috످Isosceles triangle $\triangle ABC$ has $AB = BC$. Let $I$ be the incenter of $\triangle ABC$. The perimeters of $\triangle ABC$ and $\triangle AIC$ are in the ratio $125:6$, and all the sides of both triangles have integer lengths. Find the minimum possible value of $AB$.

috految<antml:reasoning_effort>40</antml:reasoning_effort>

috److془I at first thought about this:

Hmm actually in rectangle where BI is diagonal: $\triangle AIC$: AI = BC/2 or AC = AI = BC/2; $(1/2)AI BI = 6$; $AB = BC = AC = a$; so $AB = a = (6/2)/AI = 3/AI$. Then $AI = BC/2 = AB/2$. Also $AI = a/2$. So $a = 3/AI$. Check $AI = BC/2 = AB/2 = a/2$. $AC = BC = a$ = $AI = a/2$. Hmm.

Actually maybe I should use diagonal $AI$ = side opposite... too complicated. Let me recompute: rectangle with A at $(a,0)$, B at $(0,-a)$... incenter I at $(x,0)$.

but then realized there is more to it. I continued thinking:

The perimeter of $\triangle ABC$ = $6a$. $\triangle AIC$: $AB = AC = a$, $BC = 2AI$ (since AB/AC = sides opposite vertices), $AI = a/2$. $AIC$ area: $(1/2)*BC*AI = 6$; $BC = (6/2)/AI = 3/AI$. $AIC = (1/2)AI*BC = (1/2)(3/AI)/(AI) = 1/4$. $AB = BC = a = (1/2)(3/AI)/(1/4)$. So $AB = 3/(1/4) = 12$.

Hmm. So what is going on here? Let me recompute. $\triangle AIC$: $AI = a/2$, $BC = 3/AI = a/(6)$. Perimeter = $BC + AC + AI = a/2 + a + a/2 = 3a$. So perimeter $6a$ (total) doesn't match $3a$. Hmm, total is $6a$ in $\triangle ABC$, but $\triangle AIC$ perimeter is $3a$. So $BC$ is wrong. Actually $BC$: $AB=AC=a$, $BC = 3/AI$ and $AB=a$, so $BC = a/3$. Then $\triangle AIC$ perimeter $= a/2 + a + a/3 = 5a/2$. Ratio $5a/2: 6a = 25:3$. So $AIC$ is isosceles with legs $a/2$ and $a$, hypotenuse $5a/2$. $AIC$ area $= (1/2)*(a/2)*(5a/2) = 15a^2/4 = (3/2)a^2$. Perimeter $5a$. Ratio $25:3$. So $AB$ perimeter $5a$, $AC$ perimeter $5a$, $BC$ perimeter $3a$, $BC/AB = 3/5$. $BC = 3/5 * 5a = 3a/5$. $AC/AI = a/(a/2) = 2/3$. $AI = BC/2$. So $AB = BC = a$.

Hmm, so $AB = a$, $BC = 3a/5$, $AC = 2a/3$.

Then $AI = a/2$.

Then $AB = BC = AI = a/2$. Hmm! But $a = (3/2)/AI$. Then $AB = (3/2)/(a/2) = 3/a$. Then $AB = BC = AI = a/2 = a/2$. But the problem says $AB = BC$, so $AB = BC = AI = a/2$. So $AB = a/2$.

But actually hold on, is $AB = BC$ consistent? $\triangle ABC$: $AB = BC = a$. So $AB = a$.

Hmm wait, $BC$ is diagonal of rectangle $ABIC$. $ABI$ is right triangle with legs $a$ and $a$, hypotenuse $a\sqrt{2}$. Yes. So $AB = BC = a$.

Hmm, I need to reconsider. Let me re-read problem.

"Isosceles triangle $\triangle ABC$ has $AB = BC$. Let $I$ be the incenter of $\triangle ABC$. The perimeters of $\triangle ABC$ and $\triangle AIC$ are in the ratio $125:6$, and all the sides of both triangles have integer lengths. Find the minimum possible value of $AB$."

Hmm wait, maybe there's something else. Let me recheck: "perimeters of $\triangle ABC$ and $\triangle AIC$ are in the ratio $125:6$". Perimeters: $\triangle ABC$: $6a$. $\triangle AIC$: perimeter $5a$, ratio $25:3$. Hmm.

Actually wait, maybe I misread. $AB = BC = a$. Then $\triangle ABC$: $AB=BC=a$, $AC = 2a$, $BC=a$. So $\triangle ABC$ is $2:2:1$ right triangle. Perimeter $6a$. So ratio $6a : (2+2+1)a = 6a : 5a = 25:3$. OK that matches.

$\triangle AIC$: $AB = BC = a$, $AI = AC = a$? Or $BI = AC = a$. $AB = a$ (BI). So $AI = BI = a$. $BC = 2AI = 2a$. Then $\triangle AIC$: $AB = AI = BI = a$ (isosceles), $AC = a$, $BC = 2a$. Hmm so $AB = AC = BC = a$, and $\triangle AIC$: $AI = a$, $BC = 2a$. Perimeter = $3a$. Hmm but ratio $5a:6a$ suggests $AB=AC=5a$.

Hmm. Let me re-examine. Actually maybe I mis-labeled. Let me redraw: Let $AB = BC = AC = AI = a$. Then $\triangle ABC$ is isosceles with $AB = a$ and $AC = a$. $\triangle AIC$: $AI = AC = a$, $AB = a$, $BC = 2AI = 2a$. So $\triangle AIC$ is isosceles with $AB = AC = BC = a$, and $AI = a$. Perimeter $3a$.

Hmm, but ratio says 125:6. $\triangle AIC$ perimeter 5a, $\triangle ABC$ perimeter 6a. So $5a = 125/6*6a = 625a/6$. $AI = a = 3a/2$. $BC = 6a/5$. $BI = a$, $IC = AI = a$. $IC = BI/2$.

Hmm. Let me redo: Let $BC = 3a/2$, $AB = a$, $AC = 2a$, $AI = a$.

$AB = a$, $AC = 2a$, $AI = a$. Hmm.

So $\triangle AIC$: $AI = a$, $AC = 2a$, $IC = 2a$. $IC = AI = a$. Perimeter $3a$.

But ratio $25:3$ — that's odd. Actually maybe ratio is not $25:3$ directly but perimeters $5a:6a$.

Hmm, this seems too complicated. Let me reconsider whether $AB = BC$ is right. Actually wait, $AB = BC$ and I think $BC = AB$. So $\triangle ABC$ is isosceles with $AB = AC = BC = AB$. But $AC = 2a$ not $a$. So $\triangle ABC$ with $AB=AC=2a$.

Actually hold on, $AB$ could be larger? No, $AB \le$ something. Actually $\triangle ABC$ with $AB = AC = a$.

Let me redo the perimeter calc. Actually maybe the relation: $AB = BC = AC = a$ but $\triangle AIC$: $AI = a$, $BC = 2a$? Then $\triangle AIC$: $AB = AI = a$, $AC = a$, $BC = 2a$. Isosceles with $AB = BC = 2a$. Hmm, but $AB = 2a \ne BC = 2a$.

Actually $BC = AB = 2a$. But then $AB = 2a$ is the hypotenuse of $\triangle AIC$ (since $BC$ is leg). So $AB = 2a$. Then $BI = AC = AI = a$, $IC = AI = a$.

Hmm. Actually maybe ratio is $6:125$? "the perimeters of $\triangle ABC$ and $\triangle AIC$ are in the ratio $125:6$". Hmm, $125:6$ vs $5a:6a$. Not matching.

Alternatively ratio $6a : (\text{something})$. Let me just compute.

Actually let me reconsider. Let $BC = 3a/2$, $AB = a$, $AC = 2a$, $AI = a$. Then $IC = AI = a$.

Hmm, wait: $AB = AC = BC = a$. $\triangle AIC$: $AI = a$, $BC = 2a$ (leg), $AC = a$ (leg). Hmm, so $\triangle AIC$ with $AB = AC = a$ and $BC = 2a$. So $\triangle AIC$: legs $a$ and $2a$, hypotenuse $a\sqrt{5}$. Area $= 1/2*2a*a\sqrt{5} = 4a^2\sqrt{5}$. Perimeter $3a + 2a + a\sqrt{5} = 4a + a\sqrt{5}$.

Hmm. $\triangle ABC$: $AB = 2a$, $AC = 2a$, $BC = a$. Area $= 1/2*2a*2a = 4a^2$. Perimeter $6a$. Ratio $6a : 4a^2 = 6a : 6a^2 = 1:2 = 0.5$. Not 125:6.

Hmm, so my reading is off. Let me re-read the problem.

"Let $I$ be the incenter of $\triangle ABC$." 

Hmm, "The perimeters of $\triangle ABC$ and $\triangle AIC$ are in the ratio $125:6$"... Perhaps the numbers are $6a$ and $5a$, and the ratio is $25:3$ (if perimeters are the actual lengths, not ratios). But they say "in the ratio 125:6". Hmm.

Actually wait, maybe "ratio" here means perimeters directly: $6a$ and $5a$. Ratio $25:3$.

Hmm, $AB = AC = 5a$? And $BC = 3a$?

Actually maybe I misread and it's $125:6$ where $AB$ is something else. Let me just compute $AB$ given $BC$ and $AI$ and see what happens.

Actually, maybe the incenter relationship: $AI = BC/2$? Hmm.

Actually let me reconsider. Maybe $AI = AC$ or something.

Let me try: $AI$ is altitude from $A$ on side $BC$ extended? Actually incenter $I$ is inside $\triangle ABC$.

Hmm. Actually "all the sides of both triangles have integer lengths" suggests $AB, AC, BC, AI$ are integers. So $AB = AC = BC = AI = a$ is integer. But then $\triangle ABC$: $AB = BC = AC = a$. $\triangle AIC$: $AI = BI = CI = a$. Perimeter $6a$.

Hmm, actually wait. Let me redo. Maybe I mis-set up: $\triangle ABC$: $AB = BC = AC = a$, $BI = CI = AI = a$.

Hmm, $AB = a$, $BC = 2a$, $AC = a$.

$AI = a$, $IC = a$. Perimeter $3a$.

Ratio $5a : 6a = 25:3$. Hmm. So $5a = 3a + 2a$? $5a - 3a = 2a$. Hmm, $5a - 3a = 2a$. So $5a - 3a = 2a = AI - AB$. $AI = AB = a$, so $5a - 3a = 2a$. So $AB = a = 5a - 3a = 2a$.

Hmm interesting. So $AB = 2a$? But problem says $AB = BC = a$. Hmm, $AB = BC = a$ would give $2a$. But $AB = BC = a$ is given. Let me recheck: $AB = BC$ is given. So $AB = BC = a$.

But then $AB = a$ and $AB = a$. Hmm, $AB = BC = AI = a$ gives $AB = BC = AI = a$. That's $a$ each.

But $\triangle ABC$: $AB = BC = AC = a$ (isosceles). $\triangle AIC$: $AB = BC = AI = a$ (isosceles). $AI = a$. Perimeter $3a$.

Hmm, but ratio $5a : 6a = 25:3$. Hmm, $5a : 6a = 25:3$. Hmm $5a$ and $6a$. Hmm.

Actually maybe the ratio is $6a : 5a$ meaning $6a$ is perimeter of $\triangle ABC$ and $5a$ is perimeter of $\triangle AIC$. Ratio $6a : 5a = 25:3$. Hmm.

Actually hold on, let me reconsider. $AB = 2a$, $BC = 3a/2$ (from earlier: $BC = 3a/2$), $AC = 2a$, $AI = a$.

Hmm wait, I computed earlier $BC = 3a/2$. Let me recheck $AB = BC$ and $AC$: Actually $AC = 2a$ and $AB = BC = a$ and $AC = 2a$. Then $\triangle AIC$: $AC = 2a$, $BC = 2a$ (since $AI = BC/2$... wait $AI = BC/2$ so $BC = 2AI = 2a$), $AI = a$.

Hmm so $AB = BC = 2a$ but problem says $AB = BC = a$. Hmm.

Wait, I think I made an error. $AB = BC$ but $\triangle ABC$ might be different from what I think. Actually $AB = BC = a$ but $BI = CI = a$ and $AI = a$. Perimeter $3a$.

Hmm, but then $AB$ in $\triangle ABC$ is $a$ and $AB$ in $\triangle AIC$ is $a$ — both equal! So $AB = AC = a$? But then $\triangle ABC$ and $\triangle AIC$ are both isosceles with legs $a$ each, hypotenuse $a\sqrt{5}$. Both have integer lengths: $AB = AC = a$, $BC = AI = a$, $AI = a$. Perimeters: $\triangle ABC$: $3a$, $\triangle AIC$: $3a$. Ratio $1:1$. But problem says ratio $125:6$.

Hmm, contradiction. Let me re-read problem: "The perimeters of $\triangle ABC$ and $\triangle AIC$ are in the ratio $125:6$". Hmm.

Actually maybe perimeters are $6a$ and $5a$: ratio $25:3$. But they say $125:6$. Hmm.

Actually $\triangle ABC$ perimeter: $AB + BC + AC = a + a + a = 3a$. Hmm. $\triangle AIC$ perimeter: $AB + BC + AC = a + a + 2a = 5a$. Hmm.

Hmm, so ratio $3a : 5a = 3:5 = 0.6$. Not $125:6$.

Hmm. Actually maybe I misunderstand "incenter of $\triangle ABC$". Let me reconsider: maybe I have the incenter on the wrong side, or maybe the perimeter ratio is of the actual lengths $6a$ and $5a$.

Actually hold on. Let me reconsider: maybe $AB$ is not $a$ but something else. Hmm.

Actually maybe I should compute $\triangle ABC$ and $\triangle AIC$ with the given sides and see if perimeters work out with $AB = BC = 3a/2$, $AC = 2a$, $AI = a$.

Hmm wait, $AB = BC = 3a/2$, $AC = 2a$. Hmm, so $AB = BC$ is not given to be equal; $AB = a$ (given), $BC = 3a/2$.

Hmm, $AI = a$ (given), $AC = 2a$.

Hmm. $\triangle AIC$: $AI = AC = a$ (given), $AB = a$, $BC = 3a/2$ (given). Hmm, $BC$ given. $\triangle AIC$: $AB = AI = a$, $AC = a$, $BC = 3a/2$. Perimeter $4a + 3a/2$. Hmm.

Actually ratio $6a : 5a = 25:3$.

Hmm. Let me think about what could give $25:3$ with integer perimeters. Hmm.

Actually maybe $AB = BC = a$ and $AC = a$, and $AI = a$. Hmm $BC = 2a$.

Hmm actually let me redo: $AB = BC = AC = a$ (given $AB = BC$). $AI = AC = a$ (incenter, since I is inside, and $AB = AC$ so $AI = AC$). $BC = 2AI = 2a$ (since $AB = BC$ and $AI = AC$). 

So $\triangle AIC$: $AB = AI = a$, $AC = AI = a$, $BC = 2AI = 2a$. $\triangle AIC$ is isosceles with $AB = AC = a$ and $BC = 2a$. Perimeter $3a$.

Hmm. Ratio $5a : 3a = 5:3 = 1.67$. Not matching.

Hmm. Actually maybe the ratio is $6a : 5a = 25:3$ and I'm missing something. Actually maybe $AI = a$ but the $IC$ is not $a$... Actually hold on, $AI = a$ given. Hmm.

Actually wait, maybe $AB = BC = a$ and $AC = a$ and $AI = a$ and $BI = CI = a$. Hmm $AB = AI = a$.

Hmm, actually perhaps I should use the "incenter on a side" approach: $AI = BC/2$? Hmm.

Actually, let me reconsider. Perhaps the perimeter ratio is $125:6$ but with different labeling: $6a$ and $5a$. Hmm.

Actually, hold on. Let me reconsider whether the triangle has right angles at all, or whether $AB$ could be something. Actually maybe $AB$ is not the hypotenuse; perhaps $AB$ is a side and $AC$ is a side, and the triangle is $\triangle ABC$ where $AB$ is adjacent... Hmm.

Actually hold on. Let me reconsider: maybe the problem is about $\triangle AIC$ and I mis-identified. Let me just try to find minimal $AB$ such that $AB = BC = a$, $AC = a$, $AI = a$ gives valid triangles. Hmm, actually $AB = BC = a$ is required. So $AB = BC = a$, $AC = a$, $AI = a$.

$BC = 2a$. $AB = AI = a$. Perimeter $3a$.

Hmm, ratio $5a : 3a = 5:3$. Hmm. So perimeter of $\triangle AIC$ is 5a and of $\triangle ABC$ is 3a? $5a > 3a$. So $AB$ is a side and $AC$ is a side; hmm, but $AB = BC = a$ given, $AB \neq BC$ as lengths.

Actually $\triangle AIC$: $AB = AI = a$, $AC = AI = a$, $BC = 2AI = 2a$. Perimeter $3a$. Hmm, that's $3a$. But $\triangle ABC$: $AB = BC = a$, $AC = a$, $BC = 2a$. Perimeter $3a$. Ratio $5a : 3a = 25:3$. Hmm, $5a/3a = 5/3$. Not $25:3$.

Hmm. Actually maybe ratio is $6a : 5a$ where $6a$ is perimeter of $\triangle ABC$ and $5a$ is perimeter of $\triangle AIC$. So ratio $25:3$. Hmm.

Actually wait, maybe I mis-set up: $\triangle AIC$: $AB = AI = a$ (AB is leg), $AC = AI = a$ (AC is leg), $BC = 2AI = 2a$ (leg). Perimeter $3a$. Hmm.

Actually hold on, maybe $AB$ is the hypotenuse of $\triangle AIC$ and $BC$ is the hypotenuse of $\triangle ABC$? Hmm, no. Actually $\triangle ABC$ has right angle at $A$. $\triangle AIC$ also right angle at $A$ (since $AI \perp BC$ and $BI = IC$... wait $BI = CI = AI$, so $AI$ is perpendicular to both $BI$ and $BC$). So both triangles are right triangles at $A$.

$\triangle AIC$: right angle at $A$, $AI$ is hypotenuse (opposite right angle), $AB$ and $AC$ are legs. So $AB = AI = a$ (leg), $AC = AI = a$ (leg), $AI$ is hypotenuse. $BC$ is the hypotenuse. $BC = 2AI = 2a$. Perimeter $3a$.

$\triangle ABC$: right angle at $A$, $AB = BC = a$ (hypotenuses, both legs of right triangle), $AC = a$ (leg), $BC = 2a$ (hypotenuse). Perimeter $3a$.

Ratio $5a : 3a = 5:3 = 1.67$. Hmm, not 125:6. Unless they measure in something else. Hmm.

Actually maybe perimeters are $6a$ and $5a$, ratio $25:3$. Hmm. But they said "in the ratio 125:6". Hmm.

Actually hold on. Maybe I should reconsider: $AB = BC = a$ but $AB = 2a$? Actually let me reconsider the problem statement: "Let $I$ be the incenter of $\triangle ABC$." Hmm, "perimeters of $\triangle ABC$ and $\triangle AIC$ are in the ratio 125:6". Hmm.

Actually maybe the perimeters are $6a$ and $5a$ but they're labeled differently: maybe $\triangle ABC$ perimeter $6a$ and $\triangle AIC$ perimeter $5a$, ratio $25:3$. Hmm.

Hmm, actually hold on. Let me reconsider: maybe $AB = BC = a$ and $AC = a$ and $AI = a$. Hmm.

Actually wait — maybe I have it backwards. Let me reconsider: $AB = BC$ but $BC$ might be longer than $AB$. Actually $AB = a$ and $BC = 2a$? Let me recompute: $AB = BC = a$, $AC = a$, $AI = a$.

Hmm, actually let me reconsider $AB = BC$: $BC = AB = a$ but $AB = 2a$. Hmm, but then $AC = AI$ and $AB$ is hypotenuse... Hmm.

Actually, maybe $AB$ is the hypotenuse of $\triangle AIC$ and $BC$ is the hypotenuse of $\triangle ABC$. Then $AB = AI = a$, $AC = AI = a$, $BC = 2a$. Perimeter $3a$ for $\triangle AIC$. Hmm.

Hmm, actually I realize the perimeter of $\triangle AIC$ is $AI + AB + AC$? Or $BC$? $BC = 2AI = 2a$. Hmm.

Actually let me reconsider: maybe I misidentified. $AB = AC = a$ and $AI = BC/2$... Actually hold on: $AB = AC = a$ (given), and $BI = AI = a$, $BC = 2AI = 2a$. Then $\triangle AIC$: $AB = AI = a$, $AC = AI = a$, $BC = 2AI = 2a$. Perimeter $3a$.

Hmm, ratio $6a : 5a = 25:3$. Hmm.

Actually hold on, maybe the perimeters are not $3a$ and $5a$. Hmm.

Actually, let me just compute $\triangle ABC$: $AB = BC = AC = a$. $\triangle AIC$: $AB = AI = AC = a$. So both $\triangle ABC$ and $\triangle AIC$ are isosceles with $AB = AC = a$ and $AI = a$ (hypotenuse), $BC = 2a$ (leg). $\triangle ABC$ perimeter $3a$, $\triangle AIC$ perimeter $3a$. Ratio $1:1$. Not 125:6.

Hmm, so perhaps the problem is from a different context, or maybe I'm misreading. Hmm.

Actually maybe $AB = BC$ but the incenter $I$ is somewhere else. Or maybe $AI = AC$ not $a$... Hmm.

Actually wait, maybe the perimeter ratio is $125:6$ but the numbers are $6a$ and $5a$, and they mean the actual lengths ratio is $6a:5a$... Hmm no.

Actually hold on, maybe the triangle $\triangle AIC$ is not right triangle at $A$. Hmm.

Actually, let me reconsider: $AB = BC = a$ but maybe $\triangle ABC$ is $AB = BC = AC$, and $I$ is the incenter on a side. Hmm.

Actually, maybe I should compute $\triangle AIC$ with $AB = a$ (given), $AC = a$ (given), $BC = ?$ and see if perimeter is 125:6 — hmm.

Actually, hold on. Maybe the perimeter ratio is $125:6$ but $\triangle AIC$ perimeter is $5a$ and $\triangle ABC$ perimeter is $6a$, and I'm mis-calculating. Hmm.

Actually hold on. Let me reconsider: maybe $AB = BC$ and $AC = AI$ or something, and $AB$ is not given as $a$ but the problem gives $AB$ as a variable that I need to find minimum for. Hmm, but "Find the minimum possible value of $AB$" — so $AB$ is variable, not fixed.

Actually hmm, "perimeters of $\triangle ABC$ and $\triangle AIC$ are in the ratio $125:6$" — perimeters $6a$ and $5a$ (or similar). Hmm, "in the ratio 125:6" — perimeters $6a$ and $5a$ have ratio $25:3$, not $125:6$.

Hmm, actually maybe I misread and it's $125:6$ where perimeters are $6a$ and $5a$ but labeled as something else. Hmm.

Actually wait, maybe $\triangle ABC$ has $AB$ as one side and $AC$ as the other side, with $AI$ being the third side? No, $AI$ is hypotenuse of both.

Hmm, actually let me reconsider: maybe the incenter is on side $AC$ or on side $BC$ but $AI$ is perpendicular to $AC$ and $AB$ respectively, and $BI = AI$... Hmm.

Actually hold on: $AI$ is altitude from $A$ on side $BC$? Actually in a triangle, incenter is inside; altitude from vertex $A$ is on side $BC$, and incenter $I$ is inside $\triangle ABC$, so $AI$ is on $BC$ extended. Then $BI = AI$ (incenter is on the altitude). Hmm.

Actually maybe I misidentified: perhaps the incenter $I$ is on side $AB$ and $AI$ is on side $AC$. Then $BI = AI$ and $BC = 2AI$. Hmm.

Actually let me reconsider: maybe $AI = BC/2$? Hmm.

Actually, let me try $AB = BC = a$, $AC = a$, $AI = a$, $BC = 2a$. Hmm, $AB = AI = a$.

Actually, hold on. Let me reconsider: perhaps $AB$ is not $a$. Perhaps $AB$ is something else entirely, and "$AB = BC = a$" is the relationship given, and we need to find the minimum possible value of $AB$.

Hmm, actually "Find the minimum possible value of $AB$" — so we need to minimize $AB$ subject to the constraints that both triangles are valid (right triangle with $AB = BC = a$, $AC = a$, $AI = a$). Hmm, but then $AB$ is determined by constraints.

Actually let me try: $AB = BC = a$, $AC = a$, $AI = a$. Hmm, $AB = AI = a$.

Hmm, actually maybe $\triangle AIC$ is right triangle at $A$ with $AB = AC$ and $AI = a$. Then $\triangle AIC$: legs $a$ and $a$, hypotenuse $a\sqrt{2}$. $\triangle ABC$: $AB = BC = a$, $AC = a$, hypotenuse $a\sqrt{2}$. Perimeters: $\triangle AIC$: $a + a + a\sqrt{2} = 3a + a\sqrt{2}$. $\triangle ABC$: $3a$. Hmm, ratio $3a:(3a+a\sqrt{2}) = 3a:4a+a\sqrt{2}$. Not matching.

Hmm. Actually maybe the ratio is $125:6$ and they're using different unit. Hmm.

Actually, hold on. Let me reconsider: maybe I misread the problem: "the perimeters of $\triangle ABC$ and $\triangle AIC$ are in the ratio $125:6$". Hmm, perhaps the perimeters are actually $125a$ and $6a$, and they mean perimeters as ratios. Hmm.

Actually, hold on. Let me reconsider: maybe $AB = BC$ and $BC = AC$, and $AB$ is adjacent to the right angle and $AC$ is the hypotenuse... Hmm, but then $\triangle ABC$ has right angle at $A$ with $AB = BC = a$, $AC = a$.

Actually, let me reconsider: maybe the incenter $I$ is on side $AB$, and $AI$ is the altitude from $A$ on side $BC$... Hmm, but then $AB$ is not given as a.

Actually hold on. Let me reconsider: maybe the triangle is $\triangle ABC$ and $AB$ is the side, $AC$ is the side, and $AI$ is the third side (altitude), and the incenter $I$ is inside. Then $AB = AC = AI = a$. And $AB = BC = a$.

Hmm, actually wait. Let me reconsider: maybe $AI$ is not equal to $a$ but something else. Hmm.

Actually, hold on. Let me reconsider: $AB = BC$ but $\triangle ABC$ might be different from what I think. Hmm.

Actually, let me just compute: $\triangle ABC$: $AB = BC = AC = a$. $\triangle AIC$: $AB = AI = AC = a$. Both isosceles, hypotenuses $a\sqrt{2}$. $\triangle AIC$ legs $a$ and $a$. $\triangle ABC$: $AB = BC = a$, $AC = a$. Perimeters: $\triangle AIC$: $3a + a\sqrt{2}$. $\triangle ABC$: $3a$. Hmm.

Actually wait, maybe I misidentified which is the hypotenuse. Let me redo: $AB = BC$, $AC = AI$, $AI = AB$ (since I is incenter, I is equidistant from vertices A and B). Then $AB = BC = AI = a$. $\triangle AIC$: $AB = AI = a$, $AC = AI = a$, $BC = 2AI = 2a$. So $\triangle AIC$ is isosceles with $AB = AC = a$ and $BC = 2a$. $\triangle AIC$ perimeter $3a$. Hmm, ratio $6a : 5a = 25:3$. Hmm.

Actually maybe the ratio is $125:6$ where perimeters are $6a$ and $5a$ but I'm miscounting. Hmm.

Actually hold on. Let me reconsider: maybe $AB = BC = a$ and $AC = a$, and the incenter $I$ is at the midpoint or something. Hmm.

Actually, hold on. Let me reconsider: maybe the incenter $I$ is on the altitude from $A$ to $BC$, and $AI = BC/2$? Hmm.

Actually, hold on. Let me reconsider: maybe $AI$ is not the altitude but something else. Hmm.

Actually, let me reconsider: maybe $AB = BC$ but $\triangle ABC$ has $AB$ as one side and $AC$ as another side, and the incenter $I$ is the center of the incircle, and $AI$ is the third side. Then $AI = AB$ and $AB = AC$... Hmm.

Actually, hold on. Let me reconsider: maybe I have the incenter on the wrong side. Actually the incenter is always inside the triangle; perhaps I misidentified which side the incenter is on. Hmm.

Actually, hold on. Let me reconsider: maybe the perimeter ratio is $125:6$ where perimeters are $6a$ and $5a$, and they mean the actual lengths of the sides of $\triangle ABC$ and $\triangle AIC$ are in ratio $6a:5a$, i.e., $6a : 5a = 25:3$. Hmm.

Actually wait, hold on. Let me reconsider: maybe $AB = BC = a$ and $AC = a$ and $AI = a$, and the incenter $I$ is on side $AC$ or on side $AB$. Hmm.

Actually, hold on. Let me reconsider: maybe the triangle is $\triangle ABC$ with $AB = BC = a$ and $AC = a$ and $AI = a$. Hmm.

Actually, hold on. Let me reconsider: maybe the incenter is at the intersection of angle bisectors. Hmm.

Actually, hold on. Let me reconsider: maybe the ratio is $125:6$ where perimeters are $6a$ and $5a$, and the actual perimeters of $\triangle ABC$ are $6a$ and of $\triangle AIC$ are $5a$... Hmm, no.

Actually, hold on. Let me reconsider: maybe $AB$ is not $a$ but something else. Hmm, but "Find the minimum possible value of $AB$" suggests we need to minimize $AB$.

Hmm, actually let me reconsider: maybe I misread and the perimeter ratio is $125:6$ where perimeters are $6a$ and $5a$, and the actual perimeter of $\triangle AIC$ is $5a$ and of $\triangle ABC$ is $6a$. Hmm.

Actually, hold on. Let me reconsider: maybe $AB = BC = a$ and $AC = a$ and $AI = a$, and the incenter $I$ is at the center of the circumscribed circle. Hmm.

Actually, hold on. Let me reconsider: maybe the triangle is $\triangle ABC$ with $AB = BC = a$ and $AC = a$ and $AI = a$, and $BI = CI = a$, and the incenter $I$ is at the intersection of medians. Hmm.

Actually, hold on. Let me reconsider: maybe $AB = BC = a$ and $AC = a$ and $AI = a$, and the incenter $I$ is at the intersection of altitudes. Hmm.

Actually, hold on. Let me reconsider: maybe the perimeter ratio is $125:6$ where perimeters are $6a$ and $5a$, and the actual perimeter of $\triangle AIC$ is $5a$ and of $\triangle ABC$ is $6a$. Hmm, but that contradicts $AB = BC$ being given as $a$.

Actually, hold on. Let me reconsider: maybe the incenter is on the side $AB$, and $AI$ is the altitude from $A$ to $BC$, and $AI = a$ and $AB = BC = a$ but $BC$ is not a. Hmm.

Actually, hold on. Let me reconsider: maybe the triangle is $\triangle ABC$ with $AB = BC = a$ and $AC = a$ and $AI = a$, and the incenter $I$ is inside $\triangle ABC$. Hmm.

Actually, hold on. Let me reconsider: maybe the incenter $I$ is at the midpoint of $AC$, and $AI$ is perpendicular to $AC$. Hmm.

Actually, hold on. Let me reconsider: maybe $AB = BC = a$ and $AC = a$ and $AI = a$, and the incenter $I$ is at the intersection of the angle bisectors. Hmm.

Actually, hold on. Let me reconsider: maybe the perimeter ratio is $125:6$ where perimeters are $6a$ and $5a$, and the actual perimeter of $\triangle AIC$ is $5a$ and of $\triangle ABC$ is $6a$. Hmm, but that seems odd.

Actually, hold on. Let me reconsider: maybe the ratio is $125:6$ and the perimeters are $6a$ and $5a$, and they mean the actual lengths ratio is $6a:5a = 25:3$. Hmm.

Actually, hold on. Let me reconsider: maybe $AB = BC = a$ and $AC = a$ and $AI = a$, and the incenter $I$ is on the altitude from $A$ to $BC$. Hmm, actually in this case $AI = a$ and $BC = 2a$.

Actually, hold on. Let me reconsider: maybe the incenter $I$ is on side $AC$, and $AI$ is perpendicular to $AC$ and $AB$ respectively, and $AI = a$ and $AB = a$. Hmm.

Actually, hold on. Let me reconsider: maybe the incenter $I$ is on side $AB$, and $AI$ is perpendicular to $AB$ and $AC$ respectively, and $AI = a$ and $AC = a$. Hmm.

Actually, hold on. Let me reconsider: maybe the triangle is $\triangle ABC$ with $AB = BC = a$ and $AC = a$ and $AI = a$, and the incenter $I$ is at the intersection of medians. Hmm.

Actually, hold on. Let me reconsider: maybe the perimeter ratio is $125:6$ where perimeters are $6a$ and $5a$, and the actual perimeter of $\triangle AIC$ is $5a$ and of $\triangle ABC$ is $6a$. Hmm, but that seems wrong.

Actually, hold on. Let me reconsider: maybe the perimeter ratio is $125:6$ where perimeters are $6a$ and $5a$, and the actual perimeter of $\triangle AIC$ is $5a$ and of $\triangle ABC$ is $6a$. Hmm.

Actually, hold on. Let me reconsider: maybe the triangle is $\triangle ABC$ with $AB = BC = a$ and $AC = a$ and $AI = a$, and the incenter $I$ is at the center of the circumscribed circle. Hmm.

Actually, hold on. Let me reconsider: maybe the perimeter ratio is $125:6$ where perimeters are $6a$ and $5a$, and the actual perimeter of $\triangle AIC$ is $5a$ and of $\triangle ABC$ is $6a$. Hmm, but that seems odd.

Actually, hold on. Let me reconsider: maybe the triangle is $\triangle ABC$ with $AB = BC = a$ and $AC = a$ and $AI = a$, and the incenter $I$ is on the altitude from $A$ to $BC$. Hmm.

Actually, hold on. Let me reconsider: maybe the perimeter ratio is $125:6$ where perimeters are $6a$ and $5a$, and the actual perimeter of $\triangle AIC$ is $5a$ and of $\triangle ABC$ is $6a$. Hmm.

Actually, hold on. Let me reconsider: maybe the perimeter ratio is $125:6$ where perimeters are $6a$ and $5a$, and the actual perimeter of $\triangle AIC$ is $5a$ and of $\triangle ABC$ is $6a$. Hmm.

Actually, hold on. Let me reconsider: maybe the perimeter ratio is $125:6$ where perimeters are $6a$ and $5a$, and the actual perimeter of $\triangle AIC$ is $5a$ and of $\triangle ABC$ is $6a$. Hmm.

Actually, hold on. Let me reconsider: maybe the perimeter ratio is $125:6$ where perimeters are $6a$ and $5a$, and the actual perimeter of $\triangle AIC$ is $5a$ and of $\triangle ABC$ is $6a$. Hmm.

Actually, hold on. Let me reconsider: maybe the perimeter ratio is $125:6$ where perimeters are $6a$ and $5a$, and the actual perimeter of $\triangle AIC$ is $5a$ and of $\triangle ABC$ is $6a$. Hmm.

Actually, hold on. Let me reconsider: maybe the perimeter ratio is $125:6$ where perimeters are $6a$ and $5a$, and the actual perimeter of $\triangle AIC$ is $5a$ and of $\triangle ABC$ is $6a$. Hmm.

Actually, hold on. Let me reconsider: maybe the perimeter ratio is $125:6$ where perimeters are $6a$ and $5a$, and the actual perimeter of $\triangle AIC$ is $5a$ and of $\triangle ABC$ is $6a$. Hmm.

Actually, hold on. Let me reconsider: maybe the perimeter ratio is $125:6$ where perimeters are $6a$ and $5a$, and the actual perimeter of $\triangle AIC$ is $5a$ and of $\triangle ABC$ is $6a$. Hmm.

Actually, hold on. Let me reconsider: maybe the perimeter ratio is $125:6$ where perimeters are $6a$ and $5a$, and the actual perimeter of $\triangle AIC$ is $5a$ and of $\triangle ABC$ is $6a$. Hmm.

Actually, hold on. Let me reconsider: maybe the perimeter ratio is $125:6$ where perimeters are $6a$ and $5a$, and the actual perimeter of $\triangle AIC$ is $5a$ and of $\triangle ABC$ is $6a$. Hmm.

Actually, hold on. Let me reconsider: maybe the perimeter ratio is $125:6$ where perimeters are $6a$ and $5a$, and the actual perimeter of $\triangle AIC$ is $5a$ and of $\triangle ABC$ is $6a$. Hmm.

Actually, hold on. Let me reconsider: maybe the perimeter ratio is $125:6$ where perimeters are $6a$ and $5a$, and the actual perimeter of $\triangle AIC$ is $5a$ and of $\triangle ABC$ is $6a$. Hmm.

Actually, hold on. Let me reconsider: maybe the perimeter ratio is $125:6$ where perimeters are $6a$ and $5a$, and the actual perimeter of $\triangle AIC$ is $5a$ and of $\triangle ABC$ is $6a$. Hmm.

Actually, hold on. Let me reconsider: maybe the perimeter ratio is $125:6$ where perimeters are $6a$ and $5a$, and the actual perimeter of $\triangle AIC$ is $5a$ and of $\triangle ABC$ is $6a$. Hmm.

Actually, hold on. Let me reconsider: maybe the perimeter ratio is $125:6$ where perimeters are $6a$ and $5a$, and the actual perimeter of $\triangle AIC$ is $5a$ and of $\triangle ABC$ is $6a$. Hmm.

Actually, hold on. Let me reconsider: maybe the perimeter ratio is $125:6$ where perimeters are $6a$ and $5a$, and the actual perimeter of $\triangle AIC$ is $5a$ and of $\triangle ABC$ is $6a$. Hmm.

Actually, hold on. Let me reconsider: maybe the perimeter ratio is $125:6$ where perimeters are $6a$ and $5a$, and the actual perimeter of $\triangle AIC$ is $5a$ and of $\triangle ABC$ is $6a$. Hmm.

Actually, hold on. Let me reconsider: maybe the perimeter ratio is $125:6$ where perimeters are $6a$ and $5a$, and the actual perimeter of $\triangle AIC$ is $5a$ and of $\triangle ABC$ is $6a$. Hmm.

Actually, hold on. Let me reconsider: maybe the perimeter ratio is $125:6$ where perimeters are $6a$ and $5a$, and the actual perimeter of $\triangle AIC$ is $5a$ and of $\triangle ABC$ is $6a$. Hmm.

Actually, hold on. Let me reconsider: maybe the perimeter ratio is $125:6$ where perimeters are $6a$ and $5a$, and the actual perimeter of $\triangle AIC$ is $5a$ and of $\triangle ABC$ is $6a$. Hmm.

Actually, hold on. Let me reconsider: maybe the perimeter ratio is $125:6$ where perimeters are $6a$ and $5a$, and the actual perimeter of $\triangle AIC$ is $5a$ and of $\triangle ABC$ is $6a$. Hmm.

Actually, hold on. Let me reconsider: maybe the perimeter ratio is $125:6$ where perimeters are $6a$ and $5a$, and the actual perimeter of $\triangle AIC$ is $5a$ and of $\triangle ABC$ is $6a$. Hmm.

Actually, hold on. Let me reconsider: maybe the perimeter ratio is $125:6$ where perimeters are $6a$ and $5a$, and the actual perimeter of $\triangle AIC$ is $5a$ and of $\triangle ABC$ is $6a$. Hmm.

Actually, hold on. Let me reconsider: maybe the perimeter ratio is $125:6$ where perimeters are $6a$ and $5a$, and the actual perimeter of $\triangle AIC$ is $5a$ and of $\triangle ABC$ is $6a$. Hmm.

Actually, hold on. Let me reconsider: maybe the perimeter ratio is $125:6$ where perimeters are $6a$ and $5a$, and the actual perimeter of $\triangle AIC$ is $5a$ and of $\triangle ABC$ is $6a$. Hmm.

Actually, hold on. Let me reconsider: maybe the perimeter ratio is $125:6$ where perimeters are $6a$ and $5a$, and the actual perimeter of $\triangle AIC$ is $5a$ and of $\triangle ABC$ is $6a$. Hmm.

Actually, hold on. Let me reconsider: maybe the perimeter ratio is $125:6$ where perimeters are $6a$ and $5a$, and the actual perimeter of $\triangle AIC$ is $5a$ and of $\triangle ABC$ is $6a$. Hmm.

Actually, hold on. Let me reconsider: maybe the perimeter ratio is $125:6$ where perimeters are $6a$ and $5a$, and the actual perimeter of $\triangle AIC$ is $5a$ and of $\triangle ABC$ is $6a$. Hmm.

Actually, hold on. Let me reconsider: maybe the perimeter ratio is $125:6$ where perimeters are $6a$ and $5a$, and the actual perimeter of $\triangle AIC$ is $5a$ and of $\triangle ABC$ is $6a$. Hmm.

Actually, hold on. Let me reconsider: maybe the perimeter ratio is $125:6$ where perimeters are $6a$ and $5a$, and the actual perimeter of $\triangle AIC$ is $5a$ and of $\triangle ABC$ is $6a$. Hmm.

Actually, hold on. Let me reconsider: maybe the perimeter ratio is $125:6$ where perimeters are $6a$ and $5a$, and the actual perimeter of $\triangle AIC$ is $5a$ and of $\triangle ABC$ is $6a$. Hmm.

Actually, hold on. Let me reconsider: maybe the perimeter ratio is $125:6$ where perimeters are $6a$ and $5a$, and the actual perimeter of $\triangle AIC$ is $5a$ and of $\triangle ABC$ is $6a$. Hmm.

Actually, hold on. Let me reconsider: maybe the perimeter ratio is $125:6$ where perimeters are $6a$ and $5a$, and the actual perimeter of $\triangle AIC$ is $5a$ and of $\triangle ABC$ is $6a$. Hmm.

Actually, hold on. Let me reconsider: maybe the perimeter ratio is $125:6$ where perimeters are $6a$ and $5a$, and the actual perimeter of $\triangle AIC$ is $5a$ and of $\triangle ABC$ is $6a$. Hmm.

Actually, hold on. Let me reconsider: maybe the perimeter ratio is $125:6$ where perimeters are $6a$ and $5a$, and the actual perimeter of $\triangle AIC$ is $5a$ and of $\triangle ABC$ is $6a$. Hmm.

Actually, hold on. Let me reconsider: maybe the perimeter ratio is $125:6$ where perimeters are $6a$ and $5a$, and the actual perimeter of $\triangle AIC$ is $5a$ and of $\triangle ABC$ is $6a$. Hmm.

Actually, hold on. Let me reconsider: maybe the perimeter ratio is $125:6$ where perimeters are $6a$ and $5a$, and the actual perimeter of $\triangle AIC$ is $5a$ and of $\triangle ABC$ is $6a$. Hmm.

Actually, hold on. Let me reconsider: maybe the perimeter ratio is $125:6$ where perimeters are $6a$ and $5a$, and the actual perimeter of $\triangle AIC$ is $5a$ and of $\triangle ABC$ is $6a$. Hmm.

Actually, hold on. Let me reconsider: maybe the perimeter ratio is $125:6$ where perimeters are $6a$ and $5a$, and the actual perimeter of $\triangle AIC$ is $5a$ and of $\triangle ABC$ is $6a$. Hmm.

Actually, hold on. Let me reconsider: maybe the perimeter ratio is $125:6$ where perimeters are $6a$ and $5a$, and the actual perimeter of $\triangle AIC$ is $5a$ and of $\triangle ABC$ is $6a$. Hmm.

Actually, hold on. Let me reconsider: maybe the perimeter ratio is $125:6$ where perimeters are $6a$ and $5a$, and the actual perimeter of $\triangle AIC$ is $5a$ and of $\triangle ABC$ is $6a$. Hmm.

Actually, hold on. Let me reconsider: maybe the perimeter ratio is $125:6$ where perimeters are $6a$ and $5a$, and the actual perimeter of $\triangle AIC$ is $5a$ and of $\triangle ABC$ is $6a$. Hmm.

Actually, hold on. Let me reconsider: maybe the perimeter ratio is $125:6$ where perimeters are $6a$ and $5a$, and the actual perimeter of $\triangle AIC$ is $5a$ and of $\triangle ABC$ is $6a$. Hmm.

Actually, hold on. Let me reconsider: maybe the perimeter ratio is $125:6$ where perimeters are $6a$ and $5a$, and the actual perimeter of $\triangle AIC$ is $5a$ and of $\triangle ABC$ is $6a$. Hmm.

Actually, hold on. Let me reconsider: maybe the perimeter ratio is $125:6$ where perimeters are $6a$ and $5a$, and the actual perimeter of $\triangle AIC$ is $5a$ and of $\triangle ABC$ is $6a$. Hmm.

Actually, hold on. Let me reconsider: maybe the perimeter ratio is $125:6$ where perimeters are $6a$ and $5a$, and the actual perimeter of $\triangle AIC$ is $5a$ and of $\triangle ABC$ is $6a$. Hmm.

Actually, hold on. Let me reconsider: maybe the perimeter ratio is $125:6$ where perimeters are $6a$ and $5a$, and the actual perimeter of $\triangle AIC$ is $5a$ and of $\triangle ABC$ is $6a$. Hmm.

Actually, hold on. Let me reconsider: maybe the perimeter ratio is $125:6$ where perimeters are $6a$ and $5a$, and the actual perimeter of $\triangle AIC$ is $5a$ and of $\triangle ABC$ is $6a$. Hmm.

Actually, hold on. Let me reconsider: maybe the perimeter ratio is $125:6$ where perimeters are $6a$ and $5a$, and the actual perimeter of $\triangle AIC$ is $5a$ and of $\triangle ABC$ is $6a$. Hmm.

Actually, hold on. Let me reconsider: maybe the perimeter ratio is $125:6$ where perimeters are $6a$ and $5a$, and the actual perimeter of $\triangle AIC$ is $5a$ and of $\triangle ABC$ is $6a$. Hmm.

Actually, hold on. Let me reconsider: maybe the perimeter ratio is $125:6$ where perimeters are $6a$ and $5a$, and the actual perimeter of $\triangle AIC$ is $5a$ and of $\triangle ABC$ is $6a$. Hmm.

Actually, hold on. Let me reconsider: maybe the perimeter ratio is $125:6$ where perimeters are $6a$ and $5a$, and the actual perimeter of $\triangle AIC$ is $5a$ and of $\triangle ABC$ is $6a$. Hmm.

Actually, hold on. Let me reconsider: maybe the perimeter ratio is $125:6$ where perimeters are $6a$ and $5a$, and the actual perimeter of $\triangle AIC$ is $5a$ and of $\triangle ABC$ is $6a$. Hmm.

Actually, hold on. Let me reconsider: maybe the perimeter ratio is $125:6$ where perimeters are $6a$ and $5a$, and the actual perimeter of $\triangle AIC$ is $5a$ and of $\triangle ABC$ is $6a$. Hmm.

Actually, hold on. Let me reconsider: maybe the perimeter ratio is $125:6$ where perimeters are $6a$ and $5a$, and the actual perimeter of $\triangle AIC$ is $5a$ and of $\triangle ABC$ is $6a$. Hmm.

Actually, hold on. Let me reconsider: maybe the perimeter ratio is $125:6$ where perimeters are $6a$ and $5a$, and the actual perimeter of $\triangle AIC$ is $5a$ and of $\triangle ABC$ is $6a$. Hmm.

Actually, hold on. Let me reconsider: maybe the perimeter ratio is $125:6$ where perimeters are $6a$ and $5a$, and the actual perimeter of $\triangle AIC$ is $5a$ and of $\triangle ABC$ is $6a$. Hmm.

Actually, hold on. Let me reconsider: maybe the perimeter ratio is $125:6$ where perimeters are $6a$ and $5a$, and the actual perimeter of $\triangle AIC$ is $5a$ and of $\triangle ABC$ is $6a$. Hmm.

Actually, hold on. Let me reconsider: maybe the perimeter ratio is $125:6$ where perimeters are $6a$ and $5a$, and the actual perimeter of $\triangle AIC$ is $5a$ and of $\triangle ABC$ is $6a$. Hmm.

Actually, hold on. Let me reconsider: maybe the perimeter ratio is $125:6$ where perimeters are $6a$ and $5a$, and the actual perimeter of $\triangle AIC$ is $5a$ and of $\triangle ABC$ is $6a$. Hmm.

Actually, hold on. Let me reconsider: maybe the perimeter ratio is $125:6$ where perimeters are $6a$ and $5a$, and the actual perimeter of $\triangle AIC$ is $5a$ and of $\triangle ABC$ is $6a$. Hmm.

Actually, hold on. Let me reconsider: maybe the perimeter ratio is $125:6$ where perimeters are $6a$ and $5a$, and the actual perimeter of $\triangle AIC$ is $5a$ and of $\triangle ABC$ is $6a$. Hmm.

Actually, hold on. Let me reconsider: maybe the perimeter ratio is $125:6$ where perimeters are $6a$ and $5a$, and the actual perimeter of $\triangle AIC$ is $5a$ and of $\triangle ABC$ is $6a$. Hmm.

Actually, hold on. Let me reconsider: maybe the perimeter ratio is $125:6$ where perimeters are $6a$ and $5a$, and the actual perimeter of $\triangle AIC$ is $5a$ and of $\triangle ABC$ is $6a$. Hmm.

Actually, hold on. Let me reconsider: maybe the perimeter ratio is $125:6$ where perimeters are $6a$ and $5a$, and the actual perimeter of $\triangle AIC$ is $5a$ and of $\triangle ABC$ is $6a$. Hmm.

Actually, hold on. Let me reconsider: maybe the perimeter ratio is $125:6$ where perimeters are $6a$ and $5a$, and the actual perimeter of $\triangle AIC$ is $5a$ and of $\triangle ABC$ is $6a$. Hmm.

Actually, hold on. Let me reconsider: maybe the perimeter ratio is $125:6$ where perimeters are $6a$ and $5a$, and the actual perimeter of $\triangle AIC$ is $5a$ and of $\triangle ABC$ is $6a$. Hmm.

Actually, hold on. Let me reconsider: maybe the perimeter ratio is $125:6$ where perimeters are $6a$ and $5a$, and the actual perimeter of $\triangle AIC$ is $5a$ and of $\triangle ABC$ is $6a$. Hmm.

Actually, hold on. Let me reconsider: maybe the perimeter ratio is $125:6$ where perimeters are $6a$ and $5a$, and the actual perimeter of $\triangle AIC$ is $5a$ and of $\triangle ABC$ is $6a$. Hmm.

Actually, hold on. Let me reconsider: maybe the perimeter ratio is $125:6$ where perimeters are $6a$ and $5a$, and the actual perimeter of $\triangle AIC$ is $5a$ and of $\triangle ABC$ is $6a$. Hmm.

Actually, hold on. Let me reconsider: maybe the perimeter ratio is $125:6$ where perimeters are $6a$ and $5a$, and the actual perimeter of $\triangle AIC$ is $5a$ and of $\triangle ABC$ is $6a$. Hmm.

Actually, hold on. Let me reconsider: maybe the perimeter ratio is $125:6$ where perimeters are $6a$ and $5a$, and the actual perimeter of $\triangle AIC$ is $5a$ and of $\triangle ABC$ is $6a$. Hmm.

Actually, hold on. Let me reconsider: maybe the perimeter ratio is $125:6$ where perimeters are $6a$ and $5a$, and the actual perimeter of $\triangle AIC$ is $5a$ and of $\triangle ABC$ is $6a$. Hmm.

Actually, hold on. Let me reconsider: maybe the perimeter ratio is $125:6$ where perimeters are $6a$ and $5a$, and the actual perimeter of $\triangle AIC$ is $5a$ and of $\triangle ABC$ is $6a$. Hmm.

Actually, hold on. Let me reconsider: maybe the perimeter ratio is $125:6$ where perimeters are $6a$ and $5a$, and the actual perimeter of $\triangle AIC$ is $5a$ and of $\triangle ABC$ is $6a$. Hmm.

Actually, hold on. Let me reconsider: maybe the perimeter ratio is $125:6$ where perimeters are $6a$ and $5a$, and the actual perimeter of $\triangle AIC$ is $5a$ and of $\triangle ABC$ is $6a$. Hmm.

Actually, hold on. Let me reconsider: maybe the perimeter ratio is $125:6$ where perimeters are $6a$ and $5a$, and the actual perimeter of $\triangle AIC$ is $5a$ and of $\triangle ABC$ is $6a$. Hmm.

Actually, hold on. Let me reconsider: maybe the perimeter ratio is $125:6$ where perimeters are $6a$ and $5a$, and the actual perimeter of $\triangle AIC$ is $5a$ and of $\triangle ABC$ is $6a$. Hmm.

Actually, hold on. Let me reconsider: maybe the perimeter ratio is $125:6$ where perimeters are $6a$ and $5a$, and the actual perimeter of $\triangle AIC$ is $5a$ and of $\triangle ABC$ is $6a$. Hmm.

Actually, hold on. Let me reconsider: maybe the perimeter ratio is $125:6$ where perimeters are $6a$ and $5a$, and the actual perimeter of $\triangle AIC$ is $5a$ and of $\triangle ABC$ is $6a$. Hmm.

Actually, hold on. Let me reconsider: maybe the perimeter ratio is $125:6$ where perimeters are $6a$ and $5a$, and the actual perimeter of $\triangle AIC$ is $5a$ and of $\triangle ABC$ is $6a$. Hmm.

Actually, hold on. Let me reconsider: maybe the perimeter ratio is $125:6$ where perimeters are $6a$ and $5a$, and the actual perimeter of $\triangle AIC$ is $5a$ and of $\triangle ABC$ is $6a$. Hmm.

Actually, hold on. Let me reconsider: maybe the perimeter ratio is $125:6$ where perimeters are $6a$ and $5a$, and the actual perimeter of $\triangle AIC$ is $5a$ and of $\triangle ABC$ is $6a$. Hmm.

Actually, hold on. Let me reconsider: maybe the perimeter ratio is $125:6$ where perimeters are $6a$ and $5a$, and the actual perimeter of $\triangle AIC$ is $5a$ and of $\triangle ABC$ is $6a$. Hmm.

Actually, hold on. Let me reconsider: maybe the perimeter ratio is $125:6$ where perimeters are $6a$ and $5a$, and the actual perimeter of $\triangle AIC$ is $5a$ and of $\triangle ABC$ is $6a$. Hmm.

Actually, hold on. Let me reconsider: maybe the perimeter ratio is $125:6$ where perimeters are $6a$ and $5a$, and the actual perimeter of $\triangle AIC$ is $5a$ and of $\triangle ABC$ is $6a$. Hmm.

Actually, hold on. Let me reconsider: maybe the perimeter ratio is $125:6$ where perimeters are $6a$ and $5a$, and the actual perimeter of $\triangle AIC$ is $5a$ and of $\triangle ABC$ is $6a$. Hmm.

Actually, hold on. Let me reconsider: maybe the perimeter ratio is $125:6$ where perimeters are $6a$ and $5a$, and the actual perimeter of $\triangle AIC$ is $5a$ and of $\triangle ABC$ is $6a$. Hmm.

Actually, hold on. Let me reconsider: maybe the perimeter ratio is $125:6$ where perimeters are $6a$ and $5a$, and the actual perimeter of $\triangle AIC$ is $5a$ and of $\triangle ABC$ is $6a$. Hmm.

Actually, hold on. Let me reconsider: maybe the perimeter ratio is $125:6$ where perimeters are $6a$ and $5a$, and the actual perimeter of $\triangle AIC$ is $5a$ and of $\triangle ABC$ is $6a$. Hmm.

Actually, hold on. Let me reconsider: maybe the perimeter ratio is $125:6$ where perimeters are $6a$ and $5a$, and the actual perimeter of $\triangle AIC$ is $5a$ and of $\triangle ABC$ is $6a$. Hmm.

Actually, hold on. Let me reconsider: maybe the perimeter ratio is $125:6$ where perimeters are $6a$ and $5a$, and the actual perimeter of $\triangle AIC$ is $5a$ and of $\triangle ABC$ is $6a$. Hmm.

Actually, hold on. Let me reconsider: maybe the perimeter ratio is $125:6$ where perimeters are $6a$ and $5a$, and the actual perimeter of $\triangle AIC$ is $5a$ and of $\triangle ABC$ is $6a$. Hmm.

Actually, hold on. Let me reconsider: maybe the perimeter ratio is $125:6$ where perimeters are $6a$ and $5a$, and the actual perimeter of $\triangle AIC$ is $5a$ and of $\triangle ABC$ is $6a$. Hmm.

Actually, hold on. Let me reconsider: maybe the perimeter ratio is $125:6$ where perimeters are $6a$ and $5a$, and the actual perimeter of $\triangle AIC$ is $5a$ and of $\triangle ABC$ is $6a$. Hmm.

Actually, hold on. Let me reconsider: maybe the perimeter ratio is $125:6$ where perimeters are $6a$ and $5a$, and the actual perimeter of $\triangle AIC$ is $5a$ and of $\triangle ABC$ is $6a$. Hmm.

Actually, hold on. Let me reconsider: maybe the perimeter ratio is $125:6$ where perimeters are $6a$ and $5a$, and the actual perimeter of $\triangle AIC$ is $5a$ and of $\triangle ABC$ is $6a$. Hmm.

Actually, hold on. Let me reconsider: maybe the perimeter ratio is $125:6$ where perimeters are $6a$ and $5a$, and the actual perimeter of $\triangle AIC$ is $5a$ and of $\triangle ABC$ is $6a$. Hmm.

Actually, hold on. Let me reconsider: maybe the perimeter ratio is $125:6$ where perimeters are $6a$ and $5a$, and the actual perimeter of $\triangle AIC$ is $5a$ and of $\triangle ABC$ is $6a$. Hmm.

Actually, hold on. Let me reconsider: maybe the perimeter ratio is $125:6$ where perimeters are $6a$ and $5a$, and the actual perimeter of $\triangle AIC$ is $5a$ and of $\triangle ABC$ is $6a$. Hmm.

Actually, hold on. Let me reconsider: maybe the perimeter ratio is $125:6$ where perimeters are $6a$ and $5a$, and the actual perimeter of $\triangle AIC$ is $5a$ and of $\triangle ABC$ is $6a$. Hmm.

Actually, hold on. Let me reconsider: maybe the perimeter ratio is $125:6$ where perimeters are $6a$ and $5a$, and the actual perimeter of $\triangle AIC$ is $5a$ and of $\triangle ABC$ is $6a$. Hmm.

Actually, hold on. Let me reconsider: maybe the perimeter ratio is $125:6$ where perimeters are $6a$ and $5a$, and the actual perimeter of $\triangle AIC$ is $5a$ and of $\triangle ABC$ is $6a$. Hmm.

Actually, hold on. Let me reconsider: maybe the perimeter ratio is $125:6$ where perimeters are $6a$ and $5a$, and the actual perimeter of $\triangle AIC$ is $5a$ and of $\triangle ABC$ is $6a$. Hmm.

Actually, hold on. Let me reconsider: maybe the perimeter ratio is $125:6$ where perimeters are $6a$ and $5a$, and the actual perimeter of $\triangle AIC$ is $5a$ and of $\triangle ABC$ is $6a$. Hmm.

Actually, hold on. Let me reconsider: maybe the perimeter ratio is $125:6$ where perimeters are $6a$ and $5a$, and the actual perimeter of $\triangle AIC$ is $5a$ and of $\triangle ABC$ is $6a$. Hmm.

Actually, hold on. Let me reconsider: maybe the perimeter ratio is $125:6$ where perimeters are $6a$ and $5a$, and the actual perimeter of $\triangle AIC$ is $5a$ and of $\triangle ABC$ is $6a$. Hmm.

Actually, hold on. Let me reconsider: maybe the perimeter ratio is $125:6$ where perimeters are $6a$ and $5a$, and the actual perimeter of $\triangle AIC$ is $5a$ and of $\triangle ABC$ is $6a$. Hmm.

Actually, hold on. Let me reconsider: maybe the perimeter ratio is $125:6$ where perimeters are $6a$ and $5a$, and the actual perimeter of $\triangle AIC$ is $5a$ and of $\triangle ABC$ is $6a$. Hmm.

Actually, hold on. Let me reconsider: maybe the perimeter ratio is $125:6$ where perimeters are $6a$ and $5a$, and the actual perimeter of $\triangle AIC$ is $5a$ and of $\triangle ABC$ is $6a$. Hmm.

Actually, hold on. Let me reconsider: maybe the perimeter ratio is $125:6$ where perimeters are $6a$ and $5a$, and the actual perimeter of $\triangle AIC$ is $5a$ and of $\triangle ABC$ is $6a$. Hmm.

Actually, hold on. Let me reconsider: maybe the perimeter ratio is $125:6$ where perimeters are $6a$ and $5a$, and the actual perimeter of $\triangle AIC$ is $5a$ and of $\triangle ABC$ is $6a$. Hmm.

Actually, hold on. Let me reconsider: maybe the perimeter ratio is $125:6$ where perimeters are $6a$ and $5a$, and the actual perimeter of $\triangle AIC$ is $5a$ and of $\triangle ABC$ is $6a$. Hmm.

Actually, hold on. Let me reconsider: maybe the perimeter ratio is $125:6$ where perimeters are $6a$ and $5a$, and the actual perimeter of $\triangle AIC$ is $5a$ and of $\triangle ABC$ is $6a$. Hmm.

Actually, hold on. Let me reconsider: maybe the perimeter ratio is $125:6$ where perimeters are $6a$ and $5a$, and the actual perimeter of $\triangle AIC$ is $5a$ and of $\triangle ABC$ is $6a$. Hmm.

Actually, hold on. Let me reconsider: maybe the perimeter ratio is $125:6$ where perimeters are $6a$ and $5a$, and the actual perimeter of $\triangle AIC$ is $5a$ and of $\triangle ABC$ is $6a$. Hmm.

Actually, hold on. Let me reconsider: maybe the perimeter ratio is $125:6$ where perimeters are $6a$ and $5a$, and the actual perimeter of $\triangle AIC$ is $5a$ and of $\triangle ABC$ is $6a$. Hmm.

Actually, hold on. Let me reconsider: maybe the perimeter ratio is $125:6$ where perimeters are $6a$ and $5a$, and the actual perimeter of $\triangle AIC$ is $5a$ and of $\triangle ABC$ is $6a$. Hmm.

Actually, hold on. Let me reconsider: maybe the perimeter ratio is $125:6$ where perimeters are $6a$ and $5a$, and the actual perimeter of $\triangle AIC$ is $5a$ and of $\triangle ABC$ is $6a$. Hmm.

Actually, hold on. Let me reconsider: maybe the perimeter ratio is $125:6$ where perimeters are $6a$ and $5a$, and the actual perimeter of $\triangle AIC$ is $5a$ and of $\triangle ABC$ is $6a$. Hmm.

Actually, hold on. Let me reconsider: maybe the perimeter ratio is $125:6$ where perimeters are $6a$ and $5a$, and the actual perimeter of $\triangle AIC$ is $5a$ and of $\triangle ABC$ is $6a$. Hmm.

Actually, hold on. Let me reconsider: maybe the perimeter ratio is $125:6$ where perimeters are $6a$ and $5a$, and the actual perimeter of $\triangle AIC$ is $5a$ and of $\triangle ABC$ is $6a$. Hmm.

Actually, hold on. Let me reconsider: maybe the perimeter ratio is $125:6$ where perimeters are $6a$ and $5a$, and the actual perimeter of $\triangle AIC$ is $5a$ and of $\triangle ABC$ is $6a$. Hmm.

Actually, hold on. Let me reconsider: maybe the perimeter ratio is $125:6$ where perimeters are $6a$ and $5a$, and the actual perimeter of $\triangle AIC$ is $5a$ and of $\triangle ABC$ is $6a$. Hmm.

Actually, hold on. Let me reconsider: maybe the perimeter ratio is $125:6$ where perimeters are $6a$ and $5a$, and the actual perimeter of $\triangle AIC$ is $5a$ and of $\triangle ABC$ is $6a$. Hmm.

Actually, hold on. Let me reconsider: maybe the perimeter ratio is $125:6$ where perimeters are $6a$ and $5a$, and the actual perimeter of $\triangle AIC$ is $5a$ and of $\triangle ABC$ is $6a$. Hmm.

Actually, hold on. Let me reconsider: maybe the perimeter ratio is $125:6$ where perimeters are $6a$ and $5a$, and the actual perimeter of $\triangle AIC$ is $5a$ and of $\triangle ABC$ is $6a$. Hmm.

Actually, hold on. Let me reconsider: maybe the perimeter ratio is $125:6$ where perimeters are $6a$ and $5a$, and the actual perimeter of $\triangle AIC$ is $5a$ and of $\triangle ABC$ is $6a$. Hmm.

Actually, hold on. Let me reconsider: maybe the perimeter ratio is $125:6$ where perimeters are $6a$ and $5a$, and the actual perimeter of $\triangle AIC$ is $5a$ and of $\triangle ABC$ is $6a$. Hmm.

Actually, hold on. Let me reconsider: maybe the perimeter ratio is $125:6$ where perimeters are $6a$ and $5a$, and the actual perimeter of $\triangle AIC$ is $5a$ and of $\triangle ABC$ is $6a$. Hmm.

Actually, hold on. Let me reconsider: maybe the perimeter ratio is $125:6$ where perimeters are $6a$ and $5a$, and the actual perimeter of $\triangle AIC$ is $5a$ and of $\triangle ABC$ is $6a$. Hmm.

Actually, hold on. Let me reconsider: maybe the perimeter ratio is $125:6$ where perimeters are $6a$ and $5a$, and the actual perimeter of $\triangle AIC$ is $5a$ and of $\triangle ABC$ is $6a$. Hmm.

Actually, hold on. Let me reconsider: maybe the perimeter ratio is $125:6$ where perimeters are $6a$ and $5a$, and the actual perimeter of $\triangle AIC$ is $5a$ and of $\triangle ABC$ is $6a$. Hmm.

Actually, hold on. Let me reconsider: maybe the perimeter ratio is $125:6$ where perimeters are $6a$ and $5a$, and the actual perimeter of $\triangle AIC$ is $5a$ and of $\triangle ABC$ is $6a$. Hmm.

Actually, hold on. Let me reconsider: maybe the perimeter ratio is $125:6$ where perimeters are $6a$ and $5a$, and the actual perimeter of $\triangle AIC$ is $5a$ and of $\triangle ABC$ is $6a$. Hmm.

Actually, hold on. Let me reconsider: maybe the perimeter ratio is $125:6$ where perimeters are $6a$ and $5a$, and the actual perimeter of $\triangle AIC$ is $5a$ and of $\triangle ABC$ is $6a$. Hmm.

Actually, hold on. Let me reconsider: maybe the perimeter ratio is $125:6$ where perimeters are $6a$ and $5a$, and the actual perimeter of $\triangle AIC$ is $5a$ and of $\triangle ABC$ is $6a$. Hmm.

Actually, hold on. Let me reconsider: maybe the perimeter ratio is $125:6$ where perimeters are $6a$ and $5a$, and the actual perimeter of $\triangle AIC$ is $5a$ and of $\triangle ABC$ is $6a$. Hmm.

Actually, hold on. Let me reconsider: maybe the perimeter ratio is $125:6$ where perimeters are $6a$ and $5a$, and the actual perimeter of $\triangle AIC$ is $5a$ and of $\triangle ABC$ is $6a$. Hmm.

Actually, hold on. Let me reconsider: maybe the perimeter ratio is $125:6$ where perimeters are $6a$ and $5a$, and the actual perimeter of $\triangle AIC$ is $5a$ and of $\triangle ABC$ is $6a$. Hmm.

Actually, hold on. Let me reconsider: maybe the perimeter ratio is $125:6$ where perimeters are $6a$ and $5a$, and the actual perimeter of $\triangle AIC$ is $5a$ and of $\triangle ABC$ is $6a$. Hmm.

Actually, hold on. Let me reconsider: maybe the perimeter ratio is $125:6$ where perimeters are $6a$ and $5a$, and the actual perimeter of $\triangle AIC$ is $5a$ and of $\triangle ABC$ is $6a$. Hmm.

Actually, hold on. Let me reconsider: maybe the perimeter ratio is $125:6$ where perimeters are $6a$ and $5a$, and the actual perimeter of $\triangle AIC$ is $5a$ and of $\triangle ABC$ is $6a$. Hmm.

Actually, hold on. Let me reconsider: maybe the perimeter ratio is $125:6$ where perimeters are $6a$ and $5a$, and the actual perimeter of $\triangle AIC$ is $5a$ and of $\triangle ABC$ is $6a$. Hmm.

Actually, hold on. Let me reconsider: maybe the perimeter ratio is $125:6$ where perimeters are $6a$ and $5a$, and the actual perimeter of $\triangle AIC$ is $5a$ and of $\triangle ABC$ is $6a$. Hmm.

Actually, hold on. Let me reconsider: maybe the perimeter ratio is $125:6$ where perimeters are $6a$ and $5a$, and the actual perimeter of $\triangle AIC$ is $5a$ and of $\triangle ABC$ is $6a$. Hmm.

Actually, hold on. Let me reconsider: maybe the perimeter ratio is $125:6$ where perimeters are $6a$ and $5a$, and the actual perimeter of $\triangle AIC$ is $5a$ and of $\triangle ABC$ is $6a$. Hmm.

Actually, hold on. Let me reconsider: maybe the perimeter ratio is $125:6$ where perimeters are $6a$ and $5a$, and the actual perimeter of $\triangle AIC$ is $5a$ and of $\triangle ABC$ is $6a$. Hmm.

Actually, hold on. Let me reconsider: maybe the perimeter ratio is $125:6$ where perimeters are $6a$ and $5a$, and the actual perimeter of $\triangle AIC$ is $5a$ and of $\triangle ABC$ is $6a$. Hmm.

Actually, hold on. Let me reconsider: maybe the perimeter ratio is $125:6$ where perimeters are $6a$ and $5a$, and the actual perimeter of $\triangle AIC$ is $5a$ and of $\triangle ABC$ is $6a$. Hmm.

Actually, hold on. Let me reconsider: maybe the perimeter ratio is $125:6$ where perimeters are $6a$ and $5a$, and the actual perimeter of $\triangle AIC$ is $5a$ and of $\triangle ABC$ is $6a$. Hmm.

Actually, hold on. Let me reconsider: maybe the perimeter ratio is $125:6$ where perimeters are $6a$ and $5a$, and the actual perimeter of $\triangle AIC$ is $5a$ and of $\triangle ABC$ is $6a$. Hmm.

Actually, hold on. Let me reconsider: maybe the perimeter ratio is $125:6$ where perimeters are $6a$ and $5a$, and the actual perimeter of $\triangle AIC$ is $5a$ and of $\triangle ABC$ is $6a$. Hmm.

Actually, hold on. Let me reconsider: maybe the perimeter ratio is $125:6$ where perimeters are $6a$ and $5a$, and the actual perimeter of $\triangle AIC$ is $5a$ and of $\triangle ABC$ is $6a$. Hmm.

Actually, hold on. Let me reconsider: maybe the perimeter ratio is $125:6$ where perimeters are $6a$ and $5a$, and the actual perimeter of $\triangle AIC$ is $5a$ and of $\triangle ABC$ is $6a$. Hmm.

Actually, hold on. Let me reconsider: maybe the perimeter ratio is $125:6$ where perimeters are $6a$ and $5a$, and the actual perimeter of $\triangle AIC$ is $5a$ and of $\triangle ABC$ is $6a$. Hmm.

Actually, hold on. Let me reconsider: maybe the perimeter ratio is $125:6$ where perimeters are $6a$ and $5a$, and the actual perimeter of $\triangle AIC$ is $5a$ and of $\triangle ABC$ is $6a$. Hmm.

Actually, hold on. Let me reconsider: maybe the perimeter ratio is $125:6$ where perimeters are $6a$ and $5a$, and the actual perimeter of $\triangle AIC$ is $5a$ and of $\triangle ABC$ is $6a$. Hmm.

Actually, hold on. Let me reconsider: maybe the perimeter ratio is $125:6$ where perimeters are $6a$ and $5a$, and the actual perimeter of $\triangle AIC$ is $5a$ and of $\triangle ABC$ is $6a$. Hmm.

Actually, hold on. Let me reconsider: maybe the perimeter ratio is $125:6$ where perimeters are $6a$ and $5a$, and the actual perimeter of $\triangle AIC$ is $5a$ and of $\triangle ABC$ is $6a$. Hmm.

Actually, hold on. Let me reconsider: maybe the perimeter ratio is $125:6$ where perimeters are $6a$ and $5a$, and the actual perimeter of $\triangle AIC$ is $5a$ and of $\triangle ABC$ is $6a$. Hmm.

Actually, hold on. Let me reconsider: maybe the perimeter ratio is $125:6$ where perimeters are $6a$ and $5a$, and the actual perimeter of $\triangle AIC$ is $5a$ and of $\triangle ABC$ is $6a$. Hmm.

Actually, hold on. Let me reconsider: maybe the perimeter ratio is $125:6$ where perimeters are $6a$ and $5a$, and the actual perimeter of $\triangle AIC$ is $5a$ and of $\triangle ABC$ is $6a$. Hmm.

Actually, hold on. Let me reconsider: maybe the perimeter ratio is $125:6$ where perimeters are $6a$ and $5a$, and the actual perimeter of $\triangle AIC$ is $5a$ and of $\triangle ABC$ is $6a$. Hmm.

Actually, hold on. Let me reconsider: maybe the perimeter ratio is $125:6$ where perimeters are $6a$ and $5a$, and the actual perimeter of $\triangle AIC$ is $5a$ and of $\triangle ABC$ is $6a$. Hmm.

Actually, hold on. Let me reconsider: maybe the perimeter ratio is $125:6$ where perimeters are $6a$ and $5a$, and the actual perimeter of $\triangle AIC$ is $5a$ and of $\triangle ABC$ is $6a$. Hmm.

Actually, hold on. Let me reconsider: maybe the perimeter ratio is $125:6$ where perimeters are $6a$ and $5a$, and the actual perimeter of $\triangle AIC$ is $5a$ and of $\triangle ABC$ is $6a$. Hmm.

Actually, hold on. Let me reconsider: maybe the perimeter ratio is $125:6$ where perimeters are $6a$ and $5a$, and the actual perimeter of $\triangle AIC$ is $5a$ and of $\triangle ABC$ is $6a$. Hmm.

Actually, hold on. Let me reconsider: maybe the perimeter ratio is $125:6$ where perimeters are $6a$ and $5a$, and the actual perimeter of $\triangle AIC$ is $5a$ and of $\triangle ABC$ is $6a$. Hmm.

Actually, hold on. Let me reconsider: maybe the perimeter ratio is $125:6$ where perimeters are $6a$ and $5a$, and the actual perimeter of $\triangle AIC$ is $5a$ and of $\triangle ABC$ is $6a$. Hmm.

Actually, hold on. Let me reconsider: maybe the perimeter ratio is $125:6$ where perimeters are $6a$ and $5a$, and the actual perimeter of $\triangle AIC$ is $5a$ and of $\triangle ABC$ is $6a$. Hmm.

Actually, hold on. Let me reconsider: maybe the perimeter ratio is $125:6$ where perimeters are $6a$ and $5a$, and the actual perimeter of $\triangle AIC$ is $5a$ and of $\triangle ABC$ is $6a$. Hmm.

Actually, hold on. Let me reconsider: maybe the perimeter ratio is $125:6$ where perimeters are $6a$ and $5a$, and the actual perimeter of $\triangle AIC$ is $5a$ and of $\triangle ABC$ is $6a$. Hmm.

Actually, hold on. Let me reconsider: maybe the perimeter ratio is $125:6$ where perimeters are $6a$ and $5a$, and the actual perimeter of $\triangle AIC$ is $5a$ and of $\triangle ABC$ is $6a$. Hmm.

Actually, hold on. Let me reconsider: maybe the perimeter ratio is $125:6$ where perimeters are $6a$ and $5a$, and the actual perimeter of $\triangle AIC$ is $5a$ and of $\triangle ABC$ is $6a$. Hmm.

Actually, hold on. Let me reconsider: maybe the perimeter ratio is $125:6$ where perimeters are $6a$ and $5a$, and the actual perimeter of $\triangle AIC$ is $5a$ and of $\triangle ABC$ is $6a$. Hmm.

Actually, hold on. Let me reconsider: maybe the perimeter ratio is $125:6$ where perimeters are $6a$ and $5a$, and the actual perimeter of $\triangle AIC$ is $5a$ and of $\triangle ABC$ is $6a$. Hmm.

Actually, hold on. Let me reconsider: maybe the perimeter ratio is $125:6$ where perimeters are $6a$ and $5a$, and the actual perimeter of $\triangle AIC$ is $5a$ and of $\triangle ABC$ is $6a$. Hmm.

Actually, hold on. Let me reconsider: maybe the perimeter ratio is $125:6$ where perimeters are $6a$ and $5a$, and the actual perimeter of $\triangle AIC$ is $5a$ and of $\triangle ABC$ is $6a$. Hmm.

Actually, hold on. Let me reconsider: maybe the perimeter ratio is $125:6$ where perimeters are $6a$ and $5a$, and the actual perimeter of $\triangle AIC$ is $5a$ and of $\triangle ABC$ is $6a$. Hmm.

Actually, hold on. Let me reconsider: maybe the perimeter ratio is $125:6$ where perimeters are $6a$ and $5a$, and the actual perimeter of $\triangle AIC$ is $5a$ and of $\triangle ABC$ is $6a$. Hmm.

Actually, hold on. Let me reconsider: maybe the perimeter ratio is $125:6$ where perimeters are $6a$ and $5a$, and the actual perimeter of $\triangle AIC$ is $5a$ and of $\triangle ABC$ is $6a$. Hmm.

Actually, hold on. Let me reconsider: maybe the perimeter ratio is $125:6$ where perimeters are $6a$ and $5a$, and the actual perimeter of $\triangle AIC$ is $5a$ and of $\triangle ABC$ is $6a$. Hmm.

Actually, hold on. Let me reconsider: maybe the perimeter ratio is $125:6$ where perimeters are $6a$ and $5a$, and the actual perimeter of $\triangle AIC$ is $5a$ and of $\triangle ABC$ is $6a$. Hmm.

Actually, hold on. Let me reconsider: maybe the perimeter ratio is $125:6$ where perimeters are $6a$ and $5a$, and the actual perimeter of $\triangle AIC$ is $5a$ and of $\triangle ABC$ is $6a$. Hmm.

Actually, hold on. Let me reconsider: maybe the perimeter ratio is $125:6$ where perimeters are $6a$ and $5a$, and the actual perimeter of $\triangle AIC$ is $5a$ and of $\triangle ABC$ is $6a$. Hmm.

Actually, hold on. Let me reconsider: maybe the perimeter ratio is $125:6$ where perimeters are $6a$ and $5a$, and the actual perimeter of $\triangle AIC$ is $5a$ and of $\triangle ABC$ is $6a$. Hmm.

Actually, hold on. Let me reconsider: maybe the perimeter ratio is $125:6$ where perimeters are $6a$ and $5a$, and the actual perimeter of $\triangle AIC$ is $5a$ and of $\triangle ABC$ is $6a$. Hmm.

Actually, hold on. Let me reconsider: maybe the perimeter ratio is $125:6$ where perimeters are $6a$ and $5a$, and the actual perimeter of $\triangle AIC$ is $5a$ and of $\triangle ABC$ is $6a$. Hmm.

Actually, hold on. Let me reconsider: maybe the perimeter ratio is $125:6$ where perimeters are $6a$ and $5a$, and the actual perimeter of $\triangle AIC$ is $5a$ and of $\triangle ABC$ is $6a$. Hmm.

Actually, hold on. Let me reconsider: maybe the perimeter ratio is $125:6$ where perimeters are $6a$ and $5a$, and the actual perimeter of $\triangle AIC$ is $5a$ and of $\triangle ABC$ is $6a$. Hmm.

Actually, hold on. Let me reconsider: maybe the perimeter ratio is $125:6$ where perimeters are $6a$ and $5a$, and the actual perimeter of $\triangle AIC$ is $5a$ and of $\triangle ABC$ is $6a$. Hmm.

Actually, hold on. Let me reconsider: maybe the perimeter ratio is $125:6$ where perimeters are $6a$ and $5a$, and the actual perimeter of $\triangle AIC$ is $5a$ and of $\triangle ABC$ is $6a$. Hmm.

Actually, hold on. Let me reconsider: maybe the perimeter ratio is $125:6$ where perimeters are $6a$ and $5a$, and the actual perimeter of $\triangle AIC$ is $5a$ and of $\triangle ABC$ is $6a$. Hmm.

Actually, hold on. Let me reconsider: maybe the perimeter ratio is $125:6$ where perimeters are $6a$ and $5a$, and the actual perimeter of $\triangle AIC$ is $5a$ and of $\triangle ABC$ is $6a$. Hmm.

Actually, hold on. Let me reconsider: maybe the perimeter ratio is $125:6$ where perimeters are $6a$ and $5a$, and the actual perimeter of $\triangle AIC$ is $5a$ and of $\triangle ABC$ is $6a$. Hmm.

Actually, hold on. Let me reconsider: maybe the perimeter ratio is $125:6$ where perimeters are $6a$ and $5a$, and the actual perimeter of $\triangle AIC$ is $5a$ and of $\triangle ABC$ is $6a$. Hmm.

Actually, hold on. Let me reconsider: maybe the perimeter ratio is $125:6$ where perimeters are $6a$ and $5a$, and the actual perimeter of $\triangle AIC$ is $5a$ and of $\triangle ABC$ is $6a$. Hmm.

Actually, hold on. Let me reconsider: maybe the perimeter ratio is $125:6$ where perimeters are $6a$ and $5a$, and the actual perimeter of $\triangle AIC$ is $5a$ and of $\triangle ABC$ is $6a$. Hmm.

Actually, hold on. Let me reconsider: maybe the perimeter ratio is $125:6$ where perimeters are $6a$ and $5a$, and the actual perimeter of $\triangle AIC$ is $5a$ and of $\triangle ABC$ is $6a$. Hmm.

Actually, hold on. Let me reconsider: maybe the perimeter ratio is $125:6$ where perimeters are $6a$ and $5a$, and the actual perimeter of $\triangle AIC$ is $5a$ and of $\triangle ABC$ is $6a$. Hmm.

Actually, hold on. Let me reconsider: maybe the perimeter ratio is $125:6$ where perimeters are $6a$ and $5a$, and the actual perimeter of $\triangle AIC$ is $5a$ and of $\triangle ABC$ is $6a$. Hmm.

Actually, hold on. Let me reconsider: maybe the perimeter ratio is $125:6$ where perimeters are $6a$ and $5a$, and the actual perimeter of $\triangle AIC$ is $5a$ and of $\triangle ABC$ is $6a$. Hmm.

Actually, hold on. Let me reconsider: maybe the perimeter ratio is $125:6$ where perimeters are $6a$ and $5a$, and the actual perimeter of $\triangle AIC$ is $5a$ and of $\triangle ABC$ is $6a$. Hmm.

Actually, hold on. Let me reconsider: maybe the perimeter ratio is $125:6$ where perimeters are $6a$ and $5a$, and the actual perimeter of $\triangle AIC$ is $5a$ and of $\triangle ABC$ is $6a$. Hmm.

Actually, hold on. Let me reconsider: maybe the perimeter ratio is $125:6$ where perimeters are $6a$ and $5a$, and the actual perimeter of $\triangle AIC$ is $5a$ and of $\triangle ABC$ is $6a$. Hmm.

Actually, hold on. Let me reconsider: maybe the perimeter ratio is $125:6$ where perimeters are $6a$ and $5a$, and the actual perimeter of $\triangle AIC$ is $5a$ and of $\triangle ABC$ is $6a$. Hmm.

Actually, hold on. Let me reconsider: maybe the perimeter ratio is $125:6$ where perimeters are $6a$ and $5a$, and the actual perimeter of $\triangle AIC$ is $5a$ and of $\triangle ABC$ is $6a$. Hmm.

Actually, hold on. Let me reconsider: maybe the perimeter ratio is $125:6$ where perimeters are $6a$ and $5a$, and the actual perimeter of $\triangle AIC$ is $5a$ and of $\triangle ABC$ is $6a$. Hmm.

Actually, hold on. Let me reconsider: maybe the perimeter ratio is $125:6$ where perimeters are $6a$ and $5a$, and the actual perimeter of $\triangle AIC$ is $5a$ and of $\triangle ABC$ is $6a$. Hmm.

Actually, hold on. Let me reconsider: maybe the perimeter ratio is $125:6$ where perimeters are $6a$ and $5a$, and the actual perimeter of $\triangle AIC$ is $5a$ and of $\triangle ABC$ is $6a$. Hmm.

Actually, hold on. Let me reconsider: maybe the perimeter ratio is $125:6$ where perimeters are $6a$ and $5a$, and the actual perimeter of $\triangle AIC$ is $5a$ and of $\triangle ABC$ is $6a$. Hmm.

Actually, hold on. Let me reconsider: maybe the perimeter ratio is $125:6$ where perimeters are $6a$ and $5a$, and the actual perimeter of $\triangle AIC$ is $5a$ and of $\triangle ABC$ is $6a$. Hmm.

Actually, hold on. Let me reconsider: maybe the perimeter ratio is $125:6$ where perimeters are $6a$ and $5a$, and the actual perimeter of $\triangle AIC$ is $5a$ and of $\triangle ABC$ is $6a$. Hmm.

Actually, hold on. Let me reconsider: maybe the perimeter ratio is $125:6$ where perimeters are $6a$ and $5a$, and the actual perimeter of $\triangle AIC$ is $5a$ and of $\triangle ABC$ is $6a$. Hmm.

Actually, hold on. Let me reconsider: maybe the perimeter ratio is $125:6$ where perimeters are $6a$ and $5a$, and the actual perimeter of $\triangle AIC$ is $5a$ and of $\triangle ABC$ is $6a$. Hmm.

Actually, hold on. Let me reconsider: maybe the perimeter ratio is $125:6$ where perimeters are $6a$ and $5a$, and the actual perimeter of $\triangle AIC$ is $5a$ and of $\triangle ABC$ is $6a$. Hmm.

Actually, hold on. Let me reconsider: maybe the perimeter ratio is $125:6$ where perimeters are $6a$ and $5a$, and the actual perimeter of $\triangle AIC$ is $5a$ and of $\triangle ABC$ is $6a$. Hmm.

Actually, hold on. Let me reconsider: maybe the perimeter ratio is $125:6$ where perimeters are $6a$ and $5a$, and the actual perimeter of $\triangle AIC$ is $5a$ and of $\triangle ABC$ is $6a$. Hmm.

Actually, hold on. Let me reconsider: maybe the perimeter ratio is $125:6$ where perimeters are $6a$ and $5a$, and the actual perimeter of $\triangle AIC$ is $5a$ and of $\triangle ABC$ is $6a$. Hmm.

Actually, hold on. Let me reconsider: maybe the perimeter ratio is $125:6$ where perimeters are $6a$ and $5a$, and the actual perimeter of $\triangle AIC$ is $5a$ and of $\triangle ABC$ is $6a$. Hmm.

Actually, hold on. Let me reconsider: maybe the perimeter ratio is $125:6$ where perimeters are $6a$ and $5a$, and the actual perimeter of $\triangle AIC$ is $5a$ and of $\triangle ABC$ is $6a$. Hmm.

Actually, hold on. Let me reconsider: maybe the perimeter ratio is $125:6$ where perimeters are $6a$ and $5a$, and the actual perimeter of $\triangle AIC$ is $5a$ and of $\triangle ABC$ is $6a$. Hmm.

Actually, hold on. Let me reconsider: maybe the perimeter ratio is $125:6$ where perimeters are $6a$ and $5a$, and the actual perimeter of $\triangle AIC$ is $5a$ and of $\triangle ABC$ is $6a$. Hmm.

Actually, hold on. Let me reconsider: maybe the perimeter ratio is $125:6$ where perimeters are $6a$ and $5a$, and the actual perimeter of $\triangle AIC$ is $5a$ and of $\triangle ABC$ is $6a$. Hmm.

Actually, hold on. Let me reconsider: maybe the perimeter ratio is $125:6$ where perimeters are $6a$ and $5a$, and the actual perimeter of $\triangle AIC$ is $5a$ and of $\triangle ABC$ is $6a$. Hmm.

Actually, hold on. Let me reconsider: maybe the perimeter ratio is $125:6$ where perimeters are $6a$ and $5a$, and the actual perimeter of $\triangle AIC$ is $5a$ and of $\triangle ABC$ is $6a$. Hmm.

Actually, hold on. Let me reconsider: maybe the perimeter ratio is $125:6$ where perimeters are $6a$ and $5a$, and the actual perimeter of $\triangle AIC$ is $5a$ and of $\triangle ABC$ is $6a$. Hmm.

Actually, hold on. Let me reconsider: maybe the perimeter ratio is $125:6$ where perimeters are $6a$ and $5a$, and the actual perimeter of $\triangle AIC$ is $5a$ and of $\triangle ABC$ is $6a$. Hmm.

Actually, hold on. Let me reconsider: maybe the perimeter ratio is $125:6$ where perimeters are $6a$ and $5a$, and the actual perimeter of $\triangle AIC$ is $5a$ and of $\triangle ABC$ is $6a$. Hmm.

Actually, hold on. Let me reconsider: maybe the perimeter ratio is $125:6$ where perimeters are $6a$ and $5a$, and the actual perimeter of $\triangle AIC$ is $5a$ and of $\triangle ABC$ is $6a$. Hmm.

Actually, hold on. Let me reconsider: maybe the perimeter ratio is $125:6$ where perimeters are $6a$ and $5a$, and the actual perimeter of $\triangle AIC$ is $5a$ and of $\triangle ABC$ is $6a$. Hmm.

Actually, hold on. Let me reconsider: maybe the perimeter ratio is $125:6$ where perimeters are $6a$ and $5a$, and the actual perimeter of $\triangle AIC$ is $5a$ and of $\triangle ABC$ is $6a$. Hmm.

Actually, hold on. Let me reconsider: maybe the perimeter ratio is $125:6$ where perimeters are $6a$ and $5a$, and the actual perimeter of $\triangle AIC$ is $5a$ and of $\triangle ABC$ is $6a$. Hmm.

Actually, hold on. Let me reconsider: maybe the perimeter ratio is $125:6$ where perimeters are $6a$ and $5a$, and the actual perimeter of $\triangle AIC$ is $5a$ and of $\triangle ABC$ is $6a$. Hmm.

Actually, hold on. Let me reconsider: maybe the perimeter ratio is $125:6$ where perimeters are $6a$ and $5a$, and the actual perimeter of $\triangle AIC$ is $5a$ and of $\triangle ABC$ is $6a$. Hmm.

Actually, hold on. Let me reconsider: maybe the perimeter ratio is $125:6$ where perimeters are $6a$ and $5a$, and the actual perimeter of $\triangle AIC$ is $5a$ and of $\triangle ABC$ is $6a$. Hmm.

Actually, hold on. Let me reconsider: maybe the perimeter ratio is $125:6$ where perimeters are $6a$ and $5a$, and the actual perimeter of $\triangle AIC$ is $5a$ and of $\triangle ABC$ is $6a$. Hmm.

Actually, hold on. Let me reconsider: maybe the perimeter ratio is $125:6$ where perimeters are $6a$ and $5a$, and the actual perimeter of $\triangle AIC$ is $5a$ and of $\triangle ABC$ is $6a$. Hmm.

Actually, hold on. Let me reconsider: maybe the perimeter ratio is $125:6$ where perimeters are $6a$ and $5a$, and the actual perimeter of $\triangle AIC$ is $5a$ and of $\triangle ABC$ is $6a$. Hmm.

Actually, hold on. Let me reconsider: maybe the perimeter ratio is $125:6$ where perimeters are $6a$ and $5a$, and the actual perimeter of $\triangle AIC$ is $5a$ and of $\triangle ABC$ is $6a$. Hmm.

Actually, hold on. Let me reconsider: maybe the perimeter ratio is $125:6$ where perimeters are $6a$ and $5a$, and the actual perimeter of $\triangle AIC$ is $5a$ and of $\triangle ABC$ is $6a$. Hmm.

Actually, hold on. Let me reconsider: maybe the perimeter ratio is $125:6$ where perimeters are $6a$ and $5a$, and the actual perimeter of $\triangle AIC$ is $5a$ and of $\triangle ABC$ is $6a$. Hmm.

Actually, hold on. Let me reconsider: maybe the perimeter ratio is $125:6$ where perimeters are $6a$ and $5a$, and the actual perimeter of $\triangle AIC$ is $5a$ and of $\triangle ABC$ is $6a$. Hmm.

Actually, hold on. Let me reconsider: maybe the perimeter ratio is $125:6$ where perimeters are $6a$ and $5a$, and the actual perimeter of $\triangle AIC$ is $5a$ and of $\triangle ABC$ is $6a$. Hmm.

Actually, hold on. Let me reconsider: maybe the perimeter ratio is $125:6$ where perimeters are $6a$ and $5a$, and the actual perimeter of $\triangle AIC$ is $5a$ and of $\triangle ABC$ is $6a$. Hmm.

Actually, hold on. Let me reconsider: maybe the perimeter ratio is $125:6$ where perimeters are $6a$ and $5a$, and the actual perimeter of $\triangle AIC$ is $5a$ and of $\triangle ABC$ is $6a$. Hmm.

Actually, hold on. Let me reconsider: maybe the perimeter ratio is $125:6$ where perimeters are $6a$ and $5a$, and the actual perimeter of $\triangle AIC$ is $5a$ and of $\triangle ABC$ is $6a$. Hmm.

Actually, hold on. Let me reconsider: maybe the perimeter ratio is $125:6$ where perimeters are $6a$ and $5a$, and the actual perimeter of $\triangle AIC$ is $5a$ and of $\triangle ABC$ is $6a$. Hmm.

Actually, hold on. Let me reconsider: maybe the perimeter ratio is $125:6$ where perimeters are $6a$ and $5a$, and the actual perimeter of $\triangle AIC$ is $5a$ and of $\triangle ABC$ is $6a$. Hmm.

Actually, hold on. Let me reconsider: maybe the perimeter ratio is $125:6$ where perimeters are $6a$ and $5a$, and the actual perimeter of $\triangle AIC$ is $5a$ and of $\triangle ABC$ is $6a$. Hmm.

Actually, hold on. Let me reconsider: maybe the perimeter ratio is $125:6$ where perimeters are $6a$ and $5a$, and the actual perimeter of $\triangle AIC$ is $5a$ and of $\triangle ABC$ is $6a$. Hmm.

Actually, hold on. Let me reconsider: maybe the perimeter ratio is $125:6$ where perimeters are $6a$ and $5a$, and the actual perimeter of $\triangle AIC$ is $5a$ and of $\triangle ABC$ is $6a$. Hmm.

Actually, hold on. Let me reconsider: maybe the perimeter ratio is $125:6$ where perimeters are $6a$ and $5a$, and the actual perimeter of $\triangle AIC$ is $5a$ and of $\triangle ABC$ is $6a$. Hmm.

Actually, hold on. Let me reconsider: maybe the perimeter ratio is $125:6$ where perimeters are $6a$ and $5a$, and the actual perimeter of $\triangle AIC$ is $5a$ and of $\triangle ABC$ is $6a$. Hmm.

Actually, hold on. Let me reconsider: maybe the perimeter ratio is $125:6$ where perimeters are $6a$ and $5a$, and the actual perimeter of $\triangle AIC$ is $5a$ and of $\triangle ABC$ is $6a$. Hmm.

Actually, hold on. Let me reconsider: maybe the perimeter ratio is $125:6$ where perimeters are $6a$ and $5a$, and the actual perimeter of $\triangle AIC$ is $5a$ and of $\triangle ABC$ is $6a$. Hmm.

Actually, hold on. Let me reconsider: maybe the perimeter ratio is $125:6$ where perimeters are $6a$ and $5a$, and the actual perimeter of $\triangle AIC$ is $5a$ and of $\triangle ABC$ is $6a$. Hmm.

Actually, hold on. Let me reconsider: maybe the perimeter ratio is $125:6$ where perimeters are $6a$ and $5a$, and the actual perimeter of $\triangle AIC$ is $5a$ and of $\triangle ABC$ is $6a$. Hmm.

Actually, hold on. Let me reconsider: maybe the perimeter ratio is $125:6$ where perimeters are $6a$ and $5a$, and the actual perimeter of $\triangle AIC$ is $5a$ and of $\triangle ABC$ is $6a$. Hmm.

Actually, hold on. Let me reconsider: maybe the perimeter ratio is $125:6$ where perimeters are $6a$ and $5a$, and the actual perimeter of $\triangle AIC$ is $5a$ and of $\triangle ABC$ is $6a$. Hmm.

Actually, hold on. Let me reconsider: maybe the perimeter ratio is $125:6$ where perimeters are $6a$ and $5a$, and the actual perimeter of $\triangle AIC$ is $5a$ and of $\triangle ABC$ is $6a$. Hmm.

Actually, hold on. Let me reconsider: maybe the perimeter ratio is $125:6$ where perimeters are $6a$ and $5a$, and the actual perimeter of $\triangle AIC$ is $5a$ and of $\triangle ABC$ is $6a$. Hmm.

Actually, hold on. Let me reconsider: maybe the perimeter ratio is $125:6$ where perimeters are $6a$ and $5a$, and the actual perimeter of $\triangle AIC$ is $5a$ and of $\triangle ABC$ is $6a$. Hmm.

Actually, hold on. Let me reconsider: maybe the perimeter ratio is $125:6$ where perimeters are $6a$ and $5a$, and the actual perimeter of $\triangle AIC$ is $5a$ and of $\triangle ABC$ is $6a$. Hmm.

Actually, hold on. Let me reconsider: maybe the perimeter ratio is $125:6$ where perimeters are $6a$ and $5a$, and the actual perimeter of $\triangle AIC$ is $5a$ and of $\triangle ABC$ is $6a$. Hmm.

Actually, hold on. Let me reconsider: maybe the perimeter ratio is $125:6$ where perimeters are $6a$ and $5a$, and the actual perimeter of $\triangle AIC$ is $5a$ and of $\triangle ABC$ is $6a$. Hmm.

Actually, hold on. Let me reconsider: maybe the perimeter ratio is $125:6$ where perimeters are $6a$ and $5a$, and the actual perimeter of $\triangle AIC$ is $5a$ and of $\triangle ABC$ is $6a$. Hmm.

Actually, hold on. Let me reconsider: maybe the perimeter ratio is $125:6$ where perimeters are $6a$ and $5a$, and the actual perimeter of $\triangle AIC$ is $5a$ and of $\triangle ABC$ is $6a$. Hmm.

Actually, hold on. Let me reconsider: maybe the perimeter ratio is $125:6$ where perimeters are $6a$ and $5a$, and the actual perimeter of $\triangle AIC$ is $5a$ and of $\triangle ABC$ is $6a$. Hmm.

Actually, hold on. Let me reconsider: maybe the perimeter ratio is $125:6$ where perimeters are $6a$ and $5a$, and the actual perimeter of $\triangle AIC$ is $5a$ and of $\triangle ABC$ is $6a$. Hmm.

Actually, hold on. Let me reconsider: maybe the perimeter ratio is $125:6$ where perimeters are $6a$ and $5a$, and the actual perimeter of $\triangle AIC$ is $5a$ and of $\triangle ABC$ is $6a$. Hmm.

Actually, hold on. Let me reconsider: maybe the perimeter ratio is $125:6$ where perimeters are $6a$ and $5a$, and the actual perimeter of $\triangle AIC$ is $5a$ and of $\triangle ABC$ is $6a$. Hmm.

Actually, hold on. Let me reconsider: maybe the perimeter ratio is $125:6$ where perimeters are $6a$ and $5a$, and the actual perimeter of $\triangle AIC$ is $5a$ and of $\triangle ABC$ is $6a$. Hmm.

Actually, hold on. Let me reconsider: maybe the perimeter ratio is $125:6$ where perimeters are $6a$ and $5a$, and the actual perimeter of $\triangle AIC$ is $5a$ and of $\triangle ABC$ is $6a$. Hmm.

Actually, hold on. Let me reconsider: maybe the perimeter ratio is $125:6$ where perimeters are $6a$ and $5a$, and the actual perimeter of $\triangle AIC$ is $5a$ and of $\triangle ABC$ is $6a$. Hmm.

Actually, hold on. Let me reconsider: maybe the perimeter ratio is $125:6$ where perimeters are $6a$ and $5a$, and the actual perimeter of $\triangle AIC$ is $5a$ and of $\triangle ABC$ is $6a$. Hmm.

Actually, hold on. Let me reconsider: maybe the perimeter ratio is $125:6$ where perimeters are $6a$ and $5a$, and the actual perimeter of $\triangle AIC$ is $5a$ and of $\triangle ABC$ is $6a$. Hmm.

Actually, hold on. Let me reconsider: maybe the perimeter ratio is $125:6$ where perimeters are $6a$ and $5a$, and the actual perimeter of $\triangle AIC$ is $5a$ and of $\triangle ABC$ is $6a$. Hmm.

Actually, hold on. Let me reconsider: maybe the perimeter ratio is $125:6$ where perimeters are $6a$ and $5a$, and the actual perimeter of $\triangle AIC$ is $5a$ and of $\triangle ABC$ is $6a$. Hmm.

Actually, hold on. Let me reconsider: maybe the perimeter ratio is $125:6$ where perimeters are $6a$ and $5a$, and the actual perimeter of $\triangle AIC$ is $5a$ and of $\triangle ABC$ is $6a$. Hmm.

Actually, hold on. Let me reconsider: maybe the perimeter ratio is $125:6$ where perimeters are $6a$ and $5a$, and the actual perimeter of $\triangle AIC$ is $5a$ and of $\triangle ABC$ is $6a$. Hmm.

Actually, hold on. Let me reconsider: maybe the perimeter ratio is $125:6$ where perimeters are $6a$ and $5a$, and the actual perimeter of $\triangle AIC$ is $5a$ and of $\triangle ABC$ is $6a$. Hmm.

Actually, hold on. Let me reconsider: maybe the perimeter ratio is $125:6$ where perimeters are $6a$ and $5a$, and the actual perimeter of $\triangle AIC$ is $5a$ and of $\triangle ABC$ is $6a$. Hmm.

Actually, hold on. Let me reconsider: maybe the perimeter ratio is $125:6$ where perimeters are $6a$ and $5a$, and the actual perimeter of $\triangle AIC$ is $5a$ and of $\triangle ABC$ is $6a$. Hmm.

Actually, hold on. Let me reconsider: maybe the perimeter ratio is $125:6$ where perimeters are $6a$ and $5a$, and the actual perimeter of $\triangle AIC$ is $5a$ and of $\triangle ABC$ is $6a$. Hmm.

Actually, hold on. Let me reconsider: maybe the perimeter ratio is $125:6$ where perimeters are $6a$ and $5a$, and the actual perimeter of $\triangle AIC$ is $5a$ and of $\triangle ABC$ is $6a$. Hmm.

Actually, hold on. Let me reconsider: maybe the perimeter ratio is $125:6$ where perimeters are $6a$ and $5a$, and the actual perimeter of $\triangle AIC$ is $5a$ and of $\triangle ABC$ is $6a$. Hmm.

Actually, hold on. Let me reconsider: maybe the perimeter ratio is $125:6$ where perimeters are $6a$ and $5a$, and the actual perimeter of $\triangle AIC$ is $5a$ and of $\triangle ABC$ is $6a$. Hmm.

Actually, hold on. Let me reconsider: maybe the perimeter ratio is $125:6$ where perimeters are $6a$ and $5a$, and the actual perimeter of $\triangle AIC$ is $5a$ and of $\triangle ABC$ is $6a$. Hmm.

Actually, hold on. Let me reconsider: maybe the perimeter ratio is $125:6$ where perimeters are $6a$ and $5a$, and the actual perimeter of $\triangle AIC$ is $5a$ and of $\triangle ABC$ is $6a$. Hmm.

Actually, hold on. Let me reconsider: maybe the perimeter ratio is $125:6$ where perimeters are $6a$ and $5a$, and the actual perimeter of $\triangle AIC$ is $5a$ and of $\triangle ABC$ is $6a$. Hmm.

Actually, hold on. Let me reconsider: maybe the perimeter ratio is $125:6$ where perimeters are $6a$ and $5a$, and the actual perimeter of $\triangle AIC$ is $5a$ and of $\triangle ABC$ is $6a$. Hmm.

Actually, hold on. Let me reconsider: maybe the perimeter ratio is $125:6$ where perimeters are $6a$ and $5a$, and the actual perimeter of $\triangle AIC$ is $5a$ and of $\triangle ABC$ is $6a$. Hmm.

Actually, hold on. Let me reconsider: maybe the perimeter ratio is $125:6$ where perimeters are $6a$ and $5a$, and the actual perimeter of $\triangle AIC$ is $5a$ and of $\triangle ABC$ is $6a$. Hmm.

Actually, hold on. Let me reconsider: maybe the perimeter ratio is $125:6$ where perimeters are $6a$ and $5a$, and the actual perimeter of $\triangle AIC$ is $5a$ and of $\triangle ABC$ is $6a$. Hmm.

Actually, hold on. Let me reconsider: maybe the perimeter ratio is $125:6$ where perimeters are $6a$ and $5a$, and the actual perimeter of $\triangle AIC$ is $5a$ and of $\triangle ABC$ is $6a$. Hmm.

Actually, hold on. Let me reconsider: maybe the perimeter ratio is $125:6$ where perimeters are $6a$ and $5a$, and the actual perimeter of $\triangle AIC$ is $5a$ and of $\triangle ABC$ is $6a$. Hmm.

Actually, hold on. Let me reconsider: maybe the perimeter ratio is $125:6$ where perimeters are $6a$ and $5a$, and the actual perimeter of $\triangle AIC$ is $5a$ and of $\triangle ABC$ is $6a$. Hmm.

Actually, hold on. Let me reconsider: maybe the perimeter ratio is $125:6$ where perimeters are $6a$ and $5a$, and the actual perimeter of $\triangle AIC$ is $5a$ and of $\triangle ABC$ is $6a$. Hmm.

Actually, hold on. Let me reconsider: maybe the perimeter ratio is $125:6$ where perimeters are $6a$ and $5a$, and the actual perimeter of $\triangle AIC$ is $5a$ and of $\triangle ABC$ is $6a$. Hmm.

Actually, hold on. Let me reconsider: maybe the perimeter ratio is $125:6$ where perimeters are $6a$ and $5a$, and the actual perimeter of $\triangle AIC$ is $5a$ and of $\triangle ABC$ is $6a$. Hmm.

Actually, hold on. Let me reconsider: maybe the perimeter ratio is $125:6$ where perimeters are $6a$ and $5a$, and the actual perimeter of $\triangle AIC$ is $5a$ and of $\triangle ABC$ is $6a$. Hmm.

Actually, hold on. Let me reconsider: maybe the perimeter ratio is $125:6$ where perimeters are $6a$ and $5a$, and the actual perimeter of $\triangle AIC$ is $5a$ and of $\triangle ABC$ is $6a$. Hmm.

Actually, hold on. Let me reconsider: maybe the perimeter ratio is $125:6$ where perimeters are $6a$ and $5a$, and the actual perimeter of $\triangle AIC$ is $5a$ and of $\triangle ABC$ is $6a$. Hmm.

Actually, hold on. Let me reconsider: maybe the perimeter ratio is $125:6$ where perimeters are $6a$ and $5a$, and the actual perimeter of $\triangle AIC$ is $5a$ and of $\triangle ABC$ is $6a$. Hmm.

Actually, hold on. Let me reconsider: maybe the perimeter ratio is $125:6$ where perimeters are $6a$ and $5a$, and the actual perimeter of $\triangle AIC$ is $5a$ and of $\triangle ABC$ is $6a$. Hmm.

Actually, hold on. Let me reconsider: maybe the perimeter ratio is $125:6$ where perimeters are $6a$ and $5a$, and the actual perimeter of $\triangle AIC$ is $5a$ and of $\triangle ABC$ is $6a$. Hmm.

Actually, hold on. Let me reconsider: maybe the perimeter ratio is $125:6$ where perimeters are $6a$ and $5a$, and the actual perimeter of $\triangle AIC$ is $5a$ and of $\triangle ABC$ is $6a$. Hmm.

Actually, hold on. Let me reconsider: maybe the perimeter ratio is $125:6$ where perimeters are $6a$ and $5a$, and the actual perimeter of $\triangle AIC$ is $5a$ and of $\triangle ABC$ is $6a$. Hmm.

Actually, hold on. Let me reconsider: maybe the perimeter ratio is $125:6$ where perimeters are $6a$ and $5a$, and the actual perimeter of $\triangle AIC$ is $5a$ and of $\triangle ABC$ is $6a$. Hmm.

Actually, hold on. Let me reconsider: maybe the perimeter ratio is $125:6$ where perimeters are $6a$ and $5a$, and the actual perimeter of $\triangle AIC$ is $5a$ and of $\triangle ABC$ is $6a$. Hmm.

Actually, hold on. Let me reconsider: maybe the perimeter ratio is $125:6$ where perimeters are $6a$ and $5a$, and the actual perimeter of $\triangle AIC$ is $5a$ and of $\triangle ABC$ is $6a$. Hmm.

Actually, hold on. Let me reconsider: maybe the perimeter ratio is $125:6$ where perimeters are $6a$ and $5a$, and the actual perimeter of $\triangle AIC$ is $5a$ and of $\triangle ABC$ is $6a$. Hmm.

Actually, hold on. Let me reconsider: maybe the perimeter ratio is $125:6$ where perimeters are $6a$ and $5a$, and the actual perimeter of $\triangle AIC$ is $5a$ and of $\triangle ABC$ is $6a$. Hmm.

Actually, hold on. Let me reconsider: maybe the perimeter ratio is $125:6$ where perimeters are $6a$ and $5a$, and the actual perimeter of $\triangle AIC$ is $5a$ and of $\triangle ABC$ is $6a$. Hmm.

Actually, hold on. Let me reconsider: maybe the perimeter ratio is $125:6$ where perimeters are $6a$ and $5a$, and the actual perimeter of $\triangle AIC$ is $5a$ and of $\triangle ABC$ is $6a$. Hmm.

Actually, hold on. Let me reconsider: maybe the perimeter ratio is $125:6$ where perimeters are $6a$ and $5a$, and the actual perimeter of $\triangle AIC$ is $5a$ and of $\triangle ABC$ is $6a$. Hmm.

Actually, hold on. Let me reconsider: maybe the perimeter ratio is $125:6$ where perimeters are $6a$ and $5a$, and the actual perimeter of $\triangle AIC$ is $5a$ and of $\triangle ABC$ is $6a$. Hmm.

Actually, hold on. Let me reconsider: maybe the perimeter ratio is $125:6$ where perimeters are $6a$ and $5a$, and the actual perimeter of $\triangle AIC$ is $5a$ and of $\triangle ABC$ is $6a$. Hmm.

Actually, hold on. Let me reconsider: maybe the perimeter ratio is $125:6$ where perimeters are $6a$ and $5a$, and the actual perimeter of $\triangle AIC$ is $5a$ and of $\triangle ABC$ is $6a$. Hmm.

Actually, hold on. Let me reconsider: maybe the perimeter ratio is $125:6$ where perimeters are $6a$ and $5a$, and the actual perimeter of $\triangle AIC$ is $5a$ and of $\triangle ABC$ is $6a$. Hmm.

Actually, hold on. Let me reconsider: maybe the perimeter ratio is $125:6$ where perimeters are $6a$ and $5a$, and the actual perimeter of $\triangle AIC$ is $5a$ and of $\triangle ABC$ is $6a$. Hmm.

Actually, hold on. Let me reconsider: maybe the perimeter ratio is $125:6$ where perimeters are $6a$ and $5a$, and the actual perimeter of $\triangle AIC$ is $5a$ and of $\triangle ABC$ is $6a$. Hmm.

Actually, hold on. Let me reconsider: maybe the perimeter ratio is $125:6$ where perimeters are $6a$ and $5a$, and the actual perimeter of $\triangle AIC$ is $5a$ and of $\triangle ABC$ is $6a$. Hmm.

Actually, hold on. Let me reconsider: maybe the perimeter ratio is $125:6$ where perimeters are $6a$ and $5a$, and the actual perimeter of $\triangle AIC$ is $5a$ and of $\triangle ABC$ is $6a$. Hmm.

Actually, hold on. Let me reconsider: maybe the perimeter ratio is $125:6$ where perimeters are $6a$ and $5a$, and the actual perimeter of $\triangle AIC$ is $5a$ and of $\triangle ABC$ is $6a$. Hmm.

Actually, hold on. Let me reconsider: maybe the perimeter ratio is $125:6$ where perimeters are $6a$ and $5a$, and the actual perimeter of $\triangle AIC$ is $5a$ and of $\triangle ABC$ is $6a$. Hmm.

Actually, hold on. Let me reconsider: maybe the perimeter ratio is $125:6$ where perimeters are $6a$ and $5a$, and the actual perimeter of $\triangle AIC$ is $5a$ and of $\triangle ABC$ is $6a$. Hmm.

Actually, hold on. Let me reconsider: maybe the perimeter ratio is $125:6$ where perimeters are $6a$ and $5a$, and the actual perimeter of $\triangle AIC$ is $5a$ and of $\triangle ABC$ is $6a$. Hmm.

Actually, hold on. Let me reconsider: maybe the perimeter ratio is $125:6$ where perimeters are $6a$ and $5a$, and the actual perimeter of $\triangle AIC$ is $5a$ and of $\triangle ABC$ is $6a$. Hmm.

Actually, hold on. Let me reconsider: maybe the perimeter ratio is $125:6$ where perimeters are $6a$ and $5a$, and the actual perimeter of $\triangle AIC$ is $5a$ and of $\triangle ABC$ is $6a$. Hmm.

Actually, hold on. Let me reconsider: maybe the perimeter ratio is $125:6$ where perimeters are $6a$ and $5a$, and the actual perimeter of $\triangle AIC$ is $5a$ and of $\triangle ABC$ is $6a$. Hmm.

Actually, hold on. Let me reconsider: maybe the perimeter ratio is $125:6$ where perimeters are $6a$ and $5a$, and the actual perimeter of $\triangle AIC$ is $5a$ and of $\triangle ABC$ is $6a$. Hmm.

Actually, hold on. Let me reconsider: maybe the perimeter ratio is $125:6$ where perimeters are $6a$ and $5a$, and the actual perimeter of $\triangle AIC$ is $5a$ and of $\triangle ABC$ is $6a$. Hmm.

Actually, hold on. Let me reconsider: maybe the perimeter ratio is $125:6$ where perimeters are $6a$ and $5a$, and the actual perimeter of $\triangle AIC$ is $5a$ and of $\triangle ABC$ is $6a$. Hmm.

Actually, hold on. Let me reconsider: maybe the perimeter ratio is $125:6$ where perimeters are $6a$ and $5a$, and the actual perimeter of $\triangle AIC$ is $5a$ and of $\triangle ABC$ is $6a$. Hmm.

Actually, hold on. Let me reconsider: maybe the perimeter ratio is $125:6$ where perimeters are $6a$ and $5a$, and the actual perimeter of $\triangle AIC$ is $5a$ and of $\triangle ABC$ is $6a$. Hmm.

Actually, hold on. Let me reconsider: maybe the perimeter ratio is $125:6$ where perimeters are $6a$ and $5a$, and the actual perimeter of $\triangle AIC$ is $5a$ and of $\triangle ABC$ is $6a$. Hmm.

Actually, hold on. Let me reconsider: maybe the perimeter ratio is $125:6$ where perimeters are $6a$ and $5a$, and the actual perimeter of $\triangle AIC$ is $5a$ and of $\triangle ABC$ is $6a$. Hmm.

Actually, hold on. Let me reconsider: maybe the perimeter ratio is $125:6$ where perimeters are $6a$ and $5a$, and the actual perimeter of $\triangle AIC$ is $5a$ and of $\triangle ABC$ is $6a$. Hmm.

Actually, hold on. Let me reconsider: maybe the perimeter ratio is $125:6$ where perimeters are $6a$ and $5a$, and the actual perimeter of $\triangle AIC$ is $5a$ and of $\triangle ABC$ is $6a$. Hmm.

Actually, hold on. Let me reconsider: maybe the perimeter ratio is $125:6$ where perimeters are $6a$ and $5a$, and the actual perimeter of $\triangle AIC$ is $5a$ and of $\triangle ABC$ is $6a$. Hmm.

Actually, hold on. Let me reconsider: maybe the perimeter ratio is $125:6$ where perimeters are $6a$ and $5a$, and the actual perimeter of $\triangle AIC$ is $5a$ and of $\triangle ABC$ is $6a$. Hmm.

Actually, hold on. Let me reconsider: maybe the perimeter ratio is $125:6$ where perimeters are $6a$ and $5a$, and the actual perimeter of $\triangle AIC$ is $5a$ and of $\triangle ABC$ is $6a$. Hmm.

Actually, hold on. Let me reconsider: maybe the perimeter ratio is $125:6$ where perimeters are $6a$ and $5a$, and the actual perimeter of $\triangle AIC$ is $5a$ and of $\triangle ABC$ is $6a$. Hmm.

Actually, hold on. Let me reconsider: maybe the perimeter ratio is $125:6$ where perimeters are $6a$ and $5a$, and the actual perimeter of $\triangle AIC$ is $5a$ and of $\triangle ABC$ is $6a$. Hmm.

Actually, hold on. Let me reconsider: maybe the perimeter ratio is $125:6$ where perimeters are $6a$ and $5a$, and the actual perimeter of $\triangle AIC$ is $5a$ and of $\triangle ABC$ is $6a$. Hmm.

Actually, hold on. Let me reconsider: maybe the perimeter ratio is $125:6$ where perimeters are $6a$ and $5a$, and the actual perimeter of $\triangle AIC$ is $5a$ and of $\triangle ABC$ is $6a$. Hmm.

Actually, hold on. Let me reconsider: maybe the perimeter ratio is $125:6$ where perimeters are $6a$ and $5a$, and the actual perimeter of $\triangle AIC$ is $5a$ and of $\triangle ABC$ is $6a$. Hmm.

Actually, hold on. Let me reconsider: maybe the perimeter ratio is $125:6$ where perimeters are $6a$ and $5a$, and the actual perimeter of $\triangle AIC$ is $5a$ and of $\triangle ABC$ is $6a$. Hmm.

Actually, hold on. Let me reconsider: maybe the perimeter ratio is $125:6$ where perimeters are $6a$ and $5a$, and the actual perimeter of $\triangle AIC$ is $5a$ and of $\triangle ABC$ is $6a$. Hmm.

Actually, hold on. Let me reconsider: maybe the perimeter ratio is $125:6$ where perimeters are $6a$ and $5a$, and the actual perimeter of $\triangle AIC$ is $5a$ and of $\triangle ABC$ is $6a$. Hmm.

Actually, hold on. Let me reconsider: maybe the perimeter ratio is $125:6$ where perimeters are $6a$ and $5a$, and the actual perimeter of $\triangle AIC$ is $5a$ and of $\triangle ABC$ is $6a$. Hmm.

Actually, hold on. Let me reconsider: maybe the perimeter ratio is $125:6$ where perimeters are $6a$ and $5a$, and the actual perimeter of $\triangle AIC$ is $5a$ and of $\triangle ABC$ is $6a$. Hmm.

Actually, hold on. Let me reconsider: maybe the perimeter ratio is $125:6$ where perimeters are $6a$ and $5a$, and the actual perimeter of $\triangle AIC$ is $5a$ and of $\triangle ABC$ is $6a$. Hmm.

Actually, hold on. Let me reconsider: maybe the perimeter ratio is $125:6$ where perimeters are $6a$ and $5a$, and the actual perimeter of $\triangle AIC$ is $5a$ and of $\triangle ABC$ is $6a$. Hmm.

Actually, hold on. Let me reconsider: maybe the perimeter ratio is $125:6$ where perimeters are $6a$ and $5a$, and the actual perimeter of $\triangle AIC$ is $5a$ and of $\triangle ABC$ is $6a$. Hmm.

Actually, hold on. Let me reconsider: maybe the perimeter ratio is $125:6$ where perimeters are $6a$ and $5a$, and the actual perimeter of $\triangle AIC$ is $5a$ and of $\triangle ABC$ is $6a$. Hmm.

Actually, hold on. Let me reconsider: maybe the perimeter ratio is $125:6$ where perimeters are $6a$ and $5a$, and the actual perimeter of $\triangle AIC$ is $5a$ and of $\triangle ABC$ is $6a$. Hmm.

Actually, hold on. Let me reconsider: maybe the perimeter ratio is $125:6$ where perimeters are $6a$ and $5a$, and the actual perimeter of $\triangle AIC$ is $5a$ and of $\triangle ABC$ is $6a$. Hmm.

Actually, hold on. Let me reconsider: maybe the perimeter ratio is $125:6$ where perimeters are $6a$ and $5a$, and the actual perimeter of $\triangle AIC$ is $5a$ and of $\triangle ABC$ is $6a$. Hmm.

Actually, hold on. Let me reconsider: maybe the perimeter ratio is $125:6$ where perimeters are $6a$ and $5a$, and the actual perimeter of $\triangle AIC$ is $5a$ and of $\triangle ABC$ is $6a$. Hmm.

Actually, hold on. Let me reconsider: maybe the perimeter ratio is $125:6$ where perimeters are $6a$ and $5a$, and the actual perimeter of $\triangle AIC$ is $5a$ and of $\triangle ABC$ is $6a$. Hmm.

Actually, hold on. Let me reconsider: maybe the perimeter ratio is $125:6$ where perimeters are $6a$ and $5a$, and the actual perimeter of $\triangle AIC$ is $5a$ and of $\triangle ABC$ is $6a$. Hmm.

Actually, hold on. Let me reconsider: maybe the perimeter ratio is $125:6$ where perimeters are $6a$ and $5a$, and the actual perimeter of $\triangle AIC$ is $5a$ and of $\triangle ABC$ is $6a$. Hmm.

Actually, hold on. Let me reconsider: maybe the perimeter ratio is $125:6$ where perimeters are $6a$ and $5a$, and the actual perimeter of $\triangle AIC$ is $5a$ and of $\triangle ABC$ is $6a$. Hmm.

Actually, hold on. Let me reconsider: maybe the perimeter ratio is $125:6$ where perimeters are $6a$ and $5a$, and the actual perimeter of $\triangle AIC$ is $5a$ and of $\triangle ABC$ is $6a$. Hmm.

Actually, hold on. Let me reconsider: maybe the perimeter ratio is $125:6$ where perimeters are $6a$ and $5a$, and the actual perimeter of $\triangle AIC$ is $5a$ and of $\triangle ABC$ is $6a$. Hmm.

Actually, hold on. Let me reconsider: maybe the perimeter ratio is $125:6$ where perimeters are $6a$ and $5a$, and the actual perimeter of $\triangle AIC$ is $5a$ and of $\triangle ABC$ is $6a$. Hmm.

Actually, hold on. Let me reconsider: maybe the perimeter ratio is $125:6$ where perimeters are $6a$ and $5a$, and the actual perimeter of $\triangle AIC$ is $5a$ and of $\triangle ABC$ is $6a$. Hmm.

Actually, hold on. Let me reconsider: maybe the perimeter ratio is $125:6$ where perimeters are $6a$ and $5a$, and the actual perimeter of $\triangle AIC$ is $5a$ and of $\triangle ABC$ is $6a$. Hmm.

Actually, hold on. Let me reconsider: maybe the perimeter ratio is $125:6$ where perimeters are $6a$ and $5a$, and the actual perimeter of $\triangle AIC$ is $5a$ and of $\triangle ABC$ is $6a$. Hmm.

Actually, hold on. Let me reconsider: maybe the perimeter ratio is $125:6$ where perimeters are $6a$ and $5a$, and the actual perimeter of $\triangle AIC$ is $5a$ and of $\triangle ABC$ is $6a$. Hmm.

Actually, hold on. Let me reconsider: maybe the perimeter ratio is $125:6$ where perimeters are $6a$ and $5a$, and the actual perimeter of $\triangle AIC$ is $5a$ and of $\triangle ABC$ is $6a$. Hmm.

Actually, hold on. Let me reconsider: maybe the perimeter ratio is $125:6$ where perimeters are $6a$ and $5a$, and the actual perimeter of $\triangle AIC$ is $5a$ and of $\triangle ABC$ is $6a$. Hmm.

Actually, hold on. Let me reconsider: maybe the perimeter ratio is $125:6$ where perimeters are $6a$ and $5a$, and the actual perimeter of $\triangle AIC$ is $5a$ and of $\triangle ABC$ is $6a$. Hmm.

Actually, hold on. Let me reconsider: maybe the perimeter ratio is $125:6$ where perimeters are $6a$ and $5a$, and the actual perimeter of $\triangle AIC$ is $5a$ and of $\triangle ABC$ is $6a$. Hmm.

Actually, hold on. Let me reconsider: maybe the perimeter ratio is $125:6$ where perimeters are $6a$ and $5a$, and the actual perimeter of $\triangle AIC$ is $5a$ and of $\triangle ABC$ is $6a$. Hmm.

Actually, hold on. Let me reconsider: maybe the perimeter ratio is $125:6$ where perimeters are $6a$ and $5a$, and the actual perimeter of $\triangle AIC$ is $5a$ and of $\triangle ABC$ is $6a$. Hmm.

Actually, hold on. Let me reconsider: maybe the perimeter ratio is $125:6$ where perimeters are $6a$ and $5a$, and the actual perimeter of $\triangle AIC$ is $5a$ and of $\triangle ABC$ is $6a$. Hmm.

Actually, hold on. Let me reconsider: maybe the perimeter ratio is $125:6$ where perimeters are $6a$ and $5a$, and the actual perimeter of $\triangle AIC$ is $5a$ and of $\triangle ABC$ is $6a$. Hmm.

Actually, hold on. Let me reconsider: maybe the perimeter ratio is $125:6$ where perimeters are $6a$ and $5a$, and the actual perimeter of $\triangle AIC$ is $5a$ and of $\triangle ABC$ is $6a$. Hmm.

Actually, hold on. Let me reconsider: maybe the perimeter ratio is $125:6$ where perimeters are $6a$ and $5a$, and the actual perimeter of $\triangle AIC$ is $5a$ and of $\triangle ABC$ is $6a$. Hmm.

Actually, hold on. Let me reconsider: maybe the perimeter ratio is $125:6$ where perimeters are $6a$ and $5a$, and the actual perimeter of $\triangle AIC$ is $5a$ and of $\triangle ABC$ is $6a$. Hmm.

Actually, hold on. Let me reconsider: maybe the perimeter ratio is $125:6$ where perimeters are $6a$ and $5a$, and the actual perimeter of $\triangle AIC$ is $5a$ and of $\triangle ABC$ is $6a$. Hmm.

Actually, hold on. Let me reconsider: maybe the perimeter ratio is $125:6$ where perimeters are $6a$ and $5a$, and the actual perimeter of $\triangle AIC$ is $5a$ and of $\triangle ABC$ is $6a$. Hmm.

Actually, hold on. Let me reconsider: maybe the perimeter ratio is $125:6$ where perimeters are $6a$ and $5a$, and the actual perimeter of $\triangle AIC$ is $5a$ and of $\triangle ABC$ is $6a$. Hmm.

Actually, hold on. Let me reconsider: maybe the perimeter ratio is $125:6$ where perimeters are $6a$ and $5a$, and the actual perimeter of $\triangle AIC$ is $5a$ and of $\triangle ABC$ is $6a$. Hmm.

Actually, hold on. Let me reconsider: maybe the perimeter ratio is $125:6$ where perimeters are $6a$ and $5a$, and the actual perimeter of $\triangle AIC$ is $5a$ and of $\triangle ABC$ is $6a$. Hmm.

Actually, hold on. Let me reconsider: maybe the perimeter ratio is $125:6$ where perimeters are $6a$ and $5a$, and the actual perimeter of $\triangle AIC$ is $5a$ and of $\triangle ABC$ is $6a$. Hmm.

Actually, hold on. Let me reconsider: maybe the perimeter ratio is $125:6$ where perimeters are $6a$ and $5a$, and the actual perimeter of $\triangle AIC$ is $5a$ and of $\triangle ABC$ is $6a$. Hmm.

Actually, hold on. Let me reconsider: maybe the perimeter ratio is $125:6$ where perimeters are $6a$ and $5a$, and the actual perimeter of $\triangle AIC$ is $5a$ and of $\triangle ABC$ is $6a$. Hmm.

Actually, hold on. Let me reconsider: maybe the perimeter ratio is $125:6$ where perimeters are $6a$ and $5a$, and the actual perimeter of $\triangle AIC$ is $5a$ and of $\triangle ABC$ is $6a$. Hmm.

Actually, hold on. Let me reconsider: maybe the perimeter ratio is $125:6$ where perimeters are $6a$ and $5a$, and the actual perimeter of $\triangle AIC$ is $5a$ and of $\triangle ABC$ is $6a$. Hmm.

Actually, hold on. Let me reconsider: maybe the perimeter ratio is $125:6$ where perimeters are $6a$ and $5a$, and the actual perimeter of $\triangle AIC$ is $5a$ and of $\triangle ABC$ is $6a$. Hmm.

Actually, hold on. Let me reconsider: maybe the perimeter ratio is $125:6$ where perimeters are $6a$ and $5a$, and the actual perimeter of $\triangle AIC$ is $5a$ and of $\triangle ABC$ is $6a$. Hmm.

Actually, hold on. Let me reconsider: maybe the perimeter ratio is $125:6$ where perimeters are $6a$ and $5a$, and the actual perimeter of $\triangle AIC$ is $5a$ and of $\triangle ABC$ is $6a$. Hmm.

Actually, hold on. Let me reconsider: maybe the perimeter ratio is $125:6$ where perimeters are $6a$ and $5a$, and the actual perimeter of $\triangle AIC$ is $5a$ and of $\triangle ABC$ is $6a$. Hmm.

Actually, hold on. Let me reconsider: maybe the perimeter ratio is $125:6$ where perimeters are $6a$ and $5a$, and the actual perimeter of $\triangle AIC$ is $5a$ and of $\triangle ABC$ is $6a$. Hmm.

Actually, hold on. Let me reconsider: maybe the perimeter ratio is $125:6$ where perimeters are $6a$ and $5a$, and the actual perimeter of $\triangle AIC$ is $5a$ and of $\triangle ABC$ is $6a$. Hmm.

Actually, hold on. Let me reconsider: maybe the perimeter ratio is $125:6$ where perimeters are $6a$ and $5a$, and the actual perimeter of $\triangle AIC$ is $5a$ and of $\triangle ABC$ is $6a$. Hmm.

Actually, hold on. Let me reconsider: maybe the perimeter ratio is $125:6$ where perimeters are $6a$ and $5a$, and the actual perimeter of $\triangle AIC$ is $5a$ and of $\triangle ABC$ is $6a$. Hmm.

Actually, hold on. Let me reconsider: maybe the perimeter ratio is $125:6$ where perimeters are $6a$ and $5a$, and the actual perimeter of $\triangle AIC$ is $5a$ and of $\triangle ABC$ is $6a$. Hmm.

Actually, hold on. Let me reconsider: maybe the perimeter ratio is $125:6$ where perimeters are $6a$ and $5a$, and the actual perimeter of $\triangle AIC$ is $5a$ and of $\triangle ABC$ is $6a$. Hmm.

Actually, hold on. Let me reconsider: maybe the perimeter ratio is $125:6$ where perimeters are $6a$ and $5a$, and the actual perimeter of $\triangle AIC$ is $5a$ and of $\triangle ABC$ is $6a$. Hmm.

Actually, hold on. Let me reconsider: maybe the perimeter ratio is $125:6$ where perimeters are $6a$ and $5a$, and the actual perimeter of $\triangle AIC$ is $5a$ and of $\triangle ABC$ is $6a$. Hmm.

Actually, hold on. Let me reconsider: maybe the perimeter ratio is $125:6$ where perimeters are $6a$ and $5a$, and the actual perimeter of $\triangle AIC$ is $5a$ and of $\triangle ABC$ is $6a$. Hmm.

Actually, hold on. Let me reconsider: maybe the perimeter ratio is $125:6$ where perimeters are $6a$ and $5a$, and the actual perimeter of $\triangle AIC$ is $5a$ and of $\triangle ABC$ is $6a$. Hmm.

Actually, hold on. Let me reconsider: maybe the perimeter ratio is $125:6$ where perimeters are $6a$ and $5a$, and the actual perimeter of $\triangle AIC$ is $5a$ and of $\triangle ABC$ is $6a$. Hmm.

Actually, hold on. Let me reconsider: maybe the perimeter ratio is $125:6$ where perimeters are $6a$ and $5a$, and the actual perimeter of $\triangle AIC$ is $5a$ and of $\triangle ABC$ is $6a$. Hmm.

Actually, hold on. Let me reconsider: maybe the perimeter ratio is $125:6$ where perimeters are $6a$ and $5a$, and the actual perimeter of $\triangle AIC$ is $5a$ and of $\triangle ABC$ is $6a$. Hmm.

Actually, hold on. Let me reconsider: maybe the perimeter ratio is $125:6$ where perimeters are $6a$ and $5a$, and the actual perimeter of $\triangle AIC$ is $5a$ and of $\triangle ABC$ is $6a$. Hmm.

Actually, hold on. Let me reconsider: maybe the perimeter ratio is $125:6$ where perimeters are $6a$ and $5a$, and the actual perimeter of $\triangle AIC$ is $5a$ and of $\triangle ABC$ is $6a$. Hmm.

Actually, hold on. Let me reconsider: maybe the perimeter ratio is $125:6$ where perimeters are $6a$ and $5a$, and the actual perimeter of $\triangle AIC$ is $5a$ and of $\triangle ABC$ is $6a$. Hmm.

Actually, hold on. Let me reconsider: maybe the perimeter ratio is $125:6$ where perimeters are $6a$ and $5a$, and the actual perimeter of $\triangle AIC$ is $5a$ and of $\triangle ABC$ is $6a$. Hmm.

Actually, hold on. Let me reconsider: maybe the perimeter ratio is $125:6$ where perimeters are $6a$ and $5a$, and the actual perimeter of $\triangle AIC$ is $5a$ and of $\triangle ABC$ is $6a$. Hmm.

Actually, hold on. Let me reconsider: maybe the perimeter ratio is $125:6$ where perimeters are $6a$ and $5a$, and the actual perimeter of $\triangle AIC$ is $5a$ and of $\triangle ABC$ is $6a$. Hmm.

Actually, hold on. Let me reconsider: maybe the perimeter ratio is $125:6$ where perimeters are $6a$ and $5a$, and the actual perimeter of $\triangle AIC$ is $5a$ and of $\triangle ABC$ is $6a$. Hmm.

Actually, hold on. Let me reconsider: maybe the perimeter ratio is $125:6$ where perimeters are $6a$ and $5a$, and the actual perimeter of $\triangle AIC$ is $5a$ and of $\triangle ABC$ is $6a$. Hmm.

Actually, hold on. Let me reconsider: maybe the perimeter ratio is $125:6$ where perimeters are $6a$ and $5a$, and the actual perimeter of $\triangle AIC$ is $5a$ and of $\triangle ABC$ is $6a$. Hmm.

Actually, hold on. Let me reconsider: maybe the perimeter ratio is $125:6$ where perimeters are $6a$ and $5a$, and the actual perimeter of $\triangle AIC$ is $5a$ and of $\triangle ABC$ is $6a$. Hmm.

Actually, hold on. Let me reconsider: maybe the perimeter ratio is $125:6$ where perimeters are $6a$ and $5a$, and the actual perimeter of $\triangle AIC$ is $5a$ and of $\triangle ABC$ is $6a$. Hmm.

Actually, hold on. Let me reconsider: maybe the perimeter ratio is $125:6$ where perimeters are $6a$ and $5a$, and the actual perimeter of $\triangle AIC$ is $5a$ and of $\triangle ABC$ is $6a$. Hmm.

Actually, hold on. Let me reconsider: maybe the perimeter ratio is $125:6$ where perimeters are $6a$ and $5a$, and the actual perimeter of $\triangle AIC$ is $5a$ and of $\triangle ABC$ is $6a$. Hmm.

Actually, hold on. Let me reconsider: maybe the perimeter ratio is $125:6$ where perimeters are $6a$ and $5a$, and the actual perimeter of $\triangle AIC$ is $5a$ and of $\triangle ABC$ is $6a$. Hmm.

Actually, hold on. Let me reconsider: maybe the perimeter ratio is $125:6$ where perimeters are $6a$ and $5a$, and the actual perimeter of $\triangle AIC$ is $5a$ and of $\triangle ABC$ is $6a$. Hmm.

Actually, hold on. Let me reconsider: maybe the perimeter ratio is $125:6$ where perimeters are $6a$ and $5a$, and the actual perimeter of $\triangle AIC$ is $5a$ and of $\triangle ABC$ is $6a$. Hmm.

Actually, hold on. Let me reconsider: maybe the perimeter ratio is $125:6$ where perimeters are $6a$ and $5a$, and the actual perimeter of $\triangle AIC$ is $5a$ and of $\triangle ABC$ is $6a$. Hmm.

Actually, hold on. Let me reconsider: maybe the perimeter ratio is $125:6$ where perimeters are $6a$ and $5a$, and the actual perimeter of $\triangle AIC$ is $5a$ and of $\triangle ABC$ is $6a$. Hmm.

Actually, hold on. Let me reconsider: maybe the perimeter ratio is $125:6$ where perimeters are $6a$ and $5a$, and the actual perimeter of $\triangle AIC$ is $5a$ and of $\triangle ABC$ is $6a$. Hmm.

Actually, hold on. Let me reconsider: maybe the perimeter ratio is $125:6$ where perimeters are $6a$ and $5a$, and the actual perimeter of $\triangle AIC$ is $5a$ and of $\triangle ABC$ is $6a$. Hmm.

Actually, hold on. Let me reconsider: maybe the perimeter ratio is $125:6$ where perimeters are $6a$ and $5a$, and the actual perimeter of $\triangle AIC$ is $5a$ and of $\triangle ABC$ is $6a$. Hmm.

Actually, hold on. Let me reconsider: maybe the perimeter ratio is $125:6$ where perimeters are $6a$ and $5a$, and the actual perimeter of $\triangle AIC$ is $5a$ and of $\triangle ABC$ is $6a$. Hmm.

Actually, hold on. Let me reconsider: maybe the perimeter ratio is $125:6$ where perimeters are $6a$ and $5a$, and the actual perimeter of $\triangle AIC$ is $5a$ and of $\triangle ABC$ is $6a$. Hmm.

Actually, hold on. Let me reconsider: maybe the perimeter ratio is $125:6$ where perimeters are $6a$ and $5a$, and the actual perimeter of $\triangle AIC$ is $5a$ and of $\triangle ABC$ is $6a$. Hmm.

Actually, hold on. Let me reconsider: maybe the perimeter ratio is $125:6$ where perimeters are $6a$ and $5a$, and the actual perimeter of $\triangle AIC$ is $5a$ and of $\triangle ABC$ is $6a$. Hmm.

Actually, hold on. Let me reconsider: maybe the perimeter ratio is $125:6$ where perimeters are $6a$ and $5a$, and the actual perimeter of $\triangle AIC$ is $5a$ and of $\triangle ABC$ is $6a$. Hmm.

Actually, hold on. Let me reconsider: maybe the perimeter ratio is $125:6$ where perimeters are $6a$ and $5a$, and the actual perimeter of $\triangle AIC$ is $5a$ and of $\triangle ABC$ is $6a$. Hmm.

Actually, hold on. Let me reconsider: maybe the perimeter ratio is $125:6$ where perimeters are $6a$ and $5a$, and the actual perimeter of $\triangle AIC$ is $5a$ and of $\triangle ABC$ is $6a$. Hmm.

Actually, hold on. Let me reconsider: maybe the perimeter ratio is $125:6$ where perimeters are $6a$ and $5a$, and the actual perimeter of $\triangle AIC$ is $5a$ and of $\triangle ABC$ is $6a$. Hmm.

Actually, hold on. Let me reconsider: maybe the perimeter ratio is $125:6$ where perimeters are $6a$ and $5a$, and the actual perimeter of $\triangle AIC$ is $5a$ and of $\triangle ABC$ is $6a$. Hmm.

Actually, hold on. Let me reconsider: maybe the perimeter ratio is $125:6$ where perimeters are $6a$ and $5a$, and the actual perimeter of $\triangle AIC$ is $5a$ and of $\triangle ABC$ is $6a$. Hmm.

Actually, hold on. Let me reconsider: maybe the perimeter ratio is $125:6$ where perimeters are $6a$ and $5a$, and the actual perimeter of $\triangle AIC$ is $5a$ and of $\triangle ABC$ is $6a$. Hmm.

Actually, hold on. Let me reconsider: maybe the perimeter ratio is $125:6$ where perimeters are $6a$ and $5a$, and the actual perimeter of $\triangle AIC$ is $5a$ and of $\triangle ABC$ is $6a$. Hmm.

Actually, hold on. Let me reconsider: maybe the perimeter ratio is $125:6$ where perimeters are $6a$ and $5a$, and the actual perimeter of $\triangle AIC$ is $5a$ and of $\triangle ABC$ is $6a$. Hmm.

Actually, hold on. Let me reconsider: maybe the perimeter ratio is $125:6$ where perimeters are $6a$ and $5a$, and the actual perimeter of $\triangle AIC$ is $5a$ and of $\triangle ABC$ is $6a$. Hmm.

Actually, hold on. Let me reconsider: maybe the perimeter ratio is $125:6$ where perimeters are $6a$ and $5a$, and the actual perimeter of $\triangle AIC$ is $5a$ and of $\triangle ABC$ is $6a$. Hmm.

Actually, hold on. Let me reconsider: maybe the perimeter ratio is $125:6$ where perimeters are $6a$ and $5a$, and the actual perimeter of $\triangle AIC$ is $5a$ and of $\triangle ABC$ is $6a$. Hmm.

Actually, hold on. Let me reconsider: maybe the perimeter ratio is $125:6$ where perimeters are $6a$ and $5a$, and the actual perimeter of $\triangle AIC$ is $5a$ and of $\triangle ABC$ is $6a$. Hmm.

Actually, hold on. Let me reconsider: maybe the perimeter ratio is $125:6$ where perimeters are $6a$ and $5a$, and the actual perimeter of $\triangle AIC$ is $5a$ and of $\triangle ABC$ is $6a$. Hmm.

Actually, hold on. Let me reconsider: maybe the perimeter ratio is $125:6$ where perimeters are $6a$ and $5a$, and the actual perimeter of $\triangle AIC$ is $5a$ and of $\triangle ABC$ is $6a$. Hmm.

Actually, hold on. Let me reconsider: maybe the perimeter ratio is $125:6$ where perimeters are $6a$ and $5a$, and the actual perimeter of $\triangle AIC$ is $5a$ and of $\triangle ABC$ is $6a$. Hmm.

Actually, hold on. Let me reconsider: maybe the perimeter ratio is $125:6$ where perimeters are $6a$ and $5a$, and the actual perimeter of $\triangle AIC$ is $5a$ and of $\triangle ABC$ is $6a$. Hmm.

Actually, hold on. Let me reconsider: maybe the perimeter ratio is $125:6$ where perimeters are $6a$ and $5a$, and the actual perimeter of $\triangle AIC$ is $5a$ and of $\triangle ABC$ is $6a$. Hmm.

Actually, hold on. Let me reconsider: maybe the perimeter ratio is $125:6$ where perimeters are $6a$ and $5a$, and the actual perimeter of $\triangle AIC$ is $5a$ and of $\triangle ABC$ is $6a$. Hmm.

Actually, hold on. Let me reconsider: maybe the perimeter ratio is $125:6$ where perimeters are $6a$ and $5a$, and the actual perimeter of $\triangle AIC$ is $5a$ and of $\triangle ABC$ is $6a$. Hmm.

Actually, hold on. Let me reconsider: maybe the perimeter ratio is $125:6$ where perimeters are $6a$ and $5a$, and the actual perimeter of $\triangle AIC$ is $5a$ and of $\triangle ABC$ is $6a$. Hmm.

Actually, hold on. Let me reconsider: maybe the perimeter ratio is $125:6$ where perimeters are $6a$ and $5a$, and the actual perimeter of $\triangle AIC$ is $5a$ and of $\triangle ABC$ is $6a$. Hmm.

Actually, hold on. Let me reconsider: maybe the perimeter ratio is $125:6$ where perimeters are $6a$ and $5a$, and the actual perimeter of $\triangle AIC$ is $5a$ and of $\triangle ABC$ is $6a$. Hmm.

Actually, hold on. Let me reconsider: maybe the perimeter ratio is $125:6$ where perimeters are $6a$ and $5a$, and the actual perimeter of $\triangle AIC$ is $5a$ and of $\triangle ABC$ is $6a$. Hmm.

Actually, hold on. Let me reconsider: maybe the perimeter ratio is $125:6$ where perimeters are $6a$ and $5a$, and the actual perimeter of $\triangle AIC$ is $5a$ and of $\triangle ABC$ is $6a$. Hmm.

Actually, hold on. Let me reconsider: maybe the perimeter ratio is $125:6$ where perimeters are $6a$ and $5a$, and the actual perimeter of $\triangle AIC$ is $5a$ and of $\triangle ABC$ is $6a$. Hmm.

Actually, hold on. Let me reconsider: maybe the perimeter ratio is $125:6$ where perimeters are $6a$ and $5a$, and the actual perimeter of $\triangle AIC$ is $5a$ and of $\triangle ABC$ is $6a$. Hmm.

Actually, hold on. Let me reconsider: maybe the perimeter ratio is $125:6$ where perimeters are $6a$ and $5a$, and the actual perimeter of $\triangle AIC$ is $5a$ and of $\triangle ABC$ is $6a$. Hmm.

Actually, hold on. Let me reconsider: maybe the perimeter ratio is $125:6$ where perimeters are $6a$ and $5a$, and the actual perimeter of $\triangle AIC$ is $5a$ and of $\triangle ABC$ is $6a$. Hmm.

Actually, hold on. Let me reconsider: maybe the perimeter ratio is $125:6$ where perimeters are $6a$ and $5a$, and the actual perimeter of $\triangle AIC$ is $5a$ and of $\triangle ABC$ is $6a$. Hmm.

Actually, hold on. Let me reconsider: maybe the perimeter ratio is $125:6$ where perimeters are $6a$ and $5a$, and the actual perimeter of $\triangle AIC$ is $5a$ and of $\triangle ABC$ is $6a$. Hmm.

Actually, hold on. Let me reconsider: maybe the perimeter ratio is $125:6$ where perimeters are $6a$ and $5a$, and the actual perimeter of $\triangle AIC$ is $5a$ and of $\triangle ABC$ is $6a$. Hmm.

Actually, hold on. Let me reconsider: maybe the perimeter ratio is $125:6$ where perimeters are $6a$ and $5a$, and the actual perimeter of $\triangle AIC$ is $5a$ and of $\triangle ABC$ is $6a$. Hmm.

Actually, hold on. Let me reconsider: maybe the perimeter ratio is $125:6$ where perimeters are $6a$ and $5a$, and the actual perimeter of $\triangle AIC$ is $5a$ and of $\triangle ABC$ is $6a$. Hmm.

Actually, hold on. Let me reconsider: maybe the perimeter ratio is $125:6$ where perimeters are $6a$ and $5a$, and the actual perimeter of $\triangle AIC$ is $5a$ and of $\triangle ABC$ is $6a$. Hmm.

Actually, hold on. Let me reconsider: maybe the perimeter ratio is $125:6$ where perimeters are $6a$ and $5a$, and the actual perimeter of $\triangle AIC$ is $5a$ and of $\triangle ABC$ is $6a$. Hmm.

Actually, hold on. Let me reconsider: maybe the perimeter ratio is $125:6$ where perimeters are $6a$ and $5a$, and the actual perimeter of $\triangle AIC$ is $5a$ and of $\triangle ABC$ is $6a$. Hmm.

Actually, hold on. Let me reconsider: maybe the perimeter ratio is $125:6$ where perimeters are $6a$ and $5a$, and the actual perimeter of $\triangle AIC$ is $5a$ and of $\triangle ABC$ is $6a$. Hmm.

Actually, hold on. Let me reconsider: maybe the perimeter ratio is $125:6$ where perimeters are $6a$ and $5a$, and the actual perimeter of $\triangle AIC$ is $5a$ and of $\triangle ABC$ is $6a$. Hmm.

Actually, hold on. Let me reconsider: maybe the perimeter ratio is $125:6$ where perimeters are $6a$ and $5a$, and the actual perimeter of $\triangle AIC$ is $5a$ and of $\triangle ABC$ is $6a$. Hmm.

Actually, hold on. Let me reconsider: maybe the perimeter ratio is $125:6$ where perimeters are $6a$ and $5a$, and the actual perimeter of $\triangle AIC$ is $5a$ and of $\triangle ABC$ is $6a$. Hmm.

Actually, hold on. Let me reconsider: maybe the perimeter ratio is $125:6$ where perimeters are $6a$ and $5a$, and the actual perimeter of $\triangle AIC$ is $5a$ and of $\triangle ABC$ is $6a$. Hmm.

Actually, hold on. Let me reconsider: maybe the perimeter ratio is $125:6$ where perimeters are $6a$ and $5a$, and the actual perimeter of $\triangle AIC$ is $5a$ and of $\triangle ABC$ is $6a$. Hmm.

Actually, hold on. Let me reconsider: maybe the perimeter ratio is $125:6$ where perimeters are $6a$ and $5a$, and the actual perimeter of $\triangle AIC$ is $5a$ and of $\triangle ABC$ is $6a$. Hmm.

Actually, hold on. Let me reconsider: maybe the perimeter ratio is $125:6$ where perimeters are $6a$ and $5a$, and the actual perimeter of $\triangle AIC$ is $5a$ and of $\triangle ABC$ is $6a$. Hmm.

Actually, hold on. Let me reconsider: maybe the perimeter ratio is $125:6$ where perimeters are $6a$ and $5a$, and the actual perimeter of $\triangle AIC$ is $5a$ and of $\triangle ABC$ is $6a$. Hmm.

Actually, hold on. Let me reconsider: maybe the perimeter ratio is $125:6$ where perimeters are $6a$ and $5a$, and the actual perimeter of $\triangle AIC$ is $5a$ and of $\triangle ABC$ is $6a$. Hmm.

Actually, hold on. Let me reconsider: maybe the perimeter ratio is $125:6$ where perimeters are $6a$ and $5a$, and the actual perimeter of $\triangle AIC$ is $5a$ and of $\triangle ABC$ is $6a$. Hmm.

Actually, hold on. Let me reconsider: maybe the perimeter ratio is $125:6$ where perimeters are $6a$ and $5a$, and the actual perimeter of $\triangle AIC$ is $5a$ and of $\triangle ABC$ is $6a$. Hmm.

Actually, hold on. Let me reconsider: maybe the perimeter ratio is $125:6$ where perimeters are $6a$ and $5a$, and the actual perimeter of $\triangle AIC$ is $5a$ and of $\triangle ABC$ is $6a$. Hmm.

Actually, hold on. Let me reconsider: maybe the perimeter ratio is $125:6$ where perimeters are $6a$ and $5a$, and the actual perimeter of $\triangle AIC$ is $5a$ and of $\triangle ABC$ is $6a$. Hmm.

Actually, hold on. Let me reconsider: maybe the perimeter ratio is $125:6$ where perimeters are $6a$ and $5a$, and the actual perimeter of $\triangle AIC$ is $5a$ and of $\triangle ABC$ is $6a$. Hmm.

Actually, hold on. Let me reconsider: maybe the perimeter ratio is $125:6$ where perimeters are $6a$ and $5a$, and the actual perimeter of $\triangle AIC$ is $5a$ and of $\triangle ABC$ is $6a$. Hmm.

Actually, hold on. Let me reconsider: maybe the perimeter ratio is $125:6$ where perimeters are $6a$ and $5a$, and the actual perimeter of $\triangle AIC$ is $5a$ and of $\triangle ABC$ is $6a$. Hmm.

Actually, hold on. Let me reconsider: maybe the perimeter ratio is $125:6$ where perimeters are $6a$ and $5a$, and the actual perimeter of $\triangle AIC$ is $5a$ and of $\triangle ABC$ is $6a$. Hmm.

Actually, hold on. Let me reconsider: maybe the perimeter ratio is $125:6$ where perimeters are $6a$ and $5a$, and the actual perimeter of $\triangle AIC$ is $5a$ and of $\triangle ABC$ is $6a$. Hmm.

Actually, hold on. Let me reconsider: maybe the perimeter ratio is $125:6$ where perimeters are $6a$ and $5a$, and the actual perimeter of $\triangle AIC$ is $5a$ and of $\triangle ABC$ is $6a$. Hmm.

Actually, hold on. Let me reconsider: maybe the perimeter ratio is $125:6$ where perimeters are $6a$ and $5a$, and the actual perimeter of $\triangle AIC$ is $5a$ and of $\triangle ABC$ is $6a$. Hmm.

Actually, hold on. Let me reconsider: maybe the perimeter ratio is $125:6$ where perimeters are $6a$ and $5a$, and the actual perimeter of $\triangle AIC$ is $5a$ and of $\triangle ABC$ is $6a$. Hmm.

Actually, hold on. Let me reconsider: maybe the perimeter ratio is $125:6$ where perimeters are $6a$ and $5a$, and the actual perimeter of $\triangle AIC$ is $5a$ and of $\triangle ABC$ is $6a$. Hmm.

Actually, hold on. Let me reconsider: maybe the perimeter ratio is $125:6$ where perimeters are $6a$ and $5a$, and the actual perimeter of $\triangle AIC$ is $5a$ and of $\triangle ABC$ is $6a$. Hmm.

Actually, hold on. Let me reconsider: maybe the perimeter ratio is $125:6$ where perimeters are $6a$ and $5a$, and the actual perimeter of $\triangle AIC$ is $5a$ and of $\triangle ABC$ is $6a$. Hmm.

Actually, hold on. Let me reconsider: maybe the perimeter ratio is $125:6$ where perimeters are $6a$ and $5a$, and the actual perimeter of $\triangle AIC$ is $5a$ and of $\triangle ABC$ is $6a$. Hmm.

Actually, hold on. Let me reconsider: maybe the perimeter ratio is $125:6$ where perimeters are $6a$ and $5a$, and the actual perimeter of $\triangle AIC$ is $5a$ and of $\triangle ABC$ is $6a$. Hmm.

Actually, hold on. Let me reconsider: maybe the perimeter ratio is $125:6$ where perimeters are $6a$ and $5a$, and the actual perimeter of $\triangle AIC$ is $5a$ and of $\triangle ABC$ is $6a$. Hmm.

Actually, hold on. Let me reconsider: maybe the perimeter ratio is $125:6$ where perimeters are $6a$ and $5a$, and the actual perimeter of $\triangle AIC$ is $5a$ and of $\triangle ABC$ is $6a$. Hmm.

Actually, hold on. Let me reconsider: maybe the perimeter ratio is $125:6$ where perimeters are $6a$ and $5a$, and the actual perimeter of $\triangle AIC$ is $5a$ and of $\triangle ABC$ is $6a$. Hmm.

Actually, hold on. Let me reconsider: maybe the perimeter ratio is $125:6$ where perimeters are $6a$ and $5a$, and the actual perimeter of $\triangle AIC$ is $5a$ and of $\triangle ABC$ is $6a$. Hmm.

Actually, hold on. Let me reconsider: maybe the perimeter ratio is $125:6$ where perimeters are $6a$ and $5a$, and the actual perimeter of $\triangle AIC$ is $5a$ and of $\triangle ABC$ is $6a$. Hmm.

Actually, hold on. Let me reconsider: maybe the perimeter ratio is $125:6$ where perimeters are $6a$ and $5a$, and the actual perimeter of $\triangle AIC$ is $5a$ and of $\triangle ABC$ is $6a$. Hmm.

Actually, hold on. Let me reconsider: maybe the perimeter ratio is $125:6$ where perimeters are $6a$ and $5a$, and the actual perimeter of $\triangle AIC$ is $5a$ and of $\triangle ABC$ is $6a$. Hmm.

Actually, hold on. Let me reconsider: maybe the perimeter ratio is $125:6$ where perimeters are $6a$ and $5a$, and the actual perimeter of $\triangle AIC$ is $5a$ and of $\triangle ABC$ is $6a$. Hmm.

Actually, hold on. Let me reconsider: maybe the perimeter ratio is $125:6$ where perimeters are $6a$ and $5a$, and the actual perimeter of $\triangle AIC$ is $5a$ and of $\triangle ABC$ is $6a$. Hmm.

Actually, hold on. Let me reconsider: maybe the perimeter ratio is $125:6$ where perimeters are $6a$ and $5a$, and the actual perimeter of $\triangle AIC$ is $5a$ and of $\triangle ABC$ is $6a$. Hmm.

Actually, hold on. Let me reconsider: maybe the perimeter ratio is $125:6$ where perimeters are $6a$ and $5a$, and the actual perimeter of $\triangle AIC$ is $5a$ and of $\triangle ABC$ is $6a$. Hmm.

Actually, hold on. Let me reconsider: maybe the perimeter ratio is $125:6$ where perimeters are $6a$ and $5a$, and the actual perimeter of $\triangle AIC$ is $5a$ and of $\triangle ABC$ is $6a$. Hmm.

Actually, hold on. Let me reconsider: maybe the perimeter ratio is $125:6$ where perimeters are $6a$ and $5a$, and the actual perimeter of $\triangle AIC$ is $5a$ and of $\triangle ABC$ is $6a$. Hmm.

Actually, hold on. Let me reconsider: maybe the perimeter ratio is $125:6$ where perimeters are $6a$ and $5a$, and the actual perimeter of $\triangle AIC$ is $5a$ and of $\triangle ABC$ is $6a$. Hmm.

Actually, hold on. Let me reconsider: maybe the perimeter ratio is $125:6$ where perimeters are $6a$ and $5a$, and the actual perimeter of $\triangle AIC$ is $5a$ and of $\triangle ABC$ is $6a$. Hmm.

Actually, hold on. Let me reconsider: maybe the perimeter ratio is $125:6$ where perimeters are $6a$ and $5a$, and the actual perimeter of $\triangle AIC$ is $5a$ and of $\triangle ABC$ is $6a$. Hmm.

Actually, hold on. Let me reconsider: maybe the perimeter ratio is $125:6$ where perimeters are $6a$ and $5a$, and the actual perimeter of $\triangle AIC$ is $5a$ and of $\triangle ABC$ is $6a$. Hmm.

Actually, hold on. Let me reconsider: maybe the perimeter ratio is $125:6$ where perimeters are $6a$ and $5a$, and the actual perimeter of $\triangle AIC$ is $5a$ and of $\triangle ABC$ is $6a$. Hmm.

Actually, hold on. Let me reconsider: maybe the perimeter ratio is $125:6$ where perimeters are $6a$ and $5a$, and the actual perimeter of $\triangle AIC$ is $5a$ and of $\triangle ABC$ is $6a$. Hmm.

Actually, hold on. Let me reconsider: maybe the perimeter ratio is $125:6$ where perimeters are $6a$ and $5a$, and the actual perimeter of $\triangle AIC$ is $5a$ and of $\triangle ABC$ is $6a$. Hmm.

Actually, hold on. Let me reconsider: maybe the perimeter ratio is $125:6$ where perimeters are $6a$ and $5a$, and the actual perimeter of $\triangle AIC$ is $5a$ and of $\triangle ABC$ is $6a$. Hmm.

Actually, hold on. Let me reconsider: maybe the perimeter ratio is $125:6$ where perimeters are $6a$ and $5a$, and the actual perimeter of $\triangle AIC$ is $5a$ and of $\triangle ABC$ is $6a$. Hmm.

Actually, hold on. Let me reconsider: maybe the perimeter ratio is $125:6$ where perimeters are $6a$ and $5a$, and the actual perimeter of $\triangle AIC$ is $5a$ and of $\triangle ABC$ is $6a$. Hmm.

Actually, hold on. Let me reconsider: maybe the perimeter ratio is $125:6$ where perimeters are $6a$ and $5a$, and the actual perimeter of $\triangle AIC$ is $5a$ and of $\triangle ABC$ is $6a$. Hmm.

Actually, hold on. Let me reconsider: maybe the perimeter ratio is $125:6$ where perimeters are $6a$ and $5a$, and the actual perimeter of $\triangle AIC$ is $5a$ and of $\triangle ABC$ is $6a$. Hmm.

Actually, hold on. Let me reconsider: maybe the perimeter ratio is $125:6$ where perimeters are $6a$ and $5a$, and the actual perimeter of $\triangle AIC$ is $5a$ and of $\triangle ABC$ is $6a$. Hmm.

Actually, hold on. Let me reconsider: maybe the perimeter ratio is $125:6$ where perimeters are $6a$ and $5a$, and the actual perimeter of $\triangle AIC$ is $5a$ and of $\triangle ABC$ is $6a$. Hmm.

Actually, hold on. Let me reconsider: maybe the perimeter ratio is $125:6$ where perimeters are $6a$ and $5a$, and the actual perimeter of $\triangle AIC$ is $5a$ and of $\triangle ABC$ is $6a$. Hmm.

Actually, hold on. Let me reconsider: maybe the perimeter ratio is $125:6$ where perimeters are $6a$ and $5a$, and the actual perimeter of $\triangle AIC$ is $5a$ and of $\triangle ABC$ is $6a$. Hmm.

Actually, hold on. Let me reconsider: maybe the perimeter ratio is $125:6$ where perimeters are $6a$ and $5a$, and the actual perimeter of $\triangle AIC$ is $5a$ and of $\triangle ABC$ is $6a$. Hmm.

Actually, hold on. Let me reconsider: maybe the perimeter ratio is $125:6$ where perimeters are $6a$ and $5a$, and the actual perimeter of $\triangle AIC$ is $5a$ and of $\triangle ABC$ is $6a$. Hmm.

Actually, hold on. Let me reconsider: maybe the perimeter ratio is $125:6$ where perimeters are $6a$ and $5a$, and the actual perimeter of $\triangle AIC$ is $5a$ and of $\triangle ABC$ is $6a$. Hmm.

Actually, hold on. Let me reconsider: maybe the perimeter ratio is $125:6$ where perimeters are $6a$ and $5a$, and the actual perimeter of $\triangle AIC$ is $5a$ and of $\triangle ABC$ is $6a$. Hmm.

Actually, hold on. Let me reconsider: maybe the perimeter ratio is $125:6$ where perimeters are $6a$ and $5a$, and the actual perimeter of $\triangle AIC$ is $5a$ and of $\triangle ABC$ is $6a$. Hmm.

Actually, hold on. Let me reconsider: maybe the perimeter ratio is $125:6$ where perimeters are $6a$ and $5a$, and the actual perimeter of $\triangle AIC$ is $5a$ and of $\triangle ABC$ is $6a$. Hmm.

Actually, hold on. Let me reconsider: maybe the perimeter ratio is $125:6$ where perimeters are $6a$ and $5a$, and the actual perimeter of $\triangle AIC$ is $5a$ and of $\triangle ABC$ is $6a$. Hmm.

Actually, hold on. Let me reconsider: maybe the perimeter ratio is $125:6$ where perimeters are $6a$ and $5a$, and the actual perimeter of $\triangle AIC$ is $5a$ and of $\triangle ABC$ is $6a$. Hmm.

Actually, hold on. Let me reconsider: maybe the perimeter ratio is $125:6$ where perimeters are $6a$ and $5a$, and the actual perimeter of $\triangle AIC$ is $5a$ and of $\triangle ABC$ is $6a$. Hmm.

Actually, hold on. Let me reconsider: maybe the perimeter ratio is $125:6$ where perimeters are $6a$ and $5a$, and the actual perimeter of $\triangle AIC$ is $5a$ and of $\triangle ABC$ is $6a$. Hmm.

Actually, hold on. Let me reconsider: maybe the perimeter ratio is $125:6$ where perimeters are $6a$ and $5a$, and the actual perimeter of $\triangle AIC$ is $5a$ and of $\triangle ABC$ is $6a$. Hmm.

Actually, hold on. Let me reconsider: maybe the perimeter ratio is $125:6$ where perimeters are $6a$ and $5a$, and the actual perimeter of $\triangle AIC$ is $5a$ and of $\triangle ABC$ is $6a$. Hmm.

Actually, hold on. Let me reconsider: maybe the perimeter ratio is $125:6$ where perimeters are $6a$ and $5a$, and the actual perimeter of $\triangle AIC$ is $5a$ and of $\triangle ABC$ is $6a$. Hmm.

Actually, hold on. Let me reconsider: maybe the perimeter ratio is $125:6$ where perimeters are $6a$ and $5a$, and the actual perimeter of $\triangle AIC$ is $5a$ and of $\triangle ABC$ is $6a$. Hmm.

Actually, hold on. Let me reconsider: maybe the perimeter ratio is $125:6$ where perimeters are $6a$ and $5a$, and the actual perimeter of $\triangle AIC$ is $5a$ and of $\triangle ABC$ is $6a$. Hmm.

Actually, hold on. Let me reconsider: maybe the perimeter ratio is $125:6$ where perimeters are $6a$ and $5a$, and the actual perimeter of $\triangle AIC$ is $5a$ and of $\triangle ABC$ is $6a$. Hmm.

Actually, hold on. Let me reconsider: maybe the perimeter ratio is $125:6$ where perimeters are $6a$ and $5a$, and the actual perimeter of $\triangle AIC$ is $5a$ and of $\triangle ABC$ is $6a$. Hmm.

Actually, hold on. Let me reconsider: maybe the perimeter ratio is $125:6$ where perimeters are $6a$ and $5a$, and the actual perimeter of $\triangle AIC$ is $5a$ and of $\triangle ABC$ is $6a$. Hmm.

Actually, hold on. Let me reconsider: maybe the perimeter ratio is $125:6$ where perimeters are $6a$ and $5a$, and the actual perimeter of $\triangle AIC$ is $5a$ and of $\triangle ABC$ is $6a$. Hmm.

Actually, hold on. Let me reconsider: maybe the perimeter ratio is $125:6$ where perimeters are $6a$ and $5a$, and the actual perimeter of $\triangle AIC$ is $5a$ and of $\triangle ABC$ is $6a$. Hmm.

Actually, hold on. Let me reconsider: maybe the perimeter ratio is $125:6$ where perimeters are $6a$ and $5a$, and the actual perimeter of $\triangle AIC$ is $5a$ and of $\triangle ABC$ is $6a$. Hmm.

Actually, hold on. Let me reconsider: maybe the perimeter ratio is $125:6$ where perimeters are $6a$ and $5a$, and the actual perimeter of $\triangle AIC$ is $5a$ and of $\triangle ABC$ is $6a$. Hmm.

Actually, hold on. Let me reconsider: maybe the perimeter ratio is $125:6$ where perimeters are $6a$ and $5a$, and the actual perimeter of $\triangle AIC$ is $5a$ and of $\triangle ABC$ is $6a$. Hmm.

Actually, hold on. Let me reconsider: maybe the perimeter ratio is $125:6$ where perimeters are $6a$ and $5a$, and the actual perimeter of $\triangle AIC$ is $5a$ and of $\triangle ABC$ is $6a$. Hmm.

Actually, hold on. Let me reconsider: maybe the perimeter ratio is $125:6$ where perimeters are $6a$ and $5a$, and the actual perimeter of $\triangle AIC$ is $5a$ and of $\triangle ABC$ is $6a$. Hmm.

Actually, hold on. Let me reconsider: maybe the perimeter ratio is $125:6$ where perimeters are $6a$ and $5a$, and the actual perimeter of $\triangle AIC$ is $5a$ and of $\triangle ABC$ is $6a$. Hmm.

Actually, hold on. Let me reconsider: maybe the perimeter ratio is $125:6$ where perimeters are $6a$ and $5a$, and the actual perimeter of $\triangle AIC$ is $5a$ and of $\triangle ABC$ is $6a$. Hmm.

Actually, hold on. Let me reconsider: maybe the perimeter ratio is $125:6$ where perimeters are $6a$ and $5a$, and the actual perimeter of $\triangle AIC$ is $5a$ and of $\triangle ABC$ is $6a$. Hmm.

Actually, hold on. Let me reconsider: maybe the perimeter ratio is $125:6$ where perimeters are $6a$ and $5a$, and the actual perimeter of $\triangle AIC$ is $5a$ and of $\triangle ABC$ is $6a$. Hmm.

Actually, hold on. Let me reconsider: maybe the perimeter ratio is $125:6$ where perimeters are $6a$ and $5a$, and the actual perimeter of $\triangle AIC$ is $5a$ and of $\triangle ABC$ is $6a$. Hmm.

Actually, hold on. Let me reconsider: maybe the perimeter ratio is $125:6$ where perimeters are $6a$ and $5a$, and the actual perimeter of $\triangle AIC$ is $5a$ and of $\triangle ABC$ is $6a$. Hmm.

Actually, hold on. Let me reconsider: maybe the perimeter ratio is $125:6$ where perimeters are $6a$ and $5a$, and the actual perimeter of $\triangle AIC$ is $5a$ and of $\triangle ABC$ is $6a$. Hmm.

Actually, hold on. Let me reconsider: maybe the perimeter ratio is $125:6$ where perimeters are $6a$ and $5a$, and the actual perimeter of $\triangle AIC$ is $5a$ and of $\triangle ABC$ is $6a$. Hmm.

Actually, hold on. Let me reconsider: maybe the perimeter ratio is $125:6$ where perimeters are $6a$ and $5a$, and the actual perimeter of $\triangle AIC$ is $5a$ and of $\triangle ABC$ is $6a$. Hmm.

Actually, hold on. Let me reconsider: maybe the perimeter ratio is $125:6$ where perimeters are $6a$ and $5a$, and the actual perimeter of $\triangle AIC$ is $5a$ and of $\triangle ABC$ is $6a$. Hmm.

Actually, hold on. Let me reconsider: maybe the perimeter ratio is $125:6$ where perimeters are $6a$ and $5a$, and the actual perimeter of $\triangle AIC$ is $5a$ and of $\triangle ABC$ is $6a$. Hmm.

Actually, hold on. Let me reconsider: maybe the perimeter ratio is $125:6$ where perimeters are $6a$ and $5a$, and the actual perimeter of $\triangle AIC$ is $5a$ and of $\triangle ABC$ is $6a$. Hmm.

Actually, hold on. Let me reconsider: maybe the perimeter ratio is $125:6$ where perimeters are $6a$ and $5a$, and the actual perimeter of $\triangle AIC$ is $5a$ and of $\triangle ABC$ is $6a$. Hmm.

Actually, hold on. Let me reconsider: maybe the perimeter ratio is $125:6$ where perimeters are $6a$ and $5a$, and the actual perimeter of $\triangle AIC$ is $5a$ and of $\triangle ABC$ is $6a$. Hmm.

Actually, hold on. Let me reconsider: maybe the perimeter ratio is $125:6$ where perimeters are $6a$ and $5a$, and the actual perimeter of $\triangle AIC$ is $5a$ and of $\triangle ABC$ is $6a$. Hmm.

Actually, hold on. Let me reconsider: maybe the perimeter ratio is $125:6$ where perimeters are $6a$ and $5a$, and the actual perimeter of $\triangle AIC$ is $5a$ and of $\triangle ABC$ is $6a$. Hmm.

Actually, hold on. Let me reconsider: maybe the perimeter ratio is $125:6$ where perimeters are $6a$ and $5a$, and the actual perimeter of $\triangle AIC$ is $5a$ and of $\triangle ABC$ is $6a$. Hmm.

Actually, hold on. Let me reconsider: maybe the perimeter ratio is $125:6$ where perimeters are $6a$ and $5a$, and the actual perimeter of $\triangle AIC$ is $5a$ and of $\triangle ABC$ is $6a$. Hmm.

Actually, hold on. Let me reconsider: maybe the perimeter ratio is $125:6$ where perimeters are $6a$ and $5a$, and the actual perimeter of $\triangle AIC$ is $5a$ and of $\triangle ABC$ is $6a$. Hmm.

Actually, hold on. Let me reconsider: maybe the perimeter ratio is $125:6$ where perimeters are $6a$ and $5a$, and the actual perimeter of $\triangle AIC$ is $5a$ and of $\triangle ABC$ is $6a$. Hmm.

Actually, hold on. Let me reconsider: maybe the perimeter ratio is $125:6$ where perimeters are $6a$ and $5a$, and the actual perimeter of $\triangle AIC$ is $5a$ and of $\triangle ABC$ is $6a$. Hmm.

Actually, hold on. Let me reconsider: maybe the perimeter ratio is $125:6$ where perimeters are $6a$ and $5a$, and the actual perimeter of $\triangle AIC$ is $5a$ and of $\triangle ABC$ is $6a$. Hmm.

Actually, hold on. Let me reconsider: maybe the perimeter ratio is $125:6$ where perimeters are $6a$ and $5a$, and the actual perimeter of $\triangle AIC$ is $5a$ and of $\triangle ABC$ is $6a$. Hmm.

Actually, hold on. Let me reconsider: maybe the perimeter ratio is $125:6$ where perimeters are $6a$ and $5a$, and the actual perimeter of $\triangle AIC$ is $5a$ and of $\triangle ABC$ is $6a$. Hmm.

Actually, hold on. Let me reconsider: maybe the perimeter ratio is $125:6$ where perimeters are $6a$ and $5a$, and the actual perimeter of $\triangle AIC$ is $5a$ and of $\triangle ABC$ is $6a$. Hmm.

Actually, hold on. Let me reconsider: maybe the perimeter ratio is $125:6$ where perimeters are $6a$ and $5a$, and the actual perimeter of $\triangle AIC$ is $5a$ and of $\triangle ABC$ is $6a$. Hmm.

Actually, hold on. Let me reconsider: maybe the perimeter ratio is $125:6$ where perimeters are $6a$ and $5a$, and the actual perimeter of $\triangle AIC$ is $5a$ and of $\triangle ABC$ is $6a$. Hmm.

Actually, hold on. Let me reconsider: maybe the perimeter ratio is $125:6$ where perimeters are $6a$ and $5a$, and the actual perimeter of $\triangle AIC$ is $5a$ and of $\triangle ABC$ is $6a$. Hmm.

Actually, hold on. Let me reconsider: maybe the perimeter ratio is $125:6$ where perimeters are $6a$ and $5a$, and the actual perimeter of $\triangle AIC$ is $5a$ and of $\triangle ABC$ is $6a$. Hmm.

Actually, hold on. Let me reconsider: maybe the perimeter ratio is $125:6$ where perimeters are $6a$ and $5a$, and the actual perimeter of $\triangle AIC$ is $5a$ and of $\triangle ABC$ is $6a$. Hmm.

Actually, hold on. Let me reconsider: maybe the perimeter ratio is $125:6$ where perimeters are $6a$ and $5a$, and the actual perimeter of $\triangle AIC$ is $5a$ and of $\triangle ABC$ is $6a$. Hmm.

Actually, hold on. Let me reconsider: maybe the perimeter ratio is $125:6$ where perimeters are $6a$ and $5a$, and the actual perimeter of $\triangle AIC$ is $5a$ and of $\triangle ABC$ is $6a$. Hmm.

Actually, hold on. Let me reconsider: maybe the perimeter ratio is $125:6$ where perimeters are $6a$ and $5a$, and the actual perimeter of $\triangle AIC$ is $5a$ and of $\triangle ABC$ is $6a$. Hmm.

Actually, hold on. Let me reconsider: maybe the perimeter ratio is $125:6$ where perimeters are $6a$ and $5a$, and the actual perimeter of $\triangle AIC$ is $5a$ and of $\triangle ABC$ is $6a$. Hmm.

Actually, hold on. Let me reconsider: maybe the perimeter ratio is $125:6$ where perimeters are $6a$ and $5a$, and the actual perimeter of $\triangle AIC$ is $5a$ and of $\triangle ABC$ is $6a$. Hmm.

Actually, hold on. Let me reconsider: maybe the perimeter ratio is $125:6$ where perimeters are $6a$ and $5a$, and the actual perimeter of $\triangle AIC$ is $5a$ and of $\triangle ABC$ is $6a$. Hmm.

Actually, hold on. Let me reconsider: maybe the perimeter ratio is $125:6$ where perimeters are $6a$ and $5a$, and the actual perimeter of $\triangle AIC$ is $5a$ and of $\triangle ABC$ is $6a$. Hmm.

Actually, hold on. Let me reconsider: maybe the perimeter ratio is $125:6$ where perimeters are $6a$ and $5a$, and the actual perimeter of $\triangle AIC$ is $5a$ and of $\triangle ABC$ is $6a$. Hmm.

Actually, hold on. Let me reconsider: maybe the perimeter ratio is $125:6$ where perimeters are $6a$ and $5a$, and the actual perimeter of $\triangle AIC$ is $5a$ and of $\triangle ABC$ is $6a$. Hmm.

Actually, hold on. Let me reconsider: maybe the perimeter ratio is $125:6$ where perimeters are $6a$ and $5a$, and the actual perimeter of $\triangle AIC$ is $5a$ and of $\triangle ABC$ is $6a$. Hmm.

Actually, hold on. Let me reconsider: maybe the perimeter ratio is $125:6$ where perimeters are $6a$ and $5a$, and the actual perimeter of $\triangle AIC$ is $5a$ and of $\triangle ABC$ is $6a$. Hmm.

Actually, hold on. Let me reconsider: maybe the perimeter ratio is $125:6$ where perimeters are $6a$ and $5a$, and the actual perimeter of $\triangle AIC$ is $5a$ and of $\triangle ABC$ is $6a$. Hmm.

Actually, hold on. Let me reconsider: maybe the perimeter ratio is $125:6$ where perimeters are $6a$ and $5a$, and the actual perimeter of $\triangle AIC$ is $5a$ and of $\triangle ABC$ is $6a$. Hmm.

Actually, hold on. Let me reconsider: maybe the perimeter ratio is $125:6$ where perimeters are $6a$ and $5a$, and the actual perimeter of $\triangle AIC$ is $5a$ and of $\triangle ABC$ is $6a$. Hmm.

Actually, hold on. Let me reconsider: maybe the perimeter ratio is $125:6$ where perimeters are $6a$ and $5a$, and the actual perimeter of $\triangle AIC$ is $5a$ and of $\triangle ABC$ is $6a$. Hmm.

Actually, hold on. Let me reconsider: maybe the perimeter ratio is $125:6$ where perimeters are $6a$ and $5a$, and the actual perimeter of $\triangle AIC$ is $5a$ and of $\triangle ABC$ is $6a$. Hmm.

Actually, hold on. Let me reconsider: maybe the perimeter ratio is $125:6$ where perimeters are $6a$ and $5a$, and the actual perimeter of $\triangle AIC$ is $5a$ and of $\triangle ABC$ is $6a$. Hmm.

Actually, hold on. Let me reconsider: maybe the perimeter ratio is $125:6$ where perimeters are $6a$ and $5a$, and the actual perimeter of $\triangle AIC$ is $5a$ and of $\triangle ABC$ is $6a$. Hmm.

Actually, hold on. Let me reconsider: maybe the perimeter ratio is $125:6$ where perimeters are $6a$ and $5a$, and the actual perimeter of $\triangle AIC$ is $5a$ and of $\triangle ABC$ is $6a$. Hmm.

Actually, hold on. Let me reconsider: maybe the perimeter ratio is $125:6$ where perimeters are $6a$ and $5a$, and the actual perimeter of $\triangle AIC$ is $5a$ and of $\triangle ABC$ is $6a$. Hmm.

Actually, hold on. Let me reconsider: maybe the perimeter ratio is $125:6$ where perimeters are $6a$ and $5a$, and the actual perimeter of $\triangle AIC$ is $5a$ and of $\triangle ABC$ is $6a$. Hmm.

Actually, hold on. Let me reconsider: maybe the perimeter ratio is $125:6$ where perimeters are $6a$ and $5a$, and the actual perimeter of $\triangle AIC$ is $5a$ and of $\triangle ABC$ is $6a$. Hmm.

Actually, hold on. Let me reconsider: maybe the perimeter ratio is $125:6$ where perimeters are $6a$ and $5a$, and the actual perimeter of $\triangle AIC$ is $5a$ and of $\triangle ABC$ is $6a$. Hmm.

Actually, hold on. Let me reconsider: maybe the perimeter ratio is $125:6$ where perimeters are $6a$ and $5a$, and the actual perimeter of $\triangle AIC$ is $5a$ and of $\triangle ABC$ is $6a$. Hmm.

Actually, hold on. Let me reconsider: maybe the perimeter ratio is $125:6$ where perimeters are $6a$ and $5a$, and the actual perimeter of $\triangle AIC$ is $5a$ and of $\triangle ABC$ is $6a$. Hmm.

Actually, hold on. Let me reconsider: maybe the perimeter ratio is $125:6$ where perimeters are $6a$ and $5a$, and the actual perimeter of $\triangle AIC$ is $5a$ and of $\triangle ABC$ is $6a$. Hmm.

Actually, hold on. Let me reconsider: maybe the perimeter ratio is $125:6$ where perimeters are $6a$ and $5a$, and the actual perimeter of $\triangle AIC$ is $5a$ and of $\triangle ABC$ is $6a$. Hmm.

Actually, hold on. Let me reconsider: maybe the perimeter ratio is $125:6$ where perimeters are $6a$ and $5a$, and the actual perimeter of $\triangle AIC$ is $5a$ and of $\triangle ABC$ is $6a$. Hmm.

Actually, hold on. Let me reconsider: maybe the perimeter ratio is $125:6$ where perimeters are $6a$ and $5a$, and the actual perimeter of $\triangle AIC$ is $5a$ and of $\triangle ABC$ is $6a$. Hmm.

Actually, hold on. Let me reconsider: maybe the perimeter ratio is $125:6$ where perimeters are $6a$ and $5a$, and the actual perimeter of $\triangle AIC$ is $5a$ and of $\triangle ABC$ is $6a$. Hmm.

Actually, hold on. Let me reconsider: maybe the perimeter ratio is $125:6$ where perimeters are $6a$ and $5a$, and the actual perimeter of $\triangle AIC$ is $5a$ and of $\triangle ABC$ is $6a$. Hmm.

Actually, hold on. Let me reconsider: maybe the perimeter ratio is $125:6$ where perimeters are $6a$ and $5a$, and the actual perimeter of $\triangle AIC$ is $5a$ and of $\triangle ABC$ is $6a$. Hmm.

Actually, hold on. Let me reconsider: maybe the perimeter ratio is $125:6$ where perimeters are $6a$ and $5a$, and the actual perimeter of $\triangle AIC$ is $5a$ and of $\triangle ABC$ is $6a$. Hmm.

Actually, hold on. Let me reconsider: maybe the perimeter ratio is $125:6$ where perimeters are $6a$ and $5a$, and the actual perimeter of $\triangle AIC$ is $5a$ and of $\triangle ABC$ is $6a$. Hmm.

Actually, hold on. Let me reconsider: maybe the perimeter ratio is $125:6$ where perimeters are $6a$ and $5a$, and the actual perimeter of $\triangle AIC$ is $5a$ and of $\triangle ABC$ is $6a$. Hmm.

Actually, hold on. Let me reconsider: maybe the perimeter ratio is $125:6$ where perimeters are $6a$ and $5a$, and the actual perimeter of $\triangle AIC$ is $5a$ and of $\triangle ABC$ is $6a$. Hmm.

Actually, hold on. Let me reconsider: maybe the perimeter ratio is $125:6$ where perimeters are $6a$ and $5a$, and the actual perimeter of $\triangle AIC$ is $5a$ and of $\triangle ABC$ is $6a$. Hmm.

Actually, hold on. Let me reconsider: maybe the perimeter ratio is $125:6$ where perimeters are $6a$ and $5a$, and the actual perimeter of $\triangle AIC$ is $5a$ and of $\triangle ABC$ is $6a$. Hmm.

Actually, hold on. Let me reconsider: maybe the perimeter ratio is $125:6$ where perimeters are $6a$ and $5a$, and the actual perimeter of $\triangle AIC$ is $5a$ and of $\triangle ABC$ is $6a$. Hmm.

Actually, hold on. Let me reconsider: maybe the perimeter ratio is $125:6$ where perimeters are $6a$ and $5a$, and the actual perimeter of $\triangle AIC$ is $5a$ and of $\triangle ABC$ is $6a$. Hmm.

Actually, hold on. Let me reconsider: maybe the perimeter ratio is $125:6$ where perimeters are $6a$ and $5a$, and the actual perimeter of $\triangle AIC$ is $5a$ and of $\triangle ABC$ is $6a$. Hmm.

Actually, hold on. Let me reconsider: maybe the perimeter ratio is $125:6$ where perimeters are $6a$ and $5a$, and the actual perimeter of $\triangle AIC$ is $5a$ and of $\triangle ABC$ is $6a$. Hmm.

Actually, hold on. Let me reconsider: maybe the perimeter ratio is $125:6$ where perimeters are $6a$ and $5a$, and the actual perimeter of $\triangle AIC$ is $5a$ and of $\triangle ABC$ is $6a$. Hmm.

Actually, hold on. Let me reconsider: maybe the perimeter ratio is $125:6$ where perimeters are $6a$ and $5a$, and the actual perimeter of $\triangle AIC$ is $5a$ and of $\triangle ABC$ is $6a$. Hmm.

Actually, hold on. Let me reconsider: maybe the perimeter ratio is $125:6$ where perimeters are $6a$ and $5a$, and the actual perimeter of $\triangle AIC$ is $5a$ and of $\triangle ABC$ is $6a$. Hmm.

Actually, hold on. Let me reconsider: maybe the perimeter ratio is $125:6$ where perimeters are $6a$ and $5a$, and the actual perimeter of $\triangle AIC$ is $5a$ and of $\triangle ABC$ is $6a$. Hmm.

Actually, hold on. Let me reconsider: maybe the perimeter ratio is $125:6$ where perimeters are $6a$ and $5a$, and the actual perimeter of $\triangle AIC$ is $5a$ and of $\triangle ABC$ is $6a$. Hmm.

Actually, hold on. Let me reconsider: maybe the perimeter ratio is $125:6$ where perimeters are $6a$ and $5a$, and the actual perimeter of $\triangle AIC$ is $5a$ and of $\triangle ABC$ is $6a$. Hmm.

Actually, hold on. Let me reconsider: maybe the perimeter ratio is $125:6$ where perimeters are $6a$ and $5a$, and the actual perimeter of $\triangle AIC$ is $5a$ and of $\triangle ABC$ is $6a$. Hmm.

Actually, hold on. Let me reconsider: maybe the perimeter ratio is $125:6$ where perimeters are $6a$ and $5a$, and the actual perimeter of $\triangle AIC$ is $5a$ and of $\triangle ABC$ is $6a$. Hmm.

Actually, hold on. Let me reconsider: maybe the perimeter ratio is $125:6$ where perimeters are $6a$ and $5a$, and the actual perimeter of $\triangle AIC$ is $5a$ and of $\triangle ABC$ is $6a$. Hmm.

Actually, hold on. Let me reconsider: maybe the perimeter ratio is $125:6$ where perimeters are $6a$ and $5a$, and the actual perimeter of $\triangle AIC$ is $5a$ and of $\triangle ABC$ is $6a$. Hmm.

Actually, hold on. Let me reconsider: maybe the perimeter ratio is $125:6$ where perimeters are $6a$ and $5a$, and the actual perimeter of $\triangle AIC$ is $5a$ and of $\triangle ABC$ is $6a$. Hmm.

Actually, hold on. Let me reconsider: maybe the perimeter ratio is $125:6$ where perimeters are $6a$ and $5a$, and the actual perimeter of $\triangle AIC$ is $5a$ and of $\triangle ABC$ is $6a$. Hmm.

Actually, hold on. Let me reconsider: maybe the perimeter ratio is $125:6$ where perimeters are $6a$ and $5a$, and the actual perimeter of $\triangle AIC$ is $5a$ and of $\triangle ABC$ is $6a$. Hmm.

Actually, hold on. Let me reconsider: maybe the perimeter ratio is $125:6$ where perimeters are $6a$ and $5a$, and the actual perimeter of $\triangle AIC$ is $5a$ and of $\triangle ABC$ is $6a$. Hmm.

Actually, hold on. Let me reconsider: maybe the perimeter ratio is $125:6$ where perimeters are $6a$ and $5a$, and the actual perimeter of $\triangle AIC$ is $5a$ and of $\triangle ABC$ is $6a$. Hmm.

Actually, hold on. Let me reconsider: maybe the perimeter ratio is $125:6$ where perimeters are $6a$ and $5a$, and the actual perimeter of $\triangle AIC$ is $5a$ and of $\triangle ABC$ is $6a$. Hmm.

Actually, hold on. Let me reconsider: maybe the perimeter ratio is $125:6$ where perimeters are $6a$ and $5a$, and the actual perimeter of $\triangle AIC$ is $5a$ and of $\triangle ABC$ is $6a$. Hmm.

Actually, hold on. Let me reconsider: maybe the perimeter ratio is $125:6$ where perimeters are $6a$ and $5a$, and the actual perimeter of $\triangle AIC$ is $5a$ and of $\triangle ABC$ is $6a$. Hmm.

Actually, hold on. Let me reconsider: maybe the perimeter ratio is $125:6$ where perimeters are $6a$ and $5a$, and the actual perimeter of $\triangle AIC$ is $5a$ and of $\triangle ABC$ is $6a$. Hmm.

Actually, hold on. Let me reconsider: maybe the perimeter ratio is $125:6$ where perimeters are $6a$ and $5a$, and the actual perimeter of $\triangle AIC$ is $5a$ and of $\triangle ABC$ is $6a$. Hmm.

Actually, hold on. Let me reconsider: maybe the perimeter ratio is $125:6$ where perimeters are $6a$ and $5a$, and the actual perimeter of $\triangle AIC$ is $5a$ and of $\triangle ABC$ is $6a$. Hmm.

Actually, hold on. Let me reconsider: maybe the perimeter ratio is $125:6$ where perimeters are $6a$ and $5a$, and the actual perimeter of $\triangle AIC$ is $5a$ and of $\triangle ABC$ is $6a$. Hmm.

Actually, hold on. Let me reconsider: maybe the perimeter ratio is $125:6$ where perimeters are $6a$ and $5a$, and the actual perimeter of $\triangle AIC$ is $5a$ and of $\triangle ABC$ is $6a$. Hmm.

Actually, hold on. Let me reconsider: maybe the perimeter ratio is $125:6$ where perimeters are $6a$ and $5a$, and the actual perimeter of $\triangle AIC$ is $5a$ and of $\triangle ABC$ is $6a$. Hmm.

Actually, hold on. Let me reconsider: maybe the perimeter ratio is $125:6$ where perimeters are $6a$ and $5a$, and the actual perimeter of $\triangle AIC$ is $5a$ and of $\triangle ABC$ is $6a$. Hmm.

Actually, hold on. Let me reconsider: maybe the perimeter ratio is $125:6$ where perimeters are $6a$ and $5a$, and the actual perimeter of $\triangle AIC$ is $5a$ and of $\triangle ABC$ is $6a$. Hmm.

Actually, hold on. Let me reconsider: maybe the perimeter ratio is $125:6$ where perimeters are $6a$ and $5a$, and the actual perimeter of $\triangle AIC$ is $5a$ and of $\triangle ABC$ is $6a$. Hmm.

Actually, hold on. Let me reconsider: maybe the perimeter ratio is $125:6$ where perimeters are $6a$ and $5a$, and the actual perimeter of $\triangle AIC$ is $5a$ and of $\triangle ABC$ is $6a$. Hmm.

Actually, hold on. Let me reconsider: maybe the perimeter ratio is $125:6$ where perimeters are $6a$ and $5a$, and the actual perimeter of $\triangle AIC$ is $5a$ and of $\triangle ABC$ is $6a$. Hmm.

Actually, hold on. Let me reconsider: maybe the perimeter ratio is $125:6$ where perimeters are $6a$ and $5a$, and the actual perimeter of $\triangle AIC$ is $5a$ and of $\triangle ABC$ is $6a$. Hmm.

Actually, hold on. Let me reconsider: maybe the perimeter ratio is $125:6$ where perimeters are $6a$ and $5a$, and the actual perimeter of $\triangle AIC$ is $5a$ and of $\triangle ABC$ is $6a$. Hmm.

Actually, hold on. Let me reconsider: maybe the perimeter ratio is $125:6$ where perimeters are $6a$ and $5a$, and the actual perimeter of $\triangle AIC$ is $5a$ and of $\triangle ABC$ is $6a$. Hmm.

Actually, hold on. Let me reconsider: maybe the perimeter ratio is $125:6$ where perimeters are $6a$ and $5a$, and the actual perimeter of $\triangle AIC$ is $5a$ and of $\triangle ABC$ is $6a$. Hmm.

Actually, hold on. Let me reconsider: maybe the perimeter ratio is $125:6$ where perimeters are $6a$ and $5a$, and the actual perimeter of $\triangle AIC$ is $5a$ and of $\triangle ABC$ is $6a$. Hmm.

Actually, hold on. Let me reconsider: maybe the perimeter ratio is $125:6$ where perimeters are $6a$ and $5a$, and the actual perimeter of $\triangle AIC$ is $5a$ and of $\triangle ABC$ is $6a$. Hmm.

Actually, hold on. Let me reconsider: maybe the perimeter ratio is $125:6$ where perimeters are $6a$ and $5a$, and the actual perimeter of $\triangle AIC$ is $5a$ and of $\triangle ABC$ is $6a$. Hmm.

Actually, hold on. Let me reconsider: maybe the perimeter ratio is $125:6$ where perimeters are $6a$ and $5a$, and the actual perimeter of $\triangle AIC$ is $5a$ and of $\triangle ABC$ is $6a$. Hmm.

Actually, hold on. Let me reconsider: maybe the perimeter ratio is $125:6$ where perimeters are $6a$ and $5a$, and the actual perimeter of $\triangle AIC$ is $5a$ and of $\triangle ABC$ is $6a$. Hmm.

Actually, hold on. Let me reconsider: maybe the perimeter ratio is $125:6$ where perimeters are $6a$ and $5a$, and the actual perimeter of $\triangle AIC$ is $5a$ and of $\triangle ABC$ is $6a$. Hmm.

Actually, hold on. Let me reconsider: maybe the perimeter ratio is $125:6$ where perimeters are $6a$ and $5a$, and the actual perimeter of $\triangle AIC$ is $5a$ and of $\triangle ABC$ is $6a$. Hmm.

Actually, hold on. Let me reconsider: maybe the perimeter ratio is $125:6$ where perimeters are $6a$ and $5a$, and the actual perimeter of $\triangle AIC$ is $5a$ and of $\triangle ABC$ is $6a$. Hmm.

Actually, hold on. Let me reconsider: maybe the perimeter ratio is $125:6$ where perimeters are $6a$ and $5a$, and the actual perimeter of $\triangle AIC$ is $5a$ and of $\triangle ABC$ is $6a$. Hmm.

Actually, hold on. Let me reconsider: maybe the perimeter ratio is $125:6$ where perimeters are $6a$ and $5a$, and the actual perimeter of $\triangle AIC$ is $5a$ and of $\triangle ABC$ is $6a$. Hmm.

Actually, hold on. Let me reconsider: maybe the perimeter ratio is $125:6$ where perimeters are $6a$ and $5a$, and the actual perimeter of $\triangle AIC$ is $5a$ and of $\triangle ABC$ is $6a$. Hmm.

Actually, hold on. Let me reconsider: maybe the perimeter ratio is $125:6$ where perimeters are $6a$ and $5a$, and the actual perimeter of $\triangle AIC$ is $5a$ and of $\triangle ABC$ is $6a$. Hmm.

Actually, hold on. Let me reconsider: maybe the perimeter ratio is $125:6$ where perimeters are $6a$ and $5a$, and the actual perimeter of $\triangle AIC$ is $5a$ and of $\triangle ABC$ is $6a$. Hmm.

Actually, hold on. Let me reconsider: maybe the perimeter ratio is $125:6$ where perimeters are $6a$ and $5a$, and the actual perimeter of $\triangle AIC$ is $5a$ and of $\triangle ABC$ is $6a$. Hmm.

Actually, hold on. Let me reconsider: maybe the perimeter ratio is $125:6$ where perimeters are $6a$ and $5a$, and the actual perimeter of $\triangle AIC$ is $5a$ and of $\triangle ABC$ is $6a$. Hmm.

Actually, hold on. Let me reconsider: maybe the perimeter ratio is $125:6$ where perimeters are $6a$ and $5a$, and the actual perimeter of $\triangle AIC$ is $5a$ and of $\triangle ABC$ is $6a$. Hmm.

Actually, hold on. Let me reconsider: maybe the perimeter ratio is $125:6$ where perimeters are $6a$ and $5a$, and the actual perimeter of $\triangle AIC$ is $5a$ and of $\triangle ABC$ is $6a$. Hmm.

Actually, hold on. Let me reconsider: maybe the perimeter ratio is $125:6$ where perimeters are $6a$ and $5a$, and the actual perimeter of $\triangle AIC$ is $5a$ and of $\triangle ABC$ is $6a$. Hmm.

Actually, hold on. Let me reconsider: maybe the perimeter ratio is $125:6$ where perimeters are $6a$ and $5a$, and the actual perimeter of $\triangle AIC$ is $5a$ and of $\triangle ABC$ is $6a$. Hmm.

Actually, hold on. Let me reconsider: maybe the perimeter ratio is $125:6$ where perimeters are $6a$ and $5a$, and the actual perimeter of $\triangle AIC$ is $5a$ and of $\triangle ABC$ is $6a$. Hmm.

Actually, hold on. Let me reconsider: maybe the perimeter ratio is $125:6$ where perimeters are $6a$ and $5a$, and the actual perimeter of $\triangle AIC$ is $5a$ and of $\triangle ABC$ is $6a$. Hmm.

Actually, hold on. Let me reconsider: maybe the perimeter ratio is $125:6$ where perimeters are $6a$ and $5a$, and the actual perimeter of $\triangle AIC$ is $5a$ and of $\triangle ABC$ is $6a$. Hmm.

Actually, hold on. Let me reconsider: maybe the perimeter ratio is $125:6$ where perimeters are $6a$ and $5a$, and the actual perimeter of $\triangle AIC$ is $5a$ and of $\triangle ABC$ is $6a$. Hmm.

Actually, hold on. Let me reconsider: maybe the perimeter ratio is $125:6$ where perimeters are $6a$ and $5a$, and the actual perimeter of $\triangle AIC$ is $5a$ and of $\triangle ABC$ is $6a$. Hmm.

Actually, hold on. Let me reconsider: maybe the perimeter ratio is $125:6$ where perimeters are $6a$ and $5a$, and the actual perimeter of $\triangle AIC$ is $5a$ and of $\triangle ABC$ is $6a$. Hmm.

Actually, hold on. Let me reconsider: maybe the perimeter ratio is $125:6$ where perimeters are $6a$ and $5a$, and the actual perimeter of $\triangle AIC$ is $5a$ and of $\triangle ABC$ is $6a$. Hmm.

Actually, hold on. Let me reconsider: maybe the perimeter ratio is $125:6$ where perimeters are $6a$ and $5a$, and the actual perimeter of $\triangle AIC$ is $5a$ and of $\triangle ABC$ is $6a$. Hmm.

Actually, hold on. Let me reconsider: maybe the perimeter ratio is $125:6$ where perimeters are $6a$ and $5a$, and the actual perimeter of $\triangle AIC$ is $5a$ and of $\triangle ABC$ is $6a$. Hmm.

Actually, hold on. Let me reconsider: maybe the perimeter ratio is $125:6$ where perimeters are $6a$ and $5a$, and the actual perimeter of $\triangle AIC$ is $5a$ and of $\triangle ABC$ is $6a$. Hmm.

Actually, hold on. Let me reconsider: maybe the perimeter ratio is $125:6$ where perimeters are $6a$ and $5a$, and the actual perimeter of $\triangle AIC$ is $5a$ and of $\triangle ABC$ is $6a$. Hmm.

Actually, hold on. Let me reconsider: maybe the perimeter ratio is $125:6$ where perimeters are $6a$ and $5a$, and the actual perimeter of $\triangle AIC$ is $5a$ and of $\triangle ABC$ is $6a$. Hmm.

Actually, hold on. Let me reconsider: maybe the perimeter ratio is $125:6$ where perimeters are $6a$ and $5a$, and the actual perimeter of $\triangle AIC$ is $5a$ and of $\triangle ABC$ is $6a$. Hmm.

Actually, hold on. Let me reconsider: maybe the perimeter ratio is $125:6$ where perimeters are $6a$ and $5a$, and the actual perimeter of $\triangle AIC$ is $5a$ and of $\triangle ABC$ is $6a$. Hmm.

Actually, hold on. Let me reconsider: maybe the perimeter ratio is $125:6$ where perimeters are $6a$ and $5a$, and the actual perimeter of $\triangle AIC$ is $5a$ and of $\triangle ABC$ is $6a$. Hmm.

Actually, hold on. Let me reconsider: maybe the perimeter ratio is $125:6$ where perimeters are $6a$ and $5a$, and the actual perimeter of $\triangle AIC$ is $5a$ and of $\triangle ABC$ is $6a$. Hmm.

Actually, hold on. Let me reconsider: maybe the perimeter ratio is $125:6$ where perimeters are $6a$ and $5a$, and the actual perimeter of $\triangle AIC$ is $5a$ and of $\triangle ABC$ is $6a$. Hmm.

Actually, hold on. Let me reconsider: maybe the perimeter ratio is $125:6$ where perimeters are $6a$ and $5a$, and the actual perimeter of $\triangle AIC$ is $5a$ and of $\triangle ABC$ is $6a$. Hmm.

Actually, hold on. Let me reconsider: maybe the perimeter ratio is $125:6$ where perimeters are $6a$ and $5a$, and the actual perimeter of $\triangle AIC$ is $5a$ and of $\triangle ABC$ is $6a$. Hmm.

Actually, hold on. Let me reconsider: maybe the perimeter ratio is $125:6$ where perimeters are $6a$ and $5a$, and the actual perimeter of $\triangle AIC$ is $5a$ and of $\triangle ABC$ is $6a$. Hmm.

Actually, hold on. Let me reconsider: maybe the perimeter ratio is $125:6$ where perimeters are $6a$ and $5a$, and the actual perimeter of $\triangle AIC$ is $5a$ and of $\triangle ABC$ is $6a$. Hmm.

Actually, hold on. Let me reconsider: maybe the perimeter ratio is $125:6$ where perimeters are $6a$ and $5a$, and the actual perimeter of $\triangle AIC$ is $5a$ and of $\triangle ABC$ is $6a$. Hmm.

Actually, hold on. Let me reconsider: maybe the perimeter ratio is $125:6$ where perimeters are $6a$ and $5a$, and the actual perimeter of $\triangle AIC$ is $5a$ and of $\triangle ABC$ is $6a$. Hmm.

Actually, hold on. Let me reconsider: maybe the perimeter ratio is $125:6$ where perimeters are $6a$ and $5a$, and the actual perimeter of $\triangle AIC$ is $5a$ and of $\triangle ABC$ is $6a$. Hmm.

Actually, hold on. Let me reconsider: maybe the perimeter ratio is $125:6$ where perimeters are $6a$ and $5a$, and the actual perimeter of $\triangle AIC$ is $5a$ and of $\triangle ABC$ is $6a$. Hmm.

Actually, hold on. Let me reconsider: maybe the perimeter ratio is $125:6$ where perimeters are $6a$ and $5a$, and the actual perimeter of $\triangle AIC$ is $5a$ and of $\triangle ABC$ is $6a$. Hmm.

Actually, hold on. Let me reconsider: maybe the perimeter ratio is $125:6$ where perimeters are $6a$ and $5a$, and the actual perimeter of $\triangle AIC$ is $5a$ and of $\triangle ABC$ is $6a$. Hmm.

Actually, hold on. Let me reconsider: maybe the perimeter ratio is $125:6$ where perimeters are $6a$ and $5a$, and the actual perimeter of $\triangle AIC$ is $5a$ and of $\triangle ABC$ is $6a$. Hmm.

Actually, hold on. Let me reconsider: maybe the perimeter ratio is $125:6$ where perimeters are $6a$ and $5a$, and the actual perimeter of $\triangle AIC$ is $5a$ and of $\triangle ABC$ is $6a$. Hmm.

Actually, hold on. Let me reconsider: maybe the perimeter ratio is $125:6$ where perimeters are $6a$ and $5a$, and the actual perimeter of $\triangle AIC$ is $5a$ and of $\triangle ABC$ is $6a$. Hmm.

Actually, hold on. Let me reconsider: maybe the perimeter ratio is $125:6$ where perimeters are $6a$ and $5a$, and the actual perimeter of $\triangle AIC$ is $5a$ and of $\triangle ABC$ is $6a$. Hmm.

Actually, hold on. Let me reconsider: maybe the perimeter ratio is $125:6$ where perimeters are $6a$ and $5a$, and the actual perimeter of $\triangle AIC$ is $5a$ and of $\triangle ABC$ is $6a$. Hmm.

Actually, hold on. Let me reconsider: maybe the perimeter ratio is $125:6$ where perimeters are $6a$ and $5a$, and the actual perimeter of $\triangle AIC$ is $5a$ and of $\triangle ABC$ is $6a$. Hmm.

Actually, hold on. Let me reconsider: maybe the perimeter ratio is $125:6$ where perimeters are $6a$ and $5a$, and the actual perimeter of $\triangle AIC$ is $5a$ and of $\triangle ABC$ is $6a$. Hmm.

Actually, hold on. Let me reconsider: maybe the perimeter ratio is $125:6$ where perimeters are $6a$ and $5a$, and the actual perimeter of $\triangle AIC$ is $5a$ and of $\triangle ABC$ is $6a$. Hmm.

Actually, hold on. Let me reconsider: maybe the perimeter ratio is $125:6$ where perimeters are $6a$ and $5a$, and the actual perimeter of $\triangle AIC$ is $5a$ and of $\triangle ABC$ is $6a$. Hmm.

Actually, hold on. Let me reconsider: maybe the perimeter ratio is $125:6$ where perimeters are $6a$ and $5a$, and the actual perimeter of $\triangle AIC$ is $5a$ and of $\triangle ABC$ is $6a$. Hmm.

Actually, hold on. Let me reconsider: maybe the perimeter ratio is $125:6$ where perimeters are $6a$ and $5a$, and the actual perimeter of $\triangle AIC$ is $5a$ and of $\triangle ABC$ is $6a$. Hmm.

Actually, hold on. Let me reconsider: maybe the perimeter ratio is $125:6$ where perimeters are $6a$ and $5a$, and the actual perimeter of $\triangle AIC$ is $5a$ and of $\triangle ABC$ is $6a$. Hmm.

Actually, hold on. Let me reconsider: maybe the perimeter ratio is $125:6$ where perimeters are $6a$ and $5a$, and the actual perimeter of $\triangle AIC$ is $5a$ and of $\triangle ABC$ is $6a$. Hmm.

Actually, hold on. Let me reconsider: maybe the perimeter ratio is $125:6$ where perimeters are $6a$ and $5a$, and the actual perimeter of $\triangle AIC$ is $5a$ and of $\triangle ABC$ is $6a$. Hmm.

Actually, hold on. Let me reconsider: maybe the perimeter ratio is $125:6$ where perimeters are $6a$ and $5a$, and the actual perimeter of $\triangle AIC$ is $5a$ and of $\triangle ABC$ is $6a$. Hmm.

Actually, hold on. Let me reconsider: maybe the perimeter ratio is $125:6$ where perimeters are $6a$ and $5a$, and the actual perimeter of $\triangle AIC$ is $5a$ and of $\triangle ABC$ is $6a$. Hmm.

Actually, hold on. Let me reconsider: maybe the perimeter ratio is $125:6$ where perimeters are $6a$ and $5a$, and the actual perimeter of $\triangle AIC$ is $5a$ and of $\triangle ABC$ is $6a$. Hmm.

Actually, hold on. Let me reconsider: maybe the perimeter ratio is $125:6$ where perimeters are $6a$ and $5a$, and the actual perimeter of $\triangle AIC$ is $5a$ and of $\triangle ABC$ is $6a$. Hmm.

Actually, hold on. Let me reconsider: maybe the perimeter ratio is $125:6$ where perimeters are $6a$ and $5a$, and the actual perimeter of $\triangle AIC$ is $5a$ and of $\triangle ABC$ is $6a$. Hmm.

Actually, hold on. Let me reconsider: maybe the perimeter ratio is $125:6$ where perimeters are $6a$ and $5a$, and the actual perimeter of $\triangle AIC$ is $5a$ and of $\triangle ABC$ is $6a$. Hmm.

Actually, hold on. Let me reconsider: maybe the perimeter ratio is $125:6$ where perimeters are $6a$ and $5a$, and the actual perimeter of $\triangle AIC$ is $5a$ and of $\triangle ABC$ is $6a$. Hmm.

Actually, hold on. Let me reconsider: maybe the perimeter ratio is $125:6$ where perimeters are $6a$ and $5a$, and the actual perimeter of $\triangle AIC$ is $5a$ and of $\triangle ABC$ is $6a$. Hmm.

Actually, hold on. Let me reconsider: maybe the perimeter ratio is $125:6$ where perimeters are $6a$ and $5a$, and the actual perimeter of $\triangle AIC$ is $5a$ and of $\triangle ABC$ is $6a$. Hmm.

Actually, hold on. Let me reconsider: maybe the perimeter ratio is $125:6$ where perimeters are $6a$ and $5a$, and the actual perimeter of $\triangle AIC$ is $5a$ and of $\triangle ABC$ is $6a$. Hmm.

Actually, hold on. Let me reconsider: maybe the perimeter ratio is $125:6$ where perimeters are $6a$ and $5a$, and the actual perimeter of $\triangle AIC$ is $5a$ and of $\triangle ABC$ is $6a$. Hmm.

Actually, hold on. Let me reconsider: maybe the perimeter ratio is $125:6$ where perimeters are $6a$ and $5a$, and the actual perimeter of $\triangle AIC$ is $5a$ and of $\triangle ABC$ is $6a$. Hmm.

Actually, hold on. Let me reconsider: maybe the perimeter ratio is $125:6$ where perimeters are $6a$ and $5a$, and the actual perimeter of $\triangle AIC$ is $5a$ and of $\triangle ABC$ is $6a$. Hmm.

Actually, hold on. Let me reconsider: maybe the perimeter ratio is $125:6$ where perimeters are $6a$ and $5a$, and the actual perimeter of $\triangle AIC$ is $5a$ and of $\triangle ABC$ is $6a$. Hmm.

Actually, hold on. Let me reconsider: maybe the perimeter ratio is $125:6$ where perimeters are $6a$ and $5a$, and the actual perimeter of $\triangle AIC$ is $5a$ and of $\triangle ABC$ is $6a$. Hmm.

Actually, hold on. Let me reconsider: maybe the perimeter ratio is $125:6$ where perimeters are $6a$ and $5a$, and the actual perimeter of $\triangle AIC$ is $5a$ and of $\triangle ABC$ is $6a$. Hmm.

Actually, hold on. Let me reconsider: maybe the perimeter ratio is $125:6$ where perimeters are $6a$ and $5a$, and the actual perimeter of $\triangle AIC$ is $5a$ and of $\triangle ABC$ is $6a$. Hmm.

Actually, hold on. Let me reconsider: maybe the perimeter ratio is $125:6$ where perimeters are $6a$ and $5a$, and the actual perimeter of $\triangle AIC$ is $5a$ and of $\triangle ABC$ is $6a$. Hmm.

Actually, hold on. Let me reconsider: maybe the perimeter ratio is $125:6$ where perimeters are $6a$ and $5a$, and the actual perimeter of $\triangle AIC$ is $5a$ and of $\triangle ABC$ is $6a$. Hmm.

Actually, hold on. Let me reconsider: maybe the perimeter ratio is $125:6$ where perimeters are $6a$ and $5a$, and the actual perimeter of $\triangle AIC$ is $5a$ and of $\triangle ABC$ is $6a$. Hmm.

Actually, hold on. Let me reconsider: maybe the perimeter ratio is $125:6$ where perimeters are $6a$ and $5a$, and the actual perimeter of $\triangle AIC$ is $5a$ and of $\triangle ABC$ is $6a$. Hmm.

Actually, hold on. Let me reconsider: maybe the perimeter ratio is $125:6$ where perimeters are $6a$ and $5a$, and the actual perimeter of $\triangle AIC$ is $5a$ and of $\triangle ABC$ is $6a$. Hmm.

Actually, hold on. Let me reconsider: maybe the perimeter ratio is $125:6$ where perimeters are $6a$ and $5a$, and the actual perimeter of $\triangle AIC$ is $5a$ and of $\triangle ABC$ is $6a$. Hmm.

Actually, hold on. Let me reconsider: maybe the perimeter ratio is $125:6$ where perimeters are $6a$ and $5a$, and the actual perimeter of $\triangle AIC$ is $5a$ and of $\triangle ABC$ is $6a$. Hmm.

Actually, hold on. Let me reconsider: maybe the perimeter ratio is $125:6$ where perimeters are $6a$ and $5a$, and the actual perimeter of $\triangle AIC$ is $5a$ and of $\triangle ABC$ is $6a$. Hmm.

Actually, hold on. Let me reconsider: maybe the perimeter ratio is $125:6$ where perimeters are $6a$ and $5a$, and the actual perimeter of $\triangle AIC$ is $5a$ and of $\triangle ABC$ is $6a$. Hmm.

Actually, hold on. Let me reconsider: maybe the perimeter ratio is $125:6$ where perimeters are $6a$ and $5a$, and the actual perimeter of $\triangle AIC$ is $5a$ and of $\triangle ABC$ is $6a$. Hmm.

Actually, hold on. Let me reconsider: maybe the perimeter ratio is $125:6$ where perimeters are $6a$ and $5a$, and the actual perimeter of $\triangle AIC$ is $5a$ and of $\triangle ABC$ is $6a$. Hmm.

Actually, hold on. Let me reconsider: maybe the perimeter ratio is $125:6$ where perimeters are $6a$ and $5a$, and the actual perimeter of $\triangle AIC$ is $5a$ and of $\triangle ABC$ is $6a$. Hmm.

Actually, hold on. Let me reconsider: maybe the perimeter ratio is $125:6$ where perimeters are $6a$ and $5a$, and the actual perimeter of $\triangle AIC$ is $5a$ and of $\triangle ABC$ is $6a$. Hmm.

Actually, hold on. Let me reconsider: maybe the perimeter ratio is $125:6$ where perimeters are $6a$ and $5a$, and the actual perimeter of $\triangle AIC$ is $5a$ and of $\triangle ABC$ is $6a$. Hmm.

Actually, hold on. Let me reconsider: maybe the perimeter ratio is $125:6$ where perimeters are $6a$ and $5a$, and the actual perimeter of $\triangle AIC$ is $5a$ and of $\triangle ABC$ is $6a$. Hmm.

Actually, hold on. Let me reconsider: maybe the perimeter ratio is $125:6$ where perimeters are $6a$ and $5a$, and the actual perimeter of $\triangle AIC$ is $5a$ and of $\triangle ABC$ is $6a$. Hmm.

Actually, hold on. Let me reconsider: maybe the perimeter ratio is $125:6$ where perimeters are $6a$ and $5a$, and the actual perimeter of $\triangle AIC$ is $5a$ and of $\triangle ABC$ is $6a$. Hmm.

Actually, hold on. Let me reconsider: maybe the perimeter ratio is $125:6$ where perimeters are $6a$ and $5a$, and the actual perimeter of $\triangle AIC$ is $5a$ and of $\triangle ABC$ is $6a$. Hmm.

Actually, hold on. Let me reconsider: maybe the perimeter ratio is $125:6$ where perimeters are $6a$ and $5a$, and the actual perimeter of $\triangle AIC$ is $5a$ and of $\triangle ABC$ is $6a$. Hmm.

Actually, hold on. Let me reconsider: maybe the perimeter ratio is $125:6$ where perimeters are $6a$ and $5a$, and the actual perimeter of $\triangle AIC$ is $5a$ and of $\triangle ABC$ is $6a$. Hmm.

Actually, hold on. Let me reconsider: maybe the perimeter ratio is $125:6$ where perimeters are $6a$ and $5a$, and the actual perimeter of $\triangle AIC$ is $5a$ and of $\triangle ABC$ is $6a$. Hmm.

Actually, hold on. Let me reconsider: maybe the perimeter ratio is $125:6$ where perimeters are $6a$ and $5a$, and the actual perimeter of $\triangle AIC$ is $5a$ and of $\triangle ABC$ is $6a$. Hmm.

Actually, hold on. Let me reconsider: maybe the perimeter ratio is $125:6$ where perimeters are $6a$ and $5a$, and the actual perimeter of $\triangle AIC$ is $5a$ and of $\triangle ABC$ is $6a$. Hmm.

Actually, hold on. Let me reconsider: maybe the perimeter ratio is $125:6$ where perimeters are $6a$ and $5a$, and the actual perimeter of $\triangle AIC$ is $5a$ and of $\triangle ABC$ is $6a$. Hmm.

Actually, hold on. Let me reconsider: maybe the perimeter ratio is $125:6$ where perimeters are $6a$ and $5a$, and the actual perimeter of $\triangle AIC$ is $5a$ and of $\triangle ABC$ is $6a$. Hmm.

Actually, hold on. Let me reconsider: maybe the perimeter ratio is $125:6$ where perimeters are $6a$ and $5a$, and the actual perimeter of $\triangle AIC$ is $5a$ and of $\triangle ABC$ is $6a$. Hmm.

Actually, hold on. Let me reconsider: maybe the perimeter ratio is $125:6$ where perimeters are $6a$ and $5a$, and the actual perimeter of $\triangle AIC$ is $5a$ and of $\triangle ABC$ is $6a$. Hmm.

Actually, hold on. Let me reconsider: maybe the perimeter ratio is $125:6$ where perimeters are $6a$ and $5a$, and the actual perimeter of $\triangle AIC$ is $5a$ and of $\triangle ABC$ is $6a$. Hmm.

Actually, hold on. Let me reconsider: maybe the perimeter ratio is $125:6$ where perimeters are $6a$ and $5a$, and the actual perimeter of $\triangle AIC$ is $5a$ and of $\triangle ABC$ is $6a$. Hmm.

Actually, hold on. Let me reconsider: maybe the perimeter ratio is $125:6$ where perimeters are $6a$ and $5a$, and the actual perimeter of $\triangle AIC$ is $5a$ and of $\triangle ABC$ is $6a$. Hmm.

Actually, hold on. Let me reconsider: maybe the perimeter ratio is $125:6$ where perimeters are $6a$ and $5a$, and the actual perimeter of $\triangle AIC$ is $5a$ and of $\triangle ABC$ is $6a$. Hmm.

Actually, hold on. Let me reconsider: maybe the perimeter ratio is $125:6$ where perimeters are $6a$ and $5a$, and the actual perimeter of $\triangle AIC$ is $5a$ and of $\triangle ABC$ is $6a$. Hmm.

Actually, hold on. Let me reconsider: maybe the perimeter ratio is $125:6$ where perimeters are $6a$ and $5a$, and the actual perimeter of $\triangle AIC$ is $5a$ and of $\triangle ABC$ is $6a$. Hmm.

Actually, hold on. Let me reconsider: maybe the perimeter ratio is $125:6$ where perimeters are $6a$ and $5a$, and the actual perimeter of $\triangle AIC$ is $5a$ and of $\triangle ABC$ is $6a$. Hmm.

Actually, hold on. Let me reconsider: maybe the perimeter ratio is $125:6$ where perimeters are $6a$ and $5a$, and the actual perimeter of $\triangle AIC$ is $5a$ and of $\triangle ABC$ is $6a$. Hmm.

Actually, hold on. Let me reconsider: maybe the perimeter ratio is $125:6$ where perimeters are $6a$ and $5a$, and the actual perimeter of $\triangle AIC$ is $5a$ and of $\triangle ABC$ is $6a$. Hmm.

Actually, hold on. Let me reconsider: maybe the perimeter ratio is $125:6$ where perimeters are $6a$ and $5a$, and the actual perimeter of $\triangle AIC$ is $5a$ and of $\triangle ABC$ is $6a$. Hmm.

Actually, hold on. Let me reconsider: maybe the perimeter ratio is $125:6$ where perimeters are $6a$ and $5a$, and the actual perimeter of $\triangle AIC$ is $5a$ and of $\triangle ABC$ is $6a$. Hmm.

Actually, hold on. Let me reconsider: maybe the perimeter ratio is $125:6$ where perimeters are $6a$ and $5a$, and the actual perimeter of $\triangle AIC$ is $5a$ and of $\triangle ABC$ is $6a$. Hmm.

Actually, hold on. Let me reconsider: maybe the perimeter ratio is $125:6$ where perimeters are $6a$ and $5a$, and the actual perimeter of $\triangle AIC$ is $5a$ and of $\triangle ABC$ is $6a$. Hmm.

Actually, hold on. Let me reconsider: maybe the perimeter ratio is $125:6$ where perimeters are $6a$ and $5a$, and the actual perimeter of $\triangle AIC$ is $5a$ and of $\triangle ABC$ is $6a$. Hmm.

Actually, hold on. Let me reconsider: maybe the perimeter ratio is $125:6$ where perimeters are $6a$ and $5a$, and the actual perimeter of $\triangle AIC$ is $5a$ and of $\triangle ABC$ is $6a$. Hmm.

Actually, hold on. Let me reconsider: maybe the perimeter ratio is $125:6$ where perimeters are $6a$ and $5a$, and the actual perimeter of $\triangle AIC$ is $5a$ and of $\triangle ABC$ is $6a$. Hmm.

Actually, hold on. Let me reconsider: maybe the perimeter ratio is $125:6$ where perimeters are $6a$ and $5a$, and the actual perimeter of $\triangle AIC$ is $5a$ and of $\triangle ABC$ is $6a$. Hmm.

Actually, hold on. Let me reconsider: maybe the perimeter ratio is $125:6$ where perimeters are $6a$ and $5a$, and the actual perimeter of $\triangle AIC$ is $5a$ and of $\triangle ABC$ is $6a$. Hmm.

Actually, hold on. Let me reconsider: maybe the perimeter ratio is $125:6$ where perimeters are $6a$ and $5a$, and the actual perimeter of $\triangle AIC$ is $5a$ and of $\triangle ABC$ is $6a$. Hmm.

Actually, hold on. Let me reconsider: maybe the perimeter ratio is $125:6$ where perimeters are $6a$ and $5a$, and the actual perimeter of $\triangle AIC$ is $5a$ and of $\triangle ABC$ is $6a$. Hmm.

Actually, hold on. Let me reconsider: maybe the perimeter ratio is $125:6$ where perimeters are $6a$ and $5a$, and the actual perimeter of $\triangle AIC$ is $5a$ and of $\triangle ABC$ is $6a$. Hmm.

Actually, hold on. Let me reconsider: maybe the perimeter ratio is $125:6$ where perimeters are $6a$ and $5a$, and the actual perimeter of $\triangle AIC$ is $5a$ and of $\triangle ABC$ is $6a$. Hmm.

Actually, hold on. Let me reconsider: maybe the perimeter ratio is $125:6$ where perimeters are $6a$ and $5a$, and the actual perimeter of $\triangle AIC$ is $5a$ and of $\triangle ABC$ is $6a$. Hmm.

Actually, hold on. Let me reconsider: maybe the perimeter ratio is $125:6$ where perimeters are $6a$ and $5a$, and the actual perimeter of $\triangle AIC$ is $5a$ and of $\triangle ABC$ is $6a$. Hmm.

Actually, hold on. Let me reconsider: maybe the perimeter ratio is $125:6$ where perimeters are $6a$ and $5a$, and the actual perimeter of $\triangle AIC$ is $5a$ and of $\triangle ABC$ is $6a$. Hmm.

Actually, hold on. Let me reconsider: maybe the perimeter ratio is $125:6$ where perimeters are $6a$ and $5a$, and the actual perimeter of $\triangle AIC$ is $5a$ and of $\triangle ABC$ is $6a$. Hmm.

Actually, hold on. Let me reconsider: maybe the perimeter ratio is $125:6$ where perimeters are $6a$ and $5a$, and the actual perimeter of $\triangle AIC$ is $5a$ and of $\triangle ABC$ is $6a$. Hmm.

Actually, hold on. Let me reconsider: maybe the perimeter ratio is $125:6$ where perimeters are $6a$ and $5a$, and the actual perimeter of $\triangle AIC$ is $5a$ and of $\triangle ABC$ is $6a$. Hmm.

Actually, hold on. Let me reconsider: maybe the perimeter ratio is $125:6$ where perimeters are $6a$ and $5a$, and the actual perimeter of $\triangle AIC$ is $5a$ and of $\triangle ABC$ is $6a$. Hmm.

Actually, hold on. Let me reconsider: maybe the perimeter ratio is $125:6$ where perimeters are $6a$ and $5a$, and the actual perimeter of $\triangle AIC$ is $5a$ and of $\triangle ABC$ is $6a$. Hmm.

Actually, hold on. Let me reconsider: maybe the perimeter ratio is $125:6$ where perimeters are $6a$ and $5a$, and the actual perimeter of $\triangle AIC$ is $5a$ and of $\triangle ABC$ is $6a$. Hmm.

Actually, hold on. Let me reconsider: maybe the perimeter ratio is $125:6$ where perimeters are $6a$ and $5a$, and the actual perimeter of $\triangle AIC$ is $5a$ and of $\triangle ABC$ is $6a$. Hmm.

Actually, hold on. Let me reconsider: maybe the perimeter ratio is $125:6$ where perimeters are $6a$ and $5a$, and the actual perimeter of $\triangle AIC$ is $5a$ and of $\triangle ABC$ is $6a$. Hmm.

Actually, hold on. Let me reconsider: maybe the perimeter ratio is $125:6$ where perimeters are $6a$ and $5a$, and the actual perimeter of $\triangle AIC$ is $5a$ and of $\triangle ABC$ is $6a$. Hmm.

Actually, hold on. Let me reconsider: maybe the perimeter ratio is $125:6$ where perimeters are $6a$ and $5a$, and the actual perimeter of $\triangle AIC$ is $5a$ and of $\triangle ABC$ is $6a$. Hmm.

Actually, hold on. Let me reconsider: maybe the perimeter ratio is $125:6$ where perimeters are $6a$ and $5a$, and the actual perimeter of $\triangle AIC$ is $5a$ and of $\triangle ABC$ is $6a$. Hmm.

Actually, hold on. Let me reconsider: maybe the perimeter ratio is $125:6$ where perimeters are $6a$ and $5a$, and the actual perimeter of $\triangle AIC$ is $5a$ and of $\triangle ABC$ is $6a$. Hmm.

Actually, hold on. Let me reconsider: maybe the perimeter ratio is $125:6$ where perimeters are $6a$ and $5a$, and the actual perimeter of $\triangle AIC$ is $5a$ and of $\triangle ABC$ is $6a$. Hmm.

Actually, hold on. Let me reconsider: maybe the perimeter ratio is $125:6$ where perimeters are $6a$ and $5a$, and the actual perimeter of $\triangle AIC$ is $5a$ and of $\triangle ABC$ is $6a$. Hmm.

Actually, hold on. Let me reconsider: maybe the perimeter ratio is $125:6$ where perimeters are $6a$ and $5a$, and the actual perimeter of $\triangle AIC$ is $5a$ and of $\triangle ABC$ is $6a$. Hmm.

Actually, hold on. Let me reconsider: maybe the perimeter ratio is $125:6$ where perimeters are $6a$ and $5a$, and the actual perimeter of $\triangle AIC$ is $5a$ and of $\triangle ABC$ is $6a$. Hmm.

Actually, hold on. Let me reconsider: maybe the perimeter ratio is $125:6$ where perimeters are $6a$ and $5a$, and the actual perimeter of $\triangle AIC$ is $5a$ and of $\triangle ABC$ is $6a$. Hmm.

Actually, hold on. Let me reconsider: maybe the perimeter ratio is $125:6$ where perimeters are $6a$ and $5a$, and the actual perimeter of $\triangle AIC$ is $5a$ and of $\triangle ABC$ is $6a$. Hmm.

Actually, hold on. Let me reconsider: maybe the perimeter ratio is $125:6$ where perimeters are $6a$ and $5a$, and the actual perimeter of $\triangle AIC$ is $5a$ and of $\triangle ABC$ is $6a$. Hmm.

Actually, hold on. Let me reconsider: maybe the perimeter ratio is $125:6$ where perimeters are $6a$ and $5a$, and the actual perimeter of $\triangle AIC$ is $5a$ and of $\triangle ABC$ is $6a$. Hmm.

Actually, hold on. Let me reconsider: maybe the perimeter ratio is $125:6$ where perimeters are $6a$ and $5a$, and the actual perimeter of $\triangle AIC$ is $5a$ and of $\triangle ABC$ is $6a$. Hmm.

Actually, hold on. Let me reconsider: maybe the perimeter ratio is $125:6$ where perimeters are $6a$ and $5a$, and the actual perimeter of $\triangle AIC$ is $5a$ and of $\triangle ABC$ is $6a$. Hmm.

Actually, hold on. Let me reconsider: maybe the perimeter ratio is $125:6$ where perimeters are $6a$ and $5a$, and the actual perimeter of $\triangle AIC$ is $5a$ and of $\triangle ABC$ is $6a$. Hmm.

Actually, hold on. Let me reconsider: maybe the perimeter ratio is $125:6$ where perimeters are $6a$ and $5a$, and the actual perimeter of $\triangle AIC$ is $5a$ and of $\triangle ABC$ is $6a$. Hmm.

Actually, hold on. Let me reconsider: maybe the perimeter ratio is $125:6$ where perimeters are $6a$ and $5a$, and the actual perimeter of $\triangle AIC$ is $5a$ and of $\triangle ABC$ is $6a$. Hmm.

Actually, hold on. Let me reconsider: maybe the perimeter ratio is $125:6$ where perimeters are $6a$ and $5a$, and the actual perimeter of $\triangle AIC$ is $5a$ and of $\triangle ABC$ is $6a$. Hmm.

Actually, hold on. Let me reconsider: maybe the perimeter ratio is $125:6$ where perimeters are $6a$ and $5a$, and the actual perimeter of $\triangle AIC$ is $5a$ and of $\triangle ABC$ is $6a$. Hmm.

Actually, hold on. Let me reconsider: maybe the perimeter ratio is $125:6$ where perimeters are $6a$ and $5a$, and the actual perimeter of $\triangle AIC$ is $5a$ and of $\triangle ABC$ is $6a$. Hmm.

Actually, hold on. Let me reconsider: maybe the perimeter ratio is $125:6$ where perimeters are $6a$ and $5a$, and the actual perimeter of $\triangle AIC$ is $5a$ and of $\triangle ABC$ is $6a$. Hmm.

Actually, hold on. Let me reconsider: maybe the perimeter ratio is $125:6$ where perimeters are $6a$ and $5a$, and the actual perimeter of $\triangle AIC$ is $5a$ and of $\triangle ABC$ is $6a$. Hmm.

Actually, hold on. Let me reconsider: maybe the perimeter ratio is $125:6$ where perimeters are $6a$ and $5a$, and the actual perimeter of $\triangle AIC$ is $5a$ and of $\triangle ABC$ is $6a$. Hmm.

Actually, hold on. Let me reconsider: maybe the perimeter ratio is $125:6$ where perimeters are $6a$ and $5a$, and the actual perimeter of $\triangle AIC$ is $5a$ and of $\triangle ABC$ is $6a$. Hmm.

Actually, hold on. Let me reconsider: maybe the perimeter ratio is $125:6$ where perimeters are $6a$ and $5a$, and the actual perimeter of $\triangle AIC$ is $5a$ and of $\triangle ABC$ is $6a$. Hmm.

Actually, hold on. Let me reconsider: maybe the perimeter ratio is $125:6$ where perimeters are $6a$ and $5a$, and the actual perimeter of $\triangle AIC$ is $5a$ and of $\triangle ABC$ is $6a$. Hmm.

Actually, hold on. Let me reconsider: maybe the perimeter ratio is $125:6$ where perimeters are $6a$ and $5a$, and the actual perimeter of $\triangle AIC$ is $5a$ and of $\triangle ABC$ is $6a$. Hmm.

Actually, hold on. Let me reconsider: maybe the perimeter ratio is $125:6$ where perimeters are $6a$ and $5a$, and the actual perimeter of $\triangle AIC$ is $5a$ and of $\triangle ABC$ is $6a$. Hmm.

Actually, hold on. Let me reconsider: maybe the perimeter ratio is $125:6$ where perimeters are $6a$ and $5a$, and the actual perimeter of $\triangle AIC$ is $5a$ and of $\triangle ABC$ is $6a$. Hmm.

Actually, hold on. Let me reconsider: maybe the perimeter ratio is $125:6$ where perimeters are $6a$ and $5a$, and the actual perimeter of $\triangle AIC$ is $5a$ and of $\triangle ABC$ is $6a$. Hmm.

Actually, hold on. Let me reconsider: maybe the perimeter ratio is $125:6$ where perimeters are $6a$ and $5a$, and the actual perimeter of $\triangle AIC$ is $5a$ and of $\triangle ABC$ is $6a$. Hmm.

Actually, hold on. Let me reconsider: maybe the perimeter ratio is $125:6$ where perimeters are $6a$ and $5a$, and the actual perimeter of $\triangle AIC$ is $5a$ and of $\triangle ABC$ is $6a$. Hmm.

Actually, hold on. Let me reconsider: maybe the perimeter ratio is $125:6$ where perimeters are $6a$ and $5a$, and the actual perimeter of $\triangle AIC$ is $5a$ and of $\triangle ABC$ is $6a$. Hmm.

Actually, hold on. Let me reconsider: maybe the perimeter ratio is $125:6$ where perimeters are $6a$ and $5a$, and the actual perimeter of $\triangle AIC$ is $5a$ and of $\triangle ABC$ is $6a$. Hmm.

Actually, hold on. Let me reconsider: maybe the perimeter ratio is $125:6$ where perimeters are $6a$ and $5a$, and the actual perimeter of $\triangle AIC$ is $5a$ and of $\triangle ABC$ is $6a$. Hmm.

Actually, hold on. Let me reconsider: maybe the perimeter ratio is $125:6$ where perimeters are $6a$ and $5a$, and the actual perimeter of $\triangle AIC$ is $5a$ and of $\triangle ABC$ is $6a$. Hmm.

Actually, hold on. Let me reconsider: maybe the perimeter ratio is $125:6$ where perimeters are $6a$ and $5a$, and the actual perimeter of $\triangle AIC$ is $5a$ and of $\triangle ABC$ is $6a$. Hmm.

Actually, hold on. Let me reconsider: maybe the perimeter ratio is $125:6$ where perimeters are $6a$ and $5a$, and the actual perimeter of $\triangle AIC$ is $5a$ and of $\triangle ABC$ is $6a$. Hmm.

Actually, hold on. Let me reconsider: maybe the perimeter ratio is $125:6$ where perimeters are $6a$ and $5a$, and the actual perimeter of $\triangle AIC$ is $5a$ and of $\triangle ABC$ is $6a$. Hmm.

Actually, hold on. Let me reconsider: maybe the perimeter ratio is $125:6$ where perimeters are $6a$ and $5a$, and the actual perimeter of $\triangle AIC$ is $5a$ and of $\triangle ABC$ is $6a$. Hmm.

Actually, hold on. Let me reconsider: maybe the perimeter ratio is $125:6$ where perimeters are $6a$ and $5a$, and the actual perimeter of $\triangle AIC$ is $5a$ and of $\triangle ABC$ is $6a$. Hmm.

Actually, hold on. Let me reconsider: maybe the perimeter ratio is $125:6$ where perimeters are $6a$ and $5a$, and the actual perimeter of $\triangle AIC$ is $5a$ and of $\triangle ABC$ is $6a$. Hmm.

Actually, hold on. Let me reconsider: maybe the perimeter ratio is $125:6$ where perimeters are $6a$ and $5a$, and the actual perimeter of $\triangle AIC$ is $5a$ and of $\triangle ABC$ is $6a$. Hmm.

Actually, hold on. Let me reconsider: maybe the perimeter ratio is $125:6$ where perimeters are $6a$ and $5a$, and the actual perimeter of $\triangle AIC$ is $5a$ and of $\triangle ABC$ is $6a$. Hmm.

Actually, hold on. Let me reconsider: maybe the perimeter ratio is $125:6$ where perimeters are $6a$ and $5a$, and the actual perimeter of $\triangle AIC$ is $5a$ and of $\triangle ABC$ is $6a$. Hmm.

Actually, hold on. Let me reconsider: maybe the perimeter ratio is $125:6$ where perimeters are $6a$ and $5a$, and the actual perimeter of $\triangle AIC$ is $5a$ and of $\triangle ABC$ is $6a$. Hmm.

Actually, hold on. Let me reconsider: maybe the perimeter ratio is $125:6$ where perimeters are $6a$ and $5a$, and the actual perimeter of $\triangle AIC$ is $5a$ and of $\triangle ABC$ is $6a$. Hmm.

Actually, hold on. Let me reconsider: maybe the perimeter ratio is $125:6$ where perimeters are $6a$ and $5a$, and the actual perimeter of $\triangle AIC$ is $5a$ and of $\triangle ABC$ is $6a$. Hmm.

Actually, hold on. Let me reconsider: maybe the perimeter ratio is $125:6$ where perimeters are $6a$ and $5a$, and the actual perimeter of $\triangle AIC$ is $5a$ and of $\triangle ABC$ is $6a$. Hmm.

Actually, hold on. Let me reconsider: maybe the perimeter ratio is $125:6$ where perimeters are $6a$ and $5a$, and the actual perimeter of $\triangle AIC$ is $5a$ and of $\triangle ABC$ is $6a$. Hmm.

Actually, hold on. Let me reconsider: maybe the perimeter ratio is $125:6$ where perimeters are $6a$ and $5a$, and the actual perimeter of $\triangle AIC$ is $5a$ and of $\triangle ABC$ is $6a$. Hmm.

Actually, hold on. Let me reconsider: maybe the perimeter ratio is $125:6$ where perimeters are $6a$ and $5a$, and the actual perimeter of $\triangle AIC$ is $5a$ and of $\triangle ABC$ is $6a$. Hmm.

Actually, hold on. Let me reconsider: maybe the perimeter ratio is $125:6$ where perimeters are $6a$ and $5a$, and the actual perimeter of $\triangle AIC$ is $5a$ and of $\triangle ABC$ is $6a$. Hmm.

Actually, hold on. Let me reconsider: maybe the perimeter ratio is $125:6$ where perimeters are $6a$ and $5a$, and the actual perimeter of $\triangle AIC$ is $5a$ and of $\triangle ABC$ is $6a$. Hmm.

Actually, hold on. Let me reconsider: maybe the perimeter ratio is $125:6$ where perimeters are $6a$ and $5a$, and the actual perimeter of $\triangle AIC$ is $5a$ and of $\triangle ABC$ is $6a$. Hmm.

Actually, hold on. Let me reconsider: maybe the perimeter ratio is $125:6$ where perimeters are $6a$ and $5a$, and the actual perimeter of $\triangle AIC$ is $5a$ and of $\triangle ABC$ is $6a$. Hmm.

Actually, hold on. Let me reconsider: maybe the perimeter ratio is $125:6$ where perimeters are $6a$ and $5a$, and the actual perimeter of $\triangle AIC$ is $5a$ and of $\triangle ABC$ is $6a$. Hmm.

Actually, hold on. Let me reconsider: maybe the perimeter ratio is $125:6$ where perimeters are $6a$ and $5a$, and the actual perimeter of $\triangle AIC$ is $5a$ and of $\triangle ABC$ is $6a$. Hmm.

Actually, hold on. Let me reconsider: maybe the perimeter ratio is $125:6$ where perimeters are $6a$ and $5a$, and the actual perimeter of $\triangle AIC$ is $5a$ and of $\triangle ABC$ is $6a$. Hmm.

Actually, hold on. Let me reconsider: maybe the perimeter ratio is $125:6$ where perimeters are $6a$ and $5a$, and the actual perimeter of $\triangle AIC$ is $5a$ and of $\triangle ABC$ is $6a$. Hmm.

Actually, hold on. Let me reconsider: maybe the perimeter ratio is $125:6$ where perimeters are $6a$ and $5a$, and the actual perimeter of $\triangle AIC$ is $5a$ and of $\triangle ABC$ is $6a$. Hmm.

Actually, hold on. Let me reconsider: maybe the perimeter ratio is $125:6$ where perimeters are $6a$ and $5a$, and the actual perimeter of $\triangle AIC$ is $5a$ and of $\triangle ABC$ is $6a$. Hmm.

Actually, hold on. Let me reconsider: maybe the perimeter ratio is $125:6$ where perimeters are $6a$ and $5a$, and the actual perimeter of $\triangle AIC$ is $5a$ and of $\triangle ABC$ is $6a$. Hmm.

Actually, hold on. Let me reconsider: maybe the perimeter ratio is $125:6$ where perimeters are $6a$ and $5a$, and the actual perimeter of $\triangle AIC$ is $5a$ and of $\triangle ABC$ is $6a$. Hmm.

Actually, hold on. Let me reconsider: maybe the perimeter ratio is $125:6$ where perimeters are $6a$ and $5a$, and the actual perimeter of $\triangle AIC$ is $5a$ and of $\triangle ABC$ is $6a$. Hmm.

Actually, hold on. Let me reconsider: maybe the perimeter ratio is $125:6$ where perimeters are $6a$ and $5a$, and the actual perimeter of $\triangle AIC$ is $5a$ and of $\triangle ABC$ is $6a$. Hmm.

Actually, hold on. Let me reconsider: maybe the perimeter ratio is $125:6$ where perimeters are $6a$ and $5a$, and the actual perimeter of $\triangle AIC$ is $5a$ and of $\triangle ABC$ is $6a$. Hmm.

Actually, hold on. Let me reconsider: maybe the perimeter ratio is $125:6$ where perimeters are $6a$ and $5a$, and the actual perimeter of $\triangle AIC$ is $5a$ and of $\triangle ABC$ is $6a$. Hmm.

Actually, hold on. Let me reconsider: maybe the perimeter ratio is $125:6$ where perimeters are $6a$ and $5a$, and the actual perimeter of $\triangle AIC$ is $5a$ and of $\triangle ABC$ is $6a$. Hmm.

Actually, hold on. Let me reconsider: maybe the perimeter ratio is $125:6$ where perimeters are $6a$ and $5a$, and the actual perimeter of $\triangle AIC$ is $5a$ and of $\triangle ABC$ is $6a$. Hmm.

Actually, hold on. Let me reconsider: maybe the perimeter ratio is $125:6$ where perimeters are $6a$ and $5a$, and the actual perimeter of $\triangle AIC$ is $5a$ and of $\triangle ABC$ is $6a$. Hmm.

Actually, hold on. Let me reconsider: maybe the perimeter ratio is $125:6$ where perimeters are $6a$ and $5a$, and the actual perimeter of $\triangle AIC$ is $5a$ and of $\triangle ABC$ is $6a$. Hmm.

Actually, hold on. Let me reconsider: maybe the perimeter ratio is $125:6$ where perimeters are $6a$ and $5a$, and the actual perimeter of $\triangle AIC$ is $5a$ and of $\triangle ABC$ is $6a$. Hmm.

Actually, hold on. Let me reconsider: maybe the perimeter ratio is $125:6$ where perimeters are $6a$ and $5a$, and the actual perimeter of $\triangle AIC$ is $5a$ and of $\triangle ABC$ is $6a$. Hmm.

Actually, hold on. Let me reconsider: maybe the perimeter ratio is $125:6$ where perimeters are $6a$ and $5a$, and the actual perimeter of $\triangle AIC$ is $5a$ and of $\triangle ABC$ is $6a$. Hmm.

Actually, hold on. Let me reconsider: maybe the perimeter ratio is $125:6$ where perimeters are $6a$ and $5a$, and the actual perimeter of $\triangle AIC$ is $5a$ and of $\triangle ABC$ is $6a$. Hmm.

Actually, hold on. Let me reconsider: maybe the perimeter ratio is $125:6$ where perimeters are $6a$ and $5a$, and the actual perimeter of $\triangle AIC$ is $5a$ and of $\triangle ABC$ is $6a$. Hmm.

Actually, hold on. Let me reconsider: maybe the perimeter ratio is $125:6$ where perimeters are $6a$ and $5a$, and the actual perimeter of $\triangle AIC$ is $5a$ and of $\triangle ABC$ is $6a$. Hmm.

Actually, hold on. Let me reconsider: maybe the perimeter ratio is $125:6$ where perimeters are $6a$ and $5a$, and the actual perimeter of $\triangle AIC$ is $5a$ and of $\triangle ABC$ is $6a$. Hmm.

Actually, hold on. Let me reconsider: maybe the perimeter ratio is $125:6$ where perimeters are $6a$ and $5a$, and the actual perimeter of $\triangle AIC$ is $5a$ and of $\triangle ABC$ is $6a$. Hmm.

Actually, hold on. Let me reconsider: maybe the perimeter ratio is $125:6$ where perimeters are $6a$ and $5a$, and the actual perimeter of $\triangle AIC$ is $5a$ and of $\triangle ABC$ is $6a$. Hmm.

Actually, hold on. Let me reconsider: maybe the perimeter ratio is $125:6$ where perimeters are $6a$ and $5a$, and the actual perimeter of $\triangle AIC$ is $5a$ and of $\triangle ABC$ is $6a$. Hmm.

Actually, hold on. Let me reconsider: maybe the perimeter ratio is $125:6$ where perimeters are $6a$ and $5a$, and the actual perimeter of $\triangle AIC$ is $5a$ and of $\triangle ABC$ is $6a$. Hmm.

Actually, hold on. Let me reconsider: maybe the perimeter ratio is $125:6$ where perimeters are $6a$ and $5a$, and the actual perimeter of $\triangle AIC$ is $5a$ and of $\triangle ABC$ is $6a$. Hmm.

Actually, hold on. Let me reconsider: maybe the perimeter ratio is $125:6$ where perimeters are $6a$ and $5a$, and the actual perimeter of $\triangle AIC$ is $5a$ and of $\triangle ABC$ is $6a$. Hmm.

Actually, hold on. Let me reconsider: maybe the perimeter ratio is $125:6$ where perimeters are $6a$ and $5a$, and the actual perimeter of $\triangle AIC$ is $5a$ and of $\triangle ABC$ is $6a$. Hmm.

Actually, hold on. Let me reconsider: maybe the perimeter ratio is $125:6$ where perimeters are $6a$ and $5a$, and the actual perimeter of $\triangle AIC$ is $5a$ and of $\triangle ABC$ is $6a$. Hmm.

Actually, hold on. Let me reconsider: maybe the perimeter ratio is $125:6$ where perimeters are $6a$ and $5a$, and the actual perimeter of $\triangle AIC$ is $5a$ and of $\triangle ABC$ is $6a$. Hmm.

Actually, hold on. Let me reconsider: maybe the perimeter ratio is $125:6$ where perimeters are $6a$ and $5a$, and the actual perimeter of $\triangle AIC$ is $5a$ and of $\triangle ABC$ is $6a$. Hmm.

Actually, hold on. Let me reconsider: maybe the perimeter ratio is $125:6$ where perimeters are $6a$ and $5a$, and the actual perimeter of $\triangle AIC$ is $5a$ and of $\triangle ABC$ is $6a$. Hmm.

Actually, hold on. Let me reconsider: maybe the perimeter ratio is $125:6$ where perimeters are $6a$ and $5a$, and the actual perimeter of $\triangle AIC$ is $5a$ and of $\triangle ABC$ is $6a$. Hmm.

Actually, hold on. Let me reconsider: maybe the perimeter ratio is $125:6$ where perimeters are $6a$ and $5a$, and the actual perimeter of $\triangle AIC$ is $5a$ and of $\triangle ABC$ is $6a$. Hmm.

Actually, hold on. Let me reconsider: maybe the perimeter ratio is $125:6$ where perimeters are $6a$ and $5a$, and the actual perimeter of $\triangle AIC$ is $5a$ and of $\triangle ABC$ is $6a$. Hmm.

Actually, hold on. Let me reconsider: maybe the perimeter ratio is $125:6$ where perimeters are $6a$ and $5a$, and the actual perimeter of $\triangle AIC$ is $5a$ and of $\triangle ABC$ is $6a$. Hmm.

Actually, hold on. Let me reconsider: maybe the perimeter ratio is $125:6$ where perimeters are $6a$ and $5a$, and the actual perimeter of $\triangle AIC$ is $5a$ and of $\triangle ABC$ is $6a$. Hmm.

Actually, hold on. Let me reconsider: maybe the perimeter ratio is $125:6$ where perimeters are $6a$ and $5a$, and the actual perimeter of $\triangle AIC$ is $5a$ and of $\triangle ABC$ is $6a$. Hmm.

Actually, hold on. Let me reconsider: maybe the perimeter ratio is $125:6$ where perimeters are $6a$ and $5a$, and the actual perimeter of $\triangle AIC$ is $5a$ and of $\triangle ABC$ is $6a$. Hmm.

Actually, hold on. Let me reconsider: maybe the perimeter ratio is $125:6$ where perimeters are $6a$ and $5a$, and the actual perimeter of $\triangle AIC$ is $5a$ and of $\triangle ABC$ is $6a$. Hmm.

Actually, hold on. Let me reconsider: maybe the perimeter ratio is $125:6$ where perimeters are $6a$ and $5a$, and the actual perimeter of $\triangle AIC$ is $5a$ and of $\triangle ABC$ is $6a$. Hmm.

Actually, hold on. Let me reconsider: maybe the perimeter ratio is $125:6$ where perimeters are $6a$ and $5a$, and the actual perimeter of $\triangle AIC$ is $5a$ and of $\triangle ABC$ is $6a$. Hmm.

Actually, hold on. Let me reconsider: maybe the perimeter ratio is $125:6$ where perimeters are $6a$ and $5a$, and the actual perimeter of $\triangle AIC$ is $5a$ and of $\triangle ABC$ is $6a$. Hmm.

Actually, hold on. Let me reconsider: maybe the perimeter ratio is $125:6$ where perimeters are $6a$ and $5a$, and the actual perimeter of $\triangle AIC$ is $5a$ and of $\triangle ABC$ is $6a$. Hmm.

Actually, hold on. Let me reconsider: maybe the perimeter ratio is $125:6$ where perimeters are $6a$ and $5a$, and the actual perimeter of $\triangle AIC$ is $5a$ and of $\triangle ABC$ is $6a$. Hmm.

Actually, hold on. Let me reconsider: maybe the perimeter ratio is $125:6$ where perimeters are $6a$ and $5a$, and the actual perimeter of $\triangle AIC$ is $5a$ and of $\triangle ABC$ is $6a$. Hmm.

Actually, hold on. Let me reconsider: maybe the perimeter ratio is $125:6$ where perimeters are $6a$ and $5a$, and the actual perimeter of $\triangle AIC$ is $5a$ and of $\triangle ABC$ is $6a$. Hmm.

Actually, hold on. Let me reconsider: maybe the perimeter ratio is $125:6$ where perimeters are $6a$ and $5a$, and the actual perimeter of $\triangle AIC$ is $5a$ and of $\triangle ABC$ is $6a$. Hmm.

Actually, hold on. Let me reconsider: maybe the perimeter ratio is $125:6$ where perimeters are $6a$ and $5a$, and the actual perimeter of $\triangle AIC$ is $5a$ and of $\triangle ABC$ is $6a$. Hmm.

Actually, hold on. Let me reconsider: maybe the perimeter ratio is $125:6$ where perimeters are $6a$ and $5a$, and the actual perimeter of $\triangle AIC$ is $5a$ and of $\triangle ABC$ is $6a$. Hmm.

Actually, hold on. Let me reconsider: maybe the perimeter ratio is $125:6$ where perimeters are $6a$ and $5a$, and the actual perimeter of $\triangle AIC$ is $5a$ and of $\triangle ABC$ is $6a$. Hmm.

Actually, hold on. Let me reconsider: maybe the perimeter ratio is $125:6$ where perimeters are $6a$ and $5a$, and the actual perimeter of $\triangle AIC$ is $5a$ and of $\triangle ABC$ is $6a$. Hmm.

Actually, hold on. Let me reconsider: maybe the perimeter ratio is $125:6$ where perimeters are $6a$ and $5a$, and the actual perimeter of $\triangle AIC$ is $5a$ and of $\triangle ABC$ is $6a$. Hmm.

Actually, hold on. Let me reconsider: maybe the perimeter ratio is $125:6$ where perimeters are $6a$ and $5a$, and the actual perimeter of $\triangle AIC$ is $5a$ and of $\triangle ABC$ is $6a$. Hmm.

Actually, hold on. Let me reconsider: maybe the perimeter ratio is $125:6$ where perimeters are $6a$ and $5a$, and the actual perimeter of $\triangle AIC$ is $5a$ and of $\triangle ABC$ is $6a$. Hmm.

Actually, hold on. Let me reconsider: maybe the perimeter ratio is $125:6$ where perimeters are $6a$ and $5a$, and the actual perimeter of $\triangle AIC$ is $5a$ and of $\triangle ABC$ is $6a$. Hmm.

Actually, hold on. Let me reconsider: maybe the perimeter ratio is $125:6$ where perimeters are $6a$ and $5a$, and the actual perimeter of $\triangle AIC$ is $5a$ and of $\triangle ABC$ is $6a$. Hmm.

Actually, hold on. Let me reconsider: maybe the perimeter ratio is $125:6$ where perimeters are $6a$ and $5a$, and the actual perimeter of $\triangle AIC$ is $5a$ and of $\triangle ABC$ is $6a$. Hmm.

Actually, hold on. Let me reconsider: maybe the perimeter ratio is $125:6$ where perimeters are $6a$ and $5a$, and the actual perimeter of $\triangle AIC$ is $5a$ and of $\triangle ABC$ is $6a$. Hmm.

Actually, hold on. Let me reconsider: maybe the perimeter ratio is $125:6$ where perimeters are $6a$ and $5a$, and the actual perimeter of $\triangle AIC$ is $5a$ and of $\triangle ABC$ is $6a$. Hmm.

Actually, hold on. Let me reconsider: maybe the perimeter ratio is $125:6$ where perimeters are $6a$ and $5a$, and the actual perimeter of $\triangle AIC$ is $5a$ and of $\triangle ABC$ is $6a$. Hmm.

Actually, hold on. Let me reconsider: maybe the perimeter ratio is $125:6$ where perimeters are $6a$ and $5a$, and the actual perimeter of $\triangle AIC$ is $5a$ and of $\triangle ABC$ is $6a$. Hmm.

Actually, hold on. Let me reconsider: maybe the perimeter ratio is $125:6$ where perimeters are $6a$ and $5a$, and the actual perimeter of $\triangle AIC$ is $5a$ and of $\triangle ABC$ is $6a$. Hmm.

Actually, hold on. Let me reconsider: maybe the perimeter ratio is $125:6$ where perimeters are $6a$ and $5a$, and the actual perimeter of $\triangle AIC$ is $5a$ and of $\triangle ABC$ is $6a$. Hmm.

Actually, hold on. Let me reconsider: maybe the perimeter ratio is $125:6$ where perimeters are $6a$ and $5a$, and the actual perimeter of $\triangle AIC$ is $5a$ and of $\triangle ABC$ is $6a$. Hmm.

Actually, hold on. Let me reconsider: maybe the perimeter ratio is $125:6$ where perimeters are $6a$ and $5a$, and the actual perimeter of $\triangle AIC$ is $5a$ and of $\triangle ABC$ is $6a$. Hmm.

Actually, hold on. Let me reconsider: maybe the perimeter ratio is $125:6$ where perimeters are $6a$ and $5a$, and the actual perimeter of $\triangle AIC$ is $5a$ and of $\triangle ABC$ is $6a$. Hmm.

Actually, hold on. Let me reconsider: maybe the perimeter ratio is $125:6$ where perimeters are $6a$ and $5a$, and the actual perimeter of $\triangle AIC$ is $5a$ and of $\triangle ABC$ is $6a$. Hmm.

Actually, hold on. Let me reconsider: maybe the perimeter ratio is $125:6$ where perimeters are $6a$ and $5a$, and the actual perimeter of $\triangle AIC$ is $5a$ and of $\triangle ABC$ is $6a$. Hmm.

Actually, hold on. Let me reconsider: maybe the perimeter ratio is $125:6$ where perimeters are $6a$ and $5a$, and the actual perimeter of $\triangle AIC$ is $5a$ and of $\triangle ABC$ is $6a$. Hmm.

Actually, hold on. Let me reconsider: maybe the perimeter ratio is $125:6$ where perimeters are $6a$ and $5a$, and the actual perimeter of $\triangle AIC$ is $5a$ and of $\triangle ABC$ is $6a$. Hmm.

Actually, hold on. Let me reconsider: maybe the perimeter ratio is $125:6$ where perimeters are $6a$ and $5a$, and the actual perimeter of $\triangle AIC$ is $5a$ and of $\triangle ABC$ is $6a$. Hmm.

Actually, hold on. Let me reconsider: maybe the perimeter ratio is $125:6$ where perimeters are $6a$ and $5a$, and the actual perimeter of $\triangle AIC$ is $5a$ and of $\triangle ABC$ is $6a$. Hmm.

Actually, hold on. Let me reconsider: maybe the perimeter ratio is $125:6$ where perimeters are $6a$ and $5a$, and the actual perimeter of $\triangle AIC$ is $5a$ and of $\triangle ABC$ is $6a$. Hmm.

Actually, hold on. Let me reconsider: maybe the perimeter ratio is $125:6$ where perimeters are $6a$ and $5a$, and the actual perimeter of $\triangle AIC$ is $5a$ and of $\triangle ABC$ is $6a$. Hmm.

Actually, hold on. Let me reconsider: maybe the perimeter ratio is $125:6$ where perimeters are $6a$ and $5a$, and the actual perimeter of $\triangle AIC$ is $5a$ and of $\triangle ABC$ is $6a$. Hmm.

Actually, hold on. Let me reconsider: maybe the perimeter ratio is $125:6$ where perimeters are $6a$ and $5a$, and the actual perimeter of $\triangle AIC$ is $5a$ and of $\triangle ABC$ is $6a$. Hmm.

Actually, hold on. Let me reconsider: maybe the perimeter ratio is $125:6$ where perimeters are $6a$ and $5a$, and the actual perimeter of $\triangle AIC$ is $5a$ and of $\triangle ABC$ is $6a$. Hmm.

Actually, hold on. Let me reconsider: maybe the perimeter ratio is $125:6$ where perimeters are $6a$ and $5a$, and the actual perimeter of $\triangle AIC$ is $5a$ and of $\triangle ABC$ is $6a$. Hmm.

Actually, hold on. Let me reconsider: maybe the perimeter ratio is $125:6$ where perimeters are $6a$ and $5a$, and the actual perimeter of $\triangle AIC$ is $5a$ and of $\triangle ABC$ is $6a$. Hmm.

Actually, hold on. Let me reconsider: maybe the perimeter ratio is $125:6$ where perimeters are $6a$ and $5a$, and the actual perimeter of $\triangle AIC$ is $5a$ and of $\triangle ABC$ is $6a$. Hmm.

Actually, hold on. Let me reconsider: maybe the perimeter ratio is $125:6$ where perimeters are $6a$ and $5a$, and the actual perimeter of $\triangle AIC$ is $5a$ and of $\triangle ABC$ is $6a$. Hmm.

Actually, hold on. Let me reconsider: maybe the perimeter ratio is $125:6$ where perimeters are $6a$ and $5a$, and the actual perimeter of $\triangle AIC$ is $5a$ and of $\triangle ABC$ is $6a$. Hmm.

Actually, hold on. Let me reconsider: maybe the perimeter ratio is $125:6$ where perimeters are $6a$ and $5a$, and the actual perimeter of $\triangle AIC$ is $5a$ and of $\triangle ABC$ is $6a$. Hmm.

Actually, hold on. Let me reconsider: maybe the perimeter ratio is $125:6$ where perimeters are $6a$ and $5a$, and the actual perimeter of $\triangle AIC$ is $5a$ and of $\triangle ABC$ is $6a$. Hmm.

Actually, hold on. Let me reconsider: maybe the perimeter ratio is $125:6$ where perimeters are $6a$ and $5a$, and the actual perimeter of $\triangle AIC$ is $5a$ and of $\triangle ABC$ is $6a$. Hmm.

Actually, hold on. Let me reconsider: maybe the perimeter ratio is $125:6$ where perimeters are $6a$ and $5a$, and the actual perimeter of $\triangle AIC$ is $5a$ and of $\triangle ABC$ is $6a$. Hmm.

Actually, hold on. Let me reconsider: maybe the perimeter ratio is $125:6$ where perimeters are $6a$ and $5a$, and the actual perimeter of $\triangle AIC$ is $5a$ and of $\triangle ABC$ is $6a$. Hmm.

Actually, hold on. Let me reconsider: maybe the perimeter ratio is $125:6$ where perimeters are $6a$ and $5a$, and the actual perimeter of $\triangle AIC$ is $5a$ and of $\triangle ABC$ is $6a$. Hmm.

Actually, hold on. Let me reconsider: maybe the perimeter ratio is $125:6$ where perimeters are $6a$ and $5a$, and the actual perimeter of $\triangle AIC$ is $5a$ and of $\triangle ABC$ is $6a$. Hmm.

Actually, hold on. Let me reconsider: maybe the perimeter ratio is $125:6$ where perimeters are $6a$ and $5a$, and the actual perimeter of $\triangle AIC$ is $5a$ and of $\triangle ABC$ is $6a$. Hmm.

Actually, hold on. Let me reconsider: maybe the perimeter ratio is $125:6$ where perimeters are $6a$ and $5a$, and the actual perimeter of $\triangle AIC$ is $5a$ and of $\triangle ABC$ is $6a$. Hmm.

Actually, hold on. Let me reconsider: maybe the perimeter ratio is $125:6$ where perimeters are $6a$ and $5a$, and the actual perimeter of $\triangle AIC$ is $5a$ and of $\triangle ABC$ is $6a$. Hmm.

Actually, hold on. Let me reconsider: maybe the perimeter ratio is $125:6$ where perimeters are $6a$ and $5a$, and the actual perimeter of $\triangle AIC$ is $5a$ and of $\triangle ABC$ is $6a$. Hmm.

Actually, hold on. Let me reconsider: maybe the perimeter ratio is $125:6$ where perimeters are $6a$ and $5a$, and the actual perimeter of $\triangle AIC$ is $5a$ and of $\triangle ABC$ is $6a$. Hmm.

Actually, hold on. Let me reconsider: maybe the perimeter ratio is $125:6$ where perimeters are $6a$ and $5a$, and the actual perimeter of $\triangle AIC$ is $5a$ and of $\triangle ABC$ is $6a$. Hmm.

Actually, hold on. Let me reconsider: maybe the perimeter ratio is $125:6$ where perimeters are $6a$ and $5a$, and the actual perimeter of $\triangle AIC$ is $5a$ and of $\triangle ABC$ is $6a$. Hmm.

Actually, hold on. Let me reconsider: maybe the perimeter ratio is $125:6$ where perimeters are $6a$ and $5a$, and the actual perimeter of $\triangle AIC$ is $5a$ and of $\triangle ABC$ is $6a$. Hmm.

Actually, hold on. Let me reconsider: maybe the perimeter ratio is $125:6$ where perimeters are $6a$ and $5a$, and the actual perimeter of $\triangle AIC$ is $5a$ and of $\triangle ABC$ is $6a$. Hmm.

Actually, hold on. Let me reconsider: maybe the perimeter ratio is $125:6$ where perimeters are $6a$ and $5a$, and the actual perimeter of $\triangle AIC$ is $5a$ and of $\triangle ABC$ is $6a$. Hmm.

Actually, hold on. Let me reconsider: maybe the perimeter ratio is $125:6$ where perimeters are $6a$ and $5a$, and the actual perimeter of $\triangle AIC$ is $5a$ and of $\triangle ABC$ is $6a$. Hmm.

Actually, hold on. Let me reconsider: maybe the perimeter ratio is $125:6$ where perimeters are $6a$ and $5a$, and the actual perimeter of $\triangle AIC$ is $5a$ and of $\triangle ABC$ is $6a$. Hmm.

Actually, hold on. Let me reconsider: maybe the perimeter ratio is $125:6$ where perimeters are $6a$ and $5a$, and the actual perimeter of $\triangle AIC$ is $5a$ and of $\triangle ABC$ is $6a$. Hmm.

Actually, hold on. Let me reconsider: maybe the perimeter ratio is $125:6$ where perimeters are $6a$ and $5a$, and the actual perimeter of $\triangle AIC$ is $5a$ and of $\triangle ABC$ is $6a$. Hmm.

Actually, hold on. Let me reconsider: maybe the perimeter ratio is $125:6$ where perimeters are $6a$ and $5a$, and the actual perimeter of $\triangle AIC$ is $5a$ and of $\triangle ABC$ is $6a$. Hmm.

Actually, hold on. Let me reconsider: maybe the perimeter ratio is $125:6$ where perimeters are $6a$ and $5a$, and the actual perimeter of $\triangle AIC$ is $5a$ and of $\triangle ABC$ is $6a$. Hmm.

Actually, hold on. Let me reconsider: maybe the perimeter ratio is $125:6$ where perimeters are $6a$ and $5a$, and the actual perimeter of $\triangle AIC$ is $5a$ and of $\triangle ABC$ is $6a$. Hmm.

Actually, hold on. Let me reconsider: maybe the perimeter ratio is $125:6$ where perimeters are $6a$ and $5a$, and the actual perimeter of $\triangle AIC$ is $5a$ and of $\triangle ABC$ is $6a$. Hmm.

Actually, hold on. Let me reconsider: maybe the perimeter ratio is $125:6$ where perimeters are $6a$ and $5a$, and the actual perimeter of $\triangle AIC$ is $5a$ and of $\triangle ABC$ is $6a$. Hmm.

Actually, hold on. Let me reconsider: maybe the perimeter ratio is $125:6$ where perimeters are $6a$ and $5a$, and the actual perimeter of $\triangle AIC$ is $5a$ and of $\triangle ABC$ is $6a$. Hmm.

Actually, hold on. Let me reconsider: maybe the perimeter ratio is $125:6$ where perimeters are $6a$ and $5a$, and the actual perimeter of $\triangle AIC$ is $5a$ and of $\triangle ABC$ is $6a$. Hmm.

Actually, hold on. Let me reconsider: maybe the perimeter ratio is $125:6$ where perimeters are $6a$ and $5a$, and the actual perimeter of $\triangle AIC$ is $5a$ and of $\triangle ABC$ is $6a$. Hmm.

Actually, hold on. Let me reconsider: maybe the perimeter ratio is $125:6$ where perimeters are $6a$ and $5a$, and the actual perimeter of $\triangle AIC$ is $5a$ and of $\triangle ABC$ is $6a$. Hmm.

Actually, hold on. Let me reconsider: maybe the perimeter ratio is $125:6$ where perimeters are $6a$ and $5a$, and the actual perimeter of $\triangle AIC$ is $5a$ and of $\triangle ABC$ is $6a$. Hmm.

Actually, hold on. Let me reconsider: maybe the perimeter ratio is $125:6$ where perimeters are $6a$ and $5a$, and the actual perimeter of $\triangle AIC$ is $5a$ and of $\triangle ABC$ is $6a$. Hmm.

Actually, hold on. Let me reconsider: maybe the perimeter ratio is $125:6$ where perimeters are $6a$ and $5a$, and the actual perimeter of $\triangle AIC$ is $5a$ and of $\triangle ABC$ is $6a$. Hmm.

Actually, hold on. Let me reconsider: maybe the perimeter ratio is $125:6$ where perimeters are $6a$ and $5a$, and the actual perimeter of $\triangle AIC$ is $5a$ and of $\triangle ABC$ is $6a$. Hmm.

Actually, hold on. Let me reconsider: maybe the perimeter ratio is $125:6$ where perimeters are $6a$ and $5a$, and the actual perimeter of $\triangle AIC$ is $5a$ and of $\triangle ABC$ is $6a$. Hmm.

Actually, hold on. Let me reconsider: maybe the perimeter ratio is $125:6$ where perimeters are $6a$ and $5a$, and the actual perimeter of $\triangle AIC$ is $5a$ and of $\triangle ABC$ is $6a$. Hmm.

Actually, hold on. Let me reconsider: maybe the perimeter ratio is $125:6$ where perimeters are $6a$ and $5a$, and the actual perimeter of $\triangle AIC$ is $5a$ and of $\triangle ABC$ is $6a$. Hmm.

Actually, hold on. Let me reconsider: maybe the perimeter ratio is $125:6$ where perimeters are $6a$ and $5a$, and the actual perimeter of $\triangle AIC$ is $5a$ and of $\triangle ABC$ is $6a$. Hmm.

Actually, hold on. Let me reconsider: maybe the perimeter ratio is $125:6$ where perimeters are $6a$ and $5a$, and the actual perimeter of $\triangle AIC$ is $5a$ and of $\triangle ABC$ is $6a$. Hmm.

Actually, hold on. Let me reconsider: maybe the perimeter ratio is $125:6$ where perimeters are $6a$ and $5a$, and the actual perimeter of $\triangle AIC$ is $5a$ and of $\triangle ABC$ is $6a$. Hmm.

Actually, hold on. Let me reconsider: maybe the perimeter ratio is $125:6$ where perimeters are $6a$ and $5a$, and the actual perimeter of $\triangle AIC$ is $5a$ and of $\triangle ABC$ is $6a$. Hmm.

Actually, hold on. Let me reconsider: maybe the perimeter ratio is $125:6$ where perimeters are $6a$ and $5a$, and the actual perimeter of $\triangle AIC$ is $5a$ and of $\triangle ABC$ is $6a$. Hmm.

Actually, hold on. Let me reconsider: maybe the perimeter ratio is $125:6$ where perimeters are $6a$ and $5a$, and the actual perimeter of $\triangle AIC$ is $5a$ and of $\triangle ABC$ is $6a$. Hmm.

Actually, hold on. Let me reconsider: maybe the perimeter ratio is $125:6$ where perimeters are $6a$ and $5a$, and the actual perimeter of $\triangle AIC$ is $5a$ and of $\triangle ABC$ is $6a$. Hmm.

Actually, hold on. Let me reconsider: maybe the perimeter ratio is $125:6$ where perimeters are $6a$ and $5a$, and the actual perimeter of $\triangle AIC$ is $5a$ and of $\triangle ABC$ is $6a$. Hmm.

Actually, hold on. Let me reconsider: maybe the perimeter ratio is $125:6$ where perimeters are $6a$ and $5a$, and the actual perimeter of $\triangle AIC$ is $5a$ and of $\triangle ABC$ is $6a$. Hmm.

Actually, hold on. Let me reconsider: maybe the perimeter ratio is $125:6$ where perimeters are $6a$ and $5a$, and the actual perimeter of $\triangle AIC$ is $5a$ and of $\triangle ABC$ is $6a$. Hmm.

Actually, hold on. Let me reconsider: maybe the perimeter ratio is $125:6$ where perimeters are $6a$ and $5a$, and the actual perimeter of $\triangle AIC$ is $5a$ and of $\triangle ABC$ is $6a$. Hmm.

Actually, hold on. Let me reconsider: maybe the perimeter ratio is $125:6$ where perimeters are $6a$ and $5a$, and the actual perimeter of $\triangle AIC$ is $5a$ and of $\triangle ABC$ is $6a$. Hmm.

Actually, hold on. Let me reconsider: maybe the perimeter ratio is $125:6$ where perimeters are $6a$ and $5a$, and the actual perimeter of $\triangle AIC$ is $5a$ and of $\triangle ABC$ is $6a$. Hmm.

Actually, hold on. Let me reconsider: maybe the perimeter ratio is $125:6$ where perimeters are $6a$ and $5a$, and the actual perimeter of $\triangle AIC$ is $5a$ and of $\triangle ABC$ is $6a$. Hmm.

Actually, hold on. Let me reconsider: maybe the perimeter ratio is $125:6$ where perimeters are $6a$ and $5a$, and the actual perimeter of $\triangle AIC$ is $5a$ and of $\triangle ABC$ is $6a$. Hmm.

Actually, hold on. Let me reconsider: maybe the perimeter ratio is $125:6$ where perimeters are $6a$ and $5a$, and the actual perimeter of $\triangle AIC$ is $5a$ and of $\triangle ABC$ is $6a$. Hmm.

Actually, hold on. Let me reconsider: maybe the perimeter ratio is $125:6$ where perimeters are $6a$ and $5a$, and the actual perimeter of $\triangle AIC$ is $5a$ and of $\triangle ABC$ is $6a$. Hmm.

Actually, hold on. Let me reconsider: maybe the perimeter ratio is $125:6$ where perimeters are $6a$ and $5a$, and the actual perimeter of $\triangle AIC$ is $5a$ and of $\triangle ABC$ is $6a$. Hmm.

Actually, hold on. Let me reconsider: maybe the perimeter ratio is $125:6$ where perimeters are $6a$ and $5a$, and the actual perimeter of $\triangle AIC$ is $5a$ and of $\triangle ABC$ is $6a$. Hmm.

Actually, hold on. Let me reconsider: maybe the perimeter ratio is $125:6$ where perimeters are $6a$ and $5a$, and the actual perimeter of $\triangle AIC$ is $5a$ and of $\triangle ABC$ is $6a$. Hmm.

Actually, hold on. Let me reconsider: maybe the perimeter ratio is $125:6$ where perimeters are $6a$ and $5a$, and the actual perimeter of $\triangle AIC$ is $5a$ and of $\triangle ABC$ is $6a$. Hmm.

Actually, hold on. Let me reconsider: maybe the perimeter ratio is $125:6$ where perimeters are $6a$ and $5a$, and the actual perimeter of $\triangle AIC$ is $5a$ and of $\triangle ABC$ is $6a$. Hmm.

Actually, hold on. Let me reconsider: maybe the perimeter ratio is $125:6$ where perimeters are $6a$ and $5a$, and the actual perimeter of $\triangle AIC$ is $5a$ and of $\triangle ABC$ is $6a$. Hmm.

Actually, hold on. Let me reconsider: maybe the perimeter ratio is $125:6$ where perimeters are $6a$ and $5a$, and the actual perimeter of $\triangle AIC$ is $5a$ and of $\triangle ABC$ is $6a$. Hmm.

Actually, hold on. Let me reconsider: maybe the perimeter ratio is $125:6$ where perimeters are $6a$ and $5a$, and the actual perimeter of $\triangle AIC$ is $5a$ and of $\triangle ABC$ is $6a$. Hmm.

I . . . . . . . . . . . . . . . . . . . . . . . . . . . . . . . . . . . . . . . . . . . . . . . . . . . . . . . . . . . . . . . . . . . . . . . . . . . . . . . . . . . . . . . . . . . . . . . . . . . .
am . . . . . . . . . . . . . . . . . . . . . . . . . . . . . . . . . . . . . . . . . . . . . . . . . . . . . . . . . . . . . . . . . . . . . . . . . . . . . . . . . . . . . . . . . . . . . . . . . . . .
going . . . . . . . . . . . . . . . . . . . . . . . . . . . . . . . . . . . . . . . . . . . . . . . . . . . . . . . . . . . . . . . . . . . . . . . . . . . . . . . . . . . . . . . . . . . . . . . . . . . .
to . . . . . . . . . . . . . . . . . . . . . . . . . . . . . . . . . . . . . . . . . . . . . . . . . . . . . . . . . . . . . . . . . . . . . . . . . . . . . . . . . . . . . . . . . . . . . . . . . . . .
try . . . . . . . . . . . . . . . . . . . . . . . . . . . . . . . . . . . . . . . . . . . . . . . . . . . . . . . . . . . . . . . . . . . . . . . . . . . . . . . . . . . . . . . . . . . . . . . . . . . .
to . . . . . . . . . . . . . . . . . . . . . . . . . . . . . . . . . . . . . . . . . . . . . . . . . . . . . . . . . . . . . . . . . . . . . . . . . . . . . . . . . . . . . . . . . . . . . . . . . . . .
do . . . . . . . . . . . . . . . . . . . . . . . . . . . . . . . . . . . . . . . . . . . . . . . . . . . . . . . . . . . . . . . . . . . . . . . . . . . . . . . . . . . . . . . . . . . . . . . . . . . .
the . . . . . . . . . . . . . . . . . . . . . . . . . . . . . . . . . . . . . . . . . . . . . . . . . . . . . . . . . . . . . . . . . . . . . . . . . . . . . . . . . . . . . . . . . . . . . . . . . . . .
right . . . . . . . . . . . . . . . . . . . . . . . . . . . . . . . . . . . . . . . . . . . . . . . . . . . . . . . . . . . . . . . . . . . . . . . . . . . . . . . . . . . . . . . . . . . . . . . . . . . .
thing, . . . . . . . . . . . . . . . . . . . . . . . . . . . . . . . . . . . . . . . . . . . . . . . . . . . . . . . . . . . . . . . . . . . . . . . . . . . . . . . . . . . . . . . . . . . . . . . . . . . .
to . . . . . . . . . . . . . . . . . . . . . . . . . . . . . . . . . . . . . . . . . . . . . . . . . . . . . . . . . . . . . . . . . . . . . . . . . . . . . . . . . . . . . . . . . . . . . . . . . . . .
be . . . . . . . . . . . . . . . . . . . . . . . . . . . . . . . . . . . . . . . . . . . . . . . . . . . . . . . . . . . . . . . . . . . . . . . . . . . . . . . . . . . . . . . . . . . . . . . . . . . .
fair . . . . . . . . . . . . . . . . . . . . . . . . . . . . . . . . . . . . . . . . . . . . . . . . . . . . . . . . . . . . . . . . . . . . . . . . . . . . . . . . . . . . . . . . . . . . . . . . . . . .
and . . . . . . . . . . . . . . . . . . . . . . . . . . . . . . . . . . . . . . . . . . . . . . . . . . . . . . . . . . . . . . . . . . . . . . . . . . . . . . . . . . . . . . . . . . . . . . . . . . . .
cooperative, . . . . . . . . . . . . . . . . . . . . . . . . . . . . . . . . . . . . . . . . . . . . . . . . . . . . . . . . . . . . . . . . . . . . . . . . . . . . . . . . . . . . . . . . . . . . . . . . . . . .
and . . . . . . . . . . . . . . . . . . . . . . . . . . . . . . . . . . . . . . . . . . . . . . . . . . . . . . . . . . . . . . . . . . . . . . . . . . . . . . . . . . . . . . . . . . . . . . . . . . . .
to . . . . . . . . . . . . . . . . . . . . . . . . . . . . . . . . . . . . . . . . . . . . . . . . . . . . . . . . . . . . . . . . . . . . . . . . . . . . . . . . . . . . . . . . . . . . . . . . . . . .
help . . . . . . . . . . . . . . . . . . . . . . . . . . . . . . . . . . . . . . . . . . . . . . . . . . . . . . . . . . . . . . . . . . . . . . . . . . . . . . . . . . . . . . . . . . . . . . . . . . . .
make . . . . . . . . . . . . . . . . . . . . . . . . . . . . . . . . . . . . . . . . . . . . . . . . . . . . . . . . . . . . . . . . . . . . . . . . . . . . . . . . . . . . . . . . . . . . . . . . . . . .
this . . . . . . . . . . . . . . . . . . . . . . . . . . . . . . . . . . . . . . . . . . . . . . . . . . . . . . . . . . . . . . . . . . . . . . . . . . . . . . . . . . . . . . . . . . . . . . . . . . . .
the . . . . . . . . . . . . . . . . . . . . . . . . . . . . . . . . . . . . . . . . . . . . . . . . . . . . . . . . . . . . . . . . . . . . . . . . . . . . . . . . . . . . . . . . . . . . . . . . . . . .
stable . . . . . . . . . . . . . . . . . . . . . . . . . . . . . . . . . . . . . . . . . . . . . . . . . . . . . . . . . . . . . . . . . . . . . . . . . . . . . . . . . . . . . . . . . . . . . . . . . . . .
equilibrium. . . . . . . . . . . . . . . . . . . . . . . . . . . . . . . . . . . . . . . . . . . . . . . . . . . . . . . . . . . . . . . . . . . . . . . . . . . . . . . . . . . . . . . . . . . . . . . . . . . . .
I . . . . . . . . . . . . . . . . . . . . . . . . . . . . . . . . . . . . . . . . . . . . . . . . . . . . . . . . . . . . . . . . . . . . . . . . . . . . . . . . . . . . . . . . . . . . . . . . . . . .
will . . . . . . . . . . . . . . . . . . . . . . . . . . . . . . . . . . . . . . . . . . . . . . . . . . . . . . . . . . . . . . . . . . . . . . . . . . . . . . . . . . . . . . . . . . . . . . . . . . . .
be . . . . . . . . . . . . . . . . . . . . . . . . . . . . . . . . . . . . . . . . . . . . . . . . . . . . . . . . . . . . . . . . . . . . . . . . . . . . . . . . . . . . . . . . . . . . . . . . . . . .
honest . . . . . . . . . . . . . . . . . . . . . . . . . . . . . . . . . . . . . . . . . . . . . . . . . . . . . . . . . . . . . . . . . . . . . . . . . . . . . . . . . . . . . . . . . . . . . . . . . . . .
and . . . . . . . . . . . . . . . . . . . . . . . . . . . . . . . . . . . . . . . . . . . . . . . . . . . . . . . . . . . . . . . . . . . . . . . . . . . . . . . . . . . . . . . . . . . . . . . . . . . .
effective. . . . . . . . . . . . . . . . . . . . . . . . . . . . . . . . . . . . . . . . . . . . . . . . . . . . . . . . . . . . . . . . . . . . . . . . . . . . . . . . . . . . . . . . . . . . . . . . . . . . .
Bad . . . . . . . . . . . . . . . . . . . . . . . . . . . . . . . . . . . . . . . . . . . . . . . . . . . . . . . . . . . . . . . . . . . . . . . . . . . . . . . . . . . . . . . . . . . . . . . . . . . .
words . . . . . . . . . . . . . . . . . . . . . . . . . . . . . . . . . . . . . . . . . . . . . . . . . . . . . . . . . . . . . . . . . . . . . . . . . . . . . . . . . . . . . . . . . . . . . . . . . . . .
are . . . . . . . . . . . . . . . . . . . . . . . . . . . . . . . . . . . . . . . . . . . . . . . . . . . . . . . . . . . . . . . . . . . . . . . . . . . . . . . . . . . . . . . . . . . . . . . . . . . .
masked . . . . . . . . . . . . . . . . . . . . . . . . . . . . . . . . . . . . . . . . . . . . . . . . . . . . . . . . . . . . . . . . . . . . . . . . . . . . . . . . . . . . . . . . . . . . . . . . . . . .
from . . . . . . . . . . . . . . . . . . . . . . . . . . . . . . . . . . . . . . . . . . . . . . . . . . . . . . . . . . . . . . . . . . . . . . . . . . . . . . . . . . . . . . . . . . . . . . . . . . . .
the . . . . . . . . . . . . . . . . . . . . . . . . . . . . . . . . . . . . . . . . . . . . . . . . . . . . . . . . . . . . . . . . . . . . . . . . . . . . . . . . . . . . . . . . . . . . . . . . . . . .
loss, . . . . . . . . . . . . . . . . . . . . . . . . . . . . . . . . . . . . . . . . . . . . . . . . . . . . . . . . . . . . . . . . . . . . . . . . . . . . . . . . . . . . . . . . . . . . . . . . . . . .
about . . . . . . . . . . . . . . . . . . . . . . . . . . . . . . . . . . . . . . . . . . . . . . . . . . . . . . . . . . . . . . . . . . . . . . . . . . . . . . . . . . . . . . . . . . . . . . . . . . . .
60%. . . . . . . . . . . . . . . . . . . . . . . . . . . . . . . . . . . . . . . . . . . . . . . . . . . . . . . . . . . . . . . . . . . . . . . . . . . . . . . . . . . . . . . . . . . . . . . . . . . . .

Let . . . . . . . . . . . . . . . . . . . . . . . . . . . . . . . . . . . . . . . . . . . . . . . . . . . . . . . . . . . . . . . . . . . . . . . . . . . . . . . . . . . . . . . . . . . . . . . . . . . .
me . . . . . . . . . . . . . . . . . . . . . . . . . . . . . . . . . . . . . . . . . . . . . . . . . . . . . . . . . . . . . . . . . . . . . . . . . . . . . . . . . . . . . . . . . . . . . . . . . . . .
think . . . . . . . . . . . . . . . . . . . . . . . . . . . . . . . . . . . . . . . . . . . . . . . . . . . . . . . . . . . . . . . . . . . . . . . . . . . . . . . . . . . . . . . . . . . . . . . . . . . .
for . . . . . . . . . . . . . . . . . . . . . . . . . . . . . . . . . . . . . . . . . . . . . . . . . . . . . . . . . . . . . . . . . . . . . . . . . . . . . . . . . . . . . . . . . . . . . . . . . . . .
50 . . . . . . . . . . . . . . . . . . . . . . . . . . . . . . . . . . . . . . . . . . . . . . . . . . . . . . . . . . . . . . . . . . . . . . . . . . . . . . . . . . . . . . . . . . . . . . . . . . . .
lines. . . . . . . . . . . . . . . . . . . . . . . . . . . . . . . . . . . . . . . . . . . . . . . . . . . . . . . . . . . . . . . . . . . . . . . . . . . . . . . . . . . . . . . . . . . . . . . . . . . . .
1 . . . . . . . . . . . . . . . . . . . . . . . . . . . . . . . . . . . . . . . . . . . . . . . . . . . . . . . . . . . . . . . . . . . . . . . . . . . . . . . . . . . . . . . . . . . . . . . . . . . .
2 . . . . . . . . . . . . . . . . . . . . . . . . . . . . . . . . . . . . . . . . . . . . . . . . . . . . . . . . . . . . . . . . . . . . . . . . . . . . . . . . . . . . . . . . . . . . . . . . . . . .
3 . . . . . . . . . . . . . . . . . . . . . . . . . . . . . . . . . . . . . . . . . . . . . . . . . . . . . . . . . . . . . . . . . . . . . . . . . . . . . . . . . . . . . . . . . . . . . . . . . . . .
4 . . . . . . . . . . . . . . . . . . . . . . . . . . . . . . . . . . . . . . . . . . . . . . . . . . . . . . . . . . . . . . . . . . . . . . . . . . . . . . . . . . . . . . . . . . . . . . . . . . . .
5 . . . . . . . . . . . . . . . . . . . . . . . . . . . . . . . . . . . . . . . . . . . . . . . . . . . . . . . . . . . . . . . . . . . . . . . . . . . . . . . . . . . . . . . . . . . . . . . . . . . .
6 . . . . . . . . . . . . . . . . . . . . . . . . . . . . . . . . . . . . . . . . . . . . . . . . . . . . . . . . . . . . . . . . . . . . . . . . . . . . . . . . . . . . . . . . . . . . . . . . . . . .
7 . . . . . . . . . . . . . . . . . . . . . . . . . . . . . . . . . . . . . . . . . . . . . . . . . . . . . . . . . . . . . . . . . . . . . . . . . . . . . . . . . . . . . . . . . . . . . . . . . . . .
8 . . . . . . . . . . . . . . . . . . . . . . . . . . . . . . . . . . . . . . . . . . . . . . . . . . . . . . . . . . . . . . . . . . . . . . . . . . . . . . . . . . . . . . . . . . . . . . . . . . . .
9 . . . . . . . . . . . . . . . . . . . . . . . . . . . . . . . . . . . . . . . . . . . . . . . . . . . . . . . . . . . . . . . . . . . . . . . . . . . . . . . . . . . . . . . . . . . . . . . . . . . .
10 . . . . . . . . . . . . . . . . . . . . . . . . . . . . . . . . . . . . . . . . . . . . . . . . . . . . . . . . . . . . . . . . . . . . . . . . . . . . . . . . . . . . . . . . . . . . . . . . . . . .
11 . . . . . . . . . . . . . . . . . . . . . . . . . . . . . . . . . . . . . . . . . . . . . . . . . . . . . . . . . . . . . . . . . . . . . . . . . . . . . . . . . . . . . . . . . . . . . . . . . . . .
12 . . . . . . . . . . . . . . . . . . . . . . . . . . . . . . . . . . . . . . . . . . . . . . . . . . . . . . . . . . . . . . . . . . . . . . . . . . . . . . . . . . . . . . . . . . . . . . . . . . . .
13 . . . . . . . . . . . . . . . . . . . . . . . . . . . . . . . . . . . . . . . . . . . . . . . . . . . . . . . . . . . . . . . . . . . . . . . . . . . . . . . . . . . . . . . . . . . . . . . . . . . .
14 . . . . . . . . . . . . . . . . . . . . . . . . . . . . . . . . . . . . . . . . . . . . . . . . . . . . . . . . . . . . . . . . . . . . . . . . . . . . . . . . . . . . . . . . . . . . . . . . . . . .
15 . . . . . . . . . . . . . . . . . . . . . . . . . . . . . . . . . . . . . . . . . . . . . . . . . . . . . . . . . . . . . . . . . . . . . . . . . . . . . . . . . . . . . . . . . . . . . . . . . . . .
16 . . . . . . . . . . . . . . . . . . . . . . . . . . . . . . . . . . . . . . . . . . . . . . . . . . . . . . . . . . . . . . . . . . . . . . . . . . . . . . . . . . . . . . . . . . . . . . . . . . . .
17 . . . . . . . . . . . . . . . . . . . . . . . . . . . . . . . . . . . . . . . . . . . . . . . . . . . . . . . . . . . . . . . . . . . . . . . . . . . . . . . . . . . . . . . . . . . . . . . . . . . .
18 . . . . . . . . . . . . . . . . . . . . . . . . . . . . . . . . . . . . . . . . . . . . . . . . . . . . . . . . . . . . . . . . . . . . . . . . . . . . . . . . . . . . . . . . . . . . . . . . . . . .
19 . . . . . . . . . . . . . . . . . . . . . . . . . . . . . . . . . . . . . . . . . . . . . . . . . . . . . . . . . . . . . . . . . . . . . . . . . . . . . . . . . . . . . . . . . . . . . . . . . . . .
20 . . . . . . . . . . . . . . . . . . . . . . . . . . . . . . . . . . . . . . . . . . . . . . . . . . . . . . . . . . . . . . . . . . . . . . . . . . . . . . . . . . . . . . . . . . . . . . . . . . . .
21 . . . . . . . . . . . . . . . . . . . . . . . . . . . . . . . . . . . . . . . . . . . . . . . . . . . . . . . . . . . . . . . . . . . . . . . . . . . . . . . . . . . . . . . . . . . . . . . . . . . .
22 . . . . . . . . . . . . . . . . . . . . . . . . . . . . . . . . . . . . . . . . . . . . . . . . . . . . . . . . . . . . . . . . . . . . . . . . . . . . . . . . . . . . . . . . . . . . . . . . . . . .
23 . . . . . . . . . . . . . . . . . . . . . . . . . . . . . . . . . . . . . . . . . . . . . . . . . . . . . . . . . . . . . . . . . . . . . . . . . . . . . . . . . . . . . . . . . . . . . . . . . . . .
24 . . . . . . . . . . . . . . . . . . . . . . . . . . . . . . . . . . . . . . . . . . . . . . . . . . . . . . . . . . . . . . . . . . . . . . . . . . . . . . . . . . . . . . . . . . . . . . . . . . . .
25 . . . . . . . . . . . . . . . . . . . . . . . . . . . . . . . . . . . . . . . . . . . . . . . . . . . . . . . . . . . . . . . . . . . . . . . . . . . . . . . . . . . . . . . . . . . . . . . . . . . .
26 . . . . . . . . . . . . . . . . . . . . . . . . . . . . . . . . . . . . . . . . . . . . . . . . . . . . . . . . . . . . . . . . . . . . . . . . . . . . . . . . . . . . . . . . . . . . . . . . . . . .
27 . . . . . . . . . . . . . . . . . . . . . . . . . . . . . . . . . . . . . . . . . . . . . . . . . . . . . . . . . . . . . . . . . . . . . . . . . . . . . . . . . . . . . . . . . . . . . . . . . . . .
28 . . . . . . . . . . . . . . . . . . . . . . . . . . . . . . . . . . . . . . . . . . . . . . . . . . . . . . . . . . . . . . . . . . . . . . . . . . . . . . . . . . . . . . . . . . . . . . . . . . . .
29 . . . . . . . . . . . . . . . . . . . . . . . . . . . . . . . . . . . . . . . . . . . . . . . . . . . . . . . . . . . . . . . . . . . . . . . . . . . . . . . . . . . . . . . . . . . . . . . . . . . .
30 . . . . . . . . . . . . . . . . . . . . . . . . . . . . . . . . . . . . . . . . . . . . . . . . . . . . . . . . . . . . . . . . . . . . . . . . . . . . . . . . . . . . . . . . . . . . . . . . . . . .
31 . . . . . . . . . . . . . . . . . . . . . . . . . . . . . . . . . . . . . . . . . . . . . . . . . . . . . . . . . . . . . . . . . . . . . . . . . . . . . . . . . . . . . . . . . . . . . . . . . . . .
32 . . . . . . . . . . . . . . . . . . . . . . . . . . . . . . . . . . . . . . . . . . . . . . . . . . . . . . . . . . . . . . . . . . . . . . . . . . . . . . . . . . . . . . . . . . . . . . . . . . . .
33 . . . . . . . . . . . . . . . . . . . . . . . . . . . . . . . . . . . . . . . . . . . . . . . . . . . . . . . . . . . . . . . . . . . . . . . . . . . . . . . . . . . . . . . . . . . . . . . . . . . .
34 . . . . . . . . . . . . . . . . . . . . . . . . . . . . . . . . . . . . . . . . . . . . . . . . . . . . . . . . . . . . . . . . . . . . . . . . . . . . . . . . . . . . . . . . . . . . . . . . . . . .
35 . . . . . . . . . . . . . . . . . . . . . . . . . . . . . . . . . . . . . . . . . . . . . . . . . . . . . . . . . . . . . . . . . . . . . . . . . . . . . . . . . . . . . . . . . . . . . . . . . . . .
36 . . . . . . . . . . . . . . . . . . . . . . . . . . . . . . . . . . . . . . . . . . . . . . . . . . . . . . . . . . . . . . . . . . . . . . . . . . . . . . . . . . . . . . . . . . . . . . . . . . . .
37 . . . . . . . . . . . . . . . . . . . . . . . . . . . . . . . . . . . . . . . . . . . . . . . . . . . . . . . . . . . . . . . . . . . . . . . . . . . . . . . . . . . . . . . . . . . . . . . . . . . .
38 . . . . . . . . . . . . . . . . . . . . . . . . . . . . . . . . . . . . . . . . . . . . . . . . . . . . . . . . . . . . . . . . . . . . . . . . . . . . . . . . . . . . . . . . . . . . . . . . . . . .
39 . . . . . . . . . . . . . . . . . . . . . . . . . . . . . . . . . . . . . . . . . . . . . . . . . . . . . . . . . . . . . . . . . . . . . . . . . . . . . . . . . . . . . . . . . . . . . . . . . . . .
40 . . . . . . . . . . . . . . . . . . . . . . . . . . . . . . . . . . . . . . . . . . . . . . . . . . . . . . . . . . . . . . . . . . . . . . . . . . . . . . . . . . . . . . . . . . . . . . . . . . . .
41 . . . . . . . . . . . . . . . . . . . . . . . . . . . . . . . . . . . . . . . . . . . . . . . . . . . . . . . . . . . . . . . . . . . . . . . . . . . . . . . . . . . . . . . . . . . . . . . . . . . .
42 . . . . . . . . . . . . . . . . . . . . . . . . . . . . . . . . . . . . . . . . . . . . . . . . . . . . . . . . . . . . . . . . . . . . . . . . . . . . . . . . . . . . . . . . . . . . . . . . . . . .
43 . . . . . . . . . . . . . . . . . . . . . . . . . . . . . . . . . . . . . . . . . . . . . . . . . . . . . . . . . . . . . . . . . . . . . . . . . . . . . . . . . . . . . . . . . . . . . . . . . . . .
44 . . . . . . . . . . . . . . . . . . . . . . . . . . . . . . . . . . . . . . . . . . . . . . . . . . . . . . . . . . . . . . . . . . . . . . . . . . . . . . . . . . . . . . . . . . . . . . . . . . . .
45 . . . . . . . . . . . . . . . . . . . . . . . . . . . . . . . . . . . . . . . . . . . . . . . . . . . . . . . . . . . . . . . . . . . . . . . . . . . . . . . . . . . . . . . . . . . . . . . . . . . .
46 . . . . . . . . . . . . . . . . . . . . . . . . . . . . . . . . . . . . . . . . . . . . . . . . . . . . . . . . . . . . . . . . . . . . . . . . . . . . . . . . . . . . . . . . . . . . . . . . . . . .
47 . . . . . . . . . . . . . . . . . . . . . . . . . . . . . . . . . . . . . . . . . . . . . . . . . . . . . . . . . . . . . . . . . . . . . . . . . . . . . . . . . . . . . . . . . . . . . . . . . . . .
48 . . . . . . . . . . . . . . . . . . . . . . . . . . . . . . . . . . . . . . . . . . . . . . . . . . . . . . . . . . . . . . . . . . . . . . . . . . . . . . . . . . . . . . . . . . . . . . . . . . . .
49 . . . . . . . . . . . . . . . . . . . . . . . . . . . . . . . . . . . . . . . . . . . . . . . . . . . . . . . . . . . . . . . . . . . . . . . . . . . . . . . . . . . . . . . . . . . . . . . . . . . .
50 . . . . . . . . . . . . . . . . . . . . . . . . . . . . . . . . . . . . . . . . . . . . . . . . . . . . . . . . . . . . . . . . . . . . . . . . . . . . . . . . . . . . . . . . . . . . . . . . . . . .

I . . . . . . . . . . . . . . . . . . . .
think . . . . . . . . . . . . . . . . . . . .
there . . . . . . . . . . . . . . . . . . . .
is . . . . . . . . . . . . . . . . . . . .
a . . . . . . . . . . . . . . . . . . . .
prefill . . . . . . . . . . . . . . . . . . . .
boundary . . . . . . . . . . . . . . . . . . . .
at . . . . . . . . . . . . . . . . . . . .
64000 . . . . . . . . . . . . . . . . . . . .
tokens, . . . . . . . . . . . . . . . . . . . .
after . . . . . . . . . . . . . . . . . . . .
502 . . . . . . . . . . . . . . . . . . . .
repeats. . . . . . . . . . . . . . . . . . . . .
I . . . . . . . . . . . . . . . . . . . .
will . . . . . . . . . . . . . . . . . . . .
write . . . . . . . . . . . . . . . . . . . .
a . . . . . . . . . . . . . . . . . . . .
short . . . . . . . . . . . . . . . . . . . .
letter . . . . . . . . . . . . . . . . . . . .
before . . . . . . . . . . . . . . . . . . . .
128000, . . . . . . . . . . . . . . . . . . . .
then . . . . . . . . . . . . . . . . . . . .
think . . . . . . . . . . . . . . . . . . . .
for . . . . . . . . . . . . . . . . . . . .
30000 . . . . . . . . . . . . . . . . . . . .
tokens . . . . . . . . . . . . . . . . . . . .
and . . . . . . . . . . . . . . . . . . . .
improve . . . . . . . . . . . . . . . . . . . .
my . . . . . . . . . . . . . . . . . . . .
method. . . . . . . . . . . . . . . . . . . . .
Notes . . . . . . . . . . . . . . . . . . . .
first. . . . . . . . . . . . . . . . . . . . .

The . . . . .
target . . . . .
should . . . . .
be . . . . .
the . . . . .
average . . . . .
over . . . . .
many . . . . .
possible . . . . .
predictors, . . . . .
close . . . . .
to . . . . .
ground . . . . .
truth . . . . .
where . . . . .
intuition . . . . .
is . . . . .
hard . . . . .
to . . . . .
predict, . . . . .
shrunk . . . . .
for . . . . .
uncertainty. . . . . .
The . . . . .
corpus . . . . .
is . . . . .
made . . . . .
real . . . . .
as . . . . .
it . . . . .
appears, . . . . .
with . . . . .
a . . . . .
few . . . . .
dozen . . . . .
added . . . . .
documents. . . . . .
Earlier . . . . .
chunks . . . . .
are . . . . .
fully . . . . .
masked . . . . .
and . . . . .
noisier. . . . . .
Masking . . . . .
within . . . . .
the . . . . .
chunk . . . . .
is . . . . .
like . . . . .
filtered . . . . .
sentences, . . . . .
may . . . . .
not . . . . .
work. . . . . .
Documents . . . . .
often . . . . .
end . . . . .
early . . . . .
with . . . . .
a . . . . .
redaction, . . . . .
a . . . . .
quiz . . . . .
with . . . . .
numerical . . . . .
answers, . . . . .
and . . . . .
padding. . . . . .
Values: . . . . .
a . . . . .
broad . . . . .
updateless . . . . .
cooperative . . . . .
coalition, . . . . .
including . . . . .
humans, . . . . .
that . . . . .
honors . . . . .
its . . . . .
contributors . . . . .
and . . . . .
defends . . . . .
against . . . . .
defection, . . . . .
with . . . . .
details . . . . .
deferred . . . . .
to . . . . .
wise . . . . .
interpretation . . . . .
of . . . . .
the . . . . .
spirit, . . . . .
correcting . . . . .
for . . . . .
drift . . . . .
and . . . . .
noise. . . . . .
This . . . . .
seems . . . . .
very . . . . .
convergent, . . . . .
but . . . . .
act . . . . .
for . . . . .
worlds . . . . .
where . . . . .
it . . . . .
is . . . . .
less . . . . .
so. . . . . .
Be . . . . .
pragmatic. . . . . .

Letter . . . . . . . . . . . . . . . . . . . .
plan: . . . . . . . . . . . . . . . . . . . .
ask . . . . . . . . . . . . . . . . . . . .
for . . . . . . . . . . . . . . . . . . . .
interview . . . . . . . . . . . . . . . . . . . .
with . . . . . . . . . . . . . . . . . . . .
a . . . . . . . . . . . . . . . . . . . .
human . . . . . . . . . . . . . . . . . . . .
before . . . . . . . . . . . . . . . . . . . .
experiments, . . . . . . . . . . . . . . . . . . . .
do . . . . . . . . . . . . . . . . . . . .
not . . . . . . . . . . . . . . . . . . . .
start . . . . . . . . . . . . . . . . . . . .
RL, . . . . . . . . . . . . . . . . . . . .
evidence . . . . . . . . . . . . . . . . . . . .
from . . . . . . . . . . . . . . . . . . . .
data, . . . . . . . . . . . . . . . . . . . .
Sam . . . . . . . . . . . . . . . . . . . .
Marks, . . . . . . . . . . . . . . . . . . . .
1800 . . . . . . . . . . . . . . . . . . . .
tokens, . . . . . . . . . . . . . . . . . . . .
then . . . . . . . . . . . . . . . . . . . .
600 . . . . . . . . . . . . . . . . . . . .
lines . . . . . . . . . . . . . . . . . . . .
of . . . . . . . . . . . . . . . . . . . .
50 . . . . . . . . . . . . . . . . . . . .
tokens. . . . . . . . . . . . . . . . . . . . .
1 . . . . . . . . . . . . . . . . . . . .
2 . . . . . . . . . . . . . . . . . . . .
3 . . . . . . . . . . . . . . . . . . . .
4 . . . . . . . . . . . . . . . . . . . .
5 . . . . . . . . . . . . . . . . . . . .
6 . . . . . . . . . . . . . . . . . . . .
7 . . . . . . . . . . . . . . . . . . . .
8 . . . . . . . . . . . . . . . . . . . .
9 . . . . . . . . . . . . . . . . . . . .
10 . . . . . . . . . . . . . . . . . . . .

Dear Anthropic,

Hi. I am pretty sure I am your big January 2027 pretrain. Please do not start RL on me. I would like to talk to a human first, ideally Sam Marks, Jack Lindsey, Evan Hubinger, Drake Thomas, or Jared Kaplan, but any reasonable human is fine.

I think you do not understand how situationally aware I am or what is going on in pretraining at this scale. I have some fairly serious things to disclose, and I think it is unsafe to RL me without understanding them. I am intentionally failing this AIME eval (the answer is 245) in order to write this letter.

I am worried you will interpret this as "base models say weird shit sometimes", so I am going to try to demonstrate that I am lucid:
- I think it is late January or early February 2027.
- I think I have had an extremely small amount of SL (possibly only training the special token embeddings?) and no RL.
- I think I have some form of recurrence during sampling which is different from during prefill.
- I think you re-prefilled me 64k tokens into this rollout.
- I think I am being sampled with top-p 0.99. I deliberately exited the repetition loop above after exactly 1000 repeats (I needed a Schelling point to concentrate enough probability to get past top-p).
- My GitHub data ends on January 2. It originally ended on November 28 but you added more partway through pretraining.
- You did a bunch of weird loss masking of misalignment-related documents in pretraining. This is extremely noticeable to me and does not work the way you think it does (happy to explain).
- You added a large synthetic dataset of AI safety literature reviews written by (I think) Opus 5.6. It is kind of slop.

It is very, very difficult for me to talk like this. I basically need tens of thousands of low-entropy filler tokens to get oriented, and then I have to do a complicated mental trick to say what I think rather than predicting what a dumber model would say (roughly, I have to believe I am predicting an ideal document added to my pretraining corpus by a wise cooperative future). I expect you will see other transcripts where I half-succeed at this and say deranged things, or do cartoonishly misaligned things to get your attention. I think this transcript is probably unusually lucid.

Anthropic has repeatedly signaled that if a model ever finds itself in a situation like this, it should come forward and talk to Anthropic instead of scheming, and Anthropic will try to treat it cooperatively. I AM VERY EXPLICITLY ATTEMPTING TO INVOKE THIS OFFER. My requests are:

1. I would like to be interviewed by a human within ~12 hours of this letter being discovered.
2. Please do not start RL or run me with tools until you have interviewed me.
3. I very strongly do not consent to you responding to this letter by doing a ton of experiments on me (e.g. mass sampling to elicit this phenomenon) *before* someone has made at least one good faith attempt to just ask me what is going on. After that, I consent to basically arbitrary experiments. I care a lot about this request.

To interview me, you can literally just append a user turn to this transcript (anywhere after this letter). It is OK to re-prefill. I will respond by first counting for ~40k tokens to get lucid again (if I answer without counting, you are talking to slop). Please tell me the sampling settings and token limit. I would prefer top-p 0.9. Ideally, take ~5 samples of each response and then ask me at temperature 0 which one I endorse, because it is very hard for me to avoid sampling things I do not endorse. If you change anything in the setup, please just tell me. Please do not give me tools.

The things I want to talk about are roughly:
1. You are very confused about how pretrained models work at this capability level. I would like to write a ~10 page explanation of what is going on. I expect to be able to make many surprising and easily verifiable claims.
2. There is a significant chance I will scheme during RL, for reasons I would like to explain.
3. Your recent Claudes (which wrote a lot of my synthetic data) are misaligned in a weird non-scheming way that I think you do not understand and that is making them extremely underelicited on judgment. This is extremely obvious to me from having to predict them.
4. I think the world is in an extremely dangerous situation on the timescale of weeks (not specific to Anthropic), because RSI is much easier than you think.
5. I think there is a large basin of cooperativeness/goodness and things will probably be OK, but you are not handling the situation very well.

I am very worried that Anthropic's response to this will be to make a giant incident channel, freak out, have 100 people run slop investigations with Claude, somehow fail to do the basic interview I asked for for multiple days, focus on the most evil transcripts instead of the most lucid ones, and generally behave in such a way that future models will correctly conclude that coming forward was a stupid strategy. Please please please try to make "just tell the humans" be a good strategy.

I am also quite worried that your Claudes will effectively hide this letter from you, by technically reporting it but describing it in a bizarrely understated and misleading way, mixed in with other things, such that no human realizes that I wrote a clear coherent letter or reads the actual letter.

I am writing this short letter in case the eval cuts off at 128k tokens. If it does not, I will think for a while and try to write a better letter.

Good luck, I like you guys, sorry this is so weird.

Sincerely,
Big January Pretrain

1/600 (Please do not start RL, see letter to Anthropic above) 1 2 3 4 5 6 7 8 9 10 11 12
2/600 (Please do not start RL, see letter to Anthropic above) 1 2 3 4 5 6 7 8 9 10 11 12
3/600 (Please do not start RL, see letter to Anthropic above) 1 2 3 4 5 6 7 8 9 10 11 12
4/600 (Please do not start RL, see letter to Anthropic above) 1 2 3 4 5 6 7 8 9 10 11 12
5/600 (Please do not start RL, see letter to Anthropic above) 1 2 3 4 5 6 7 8 9 10 11 12
6/600 (Please do not start RL, see letter to Anthropic above) 1 2 3 4 5 6 7 8 9 10 11 12
7/600 (Please do not start RL, see letter to Anthropic above) 1 2 3 4 5 6 7 8 9 10 11 12
8/600 (Please do not start RL, see letter to Anthropic above) 1 2 3 4 5 6 7 8 9 10 11 12
9/600 (Please do not start RL, see letter to Anthropic above) 1 2 3 4 5 6 7 8 9 10 11 12
10/600 (Please do not start RL, see letter to Anthropic above) 1 2 3 4 5 6 7 8 9 10 11 12
11/600 (Please do not start RL, see letter to Anthropic above) 1 2 3 4 5 6 7 8 9 10 11 12
12/600 (Please do not start RL, see letter to Anthropic above) 1 2 3 4 5 6 7 8 9 10 11 12
13/600 (Please do not start RL, see letter to Anthropic above) 1 2 3 4 5 6 7 8 9 10 11 12
14/600 (Please do not start RL, see letter to Anthropic above) 1 2 3 4 5 6 7 8 9 10 11 12
15/600 (Please do not start RL, see letter to Anthropic above) 1 2 3 4 5 6 7 8 9 10 11 12
16/600 (Please do not start RL, see letter to Anthropic above) 1 2 3 4 5 6 7 8 9 10 11 12
17/600 (Please do not start RL, see letter to Anthropic above) 1 2 3 4 5 6 7 8 9 10 11 12
18/600 (Please do not start RL, see letter to Anthropic above) 1 2 3 4 5 6 7 8 9 10 11 12
19/600 (Please do not start RL, see letter to Anthropic above) 1 2 3 4 5 6 7 8 9 10 11 12
20/600 (Please do not start RL, see letter to Anthropic above) 1 2 3 4 5 6 7 8 9 10 11 12
21/600 (Please do not start RL, see letter to Anthropic above) 1 2 3 4 5 6 7 8 9 10 11 12
22/600 (Please do not start RL, see letter to Anthropic above) 1 2 3 4 5 6 7 8 9 10 11 12
23/600 (Please do not start RL, see letter to Anthropic above) 1 2 3 4 5 6 7 8 9 10 11 12
24/600 (Please do not start RL, see letter to Anthropic above) 1 2 3 4 5 6 7 8 9 10 11 12
25/600 (Please do not start RL, see letter to Anthropic above) 1 2 3 4 5 6 7 8 9 10 11 12
26/600 (Please do not start RL, see letter to Anthropic above) 1 2 3 4 5 6 7 8 9 10 11 12
27/600 (Please do not start RL, see letter to Anthropic above) 1 2 3 4 5 6 7 8 9 10 11 12
28/600 (Please do not start RL, see letter to Anthropic above) 1 2 3 4 5 6 7 8 9 10 11 12
29/600 (Please do not start RL, see letter to Anthropic above) 1 2 3 4 5 6 7 8 9 10 11 12
30/600 (Please do not start RL, see letter to Anthropic above) 1 2 3 4 5 6 7 8 9 10 11 12
31/600 (Please do not start RL, see letter to Anthropic above) 1 2 3 4 5 6 7 8 9 10 11 12
32/600 (Please do not start RL, see letter to Anthropic above) 1 2 3 4 5 6 7 8 9 10 11 12
33/600 (Please do not start RL, see letter to Anthropic above) 1 2 3 4 5 6 7 8 9 10 11 12
34/600 (Please do not start RL, see letter to Anthropic above) 1 2 3 4 5 6 7 8 9 10 11 12
35/600 (Please do not start RL, see letter to Anthropic above) 1 2 3 4 5 6 7 8 9 10 11 12
36/600 (Please do not start RL, see letter to Anthropic above) 1 2 3 4 5 6 7 8 9 10 11 12
37/600 (Please do not start RL, see letter to Anthropic above) 1 2 3 4 5 6 7 8 9 10 11 12
38/600 (Please do not start RL, see letter to Anthropic above) 1 2 3 4 5 6 7 8 9 10 11 12
39/600 (Please do not start RL, see letter to Anthropic above) 1 2 3 4 5 6 7 8 9 10 11 12
40/600 (Please do not start RL, see letter to Anthropic above) 1 2 3 4 5 6 7 8 9 10 11 12
41/600 (Please do not start RL, see letter to Anthropic above) 1 2 3 4 5 6 7 8 9 10 11 12
42/600 (Please do not start RL, see letter to Anthropic above) 1 2 3 4 5 6 7 8 9 10 11 12
43/600 (Please do not start RL, see letter to Anthropic above) 1 2 3 4 5 6 7 8 9 10 11 12
44/600 (Please do not start RL, see letter to Anthropic above) 1 2 3 4 5 6 7 8 9 10 11 12
45/600 (Please do not start RL, see letter to Anthropic above) 1 2 3 4 5 6 7 8 9 10 11 12
46/600 (Please do not start RL, see letter to Anthropic above) 1 2 3 4 5 6 7 8 9 10 11 12
47/600 (Please do not start RL, see letter to Anthropic above) 1 2 3 4 5 6 7 8 9 10 11 12
48/600 (Please do not start RL, see letter to Anthropic above) 1 2 3 4 5 6 7 8 9 10 11 12
49/600 (Please do not start RL, see letter to Anthropic above) 1 2 3 4 5 6 7 8 9 10 11 12
50/600 (Please do not start RL, see letter to Anthropic above) 1 2 3 4 5 6 7 8 9 10 11 12
51/600 (Please do not start RL, see letter to Anthropic above) 1 2 3 4 5 6 7 8 9 10 11 12
52/600 (Please do not start RL, see letter to Anthropic above) 1 2 3 4 5 6 7 8 9 10 11 12
53/600 (Please do not start RL, see letter to Anthropic above) 1 2 3 4 5 6 7 8 9 10 11 12
54/600 (Please do not start RL, see letter to Anthropic above) 1 2 3 4 5 6 7 8 9 10 11 12
55/600 (Please do not start RL, see letter to Anthropic above) 1 2 3 4 5 6 7 8 9 10 11 12
56/600 (Please do not start RL, see letter to Anthropic above) 1 2 3 4 5 6 7 8 9 10 11 12
57/600 (Please do not start RL, see letter to Anthropic above) 1 2 3 4 5 6 7 8 9 10 11 12
58/600 (Please do not start RL, see letter to Anthropic above) 1 2 3 4 5 6 7 8 9 10 11 12
59/600 (Please do not start RL, see letter to Anthropic above) 1 2 3 4 5 6 7 8 9 10 11 12
60/600 (Please do not start RL, see letter to Anthropic above) 1 2 3 4 5 6 7 8 9 10 11 12
61/600 (Please do not start RL, see letter to Anthropic above) 1 2 3 4 5 6 7 8 9 10 11 12
62/600 (Please do not start RL, see letter to Anthropic above) 1 2 3 4 5 6 7 8 9 10 11 12
63/600 (Please do not start RL, see letter to Anthropic above) 1 2 3 4 5 6 7 8 9 10 11 12
64/600 (Please do not start RL, see letter to Anthropic above) 1 2 3 4 5 6 7 8 9 10 11 12
65/600 (Please do not start RL, see letter to Anthropic above) 1 2 3 4 5 6 7 8 9 10 11 12
66/600 (Please do not start RL, see letter to Anthropic above) 1 2 3 4 5 6 7 8 9 10 11 12
67/600 (Please do not start RL, see letter to Anthropic above) 1 2 3 4 5 6 7 8 9 10 11 12
68/600 (Please do not start RL, see letter to Anthropic above) 1 2 3 4 5 6 7 8 9 10 11 12
69/600 (Please do not start RL, see letter to Anthropic above) 1 2 3 4 5 6 7 8 9 10 11 12
70/600 (Please do not start RL, see letter to Anthropic above) 1 2 3 4 5 6 7 8 9 10 11 12
71/600 (Please do not start RL, see letter to Anthropic above) 1 2 3 4 5 6 7 8 9 10 11 12
72/600 (Please do not start RL, see letter to Anthropic above) 1 2 3 4 5 6 7 8 9 10 11 12
73/600 (Please do not start RL, see letter to Anthropic above) 1 2 3 4 5 6 7 8 9 10 11 12
74/600 (Please do not start RL, see letter to Anthropic above) 1 2 3 4 5 6 7 8 9 10 11 12
75/600 (Please do not start RL, see letter to Anthropic above) 1 2 3 4 5 6 7 8 9 10 11 12
76/600 (Please do not start RL, see letter to Anthropic above) 1 2 3 4 5 6 7 8 9 10 11 12
77/600 (Please do not start RL, see letter to Anthropic above) 1 2 3 4 5 6 7 8 9 10 11 12
78/600 (Please do not start RL, see letter to Anthropic above) 1 2 3 4 5 6 7 8 9 10 11 12
79/600 (Please do not start RL, see letter to Anthropic above) 1 2 3 4 5 6 7 8 9 10 11 12
80/600 (Please do not start RL, see letter to Anthropic above) 1 2 3 4 5 6 7 8 9 10 11 12
81/600 (Please do not start RL, see letter to Anthropic above) 1 2 3 4 5 6 7 8 9 10 11 12
82/600 (Please do not start RL, see letter to Anthropic above) 1 2 3 4 5 6 7 8 9 10 11 12
83/600 (Please do not start RL, see letter to Anthropic above) 1 2 3 4 5 6 7 8 9 10 11 12
84/600 (Please do not start RL, see letter to Anthropic above) 1 2 3 4 5 6 7 8 9 10 11 12
85/600 (Please do not start RL, see letter to Anthropic above) 1 2 3 4 5 6 7 8 9 10 11 12
86/600 (Please do not start RL, see letter to Anthropic above) 1 2 3 4 5 6 7 8 9 10 11 12
87/600 (Please do not start RL, see letter to Anthropic above) 1 2 3 4 5 6 7 8 9 10 11 12
88/600 (Please do not start RL, see letter to Anthropic above) 1 2 3 4 5 6 7 8 9 10 11 12
89/600 (Please do not start RL, see letter to Anthropic above) 1 2 3 4 5 6 7 8 9 10 11 12
90/600 (Please do not start RL, see letter to Anthropic above) 1 2 3 4 5 6 7 8 9 10 11 12
91/600 (Please do not start RL, see letter to Anthropic above) 1 2 3 4 5 6 7 8 9 10 11 12
92/600 (Please do not start RL, see letter to Anthropic above) 1 2 3 4 5 6 7 8 9 10 11 12
93/600 (Please do not start RL, see letter to Anthropic above) 1 2 3 4 5 6 7 8 9 10 11 12
94/600 (Please do not start RL, see letter to Anthropic above) 1 2 3 4 5 6 7 8 9 10 11 12
95/600 (Please do not start RL, see letter to Anthropic above) 1 2 3 4 5 6 7 8 9 10 11 12
96/600 (Please do not start RL, see letter to Anthropic above) 1 2 3 4 5 6 7 8 9 10 11 12
97/600 (Please do not start RL, see letter to Anthropic above) 1 2 3 4 5 6 7 8 9 10 11 12
98/600 (Please do not start RL, see letter to Anthropic above) 1 2 3 4 5 6 7 8 9 10 11 12
99/600 (Please do not start RL, see letter to Anthropic above) 1 2 3 4 5 6 7 8 9 10 11 12
100/600 (Please do not start RL, see letter to Anthropic above) 1 2 3 4 5 6 7 8 9 10 11 12
101/600 (Please do not start RL, see letter to Anthropic above) 1 2 3 4 5 6 7 8 9 10 11 12
102/600 (Please do not start RL, see letter to Anthropic above) 1 2 3 4 5 6 7 8 9 10 11 12
103/600 (Please do not start RL, see letter to Anthropic above) 1 2 3 4 5 6 7 8 9 10 11 12
104/600 (Please do not start RL, see letter to Anthropic above) 1 2 3 4 5 6 7 8 9 10 11 12
105/600 (Please do not start RL, see letter to Anthropic above) 1 2 3 4 5 6 7 8 9 10 11 12
106/600 (Please do not start RL, see letter to Anthropic above) 1 2 3 4 5 6 7 8 9 10 11 12
107/600 (Please do not start RL, see letter to Anthropic above) 1 2 3 4 5 6 7 8 9 10 11 12
108/600 (Please do not start RL, see letter to Anthropic above) 1 2 3 4 5 6 7 8 9 10 11 12
109/600 (Please do not start RL, see letter to Anthropic above) 1 2 3 4 5 6 7 8 9 10 11 12
110/600 (Please do not start RL, see letter to Anthropic above) 1 2 3 4 5 6 7 8 9 10 11 12
111/600 (Please do not start RL, see letter to Anthropic above) 1 2 3 4 5 6 7 8 9 10 11 12
112/600 (Please do not start RL, see letter to Anthropic above) 1 2 3 4 5 6 7 8 9 10 11 12
113/600 (Please do not start RL, see letter to Anthropic above) 1 2 3 4 5 6 7 8 9 10 11 12
114/600 (Please do not start RL, see letter to Anthropic above) 1 2 3 4 5 6 7 8 9 10 11 12
115/600 (Please do not start RL, see letter to Anthropic above) 1 2 3 4 5 6 7 8 9 10 11 12
116/600 (Please do not start RL, see letter to Anthropic above) 1 2 3 4 5 6 7 8 9 10 11 12
117/600 (Please do not start RL, see letter to Anthropic above) 1 2 3 4 5 6 7 8 9 10 11 12
118/600 (Please do not start RL, see letter to Anthropic above) 1 2 3 4 5 6 7 8 9 10 11 12
119/600 (Please do not start RL, see letter to Anthropic above) 1 2 3 4 5 6 7 8 9 10 11 12
120/600 (Please do not start RL, see letter to Anthropic above) 1 2 3 4 5 6 7 8 9 10 11 12
121/600 (Please do not start RL, see letter to Anthropic above) 1 2 3 4 5 6 7 8 9 10 11 12
122/600 (Please do not start RL, see letter to Anthropic above) 1 2 3 4 5 6 7 8 9 10 11 12
123/600 (Please do not start RL, see letter to Anthropic above) 1 2 3 4 5 6 7 8 9 10 11 12
124/600 (Please do not start RL, see letter to Anthropic above) 1 2 3 4 5 6 7 8 9 10 11 12
125/600 (Please do not start RL, see letter to Anthropic above) 1 2 3 4 5 6 7 8 9 10 11 12
126/600 (Please do not start RL, see letter to Anthropic above) 1 2 3 4 5 6 7 8 9 10 11 12
127/600 (Please do not start RL, see letter to Anthropic above) 1 2 3 4 5 6 7 8 9 10 11 12
128/600 (Please do not start RL, see letter to Anthropic above) 1 2 3 4 5 6 7 8 9 10 11 12
129/600 (Please do not start RL, see letter to Anthropic above) 1 2 3 4 5 6 7 8 9 10 11 12
130/600 (Please do not start RL, see letter to Anthropic above) 1 2 3 4 5 6 7 8 9 10 11 12
131/600 (Please do not start RL, see letter to Anthropic above) 1 2 3 4 5 6 7 8 9 10 11 12
132/600 (Please do not start RL, see letter to Anthropic above) 1 2 3 4 5 6 7 8 9 10 11 12
133/600 (Please do not start RL, see letter to Anthropic above) 1 2 3 4 5 6 7 8 9 10 11 12
134/600 (Please do not start RL, see letter to Anthropic above) 1 2 3 4 5 6 7 8 9 10 11 12
135/600 (Please do not start RL, see letter to Anthropic above) 1 2 3 4 5 6 7 8 9 10 11 12
136/600 (Please do not start RL, see letter to Anthropic above) 1 2 3 4 5 6 7 8 9 10 11 12
137/600 (Please do not start RL, see letter to Anthropic above) 1 2 3 4 5 6 7 8 9 10 11 12
138/600 (Please do not start RL, see letter to Anthropic above) 1 2 3 4 5 6 7 8 9 10 11 12
139/600 (Please do not start RL, see letter to Anthropic above) 1 2 3 4 5 6 7 8 9 10 11 12
140/600 (Please do not start RL, see letter to Anthropic above) 1 2 3 4 5 6 7 8 9 10 11 12
141/600 (Please do not start RL, see letter to Anthropic above) 1 2 3 4 5 6 7 8 9 10 11 12
142/600 (Please do not start RL, see letter to Anthropic above) 1 2 3 4 5 6 7 8 9 10 11 12
143/600 (Please do not start RL, see letter to Anthropic above) 1 2 3 4 5 6 7 8 9 10 11 12
144/600 (Please do not start RL, see letter to Anthropic above) 1 2 3 4 5 6 7 8 9 10 11 12
145/600 (Please do not start RL, see letter to Anthropic above) 1 2 3 4 5 6 7 8 9 10 11 12
146/600 (Please do not start RL, see letter to Anthropic above) 1 2 3 4 5 6 7 8 9 10 11 12
147/600 (Please do not start RL, see letter to Anthropic above) 1 2 3 4 5 6 7 8 9 10 11 12
148/600 (Please do not start RL, see letter to Anthropic above) 1 2 3 4 5 6 7 8 9 10 11 12
149/600 (Please do not start RL, see letter to Anthropic above) 1 2 3 4 5 6 7 8 9 10 11 12
150/600 (Please do not start RL, see letter to Anthropic above) 1 2 3 4 5 6 7 8 9 10 11 12
151/600 (Please do not start RL, see letter to Anthropic above) 1 2 3 4 5 6 7 8 9 10 11 12
152/600 (Please do not start RL, see letter to Anthropic above) 1 2 3 4 5 6 7 8 9 10 11 12
153/600 (Please do not start RL, see letter to Anthropic above) 1 2 3 4 5 6 7 8 9 10 11 12
154/600 (Please do not start RL, see letter to Anthropic above) 1 2 3 4 5 6 7 8 9 10 11 12
155/600 (Please do not start RL, see letter to Anthropic above) 1 2 3 4 5 6 7 8 9 10 11 12
156/600 (Please do not start RL, see letter to Anthropic above) 1 2 3 4 5 6 7 8 9 10 11 12
157/600 (Please do not start RL, see letter to Anthropic above) 1 2 3 4 5 6 7 8 9 10 11 12
158/600 (Please do not start RL, see letter to Anthropic above) 1 2 3 4 5 6 7 8 9 10 11 12
159/600 (Please do not start RL, see letter to Anthropic above) 1 2 3 4 5 6 7 8 9 10 11 12
160/600 (Please do not start RL, see letter to Anthropic above) 1 2 3 4 5 6 7 8 9 10 11 12
161/600 (Please do not start RL, see letter to Anthropic above) 1 2 3 4 5 6 7 8 9 10 11 12
162/600 (Please do not start RL, see letter to Anthropic above) 1 2 3 4 5 6 7 8 9 10 11 12
163/600 (Please do not start RL, see letter to Anthropic above) 1 2 3 4 5 6 7 8 9 10 11 12
164/600 (Please do not start RL, see letter to Anthropic above) 1 2 3 4 5 6 7 8 9 10 11 12
165/600 (Please do not start RL, see letter to Anthropic above) 1 2 3 4 5 6 7 8 9 10 11 12
166/600 (Please do not start RL, see letter to Anthropic above) 1 2 3 4 5 6 7 8 9 10 11 12
167/600 (Please do not start RL, see letter to Anthropic above) 1 2 3 4 5 6 7 8 9 10 11 12
168/600 (Please do not start RL, see letter to Anthropic above) 1 2 3 4 5 6 7 8 9 10 11 12
169/600 (Please do not start RL, see letter to Anthropic above) 1 2 3 4 5 6 7 8 9 10 11 12
170/600 (Please do not start RL, see letter to Anthropic above) 1 2 3 4 5 6 7 8 9 10 11 12
171/600 (Please do not start RL, see letter to Anthropic above) 1 2 3 4 5 6 7 8 9 10 11 12
172/600 (Please do not start RL, see letter to Anthropic above) 1 2 3 4 5 6 7 8 9 10 11 12
173/600 (Please do not start RL, see letter to Anthropic above) 1 2 3 4 5 6 7 8 9 10 11 12
174/600 (Please do not start RL, see letter to Anthropic above) 1 2 3 4 5 6 7 8 9 10 11 12
175/600 (Please do not start RL, see letter to Anthropic above) 1 2 3 4 5 6 7 8 9 10 11 12
176/600 (Please do not start RL, see letter to Anthropic above) 1 2 3 4 5 6 7 8 9 10 11 12
177/600 (Please do not start RL, see letter to Anthropic above) 1 2 3 4 5 6 7 8 9 10 11 12
178/600 (Please do not start RL, see letter to Anthropic above) 1 2 3 4 5 6 7 8 9 10 11 12
179/600 (Please do not start RL, see letter to Anthropic above) 1 2 3 4 5 6 7 8 9 10 11 12
180/600 (Please do not start RL, see letter to Anthropic above) 1 2 3 4 5 6 7 8 9 10 11 12
181/600 (Please do not start RL, see letter to Anthropic above) 1 2 3 4 5 6 7 8 9 10 11 12
182/600 (Please do not start RL, see letter to Anthropic above) 1 2 3 4 5 6 7 8 9 10 11 12
183/600 (Please do not start RL, see letter to Anthropic above) 1 2 3 4 5 6 7 8 9 10 11 12
184/600 (Please do not start RL, see letter to Anthropic above) 1 2 3 4 5 6 7 8 9 10 11 12
185/600 (Please do not start RL, see letter to Anthropic above) 1 2 3 4 5 6 7 8 9 10 11 12
186/600 (Please do not start RL, see letter to Anthropic above) 1 2 3 4 5 6 7 8 9 10 11 12
187/600 (Please do not start RL, see letter to Anthropic above) 1 2 3 4 5 6 7 8 9 10 11 12
188/600 (Please do not start RL, see letter to Anthropic above) 1 2 3 4 5 6 7 8 9 10 11 12
189/600 (Please do not start RL, see letter to Anthropic above) 1 2 3 4 5 6 7 8 9 10 11 12
190/600 (Please do not start RL, see letter to Anthropic above) 1 2 3 4 5 6 7 8 9 10 11 12
191/600 (Please do not start RL, see letter to Anthropic above) 1 2 3 4 5 6 7 8 9 10 11 12
192/600 (Please do not start RL, see letter to Anthropic above) 1 2 3 4 5 6 7 8 9 10 11 12
193/600 (Please do not start RL, see letter to Anthropic above) 1 2 3 4 5 6 7 8 9 10 11 12
194/600 (Please do not start RL, see letter to Anthropic above) 1 2 3 4 5 6 7 8 9 10 11 12
195/600 (Please do not start RL, see letter to Anthropic above) 1 2 3 4 5 6 7 8 9 10 11 12
196/600 (Please do not start RL, see letter to Anthropic above) 1 2 3 4 5 6 7 8 9 10 11 12
197/600 (Please do not start RL, see letter to Anthropic above) 1 2 3 4 5 6 7 8 9 10 11 12
198/600 (Please do not start RL, see letter to Anthropic above) 1 2 3 4 5 6 7 8 9 10 11 12
199/600 (Please do not start RL, see letter to Anthropic above) 1 2 3 4 5 6 7 8 9 10 11 12
200/600 (Please do not start RL, see letter to Anthropic above) 1 2 3 4 5 6 7 8 9 10 11 12
201/600 (Please do not start RL, see letter to Anthropic above) 1 2 3 4 5 6 7 8 9 10 11 12
202/600 (Please do not start RL, see letter to Anthropic above) 1 2 3 4 5 6 7 8 9 10 11 12
203/600 (Please do not start RL, see letter to Anthropic above) 1 2 3 4 5 6 7 8 9 10 11 12
204/600 (Please do not start RL, see letter to Anthropic above) 1 2 3 4 5 6 7 8 9 10 11 12
205/600 (Please do not start RL, see letter to Anthropic above) 1 2 3 4 5 6 7 8 9 10 11 12
206/600 (Please do not start RL, see letter to Anthropic above) 1 2 3 4 5 6 7 8 9 10 11 12
207/600 (Please do not start RL, see letter to Anthropic above) 1 2 3 4 5 6 7 8 9 10 11 12
208/600 (Please do not start RL, see letter to Anthropic above) 1 2 3 4 5 6 7 8 9 10 11 12
209/600 (Please do not start RL, see letter to Anthropic above) 1 2 3 4 5 6 7 8 9 10 11 12
210/600 (Please do not start RL, see letter to Anthropic above) 1 2 3 4 5 6 7 8 9 10 11 12
211/600 (Please do not start RL, see letter to Anthropic above) 1 2 3 4 5 6 7 8 9 10 11 12
212/600 (Please do not start RL, see letter to Anthropic above) 1 2 3 4 5 6 7 8 9 10 11 12
213/600 (Please do not start RL, see letter to Anthropic above) 1 2 3 4 5 6 7 8 9 10 11 12
214/600 (Please do not start RL, see letter to Anthropic above) 1 2 3 4 5 6 7 8 9 10 11 12
215/600 (Please do not start RL, see letter to Anthropic above) 1 2 3 4 5 6 7 8 9 10 11 12
216/600 (Please do not start RL, see letter to Anthropic above) 1 2 3 4 5 6 7 8 9 10 11 12
217/600 (Please do not start RL, see letter to Anthropic above) 1 2 3 4 5 6 7 8 9 10 11 12
218/600 (Please do not start RL, see letter to Anthropic above) 1 2 3 4 5 6 7 8 9 10 11 12
219/600 (Please do not start RL, see letter to Anthropic above) 1 2 3 4 5 6 7 8 9 10 11 12
220/600 (Please do not start RL, see letter to Anthropic above) 1 2 3 4 5 6 7 8 9 10 11 12
221/600 (Please do not start RL, see letter to Anthropic above) 1 2 3 4 5 6 7 8 9 10 11 12
222/600 (Please do not start RL, see letter to Anthropic above) 1 2 3 4 5 6 7 8 9 10 11 12
223/600 (Please do not start RL, see letter to Anthropic above) 1 2 3 4 5 6 7 8 9 10 11 12
224/600 (Please do not start RL, see letter to Anthropic above) 1 2 3 4 5 6 7 8 9 10 11 12
225/600 (Please do not start RL, see letter to Anthropic above) 1 2 3 4 5 6 7 8 9 10 11 12
226/600 (Please do not start RL, see letter to Anthropic above) 1 2 3 4 5 6 7 8 9 10 11 12
227/600 (Please do not start RL, see letter to Anthropic above) 1 2 3 4 5 6 7 8 9 10 11 12
228/600 (Please do not start RL, see letter to Anthropic above) 1 2 3 4 5 6 7 8 9 10 11 12
229/600 (Please do not start RL, see letter to Anthropic above) 1 2 3 4 5 6 7 8 9 10 11 12
230/600 (Please do not start RL, see letter to Anthropic above) 1 2 3 4 5 6 7 8 9 10 11 12
231/600 (Please do not start RL, see letter to Anthropic above) 1 2 3 4 5 6 7 8 9 10 11 12
232/600 (Please do not start RL, see letter to Anthropic above) 1 2 3 4 5 6 7 8 9 10 11 12
233/600 (Please do not start RL, see letter to Anthropic above) 1 2 3 4 5 6 7 8 9 10 11 12
234/600 (Please do not start RL, see letter to Anthropic above) 1 2 3 4 5 6 7 8 9 10 11 12
235/600 (Please do not start RL, see letter to Anthropic above) 1 2 3 4 5 6 7 8 9 10 11 12
236/600 (Please do not start RL, see letter to Anthropic above) 1 2 3 4 5 6 7 8 9 10 11 12
237/600 (Please do not start RL, see letter to Anthropic above) 1 2 3 4 5 6 7 8 9 10 11 12
238/600 (Please do not start RL, see letter to Anthropic above) 1 2 3 4 5 6 7 8 9 10 11 12
239/600 (Please do not start RL, see letter to Anthropic above) 1 2 3 4 5 6 7 8 9 10 11 12
240/600 (Please do not start RL, see letter to Anthropic above) 1 2 3 4 5 6 7 8 9 10 11 12
241/600 (Please do not start RL, see letter to Anthropic above) 1 2 3 4 5 6 7 8 9 10 11 12
242/600 (Please do not start RL, see letter to Anthropic above) 1 2 3 4 5 6 7 8 9 10 11 12
243/600 (Please do not start RL, see letter to Anthropic above) 1 2 3 4 5 6 7 8 9 10 11 12
244/600 (Please do not start RL, see letter to Anthropic above) 1 2 3 4 5 6 7 8 9 10 11 12
245/600 (Please do not start RL, see letter to Anthropic above) 1 2 3 4 5 6 7 8 9 10 11 12
246/600 (Please do not start RL, see letter to Anthropic above) 1 2 3 4 5 6 7 8 9 10 11 12
247/600 (Please do not start RL, see letter to Anthropic above) 1 2 3 4 5 6 7 8 9 10 11 12
248/600 (Please do not start RL, see letter to Anthropic above) 1 2 3 4 5 6 7 8 9 10 11 12
249/600 (Please do not start RL, see letter to Anthropic above) 1 2 3 4 5 6 7 8 9 10 11 12
250/600 (Please do not start RL, see letter to Anthropic above) 1 2 3 4 5 6 7 8 9 10 11 12
251/600 (Please do not start RL, see letter to Anthropic above) 1 2 3 4 5 6 7 8 9 10 11 12
252/600 (Please do not start RL, see letter to Anthropic above) 1 2 3 4 5 6 7 8 9 10 11 12
253/600 (Please do not start RL, see letter to Anthropic above) 1 2 3 4 5 6 7 8 9 10 11 12
254/600 (Please do not start RL, see letter to Anthropic above) 1 2 3 4 5 6 7 8 9 10 11 12
255/600 (Please do not start RL, see letter to Anthropic above) 1 2 3 4 5 6 7 8 9 10 11 12
256/600 (Please do not start RL, see letter to Anthropic above) 1 2 3 4 5 6 7 8 9 10 11 12
257/600 (Please do not start RL, see letter to Anthropic above) 1 2 3 4 5 6 7 8 9 10 11 12
258/600 (Please do not start RL, see letter to Anthropic above) 1 2 3 4 5 6 7 8 9 10 11 12
259/600 (Please do not start RL, see letter to Anthropic above) 1 2 3 4 5 6 7 8 9 10 11 12
260/600 (Please do not start RL, see letter to Anthropic above) 1 2 3 4 5 6 7 8 9 10 11 12
261/600 (Please do not start RL, see letter to Anthropic above) 1 2 3 4 5 6 7 8 9 10 11 12
262/600 (Please do not start RL, see letter to Anthropic above) 1 2 3 4 5 6 7 8 9 10 11 12
263/600 (Please do not start RL, see letter to Anthropic above) 1 2 3 4 5 6 7 8 9 10 11 12
264/600 (Please do not start RL, see letter to Anthropic above) 1 2 3 4 5 6 7 8 9 10 11 12
265/600 (Please do not start RL, see letter to Anthropic above) 1 2 3 4 5 6 7 8 9 10 11 12
266/600 (Please do not start RL, see letter to Anthropic above) 1 2 3 4 5 6 7 8 9 10 11 12
267/600 (Please do not start RL, see letter to Anthropic above) 1 2 3 4 5 6 7 8 9 10 11 12
268/600 (Please do not start RL, see letter to Anthropic above) 1 2 3 4 5 6 7 8 9 10 11 12
269/600 (Please do not start RL, see letter to Anthropic above) 1 2 3 4 5 6 7 8 9 10 11 12
270/600 (Please do not start RL, see letter to Anthropic above) 1 2 3 4 5 6 7 8 9 10 11 12
271/600 (Please do not start RL, see letter to Anthropic above) 1 2 3 4 5 6 7 8 9 10 11 12
272/600 (Please do not start RL, see letter to Anthropic above) 1 2 3 4 5 6 7 8 9 10 11 12
273/600 (Please do not start RL, see letter to Anthropic above) 1 2 3 4 5 6 7 8 9 10 11 12
274/600 (Please do not start RL, see letter to Anthropic above) 1 2 3 4 5 6 7 8 9 10 11 12
275/600 (Please do not start RL, see letter to Anthropic above) 1 2 3 4 5 6 7 8 9 10 11 12
276/600 (Please do not start RL, see letter to Anthropic above) 1 2 3 4 5 6 7 8 9 10 11 12
277/600 (Please do not start RL, see letter to Anthropic above) 1 2 3 4 5 6 7 8 9 10 11 12
278/600 (Please do not start RL, see letter to Anthropic above) 1 2 3 4 5 6 7 8 9 10 11 12
279/600 (Please do not start RL, see letter to Anthropic above) 1 2 3 4 5 6 7 8 9 10 11 12
280/600 (Please do not start RL, see letter to Anthropic above) 1 2 3 4 5 6 7 8 9 10 11 12
281/600 (Please do not start RL, see letter to Anthropic above) 1 2 3 4 5 6 7 8 9 10 11 12
282/600 (Please do not start RL, see letter to Anthropic above) 1 2 3 4 5 6 7 8 9 10 11 12
283/600 (Please do not start RL, see letter to Anthropic above) 1 2 3 4 5 6 7 8 9 10 11 12
284/600 (Please do not start RL, see letter to Anthropic above) 1 2 3 4 5 6 7 8 9 10 11 12
285/600 (Please do not start RL, see letter to Anthropic above) 1 2 3 4 5 6 7 8 9 10 11 12
286/600 (Please do not start RL, see letter to Anthropic above) 1 2 3 4 5 6 7 8 9 10 11 12
287/600 (Please do not start RL, see letter to Anthropic above) 1 2 3 4 5 6 7 8 9 10 11 12
288/600 (Please do not start RL, see letter to Anthropic above) 1 2 3 4 5 6 7 8 9 10 11 12
289/600 (Please do not start RL, see letter to Anthropic above) 1 2 3 4 5 6 7 8 9 10 11 12
290/600 (Please do not start RL, see letter to Anthropic above) 1 2 3 4 5 6 7 8 9 10 11 12
291/600 (Please do not start RL, see letter to Anthropic above) 1 2 3 4 5 6 7 8 9 10 11 12
292/600 (Please do not start RL, see letter to Anthropic above) 1 2 3 4 5 6 7 8 9 10 11 12
293/600 (Please do not start RL, see letter to Anthropic above) 1 2 3 4 5 6 7 8 9 10 11 12
294/600 (Please do not start RL, see letter to Anthropic above) 1 2 3 4 5 6 7 8 9 10 11 12
295/600 (Please do not start RL, see letter to Anthropic above) 1 2 3 4 5 6 7 8 9 10 11 12
296/600 (Please do not start RL, see letter to Anthropic above) 1 2 3 4 5 6 7 8 9 10 11 12
297/600 (Please do not start RL, see letter to Anthropic above) 1 2 3 4 5 6 7 8 9 10 11 12
298/600 (Please do not start RL, see letter to Anthropic above) 1 2 3 4 5 6 7 8 9 10 11 12
299/600 (Please do not start RL, see letter to Anthropic above) 1 2 3 4 5 6 7 8 9 10 11 12
300/600 (Please do not start RL, see letter to Anthropic above) 1 2 3 4 5 6 7 8 9 10 11 12
301/600 (Please do not start RL, see letter to Anthropic above) 1 2 3 4 5 6 7 8 9 10 11 12
302/600 (Please do not start RL, see letter to Anthropic above) 1 2 3 4 5 6 7 8 9 10 11 12
303/600 (Please do not start RL, see letter to Anthropic above) 1 2 3 4 5 6 7 8 9 10 11 12
304/600 (Please do not start RL, see letter to Anthropic above) 1 2 3 4 5 6 7 8 9 10 11 12
305/600 (Please do not start RL, see letter to Anthropic above) 1 2 3 4 5 6 7 8 9 10 11 12
306/600 (Please do not start RL, see letter to Anthropic above) 1 2 3 4 5 6 7 8 9 10 11 12
307/600 (Please do not start RL, see letter to Anthropic above) 1 2 3 4 5 6 7 8 9 10 11 12
308/600 (Please do not start RL, see letter to Anthropic above) 1 2 3 4 5 6 7 8 9 10 11 12
309/600 (Please do not start RL, see letter to Anthropic above) 1 2 3 4 5 6 7 8 9 10 11 12
310/600 (Please do not start RL, see letter to Anthropic above) 1 2 3 4 5 6 7 8 9 10 11 12
311/600 (Please do not start RL, see letter to Anthropic above) 1 2 3 4 5 6 7 8 9 10 11 12
312/600 (Please do not start RL, see letter to Anthropic above) 1 2 3 4 5 6 7 8 9 10 11 12
313/600 (Please do not start RL, see letter to Anthropic above) 1 2 3 4 5 6 7 8 9 10 11 12
314/600 (Please do not start RL, see letter to Anthropic above) 1 2 3 4 5 6 7 8 9 10 11 12
315/600 (Please do not start RL, see letter to Anthropic above) 1 2 3 4 5 6 7 8 9 10 11 12
316/600 (Please do not start RL, see letter to Anthropic above) 1 2 3 4 5 6 7 8 9 10 11 12
317/600 (Please do not start RL, see letter to Anthropic above) 1 2 3 4 5 6 7 8 9 10 11 12
318/600 (Please do not start RL, see letter to Anthropic above) 1 2 3 4 5 6 7 8 9 10 11 12
319/600 (Please do not start RL, see letter to Anthropic above) 1 2 3 4 5 6 7 8 9 10 11 12
320/600 (Please do not start RL, see letter to Anthropic above) 1 2 3 4 5 6 7 8 9 10 11 12
321/600 (Please do not start RL, see letter to Anthropic above) 1 2 3 4 5 6 7 8 9 10 11 12
322/600 (Please do not start RL, see letter to Anthropic above) 1 2 3 4 5 6 7 8 9 10 11 12
323/600 (Please do not start RL, see letter to Anthropic above) 1 2 3 4 5 6 7 8 9 10 11 12
324/600 (Please do not start RL, see letter to Anthropic above) 1 2 3 4 5 6 7 8 9 10 11 12
325/600 (Please do not start RL, see letter to Anthropic above) 1 2 3 4 5 6 7 8 9 10 11 12
326/600 (Please do not start RL, see letter to Anthropic above) 1 2 3 4 5 6 7 8 9 10 11 12
327/600 (Please do not start RL, see letter to Anthropic above) 1 2 3 4 5 6 7 8 9 10 11 12
328/600 (Please do not start RL, see letter to Anthropic above) 1 2 3 4 5 6 7 8 9 10 11 12
329/600 (Please do not start RL, see letter to Anthropic above) 1 2 3 4 5 6 7 8 9 10 11 12
330/600 (Please do not start RL, see letter to Anthropic above) 1 2 3 4 5 6 7 8 9 10 11 12
331/600 (Please do not start RL, see letter to Anthropic above) 1 2 3 4 5 6 7 8 9 10 11 12
332/600 (Please do not start RL, see letter to Anthropic above) 1 2 3 4 5 6 7 8 9 10 11 12
333/600 (Please do not start RL, see letter to Anthropic above) 1 2 3 4 5 6 7 8 9 10 11 12
334/600 (Please do not start RL, see letter to Anthropic above) 1 2 3 4 5 6 7 8 9 10 11 12
335/600 (Please do not start RL, see letter to Anthropic above) 1 2 3 4 5 6 7 8 9 10 11 12
336/600 (Please do not start RL, see letter to Anthropic above) 1 2 3 4 5 6 7 8 9 10 11 12
337/600 (Please do not start RL, see letter to Anthropic above) 1 2 3 4 5 6 7 8 9 10 11 12
338/600 (Please do not start RL, see letter to Anthropic above) 1 2 3 4 5 6 7 8 9 10 11 12
339/600 (Please do not start RL, see letter to Anthropic above) 1 2 3 4 5 6 7 8 9 10 11 12
340/600 (Please do not start RL, see letter to Anthropic above) 1 2 3 4 5 6 7 8 9 10 11 12
341/600 (Please do not start RL, see letter to Anthropic above) 1 2 3 4 5 6 7 8 9 10 11 12
342/600 (Please do not start RL, see letter to Anthropic above) 1 2 3 4 5 6 7 8 9 10 11 12
343/600 (Please do not start RL, see letter to Anthropic above) 1 2 3 4 5 6 7 8 9 10 11 12
344/600 (Please do not start RL, see letter to Anthropic above) 1 2 3 4 5 6 7 8 9 10 11 12
345/600 (Please do not start RL, see letter to Anthropic above) 1 2 3 4 5 6 7 8 9 10 11 12
346/600 (Please do not start RL, see letter to Anthropic above) 1 2 3 4 5 6 7 8 9 10 11 12
347/600 (Please do not start RL, see letter to Anthropic above) 1 2 3 4 5 6 7 8 9 10 11 12
348/600 (Please do not start RL, see letter to Anthropic above) 1 2 3 4 5 6 7 8 9 10 11 12
349/600 (Please do not start RL, see letter to Anthropic above) 1 2 3 4 5 6 7 8 9 10 11 12
350/600 (Please do not start RL, see letter to Anthropic above) 1 2 3 4 5 6 7 8 9 10 11 12
351/600 (Please do not start RL, see letter to Anthropic above) 1 2 3 4 5 6 7 8 9 10 11 12
352/600 (Please do not start RL, see letter to Anthropic above) 1 2 3 4 5 6 7 8 9 10 11 12
353/600 (Please do not start RL, see letter to Anthropic above) 1 2 3 4 5 6 7 8 9 10 11 12
354/600 (Please do not start RL, see letter to Anthropic above) 1 2 3 4 5 6 7 8 9 10 11 12
355/600 (Please do not start RL, see letter to Anthropic above) 1 2 3 4 5 6 7 8 9 10 11 12
356/600 (Please do not start RL, see letter to Anthropic above) 1 2 3 4 5 6 7 8 9 10 11 12
357/600 (Please do not start RL, see letter to Anthropic above) 1 2 3 4 5 6 7 8 9 10 11 12
358/600 (Please do not start RL, see letter to Anthropic above) 1 2 3 4 5 6 7 8 9 10 11 12
359/600 (Please do not start RL, see letter to Anthropic above) 1 2 3 4 5 6 7 8 9 10 11 12
360/600 (Please do not start RL, see letter to Anthropic above) 1 2 3 4 5 6 7 8 9 10 11 12
361/600 (Please do not start RL, see letter to Anthropic above) 1 2 3 4 5 6 7 8 9 10 11 12
362/600 (Please do not start RL, see letter to Anthropic above) 1 2 3 4 5 6 7 8 9 10 11 12
363/600 (Please do not start RL, see letter to Anthropic above) 1 2 3 4 5 6 7 8 9 10 11 12
364/600 (Please do not start RL, see letter to Anthropic above) 1 2 3 4 5 6 7 8 9 10 11 12
365/600 (Please do not start RL, see letter to Anthropic above) 1 2 3 4 5 6 7 8 9 10 11 12
366/600 (Please do not start RL, see letter to Anthropic above) 1 2 3 4 5 6 7 8 9 10 11 12
367/600 (Please do not start RL, see letter to Anthropic above) 1 2 3 4 5 6 7 8 9 10 11 12
368/600 (Please do not start RL, see letter to Anthropic above) 1 2 3 4 5 6 7 8 9 10 11 12
369/600 (Please do not start RL, see letter to Anthropic above) 1 2 3 4 5 6 7 8 9 10 11 12
370/600 (Please do not start RL, see letter to Anthropic above) 1 2 3 4 5 6 7 8 9 10 11 12
371/600 (Please do not start RL, see letter to Anthropic above) 1 2 3 4 5 6 7 8 9 10 11 12
372/600 (Please do not start RL, see letter to Anthropic above) 1 2 3 4 5 6 7 8 9 10 11 12
373/600 (Please do not start RL, see letter to Anthropic above) 1 2 3 4 5 6 7 8 9 10 11 12
374/600 (Please do not start RL, see letter to Anthropic above) 1 2 3 4 5 6 7 8 9 10 11 12
375/600 (Please do not start RL, see letter to Anthropic above) 1 2 3 4 5 6 7 8 9 10 11 12
376/600 (Please do not start RL, see letter to Anthropic above) 1 2 3 4 5 6 7 8 9 10 11 12
377/600 (Please do not start RL, see letter to Anthropic above) 1 2 3 4 5 6 7 8 9 10 11 12
378/600 (Please do not start RL, see letter to Anthropic above) 1 2 3 4 5 6 7 8 9 10 11 12
379/600 (Please do not start RL, see letter to Anthropic above) 1 2 3 4 5 6 7 8 9 10 11 12
380/600 (Please do not start RL, see letter to Anthropic above) 1 2 3 4 5 6 7 8 9 10 11 12
381/600 (Please do not start RL, see letter to Anthropic above) 1 2 3 4 5 6 7 8 9 10 11 12
382/600 (Please do not start RL, see letter to Anthropic above) 1 2 3 4 5 6 7 8 9 10 11 12
383/600 (Please do not start RL, see letter to Anthropic above) 1 2 3 4 5 6 7 8 9 10 11 12
384/600 (Please do not start RL, see letter to Anthropic above) 1 2 3 4 5 6 7 8 9 10 11 12
385/600 (Please do not start RL, see letter to Anthropic above) 1 2 3 4 5 6 7 8 9 10 11 12
386/600 (Please do not start RL, see letter to Anthropic above) 1 2 3 4 5 6 7 8 9 10 11 12
387/600 (Please do not start RL, see letter to Anthropic above) 1 2 3 4 5 6 7 8 9 10 11 12
388/600 (Please do not start RL, see letter to Anthropic above) 1 2 3 4 5 6 7 8 9 10 11 12
389/600 (Please do not start RL, see letter to Anthropic above) 1 2 3 4 5 6 7 8 9 10 11 12
390/600 (Please do not start RL, see letter to Anthropic above) 1 2 3 4 5 6 7 8 9 10 11 12
391/600 (Please do not start RL, see letter to Anthropic above) 1 2 3 4 5 6 7 8 9 10 11 12
392/600 (Please do not start RL, see letter to Anthropic above) 1 2 3 4 5 6 7 8 9 10 11 12
393/600 (Please do not start RL, see letter to Anthropic above) 1 2 3 4 5 6 7 8 9 10 11 12
394/600 (Please do not start RL, see letter to Anthropic above) 1 2 3 4 5 6 7 8 9 10 11 12
395/600 (Please do not start RL, see letter to Anthropic above) 1 2 3 4 5 6 7 8 9 10 11 12
396/600 (Please do not start RL, see letter to Anthropic above) 1 2 3 4 5 6 7 8 9 10 11 12
397/600 (Please do not start RL, see letter to Anthropic above) 1 2 3 4 5 6 7 8 9 10 11 12
398/600 (Please do not start RL, see letter to Anthropic above) 1 2 3 4 5 6 7 8 9 10 11 12
399/600 (Please do not start RL, see letter to Anthropic above) 1 2 3 4 5 6 7 8 9 10 11 12
400/600 (Please do not start RL, see letter to Anthropic above) 1 2 3 4 5 6 7 8 9 10 11 12
401/600 (Please do not start RL, see letter to Anthropic above) 1 2 3 4 5 6 7 8 9 10 11 12
402/600 (Please do not start RL, see letter to Anthropic above) 1 2 3 4 5 6 7 8 9 10 11 12
403/600 (Please do not start RL, see letter to Anthropic above) 1 2 3 4 5 6 7 8 9 10 11 12
404/600 (Please do not start RL, see letter to Anthropic above) 1 2 3 4 5 6 7 8 9 10 11 12
405/600 (Please do not start RL, see letter to Anthropic above) 1 2 3 4 5 6 7 8 9 10 11 12
406/600 (Please do not start RL, see letter to Anthropic above) 1 2 3 4 5 6 7 8 9 10 11 12
407/600 (Please do not start RL, see letter to Anthropic above) 1 2 3 4 5 6 7 8 9 10 11 12
408/600 (Please do not start RL, see letter to Anthropic above) 1 2 3 4 5 6 7 8 9 10 11 12
409/600 (Please do not start RL, see letter to Anthropic above) 1 2 3 4 5 6 7 8 9 10 11 12
410/600 (Please do not start RL, see letter to Anthropic above) 1 2 3 4 5 6 7 8 9 10 11 12
411/600 (Please do not start RL, see letter to Anthropic above) 1 2 3 4 5 6 7 8 9 10 11 12
412/600 (Please do not start RL, see letter to Anthropic above) 1 2 3 4 5 6 7 8 9 10 11 12
413/600 (Please do not start RL, see letter to Anthropic above) 1 2 3 4 5 6 7 8 9 10 11 12
414/600 (Please do not start RL, see letter to Anthropic above) 1 2 3 4 5 6 7 8 9 10 11 12
415/600 (Please do not start RL, see letter to Anthropic above) 1 2 3 4 5 6 7 8 9 10 11 12
416/600 (Please do not start RL, see letter to Anthropic above) 1 2 3 4 5 6 7 8 9 10 11 12
417/600 (Please do not start RL, see letter to Anthropic above) 1 2 3 4 5 6 7 8 9 10 11 12
418/600 (Please do not start RL, see letter to Anthropic above) 1 2 3 4 5 6 7 8 9 10 11 12
419/600 (Please do not start RL, see letter to Anthropic above) 1 2 3 4 5 6 7 8 9 10 11 12
420/600 (Please do not start RL, see letter to Anthropic above) 1 2 3 4 5 6 7 8 9 10 11 12
421/600 (Please do not start RL, see letter to Anthropic above) 1 2 3 4 5 6 7 8 9 10 11 12
422/600 (Please do not start RL, see letter to Anthropic above) 1 2 3 4 5 6 7 8 9 10 11 12
423/600 (Please do not start RL, see letter to Anthropic above) 1 2 3 4 5 6 7 8 9 10 11 12
424/600 (Please do not start RL, see letter to Anthropic above) 1 2 3 4 5 6 7 8 9 10 11 12
425/600 (Please do not start RL, see letter to Anthropic above) 1 2 3 4 5 6 7 8 9 10 11 12
426/600 (Please do not start RL, see letter to Anthropic above) 1 2 3 4 5 6 7 8 9 10 11 12
427/600 (Please do not start RL, see letter to Anthropic above) 1 2 3 4 5 6 7 8 9 10 11 12
428/600 (Please do not start RL, see letter to Anthropic above) 1 2 3 4 5 6 7 8 9 10 11 12
429/600 (Please do not start RL, see letter to Anthropic above) 1 2 3 4 5 6 7 8 9 10 11 12
430/600 (Please do not start RL, see letter to Anthropic above) 1 2 3 4 5 6 7 8 9 10 11 12
431/600 (Please do not start RL, see letter to Anthropic above) 1 2 3 4 5 6 7 8 9 10 11 12
432/600 (Please do not start RL, see letter to Anthropic above) 1 2 3 4 5 6 7 8 9 10 11 12
433/600 (Please do not start RL, see letter to Anthropic above) 1 2 3 4 5 6 7 8 9 10 11 12
434/600 (Please do not start RL, see letter to Anthropic above) 1 2 3 4 5 6 7 8 9 10 11 12
435/600 (Please do not start RL, see letter to Anthropic above) 1 2 3 4 5 6 7 8 9 10 11 12
436/600 (Please do not start RL, see letter to Anthropic above) 1 2 3 4 5 6 7 8 9 10 11 12
437/600 (Please do not start RL, see letter to Anthropic above) 1 2 3 4 5 6 7 8 9 10 11 12
438/600 (Please do not start RL, see letter to Anthropic above) 1 2 3 4 5 6 7 8 9 10 11 12
439/600 (Please do not start RL, see letter to Anthropic above) 1 2 3 4 5 6 7 8 9 10 11 12
440/600 (Please do not start RL, see letter to Anthropic above) 1 2 3 4 5 6 7 8 9 10 11 12
441/600 (Please do not start RL, see letter to Anthropic above) 1 2 3 4 5 6 7 8 9 10 11 12
442/600 (Please do not start RL, see letter to Anthropic above) 1 2 3 4 5 6 7 8 9 10 11 12
443/600 (Please do not start RL, see letter to Anthropic above) 1 2 3 4 5 6 7 8 9 10 11 12
444/600 (Please do not start RL, see letter to Anthropic above) 1 2 3 4 5 6 7 8 9 10 11 12
445/600 (Please do not start RL, see letter to Anthropic above) 1 2 3 4 5 6 7 8 9 10 11 12
446/600 (Please do not start RL, see letter to Anthropic above) 1 2 3 4 5 6 7 8 9 10 11 12
447/600 (Please do not start RL, see letter to Anthropic above) 1 2 3 4 5 6 7 8 9 10 11 12
448/600 (Please do not start RL, see letter to Anthropic above) 1 2 3 4 5 6 7 8 9 10 11 12
449/600 (Please do not start RL, see letter to Anthropic above) 1 2 3 4 5 6 7 8 9 10 11 12
450/600 (Please do not start RL, see letter to Anthropic above) 1 2 3 4 5 6 7 8 9 10 11 12
451/600 (Please do not start RL, see letter to Anthropic above) 1 2 3 4 5 6 7 8 9 10 11 12
452/600 (Please do not start RL, see letter to Anthropic above) 1 2 3 4 5 6 7 8 9 10 11 12
453/600 (Please do not start RL, see letter to Anthropic above) 1 2 3 4 5 6 7 8 9 10 11 12
454/600 (Please do not start RL, see letter to Anthropic above) 1 2 3 4 5 6 7 8 9 10 11 12
455/600 (Please do not start RL, see letter to Anthropic above) 1 2 3 4 5 6 7 8 9 10 11 12
456/600 (Please do not start RL, see letter to Anthropic above) 1 2 3 4 5 6 7 8 9 10 11 12
457/600 (Please do not start RL, see letter to Anthropic above) 1 2 3 4 5 6 7 8 9 10 11 12
458/600 (Please do not start RL, see letter to Anthropic above) 1 2 3 4 5 6 7 8 9 10 11 12
459/600 (Please do not start RL, see letter to Anthropic above) 1 2 3 4 5 6 7 8 9 10 11 12
460/600 (Please do not start RL, see letter to Anthropic above) 1 2 3 4 5 6 7 8 9 10 11 12
461/600 (Please do not start RL, see letter to Anthropic above) 1 2 3 4 5 6 7 8 9 10 11 12
462/600 (Please do not start RL, see letter to Anthropic above) 1 2 3 4 5 6 7 8 9 10 11 12
463/600 (Please do not start RL, see letter to Anthropic above) 1 2 3 4 5 6 7 8 9 10 11 12
464/600 (Please do not start RL, see letter to Anthropic above) 1 2 3 4 5 6 7 8 9 10 11 12
465/600 (Please do not start RL, see letter to Anthropic above) 1 2 3 4 5 6 7 8 9 10 11 12
466/600 (Please do not start RL, see letter to Anthropic above) 1 2 3 4 5 6 7 8 9 10 11 12
467/600 (Please do not start RL, see letter to Anthropic above) 1 2 3 4 5 6 7 8 9 10 11 12
468/600 (Please do not start RL, see letter to Anthropic above) 1 2 3 4 5 6 7 8 9 10 11 12
469/600 (Please do not start RL, see letter to Anthropic above) 1 2 3 4 5 6 7 8 9 10 11 12
470/600 (Please do not start RL, see letter to Anthropic above) 1 2 3 4 5 6 7 8 9 10 11 12
471/600 (Please do not start RL, see letter to Anthropic above) 1 2 3 4 5 6 7 8 9 10 11 12
472/600 (Please do not start RL, see letter to Anthropic above) 1 2 3 4 5 6 7 8 9 10 11 12
473/600 (Please do not start RL, see letter to Anthropic above) 1 2 3 4 5 6 7 8 9 10 11 12
474/600 (Please do not start RL, see letter to Anthropic above) 1 2 3 4 5 6 7 8 9 10 11 12
475/600 (Please do not start RL, see letter to Anthropic above) 1 2 3 4 5 6 7 8 9 10 11 12
476/600 (Please do not start RL, see letter to Anthropic above) 1 2 3 4 5 6 7 8 9 10 11 12
477/600 (Please do not start RL, see letter to Anthropic above) 1 2 3 4 5 6 7 8 9 10 11 12
478/600 (Please do not start RL, see letter to Anthropic above) 1 2 3 4 5 6 7 8 9 10 11 12
479/600 (Please do not start RL, see letter to Anthropic above) 1 2 3 4 5 6 7 8 9 10 11 12
480/600 (Please do not start RL, see letter to Anthropic above) 1 2 3 4 5 6 7 8 9 10 11 12
481/600 (Please do not start RL, see letter to Anthropic above) 1 2 3 4 5 6 7 8 9 10 11 12
482/600 (Please do not start RL, see letter to Anthropic above) 1 2 3 4 5 6 7 8 9 10 11 12
483/600 (Please do not start RL, see letter to Anthropic above) 1 2 3 4 5 6 7 8 9 10 11 12
484/600 (Please do not start RL, see letter to Anthropic above) 1 2 3 4 5 6 7 8 9 10 11 12
485/600 (Please do not start RL, see letter to Anthropic above) 1 2 3 4 5 6 7 8 9 10 11 12
486/600 (Please do not start RL, see letter to Anthropic above) 1 2 3 4 5 6 7 8 9 10 11 12
487/600 (Please do not start RL, see letter to Anthropic above) 1 2 3 4 5 6 7 8 9 10 11 12
488/600 (Please do not start RL, see letter to Anthropic above) 1 2 3 4 5 6 7 8 9 10 11 12
489/600 (Please do not start RL, see letter to Anthropic above) 1 2 3 4 5 6 7 8 9 10 11 12
490/600 (Please do not start RL, see letter to Anthropic above) 1 2 3 4 5 6 7 8 9 10 11 12
491/600 (Please do not start RL, see letter to Anthropic above) 1 2 3 4 5 6 7 8 9 10 11 12
492/600 (Please do not start RL, see letter to Anthropic above) 1 2 3 4 5 6 7 8 9 10 11 12
493/600 (Please do not start RL, see letter to Anthropic above) 1 2 3 4 5 6 7 8 9 10 11 12
494/600 (Please do not start RL, see letter to Anthropic above) 1 2 3 4 5 6 7 8 9 10 11 12
495/600 (Please do not start RL, see letter to Anthropic above) 1 2 3 4 5 6 7 8 9 10 11 12
496/600 (Please do not start RL, see letter to Anthropic above) 1 2 3 4 5 6 7 8 9 10 11 12
497/600 (Please do not start RL, see letter to Anthropic above) 1 2 3 4 5 6 7 8 9 10 11 12
498/600 (Please do not start RL, see letter to Anthropic above) 1 2 3 4 5 6 7 8 9 10 11 12
499/600 (Please do not start RL, see letter to Anthropic above) 1 2 3 4 5 6 7 8 9 10 11 12
500/600 (Please do not start RL, see letter to Anthropic above) 1 2 3 4 5 6 7 8 9 10 11 12
501/600 (Please do not start RL, see letter to Anthropic above) 1 2 3 4 5 6 7 8 9 10 11 12
502/600 (Please do not start RL, see letter to Anthropic above) 1 2 3 4 5 6 7 8 9 10 11 12
503/600 (Please do not start RL, see letter to Anthropic above) 1 2 3 4 5 6 7 8 9 10 11 12
504/600 (Please do not start RL, see letter to Anthropic above) 1 2 3 4 5 6 7 8 9 10 11 12
505/600 (Please do not start RL, see letter to Anthropic above) 1 2 3 4 5 6 7 8 9 10 11 12
506/600 (Please do not start RL, see letter to Anthropic above) 1 2 3 4 5 6 7 8 9 10 11 12
507/600 (Please do not start RL, see letter to Anthropic above) 1 2 3 4 5 6 7 8 9 10 11 12
508/600 (Please do not start RL, see letter to Anthropic above) 1 2 3 4 5 6 7 8 9 10 11 12
509/600 (Please do not start RL, see letter to Anthropic above) 1 2 3 4 5 6 7 8 9 10 11 12
510/600 (Please do not start RL, see letter to Anthropic above) 1 2 3 4 5 6 7 8 9 10 11 12
511/600 (Please do not start RL, see letter to Anthropic above) 1 2 3 4 5 6 7 8 9 10 11 12
512/600 (Please do not start RL, see letter to Anthropic above) 1 2 3 4 5 6 7 8 9 10 11 12
513/600 (Please do not start RL, see letter to Anthropic above) 1 2 3 4 5 6 7 8 9 10 11 12
514/600 (Please do not start RL, see letter to Anthropic above) 1 2 3 4 5 6 7 8 9 10 11 12
515/600 (Please do not start RL, see letter to Anthropic above) 1 2 3 4 5 6 7 8 9 10 11 12
516/600 (Please do not start RL, see letter to Anthropic above) 1 2 3 4 5 6 7 8 9 10 11 12
517/600 (Please do not start RL, see letter to Anthropic above) 1 2 3 4 5 6 7 8 9 10 11 12
518/600 (Please do not start RL, see letter to Anthropic above) 1 2 3 4 5 6 7 8 9 10 11 12
519/600 (Please do not start RL, see letter to Anthropic above) 1 2 3 4 5 6 7 8 9 10 11 12
520/600 (Please do not start RL, see letter to Anthropic above) 1 2 3 4 5 6 7 8 9 10 11 12
521/600 (Please do not start RL, see letter to Anthropic above) 1 2 3 4 5 6 7 8 9 10 11 12
522/600 (Please do not start RL, see letter to Anthropic above) 1 2 3 4 5 6 7 8 9 10 11 12
523/600 (Please do not start RL, see letter to Anthropic above) 1 2 3 4 5 6 7 8 9 10 11 12
524/600 (Please do not start RL, see letter to Anthropic above) 1 2 3 4 5 6 7 8 9 10 11 12
525/600 (Please do not start RL, see letter to Anthropic above) 1 2 3 4 5 6 7 8 9 10 11 12
526/600 (Please do not start RL, see letter to Anthropic above) 1 2 3 4 5 6 7 8 9 10 11 12
527/600 (Please do not start RL, see letter to Anthropic above) 1 2 3 4 5 6 7 8 9 10 11 12
528/600 (Please do not start RL, see letter to Anthropic above) 1 2 3 4 5 6 7 8 9 10 11 12
529/600 (Please do not start RL, see letter to Anthropic above) 1 2 3 4 5 6 7 8 9 10 11 12
530/600 (Please do not start RL, see letter to Anthropic above) 1 2 3 4 5 6 7 8 9 10 11 12
531/600 (Please do not start RL, see letter to Anthropic above) 1 2 3 4 5 6 7 8 9 10 11 12
532/600 (Please do not start RL, see letter to Anthropic above) 1 2 3 4 5 6 7 8 9 10 11 12
533/600 (Please do not start RL, see letter to Anthropic above) 1 2 3 4 5 6 7 8 9 10 11 12
534/600 (Please do not start RL, see letter to Anthropic above) 1 2 3 4 5 6 7 8 9 10 11 12
535/600 (Please do not start RL, see letter to Anthropic above) 1 2 3 4 5 6 7 8 9 10 11 12
536/600 (Please do not start RL, see letter to Anthropic above) 1 2 3 4 5 6 7 8 9 10 11 12
537/600 (Please do not start RL, see letter to Anthropic above) 1 2 3 4 5 6 7 8 9 10 11 12
538/600 (Please do not start RL, see letter to Anthropic above) 1 2 3 4 5 6 7 8 9 10 11 12
539/600 (Please do not start RL, see letter to Anthropic above) 1 2 3 4 5 6 7 8 9 10 11 12
540/600 (Please do not start RL, see letter to Anthropic above) 1 2 3 4 5 6 7 8 9 10 11 12
541/600 (Please do not start RL, see letter to Anthropic above) 1 2 3 4 5 6 7 8 9 10 11 12
542/600 (Please do not start RL, see letter to Anthropic above) 1 2 3 4 5 6 7 8 9 10 11 12
543/600 (Please do not start RL, see letter to Anthropic above) 1 2 3 4 5 6 7 8 9 10 11 12
544/600 (Please do not start RL, see letter to Anthropic above) 1 2 3 4 5 6 7 8 9 10 11 12
545/600 (Please do not start RL, see letter to Anthropic above) 1 2 3 4 5 6 7 8 9 10 11 12
546/600 (Please do not start RL, see letter to Anthropic above) 1 2 3 4 5 6 7 8 9 10 11 12
547/600 (Please do not start RL, see letter to Anthropic above) 1 2 3 4 5 6 7 8 9 10 11 12
548/600 (Please do not start RL, see letter to Anthropic above) 1 2 3 4 5 6 7 8 9 10 11 12
549/600 (Please do not start RL, see letter to Anthropic above) 1 2 3 4 5 6 7 8 9 10 11 12
550/600 (Please do not start RL, see letter to Anthropic above) 1 2 3 4 5 6 7 8 9 10 11 12
551/600 (Please do not start RL, see letter to Anthropic above) 1 2 3 4 5 6 7 8 9 10 11 12
552/600 (Please do not start RL, see letter to Anthropic above) 1 2 3 4 5 6 7 8 9 10 11 12
553/600 (Please do not start RL, see letter to Anthropic above) 1 2 3 4 5 6 7 8 9 10 11 12
554/600 (Please do not start RL, see letter to Anthropic above) 1 2 3 4 5 6 7 8 9 10 11 12
555/600 (Please do not start RL, see letter to Anthropic above) 1 2 3 4 5 6 7 8 9 10 11 12
556/600 (Please do not start RL, see letter to Anthropic above) 1 2 3 4 5 6 7 8 9 10 11 12
557/600 (Please do not start RL, see letter to Anthropic above) 1 2 3 4 5 6 7 8 9 10 11 12
558/600 (Please do not start RL, see letter to Anthropic above) 1 2 3 4 5 6 7 8 9 10 11 12
559/600 (Please do not start RL, see letter to Anthropic above) 1 2 3 4 5 6 7 8 9 10 11 12
560/600 (Please do not start RL, see letter to Anthropic above) 1 2 3 4 5 6 7 8 9 10 11 12
561/600 (Please do not start RL, see letter to Anthropic above) 1 2 3 4 5 6 7 8 9 10 11 12
562/600 (Please do not start RL, see letter to Anthropic above) 1 2 3 4 5 6 7 8 9 10 11 12
563/600 (Please do not start RL, see letter to Anthropic above) 1 2 3 4 5 6 7 8 9 10 11 12
564/600 (Please do not start RL, see letter to Anthropic above) 1 2 3 4 5 6 7 8 9 10 11 12
565/600 (Please do not start RL, see letter to Anthropic above) 1 2 3 4 5 6 7 8 9 10 11 12
566/600 (Please do not start RL, see letter to Anthropic above) 1 2 3 4 5 6 7 8 9 10 11 12
567/600 (Please do not start RL, see letter to Anthropic above) 1 2 3 4 5 6 7 8 9 10 11 12
568/600 (Please do not start RL, see letter to Anthropic above) 1 2 3 4 5 6 7 8 9 10 11 12
569/600 (Please do not start RL, see letter to Anthropic above) 1 2 3 4 5 6 7 8 9 10 11 12
570/600 (Please do not start RL, see letter to Anthropic above) 1 2 3 4 5 6 7 8 9 10 11 12
571/600 (Please do not start RL, see letter to Anthropic above) 1 2 3 4 5 6 7 8 9 10 11 12
572/600 (Please do not start RL, see letter to Anthropic above) 1 2 3 4 5 6 7 8 9 10 11 12
573/600 (Please do not start RL, see letter to Anthropic above) 1 2 3 4 5 6 7 8 9 10 11 12
574/600 (Please do not start RL, see letter to Anthropic above) 1 2 3 4 5 6 7 8 9 10 11 12
575/600 (Please do not start RL, see letter to Anthropic above) 1 2 3 4 5 6 7 8 9 10 11 12
576/600 (Please do not start RL, see letter to Anthropic above) 1 2 3 4 5 6 7 8 9 10 11 12
577/600 (Please do not start RL, see letter to Anthropic above) 1 2 3 4 5 6 7 8 9 10 11 12
578/600 (Please do not start RL, see letter to Anthropic above) 1 2 3 4 5 6 7 8 9 10 11 12
579/600 (Please do not start RL, see letter to Anthropic above) 1 2 3 4 5 6 7 8 9 10 11 12
580/600 (Please do not start RL, see letter to Anthropic above) 1 2 3 4 5 6 7 8 9 10 11 12
581/600 (Please do not start RL, see letter to Anthropic above) 1 2 3 4 5 6 7 8 9 10 11 12
582/600 (Please do not start RL, see letter to Anthropic above) 1 2 3 4 5 6 7 8 9 10 11 12
583/600 (Please do not start RL, see letter to Anthropic above) 1 2 3 4 5 6 7 8 9 10 11 12
584/600 (Please do not start RL, see letter to Anthropic above) 1 2 3 4 5 6 7 8 9 10 11 12
585/600 (Please do not start RL, see letter to Anthropic above) 1 2 3 4 5 6 7 8 9 10 11 12
586/600 (Please do not start RL, see letter to Anthropic above) 1 2 3 4 5 6 7 8 9 10 11 12
587/600 (Please do not start RL, see letter to Anthropic above) 1 2 3 4 5 6 7 8 9 10 11 12
588/600 (Please do not start RL, see letter to Anthropic above) 1 2 3 4 5 6 7 8 9 10 11 12
589/600 (Please do not start RL, see letter to Anthropic above) 1 2 3 4 5 6 7 8 9 10 11 12
590/600 (Please do not start RL, see letter to Anthropic above) 1 2 3 4 5 6 7 8 9 10 11 12
591/600 (Please do not start RL, see letter to Anthropic above) 1 2 3 4 5 6 7 8 9 10 11 12
592/600 (Please do not start RL, see letter to Anthropic above) 1 2 3 4 5 6 7 8 9 10 11 12
593/600 (Please do not start RL, see letter to Anthropic above) 1 2 3 4 5 6 7 8 9 10 11 12
594/600 (Please do not start RL, see letter to Anthropic above) 1 2 3 4 5 6 7 8 9 10 11 12
595/600 (Please do not start RL, see letter to Anthropic above) 1 2 3 4 5 6 7 8 9 10 11 12
596/600 (Please do not start RL, see letter to Anthropic above) 1 2 3 4 5 6 7 8 9 10 11 12
597/600 (Please do not start RL, see letter to Anthropic above) 1 2 3 4 5 6 7 8 9 10 11 12
598/600 (Please do not start RL, see letter to Anthropic above) 1 2 3 4 5 6 7 8 9 10 11 12
599/600 (Please do not start RL, see letter to Anthropic above) 1 2 3 4 5 6 7 8 9 10 11 12
600/600 (Please do not start RL, see letter to Anthropic above) 1 2 3 4 5 6 7 8 9 10 11 12

Let . . . . . . . . . . . . . . . . . . . .
me . . . . . . . . . . . . . . . . . . . .
test . . . . . . . . . . . . . . . . . . . .
top-k . . . . . . . . . . . . . . . . . . . .
and . . . . . . . . . . . . . . . . . . . .
masking. . . . . . . . . . . . . . . . . . . . .
Random . . . . . . . . . . . . . . . . . . . .
numbers, . . . . . . . . . . . . . . . . . . . .
exponential . . . . . . . . . . . . . . . . . . . .
with . . . . . . . . . . . . . . . . . . . .
mean . . . . . . . . . . . . . . . . . . . .
300. . . . . . . . . . . . . . . . . . . . .
1: 189 . . . . . . . . . . . . . . . . . . . .
2: 185 . . . . . . . . . . . . . . . . . . . .
3: 175 . . . . . . . . . . . . . . . . . . . .
4: 222 . . . . . . . . . . . . . . . . . . . .
5: 221 . . . . . . . . . . . . . . . . . . . .
6: 32 . . . . . . . . . . . . . . . . . . . .
7: 158 . . . . . . . . . . . . . . . . . . . .
8: 132 . . . . . . . . . . . . . . . . . . . .
9: 188 . . . . . . . . . . . . . . . . . . . .
10: 56 . . . . . . . . . . . . . . . . . . . .
Top-k . . . . . . . . . . . . . . . . . . . .
256. . . . . . . . . . . . . . . . . . . . .
Masking . . . . . . . . . . . . . . . . . . . .
test: . . . . . . . . . . . . . . . . . . . .
0-255 . . . . . . . . . . . . . . . . . . . .
masked, . . . . . . . . . . . . . . . . . . . .
256-511 . . . . . . . . . . . . . . . . . . . .
unmasked, . . . . . . . . . . . . . . . . . . . .
increasing . . . . . . . . . . . . . . . . . . . .
probability, . . . . . . . . . . . . . . . . . . . .
5 . . . . . . . . . . . . . . . . . . . .
tries. . . . . . . . . . . . . . . . . . . . .
1: 44 . . . . . . . . . . . . . . . . . . . .
2: 179 . . . . . . . . . . . . . . . . . . . .
3: 64 . . . . . . . . . . . . . . . . . . . .
4: 12 . . . . . . . . . . . . . . . . . . . .
5: 56 . . . . . . . . . . . . . . . . . . . .
Let . . . . . . . . . . . . . . . . . . . .
me . . . . . . . . . . . . . . . . . . . .
think . . . . . . . . . . . . . . . . . . . .
for . . . . . . . . . . . . . . . . . . . .
30 . . . . . . . . . . . . . . . . . . . .
lines. . . . . . . . . . . . . . . . . . . . .
1/30 (Please do not start RL, see letter to Anthropic above) 1 2 3 4 5 6 7 8 9 10 11 12
2/30 (Please do not start RL, see letter to Anthropic above) 1 2 3 4 5 6 7 8 9 10 11 12
3/30 (Please do not start RL, see letter to Anthropic above) 1 2 3 4 5 6 7 8 9 10 11 12
4/30 (Please do not start RL, see letter to Anthropic above) 1 2 3 4 5 6 7 8 9 10 11 12
5/30 (Please do not start RL, see letter to Anthropic above) 1 2 3 4 5 6 7 8 9 10 11 12
6/30 (Please do not start RL, see letter to Anthropic above) 1 2 3 4 5 6 7 8 9 10 11 12
7/30 (Please do not start RL, see letter to Anthropic above) 1 2 3 4 5 6 7 8 9 10 11 12
8/30 (Please do not start RL, see letter to Anthropic above) 1 2 3 4 5 6 7 8 9 10 11 12
9/30 (Please do not start RL, see letter to Anthropic above) 1 2 3 4 5 6 7 8 9 10 11 12
10/30 (Please do not start RL, see letter to Anthropic above) 1 2 3 4 5 6 7 8 9 10 11 12
11/30 (Please do not start RL, see letter to Anthropic above) 1 2 3 4 5 6 7 8 9 10 11 12
12/30 (Please do not start RL, see letter to Anthropic above) 1 2 3 4 5 6 7 8 9 10 11 12
13/30 (Please do not start RL, see letter to Anthropic above) 1 2 3 4 5 6 7 8 9 10 11 12
14/30 (Please do not start RL, see letter to Anthropic above) 1 2 3 4 5 6 7 8 9 10 11 12
15/30 (Please do not start RL, see letter to Anthropic above) 1 2 3 4 5 6 7 8 9 10 11 12
16/30 (Please do not start RL, see letter to Anthropic above) 1 2 3 4 5 6 7 8 9 10 11 12
17/30 (Please do not start RL, see letter to Anthropic above) 1 2 3 4 5 6 7 8 9 10 11 12
18/30 (Please do not start RL, see letter to Anthropic above) 1 2 3 4 5 6 7 8 9 10 11 12
19/30 (Please do not start RL, see letter to Anthropic above) 1 2 3 4 5 6 7 8 9 10 11 12
20/30 (Please do not start RL, see letter to Anthropic above) 1 2 3 4 5 6 7 8 9 10 11 12
21/30 (Please do not start RL, see letter to Anthropic above) 1 2 3 4 5 6 7 8 9 10 11 12
22/30 (Please do not start RL, see letter to Anthropic above) 1 2 3 4 5 6 7 8 9 10 11 12
23/30 (Please do not start RL, see letter to Anthropic above) 1 2 3 4 5 6 7 8 9 10 11 12
24/30 (Please do not start RL, see letter to Anthropic above) 1 2 3 4 5 6 7 8 9 10 11 12
25/30 (Please do not start RL, see letter to Anthropic above) 1 2 3 4 5 6 7 8 9 10 11 12
26/30 (Please do not start RL, see letter to Anthropic above) 1 2 3 4 5 6 7 8 9 10 11 12
27/30 (Please do not start RL, see letter to Anthropic above) 1 2 3 4 5 6 7 8 9 10 11 12
28/30 (Please do not start RL, see letter to Anthropic above) 1 2 3 4 5 6 7 8 9 10 11 12
29/30 (Please do not start RL, see letter to Anthropic above) 1 2 3 4 5 6 7 8 9 10 11 12
30/30 (Please do not start RL, see letter to Anthropic above) 1 2 3 4 5 6 7 8 9 10 11 12
Binary . . . . . . . . . . . . . . . . . . . .
questions: . . . . . . . . . . . . . . . . . . . .
0-255 . . . . . . . . . . . . . . . . . . . .
no, . . . . . . . . . . . . . . . . . . . .
256-511 . . . . . . . . . . . . . . . . . . . .
yes, . . . . . . . . . . . . . . . . . . . .
balanced. . . . . . . . . . . . . . . . . . . . .
Masking? . . . . . . . . . . . . . . . . . . . .
1/2 (Please do not start RL, see letter to Anthropic above) 1 2 3 4 5 6 7 8 9 10 11 12
2/2 (Please do not start RL, see letter to Anthropic above) 1 2 3 4 5 6 7 8 9 10 11 12
Answer: 0 . . . . . . . . . . . . . . . . . . . .
Stop . . . . . . . . . . . . . . . . . . . .
top-k. . . . . . . . . . . . . . . . . . . . .
Let . . . . . . . . . . . . . . . . . . . .
me . . . . . . . . . . . . . . . . . . . .
think . . . . . . . . . . . . . . . . . . . .
for . . . . . . . . . . . . . . . . . . . .
30 . . . . . . . . . . . . . . . . . . . .
lines. . . . . . . . . . . . . . . . . . . . .
1/30 (Please do not start RL, see letter to Anthropic above) 1 2 3 4 5 6 7 8 9 10 11 12
2/30 (Please do not start RL, see letter to Anthropic above) 1 2 3 4 5 6 7 8 9 10 11 12
3/30 (Please do not start RL, see letter to Anthropic above) 1 2 3 4 5 6 7 8 9 10 11 12
4/30 (Please do not start RL, see letter to Anthropic above) 1 2 3 4 5 6 7 8 9 10 11 12
5/30 (Please do not start RL, see letter to Anthropic above) 1 2 3 4 5 6 7 8 9 10 11 12
6/30 (Please do not start RL, see letter to Anthropic above) 1 2 3 4 5 6 7 8 9 10 11 12
7/30 (Please do not start RL, see letter to Anthropic above) 1 2 3 4 5 6 7 8 9 10 11 12
8/30 (Please do not start RL, see letter to Anthropic above) 1 2 3 4 5 6 7 8 9 10 11 12
9/30 (Please do not start RL, see letter to Anthropic above) 1 2 3 4 5 6 7 8 9 10 11 12
10/30 (Please do not start RL, see letter to Anthropic above) 1 2 3 4 5 6 7 8 9 10 11 12
11/30 (Please do not start RL, see letter to Anthropic above) 1 2 3 4 5 6 7 8 9 10 11 12
12/30 (Please do not start RL, see letter to Anthropic above) 1 2 3 4 5 6 7 8 9 10 11 12
13/30 (Please do not start RL, see letter to Anthropic above) 1 2 3 4 5 6 7 8 9 10 11 12
14/30 (Please do not start RL, see letter to Anthropic above) 1 2 3 4 5 6 7 8 9 10 11 12
15/30 (Please do not start RL, see letter to Anthropic above) 1 2 3 4 5 6 7 8 9 10 11 12
16/30 (Please do not start RL, see letter to Anthropic above) 1 2 3 4 5 6 7 8 9 10 11 12
17/30 (Please do not start RL, see letter to Anthropic above) 1 2 3 4 5 6 7 8 9 10 11 12
18/30 (Please do not start RL, see letter to Anthropic above) 1 2 3 4 5 6 7 8 9 10 11 12
19/30 (Please do not start RL, see letter to Anthropic above) 1 2 3 4 5 6 7 8 9 10 11 12
20/30 (Please do not start RL, see letter to Anthropic above) 1 2 3 4 5 6 7 8 9 10 11 12
21/30 (Please do not start RL, see letter to Anthropic above) 1 2 3 4 5 6 7 8 9 10 11 12
22/30 (Please do not start RL, see letter to Anthropic above) 1 2 3 4 5 6 7 8 9 10 11 12
23/30 (Please do not start RL, see letter to Anthropic above) 1 2 3 4 5 6 7 8 9 10 11 12
24/30 (Please do not start RL, see letter to Anthropic above) 1 2 3 4 5 6 7 8 9 10 11 12
25/30 (Please do not start RL, see letter to Anthropic above) 1 2 3 4 5 6 7 8 9 10 11 12
26/30 (Please do not start RL, see letter to Anthropic above) 1 2 3 4 5 6 7 8 9 10 11 12
27/30 (Please do not start RL, see letter to Anthropic above) 1 2 3 4 5 6 7 8 9 10 11 12
28/30 (Please do not start RL, see letter to Anthropic above) 1 2 3 4 5 6 7 8 9 10 11 12
29/30 (Please do not start RL, see letter to Anthropic above) 1 2 3 4 5 6 7 8 9 10 11 12
30/30 (Please do not start RL, see letter to Anthropic above) 1 2 3 4 5 6 7 8 9 10 11 12
Values . . . . . . . . . . . . . . . . . . . .
unchanged. . . . . . . . . . . . . . . . . . . . .
Defend . . . . . . . . . . . . . . . . . . . .
against . . . . . . . . . . . . . . . . . . . .
defection . . . . . . . . . . . . . . . . . . . .
with . . . . . . . . . . . . . . . . . . . .
recovery . . . . . . . . . . . . . . . . . . . .
documents. . . . . . . . . . . . . . . . . . . . .
Masking . . . . . . . . . . . . . . . . . . . .
like . . . . . . . . . . . . . . . . . . . .
filtered . . . . . . . . . . . . . . . . . . . .
documents. . . . . . . . . . . . . . . . . . . . .
Let . . . . . . . . . . . . . . . . . . . .
me . . . . . . . . . . . . . . . . . . . .
think . . . . . . . . . . . . . . . . . . . .
about . . . . . . . . . . . . . . . . . . . .
masking . . . . . . . . . . . . . . . . . . . .
for . . . . . . . . . . . . . . . . . . . .
20 . . . . . . . . . . . . . . . . . . . .
lines. . . . . . . . . . . . . . . . . . . . .
1/20 (Please do not start RL, see letter to Anthropic above) 1 2 3 4 5 6 7 8 9 10 11 12
2/20 (Please do not start RL, see letter to Anthropic above) 1 2 3 4 5 6 7 8 9 10 11 12
3/20 (Please do not start RL, see letter to Anthropic above) 1 2 3 4 5 6 7 8 9 10 11 12
4/20 (Please do not start RL, see letter to Anthropic above) 1 2 3 4 5 6 7 8 9 10 11 12
5/20 (Please do not start RL, see letter to Anthropic above) 1 2 3 4 5 6 7 8 9 10 11 12
6/20 (Please do not start RL, see letter to Anthropic above) 1 2 3 4 5 6 7 8 9 10 11 12
7/20 (Please do not start RL, see letter to Anthropic above) 1 2 3 4 5 6 7 8 9 10 11 12
8/20 (Please do not start RL, see letter to Anthropic above) 1 2 3 4 5 6 7 8 9 10 11 12
9/20 (Please do not start RL, see letter to Anthropic above) 1 2 3 4 5 6 7 8 9 10 11 12
10/20 (Please do not start RL, see letter to Anthropic above) 1 2 3 4 5 6 7 8 9 10 11 12
11/20 (Please do not start RL, see letter to Anthropic above) 1 2 3 4 5 6 7 8 9 10 11 12
12/20 (Please do not start RL, see letter to Anthropic above) 1 2 3 4 5 6 7 8 9 10 11 12
13/20 (Please do not start RL, see letter to Anthropic above) 1 2 3 4 5 6 7 8 9 10 11 12
14/20 (Please do not start RL, see letter to Anthropic above) 1 2 3 4 5 6 7 8 9 10 11 12
15/20 (Please do not start RL, see letter to Anthropic above) 1 2 3 4 5 6 7 8 9 10 11 12
16/20 (Please do not start RL, see letter to Anthropic above) 1 2 3 4 5 6 7 8 9 10 11 12
17/20 (Please do not start RL, see letter to Anthropic above) 1 2 3 4 5 6 7 8 9 10 11 12
18/20 (Please do not start RL, see letter to Anthropic above) 1 2 3 4 5 6 7 8 9 10 11 12
19/20 (Please do not start RL, see letter to Anthropic above) 1 2 3 4 5 6 7 8 9 10 11 12
20/20 (Please do not start RL, see letter to Anthropic above) 1 2 3 4 5 6 7 8 9 10 11 12
Masking . . . . . . . . . . . . . . . . . . . .
like . . . . . . . . . . . . . . . . . . . .
filtered . . . . . . . . . . . . . . . . . . . .
sentences . . . . . . . . . . . . . . . . . . . .
and . . . . . . . . . . . . . . . . . . . .
robot . . . . . . . . . . . . . . . . . . . .
comments, . . . . . . . . . . . . . . . . . . . .
not . . . . . . . . . . . . . . . . . . . .
visible . . . . . . . . . . . . . . . . . . . .
like . . . . . . . . . . . . . . . . . . . .
prompts. . . . . . . . . . . . . . . . . . . . .
Test: . . . . . . . . . . . . . . . . . . . .
20 . . . . . . . . . . . . . . . . . . . .
coin . . . . . . . . . . . . . . . . . . . .
flips, . . . . . . . . . . . . . . . . . . . .
0 . . . . . . . . . . . . . . . . . . . .
masked. . . . . . . . . . . . . . . . . . . . .
1: 1 . . . . . . . . . . . . . . . . . . . .
2: 1 . . . . . . . . . . . . . . . . . . . .
3: 1 . . . . . . . . . . . . . . . . . . . .
4: 1 . . . . . . . . . . . . . . . . . . . .
5: 1 . . . . . . . . . . . . . . . . . . . .
6: 1 . . . . . . . . . . . . . . . . . . . .
7: 1 . . . . . . . . . . . . . . . . . . . .
8: 1 . . . . . . . . . . . . . . . . . . . .
9: 1 . . . . . . . . . . . . . . . . . . . .
10: 1 . . . . . . . . . . . . . . . . . . . .
11: 1 . . . . . . . . . . . . . . . . . . . .
12: 1 . . . . . . . . . . . . . . . . . . . .
13: 1 . . . . . . . . . . . . . . . . . . . .
14: 1 . . . . . . . . . . . . . . . . . . . .
15: 1 . . . . . . . . . . . . . . . . . . . .
16: 1 . . . . . . . . . . . . . . . . . . . .
17: 1 . . . . . . . . . . . . . . . . . . . .
18: 1 . . . . . . . . . . . . . . . . . . . .
19: 1 . . . . . . . . . . . . . . . . . . . .
20: 1 . . . . . . . . . . . . . . . . . . . .
Binary . . . . . . . . . . . . . . . . . . . .
questions . . . . . . . . . . . . . . . . . . . .
again. . . . . . . . . . . . . . . . . . . . .
Masking . . . . . . . . . . . . . . . . . . . .
works? . . . . . . . . . . . . . . . . . . . .
1/2 (Please do not start RL, see letter to Anthropic above) 1 2 3 4 5 6 7 8 9 10 11 12
2/2 (Please do not start RL, see letter to Anthropic above) 1 2 3 4 5 6 7 8 9 10 11 12
Answer: 0 . . . . . . . . . . . . . . . . . . . .
Stop . . . . . . . . . . . . . . . . . . . .
top-k. . . . . . . . . . . . . . . . . . . . .
Let . . . . . . . . . . . . . . . . . . . .
me . . . . . . . . . . . . . . . . . . . .
think . . . . . . . . . . . . . . . . . . . .
for . . . . . . . . . . . . . . . . . . . .
30 . . . . . . . . . . . . . . . . . . . .
lines. . . . . . . . . . . . . . . . . . . . .
1/30 (Please do not start RL, see letter to Anthropic above) 1 2 3 4 5 6 7 8 9 10 11 12
2/30 (Please do not start RL, see letter to Anthropic above) 1 2 3 4 5 6 7 8 9 10 11 12
3/30 (Please do not start RL, see letter to Anthropic above) 1 2 3 4 5 6 7 8 9 10 11 12
4/30 (Please do not start RL, see letter to Anthropic above) 1 2 3 4 5 6 7 8 9 10 11 12
5/30 (Please do not start RL, see letter to Anthropic above) 1 2 3 4 5 6 7 8 9 10 11 12
6/30 (Please do not start RL, see letter to Anthropic above) 1 2 3 4 5 6 7 8 9 10 11 12
7/30 (Please do not start RL, see letter to Anthropic above) 1 2 3 4 5 6 7 8 9 10 11 12
8/30 (Please do not start RL, see letter to Anthropic above) 1 2 3 4 5 6 7 8 9 10 11 12
9/30 (Please do not start RL, see letter to Anthropic above) 1 2 3 4 5 6 7 8 9 10 11 12
10/30 (Please do not start RL, see letter to Anthropic above) 1 2 3 4 5 6 7 8 9 10 11 12
11/30 (Please do not start RL, see letter to Anthropic above) 1 2 3 4 5 6 7 8 9 10 11 12
12/30 (Please do not start RL, see letter to Anthropic above) 1 2 3 4 5 6 7 8 9 10 11 12
13/30 (Please do not start RL, see letter to Anthropic above) 1 2 3 4 5 6 7 8 9 10 11 12
14/30 (Please do not start RL, see letter to Anthropic above) 1 2 3 4 5 6 7 8 9 10 11 12
15/30 (Please do not start RL, see letter to Anthropic above) 1 2 3 4 5 6 7 8 9 10 11 12
16/30 (Please do not start RL, see letter to Anthropic above) 1 2 3 4 5 6 7 8 9 10 11 12
17/30 (Please do not start RL, see letter to Anthropic above) 1 2 3 4 5 6 7 8 9 10 11 12
18/30 (Please do not start RL, see letter to Anthropic above) 1 2 3 4 5 6 7 8 9 10 11 12
19/30 (Please do not start RL, see letter to Anthropic above) 1 2 3 4 5 6 7 8 9 10 11 12
20/30 (Please do not start RL, see letter to Anthropic above) 1 2 3 4 5 6 7 8 9 10 11 12
21/30 (Please do not start RL, see letter to Anthropic above) 1 2 3 4 5 6 7 8 9 10 11 12
22/30 (Please do not start RL, see letter to Anthropic above) 1 2 3 4 5 6 7 8 9 10 11 12
23/30 (Please do not start RL, see letter to Anthropic above) 1 2 3 4 5 6 7 8 9 10 11 12
24/30 (Please do not start RL, see letter to Anthropic above) 1 2 3 4 5 6 7 8 9 10 11 12
25/30 (Please do not start RL, see letter to Anthropic above) 1 2 3 4 5 6 7 8 9 10 11 12
26/30 (Please do not start RL, see letter to Anthropic above) 1 2 3 4 5 6 7 8 9 10 11 12
27/30 (Please do not start RL, see letter to Anthropic above) 1 2 3 4 5 6 7 8 9 10 11 12
28/30 (Please do not start RL, see letter to Anthropic above) 1 2 3 4 5 6 7 8 9 10 11 12
29/30 (Please do not start RL, see letter to Anthropic above) 1 2 3 4 5 6 7 8 9 10 11 12
30/30 (Please do not start RL, see letter to Anthropic above) 1 2 3 4 5 6 7 8 9 10 11 12
Values . . . . . . . . . . . . . . . . . . . .
unchanged. . . . . . . . . . . . . . . . . . . . .
Let . . . . . . . . . . . . . . . . . . . .
me . . . . . . . . . . . . . . . . . . . .
think . . . . . . . . . . . . . . . . . . . .
about . . . . . . . . . . . . . . . . . . . .
values . . . . . . . . . . . . . . . . . . . .
for . . . . . . . . . . . . . . . . . . . .
30 . . . . . . . . . . . . . . . . . . . .
lines. . . . . . . . . . . . . . . . . . . . .
1/30 (Please do not start RL, see letter to Anthropic above) 1 2 3 4 5 6 7 8 9 10 11 12
2/30 (Please do not start RL, see letter to Anthropic above) 1 2 3 4 5 6 7 8 9 10 11 12
3/30 (Please do not start RL, see letter to Anthropic above) 1 2 3 4 5 6 7 8 9 10 11 12
4/30 (Please do not start RL, see letter to Anthropic above) 1 2 3 4 5 6 7 8 9 10 11 12
5/30 (Please do not start RL, see letter to Anthropic above) 1 2 3 4 5 6 7 8 9 10 11 12
6/30 (Please do not start RL, see letter to Anthropic above) 1 2 3 4 5 6 7 8 9 10 11 12
7/30 (Please do not start RL, see letter to Anthropic above) 1 2 3 4 5 6 7 8 9 10 11 12
8/30 (Please do not start RL, see letter to Anthropic above) 1 2 3 4 5 6 7 8 9 10 11 12
9/30 (Please do not start RL, see letter to Anthropic above) 1 2 3 4 5 6 7 8 9 10 11 12
10/30 (Please do not start RL, see letter to Anthropic above) 1 2 3 4 5 6 7 8 9 10 11 12
11/30 (Please do not start RL, see letter to Anthropic above) 1 2 3 4 5 6 7 8 9 10 11 12
12/30 (Please do not start RL, see letter to Anthropic above) 1 2 3 4 5 6 7 8 9 10 11 12
13/30 (Please do not start RL, see letter to Anthropic above) 1 2 3 4 5 6 7 8 9 10 11 12
14/30 (Please do not start RL, see letter to Anthropic above) 1 2 3 4 5 6 7 8 9 10 11 12
15/30 (Please do not start RL, see letter to Anthropic above) 1 2 3 4 5 6 7 8 9 10 11 12
16/30 (Please do not start RL, see letter to Anthropic above) 1 2 3 4 5 6 7 8 9 10 11 12
17/30 (Please do not start RL, see letter to Anthropic above) 1 2 3 4 5 6 7 8 9 10 11 12
18/30 (Please do not start RL, see letter to Anthropic above) 1 2 3 4 5 6 7 8 9 10 11 12
19/30 (Please do not start RL, see letter to Anthropic above) 1 2 3 4 5 6 7 8 9 10 11 12
20/30 (Please do not start RL, see letter to Anthropic above) 1 2 3 4 5 6 7 8 9 10 11 12
21/30 (Please do not start RL, see letter to Anthropic above) 1 2 3 4 5 6 7 8 9 10 11 12
22/30 (Please do not start RL, see letter to Anthropic above) 1 2 3 4 5 6 7 8 9 10 11 12
23/30 (Please do not start RL, see letter to Anthropic above) 1 2 3 4 5 6 7 8 9 10 11 12
24/30 (Please do not start RL, see letter to Anthropic above) 1 2 3 4 5 6 7 8 9 10 11 12
25/30 (Please do not start RL, see letter to Anthropic above) 1 2 3 4 5 6 7 8 9 10 11 12
26/30 (Please do not start RL, see letter to Anthropic above) 1 2 3 4 5 6 7 8 9 10 11 12
27/30 (Please do not start RL, see letter to Anthropic above) 1 2 3 4 5 6 7 8 9 10 11 12
28/30 (Please do not start RL, see letter to Anthropic above) 1 2 3 4 5 6 7 8 9 10 11 12
29/30 (Please do not start RL, see letter to Anthropic above) 1 2 3 4 5 6 7 8 9 10 11 12
30/30 (Please do not start RL, see letter to Anthropic above) 1 2 3 4 5 6 7 8 9 10 11 12
Values . . . . . . . . . . . . . . . . . . . .
unchanged. . . . . . . . . . . . . . . . . . . . .
Defend . . . . . . . . . . . . . . . . . . . .
against . . . . . . . . . . . . . . . . . . . .
defection . . . . . . . . . . . . . . . . . . . .
with . . . . . . . . . . . . . . . . . . . .
recovery . . . . . . . . . . . . . . . . . . . .
documents, . . . . . . . . . . . . . . . . . . . .
matching . . . . . . . . . . . . . . . . . . . .
any . . . . . . . . . . . . . . . . . . . .
advantage, . . . . . . . . . . . . . . . . . . . .
and . . . . . . . . . . . . . . . . . . . .
quizzes . . . . . . . . . . . . . . . . . . . .
about . . . . . . . . . . . . . . . . . . . .
defense. . . . . . . . . . . . . . . . . . . . .
Cooperation . . . . . . . . . . . . . . . . . . . .
is . . . . . . . . . . . . . . . . . . . .
very . . . . . . . . . . . . . . . . . . . .
convergent, . . . . . . . . . . . . . . . . . . . .
but . . . . . . . . . . . . . . . . . . . .
defense . . . . . . . . . . . . . . . . . . . .
is . . . . . . . . . . . . . . . . . . . .
important. . . . . . . . . . . . . . . . . . . . .
Masking . . . . . . . . . . . . . . . . . . . .
is . . . . . . . . . . . . . . . . . . . .
used . . . . . . . . . . . . . . . . . . . .
here, . . . . . . . . . . . . . . . . . . . .
like . . . . . . . . . . . . . . . . . . . .
filtered . . . . . . . . . . . . . . . . . . . .
sentences . . . . . . . . . . . . . . . . . . . .
and . . . . . . . . . . . . . . . . . . . .
documents, . . . . . . . . . . . . . . . . . . . .
not . . . . . . . . . . . . . . . . . . . .
robot . . . . . . . . . . . . . . . . . . . .
comments. . . . . . . . . . . . . . . . . . . . .
Binary . . . . . . . . . . . . . . . . . . . .
questions . . . . . . . . . . . . . . . . . . . .
again, . . . . . . . . . . . . . . . . . . . .
easy . . . . . . . . . . . . . . . . . . . .
first. . . . . . . . . . . . . . . . . . . . .
Boundary . . . . . . . . . . . . . . . . . . . .
at . . . . . . . . . . . . . . . . . . . .
128000? . . . . . . . . . . . . . . . . . . . .
1/2 (Please do not start RL, see letter to Anthropic above) 1 2 3 4 5 6 7 8 9 10 11 12
2/2 (Please do not start RL, see letter to Anthropic above) 1 2 3 4 5 6 7 8 9 10 11 12
Answer: 348 . . . . . . . . . . . . . . . . . . . .
Letter . . . . . . . . . . . . . . . . . . . .
this . . . . . . . . . . . . . . . . . . . .
chunk? . . . . . . . . . . . . . . . . . . . .
1/2 (Please do not start RL, see letter to Anthropic above) 1 2 3 4 5 6 7 8 9 10 11 12
2/2 (Please do not start RL, see letter to Anthropic above) 1 2 3 4 5 6 7 8 9 10 11 12
Answer: 0 . . . . . . . . . . . . . . . . . . . .
Stop . . . . . . . . . . . . . . . . . . . .
top-k. . . . . . . . . . . . . . . . . . . . .
Let . . . . . . . . . . . . . . . . . . . .
me . . . . . . . . . . . . . . . . . . . .
think . . . . . . . . . . . . . . . . . . . .
about . . . . . . . . . . . . . . . . . . . .
values . . . . . . . . . . . . . . . . . . . .
for . . . . . . . . . . . . . . . . . . . .
30 . . . . . . . . . . . . . . . . . . . .
lines. . . . . . . . . . . . . . . . . . . . .
1/30 (Please do not start RL, see letter to Anthropic above) 1 2 3 4 5 6 7 8 9 10 11 12
2/30 (Please do not start RL, see letter to Anthropic above) 1 2 3 4 5 6 7 8 9 10 11 12
3/30 (Please do not start RL, see letter to Anthropic above) 1 2 3 4 5 6 7 8 9 10 11 12
4/30 (Please do not start RL, see letter to Anthropic above) 1 2 3 4 5 6 7 8 9 10 11 12
5/30 (Please do not start RL, see letter to Anthropic above) 1 2 3 4 5 6 7 8 9 10 11 12
6/30 (Please do not start RL, see letter to Anthropic above) 1 2 3 4 5 6 7 8 9 10 11 12
7/30 (Please do not start RL, see letter to Anthropic above) 1 2 3 4 5 6 7 8 9 10 11 12
8/30 (Please do not start RL, see letter to Anthropic above) 1 2 3 4 5 6 7 8 9 10 11 12
9/30 (Please do not start RL, see letter to Anthropic above) 1 2 3 4 5 6 7 8 9 10 11 12
10/30 (Please do not start RL, see letter to Anthropic above) 1 2 3 4 5 6 7 8 9 10 11 12
11/30 (Please do not start RL, see letter to Anthropic above) 1 2 3 4 5 6 7 8 9 10 11 12
12/30 (Please do not start RL, see letter to Anthropic above) 1 2 3 4 5 6 7 8 9 10 11 12
13/30 (Please do not start RL, see letter to Anthropic above) 1 2 3 4 5 6 7 8 9 10 11 12
14/30 (Please do not start RL, see letter to Anthropic above) 1 2 3 4 5 6 7 8 9 10 11 12
15/30 (Please do not start RL, see letter to Anthropic above) 1 2 3 4 5 6 7 8 9 10 11 12
16/30 (Please do not start RL, see letter to Anthropic above) 1 2 3 4 5 6 7 8 9 10 11 12
17/30 (Please do not start RL, see letter to Anthropic above) 1 2 3 4 5 6 7 8 9 10 11 12
18/30 (Please do not start RL, see letter to Anthropic above) 1 2 3 4 5 6 7 8 9 10 11 12
19/30 (Please do not start RL, see letter to Anthropic above) 1 2 3 4 5 6 7 8 9 10 11 12
20/30 (Please do not start RL, see letter to Anthropic above) 1 2 3 4 5 6 7 8 9 10 11 12
21/30 (Please do not start RL, see letter to Anthropic above) 1 2 3 4 5 6 7 8 9 10 11 12
22/30 (Please do not start RL, see letter to Anthropic above) 1 2 3 4 5 6 7 8 9 10 11 12
23/30 (Please do not start RL, see letter to Anthropic above) 1 2 3 4 5 6 7 8 9 10 11 12
24/30 (Please do not start RL, see letter to Anthropic above) 1 2 3 4 5 6 7 8 9 10 11 12
25/30 (Please do not start RL, see letter to Anthropic above) 1 2 3 4 5 6 7 8 9 10 11 12
26/30 (Please do not start RL, see letter to Anthropic above) 1 2 3 4 5 6 7 8 9 10 11 12
27/30 (Please do not start RL, see letter to Anthropic above) 1 2 3 4 5 6 7 8 9 10 11 12
28/30 (Please do not start RL, see letter to Anthropic above) 1 2 3 4 5 6 7 8 9 10 11 12
29/30 (Please do not start RL, see letter to Anthropic above) 1 2 3 4 5 6 7 8 9 10 11 12
30/30 (Please do not start RL, see letter to Anthropic above) 1 2 3 4 5 6 7 8 9 10 11 12
Values . . . . . . . . . . . . . . . . . . . .
unchanged. . . . . . . . . . . . . . . . . . . . .
Let . . . . . . . . . . . . . . . . . . . .
me . . . . . . . . . . . . . . . . . . . .
think . . . . . . . . . . . . . . . . . . . .
about . . . . . . . . . . . . . . . . . . . .
the . . . . . . . . . . . . . . . . . . . .
plan . . . . . . . . . . . . . . . . . . . .
for . . . . . . . . . . . . . . . . . . . .
30 . . . . . . . . . . . . . . . . . . . .
lines. . . . . . . . . . . . . . . . . . . . .
1/30 (Please do not start RL, see letter to Anthropic above) 1 2 3 4 5 6 7 8 9 10 11 12
2/30 (Please do not start RL, see letter to Anthropic above) 1 2 3 4 5 6 7 8 9 10 11 12
3/30 (Please do not start RL, see letter to Anthropic above) 1 2 3 4 5 6 7 8 9 10 11 12
4/30 (Please do not start RL, see letter to Anthropic above) 1 2 3 4 5 6 7 8 9 10 11 12
5/30 (Please do not start RL, see letter to Anthropic above) 1 2 3 4 5 6 7 8 9 10 11 12
6/30 (Please do not start RL, see letter to Anthropic above) 1 2 3 4 5 6 7 8 9 10 11 12
7/30 (Please do not start RL, see letter to Anthropic above) 1 2 3 4 5 6 7 8 9 10 11 12
8/30 (Please do not start RL, see letter to Anthropic above) 1 2 3 4 5 6 7 8 9 10 11 12
9/30 (Please do not start RL, see letter to Anthropic above) 1 2 3 4 5 6 7 8 9 10 11 12
10/30 (Please do not start RL, see letter to Anthropic above) 1 2 3 4 5 6 7 8 9 10 11 12
11/30 (Please do not start RL, see letter to Anthropic above) 1 2 3 4 5 6 7 8 9 10 11 12
12/30 (Please do not start RL, see letter to Anthropic above) 1 2 3 4 5 6 7 8 9 10 11 12
13/30 (Please do not start RL, see letter to Anthropic above) 1 2 3 4 5 6 7 8 9 10 11 12
14/30 (Please do not start RL, see letter to Anthropic above) 1 2 3 4 5 6 7 8 9 10 11 12
15/30 (Please do not start RL, see letter to Anthropic above) 1 2 3 4 5 6 7 8 9 10 11 12
16/30 (Please do not start RL, see letter to Anthropic above) 1 2 3 4 5 6 7 8 9 10 11 12
17/30 (Please do not start RL, see letter to Anthropic above) 1 2 3 4 5 6 7 8 9 10 11 12
18/30 (Please do not start RL, see letter to Anthropic above) 1 2 3 4 5 6 7 8 9 10 11 12
19/30 (Please do not start RL, see letter to Anthropic above) 1 2 3 4 5 6 7 8 9 10 11 12
20/30 (Please do not start RL, see letter to Anthropic above) 1 2 3 4 5 6 7 8 9 10 11 12
21/30 (Please do not start RL, see letter to Anthropic above) 1 2 3 4 5 6 7 8 9 10 11 12
22/30 (Please do not start RL, see letter to Anthropic above) 1 2 3 4 5 6 7 8 9 10 11 12
23/30 (Please do not start RL, see letter to Anthropic above) 1 2 3 4 5 6 7 8 9 10 11 12
24/30 (Please do not start RL, see letter to Anthropic above) 1 2 3 4 5 6 7 8 9 10 11 12
25/30 (Please do not start RL, see letter to Anthropic above) 1 2 3 4 5 6 7 8 9 10 11 12
26/30 (Please do not start RL, see letter to Anthropic above) 1 2 3 4 5 6 7 8 9 10 11 12
27/30 (Please do not start RL, see letter to Anthropic above) 1 2 3 4 5 6 7 8 9 10 11 12
28/30 (Please do not start RL, see letter to Anthropic above) 1 2 3 4 5 6 7 8 9 10 11 12
29/30 (Please do not start RL, see letter to Anthropic above) 1 2 3 4 5 6 7 8 9 10 11 12
30/30 (Please do not start RL, see letter to Anthropic above) 1 2 3 4 5 6 7 8 9 10 11 12
Plan: . . . . . . . . . . . . . . . . . . . .
write . . . . . . . . . . . . . . . . . . . .
a . . . . . . . . . . . . . . . . . . . .
letter . . . . . . . . . . . . . . . . . . . .
this . . . . . . . . . . . . . . . . . . . .
chunk, . . . . . . . . . . . . . . . . . . . .
with . . . . . . . . . . . . . . . . . . . .
a . . . . . . . . . . . . . . . . . . . .
safer . . . . . . . . . . . . . . . . . . . .
interview . . . . . . . . . . . . . . . . . . . .
protocol, . . . . . . . . . . . . . . . . . . . .
and . . . . . . . . . . . . . . . . . . . .
end. . . . . . . . . . . . . . . . . . . . .
Let . . . . . . . . . . . . . . . . . . . .
me . . . . . . . . . . . . . . . . . . . .
think . . . . . . . . . . . . . . . . . . . .
about . . . . . . . . . . . . . . . . . . . .
the . . . . . . . . . . . . . . . . . . . .
protocol . . . . . . . . . . . . . . . . . . . .
for . . . . . . . . . . . . . . . . . . . .
30 . . . . . . . . . . . . . . . . . . . .
lines. . . . . . . . . . . . . . . . . . . . .
1/30 (Please do not start RL, see letter to Anthropic above) 1 2 3 4 5 6 7 8 9 10 11 12
2/30 (Please do not start RL, see letter to Anthropic above) 1 2 3 4 5 6 7 8 9 10 11 12
3/30 (Please do not start RL, see letter to Anthropic above) 1 2 3 4 5 6 7 8 9 10 11 12
4/30 (Please do not start RL, see letter to Anthropic above) 1 2 3 4 5 6 7 8 9 10 11 12
5/30 (Please do not start RL, see letter to Anthropic above) 1 2 3 4 5 6 7 8 9 10 11 12
6/30 (Please do not start RL, see letter to Anthropic above) 1 2 3 4 5 6 7 8 9 10 11 12
7/30 (Please do not start RL, see letter to Anthropic above) 1 2 3 4 5 6 7 8 9 10 11 12
8/30 (Please do not start RL, see letter to Anthropic above) 1 2 3 4 5 6 7 8 9 10 11 12
9/30 (Please do not start RL, see letter to Anthropic above) 1 2 3 4 5 6 7 8 9 10 11 12
10/30 (Please do not start RL, see letter to Anthropic above) 1 2 3 4 5 6 7 8 9 10 11 12
11/30 (Please do not start RL, see letter to Anthropic above) 1 2 3 4 5 6 7 8 9 10 11 12
12/30 (Please do not start RL, see letter to Anthropic above) 1 2 3 4 5 6 7 8 9 10 11 12
13/30 (Please do not start RL, see letter to Anthropic above) 1 2 3 4 5 6 7 8 9 10 11 12
14/30 (Please do not start RL, see letter to Anthropic above) 1 2 3 4 5 6 7 8 9 10 11 12
15/30 (Please do not start RL, see letter to Anthropic above) 1 2 3 4 5 6 7 8 9 10 11 12
16/30 (Please do not start RL, see letter to Anthropic above) 1 2 3 4 5 6 7 8 9 10 11 12
17/30 (Please do not start RL, see letter to Anthropic above) 1 2 3 4 5 6 7 8 9 10 11 12
18/30 (Please do not start RL, see letter to Anthropic above) 1 2 3 4 5 6 7 8 9 10 11 12
19/30 (Please do not start RL, see letter to Anthropic above) 1 2 3 4 5 6 7 8 9 10 11 12
20/30 (Please do not start RL, see letter to Anthropic above) 1 2 3 4 5 6 7 8 9 10 11 12
21/30 (Please do not start RL, see letter to Anthropic above) 1 2 3 4 5 6 7 8 9 10 11 12
22/30 (Please do not start RL, see letter to Anthropic above) 1 2 3 4 5 6 7 8 9 10 11 12
23/30 (Please do not start RL, see letter to Anthropic above) 1 2 3 4 5 6 7 8 9 10 11 12
24/30 (Please do not start RL, see letter to Anthropic above) 1 2 3 4 5 6 7 8 9 10 11 12
25/30 (Please do not start RL, see letter to Anthropic above) 1 2 3 4 5 6 7 8 9 10 11 12
26/30 (Please do not start RL, see letter to Anthropic above) 1 2 3 4 5 6 7 8 9 10 11 12
27/30 (Please do not start RL, see letter to Anthropic above) 1 2 3 4 5 6 7 8 9 10 11 12
28/30 (Please do not start RL, see letter to Anthropic above) 1 2 3 4 5 6 7 8 9 10 11 12
29/30 (Please do not start RL, see letter to Anthropic above) 1 2 3 4 5 6 7 8 9 10 11 12
30/30 (Please do not start RL, see letter to Anthropic above) 1 2 3 4 5 6 7 8 9 10 11 12
Protocol: . . . . . . . . . . . . . . . . . . . .
short . . . . . . . . . . . . . . . . . . . .
samples . . . . . . . . . . . . . . . . . . . .
after . . . . . . . . . . . . . . . . . . . .
forced . . . . . . . . . . . . . . . . . . . .
filler, . . . . . . . . . . . . . . . . . . . .
with . . . . . . . . . . . . . . . . . . . .
endorsement . . . . . . . . . . . . . . . . . . . .
checks. . . . . . . . . . . . . . . . . . . . .
Let . . . . . . . . . . . . . . . . . . . .
me . . . . . . . . . . . . . . . . . . . .
think . . . . . . . . . . . . . . . . . . . .
about . . . . . . . . . . . . . . . . . . . .
the . . . . . . . . . . . . . . . . . . . .
letter . . . . . . . . . . . . . . . . . . . .
for . . . . . . . . . . . . . . . . . . . .
50 . . . . . . . . . . . . . . . . . . . .
lines. . . . . . . . . . . . . . . . . . . . .
1/50 (Please do not start RL, see letter to Anthropic above) 1 2 3 4 5 6 7 8 9 10 11 12
2/50 (Please do not start RL, see letter to Anthropic above) 1 2 3 4 5 6 7 8 9 10 11 12
3/50 (Please do not start RL, see letter to Anthropic above) 1 2 3 4 5 6 7 8 9 10 11 12
4/50 (Please do not start RL, see letter to Anthropic above) 1 2 3 4 5 6 7 8 9 10 11 12
5/50 (Please do not start RL, see letter to Anthropic above) 1 2 3 4 5 6 7 8 9 10 11 12
6/50 (Please do not start RL, see letter to Anthropic above) 1 2 3 4 5 6 7 8 9 10 11 12
7/50 (Please do not start RL, see letter to Anthropic above) 1 2 3 4 5 6 7 8 9 10 11 12
8/50 (Please do not start RL, see letter to Anthropic above) 1 2 3 4 5 6 7 8 9 10 11 12
9/50 (Please do not start RL, see letter to Anthropic above) 1 2 3 4 5 6 7 8 9 10 11 12
10/50 (Please do not start RL, see letter to Anthropic above) 1 2 3 4 5 6 7 8 9 10 11 12
11/50 (Please do not start RL, see letter to Anthropic above) 1 2 3 4 5 6 7 8 9 10 11 12
12/50 (Please do not start RL, see letter to Anthropic above) 1 2 3 4 5 6 7 8 9 10 11 12
13/50 (Please do not start RL, see letter to Anthropic above) 1 2 3 4 5 6 7 8 9 10 11 12
14/50 (Please do not start RL, see letter to Anthropic above) 1 2 3 4 5 6 7 8 9 10 11 12
15/50 (Please do not start RL, see letter to Anthropic above) 1 2 3 4 5 6 7 8 9 10 11 12
16/50 (Please do not start RL, see letter to Anthropic above) 1 2 3 4 5 6 7 8 9 10 11 12
17/50 (Please do not start RL, see letter to Anthropic above) 1 2 3 4 5 6 7 8 9 10 11 12
18/50 (Please do not start RL, see letter to Anthropic above) 1 2 3 4 5 6 7 8 9 10 11 12
19/50 (Please do not start RL, see letter to Anthropic above) 1 2 3 4 5 6 7 8 9 10 11 12
20/50 (Please do not start RL, see letter to Anthropic above) 1 2 3 4 5 6 7 8 9 10 11 12
21/50 (Please do not start RL, see letter to Anthropic above) 1 2 3 4 5 6 7 8 9 10 11 12
22/50 (Please do not start RL, see letter to Anthropic above) 1 2 3 4 5 6 7 8 9 10 11 12
23/50 (Please do not start RL, see letter to Anthropic above) 1 2 3 4 5 6 7 8 9 10 11 12
24/50 (Please do not start RL, see letter to Anthropic above) 1 2 3 4 5 6 7 8 9 10 11 12
25/50 (Please do not start RL, see letter to Anthropic above) 1 2 3 4 5 6 7 8 9 10 11 12
26/50 (Please do not start RL, see letter to Anthropic above) 1 2 3 4 5 6 7 8 9 10 11 12
27/50 (Please do not start RL, see letter to Anthropic above) 1 2 3 4 5 6 7 8 9 10 11 12
28/50 (Please do not start RL, see letter to Anthropic above) 1 2 3 4 5 6 7 8 9 10 11 12
29/50 (Please do not start RL, see letter to Anthropic above) 1 2 3 4 5 6 7 8 9 10 11 12
30/50 (Please do not start RL, see letter to Anthropic above) 1 2 3 4 5 6 7 8 9 10 11 12
31/50 (Please do not start RL, see letter to Anthropic above) 1 2 3 4 5 6 7 8 9 10 11 12
32/50 (Please do not start RL, see letter to Anthropic above) 1 2 3 4 5 6 7 8 9 10 11 12
33/50 (Please do not start RL, see letter to Anthropic above) 1 2 3 4 5 6 7 8 9 10 11 12
34/50 (Please do not start RL, see letter to Anthropic above) 1 2 3 4 5 6 7 8 9 10 11 12
35/50 (Please do not start RL, see letter to Anthropic above) 1 2 3 4 5 6 7 8 9 10 11 12
36/50 (Please do not start RL, see letter to Anthropic above) 1 2 3 4 5 6 7 8 9 10 11 12
37/50 (Please do not start RL, see letter to Anthropic above) 1 2 3 4 5 6 7 8 9 10 11 12
38/50 (Please do not start RL, see letter to Anthropic above) 1 2 3 4 5 6 7 8 9 10 11 12
39/50 (Please do not start RL, see letter to Anthropic above) 1 2 3 4 5 6 7 8 9 10 11 12
40/50 (Please do not start RL, see letter to Anthropic above) 1 2 3 4 5 6 7 8 9 10 11 12
41/50 (Please do not start RL, see letter to Anthropic above) 1 2 3 4 5 6 7 8 9 10 11 12
42/50 (Please do not start RL, see letter to Anthropic above) 1 2 3 4 5 6 7 8 9 10 11 12
43/50 (Please do not start RL, see letter to Anthropic above) 1 2 3 4 5 6 7 8 9 10 11 12
44/50 (Please do not start RL, see letter to Anthropic above) 1 2 3 4 5 6 7 8 9 10 11 12
45/50 (Please do not start RL, see letter to Anthropic above) 1 2 3 4 5 6 7 8 9 10 11 12
46/50 (Please do not start RL, see letter to Anthropic above) 1 2 3 4 5 6 7 8 9 10 11 12
47/50 (Please do not start RL, see letter to Anthropic above) 1 2 3 4 5 6 7 8 9 10 11 12
48/50 (Please do not start RL, see letter to Anthropic above) 1 2 3 4 5 6 7 8 9 10 11 12
49/50 (Please do not start RL, see letter to Anthropic above) 1 2 3 4 5 6 7 8 9 10 11 12
50/50 (Please do not start RL, see letter to Anthropic above) 1 2 3 4 5 6 7 8 9 10 11 12
Letter: . . . . . . . . . . . . . . . . . . . .
7000 . . . . . . . . . . . . . . . . . . . .
tokens, . . . . . . . . . . . . . . . . . . . .
protocol . . . . . . . . . . . . . . . . . . . .
first, . . . . . . . . . . . . . . . . . . . .
warn . . . . . . . . . . . . . . . . . . . .
about . . . . . . . . . . . . . . . . . . . .
later . . . . . . . . . . . . . . . . . . . .
changes, . . . . . . . . . . . . . . . . . . . .
ask . . . . . . . . . . . . . . . . . . . .
not . . . . . . . . . . . . . . . . . . . .
to . . . . . . . . . . . . . . . . . . . .
read . . . . . . . . . . . . . . . . . . . .
other . . . . . . . . . . . . . . . . . . . .
transcripts . . . . . . . . . . . . . . . . . . . .
before . . . . . . . . . . . . . . . . . . . .
interview, . . . . . . . . . . . . . . . . . . . .
then . . . . . . . . . . . . . . . . . . . .
alarm . . . . . . . . . . . . . . . . . . . .
2000 . . . . . . . . . . . . . . . . . . . .
tokens. . . . . . . . . . . . . . . . . . . . .
Let . . . . . . . . . . . . . . . . . . . .
me . . . . . . . . . . . . . . . . . . . .
think . . . . . . . . . . . . . . . . . . . .
about . . . . . . . . . . . . . . . . . . . .
the . . . . . . . . . . . . . . . . . . . .
protocol . . . . . . . . . . . . . . . . . . . .
for . . . . . . . . . . . . . . . . . . . .
10 . . . . . . . . . . . . . . . . . . . .
lines. . . . . . . . . . . . . . . . . . . . .
1/10 (Please do not start RL, see letter to Anthropic above) 1 2 3 4 5 6 7 8 9 10 11 12
2/10 (Please do not start RL, see letter to Anthropic above) 1 2 3 4 5 6 7 8 9 10 11 12
3/10 (Please do not start RL, see letter to Anthropic above) 1 2 3 4 5 6 7 8 9 10 11 12
4/10 (Please do not start RL, see letter to Anthropic above) 1 2 3 4 5 6 7 8 9 10 11 12
5/10 (Please do not start RL, see letter to Anthropic above) 1 2 3 4 5 6 7 8 9 10 11 12
6/10 (Please do not start RL, see letter to Anthropic above) 1 2 3 4 5 6 7 8 9 10 11 12
7/10 (Please do not start RL, see letter to Anthropic above) 1 2 3 4 5 6 7 8 9 10 11 12
8/10 (Please do not start RL, see letter to Anthropic above) 1 2 3 4 5 6 7 8 9 10 11 12
9/10 (Please do not start RL, see letter to Anthropic above) 1 2 3 4 5 6 7 8 9 10 11 12
10/10 (Please do not start RL, see letter to Anthropic above) 1 2 3 4 5 6 7 8 9 10 11 12
Protocol: . . . . . . . . . . . . . . . . . . . .
16 . . . . . . . . . . . . . . . . . . . .
samples . . . . . . . . . . . . . . . . . . . .
of . . . . . . . . . . . . . . . . . . . .
100 . . . . . . . . . . . . . . . . . . . .
tokens, . . . . . . . . . . . . . . . . . . . .
numbered, . . . . . . . . . . . . . . . . . . . .
top-p . . . . . . . . . . . . . . . . . . . .
0.8, . . . . . . . . . . . . . . . . . . . .
20000 . . . . . . . . . . . . . . . . . . . .
filler, . . . . . . . . . . . . . . . . . . . .
checks . . . . . . . . . . . . . . . . . . . .
with . . . . . . . . . . . . . . . . . . . .
different . . . . . . . . . . . . . . . . . . . .
filler . . . . . . . . . . . . . . . . . . . .
and . . . . . . . . . . . . . . . . . . . .
partial . . . . . . . . . . . . . . . . . . . .
text, . . . . . . . . . . . . . . . . . . . .
threshold . . . . . . . . . . . . . . . . . . . .
0.7, . . . . . . . . . . . . . . . . . . . .
prefix . . . . . . . . . . . . . . . . . . . .
cut . . . . . . . . . . . . . . . . . . . .
randomly . . . . . . . . . . . . . . . . . . . .
after . . . . . . . . . . . . . . . . . . . .
first . . . . . . . . . . . . . . . . . . . .
letter . . . . . . . . . . . . . . . . . . . .
or . . . . . . . . . . . . . . . . . . . .
second, . . . . . . . . . . . . . . . . . . . .
original . . . . . . . . . . . . . . . . . . . .
state . . . . . . . . . . . . . . . . . . . .
preferred. . . . . . . . . . . . . . . . . . . . .
Write . . . . . . . . . . . . . . . . . . . .
protocol . . . . . . . . . . . . . . . . . . . .
now. . . . . . . . . . . . . . . . . . . . .
1/5 (Please do not start RL, see letter to Anthropic above) 1 2 3 4 5 6 7 8 9 10 11 12
2/5 (Please do not start RL, see letter to Anthropic above) 1 2 3 4 5 6 7 8 9 10 11 12
3/5 (Please do not start RL, see letter to Anthropic above) 1 2 3 4 5 6 7 8 9 10 11 12
4/5 (Please do not start RL, see letter to Anthropic above) 1 2 3 4 5 6 7 8 9 10 11 12
5/5 (Please do not start RL, see letter to Anthropic above) 1 2 3 4 5 6 7 8 9 10 11 12

=== INTERVIEW FORMAT ===

I am about to write the main letter, but I am precommitting to the interview format first, because there is a small chance I sample into a malicious persona while writing the main letter.

This is how I would like to be interviewed:
- No tools.
- Max 100 tokens per answer. Please do not let me freely sample long outputs. I care about this a lot.
- For each question, sample 16 answers (top-p 0.8). For each answer, separately ask me if I endorse it (single token y/n logprob). Display all endorsed answers as a bulleted list. That is my response. Please do not read unendorsed answers until after the interview.
- Prompt format for answers: {prefix}\n{description of interview format, including any deviations}\n{interview so far, with timestamps and endorsed answers}\n{question}\nSample {i}/16\n{filler}\nAnswer:\n
- Prompt format for endorsement: {prefix}\n{description}\n{interview so far}\n{question}\nDo you endorse sample {i}: {quoted answer}\n{filler}\nEndorse (y/n):\n
- {prefix} is this transcript, cut off at either (A) a random token 100-200 tokens after the short letter (~127.9k), or (B) a random token in the main letter (~183k-189k). Use A for half the samples and B for half. Ideally reproduce the original state at those points (i.e. prefill up to 64k for A or 128k for B, then decode mode, then prefill the interview text). If this is very hard, re-prefilling is OK but significantly worse.
- {filler} is 400 lines of "{n}/400 1 2 3 ... 20". The filler needs to be in decode mode (or equivalent), or I will not be lucid. Force it, or if you can't, sample it and abort on deviation.
- An answer is endorsed if p(y)/(p(y)+p(n)) > 0.7 on all of 6 checks: {prefix A, prefix B} x {100 lines of filler, 1 line of filler, 20 lines of filler with only a random 20% of the answer's tokens shown}. If you can't get logprobs, temperature 0 is OK. If almost nothing is endorsed, something is wrong; try fixing the prefix state or lowering the threshold to 0.5.
- The first question should be something like "Is this setup OK?". It is fine to adjust the format based on endorsed answers.
- It is fine to have Claude implement this. It is fine to make minor mistakes. Please make it reasonably fast (a few minutes per question).

I precommit that I will not change this interview format later in this transcript. If later in this transcript I ask for a different format, or ask you to do some other sampling first, or especially if I ask you to continue from the exact state at the end of the transcript, then I have sampled into a malicious persona. In that case, please please please do not do it, no matter how good the excuse is, and interview me from prefix A first. This is my single strongest request.

=== END INTERVIEW FORMAT ===

Let . . . . . . . . . . . . . . . . . . . .
me . . . . . . . . . . . . . . . . . . . .
think . . . . . . . . . . . . . . . . . . . .
about . . . . . . . . . . . . . . . . . . . .
the . . . . . . . . . . . . . . . . . . . .
alarm . . . . . . . . . . . . . . . . . . . .
for . . . . . . . . . . . . . . . . . . . .
20 . . . . . . . . . . . . . . . . . . . .
lines. . . . . . . . . . . . . . . . . . . . .
1/20 (Please do not start RL, see letter to Anthropic above) 1 2 3 4 5 6 7 8 9 10 11 12
2/20 (Please do not start RL, see letter to Anthropic above) 1 2 3 4 5 6 7 8 9 10 11 12
3/20 (Please do not start RL, see letter to Anthropic above) 1 2 3 4 5 6 7 8 9 10 11 12
4/20 (Please do not start RL, see letter to Anthropic above) 1 2 3 4 5 6 7 8 9 10 11 12
5/20 (Please do not start RL, see letter to Anthropic above) 1 2 3 4 5 6 7 8 9 10 11 12
6/20 (Please do not start RL, see letter to Anthropic above) 1 2 3 4 5 6 7 8 9 10 11 12
7/20 (Please do not start RL, see letter to Anthropic above) 1 2 3 4 5 6 7 8 9 10 11 12
8/20 (Please do not start RL, see letter to Anthropic above) 1 2 3 4 5 6 7 8 9 10 11 12
9/20 (Please do not start RL, see letter to Anthropic above) 1 2 3 4 5 6 7 8 9 10 11 12
10/20 (Please do not start RL, see letter to Anthropic above) 1 2 3 4 5 6 7 8 9 10 11 12
11/20 (Please do not start RL, see letter to Anthropic above) 1 2 3 4 5 6 7 8 9 10 11 12
12/20 (Please do not start RL, see letter to Anthropic above) 1 2 3 4 5 6 7 8 9 10 11 12
13/20 (Please do not start RL, see letter to Anthropic above) 1 2 3 4 5 6 7 8 9 10 11 12
14/20 (Please do not start RL, see letter to Anthropic above) 1 2 3 4 5 6 7 8 9 10 11 12
15/20 (Please do not start RL, see letter to Anthropic above) 1 2 3 4 5 6 7 8 9 10 11 12
16/20 (Please do not start RL, see letter to Anthropic above) 1 2 3 4 5 6 7 8 9 10 11 12
17/20 (Please do not start RL, see letter to Anthropic above) 1 2 3 4 5 6 7 8 9 10 11 12
18/20 (Please do not start RL, see letter to Anthropic above) 1 2 3 4 5 6 7 8 9 10 11 12
19/20 (Please do not start RL, see letter to Anthropic above) 1 2 3 4 5 6 7 8 9 10 11 12
20/20 (Please do not start RL, see letter to Anthropic above) 1 2 3 4 5 6 7 8 9 10 11 12
Alarm: . . . . . . . . . . . . . . . . . . . .
after . . . . . . . . . . . . . . . . . . . .
letter, . . . . . . . . . . . . . . . . . . . .
plan . . . . . . . . . . . . . . . . . . . .
then, . . . . . . . . . . . . . . . . . . . .
note, . . . . . . . . . . . . . . . . . . . .
quote, . . . . . . . . . . . . . . . . . . . .
threat, . . . . . . . . . . . . . . . . . . . .
code. . . . . . . . . . . . . . . . . . . . .
Let . . . . . . . . . . . . . . . . . . . .
me . . . . . . . . . . . . . . . . . . . .
think . . . . . . . . . . . . . . . . . . . .
about . . . . . . . . . . . . . . . . . . . .
the . . . . . . . . . . . . . . . . . . . .
letter . . . . . . . . . . . . . . . . . . . .
for . . . . . . . . . . . . . . . . . . . .
10 . . . . . . . . . . . . . . . . . . . .
lines. . . . . . . . . . . . . . . . . . . . .
1/10 (Please do not start RL, see letter to Anthropic above) 1 2 3 4 5 6 7 8 9 10 11 12
2/10 (Please do not start RL, see letter to Anthropic above) 1 2 3 4 5 6 7 8 9 10 11 12
3/10 (Please do not start RL, see letter to Anthropic above) 1 2 3 4 5 6 7 8 9 10 11 12
4/10 (Please do not start RL, see letter to Anthropic above) 1 2 3 4 5 6 7 8 9 10 11 12
5/10 (Please do not start RL, see letter to Anthropic above) 1 2 3 4 5 6 7 8 9 10 11 12
6/10 (Please do not start RL, see letter to Anthropic above) 1 2 3 4 5 6 7 8 9 10 11 12
7/10 (Please do not start RL, see letter to Anthropic above) 1 2 3 4 5 6 7 8 9 10 11 12
8/10 (Please do not start RL, see letter to Anthropic above) 1 2 3 4 5 6 7 8 9 10 11 12
9/10 (Please do not start RL, see letter to Anthropic above) 1 2 3 4 5 6 7 8 9 10 11 12
10/10 (Please do not start RL, see letter to Anthropic above) 1 2 3 4 5 6 7 8 9 10 11 12
Letter: . . . . . . . . . . . . . . . . . . . .
name . . . . . . . . . . . . . . . . . . . .
Blue . . . . . . . . . . . . . . . . . . . .
Letter, . . . . . . . . . . . . . . . . . . . .
numbered, . . . . . . . . . . . . . . . . . . . .
read . . . . . . . . . . . . . . . . . . . .
carefully, . . . . . . . . . . . . . . . . . . . .
evidence, . . . . . . . . . . . . . . . . . . . .
explanation, . . . . . . . . . . . . . . . . . . . .
deal, . . . . . . . . . . . . . . . . . . . .
red . . . . . . . . . . . . . . . . . . . .
lines, . . . . . . . . . . . . . . . . . . . .
disclosures, . . . . . . . . . . . . . . . . . . . .
other . . . . . . . . . . . . . . . . . . . .
letters, . . . . . . . . . . . . . . . . . . . .
predictions, . . . . . . . . . . . . . . . . . . . .
paranoia, . . . . . . . . . . . . . . . . . . . .
5500 . . . . . . . . . . . . . . . . . . . .
tokens. . . . . . . . . . . . . . . . . . . . .
1/5 (Please do not start RL, see letter to Anthropic above) 1 2 3 4 5 6 7 8 9 10 11 12
2/5 (Please do not start RL, see letter to Anthropic above) 1 2 3 4 5 6 7 8 9 10 11 12
3/5 (Please do not start RL, see letter to Anthropic above) 1 2 3 4 5 6 7 8 9 10 11 12
4/5 (Please do not start RL, see letter to Anthropic above) 1 2 3 4 5 6 7 8 9 10 11 12
5/5 (Please do not start RL, see letter to Anthropic above) 1 2 3 4 5 6 7 8 9 10 11 12

🟦🟦🟦🟦🟦🟦🟦🟦🟦🟦 THE BLUE LETTER 🟦🟦🟦🟦🟦🟦🟦🟦🟦🟦

Dear Jared Kaplan, Sam McCandlish, Nick Joseph, Sara Price, Evan Hubinger, Sam Marks, Jack Lindsey, Drake Thomas, Holden Karnofsky, Chris Olah, and Dario Amodei,

This is my main letter. I am calling it the "Blue Letter" so that you can unambiguously refer to it during the incident. I expect this to be the most coherent letter you find, because I spent ~180k filler tokens preparing to write it. (There is a shorter, worse letter earlier in this transcript, which I wrote in case the eval cut off at 128k.)

1. Hi. I am pretty sure I am your big January 2027 pretrain.

2. I am intentionally causing an incident during early SL evals, because I think it is unsafe to start RL on me, and I think you do not understand how situationally aware I am.

3. After I finish this letter, I am going to say a bunch of cartoonishly misaligned stuff (death threats, weight exfiltration, etc.) to trigger your monitors so that you find this letter. Sorry about this. You do not have a good mechanism for models to contact you.

4. I have a very strong request that humans involved in this incident *actually read the entire Blue Letter without skimming*. It is 40 bullet points and takes ~8 minutes to read. My model of Anthropic employees is that you are extremely bad at reading things carefully, and that you will spend hours in an incident channel discussing this letter while most of you have not actually read all 40 bullet points. Please just sit quietly for 8 minutes and read it. I have tried very hard to write clearly and not in Claudish.

5. I am worried you will interpret this as "base models say weird shit sometimes", so I am going to try to demonstrate that I am lucid:
    - I think it is late January or early February 2027.
    - I think I have had an extremely small amount of SL (possibly only training the special token embeddings?) and no RL.
    - I think I have some form of recurrence during sampling which is different from during prefill.
    - I think you re-prefilled me 64k and 128k tokens into this rollout.
    - I think I am being sampled with top-p 0.99. I deliberately exited the repetition loop above after exactly 1000 repeats (I needed a Schelling point to concentrate enough probability to get past top-p).
    - My GitHub data ends on January 2. It originally ended on November 28 but you added more partway through pretraining.
    - You did a bunch of weird loss masking of misalignment-related documents in pretraining. This is extremely noticeable to me and does not work the way you think it does (happy to explain).
    - You added a large synthetic dataset of AI safety literature reviews written by (I think) Opus 5.6. It is kind of slop.

6. The basic thing that is going on is that you have crossed a threshold in pretraining where it is loss-reducing to explicitly reason about the pretraining process during pretraining. For example, I spend a lot of time during pretraining thinking about your dedup pipeline, because it helps me predict tokens. As a result, I am basically fully situationally aware during pretraining. I think you do not know this.

7. This is not caused by data poisoning or LessWrong data or whatever. It will happen to all labs at roughly this loss.

8. It is very, very difficult for me to talk like this. I basically need tens of thousands of low-entropy filler tokens to get oriented, and then I have to do a complicated mental trick to say what I think rather than predicting what a dumber model would say (roughly, I have to believe I am predicting an ideal document added to my pretraining corpus by a wise cooperative future).

9. You should think of me as something like a parliament, where a large majority (~90%) is in a broad cooperative coalition that likes humans, and there is a long tail of insane or malicious stuff. Autoregressive sampling is extremely scary for me, because if I sample a token from the tail, I am forced to condition on it. Logprobs on yes/no questions are not scary for me, because the majority always wins. Please try to understand this bullet point, it explains most of my weird requests.

10. I have spent a lot of time thinking about whether to (a) reveal my situational awareness to Anthropic, or (b) scheme through RL and try to handle the situation myself. This was not an obvious decision.

11. A major factor in my decision is that several people (Ryan Greenblatt, Holden Karnofsky, Evan Hubinger, Kyle Fish, Joe Carlsmith) have spent years signaling roughly the following deal: "If you are the first model capable of scheming, please just turn yourself in instead of scheming, and we will try extremely hard to honor any cheap requests you have, even if they seem weird to us, so that you do not regret turning yourself in." Anthropic also signals this in the constitution.

12. I am very, very, very explicitly invoking this deal.

13. I believe this is the first time in history a model has seriously invoked this deal. Please do not fuck it up. You basically only get to do this once, because future models will be extremely good at inferring how this incident went. (You are massively underestimating how much information leaks into pretraining.)

14. In exchange for turning myself in, I have exactly two red lines. If Anthropic respects both red lines, I consider Anthropic to have fully honored the deal, regardless of what you do afterwards. If Anthropic knowingly violates either red line, I regret turning myself in. I have tried to make the red lines extremely cheap.

15. Red line 1: Once the Blue Letter is discovered, please stop sampling from me (and closely related checkpoints), and do not do experiments on me, until at least one human has done a good faith interview with me about what I am worried about. I want to be interviewed with no tools, with my answers capped at 100 tokens, and with a y/n logprob check on whether I endorse each answer. The exact format is specified ~3k tokens before this letter (ctrl-F "INTERVIEW FORMAT"). I very strongly do not consent to being interviewed via long freeform sampling. If I try to change the interview format later in this letter, do not honor the change (I wrote the format before the letter for a reason).

16. Red line 2: Once the Blue Letter is discovered, please do not intentionally open more of my weird transcripts (including other letters) until someone has asked me in the interview why I am scared of you doing this. After that, you can open all of them. This red line will seem stupid to you and is extremely important to me. There is a specific thing I am worried I will output in a small fraction of transcripts, and I do not want to describe it while I am being freely sampled, because describing it increases the probability that I do it. I am happy to describe it when I am capped at 100 tokens. Please especially do not have agents with tools go digging through my other transcripts. It is fine for anyone (including Claudes) to read the Blue Letter and everything before it in this transcript.

17. After one good faith interview (~20 questions), both red lines permanently expire. I then consent to basically arbitrary science on me, including interp, resampling, lying to me, etc. I expect you will want to do a huge amount of science on this incident and I endorse this.

18. I care *enormously* about whether it is a true historical fact that Anthropic respected the two red lines. I care about this to a degree that will seem alien to you. Roughly, I am trying to win a very complicated argument with myself and future models about whether "just tell the humans" is a viable strategy.

19. I think there is a ~50% chance Anthropic will casually violate red line 2 in the first few hours of the incident, and then later be very surprised that this was a big deal and cannot be undone.

20. To be extremely clear:
    - "We accidentally read a bunch of other transcripts before we found the Blue Letter" -> deal honored
    - "There was some initial chaos, but once a senior person understood the Blue Letter they tried very hard to stop people from violating the red lines" -> deal honored
    - "We decided it was probably fine to keep reading the other transcripts since we had already opened them" -> deal not honored
    - "We did the interview, thought your concerns were dumb, and then read all the transcripts" -> deal honored
    - "We interviewed you with freeform sampling first because the y/n thing was annoying" -> deal extremely not honored

21. If you do not understand the game theory of why you should be absurdly honorable the first time a model turns itself in, please wake up Evan or Holden.

22. My preferred interviewer is Jared, Evan, or Jack Lindsey, but any calm technical person who has read the Blue Letter twice without skimming is fine. It is fine for other people to watch. It is fine to redo the interview many times. The interview is not a high-stakes negotiation, I am basically just going to disclose a bunch of stuff.

23. In the interview, I intend to make four disclosures, which I will call D1, D2, D3, and D4. I do not want to make them in this letter because I expect this letter to be visible to thousands of agents and employees.
    - D1 is a phenomenon happening in pretraining that you do not know about. You will be able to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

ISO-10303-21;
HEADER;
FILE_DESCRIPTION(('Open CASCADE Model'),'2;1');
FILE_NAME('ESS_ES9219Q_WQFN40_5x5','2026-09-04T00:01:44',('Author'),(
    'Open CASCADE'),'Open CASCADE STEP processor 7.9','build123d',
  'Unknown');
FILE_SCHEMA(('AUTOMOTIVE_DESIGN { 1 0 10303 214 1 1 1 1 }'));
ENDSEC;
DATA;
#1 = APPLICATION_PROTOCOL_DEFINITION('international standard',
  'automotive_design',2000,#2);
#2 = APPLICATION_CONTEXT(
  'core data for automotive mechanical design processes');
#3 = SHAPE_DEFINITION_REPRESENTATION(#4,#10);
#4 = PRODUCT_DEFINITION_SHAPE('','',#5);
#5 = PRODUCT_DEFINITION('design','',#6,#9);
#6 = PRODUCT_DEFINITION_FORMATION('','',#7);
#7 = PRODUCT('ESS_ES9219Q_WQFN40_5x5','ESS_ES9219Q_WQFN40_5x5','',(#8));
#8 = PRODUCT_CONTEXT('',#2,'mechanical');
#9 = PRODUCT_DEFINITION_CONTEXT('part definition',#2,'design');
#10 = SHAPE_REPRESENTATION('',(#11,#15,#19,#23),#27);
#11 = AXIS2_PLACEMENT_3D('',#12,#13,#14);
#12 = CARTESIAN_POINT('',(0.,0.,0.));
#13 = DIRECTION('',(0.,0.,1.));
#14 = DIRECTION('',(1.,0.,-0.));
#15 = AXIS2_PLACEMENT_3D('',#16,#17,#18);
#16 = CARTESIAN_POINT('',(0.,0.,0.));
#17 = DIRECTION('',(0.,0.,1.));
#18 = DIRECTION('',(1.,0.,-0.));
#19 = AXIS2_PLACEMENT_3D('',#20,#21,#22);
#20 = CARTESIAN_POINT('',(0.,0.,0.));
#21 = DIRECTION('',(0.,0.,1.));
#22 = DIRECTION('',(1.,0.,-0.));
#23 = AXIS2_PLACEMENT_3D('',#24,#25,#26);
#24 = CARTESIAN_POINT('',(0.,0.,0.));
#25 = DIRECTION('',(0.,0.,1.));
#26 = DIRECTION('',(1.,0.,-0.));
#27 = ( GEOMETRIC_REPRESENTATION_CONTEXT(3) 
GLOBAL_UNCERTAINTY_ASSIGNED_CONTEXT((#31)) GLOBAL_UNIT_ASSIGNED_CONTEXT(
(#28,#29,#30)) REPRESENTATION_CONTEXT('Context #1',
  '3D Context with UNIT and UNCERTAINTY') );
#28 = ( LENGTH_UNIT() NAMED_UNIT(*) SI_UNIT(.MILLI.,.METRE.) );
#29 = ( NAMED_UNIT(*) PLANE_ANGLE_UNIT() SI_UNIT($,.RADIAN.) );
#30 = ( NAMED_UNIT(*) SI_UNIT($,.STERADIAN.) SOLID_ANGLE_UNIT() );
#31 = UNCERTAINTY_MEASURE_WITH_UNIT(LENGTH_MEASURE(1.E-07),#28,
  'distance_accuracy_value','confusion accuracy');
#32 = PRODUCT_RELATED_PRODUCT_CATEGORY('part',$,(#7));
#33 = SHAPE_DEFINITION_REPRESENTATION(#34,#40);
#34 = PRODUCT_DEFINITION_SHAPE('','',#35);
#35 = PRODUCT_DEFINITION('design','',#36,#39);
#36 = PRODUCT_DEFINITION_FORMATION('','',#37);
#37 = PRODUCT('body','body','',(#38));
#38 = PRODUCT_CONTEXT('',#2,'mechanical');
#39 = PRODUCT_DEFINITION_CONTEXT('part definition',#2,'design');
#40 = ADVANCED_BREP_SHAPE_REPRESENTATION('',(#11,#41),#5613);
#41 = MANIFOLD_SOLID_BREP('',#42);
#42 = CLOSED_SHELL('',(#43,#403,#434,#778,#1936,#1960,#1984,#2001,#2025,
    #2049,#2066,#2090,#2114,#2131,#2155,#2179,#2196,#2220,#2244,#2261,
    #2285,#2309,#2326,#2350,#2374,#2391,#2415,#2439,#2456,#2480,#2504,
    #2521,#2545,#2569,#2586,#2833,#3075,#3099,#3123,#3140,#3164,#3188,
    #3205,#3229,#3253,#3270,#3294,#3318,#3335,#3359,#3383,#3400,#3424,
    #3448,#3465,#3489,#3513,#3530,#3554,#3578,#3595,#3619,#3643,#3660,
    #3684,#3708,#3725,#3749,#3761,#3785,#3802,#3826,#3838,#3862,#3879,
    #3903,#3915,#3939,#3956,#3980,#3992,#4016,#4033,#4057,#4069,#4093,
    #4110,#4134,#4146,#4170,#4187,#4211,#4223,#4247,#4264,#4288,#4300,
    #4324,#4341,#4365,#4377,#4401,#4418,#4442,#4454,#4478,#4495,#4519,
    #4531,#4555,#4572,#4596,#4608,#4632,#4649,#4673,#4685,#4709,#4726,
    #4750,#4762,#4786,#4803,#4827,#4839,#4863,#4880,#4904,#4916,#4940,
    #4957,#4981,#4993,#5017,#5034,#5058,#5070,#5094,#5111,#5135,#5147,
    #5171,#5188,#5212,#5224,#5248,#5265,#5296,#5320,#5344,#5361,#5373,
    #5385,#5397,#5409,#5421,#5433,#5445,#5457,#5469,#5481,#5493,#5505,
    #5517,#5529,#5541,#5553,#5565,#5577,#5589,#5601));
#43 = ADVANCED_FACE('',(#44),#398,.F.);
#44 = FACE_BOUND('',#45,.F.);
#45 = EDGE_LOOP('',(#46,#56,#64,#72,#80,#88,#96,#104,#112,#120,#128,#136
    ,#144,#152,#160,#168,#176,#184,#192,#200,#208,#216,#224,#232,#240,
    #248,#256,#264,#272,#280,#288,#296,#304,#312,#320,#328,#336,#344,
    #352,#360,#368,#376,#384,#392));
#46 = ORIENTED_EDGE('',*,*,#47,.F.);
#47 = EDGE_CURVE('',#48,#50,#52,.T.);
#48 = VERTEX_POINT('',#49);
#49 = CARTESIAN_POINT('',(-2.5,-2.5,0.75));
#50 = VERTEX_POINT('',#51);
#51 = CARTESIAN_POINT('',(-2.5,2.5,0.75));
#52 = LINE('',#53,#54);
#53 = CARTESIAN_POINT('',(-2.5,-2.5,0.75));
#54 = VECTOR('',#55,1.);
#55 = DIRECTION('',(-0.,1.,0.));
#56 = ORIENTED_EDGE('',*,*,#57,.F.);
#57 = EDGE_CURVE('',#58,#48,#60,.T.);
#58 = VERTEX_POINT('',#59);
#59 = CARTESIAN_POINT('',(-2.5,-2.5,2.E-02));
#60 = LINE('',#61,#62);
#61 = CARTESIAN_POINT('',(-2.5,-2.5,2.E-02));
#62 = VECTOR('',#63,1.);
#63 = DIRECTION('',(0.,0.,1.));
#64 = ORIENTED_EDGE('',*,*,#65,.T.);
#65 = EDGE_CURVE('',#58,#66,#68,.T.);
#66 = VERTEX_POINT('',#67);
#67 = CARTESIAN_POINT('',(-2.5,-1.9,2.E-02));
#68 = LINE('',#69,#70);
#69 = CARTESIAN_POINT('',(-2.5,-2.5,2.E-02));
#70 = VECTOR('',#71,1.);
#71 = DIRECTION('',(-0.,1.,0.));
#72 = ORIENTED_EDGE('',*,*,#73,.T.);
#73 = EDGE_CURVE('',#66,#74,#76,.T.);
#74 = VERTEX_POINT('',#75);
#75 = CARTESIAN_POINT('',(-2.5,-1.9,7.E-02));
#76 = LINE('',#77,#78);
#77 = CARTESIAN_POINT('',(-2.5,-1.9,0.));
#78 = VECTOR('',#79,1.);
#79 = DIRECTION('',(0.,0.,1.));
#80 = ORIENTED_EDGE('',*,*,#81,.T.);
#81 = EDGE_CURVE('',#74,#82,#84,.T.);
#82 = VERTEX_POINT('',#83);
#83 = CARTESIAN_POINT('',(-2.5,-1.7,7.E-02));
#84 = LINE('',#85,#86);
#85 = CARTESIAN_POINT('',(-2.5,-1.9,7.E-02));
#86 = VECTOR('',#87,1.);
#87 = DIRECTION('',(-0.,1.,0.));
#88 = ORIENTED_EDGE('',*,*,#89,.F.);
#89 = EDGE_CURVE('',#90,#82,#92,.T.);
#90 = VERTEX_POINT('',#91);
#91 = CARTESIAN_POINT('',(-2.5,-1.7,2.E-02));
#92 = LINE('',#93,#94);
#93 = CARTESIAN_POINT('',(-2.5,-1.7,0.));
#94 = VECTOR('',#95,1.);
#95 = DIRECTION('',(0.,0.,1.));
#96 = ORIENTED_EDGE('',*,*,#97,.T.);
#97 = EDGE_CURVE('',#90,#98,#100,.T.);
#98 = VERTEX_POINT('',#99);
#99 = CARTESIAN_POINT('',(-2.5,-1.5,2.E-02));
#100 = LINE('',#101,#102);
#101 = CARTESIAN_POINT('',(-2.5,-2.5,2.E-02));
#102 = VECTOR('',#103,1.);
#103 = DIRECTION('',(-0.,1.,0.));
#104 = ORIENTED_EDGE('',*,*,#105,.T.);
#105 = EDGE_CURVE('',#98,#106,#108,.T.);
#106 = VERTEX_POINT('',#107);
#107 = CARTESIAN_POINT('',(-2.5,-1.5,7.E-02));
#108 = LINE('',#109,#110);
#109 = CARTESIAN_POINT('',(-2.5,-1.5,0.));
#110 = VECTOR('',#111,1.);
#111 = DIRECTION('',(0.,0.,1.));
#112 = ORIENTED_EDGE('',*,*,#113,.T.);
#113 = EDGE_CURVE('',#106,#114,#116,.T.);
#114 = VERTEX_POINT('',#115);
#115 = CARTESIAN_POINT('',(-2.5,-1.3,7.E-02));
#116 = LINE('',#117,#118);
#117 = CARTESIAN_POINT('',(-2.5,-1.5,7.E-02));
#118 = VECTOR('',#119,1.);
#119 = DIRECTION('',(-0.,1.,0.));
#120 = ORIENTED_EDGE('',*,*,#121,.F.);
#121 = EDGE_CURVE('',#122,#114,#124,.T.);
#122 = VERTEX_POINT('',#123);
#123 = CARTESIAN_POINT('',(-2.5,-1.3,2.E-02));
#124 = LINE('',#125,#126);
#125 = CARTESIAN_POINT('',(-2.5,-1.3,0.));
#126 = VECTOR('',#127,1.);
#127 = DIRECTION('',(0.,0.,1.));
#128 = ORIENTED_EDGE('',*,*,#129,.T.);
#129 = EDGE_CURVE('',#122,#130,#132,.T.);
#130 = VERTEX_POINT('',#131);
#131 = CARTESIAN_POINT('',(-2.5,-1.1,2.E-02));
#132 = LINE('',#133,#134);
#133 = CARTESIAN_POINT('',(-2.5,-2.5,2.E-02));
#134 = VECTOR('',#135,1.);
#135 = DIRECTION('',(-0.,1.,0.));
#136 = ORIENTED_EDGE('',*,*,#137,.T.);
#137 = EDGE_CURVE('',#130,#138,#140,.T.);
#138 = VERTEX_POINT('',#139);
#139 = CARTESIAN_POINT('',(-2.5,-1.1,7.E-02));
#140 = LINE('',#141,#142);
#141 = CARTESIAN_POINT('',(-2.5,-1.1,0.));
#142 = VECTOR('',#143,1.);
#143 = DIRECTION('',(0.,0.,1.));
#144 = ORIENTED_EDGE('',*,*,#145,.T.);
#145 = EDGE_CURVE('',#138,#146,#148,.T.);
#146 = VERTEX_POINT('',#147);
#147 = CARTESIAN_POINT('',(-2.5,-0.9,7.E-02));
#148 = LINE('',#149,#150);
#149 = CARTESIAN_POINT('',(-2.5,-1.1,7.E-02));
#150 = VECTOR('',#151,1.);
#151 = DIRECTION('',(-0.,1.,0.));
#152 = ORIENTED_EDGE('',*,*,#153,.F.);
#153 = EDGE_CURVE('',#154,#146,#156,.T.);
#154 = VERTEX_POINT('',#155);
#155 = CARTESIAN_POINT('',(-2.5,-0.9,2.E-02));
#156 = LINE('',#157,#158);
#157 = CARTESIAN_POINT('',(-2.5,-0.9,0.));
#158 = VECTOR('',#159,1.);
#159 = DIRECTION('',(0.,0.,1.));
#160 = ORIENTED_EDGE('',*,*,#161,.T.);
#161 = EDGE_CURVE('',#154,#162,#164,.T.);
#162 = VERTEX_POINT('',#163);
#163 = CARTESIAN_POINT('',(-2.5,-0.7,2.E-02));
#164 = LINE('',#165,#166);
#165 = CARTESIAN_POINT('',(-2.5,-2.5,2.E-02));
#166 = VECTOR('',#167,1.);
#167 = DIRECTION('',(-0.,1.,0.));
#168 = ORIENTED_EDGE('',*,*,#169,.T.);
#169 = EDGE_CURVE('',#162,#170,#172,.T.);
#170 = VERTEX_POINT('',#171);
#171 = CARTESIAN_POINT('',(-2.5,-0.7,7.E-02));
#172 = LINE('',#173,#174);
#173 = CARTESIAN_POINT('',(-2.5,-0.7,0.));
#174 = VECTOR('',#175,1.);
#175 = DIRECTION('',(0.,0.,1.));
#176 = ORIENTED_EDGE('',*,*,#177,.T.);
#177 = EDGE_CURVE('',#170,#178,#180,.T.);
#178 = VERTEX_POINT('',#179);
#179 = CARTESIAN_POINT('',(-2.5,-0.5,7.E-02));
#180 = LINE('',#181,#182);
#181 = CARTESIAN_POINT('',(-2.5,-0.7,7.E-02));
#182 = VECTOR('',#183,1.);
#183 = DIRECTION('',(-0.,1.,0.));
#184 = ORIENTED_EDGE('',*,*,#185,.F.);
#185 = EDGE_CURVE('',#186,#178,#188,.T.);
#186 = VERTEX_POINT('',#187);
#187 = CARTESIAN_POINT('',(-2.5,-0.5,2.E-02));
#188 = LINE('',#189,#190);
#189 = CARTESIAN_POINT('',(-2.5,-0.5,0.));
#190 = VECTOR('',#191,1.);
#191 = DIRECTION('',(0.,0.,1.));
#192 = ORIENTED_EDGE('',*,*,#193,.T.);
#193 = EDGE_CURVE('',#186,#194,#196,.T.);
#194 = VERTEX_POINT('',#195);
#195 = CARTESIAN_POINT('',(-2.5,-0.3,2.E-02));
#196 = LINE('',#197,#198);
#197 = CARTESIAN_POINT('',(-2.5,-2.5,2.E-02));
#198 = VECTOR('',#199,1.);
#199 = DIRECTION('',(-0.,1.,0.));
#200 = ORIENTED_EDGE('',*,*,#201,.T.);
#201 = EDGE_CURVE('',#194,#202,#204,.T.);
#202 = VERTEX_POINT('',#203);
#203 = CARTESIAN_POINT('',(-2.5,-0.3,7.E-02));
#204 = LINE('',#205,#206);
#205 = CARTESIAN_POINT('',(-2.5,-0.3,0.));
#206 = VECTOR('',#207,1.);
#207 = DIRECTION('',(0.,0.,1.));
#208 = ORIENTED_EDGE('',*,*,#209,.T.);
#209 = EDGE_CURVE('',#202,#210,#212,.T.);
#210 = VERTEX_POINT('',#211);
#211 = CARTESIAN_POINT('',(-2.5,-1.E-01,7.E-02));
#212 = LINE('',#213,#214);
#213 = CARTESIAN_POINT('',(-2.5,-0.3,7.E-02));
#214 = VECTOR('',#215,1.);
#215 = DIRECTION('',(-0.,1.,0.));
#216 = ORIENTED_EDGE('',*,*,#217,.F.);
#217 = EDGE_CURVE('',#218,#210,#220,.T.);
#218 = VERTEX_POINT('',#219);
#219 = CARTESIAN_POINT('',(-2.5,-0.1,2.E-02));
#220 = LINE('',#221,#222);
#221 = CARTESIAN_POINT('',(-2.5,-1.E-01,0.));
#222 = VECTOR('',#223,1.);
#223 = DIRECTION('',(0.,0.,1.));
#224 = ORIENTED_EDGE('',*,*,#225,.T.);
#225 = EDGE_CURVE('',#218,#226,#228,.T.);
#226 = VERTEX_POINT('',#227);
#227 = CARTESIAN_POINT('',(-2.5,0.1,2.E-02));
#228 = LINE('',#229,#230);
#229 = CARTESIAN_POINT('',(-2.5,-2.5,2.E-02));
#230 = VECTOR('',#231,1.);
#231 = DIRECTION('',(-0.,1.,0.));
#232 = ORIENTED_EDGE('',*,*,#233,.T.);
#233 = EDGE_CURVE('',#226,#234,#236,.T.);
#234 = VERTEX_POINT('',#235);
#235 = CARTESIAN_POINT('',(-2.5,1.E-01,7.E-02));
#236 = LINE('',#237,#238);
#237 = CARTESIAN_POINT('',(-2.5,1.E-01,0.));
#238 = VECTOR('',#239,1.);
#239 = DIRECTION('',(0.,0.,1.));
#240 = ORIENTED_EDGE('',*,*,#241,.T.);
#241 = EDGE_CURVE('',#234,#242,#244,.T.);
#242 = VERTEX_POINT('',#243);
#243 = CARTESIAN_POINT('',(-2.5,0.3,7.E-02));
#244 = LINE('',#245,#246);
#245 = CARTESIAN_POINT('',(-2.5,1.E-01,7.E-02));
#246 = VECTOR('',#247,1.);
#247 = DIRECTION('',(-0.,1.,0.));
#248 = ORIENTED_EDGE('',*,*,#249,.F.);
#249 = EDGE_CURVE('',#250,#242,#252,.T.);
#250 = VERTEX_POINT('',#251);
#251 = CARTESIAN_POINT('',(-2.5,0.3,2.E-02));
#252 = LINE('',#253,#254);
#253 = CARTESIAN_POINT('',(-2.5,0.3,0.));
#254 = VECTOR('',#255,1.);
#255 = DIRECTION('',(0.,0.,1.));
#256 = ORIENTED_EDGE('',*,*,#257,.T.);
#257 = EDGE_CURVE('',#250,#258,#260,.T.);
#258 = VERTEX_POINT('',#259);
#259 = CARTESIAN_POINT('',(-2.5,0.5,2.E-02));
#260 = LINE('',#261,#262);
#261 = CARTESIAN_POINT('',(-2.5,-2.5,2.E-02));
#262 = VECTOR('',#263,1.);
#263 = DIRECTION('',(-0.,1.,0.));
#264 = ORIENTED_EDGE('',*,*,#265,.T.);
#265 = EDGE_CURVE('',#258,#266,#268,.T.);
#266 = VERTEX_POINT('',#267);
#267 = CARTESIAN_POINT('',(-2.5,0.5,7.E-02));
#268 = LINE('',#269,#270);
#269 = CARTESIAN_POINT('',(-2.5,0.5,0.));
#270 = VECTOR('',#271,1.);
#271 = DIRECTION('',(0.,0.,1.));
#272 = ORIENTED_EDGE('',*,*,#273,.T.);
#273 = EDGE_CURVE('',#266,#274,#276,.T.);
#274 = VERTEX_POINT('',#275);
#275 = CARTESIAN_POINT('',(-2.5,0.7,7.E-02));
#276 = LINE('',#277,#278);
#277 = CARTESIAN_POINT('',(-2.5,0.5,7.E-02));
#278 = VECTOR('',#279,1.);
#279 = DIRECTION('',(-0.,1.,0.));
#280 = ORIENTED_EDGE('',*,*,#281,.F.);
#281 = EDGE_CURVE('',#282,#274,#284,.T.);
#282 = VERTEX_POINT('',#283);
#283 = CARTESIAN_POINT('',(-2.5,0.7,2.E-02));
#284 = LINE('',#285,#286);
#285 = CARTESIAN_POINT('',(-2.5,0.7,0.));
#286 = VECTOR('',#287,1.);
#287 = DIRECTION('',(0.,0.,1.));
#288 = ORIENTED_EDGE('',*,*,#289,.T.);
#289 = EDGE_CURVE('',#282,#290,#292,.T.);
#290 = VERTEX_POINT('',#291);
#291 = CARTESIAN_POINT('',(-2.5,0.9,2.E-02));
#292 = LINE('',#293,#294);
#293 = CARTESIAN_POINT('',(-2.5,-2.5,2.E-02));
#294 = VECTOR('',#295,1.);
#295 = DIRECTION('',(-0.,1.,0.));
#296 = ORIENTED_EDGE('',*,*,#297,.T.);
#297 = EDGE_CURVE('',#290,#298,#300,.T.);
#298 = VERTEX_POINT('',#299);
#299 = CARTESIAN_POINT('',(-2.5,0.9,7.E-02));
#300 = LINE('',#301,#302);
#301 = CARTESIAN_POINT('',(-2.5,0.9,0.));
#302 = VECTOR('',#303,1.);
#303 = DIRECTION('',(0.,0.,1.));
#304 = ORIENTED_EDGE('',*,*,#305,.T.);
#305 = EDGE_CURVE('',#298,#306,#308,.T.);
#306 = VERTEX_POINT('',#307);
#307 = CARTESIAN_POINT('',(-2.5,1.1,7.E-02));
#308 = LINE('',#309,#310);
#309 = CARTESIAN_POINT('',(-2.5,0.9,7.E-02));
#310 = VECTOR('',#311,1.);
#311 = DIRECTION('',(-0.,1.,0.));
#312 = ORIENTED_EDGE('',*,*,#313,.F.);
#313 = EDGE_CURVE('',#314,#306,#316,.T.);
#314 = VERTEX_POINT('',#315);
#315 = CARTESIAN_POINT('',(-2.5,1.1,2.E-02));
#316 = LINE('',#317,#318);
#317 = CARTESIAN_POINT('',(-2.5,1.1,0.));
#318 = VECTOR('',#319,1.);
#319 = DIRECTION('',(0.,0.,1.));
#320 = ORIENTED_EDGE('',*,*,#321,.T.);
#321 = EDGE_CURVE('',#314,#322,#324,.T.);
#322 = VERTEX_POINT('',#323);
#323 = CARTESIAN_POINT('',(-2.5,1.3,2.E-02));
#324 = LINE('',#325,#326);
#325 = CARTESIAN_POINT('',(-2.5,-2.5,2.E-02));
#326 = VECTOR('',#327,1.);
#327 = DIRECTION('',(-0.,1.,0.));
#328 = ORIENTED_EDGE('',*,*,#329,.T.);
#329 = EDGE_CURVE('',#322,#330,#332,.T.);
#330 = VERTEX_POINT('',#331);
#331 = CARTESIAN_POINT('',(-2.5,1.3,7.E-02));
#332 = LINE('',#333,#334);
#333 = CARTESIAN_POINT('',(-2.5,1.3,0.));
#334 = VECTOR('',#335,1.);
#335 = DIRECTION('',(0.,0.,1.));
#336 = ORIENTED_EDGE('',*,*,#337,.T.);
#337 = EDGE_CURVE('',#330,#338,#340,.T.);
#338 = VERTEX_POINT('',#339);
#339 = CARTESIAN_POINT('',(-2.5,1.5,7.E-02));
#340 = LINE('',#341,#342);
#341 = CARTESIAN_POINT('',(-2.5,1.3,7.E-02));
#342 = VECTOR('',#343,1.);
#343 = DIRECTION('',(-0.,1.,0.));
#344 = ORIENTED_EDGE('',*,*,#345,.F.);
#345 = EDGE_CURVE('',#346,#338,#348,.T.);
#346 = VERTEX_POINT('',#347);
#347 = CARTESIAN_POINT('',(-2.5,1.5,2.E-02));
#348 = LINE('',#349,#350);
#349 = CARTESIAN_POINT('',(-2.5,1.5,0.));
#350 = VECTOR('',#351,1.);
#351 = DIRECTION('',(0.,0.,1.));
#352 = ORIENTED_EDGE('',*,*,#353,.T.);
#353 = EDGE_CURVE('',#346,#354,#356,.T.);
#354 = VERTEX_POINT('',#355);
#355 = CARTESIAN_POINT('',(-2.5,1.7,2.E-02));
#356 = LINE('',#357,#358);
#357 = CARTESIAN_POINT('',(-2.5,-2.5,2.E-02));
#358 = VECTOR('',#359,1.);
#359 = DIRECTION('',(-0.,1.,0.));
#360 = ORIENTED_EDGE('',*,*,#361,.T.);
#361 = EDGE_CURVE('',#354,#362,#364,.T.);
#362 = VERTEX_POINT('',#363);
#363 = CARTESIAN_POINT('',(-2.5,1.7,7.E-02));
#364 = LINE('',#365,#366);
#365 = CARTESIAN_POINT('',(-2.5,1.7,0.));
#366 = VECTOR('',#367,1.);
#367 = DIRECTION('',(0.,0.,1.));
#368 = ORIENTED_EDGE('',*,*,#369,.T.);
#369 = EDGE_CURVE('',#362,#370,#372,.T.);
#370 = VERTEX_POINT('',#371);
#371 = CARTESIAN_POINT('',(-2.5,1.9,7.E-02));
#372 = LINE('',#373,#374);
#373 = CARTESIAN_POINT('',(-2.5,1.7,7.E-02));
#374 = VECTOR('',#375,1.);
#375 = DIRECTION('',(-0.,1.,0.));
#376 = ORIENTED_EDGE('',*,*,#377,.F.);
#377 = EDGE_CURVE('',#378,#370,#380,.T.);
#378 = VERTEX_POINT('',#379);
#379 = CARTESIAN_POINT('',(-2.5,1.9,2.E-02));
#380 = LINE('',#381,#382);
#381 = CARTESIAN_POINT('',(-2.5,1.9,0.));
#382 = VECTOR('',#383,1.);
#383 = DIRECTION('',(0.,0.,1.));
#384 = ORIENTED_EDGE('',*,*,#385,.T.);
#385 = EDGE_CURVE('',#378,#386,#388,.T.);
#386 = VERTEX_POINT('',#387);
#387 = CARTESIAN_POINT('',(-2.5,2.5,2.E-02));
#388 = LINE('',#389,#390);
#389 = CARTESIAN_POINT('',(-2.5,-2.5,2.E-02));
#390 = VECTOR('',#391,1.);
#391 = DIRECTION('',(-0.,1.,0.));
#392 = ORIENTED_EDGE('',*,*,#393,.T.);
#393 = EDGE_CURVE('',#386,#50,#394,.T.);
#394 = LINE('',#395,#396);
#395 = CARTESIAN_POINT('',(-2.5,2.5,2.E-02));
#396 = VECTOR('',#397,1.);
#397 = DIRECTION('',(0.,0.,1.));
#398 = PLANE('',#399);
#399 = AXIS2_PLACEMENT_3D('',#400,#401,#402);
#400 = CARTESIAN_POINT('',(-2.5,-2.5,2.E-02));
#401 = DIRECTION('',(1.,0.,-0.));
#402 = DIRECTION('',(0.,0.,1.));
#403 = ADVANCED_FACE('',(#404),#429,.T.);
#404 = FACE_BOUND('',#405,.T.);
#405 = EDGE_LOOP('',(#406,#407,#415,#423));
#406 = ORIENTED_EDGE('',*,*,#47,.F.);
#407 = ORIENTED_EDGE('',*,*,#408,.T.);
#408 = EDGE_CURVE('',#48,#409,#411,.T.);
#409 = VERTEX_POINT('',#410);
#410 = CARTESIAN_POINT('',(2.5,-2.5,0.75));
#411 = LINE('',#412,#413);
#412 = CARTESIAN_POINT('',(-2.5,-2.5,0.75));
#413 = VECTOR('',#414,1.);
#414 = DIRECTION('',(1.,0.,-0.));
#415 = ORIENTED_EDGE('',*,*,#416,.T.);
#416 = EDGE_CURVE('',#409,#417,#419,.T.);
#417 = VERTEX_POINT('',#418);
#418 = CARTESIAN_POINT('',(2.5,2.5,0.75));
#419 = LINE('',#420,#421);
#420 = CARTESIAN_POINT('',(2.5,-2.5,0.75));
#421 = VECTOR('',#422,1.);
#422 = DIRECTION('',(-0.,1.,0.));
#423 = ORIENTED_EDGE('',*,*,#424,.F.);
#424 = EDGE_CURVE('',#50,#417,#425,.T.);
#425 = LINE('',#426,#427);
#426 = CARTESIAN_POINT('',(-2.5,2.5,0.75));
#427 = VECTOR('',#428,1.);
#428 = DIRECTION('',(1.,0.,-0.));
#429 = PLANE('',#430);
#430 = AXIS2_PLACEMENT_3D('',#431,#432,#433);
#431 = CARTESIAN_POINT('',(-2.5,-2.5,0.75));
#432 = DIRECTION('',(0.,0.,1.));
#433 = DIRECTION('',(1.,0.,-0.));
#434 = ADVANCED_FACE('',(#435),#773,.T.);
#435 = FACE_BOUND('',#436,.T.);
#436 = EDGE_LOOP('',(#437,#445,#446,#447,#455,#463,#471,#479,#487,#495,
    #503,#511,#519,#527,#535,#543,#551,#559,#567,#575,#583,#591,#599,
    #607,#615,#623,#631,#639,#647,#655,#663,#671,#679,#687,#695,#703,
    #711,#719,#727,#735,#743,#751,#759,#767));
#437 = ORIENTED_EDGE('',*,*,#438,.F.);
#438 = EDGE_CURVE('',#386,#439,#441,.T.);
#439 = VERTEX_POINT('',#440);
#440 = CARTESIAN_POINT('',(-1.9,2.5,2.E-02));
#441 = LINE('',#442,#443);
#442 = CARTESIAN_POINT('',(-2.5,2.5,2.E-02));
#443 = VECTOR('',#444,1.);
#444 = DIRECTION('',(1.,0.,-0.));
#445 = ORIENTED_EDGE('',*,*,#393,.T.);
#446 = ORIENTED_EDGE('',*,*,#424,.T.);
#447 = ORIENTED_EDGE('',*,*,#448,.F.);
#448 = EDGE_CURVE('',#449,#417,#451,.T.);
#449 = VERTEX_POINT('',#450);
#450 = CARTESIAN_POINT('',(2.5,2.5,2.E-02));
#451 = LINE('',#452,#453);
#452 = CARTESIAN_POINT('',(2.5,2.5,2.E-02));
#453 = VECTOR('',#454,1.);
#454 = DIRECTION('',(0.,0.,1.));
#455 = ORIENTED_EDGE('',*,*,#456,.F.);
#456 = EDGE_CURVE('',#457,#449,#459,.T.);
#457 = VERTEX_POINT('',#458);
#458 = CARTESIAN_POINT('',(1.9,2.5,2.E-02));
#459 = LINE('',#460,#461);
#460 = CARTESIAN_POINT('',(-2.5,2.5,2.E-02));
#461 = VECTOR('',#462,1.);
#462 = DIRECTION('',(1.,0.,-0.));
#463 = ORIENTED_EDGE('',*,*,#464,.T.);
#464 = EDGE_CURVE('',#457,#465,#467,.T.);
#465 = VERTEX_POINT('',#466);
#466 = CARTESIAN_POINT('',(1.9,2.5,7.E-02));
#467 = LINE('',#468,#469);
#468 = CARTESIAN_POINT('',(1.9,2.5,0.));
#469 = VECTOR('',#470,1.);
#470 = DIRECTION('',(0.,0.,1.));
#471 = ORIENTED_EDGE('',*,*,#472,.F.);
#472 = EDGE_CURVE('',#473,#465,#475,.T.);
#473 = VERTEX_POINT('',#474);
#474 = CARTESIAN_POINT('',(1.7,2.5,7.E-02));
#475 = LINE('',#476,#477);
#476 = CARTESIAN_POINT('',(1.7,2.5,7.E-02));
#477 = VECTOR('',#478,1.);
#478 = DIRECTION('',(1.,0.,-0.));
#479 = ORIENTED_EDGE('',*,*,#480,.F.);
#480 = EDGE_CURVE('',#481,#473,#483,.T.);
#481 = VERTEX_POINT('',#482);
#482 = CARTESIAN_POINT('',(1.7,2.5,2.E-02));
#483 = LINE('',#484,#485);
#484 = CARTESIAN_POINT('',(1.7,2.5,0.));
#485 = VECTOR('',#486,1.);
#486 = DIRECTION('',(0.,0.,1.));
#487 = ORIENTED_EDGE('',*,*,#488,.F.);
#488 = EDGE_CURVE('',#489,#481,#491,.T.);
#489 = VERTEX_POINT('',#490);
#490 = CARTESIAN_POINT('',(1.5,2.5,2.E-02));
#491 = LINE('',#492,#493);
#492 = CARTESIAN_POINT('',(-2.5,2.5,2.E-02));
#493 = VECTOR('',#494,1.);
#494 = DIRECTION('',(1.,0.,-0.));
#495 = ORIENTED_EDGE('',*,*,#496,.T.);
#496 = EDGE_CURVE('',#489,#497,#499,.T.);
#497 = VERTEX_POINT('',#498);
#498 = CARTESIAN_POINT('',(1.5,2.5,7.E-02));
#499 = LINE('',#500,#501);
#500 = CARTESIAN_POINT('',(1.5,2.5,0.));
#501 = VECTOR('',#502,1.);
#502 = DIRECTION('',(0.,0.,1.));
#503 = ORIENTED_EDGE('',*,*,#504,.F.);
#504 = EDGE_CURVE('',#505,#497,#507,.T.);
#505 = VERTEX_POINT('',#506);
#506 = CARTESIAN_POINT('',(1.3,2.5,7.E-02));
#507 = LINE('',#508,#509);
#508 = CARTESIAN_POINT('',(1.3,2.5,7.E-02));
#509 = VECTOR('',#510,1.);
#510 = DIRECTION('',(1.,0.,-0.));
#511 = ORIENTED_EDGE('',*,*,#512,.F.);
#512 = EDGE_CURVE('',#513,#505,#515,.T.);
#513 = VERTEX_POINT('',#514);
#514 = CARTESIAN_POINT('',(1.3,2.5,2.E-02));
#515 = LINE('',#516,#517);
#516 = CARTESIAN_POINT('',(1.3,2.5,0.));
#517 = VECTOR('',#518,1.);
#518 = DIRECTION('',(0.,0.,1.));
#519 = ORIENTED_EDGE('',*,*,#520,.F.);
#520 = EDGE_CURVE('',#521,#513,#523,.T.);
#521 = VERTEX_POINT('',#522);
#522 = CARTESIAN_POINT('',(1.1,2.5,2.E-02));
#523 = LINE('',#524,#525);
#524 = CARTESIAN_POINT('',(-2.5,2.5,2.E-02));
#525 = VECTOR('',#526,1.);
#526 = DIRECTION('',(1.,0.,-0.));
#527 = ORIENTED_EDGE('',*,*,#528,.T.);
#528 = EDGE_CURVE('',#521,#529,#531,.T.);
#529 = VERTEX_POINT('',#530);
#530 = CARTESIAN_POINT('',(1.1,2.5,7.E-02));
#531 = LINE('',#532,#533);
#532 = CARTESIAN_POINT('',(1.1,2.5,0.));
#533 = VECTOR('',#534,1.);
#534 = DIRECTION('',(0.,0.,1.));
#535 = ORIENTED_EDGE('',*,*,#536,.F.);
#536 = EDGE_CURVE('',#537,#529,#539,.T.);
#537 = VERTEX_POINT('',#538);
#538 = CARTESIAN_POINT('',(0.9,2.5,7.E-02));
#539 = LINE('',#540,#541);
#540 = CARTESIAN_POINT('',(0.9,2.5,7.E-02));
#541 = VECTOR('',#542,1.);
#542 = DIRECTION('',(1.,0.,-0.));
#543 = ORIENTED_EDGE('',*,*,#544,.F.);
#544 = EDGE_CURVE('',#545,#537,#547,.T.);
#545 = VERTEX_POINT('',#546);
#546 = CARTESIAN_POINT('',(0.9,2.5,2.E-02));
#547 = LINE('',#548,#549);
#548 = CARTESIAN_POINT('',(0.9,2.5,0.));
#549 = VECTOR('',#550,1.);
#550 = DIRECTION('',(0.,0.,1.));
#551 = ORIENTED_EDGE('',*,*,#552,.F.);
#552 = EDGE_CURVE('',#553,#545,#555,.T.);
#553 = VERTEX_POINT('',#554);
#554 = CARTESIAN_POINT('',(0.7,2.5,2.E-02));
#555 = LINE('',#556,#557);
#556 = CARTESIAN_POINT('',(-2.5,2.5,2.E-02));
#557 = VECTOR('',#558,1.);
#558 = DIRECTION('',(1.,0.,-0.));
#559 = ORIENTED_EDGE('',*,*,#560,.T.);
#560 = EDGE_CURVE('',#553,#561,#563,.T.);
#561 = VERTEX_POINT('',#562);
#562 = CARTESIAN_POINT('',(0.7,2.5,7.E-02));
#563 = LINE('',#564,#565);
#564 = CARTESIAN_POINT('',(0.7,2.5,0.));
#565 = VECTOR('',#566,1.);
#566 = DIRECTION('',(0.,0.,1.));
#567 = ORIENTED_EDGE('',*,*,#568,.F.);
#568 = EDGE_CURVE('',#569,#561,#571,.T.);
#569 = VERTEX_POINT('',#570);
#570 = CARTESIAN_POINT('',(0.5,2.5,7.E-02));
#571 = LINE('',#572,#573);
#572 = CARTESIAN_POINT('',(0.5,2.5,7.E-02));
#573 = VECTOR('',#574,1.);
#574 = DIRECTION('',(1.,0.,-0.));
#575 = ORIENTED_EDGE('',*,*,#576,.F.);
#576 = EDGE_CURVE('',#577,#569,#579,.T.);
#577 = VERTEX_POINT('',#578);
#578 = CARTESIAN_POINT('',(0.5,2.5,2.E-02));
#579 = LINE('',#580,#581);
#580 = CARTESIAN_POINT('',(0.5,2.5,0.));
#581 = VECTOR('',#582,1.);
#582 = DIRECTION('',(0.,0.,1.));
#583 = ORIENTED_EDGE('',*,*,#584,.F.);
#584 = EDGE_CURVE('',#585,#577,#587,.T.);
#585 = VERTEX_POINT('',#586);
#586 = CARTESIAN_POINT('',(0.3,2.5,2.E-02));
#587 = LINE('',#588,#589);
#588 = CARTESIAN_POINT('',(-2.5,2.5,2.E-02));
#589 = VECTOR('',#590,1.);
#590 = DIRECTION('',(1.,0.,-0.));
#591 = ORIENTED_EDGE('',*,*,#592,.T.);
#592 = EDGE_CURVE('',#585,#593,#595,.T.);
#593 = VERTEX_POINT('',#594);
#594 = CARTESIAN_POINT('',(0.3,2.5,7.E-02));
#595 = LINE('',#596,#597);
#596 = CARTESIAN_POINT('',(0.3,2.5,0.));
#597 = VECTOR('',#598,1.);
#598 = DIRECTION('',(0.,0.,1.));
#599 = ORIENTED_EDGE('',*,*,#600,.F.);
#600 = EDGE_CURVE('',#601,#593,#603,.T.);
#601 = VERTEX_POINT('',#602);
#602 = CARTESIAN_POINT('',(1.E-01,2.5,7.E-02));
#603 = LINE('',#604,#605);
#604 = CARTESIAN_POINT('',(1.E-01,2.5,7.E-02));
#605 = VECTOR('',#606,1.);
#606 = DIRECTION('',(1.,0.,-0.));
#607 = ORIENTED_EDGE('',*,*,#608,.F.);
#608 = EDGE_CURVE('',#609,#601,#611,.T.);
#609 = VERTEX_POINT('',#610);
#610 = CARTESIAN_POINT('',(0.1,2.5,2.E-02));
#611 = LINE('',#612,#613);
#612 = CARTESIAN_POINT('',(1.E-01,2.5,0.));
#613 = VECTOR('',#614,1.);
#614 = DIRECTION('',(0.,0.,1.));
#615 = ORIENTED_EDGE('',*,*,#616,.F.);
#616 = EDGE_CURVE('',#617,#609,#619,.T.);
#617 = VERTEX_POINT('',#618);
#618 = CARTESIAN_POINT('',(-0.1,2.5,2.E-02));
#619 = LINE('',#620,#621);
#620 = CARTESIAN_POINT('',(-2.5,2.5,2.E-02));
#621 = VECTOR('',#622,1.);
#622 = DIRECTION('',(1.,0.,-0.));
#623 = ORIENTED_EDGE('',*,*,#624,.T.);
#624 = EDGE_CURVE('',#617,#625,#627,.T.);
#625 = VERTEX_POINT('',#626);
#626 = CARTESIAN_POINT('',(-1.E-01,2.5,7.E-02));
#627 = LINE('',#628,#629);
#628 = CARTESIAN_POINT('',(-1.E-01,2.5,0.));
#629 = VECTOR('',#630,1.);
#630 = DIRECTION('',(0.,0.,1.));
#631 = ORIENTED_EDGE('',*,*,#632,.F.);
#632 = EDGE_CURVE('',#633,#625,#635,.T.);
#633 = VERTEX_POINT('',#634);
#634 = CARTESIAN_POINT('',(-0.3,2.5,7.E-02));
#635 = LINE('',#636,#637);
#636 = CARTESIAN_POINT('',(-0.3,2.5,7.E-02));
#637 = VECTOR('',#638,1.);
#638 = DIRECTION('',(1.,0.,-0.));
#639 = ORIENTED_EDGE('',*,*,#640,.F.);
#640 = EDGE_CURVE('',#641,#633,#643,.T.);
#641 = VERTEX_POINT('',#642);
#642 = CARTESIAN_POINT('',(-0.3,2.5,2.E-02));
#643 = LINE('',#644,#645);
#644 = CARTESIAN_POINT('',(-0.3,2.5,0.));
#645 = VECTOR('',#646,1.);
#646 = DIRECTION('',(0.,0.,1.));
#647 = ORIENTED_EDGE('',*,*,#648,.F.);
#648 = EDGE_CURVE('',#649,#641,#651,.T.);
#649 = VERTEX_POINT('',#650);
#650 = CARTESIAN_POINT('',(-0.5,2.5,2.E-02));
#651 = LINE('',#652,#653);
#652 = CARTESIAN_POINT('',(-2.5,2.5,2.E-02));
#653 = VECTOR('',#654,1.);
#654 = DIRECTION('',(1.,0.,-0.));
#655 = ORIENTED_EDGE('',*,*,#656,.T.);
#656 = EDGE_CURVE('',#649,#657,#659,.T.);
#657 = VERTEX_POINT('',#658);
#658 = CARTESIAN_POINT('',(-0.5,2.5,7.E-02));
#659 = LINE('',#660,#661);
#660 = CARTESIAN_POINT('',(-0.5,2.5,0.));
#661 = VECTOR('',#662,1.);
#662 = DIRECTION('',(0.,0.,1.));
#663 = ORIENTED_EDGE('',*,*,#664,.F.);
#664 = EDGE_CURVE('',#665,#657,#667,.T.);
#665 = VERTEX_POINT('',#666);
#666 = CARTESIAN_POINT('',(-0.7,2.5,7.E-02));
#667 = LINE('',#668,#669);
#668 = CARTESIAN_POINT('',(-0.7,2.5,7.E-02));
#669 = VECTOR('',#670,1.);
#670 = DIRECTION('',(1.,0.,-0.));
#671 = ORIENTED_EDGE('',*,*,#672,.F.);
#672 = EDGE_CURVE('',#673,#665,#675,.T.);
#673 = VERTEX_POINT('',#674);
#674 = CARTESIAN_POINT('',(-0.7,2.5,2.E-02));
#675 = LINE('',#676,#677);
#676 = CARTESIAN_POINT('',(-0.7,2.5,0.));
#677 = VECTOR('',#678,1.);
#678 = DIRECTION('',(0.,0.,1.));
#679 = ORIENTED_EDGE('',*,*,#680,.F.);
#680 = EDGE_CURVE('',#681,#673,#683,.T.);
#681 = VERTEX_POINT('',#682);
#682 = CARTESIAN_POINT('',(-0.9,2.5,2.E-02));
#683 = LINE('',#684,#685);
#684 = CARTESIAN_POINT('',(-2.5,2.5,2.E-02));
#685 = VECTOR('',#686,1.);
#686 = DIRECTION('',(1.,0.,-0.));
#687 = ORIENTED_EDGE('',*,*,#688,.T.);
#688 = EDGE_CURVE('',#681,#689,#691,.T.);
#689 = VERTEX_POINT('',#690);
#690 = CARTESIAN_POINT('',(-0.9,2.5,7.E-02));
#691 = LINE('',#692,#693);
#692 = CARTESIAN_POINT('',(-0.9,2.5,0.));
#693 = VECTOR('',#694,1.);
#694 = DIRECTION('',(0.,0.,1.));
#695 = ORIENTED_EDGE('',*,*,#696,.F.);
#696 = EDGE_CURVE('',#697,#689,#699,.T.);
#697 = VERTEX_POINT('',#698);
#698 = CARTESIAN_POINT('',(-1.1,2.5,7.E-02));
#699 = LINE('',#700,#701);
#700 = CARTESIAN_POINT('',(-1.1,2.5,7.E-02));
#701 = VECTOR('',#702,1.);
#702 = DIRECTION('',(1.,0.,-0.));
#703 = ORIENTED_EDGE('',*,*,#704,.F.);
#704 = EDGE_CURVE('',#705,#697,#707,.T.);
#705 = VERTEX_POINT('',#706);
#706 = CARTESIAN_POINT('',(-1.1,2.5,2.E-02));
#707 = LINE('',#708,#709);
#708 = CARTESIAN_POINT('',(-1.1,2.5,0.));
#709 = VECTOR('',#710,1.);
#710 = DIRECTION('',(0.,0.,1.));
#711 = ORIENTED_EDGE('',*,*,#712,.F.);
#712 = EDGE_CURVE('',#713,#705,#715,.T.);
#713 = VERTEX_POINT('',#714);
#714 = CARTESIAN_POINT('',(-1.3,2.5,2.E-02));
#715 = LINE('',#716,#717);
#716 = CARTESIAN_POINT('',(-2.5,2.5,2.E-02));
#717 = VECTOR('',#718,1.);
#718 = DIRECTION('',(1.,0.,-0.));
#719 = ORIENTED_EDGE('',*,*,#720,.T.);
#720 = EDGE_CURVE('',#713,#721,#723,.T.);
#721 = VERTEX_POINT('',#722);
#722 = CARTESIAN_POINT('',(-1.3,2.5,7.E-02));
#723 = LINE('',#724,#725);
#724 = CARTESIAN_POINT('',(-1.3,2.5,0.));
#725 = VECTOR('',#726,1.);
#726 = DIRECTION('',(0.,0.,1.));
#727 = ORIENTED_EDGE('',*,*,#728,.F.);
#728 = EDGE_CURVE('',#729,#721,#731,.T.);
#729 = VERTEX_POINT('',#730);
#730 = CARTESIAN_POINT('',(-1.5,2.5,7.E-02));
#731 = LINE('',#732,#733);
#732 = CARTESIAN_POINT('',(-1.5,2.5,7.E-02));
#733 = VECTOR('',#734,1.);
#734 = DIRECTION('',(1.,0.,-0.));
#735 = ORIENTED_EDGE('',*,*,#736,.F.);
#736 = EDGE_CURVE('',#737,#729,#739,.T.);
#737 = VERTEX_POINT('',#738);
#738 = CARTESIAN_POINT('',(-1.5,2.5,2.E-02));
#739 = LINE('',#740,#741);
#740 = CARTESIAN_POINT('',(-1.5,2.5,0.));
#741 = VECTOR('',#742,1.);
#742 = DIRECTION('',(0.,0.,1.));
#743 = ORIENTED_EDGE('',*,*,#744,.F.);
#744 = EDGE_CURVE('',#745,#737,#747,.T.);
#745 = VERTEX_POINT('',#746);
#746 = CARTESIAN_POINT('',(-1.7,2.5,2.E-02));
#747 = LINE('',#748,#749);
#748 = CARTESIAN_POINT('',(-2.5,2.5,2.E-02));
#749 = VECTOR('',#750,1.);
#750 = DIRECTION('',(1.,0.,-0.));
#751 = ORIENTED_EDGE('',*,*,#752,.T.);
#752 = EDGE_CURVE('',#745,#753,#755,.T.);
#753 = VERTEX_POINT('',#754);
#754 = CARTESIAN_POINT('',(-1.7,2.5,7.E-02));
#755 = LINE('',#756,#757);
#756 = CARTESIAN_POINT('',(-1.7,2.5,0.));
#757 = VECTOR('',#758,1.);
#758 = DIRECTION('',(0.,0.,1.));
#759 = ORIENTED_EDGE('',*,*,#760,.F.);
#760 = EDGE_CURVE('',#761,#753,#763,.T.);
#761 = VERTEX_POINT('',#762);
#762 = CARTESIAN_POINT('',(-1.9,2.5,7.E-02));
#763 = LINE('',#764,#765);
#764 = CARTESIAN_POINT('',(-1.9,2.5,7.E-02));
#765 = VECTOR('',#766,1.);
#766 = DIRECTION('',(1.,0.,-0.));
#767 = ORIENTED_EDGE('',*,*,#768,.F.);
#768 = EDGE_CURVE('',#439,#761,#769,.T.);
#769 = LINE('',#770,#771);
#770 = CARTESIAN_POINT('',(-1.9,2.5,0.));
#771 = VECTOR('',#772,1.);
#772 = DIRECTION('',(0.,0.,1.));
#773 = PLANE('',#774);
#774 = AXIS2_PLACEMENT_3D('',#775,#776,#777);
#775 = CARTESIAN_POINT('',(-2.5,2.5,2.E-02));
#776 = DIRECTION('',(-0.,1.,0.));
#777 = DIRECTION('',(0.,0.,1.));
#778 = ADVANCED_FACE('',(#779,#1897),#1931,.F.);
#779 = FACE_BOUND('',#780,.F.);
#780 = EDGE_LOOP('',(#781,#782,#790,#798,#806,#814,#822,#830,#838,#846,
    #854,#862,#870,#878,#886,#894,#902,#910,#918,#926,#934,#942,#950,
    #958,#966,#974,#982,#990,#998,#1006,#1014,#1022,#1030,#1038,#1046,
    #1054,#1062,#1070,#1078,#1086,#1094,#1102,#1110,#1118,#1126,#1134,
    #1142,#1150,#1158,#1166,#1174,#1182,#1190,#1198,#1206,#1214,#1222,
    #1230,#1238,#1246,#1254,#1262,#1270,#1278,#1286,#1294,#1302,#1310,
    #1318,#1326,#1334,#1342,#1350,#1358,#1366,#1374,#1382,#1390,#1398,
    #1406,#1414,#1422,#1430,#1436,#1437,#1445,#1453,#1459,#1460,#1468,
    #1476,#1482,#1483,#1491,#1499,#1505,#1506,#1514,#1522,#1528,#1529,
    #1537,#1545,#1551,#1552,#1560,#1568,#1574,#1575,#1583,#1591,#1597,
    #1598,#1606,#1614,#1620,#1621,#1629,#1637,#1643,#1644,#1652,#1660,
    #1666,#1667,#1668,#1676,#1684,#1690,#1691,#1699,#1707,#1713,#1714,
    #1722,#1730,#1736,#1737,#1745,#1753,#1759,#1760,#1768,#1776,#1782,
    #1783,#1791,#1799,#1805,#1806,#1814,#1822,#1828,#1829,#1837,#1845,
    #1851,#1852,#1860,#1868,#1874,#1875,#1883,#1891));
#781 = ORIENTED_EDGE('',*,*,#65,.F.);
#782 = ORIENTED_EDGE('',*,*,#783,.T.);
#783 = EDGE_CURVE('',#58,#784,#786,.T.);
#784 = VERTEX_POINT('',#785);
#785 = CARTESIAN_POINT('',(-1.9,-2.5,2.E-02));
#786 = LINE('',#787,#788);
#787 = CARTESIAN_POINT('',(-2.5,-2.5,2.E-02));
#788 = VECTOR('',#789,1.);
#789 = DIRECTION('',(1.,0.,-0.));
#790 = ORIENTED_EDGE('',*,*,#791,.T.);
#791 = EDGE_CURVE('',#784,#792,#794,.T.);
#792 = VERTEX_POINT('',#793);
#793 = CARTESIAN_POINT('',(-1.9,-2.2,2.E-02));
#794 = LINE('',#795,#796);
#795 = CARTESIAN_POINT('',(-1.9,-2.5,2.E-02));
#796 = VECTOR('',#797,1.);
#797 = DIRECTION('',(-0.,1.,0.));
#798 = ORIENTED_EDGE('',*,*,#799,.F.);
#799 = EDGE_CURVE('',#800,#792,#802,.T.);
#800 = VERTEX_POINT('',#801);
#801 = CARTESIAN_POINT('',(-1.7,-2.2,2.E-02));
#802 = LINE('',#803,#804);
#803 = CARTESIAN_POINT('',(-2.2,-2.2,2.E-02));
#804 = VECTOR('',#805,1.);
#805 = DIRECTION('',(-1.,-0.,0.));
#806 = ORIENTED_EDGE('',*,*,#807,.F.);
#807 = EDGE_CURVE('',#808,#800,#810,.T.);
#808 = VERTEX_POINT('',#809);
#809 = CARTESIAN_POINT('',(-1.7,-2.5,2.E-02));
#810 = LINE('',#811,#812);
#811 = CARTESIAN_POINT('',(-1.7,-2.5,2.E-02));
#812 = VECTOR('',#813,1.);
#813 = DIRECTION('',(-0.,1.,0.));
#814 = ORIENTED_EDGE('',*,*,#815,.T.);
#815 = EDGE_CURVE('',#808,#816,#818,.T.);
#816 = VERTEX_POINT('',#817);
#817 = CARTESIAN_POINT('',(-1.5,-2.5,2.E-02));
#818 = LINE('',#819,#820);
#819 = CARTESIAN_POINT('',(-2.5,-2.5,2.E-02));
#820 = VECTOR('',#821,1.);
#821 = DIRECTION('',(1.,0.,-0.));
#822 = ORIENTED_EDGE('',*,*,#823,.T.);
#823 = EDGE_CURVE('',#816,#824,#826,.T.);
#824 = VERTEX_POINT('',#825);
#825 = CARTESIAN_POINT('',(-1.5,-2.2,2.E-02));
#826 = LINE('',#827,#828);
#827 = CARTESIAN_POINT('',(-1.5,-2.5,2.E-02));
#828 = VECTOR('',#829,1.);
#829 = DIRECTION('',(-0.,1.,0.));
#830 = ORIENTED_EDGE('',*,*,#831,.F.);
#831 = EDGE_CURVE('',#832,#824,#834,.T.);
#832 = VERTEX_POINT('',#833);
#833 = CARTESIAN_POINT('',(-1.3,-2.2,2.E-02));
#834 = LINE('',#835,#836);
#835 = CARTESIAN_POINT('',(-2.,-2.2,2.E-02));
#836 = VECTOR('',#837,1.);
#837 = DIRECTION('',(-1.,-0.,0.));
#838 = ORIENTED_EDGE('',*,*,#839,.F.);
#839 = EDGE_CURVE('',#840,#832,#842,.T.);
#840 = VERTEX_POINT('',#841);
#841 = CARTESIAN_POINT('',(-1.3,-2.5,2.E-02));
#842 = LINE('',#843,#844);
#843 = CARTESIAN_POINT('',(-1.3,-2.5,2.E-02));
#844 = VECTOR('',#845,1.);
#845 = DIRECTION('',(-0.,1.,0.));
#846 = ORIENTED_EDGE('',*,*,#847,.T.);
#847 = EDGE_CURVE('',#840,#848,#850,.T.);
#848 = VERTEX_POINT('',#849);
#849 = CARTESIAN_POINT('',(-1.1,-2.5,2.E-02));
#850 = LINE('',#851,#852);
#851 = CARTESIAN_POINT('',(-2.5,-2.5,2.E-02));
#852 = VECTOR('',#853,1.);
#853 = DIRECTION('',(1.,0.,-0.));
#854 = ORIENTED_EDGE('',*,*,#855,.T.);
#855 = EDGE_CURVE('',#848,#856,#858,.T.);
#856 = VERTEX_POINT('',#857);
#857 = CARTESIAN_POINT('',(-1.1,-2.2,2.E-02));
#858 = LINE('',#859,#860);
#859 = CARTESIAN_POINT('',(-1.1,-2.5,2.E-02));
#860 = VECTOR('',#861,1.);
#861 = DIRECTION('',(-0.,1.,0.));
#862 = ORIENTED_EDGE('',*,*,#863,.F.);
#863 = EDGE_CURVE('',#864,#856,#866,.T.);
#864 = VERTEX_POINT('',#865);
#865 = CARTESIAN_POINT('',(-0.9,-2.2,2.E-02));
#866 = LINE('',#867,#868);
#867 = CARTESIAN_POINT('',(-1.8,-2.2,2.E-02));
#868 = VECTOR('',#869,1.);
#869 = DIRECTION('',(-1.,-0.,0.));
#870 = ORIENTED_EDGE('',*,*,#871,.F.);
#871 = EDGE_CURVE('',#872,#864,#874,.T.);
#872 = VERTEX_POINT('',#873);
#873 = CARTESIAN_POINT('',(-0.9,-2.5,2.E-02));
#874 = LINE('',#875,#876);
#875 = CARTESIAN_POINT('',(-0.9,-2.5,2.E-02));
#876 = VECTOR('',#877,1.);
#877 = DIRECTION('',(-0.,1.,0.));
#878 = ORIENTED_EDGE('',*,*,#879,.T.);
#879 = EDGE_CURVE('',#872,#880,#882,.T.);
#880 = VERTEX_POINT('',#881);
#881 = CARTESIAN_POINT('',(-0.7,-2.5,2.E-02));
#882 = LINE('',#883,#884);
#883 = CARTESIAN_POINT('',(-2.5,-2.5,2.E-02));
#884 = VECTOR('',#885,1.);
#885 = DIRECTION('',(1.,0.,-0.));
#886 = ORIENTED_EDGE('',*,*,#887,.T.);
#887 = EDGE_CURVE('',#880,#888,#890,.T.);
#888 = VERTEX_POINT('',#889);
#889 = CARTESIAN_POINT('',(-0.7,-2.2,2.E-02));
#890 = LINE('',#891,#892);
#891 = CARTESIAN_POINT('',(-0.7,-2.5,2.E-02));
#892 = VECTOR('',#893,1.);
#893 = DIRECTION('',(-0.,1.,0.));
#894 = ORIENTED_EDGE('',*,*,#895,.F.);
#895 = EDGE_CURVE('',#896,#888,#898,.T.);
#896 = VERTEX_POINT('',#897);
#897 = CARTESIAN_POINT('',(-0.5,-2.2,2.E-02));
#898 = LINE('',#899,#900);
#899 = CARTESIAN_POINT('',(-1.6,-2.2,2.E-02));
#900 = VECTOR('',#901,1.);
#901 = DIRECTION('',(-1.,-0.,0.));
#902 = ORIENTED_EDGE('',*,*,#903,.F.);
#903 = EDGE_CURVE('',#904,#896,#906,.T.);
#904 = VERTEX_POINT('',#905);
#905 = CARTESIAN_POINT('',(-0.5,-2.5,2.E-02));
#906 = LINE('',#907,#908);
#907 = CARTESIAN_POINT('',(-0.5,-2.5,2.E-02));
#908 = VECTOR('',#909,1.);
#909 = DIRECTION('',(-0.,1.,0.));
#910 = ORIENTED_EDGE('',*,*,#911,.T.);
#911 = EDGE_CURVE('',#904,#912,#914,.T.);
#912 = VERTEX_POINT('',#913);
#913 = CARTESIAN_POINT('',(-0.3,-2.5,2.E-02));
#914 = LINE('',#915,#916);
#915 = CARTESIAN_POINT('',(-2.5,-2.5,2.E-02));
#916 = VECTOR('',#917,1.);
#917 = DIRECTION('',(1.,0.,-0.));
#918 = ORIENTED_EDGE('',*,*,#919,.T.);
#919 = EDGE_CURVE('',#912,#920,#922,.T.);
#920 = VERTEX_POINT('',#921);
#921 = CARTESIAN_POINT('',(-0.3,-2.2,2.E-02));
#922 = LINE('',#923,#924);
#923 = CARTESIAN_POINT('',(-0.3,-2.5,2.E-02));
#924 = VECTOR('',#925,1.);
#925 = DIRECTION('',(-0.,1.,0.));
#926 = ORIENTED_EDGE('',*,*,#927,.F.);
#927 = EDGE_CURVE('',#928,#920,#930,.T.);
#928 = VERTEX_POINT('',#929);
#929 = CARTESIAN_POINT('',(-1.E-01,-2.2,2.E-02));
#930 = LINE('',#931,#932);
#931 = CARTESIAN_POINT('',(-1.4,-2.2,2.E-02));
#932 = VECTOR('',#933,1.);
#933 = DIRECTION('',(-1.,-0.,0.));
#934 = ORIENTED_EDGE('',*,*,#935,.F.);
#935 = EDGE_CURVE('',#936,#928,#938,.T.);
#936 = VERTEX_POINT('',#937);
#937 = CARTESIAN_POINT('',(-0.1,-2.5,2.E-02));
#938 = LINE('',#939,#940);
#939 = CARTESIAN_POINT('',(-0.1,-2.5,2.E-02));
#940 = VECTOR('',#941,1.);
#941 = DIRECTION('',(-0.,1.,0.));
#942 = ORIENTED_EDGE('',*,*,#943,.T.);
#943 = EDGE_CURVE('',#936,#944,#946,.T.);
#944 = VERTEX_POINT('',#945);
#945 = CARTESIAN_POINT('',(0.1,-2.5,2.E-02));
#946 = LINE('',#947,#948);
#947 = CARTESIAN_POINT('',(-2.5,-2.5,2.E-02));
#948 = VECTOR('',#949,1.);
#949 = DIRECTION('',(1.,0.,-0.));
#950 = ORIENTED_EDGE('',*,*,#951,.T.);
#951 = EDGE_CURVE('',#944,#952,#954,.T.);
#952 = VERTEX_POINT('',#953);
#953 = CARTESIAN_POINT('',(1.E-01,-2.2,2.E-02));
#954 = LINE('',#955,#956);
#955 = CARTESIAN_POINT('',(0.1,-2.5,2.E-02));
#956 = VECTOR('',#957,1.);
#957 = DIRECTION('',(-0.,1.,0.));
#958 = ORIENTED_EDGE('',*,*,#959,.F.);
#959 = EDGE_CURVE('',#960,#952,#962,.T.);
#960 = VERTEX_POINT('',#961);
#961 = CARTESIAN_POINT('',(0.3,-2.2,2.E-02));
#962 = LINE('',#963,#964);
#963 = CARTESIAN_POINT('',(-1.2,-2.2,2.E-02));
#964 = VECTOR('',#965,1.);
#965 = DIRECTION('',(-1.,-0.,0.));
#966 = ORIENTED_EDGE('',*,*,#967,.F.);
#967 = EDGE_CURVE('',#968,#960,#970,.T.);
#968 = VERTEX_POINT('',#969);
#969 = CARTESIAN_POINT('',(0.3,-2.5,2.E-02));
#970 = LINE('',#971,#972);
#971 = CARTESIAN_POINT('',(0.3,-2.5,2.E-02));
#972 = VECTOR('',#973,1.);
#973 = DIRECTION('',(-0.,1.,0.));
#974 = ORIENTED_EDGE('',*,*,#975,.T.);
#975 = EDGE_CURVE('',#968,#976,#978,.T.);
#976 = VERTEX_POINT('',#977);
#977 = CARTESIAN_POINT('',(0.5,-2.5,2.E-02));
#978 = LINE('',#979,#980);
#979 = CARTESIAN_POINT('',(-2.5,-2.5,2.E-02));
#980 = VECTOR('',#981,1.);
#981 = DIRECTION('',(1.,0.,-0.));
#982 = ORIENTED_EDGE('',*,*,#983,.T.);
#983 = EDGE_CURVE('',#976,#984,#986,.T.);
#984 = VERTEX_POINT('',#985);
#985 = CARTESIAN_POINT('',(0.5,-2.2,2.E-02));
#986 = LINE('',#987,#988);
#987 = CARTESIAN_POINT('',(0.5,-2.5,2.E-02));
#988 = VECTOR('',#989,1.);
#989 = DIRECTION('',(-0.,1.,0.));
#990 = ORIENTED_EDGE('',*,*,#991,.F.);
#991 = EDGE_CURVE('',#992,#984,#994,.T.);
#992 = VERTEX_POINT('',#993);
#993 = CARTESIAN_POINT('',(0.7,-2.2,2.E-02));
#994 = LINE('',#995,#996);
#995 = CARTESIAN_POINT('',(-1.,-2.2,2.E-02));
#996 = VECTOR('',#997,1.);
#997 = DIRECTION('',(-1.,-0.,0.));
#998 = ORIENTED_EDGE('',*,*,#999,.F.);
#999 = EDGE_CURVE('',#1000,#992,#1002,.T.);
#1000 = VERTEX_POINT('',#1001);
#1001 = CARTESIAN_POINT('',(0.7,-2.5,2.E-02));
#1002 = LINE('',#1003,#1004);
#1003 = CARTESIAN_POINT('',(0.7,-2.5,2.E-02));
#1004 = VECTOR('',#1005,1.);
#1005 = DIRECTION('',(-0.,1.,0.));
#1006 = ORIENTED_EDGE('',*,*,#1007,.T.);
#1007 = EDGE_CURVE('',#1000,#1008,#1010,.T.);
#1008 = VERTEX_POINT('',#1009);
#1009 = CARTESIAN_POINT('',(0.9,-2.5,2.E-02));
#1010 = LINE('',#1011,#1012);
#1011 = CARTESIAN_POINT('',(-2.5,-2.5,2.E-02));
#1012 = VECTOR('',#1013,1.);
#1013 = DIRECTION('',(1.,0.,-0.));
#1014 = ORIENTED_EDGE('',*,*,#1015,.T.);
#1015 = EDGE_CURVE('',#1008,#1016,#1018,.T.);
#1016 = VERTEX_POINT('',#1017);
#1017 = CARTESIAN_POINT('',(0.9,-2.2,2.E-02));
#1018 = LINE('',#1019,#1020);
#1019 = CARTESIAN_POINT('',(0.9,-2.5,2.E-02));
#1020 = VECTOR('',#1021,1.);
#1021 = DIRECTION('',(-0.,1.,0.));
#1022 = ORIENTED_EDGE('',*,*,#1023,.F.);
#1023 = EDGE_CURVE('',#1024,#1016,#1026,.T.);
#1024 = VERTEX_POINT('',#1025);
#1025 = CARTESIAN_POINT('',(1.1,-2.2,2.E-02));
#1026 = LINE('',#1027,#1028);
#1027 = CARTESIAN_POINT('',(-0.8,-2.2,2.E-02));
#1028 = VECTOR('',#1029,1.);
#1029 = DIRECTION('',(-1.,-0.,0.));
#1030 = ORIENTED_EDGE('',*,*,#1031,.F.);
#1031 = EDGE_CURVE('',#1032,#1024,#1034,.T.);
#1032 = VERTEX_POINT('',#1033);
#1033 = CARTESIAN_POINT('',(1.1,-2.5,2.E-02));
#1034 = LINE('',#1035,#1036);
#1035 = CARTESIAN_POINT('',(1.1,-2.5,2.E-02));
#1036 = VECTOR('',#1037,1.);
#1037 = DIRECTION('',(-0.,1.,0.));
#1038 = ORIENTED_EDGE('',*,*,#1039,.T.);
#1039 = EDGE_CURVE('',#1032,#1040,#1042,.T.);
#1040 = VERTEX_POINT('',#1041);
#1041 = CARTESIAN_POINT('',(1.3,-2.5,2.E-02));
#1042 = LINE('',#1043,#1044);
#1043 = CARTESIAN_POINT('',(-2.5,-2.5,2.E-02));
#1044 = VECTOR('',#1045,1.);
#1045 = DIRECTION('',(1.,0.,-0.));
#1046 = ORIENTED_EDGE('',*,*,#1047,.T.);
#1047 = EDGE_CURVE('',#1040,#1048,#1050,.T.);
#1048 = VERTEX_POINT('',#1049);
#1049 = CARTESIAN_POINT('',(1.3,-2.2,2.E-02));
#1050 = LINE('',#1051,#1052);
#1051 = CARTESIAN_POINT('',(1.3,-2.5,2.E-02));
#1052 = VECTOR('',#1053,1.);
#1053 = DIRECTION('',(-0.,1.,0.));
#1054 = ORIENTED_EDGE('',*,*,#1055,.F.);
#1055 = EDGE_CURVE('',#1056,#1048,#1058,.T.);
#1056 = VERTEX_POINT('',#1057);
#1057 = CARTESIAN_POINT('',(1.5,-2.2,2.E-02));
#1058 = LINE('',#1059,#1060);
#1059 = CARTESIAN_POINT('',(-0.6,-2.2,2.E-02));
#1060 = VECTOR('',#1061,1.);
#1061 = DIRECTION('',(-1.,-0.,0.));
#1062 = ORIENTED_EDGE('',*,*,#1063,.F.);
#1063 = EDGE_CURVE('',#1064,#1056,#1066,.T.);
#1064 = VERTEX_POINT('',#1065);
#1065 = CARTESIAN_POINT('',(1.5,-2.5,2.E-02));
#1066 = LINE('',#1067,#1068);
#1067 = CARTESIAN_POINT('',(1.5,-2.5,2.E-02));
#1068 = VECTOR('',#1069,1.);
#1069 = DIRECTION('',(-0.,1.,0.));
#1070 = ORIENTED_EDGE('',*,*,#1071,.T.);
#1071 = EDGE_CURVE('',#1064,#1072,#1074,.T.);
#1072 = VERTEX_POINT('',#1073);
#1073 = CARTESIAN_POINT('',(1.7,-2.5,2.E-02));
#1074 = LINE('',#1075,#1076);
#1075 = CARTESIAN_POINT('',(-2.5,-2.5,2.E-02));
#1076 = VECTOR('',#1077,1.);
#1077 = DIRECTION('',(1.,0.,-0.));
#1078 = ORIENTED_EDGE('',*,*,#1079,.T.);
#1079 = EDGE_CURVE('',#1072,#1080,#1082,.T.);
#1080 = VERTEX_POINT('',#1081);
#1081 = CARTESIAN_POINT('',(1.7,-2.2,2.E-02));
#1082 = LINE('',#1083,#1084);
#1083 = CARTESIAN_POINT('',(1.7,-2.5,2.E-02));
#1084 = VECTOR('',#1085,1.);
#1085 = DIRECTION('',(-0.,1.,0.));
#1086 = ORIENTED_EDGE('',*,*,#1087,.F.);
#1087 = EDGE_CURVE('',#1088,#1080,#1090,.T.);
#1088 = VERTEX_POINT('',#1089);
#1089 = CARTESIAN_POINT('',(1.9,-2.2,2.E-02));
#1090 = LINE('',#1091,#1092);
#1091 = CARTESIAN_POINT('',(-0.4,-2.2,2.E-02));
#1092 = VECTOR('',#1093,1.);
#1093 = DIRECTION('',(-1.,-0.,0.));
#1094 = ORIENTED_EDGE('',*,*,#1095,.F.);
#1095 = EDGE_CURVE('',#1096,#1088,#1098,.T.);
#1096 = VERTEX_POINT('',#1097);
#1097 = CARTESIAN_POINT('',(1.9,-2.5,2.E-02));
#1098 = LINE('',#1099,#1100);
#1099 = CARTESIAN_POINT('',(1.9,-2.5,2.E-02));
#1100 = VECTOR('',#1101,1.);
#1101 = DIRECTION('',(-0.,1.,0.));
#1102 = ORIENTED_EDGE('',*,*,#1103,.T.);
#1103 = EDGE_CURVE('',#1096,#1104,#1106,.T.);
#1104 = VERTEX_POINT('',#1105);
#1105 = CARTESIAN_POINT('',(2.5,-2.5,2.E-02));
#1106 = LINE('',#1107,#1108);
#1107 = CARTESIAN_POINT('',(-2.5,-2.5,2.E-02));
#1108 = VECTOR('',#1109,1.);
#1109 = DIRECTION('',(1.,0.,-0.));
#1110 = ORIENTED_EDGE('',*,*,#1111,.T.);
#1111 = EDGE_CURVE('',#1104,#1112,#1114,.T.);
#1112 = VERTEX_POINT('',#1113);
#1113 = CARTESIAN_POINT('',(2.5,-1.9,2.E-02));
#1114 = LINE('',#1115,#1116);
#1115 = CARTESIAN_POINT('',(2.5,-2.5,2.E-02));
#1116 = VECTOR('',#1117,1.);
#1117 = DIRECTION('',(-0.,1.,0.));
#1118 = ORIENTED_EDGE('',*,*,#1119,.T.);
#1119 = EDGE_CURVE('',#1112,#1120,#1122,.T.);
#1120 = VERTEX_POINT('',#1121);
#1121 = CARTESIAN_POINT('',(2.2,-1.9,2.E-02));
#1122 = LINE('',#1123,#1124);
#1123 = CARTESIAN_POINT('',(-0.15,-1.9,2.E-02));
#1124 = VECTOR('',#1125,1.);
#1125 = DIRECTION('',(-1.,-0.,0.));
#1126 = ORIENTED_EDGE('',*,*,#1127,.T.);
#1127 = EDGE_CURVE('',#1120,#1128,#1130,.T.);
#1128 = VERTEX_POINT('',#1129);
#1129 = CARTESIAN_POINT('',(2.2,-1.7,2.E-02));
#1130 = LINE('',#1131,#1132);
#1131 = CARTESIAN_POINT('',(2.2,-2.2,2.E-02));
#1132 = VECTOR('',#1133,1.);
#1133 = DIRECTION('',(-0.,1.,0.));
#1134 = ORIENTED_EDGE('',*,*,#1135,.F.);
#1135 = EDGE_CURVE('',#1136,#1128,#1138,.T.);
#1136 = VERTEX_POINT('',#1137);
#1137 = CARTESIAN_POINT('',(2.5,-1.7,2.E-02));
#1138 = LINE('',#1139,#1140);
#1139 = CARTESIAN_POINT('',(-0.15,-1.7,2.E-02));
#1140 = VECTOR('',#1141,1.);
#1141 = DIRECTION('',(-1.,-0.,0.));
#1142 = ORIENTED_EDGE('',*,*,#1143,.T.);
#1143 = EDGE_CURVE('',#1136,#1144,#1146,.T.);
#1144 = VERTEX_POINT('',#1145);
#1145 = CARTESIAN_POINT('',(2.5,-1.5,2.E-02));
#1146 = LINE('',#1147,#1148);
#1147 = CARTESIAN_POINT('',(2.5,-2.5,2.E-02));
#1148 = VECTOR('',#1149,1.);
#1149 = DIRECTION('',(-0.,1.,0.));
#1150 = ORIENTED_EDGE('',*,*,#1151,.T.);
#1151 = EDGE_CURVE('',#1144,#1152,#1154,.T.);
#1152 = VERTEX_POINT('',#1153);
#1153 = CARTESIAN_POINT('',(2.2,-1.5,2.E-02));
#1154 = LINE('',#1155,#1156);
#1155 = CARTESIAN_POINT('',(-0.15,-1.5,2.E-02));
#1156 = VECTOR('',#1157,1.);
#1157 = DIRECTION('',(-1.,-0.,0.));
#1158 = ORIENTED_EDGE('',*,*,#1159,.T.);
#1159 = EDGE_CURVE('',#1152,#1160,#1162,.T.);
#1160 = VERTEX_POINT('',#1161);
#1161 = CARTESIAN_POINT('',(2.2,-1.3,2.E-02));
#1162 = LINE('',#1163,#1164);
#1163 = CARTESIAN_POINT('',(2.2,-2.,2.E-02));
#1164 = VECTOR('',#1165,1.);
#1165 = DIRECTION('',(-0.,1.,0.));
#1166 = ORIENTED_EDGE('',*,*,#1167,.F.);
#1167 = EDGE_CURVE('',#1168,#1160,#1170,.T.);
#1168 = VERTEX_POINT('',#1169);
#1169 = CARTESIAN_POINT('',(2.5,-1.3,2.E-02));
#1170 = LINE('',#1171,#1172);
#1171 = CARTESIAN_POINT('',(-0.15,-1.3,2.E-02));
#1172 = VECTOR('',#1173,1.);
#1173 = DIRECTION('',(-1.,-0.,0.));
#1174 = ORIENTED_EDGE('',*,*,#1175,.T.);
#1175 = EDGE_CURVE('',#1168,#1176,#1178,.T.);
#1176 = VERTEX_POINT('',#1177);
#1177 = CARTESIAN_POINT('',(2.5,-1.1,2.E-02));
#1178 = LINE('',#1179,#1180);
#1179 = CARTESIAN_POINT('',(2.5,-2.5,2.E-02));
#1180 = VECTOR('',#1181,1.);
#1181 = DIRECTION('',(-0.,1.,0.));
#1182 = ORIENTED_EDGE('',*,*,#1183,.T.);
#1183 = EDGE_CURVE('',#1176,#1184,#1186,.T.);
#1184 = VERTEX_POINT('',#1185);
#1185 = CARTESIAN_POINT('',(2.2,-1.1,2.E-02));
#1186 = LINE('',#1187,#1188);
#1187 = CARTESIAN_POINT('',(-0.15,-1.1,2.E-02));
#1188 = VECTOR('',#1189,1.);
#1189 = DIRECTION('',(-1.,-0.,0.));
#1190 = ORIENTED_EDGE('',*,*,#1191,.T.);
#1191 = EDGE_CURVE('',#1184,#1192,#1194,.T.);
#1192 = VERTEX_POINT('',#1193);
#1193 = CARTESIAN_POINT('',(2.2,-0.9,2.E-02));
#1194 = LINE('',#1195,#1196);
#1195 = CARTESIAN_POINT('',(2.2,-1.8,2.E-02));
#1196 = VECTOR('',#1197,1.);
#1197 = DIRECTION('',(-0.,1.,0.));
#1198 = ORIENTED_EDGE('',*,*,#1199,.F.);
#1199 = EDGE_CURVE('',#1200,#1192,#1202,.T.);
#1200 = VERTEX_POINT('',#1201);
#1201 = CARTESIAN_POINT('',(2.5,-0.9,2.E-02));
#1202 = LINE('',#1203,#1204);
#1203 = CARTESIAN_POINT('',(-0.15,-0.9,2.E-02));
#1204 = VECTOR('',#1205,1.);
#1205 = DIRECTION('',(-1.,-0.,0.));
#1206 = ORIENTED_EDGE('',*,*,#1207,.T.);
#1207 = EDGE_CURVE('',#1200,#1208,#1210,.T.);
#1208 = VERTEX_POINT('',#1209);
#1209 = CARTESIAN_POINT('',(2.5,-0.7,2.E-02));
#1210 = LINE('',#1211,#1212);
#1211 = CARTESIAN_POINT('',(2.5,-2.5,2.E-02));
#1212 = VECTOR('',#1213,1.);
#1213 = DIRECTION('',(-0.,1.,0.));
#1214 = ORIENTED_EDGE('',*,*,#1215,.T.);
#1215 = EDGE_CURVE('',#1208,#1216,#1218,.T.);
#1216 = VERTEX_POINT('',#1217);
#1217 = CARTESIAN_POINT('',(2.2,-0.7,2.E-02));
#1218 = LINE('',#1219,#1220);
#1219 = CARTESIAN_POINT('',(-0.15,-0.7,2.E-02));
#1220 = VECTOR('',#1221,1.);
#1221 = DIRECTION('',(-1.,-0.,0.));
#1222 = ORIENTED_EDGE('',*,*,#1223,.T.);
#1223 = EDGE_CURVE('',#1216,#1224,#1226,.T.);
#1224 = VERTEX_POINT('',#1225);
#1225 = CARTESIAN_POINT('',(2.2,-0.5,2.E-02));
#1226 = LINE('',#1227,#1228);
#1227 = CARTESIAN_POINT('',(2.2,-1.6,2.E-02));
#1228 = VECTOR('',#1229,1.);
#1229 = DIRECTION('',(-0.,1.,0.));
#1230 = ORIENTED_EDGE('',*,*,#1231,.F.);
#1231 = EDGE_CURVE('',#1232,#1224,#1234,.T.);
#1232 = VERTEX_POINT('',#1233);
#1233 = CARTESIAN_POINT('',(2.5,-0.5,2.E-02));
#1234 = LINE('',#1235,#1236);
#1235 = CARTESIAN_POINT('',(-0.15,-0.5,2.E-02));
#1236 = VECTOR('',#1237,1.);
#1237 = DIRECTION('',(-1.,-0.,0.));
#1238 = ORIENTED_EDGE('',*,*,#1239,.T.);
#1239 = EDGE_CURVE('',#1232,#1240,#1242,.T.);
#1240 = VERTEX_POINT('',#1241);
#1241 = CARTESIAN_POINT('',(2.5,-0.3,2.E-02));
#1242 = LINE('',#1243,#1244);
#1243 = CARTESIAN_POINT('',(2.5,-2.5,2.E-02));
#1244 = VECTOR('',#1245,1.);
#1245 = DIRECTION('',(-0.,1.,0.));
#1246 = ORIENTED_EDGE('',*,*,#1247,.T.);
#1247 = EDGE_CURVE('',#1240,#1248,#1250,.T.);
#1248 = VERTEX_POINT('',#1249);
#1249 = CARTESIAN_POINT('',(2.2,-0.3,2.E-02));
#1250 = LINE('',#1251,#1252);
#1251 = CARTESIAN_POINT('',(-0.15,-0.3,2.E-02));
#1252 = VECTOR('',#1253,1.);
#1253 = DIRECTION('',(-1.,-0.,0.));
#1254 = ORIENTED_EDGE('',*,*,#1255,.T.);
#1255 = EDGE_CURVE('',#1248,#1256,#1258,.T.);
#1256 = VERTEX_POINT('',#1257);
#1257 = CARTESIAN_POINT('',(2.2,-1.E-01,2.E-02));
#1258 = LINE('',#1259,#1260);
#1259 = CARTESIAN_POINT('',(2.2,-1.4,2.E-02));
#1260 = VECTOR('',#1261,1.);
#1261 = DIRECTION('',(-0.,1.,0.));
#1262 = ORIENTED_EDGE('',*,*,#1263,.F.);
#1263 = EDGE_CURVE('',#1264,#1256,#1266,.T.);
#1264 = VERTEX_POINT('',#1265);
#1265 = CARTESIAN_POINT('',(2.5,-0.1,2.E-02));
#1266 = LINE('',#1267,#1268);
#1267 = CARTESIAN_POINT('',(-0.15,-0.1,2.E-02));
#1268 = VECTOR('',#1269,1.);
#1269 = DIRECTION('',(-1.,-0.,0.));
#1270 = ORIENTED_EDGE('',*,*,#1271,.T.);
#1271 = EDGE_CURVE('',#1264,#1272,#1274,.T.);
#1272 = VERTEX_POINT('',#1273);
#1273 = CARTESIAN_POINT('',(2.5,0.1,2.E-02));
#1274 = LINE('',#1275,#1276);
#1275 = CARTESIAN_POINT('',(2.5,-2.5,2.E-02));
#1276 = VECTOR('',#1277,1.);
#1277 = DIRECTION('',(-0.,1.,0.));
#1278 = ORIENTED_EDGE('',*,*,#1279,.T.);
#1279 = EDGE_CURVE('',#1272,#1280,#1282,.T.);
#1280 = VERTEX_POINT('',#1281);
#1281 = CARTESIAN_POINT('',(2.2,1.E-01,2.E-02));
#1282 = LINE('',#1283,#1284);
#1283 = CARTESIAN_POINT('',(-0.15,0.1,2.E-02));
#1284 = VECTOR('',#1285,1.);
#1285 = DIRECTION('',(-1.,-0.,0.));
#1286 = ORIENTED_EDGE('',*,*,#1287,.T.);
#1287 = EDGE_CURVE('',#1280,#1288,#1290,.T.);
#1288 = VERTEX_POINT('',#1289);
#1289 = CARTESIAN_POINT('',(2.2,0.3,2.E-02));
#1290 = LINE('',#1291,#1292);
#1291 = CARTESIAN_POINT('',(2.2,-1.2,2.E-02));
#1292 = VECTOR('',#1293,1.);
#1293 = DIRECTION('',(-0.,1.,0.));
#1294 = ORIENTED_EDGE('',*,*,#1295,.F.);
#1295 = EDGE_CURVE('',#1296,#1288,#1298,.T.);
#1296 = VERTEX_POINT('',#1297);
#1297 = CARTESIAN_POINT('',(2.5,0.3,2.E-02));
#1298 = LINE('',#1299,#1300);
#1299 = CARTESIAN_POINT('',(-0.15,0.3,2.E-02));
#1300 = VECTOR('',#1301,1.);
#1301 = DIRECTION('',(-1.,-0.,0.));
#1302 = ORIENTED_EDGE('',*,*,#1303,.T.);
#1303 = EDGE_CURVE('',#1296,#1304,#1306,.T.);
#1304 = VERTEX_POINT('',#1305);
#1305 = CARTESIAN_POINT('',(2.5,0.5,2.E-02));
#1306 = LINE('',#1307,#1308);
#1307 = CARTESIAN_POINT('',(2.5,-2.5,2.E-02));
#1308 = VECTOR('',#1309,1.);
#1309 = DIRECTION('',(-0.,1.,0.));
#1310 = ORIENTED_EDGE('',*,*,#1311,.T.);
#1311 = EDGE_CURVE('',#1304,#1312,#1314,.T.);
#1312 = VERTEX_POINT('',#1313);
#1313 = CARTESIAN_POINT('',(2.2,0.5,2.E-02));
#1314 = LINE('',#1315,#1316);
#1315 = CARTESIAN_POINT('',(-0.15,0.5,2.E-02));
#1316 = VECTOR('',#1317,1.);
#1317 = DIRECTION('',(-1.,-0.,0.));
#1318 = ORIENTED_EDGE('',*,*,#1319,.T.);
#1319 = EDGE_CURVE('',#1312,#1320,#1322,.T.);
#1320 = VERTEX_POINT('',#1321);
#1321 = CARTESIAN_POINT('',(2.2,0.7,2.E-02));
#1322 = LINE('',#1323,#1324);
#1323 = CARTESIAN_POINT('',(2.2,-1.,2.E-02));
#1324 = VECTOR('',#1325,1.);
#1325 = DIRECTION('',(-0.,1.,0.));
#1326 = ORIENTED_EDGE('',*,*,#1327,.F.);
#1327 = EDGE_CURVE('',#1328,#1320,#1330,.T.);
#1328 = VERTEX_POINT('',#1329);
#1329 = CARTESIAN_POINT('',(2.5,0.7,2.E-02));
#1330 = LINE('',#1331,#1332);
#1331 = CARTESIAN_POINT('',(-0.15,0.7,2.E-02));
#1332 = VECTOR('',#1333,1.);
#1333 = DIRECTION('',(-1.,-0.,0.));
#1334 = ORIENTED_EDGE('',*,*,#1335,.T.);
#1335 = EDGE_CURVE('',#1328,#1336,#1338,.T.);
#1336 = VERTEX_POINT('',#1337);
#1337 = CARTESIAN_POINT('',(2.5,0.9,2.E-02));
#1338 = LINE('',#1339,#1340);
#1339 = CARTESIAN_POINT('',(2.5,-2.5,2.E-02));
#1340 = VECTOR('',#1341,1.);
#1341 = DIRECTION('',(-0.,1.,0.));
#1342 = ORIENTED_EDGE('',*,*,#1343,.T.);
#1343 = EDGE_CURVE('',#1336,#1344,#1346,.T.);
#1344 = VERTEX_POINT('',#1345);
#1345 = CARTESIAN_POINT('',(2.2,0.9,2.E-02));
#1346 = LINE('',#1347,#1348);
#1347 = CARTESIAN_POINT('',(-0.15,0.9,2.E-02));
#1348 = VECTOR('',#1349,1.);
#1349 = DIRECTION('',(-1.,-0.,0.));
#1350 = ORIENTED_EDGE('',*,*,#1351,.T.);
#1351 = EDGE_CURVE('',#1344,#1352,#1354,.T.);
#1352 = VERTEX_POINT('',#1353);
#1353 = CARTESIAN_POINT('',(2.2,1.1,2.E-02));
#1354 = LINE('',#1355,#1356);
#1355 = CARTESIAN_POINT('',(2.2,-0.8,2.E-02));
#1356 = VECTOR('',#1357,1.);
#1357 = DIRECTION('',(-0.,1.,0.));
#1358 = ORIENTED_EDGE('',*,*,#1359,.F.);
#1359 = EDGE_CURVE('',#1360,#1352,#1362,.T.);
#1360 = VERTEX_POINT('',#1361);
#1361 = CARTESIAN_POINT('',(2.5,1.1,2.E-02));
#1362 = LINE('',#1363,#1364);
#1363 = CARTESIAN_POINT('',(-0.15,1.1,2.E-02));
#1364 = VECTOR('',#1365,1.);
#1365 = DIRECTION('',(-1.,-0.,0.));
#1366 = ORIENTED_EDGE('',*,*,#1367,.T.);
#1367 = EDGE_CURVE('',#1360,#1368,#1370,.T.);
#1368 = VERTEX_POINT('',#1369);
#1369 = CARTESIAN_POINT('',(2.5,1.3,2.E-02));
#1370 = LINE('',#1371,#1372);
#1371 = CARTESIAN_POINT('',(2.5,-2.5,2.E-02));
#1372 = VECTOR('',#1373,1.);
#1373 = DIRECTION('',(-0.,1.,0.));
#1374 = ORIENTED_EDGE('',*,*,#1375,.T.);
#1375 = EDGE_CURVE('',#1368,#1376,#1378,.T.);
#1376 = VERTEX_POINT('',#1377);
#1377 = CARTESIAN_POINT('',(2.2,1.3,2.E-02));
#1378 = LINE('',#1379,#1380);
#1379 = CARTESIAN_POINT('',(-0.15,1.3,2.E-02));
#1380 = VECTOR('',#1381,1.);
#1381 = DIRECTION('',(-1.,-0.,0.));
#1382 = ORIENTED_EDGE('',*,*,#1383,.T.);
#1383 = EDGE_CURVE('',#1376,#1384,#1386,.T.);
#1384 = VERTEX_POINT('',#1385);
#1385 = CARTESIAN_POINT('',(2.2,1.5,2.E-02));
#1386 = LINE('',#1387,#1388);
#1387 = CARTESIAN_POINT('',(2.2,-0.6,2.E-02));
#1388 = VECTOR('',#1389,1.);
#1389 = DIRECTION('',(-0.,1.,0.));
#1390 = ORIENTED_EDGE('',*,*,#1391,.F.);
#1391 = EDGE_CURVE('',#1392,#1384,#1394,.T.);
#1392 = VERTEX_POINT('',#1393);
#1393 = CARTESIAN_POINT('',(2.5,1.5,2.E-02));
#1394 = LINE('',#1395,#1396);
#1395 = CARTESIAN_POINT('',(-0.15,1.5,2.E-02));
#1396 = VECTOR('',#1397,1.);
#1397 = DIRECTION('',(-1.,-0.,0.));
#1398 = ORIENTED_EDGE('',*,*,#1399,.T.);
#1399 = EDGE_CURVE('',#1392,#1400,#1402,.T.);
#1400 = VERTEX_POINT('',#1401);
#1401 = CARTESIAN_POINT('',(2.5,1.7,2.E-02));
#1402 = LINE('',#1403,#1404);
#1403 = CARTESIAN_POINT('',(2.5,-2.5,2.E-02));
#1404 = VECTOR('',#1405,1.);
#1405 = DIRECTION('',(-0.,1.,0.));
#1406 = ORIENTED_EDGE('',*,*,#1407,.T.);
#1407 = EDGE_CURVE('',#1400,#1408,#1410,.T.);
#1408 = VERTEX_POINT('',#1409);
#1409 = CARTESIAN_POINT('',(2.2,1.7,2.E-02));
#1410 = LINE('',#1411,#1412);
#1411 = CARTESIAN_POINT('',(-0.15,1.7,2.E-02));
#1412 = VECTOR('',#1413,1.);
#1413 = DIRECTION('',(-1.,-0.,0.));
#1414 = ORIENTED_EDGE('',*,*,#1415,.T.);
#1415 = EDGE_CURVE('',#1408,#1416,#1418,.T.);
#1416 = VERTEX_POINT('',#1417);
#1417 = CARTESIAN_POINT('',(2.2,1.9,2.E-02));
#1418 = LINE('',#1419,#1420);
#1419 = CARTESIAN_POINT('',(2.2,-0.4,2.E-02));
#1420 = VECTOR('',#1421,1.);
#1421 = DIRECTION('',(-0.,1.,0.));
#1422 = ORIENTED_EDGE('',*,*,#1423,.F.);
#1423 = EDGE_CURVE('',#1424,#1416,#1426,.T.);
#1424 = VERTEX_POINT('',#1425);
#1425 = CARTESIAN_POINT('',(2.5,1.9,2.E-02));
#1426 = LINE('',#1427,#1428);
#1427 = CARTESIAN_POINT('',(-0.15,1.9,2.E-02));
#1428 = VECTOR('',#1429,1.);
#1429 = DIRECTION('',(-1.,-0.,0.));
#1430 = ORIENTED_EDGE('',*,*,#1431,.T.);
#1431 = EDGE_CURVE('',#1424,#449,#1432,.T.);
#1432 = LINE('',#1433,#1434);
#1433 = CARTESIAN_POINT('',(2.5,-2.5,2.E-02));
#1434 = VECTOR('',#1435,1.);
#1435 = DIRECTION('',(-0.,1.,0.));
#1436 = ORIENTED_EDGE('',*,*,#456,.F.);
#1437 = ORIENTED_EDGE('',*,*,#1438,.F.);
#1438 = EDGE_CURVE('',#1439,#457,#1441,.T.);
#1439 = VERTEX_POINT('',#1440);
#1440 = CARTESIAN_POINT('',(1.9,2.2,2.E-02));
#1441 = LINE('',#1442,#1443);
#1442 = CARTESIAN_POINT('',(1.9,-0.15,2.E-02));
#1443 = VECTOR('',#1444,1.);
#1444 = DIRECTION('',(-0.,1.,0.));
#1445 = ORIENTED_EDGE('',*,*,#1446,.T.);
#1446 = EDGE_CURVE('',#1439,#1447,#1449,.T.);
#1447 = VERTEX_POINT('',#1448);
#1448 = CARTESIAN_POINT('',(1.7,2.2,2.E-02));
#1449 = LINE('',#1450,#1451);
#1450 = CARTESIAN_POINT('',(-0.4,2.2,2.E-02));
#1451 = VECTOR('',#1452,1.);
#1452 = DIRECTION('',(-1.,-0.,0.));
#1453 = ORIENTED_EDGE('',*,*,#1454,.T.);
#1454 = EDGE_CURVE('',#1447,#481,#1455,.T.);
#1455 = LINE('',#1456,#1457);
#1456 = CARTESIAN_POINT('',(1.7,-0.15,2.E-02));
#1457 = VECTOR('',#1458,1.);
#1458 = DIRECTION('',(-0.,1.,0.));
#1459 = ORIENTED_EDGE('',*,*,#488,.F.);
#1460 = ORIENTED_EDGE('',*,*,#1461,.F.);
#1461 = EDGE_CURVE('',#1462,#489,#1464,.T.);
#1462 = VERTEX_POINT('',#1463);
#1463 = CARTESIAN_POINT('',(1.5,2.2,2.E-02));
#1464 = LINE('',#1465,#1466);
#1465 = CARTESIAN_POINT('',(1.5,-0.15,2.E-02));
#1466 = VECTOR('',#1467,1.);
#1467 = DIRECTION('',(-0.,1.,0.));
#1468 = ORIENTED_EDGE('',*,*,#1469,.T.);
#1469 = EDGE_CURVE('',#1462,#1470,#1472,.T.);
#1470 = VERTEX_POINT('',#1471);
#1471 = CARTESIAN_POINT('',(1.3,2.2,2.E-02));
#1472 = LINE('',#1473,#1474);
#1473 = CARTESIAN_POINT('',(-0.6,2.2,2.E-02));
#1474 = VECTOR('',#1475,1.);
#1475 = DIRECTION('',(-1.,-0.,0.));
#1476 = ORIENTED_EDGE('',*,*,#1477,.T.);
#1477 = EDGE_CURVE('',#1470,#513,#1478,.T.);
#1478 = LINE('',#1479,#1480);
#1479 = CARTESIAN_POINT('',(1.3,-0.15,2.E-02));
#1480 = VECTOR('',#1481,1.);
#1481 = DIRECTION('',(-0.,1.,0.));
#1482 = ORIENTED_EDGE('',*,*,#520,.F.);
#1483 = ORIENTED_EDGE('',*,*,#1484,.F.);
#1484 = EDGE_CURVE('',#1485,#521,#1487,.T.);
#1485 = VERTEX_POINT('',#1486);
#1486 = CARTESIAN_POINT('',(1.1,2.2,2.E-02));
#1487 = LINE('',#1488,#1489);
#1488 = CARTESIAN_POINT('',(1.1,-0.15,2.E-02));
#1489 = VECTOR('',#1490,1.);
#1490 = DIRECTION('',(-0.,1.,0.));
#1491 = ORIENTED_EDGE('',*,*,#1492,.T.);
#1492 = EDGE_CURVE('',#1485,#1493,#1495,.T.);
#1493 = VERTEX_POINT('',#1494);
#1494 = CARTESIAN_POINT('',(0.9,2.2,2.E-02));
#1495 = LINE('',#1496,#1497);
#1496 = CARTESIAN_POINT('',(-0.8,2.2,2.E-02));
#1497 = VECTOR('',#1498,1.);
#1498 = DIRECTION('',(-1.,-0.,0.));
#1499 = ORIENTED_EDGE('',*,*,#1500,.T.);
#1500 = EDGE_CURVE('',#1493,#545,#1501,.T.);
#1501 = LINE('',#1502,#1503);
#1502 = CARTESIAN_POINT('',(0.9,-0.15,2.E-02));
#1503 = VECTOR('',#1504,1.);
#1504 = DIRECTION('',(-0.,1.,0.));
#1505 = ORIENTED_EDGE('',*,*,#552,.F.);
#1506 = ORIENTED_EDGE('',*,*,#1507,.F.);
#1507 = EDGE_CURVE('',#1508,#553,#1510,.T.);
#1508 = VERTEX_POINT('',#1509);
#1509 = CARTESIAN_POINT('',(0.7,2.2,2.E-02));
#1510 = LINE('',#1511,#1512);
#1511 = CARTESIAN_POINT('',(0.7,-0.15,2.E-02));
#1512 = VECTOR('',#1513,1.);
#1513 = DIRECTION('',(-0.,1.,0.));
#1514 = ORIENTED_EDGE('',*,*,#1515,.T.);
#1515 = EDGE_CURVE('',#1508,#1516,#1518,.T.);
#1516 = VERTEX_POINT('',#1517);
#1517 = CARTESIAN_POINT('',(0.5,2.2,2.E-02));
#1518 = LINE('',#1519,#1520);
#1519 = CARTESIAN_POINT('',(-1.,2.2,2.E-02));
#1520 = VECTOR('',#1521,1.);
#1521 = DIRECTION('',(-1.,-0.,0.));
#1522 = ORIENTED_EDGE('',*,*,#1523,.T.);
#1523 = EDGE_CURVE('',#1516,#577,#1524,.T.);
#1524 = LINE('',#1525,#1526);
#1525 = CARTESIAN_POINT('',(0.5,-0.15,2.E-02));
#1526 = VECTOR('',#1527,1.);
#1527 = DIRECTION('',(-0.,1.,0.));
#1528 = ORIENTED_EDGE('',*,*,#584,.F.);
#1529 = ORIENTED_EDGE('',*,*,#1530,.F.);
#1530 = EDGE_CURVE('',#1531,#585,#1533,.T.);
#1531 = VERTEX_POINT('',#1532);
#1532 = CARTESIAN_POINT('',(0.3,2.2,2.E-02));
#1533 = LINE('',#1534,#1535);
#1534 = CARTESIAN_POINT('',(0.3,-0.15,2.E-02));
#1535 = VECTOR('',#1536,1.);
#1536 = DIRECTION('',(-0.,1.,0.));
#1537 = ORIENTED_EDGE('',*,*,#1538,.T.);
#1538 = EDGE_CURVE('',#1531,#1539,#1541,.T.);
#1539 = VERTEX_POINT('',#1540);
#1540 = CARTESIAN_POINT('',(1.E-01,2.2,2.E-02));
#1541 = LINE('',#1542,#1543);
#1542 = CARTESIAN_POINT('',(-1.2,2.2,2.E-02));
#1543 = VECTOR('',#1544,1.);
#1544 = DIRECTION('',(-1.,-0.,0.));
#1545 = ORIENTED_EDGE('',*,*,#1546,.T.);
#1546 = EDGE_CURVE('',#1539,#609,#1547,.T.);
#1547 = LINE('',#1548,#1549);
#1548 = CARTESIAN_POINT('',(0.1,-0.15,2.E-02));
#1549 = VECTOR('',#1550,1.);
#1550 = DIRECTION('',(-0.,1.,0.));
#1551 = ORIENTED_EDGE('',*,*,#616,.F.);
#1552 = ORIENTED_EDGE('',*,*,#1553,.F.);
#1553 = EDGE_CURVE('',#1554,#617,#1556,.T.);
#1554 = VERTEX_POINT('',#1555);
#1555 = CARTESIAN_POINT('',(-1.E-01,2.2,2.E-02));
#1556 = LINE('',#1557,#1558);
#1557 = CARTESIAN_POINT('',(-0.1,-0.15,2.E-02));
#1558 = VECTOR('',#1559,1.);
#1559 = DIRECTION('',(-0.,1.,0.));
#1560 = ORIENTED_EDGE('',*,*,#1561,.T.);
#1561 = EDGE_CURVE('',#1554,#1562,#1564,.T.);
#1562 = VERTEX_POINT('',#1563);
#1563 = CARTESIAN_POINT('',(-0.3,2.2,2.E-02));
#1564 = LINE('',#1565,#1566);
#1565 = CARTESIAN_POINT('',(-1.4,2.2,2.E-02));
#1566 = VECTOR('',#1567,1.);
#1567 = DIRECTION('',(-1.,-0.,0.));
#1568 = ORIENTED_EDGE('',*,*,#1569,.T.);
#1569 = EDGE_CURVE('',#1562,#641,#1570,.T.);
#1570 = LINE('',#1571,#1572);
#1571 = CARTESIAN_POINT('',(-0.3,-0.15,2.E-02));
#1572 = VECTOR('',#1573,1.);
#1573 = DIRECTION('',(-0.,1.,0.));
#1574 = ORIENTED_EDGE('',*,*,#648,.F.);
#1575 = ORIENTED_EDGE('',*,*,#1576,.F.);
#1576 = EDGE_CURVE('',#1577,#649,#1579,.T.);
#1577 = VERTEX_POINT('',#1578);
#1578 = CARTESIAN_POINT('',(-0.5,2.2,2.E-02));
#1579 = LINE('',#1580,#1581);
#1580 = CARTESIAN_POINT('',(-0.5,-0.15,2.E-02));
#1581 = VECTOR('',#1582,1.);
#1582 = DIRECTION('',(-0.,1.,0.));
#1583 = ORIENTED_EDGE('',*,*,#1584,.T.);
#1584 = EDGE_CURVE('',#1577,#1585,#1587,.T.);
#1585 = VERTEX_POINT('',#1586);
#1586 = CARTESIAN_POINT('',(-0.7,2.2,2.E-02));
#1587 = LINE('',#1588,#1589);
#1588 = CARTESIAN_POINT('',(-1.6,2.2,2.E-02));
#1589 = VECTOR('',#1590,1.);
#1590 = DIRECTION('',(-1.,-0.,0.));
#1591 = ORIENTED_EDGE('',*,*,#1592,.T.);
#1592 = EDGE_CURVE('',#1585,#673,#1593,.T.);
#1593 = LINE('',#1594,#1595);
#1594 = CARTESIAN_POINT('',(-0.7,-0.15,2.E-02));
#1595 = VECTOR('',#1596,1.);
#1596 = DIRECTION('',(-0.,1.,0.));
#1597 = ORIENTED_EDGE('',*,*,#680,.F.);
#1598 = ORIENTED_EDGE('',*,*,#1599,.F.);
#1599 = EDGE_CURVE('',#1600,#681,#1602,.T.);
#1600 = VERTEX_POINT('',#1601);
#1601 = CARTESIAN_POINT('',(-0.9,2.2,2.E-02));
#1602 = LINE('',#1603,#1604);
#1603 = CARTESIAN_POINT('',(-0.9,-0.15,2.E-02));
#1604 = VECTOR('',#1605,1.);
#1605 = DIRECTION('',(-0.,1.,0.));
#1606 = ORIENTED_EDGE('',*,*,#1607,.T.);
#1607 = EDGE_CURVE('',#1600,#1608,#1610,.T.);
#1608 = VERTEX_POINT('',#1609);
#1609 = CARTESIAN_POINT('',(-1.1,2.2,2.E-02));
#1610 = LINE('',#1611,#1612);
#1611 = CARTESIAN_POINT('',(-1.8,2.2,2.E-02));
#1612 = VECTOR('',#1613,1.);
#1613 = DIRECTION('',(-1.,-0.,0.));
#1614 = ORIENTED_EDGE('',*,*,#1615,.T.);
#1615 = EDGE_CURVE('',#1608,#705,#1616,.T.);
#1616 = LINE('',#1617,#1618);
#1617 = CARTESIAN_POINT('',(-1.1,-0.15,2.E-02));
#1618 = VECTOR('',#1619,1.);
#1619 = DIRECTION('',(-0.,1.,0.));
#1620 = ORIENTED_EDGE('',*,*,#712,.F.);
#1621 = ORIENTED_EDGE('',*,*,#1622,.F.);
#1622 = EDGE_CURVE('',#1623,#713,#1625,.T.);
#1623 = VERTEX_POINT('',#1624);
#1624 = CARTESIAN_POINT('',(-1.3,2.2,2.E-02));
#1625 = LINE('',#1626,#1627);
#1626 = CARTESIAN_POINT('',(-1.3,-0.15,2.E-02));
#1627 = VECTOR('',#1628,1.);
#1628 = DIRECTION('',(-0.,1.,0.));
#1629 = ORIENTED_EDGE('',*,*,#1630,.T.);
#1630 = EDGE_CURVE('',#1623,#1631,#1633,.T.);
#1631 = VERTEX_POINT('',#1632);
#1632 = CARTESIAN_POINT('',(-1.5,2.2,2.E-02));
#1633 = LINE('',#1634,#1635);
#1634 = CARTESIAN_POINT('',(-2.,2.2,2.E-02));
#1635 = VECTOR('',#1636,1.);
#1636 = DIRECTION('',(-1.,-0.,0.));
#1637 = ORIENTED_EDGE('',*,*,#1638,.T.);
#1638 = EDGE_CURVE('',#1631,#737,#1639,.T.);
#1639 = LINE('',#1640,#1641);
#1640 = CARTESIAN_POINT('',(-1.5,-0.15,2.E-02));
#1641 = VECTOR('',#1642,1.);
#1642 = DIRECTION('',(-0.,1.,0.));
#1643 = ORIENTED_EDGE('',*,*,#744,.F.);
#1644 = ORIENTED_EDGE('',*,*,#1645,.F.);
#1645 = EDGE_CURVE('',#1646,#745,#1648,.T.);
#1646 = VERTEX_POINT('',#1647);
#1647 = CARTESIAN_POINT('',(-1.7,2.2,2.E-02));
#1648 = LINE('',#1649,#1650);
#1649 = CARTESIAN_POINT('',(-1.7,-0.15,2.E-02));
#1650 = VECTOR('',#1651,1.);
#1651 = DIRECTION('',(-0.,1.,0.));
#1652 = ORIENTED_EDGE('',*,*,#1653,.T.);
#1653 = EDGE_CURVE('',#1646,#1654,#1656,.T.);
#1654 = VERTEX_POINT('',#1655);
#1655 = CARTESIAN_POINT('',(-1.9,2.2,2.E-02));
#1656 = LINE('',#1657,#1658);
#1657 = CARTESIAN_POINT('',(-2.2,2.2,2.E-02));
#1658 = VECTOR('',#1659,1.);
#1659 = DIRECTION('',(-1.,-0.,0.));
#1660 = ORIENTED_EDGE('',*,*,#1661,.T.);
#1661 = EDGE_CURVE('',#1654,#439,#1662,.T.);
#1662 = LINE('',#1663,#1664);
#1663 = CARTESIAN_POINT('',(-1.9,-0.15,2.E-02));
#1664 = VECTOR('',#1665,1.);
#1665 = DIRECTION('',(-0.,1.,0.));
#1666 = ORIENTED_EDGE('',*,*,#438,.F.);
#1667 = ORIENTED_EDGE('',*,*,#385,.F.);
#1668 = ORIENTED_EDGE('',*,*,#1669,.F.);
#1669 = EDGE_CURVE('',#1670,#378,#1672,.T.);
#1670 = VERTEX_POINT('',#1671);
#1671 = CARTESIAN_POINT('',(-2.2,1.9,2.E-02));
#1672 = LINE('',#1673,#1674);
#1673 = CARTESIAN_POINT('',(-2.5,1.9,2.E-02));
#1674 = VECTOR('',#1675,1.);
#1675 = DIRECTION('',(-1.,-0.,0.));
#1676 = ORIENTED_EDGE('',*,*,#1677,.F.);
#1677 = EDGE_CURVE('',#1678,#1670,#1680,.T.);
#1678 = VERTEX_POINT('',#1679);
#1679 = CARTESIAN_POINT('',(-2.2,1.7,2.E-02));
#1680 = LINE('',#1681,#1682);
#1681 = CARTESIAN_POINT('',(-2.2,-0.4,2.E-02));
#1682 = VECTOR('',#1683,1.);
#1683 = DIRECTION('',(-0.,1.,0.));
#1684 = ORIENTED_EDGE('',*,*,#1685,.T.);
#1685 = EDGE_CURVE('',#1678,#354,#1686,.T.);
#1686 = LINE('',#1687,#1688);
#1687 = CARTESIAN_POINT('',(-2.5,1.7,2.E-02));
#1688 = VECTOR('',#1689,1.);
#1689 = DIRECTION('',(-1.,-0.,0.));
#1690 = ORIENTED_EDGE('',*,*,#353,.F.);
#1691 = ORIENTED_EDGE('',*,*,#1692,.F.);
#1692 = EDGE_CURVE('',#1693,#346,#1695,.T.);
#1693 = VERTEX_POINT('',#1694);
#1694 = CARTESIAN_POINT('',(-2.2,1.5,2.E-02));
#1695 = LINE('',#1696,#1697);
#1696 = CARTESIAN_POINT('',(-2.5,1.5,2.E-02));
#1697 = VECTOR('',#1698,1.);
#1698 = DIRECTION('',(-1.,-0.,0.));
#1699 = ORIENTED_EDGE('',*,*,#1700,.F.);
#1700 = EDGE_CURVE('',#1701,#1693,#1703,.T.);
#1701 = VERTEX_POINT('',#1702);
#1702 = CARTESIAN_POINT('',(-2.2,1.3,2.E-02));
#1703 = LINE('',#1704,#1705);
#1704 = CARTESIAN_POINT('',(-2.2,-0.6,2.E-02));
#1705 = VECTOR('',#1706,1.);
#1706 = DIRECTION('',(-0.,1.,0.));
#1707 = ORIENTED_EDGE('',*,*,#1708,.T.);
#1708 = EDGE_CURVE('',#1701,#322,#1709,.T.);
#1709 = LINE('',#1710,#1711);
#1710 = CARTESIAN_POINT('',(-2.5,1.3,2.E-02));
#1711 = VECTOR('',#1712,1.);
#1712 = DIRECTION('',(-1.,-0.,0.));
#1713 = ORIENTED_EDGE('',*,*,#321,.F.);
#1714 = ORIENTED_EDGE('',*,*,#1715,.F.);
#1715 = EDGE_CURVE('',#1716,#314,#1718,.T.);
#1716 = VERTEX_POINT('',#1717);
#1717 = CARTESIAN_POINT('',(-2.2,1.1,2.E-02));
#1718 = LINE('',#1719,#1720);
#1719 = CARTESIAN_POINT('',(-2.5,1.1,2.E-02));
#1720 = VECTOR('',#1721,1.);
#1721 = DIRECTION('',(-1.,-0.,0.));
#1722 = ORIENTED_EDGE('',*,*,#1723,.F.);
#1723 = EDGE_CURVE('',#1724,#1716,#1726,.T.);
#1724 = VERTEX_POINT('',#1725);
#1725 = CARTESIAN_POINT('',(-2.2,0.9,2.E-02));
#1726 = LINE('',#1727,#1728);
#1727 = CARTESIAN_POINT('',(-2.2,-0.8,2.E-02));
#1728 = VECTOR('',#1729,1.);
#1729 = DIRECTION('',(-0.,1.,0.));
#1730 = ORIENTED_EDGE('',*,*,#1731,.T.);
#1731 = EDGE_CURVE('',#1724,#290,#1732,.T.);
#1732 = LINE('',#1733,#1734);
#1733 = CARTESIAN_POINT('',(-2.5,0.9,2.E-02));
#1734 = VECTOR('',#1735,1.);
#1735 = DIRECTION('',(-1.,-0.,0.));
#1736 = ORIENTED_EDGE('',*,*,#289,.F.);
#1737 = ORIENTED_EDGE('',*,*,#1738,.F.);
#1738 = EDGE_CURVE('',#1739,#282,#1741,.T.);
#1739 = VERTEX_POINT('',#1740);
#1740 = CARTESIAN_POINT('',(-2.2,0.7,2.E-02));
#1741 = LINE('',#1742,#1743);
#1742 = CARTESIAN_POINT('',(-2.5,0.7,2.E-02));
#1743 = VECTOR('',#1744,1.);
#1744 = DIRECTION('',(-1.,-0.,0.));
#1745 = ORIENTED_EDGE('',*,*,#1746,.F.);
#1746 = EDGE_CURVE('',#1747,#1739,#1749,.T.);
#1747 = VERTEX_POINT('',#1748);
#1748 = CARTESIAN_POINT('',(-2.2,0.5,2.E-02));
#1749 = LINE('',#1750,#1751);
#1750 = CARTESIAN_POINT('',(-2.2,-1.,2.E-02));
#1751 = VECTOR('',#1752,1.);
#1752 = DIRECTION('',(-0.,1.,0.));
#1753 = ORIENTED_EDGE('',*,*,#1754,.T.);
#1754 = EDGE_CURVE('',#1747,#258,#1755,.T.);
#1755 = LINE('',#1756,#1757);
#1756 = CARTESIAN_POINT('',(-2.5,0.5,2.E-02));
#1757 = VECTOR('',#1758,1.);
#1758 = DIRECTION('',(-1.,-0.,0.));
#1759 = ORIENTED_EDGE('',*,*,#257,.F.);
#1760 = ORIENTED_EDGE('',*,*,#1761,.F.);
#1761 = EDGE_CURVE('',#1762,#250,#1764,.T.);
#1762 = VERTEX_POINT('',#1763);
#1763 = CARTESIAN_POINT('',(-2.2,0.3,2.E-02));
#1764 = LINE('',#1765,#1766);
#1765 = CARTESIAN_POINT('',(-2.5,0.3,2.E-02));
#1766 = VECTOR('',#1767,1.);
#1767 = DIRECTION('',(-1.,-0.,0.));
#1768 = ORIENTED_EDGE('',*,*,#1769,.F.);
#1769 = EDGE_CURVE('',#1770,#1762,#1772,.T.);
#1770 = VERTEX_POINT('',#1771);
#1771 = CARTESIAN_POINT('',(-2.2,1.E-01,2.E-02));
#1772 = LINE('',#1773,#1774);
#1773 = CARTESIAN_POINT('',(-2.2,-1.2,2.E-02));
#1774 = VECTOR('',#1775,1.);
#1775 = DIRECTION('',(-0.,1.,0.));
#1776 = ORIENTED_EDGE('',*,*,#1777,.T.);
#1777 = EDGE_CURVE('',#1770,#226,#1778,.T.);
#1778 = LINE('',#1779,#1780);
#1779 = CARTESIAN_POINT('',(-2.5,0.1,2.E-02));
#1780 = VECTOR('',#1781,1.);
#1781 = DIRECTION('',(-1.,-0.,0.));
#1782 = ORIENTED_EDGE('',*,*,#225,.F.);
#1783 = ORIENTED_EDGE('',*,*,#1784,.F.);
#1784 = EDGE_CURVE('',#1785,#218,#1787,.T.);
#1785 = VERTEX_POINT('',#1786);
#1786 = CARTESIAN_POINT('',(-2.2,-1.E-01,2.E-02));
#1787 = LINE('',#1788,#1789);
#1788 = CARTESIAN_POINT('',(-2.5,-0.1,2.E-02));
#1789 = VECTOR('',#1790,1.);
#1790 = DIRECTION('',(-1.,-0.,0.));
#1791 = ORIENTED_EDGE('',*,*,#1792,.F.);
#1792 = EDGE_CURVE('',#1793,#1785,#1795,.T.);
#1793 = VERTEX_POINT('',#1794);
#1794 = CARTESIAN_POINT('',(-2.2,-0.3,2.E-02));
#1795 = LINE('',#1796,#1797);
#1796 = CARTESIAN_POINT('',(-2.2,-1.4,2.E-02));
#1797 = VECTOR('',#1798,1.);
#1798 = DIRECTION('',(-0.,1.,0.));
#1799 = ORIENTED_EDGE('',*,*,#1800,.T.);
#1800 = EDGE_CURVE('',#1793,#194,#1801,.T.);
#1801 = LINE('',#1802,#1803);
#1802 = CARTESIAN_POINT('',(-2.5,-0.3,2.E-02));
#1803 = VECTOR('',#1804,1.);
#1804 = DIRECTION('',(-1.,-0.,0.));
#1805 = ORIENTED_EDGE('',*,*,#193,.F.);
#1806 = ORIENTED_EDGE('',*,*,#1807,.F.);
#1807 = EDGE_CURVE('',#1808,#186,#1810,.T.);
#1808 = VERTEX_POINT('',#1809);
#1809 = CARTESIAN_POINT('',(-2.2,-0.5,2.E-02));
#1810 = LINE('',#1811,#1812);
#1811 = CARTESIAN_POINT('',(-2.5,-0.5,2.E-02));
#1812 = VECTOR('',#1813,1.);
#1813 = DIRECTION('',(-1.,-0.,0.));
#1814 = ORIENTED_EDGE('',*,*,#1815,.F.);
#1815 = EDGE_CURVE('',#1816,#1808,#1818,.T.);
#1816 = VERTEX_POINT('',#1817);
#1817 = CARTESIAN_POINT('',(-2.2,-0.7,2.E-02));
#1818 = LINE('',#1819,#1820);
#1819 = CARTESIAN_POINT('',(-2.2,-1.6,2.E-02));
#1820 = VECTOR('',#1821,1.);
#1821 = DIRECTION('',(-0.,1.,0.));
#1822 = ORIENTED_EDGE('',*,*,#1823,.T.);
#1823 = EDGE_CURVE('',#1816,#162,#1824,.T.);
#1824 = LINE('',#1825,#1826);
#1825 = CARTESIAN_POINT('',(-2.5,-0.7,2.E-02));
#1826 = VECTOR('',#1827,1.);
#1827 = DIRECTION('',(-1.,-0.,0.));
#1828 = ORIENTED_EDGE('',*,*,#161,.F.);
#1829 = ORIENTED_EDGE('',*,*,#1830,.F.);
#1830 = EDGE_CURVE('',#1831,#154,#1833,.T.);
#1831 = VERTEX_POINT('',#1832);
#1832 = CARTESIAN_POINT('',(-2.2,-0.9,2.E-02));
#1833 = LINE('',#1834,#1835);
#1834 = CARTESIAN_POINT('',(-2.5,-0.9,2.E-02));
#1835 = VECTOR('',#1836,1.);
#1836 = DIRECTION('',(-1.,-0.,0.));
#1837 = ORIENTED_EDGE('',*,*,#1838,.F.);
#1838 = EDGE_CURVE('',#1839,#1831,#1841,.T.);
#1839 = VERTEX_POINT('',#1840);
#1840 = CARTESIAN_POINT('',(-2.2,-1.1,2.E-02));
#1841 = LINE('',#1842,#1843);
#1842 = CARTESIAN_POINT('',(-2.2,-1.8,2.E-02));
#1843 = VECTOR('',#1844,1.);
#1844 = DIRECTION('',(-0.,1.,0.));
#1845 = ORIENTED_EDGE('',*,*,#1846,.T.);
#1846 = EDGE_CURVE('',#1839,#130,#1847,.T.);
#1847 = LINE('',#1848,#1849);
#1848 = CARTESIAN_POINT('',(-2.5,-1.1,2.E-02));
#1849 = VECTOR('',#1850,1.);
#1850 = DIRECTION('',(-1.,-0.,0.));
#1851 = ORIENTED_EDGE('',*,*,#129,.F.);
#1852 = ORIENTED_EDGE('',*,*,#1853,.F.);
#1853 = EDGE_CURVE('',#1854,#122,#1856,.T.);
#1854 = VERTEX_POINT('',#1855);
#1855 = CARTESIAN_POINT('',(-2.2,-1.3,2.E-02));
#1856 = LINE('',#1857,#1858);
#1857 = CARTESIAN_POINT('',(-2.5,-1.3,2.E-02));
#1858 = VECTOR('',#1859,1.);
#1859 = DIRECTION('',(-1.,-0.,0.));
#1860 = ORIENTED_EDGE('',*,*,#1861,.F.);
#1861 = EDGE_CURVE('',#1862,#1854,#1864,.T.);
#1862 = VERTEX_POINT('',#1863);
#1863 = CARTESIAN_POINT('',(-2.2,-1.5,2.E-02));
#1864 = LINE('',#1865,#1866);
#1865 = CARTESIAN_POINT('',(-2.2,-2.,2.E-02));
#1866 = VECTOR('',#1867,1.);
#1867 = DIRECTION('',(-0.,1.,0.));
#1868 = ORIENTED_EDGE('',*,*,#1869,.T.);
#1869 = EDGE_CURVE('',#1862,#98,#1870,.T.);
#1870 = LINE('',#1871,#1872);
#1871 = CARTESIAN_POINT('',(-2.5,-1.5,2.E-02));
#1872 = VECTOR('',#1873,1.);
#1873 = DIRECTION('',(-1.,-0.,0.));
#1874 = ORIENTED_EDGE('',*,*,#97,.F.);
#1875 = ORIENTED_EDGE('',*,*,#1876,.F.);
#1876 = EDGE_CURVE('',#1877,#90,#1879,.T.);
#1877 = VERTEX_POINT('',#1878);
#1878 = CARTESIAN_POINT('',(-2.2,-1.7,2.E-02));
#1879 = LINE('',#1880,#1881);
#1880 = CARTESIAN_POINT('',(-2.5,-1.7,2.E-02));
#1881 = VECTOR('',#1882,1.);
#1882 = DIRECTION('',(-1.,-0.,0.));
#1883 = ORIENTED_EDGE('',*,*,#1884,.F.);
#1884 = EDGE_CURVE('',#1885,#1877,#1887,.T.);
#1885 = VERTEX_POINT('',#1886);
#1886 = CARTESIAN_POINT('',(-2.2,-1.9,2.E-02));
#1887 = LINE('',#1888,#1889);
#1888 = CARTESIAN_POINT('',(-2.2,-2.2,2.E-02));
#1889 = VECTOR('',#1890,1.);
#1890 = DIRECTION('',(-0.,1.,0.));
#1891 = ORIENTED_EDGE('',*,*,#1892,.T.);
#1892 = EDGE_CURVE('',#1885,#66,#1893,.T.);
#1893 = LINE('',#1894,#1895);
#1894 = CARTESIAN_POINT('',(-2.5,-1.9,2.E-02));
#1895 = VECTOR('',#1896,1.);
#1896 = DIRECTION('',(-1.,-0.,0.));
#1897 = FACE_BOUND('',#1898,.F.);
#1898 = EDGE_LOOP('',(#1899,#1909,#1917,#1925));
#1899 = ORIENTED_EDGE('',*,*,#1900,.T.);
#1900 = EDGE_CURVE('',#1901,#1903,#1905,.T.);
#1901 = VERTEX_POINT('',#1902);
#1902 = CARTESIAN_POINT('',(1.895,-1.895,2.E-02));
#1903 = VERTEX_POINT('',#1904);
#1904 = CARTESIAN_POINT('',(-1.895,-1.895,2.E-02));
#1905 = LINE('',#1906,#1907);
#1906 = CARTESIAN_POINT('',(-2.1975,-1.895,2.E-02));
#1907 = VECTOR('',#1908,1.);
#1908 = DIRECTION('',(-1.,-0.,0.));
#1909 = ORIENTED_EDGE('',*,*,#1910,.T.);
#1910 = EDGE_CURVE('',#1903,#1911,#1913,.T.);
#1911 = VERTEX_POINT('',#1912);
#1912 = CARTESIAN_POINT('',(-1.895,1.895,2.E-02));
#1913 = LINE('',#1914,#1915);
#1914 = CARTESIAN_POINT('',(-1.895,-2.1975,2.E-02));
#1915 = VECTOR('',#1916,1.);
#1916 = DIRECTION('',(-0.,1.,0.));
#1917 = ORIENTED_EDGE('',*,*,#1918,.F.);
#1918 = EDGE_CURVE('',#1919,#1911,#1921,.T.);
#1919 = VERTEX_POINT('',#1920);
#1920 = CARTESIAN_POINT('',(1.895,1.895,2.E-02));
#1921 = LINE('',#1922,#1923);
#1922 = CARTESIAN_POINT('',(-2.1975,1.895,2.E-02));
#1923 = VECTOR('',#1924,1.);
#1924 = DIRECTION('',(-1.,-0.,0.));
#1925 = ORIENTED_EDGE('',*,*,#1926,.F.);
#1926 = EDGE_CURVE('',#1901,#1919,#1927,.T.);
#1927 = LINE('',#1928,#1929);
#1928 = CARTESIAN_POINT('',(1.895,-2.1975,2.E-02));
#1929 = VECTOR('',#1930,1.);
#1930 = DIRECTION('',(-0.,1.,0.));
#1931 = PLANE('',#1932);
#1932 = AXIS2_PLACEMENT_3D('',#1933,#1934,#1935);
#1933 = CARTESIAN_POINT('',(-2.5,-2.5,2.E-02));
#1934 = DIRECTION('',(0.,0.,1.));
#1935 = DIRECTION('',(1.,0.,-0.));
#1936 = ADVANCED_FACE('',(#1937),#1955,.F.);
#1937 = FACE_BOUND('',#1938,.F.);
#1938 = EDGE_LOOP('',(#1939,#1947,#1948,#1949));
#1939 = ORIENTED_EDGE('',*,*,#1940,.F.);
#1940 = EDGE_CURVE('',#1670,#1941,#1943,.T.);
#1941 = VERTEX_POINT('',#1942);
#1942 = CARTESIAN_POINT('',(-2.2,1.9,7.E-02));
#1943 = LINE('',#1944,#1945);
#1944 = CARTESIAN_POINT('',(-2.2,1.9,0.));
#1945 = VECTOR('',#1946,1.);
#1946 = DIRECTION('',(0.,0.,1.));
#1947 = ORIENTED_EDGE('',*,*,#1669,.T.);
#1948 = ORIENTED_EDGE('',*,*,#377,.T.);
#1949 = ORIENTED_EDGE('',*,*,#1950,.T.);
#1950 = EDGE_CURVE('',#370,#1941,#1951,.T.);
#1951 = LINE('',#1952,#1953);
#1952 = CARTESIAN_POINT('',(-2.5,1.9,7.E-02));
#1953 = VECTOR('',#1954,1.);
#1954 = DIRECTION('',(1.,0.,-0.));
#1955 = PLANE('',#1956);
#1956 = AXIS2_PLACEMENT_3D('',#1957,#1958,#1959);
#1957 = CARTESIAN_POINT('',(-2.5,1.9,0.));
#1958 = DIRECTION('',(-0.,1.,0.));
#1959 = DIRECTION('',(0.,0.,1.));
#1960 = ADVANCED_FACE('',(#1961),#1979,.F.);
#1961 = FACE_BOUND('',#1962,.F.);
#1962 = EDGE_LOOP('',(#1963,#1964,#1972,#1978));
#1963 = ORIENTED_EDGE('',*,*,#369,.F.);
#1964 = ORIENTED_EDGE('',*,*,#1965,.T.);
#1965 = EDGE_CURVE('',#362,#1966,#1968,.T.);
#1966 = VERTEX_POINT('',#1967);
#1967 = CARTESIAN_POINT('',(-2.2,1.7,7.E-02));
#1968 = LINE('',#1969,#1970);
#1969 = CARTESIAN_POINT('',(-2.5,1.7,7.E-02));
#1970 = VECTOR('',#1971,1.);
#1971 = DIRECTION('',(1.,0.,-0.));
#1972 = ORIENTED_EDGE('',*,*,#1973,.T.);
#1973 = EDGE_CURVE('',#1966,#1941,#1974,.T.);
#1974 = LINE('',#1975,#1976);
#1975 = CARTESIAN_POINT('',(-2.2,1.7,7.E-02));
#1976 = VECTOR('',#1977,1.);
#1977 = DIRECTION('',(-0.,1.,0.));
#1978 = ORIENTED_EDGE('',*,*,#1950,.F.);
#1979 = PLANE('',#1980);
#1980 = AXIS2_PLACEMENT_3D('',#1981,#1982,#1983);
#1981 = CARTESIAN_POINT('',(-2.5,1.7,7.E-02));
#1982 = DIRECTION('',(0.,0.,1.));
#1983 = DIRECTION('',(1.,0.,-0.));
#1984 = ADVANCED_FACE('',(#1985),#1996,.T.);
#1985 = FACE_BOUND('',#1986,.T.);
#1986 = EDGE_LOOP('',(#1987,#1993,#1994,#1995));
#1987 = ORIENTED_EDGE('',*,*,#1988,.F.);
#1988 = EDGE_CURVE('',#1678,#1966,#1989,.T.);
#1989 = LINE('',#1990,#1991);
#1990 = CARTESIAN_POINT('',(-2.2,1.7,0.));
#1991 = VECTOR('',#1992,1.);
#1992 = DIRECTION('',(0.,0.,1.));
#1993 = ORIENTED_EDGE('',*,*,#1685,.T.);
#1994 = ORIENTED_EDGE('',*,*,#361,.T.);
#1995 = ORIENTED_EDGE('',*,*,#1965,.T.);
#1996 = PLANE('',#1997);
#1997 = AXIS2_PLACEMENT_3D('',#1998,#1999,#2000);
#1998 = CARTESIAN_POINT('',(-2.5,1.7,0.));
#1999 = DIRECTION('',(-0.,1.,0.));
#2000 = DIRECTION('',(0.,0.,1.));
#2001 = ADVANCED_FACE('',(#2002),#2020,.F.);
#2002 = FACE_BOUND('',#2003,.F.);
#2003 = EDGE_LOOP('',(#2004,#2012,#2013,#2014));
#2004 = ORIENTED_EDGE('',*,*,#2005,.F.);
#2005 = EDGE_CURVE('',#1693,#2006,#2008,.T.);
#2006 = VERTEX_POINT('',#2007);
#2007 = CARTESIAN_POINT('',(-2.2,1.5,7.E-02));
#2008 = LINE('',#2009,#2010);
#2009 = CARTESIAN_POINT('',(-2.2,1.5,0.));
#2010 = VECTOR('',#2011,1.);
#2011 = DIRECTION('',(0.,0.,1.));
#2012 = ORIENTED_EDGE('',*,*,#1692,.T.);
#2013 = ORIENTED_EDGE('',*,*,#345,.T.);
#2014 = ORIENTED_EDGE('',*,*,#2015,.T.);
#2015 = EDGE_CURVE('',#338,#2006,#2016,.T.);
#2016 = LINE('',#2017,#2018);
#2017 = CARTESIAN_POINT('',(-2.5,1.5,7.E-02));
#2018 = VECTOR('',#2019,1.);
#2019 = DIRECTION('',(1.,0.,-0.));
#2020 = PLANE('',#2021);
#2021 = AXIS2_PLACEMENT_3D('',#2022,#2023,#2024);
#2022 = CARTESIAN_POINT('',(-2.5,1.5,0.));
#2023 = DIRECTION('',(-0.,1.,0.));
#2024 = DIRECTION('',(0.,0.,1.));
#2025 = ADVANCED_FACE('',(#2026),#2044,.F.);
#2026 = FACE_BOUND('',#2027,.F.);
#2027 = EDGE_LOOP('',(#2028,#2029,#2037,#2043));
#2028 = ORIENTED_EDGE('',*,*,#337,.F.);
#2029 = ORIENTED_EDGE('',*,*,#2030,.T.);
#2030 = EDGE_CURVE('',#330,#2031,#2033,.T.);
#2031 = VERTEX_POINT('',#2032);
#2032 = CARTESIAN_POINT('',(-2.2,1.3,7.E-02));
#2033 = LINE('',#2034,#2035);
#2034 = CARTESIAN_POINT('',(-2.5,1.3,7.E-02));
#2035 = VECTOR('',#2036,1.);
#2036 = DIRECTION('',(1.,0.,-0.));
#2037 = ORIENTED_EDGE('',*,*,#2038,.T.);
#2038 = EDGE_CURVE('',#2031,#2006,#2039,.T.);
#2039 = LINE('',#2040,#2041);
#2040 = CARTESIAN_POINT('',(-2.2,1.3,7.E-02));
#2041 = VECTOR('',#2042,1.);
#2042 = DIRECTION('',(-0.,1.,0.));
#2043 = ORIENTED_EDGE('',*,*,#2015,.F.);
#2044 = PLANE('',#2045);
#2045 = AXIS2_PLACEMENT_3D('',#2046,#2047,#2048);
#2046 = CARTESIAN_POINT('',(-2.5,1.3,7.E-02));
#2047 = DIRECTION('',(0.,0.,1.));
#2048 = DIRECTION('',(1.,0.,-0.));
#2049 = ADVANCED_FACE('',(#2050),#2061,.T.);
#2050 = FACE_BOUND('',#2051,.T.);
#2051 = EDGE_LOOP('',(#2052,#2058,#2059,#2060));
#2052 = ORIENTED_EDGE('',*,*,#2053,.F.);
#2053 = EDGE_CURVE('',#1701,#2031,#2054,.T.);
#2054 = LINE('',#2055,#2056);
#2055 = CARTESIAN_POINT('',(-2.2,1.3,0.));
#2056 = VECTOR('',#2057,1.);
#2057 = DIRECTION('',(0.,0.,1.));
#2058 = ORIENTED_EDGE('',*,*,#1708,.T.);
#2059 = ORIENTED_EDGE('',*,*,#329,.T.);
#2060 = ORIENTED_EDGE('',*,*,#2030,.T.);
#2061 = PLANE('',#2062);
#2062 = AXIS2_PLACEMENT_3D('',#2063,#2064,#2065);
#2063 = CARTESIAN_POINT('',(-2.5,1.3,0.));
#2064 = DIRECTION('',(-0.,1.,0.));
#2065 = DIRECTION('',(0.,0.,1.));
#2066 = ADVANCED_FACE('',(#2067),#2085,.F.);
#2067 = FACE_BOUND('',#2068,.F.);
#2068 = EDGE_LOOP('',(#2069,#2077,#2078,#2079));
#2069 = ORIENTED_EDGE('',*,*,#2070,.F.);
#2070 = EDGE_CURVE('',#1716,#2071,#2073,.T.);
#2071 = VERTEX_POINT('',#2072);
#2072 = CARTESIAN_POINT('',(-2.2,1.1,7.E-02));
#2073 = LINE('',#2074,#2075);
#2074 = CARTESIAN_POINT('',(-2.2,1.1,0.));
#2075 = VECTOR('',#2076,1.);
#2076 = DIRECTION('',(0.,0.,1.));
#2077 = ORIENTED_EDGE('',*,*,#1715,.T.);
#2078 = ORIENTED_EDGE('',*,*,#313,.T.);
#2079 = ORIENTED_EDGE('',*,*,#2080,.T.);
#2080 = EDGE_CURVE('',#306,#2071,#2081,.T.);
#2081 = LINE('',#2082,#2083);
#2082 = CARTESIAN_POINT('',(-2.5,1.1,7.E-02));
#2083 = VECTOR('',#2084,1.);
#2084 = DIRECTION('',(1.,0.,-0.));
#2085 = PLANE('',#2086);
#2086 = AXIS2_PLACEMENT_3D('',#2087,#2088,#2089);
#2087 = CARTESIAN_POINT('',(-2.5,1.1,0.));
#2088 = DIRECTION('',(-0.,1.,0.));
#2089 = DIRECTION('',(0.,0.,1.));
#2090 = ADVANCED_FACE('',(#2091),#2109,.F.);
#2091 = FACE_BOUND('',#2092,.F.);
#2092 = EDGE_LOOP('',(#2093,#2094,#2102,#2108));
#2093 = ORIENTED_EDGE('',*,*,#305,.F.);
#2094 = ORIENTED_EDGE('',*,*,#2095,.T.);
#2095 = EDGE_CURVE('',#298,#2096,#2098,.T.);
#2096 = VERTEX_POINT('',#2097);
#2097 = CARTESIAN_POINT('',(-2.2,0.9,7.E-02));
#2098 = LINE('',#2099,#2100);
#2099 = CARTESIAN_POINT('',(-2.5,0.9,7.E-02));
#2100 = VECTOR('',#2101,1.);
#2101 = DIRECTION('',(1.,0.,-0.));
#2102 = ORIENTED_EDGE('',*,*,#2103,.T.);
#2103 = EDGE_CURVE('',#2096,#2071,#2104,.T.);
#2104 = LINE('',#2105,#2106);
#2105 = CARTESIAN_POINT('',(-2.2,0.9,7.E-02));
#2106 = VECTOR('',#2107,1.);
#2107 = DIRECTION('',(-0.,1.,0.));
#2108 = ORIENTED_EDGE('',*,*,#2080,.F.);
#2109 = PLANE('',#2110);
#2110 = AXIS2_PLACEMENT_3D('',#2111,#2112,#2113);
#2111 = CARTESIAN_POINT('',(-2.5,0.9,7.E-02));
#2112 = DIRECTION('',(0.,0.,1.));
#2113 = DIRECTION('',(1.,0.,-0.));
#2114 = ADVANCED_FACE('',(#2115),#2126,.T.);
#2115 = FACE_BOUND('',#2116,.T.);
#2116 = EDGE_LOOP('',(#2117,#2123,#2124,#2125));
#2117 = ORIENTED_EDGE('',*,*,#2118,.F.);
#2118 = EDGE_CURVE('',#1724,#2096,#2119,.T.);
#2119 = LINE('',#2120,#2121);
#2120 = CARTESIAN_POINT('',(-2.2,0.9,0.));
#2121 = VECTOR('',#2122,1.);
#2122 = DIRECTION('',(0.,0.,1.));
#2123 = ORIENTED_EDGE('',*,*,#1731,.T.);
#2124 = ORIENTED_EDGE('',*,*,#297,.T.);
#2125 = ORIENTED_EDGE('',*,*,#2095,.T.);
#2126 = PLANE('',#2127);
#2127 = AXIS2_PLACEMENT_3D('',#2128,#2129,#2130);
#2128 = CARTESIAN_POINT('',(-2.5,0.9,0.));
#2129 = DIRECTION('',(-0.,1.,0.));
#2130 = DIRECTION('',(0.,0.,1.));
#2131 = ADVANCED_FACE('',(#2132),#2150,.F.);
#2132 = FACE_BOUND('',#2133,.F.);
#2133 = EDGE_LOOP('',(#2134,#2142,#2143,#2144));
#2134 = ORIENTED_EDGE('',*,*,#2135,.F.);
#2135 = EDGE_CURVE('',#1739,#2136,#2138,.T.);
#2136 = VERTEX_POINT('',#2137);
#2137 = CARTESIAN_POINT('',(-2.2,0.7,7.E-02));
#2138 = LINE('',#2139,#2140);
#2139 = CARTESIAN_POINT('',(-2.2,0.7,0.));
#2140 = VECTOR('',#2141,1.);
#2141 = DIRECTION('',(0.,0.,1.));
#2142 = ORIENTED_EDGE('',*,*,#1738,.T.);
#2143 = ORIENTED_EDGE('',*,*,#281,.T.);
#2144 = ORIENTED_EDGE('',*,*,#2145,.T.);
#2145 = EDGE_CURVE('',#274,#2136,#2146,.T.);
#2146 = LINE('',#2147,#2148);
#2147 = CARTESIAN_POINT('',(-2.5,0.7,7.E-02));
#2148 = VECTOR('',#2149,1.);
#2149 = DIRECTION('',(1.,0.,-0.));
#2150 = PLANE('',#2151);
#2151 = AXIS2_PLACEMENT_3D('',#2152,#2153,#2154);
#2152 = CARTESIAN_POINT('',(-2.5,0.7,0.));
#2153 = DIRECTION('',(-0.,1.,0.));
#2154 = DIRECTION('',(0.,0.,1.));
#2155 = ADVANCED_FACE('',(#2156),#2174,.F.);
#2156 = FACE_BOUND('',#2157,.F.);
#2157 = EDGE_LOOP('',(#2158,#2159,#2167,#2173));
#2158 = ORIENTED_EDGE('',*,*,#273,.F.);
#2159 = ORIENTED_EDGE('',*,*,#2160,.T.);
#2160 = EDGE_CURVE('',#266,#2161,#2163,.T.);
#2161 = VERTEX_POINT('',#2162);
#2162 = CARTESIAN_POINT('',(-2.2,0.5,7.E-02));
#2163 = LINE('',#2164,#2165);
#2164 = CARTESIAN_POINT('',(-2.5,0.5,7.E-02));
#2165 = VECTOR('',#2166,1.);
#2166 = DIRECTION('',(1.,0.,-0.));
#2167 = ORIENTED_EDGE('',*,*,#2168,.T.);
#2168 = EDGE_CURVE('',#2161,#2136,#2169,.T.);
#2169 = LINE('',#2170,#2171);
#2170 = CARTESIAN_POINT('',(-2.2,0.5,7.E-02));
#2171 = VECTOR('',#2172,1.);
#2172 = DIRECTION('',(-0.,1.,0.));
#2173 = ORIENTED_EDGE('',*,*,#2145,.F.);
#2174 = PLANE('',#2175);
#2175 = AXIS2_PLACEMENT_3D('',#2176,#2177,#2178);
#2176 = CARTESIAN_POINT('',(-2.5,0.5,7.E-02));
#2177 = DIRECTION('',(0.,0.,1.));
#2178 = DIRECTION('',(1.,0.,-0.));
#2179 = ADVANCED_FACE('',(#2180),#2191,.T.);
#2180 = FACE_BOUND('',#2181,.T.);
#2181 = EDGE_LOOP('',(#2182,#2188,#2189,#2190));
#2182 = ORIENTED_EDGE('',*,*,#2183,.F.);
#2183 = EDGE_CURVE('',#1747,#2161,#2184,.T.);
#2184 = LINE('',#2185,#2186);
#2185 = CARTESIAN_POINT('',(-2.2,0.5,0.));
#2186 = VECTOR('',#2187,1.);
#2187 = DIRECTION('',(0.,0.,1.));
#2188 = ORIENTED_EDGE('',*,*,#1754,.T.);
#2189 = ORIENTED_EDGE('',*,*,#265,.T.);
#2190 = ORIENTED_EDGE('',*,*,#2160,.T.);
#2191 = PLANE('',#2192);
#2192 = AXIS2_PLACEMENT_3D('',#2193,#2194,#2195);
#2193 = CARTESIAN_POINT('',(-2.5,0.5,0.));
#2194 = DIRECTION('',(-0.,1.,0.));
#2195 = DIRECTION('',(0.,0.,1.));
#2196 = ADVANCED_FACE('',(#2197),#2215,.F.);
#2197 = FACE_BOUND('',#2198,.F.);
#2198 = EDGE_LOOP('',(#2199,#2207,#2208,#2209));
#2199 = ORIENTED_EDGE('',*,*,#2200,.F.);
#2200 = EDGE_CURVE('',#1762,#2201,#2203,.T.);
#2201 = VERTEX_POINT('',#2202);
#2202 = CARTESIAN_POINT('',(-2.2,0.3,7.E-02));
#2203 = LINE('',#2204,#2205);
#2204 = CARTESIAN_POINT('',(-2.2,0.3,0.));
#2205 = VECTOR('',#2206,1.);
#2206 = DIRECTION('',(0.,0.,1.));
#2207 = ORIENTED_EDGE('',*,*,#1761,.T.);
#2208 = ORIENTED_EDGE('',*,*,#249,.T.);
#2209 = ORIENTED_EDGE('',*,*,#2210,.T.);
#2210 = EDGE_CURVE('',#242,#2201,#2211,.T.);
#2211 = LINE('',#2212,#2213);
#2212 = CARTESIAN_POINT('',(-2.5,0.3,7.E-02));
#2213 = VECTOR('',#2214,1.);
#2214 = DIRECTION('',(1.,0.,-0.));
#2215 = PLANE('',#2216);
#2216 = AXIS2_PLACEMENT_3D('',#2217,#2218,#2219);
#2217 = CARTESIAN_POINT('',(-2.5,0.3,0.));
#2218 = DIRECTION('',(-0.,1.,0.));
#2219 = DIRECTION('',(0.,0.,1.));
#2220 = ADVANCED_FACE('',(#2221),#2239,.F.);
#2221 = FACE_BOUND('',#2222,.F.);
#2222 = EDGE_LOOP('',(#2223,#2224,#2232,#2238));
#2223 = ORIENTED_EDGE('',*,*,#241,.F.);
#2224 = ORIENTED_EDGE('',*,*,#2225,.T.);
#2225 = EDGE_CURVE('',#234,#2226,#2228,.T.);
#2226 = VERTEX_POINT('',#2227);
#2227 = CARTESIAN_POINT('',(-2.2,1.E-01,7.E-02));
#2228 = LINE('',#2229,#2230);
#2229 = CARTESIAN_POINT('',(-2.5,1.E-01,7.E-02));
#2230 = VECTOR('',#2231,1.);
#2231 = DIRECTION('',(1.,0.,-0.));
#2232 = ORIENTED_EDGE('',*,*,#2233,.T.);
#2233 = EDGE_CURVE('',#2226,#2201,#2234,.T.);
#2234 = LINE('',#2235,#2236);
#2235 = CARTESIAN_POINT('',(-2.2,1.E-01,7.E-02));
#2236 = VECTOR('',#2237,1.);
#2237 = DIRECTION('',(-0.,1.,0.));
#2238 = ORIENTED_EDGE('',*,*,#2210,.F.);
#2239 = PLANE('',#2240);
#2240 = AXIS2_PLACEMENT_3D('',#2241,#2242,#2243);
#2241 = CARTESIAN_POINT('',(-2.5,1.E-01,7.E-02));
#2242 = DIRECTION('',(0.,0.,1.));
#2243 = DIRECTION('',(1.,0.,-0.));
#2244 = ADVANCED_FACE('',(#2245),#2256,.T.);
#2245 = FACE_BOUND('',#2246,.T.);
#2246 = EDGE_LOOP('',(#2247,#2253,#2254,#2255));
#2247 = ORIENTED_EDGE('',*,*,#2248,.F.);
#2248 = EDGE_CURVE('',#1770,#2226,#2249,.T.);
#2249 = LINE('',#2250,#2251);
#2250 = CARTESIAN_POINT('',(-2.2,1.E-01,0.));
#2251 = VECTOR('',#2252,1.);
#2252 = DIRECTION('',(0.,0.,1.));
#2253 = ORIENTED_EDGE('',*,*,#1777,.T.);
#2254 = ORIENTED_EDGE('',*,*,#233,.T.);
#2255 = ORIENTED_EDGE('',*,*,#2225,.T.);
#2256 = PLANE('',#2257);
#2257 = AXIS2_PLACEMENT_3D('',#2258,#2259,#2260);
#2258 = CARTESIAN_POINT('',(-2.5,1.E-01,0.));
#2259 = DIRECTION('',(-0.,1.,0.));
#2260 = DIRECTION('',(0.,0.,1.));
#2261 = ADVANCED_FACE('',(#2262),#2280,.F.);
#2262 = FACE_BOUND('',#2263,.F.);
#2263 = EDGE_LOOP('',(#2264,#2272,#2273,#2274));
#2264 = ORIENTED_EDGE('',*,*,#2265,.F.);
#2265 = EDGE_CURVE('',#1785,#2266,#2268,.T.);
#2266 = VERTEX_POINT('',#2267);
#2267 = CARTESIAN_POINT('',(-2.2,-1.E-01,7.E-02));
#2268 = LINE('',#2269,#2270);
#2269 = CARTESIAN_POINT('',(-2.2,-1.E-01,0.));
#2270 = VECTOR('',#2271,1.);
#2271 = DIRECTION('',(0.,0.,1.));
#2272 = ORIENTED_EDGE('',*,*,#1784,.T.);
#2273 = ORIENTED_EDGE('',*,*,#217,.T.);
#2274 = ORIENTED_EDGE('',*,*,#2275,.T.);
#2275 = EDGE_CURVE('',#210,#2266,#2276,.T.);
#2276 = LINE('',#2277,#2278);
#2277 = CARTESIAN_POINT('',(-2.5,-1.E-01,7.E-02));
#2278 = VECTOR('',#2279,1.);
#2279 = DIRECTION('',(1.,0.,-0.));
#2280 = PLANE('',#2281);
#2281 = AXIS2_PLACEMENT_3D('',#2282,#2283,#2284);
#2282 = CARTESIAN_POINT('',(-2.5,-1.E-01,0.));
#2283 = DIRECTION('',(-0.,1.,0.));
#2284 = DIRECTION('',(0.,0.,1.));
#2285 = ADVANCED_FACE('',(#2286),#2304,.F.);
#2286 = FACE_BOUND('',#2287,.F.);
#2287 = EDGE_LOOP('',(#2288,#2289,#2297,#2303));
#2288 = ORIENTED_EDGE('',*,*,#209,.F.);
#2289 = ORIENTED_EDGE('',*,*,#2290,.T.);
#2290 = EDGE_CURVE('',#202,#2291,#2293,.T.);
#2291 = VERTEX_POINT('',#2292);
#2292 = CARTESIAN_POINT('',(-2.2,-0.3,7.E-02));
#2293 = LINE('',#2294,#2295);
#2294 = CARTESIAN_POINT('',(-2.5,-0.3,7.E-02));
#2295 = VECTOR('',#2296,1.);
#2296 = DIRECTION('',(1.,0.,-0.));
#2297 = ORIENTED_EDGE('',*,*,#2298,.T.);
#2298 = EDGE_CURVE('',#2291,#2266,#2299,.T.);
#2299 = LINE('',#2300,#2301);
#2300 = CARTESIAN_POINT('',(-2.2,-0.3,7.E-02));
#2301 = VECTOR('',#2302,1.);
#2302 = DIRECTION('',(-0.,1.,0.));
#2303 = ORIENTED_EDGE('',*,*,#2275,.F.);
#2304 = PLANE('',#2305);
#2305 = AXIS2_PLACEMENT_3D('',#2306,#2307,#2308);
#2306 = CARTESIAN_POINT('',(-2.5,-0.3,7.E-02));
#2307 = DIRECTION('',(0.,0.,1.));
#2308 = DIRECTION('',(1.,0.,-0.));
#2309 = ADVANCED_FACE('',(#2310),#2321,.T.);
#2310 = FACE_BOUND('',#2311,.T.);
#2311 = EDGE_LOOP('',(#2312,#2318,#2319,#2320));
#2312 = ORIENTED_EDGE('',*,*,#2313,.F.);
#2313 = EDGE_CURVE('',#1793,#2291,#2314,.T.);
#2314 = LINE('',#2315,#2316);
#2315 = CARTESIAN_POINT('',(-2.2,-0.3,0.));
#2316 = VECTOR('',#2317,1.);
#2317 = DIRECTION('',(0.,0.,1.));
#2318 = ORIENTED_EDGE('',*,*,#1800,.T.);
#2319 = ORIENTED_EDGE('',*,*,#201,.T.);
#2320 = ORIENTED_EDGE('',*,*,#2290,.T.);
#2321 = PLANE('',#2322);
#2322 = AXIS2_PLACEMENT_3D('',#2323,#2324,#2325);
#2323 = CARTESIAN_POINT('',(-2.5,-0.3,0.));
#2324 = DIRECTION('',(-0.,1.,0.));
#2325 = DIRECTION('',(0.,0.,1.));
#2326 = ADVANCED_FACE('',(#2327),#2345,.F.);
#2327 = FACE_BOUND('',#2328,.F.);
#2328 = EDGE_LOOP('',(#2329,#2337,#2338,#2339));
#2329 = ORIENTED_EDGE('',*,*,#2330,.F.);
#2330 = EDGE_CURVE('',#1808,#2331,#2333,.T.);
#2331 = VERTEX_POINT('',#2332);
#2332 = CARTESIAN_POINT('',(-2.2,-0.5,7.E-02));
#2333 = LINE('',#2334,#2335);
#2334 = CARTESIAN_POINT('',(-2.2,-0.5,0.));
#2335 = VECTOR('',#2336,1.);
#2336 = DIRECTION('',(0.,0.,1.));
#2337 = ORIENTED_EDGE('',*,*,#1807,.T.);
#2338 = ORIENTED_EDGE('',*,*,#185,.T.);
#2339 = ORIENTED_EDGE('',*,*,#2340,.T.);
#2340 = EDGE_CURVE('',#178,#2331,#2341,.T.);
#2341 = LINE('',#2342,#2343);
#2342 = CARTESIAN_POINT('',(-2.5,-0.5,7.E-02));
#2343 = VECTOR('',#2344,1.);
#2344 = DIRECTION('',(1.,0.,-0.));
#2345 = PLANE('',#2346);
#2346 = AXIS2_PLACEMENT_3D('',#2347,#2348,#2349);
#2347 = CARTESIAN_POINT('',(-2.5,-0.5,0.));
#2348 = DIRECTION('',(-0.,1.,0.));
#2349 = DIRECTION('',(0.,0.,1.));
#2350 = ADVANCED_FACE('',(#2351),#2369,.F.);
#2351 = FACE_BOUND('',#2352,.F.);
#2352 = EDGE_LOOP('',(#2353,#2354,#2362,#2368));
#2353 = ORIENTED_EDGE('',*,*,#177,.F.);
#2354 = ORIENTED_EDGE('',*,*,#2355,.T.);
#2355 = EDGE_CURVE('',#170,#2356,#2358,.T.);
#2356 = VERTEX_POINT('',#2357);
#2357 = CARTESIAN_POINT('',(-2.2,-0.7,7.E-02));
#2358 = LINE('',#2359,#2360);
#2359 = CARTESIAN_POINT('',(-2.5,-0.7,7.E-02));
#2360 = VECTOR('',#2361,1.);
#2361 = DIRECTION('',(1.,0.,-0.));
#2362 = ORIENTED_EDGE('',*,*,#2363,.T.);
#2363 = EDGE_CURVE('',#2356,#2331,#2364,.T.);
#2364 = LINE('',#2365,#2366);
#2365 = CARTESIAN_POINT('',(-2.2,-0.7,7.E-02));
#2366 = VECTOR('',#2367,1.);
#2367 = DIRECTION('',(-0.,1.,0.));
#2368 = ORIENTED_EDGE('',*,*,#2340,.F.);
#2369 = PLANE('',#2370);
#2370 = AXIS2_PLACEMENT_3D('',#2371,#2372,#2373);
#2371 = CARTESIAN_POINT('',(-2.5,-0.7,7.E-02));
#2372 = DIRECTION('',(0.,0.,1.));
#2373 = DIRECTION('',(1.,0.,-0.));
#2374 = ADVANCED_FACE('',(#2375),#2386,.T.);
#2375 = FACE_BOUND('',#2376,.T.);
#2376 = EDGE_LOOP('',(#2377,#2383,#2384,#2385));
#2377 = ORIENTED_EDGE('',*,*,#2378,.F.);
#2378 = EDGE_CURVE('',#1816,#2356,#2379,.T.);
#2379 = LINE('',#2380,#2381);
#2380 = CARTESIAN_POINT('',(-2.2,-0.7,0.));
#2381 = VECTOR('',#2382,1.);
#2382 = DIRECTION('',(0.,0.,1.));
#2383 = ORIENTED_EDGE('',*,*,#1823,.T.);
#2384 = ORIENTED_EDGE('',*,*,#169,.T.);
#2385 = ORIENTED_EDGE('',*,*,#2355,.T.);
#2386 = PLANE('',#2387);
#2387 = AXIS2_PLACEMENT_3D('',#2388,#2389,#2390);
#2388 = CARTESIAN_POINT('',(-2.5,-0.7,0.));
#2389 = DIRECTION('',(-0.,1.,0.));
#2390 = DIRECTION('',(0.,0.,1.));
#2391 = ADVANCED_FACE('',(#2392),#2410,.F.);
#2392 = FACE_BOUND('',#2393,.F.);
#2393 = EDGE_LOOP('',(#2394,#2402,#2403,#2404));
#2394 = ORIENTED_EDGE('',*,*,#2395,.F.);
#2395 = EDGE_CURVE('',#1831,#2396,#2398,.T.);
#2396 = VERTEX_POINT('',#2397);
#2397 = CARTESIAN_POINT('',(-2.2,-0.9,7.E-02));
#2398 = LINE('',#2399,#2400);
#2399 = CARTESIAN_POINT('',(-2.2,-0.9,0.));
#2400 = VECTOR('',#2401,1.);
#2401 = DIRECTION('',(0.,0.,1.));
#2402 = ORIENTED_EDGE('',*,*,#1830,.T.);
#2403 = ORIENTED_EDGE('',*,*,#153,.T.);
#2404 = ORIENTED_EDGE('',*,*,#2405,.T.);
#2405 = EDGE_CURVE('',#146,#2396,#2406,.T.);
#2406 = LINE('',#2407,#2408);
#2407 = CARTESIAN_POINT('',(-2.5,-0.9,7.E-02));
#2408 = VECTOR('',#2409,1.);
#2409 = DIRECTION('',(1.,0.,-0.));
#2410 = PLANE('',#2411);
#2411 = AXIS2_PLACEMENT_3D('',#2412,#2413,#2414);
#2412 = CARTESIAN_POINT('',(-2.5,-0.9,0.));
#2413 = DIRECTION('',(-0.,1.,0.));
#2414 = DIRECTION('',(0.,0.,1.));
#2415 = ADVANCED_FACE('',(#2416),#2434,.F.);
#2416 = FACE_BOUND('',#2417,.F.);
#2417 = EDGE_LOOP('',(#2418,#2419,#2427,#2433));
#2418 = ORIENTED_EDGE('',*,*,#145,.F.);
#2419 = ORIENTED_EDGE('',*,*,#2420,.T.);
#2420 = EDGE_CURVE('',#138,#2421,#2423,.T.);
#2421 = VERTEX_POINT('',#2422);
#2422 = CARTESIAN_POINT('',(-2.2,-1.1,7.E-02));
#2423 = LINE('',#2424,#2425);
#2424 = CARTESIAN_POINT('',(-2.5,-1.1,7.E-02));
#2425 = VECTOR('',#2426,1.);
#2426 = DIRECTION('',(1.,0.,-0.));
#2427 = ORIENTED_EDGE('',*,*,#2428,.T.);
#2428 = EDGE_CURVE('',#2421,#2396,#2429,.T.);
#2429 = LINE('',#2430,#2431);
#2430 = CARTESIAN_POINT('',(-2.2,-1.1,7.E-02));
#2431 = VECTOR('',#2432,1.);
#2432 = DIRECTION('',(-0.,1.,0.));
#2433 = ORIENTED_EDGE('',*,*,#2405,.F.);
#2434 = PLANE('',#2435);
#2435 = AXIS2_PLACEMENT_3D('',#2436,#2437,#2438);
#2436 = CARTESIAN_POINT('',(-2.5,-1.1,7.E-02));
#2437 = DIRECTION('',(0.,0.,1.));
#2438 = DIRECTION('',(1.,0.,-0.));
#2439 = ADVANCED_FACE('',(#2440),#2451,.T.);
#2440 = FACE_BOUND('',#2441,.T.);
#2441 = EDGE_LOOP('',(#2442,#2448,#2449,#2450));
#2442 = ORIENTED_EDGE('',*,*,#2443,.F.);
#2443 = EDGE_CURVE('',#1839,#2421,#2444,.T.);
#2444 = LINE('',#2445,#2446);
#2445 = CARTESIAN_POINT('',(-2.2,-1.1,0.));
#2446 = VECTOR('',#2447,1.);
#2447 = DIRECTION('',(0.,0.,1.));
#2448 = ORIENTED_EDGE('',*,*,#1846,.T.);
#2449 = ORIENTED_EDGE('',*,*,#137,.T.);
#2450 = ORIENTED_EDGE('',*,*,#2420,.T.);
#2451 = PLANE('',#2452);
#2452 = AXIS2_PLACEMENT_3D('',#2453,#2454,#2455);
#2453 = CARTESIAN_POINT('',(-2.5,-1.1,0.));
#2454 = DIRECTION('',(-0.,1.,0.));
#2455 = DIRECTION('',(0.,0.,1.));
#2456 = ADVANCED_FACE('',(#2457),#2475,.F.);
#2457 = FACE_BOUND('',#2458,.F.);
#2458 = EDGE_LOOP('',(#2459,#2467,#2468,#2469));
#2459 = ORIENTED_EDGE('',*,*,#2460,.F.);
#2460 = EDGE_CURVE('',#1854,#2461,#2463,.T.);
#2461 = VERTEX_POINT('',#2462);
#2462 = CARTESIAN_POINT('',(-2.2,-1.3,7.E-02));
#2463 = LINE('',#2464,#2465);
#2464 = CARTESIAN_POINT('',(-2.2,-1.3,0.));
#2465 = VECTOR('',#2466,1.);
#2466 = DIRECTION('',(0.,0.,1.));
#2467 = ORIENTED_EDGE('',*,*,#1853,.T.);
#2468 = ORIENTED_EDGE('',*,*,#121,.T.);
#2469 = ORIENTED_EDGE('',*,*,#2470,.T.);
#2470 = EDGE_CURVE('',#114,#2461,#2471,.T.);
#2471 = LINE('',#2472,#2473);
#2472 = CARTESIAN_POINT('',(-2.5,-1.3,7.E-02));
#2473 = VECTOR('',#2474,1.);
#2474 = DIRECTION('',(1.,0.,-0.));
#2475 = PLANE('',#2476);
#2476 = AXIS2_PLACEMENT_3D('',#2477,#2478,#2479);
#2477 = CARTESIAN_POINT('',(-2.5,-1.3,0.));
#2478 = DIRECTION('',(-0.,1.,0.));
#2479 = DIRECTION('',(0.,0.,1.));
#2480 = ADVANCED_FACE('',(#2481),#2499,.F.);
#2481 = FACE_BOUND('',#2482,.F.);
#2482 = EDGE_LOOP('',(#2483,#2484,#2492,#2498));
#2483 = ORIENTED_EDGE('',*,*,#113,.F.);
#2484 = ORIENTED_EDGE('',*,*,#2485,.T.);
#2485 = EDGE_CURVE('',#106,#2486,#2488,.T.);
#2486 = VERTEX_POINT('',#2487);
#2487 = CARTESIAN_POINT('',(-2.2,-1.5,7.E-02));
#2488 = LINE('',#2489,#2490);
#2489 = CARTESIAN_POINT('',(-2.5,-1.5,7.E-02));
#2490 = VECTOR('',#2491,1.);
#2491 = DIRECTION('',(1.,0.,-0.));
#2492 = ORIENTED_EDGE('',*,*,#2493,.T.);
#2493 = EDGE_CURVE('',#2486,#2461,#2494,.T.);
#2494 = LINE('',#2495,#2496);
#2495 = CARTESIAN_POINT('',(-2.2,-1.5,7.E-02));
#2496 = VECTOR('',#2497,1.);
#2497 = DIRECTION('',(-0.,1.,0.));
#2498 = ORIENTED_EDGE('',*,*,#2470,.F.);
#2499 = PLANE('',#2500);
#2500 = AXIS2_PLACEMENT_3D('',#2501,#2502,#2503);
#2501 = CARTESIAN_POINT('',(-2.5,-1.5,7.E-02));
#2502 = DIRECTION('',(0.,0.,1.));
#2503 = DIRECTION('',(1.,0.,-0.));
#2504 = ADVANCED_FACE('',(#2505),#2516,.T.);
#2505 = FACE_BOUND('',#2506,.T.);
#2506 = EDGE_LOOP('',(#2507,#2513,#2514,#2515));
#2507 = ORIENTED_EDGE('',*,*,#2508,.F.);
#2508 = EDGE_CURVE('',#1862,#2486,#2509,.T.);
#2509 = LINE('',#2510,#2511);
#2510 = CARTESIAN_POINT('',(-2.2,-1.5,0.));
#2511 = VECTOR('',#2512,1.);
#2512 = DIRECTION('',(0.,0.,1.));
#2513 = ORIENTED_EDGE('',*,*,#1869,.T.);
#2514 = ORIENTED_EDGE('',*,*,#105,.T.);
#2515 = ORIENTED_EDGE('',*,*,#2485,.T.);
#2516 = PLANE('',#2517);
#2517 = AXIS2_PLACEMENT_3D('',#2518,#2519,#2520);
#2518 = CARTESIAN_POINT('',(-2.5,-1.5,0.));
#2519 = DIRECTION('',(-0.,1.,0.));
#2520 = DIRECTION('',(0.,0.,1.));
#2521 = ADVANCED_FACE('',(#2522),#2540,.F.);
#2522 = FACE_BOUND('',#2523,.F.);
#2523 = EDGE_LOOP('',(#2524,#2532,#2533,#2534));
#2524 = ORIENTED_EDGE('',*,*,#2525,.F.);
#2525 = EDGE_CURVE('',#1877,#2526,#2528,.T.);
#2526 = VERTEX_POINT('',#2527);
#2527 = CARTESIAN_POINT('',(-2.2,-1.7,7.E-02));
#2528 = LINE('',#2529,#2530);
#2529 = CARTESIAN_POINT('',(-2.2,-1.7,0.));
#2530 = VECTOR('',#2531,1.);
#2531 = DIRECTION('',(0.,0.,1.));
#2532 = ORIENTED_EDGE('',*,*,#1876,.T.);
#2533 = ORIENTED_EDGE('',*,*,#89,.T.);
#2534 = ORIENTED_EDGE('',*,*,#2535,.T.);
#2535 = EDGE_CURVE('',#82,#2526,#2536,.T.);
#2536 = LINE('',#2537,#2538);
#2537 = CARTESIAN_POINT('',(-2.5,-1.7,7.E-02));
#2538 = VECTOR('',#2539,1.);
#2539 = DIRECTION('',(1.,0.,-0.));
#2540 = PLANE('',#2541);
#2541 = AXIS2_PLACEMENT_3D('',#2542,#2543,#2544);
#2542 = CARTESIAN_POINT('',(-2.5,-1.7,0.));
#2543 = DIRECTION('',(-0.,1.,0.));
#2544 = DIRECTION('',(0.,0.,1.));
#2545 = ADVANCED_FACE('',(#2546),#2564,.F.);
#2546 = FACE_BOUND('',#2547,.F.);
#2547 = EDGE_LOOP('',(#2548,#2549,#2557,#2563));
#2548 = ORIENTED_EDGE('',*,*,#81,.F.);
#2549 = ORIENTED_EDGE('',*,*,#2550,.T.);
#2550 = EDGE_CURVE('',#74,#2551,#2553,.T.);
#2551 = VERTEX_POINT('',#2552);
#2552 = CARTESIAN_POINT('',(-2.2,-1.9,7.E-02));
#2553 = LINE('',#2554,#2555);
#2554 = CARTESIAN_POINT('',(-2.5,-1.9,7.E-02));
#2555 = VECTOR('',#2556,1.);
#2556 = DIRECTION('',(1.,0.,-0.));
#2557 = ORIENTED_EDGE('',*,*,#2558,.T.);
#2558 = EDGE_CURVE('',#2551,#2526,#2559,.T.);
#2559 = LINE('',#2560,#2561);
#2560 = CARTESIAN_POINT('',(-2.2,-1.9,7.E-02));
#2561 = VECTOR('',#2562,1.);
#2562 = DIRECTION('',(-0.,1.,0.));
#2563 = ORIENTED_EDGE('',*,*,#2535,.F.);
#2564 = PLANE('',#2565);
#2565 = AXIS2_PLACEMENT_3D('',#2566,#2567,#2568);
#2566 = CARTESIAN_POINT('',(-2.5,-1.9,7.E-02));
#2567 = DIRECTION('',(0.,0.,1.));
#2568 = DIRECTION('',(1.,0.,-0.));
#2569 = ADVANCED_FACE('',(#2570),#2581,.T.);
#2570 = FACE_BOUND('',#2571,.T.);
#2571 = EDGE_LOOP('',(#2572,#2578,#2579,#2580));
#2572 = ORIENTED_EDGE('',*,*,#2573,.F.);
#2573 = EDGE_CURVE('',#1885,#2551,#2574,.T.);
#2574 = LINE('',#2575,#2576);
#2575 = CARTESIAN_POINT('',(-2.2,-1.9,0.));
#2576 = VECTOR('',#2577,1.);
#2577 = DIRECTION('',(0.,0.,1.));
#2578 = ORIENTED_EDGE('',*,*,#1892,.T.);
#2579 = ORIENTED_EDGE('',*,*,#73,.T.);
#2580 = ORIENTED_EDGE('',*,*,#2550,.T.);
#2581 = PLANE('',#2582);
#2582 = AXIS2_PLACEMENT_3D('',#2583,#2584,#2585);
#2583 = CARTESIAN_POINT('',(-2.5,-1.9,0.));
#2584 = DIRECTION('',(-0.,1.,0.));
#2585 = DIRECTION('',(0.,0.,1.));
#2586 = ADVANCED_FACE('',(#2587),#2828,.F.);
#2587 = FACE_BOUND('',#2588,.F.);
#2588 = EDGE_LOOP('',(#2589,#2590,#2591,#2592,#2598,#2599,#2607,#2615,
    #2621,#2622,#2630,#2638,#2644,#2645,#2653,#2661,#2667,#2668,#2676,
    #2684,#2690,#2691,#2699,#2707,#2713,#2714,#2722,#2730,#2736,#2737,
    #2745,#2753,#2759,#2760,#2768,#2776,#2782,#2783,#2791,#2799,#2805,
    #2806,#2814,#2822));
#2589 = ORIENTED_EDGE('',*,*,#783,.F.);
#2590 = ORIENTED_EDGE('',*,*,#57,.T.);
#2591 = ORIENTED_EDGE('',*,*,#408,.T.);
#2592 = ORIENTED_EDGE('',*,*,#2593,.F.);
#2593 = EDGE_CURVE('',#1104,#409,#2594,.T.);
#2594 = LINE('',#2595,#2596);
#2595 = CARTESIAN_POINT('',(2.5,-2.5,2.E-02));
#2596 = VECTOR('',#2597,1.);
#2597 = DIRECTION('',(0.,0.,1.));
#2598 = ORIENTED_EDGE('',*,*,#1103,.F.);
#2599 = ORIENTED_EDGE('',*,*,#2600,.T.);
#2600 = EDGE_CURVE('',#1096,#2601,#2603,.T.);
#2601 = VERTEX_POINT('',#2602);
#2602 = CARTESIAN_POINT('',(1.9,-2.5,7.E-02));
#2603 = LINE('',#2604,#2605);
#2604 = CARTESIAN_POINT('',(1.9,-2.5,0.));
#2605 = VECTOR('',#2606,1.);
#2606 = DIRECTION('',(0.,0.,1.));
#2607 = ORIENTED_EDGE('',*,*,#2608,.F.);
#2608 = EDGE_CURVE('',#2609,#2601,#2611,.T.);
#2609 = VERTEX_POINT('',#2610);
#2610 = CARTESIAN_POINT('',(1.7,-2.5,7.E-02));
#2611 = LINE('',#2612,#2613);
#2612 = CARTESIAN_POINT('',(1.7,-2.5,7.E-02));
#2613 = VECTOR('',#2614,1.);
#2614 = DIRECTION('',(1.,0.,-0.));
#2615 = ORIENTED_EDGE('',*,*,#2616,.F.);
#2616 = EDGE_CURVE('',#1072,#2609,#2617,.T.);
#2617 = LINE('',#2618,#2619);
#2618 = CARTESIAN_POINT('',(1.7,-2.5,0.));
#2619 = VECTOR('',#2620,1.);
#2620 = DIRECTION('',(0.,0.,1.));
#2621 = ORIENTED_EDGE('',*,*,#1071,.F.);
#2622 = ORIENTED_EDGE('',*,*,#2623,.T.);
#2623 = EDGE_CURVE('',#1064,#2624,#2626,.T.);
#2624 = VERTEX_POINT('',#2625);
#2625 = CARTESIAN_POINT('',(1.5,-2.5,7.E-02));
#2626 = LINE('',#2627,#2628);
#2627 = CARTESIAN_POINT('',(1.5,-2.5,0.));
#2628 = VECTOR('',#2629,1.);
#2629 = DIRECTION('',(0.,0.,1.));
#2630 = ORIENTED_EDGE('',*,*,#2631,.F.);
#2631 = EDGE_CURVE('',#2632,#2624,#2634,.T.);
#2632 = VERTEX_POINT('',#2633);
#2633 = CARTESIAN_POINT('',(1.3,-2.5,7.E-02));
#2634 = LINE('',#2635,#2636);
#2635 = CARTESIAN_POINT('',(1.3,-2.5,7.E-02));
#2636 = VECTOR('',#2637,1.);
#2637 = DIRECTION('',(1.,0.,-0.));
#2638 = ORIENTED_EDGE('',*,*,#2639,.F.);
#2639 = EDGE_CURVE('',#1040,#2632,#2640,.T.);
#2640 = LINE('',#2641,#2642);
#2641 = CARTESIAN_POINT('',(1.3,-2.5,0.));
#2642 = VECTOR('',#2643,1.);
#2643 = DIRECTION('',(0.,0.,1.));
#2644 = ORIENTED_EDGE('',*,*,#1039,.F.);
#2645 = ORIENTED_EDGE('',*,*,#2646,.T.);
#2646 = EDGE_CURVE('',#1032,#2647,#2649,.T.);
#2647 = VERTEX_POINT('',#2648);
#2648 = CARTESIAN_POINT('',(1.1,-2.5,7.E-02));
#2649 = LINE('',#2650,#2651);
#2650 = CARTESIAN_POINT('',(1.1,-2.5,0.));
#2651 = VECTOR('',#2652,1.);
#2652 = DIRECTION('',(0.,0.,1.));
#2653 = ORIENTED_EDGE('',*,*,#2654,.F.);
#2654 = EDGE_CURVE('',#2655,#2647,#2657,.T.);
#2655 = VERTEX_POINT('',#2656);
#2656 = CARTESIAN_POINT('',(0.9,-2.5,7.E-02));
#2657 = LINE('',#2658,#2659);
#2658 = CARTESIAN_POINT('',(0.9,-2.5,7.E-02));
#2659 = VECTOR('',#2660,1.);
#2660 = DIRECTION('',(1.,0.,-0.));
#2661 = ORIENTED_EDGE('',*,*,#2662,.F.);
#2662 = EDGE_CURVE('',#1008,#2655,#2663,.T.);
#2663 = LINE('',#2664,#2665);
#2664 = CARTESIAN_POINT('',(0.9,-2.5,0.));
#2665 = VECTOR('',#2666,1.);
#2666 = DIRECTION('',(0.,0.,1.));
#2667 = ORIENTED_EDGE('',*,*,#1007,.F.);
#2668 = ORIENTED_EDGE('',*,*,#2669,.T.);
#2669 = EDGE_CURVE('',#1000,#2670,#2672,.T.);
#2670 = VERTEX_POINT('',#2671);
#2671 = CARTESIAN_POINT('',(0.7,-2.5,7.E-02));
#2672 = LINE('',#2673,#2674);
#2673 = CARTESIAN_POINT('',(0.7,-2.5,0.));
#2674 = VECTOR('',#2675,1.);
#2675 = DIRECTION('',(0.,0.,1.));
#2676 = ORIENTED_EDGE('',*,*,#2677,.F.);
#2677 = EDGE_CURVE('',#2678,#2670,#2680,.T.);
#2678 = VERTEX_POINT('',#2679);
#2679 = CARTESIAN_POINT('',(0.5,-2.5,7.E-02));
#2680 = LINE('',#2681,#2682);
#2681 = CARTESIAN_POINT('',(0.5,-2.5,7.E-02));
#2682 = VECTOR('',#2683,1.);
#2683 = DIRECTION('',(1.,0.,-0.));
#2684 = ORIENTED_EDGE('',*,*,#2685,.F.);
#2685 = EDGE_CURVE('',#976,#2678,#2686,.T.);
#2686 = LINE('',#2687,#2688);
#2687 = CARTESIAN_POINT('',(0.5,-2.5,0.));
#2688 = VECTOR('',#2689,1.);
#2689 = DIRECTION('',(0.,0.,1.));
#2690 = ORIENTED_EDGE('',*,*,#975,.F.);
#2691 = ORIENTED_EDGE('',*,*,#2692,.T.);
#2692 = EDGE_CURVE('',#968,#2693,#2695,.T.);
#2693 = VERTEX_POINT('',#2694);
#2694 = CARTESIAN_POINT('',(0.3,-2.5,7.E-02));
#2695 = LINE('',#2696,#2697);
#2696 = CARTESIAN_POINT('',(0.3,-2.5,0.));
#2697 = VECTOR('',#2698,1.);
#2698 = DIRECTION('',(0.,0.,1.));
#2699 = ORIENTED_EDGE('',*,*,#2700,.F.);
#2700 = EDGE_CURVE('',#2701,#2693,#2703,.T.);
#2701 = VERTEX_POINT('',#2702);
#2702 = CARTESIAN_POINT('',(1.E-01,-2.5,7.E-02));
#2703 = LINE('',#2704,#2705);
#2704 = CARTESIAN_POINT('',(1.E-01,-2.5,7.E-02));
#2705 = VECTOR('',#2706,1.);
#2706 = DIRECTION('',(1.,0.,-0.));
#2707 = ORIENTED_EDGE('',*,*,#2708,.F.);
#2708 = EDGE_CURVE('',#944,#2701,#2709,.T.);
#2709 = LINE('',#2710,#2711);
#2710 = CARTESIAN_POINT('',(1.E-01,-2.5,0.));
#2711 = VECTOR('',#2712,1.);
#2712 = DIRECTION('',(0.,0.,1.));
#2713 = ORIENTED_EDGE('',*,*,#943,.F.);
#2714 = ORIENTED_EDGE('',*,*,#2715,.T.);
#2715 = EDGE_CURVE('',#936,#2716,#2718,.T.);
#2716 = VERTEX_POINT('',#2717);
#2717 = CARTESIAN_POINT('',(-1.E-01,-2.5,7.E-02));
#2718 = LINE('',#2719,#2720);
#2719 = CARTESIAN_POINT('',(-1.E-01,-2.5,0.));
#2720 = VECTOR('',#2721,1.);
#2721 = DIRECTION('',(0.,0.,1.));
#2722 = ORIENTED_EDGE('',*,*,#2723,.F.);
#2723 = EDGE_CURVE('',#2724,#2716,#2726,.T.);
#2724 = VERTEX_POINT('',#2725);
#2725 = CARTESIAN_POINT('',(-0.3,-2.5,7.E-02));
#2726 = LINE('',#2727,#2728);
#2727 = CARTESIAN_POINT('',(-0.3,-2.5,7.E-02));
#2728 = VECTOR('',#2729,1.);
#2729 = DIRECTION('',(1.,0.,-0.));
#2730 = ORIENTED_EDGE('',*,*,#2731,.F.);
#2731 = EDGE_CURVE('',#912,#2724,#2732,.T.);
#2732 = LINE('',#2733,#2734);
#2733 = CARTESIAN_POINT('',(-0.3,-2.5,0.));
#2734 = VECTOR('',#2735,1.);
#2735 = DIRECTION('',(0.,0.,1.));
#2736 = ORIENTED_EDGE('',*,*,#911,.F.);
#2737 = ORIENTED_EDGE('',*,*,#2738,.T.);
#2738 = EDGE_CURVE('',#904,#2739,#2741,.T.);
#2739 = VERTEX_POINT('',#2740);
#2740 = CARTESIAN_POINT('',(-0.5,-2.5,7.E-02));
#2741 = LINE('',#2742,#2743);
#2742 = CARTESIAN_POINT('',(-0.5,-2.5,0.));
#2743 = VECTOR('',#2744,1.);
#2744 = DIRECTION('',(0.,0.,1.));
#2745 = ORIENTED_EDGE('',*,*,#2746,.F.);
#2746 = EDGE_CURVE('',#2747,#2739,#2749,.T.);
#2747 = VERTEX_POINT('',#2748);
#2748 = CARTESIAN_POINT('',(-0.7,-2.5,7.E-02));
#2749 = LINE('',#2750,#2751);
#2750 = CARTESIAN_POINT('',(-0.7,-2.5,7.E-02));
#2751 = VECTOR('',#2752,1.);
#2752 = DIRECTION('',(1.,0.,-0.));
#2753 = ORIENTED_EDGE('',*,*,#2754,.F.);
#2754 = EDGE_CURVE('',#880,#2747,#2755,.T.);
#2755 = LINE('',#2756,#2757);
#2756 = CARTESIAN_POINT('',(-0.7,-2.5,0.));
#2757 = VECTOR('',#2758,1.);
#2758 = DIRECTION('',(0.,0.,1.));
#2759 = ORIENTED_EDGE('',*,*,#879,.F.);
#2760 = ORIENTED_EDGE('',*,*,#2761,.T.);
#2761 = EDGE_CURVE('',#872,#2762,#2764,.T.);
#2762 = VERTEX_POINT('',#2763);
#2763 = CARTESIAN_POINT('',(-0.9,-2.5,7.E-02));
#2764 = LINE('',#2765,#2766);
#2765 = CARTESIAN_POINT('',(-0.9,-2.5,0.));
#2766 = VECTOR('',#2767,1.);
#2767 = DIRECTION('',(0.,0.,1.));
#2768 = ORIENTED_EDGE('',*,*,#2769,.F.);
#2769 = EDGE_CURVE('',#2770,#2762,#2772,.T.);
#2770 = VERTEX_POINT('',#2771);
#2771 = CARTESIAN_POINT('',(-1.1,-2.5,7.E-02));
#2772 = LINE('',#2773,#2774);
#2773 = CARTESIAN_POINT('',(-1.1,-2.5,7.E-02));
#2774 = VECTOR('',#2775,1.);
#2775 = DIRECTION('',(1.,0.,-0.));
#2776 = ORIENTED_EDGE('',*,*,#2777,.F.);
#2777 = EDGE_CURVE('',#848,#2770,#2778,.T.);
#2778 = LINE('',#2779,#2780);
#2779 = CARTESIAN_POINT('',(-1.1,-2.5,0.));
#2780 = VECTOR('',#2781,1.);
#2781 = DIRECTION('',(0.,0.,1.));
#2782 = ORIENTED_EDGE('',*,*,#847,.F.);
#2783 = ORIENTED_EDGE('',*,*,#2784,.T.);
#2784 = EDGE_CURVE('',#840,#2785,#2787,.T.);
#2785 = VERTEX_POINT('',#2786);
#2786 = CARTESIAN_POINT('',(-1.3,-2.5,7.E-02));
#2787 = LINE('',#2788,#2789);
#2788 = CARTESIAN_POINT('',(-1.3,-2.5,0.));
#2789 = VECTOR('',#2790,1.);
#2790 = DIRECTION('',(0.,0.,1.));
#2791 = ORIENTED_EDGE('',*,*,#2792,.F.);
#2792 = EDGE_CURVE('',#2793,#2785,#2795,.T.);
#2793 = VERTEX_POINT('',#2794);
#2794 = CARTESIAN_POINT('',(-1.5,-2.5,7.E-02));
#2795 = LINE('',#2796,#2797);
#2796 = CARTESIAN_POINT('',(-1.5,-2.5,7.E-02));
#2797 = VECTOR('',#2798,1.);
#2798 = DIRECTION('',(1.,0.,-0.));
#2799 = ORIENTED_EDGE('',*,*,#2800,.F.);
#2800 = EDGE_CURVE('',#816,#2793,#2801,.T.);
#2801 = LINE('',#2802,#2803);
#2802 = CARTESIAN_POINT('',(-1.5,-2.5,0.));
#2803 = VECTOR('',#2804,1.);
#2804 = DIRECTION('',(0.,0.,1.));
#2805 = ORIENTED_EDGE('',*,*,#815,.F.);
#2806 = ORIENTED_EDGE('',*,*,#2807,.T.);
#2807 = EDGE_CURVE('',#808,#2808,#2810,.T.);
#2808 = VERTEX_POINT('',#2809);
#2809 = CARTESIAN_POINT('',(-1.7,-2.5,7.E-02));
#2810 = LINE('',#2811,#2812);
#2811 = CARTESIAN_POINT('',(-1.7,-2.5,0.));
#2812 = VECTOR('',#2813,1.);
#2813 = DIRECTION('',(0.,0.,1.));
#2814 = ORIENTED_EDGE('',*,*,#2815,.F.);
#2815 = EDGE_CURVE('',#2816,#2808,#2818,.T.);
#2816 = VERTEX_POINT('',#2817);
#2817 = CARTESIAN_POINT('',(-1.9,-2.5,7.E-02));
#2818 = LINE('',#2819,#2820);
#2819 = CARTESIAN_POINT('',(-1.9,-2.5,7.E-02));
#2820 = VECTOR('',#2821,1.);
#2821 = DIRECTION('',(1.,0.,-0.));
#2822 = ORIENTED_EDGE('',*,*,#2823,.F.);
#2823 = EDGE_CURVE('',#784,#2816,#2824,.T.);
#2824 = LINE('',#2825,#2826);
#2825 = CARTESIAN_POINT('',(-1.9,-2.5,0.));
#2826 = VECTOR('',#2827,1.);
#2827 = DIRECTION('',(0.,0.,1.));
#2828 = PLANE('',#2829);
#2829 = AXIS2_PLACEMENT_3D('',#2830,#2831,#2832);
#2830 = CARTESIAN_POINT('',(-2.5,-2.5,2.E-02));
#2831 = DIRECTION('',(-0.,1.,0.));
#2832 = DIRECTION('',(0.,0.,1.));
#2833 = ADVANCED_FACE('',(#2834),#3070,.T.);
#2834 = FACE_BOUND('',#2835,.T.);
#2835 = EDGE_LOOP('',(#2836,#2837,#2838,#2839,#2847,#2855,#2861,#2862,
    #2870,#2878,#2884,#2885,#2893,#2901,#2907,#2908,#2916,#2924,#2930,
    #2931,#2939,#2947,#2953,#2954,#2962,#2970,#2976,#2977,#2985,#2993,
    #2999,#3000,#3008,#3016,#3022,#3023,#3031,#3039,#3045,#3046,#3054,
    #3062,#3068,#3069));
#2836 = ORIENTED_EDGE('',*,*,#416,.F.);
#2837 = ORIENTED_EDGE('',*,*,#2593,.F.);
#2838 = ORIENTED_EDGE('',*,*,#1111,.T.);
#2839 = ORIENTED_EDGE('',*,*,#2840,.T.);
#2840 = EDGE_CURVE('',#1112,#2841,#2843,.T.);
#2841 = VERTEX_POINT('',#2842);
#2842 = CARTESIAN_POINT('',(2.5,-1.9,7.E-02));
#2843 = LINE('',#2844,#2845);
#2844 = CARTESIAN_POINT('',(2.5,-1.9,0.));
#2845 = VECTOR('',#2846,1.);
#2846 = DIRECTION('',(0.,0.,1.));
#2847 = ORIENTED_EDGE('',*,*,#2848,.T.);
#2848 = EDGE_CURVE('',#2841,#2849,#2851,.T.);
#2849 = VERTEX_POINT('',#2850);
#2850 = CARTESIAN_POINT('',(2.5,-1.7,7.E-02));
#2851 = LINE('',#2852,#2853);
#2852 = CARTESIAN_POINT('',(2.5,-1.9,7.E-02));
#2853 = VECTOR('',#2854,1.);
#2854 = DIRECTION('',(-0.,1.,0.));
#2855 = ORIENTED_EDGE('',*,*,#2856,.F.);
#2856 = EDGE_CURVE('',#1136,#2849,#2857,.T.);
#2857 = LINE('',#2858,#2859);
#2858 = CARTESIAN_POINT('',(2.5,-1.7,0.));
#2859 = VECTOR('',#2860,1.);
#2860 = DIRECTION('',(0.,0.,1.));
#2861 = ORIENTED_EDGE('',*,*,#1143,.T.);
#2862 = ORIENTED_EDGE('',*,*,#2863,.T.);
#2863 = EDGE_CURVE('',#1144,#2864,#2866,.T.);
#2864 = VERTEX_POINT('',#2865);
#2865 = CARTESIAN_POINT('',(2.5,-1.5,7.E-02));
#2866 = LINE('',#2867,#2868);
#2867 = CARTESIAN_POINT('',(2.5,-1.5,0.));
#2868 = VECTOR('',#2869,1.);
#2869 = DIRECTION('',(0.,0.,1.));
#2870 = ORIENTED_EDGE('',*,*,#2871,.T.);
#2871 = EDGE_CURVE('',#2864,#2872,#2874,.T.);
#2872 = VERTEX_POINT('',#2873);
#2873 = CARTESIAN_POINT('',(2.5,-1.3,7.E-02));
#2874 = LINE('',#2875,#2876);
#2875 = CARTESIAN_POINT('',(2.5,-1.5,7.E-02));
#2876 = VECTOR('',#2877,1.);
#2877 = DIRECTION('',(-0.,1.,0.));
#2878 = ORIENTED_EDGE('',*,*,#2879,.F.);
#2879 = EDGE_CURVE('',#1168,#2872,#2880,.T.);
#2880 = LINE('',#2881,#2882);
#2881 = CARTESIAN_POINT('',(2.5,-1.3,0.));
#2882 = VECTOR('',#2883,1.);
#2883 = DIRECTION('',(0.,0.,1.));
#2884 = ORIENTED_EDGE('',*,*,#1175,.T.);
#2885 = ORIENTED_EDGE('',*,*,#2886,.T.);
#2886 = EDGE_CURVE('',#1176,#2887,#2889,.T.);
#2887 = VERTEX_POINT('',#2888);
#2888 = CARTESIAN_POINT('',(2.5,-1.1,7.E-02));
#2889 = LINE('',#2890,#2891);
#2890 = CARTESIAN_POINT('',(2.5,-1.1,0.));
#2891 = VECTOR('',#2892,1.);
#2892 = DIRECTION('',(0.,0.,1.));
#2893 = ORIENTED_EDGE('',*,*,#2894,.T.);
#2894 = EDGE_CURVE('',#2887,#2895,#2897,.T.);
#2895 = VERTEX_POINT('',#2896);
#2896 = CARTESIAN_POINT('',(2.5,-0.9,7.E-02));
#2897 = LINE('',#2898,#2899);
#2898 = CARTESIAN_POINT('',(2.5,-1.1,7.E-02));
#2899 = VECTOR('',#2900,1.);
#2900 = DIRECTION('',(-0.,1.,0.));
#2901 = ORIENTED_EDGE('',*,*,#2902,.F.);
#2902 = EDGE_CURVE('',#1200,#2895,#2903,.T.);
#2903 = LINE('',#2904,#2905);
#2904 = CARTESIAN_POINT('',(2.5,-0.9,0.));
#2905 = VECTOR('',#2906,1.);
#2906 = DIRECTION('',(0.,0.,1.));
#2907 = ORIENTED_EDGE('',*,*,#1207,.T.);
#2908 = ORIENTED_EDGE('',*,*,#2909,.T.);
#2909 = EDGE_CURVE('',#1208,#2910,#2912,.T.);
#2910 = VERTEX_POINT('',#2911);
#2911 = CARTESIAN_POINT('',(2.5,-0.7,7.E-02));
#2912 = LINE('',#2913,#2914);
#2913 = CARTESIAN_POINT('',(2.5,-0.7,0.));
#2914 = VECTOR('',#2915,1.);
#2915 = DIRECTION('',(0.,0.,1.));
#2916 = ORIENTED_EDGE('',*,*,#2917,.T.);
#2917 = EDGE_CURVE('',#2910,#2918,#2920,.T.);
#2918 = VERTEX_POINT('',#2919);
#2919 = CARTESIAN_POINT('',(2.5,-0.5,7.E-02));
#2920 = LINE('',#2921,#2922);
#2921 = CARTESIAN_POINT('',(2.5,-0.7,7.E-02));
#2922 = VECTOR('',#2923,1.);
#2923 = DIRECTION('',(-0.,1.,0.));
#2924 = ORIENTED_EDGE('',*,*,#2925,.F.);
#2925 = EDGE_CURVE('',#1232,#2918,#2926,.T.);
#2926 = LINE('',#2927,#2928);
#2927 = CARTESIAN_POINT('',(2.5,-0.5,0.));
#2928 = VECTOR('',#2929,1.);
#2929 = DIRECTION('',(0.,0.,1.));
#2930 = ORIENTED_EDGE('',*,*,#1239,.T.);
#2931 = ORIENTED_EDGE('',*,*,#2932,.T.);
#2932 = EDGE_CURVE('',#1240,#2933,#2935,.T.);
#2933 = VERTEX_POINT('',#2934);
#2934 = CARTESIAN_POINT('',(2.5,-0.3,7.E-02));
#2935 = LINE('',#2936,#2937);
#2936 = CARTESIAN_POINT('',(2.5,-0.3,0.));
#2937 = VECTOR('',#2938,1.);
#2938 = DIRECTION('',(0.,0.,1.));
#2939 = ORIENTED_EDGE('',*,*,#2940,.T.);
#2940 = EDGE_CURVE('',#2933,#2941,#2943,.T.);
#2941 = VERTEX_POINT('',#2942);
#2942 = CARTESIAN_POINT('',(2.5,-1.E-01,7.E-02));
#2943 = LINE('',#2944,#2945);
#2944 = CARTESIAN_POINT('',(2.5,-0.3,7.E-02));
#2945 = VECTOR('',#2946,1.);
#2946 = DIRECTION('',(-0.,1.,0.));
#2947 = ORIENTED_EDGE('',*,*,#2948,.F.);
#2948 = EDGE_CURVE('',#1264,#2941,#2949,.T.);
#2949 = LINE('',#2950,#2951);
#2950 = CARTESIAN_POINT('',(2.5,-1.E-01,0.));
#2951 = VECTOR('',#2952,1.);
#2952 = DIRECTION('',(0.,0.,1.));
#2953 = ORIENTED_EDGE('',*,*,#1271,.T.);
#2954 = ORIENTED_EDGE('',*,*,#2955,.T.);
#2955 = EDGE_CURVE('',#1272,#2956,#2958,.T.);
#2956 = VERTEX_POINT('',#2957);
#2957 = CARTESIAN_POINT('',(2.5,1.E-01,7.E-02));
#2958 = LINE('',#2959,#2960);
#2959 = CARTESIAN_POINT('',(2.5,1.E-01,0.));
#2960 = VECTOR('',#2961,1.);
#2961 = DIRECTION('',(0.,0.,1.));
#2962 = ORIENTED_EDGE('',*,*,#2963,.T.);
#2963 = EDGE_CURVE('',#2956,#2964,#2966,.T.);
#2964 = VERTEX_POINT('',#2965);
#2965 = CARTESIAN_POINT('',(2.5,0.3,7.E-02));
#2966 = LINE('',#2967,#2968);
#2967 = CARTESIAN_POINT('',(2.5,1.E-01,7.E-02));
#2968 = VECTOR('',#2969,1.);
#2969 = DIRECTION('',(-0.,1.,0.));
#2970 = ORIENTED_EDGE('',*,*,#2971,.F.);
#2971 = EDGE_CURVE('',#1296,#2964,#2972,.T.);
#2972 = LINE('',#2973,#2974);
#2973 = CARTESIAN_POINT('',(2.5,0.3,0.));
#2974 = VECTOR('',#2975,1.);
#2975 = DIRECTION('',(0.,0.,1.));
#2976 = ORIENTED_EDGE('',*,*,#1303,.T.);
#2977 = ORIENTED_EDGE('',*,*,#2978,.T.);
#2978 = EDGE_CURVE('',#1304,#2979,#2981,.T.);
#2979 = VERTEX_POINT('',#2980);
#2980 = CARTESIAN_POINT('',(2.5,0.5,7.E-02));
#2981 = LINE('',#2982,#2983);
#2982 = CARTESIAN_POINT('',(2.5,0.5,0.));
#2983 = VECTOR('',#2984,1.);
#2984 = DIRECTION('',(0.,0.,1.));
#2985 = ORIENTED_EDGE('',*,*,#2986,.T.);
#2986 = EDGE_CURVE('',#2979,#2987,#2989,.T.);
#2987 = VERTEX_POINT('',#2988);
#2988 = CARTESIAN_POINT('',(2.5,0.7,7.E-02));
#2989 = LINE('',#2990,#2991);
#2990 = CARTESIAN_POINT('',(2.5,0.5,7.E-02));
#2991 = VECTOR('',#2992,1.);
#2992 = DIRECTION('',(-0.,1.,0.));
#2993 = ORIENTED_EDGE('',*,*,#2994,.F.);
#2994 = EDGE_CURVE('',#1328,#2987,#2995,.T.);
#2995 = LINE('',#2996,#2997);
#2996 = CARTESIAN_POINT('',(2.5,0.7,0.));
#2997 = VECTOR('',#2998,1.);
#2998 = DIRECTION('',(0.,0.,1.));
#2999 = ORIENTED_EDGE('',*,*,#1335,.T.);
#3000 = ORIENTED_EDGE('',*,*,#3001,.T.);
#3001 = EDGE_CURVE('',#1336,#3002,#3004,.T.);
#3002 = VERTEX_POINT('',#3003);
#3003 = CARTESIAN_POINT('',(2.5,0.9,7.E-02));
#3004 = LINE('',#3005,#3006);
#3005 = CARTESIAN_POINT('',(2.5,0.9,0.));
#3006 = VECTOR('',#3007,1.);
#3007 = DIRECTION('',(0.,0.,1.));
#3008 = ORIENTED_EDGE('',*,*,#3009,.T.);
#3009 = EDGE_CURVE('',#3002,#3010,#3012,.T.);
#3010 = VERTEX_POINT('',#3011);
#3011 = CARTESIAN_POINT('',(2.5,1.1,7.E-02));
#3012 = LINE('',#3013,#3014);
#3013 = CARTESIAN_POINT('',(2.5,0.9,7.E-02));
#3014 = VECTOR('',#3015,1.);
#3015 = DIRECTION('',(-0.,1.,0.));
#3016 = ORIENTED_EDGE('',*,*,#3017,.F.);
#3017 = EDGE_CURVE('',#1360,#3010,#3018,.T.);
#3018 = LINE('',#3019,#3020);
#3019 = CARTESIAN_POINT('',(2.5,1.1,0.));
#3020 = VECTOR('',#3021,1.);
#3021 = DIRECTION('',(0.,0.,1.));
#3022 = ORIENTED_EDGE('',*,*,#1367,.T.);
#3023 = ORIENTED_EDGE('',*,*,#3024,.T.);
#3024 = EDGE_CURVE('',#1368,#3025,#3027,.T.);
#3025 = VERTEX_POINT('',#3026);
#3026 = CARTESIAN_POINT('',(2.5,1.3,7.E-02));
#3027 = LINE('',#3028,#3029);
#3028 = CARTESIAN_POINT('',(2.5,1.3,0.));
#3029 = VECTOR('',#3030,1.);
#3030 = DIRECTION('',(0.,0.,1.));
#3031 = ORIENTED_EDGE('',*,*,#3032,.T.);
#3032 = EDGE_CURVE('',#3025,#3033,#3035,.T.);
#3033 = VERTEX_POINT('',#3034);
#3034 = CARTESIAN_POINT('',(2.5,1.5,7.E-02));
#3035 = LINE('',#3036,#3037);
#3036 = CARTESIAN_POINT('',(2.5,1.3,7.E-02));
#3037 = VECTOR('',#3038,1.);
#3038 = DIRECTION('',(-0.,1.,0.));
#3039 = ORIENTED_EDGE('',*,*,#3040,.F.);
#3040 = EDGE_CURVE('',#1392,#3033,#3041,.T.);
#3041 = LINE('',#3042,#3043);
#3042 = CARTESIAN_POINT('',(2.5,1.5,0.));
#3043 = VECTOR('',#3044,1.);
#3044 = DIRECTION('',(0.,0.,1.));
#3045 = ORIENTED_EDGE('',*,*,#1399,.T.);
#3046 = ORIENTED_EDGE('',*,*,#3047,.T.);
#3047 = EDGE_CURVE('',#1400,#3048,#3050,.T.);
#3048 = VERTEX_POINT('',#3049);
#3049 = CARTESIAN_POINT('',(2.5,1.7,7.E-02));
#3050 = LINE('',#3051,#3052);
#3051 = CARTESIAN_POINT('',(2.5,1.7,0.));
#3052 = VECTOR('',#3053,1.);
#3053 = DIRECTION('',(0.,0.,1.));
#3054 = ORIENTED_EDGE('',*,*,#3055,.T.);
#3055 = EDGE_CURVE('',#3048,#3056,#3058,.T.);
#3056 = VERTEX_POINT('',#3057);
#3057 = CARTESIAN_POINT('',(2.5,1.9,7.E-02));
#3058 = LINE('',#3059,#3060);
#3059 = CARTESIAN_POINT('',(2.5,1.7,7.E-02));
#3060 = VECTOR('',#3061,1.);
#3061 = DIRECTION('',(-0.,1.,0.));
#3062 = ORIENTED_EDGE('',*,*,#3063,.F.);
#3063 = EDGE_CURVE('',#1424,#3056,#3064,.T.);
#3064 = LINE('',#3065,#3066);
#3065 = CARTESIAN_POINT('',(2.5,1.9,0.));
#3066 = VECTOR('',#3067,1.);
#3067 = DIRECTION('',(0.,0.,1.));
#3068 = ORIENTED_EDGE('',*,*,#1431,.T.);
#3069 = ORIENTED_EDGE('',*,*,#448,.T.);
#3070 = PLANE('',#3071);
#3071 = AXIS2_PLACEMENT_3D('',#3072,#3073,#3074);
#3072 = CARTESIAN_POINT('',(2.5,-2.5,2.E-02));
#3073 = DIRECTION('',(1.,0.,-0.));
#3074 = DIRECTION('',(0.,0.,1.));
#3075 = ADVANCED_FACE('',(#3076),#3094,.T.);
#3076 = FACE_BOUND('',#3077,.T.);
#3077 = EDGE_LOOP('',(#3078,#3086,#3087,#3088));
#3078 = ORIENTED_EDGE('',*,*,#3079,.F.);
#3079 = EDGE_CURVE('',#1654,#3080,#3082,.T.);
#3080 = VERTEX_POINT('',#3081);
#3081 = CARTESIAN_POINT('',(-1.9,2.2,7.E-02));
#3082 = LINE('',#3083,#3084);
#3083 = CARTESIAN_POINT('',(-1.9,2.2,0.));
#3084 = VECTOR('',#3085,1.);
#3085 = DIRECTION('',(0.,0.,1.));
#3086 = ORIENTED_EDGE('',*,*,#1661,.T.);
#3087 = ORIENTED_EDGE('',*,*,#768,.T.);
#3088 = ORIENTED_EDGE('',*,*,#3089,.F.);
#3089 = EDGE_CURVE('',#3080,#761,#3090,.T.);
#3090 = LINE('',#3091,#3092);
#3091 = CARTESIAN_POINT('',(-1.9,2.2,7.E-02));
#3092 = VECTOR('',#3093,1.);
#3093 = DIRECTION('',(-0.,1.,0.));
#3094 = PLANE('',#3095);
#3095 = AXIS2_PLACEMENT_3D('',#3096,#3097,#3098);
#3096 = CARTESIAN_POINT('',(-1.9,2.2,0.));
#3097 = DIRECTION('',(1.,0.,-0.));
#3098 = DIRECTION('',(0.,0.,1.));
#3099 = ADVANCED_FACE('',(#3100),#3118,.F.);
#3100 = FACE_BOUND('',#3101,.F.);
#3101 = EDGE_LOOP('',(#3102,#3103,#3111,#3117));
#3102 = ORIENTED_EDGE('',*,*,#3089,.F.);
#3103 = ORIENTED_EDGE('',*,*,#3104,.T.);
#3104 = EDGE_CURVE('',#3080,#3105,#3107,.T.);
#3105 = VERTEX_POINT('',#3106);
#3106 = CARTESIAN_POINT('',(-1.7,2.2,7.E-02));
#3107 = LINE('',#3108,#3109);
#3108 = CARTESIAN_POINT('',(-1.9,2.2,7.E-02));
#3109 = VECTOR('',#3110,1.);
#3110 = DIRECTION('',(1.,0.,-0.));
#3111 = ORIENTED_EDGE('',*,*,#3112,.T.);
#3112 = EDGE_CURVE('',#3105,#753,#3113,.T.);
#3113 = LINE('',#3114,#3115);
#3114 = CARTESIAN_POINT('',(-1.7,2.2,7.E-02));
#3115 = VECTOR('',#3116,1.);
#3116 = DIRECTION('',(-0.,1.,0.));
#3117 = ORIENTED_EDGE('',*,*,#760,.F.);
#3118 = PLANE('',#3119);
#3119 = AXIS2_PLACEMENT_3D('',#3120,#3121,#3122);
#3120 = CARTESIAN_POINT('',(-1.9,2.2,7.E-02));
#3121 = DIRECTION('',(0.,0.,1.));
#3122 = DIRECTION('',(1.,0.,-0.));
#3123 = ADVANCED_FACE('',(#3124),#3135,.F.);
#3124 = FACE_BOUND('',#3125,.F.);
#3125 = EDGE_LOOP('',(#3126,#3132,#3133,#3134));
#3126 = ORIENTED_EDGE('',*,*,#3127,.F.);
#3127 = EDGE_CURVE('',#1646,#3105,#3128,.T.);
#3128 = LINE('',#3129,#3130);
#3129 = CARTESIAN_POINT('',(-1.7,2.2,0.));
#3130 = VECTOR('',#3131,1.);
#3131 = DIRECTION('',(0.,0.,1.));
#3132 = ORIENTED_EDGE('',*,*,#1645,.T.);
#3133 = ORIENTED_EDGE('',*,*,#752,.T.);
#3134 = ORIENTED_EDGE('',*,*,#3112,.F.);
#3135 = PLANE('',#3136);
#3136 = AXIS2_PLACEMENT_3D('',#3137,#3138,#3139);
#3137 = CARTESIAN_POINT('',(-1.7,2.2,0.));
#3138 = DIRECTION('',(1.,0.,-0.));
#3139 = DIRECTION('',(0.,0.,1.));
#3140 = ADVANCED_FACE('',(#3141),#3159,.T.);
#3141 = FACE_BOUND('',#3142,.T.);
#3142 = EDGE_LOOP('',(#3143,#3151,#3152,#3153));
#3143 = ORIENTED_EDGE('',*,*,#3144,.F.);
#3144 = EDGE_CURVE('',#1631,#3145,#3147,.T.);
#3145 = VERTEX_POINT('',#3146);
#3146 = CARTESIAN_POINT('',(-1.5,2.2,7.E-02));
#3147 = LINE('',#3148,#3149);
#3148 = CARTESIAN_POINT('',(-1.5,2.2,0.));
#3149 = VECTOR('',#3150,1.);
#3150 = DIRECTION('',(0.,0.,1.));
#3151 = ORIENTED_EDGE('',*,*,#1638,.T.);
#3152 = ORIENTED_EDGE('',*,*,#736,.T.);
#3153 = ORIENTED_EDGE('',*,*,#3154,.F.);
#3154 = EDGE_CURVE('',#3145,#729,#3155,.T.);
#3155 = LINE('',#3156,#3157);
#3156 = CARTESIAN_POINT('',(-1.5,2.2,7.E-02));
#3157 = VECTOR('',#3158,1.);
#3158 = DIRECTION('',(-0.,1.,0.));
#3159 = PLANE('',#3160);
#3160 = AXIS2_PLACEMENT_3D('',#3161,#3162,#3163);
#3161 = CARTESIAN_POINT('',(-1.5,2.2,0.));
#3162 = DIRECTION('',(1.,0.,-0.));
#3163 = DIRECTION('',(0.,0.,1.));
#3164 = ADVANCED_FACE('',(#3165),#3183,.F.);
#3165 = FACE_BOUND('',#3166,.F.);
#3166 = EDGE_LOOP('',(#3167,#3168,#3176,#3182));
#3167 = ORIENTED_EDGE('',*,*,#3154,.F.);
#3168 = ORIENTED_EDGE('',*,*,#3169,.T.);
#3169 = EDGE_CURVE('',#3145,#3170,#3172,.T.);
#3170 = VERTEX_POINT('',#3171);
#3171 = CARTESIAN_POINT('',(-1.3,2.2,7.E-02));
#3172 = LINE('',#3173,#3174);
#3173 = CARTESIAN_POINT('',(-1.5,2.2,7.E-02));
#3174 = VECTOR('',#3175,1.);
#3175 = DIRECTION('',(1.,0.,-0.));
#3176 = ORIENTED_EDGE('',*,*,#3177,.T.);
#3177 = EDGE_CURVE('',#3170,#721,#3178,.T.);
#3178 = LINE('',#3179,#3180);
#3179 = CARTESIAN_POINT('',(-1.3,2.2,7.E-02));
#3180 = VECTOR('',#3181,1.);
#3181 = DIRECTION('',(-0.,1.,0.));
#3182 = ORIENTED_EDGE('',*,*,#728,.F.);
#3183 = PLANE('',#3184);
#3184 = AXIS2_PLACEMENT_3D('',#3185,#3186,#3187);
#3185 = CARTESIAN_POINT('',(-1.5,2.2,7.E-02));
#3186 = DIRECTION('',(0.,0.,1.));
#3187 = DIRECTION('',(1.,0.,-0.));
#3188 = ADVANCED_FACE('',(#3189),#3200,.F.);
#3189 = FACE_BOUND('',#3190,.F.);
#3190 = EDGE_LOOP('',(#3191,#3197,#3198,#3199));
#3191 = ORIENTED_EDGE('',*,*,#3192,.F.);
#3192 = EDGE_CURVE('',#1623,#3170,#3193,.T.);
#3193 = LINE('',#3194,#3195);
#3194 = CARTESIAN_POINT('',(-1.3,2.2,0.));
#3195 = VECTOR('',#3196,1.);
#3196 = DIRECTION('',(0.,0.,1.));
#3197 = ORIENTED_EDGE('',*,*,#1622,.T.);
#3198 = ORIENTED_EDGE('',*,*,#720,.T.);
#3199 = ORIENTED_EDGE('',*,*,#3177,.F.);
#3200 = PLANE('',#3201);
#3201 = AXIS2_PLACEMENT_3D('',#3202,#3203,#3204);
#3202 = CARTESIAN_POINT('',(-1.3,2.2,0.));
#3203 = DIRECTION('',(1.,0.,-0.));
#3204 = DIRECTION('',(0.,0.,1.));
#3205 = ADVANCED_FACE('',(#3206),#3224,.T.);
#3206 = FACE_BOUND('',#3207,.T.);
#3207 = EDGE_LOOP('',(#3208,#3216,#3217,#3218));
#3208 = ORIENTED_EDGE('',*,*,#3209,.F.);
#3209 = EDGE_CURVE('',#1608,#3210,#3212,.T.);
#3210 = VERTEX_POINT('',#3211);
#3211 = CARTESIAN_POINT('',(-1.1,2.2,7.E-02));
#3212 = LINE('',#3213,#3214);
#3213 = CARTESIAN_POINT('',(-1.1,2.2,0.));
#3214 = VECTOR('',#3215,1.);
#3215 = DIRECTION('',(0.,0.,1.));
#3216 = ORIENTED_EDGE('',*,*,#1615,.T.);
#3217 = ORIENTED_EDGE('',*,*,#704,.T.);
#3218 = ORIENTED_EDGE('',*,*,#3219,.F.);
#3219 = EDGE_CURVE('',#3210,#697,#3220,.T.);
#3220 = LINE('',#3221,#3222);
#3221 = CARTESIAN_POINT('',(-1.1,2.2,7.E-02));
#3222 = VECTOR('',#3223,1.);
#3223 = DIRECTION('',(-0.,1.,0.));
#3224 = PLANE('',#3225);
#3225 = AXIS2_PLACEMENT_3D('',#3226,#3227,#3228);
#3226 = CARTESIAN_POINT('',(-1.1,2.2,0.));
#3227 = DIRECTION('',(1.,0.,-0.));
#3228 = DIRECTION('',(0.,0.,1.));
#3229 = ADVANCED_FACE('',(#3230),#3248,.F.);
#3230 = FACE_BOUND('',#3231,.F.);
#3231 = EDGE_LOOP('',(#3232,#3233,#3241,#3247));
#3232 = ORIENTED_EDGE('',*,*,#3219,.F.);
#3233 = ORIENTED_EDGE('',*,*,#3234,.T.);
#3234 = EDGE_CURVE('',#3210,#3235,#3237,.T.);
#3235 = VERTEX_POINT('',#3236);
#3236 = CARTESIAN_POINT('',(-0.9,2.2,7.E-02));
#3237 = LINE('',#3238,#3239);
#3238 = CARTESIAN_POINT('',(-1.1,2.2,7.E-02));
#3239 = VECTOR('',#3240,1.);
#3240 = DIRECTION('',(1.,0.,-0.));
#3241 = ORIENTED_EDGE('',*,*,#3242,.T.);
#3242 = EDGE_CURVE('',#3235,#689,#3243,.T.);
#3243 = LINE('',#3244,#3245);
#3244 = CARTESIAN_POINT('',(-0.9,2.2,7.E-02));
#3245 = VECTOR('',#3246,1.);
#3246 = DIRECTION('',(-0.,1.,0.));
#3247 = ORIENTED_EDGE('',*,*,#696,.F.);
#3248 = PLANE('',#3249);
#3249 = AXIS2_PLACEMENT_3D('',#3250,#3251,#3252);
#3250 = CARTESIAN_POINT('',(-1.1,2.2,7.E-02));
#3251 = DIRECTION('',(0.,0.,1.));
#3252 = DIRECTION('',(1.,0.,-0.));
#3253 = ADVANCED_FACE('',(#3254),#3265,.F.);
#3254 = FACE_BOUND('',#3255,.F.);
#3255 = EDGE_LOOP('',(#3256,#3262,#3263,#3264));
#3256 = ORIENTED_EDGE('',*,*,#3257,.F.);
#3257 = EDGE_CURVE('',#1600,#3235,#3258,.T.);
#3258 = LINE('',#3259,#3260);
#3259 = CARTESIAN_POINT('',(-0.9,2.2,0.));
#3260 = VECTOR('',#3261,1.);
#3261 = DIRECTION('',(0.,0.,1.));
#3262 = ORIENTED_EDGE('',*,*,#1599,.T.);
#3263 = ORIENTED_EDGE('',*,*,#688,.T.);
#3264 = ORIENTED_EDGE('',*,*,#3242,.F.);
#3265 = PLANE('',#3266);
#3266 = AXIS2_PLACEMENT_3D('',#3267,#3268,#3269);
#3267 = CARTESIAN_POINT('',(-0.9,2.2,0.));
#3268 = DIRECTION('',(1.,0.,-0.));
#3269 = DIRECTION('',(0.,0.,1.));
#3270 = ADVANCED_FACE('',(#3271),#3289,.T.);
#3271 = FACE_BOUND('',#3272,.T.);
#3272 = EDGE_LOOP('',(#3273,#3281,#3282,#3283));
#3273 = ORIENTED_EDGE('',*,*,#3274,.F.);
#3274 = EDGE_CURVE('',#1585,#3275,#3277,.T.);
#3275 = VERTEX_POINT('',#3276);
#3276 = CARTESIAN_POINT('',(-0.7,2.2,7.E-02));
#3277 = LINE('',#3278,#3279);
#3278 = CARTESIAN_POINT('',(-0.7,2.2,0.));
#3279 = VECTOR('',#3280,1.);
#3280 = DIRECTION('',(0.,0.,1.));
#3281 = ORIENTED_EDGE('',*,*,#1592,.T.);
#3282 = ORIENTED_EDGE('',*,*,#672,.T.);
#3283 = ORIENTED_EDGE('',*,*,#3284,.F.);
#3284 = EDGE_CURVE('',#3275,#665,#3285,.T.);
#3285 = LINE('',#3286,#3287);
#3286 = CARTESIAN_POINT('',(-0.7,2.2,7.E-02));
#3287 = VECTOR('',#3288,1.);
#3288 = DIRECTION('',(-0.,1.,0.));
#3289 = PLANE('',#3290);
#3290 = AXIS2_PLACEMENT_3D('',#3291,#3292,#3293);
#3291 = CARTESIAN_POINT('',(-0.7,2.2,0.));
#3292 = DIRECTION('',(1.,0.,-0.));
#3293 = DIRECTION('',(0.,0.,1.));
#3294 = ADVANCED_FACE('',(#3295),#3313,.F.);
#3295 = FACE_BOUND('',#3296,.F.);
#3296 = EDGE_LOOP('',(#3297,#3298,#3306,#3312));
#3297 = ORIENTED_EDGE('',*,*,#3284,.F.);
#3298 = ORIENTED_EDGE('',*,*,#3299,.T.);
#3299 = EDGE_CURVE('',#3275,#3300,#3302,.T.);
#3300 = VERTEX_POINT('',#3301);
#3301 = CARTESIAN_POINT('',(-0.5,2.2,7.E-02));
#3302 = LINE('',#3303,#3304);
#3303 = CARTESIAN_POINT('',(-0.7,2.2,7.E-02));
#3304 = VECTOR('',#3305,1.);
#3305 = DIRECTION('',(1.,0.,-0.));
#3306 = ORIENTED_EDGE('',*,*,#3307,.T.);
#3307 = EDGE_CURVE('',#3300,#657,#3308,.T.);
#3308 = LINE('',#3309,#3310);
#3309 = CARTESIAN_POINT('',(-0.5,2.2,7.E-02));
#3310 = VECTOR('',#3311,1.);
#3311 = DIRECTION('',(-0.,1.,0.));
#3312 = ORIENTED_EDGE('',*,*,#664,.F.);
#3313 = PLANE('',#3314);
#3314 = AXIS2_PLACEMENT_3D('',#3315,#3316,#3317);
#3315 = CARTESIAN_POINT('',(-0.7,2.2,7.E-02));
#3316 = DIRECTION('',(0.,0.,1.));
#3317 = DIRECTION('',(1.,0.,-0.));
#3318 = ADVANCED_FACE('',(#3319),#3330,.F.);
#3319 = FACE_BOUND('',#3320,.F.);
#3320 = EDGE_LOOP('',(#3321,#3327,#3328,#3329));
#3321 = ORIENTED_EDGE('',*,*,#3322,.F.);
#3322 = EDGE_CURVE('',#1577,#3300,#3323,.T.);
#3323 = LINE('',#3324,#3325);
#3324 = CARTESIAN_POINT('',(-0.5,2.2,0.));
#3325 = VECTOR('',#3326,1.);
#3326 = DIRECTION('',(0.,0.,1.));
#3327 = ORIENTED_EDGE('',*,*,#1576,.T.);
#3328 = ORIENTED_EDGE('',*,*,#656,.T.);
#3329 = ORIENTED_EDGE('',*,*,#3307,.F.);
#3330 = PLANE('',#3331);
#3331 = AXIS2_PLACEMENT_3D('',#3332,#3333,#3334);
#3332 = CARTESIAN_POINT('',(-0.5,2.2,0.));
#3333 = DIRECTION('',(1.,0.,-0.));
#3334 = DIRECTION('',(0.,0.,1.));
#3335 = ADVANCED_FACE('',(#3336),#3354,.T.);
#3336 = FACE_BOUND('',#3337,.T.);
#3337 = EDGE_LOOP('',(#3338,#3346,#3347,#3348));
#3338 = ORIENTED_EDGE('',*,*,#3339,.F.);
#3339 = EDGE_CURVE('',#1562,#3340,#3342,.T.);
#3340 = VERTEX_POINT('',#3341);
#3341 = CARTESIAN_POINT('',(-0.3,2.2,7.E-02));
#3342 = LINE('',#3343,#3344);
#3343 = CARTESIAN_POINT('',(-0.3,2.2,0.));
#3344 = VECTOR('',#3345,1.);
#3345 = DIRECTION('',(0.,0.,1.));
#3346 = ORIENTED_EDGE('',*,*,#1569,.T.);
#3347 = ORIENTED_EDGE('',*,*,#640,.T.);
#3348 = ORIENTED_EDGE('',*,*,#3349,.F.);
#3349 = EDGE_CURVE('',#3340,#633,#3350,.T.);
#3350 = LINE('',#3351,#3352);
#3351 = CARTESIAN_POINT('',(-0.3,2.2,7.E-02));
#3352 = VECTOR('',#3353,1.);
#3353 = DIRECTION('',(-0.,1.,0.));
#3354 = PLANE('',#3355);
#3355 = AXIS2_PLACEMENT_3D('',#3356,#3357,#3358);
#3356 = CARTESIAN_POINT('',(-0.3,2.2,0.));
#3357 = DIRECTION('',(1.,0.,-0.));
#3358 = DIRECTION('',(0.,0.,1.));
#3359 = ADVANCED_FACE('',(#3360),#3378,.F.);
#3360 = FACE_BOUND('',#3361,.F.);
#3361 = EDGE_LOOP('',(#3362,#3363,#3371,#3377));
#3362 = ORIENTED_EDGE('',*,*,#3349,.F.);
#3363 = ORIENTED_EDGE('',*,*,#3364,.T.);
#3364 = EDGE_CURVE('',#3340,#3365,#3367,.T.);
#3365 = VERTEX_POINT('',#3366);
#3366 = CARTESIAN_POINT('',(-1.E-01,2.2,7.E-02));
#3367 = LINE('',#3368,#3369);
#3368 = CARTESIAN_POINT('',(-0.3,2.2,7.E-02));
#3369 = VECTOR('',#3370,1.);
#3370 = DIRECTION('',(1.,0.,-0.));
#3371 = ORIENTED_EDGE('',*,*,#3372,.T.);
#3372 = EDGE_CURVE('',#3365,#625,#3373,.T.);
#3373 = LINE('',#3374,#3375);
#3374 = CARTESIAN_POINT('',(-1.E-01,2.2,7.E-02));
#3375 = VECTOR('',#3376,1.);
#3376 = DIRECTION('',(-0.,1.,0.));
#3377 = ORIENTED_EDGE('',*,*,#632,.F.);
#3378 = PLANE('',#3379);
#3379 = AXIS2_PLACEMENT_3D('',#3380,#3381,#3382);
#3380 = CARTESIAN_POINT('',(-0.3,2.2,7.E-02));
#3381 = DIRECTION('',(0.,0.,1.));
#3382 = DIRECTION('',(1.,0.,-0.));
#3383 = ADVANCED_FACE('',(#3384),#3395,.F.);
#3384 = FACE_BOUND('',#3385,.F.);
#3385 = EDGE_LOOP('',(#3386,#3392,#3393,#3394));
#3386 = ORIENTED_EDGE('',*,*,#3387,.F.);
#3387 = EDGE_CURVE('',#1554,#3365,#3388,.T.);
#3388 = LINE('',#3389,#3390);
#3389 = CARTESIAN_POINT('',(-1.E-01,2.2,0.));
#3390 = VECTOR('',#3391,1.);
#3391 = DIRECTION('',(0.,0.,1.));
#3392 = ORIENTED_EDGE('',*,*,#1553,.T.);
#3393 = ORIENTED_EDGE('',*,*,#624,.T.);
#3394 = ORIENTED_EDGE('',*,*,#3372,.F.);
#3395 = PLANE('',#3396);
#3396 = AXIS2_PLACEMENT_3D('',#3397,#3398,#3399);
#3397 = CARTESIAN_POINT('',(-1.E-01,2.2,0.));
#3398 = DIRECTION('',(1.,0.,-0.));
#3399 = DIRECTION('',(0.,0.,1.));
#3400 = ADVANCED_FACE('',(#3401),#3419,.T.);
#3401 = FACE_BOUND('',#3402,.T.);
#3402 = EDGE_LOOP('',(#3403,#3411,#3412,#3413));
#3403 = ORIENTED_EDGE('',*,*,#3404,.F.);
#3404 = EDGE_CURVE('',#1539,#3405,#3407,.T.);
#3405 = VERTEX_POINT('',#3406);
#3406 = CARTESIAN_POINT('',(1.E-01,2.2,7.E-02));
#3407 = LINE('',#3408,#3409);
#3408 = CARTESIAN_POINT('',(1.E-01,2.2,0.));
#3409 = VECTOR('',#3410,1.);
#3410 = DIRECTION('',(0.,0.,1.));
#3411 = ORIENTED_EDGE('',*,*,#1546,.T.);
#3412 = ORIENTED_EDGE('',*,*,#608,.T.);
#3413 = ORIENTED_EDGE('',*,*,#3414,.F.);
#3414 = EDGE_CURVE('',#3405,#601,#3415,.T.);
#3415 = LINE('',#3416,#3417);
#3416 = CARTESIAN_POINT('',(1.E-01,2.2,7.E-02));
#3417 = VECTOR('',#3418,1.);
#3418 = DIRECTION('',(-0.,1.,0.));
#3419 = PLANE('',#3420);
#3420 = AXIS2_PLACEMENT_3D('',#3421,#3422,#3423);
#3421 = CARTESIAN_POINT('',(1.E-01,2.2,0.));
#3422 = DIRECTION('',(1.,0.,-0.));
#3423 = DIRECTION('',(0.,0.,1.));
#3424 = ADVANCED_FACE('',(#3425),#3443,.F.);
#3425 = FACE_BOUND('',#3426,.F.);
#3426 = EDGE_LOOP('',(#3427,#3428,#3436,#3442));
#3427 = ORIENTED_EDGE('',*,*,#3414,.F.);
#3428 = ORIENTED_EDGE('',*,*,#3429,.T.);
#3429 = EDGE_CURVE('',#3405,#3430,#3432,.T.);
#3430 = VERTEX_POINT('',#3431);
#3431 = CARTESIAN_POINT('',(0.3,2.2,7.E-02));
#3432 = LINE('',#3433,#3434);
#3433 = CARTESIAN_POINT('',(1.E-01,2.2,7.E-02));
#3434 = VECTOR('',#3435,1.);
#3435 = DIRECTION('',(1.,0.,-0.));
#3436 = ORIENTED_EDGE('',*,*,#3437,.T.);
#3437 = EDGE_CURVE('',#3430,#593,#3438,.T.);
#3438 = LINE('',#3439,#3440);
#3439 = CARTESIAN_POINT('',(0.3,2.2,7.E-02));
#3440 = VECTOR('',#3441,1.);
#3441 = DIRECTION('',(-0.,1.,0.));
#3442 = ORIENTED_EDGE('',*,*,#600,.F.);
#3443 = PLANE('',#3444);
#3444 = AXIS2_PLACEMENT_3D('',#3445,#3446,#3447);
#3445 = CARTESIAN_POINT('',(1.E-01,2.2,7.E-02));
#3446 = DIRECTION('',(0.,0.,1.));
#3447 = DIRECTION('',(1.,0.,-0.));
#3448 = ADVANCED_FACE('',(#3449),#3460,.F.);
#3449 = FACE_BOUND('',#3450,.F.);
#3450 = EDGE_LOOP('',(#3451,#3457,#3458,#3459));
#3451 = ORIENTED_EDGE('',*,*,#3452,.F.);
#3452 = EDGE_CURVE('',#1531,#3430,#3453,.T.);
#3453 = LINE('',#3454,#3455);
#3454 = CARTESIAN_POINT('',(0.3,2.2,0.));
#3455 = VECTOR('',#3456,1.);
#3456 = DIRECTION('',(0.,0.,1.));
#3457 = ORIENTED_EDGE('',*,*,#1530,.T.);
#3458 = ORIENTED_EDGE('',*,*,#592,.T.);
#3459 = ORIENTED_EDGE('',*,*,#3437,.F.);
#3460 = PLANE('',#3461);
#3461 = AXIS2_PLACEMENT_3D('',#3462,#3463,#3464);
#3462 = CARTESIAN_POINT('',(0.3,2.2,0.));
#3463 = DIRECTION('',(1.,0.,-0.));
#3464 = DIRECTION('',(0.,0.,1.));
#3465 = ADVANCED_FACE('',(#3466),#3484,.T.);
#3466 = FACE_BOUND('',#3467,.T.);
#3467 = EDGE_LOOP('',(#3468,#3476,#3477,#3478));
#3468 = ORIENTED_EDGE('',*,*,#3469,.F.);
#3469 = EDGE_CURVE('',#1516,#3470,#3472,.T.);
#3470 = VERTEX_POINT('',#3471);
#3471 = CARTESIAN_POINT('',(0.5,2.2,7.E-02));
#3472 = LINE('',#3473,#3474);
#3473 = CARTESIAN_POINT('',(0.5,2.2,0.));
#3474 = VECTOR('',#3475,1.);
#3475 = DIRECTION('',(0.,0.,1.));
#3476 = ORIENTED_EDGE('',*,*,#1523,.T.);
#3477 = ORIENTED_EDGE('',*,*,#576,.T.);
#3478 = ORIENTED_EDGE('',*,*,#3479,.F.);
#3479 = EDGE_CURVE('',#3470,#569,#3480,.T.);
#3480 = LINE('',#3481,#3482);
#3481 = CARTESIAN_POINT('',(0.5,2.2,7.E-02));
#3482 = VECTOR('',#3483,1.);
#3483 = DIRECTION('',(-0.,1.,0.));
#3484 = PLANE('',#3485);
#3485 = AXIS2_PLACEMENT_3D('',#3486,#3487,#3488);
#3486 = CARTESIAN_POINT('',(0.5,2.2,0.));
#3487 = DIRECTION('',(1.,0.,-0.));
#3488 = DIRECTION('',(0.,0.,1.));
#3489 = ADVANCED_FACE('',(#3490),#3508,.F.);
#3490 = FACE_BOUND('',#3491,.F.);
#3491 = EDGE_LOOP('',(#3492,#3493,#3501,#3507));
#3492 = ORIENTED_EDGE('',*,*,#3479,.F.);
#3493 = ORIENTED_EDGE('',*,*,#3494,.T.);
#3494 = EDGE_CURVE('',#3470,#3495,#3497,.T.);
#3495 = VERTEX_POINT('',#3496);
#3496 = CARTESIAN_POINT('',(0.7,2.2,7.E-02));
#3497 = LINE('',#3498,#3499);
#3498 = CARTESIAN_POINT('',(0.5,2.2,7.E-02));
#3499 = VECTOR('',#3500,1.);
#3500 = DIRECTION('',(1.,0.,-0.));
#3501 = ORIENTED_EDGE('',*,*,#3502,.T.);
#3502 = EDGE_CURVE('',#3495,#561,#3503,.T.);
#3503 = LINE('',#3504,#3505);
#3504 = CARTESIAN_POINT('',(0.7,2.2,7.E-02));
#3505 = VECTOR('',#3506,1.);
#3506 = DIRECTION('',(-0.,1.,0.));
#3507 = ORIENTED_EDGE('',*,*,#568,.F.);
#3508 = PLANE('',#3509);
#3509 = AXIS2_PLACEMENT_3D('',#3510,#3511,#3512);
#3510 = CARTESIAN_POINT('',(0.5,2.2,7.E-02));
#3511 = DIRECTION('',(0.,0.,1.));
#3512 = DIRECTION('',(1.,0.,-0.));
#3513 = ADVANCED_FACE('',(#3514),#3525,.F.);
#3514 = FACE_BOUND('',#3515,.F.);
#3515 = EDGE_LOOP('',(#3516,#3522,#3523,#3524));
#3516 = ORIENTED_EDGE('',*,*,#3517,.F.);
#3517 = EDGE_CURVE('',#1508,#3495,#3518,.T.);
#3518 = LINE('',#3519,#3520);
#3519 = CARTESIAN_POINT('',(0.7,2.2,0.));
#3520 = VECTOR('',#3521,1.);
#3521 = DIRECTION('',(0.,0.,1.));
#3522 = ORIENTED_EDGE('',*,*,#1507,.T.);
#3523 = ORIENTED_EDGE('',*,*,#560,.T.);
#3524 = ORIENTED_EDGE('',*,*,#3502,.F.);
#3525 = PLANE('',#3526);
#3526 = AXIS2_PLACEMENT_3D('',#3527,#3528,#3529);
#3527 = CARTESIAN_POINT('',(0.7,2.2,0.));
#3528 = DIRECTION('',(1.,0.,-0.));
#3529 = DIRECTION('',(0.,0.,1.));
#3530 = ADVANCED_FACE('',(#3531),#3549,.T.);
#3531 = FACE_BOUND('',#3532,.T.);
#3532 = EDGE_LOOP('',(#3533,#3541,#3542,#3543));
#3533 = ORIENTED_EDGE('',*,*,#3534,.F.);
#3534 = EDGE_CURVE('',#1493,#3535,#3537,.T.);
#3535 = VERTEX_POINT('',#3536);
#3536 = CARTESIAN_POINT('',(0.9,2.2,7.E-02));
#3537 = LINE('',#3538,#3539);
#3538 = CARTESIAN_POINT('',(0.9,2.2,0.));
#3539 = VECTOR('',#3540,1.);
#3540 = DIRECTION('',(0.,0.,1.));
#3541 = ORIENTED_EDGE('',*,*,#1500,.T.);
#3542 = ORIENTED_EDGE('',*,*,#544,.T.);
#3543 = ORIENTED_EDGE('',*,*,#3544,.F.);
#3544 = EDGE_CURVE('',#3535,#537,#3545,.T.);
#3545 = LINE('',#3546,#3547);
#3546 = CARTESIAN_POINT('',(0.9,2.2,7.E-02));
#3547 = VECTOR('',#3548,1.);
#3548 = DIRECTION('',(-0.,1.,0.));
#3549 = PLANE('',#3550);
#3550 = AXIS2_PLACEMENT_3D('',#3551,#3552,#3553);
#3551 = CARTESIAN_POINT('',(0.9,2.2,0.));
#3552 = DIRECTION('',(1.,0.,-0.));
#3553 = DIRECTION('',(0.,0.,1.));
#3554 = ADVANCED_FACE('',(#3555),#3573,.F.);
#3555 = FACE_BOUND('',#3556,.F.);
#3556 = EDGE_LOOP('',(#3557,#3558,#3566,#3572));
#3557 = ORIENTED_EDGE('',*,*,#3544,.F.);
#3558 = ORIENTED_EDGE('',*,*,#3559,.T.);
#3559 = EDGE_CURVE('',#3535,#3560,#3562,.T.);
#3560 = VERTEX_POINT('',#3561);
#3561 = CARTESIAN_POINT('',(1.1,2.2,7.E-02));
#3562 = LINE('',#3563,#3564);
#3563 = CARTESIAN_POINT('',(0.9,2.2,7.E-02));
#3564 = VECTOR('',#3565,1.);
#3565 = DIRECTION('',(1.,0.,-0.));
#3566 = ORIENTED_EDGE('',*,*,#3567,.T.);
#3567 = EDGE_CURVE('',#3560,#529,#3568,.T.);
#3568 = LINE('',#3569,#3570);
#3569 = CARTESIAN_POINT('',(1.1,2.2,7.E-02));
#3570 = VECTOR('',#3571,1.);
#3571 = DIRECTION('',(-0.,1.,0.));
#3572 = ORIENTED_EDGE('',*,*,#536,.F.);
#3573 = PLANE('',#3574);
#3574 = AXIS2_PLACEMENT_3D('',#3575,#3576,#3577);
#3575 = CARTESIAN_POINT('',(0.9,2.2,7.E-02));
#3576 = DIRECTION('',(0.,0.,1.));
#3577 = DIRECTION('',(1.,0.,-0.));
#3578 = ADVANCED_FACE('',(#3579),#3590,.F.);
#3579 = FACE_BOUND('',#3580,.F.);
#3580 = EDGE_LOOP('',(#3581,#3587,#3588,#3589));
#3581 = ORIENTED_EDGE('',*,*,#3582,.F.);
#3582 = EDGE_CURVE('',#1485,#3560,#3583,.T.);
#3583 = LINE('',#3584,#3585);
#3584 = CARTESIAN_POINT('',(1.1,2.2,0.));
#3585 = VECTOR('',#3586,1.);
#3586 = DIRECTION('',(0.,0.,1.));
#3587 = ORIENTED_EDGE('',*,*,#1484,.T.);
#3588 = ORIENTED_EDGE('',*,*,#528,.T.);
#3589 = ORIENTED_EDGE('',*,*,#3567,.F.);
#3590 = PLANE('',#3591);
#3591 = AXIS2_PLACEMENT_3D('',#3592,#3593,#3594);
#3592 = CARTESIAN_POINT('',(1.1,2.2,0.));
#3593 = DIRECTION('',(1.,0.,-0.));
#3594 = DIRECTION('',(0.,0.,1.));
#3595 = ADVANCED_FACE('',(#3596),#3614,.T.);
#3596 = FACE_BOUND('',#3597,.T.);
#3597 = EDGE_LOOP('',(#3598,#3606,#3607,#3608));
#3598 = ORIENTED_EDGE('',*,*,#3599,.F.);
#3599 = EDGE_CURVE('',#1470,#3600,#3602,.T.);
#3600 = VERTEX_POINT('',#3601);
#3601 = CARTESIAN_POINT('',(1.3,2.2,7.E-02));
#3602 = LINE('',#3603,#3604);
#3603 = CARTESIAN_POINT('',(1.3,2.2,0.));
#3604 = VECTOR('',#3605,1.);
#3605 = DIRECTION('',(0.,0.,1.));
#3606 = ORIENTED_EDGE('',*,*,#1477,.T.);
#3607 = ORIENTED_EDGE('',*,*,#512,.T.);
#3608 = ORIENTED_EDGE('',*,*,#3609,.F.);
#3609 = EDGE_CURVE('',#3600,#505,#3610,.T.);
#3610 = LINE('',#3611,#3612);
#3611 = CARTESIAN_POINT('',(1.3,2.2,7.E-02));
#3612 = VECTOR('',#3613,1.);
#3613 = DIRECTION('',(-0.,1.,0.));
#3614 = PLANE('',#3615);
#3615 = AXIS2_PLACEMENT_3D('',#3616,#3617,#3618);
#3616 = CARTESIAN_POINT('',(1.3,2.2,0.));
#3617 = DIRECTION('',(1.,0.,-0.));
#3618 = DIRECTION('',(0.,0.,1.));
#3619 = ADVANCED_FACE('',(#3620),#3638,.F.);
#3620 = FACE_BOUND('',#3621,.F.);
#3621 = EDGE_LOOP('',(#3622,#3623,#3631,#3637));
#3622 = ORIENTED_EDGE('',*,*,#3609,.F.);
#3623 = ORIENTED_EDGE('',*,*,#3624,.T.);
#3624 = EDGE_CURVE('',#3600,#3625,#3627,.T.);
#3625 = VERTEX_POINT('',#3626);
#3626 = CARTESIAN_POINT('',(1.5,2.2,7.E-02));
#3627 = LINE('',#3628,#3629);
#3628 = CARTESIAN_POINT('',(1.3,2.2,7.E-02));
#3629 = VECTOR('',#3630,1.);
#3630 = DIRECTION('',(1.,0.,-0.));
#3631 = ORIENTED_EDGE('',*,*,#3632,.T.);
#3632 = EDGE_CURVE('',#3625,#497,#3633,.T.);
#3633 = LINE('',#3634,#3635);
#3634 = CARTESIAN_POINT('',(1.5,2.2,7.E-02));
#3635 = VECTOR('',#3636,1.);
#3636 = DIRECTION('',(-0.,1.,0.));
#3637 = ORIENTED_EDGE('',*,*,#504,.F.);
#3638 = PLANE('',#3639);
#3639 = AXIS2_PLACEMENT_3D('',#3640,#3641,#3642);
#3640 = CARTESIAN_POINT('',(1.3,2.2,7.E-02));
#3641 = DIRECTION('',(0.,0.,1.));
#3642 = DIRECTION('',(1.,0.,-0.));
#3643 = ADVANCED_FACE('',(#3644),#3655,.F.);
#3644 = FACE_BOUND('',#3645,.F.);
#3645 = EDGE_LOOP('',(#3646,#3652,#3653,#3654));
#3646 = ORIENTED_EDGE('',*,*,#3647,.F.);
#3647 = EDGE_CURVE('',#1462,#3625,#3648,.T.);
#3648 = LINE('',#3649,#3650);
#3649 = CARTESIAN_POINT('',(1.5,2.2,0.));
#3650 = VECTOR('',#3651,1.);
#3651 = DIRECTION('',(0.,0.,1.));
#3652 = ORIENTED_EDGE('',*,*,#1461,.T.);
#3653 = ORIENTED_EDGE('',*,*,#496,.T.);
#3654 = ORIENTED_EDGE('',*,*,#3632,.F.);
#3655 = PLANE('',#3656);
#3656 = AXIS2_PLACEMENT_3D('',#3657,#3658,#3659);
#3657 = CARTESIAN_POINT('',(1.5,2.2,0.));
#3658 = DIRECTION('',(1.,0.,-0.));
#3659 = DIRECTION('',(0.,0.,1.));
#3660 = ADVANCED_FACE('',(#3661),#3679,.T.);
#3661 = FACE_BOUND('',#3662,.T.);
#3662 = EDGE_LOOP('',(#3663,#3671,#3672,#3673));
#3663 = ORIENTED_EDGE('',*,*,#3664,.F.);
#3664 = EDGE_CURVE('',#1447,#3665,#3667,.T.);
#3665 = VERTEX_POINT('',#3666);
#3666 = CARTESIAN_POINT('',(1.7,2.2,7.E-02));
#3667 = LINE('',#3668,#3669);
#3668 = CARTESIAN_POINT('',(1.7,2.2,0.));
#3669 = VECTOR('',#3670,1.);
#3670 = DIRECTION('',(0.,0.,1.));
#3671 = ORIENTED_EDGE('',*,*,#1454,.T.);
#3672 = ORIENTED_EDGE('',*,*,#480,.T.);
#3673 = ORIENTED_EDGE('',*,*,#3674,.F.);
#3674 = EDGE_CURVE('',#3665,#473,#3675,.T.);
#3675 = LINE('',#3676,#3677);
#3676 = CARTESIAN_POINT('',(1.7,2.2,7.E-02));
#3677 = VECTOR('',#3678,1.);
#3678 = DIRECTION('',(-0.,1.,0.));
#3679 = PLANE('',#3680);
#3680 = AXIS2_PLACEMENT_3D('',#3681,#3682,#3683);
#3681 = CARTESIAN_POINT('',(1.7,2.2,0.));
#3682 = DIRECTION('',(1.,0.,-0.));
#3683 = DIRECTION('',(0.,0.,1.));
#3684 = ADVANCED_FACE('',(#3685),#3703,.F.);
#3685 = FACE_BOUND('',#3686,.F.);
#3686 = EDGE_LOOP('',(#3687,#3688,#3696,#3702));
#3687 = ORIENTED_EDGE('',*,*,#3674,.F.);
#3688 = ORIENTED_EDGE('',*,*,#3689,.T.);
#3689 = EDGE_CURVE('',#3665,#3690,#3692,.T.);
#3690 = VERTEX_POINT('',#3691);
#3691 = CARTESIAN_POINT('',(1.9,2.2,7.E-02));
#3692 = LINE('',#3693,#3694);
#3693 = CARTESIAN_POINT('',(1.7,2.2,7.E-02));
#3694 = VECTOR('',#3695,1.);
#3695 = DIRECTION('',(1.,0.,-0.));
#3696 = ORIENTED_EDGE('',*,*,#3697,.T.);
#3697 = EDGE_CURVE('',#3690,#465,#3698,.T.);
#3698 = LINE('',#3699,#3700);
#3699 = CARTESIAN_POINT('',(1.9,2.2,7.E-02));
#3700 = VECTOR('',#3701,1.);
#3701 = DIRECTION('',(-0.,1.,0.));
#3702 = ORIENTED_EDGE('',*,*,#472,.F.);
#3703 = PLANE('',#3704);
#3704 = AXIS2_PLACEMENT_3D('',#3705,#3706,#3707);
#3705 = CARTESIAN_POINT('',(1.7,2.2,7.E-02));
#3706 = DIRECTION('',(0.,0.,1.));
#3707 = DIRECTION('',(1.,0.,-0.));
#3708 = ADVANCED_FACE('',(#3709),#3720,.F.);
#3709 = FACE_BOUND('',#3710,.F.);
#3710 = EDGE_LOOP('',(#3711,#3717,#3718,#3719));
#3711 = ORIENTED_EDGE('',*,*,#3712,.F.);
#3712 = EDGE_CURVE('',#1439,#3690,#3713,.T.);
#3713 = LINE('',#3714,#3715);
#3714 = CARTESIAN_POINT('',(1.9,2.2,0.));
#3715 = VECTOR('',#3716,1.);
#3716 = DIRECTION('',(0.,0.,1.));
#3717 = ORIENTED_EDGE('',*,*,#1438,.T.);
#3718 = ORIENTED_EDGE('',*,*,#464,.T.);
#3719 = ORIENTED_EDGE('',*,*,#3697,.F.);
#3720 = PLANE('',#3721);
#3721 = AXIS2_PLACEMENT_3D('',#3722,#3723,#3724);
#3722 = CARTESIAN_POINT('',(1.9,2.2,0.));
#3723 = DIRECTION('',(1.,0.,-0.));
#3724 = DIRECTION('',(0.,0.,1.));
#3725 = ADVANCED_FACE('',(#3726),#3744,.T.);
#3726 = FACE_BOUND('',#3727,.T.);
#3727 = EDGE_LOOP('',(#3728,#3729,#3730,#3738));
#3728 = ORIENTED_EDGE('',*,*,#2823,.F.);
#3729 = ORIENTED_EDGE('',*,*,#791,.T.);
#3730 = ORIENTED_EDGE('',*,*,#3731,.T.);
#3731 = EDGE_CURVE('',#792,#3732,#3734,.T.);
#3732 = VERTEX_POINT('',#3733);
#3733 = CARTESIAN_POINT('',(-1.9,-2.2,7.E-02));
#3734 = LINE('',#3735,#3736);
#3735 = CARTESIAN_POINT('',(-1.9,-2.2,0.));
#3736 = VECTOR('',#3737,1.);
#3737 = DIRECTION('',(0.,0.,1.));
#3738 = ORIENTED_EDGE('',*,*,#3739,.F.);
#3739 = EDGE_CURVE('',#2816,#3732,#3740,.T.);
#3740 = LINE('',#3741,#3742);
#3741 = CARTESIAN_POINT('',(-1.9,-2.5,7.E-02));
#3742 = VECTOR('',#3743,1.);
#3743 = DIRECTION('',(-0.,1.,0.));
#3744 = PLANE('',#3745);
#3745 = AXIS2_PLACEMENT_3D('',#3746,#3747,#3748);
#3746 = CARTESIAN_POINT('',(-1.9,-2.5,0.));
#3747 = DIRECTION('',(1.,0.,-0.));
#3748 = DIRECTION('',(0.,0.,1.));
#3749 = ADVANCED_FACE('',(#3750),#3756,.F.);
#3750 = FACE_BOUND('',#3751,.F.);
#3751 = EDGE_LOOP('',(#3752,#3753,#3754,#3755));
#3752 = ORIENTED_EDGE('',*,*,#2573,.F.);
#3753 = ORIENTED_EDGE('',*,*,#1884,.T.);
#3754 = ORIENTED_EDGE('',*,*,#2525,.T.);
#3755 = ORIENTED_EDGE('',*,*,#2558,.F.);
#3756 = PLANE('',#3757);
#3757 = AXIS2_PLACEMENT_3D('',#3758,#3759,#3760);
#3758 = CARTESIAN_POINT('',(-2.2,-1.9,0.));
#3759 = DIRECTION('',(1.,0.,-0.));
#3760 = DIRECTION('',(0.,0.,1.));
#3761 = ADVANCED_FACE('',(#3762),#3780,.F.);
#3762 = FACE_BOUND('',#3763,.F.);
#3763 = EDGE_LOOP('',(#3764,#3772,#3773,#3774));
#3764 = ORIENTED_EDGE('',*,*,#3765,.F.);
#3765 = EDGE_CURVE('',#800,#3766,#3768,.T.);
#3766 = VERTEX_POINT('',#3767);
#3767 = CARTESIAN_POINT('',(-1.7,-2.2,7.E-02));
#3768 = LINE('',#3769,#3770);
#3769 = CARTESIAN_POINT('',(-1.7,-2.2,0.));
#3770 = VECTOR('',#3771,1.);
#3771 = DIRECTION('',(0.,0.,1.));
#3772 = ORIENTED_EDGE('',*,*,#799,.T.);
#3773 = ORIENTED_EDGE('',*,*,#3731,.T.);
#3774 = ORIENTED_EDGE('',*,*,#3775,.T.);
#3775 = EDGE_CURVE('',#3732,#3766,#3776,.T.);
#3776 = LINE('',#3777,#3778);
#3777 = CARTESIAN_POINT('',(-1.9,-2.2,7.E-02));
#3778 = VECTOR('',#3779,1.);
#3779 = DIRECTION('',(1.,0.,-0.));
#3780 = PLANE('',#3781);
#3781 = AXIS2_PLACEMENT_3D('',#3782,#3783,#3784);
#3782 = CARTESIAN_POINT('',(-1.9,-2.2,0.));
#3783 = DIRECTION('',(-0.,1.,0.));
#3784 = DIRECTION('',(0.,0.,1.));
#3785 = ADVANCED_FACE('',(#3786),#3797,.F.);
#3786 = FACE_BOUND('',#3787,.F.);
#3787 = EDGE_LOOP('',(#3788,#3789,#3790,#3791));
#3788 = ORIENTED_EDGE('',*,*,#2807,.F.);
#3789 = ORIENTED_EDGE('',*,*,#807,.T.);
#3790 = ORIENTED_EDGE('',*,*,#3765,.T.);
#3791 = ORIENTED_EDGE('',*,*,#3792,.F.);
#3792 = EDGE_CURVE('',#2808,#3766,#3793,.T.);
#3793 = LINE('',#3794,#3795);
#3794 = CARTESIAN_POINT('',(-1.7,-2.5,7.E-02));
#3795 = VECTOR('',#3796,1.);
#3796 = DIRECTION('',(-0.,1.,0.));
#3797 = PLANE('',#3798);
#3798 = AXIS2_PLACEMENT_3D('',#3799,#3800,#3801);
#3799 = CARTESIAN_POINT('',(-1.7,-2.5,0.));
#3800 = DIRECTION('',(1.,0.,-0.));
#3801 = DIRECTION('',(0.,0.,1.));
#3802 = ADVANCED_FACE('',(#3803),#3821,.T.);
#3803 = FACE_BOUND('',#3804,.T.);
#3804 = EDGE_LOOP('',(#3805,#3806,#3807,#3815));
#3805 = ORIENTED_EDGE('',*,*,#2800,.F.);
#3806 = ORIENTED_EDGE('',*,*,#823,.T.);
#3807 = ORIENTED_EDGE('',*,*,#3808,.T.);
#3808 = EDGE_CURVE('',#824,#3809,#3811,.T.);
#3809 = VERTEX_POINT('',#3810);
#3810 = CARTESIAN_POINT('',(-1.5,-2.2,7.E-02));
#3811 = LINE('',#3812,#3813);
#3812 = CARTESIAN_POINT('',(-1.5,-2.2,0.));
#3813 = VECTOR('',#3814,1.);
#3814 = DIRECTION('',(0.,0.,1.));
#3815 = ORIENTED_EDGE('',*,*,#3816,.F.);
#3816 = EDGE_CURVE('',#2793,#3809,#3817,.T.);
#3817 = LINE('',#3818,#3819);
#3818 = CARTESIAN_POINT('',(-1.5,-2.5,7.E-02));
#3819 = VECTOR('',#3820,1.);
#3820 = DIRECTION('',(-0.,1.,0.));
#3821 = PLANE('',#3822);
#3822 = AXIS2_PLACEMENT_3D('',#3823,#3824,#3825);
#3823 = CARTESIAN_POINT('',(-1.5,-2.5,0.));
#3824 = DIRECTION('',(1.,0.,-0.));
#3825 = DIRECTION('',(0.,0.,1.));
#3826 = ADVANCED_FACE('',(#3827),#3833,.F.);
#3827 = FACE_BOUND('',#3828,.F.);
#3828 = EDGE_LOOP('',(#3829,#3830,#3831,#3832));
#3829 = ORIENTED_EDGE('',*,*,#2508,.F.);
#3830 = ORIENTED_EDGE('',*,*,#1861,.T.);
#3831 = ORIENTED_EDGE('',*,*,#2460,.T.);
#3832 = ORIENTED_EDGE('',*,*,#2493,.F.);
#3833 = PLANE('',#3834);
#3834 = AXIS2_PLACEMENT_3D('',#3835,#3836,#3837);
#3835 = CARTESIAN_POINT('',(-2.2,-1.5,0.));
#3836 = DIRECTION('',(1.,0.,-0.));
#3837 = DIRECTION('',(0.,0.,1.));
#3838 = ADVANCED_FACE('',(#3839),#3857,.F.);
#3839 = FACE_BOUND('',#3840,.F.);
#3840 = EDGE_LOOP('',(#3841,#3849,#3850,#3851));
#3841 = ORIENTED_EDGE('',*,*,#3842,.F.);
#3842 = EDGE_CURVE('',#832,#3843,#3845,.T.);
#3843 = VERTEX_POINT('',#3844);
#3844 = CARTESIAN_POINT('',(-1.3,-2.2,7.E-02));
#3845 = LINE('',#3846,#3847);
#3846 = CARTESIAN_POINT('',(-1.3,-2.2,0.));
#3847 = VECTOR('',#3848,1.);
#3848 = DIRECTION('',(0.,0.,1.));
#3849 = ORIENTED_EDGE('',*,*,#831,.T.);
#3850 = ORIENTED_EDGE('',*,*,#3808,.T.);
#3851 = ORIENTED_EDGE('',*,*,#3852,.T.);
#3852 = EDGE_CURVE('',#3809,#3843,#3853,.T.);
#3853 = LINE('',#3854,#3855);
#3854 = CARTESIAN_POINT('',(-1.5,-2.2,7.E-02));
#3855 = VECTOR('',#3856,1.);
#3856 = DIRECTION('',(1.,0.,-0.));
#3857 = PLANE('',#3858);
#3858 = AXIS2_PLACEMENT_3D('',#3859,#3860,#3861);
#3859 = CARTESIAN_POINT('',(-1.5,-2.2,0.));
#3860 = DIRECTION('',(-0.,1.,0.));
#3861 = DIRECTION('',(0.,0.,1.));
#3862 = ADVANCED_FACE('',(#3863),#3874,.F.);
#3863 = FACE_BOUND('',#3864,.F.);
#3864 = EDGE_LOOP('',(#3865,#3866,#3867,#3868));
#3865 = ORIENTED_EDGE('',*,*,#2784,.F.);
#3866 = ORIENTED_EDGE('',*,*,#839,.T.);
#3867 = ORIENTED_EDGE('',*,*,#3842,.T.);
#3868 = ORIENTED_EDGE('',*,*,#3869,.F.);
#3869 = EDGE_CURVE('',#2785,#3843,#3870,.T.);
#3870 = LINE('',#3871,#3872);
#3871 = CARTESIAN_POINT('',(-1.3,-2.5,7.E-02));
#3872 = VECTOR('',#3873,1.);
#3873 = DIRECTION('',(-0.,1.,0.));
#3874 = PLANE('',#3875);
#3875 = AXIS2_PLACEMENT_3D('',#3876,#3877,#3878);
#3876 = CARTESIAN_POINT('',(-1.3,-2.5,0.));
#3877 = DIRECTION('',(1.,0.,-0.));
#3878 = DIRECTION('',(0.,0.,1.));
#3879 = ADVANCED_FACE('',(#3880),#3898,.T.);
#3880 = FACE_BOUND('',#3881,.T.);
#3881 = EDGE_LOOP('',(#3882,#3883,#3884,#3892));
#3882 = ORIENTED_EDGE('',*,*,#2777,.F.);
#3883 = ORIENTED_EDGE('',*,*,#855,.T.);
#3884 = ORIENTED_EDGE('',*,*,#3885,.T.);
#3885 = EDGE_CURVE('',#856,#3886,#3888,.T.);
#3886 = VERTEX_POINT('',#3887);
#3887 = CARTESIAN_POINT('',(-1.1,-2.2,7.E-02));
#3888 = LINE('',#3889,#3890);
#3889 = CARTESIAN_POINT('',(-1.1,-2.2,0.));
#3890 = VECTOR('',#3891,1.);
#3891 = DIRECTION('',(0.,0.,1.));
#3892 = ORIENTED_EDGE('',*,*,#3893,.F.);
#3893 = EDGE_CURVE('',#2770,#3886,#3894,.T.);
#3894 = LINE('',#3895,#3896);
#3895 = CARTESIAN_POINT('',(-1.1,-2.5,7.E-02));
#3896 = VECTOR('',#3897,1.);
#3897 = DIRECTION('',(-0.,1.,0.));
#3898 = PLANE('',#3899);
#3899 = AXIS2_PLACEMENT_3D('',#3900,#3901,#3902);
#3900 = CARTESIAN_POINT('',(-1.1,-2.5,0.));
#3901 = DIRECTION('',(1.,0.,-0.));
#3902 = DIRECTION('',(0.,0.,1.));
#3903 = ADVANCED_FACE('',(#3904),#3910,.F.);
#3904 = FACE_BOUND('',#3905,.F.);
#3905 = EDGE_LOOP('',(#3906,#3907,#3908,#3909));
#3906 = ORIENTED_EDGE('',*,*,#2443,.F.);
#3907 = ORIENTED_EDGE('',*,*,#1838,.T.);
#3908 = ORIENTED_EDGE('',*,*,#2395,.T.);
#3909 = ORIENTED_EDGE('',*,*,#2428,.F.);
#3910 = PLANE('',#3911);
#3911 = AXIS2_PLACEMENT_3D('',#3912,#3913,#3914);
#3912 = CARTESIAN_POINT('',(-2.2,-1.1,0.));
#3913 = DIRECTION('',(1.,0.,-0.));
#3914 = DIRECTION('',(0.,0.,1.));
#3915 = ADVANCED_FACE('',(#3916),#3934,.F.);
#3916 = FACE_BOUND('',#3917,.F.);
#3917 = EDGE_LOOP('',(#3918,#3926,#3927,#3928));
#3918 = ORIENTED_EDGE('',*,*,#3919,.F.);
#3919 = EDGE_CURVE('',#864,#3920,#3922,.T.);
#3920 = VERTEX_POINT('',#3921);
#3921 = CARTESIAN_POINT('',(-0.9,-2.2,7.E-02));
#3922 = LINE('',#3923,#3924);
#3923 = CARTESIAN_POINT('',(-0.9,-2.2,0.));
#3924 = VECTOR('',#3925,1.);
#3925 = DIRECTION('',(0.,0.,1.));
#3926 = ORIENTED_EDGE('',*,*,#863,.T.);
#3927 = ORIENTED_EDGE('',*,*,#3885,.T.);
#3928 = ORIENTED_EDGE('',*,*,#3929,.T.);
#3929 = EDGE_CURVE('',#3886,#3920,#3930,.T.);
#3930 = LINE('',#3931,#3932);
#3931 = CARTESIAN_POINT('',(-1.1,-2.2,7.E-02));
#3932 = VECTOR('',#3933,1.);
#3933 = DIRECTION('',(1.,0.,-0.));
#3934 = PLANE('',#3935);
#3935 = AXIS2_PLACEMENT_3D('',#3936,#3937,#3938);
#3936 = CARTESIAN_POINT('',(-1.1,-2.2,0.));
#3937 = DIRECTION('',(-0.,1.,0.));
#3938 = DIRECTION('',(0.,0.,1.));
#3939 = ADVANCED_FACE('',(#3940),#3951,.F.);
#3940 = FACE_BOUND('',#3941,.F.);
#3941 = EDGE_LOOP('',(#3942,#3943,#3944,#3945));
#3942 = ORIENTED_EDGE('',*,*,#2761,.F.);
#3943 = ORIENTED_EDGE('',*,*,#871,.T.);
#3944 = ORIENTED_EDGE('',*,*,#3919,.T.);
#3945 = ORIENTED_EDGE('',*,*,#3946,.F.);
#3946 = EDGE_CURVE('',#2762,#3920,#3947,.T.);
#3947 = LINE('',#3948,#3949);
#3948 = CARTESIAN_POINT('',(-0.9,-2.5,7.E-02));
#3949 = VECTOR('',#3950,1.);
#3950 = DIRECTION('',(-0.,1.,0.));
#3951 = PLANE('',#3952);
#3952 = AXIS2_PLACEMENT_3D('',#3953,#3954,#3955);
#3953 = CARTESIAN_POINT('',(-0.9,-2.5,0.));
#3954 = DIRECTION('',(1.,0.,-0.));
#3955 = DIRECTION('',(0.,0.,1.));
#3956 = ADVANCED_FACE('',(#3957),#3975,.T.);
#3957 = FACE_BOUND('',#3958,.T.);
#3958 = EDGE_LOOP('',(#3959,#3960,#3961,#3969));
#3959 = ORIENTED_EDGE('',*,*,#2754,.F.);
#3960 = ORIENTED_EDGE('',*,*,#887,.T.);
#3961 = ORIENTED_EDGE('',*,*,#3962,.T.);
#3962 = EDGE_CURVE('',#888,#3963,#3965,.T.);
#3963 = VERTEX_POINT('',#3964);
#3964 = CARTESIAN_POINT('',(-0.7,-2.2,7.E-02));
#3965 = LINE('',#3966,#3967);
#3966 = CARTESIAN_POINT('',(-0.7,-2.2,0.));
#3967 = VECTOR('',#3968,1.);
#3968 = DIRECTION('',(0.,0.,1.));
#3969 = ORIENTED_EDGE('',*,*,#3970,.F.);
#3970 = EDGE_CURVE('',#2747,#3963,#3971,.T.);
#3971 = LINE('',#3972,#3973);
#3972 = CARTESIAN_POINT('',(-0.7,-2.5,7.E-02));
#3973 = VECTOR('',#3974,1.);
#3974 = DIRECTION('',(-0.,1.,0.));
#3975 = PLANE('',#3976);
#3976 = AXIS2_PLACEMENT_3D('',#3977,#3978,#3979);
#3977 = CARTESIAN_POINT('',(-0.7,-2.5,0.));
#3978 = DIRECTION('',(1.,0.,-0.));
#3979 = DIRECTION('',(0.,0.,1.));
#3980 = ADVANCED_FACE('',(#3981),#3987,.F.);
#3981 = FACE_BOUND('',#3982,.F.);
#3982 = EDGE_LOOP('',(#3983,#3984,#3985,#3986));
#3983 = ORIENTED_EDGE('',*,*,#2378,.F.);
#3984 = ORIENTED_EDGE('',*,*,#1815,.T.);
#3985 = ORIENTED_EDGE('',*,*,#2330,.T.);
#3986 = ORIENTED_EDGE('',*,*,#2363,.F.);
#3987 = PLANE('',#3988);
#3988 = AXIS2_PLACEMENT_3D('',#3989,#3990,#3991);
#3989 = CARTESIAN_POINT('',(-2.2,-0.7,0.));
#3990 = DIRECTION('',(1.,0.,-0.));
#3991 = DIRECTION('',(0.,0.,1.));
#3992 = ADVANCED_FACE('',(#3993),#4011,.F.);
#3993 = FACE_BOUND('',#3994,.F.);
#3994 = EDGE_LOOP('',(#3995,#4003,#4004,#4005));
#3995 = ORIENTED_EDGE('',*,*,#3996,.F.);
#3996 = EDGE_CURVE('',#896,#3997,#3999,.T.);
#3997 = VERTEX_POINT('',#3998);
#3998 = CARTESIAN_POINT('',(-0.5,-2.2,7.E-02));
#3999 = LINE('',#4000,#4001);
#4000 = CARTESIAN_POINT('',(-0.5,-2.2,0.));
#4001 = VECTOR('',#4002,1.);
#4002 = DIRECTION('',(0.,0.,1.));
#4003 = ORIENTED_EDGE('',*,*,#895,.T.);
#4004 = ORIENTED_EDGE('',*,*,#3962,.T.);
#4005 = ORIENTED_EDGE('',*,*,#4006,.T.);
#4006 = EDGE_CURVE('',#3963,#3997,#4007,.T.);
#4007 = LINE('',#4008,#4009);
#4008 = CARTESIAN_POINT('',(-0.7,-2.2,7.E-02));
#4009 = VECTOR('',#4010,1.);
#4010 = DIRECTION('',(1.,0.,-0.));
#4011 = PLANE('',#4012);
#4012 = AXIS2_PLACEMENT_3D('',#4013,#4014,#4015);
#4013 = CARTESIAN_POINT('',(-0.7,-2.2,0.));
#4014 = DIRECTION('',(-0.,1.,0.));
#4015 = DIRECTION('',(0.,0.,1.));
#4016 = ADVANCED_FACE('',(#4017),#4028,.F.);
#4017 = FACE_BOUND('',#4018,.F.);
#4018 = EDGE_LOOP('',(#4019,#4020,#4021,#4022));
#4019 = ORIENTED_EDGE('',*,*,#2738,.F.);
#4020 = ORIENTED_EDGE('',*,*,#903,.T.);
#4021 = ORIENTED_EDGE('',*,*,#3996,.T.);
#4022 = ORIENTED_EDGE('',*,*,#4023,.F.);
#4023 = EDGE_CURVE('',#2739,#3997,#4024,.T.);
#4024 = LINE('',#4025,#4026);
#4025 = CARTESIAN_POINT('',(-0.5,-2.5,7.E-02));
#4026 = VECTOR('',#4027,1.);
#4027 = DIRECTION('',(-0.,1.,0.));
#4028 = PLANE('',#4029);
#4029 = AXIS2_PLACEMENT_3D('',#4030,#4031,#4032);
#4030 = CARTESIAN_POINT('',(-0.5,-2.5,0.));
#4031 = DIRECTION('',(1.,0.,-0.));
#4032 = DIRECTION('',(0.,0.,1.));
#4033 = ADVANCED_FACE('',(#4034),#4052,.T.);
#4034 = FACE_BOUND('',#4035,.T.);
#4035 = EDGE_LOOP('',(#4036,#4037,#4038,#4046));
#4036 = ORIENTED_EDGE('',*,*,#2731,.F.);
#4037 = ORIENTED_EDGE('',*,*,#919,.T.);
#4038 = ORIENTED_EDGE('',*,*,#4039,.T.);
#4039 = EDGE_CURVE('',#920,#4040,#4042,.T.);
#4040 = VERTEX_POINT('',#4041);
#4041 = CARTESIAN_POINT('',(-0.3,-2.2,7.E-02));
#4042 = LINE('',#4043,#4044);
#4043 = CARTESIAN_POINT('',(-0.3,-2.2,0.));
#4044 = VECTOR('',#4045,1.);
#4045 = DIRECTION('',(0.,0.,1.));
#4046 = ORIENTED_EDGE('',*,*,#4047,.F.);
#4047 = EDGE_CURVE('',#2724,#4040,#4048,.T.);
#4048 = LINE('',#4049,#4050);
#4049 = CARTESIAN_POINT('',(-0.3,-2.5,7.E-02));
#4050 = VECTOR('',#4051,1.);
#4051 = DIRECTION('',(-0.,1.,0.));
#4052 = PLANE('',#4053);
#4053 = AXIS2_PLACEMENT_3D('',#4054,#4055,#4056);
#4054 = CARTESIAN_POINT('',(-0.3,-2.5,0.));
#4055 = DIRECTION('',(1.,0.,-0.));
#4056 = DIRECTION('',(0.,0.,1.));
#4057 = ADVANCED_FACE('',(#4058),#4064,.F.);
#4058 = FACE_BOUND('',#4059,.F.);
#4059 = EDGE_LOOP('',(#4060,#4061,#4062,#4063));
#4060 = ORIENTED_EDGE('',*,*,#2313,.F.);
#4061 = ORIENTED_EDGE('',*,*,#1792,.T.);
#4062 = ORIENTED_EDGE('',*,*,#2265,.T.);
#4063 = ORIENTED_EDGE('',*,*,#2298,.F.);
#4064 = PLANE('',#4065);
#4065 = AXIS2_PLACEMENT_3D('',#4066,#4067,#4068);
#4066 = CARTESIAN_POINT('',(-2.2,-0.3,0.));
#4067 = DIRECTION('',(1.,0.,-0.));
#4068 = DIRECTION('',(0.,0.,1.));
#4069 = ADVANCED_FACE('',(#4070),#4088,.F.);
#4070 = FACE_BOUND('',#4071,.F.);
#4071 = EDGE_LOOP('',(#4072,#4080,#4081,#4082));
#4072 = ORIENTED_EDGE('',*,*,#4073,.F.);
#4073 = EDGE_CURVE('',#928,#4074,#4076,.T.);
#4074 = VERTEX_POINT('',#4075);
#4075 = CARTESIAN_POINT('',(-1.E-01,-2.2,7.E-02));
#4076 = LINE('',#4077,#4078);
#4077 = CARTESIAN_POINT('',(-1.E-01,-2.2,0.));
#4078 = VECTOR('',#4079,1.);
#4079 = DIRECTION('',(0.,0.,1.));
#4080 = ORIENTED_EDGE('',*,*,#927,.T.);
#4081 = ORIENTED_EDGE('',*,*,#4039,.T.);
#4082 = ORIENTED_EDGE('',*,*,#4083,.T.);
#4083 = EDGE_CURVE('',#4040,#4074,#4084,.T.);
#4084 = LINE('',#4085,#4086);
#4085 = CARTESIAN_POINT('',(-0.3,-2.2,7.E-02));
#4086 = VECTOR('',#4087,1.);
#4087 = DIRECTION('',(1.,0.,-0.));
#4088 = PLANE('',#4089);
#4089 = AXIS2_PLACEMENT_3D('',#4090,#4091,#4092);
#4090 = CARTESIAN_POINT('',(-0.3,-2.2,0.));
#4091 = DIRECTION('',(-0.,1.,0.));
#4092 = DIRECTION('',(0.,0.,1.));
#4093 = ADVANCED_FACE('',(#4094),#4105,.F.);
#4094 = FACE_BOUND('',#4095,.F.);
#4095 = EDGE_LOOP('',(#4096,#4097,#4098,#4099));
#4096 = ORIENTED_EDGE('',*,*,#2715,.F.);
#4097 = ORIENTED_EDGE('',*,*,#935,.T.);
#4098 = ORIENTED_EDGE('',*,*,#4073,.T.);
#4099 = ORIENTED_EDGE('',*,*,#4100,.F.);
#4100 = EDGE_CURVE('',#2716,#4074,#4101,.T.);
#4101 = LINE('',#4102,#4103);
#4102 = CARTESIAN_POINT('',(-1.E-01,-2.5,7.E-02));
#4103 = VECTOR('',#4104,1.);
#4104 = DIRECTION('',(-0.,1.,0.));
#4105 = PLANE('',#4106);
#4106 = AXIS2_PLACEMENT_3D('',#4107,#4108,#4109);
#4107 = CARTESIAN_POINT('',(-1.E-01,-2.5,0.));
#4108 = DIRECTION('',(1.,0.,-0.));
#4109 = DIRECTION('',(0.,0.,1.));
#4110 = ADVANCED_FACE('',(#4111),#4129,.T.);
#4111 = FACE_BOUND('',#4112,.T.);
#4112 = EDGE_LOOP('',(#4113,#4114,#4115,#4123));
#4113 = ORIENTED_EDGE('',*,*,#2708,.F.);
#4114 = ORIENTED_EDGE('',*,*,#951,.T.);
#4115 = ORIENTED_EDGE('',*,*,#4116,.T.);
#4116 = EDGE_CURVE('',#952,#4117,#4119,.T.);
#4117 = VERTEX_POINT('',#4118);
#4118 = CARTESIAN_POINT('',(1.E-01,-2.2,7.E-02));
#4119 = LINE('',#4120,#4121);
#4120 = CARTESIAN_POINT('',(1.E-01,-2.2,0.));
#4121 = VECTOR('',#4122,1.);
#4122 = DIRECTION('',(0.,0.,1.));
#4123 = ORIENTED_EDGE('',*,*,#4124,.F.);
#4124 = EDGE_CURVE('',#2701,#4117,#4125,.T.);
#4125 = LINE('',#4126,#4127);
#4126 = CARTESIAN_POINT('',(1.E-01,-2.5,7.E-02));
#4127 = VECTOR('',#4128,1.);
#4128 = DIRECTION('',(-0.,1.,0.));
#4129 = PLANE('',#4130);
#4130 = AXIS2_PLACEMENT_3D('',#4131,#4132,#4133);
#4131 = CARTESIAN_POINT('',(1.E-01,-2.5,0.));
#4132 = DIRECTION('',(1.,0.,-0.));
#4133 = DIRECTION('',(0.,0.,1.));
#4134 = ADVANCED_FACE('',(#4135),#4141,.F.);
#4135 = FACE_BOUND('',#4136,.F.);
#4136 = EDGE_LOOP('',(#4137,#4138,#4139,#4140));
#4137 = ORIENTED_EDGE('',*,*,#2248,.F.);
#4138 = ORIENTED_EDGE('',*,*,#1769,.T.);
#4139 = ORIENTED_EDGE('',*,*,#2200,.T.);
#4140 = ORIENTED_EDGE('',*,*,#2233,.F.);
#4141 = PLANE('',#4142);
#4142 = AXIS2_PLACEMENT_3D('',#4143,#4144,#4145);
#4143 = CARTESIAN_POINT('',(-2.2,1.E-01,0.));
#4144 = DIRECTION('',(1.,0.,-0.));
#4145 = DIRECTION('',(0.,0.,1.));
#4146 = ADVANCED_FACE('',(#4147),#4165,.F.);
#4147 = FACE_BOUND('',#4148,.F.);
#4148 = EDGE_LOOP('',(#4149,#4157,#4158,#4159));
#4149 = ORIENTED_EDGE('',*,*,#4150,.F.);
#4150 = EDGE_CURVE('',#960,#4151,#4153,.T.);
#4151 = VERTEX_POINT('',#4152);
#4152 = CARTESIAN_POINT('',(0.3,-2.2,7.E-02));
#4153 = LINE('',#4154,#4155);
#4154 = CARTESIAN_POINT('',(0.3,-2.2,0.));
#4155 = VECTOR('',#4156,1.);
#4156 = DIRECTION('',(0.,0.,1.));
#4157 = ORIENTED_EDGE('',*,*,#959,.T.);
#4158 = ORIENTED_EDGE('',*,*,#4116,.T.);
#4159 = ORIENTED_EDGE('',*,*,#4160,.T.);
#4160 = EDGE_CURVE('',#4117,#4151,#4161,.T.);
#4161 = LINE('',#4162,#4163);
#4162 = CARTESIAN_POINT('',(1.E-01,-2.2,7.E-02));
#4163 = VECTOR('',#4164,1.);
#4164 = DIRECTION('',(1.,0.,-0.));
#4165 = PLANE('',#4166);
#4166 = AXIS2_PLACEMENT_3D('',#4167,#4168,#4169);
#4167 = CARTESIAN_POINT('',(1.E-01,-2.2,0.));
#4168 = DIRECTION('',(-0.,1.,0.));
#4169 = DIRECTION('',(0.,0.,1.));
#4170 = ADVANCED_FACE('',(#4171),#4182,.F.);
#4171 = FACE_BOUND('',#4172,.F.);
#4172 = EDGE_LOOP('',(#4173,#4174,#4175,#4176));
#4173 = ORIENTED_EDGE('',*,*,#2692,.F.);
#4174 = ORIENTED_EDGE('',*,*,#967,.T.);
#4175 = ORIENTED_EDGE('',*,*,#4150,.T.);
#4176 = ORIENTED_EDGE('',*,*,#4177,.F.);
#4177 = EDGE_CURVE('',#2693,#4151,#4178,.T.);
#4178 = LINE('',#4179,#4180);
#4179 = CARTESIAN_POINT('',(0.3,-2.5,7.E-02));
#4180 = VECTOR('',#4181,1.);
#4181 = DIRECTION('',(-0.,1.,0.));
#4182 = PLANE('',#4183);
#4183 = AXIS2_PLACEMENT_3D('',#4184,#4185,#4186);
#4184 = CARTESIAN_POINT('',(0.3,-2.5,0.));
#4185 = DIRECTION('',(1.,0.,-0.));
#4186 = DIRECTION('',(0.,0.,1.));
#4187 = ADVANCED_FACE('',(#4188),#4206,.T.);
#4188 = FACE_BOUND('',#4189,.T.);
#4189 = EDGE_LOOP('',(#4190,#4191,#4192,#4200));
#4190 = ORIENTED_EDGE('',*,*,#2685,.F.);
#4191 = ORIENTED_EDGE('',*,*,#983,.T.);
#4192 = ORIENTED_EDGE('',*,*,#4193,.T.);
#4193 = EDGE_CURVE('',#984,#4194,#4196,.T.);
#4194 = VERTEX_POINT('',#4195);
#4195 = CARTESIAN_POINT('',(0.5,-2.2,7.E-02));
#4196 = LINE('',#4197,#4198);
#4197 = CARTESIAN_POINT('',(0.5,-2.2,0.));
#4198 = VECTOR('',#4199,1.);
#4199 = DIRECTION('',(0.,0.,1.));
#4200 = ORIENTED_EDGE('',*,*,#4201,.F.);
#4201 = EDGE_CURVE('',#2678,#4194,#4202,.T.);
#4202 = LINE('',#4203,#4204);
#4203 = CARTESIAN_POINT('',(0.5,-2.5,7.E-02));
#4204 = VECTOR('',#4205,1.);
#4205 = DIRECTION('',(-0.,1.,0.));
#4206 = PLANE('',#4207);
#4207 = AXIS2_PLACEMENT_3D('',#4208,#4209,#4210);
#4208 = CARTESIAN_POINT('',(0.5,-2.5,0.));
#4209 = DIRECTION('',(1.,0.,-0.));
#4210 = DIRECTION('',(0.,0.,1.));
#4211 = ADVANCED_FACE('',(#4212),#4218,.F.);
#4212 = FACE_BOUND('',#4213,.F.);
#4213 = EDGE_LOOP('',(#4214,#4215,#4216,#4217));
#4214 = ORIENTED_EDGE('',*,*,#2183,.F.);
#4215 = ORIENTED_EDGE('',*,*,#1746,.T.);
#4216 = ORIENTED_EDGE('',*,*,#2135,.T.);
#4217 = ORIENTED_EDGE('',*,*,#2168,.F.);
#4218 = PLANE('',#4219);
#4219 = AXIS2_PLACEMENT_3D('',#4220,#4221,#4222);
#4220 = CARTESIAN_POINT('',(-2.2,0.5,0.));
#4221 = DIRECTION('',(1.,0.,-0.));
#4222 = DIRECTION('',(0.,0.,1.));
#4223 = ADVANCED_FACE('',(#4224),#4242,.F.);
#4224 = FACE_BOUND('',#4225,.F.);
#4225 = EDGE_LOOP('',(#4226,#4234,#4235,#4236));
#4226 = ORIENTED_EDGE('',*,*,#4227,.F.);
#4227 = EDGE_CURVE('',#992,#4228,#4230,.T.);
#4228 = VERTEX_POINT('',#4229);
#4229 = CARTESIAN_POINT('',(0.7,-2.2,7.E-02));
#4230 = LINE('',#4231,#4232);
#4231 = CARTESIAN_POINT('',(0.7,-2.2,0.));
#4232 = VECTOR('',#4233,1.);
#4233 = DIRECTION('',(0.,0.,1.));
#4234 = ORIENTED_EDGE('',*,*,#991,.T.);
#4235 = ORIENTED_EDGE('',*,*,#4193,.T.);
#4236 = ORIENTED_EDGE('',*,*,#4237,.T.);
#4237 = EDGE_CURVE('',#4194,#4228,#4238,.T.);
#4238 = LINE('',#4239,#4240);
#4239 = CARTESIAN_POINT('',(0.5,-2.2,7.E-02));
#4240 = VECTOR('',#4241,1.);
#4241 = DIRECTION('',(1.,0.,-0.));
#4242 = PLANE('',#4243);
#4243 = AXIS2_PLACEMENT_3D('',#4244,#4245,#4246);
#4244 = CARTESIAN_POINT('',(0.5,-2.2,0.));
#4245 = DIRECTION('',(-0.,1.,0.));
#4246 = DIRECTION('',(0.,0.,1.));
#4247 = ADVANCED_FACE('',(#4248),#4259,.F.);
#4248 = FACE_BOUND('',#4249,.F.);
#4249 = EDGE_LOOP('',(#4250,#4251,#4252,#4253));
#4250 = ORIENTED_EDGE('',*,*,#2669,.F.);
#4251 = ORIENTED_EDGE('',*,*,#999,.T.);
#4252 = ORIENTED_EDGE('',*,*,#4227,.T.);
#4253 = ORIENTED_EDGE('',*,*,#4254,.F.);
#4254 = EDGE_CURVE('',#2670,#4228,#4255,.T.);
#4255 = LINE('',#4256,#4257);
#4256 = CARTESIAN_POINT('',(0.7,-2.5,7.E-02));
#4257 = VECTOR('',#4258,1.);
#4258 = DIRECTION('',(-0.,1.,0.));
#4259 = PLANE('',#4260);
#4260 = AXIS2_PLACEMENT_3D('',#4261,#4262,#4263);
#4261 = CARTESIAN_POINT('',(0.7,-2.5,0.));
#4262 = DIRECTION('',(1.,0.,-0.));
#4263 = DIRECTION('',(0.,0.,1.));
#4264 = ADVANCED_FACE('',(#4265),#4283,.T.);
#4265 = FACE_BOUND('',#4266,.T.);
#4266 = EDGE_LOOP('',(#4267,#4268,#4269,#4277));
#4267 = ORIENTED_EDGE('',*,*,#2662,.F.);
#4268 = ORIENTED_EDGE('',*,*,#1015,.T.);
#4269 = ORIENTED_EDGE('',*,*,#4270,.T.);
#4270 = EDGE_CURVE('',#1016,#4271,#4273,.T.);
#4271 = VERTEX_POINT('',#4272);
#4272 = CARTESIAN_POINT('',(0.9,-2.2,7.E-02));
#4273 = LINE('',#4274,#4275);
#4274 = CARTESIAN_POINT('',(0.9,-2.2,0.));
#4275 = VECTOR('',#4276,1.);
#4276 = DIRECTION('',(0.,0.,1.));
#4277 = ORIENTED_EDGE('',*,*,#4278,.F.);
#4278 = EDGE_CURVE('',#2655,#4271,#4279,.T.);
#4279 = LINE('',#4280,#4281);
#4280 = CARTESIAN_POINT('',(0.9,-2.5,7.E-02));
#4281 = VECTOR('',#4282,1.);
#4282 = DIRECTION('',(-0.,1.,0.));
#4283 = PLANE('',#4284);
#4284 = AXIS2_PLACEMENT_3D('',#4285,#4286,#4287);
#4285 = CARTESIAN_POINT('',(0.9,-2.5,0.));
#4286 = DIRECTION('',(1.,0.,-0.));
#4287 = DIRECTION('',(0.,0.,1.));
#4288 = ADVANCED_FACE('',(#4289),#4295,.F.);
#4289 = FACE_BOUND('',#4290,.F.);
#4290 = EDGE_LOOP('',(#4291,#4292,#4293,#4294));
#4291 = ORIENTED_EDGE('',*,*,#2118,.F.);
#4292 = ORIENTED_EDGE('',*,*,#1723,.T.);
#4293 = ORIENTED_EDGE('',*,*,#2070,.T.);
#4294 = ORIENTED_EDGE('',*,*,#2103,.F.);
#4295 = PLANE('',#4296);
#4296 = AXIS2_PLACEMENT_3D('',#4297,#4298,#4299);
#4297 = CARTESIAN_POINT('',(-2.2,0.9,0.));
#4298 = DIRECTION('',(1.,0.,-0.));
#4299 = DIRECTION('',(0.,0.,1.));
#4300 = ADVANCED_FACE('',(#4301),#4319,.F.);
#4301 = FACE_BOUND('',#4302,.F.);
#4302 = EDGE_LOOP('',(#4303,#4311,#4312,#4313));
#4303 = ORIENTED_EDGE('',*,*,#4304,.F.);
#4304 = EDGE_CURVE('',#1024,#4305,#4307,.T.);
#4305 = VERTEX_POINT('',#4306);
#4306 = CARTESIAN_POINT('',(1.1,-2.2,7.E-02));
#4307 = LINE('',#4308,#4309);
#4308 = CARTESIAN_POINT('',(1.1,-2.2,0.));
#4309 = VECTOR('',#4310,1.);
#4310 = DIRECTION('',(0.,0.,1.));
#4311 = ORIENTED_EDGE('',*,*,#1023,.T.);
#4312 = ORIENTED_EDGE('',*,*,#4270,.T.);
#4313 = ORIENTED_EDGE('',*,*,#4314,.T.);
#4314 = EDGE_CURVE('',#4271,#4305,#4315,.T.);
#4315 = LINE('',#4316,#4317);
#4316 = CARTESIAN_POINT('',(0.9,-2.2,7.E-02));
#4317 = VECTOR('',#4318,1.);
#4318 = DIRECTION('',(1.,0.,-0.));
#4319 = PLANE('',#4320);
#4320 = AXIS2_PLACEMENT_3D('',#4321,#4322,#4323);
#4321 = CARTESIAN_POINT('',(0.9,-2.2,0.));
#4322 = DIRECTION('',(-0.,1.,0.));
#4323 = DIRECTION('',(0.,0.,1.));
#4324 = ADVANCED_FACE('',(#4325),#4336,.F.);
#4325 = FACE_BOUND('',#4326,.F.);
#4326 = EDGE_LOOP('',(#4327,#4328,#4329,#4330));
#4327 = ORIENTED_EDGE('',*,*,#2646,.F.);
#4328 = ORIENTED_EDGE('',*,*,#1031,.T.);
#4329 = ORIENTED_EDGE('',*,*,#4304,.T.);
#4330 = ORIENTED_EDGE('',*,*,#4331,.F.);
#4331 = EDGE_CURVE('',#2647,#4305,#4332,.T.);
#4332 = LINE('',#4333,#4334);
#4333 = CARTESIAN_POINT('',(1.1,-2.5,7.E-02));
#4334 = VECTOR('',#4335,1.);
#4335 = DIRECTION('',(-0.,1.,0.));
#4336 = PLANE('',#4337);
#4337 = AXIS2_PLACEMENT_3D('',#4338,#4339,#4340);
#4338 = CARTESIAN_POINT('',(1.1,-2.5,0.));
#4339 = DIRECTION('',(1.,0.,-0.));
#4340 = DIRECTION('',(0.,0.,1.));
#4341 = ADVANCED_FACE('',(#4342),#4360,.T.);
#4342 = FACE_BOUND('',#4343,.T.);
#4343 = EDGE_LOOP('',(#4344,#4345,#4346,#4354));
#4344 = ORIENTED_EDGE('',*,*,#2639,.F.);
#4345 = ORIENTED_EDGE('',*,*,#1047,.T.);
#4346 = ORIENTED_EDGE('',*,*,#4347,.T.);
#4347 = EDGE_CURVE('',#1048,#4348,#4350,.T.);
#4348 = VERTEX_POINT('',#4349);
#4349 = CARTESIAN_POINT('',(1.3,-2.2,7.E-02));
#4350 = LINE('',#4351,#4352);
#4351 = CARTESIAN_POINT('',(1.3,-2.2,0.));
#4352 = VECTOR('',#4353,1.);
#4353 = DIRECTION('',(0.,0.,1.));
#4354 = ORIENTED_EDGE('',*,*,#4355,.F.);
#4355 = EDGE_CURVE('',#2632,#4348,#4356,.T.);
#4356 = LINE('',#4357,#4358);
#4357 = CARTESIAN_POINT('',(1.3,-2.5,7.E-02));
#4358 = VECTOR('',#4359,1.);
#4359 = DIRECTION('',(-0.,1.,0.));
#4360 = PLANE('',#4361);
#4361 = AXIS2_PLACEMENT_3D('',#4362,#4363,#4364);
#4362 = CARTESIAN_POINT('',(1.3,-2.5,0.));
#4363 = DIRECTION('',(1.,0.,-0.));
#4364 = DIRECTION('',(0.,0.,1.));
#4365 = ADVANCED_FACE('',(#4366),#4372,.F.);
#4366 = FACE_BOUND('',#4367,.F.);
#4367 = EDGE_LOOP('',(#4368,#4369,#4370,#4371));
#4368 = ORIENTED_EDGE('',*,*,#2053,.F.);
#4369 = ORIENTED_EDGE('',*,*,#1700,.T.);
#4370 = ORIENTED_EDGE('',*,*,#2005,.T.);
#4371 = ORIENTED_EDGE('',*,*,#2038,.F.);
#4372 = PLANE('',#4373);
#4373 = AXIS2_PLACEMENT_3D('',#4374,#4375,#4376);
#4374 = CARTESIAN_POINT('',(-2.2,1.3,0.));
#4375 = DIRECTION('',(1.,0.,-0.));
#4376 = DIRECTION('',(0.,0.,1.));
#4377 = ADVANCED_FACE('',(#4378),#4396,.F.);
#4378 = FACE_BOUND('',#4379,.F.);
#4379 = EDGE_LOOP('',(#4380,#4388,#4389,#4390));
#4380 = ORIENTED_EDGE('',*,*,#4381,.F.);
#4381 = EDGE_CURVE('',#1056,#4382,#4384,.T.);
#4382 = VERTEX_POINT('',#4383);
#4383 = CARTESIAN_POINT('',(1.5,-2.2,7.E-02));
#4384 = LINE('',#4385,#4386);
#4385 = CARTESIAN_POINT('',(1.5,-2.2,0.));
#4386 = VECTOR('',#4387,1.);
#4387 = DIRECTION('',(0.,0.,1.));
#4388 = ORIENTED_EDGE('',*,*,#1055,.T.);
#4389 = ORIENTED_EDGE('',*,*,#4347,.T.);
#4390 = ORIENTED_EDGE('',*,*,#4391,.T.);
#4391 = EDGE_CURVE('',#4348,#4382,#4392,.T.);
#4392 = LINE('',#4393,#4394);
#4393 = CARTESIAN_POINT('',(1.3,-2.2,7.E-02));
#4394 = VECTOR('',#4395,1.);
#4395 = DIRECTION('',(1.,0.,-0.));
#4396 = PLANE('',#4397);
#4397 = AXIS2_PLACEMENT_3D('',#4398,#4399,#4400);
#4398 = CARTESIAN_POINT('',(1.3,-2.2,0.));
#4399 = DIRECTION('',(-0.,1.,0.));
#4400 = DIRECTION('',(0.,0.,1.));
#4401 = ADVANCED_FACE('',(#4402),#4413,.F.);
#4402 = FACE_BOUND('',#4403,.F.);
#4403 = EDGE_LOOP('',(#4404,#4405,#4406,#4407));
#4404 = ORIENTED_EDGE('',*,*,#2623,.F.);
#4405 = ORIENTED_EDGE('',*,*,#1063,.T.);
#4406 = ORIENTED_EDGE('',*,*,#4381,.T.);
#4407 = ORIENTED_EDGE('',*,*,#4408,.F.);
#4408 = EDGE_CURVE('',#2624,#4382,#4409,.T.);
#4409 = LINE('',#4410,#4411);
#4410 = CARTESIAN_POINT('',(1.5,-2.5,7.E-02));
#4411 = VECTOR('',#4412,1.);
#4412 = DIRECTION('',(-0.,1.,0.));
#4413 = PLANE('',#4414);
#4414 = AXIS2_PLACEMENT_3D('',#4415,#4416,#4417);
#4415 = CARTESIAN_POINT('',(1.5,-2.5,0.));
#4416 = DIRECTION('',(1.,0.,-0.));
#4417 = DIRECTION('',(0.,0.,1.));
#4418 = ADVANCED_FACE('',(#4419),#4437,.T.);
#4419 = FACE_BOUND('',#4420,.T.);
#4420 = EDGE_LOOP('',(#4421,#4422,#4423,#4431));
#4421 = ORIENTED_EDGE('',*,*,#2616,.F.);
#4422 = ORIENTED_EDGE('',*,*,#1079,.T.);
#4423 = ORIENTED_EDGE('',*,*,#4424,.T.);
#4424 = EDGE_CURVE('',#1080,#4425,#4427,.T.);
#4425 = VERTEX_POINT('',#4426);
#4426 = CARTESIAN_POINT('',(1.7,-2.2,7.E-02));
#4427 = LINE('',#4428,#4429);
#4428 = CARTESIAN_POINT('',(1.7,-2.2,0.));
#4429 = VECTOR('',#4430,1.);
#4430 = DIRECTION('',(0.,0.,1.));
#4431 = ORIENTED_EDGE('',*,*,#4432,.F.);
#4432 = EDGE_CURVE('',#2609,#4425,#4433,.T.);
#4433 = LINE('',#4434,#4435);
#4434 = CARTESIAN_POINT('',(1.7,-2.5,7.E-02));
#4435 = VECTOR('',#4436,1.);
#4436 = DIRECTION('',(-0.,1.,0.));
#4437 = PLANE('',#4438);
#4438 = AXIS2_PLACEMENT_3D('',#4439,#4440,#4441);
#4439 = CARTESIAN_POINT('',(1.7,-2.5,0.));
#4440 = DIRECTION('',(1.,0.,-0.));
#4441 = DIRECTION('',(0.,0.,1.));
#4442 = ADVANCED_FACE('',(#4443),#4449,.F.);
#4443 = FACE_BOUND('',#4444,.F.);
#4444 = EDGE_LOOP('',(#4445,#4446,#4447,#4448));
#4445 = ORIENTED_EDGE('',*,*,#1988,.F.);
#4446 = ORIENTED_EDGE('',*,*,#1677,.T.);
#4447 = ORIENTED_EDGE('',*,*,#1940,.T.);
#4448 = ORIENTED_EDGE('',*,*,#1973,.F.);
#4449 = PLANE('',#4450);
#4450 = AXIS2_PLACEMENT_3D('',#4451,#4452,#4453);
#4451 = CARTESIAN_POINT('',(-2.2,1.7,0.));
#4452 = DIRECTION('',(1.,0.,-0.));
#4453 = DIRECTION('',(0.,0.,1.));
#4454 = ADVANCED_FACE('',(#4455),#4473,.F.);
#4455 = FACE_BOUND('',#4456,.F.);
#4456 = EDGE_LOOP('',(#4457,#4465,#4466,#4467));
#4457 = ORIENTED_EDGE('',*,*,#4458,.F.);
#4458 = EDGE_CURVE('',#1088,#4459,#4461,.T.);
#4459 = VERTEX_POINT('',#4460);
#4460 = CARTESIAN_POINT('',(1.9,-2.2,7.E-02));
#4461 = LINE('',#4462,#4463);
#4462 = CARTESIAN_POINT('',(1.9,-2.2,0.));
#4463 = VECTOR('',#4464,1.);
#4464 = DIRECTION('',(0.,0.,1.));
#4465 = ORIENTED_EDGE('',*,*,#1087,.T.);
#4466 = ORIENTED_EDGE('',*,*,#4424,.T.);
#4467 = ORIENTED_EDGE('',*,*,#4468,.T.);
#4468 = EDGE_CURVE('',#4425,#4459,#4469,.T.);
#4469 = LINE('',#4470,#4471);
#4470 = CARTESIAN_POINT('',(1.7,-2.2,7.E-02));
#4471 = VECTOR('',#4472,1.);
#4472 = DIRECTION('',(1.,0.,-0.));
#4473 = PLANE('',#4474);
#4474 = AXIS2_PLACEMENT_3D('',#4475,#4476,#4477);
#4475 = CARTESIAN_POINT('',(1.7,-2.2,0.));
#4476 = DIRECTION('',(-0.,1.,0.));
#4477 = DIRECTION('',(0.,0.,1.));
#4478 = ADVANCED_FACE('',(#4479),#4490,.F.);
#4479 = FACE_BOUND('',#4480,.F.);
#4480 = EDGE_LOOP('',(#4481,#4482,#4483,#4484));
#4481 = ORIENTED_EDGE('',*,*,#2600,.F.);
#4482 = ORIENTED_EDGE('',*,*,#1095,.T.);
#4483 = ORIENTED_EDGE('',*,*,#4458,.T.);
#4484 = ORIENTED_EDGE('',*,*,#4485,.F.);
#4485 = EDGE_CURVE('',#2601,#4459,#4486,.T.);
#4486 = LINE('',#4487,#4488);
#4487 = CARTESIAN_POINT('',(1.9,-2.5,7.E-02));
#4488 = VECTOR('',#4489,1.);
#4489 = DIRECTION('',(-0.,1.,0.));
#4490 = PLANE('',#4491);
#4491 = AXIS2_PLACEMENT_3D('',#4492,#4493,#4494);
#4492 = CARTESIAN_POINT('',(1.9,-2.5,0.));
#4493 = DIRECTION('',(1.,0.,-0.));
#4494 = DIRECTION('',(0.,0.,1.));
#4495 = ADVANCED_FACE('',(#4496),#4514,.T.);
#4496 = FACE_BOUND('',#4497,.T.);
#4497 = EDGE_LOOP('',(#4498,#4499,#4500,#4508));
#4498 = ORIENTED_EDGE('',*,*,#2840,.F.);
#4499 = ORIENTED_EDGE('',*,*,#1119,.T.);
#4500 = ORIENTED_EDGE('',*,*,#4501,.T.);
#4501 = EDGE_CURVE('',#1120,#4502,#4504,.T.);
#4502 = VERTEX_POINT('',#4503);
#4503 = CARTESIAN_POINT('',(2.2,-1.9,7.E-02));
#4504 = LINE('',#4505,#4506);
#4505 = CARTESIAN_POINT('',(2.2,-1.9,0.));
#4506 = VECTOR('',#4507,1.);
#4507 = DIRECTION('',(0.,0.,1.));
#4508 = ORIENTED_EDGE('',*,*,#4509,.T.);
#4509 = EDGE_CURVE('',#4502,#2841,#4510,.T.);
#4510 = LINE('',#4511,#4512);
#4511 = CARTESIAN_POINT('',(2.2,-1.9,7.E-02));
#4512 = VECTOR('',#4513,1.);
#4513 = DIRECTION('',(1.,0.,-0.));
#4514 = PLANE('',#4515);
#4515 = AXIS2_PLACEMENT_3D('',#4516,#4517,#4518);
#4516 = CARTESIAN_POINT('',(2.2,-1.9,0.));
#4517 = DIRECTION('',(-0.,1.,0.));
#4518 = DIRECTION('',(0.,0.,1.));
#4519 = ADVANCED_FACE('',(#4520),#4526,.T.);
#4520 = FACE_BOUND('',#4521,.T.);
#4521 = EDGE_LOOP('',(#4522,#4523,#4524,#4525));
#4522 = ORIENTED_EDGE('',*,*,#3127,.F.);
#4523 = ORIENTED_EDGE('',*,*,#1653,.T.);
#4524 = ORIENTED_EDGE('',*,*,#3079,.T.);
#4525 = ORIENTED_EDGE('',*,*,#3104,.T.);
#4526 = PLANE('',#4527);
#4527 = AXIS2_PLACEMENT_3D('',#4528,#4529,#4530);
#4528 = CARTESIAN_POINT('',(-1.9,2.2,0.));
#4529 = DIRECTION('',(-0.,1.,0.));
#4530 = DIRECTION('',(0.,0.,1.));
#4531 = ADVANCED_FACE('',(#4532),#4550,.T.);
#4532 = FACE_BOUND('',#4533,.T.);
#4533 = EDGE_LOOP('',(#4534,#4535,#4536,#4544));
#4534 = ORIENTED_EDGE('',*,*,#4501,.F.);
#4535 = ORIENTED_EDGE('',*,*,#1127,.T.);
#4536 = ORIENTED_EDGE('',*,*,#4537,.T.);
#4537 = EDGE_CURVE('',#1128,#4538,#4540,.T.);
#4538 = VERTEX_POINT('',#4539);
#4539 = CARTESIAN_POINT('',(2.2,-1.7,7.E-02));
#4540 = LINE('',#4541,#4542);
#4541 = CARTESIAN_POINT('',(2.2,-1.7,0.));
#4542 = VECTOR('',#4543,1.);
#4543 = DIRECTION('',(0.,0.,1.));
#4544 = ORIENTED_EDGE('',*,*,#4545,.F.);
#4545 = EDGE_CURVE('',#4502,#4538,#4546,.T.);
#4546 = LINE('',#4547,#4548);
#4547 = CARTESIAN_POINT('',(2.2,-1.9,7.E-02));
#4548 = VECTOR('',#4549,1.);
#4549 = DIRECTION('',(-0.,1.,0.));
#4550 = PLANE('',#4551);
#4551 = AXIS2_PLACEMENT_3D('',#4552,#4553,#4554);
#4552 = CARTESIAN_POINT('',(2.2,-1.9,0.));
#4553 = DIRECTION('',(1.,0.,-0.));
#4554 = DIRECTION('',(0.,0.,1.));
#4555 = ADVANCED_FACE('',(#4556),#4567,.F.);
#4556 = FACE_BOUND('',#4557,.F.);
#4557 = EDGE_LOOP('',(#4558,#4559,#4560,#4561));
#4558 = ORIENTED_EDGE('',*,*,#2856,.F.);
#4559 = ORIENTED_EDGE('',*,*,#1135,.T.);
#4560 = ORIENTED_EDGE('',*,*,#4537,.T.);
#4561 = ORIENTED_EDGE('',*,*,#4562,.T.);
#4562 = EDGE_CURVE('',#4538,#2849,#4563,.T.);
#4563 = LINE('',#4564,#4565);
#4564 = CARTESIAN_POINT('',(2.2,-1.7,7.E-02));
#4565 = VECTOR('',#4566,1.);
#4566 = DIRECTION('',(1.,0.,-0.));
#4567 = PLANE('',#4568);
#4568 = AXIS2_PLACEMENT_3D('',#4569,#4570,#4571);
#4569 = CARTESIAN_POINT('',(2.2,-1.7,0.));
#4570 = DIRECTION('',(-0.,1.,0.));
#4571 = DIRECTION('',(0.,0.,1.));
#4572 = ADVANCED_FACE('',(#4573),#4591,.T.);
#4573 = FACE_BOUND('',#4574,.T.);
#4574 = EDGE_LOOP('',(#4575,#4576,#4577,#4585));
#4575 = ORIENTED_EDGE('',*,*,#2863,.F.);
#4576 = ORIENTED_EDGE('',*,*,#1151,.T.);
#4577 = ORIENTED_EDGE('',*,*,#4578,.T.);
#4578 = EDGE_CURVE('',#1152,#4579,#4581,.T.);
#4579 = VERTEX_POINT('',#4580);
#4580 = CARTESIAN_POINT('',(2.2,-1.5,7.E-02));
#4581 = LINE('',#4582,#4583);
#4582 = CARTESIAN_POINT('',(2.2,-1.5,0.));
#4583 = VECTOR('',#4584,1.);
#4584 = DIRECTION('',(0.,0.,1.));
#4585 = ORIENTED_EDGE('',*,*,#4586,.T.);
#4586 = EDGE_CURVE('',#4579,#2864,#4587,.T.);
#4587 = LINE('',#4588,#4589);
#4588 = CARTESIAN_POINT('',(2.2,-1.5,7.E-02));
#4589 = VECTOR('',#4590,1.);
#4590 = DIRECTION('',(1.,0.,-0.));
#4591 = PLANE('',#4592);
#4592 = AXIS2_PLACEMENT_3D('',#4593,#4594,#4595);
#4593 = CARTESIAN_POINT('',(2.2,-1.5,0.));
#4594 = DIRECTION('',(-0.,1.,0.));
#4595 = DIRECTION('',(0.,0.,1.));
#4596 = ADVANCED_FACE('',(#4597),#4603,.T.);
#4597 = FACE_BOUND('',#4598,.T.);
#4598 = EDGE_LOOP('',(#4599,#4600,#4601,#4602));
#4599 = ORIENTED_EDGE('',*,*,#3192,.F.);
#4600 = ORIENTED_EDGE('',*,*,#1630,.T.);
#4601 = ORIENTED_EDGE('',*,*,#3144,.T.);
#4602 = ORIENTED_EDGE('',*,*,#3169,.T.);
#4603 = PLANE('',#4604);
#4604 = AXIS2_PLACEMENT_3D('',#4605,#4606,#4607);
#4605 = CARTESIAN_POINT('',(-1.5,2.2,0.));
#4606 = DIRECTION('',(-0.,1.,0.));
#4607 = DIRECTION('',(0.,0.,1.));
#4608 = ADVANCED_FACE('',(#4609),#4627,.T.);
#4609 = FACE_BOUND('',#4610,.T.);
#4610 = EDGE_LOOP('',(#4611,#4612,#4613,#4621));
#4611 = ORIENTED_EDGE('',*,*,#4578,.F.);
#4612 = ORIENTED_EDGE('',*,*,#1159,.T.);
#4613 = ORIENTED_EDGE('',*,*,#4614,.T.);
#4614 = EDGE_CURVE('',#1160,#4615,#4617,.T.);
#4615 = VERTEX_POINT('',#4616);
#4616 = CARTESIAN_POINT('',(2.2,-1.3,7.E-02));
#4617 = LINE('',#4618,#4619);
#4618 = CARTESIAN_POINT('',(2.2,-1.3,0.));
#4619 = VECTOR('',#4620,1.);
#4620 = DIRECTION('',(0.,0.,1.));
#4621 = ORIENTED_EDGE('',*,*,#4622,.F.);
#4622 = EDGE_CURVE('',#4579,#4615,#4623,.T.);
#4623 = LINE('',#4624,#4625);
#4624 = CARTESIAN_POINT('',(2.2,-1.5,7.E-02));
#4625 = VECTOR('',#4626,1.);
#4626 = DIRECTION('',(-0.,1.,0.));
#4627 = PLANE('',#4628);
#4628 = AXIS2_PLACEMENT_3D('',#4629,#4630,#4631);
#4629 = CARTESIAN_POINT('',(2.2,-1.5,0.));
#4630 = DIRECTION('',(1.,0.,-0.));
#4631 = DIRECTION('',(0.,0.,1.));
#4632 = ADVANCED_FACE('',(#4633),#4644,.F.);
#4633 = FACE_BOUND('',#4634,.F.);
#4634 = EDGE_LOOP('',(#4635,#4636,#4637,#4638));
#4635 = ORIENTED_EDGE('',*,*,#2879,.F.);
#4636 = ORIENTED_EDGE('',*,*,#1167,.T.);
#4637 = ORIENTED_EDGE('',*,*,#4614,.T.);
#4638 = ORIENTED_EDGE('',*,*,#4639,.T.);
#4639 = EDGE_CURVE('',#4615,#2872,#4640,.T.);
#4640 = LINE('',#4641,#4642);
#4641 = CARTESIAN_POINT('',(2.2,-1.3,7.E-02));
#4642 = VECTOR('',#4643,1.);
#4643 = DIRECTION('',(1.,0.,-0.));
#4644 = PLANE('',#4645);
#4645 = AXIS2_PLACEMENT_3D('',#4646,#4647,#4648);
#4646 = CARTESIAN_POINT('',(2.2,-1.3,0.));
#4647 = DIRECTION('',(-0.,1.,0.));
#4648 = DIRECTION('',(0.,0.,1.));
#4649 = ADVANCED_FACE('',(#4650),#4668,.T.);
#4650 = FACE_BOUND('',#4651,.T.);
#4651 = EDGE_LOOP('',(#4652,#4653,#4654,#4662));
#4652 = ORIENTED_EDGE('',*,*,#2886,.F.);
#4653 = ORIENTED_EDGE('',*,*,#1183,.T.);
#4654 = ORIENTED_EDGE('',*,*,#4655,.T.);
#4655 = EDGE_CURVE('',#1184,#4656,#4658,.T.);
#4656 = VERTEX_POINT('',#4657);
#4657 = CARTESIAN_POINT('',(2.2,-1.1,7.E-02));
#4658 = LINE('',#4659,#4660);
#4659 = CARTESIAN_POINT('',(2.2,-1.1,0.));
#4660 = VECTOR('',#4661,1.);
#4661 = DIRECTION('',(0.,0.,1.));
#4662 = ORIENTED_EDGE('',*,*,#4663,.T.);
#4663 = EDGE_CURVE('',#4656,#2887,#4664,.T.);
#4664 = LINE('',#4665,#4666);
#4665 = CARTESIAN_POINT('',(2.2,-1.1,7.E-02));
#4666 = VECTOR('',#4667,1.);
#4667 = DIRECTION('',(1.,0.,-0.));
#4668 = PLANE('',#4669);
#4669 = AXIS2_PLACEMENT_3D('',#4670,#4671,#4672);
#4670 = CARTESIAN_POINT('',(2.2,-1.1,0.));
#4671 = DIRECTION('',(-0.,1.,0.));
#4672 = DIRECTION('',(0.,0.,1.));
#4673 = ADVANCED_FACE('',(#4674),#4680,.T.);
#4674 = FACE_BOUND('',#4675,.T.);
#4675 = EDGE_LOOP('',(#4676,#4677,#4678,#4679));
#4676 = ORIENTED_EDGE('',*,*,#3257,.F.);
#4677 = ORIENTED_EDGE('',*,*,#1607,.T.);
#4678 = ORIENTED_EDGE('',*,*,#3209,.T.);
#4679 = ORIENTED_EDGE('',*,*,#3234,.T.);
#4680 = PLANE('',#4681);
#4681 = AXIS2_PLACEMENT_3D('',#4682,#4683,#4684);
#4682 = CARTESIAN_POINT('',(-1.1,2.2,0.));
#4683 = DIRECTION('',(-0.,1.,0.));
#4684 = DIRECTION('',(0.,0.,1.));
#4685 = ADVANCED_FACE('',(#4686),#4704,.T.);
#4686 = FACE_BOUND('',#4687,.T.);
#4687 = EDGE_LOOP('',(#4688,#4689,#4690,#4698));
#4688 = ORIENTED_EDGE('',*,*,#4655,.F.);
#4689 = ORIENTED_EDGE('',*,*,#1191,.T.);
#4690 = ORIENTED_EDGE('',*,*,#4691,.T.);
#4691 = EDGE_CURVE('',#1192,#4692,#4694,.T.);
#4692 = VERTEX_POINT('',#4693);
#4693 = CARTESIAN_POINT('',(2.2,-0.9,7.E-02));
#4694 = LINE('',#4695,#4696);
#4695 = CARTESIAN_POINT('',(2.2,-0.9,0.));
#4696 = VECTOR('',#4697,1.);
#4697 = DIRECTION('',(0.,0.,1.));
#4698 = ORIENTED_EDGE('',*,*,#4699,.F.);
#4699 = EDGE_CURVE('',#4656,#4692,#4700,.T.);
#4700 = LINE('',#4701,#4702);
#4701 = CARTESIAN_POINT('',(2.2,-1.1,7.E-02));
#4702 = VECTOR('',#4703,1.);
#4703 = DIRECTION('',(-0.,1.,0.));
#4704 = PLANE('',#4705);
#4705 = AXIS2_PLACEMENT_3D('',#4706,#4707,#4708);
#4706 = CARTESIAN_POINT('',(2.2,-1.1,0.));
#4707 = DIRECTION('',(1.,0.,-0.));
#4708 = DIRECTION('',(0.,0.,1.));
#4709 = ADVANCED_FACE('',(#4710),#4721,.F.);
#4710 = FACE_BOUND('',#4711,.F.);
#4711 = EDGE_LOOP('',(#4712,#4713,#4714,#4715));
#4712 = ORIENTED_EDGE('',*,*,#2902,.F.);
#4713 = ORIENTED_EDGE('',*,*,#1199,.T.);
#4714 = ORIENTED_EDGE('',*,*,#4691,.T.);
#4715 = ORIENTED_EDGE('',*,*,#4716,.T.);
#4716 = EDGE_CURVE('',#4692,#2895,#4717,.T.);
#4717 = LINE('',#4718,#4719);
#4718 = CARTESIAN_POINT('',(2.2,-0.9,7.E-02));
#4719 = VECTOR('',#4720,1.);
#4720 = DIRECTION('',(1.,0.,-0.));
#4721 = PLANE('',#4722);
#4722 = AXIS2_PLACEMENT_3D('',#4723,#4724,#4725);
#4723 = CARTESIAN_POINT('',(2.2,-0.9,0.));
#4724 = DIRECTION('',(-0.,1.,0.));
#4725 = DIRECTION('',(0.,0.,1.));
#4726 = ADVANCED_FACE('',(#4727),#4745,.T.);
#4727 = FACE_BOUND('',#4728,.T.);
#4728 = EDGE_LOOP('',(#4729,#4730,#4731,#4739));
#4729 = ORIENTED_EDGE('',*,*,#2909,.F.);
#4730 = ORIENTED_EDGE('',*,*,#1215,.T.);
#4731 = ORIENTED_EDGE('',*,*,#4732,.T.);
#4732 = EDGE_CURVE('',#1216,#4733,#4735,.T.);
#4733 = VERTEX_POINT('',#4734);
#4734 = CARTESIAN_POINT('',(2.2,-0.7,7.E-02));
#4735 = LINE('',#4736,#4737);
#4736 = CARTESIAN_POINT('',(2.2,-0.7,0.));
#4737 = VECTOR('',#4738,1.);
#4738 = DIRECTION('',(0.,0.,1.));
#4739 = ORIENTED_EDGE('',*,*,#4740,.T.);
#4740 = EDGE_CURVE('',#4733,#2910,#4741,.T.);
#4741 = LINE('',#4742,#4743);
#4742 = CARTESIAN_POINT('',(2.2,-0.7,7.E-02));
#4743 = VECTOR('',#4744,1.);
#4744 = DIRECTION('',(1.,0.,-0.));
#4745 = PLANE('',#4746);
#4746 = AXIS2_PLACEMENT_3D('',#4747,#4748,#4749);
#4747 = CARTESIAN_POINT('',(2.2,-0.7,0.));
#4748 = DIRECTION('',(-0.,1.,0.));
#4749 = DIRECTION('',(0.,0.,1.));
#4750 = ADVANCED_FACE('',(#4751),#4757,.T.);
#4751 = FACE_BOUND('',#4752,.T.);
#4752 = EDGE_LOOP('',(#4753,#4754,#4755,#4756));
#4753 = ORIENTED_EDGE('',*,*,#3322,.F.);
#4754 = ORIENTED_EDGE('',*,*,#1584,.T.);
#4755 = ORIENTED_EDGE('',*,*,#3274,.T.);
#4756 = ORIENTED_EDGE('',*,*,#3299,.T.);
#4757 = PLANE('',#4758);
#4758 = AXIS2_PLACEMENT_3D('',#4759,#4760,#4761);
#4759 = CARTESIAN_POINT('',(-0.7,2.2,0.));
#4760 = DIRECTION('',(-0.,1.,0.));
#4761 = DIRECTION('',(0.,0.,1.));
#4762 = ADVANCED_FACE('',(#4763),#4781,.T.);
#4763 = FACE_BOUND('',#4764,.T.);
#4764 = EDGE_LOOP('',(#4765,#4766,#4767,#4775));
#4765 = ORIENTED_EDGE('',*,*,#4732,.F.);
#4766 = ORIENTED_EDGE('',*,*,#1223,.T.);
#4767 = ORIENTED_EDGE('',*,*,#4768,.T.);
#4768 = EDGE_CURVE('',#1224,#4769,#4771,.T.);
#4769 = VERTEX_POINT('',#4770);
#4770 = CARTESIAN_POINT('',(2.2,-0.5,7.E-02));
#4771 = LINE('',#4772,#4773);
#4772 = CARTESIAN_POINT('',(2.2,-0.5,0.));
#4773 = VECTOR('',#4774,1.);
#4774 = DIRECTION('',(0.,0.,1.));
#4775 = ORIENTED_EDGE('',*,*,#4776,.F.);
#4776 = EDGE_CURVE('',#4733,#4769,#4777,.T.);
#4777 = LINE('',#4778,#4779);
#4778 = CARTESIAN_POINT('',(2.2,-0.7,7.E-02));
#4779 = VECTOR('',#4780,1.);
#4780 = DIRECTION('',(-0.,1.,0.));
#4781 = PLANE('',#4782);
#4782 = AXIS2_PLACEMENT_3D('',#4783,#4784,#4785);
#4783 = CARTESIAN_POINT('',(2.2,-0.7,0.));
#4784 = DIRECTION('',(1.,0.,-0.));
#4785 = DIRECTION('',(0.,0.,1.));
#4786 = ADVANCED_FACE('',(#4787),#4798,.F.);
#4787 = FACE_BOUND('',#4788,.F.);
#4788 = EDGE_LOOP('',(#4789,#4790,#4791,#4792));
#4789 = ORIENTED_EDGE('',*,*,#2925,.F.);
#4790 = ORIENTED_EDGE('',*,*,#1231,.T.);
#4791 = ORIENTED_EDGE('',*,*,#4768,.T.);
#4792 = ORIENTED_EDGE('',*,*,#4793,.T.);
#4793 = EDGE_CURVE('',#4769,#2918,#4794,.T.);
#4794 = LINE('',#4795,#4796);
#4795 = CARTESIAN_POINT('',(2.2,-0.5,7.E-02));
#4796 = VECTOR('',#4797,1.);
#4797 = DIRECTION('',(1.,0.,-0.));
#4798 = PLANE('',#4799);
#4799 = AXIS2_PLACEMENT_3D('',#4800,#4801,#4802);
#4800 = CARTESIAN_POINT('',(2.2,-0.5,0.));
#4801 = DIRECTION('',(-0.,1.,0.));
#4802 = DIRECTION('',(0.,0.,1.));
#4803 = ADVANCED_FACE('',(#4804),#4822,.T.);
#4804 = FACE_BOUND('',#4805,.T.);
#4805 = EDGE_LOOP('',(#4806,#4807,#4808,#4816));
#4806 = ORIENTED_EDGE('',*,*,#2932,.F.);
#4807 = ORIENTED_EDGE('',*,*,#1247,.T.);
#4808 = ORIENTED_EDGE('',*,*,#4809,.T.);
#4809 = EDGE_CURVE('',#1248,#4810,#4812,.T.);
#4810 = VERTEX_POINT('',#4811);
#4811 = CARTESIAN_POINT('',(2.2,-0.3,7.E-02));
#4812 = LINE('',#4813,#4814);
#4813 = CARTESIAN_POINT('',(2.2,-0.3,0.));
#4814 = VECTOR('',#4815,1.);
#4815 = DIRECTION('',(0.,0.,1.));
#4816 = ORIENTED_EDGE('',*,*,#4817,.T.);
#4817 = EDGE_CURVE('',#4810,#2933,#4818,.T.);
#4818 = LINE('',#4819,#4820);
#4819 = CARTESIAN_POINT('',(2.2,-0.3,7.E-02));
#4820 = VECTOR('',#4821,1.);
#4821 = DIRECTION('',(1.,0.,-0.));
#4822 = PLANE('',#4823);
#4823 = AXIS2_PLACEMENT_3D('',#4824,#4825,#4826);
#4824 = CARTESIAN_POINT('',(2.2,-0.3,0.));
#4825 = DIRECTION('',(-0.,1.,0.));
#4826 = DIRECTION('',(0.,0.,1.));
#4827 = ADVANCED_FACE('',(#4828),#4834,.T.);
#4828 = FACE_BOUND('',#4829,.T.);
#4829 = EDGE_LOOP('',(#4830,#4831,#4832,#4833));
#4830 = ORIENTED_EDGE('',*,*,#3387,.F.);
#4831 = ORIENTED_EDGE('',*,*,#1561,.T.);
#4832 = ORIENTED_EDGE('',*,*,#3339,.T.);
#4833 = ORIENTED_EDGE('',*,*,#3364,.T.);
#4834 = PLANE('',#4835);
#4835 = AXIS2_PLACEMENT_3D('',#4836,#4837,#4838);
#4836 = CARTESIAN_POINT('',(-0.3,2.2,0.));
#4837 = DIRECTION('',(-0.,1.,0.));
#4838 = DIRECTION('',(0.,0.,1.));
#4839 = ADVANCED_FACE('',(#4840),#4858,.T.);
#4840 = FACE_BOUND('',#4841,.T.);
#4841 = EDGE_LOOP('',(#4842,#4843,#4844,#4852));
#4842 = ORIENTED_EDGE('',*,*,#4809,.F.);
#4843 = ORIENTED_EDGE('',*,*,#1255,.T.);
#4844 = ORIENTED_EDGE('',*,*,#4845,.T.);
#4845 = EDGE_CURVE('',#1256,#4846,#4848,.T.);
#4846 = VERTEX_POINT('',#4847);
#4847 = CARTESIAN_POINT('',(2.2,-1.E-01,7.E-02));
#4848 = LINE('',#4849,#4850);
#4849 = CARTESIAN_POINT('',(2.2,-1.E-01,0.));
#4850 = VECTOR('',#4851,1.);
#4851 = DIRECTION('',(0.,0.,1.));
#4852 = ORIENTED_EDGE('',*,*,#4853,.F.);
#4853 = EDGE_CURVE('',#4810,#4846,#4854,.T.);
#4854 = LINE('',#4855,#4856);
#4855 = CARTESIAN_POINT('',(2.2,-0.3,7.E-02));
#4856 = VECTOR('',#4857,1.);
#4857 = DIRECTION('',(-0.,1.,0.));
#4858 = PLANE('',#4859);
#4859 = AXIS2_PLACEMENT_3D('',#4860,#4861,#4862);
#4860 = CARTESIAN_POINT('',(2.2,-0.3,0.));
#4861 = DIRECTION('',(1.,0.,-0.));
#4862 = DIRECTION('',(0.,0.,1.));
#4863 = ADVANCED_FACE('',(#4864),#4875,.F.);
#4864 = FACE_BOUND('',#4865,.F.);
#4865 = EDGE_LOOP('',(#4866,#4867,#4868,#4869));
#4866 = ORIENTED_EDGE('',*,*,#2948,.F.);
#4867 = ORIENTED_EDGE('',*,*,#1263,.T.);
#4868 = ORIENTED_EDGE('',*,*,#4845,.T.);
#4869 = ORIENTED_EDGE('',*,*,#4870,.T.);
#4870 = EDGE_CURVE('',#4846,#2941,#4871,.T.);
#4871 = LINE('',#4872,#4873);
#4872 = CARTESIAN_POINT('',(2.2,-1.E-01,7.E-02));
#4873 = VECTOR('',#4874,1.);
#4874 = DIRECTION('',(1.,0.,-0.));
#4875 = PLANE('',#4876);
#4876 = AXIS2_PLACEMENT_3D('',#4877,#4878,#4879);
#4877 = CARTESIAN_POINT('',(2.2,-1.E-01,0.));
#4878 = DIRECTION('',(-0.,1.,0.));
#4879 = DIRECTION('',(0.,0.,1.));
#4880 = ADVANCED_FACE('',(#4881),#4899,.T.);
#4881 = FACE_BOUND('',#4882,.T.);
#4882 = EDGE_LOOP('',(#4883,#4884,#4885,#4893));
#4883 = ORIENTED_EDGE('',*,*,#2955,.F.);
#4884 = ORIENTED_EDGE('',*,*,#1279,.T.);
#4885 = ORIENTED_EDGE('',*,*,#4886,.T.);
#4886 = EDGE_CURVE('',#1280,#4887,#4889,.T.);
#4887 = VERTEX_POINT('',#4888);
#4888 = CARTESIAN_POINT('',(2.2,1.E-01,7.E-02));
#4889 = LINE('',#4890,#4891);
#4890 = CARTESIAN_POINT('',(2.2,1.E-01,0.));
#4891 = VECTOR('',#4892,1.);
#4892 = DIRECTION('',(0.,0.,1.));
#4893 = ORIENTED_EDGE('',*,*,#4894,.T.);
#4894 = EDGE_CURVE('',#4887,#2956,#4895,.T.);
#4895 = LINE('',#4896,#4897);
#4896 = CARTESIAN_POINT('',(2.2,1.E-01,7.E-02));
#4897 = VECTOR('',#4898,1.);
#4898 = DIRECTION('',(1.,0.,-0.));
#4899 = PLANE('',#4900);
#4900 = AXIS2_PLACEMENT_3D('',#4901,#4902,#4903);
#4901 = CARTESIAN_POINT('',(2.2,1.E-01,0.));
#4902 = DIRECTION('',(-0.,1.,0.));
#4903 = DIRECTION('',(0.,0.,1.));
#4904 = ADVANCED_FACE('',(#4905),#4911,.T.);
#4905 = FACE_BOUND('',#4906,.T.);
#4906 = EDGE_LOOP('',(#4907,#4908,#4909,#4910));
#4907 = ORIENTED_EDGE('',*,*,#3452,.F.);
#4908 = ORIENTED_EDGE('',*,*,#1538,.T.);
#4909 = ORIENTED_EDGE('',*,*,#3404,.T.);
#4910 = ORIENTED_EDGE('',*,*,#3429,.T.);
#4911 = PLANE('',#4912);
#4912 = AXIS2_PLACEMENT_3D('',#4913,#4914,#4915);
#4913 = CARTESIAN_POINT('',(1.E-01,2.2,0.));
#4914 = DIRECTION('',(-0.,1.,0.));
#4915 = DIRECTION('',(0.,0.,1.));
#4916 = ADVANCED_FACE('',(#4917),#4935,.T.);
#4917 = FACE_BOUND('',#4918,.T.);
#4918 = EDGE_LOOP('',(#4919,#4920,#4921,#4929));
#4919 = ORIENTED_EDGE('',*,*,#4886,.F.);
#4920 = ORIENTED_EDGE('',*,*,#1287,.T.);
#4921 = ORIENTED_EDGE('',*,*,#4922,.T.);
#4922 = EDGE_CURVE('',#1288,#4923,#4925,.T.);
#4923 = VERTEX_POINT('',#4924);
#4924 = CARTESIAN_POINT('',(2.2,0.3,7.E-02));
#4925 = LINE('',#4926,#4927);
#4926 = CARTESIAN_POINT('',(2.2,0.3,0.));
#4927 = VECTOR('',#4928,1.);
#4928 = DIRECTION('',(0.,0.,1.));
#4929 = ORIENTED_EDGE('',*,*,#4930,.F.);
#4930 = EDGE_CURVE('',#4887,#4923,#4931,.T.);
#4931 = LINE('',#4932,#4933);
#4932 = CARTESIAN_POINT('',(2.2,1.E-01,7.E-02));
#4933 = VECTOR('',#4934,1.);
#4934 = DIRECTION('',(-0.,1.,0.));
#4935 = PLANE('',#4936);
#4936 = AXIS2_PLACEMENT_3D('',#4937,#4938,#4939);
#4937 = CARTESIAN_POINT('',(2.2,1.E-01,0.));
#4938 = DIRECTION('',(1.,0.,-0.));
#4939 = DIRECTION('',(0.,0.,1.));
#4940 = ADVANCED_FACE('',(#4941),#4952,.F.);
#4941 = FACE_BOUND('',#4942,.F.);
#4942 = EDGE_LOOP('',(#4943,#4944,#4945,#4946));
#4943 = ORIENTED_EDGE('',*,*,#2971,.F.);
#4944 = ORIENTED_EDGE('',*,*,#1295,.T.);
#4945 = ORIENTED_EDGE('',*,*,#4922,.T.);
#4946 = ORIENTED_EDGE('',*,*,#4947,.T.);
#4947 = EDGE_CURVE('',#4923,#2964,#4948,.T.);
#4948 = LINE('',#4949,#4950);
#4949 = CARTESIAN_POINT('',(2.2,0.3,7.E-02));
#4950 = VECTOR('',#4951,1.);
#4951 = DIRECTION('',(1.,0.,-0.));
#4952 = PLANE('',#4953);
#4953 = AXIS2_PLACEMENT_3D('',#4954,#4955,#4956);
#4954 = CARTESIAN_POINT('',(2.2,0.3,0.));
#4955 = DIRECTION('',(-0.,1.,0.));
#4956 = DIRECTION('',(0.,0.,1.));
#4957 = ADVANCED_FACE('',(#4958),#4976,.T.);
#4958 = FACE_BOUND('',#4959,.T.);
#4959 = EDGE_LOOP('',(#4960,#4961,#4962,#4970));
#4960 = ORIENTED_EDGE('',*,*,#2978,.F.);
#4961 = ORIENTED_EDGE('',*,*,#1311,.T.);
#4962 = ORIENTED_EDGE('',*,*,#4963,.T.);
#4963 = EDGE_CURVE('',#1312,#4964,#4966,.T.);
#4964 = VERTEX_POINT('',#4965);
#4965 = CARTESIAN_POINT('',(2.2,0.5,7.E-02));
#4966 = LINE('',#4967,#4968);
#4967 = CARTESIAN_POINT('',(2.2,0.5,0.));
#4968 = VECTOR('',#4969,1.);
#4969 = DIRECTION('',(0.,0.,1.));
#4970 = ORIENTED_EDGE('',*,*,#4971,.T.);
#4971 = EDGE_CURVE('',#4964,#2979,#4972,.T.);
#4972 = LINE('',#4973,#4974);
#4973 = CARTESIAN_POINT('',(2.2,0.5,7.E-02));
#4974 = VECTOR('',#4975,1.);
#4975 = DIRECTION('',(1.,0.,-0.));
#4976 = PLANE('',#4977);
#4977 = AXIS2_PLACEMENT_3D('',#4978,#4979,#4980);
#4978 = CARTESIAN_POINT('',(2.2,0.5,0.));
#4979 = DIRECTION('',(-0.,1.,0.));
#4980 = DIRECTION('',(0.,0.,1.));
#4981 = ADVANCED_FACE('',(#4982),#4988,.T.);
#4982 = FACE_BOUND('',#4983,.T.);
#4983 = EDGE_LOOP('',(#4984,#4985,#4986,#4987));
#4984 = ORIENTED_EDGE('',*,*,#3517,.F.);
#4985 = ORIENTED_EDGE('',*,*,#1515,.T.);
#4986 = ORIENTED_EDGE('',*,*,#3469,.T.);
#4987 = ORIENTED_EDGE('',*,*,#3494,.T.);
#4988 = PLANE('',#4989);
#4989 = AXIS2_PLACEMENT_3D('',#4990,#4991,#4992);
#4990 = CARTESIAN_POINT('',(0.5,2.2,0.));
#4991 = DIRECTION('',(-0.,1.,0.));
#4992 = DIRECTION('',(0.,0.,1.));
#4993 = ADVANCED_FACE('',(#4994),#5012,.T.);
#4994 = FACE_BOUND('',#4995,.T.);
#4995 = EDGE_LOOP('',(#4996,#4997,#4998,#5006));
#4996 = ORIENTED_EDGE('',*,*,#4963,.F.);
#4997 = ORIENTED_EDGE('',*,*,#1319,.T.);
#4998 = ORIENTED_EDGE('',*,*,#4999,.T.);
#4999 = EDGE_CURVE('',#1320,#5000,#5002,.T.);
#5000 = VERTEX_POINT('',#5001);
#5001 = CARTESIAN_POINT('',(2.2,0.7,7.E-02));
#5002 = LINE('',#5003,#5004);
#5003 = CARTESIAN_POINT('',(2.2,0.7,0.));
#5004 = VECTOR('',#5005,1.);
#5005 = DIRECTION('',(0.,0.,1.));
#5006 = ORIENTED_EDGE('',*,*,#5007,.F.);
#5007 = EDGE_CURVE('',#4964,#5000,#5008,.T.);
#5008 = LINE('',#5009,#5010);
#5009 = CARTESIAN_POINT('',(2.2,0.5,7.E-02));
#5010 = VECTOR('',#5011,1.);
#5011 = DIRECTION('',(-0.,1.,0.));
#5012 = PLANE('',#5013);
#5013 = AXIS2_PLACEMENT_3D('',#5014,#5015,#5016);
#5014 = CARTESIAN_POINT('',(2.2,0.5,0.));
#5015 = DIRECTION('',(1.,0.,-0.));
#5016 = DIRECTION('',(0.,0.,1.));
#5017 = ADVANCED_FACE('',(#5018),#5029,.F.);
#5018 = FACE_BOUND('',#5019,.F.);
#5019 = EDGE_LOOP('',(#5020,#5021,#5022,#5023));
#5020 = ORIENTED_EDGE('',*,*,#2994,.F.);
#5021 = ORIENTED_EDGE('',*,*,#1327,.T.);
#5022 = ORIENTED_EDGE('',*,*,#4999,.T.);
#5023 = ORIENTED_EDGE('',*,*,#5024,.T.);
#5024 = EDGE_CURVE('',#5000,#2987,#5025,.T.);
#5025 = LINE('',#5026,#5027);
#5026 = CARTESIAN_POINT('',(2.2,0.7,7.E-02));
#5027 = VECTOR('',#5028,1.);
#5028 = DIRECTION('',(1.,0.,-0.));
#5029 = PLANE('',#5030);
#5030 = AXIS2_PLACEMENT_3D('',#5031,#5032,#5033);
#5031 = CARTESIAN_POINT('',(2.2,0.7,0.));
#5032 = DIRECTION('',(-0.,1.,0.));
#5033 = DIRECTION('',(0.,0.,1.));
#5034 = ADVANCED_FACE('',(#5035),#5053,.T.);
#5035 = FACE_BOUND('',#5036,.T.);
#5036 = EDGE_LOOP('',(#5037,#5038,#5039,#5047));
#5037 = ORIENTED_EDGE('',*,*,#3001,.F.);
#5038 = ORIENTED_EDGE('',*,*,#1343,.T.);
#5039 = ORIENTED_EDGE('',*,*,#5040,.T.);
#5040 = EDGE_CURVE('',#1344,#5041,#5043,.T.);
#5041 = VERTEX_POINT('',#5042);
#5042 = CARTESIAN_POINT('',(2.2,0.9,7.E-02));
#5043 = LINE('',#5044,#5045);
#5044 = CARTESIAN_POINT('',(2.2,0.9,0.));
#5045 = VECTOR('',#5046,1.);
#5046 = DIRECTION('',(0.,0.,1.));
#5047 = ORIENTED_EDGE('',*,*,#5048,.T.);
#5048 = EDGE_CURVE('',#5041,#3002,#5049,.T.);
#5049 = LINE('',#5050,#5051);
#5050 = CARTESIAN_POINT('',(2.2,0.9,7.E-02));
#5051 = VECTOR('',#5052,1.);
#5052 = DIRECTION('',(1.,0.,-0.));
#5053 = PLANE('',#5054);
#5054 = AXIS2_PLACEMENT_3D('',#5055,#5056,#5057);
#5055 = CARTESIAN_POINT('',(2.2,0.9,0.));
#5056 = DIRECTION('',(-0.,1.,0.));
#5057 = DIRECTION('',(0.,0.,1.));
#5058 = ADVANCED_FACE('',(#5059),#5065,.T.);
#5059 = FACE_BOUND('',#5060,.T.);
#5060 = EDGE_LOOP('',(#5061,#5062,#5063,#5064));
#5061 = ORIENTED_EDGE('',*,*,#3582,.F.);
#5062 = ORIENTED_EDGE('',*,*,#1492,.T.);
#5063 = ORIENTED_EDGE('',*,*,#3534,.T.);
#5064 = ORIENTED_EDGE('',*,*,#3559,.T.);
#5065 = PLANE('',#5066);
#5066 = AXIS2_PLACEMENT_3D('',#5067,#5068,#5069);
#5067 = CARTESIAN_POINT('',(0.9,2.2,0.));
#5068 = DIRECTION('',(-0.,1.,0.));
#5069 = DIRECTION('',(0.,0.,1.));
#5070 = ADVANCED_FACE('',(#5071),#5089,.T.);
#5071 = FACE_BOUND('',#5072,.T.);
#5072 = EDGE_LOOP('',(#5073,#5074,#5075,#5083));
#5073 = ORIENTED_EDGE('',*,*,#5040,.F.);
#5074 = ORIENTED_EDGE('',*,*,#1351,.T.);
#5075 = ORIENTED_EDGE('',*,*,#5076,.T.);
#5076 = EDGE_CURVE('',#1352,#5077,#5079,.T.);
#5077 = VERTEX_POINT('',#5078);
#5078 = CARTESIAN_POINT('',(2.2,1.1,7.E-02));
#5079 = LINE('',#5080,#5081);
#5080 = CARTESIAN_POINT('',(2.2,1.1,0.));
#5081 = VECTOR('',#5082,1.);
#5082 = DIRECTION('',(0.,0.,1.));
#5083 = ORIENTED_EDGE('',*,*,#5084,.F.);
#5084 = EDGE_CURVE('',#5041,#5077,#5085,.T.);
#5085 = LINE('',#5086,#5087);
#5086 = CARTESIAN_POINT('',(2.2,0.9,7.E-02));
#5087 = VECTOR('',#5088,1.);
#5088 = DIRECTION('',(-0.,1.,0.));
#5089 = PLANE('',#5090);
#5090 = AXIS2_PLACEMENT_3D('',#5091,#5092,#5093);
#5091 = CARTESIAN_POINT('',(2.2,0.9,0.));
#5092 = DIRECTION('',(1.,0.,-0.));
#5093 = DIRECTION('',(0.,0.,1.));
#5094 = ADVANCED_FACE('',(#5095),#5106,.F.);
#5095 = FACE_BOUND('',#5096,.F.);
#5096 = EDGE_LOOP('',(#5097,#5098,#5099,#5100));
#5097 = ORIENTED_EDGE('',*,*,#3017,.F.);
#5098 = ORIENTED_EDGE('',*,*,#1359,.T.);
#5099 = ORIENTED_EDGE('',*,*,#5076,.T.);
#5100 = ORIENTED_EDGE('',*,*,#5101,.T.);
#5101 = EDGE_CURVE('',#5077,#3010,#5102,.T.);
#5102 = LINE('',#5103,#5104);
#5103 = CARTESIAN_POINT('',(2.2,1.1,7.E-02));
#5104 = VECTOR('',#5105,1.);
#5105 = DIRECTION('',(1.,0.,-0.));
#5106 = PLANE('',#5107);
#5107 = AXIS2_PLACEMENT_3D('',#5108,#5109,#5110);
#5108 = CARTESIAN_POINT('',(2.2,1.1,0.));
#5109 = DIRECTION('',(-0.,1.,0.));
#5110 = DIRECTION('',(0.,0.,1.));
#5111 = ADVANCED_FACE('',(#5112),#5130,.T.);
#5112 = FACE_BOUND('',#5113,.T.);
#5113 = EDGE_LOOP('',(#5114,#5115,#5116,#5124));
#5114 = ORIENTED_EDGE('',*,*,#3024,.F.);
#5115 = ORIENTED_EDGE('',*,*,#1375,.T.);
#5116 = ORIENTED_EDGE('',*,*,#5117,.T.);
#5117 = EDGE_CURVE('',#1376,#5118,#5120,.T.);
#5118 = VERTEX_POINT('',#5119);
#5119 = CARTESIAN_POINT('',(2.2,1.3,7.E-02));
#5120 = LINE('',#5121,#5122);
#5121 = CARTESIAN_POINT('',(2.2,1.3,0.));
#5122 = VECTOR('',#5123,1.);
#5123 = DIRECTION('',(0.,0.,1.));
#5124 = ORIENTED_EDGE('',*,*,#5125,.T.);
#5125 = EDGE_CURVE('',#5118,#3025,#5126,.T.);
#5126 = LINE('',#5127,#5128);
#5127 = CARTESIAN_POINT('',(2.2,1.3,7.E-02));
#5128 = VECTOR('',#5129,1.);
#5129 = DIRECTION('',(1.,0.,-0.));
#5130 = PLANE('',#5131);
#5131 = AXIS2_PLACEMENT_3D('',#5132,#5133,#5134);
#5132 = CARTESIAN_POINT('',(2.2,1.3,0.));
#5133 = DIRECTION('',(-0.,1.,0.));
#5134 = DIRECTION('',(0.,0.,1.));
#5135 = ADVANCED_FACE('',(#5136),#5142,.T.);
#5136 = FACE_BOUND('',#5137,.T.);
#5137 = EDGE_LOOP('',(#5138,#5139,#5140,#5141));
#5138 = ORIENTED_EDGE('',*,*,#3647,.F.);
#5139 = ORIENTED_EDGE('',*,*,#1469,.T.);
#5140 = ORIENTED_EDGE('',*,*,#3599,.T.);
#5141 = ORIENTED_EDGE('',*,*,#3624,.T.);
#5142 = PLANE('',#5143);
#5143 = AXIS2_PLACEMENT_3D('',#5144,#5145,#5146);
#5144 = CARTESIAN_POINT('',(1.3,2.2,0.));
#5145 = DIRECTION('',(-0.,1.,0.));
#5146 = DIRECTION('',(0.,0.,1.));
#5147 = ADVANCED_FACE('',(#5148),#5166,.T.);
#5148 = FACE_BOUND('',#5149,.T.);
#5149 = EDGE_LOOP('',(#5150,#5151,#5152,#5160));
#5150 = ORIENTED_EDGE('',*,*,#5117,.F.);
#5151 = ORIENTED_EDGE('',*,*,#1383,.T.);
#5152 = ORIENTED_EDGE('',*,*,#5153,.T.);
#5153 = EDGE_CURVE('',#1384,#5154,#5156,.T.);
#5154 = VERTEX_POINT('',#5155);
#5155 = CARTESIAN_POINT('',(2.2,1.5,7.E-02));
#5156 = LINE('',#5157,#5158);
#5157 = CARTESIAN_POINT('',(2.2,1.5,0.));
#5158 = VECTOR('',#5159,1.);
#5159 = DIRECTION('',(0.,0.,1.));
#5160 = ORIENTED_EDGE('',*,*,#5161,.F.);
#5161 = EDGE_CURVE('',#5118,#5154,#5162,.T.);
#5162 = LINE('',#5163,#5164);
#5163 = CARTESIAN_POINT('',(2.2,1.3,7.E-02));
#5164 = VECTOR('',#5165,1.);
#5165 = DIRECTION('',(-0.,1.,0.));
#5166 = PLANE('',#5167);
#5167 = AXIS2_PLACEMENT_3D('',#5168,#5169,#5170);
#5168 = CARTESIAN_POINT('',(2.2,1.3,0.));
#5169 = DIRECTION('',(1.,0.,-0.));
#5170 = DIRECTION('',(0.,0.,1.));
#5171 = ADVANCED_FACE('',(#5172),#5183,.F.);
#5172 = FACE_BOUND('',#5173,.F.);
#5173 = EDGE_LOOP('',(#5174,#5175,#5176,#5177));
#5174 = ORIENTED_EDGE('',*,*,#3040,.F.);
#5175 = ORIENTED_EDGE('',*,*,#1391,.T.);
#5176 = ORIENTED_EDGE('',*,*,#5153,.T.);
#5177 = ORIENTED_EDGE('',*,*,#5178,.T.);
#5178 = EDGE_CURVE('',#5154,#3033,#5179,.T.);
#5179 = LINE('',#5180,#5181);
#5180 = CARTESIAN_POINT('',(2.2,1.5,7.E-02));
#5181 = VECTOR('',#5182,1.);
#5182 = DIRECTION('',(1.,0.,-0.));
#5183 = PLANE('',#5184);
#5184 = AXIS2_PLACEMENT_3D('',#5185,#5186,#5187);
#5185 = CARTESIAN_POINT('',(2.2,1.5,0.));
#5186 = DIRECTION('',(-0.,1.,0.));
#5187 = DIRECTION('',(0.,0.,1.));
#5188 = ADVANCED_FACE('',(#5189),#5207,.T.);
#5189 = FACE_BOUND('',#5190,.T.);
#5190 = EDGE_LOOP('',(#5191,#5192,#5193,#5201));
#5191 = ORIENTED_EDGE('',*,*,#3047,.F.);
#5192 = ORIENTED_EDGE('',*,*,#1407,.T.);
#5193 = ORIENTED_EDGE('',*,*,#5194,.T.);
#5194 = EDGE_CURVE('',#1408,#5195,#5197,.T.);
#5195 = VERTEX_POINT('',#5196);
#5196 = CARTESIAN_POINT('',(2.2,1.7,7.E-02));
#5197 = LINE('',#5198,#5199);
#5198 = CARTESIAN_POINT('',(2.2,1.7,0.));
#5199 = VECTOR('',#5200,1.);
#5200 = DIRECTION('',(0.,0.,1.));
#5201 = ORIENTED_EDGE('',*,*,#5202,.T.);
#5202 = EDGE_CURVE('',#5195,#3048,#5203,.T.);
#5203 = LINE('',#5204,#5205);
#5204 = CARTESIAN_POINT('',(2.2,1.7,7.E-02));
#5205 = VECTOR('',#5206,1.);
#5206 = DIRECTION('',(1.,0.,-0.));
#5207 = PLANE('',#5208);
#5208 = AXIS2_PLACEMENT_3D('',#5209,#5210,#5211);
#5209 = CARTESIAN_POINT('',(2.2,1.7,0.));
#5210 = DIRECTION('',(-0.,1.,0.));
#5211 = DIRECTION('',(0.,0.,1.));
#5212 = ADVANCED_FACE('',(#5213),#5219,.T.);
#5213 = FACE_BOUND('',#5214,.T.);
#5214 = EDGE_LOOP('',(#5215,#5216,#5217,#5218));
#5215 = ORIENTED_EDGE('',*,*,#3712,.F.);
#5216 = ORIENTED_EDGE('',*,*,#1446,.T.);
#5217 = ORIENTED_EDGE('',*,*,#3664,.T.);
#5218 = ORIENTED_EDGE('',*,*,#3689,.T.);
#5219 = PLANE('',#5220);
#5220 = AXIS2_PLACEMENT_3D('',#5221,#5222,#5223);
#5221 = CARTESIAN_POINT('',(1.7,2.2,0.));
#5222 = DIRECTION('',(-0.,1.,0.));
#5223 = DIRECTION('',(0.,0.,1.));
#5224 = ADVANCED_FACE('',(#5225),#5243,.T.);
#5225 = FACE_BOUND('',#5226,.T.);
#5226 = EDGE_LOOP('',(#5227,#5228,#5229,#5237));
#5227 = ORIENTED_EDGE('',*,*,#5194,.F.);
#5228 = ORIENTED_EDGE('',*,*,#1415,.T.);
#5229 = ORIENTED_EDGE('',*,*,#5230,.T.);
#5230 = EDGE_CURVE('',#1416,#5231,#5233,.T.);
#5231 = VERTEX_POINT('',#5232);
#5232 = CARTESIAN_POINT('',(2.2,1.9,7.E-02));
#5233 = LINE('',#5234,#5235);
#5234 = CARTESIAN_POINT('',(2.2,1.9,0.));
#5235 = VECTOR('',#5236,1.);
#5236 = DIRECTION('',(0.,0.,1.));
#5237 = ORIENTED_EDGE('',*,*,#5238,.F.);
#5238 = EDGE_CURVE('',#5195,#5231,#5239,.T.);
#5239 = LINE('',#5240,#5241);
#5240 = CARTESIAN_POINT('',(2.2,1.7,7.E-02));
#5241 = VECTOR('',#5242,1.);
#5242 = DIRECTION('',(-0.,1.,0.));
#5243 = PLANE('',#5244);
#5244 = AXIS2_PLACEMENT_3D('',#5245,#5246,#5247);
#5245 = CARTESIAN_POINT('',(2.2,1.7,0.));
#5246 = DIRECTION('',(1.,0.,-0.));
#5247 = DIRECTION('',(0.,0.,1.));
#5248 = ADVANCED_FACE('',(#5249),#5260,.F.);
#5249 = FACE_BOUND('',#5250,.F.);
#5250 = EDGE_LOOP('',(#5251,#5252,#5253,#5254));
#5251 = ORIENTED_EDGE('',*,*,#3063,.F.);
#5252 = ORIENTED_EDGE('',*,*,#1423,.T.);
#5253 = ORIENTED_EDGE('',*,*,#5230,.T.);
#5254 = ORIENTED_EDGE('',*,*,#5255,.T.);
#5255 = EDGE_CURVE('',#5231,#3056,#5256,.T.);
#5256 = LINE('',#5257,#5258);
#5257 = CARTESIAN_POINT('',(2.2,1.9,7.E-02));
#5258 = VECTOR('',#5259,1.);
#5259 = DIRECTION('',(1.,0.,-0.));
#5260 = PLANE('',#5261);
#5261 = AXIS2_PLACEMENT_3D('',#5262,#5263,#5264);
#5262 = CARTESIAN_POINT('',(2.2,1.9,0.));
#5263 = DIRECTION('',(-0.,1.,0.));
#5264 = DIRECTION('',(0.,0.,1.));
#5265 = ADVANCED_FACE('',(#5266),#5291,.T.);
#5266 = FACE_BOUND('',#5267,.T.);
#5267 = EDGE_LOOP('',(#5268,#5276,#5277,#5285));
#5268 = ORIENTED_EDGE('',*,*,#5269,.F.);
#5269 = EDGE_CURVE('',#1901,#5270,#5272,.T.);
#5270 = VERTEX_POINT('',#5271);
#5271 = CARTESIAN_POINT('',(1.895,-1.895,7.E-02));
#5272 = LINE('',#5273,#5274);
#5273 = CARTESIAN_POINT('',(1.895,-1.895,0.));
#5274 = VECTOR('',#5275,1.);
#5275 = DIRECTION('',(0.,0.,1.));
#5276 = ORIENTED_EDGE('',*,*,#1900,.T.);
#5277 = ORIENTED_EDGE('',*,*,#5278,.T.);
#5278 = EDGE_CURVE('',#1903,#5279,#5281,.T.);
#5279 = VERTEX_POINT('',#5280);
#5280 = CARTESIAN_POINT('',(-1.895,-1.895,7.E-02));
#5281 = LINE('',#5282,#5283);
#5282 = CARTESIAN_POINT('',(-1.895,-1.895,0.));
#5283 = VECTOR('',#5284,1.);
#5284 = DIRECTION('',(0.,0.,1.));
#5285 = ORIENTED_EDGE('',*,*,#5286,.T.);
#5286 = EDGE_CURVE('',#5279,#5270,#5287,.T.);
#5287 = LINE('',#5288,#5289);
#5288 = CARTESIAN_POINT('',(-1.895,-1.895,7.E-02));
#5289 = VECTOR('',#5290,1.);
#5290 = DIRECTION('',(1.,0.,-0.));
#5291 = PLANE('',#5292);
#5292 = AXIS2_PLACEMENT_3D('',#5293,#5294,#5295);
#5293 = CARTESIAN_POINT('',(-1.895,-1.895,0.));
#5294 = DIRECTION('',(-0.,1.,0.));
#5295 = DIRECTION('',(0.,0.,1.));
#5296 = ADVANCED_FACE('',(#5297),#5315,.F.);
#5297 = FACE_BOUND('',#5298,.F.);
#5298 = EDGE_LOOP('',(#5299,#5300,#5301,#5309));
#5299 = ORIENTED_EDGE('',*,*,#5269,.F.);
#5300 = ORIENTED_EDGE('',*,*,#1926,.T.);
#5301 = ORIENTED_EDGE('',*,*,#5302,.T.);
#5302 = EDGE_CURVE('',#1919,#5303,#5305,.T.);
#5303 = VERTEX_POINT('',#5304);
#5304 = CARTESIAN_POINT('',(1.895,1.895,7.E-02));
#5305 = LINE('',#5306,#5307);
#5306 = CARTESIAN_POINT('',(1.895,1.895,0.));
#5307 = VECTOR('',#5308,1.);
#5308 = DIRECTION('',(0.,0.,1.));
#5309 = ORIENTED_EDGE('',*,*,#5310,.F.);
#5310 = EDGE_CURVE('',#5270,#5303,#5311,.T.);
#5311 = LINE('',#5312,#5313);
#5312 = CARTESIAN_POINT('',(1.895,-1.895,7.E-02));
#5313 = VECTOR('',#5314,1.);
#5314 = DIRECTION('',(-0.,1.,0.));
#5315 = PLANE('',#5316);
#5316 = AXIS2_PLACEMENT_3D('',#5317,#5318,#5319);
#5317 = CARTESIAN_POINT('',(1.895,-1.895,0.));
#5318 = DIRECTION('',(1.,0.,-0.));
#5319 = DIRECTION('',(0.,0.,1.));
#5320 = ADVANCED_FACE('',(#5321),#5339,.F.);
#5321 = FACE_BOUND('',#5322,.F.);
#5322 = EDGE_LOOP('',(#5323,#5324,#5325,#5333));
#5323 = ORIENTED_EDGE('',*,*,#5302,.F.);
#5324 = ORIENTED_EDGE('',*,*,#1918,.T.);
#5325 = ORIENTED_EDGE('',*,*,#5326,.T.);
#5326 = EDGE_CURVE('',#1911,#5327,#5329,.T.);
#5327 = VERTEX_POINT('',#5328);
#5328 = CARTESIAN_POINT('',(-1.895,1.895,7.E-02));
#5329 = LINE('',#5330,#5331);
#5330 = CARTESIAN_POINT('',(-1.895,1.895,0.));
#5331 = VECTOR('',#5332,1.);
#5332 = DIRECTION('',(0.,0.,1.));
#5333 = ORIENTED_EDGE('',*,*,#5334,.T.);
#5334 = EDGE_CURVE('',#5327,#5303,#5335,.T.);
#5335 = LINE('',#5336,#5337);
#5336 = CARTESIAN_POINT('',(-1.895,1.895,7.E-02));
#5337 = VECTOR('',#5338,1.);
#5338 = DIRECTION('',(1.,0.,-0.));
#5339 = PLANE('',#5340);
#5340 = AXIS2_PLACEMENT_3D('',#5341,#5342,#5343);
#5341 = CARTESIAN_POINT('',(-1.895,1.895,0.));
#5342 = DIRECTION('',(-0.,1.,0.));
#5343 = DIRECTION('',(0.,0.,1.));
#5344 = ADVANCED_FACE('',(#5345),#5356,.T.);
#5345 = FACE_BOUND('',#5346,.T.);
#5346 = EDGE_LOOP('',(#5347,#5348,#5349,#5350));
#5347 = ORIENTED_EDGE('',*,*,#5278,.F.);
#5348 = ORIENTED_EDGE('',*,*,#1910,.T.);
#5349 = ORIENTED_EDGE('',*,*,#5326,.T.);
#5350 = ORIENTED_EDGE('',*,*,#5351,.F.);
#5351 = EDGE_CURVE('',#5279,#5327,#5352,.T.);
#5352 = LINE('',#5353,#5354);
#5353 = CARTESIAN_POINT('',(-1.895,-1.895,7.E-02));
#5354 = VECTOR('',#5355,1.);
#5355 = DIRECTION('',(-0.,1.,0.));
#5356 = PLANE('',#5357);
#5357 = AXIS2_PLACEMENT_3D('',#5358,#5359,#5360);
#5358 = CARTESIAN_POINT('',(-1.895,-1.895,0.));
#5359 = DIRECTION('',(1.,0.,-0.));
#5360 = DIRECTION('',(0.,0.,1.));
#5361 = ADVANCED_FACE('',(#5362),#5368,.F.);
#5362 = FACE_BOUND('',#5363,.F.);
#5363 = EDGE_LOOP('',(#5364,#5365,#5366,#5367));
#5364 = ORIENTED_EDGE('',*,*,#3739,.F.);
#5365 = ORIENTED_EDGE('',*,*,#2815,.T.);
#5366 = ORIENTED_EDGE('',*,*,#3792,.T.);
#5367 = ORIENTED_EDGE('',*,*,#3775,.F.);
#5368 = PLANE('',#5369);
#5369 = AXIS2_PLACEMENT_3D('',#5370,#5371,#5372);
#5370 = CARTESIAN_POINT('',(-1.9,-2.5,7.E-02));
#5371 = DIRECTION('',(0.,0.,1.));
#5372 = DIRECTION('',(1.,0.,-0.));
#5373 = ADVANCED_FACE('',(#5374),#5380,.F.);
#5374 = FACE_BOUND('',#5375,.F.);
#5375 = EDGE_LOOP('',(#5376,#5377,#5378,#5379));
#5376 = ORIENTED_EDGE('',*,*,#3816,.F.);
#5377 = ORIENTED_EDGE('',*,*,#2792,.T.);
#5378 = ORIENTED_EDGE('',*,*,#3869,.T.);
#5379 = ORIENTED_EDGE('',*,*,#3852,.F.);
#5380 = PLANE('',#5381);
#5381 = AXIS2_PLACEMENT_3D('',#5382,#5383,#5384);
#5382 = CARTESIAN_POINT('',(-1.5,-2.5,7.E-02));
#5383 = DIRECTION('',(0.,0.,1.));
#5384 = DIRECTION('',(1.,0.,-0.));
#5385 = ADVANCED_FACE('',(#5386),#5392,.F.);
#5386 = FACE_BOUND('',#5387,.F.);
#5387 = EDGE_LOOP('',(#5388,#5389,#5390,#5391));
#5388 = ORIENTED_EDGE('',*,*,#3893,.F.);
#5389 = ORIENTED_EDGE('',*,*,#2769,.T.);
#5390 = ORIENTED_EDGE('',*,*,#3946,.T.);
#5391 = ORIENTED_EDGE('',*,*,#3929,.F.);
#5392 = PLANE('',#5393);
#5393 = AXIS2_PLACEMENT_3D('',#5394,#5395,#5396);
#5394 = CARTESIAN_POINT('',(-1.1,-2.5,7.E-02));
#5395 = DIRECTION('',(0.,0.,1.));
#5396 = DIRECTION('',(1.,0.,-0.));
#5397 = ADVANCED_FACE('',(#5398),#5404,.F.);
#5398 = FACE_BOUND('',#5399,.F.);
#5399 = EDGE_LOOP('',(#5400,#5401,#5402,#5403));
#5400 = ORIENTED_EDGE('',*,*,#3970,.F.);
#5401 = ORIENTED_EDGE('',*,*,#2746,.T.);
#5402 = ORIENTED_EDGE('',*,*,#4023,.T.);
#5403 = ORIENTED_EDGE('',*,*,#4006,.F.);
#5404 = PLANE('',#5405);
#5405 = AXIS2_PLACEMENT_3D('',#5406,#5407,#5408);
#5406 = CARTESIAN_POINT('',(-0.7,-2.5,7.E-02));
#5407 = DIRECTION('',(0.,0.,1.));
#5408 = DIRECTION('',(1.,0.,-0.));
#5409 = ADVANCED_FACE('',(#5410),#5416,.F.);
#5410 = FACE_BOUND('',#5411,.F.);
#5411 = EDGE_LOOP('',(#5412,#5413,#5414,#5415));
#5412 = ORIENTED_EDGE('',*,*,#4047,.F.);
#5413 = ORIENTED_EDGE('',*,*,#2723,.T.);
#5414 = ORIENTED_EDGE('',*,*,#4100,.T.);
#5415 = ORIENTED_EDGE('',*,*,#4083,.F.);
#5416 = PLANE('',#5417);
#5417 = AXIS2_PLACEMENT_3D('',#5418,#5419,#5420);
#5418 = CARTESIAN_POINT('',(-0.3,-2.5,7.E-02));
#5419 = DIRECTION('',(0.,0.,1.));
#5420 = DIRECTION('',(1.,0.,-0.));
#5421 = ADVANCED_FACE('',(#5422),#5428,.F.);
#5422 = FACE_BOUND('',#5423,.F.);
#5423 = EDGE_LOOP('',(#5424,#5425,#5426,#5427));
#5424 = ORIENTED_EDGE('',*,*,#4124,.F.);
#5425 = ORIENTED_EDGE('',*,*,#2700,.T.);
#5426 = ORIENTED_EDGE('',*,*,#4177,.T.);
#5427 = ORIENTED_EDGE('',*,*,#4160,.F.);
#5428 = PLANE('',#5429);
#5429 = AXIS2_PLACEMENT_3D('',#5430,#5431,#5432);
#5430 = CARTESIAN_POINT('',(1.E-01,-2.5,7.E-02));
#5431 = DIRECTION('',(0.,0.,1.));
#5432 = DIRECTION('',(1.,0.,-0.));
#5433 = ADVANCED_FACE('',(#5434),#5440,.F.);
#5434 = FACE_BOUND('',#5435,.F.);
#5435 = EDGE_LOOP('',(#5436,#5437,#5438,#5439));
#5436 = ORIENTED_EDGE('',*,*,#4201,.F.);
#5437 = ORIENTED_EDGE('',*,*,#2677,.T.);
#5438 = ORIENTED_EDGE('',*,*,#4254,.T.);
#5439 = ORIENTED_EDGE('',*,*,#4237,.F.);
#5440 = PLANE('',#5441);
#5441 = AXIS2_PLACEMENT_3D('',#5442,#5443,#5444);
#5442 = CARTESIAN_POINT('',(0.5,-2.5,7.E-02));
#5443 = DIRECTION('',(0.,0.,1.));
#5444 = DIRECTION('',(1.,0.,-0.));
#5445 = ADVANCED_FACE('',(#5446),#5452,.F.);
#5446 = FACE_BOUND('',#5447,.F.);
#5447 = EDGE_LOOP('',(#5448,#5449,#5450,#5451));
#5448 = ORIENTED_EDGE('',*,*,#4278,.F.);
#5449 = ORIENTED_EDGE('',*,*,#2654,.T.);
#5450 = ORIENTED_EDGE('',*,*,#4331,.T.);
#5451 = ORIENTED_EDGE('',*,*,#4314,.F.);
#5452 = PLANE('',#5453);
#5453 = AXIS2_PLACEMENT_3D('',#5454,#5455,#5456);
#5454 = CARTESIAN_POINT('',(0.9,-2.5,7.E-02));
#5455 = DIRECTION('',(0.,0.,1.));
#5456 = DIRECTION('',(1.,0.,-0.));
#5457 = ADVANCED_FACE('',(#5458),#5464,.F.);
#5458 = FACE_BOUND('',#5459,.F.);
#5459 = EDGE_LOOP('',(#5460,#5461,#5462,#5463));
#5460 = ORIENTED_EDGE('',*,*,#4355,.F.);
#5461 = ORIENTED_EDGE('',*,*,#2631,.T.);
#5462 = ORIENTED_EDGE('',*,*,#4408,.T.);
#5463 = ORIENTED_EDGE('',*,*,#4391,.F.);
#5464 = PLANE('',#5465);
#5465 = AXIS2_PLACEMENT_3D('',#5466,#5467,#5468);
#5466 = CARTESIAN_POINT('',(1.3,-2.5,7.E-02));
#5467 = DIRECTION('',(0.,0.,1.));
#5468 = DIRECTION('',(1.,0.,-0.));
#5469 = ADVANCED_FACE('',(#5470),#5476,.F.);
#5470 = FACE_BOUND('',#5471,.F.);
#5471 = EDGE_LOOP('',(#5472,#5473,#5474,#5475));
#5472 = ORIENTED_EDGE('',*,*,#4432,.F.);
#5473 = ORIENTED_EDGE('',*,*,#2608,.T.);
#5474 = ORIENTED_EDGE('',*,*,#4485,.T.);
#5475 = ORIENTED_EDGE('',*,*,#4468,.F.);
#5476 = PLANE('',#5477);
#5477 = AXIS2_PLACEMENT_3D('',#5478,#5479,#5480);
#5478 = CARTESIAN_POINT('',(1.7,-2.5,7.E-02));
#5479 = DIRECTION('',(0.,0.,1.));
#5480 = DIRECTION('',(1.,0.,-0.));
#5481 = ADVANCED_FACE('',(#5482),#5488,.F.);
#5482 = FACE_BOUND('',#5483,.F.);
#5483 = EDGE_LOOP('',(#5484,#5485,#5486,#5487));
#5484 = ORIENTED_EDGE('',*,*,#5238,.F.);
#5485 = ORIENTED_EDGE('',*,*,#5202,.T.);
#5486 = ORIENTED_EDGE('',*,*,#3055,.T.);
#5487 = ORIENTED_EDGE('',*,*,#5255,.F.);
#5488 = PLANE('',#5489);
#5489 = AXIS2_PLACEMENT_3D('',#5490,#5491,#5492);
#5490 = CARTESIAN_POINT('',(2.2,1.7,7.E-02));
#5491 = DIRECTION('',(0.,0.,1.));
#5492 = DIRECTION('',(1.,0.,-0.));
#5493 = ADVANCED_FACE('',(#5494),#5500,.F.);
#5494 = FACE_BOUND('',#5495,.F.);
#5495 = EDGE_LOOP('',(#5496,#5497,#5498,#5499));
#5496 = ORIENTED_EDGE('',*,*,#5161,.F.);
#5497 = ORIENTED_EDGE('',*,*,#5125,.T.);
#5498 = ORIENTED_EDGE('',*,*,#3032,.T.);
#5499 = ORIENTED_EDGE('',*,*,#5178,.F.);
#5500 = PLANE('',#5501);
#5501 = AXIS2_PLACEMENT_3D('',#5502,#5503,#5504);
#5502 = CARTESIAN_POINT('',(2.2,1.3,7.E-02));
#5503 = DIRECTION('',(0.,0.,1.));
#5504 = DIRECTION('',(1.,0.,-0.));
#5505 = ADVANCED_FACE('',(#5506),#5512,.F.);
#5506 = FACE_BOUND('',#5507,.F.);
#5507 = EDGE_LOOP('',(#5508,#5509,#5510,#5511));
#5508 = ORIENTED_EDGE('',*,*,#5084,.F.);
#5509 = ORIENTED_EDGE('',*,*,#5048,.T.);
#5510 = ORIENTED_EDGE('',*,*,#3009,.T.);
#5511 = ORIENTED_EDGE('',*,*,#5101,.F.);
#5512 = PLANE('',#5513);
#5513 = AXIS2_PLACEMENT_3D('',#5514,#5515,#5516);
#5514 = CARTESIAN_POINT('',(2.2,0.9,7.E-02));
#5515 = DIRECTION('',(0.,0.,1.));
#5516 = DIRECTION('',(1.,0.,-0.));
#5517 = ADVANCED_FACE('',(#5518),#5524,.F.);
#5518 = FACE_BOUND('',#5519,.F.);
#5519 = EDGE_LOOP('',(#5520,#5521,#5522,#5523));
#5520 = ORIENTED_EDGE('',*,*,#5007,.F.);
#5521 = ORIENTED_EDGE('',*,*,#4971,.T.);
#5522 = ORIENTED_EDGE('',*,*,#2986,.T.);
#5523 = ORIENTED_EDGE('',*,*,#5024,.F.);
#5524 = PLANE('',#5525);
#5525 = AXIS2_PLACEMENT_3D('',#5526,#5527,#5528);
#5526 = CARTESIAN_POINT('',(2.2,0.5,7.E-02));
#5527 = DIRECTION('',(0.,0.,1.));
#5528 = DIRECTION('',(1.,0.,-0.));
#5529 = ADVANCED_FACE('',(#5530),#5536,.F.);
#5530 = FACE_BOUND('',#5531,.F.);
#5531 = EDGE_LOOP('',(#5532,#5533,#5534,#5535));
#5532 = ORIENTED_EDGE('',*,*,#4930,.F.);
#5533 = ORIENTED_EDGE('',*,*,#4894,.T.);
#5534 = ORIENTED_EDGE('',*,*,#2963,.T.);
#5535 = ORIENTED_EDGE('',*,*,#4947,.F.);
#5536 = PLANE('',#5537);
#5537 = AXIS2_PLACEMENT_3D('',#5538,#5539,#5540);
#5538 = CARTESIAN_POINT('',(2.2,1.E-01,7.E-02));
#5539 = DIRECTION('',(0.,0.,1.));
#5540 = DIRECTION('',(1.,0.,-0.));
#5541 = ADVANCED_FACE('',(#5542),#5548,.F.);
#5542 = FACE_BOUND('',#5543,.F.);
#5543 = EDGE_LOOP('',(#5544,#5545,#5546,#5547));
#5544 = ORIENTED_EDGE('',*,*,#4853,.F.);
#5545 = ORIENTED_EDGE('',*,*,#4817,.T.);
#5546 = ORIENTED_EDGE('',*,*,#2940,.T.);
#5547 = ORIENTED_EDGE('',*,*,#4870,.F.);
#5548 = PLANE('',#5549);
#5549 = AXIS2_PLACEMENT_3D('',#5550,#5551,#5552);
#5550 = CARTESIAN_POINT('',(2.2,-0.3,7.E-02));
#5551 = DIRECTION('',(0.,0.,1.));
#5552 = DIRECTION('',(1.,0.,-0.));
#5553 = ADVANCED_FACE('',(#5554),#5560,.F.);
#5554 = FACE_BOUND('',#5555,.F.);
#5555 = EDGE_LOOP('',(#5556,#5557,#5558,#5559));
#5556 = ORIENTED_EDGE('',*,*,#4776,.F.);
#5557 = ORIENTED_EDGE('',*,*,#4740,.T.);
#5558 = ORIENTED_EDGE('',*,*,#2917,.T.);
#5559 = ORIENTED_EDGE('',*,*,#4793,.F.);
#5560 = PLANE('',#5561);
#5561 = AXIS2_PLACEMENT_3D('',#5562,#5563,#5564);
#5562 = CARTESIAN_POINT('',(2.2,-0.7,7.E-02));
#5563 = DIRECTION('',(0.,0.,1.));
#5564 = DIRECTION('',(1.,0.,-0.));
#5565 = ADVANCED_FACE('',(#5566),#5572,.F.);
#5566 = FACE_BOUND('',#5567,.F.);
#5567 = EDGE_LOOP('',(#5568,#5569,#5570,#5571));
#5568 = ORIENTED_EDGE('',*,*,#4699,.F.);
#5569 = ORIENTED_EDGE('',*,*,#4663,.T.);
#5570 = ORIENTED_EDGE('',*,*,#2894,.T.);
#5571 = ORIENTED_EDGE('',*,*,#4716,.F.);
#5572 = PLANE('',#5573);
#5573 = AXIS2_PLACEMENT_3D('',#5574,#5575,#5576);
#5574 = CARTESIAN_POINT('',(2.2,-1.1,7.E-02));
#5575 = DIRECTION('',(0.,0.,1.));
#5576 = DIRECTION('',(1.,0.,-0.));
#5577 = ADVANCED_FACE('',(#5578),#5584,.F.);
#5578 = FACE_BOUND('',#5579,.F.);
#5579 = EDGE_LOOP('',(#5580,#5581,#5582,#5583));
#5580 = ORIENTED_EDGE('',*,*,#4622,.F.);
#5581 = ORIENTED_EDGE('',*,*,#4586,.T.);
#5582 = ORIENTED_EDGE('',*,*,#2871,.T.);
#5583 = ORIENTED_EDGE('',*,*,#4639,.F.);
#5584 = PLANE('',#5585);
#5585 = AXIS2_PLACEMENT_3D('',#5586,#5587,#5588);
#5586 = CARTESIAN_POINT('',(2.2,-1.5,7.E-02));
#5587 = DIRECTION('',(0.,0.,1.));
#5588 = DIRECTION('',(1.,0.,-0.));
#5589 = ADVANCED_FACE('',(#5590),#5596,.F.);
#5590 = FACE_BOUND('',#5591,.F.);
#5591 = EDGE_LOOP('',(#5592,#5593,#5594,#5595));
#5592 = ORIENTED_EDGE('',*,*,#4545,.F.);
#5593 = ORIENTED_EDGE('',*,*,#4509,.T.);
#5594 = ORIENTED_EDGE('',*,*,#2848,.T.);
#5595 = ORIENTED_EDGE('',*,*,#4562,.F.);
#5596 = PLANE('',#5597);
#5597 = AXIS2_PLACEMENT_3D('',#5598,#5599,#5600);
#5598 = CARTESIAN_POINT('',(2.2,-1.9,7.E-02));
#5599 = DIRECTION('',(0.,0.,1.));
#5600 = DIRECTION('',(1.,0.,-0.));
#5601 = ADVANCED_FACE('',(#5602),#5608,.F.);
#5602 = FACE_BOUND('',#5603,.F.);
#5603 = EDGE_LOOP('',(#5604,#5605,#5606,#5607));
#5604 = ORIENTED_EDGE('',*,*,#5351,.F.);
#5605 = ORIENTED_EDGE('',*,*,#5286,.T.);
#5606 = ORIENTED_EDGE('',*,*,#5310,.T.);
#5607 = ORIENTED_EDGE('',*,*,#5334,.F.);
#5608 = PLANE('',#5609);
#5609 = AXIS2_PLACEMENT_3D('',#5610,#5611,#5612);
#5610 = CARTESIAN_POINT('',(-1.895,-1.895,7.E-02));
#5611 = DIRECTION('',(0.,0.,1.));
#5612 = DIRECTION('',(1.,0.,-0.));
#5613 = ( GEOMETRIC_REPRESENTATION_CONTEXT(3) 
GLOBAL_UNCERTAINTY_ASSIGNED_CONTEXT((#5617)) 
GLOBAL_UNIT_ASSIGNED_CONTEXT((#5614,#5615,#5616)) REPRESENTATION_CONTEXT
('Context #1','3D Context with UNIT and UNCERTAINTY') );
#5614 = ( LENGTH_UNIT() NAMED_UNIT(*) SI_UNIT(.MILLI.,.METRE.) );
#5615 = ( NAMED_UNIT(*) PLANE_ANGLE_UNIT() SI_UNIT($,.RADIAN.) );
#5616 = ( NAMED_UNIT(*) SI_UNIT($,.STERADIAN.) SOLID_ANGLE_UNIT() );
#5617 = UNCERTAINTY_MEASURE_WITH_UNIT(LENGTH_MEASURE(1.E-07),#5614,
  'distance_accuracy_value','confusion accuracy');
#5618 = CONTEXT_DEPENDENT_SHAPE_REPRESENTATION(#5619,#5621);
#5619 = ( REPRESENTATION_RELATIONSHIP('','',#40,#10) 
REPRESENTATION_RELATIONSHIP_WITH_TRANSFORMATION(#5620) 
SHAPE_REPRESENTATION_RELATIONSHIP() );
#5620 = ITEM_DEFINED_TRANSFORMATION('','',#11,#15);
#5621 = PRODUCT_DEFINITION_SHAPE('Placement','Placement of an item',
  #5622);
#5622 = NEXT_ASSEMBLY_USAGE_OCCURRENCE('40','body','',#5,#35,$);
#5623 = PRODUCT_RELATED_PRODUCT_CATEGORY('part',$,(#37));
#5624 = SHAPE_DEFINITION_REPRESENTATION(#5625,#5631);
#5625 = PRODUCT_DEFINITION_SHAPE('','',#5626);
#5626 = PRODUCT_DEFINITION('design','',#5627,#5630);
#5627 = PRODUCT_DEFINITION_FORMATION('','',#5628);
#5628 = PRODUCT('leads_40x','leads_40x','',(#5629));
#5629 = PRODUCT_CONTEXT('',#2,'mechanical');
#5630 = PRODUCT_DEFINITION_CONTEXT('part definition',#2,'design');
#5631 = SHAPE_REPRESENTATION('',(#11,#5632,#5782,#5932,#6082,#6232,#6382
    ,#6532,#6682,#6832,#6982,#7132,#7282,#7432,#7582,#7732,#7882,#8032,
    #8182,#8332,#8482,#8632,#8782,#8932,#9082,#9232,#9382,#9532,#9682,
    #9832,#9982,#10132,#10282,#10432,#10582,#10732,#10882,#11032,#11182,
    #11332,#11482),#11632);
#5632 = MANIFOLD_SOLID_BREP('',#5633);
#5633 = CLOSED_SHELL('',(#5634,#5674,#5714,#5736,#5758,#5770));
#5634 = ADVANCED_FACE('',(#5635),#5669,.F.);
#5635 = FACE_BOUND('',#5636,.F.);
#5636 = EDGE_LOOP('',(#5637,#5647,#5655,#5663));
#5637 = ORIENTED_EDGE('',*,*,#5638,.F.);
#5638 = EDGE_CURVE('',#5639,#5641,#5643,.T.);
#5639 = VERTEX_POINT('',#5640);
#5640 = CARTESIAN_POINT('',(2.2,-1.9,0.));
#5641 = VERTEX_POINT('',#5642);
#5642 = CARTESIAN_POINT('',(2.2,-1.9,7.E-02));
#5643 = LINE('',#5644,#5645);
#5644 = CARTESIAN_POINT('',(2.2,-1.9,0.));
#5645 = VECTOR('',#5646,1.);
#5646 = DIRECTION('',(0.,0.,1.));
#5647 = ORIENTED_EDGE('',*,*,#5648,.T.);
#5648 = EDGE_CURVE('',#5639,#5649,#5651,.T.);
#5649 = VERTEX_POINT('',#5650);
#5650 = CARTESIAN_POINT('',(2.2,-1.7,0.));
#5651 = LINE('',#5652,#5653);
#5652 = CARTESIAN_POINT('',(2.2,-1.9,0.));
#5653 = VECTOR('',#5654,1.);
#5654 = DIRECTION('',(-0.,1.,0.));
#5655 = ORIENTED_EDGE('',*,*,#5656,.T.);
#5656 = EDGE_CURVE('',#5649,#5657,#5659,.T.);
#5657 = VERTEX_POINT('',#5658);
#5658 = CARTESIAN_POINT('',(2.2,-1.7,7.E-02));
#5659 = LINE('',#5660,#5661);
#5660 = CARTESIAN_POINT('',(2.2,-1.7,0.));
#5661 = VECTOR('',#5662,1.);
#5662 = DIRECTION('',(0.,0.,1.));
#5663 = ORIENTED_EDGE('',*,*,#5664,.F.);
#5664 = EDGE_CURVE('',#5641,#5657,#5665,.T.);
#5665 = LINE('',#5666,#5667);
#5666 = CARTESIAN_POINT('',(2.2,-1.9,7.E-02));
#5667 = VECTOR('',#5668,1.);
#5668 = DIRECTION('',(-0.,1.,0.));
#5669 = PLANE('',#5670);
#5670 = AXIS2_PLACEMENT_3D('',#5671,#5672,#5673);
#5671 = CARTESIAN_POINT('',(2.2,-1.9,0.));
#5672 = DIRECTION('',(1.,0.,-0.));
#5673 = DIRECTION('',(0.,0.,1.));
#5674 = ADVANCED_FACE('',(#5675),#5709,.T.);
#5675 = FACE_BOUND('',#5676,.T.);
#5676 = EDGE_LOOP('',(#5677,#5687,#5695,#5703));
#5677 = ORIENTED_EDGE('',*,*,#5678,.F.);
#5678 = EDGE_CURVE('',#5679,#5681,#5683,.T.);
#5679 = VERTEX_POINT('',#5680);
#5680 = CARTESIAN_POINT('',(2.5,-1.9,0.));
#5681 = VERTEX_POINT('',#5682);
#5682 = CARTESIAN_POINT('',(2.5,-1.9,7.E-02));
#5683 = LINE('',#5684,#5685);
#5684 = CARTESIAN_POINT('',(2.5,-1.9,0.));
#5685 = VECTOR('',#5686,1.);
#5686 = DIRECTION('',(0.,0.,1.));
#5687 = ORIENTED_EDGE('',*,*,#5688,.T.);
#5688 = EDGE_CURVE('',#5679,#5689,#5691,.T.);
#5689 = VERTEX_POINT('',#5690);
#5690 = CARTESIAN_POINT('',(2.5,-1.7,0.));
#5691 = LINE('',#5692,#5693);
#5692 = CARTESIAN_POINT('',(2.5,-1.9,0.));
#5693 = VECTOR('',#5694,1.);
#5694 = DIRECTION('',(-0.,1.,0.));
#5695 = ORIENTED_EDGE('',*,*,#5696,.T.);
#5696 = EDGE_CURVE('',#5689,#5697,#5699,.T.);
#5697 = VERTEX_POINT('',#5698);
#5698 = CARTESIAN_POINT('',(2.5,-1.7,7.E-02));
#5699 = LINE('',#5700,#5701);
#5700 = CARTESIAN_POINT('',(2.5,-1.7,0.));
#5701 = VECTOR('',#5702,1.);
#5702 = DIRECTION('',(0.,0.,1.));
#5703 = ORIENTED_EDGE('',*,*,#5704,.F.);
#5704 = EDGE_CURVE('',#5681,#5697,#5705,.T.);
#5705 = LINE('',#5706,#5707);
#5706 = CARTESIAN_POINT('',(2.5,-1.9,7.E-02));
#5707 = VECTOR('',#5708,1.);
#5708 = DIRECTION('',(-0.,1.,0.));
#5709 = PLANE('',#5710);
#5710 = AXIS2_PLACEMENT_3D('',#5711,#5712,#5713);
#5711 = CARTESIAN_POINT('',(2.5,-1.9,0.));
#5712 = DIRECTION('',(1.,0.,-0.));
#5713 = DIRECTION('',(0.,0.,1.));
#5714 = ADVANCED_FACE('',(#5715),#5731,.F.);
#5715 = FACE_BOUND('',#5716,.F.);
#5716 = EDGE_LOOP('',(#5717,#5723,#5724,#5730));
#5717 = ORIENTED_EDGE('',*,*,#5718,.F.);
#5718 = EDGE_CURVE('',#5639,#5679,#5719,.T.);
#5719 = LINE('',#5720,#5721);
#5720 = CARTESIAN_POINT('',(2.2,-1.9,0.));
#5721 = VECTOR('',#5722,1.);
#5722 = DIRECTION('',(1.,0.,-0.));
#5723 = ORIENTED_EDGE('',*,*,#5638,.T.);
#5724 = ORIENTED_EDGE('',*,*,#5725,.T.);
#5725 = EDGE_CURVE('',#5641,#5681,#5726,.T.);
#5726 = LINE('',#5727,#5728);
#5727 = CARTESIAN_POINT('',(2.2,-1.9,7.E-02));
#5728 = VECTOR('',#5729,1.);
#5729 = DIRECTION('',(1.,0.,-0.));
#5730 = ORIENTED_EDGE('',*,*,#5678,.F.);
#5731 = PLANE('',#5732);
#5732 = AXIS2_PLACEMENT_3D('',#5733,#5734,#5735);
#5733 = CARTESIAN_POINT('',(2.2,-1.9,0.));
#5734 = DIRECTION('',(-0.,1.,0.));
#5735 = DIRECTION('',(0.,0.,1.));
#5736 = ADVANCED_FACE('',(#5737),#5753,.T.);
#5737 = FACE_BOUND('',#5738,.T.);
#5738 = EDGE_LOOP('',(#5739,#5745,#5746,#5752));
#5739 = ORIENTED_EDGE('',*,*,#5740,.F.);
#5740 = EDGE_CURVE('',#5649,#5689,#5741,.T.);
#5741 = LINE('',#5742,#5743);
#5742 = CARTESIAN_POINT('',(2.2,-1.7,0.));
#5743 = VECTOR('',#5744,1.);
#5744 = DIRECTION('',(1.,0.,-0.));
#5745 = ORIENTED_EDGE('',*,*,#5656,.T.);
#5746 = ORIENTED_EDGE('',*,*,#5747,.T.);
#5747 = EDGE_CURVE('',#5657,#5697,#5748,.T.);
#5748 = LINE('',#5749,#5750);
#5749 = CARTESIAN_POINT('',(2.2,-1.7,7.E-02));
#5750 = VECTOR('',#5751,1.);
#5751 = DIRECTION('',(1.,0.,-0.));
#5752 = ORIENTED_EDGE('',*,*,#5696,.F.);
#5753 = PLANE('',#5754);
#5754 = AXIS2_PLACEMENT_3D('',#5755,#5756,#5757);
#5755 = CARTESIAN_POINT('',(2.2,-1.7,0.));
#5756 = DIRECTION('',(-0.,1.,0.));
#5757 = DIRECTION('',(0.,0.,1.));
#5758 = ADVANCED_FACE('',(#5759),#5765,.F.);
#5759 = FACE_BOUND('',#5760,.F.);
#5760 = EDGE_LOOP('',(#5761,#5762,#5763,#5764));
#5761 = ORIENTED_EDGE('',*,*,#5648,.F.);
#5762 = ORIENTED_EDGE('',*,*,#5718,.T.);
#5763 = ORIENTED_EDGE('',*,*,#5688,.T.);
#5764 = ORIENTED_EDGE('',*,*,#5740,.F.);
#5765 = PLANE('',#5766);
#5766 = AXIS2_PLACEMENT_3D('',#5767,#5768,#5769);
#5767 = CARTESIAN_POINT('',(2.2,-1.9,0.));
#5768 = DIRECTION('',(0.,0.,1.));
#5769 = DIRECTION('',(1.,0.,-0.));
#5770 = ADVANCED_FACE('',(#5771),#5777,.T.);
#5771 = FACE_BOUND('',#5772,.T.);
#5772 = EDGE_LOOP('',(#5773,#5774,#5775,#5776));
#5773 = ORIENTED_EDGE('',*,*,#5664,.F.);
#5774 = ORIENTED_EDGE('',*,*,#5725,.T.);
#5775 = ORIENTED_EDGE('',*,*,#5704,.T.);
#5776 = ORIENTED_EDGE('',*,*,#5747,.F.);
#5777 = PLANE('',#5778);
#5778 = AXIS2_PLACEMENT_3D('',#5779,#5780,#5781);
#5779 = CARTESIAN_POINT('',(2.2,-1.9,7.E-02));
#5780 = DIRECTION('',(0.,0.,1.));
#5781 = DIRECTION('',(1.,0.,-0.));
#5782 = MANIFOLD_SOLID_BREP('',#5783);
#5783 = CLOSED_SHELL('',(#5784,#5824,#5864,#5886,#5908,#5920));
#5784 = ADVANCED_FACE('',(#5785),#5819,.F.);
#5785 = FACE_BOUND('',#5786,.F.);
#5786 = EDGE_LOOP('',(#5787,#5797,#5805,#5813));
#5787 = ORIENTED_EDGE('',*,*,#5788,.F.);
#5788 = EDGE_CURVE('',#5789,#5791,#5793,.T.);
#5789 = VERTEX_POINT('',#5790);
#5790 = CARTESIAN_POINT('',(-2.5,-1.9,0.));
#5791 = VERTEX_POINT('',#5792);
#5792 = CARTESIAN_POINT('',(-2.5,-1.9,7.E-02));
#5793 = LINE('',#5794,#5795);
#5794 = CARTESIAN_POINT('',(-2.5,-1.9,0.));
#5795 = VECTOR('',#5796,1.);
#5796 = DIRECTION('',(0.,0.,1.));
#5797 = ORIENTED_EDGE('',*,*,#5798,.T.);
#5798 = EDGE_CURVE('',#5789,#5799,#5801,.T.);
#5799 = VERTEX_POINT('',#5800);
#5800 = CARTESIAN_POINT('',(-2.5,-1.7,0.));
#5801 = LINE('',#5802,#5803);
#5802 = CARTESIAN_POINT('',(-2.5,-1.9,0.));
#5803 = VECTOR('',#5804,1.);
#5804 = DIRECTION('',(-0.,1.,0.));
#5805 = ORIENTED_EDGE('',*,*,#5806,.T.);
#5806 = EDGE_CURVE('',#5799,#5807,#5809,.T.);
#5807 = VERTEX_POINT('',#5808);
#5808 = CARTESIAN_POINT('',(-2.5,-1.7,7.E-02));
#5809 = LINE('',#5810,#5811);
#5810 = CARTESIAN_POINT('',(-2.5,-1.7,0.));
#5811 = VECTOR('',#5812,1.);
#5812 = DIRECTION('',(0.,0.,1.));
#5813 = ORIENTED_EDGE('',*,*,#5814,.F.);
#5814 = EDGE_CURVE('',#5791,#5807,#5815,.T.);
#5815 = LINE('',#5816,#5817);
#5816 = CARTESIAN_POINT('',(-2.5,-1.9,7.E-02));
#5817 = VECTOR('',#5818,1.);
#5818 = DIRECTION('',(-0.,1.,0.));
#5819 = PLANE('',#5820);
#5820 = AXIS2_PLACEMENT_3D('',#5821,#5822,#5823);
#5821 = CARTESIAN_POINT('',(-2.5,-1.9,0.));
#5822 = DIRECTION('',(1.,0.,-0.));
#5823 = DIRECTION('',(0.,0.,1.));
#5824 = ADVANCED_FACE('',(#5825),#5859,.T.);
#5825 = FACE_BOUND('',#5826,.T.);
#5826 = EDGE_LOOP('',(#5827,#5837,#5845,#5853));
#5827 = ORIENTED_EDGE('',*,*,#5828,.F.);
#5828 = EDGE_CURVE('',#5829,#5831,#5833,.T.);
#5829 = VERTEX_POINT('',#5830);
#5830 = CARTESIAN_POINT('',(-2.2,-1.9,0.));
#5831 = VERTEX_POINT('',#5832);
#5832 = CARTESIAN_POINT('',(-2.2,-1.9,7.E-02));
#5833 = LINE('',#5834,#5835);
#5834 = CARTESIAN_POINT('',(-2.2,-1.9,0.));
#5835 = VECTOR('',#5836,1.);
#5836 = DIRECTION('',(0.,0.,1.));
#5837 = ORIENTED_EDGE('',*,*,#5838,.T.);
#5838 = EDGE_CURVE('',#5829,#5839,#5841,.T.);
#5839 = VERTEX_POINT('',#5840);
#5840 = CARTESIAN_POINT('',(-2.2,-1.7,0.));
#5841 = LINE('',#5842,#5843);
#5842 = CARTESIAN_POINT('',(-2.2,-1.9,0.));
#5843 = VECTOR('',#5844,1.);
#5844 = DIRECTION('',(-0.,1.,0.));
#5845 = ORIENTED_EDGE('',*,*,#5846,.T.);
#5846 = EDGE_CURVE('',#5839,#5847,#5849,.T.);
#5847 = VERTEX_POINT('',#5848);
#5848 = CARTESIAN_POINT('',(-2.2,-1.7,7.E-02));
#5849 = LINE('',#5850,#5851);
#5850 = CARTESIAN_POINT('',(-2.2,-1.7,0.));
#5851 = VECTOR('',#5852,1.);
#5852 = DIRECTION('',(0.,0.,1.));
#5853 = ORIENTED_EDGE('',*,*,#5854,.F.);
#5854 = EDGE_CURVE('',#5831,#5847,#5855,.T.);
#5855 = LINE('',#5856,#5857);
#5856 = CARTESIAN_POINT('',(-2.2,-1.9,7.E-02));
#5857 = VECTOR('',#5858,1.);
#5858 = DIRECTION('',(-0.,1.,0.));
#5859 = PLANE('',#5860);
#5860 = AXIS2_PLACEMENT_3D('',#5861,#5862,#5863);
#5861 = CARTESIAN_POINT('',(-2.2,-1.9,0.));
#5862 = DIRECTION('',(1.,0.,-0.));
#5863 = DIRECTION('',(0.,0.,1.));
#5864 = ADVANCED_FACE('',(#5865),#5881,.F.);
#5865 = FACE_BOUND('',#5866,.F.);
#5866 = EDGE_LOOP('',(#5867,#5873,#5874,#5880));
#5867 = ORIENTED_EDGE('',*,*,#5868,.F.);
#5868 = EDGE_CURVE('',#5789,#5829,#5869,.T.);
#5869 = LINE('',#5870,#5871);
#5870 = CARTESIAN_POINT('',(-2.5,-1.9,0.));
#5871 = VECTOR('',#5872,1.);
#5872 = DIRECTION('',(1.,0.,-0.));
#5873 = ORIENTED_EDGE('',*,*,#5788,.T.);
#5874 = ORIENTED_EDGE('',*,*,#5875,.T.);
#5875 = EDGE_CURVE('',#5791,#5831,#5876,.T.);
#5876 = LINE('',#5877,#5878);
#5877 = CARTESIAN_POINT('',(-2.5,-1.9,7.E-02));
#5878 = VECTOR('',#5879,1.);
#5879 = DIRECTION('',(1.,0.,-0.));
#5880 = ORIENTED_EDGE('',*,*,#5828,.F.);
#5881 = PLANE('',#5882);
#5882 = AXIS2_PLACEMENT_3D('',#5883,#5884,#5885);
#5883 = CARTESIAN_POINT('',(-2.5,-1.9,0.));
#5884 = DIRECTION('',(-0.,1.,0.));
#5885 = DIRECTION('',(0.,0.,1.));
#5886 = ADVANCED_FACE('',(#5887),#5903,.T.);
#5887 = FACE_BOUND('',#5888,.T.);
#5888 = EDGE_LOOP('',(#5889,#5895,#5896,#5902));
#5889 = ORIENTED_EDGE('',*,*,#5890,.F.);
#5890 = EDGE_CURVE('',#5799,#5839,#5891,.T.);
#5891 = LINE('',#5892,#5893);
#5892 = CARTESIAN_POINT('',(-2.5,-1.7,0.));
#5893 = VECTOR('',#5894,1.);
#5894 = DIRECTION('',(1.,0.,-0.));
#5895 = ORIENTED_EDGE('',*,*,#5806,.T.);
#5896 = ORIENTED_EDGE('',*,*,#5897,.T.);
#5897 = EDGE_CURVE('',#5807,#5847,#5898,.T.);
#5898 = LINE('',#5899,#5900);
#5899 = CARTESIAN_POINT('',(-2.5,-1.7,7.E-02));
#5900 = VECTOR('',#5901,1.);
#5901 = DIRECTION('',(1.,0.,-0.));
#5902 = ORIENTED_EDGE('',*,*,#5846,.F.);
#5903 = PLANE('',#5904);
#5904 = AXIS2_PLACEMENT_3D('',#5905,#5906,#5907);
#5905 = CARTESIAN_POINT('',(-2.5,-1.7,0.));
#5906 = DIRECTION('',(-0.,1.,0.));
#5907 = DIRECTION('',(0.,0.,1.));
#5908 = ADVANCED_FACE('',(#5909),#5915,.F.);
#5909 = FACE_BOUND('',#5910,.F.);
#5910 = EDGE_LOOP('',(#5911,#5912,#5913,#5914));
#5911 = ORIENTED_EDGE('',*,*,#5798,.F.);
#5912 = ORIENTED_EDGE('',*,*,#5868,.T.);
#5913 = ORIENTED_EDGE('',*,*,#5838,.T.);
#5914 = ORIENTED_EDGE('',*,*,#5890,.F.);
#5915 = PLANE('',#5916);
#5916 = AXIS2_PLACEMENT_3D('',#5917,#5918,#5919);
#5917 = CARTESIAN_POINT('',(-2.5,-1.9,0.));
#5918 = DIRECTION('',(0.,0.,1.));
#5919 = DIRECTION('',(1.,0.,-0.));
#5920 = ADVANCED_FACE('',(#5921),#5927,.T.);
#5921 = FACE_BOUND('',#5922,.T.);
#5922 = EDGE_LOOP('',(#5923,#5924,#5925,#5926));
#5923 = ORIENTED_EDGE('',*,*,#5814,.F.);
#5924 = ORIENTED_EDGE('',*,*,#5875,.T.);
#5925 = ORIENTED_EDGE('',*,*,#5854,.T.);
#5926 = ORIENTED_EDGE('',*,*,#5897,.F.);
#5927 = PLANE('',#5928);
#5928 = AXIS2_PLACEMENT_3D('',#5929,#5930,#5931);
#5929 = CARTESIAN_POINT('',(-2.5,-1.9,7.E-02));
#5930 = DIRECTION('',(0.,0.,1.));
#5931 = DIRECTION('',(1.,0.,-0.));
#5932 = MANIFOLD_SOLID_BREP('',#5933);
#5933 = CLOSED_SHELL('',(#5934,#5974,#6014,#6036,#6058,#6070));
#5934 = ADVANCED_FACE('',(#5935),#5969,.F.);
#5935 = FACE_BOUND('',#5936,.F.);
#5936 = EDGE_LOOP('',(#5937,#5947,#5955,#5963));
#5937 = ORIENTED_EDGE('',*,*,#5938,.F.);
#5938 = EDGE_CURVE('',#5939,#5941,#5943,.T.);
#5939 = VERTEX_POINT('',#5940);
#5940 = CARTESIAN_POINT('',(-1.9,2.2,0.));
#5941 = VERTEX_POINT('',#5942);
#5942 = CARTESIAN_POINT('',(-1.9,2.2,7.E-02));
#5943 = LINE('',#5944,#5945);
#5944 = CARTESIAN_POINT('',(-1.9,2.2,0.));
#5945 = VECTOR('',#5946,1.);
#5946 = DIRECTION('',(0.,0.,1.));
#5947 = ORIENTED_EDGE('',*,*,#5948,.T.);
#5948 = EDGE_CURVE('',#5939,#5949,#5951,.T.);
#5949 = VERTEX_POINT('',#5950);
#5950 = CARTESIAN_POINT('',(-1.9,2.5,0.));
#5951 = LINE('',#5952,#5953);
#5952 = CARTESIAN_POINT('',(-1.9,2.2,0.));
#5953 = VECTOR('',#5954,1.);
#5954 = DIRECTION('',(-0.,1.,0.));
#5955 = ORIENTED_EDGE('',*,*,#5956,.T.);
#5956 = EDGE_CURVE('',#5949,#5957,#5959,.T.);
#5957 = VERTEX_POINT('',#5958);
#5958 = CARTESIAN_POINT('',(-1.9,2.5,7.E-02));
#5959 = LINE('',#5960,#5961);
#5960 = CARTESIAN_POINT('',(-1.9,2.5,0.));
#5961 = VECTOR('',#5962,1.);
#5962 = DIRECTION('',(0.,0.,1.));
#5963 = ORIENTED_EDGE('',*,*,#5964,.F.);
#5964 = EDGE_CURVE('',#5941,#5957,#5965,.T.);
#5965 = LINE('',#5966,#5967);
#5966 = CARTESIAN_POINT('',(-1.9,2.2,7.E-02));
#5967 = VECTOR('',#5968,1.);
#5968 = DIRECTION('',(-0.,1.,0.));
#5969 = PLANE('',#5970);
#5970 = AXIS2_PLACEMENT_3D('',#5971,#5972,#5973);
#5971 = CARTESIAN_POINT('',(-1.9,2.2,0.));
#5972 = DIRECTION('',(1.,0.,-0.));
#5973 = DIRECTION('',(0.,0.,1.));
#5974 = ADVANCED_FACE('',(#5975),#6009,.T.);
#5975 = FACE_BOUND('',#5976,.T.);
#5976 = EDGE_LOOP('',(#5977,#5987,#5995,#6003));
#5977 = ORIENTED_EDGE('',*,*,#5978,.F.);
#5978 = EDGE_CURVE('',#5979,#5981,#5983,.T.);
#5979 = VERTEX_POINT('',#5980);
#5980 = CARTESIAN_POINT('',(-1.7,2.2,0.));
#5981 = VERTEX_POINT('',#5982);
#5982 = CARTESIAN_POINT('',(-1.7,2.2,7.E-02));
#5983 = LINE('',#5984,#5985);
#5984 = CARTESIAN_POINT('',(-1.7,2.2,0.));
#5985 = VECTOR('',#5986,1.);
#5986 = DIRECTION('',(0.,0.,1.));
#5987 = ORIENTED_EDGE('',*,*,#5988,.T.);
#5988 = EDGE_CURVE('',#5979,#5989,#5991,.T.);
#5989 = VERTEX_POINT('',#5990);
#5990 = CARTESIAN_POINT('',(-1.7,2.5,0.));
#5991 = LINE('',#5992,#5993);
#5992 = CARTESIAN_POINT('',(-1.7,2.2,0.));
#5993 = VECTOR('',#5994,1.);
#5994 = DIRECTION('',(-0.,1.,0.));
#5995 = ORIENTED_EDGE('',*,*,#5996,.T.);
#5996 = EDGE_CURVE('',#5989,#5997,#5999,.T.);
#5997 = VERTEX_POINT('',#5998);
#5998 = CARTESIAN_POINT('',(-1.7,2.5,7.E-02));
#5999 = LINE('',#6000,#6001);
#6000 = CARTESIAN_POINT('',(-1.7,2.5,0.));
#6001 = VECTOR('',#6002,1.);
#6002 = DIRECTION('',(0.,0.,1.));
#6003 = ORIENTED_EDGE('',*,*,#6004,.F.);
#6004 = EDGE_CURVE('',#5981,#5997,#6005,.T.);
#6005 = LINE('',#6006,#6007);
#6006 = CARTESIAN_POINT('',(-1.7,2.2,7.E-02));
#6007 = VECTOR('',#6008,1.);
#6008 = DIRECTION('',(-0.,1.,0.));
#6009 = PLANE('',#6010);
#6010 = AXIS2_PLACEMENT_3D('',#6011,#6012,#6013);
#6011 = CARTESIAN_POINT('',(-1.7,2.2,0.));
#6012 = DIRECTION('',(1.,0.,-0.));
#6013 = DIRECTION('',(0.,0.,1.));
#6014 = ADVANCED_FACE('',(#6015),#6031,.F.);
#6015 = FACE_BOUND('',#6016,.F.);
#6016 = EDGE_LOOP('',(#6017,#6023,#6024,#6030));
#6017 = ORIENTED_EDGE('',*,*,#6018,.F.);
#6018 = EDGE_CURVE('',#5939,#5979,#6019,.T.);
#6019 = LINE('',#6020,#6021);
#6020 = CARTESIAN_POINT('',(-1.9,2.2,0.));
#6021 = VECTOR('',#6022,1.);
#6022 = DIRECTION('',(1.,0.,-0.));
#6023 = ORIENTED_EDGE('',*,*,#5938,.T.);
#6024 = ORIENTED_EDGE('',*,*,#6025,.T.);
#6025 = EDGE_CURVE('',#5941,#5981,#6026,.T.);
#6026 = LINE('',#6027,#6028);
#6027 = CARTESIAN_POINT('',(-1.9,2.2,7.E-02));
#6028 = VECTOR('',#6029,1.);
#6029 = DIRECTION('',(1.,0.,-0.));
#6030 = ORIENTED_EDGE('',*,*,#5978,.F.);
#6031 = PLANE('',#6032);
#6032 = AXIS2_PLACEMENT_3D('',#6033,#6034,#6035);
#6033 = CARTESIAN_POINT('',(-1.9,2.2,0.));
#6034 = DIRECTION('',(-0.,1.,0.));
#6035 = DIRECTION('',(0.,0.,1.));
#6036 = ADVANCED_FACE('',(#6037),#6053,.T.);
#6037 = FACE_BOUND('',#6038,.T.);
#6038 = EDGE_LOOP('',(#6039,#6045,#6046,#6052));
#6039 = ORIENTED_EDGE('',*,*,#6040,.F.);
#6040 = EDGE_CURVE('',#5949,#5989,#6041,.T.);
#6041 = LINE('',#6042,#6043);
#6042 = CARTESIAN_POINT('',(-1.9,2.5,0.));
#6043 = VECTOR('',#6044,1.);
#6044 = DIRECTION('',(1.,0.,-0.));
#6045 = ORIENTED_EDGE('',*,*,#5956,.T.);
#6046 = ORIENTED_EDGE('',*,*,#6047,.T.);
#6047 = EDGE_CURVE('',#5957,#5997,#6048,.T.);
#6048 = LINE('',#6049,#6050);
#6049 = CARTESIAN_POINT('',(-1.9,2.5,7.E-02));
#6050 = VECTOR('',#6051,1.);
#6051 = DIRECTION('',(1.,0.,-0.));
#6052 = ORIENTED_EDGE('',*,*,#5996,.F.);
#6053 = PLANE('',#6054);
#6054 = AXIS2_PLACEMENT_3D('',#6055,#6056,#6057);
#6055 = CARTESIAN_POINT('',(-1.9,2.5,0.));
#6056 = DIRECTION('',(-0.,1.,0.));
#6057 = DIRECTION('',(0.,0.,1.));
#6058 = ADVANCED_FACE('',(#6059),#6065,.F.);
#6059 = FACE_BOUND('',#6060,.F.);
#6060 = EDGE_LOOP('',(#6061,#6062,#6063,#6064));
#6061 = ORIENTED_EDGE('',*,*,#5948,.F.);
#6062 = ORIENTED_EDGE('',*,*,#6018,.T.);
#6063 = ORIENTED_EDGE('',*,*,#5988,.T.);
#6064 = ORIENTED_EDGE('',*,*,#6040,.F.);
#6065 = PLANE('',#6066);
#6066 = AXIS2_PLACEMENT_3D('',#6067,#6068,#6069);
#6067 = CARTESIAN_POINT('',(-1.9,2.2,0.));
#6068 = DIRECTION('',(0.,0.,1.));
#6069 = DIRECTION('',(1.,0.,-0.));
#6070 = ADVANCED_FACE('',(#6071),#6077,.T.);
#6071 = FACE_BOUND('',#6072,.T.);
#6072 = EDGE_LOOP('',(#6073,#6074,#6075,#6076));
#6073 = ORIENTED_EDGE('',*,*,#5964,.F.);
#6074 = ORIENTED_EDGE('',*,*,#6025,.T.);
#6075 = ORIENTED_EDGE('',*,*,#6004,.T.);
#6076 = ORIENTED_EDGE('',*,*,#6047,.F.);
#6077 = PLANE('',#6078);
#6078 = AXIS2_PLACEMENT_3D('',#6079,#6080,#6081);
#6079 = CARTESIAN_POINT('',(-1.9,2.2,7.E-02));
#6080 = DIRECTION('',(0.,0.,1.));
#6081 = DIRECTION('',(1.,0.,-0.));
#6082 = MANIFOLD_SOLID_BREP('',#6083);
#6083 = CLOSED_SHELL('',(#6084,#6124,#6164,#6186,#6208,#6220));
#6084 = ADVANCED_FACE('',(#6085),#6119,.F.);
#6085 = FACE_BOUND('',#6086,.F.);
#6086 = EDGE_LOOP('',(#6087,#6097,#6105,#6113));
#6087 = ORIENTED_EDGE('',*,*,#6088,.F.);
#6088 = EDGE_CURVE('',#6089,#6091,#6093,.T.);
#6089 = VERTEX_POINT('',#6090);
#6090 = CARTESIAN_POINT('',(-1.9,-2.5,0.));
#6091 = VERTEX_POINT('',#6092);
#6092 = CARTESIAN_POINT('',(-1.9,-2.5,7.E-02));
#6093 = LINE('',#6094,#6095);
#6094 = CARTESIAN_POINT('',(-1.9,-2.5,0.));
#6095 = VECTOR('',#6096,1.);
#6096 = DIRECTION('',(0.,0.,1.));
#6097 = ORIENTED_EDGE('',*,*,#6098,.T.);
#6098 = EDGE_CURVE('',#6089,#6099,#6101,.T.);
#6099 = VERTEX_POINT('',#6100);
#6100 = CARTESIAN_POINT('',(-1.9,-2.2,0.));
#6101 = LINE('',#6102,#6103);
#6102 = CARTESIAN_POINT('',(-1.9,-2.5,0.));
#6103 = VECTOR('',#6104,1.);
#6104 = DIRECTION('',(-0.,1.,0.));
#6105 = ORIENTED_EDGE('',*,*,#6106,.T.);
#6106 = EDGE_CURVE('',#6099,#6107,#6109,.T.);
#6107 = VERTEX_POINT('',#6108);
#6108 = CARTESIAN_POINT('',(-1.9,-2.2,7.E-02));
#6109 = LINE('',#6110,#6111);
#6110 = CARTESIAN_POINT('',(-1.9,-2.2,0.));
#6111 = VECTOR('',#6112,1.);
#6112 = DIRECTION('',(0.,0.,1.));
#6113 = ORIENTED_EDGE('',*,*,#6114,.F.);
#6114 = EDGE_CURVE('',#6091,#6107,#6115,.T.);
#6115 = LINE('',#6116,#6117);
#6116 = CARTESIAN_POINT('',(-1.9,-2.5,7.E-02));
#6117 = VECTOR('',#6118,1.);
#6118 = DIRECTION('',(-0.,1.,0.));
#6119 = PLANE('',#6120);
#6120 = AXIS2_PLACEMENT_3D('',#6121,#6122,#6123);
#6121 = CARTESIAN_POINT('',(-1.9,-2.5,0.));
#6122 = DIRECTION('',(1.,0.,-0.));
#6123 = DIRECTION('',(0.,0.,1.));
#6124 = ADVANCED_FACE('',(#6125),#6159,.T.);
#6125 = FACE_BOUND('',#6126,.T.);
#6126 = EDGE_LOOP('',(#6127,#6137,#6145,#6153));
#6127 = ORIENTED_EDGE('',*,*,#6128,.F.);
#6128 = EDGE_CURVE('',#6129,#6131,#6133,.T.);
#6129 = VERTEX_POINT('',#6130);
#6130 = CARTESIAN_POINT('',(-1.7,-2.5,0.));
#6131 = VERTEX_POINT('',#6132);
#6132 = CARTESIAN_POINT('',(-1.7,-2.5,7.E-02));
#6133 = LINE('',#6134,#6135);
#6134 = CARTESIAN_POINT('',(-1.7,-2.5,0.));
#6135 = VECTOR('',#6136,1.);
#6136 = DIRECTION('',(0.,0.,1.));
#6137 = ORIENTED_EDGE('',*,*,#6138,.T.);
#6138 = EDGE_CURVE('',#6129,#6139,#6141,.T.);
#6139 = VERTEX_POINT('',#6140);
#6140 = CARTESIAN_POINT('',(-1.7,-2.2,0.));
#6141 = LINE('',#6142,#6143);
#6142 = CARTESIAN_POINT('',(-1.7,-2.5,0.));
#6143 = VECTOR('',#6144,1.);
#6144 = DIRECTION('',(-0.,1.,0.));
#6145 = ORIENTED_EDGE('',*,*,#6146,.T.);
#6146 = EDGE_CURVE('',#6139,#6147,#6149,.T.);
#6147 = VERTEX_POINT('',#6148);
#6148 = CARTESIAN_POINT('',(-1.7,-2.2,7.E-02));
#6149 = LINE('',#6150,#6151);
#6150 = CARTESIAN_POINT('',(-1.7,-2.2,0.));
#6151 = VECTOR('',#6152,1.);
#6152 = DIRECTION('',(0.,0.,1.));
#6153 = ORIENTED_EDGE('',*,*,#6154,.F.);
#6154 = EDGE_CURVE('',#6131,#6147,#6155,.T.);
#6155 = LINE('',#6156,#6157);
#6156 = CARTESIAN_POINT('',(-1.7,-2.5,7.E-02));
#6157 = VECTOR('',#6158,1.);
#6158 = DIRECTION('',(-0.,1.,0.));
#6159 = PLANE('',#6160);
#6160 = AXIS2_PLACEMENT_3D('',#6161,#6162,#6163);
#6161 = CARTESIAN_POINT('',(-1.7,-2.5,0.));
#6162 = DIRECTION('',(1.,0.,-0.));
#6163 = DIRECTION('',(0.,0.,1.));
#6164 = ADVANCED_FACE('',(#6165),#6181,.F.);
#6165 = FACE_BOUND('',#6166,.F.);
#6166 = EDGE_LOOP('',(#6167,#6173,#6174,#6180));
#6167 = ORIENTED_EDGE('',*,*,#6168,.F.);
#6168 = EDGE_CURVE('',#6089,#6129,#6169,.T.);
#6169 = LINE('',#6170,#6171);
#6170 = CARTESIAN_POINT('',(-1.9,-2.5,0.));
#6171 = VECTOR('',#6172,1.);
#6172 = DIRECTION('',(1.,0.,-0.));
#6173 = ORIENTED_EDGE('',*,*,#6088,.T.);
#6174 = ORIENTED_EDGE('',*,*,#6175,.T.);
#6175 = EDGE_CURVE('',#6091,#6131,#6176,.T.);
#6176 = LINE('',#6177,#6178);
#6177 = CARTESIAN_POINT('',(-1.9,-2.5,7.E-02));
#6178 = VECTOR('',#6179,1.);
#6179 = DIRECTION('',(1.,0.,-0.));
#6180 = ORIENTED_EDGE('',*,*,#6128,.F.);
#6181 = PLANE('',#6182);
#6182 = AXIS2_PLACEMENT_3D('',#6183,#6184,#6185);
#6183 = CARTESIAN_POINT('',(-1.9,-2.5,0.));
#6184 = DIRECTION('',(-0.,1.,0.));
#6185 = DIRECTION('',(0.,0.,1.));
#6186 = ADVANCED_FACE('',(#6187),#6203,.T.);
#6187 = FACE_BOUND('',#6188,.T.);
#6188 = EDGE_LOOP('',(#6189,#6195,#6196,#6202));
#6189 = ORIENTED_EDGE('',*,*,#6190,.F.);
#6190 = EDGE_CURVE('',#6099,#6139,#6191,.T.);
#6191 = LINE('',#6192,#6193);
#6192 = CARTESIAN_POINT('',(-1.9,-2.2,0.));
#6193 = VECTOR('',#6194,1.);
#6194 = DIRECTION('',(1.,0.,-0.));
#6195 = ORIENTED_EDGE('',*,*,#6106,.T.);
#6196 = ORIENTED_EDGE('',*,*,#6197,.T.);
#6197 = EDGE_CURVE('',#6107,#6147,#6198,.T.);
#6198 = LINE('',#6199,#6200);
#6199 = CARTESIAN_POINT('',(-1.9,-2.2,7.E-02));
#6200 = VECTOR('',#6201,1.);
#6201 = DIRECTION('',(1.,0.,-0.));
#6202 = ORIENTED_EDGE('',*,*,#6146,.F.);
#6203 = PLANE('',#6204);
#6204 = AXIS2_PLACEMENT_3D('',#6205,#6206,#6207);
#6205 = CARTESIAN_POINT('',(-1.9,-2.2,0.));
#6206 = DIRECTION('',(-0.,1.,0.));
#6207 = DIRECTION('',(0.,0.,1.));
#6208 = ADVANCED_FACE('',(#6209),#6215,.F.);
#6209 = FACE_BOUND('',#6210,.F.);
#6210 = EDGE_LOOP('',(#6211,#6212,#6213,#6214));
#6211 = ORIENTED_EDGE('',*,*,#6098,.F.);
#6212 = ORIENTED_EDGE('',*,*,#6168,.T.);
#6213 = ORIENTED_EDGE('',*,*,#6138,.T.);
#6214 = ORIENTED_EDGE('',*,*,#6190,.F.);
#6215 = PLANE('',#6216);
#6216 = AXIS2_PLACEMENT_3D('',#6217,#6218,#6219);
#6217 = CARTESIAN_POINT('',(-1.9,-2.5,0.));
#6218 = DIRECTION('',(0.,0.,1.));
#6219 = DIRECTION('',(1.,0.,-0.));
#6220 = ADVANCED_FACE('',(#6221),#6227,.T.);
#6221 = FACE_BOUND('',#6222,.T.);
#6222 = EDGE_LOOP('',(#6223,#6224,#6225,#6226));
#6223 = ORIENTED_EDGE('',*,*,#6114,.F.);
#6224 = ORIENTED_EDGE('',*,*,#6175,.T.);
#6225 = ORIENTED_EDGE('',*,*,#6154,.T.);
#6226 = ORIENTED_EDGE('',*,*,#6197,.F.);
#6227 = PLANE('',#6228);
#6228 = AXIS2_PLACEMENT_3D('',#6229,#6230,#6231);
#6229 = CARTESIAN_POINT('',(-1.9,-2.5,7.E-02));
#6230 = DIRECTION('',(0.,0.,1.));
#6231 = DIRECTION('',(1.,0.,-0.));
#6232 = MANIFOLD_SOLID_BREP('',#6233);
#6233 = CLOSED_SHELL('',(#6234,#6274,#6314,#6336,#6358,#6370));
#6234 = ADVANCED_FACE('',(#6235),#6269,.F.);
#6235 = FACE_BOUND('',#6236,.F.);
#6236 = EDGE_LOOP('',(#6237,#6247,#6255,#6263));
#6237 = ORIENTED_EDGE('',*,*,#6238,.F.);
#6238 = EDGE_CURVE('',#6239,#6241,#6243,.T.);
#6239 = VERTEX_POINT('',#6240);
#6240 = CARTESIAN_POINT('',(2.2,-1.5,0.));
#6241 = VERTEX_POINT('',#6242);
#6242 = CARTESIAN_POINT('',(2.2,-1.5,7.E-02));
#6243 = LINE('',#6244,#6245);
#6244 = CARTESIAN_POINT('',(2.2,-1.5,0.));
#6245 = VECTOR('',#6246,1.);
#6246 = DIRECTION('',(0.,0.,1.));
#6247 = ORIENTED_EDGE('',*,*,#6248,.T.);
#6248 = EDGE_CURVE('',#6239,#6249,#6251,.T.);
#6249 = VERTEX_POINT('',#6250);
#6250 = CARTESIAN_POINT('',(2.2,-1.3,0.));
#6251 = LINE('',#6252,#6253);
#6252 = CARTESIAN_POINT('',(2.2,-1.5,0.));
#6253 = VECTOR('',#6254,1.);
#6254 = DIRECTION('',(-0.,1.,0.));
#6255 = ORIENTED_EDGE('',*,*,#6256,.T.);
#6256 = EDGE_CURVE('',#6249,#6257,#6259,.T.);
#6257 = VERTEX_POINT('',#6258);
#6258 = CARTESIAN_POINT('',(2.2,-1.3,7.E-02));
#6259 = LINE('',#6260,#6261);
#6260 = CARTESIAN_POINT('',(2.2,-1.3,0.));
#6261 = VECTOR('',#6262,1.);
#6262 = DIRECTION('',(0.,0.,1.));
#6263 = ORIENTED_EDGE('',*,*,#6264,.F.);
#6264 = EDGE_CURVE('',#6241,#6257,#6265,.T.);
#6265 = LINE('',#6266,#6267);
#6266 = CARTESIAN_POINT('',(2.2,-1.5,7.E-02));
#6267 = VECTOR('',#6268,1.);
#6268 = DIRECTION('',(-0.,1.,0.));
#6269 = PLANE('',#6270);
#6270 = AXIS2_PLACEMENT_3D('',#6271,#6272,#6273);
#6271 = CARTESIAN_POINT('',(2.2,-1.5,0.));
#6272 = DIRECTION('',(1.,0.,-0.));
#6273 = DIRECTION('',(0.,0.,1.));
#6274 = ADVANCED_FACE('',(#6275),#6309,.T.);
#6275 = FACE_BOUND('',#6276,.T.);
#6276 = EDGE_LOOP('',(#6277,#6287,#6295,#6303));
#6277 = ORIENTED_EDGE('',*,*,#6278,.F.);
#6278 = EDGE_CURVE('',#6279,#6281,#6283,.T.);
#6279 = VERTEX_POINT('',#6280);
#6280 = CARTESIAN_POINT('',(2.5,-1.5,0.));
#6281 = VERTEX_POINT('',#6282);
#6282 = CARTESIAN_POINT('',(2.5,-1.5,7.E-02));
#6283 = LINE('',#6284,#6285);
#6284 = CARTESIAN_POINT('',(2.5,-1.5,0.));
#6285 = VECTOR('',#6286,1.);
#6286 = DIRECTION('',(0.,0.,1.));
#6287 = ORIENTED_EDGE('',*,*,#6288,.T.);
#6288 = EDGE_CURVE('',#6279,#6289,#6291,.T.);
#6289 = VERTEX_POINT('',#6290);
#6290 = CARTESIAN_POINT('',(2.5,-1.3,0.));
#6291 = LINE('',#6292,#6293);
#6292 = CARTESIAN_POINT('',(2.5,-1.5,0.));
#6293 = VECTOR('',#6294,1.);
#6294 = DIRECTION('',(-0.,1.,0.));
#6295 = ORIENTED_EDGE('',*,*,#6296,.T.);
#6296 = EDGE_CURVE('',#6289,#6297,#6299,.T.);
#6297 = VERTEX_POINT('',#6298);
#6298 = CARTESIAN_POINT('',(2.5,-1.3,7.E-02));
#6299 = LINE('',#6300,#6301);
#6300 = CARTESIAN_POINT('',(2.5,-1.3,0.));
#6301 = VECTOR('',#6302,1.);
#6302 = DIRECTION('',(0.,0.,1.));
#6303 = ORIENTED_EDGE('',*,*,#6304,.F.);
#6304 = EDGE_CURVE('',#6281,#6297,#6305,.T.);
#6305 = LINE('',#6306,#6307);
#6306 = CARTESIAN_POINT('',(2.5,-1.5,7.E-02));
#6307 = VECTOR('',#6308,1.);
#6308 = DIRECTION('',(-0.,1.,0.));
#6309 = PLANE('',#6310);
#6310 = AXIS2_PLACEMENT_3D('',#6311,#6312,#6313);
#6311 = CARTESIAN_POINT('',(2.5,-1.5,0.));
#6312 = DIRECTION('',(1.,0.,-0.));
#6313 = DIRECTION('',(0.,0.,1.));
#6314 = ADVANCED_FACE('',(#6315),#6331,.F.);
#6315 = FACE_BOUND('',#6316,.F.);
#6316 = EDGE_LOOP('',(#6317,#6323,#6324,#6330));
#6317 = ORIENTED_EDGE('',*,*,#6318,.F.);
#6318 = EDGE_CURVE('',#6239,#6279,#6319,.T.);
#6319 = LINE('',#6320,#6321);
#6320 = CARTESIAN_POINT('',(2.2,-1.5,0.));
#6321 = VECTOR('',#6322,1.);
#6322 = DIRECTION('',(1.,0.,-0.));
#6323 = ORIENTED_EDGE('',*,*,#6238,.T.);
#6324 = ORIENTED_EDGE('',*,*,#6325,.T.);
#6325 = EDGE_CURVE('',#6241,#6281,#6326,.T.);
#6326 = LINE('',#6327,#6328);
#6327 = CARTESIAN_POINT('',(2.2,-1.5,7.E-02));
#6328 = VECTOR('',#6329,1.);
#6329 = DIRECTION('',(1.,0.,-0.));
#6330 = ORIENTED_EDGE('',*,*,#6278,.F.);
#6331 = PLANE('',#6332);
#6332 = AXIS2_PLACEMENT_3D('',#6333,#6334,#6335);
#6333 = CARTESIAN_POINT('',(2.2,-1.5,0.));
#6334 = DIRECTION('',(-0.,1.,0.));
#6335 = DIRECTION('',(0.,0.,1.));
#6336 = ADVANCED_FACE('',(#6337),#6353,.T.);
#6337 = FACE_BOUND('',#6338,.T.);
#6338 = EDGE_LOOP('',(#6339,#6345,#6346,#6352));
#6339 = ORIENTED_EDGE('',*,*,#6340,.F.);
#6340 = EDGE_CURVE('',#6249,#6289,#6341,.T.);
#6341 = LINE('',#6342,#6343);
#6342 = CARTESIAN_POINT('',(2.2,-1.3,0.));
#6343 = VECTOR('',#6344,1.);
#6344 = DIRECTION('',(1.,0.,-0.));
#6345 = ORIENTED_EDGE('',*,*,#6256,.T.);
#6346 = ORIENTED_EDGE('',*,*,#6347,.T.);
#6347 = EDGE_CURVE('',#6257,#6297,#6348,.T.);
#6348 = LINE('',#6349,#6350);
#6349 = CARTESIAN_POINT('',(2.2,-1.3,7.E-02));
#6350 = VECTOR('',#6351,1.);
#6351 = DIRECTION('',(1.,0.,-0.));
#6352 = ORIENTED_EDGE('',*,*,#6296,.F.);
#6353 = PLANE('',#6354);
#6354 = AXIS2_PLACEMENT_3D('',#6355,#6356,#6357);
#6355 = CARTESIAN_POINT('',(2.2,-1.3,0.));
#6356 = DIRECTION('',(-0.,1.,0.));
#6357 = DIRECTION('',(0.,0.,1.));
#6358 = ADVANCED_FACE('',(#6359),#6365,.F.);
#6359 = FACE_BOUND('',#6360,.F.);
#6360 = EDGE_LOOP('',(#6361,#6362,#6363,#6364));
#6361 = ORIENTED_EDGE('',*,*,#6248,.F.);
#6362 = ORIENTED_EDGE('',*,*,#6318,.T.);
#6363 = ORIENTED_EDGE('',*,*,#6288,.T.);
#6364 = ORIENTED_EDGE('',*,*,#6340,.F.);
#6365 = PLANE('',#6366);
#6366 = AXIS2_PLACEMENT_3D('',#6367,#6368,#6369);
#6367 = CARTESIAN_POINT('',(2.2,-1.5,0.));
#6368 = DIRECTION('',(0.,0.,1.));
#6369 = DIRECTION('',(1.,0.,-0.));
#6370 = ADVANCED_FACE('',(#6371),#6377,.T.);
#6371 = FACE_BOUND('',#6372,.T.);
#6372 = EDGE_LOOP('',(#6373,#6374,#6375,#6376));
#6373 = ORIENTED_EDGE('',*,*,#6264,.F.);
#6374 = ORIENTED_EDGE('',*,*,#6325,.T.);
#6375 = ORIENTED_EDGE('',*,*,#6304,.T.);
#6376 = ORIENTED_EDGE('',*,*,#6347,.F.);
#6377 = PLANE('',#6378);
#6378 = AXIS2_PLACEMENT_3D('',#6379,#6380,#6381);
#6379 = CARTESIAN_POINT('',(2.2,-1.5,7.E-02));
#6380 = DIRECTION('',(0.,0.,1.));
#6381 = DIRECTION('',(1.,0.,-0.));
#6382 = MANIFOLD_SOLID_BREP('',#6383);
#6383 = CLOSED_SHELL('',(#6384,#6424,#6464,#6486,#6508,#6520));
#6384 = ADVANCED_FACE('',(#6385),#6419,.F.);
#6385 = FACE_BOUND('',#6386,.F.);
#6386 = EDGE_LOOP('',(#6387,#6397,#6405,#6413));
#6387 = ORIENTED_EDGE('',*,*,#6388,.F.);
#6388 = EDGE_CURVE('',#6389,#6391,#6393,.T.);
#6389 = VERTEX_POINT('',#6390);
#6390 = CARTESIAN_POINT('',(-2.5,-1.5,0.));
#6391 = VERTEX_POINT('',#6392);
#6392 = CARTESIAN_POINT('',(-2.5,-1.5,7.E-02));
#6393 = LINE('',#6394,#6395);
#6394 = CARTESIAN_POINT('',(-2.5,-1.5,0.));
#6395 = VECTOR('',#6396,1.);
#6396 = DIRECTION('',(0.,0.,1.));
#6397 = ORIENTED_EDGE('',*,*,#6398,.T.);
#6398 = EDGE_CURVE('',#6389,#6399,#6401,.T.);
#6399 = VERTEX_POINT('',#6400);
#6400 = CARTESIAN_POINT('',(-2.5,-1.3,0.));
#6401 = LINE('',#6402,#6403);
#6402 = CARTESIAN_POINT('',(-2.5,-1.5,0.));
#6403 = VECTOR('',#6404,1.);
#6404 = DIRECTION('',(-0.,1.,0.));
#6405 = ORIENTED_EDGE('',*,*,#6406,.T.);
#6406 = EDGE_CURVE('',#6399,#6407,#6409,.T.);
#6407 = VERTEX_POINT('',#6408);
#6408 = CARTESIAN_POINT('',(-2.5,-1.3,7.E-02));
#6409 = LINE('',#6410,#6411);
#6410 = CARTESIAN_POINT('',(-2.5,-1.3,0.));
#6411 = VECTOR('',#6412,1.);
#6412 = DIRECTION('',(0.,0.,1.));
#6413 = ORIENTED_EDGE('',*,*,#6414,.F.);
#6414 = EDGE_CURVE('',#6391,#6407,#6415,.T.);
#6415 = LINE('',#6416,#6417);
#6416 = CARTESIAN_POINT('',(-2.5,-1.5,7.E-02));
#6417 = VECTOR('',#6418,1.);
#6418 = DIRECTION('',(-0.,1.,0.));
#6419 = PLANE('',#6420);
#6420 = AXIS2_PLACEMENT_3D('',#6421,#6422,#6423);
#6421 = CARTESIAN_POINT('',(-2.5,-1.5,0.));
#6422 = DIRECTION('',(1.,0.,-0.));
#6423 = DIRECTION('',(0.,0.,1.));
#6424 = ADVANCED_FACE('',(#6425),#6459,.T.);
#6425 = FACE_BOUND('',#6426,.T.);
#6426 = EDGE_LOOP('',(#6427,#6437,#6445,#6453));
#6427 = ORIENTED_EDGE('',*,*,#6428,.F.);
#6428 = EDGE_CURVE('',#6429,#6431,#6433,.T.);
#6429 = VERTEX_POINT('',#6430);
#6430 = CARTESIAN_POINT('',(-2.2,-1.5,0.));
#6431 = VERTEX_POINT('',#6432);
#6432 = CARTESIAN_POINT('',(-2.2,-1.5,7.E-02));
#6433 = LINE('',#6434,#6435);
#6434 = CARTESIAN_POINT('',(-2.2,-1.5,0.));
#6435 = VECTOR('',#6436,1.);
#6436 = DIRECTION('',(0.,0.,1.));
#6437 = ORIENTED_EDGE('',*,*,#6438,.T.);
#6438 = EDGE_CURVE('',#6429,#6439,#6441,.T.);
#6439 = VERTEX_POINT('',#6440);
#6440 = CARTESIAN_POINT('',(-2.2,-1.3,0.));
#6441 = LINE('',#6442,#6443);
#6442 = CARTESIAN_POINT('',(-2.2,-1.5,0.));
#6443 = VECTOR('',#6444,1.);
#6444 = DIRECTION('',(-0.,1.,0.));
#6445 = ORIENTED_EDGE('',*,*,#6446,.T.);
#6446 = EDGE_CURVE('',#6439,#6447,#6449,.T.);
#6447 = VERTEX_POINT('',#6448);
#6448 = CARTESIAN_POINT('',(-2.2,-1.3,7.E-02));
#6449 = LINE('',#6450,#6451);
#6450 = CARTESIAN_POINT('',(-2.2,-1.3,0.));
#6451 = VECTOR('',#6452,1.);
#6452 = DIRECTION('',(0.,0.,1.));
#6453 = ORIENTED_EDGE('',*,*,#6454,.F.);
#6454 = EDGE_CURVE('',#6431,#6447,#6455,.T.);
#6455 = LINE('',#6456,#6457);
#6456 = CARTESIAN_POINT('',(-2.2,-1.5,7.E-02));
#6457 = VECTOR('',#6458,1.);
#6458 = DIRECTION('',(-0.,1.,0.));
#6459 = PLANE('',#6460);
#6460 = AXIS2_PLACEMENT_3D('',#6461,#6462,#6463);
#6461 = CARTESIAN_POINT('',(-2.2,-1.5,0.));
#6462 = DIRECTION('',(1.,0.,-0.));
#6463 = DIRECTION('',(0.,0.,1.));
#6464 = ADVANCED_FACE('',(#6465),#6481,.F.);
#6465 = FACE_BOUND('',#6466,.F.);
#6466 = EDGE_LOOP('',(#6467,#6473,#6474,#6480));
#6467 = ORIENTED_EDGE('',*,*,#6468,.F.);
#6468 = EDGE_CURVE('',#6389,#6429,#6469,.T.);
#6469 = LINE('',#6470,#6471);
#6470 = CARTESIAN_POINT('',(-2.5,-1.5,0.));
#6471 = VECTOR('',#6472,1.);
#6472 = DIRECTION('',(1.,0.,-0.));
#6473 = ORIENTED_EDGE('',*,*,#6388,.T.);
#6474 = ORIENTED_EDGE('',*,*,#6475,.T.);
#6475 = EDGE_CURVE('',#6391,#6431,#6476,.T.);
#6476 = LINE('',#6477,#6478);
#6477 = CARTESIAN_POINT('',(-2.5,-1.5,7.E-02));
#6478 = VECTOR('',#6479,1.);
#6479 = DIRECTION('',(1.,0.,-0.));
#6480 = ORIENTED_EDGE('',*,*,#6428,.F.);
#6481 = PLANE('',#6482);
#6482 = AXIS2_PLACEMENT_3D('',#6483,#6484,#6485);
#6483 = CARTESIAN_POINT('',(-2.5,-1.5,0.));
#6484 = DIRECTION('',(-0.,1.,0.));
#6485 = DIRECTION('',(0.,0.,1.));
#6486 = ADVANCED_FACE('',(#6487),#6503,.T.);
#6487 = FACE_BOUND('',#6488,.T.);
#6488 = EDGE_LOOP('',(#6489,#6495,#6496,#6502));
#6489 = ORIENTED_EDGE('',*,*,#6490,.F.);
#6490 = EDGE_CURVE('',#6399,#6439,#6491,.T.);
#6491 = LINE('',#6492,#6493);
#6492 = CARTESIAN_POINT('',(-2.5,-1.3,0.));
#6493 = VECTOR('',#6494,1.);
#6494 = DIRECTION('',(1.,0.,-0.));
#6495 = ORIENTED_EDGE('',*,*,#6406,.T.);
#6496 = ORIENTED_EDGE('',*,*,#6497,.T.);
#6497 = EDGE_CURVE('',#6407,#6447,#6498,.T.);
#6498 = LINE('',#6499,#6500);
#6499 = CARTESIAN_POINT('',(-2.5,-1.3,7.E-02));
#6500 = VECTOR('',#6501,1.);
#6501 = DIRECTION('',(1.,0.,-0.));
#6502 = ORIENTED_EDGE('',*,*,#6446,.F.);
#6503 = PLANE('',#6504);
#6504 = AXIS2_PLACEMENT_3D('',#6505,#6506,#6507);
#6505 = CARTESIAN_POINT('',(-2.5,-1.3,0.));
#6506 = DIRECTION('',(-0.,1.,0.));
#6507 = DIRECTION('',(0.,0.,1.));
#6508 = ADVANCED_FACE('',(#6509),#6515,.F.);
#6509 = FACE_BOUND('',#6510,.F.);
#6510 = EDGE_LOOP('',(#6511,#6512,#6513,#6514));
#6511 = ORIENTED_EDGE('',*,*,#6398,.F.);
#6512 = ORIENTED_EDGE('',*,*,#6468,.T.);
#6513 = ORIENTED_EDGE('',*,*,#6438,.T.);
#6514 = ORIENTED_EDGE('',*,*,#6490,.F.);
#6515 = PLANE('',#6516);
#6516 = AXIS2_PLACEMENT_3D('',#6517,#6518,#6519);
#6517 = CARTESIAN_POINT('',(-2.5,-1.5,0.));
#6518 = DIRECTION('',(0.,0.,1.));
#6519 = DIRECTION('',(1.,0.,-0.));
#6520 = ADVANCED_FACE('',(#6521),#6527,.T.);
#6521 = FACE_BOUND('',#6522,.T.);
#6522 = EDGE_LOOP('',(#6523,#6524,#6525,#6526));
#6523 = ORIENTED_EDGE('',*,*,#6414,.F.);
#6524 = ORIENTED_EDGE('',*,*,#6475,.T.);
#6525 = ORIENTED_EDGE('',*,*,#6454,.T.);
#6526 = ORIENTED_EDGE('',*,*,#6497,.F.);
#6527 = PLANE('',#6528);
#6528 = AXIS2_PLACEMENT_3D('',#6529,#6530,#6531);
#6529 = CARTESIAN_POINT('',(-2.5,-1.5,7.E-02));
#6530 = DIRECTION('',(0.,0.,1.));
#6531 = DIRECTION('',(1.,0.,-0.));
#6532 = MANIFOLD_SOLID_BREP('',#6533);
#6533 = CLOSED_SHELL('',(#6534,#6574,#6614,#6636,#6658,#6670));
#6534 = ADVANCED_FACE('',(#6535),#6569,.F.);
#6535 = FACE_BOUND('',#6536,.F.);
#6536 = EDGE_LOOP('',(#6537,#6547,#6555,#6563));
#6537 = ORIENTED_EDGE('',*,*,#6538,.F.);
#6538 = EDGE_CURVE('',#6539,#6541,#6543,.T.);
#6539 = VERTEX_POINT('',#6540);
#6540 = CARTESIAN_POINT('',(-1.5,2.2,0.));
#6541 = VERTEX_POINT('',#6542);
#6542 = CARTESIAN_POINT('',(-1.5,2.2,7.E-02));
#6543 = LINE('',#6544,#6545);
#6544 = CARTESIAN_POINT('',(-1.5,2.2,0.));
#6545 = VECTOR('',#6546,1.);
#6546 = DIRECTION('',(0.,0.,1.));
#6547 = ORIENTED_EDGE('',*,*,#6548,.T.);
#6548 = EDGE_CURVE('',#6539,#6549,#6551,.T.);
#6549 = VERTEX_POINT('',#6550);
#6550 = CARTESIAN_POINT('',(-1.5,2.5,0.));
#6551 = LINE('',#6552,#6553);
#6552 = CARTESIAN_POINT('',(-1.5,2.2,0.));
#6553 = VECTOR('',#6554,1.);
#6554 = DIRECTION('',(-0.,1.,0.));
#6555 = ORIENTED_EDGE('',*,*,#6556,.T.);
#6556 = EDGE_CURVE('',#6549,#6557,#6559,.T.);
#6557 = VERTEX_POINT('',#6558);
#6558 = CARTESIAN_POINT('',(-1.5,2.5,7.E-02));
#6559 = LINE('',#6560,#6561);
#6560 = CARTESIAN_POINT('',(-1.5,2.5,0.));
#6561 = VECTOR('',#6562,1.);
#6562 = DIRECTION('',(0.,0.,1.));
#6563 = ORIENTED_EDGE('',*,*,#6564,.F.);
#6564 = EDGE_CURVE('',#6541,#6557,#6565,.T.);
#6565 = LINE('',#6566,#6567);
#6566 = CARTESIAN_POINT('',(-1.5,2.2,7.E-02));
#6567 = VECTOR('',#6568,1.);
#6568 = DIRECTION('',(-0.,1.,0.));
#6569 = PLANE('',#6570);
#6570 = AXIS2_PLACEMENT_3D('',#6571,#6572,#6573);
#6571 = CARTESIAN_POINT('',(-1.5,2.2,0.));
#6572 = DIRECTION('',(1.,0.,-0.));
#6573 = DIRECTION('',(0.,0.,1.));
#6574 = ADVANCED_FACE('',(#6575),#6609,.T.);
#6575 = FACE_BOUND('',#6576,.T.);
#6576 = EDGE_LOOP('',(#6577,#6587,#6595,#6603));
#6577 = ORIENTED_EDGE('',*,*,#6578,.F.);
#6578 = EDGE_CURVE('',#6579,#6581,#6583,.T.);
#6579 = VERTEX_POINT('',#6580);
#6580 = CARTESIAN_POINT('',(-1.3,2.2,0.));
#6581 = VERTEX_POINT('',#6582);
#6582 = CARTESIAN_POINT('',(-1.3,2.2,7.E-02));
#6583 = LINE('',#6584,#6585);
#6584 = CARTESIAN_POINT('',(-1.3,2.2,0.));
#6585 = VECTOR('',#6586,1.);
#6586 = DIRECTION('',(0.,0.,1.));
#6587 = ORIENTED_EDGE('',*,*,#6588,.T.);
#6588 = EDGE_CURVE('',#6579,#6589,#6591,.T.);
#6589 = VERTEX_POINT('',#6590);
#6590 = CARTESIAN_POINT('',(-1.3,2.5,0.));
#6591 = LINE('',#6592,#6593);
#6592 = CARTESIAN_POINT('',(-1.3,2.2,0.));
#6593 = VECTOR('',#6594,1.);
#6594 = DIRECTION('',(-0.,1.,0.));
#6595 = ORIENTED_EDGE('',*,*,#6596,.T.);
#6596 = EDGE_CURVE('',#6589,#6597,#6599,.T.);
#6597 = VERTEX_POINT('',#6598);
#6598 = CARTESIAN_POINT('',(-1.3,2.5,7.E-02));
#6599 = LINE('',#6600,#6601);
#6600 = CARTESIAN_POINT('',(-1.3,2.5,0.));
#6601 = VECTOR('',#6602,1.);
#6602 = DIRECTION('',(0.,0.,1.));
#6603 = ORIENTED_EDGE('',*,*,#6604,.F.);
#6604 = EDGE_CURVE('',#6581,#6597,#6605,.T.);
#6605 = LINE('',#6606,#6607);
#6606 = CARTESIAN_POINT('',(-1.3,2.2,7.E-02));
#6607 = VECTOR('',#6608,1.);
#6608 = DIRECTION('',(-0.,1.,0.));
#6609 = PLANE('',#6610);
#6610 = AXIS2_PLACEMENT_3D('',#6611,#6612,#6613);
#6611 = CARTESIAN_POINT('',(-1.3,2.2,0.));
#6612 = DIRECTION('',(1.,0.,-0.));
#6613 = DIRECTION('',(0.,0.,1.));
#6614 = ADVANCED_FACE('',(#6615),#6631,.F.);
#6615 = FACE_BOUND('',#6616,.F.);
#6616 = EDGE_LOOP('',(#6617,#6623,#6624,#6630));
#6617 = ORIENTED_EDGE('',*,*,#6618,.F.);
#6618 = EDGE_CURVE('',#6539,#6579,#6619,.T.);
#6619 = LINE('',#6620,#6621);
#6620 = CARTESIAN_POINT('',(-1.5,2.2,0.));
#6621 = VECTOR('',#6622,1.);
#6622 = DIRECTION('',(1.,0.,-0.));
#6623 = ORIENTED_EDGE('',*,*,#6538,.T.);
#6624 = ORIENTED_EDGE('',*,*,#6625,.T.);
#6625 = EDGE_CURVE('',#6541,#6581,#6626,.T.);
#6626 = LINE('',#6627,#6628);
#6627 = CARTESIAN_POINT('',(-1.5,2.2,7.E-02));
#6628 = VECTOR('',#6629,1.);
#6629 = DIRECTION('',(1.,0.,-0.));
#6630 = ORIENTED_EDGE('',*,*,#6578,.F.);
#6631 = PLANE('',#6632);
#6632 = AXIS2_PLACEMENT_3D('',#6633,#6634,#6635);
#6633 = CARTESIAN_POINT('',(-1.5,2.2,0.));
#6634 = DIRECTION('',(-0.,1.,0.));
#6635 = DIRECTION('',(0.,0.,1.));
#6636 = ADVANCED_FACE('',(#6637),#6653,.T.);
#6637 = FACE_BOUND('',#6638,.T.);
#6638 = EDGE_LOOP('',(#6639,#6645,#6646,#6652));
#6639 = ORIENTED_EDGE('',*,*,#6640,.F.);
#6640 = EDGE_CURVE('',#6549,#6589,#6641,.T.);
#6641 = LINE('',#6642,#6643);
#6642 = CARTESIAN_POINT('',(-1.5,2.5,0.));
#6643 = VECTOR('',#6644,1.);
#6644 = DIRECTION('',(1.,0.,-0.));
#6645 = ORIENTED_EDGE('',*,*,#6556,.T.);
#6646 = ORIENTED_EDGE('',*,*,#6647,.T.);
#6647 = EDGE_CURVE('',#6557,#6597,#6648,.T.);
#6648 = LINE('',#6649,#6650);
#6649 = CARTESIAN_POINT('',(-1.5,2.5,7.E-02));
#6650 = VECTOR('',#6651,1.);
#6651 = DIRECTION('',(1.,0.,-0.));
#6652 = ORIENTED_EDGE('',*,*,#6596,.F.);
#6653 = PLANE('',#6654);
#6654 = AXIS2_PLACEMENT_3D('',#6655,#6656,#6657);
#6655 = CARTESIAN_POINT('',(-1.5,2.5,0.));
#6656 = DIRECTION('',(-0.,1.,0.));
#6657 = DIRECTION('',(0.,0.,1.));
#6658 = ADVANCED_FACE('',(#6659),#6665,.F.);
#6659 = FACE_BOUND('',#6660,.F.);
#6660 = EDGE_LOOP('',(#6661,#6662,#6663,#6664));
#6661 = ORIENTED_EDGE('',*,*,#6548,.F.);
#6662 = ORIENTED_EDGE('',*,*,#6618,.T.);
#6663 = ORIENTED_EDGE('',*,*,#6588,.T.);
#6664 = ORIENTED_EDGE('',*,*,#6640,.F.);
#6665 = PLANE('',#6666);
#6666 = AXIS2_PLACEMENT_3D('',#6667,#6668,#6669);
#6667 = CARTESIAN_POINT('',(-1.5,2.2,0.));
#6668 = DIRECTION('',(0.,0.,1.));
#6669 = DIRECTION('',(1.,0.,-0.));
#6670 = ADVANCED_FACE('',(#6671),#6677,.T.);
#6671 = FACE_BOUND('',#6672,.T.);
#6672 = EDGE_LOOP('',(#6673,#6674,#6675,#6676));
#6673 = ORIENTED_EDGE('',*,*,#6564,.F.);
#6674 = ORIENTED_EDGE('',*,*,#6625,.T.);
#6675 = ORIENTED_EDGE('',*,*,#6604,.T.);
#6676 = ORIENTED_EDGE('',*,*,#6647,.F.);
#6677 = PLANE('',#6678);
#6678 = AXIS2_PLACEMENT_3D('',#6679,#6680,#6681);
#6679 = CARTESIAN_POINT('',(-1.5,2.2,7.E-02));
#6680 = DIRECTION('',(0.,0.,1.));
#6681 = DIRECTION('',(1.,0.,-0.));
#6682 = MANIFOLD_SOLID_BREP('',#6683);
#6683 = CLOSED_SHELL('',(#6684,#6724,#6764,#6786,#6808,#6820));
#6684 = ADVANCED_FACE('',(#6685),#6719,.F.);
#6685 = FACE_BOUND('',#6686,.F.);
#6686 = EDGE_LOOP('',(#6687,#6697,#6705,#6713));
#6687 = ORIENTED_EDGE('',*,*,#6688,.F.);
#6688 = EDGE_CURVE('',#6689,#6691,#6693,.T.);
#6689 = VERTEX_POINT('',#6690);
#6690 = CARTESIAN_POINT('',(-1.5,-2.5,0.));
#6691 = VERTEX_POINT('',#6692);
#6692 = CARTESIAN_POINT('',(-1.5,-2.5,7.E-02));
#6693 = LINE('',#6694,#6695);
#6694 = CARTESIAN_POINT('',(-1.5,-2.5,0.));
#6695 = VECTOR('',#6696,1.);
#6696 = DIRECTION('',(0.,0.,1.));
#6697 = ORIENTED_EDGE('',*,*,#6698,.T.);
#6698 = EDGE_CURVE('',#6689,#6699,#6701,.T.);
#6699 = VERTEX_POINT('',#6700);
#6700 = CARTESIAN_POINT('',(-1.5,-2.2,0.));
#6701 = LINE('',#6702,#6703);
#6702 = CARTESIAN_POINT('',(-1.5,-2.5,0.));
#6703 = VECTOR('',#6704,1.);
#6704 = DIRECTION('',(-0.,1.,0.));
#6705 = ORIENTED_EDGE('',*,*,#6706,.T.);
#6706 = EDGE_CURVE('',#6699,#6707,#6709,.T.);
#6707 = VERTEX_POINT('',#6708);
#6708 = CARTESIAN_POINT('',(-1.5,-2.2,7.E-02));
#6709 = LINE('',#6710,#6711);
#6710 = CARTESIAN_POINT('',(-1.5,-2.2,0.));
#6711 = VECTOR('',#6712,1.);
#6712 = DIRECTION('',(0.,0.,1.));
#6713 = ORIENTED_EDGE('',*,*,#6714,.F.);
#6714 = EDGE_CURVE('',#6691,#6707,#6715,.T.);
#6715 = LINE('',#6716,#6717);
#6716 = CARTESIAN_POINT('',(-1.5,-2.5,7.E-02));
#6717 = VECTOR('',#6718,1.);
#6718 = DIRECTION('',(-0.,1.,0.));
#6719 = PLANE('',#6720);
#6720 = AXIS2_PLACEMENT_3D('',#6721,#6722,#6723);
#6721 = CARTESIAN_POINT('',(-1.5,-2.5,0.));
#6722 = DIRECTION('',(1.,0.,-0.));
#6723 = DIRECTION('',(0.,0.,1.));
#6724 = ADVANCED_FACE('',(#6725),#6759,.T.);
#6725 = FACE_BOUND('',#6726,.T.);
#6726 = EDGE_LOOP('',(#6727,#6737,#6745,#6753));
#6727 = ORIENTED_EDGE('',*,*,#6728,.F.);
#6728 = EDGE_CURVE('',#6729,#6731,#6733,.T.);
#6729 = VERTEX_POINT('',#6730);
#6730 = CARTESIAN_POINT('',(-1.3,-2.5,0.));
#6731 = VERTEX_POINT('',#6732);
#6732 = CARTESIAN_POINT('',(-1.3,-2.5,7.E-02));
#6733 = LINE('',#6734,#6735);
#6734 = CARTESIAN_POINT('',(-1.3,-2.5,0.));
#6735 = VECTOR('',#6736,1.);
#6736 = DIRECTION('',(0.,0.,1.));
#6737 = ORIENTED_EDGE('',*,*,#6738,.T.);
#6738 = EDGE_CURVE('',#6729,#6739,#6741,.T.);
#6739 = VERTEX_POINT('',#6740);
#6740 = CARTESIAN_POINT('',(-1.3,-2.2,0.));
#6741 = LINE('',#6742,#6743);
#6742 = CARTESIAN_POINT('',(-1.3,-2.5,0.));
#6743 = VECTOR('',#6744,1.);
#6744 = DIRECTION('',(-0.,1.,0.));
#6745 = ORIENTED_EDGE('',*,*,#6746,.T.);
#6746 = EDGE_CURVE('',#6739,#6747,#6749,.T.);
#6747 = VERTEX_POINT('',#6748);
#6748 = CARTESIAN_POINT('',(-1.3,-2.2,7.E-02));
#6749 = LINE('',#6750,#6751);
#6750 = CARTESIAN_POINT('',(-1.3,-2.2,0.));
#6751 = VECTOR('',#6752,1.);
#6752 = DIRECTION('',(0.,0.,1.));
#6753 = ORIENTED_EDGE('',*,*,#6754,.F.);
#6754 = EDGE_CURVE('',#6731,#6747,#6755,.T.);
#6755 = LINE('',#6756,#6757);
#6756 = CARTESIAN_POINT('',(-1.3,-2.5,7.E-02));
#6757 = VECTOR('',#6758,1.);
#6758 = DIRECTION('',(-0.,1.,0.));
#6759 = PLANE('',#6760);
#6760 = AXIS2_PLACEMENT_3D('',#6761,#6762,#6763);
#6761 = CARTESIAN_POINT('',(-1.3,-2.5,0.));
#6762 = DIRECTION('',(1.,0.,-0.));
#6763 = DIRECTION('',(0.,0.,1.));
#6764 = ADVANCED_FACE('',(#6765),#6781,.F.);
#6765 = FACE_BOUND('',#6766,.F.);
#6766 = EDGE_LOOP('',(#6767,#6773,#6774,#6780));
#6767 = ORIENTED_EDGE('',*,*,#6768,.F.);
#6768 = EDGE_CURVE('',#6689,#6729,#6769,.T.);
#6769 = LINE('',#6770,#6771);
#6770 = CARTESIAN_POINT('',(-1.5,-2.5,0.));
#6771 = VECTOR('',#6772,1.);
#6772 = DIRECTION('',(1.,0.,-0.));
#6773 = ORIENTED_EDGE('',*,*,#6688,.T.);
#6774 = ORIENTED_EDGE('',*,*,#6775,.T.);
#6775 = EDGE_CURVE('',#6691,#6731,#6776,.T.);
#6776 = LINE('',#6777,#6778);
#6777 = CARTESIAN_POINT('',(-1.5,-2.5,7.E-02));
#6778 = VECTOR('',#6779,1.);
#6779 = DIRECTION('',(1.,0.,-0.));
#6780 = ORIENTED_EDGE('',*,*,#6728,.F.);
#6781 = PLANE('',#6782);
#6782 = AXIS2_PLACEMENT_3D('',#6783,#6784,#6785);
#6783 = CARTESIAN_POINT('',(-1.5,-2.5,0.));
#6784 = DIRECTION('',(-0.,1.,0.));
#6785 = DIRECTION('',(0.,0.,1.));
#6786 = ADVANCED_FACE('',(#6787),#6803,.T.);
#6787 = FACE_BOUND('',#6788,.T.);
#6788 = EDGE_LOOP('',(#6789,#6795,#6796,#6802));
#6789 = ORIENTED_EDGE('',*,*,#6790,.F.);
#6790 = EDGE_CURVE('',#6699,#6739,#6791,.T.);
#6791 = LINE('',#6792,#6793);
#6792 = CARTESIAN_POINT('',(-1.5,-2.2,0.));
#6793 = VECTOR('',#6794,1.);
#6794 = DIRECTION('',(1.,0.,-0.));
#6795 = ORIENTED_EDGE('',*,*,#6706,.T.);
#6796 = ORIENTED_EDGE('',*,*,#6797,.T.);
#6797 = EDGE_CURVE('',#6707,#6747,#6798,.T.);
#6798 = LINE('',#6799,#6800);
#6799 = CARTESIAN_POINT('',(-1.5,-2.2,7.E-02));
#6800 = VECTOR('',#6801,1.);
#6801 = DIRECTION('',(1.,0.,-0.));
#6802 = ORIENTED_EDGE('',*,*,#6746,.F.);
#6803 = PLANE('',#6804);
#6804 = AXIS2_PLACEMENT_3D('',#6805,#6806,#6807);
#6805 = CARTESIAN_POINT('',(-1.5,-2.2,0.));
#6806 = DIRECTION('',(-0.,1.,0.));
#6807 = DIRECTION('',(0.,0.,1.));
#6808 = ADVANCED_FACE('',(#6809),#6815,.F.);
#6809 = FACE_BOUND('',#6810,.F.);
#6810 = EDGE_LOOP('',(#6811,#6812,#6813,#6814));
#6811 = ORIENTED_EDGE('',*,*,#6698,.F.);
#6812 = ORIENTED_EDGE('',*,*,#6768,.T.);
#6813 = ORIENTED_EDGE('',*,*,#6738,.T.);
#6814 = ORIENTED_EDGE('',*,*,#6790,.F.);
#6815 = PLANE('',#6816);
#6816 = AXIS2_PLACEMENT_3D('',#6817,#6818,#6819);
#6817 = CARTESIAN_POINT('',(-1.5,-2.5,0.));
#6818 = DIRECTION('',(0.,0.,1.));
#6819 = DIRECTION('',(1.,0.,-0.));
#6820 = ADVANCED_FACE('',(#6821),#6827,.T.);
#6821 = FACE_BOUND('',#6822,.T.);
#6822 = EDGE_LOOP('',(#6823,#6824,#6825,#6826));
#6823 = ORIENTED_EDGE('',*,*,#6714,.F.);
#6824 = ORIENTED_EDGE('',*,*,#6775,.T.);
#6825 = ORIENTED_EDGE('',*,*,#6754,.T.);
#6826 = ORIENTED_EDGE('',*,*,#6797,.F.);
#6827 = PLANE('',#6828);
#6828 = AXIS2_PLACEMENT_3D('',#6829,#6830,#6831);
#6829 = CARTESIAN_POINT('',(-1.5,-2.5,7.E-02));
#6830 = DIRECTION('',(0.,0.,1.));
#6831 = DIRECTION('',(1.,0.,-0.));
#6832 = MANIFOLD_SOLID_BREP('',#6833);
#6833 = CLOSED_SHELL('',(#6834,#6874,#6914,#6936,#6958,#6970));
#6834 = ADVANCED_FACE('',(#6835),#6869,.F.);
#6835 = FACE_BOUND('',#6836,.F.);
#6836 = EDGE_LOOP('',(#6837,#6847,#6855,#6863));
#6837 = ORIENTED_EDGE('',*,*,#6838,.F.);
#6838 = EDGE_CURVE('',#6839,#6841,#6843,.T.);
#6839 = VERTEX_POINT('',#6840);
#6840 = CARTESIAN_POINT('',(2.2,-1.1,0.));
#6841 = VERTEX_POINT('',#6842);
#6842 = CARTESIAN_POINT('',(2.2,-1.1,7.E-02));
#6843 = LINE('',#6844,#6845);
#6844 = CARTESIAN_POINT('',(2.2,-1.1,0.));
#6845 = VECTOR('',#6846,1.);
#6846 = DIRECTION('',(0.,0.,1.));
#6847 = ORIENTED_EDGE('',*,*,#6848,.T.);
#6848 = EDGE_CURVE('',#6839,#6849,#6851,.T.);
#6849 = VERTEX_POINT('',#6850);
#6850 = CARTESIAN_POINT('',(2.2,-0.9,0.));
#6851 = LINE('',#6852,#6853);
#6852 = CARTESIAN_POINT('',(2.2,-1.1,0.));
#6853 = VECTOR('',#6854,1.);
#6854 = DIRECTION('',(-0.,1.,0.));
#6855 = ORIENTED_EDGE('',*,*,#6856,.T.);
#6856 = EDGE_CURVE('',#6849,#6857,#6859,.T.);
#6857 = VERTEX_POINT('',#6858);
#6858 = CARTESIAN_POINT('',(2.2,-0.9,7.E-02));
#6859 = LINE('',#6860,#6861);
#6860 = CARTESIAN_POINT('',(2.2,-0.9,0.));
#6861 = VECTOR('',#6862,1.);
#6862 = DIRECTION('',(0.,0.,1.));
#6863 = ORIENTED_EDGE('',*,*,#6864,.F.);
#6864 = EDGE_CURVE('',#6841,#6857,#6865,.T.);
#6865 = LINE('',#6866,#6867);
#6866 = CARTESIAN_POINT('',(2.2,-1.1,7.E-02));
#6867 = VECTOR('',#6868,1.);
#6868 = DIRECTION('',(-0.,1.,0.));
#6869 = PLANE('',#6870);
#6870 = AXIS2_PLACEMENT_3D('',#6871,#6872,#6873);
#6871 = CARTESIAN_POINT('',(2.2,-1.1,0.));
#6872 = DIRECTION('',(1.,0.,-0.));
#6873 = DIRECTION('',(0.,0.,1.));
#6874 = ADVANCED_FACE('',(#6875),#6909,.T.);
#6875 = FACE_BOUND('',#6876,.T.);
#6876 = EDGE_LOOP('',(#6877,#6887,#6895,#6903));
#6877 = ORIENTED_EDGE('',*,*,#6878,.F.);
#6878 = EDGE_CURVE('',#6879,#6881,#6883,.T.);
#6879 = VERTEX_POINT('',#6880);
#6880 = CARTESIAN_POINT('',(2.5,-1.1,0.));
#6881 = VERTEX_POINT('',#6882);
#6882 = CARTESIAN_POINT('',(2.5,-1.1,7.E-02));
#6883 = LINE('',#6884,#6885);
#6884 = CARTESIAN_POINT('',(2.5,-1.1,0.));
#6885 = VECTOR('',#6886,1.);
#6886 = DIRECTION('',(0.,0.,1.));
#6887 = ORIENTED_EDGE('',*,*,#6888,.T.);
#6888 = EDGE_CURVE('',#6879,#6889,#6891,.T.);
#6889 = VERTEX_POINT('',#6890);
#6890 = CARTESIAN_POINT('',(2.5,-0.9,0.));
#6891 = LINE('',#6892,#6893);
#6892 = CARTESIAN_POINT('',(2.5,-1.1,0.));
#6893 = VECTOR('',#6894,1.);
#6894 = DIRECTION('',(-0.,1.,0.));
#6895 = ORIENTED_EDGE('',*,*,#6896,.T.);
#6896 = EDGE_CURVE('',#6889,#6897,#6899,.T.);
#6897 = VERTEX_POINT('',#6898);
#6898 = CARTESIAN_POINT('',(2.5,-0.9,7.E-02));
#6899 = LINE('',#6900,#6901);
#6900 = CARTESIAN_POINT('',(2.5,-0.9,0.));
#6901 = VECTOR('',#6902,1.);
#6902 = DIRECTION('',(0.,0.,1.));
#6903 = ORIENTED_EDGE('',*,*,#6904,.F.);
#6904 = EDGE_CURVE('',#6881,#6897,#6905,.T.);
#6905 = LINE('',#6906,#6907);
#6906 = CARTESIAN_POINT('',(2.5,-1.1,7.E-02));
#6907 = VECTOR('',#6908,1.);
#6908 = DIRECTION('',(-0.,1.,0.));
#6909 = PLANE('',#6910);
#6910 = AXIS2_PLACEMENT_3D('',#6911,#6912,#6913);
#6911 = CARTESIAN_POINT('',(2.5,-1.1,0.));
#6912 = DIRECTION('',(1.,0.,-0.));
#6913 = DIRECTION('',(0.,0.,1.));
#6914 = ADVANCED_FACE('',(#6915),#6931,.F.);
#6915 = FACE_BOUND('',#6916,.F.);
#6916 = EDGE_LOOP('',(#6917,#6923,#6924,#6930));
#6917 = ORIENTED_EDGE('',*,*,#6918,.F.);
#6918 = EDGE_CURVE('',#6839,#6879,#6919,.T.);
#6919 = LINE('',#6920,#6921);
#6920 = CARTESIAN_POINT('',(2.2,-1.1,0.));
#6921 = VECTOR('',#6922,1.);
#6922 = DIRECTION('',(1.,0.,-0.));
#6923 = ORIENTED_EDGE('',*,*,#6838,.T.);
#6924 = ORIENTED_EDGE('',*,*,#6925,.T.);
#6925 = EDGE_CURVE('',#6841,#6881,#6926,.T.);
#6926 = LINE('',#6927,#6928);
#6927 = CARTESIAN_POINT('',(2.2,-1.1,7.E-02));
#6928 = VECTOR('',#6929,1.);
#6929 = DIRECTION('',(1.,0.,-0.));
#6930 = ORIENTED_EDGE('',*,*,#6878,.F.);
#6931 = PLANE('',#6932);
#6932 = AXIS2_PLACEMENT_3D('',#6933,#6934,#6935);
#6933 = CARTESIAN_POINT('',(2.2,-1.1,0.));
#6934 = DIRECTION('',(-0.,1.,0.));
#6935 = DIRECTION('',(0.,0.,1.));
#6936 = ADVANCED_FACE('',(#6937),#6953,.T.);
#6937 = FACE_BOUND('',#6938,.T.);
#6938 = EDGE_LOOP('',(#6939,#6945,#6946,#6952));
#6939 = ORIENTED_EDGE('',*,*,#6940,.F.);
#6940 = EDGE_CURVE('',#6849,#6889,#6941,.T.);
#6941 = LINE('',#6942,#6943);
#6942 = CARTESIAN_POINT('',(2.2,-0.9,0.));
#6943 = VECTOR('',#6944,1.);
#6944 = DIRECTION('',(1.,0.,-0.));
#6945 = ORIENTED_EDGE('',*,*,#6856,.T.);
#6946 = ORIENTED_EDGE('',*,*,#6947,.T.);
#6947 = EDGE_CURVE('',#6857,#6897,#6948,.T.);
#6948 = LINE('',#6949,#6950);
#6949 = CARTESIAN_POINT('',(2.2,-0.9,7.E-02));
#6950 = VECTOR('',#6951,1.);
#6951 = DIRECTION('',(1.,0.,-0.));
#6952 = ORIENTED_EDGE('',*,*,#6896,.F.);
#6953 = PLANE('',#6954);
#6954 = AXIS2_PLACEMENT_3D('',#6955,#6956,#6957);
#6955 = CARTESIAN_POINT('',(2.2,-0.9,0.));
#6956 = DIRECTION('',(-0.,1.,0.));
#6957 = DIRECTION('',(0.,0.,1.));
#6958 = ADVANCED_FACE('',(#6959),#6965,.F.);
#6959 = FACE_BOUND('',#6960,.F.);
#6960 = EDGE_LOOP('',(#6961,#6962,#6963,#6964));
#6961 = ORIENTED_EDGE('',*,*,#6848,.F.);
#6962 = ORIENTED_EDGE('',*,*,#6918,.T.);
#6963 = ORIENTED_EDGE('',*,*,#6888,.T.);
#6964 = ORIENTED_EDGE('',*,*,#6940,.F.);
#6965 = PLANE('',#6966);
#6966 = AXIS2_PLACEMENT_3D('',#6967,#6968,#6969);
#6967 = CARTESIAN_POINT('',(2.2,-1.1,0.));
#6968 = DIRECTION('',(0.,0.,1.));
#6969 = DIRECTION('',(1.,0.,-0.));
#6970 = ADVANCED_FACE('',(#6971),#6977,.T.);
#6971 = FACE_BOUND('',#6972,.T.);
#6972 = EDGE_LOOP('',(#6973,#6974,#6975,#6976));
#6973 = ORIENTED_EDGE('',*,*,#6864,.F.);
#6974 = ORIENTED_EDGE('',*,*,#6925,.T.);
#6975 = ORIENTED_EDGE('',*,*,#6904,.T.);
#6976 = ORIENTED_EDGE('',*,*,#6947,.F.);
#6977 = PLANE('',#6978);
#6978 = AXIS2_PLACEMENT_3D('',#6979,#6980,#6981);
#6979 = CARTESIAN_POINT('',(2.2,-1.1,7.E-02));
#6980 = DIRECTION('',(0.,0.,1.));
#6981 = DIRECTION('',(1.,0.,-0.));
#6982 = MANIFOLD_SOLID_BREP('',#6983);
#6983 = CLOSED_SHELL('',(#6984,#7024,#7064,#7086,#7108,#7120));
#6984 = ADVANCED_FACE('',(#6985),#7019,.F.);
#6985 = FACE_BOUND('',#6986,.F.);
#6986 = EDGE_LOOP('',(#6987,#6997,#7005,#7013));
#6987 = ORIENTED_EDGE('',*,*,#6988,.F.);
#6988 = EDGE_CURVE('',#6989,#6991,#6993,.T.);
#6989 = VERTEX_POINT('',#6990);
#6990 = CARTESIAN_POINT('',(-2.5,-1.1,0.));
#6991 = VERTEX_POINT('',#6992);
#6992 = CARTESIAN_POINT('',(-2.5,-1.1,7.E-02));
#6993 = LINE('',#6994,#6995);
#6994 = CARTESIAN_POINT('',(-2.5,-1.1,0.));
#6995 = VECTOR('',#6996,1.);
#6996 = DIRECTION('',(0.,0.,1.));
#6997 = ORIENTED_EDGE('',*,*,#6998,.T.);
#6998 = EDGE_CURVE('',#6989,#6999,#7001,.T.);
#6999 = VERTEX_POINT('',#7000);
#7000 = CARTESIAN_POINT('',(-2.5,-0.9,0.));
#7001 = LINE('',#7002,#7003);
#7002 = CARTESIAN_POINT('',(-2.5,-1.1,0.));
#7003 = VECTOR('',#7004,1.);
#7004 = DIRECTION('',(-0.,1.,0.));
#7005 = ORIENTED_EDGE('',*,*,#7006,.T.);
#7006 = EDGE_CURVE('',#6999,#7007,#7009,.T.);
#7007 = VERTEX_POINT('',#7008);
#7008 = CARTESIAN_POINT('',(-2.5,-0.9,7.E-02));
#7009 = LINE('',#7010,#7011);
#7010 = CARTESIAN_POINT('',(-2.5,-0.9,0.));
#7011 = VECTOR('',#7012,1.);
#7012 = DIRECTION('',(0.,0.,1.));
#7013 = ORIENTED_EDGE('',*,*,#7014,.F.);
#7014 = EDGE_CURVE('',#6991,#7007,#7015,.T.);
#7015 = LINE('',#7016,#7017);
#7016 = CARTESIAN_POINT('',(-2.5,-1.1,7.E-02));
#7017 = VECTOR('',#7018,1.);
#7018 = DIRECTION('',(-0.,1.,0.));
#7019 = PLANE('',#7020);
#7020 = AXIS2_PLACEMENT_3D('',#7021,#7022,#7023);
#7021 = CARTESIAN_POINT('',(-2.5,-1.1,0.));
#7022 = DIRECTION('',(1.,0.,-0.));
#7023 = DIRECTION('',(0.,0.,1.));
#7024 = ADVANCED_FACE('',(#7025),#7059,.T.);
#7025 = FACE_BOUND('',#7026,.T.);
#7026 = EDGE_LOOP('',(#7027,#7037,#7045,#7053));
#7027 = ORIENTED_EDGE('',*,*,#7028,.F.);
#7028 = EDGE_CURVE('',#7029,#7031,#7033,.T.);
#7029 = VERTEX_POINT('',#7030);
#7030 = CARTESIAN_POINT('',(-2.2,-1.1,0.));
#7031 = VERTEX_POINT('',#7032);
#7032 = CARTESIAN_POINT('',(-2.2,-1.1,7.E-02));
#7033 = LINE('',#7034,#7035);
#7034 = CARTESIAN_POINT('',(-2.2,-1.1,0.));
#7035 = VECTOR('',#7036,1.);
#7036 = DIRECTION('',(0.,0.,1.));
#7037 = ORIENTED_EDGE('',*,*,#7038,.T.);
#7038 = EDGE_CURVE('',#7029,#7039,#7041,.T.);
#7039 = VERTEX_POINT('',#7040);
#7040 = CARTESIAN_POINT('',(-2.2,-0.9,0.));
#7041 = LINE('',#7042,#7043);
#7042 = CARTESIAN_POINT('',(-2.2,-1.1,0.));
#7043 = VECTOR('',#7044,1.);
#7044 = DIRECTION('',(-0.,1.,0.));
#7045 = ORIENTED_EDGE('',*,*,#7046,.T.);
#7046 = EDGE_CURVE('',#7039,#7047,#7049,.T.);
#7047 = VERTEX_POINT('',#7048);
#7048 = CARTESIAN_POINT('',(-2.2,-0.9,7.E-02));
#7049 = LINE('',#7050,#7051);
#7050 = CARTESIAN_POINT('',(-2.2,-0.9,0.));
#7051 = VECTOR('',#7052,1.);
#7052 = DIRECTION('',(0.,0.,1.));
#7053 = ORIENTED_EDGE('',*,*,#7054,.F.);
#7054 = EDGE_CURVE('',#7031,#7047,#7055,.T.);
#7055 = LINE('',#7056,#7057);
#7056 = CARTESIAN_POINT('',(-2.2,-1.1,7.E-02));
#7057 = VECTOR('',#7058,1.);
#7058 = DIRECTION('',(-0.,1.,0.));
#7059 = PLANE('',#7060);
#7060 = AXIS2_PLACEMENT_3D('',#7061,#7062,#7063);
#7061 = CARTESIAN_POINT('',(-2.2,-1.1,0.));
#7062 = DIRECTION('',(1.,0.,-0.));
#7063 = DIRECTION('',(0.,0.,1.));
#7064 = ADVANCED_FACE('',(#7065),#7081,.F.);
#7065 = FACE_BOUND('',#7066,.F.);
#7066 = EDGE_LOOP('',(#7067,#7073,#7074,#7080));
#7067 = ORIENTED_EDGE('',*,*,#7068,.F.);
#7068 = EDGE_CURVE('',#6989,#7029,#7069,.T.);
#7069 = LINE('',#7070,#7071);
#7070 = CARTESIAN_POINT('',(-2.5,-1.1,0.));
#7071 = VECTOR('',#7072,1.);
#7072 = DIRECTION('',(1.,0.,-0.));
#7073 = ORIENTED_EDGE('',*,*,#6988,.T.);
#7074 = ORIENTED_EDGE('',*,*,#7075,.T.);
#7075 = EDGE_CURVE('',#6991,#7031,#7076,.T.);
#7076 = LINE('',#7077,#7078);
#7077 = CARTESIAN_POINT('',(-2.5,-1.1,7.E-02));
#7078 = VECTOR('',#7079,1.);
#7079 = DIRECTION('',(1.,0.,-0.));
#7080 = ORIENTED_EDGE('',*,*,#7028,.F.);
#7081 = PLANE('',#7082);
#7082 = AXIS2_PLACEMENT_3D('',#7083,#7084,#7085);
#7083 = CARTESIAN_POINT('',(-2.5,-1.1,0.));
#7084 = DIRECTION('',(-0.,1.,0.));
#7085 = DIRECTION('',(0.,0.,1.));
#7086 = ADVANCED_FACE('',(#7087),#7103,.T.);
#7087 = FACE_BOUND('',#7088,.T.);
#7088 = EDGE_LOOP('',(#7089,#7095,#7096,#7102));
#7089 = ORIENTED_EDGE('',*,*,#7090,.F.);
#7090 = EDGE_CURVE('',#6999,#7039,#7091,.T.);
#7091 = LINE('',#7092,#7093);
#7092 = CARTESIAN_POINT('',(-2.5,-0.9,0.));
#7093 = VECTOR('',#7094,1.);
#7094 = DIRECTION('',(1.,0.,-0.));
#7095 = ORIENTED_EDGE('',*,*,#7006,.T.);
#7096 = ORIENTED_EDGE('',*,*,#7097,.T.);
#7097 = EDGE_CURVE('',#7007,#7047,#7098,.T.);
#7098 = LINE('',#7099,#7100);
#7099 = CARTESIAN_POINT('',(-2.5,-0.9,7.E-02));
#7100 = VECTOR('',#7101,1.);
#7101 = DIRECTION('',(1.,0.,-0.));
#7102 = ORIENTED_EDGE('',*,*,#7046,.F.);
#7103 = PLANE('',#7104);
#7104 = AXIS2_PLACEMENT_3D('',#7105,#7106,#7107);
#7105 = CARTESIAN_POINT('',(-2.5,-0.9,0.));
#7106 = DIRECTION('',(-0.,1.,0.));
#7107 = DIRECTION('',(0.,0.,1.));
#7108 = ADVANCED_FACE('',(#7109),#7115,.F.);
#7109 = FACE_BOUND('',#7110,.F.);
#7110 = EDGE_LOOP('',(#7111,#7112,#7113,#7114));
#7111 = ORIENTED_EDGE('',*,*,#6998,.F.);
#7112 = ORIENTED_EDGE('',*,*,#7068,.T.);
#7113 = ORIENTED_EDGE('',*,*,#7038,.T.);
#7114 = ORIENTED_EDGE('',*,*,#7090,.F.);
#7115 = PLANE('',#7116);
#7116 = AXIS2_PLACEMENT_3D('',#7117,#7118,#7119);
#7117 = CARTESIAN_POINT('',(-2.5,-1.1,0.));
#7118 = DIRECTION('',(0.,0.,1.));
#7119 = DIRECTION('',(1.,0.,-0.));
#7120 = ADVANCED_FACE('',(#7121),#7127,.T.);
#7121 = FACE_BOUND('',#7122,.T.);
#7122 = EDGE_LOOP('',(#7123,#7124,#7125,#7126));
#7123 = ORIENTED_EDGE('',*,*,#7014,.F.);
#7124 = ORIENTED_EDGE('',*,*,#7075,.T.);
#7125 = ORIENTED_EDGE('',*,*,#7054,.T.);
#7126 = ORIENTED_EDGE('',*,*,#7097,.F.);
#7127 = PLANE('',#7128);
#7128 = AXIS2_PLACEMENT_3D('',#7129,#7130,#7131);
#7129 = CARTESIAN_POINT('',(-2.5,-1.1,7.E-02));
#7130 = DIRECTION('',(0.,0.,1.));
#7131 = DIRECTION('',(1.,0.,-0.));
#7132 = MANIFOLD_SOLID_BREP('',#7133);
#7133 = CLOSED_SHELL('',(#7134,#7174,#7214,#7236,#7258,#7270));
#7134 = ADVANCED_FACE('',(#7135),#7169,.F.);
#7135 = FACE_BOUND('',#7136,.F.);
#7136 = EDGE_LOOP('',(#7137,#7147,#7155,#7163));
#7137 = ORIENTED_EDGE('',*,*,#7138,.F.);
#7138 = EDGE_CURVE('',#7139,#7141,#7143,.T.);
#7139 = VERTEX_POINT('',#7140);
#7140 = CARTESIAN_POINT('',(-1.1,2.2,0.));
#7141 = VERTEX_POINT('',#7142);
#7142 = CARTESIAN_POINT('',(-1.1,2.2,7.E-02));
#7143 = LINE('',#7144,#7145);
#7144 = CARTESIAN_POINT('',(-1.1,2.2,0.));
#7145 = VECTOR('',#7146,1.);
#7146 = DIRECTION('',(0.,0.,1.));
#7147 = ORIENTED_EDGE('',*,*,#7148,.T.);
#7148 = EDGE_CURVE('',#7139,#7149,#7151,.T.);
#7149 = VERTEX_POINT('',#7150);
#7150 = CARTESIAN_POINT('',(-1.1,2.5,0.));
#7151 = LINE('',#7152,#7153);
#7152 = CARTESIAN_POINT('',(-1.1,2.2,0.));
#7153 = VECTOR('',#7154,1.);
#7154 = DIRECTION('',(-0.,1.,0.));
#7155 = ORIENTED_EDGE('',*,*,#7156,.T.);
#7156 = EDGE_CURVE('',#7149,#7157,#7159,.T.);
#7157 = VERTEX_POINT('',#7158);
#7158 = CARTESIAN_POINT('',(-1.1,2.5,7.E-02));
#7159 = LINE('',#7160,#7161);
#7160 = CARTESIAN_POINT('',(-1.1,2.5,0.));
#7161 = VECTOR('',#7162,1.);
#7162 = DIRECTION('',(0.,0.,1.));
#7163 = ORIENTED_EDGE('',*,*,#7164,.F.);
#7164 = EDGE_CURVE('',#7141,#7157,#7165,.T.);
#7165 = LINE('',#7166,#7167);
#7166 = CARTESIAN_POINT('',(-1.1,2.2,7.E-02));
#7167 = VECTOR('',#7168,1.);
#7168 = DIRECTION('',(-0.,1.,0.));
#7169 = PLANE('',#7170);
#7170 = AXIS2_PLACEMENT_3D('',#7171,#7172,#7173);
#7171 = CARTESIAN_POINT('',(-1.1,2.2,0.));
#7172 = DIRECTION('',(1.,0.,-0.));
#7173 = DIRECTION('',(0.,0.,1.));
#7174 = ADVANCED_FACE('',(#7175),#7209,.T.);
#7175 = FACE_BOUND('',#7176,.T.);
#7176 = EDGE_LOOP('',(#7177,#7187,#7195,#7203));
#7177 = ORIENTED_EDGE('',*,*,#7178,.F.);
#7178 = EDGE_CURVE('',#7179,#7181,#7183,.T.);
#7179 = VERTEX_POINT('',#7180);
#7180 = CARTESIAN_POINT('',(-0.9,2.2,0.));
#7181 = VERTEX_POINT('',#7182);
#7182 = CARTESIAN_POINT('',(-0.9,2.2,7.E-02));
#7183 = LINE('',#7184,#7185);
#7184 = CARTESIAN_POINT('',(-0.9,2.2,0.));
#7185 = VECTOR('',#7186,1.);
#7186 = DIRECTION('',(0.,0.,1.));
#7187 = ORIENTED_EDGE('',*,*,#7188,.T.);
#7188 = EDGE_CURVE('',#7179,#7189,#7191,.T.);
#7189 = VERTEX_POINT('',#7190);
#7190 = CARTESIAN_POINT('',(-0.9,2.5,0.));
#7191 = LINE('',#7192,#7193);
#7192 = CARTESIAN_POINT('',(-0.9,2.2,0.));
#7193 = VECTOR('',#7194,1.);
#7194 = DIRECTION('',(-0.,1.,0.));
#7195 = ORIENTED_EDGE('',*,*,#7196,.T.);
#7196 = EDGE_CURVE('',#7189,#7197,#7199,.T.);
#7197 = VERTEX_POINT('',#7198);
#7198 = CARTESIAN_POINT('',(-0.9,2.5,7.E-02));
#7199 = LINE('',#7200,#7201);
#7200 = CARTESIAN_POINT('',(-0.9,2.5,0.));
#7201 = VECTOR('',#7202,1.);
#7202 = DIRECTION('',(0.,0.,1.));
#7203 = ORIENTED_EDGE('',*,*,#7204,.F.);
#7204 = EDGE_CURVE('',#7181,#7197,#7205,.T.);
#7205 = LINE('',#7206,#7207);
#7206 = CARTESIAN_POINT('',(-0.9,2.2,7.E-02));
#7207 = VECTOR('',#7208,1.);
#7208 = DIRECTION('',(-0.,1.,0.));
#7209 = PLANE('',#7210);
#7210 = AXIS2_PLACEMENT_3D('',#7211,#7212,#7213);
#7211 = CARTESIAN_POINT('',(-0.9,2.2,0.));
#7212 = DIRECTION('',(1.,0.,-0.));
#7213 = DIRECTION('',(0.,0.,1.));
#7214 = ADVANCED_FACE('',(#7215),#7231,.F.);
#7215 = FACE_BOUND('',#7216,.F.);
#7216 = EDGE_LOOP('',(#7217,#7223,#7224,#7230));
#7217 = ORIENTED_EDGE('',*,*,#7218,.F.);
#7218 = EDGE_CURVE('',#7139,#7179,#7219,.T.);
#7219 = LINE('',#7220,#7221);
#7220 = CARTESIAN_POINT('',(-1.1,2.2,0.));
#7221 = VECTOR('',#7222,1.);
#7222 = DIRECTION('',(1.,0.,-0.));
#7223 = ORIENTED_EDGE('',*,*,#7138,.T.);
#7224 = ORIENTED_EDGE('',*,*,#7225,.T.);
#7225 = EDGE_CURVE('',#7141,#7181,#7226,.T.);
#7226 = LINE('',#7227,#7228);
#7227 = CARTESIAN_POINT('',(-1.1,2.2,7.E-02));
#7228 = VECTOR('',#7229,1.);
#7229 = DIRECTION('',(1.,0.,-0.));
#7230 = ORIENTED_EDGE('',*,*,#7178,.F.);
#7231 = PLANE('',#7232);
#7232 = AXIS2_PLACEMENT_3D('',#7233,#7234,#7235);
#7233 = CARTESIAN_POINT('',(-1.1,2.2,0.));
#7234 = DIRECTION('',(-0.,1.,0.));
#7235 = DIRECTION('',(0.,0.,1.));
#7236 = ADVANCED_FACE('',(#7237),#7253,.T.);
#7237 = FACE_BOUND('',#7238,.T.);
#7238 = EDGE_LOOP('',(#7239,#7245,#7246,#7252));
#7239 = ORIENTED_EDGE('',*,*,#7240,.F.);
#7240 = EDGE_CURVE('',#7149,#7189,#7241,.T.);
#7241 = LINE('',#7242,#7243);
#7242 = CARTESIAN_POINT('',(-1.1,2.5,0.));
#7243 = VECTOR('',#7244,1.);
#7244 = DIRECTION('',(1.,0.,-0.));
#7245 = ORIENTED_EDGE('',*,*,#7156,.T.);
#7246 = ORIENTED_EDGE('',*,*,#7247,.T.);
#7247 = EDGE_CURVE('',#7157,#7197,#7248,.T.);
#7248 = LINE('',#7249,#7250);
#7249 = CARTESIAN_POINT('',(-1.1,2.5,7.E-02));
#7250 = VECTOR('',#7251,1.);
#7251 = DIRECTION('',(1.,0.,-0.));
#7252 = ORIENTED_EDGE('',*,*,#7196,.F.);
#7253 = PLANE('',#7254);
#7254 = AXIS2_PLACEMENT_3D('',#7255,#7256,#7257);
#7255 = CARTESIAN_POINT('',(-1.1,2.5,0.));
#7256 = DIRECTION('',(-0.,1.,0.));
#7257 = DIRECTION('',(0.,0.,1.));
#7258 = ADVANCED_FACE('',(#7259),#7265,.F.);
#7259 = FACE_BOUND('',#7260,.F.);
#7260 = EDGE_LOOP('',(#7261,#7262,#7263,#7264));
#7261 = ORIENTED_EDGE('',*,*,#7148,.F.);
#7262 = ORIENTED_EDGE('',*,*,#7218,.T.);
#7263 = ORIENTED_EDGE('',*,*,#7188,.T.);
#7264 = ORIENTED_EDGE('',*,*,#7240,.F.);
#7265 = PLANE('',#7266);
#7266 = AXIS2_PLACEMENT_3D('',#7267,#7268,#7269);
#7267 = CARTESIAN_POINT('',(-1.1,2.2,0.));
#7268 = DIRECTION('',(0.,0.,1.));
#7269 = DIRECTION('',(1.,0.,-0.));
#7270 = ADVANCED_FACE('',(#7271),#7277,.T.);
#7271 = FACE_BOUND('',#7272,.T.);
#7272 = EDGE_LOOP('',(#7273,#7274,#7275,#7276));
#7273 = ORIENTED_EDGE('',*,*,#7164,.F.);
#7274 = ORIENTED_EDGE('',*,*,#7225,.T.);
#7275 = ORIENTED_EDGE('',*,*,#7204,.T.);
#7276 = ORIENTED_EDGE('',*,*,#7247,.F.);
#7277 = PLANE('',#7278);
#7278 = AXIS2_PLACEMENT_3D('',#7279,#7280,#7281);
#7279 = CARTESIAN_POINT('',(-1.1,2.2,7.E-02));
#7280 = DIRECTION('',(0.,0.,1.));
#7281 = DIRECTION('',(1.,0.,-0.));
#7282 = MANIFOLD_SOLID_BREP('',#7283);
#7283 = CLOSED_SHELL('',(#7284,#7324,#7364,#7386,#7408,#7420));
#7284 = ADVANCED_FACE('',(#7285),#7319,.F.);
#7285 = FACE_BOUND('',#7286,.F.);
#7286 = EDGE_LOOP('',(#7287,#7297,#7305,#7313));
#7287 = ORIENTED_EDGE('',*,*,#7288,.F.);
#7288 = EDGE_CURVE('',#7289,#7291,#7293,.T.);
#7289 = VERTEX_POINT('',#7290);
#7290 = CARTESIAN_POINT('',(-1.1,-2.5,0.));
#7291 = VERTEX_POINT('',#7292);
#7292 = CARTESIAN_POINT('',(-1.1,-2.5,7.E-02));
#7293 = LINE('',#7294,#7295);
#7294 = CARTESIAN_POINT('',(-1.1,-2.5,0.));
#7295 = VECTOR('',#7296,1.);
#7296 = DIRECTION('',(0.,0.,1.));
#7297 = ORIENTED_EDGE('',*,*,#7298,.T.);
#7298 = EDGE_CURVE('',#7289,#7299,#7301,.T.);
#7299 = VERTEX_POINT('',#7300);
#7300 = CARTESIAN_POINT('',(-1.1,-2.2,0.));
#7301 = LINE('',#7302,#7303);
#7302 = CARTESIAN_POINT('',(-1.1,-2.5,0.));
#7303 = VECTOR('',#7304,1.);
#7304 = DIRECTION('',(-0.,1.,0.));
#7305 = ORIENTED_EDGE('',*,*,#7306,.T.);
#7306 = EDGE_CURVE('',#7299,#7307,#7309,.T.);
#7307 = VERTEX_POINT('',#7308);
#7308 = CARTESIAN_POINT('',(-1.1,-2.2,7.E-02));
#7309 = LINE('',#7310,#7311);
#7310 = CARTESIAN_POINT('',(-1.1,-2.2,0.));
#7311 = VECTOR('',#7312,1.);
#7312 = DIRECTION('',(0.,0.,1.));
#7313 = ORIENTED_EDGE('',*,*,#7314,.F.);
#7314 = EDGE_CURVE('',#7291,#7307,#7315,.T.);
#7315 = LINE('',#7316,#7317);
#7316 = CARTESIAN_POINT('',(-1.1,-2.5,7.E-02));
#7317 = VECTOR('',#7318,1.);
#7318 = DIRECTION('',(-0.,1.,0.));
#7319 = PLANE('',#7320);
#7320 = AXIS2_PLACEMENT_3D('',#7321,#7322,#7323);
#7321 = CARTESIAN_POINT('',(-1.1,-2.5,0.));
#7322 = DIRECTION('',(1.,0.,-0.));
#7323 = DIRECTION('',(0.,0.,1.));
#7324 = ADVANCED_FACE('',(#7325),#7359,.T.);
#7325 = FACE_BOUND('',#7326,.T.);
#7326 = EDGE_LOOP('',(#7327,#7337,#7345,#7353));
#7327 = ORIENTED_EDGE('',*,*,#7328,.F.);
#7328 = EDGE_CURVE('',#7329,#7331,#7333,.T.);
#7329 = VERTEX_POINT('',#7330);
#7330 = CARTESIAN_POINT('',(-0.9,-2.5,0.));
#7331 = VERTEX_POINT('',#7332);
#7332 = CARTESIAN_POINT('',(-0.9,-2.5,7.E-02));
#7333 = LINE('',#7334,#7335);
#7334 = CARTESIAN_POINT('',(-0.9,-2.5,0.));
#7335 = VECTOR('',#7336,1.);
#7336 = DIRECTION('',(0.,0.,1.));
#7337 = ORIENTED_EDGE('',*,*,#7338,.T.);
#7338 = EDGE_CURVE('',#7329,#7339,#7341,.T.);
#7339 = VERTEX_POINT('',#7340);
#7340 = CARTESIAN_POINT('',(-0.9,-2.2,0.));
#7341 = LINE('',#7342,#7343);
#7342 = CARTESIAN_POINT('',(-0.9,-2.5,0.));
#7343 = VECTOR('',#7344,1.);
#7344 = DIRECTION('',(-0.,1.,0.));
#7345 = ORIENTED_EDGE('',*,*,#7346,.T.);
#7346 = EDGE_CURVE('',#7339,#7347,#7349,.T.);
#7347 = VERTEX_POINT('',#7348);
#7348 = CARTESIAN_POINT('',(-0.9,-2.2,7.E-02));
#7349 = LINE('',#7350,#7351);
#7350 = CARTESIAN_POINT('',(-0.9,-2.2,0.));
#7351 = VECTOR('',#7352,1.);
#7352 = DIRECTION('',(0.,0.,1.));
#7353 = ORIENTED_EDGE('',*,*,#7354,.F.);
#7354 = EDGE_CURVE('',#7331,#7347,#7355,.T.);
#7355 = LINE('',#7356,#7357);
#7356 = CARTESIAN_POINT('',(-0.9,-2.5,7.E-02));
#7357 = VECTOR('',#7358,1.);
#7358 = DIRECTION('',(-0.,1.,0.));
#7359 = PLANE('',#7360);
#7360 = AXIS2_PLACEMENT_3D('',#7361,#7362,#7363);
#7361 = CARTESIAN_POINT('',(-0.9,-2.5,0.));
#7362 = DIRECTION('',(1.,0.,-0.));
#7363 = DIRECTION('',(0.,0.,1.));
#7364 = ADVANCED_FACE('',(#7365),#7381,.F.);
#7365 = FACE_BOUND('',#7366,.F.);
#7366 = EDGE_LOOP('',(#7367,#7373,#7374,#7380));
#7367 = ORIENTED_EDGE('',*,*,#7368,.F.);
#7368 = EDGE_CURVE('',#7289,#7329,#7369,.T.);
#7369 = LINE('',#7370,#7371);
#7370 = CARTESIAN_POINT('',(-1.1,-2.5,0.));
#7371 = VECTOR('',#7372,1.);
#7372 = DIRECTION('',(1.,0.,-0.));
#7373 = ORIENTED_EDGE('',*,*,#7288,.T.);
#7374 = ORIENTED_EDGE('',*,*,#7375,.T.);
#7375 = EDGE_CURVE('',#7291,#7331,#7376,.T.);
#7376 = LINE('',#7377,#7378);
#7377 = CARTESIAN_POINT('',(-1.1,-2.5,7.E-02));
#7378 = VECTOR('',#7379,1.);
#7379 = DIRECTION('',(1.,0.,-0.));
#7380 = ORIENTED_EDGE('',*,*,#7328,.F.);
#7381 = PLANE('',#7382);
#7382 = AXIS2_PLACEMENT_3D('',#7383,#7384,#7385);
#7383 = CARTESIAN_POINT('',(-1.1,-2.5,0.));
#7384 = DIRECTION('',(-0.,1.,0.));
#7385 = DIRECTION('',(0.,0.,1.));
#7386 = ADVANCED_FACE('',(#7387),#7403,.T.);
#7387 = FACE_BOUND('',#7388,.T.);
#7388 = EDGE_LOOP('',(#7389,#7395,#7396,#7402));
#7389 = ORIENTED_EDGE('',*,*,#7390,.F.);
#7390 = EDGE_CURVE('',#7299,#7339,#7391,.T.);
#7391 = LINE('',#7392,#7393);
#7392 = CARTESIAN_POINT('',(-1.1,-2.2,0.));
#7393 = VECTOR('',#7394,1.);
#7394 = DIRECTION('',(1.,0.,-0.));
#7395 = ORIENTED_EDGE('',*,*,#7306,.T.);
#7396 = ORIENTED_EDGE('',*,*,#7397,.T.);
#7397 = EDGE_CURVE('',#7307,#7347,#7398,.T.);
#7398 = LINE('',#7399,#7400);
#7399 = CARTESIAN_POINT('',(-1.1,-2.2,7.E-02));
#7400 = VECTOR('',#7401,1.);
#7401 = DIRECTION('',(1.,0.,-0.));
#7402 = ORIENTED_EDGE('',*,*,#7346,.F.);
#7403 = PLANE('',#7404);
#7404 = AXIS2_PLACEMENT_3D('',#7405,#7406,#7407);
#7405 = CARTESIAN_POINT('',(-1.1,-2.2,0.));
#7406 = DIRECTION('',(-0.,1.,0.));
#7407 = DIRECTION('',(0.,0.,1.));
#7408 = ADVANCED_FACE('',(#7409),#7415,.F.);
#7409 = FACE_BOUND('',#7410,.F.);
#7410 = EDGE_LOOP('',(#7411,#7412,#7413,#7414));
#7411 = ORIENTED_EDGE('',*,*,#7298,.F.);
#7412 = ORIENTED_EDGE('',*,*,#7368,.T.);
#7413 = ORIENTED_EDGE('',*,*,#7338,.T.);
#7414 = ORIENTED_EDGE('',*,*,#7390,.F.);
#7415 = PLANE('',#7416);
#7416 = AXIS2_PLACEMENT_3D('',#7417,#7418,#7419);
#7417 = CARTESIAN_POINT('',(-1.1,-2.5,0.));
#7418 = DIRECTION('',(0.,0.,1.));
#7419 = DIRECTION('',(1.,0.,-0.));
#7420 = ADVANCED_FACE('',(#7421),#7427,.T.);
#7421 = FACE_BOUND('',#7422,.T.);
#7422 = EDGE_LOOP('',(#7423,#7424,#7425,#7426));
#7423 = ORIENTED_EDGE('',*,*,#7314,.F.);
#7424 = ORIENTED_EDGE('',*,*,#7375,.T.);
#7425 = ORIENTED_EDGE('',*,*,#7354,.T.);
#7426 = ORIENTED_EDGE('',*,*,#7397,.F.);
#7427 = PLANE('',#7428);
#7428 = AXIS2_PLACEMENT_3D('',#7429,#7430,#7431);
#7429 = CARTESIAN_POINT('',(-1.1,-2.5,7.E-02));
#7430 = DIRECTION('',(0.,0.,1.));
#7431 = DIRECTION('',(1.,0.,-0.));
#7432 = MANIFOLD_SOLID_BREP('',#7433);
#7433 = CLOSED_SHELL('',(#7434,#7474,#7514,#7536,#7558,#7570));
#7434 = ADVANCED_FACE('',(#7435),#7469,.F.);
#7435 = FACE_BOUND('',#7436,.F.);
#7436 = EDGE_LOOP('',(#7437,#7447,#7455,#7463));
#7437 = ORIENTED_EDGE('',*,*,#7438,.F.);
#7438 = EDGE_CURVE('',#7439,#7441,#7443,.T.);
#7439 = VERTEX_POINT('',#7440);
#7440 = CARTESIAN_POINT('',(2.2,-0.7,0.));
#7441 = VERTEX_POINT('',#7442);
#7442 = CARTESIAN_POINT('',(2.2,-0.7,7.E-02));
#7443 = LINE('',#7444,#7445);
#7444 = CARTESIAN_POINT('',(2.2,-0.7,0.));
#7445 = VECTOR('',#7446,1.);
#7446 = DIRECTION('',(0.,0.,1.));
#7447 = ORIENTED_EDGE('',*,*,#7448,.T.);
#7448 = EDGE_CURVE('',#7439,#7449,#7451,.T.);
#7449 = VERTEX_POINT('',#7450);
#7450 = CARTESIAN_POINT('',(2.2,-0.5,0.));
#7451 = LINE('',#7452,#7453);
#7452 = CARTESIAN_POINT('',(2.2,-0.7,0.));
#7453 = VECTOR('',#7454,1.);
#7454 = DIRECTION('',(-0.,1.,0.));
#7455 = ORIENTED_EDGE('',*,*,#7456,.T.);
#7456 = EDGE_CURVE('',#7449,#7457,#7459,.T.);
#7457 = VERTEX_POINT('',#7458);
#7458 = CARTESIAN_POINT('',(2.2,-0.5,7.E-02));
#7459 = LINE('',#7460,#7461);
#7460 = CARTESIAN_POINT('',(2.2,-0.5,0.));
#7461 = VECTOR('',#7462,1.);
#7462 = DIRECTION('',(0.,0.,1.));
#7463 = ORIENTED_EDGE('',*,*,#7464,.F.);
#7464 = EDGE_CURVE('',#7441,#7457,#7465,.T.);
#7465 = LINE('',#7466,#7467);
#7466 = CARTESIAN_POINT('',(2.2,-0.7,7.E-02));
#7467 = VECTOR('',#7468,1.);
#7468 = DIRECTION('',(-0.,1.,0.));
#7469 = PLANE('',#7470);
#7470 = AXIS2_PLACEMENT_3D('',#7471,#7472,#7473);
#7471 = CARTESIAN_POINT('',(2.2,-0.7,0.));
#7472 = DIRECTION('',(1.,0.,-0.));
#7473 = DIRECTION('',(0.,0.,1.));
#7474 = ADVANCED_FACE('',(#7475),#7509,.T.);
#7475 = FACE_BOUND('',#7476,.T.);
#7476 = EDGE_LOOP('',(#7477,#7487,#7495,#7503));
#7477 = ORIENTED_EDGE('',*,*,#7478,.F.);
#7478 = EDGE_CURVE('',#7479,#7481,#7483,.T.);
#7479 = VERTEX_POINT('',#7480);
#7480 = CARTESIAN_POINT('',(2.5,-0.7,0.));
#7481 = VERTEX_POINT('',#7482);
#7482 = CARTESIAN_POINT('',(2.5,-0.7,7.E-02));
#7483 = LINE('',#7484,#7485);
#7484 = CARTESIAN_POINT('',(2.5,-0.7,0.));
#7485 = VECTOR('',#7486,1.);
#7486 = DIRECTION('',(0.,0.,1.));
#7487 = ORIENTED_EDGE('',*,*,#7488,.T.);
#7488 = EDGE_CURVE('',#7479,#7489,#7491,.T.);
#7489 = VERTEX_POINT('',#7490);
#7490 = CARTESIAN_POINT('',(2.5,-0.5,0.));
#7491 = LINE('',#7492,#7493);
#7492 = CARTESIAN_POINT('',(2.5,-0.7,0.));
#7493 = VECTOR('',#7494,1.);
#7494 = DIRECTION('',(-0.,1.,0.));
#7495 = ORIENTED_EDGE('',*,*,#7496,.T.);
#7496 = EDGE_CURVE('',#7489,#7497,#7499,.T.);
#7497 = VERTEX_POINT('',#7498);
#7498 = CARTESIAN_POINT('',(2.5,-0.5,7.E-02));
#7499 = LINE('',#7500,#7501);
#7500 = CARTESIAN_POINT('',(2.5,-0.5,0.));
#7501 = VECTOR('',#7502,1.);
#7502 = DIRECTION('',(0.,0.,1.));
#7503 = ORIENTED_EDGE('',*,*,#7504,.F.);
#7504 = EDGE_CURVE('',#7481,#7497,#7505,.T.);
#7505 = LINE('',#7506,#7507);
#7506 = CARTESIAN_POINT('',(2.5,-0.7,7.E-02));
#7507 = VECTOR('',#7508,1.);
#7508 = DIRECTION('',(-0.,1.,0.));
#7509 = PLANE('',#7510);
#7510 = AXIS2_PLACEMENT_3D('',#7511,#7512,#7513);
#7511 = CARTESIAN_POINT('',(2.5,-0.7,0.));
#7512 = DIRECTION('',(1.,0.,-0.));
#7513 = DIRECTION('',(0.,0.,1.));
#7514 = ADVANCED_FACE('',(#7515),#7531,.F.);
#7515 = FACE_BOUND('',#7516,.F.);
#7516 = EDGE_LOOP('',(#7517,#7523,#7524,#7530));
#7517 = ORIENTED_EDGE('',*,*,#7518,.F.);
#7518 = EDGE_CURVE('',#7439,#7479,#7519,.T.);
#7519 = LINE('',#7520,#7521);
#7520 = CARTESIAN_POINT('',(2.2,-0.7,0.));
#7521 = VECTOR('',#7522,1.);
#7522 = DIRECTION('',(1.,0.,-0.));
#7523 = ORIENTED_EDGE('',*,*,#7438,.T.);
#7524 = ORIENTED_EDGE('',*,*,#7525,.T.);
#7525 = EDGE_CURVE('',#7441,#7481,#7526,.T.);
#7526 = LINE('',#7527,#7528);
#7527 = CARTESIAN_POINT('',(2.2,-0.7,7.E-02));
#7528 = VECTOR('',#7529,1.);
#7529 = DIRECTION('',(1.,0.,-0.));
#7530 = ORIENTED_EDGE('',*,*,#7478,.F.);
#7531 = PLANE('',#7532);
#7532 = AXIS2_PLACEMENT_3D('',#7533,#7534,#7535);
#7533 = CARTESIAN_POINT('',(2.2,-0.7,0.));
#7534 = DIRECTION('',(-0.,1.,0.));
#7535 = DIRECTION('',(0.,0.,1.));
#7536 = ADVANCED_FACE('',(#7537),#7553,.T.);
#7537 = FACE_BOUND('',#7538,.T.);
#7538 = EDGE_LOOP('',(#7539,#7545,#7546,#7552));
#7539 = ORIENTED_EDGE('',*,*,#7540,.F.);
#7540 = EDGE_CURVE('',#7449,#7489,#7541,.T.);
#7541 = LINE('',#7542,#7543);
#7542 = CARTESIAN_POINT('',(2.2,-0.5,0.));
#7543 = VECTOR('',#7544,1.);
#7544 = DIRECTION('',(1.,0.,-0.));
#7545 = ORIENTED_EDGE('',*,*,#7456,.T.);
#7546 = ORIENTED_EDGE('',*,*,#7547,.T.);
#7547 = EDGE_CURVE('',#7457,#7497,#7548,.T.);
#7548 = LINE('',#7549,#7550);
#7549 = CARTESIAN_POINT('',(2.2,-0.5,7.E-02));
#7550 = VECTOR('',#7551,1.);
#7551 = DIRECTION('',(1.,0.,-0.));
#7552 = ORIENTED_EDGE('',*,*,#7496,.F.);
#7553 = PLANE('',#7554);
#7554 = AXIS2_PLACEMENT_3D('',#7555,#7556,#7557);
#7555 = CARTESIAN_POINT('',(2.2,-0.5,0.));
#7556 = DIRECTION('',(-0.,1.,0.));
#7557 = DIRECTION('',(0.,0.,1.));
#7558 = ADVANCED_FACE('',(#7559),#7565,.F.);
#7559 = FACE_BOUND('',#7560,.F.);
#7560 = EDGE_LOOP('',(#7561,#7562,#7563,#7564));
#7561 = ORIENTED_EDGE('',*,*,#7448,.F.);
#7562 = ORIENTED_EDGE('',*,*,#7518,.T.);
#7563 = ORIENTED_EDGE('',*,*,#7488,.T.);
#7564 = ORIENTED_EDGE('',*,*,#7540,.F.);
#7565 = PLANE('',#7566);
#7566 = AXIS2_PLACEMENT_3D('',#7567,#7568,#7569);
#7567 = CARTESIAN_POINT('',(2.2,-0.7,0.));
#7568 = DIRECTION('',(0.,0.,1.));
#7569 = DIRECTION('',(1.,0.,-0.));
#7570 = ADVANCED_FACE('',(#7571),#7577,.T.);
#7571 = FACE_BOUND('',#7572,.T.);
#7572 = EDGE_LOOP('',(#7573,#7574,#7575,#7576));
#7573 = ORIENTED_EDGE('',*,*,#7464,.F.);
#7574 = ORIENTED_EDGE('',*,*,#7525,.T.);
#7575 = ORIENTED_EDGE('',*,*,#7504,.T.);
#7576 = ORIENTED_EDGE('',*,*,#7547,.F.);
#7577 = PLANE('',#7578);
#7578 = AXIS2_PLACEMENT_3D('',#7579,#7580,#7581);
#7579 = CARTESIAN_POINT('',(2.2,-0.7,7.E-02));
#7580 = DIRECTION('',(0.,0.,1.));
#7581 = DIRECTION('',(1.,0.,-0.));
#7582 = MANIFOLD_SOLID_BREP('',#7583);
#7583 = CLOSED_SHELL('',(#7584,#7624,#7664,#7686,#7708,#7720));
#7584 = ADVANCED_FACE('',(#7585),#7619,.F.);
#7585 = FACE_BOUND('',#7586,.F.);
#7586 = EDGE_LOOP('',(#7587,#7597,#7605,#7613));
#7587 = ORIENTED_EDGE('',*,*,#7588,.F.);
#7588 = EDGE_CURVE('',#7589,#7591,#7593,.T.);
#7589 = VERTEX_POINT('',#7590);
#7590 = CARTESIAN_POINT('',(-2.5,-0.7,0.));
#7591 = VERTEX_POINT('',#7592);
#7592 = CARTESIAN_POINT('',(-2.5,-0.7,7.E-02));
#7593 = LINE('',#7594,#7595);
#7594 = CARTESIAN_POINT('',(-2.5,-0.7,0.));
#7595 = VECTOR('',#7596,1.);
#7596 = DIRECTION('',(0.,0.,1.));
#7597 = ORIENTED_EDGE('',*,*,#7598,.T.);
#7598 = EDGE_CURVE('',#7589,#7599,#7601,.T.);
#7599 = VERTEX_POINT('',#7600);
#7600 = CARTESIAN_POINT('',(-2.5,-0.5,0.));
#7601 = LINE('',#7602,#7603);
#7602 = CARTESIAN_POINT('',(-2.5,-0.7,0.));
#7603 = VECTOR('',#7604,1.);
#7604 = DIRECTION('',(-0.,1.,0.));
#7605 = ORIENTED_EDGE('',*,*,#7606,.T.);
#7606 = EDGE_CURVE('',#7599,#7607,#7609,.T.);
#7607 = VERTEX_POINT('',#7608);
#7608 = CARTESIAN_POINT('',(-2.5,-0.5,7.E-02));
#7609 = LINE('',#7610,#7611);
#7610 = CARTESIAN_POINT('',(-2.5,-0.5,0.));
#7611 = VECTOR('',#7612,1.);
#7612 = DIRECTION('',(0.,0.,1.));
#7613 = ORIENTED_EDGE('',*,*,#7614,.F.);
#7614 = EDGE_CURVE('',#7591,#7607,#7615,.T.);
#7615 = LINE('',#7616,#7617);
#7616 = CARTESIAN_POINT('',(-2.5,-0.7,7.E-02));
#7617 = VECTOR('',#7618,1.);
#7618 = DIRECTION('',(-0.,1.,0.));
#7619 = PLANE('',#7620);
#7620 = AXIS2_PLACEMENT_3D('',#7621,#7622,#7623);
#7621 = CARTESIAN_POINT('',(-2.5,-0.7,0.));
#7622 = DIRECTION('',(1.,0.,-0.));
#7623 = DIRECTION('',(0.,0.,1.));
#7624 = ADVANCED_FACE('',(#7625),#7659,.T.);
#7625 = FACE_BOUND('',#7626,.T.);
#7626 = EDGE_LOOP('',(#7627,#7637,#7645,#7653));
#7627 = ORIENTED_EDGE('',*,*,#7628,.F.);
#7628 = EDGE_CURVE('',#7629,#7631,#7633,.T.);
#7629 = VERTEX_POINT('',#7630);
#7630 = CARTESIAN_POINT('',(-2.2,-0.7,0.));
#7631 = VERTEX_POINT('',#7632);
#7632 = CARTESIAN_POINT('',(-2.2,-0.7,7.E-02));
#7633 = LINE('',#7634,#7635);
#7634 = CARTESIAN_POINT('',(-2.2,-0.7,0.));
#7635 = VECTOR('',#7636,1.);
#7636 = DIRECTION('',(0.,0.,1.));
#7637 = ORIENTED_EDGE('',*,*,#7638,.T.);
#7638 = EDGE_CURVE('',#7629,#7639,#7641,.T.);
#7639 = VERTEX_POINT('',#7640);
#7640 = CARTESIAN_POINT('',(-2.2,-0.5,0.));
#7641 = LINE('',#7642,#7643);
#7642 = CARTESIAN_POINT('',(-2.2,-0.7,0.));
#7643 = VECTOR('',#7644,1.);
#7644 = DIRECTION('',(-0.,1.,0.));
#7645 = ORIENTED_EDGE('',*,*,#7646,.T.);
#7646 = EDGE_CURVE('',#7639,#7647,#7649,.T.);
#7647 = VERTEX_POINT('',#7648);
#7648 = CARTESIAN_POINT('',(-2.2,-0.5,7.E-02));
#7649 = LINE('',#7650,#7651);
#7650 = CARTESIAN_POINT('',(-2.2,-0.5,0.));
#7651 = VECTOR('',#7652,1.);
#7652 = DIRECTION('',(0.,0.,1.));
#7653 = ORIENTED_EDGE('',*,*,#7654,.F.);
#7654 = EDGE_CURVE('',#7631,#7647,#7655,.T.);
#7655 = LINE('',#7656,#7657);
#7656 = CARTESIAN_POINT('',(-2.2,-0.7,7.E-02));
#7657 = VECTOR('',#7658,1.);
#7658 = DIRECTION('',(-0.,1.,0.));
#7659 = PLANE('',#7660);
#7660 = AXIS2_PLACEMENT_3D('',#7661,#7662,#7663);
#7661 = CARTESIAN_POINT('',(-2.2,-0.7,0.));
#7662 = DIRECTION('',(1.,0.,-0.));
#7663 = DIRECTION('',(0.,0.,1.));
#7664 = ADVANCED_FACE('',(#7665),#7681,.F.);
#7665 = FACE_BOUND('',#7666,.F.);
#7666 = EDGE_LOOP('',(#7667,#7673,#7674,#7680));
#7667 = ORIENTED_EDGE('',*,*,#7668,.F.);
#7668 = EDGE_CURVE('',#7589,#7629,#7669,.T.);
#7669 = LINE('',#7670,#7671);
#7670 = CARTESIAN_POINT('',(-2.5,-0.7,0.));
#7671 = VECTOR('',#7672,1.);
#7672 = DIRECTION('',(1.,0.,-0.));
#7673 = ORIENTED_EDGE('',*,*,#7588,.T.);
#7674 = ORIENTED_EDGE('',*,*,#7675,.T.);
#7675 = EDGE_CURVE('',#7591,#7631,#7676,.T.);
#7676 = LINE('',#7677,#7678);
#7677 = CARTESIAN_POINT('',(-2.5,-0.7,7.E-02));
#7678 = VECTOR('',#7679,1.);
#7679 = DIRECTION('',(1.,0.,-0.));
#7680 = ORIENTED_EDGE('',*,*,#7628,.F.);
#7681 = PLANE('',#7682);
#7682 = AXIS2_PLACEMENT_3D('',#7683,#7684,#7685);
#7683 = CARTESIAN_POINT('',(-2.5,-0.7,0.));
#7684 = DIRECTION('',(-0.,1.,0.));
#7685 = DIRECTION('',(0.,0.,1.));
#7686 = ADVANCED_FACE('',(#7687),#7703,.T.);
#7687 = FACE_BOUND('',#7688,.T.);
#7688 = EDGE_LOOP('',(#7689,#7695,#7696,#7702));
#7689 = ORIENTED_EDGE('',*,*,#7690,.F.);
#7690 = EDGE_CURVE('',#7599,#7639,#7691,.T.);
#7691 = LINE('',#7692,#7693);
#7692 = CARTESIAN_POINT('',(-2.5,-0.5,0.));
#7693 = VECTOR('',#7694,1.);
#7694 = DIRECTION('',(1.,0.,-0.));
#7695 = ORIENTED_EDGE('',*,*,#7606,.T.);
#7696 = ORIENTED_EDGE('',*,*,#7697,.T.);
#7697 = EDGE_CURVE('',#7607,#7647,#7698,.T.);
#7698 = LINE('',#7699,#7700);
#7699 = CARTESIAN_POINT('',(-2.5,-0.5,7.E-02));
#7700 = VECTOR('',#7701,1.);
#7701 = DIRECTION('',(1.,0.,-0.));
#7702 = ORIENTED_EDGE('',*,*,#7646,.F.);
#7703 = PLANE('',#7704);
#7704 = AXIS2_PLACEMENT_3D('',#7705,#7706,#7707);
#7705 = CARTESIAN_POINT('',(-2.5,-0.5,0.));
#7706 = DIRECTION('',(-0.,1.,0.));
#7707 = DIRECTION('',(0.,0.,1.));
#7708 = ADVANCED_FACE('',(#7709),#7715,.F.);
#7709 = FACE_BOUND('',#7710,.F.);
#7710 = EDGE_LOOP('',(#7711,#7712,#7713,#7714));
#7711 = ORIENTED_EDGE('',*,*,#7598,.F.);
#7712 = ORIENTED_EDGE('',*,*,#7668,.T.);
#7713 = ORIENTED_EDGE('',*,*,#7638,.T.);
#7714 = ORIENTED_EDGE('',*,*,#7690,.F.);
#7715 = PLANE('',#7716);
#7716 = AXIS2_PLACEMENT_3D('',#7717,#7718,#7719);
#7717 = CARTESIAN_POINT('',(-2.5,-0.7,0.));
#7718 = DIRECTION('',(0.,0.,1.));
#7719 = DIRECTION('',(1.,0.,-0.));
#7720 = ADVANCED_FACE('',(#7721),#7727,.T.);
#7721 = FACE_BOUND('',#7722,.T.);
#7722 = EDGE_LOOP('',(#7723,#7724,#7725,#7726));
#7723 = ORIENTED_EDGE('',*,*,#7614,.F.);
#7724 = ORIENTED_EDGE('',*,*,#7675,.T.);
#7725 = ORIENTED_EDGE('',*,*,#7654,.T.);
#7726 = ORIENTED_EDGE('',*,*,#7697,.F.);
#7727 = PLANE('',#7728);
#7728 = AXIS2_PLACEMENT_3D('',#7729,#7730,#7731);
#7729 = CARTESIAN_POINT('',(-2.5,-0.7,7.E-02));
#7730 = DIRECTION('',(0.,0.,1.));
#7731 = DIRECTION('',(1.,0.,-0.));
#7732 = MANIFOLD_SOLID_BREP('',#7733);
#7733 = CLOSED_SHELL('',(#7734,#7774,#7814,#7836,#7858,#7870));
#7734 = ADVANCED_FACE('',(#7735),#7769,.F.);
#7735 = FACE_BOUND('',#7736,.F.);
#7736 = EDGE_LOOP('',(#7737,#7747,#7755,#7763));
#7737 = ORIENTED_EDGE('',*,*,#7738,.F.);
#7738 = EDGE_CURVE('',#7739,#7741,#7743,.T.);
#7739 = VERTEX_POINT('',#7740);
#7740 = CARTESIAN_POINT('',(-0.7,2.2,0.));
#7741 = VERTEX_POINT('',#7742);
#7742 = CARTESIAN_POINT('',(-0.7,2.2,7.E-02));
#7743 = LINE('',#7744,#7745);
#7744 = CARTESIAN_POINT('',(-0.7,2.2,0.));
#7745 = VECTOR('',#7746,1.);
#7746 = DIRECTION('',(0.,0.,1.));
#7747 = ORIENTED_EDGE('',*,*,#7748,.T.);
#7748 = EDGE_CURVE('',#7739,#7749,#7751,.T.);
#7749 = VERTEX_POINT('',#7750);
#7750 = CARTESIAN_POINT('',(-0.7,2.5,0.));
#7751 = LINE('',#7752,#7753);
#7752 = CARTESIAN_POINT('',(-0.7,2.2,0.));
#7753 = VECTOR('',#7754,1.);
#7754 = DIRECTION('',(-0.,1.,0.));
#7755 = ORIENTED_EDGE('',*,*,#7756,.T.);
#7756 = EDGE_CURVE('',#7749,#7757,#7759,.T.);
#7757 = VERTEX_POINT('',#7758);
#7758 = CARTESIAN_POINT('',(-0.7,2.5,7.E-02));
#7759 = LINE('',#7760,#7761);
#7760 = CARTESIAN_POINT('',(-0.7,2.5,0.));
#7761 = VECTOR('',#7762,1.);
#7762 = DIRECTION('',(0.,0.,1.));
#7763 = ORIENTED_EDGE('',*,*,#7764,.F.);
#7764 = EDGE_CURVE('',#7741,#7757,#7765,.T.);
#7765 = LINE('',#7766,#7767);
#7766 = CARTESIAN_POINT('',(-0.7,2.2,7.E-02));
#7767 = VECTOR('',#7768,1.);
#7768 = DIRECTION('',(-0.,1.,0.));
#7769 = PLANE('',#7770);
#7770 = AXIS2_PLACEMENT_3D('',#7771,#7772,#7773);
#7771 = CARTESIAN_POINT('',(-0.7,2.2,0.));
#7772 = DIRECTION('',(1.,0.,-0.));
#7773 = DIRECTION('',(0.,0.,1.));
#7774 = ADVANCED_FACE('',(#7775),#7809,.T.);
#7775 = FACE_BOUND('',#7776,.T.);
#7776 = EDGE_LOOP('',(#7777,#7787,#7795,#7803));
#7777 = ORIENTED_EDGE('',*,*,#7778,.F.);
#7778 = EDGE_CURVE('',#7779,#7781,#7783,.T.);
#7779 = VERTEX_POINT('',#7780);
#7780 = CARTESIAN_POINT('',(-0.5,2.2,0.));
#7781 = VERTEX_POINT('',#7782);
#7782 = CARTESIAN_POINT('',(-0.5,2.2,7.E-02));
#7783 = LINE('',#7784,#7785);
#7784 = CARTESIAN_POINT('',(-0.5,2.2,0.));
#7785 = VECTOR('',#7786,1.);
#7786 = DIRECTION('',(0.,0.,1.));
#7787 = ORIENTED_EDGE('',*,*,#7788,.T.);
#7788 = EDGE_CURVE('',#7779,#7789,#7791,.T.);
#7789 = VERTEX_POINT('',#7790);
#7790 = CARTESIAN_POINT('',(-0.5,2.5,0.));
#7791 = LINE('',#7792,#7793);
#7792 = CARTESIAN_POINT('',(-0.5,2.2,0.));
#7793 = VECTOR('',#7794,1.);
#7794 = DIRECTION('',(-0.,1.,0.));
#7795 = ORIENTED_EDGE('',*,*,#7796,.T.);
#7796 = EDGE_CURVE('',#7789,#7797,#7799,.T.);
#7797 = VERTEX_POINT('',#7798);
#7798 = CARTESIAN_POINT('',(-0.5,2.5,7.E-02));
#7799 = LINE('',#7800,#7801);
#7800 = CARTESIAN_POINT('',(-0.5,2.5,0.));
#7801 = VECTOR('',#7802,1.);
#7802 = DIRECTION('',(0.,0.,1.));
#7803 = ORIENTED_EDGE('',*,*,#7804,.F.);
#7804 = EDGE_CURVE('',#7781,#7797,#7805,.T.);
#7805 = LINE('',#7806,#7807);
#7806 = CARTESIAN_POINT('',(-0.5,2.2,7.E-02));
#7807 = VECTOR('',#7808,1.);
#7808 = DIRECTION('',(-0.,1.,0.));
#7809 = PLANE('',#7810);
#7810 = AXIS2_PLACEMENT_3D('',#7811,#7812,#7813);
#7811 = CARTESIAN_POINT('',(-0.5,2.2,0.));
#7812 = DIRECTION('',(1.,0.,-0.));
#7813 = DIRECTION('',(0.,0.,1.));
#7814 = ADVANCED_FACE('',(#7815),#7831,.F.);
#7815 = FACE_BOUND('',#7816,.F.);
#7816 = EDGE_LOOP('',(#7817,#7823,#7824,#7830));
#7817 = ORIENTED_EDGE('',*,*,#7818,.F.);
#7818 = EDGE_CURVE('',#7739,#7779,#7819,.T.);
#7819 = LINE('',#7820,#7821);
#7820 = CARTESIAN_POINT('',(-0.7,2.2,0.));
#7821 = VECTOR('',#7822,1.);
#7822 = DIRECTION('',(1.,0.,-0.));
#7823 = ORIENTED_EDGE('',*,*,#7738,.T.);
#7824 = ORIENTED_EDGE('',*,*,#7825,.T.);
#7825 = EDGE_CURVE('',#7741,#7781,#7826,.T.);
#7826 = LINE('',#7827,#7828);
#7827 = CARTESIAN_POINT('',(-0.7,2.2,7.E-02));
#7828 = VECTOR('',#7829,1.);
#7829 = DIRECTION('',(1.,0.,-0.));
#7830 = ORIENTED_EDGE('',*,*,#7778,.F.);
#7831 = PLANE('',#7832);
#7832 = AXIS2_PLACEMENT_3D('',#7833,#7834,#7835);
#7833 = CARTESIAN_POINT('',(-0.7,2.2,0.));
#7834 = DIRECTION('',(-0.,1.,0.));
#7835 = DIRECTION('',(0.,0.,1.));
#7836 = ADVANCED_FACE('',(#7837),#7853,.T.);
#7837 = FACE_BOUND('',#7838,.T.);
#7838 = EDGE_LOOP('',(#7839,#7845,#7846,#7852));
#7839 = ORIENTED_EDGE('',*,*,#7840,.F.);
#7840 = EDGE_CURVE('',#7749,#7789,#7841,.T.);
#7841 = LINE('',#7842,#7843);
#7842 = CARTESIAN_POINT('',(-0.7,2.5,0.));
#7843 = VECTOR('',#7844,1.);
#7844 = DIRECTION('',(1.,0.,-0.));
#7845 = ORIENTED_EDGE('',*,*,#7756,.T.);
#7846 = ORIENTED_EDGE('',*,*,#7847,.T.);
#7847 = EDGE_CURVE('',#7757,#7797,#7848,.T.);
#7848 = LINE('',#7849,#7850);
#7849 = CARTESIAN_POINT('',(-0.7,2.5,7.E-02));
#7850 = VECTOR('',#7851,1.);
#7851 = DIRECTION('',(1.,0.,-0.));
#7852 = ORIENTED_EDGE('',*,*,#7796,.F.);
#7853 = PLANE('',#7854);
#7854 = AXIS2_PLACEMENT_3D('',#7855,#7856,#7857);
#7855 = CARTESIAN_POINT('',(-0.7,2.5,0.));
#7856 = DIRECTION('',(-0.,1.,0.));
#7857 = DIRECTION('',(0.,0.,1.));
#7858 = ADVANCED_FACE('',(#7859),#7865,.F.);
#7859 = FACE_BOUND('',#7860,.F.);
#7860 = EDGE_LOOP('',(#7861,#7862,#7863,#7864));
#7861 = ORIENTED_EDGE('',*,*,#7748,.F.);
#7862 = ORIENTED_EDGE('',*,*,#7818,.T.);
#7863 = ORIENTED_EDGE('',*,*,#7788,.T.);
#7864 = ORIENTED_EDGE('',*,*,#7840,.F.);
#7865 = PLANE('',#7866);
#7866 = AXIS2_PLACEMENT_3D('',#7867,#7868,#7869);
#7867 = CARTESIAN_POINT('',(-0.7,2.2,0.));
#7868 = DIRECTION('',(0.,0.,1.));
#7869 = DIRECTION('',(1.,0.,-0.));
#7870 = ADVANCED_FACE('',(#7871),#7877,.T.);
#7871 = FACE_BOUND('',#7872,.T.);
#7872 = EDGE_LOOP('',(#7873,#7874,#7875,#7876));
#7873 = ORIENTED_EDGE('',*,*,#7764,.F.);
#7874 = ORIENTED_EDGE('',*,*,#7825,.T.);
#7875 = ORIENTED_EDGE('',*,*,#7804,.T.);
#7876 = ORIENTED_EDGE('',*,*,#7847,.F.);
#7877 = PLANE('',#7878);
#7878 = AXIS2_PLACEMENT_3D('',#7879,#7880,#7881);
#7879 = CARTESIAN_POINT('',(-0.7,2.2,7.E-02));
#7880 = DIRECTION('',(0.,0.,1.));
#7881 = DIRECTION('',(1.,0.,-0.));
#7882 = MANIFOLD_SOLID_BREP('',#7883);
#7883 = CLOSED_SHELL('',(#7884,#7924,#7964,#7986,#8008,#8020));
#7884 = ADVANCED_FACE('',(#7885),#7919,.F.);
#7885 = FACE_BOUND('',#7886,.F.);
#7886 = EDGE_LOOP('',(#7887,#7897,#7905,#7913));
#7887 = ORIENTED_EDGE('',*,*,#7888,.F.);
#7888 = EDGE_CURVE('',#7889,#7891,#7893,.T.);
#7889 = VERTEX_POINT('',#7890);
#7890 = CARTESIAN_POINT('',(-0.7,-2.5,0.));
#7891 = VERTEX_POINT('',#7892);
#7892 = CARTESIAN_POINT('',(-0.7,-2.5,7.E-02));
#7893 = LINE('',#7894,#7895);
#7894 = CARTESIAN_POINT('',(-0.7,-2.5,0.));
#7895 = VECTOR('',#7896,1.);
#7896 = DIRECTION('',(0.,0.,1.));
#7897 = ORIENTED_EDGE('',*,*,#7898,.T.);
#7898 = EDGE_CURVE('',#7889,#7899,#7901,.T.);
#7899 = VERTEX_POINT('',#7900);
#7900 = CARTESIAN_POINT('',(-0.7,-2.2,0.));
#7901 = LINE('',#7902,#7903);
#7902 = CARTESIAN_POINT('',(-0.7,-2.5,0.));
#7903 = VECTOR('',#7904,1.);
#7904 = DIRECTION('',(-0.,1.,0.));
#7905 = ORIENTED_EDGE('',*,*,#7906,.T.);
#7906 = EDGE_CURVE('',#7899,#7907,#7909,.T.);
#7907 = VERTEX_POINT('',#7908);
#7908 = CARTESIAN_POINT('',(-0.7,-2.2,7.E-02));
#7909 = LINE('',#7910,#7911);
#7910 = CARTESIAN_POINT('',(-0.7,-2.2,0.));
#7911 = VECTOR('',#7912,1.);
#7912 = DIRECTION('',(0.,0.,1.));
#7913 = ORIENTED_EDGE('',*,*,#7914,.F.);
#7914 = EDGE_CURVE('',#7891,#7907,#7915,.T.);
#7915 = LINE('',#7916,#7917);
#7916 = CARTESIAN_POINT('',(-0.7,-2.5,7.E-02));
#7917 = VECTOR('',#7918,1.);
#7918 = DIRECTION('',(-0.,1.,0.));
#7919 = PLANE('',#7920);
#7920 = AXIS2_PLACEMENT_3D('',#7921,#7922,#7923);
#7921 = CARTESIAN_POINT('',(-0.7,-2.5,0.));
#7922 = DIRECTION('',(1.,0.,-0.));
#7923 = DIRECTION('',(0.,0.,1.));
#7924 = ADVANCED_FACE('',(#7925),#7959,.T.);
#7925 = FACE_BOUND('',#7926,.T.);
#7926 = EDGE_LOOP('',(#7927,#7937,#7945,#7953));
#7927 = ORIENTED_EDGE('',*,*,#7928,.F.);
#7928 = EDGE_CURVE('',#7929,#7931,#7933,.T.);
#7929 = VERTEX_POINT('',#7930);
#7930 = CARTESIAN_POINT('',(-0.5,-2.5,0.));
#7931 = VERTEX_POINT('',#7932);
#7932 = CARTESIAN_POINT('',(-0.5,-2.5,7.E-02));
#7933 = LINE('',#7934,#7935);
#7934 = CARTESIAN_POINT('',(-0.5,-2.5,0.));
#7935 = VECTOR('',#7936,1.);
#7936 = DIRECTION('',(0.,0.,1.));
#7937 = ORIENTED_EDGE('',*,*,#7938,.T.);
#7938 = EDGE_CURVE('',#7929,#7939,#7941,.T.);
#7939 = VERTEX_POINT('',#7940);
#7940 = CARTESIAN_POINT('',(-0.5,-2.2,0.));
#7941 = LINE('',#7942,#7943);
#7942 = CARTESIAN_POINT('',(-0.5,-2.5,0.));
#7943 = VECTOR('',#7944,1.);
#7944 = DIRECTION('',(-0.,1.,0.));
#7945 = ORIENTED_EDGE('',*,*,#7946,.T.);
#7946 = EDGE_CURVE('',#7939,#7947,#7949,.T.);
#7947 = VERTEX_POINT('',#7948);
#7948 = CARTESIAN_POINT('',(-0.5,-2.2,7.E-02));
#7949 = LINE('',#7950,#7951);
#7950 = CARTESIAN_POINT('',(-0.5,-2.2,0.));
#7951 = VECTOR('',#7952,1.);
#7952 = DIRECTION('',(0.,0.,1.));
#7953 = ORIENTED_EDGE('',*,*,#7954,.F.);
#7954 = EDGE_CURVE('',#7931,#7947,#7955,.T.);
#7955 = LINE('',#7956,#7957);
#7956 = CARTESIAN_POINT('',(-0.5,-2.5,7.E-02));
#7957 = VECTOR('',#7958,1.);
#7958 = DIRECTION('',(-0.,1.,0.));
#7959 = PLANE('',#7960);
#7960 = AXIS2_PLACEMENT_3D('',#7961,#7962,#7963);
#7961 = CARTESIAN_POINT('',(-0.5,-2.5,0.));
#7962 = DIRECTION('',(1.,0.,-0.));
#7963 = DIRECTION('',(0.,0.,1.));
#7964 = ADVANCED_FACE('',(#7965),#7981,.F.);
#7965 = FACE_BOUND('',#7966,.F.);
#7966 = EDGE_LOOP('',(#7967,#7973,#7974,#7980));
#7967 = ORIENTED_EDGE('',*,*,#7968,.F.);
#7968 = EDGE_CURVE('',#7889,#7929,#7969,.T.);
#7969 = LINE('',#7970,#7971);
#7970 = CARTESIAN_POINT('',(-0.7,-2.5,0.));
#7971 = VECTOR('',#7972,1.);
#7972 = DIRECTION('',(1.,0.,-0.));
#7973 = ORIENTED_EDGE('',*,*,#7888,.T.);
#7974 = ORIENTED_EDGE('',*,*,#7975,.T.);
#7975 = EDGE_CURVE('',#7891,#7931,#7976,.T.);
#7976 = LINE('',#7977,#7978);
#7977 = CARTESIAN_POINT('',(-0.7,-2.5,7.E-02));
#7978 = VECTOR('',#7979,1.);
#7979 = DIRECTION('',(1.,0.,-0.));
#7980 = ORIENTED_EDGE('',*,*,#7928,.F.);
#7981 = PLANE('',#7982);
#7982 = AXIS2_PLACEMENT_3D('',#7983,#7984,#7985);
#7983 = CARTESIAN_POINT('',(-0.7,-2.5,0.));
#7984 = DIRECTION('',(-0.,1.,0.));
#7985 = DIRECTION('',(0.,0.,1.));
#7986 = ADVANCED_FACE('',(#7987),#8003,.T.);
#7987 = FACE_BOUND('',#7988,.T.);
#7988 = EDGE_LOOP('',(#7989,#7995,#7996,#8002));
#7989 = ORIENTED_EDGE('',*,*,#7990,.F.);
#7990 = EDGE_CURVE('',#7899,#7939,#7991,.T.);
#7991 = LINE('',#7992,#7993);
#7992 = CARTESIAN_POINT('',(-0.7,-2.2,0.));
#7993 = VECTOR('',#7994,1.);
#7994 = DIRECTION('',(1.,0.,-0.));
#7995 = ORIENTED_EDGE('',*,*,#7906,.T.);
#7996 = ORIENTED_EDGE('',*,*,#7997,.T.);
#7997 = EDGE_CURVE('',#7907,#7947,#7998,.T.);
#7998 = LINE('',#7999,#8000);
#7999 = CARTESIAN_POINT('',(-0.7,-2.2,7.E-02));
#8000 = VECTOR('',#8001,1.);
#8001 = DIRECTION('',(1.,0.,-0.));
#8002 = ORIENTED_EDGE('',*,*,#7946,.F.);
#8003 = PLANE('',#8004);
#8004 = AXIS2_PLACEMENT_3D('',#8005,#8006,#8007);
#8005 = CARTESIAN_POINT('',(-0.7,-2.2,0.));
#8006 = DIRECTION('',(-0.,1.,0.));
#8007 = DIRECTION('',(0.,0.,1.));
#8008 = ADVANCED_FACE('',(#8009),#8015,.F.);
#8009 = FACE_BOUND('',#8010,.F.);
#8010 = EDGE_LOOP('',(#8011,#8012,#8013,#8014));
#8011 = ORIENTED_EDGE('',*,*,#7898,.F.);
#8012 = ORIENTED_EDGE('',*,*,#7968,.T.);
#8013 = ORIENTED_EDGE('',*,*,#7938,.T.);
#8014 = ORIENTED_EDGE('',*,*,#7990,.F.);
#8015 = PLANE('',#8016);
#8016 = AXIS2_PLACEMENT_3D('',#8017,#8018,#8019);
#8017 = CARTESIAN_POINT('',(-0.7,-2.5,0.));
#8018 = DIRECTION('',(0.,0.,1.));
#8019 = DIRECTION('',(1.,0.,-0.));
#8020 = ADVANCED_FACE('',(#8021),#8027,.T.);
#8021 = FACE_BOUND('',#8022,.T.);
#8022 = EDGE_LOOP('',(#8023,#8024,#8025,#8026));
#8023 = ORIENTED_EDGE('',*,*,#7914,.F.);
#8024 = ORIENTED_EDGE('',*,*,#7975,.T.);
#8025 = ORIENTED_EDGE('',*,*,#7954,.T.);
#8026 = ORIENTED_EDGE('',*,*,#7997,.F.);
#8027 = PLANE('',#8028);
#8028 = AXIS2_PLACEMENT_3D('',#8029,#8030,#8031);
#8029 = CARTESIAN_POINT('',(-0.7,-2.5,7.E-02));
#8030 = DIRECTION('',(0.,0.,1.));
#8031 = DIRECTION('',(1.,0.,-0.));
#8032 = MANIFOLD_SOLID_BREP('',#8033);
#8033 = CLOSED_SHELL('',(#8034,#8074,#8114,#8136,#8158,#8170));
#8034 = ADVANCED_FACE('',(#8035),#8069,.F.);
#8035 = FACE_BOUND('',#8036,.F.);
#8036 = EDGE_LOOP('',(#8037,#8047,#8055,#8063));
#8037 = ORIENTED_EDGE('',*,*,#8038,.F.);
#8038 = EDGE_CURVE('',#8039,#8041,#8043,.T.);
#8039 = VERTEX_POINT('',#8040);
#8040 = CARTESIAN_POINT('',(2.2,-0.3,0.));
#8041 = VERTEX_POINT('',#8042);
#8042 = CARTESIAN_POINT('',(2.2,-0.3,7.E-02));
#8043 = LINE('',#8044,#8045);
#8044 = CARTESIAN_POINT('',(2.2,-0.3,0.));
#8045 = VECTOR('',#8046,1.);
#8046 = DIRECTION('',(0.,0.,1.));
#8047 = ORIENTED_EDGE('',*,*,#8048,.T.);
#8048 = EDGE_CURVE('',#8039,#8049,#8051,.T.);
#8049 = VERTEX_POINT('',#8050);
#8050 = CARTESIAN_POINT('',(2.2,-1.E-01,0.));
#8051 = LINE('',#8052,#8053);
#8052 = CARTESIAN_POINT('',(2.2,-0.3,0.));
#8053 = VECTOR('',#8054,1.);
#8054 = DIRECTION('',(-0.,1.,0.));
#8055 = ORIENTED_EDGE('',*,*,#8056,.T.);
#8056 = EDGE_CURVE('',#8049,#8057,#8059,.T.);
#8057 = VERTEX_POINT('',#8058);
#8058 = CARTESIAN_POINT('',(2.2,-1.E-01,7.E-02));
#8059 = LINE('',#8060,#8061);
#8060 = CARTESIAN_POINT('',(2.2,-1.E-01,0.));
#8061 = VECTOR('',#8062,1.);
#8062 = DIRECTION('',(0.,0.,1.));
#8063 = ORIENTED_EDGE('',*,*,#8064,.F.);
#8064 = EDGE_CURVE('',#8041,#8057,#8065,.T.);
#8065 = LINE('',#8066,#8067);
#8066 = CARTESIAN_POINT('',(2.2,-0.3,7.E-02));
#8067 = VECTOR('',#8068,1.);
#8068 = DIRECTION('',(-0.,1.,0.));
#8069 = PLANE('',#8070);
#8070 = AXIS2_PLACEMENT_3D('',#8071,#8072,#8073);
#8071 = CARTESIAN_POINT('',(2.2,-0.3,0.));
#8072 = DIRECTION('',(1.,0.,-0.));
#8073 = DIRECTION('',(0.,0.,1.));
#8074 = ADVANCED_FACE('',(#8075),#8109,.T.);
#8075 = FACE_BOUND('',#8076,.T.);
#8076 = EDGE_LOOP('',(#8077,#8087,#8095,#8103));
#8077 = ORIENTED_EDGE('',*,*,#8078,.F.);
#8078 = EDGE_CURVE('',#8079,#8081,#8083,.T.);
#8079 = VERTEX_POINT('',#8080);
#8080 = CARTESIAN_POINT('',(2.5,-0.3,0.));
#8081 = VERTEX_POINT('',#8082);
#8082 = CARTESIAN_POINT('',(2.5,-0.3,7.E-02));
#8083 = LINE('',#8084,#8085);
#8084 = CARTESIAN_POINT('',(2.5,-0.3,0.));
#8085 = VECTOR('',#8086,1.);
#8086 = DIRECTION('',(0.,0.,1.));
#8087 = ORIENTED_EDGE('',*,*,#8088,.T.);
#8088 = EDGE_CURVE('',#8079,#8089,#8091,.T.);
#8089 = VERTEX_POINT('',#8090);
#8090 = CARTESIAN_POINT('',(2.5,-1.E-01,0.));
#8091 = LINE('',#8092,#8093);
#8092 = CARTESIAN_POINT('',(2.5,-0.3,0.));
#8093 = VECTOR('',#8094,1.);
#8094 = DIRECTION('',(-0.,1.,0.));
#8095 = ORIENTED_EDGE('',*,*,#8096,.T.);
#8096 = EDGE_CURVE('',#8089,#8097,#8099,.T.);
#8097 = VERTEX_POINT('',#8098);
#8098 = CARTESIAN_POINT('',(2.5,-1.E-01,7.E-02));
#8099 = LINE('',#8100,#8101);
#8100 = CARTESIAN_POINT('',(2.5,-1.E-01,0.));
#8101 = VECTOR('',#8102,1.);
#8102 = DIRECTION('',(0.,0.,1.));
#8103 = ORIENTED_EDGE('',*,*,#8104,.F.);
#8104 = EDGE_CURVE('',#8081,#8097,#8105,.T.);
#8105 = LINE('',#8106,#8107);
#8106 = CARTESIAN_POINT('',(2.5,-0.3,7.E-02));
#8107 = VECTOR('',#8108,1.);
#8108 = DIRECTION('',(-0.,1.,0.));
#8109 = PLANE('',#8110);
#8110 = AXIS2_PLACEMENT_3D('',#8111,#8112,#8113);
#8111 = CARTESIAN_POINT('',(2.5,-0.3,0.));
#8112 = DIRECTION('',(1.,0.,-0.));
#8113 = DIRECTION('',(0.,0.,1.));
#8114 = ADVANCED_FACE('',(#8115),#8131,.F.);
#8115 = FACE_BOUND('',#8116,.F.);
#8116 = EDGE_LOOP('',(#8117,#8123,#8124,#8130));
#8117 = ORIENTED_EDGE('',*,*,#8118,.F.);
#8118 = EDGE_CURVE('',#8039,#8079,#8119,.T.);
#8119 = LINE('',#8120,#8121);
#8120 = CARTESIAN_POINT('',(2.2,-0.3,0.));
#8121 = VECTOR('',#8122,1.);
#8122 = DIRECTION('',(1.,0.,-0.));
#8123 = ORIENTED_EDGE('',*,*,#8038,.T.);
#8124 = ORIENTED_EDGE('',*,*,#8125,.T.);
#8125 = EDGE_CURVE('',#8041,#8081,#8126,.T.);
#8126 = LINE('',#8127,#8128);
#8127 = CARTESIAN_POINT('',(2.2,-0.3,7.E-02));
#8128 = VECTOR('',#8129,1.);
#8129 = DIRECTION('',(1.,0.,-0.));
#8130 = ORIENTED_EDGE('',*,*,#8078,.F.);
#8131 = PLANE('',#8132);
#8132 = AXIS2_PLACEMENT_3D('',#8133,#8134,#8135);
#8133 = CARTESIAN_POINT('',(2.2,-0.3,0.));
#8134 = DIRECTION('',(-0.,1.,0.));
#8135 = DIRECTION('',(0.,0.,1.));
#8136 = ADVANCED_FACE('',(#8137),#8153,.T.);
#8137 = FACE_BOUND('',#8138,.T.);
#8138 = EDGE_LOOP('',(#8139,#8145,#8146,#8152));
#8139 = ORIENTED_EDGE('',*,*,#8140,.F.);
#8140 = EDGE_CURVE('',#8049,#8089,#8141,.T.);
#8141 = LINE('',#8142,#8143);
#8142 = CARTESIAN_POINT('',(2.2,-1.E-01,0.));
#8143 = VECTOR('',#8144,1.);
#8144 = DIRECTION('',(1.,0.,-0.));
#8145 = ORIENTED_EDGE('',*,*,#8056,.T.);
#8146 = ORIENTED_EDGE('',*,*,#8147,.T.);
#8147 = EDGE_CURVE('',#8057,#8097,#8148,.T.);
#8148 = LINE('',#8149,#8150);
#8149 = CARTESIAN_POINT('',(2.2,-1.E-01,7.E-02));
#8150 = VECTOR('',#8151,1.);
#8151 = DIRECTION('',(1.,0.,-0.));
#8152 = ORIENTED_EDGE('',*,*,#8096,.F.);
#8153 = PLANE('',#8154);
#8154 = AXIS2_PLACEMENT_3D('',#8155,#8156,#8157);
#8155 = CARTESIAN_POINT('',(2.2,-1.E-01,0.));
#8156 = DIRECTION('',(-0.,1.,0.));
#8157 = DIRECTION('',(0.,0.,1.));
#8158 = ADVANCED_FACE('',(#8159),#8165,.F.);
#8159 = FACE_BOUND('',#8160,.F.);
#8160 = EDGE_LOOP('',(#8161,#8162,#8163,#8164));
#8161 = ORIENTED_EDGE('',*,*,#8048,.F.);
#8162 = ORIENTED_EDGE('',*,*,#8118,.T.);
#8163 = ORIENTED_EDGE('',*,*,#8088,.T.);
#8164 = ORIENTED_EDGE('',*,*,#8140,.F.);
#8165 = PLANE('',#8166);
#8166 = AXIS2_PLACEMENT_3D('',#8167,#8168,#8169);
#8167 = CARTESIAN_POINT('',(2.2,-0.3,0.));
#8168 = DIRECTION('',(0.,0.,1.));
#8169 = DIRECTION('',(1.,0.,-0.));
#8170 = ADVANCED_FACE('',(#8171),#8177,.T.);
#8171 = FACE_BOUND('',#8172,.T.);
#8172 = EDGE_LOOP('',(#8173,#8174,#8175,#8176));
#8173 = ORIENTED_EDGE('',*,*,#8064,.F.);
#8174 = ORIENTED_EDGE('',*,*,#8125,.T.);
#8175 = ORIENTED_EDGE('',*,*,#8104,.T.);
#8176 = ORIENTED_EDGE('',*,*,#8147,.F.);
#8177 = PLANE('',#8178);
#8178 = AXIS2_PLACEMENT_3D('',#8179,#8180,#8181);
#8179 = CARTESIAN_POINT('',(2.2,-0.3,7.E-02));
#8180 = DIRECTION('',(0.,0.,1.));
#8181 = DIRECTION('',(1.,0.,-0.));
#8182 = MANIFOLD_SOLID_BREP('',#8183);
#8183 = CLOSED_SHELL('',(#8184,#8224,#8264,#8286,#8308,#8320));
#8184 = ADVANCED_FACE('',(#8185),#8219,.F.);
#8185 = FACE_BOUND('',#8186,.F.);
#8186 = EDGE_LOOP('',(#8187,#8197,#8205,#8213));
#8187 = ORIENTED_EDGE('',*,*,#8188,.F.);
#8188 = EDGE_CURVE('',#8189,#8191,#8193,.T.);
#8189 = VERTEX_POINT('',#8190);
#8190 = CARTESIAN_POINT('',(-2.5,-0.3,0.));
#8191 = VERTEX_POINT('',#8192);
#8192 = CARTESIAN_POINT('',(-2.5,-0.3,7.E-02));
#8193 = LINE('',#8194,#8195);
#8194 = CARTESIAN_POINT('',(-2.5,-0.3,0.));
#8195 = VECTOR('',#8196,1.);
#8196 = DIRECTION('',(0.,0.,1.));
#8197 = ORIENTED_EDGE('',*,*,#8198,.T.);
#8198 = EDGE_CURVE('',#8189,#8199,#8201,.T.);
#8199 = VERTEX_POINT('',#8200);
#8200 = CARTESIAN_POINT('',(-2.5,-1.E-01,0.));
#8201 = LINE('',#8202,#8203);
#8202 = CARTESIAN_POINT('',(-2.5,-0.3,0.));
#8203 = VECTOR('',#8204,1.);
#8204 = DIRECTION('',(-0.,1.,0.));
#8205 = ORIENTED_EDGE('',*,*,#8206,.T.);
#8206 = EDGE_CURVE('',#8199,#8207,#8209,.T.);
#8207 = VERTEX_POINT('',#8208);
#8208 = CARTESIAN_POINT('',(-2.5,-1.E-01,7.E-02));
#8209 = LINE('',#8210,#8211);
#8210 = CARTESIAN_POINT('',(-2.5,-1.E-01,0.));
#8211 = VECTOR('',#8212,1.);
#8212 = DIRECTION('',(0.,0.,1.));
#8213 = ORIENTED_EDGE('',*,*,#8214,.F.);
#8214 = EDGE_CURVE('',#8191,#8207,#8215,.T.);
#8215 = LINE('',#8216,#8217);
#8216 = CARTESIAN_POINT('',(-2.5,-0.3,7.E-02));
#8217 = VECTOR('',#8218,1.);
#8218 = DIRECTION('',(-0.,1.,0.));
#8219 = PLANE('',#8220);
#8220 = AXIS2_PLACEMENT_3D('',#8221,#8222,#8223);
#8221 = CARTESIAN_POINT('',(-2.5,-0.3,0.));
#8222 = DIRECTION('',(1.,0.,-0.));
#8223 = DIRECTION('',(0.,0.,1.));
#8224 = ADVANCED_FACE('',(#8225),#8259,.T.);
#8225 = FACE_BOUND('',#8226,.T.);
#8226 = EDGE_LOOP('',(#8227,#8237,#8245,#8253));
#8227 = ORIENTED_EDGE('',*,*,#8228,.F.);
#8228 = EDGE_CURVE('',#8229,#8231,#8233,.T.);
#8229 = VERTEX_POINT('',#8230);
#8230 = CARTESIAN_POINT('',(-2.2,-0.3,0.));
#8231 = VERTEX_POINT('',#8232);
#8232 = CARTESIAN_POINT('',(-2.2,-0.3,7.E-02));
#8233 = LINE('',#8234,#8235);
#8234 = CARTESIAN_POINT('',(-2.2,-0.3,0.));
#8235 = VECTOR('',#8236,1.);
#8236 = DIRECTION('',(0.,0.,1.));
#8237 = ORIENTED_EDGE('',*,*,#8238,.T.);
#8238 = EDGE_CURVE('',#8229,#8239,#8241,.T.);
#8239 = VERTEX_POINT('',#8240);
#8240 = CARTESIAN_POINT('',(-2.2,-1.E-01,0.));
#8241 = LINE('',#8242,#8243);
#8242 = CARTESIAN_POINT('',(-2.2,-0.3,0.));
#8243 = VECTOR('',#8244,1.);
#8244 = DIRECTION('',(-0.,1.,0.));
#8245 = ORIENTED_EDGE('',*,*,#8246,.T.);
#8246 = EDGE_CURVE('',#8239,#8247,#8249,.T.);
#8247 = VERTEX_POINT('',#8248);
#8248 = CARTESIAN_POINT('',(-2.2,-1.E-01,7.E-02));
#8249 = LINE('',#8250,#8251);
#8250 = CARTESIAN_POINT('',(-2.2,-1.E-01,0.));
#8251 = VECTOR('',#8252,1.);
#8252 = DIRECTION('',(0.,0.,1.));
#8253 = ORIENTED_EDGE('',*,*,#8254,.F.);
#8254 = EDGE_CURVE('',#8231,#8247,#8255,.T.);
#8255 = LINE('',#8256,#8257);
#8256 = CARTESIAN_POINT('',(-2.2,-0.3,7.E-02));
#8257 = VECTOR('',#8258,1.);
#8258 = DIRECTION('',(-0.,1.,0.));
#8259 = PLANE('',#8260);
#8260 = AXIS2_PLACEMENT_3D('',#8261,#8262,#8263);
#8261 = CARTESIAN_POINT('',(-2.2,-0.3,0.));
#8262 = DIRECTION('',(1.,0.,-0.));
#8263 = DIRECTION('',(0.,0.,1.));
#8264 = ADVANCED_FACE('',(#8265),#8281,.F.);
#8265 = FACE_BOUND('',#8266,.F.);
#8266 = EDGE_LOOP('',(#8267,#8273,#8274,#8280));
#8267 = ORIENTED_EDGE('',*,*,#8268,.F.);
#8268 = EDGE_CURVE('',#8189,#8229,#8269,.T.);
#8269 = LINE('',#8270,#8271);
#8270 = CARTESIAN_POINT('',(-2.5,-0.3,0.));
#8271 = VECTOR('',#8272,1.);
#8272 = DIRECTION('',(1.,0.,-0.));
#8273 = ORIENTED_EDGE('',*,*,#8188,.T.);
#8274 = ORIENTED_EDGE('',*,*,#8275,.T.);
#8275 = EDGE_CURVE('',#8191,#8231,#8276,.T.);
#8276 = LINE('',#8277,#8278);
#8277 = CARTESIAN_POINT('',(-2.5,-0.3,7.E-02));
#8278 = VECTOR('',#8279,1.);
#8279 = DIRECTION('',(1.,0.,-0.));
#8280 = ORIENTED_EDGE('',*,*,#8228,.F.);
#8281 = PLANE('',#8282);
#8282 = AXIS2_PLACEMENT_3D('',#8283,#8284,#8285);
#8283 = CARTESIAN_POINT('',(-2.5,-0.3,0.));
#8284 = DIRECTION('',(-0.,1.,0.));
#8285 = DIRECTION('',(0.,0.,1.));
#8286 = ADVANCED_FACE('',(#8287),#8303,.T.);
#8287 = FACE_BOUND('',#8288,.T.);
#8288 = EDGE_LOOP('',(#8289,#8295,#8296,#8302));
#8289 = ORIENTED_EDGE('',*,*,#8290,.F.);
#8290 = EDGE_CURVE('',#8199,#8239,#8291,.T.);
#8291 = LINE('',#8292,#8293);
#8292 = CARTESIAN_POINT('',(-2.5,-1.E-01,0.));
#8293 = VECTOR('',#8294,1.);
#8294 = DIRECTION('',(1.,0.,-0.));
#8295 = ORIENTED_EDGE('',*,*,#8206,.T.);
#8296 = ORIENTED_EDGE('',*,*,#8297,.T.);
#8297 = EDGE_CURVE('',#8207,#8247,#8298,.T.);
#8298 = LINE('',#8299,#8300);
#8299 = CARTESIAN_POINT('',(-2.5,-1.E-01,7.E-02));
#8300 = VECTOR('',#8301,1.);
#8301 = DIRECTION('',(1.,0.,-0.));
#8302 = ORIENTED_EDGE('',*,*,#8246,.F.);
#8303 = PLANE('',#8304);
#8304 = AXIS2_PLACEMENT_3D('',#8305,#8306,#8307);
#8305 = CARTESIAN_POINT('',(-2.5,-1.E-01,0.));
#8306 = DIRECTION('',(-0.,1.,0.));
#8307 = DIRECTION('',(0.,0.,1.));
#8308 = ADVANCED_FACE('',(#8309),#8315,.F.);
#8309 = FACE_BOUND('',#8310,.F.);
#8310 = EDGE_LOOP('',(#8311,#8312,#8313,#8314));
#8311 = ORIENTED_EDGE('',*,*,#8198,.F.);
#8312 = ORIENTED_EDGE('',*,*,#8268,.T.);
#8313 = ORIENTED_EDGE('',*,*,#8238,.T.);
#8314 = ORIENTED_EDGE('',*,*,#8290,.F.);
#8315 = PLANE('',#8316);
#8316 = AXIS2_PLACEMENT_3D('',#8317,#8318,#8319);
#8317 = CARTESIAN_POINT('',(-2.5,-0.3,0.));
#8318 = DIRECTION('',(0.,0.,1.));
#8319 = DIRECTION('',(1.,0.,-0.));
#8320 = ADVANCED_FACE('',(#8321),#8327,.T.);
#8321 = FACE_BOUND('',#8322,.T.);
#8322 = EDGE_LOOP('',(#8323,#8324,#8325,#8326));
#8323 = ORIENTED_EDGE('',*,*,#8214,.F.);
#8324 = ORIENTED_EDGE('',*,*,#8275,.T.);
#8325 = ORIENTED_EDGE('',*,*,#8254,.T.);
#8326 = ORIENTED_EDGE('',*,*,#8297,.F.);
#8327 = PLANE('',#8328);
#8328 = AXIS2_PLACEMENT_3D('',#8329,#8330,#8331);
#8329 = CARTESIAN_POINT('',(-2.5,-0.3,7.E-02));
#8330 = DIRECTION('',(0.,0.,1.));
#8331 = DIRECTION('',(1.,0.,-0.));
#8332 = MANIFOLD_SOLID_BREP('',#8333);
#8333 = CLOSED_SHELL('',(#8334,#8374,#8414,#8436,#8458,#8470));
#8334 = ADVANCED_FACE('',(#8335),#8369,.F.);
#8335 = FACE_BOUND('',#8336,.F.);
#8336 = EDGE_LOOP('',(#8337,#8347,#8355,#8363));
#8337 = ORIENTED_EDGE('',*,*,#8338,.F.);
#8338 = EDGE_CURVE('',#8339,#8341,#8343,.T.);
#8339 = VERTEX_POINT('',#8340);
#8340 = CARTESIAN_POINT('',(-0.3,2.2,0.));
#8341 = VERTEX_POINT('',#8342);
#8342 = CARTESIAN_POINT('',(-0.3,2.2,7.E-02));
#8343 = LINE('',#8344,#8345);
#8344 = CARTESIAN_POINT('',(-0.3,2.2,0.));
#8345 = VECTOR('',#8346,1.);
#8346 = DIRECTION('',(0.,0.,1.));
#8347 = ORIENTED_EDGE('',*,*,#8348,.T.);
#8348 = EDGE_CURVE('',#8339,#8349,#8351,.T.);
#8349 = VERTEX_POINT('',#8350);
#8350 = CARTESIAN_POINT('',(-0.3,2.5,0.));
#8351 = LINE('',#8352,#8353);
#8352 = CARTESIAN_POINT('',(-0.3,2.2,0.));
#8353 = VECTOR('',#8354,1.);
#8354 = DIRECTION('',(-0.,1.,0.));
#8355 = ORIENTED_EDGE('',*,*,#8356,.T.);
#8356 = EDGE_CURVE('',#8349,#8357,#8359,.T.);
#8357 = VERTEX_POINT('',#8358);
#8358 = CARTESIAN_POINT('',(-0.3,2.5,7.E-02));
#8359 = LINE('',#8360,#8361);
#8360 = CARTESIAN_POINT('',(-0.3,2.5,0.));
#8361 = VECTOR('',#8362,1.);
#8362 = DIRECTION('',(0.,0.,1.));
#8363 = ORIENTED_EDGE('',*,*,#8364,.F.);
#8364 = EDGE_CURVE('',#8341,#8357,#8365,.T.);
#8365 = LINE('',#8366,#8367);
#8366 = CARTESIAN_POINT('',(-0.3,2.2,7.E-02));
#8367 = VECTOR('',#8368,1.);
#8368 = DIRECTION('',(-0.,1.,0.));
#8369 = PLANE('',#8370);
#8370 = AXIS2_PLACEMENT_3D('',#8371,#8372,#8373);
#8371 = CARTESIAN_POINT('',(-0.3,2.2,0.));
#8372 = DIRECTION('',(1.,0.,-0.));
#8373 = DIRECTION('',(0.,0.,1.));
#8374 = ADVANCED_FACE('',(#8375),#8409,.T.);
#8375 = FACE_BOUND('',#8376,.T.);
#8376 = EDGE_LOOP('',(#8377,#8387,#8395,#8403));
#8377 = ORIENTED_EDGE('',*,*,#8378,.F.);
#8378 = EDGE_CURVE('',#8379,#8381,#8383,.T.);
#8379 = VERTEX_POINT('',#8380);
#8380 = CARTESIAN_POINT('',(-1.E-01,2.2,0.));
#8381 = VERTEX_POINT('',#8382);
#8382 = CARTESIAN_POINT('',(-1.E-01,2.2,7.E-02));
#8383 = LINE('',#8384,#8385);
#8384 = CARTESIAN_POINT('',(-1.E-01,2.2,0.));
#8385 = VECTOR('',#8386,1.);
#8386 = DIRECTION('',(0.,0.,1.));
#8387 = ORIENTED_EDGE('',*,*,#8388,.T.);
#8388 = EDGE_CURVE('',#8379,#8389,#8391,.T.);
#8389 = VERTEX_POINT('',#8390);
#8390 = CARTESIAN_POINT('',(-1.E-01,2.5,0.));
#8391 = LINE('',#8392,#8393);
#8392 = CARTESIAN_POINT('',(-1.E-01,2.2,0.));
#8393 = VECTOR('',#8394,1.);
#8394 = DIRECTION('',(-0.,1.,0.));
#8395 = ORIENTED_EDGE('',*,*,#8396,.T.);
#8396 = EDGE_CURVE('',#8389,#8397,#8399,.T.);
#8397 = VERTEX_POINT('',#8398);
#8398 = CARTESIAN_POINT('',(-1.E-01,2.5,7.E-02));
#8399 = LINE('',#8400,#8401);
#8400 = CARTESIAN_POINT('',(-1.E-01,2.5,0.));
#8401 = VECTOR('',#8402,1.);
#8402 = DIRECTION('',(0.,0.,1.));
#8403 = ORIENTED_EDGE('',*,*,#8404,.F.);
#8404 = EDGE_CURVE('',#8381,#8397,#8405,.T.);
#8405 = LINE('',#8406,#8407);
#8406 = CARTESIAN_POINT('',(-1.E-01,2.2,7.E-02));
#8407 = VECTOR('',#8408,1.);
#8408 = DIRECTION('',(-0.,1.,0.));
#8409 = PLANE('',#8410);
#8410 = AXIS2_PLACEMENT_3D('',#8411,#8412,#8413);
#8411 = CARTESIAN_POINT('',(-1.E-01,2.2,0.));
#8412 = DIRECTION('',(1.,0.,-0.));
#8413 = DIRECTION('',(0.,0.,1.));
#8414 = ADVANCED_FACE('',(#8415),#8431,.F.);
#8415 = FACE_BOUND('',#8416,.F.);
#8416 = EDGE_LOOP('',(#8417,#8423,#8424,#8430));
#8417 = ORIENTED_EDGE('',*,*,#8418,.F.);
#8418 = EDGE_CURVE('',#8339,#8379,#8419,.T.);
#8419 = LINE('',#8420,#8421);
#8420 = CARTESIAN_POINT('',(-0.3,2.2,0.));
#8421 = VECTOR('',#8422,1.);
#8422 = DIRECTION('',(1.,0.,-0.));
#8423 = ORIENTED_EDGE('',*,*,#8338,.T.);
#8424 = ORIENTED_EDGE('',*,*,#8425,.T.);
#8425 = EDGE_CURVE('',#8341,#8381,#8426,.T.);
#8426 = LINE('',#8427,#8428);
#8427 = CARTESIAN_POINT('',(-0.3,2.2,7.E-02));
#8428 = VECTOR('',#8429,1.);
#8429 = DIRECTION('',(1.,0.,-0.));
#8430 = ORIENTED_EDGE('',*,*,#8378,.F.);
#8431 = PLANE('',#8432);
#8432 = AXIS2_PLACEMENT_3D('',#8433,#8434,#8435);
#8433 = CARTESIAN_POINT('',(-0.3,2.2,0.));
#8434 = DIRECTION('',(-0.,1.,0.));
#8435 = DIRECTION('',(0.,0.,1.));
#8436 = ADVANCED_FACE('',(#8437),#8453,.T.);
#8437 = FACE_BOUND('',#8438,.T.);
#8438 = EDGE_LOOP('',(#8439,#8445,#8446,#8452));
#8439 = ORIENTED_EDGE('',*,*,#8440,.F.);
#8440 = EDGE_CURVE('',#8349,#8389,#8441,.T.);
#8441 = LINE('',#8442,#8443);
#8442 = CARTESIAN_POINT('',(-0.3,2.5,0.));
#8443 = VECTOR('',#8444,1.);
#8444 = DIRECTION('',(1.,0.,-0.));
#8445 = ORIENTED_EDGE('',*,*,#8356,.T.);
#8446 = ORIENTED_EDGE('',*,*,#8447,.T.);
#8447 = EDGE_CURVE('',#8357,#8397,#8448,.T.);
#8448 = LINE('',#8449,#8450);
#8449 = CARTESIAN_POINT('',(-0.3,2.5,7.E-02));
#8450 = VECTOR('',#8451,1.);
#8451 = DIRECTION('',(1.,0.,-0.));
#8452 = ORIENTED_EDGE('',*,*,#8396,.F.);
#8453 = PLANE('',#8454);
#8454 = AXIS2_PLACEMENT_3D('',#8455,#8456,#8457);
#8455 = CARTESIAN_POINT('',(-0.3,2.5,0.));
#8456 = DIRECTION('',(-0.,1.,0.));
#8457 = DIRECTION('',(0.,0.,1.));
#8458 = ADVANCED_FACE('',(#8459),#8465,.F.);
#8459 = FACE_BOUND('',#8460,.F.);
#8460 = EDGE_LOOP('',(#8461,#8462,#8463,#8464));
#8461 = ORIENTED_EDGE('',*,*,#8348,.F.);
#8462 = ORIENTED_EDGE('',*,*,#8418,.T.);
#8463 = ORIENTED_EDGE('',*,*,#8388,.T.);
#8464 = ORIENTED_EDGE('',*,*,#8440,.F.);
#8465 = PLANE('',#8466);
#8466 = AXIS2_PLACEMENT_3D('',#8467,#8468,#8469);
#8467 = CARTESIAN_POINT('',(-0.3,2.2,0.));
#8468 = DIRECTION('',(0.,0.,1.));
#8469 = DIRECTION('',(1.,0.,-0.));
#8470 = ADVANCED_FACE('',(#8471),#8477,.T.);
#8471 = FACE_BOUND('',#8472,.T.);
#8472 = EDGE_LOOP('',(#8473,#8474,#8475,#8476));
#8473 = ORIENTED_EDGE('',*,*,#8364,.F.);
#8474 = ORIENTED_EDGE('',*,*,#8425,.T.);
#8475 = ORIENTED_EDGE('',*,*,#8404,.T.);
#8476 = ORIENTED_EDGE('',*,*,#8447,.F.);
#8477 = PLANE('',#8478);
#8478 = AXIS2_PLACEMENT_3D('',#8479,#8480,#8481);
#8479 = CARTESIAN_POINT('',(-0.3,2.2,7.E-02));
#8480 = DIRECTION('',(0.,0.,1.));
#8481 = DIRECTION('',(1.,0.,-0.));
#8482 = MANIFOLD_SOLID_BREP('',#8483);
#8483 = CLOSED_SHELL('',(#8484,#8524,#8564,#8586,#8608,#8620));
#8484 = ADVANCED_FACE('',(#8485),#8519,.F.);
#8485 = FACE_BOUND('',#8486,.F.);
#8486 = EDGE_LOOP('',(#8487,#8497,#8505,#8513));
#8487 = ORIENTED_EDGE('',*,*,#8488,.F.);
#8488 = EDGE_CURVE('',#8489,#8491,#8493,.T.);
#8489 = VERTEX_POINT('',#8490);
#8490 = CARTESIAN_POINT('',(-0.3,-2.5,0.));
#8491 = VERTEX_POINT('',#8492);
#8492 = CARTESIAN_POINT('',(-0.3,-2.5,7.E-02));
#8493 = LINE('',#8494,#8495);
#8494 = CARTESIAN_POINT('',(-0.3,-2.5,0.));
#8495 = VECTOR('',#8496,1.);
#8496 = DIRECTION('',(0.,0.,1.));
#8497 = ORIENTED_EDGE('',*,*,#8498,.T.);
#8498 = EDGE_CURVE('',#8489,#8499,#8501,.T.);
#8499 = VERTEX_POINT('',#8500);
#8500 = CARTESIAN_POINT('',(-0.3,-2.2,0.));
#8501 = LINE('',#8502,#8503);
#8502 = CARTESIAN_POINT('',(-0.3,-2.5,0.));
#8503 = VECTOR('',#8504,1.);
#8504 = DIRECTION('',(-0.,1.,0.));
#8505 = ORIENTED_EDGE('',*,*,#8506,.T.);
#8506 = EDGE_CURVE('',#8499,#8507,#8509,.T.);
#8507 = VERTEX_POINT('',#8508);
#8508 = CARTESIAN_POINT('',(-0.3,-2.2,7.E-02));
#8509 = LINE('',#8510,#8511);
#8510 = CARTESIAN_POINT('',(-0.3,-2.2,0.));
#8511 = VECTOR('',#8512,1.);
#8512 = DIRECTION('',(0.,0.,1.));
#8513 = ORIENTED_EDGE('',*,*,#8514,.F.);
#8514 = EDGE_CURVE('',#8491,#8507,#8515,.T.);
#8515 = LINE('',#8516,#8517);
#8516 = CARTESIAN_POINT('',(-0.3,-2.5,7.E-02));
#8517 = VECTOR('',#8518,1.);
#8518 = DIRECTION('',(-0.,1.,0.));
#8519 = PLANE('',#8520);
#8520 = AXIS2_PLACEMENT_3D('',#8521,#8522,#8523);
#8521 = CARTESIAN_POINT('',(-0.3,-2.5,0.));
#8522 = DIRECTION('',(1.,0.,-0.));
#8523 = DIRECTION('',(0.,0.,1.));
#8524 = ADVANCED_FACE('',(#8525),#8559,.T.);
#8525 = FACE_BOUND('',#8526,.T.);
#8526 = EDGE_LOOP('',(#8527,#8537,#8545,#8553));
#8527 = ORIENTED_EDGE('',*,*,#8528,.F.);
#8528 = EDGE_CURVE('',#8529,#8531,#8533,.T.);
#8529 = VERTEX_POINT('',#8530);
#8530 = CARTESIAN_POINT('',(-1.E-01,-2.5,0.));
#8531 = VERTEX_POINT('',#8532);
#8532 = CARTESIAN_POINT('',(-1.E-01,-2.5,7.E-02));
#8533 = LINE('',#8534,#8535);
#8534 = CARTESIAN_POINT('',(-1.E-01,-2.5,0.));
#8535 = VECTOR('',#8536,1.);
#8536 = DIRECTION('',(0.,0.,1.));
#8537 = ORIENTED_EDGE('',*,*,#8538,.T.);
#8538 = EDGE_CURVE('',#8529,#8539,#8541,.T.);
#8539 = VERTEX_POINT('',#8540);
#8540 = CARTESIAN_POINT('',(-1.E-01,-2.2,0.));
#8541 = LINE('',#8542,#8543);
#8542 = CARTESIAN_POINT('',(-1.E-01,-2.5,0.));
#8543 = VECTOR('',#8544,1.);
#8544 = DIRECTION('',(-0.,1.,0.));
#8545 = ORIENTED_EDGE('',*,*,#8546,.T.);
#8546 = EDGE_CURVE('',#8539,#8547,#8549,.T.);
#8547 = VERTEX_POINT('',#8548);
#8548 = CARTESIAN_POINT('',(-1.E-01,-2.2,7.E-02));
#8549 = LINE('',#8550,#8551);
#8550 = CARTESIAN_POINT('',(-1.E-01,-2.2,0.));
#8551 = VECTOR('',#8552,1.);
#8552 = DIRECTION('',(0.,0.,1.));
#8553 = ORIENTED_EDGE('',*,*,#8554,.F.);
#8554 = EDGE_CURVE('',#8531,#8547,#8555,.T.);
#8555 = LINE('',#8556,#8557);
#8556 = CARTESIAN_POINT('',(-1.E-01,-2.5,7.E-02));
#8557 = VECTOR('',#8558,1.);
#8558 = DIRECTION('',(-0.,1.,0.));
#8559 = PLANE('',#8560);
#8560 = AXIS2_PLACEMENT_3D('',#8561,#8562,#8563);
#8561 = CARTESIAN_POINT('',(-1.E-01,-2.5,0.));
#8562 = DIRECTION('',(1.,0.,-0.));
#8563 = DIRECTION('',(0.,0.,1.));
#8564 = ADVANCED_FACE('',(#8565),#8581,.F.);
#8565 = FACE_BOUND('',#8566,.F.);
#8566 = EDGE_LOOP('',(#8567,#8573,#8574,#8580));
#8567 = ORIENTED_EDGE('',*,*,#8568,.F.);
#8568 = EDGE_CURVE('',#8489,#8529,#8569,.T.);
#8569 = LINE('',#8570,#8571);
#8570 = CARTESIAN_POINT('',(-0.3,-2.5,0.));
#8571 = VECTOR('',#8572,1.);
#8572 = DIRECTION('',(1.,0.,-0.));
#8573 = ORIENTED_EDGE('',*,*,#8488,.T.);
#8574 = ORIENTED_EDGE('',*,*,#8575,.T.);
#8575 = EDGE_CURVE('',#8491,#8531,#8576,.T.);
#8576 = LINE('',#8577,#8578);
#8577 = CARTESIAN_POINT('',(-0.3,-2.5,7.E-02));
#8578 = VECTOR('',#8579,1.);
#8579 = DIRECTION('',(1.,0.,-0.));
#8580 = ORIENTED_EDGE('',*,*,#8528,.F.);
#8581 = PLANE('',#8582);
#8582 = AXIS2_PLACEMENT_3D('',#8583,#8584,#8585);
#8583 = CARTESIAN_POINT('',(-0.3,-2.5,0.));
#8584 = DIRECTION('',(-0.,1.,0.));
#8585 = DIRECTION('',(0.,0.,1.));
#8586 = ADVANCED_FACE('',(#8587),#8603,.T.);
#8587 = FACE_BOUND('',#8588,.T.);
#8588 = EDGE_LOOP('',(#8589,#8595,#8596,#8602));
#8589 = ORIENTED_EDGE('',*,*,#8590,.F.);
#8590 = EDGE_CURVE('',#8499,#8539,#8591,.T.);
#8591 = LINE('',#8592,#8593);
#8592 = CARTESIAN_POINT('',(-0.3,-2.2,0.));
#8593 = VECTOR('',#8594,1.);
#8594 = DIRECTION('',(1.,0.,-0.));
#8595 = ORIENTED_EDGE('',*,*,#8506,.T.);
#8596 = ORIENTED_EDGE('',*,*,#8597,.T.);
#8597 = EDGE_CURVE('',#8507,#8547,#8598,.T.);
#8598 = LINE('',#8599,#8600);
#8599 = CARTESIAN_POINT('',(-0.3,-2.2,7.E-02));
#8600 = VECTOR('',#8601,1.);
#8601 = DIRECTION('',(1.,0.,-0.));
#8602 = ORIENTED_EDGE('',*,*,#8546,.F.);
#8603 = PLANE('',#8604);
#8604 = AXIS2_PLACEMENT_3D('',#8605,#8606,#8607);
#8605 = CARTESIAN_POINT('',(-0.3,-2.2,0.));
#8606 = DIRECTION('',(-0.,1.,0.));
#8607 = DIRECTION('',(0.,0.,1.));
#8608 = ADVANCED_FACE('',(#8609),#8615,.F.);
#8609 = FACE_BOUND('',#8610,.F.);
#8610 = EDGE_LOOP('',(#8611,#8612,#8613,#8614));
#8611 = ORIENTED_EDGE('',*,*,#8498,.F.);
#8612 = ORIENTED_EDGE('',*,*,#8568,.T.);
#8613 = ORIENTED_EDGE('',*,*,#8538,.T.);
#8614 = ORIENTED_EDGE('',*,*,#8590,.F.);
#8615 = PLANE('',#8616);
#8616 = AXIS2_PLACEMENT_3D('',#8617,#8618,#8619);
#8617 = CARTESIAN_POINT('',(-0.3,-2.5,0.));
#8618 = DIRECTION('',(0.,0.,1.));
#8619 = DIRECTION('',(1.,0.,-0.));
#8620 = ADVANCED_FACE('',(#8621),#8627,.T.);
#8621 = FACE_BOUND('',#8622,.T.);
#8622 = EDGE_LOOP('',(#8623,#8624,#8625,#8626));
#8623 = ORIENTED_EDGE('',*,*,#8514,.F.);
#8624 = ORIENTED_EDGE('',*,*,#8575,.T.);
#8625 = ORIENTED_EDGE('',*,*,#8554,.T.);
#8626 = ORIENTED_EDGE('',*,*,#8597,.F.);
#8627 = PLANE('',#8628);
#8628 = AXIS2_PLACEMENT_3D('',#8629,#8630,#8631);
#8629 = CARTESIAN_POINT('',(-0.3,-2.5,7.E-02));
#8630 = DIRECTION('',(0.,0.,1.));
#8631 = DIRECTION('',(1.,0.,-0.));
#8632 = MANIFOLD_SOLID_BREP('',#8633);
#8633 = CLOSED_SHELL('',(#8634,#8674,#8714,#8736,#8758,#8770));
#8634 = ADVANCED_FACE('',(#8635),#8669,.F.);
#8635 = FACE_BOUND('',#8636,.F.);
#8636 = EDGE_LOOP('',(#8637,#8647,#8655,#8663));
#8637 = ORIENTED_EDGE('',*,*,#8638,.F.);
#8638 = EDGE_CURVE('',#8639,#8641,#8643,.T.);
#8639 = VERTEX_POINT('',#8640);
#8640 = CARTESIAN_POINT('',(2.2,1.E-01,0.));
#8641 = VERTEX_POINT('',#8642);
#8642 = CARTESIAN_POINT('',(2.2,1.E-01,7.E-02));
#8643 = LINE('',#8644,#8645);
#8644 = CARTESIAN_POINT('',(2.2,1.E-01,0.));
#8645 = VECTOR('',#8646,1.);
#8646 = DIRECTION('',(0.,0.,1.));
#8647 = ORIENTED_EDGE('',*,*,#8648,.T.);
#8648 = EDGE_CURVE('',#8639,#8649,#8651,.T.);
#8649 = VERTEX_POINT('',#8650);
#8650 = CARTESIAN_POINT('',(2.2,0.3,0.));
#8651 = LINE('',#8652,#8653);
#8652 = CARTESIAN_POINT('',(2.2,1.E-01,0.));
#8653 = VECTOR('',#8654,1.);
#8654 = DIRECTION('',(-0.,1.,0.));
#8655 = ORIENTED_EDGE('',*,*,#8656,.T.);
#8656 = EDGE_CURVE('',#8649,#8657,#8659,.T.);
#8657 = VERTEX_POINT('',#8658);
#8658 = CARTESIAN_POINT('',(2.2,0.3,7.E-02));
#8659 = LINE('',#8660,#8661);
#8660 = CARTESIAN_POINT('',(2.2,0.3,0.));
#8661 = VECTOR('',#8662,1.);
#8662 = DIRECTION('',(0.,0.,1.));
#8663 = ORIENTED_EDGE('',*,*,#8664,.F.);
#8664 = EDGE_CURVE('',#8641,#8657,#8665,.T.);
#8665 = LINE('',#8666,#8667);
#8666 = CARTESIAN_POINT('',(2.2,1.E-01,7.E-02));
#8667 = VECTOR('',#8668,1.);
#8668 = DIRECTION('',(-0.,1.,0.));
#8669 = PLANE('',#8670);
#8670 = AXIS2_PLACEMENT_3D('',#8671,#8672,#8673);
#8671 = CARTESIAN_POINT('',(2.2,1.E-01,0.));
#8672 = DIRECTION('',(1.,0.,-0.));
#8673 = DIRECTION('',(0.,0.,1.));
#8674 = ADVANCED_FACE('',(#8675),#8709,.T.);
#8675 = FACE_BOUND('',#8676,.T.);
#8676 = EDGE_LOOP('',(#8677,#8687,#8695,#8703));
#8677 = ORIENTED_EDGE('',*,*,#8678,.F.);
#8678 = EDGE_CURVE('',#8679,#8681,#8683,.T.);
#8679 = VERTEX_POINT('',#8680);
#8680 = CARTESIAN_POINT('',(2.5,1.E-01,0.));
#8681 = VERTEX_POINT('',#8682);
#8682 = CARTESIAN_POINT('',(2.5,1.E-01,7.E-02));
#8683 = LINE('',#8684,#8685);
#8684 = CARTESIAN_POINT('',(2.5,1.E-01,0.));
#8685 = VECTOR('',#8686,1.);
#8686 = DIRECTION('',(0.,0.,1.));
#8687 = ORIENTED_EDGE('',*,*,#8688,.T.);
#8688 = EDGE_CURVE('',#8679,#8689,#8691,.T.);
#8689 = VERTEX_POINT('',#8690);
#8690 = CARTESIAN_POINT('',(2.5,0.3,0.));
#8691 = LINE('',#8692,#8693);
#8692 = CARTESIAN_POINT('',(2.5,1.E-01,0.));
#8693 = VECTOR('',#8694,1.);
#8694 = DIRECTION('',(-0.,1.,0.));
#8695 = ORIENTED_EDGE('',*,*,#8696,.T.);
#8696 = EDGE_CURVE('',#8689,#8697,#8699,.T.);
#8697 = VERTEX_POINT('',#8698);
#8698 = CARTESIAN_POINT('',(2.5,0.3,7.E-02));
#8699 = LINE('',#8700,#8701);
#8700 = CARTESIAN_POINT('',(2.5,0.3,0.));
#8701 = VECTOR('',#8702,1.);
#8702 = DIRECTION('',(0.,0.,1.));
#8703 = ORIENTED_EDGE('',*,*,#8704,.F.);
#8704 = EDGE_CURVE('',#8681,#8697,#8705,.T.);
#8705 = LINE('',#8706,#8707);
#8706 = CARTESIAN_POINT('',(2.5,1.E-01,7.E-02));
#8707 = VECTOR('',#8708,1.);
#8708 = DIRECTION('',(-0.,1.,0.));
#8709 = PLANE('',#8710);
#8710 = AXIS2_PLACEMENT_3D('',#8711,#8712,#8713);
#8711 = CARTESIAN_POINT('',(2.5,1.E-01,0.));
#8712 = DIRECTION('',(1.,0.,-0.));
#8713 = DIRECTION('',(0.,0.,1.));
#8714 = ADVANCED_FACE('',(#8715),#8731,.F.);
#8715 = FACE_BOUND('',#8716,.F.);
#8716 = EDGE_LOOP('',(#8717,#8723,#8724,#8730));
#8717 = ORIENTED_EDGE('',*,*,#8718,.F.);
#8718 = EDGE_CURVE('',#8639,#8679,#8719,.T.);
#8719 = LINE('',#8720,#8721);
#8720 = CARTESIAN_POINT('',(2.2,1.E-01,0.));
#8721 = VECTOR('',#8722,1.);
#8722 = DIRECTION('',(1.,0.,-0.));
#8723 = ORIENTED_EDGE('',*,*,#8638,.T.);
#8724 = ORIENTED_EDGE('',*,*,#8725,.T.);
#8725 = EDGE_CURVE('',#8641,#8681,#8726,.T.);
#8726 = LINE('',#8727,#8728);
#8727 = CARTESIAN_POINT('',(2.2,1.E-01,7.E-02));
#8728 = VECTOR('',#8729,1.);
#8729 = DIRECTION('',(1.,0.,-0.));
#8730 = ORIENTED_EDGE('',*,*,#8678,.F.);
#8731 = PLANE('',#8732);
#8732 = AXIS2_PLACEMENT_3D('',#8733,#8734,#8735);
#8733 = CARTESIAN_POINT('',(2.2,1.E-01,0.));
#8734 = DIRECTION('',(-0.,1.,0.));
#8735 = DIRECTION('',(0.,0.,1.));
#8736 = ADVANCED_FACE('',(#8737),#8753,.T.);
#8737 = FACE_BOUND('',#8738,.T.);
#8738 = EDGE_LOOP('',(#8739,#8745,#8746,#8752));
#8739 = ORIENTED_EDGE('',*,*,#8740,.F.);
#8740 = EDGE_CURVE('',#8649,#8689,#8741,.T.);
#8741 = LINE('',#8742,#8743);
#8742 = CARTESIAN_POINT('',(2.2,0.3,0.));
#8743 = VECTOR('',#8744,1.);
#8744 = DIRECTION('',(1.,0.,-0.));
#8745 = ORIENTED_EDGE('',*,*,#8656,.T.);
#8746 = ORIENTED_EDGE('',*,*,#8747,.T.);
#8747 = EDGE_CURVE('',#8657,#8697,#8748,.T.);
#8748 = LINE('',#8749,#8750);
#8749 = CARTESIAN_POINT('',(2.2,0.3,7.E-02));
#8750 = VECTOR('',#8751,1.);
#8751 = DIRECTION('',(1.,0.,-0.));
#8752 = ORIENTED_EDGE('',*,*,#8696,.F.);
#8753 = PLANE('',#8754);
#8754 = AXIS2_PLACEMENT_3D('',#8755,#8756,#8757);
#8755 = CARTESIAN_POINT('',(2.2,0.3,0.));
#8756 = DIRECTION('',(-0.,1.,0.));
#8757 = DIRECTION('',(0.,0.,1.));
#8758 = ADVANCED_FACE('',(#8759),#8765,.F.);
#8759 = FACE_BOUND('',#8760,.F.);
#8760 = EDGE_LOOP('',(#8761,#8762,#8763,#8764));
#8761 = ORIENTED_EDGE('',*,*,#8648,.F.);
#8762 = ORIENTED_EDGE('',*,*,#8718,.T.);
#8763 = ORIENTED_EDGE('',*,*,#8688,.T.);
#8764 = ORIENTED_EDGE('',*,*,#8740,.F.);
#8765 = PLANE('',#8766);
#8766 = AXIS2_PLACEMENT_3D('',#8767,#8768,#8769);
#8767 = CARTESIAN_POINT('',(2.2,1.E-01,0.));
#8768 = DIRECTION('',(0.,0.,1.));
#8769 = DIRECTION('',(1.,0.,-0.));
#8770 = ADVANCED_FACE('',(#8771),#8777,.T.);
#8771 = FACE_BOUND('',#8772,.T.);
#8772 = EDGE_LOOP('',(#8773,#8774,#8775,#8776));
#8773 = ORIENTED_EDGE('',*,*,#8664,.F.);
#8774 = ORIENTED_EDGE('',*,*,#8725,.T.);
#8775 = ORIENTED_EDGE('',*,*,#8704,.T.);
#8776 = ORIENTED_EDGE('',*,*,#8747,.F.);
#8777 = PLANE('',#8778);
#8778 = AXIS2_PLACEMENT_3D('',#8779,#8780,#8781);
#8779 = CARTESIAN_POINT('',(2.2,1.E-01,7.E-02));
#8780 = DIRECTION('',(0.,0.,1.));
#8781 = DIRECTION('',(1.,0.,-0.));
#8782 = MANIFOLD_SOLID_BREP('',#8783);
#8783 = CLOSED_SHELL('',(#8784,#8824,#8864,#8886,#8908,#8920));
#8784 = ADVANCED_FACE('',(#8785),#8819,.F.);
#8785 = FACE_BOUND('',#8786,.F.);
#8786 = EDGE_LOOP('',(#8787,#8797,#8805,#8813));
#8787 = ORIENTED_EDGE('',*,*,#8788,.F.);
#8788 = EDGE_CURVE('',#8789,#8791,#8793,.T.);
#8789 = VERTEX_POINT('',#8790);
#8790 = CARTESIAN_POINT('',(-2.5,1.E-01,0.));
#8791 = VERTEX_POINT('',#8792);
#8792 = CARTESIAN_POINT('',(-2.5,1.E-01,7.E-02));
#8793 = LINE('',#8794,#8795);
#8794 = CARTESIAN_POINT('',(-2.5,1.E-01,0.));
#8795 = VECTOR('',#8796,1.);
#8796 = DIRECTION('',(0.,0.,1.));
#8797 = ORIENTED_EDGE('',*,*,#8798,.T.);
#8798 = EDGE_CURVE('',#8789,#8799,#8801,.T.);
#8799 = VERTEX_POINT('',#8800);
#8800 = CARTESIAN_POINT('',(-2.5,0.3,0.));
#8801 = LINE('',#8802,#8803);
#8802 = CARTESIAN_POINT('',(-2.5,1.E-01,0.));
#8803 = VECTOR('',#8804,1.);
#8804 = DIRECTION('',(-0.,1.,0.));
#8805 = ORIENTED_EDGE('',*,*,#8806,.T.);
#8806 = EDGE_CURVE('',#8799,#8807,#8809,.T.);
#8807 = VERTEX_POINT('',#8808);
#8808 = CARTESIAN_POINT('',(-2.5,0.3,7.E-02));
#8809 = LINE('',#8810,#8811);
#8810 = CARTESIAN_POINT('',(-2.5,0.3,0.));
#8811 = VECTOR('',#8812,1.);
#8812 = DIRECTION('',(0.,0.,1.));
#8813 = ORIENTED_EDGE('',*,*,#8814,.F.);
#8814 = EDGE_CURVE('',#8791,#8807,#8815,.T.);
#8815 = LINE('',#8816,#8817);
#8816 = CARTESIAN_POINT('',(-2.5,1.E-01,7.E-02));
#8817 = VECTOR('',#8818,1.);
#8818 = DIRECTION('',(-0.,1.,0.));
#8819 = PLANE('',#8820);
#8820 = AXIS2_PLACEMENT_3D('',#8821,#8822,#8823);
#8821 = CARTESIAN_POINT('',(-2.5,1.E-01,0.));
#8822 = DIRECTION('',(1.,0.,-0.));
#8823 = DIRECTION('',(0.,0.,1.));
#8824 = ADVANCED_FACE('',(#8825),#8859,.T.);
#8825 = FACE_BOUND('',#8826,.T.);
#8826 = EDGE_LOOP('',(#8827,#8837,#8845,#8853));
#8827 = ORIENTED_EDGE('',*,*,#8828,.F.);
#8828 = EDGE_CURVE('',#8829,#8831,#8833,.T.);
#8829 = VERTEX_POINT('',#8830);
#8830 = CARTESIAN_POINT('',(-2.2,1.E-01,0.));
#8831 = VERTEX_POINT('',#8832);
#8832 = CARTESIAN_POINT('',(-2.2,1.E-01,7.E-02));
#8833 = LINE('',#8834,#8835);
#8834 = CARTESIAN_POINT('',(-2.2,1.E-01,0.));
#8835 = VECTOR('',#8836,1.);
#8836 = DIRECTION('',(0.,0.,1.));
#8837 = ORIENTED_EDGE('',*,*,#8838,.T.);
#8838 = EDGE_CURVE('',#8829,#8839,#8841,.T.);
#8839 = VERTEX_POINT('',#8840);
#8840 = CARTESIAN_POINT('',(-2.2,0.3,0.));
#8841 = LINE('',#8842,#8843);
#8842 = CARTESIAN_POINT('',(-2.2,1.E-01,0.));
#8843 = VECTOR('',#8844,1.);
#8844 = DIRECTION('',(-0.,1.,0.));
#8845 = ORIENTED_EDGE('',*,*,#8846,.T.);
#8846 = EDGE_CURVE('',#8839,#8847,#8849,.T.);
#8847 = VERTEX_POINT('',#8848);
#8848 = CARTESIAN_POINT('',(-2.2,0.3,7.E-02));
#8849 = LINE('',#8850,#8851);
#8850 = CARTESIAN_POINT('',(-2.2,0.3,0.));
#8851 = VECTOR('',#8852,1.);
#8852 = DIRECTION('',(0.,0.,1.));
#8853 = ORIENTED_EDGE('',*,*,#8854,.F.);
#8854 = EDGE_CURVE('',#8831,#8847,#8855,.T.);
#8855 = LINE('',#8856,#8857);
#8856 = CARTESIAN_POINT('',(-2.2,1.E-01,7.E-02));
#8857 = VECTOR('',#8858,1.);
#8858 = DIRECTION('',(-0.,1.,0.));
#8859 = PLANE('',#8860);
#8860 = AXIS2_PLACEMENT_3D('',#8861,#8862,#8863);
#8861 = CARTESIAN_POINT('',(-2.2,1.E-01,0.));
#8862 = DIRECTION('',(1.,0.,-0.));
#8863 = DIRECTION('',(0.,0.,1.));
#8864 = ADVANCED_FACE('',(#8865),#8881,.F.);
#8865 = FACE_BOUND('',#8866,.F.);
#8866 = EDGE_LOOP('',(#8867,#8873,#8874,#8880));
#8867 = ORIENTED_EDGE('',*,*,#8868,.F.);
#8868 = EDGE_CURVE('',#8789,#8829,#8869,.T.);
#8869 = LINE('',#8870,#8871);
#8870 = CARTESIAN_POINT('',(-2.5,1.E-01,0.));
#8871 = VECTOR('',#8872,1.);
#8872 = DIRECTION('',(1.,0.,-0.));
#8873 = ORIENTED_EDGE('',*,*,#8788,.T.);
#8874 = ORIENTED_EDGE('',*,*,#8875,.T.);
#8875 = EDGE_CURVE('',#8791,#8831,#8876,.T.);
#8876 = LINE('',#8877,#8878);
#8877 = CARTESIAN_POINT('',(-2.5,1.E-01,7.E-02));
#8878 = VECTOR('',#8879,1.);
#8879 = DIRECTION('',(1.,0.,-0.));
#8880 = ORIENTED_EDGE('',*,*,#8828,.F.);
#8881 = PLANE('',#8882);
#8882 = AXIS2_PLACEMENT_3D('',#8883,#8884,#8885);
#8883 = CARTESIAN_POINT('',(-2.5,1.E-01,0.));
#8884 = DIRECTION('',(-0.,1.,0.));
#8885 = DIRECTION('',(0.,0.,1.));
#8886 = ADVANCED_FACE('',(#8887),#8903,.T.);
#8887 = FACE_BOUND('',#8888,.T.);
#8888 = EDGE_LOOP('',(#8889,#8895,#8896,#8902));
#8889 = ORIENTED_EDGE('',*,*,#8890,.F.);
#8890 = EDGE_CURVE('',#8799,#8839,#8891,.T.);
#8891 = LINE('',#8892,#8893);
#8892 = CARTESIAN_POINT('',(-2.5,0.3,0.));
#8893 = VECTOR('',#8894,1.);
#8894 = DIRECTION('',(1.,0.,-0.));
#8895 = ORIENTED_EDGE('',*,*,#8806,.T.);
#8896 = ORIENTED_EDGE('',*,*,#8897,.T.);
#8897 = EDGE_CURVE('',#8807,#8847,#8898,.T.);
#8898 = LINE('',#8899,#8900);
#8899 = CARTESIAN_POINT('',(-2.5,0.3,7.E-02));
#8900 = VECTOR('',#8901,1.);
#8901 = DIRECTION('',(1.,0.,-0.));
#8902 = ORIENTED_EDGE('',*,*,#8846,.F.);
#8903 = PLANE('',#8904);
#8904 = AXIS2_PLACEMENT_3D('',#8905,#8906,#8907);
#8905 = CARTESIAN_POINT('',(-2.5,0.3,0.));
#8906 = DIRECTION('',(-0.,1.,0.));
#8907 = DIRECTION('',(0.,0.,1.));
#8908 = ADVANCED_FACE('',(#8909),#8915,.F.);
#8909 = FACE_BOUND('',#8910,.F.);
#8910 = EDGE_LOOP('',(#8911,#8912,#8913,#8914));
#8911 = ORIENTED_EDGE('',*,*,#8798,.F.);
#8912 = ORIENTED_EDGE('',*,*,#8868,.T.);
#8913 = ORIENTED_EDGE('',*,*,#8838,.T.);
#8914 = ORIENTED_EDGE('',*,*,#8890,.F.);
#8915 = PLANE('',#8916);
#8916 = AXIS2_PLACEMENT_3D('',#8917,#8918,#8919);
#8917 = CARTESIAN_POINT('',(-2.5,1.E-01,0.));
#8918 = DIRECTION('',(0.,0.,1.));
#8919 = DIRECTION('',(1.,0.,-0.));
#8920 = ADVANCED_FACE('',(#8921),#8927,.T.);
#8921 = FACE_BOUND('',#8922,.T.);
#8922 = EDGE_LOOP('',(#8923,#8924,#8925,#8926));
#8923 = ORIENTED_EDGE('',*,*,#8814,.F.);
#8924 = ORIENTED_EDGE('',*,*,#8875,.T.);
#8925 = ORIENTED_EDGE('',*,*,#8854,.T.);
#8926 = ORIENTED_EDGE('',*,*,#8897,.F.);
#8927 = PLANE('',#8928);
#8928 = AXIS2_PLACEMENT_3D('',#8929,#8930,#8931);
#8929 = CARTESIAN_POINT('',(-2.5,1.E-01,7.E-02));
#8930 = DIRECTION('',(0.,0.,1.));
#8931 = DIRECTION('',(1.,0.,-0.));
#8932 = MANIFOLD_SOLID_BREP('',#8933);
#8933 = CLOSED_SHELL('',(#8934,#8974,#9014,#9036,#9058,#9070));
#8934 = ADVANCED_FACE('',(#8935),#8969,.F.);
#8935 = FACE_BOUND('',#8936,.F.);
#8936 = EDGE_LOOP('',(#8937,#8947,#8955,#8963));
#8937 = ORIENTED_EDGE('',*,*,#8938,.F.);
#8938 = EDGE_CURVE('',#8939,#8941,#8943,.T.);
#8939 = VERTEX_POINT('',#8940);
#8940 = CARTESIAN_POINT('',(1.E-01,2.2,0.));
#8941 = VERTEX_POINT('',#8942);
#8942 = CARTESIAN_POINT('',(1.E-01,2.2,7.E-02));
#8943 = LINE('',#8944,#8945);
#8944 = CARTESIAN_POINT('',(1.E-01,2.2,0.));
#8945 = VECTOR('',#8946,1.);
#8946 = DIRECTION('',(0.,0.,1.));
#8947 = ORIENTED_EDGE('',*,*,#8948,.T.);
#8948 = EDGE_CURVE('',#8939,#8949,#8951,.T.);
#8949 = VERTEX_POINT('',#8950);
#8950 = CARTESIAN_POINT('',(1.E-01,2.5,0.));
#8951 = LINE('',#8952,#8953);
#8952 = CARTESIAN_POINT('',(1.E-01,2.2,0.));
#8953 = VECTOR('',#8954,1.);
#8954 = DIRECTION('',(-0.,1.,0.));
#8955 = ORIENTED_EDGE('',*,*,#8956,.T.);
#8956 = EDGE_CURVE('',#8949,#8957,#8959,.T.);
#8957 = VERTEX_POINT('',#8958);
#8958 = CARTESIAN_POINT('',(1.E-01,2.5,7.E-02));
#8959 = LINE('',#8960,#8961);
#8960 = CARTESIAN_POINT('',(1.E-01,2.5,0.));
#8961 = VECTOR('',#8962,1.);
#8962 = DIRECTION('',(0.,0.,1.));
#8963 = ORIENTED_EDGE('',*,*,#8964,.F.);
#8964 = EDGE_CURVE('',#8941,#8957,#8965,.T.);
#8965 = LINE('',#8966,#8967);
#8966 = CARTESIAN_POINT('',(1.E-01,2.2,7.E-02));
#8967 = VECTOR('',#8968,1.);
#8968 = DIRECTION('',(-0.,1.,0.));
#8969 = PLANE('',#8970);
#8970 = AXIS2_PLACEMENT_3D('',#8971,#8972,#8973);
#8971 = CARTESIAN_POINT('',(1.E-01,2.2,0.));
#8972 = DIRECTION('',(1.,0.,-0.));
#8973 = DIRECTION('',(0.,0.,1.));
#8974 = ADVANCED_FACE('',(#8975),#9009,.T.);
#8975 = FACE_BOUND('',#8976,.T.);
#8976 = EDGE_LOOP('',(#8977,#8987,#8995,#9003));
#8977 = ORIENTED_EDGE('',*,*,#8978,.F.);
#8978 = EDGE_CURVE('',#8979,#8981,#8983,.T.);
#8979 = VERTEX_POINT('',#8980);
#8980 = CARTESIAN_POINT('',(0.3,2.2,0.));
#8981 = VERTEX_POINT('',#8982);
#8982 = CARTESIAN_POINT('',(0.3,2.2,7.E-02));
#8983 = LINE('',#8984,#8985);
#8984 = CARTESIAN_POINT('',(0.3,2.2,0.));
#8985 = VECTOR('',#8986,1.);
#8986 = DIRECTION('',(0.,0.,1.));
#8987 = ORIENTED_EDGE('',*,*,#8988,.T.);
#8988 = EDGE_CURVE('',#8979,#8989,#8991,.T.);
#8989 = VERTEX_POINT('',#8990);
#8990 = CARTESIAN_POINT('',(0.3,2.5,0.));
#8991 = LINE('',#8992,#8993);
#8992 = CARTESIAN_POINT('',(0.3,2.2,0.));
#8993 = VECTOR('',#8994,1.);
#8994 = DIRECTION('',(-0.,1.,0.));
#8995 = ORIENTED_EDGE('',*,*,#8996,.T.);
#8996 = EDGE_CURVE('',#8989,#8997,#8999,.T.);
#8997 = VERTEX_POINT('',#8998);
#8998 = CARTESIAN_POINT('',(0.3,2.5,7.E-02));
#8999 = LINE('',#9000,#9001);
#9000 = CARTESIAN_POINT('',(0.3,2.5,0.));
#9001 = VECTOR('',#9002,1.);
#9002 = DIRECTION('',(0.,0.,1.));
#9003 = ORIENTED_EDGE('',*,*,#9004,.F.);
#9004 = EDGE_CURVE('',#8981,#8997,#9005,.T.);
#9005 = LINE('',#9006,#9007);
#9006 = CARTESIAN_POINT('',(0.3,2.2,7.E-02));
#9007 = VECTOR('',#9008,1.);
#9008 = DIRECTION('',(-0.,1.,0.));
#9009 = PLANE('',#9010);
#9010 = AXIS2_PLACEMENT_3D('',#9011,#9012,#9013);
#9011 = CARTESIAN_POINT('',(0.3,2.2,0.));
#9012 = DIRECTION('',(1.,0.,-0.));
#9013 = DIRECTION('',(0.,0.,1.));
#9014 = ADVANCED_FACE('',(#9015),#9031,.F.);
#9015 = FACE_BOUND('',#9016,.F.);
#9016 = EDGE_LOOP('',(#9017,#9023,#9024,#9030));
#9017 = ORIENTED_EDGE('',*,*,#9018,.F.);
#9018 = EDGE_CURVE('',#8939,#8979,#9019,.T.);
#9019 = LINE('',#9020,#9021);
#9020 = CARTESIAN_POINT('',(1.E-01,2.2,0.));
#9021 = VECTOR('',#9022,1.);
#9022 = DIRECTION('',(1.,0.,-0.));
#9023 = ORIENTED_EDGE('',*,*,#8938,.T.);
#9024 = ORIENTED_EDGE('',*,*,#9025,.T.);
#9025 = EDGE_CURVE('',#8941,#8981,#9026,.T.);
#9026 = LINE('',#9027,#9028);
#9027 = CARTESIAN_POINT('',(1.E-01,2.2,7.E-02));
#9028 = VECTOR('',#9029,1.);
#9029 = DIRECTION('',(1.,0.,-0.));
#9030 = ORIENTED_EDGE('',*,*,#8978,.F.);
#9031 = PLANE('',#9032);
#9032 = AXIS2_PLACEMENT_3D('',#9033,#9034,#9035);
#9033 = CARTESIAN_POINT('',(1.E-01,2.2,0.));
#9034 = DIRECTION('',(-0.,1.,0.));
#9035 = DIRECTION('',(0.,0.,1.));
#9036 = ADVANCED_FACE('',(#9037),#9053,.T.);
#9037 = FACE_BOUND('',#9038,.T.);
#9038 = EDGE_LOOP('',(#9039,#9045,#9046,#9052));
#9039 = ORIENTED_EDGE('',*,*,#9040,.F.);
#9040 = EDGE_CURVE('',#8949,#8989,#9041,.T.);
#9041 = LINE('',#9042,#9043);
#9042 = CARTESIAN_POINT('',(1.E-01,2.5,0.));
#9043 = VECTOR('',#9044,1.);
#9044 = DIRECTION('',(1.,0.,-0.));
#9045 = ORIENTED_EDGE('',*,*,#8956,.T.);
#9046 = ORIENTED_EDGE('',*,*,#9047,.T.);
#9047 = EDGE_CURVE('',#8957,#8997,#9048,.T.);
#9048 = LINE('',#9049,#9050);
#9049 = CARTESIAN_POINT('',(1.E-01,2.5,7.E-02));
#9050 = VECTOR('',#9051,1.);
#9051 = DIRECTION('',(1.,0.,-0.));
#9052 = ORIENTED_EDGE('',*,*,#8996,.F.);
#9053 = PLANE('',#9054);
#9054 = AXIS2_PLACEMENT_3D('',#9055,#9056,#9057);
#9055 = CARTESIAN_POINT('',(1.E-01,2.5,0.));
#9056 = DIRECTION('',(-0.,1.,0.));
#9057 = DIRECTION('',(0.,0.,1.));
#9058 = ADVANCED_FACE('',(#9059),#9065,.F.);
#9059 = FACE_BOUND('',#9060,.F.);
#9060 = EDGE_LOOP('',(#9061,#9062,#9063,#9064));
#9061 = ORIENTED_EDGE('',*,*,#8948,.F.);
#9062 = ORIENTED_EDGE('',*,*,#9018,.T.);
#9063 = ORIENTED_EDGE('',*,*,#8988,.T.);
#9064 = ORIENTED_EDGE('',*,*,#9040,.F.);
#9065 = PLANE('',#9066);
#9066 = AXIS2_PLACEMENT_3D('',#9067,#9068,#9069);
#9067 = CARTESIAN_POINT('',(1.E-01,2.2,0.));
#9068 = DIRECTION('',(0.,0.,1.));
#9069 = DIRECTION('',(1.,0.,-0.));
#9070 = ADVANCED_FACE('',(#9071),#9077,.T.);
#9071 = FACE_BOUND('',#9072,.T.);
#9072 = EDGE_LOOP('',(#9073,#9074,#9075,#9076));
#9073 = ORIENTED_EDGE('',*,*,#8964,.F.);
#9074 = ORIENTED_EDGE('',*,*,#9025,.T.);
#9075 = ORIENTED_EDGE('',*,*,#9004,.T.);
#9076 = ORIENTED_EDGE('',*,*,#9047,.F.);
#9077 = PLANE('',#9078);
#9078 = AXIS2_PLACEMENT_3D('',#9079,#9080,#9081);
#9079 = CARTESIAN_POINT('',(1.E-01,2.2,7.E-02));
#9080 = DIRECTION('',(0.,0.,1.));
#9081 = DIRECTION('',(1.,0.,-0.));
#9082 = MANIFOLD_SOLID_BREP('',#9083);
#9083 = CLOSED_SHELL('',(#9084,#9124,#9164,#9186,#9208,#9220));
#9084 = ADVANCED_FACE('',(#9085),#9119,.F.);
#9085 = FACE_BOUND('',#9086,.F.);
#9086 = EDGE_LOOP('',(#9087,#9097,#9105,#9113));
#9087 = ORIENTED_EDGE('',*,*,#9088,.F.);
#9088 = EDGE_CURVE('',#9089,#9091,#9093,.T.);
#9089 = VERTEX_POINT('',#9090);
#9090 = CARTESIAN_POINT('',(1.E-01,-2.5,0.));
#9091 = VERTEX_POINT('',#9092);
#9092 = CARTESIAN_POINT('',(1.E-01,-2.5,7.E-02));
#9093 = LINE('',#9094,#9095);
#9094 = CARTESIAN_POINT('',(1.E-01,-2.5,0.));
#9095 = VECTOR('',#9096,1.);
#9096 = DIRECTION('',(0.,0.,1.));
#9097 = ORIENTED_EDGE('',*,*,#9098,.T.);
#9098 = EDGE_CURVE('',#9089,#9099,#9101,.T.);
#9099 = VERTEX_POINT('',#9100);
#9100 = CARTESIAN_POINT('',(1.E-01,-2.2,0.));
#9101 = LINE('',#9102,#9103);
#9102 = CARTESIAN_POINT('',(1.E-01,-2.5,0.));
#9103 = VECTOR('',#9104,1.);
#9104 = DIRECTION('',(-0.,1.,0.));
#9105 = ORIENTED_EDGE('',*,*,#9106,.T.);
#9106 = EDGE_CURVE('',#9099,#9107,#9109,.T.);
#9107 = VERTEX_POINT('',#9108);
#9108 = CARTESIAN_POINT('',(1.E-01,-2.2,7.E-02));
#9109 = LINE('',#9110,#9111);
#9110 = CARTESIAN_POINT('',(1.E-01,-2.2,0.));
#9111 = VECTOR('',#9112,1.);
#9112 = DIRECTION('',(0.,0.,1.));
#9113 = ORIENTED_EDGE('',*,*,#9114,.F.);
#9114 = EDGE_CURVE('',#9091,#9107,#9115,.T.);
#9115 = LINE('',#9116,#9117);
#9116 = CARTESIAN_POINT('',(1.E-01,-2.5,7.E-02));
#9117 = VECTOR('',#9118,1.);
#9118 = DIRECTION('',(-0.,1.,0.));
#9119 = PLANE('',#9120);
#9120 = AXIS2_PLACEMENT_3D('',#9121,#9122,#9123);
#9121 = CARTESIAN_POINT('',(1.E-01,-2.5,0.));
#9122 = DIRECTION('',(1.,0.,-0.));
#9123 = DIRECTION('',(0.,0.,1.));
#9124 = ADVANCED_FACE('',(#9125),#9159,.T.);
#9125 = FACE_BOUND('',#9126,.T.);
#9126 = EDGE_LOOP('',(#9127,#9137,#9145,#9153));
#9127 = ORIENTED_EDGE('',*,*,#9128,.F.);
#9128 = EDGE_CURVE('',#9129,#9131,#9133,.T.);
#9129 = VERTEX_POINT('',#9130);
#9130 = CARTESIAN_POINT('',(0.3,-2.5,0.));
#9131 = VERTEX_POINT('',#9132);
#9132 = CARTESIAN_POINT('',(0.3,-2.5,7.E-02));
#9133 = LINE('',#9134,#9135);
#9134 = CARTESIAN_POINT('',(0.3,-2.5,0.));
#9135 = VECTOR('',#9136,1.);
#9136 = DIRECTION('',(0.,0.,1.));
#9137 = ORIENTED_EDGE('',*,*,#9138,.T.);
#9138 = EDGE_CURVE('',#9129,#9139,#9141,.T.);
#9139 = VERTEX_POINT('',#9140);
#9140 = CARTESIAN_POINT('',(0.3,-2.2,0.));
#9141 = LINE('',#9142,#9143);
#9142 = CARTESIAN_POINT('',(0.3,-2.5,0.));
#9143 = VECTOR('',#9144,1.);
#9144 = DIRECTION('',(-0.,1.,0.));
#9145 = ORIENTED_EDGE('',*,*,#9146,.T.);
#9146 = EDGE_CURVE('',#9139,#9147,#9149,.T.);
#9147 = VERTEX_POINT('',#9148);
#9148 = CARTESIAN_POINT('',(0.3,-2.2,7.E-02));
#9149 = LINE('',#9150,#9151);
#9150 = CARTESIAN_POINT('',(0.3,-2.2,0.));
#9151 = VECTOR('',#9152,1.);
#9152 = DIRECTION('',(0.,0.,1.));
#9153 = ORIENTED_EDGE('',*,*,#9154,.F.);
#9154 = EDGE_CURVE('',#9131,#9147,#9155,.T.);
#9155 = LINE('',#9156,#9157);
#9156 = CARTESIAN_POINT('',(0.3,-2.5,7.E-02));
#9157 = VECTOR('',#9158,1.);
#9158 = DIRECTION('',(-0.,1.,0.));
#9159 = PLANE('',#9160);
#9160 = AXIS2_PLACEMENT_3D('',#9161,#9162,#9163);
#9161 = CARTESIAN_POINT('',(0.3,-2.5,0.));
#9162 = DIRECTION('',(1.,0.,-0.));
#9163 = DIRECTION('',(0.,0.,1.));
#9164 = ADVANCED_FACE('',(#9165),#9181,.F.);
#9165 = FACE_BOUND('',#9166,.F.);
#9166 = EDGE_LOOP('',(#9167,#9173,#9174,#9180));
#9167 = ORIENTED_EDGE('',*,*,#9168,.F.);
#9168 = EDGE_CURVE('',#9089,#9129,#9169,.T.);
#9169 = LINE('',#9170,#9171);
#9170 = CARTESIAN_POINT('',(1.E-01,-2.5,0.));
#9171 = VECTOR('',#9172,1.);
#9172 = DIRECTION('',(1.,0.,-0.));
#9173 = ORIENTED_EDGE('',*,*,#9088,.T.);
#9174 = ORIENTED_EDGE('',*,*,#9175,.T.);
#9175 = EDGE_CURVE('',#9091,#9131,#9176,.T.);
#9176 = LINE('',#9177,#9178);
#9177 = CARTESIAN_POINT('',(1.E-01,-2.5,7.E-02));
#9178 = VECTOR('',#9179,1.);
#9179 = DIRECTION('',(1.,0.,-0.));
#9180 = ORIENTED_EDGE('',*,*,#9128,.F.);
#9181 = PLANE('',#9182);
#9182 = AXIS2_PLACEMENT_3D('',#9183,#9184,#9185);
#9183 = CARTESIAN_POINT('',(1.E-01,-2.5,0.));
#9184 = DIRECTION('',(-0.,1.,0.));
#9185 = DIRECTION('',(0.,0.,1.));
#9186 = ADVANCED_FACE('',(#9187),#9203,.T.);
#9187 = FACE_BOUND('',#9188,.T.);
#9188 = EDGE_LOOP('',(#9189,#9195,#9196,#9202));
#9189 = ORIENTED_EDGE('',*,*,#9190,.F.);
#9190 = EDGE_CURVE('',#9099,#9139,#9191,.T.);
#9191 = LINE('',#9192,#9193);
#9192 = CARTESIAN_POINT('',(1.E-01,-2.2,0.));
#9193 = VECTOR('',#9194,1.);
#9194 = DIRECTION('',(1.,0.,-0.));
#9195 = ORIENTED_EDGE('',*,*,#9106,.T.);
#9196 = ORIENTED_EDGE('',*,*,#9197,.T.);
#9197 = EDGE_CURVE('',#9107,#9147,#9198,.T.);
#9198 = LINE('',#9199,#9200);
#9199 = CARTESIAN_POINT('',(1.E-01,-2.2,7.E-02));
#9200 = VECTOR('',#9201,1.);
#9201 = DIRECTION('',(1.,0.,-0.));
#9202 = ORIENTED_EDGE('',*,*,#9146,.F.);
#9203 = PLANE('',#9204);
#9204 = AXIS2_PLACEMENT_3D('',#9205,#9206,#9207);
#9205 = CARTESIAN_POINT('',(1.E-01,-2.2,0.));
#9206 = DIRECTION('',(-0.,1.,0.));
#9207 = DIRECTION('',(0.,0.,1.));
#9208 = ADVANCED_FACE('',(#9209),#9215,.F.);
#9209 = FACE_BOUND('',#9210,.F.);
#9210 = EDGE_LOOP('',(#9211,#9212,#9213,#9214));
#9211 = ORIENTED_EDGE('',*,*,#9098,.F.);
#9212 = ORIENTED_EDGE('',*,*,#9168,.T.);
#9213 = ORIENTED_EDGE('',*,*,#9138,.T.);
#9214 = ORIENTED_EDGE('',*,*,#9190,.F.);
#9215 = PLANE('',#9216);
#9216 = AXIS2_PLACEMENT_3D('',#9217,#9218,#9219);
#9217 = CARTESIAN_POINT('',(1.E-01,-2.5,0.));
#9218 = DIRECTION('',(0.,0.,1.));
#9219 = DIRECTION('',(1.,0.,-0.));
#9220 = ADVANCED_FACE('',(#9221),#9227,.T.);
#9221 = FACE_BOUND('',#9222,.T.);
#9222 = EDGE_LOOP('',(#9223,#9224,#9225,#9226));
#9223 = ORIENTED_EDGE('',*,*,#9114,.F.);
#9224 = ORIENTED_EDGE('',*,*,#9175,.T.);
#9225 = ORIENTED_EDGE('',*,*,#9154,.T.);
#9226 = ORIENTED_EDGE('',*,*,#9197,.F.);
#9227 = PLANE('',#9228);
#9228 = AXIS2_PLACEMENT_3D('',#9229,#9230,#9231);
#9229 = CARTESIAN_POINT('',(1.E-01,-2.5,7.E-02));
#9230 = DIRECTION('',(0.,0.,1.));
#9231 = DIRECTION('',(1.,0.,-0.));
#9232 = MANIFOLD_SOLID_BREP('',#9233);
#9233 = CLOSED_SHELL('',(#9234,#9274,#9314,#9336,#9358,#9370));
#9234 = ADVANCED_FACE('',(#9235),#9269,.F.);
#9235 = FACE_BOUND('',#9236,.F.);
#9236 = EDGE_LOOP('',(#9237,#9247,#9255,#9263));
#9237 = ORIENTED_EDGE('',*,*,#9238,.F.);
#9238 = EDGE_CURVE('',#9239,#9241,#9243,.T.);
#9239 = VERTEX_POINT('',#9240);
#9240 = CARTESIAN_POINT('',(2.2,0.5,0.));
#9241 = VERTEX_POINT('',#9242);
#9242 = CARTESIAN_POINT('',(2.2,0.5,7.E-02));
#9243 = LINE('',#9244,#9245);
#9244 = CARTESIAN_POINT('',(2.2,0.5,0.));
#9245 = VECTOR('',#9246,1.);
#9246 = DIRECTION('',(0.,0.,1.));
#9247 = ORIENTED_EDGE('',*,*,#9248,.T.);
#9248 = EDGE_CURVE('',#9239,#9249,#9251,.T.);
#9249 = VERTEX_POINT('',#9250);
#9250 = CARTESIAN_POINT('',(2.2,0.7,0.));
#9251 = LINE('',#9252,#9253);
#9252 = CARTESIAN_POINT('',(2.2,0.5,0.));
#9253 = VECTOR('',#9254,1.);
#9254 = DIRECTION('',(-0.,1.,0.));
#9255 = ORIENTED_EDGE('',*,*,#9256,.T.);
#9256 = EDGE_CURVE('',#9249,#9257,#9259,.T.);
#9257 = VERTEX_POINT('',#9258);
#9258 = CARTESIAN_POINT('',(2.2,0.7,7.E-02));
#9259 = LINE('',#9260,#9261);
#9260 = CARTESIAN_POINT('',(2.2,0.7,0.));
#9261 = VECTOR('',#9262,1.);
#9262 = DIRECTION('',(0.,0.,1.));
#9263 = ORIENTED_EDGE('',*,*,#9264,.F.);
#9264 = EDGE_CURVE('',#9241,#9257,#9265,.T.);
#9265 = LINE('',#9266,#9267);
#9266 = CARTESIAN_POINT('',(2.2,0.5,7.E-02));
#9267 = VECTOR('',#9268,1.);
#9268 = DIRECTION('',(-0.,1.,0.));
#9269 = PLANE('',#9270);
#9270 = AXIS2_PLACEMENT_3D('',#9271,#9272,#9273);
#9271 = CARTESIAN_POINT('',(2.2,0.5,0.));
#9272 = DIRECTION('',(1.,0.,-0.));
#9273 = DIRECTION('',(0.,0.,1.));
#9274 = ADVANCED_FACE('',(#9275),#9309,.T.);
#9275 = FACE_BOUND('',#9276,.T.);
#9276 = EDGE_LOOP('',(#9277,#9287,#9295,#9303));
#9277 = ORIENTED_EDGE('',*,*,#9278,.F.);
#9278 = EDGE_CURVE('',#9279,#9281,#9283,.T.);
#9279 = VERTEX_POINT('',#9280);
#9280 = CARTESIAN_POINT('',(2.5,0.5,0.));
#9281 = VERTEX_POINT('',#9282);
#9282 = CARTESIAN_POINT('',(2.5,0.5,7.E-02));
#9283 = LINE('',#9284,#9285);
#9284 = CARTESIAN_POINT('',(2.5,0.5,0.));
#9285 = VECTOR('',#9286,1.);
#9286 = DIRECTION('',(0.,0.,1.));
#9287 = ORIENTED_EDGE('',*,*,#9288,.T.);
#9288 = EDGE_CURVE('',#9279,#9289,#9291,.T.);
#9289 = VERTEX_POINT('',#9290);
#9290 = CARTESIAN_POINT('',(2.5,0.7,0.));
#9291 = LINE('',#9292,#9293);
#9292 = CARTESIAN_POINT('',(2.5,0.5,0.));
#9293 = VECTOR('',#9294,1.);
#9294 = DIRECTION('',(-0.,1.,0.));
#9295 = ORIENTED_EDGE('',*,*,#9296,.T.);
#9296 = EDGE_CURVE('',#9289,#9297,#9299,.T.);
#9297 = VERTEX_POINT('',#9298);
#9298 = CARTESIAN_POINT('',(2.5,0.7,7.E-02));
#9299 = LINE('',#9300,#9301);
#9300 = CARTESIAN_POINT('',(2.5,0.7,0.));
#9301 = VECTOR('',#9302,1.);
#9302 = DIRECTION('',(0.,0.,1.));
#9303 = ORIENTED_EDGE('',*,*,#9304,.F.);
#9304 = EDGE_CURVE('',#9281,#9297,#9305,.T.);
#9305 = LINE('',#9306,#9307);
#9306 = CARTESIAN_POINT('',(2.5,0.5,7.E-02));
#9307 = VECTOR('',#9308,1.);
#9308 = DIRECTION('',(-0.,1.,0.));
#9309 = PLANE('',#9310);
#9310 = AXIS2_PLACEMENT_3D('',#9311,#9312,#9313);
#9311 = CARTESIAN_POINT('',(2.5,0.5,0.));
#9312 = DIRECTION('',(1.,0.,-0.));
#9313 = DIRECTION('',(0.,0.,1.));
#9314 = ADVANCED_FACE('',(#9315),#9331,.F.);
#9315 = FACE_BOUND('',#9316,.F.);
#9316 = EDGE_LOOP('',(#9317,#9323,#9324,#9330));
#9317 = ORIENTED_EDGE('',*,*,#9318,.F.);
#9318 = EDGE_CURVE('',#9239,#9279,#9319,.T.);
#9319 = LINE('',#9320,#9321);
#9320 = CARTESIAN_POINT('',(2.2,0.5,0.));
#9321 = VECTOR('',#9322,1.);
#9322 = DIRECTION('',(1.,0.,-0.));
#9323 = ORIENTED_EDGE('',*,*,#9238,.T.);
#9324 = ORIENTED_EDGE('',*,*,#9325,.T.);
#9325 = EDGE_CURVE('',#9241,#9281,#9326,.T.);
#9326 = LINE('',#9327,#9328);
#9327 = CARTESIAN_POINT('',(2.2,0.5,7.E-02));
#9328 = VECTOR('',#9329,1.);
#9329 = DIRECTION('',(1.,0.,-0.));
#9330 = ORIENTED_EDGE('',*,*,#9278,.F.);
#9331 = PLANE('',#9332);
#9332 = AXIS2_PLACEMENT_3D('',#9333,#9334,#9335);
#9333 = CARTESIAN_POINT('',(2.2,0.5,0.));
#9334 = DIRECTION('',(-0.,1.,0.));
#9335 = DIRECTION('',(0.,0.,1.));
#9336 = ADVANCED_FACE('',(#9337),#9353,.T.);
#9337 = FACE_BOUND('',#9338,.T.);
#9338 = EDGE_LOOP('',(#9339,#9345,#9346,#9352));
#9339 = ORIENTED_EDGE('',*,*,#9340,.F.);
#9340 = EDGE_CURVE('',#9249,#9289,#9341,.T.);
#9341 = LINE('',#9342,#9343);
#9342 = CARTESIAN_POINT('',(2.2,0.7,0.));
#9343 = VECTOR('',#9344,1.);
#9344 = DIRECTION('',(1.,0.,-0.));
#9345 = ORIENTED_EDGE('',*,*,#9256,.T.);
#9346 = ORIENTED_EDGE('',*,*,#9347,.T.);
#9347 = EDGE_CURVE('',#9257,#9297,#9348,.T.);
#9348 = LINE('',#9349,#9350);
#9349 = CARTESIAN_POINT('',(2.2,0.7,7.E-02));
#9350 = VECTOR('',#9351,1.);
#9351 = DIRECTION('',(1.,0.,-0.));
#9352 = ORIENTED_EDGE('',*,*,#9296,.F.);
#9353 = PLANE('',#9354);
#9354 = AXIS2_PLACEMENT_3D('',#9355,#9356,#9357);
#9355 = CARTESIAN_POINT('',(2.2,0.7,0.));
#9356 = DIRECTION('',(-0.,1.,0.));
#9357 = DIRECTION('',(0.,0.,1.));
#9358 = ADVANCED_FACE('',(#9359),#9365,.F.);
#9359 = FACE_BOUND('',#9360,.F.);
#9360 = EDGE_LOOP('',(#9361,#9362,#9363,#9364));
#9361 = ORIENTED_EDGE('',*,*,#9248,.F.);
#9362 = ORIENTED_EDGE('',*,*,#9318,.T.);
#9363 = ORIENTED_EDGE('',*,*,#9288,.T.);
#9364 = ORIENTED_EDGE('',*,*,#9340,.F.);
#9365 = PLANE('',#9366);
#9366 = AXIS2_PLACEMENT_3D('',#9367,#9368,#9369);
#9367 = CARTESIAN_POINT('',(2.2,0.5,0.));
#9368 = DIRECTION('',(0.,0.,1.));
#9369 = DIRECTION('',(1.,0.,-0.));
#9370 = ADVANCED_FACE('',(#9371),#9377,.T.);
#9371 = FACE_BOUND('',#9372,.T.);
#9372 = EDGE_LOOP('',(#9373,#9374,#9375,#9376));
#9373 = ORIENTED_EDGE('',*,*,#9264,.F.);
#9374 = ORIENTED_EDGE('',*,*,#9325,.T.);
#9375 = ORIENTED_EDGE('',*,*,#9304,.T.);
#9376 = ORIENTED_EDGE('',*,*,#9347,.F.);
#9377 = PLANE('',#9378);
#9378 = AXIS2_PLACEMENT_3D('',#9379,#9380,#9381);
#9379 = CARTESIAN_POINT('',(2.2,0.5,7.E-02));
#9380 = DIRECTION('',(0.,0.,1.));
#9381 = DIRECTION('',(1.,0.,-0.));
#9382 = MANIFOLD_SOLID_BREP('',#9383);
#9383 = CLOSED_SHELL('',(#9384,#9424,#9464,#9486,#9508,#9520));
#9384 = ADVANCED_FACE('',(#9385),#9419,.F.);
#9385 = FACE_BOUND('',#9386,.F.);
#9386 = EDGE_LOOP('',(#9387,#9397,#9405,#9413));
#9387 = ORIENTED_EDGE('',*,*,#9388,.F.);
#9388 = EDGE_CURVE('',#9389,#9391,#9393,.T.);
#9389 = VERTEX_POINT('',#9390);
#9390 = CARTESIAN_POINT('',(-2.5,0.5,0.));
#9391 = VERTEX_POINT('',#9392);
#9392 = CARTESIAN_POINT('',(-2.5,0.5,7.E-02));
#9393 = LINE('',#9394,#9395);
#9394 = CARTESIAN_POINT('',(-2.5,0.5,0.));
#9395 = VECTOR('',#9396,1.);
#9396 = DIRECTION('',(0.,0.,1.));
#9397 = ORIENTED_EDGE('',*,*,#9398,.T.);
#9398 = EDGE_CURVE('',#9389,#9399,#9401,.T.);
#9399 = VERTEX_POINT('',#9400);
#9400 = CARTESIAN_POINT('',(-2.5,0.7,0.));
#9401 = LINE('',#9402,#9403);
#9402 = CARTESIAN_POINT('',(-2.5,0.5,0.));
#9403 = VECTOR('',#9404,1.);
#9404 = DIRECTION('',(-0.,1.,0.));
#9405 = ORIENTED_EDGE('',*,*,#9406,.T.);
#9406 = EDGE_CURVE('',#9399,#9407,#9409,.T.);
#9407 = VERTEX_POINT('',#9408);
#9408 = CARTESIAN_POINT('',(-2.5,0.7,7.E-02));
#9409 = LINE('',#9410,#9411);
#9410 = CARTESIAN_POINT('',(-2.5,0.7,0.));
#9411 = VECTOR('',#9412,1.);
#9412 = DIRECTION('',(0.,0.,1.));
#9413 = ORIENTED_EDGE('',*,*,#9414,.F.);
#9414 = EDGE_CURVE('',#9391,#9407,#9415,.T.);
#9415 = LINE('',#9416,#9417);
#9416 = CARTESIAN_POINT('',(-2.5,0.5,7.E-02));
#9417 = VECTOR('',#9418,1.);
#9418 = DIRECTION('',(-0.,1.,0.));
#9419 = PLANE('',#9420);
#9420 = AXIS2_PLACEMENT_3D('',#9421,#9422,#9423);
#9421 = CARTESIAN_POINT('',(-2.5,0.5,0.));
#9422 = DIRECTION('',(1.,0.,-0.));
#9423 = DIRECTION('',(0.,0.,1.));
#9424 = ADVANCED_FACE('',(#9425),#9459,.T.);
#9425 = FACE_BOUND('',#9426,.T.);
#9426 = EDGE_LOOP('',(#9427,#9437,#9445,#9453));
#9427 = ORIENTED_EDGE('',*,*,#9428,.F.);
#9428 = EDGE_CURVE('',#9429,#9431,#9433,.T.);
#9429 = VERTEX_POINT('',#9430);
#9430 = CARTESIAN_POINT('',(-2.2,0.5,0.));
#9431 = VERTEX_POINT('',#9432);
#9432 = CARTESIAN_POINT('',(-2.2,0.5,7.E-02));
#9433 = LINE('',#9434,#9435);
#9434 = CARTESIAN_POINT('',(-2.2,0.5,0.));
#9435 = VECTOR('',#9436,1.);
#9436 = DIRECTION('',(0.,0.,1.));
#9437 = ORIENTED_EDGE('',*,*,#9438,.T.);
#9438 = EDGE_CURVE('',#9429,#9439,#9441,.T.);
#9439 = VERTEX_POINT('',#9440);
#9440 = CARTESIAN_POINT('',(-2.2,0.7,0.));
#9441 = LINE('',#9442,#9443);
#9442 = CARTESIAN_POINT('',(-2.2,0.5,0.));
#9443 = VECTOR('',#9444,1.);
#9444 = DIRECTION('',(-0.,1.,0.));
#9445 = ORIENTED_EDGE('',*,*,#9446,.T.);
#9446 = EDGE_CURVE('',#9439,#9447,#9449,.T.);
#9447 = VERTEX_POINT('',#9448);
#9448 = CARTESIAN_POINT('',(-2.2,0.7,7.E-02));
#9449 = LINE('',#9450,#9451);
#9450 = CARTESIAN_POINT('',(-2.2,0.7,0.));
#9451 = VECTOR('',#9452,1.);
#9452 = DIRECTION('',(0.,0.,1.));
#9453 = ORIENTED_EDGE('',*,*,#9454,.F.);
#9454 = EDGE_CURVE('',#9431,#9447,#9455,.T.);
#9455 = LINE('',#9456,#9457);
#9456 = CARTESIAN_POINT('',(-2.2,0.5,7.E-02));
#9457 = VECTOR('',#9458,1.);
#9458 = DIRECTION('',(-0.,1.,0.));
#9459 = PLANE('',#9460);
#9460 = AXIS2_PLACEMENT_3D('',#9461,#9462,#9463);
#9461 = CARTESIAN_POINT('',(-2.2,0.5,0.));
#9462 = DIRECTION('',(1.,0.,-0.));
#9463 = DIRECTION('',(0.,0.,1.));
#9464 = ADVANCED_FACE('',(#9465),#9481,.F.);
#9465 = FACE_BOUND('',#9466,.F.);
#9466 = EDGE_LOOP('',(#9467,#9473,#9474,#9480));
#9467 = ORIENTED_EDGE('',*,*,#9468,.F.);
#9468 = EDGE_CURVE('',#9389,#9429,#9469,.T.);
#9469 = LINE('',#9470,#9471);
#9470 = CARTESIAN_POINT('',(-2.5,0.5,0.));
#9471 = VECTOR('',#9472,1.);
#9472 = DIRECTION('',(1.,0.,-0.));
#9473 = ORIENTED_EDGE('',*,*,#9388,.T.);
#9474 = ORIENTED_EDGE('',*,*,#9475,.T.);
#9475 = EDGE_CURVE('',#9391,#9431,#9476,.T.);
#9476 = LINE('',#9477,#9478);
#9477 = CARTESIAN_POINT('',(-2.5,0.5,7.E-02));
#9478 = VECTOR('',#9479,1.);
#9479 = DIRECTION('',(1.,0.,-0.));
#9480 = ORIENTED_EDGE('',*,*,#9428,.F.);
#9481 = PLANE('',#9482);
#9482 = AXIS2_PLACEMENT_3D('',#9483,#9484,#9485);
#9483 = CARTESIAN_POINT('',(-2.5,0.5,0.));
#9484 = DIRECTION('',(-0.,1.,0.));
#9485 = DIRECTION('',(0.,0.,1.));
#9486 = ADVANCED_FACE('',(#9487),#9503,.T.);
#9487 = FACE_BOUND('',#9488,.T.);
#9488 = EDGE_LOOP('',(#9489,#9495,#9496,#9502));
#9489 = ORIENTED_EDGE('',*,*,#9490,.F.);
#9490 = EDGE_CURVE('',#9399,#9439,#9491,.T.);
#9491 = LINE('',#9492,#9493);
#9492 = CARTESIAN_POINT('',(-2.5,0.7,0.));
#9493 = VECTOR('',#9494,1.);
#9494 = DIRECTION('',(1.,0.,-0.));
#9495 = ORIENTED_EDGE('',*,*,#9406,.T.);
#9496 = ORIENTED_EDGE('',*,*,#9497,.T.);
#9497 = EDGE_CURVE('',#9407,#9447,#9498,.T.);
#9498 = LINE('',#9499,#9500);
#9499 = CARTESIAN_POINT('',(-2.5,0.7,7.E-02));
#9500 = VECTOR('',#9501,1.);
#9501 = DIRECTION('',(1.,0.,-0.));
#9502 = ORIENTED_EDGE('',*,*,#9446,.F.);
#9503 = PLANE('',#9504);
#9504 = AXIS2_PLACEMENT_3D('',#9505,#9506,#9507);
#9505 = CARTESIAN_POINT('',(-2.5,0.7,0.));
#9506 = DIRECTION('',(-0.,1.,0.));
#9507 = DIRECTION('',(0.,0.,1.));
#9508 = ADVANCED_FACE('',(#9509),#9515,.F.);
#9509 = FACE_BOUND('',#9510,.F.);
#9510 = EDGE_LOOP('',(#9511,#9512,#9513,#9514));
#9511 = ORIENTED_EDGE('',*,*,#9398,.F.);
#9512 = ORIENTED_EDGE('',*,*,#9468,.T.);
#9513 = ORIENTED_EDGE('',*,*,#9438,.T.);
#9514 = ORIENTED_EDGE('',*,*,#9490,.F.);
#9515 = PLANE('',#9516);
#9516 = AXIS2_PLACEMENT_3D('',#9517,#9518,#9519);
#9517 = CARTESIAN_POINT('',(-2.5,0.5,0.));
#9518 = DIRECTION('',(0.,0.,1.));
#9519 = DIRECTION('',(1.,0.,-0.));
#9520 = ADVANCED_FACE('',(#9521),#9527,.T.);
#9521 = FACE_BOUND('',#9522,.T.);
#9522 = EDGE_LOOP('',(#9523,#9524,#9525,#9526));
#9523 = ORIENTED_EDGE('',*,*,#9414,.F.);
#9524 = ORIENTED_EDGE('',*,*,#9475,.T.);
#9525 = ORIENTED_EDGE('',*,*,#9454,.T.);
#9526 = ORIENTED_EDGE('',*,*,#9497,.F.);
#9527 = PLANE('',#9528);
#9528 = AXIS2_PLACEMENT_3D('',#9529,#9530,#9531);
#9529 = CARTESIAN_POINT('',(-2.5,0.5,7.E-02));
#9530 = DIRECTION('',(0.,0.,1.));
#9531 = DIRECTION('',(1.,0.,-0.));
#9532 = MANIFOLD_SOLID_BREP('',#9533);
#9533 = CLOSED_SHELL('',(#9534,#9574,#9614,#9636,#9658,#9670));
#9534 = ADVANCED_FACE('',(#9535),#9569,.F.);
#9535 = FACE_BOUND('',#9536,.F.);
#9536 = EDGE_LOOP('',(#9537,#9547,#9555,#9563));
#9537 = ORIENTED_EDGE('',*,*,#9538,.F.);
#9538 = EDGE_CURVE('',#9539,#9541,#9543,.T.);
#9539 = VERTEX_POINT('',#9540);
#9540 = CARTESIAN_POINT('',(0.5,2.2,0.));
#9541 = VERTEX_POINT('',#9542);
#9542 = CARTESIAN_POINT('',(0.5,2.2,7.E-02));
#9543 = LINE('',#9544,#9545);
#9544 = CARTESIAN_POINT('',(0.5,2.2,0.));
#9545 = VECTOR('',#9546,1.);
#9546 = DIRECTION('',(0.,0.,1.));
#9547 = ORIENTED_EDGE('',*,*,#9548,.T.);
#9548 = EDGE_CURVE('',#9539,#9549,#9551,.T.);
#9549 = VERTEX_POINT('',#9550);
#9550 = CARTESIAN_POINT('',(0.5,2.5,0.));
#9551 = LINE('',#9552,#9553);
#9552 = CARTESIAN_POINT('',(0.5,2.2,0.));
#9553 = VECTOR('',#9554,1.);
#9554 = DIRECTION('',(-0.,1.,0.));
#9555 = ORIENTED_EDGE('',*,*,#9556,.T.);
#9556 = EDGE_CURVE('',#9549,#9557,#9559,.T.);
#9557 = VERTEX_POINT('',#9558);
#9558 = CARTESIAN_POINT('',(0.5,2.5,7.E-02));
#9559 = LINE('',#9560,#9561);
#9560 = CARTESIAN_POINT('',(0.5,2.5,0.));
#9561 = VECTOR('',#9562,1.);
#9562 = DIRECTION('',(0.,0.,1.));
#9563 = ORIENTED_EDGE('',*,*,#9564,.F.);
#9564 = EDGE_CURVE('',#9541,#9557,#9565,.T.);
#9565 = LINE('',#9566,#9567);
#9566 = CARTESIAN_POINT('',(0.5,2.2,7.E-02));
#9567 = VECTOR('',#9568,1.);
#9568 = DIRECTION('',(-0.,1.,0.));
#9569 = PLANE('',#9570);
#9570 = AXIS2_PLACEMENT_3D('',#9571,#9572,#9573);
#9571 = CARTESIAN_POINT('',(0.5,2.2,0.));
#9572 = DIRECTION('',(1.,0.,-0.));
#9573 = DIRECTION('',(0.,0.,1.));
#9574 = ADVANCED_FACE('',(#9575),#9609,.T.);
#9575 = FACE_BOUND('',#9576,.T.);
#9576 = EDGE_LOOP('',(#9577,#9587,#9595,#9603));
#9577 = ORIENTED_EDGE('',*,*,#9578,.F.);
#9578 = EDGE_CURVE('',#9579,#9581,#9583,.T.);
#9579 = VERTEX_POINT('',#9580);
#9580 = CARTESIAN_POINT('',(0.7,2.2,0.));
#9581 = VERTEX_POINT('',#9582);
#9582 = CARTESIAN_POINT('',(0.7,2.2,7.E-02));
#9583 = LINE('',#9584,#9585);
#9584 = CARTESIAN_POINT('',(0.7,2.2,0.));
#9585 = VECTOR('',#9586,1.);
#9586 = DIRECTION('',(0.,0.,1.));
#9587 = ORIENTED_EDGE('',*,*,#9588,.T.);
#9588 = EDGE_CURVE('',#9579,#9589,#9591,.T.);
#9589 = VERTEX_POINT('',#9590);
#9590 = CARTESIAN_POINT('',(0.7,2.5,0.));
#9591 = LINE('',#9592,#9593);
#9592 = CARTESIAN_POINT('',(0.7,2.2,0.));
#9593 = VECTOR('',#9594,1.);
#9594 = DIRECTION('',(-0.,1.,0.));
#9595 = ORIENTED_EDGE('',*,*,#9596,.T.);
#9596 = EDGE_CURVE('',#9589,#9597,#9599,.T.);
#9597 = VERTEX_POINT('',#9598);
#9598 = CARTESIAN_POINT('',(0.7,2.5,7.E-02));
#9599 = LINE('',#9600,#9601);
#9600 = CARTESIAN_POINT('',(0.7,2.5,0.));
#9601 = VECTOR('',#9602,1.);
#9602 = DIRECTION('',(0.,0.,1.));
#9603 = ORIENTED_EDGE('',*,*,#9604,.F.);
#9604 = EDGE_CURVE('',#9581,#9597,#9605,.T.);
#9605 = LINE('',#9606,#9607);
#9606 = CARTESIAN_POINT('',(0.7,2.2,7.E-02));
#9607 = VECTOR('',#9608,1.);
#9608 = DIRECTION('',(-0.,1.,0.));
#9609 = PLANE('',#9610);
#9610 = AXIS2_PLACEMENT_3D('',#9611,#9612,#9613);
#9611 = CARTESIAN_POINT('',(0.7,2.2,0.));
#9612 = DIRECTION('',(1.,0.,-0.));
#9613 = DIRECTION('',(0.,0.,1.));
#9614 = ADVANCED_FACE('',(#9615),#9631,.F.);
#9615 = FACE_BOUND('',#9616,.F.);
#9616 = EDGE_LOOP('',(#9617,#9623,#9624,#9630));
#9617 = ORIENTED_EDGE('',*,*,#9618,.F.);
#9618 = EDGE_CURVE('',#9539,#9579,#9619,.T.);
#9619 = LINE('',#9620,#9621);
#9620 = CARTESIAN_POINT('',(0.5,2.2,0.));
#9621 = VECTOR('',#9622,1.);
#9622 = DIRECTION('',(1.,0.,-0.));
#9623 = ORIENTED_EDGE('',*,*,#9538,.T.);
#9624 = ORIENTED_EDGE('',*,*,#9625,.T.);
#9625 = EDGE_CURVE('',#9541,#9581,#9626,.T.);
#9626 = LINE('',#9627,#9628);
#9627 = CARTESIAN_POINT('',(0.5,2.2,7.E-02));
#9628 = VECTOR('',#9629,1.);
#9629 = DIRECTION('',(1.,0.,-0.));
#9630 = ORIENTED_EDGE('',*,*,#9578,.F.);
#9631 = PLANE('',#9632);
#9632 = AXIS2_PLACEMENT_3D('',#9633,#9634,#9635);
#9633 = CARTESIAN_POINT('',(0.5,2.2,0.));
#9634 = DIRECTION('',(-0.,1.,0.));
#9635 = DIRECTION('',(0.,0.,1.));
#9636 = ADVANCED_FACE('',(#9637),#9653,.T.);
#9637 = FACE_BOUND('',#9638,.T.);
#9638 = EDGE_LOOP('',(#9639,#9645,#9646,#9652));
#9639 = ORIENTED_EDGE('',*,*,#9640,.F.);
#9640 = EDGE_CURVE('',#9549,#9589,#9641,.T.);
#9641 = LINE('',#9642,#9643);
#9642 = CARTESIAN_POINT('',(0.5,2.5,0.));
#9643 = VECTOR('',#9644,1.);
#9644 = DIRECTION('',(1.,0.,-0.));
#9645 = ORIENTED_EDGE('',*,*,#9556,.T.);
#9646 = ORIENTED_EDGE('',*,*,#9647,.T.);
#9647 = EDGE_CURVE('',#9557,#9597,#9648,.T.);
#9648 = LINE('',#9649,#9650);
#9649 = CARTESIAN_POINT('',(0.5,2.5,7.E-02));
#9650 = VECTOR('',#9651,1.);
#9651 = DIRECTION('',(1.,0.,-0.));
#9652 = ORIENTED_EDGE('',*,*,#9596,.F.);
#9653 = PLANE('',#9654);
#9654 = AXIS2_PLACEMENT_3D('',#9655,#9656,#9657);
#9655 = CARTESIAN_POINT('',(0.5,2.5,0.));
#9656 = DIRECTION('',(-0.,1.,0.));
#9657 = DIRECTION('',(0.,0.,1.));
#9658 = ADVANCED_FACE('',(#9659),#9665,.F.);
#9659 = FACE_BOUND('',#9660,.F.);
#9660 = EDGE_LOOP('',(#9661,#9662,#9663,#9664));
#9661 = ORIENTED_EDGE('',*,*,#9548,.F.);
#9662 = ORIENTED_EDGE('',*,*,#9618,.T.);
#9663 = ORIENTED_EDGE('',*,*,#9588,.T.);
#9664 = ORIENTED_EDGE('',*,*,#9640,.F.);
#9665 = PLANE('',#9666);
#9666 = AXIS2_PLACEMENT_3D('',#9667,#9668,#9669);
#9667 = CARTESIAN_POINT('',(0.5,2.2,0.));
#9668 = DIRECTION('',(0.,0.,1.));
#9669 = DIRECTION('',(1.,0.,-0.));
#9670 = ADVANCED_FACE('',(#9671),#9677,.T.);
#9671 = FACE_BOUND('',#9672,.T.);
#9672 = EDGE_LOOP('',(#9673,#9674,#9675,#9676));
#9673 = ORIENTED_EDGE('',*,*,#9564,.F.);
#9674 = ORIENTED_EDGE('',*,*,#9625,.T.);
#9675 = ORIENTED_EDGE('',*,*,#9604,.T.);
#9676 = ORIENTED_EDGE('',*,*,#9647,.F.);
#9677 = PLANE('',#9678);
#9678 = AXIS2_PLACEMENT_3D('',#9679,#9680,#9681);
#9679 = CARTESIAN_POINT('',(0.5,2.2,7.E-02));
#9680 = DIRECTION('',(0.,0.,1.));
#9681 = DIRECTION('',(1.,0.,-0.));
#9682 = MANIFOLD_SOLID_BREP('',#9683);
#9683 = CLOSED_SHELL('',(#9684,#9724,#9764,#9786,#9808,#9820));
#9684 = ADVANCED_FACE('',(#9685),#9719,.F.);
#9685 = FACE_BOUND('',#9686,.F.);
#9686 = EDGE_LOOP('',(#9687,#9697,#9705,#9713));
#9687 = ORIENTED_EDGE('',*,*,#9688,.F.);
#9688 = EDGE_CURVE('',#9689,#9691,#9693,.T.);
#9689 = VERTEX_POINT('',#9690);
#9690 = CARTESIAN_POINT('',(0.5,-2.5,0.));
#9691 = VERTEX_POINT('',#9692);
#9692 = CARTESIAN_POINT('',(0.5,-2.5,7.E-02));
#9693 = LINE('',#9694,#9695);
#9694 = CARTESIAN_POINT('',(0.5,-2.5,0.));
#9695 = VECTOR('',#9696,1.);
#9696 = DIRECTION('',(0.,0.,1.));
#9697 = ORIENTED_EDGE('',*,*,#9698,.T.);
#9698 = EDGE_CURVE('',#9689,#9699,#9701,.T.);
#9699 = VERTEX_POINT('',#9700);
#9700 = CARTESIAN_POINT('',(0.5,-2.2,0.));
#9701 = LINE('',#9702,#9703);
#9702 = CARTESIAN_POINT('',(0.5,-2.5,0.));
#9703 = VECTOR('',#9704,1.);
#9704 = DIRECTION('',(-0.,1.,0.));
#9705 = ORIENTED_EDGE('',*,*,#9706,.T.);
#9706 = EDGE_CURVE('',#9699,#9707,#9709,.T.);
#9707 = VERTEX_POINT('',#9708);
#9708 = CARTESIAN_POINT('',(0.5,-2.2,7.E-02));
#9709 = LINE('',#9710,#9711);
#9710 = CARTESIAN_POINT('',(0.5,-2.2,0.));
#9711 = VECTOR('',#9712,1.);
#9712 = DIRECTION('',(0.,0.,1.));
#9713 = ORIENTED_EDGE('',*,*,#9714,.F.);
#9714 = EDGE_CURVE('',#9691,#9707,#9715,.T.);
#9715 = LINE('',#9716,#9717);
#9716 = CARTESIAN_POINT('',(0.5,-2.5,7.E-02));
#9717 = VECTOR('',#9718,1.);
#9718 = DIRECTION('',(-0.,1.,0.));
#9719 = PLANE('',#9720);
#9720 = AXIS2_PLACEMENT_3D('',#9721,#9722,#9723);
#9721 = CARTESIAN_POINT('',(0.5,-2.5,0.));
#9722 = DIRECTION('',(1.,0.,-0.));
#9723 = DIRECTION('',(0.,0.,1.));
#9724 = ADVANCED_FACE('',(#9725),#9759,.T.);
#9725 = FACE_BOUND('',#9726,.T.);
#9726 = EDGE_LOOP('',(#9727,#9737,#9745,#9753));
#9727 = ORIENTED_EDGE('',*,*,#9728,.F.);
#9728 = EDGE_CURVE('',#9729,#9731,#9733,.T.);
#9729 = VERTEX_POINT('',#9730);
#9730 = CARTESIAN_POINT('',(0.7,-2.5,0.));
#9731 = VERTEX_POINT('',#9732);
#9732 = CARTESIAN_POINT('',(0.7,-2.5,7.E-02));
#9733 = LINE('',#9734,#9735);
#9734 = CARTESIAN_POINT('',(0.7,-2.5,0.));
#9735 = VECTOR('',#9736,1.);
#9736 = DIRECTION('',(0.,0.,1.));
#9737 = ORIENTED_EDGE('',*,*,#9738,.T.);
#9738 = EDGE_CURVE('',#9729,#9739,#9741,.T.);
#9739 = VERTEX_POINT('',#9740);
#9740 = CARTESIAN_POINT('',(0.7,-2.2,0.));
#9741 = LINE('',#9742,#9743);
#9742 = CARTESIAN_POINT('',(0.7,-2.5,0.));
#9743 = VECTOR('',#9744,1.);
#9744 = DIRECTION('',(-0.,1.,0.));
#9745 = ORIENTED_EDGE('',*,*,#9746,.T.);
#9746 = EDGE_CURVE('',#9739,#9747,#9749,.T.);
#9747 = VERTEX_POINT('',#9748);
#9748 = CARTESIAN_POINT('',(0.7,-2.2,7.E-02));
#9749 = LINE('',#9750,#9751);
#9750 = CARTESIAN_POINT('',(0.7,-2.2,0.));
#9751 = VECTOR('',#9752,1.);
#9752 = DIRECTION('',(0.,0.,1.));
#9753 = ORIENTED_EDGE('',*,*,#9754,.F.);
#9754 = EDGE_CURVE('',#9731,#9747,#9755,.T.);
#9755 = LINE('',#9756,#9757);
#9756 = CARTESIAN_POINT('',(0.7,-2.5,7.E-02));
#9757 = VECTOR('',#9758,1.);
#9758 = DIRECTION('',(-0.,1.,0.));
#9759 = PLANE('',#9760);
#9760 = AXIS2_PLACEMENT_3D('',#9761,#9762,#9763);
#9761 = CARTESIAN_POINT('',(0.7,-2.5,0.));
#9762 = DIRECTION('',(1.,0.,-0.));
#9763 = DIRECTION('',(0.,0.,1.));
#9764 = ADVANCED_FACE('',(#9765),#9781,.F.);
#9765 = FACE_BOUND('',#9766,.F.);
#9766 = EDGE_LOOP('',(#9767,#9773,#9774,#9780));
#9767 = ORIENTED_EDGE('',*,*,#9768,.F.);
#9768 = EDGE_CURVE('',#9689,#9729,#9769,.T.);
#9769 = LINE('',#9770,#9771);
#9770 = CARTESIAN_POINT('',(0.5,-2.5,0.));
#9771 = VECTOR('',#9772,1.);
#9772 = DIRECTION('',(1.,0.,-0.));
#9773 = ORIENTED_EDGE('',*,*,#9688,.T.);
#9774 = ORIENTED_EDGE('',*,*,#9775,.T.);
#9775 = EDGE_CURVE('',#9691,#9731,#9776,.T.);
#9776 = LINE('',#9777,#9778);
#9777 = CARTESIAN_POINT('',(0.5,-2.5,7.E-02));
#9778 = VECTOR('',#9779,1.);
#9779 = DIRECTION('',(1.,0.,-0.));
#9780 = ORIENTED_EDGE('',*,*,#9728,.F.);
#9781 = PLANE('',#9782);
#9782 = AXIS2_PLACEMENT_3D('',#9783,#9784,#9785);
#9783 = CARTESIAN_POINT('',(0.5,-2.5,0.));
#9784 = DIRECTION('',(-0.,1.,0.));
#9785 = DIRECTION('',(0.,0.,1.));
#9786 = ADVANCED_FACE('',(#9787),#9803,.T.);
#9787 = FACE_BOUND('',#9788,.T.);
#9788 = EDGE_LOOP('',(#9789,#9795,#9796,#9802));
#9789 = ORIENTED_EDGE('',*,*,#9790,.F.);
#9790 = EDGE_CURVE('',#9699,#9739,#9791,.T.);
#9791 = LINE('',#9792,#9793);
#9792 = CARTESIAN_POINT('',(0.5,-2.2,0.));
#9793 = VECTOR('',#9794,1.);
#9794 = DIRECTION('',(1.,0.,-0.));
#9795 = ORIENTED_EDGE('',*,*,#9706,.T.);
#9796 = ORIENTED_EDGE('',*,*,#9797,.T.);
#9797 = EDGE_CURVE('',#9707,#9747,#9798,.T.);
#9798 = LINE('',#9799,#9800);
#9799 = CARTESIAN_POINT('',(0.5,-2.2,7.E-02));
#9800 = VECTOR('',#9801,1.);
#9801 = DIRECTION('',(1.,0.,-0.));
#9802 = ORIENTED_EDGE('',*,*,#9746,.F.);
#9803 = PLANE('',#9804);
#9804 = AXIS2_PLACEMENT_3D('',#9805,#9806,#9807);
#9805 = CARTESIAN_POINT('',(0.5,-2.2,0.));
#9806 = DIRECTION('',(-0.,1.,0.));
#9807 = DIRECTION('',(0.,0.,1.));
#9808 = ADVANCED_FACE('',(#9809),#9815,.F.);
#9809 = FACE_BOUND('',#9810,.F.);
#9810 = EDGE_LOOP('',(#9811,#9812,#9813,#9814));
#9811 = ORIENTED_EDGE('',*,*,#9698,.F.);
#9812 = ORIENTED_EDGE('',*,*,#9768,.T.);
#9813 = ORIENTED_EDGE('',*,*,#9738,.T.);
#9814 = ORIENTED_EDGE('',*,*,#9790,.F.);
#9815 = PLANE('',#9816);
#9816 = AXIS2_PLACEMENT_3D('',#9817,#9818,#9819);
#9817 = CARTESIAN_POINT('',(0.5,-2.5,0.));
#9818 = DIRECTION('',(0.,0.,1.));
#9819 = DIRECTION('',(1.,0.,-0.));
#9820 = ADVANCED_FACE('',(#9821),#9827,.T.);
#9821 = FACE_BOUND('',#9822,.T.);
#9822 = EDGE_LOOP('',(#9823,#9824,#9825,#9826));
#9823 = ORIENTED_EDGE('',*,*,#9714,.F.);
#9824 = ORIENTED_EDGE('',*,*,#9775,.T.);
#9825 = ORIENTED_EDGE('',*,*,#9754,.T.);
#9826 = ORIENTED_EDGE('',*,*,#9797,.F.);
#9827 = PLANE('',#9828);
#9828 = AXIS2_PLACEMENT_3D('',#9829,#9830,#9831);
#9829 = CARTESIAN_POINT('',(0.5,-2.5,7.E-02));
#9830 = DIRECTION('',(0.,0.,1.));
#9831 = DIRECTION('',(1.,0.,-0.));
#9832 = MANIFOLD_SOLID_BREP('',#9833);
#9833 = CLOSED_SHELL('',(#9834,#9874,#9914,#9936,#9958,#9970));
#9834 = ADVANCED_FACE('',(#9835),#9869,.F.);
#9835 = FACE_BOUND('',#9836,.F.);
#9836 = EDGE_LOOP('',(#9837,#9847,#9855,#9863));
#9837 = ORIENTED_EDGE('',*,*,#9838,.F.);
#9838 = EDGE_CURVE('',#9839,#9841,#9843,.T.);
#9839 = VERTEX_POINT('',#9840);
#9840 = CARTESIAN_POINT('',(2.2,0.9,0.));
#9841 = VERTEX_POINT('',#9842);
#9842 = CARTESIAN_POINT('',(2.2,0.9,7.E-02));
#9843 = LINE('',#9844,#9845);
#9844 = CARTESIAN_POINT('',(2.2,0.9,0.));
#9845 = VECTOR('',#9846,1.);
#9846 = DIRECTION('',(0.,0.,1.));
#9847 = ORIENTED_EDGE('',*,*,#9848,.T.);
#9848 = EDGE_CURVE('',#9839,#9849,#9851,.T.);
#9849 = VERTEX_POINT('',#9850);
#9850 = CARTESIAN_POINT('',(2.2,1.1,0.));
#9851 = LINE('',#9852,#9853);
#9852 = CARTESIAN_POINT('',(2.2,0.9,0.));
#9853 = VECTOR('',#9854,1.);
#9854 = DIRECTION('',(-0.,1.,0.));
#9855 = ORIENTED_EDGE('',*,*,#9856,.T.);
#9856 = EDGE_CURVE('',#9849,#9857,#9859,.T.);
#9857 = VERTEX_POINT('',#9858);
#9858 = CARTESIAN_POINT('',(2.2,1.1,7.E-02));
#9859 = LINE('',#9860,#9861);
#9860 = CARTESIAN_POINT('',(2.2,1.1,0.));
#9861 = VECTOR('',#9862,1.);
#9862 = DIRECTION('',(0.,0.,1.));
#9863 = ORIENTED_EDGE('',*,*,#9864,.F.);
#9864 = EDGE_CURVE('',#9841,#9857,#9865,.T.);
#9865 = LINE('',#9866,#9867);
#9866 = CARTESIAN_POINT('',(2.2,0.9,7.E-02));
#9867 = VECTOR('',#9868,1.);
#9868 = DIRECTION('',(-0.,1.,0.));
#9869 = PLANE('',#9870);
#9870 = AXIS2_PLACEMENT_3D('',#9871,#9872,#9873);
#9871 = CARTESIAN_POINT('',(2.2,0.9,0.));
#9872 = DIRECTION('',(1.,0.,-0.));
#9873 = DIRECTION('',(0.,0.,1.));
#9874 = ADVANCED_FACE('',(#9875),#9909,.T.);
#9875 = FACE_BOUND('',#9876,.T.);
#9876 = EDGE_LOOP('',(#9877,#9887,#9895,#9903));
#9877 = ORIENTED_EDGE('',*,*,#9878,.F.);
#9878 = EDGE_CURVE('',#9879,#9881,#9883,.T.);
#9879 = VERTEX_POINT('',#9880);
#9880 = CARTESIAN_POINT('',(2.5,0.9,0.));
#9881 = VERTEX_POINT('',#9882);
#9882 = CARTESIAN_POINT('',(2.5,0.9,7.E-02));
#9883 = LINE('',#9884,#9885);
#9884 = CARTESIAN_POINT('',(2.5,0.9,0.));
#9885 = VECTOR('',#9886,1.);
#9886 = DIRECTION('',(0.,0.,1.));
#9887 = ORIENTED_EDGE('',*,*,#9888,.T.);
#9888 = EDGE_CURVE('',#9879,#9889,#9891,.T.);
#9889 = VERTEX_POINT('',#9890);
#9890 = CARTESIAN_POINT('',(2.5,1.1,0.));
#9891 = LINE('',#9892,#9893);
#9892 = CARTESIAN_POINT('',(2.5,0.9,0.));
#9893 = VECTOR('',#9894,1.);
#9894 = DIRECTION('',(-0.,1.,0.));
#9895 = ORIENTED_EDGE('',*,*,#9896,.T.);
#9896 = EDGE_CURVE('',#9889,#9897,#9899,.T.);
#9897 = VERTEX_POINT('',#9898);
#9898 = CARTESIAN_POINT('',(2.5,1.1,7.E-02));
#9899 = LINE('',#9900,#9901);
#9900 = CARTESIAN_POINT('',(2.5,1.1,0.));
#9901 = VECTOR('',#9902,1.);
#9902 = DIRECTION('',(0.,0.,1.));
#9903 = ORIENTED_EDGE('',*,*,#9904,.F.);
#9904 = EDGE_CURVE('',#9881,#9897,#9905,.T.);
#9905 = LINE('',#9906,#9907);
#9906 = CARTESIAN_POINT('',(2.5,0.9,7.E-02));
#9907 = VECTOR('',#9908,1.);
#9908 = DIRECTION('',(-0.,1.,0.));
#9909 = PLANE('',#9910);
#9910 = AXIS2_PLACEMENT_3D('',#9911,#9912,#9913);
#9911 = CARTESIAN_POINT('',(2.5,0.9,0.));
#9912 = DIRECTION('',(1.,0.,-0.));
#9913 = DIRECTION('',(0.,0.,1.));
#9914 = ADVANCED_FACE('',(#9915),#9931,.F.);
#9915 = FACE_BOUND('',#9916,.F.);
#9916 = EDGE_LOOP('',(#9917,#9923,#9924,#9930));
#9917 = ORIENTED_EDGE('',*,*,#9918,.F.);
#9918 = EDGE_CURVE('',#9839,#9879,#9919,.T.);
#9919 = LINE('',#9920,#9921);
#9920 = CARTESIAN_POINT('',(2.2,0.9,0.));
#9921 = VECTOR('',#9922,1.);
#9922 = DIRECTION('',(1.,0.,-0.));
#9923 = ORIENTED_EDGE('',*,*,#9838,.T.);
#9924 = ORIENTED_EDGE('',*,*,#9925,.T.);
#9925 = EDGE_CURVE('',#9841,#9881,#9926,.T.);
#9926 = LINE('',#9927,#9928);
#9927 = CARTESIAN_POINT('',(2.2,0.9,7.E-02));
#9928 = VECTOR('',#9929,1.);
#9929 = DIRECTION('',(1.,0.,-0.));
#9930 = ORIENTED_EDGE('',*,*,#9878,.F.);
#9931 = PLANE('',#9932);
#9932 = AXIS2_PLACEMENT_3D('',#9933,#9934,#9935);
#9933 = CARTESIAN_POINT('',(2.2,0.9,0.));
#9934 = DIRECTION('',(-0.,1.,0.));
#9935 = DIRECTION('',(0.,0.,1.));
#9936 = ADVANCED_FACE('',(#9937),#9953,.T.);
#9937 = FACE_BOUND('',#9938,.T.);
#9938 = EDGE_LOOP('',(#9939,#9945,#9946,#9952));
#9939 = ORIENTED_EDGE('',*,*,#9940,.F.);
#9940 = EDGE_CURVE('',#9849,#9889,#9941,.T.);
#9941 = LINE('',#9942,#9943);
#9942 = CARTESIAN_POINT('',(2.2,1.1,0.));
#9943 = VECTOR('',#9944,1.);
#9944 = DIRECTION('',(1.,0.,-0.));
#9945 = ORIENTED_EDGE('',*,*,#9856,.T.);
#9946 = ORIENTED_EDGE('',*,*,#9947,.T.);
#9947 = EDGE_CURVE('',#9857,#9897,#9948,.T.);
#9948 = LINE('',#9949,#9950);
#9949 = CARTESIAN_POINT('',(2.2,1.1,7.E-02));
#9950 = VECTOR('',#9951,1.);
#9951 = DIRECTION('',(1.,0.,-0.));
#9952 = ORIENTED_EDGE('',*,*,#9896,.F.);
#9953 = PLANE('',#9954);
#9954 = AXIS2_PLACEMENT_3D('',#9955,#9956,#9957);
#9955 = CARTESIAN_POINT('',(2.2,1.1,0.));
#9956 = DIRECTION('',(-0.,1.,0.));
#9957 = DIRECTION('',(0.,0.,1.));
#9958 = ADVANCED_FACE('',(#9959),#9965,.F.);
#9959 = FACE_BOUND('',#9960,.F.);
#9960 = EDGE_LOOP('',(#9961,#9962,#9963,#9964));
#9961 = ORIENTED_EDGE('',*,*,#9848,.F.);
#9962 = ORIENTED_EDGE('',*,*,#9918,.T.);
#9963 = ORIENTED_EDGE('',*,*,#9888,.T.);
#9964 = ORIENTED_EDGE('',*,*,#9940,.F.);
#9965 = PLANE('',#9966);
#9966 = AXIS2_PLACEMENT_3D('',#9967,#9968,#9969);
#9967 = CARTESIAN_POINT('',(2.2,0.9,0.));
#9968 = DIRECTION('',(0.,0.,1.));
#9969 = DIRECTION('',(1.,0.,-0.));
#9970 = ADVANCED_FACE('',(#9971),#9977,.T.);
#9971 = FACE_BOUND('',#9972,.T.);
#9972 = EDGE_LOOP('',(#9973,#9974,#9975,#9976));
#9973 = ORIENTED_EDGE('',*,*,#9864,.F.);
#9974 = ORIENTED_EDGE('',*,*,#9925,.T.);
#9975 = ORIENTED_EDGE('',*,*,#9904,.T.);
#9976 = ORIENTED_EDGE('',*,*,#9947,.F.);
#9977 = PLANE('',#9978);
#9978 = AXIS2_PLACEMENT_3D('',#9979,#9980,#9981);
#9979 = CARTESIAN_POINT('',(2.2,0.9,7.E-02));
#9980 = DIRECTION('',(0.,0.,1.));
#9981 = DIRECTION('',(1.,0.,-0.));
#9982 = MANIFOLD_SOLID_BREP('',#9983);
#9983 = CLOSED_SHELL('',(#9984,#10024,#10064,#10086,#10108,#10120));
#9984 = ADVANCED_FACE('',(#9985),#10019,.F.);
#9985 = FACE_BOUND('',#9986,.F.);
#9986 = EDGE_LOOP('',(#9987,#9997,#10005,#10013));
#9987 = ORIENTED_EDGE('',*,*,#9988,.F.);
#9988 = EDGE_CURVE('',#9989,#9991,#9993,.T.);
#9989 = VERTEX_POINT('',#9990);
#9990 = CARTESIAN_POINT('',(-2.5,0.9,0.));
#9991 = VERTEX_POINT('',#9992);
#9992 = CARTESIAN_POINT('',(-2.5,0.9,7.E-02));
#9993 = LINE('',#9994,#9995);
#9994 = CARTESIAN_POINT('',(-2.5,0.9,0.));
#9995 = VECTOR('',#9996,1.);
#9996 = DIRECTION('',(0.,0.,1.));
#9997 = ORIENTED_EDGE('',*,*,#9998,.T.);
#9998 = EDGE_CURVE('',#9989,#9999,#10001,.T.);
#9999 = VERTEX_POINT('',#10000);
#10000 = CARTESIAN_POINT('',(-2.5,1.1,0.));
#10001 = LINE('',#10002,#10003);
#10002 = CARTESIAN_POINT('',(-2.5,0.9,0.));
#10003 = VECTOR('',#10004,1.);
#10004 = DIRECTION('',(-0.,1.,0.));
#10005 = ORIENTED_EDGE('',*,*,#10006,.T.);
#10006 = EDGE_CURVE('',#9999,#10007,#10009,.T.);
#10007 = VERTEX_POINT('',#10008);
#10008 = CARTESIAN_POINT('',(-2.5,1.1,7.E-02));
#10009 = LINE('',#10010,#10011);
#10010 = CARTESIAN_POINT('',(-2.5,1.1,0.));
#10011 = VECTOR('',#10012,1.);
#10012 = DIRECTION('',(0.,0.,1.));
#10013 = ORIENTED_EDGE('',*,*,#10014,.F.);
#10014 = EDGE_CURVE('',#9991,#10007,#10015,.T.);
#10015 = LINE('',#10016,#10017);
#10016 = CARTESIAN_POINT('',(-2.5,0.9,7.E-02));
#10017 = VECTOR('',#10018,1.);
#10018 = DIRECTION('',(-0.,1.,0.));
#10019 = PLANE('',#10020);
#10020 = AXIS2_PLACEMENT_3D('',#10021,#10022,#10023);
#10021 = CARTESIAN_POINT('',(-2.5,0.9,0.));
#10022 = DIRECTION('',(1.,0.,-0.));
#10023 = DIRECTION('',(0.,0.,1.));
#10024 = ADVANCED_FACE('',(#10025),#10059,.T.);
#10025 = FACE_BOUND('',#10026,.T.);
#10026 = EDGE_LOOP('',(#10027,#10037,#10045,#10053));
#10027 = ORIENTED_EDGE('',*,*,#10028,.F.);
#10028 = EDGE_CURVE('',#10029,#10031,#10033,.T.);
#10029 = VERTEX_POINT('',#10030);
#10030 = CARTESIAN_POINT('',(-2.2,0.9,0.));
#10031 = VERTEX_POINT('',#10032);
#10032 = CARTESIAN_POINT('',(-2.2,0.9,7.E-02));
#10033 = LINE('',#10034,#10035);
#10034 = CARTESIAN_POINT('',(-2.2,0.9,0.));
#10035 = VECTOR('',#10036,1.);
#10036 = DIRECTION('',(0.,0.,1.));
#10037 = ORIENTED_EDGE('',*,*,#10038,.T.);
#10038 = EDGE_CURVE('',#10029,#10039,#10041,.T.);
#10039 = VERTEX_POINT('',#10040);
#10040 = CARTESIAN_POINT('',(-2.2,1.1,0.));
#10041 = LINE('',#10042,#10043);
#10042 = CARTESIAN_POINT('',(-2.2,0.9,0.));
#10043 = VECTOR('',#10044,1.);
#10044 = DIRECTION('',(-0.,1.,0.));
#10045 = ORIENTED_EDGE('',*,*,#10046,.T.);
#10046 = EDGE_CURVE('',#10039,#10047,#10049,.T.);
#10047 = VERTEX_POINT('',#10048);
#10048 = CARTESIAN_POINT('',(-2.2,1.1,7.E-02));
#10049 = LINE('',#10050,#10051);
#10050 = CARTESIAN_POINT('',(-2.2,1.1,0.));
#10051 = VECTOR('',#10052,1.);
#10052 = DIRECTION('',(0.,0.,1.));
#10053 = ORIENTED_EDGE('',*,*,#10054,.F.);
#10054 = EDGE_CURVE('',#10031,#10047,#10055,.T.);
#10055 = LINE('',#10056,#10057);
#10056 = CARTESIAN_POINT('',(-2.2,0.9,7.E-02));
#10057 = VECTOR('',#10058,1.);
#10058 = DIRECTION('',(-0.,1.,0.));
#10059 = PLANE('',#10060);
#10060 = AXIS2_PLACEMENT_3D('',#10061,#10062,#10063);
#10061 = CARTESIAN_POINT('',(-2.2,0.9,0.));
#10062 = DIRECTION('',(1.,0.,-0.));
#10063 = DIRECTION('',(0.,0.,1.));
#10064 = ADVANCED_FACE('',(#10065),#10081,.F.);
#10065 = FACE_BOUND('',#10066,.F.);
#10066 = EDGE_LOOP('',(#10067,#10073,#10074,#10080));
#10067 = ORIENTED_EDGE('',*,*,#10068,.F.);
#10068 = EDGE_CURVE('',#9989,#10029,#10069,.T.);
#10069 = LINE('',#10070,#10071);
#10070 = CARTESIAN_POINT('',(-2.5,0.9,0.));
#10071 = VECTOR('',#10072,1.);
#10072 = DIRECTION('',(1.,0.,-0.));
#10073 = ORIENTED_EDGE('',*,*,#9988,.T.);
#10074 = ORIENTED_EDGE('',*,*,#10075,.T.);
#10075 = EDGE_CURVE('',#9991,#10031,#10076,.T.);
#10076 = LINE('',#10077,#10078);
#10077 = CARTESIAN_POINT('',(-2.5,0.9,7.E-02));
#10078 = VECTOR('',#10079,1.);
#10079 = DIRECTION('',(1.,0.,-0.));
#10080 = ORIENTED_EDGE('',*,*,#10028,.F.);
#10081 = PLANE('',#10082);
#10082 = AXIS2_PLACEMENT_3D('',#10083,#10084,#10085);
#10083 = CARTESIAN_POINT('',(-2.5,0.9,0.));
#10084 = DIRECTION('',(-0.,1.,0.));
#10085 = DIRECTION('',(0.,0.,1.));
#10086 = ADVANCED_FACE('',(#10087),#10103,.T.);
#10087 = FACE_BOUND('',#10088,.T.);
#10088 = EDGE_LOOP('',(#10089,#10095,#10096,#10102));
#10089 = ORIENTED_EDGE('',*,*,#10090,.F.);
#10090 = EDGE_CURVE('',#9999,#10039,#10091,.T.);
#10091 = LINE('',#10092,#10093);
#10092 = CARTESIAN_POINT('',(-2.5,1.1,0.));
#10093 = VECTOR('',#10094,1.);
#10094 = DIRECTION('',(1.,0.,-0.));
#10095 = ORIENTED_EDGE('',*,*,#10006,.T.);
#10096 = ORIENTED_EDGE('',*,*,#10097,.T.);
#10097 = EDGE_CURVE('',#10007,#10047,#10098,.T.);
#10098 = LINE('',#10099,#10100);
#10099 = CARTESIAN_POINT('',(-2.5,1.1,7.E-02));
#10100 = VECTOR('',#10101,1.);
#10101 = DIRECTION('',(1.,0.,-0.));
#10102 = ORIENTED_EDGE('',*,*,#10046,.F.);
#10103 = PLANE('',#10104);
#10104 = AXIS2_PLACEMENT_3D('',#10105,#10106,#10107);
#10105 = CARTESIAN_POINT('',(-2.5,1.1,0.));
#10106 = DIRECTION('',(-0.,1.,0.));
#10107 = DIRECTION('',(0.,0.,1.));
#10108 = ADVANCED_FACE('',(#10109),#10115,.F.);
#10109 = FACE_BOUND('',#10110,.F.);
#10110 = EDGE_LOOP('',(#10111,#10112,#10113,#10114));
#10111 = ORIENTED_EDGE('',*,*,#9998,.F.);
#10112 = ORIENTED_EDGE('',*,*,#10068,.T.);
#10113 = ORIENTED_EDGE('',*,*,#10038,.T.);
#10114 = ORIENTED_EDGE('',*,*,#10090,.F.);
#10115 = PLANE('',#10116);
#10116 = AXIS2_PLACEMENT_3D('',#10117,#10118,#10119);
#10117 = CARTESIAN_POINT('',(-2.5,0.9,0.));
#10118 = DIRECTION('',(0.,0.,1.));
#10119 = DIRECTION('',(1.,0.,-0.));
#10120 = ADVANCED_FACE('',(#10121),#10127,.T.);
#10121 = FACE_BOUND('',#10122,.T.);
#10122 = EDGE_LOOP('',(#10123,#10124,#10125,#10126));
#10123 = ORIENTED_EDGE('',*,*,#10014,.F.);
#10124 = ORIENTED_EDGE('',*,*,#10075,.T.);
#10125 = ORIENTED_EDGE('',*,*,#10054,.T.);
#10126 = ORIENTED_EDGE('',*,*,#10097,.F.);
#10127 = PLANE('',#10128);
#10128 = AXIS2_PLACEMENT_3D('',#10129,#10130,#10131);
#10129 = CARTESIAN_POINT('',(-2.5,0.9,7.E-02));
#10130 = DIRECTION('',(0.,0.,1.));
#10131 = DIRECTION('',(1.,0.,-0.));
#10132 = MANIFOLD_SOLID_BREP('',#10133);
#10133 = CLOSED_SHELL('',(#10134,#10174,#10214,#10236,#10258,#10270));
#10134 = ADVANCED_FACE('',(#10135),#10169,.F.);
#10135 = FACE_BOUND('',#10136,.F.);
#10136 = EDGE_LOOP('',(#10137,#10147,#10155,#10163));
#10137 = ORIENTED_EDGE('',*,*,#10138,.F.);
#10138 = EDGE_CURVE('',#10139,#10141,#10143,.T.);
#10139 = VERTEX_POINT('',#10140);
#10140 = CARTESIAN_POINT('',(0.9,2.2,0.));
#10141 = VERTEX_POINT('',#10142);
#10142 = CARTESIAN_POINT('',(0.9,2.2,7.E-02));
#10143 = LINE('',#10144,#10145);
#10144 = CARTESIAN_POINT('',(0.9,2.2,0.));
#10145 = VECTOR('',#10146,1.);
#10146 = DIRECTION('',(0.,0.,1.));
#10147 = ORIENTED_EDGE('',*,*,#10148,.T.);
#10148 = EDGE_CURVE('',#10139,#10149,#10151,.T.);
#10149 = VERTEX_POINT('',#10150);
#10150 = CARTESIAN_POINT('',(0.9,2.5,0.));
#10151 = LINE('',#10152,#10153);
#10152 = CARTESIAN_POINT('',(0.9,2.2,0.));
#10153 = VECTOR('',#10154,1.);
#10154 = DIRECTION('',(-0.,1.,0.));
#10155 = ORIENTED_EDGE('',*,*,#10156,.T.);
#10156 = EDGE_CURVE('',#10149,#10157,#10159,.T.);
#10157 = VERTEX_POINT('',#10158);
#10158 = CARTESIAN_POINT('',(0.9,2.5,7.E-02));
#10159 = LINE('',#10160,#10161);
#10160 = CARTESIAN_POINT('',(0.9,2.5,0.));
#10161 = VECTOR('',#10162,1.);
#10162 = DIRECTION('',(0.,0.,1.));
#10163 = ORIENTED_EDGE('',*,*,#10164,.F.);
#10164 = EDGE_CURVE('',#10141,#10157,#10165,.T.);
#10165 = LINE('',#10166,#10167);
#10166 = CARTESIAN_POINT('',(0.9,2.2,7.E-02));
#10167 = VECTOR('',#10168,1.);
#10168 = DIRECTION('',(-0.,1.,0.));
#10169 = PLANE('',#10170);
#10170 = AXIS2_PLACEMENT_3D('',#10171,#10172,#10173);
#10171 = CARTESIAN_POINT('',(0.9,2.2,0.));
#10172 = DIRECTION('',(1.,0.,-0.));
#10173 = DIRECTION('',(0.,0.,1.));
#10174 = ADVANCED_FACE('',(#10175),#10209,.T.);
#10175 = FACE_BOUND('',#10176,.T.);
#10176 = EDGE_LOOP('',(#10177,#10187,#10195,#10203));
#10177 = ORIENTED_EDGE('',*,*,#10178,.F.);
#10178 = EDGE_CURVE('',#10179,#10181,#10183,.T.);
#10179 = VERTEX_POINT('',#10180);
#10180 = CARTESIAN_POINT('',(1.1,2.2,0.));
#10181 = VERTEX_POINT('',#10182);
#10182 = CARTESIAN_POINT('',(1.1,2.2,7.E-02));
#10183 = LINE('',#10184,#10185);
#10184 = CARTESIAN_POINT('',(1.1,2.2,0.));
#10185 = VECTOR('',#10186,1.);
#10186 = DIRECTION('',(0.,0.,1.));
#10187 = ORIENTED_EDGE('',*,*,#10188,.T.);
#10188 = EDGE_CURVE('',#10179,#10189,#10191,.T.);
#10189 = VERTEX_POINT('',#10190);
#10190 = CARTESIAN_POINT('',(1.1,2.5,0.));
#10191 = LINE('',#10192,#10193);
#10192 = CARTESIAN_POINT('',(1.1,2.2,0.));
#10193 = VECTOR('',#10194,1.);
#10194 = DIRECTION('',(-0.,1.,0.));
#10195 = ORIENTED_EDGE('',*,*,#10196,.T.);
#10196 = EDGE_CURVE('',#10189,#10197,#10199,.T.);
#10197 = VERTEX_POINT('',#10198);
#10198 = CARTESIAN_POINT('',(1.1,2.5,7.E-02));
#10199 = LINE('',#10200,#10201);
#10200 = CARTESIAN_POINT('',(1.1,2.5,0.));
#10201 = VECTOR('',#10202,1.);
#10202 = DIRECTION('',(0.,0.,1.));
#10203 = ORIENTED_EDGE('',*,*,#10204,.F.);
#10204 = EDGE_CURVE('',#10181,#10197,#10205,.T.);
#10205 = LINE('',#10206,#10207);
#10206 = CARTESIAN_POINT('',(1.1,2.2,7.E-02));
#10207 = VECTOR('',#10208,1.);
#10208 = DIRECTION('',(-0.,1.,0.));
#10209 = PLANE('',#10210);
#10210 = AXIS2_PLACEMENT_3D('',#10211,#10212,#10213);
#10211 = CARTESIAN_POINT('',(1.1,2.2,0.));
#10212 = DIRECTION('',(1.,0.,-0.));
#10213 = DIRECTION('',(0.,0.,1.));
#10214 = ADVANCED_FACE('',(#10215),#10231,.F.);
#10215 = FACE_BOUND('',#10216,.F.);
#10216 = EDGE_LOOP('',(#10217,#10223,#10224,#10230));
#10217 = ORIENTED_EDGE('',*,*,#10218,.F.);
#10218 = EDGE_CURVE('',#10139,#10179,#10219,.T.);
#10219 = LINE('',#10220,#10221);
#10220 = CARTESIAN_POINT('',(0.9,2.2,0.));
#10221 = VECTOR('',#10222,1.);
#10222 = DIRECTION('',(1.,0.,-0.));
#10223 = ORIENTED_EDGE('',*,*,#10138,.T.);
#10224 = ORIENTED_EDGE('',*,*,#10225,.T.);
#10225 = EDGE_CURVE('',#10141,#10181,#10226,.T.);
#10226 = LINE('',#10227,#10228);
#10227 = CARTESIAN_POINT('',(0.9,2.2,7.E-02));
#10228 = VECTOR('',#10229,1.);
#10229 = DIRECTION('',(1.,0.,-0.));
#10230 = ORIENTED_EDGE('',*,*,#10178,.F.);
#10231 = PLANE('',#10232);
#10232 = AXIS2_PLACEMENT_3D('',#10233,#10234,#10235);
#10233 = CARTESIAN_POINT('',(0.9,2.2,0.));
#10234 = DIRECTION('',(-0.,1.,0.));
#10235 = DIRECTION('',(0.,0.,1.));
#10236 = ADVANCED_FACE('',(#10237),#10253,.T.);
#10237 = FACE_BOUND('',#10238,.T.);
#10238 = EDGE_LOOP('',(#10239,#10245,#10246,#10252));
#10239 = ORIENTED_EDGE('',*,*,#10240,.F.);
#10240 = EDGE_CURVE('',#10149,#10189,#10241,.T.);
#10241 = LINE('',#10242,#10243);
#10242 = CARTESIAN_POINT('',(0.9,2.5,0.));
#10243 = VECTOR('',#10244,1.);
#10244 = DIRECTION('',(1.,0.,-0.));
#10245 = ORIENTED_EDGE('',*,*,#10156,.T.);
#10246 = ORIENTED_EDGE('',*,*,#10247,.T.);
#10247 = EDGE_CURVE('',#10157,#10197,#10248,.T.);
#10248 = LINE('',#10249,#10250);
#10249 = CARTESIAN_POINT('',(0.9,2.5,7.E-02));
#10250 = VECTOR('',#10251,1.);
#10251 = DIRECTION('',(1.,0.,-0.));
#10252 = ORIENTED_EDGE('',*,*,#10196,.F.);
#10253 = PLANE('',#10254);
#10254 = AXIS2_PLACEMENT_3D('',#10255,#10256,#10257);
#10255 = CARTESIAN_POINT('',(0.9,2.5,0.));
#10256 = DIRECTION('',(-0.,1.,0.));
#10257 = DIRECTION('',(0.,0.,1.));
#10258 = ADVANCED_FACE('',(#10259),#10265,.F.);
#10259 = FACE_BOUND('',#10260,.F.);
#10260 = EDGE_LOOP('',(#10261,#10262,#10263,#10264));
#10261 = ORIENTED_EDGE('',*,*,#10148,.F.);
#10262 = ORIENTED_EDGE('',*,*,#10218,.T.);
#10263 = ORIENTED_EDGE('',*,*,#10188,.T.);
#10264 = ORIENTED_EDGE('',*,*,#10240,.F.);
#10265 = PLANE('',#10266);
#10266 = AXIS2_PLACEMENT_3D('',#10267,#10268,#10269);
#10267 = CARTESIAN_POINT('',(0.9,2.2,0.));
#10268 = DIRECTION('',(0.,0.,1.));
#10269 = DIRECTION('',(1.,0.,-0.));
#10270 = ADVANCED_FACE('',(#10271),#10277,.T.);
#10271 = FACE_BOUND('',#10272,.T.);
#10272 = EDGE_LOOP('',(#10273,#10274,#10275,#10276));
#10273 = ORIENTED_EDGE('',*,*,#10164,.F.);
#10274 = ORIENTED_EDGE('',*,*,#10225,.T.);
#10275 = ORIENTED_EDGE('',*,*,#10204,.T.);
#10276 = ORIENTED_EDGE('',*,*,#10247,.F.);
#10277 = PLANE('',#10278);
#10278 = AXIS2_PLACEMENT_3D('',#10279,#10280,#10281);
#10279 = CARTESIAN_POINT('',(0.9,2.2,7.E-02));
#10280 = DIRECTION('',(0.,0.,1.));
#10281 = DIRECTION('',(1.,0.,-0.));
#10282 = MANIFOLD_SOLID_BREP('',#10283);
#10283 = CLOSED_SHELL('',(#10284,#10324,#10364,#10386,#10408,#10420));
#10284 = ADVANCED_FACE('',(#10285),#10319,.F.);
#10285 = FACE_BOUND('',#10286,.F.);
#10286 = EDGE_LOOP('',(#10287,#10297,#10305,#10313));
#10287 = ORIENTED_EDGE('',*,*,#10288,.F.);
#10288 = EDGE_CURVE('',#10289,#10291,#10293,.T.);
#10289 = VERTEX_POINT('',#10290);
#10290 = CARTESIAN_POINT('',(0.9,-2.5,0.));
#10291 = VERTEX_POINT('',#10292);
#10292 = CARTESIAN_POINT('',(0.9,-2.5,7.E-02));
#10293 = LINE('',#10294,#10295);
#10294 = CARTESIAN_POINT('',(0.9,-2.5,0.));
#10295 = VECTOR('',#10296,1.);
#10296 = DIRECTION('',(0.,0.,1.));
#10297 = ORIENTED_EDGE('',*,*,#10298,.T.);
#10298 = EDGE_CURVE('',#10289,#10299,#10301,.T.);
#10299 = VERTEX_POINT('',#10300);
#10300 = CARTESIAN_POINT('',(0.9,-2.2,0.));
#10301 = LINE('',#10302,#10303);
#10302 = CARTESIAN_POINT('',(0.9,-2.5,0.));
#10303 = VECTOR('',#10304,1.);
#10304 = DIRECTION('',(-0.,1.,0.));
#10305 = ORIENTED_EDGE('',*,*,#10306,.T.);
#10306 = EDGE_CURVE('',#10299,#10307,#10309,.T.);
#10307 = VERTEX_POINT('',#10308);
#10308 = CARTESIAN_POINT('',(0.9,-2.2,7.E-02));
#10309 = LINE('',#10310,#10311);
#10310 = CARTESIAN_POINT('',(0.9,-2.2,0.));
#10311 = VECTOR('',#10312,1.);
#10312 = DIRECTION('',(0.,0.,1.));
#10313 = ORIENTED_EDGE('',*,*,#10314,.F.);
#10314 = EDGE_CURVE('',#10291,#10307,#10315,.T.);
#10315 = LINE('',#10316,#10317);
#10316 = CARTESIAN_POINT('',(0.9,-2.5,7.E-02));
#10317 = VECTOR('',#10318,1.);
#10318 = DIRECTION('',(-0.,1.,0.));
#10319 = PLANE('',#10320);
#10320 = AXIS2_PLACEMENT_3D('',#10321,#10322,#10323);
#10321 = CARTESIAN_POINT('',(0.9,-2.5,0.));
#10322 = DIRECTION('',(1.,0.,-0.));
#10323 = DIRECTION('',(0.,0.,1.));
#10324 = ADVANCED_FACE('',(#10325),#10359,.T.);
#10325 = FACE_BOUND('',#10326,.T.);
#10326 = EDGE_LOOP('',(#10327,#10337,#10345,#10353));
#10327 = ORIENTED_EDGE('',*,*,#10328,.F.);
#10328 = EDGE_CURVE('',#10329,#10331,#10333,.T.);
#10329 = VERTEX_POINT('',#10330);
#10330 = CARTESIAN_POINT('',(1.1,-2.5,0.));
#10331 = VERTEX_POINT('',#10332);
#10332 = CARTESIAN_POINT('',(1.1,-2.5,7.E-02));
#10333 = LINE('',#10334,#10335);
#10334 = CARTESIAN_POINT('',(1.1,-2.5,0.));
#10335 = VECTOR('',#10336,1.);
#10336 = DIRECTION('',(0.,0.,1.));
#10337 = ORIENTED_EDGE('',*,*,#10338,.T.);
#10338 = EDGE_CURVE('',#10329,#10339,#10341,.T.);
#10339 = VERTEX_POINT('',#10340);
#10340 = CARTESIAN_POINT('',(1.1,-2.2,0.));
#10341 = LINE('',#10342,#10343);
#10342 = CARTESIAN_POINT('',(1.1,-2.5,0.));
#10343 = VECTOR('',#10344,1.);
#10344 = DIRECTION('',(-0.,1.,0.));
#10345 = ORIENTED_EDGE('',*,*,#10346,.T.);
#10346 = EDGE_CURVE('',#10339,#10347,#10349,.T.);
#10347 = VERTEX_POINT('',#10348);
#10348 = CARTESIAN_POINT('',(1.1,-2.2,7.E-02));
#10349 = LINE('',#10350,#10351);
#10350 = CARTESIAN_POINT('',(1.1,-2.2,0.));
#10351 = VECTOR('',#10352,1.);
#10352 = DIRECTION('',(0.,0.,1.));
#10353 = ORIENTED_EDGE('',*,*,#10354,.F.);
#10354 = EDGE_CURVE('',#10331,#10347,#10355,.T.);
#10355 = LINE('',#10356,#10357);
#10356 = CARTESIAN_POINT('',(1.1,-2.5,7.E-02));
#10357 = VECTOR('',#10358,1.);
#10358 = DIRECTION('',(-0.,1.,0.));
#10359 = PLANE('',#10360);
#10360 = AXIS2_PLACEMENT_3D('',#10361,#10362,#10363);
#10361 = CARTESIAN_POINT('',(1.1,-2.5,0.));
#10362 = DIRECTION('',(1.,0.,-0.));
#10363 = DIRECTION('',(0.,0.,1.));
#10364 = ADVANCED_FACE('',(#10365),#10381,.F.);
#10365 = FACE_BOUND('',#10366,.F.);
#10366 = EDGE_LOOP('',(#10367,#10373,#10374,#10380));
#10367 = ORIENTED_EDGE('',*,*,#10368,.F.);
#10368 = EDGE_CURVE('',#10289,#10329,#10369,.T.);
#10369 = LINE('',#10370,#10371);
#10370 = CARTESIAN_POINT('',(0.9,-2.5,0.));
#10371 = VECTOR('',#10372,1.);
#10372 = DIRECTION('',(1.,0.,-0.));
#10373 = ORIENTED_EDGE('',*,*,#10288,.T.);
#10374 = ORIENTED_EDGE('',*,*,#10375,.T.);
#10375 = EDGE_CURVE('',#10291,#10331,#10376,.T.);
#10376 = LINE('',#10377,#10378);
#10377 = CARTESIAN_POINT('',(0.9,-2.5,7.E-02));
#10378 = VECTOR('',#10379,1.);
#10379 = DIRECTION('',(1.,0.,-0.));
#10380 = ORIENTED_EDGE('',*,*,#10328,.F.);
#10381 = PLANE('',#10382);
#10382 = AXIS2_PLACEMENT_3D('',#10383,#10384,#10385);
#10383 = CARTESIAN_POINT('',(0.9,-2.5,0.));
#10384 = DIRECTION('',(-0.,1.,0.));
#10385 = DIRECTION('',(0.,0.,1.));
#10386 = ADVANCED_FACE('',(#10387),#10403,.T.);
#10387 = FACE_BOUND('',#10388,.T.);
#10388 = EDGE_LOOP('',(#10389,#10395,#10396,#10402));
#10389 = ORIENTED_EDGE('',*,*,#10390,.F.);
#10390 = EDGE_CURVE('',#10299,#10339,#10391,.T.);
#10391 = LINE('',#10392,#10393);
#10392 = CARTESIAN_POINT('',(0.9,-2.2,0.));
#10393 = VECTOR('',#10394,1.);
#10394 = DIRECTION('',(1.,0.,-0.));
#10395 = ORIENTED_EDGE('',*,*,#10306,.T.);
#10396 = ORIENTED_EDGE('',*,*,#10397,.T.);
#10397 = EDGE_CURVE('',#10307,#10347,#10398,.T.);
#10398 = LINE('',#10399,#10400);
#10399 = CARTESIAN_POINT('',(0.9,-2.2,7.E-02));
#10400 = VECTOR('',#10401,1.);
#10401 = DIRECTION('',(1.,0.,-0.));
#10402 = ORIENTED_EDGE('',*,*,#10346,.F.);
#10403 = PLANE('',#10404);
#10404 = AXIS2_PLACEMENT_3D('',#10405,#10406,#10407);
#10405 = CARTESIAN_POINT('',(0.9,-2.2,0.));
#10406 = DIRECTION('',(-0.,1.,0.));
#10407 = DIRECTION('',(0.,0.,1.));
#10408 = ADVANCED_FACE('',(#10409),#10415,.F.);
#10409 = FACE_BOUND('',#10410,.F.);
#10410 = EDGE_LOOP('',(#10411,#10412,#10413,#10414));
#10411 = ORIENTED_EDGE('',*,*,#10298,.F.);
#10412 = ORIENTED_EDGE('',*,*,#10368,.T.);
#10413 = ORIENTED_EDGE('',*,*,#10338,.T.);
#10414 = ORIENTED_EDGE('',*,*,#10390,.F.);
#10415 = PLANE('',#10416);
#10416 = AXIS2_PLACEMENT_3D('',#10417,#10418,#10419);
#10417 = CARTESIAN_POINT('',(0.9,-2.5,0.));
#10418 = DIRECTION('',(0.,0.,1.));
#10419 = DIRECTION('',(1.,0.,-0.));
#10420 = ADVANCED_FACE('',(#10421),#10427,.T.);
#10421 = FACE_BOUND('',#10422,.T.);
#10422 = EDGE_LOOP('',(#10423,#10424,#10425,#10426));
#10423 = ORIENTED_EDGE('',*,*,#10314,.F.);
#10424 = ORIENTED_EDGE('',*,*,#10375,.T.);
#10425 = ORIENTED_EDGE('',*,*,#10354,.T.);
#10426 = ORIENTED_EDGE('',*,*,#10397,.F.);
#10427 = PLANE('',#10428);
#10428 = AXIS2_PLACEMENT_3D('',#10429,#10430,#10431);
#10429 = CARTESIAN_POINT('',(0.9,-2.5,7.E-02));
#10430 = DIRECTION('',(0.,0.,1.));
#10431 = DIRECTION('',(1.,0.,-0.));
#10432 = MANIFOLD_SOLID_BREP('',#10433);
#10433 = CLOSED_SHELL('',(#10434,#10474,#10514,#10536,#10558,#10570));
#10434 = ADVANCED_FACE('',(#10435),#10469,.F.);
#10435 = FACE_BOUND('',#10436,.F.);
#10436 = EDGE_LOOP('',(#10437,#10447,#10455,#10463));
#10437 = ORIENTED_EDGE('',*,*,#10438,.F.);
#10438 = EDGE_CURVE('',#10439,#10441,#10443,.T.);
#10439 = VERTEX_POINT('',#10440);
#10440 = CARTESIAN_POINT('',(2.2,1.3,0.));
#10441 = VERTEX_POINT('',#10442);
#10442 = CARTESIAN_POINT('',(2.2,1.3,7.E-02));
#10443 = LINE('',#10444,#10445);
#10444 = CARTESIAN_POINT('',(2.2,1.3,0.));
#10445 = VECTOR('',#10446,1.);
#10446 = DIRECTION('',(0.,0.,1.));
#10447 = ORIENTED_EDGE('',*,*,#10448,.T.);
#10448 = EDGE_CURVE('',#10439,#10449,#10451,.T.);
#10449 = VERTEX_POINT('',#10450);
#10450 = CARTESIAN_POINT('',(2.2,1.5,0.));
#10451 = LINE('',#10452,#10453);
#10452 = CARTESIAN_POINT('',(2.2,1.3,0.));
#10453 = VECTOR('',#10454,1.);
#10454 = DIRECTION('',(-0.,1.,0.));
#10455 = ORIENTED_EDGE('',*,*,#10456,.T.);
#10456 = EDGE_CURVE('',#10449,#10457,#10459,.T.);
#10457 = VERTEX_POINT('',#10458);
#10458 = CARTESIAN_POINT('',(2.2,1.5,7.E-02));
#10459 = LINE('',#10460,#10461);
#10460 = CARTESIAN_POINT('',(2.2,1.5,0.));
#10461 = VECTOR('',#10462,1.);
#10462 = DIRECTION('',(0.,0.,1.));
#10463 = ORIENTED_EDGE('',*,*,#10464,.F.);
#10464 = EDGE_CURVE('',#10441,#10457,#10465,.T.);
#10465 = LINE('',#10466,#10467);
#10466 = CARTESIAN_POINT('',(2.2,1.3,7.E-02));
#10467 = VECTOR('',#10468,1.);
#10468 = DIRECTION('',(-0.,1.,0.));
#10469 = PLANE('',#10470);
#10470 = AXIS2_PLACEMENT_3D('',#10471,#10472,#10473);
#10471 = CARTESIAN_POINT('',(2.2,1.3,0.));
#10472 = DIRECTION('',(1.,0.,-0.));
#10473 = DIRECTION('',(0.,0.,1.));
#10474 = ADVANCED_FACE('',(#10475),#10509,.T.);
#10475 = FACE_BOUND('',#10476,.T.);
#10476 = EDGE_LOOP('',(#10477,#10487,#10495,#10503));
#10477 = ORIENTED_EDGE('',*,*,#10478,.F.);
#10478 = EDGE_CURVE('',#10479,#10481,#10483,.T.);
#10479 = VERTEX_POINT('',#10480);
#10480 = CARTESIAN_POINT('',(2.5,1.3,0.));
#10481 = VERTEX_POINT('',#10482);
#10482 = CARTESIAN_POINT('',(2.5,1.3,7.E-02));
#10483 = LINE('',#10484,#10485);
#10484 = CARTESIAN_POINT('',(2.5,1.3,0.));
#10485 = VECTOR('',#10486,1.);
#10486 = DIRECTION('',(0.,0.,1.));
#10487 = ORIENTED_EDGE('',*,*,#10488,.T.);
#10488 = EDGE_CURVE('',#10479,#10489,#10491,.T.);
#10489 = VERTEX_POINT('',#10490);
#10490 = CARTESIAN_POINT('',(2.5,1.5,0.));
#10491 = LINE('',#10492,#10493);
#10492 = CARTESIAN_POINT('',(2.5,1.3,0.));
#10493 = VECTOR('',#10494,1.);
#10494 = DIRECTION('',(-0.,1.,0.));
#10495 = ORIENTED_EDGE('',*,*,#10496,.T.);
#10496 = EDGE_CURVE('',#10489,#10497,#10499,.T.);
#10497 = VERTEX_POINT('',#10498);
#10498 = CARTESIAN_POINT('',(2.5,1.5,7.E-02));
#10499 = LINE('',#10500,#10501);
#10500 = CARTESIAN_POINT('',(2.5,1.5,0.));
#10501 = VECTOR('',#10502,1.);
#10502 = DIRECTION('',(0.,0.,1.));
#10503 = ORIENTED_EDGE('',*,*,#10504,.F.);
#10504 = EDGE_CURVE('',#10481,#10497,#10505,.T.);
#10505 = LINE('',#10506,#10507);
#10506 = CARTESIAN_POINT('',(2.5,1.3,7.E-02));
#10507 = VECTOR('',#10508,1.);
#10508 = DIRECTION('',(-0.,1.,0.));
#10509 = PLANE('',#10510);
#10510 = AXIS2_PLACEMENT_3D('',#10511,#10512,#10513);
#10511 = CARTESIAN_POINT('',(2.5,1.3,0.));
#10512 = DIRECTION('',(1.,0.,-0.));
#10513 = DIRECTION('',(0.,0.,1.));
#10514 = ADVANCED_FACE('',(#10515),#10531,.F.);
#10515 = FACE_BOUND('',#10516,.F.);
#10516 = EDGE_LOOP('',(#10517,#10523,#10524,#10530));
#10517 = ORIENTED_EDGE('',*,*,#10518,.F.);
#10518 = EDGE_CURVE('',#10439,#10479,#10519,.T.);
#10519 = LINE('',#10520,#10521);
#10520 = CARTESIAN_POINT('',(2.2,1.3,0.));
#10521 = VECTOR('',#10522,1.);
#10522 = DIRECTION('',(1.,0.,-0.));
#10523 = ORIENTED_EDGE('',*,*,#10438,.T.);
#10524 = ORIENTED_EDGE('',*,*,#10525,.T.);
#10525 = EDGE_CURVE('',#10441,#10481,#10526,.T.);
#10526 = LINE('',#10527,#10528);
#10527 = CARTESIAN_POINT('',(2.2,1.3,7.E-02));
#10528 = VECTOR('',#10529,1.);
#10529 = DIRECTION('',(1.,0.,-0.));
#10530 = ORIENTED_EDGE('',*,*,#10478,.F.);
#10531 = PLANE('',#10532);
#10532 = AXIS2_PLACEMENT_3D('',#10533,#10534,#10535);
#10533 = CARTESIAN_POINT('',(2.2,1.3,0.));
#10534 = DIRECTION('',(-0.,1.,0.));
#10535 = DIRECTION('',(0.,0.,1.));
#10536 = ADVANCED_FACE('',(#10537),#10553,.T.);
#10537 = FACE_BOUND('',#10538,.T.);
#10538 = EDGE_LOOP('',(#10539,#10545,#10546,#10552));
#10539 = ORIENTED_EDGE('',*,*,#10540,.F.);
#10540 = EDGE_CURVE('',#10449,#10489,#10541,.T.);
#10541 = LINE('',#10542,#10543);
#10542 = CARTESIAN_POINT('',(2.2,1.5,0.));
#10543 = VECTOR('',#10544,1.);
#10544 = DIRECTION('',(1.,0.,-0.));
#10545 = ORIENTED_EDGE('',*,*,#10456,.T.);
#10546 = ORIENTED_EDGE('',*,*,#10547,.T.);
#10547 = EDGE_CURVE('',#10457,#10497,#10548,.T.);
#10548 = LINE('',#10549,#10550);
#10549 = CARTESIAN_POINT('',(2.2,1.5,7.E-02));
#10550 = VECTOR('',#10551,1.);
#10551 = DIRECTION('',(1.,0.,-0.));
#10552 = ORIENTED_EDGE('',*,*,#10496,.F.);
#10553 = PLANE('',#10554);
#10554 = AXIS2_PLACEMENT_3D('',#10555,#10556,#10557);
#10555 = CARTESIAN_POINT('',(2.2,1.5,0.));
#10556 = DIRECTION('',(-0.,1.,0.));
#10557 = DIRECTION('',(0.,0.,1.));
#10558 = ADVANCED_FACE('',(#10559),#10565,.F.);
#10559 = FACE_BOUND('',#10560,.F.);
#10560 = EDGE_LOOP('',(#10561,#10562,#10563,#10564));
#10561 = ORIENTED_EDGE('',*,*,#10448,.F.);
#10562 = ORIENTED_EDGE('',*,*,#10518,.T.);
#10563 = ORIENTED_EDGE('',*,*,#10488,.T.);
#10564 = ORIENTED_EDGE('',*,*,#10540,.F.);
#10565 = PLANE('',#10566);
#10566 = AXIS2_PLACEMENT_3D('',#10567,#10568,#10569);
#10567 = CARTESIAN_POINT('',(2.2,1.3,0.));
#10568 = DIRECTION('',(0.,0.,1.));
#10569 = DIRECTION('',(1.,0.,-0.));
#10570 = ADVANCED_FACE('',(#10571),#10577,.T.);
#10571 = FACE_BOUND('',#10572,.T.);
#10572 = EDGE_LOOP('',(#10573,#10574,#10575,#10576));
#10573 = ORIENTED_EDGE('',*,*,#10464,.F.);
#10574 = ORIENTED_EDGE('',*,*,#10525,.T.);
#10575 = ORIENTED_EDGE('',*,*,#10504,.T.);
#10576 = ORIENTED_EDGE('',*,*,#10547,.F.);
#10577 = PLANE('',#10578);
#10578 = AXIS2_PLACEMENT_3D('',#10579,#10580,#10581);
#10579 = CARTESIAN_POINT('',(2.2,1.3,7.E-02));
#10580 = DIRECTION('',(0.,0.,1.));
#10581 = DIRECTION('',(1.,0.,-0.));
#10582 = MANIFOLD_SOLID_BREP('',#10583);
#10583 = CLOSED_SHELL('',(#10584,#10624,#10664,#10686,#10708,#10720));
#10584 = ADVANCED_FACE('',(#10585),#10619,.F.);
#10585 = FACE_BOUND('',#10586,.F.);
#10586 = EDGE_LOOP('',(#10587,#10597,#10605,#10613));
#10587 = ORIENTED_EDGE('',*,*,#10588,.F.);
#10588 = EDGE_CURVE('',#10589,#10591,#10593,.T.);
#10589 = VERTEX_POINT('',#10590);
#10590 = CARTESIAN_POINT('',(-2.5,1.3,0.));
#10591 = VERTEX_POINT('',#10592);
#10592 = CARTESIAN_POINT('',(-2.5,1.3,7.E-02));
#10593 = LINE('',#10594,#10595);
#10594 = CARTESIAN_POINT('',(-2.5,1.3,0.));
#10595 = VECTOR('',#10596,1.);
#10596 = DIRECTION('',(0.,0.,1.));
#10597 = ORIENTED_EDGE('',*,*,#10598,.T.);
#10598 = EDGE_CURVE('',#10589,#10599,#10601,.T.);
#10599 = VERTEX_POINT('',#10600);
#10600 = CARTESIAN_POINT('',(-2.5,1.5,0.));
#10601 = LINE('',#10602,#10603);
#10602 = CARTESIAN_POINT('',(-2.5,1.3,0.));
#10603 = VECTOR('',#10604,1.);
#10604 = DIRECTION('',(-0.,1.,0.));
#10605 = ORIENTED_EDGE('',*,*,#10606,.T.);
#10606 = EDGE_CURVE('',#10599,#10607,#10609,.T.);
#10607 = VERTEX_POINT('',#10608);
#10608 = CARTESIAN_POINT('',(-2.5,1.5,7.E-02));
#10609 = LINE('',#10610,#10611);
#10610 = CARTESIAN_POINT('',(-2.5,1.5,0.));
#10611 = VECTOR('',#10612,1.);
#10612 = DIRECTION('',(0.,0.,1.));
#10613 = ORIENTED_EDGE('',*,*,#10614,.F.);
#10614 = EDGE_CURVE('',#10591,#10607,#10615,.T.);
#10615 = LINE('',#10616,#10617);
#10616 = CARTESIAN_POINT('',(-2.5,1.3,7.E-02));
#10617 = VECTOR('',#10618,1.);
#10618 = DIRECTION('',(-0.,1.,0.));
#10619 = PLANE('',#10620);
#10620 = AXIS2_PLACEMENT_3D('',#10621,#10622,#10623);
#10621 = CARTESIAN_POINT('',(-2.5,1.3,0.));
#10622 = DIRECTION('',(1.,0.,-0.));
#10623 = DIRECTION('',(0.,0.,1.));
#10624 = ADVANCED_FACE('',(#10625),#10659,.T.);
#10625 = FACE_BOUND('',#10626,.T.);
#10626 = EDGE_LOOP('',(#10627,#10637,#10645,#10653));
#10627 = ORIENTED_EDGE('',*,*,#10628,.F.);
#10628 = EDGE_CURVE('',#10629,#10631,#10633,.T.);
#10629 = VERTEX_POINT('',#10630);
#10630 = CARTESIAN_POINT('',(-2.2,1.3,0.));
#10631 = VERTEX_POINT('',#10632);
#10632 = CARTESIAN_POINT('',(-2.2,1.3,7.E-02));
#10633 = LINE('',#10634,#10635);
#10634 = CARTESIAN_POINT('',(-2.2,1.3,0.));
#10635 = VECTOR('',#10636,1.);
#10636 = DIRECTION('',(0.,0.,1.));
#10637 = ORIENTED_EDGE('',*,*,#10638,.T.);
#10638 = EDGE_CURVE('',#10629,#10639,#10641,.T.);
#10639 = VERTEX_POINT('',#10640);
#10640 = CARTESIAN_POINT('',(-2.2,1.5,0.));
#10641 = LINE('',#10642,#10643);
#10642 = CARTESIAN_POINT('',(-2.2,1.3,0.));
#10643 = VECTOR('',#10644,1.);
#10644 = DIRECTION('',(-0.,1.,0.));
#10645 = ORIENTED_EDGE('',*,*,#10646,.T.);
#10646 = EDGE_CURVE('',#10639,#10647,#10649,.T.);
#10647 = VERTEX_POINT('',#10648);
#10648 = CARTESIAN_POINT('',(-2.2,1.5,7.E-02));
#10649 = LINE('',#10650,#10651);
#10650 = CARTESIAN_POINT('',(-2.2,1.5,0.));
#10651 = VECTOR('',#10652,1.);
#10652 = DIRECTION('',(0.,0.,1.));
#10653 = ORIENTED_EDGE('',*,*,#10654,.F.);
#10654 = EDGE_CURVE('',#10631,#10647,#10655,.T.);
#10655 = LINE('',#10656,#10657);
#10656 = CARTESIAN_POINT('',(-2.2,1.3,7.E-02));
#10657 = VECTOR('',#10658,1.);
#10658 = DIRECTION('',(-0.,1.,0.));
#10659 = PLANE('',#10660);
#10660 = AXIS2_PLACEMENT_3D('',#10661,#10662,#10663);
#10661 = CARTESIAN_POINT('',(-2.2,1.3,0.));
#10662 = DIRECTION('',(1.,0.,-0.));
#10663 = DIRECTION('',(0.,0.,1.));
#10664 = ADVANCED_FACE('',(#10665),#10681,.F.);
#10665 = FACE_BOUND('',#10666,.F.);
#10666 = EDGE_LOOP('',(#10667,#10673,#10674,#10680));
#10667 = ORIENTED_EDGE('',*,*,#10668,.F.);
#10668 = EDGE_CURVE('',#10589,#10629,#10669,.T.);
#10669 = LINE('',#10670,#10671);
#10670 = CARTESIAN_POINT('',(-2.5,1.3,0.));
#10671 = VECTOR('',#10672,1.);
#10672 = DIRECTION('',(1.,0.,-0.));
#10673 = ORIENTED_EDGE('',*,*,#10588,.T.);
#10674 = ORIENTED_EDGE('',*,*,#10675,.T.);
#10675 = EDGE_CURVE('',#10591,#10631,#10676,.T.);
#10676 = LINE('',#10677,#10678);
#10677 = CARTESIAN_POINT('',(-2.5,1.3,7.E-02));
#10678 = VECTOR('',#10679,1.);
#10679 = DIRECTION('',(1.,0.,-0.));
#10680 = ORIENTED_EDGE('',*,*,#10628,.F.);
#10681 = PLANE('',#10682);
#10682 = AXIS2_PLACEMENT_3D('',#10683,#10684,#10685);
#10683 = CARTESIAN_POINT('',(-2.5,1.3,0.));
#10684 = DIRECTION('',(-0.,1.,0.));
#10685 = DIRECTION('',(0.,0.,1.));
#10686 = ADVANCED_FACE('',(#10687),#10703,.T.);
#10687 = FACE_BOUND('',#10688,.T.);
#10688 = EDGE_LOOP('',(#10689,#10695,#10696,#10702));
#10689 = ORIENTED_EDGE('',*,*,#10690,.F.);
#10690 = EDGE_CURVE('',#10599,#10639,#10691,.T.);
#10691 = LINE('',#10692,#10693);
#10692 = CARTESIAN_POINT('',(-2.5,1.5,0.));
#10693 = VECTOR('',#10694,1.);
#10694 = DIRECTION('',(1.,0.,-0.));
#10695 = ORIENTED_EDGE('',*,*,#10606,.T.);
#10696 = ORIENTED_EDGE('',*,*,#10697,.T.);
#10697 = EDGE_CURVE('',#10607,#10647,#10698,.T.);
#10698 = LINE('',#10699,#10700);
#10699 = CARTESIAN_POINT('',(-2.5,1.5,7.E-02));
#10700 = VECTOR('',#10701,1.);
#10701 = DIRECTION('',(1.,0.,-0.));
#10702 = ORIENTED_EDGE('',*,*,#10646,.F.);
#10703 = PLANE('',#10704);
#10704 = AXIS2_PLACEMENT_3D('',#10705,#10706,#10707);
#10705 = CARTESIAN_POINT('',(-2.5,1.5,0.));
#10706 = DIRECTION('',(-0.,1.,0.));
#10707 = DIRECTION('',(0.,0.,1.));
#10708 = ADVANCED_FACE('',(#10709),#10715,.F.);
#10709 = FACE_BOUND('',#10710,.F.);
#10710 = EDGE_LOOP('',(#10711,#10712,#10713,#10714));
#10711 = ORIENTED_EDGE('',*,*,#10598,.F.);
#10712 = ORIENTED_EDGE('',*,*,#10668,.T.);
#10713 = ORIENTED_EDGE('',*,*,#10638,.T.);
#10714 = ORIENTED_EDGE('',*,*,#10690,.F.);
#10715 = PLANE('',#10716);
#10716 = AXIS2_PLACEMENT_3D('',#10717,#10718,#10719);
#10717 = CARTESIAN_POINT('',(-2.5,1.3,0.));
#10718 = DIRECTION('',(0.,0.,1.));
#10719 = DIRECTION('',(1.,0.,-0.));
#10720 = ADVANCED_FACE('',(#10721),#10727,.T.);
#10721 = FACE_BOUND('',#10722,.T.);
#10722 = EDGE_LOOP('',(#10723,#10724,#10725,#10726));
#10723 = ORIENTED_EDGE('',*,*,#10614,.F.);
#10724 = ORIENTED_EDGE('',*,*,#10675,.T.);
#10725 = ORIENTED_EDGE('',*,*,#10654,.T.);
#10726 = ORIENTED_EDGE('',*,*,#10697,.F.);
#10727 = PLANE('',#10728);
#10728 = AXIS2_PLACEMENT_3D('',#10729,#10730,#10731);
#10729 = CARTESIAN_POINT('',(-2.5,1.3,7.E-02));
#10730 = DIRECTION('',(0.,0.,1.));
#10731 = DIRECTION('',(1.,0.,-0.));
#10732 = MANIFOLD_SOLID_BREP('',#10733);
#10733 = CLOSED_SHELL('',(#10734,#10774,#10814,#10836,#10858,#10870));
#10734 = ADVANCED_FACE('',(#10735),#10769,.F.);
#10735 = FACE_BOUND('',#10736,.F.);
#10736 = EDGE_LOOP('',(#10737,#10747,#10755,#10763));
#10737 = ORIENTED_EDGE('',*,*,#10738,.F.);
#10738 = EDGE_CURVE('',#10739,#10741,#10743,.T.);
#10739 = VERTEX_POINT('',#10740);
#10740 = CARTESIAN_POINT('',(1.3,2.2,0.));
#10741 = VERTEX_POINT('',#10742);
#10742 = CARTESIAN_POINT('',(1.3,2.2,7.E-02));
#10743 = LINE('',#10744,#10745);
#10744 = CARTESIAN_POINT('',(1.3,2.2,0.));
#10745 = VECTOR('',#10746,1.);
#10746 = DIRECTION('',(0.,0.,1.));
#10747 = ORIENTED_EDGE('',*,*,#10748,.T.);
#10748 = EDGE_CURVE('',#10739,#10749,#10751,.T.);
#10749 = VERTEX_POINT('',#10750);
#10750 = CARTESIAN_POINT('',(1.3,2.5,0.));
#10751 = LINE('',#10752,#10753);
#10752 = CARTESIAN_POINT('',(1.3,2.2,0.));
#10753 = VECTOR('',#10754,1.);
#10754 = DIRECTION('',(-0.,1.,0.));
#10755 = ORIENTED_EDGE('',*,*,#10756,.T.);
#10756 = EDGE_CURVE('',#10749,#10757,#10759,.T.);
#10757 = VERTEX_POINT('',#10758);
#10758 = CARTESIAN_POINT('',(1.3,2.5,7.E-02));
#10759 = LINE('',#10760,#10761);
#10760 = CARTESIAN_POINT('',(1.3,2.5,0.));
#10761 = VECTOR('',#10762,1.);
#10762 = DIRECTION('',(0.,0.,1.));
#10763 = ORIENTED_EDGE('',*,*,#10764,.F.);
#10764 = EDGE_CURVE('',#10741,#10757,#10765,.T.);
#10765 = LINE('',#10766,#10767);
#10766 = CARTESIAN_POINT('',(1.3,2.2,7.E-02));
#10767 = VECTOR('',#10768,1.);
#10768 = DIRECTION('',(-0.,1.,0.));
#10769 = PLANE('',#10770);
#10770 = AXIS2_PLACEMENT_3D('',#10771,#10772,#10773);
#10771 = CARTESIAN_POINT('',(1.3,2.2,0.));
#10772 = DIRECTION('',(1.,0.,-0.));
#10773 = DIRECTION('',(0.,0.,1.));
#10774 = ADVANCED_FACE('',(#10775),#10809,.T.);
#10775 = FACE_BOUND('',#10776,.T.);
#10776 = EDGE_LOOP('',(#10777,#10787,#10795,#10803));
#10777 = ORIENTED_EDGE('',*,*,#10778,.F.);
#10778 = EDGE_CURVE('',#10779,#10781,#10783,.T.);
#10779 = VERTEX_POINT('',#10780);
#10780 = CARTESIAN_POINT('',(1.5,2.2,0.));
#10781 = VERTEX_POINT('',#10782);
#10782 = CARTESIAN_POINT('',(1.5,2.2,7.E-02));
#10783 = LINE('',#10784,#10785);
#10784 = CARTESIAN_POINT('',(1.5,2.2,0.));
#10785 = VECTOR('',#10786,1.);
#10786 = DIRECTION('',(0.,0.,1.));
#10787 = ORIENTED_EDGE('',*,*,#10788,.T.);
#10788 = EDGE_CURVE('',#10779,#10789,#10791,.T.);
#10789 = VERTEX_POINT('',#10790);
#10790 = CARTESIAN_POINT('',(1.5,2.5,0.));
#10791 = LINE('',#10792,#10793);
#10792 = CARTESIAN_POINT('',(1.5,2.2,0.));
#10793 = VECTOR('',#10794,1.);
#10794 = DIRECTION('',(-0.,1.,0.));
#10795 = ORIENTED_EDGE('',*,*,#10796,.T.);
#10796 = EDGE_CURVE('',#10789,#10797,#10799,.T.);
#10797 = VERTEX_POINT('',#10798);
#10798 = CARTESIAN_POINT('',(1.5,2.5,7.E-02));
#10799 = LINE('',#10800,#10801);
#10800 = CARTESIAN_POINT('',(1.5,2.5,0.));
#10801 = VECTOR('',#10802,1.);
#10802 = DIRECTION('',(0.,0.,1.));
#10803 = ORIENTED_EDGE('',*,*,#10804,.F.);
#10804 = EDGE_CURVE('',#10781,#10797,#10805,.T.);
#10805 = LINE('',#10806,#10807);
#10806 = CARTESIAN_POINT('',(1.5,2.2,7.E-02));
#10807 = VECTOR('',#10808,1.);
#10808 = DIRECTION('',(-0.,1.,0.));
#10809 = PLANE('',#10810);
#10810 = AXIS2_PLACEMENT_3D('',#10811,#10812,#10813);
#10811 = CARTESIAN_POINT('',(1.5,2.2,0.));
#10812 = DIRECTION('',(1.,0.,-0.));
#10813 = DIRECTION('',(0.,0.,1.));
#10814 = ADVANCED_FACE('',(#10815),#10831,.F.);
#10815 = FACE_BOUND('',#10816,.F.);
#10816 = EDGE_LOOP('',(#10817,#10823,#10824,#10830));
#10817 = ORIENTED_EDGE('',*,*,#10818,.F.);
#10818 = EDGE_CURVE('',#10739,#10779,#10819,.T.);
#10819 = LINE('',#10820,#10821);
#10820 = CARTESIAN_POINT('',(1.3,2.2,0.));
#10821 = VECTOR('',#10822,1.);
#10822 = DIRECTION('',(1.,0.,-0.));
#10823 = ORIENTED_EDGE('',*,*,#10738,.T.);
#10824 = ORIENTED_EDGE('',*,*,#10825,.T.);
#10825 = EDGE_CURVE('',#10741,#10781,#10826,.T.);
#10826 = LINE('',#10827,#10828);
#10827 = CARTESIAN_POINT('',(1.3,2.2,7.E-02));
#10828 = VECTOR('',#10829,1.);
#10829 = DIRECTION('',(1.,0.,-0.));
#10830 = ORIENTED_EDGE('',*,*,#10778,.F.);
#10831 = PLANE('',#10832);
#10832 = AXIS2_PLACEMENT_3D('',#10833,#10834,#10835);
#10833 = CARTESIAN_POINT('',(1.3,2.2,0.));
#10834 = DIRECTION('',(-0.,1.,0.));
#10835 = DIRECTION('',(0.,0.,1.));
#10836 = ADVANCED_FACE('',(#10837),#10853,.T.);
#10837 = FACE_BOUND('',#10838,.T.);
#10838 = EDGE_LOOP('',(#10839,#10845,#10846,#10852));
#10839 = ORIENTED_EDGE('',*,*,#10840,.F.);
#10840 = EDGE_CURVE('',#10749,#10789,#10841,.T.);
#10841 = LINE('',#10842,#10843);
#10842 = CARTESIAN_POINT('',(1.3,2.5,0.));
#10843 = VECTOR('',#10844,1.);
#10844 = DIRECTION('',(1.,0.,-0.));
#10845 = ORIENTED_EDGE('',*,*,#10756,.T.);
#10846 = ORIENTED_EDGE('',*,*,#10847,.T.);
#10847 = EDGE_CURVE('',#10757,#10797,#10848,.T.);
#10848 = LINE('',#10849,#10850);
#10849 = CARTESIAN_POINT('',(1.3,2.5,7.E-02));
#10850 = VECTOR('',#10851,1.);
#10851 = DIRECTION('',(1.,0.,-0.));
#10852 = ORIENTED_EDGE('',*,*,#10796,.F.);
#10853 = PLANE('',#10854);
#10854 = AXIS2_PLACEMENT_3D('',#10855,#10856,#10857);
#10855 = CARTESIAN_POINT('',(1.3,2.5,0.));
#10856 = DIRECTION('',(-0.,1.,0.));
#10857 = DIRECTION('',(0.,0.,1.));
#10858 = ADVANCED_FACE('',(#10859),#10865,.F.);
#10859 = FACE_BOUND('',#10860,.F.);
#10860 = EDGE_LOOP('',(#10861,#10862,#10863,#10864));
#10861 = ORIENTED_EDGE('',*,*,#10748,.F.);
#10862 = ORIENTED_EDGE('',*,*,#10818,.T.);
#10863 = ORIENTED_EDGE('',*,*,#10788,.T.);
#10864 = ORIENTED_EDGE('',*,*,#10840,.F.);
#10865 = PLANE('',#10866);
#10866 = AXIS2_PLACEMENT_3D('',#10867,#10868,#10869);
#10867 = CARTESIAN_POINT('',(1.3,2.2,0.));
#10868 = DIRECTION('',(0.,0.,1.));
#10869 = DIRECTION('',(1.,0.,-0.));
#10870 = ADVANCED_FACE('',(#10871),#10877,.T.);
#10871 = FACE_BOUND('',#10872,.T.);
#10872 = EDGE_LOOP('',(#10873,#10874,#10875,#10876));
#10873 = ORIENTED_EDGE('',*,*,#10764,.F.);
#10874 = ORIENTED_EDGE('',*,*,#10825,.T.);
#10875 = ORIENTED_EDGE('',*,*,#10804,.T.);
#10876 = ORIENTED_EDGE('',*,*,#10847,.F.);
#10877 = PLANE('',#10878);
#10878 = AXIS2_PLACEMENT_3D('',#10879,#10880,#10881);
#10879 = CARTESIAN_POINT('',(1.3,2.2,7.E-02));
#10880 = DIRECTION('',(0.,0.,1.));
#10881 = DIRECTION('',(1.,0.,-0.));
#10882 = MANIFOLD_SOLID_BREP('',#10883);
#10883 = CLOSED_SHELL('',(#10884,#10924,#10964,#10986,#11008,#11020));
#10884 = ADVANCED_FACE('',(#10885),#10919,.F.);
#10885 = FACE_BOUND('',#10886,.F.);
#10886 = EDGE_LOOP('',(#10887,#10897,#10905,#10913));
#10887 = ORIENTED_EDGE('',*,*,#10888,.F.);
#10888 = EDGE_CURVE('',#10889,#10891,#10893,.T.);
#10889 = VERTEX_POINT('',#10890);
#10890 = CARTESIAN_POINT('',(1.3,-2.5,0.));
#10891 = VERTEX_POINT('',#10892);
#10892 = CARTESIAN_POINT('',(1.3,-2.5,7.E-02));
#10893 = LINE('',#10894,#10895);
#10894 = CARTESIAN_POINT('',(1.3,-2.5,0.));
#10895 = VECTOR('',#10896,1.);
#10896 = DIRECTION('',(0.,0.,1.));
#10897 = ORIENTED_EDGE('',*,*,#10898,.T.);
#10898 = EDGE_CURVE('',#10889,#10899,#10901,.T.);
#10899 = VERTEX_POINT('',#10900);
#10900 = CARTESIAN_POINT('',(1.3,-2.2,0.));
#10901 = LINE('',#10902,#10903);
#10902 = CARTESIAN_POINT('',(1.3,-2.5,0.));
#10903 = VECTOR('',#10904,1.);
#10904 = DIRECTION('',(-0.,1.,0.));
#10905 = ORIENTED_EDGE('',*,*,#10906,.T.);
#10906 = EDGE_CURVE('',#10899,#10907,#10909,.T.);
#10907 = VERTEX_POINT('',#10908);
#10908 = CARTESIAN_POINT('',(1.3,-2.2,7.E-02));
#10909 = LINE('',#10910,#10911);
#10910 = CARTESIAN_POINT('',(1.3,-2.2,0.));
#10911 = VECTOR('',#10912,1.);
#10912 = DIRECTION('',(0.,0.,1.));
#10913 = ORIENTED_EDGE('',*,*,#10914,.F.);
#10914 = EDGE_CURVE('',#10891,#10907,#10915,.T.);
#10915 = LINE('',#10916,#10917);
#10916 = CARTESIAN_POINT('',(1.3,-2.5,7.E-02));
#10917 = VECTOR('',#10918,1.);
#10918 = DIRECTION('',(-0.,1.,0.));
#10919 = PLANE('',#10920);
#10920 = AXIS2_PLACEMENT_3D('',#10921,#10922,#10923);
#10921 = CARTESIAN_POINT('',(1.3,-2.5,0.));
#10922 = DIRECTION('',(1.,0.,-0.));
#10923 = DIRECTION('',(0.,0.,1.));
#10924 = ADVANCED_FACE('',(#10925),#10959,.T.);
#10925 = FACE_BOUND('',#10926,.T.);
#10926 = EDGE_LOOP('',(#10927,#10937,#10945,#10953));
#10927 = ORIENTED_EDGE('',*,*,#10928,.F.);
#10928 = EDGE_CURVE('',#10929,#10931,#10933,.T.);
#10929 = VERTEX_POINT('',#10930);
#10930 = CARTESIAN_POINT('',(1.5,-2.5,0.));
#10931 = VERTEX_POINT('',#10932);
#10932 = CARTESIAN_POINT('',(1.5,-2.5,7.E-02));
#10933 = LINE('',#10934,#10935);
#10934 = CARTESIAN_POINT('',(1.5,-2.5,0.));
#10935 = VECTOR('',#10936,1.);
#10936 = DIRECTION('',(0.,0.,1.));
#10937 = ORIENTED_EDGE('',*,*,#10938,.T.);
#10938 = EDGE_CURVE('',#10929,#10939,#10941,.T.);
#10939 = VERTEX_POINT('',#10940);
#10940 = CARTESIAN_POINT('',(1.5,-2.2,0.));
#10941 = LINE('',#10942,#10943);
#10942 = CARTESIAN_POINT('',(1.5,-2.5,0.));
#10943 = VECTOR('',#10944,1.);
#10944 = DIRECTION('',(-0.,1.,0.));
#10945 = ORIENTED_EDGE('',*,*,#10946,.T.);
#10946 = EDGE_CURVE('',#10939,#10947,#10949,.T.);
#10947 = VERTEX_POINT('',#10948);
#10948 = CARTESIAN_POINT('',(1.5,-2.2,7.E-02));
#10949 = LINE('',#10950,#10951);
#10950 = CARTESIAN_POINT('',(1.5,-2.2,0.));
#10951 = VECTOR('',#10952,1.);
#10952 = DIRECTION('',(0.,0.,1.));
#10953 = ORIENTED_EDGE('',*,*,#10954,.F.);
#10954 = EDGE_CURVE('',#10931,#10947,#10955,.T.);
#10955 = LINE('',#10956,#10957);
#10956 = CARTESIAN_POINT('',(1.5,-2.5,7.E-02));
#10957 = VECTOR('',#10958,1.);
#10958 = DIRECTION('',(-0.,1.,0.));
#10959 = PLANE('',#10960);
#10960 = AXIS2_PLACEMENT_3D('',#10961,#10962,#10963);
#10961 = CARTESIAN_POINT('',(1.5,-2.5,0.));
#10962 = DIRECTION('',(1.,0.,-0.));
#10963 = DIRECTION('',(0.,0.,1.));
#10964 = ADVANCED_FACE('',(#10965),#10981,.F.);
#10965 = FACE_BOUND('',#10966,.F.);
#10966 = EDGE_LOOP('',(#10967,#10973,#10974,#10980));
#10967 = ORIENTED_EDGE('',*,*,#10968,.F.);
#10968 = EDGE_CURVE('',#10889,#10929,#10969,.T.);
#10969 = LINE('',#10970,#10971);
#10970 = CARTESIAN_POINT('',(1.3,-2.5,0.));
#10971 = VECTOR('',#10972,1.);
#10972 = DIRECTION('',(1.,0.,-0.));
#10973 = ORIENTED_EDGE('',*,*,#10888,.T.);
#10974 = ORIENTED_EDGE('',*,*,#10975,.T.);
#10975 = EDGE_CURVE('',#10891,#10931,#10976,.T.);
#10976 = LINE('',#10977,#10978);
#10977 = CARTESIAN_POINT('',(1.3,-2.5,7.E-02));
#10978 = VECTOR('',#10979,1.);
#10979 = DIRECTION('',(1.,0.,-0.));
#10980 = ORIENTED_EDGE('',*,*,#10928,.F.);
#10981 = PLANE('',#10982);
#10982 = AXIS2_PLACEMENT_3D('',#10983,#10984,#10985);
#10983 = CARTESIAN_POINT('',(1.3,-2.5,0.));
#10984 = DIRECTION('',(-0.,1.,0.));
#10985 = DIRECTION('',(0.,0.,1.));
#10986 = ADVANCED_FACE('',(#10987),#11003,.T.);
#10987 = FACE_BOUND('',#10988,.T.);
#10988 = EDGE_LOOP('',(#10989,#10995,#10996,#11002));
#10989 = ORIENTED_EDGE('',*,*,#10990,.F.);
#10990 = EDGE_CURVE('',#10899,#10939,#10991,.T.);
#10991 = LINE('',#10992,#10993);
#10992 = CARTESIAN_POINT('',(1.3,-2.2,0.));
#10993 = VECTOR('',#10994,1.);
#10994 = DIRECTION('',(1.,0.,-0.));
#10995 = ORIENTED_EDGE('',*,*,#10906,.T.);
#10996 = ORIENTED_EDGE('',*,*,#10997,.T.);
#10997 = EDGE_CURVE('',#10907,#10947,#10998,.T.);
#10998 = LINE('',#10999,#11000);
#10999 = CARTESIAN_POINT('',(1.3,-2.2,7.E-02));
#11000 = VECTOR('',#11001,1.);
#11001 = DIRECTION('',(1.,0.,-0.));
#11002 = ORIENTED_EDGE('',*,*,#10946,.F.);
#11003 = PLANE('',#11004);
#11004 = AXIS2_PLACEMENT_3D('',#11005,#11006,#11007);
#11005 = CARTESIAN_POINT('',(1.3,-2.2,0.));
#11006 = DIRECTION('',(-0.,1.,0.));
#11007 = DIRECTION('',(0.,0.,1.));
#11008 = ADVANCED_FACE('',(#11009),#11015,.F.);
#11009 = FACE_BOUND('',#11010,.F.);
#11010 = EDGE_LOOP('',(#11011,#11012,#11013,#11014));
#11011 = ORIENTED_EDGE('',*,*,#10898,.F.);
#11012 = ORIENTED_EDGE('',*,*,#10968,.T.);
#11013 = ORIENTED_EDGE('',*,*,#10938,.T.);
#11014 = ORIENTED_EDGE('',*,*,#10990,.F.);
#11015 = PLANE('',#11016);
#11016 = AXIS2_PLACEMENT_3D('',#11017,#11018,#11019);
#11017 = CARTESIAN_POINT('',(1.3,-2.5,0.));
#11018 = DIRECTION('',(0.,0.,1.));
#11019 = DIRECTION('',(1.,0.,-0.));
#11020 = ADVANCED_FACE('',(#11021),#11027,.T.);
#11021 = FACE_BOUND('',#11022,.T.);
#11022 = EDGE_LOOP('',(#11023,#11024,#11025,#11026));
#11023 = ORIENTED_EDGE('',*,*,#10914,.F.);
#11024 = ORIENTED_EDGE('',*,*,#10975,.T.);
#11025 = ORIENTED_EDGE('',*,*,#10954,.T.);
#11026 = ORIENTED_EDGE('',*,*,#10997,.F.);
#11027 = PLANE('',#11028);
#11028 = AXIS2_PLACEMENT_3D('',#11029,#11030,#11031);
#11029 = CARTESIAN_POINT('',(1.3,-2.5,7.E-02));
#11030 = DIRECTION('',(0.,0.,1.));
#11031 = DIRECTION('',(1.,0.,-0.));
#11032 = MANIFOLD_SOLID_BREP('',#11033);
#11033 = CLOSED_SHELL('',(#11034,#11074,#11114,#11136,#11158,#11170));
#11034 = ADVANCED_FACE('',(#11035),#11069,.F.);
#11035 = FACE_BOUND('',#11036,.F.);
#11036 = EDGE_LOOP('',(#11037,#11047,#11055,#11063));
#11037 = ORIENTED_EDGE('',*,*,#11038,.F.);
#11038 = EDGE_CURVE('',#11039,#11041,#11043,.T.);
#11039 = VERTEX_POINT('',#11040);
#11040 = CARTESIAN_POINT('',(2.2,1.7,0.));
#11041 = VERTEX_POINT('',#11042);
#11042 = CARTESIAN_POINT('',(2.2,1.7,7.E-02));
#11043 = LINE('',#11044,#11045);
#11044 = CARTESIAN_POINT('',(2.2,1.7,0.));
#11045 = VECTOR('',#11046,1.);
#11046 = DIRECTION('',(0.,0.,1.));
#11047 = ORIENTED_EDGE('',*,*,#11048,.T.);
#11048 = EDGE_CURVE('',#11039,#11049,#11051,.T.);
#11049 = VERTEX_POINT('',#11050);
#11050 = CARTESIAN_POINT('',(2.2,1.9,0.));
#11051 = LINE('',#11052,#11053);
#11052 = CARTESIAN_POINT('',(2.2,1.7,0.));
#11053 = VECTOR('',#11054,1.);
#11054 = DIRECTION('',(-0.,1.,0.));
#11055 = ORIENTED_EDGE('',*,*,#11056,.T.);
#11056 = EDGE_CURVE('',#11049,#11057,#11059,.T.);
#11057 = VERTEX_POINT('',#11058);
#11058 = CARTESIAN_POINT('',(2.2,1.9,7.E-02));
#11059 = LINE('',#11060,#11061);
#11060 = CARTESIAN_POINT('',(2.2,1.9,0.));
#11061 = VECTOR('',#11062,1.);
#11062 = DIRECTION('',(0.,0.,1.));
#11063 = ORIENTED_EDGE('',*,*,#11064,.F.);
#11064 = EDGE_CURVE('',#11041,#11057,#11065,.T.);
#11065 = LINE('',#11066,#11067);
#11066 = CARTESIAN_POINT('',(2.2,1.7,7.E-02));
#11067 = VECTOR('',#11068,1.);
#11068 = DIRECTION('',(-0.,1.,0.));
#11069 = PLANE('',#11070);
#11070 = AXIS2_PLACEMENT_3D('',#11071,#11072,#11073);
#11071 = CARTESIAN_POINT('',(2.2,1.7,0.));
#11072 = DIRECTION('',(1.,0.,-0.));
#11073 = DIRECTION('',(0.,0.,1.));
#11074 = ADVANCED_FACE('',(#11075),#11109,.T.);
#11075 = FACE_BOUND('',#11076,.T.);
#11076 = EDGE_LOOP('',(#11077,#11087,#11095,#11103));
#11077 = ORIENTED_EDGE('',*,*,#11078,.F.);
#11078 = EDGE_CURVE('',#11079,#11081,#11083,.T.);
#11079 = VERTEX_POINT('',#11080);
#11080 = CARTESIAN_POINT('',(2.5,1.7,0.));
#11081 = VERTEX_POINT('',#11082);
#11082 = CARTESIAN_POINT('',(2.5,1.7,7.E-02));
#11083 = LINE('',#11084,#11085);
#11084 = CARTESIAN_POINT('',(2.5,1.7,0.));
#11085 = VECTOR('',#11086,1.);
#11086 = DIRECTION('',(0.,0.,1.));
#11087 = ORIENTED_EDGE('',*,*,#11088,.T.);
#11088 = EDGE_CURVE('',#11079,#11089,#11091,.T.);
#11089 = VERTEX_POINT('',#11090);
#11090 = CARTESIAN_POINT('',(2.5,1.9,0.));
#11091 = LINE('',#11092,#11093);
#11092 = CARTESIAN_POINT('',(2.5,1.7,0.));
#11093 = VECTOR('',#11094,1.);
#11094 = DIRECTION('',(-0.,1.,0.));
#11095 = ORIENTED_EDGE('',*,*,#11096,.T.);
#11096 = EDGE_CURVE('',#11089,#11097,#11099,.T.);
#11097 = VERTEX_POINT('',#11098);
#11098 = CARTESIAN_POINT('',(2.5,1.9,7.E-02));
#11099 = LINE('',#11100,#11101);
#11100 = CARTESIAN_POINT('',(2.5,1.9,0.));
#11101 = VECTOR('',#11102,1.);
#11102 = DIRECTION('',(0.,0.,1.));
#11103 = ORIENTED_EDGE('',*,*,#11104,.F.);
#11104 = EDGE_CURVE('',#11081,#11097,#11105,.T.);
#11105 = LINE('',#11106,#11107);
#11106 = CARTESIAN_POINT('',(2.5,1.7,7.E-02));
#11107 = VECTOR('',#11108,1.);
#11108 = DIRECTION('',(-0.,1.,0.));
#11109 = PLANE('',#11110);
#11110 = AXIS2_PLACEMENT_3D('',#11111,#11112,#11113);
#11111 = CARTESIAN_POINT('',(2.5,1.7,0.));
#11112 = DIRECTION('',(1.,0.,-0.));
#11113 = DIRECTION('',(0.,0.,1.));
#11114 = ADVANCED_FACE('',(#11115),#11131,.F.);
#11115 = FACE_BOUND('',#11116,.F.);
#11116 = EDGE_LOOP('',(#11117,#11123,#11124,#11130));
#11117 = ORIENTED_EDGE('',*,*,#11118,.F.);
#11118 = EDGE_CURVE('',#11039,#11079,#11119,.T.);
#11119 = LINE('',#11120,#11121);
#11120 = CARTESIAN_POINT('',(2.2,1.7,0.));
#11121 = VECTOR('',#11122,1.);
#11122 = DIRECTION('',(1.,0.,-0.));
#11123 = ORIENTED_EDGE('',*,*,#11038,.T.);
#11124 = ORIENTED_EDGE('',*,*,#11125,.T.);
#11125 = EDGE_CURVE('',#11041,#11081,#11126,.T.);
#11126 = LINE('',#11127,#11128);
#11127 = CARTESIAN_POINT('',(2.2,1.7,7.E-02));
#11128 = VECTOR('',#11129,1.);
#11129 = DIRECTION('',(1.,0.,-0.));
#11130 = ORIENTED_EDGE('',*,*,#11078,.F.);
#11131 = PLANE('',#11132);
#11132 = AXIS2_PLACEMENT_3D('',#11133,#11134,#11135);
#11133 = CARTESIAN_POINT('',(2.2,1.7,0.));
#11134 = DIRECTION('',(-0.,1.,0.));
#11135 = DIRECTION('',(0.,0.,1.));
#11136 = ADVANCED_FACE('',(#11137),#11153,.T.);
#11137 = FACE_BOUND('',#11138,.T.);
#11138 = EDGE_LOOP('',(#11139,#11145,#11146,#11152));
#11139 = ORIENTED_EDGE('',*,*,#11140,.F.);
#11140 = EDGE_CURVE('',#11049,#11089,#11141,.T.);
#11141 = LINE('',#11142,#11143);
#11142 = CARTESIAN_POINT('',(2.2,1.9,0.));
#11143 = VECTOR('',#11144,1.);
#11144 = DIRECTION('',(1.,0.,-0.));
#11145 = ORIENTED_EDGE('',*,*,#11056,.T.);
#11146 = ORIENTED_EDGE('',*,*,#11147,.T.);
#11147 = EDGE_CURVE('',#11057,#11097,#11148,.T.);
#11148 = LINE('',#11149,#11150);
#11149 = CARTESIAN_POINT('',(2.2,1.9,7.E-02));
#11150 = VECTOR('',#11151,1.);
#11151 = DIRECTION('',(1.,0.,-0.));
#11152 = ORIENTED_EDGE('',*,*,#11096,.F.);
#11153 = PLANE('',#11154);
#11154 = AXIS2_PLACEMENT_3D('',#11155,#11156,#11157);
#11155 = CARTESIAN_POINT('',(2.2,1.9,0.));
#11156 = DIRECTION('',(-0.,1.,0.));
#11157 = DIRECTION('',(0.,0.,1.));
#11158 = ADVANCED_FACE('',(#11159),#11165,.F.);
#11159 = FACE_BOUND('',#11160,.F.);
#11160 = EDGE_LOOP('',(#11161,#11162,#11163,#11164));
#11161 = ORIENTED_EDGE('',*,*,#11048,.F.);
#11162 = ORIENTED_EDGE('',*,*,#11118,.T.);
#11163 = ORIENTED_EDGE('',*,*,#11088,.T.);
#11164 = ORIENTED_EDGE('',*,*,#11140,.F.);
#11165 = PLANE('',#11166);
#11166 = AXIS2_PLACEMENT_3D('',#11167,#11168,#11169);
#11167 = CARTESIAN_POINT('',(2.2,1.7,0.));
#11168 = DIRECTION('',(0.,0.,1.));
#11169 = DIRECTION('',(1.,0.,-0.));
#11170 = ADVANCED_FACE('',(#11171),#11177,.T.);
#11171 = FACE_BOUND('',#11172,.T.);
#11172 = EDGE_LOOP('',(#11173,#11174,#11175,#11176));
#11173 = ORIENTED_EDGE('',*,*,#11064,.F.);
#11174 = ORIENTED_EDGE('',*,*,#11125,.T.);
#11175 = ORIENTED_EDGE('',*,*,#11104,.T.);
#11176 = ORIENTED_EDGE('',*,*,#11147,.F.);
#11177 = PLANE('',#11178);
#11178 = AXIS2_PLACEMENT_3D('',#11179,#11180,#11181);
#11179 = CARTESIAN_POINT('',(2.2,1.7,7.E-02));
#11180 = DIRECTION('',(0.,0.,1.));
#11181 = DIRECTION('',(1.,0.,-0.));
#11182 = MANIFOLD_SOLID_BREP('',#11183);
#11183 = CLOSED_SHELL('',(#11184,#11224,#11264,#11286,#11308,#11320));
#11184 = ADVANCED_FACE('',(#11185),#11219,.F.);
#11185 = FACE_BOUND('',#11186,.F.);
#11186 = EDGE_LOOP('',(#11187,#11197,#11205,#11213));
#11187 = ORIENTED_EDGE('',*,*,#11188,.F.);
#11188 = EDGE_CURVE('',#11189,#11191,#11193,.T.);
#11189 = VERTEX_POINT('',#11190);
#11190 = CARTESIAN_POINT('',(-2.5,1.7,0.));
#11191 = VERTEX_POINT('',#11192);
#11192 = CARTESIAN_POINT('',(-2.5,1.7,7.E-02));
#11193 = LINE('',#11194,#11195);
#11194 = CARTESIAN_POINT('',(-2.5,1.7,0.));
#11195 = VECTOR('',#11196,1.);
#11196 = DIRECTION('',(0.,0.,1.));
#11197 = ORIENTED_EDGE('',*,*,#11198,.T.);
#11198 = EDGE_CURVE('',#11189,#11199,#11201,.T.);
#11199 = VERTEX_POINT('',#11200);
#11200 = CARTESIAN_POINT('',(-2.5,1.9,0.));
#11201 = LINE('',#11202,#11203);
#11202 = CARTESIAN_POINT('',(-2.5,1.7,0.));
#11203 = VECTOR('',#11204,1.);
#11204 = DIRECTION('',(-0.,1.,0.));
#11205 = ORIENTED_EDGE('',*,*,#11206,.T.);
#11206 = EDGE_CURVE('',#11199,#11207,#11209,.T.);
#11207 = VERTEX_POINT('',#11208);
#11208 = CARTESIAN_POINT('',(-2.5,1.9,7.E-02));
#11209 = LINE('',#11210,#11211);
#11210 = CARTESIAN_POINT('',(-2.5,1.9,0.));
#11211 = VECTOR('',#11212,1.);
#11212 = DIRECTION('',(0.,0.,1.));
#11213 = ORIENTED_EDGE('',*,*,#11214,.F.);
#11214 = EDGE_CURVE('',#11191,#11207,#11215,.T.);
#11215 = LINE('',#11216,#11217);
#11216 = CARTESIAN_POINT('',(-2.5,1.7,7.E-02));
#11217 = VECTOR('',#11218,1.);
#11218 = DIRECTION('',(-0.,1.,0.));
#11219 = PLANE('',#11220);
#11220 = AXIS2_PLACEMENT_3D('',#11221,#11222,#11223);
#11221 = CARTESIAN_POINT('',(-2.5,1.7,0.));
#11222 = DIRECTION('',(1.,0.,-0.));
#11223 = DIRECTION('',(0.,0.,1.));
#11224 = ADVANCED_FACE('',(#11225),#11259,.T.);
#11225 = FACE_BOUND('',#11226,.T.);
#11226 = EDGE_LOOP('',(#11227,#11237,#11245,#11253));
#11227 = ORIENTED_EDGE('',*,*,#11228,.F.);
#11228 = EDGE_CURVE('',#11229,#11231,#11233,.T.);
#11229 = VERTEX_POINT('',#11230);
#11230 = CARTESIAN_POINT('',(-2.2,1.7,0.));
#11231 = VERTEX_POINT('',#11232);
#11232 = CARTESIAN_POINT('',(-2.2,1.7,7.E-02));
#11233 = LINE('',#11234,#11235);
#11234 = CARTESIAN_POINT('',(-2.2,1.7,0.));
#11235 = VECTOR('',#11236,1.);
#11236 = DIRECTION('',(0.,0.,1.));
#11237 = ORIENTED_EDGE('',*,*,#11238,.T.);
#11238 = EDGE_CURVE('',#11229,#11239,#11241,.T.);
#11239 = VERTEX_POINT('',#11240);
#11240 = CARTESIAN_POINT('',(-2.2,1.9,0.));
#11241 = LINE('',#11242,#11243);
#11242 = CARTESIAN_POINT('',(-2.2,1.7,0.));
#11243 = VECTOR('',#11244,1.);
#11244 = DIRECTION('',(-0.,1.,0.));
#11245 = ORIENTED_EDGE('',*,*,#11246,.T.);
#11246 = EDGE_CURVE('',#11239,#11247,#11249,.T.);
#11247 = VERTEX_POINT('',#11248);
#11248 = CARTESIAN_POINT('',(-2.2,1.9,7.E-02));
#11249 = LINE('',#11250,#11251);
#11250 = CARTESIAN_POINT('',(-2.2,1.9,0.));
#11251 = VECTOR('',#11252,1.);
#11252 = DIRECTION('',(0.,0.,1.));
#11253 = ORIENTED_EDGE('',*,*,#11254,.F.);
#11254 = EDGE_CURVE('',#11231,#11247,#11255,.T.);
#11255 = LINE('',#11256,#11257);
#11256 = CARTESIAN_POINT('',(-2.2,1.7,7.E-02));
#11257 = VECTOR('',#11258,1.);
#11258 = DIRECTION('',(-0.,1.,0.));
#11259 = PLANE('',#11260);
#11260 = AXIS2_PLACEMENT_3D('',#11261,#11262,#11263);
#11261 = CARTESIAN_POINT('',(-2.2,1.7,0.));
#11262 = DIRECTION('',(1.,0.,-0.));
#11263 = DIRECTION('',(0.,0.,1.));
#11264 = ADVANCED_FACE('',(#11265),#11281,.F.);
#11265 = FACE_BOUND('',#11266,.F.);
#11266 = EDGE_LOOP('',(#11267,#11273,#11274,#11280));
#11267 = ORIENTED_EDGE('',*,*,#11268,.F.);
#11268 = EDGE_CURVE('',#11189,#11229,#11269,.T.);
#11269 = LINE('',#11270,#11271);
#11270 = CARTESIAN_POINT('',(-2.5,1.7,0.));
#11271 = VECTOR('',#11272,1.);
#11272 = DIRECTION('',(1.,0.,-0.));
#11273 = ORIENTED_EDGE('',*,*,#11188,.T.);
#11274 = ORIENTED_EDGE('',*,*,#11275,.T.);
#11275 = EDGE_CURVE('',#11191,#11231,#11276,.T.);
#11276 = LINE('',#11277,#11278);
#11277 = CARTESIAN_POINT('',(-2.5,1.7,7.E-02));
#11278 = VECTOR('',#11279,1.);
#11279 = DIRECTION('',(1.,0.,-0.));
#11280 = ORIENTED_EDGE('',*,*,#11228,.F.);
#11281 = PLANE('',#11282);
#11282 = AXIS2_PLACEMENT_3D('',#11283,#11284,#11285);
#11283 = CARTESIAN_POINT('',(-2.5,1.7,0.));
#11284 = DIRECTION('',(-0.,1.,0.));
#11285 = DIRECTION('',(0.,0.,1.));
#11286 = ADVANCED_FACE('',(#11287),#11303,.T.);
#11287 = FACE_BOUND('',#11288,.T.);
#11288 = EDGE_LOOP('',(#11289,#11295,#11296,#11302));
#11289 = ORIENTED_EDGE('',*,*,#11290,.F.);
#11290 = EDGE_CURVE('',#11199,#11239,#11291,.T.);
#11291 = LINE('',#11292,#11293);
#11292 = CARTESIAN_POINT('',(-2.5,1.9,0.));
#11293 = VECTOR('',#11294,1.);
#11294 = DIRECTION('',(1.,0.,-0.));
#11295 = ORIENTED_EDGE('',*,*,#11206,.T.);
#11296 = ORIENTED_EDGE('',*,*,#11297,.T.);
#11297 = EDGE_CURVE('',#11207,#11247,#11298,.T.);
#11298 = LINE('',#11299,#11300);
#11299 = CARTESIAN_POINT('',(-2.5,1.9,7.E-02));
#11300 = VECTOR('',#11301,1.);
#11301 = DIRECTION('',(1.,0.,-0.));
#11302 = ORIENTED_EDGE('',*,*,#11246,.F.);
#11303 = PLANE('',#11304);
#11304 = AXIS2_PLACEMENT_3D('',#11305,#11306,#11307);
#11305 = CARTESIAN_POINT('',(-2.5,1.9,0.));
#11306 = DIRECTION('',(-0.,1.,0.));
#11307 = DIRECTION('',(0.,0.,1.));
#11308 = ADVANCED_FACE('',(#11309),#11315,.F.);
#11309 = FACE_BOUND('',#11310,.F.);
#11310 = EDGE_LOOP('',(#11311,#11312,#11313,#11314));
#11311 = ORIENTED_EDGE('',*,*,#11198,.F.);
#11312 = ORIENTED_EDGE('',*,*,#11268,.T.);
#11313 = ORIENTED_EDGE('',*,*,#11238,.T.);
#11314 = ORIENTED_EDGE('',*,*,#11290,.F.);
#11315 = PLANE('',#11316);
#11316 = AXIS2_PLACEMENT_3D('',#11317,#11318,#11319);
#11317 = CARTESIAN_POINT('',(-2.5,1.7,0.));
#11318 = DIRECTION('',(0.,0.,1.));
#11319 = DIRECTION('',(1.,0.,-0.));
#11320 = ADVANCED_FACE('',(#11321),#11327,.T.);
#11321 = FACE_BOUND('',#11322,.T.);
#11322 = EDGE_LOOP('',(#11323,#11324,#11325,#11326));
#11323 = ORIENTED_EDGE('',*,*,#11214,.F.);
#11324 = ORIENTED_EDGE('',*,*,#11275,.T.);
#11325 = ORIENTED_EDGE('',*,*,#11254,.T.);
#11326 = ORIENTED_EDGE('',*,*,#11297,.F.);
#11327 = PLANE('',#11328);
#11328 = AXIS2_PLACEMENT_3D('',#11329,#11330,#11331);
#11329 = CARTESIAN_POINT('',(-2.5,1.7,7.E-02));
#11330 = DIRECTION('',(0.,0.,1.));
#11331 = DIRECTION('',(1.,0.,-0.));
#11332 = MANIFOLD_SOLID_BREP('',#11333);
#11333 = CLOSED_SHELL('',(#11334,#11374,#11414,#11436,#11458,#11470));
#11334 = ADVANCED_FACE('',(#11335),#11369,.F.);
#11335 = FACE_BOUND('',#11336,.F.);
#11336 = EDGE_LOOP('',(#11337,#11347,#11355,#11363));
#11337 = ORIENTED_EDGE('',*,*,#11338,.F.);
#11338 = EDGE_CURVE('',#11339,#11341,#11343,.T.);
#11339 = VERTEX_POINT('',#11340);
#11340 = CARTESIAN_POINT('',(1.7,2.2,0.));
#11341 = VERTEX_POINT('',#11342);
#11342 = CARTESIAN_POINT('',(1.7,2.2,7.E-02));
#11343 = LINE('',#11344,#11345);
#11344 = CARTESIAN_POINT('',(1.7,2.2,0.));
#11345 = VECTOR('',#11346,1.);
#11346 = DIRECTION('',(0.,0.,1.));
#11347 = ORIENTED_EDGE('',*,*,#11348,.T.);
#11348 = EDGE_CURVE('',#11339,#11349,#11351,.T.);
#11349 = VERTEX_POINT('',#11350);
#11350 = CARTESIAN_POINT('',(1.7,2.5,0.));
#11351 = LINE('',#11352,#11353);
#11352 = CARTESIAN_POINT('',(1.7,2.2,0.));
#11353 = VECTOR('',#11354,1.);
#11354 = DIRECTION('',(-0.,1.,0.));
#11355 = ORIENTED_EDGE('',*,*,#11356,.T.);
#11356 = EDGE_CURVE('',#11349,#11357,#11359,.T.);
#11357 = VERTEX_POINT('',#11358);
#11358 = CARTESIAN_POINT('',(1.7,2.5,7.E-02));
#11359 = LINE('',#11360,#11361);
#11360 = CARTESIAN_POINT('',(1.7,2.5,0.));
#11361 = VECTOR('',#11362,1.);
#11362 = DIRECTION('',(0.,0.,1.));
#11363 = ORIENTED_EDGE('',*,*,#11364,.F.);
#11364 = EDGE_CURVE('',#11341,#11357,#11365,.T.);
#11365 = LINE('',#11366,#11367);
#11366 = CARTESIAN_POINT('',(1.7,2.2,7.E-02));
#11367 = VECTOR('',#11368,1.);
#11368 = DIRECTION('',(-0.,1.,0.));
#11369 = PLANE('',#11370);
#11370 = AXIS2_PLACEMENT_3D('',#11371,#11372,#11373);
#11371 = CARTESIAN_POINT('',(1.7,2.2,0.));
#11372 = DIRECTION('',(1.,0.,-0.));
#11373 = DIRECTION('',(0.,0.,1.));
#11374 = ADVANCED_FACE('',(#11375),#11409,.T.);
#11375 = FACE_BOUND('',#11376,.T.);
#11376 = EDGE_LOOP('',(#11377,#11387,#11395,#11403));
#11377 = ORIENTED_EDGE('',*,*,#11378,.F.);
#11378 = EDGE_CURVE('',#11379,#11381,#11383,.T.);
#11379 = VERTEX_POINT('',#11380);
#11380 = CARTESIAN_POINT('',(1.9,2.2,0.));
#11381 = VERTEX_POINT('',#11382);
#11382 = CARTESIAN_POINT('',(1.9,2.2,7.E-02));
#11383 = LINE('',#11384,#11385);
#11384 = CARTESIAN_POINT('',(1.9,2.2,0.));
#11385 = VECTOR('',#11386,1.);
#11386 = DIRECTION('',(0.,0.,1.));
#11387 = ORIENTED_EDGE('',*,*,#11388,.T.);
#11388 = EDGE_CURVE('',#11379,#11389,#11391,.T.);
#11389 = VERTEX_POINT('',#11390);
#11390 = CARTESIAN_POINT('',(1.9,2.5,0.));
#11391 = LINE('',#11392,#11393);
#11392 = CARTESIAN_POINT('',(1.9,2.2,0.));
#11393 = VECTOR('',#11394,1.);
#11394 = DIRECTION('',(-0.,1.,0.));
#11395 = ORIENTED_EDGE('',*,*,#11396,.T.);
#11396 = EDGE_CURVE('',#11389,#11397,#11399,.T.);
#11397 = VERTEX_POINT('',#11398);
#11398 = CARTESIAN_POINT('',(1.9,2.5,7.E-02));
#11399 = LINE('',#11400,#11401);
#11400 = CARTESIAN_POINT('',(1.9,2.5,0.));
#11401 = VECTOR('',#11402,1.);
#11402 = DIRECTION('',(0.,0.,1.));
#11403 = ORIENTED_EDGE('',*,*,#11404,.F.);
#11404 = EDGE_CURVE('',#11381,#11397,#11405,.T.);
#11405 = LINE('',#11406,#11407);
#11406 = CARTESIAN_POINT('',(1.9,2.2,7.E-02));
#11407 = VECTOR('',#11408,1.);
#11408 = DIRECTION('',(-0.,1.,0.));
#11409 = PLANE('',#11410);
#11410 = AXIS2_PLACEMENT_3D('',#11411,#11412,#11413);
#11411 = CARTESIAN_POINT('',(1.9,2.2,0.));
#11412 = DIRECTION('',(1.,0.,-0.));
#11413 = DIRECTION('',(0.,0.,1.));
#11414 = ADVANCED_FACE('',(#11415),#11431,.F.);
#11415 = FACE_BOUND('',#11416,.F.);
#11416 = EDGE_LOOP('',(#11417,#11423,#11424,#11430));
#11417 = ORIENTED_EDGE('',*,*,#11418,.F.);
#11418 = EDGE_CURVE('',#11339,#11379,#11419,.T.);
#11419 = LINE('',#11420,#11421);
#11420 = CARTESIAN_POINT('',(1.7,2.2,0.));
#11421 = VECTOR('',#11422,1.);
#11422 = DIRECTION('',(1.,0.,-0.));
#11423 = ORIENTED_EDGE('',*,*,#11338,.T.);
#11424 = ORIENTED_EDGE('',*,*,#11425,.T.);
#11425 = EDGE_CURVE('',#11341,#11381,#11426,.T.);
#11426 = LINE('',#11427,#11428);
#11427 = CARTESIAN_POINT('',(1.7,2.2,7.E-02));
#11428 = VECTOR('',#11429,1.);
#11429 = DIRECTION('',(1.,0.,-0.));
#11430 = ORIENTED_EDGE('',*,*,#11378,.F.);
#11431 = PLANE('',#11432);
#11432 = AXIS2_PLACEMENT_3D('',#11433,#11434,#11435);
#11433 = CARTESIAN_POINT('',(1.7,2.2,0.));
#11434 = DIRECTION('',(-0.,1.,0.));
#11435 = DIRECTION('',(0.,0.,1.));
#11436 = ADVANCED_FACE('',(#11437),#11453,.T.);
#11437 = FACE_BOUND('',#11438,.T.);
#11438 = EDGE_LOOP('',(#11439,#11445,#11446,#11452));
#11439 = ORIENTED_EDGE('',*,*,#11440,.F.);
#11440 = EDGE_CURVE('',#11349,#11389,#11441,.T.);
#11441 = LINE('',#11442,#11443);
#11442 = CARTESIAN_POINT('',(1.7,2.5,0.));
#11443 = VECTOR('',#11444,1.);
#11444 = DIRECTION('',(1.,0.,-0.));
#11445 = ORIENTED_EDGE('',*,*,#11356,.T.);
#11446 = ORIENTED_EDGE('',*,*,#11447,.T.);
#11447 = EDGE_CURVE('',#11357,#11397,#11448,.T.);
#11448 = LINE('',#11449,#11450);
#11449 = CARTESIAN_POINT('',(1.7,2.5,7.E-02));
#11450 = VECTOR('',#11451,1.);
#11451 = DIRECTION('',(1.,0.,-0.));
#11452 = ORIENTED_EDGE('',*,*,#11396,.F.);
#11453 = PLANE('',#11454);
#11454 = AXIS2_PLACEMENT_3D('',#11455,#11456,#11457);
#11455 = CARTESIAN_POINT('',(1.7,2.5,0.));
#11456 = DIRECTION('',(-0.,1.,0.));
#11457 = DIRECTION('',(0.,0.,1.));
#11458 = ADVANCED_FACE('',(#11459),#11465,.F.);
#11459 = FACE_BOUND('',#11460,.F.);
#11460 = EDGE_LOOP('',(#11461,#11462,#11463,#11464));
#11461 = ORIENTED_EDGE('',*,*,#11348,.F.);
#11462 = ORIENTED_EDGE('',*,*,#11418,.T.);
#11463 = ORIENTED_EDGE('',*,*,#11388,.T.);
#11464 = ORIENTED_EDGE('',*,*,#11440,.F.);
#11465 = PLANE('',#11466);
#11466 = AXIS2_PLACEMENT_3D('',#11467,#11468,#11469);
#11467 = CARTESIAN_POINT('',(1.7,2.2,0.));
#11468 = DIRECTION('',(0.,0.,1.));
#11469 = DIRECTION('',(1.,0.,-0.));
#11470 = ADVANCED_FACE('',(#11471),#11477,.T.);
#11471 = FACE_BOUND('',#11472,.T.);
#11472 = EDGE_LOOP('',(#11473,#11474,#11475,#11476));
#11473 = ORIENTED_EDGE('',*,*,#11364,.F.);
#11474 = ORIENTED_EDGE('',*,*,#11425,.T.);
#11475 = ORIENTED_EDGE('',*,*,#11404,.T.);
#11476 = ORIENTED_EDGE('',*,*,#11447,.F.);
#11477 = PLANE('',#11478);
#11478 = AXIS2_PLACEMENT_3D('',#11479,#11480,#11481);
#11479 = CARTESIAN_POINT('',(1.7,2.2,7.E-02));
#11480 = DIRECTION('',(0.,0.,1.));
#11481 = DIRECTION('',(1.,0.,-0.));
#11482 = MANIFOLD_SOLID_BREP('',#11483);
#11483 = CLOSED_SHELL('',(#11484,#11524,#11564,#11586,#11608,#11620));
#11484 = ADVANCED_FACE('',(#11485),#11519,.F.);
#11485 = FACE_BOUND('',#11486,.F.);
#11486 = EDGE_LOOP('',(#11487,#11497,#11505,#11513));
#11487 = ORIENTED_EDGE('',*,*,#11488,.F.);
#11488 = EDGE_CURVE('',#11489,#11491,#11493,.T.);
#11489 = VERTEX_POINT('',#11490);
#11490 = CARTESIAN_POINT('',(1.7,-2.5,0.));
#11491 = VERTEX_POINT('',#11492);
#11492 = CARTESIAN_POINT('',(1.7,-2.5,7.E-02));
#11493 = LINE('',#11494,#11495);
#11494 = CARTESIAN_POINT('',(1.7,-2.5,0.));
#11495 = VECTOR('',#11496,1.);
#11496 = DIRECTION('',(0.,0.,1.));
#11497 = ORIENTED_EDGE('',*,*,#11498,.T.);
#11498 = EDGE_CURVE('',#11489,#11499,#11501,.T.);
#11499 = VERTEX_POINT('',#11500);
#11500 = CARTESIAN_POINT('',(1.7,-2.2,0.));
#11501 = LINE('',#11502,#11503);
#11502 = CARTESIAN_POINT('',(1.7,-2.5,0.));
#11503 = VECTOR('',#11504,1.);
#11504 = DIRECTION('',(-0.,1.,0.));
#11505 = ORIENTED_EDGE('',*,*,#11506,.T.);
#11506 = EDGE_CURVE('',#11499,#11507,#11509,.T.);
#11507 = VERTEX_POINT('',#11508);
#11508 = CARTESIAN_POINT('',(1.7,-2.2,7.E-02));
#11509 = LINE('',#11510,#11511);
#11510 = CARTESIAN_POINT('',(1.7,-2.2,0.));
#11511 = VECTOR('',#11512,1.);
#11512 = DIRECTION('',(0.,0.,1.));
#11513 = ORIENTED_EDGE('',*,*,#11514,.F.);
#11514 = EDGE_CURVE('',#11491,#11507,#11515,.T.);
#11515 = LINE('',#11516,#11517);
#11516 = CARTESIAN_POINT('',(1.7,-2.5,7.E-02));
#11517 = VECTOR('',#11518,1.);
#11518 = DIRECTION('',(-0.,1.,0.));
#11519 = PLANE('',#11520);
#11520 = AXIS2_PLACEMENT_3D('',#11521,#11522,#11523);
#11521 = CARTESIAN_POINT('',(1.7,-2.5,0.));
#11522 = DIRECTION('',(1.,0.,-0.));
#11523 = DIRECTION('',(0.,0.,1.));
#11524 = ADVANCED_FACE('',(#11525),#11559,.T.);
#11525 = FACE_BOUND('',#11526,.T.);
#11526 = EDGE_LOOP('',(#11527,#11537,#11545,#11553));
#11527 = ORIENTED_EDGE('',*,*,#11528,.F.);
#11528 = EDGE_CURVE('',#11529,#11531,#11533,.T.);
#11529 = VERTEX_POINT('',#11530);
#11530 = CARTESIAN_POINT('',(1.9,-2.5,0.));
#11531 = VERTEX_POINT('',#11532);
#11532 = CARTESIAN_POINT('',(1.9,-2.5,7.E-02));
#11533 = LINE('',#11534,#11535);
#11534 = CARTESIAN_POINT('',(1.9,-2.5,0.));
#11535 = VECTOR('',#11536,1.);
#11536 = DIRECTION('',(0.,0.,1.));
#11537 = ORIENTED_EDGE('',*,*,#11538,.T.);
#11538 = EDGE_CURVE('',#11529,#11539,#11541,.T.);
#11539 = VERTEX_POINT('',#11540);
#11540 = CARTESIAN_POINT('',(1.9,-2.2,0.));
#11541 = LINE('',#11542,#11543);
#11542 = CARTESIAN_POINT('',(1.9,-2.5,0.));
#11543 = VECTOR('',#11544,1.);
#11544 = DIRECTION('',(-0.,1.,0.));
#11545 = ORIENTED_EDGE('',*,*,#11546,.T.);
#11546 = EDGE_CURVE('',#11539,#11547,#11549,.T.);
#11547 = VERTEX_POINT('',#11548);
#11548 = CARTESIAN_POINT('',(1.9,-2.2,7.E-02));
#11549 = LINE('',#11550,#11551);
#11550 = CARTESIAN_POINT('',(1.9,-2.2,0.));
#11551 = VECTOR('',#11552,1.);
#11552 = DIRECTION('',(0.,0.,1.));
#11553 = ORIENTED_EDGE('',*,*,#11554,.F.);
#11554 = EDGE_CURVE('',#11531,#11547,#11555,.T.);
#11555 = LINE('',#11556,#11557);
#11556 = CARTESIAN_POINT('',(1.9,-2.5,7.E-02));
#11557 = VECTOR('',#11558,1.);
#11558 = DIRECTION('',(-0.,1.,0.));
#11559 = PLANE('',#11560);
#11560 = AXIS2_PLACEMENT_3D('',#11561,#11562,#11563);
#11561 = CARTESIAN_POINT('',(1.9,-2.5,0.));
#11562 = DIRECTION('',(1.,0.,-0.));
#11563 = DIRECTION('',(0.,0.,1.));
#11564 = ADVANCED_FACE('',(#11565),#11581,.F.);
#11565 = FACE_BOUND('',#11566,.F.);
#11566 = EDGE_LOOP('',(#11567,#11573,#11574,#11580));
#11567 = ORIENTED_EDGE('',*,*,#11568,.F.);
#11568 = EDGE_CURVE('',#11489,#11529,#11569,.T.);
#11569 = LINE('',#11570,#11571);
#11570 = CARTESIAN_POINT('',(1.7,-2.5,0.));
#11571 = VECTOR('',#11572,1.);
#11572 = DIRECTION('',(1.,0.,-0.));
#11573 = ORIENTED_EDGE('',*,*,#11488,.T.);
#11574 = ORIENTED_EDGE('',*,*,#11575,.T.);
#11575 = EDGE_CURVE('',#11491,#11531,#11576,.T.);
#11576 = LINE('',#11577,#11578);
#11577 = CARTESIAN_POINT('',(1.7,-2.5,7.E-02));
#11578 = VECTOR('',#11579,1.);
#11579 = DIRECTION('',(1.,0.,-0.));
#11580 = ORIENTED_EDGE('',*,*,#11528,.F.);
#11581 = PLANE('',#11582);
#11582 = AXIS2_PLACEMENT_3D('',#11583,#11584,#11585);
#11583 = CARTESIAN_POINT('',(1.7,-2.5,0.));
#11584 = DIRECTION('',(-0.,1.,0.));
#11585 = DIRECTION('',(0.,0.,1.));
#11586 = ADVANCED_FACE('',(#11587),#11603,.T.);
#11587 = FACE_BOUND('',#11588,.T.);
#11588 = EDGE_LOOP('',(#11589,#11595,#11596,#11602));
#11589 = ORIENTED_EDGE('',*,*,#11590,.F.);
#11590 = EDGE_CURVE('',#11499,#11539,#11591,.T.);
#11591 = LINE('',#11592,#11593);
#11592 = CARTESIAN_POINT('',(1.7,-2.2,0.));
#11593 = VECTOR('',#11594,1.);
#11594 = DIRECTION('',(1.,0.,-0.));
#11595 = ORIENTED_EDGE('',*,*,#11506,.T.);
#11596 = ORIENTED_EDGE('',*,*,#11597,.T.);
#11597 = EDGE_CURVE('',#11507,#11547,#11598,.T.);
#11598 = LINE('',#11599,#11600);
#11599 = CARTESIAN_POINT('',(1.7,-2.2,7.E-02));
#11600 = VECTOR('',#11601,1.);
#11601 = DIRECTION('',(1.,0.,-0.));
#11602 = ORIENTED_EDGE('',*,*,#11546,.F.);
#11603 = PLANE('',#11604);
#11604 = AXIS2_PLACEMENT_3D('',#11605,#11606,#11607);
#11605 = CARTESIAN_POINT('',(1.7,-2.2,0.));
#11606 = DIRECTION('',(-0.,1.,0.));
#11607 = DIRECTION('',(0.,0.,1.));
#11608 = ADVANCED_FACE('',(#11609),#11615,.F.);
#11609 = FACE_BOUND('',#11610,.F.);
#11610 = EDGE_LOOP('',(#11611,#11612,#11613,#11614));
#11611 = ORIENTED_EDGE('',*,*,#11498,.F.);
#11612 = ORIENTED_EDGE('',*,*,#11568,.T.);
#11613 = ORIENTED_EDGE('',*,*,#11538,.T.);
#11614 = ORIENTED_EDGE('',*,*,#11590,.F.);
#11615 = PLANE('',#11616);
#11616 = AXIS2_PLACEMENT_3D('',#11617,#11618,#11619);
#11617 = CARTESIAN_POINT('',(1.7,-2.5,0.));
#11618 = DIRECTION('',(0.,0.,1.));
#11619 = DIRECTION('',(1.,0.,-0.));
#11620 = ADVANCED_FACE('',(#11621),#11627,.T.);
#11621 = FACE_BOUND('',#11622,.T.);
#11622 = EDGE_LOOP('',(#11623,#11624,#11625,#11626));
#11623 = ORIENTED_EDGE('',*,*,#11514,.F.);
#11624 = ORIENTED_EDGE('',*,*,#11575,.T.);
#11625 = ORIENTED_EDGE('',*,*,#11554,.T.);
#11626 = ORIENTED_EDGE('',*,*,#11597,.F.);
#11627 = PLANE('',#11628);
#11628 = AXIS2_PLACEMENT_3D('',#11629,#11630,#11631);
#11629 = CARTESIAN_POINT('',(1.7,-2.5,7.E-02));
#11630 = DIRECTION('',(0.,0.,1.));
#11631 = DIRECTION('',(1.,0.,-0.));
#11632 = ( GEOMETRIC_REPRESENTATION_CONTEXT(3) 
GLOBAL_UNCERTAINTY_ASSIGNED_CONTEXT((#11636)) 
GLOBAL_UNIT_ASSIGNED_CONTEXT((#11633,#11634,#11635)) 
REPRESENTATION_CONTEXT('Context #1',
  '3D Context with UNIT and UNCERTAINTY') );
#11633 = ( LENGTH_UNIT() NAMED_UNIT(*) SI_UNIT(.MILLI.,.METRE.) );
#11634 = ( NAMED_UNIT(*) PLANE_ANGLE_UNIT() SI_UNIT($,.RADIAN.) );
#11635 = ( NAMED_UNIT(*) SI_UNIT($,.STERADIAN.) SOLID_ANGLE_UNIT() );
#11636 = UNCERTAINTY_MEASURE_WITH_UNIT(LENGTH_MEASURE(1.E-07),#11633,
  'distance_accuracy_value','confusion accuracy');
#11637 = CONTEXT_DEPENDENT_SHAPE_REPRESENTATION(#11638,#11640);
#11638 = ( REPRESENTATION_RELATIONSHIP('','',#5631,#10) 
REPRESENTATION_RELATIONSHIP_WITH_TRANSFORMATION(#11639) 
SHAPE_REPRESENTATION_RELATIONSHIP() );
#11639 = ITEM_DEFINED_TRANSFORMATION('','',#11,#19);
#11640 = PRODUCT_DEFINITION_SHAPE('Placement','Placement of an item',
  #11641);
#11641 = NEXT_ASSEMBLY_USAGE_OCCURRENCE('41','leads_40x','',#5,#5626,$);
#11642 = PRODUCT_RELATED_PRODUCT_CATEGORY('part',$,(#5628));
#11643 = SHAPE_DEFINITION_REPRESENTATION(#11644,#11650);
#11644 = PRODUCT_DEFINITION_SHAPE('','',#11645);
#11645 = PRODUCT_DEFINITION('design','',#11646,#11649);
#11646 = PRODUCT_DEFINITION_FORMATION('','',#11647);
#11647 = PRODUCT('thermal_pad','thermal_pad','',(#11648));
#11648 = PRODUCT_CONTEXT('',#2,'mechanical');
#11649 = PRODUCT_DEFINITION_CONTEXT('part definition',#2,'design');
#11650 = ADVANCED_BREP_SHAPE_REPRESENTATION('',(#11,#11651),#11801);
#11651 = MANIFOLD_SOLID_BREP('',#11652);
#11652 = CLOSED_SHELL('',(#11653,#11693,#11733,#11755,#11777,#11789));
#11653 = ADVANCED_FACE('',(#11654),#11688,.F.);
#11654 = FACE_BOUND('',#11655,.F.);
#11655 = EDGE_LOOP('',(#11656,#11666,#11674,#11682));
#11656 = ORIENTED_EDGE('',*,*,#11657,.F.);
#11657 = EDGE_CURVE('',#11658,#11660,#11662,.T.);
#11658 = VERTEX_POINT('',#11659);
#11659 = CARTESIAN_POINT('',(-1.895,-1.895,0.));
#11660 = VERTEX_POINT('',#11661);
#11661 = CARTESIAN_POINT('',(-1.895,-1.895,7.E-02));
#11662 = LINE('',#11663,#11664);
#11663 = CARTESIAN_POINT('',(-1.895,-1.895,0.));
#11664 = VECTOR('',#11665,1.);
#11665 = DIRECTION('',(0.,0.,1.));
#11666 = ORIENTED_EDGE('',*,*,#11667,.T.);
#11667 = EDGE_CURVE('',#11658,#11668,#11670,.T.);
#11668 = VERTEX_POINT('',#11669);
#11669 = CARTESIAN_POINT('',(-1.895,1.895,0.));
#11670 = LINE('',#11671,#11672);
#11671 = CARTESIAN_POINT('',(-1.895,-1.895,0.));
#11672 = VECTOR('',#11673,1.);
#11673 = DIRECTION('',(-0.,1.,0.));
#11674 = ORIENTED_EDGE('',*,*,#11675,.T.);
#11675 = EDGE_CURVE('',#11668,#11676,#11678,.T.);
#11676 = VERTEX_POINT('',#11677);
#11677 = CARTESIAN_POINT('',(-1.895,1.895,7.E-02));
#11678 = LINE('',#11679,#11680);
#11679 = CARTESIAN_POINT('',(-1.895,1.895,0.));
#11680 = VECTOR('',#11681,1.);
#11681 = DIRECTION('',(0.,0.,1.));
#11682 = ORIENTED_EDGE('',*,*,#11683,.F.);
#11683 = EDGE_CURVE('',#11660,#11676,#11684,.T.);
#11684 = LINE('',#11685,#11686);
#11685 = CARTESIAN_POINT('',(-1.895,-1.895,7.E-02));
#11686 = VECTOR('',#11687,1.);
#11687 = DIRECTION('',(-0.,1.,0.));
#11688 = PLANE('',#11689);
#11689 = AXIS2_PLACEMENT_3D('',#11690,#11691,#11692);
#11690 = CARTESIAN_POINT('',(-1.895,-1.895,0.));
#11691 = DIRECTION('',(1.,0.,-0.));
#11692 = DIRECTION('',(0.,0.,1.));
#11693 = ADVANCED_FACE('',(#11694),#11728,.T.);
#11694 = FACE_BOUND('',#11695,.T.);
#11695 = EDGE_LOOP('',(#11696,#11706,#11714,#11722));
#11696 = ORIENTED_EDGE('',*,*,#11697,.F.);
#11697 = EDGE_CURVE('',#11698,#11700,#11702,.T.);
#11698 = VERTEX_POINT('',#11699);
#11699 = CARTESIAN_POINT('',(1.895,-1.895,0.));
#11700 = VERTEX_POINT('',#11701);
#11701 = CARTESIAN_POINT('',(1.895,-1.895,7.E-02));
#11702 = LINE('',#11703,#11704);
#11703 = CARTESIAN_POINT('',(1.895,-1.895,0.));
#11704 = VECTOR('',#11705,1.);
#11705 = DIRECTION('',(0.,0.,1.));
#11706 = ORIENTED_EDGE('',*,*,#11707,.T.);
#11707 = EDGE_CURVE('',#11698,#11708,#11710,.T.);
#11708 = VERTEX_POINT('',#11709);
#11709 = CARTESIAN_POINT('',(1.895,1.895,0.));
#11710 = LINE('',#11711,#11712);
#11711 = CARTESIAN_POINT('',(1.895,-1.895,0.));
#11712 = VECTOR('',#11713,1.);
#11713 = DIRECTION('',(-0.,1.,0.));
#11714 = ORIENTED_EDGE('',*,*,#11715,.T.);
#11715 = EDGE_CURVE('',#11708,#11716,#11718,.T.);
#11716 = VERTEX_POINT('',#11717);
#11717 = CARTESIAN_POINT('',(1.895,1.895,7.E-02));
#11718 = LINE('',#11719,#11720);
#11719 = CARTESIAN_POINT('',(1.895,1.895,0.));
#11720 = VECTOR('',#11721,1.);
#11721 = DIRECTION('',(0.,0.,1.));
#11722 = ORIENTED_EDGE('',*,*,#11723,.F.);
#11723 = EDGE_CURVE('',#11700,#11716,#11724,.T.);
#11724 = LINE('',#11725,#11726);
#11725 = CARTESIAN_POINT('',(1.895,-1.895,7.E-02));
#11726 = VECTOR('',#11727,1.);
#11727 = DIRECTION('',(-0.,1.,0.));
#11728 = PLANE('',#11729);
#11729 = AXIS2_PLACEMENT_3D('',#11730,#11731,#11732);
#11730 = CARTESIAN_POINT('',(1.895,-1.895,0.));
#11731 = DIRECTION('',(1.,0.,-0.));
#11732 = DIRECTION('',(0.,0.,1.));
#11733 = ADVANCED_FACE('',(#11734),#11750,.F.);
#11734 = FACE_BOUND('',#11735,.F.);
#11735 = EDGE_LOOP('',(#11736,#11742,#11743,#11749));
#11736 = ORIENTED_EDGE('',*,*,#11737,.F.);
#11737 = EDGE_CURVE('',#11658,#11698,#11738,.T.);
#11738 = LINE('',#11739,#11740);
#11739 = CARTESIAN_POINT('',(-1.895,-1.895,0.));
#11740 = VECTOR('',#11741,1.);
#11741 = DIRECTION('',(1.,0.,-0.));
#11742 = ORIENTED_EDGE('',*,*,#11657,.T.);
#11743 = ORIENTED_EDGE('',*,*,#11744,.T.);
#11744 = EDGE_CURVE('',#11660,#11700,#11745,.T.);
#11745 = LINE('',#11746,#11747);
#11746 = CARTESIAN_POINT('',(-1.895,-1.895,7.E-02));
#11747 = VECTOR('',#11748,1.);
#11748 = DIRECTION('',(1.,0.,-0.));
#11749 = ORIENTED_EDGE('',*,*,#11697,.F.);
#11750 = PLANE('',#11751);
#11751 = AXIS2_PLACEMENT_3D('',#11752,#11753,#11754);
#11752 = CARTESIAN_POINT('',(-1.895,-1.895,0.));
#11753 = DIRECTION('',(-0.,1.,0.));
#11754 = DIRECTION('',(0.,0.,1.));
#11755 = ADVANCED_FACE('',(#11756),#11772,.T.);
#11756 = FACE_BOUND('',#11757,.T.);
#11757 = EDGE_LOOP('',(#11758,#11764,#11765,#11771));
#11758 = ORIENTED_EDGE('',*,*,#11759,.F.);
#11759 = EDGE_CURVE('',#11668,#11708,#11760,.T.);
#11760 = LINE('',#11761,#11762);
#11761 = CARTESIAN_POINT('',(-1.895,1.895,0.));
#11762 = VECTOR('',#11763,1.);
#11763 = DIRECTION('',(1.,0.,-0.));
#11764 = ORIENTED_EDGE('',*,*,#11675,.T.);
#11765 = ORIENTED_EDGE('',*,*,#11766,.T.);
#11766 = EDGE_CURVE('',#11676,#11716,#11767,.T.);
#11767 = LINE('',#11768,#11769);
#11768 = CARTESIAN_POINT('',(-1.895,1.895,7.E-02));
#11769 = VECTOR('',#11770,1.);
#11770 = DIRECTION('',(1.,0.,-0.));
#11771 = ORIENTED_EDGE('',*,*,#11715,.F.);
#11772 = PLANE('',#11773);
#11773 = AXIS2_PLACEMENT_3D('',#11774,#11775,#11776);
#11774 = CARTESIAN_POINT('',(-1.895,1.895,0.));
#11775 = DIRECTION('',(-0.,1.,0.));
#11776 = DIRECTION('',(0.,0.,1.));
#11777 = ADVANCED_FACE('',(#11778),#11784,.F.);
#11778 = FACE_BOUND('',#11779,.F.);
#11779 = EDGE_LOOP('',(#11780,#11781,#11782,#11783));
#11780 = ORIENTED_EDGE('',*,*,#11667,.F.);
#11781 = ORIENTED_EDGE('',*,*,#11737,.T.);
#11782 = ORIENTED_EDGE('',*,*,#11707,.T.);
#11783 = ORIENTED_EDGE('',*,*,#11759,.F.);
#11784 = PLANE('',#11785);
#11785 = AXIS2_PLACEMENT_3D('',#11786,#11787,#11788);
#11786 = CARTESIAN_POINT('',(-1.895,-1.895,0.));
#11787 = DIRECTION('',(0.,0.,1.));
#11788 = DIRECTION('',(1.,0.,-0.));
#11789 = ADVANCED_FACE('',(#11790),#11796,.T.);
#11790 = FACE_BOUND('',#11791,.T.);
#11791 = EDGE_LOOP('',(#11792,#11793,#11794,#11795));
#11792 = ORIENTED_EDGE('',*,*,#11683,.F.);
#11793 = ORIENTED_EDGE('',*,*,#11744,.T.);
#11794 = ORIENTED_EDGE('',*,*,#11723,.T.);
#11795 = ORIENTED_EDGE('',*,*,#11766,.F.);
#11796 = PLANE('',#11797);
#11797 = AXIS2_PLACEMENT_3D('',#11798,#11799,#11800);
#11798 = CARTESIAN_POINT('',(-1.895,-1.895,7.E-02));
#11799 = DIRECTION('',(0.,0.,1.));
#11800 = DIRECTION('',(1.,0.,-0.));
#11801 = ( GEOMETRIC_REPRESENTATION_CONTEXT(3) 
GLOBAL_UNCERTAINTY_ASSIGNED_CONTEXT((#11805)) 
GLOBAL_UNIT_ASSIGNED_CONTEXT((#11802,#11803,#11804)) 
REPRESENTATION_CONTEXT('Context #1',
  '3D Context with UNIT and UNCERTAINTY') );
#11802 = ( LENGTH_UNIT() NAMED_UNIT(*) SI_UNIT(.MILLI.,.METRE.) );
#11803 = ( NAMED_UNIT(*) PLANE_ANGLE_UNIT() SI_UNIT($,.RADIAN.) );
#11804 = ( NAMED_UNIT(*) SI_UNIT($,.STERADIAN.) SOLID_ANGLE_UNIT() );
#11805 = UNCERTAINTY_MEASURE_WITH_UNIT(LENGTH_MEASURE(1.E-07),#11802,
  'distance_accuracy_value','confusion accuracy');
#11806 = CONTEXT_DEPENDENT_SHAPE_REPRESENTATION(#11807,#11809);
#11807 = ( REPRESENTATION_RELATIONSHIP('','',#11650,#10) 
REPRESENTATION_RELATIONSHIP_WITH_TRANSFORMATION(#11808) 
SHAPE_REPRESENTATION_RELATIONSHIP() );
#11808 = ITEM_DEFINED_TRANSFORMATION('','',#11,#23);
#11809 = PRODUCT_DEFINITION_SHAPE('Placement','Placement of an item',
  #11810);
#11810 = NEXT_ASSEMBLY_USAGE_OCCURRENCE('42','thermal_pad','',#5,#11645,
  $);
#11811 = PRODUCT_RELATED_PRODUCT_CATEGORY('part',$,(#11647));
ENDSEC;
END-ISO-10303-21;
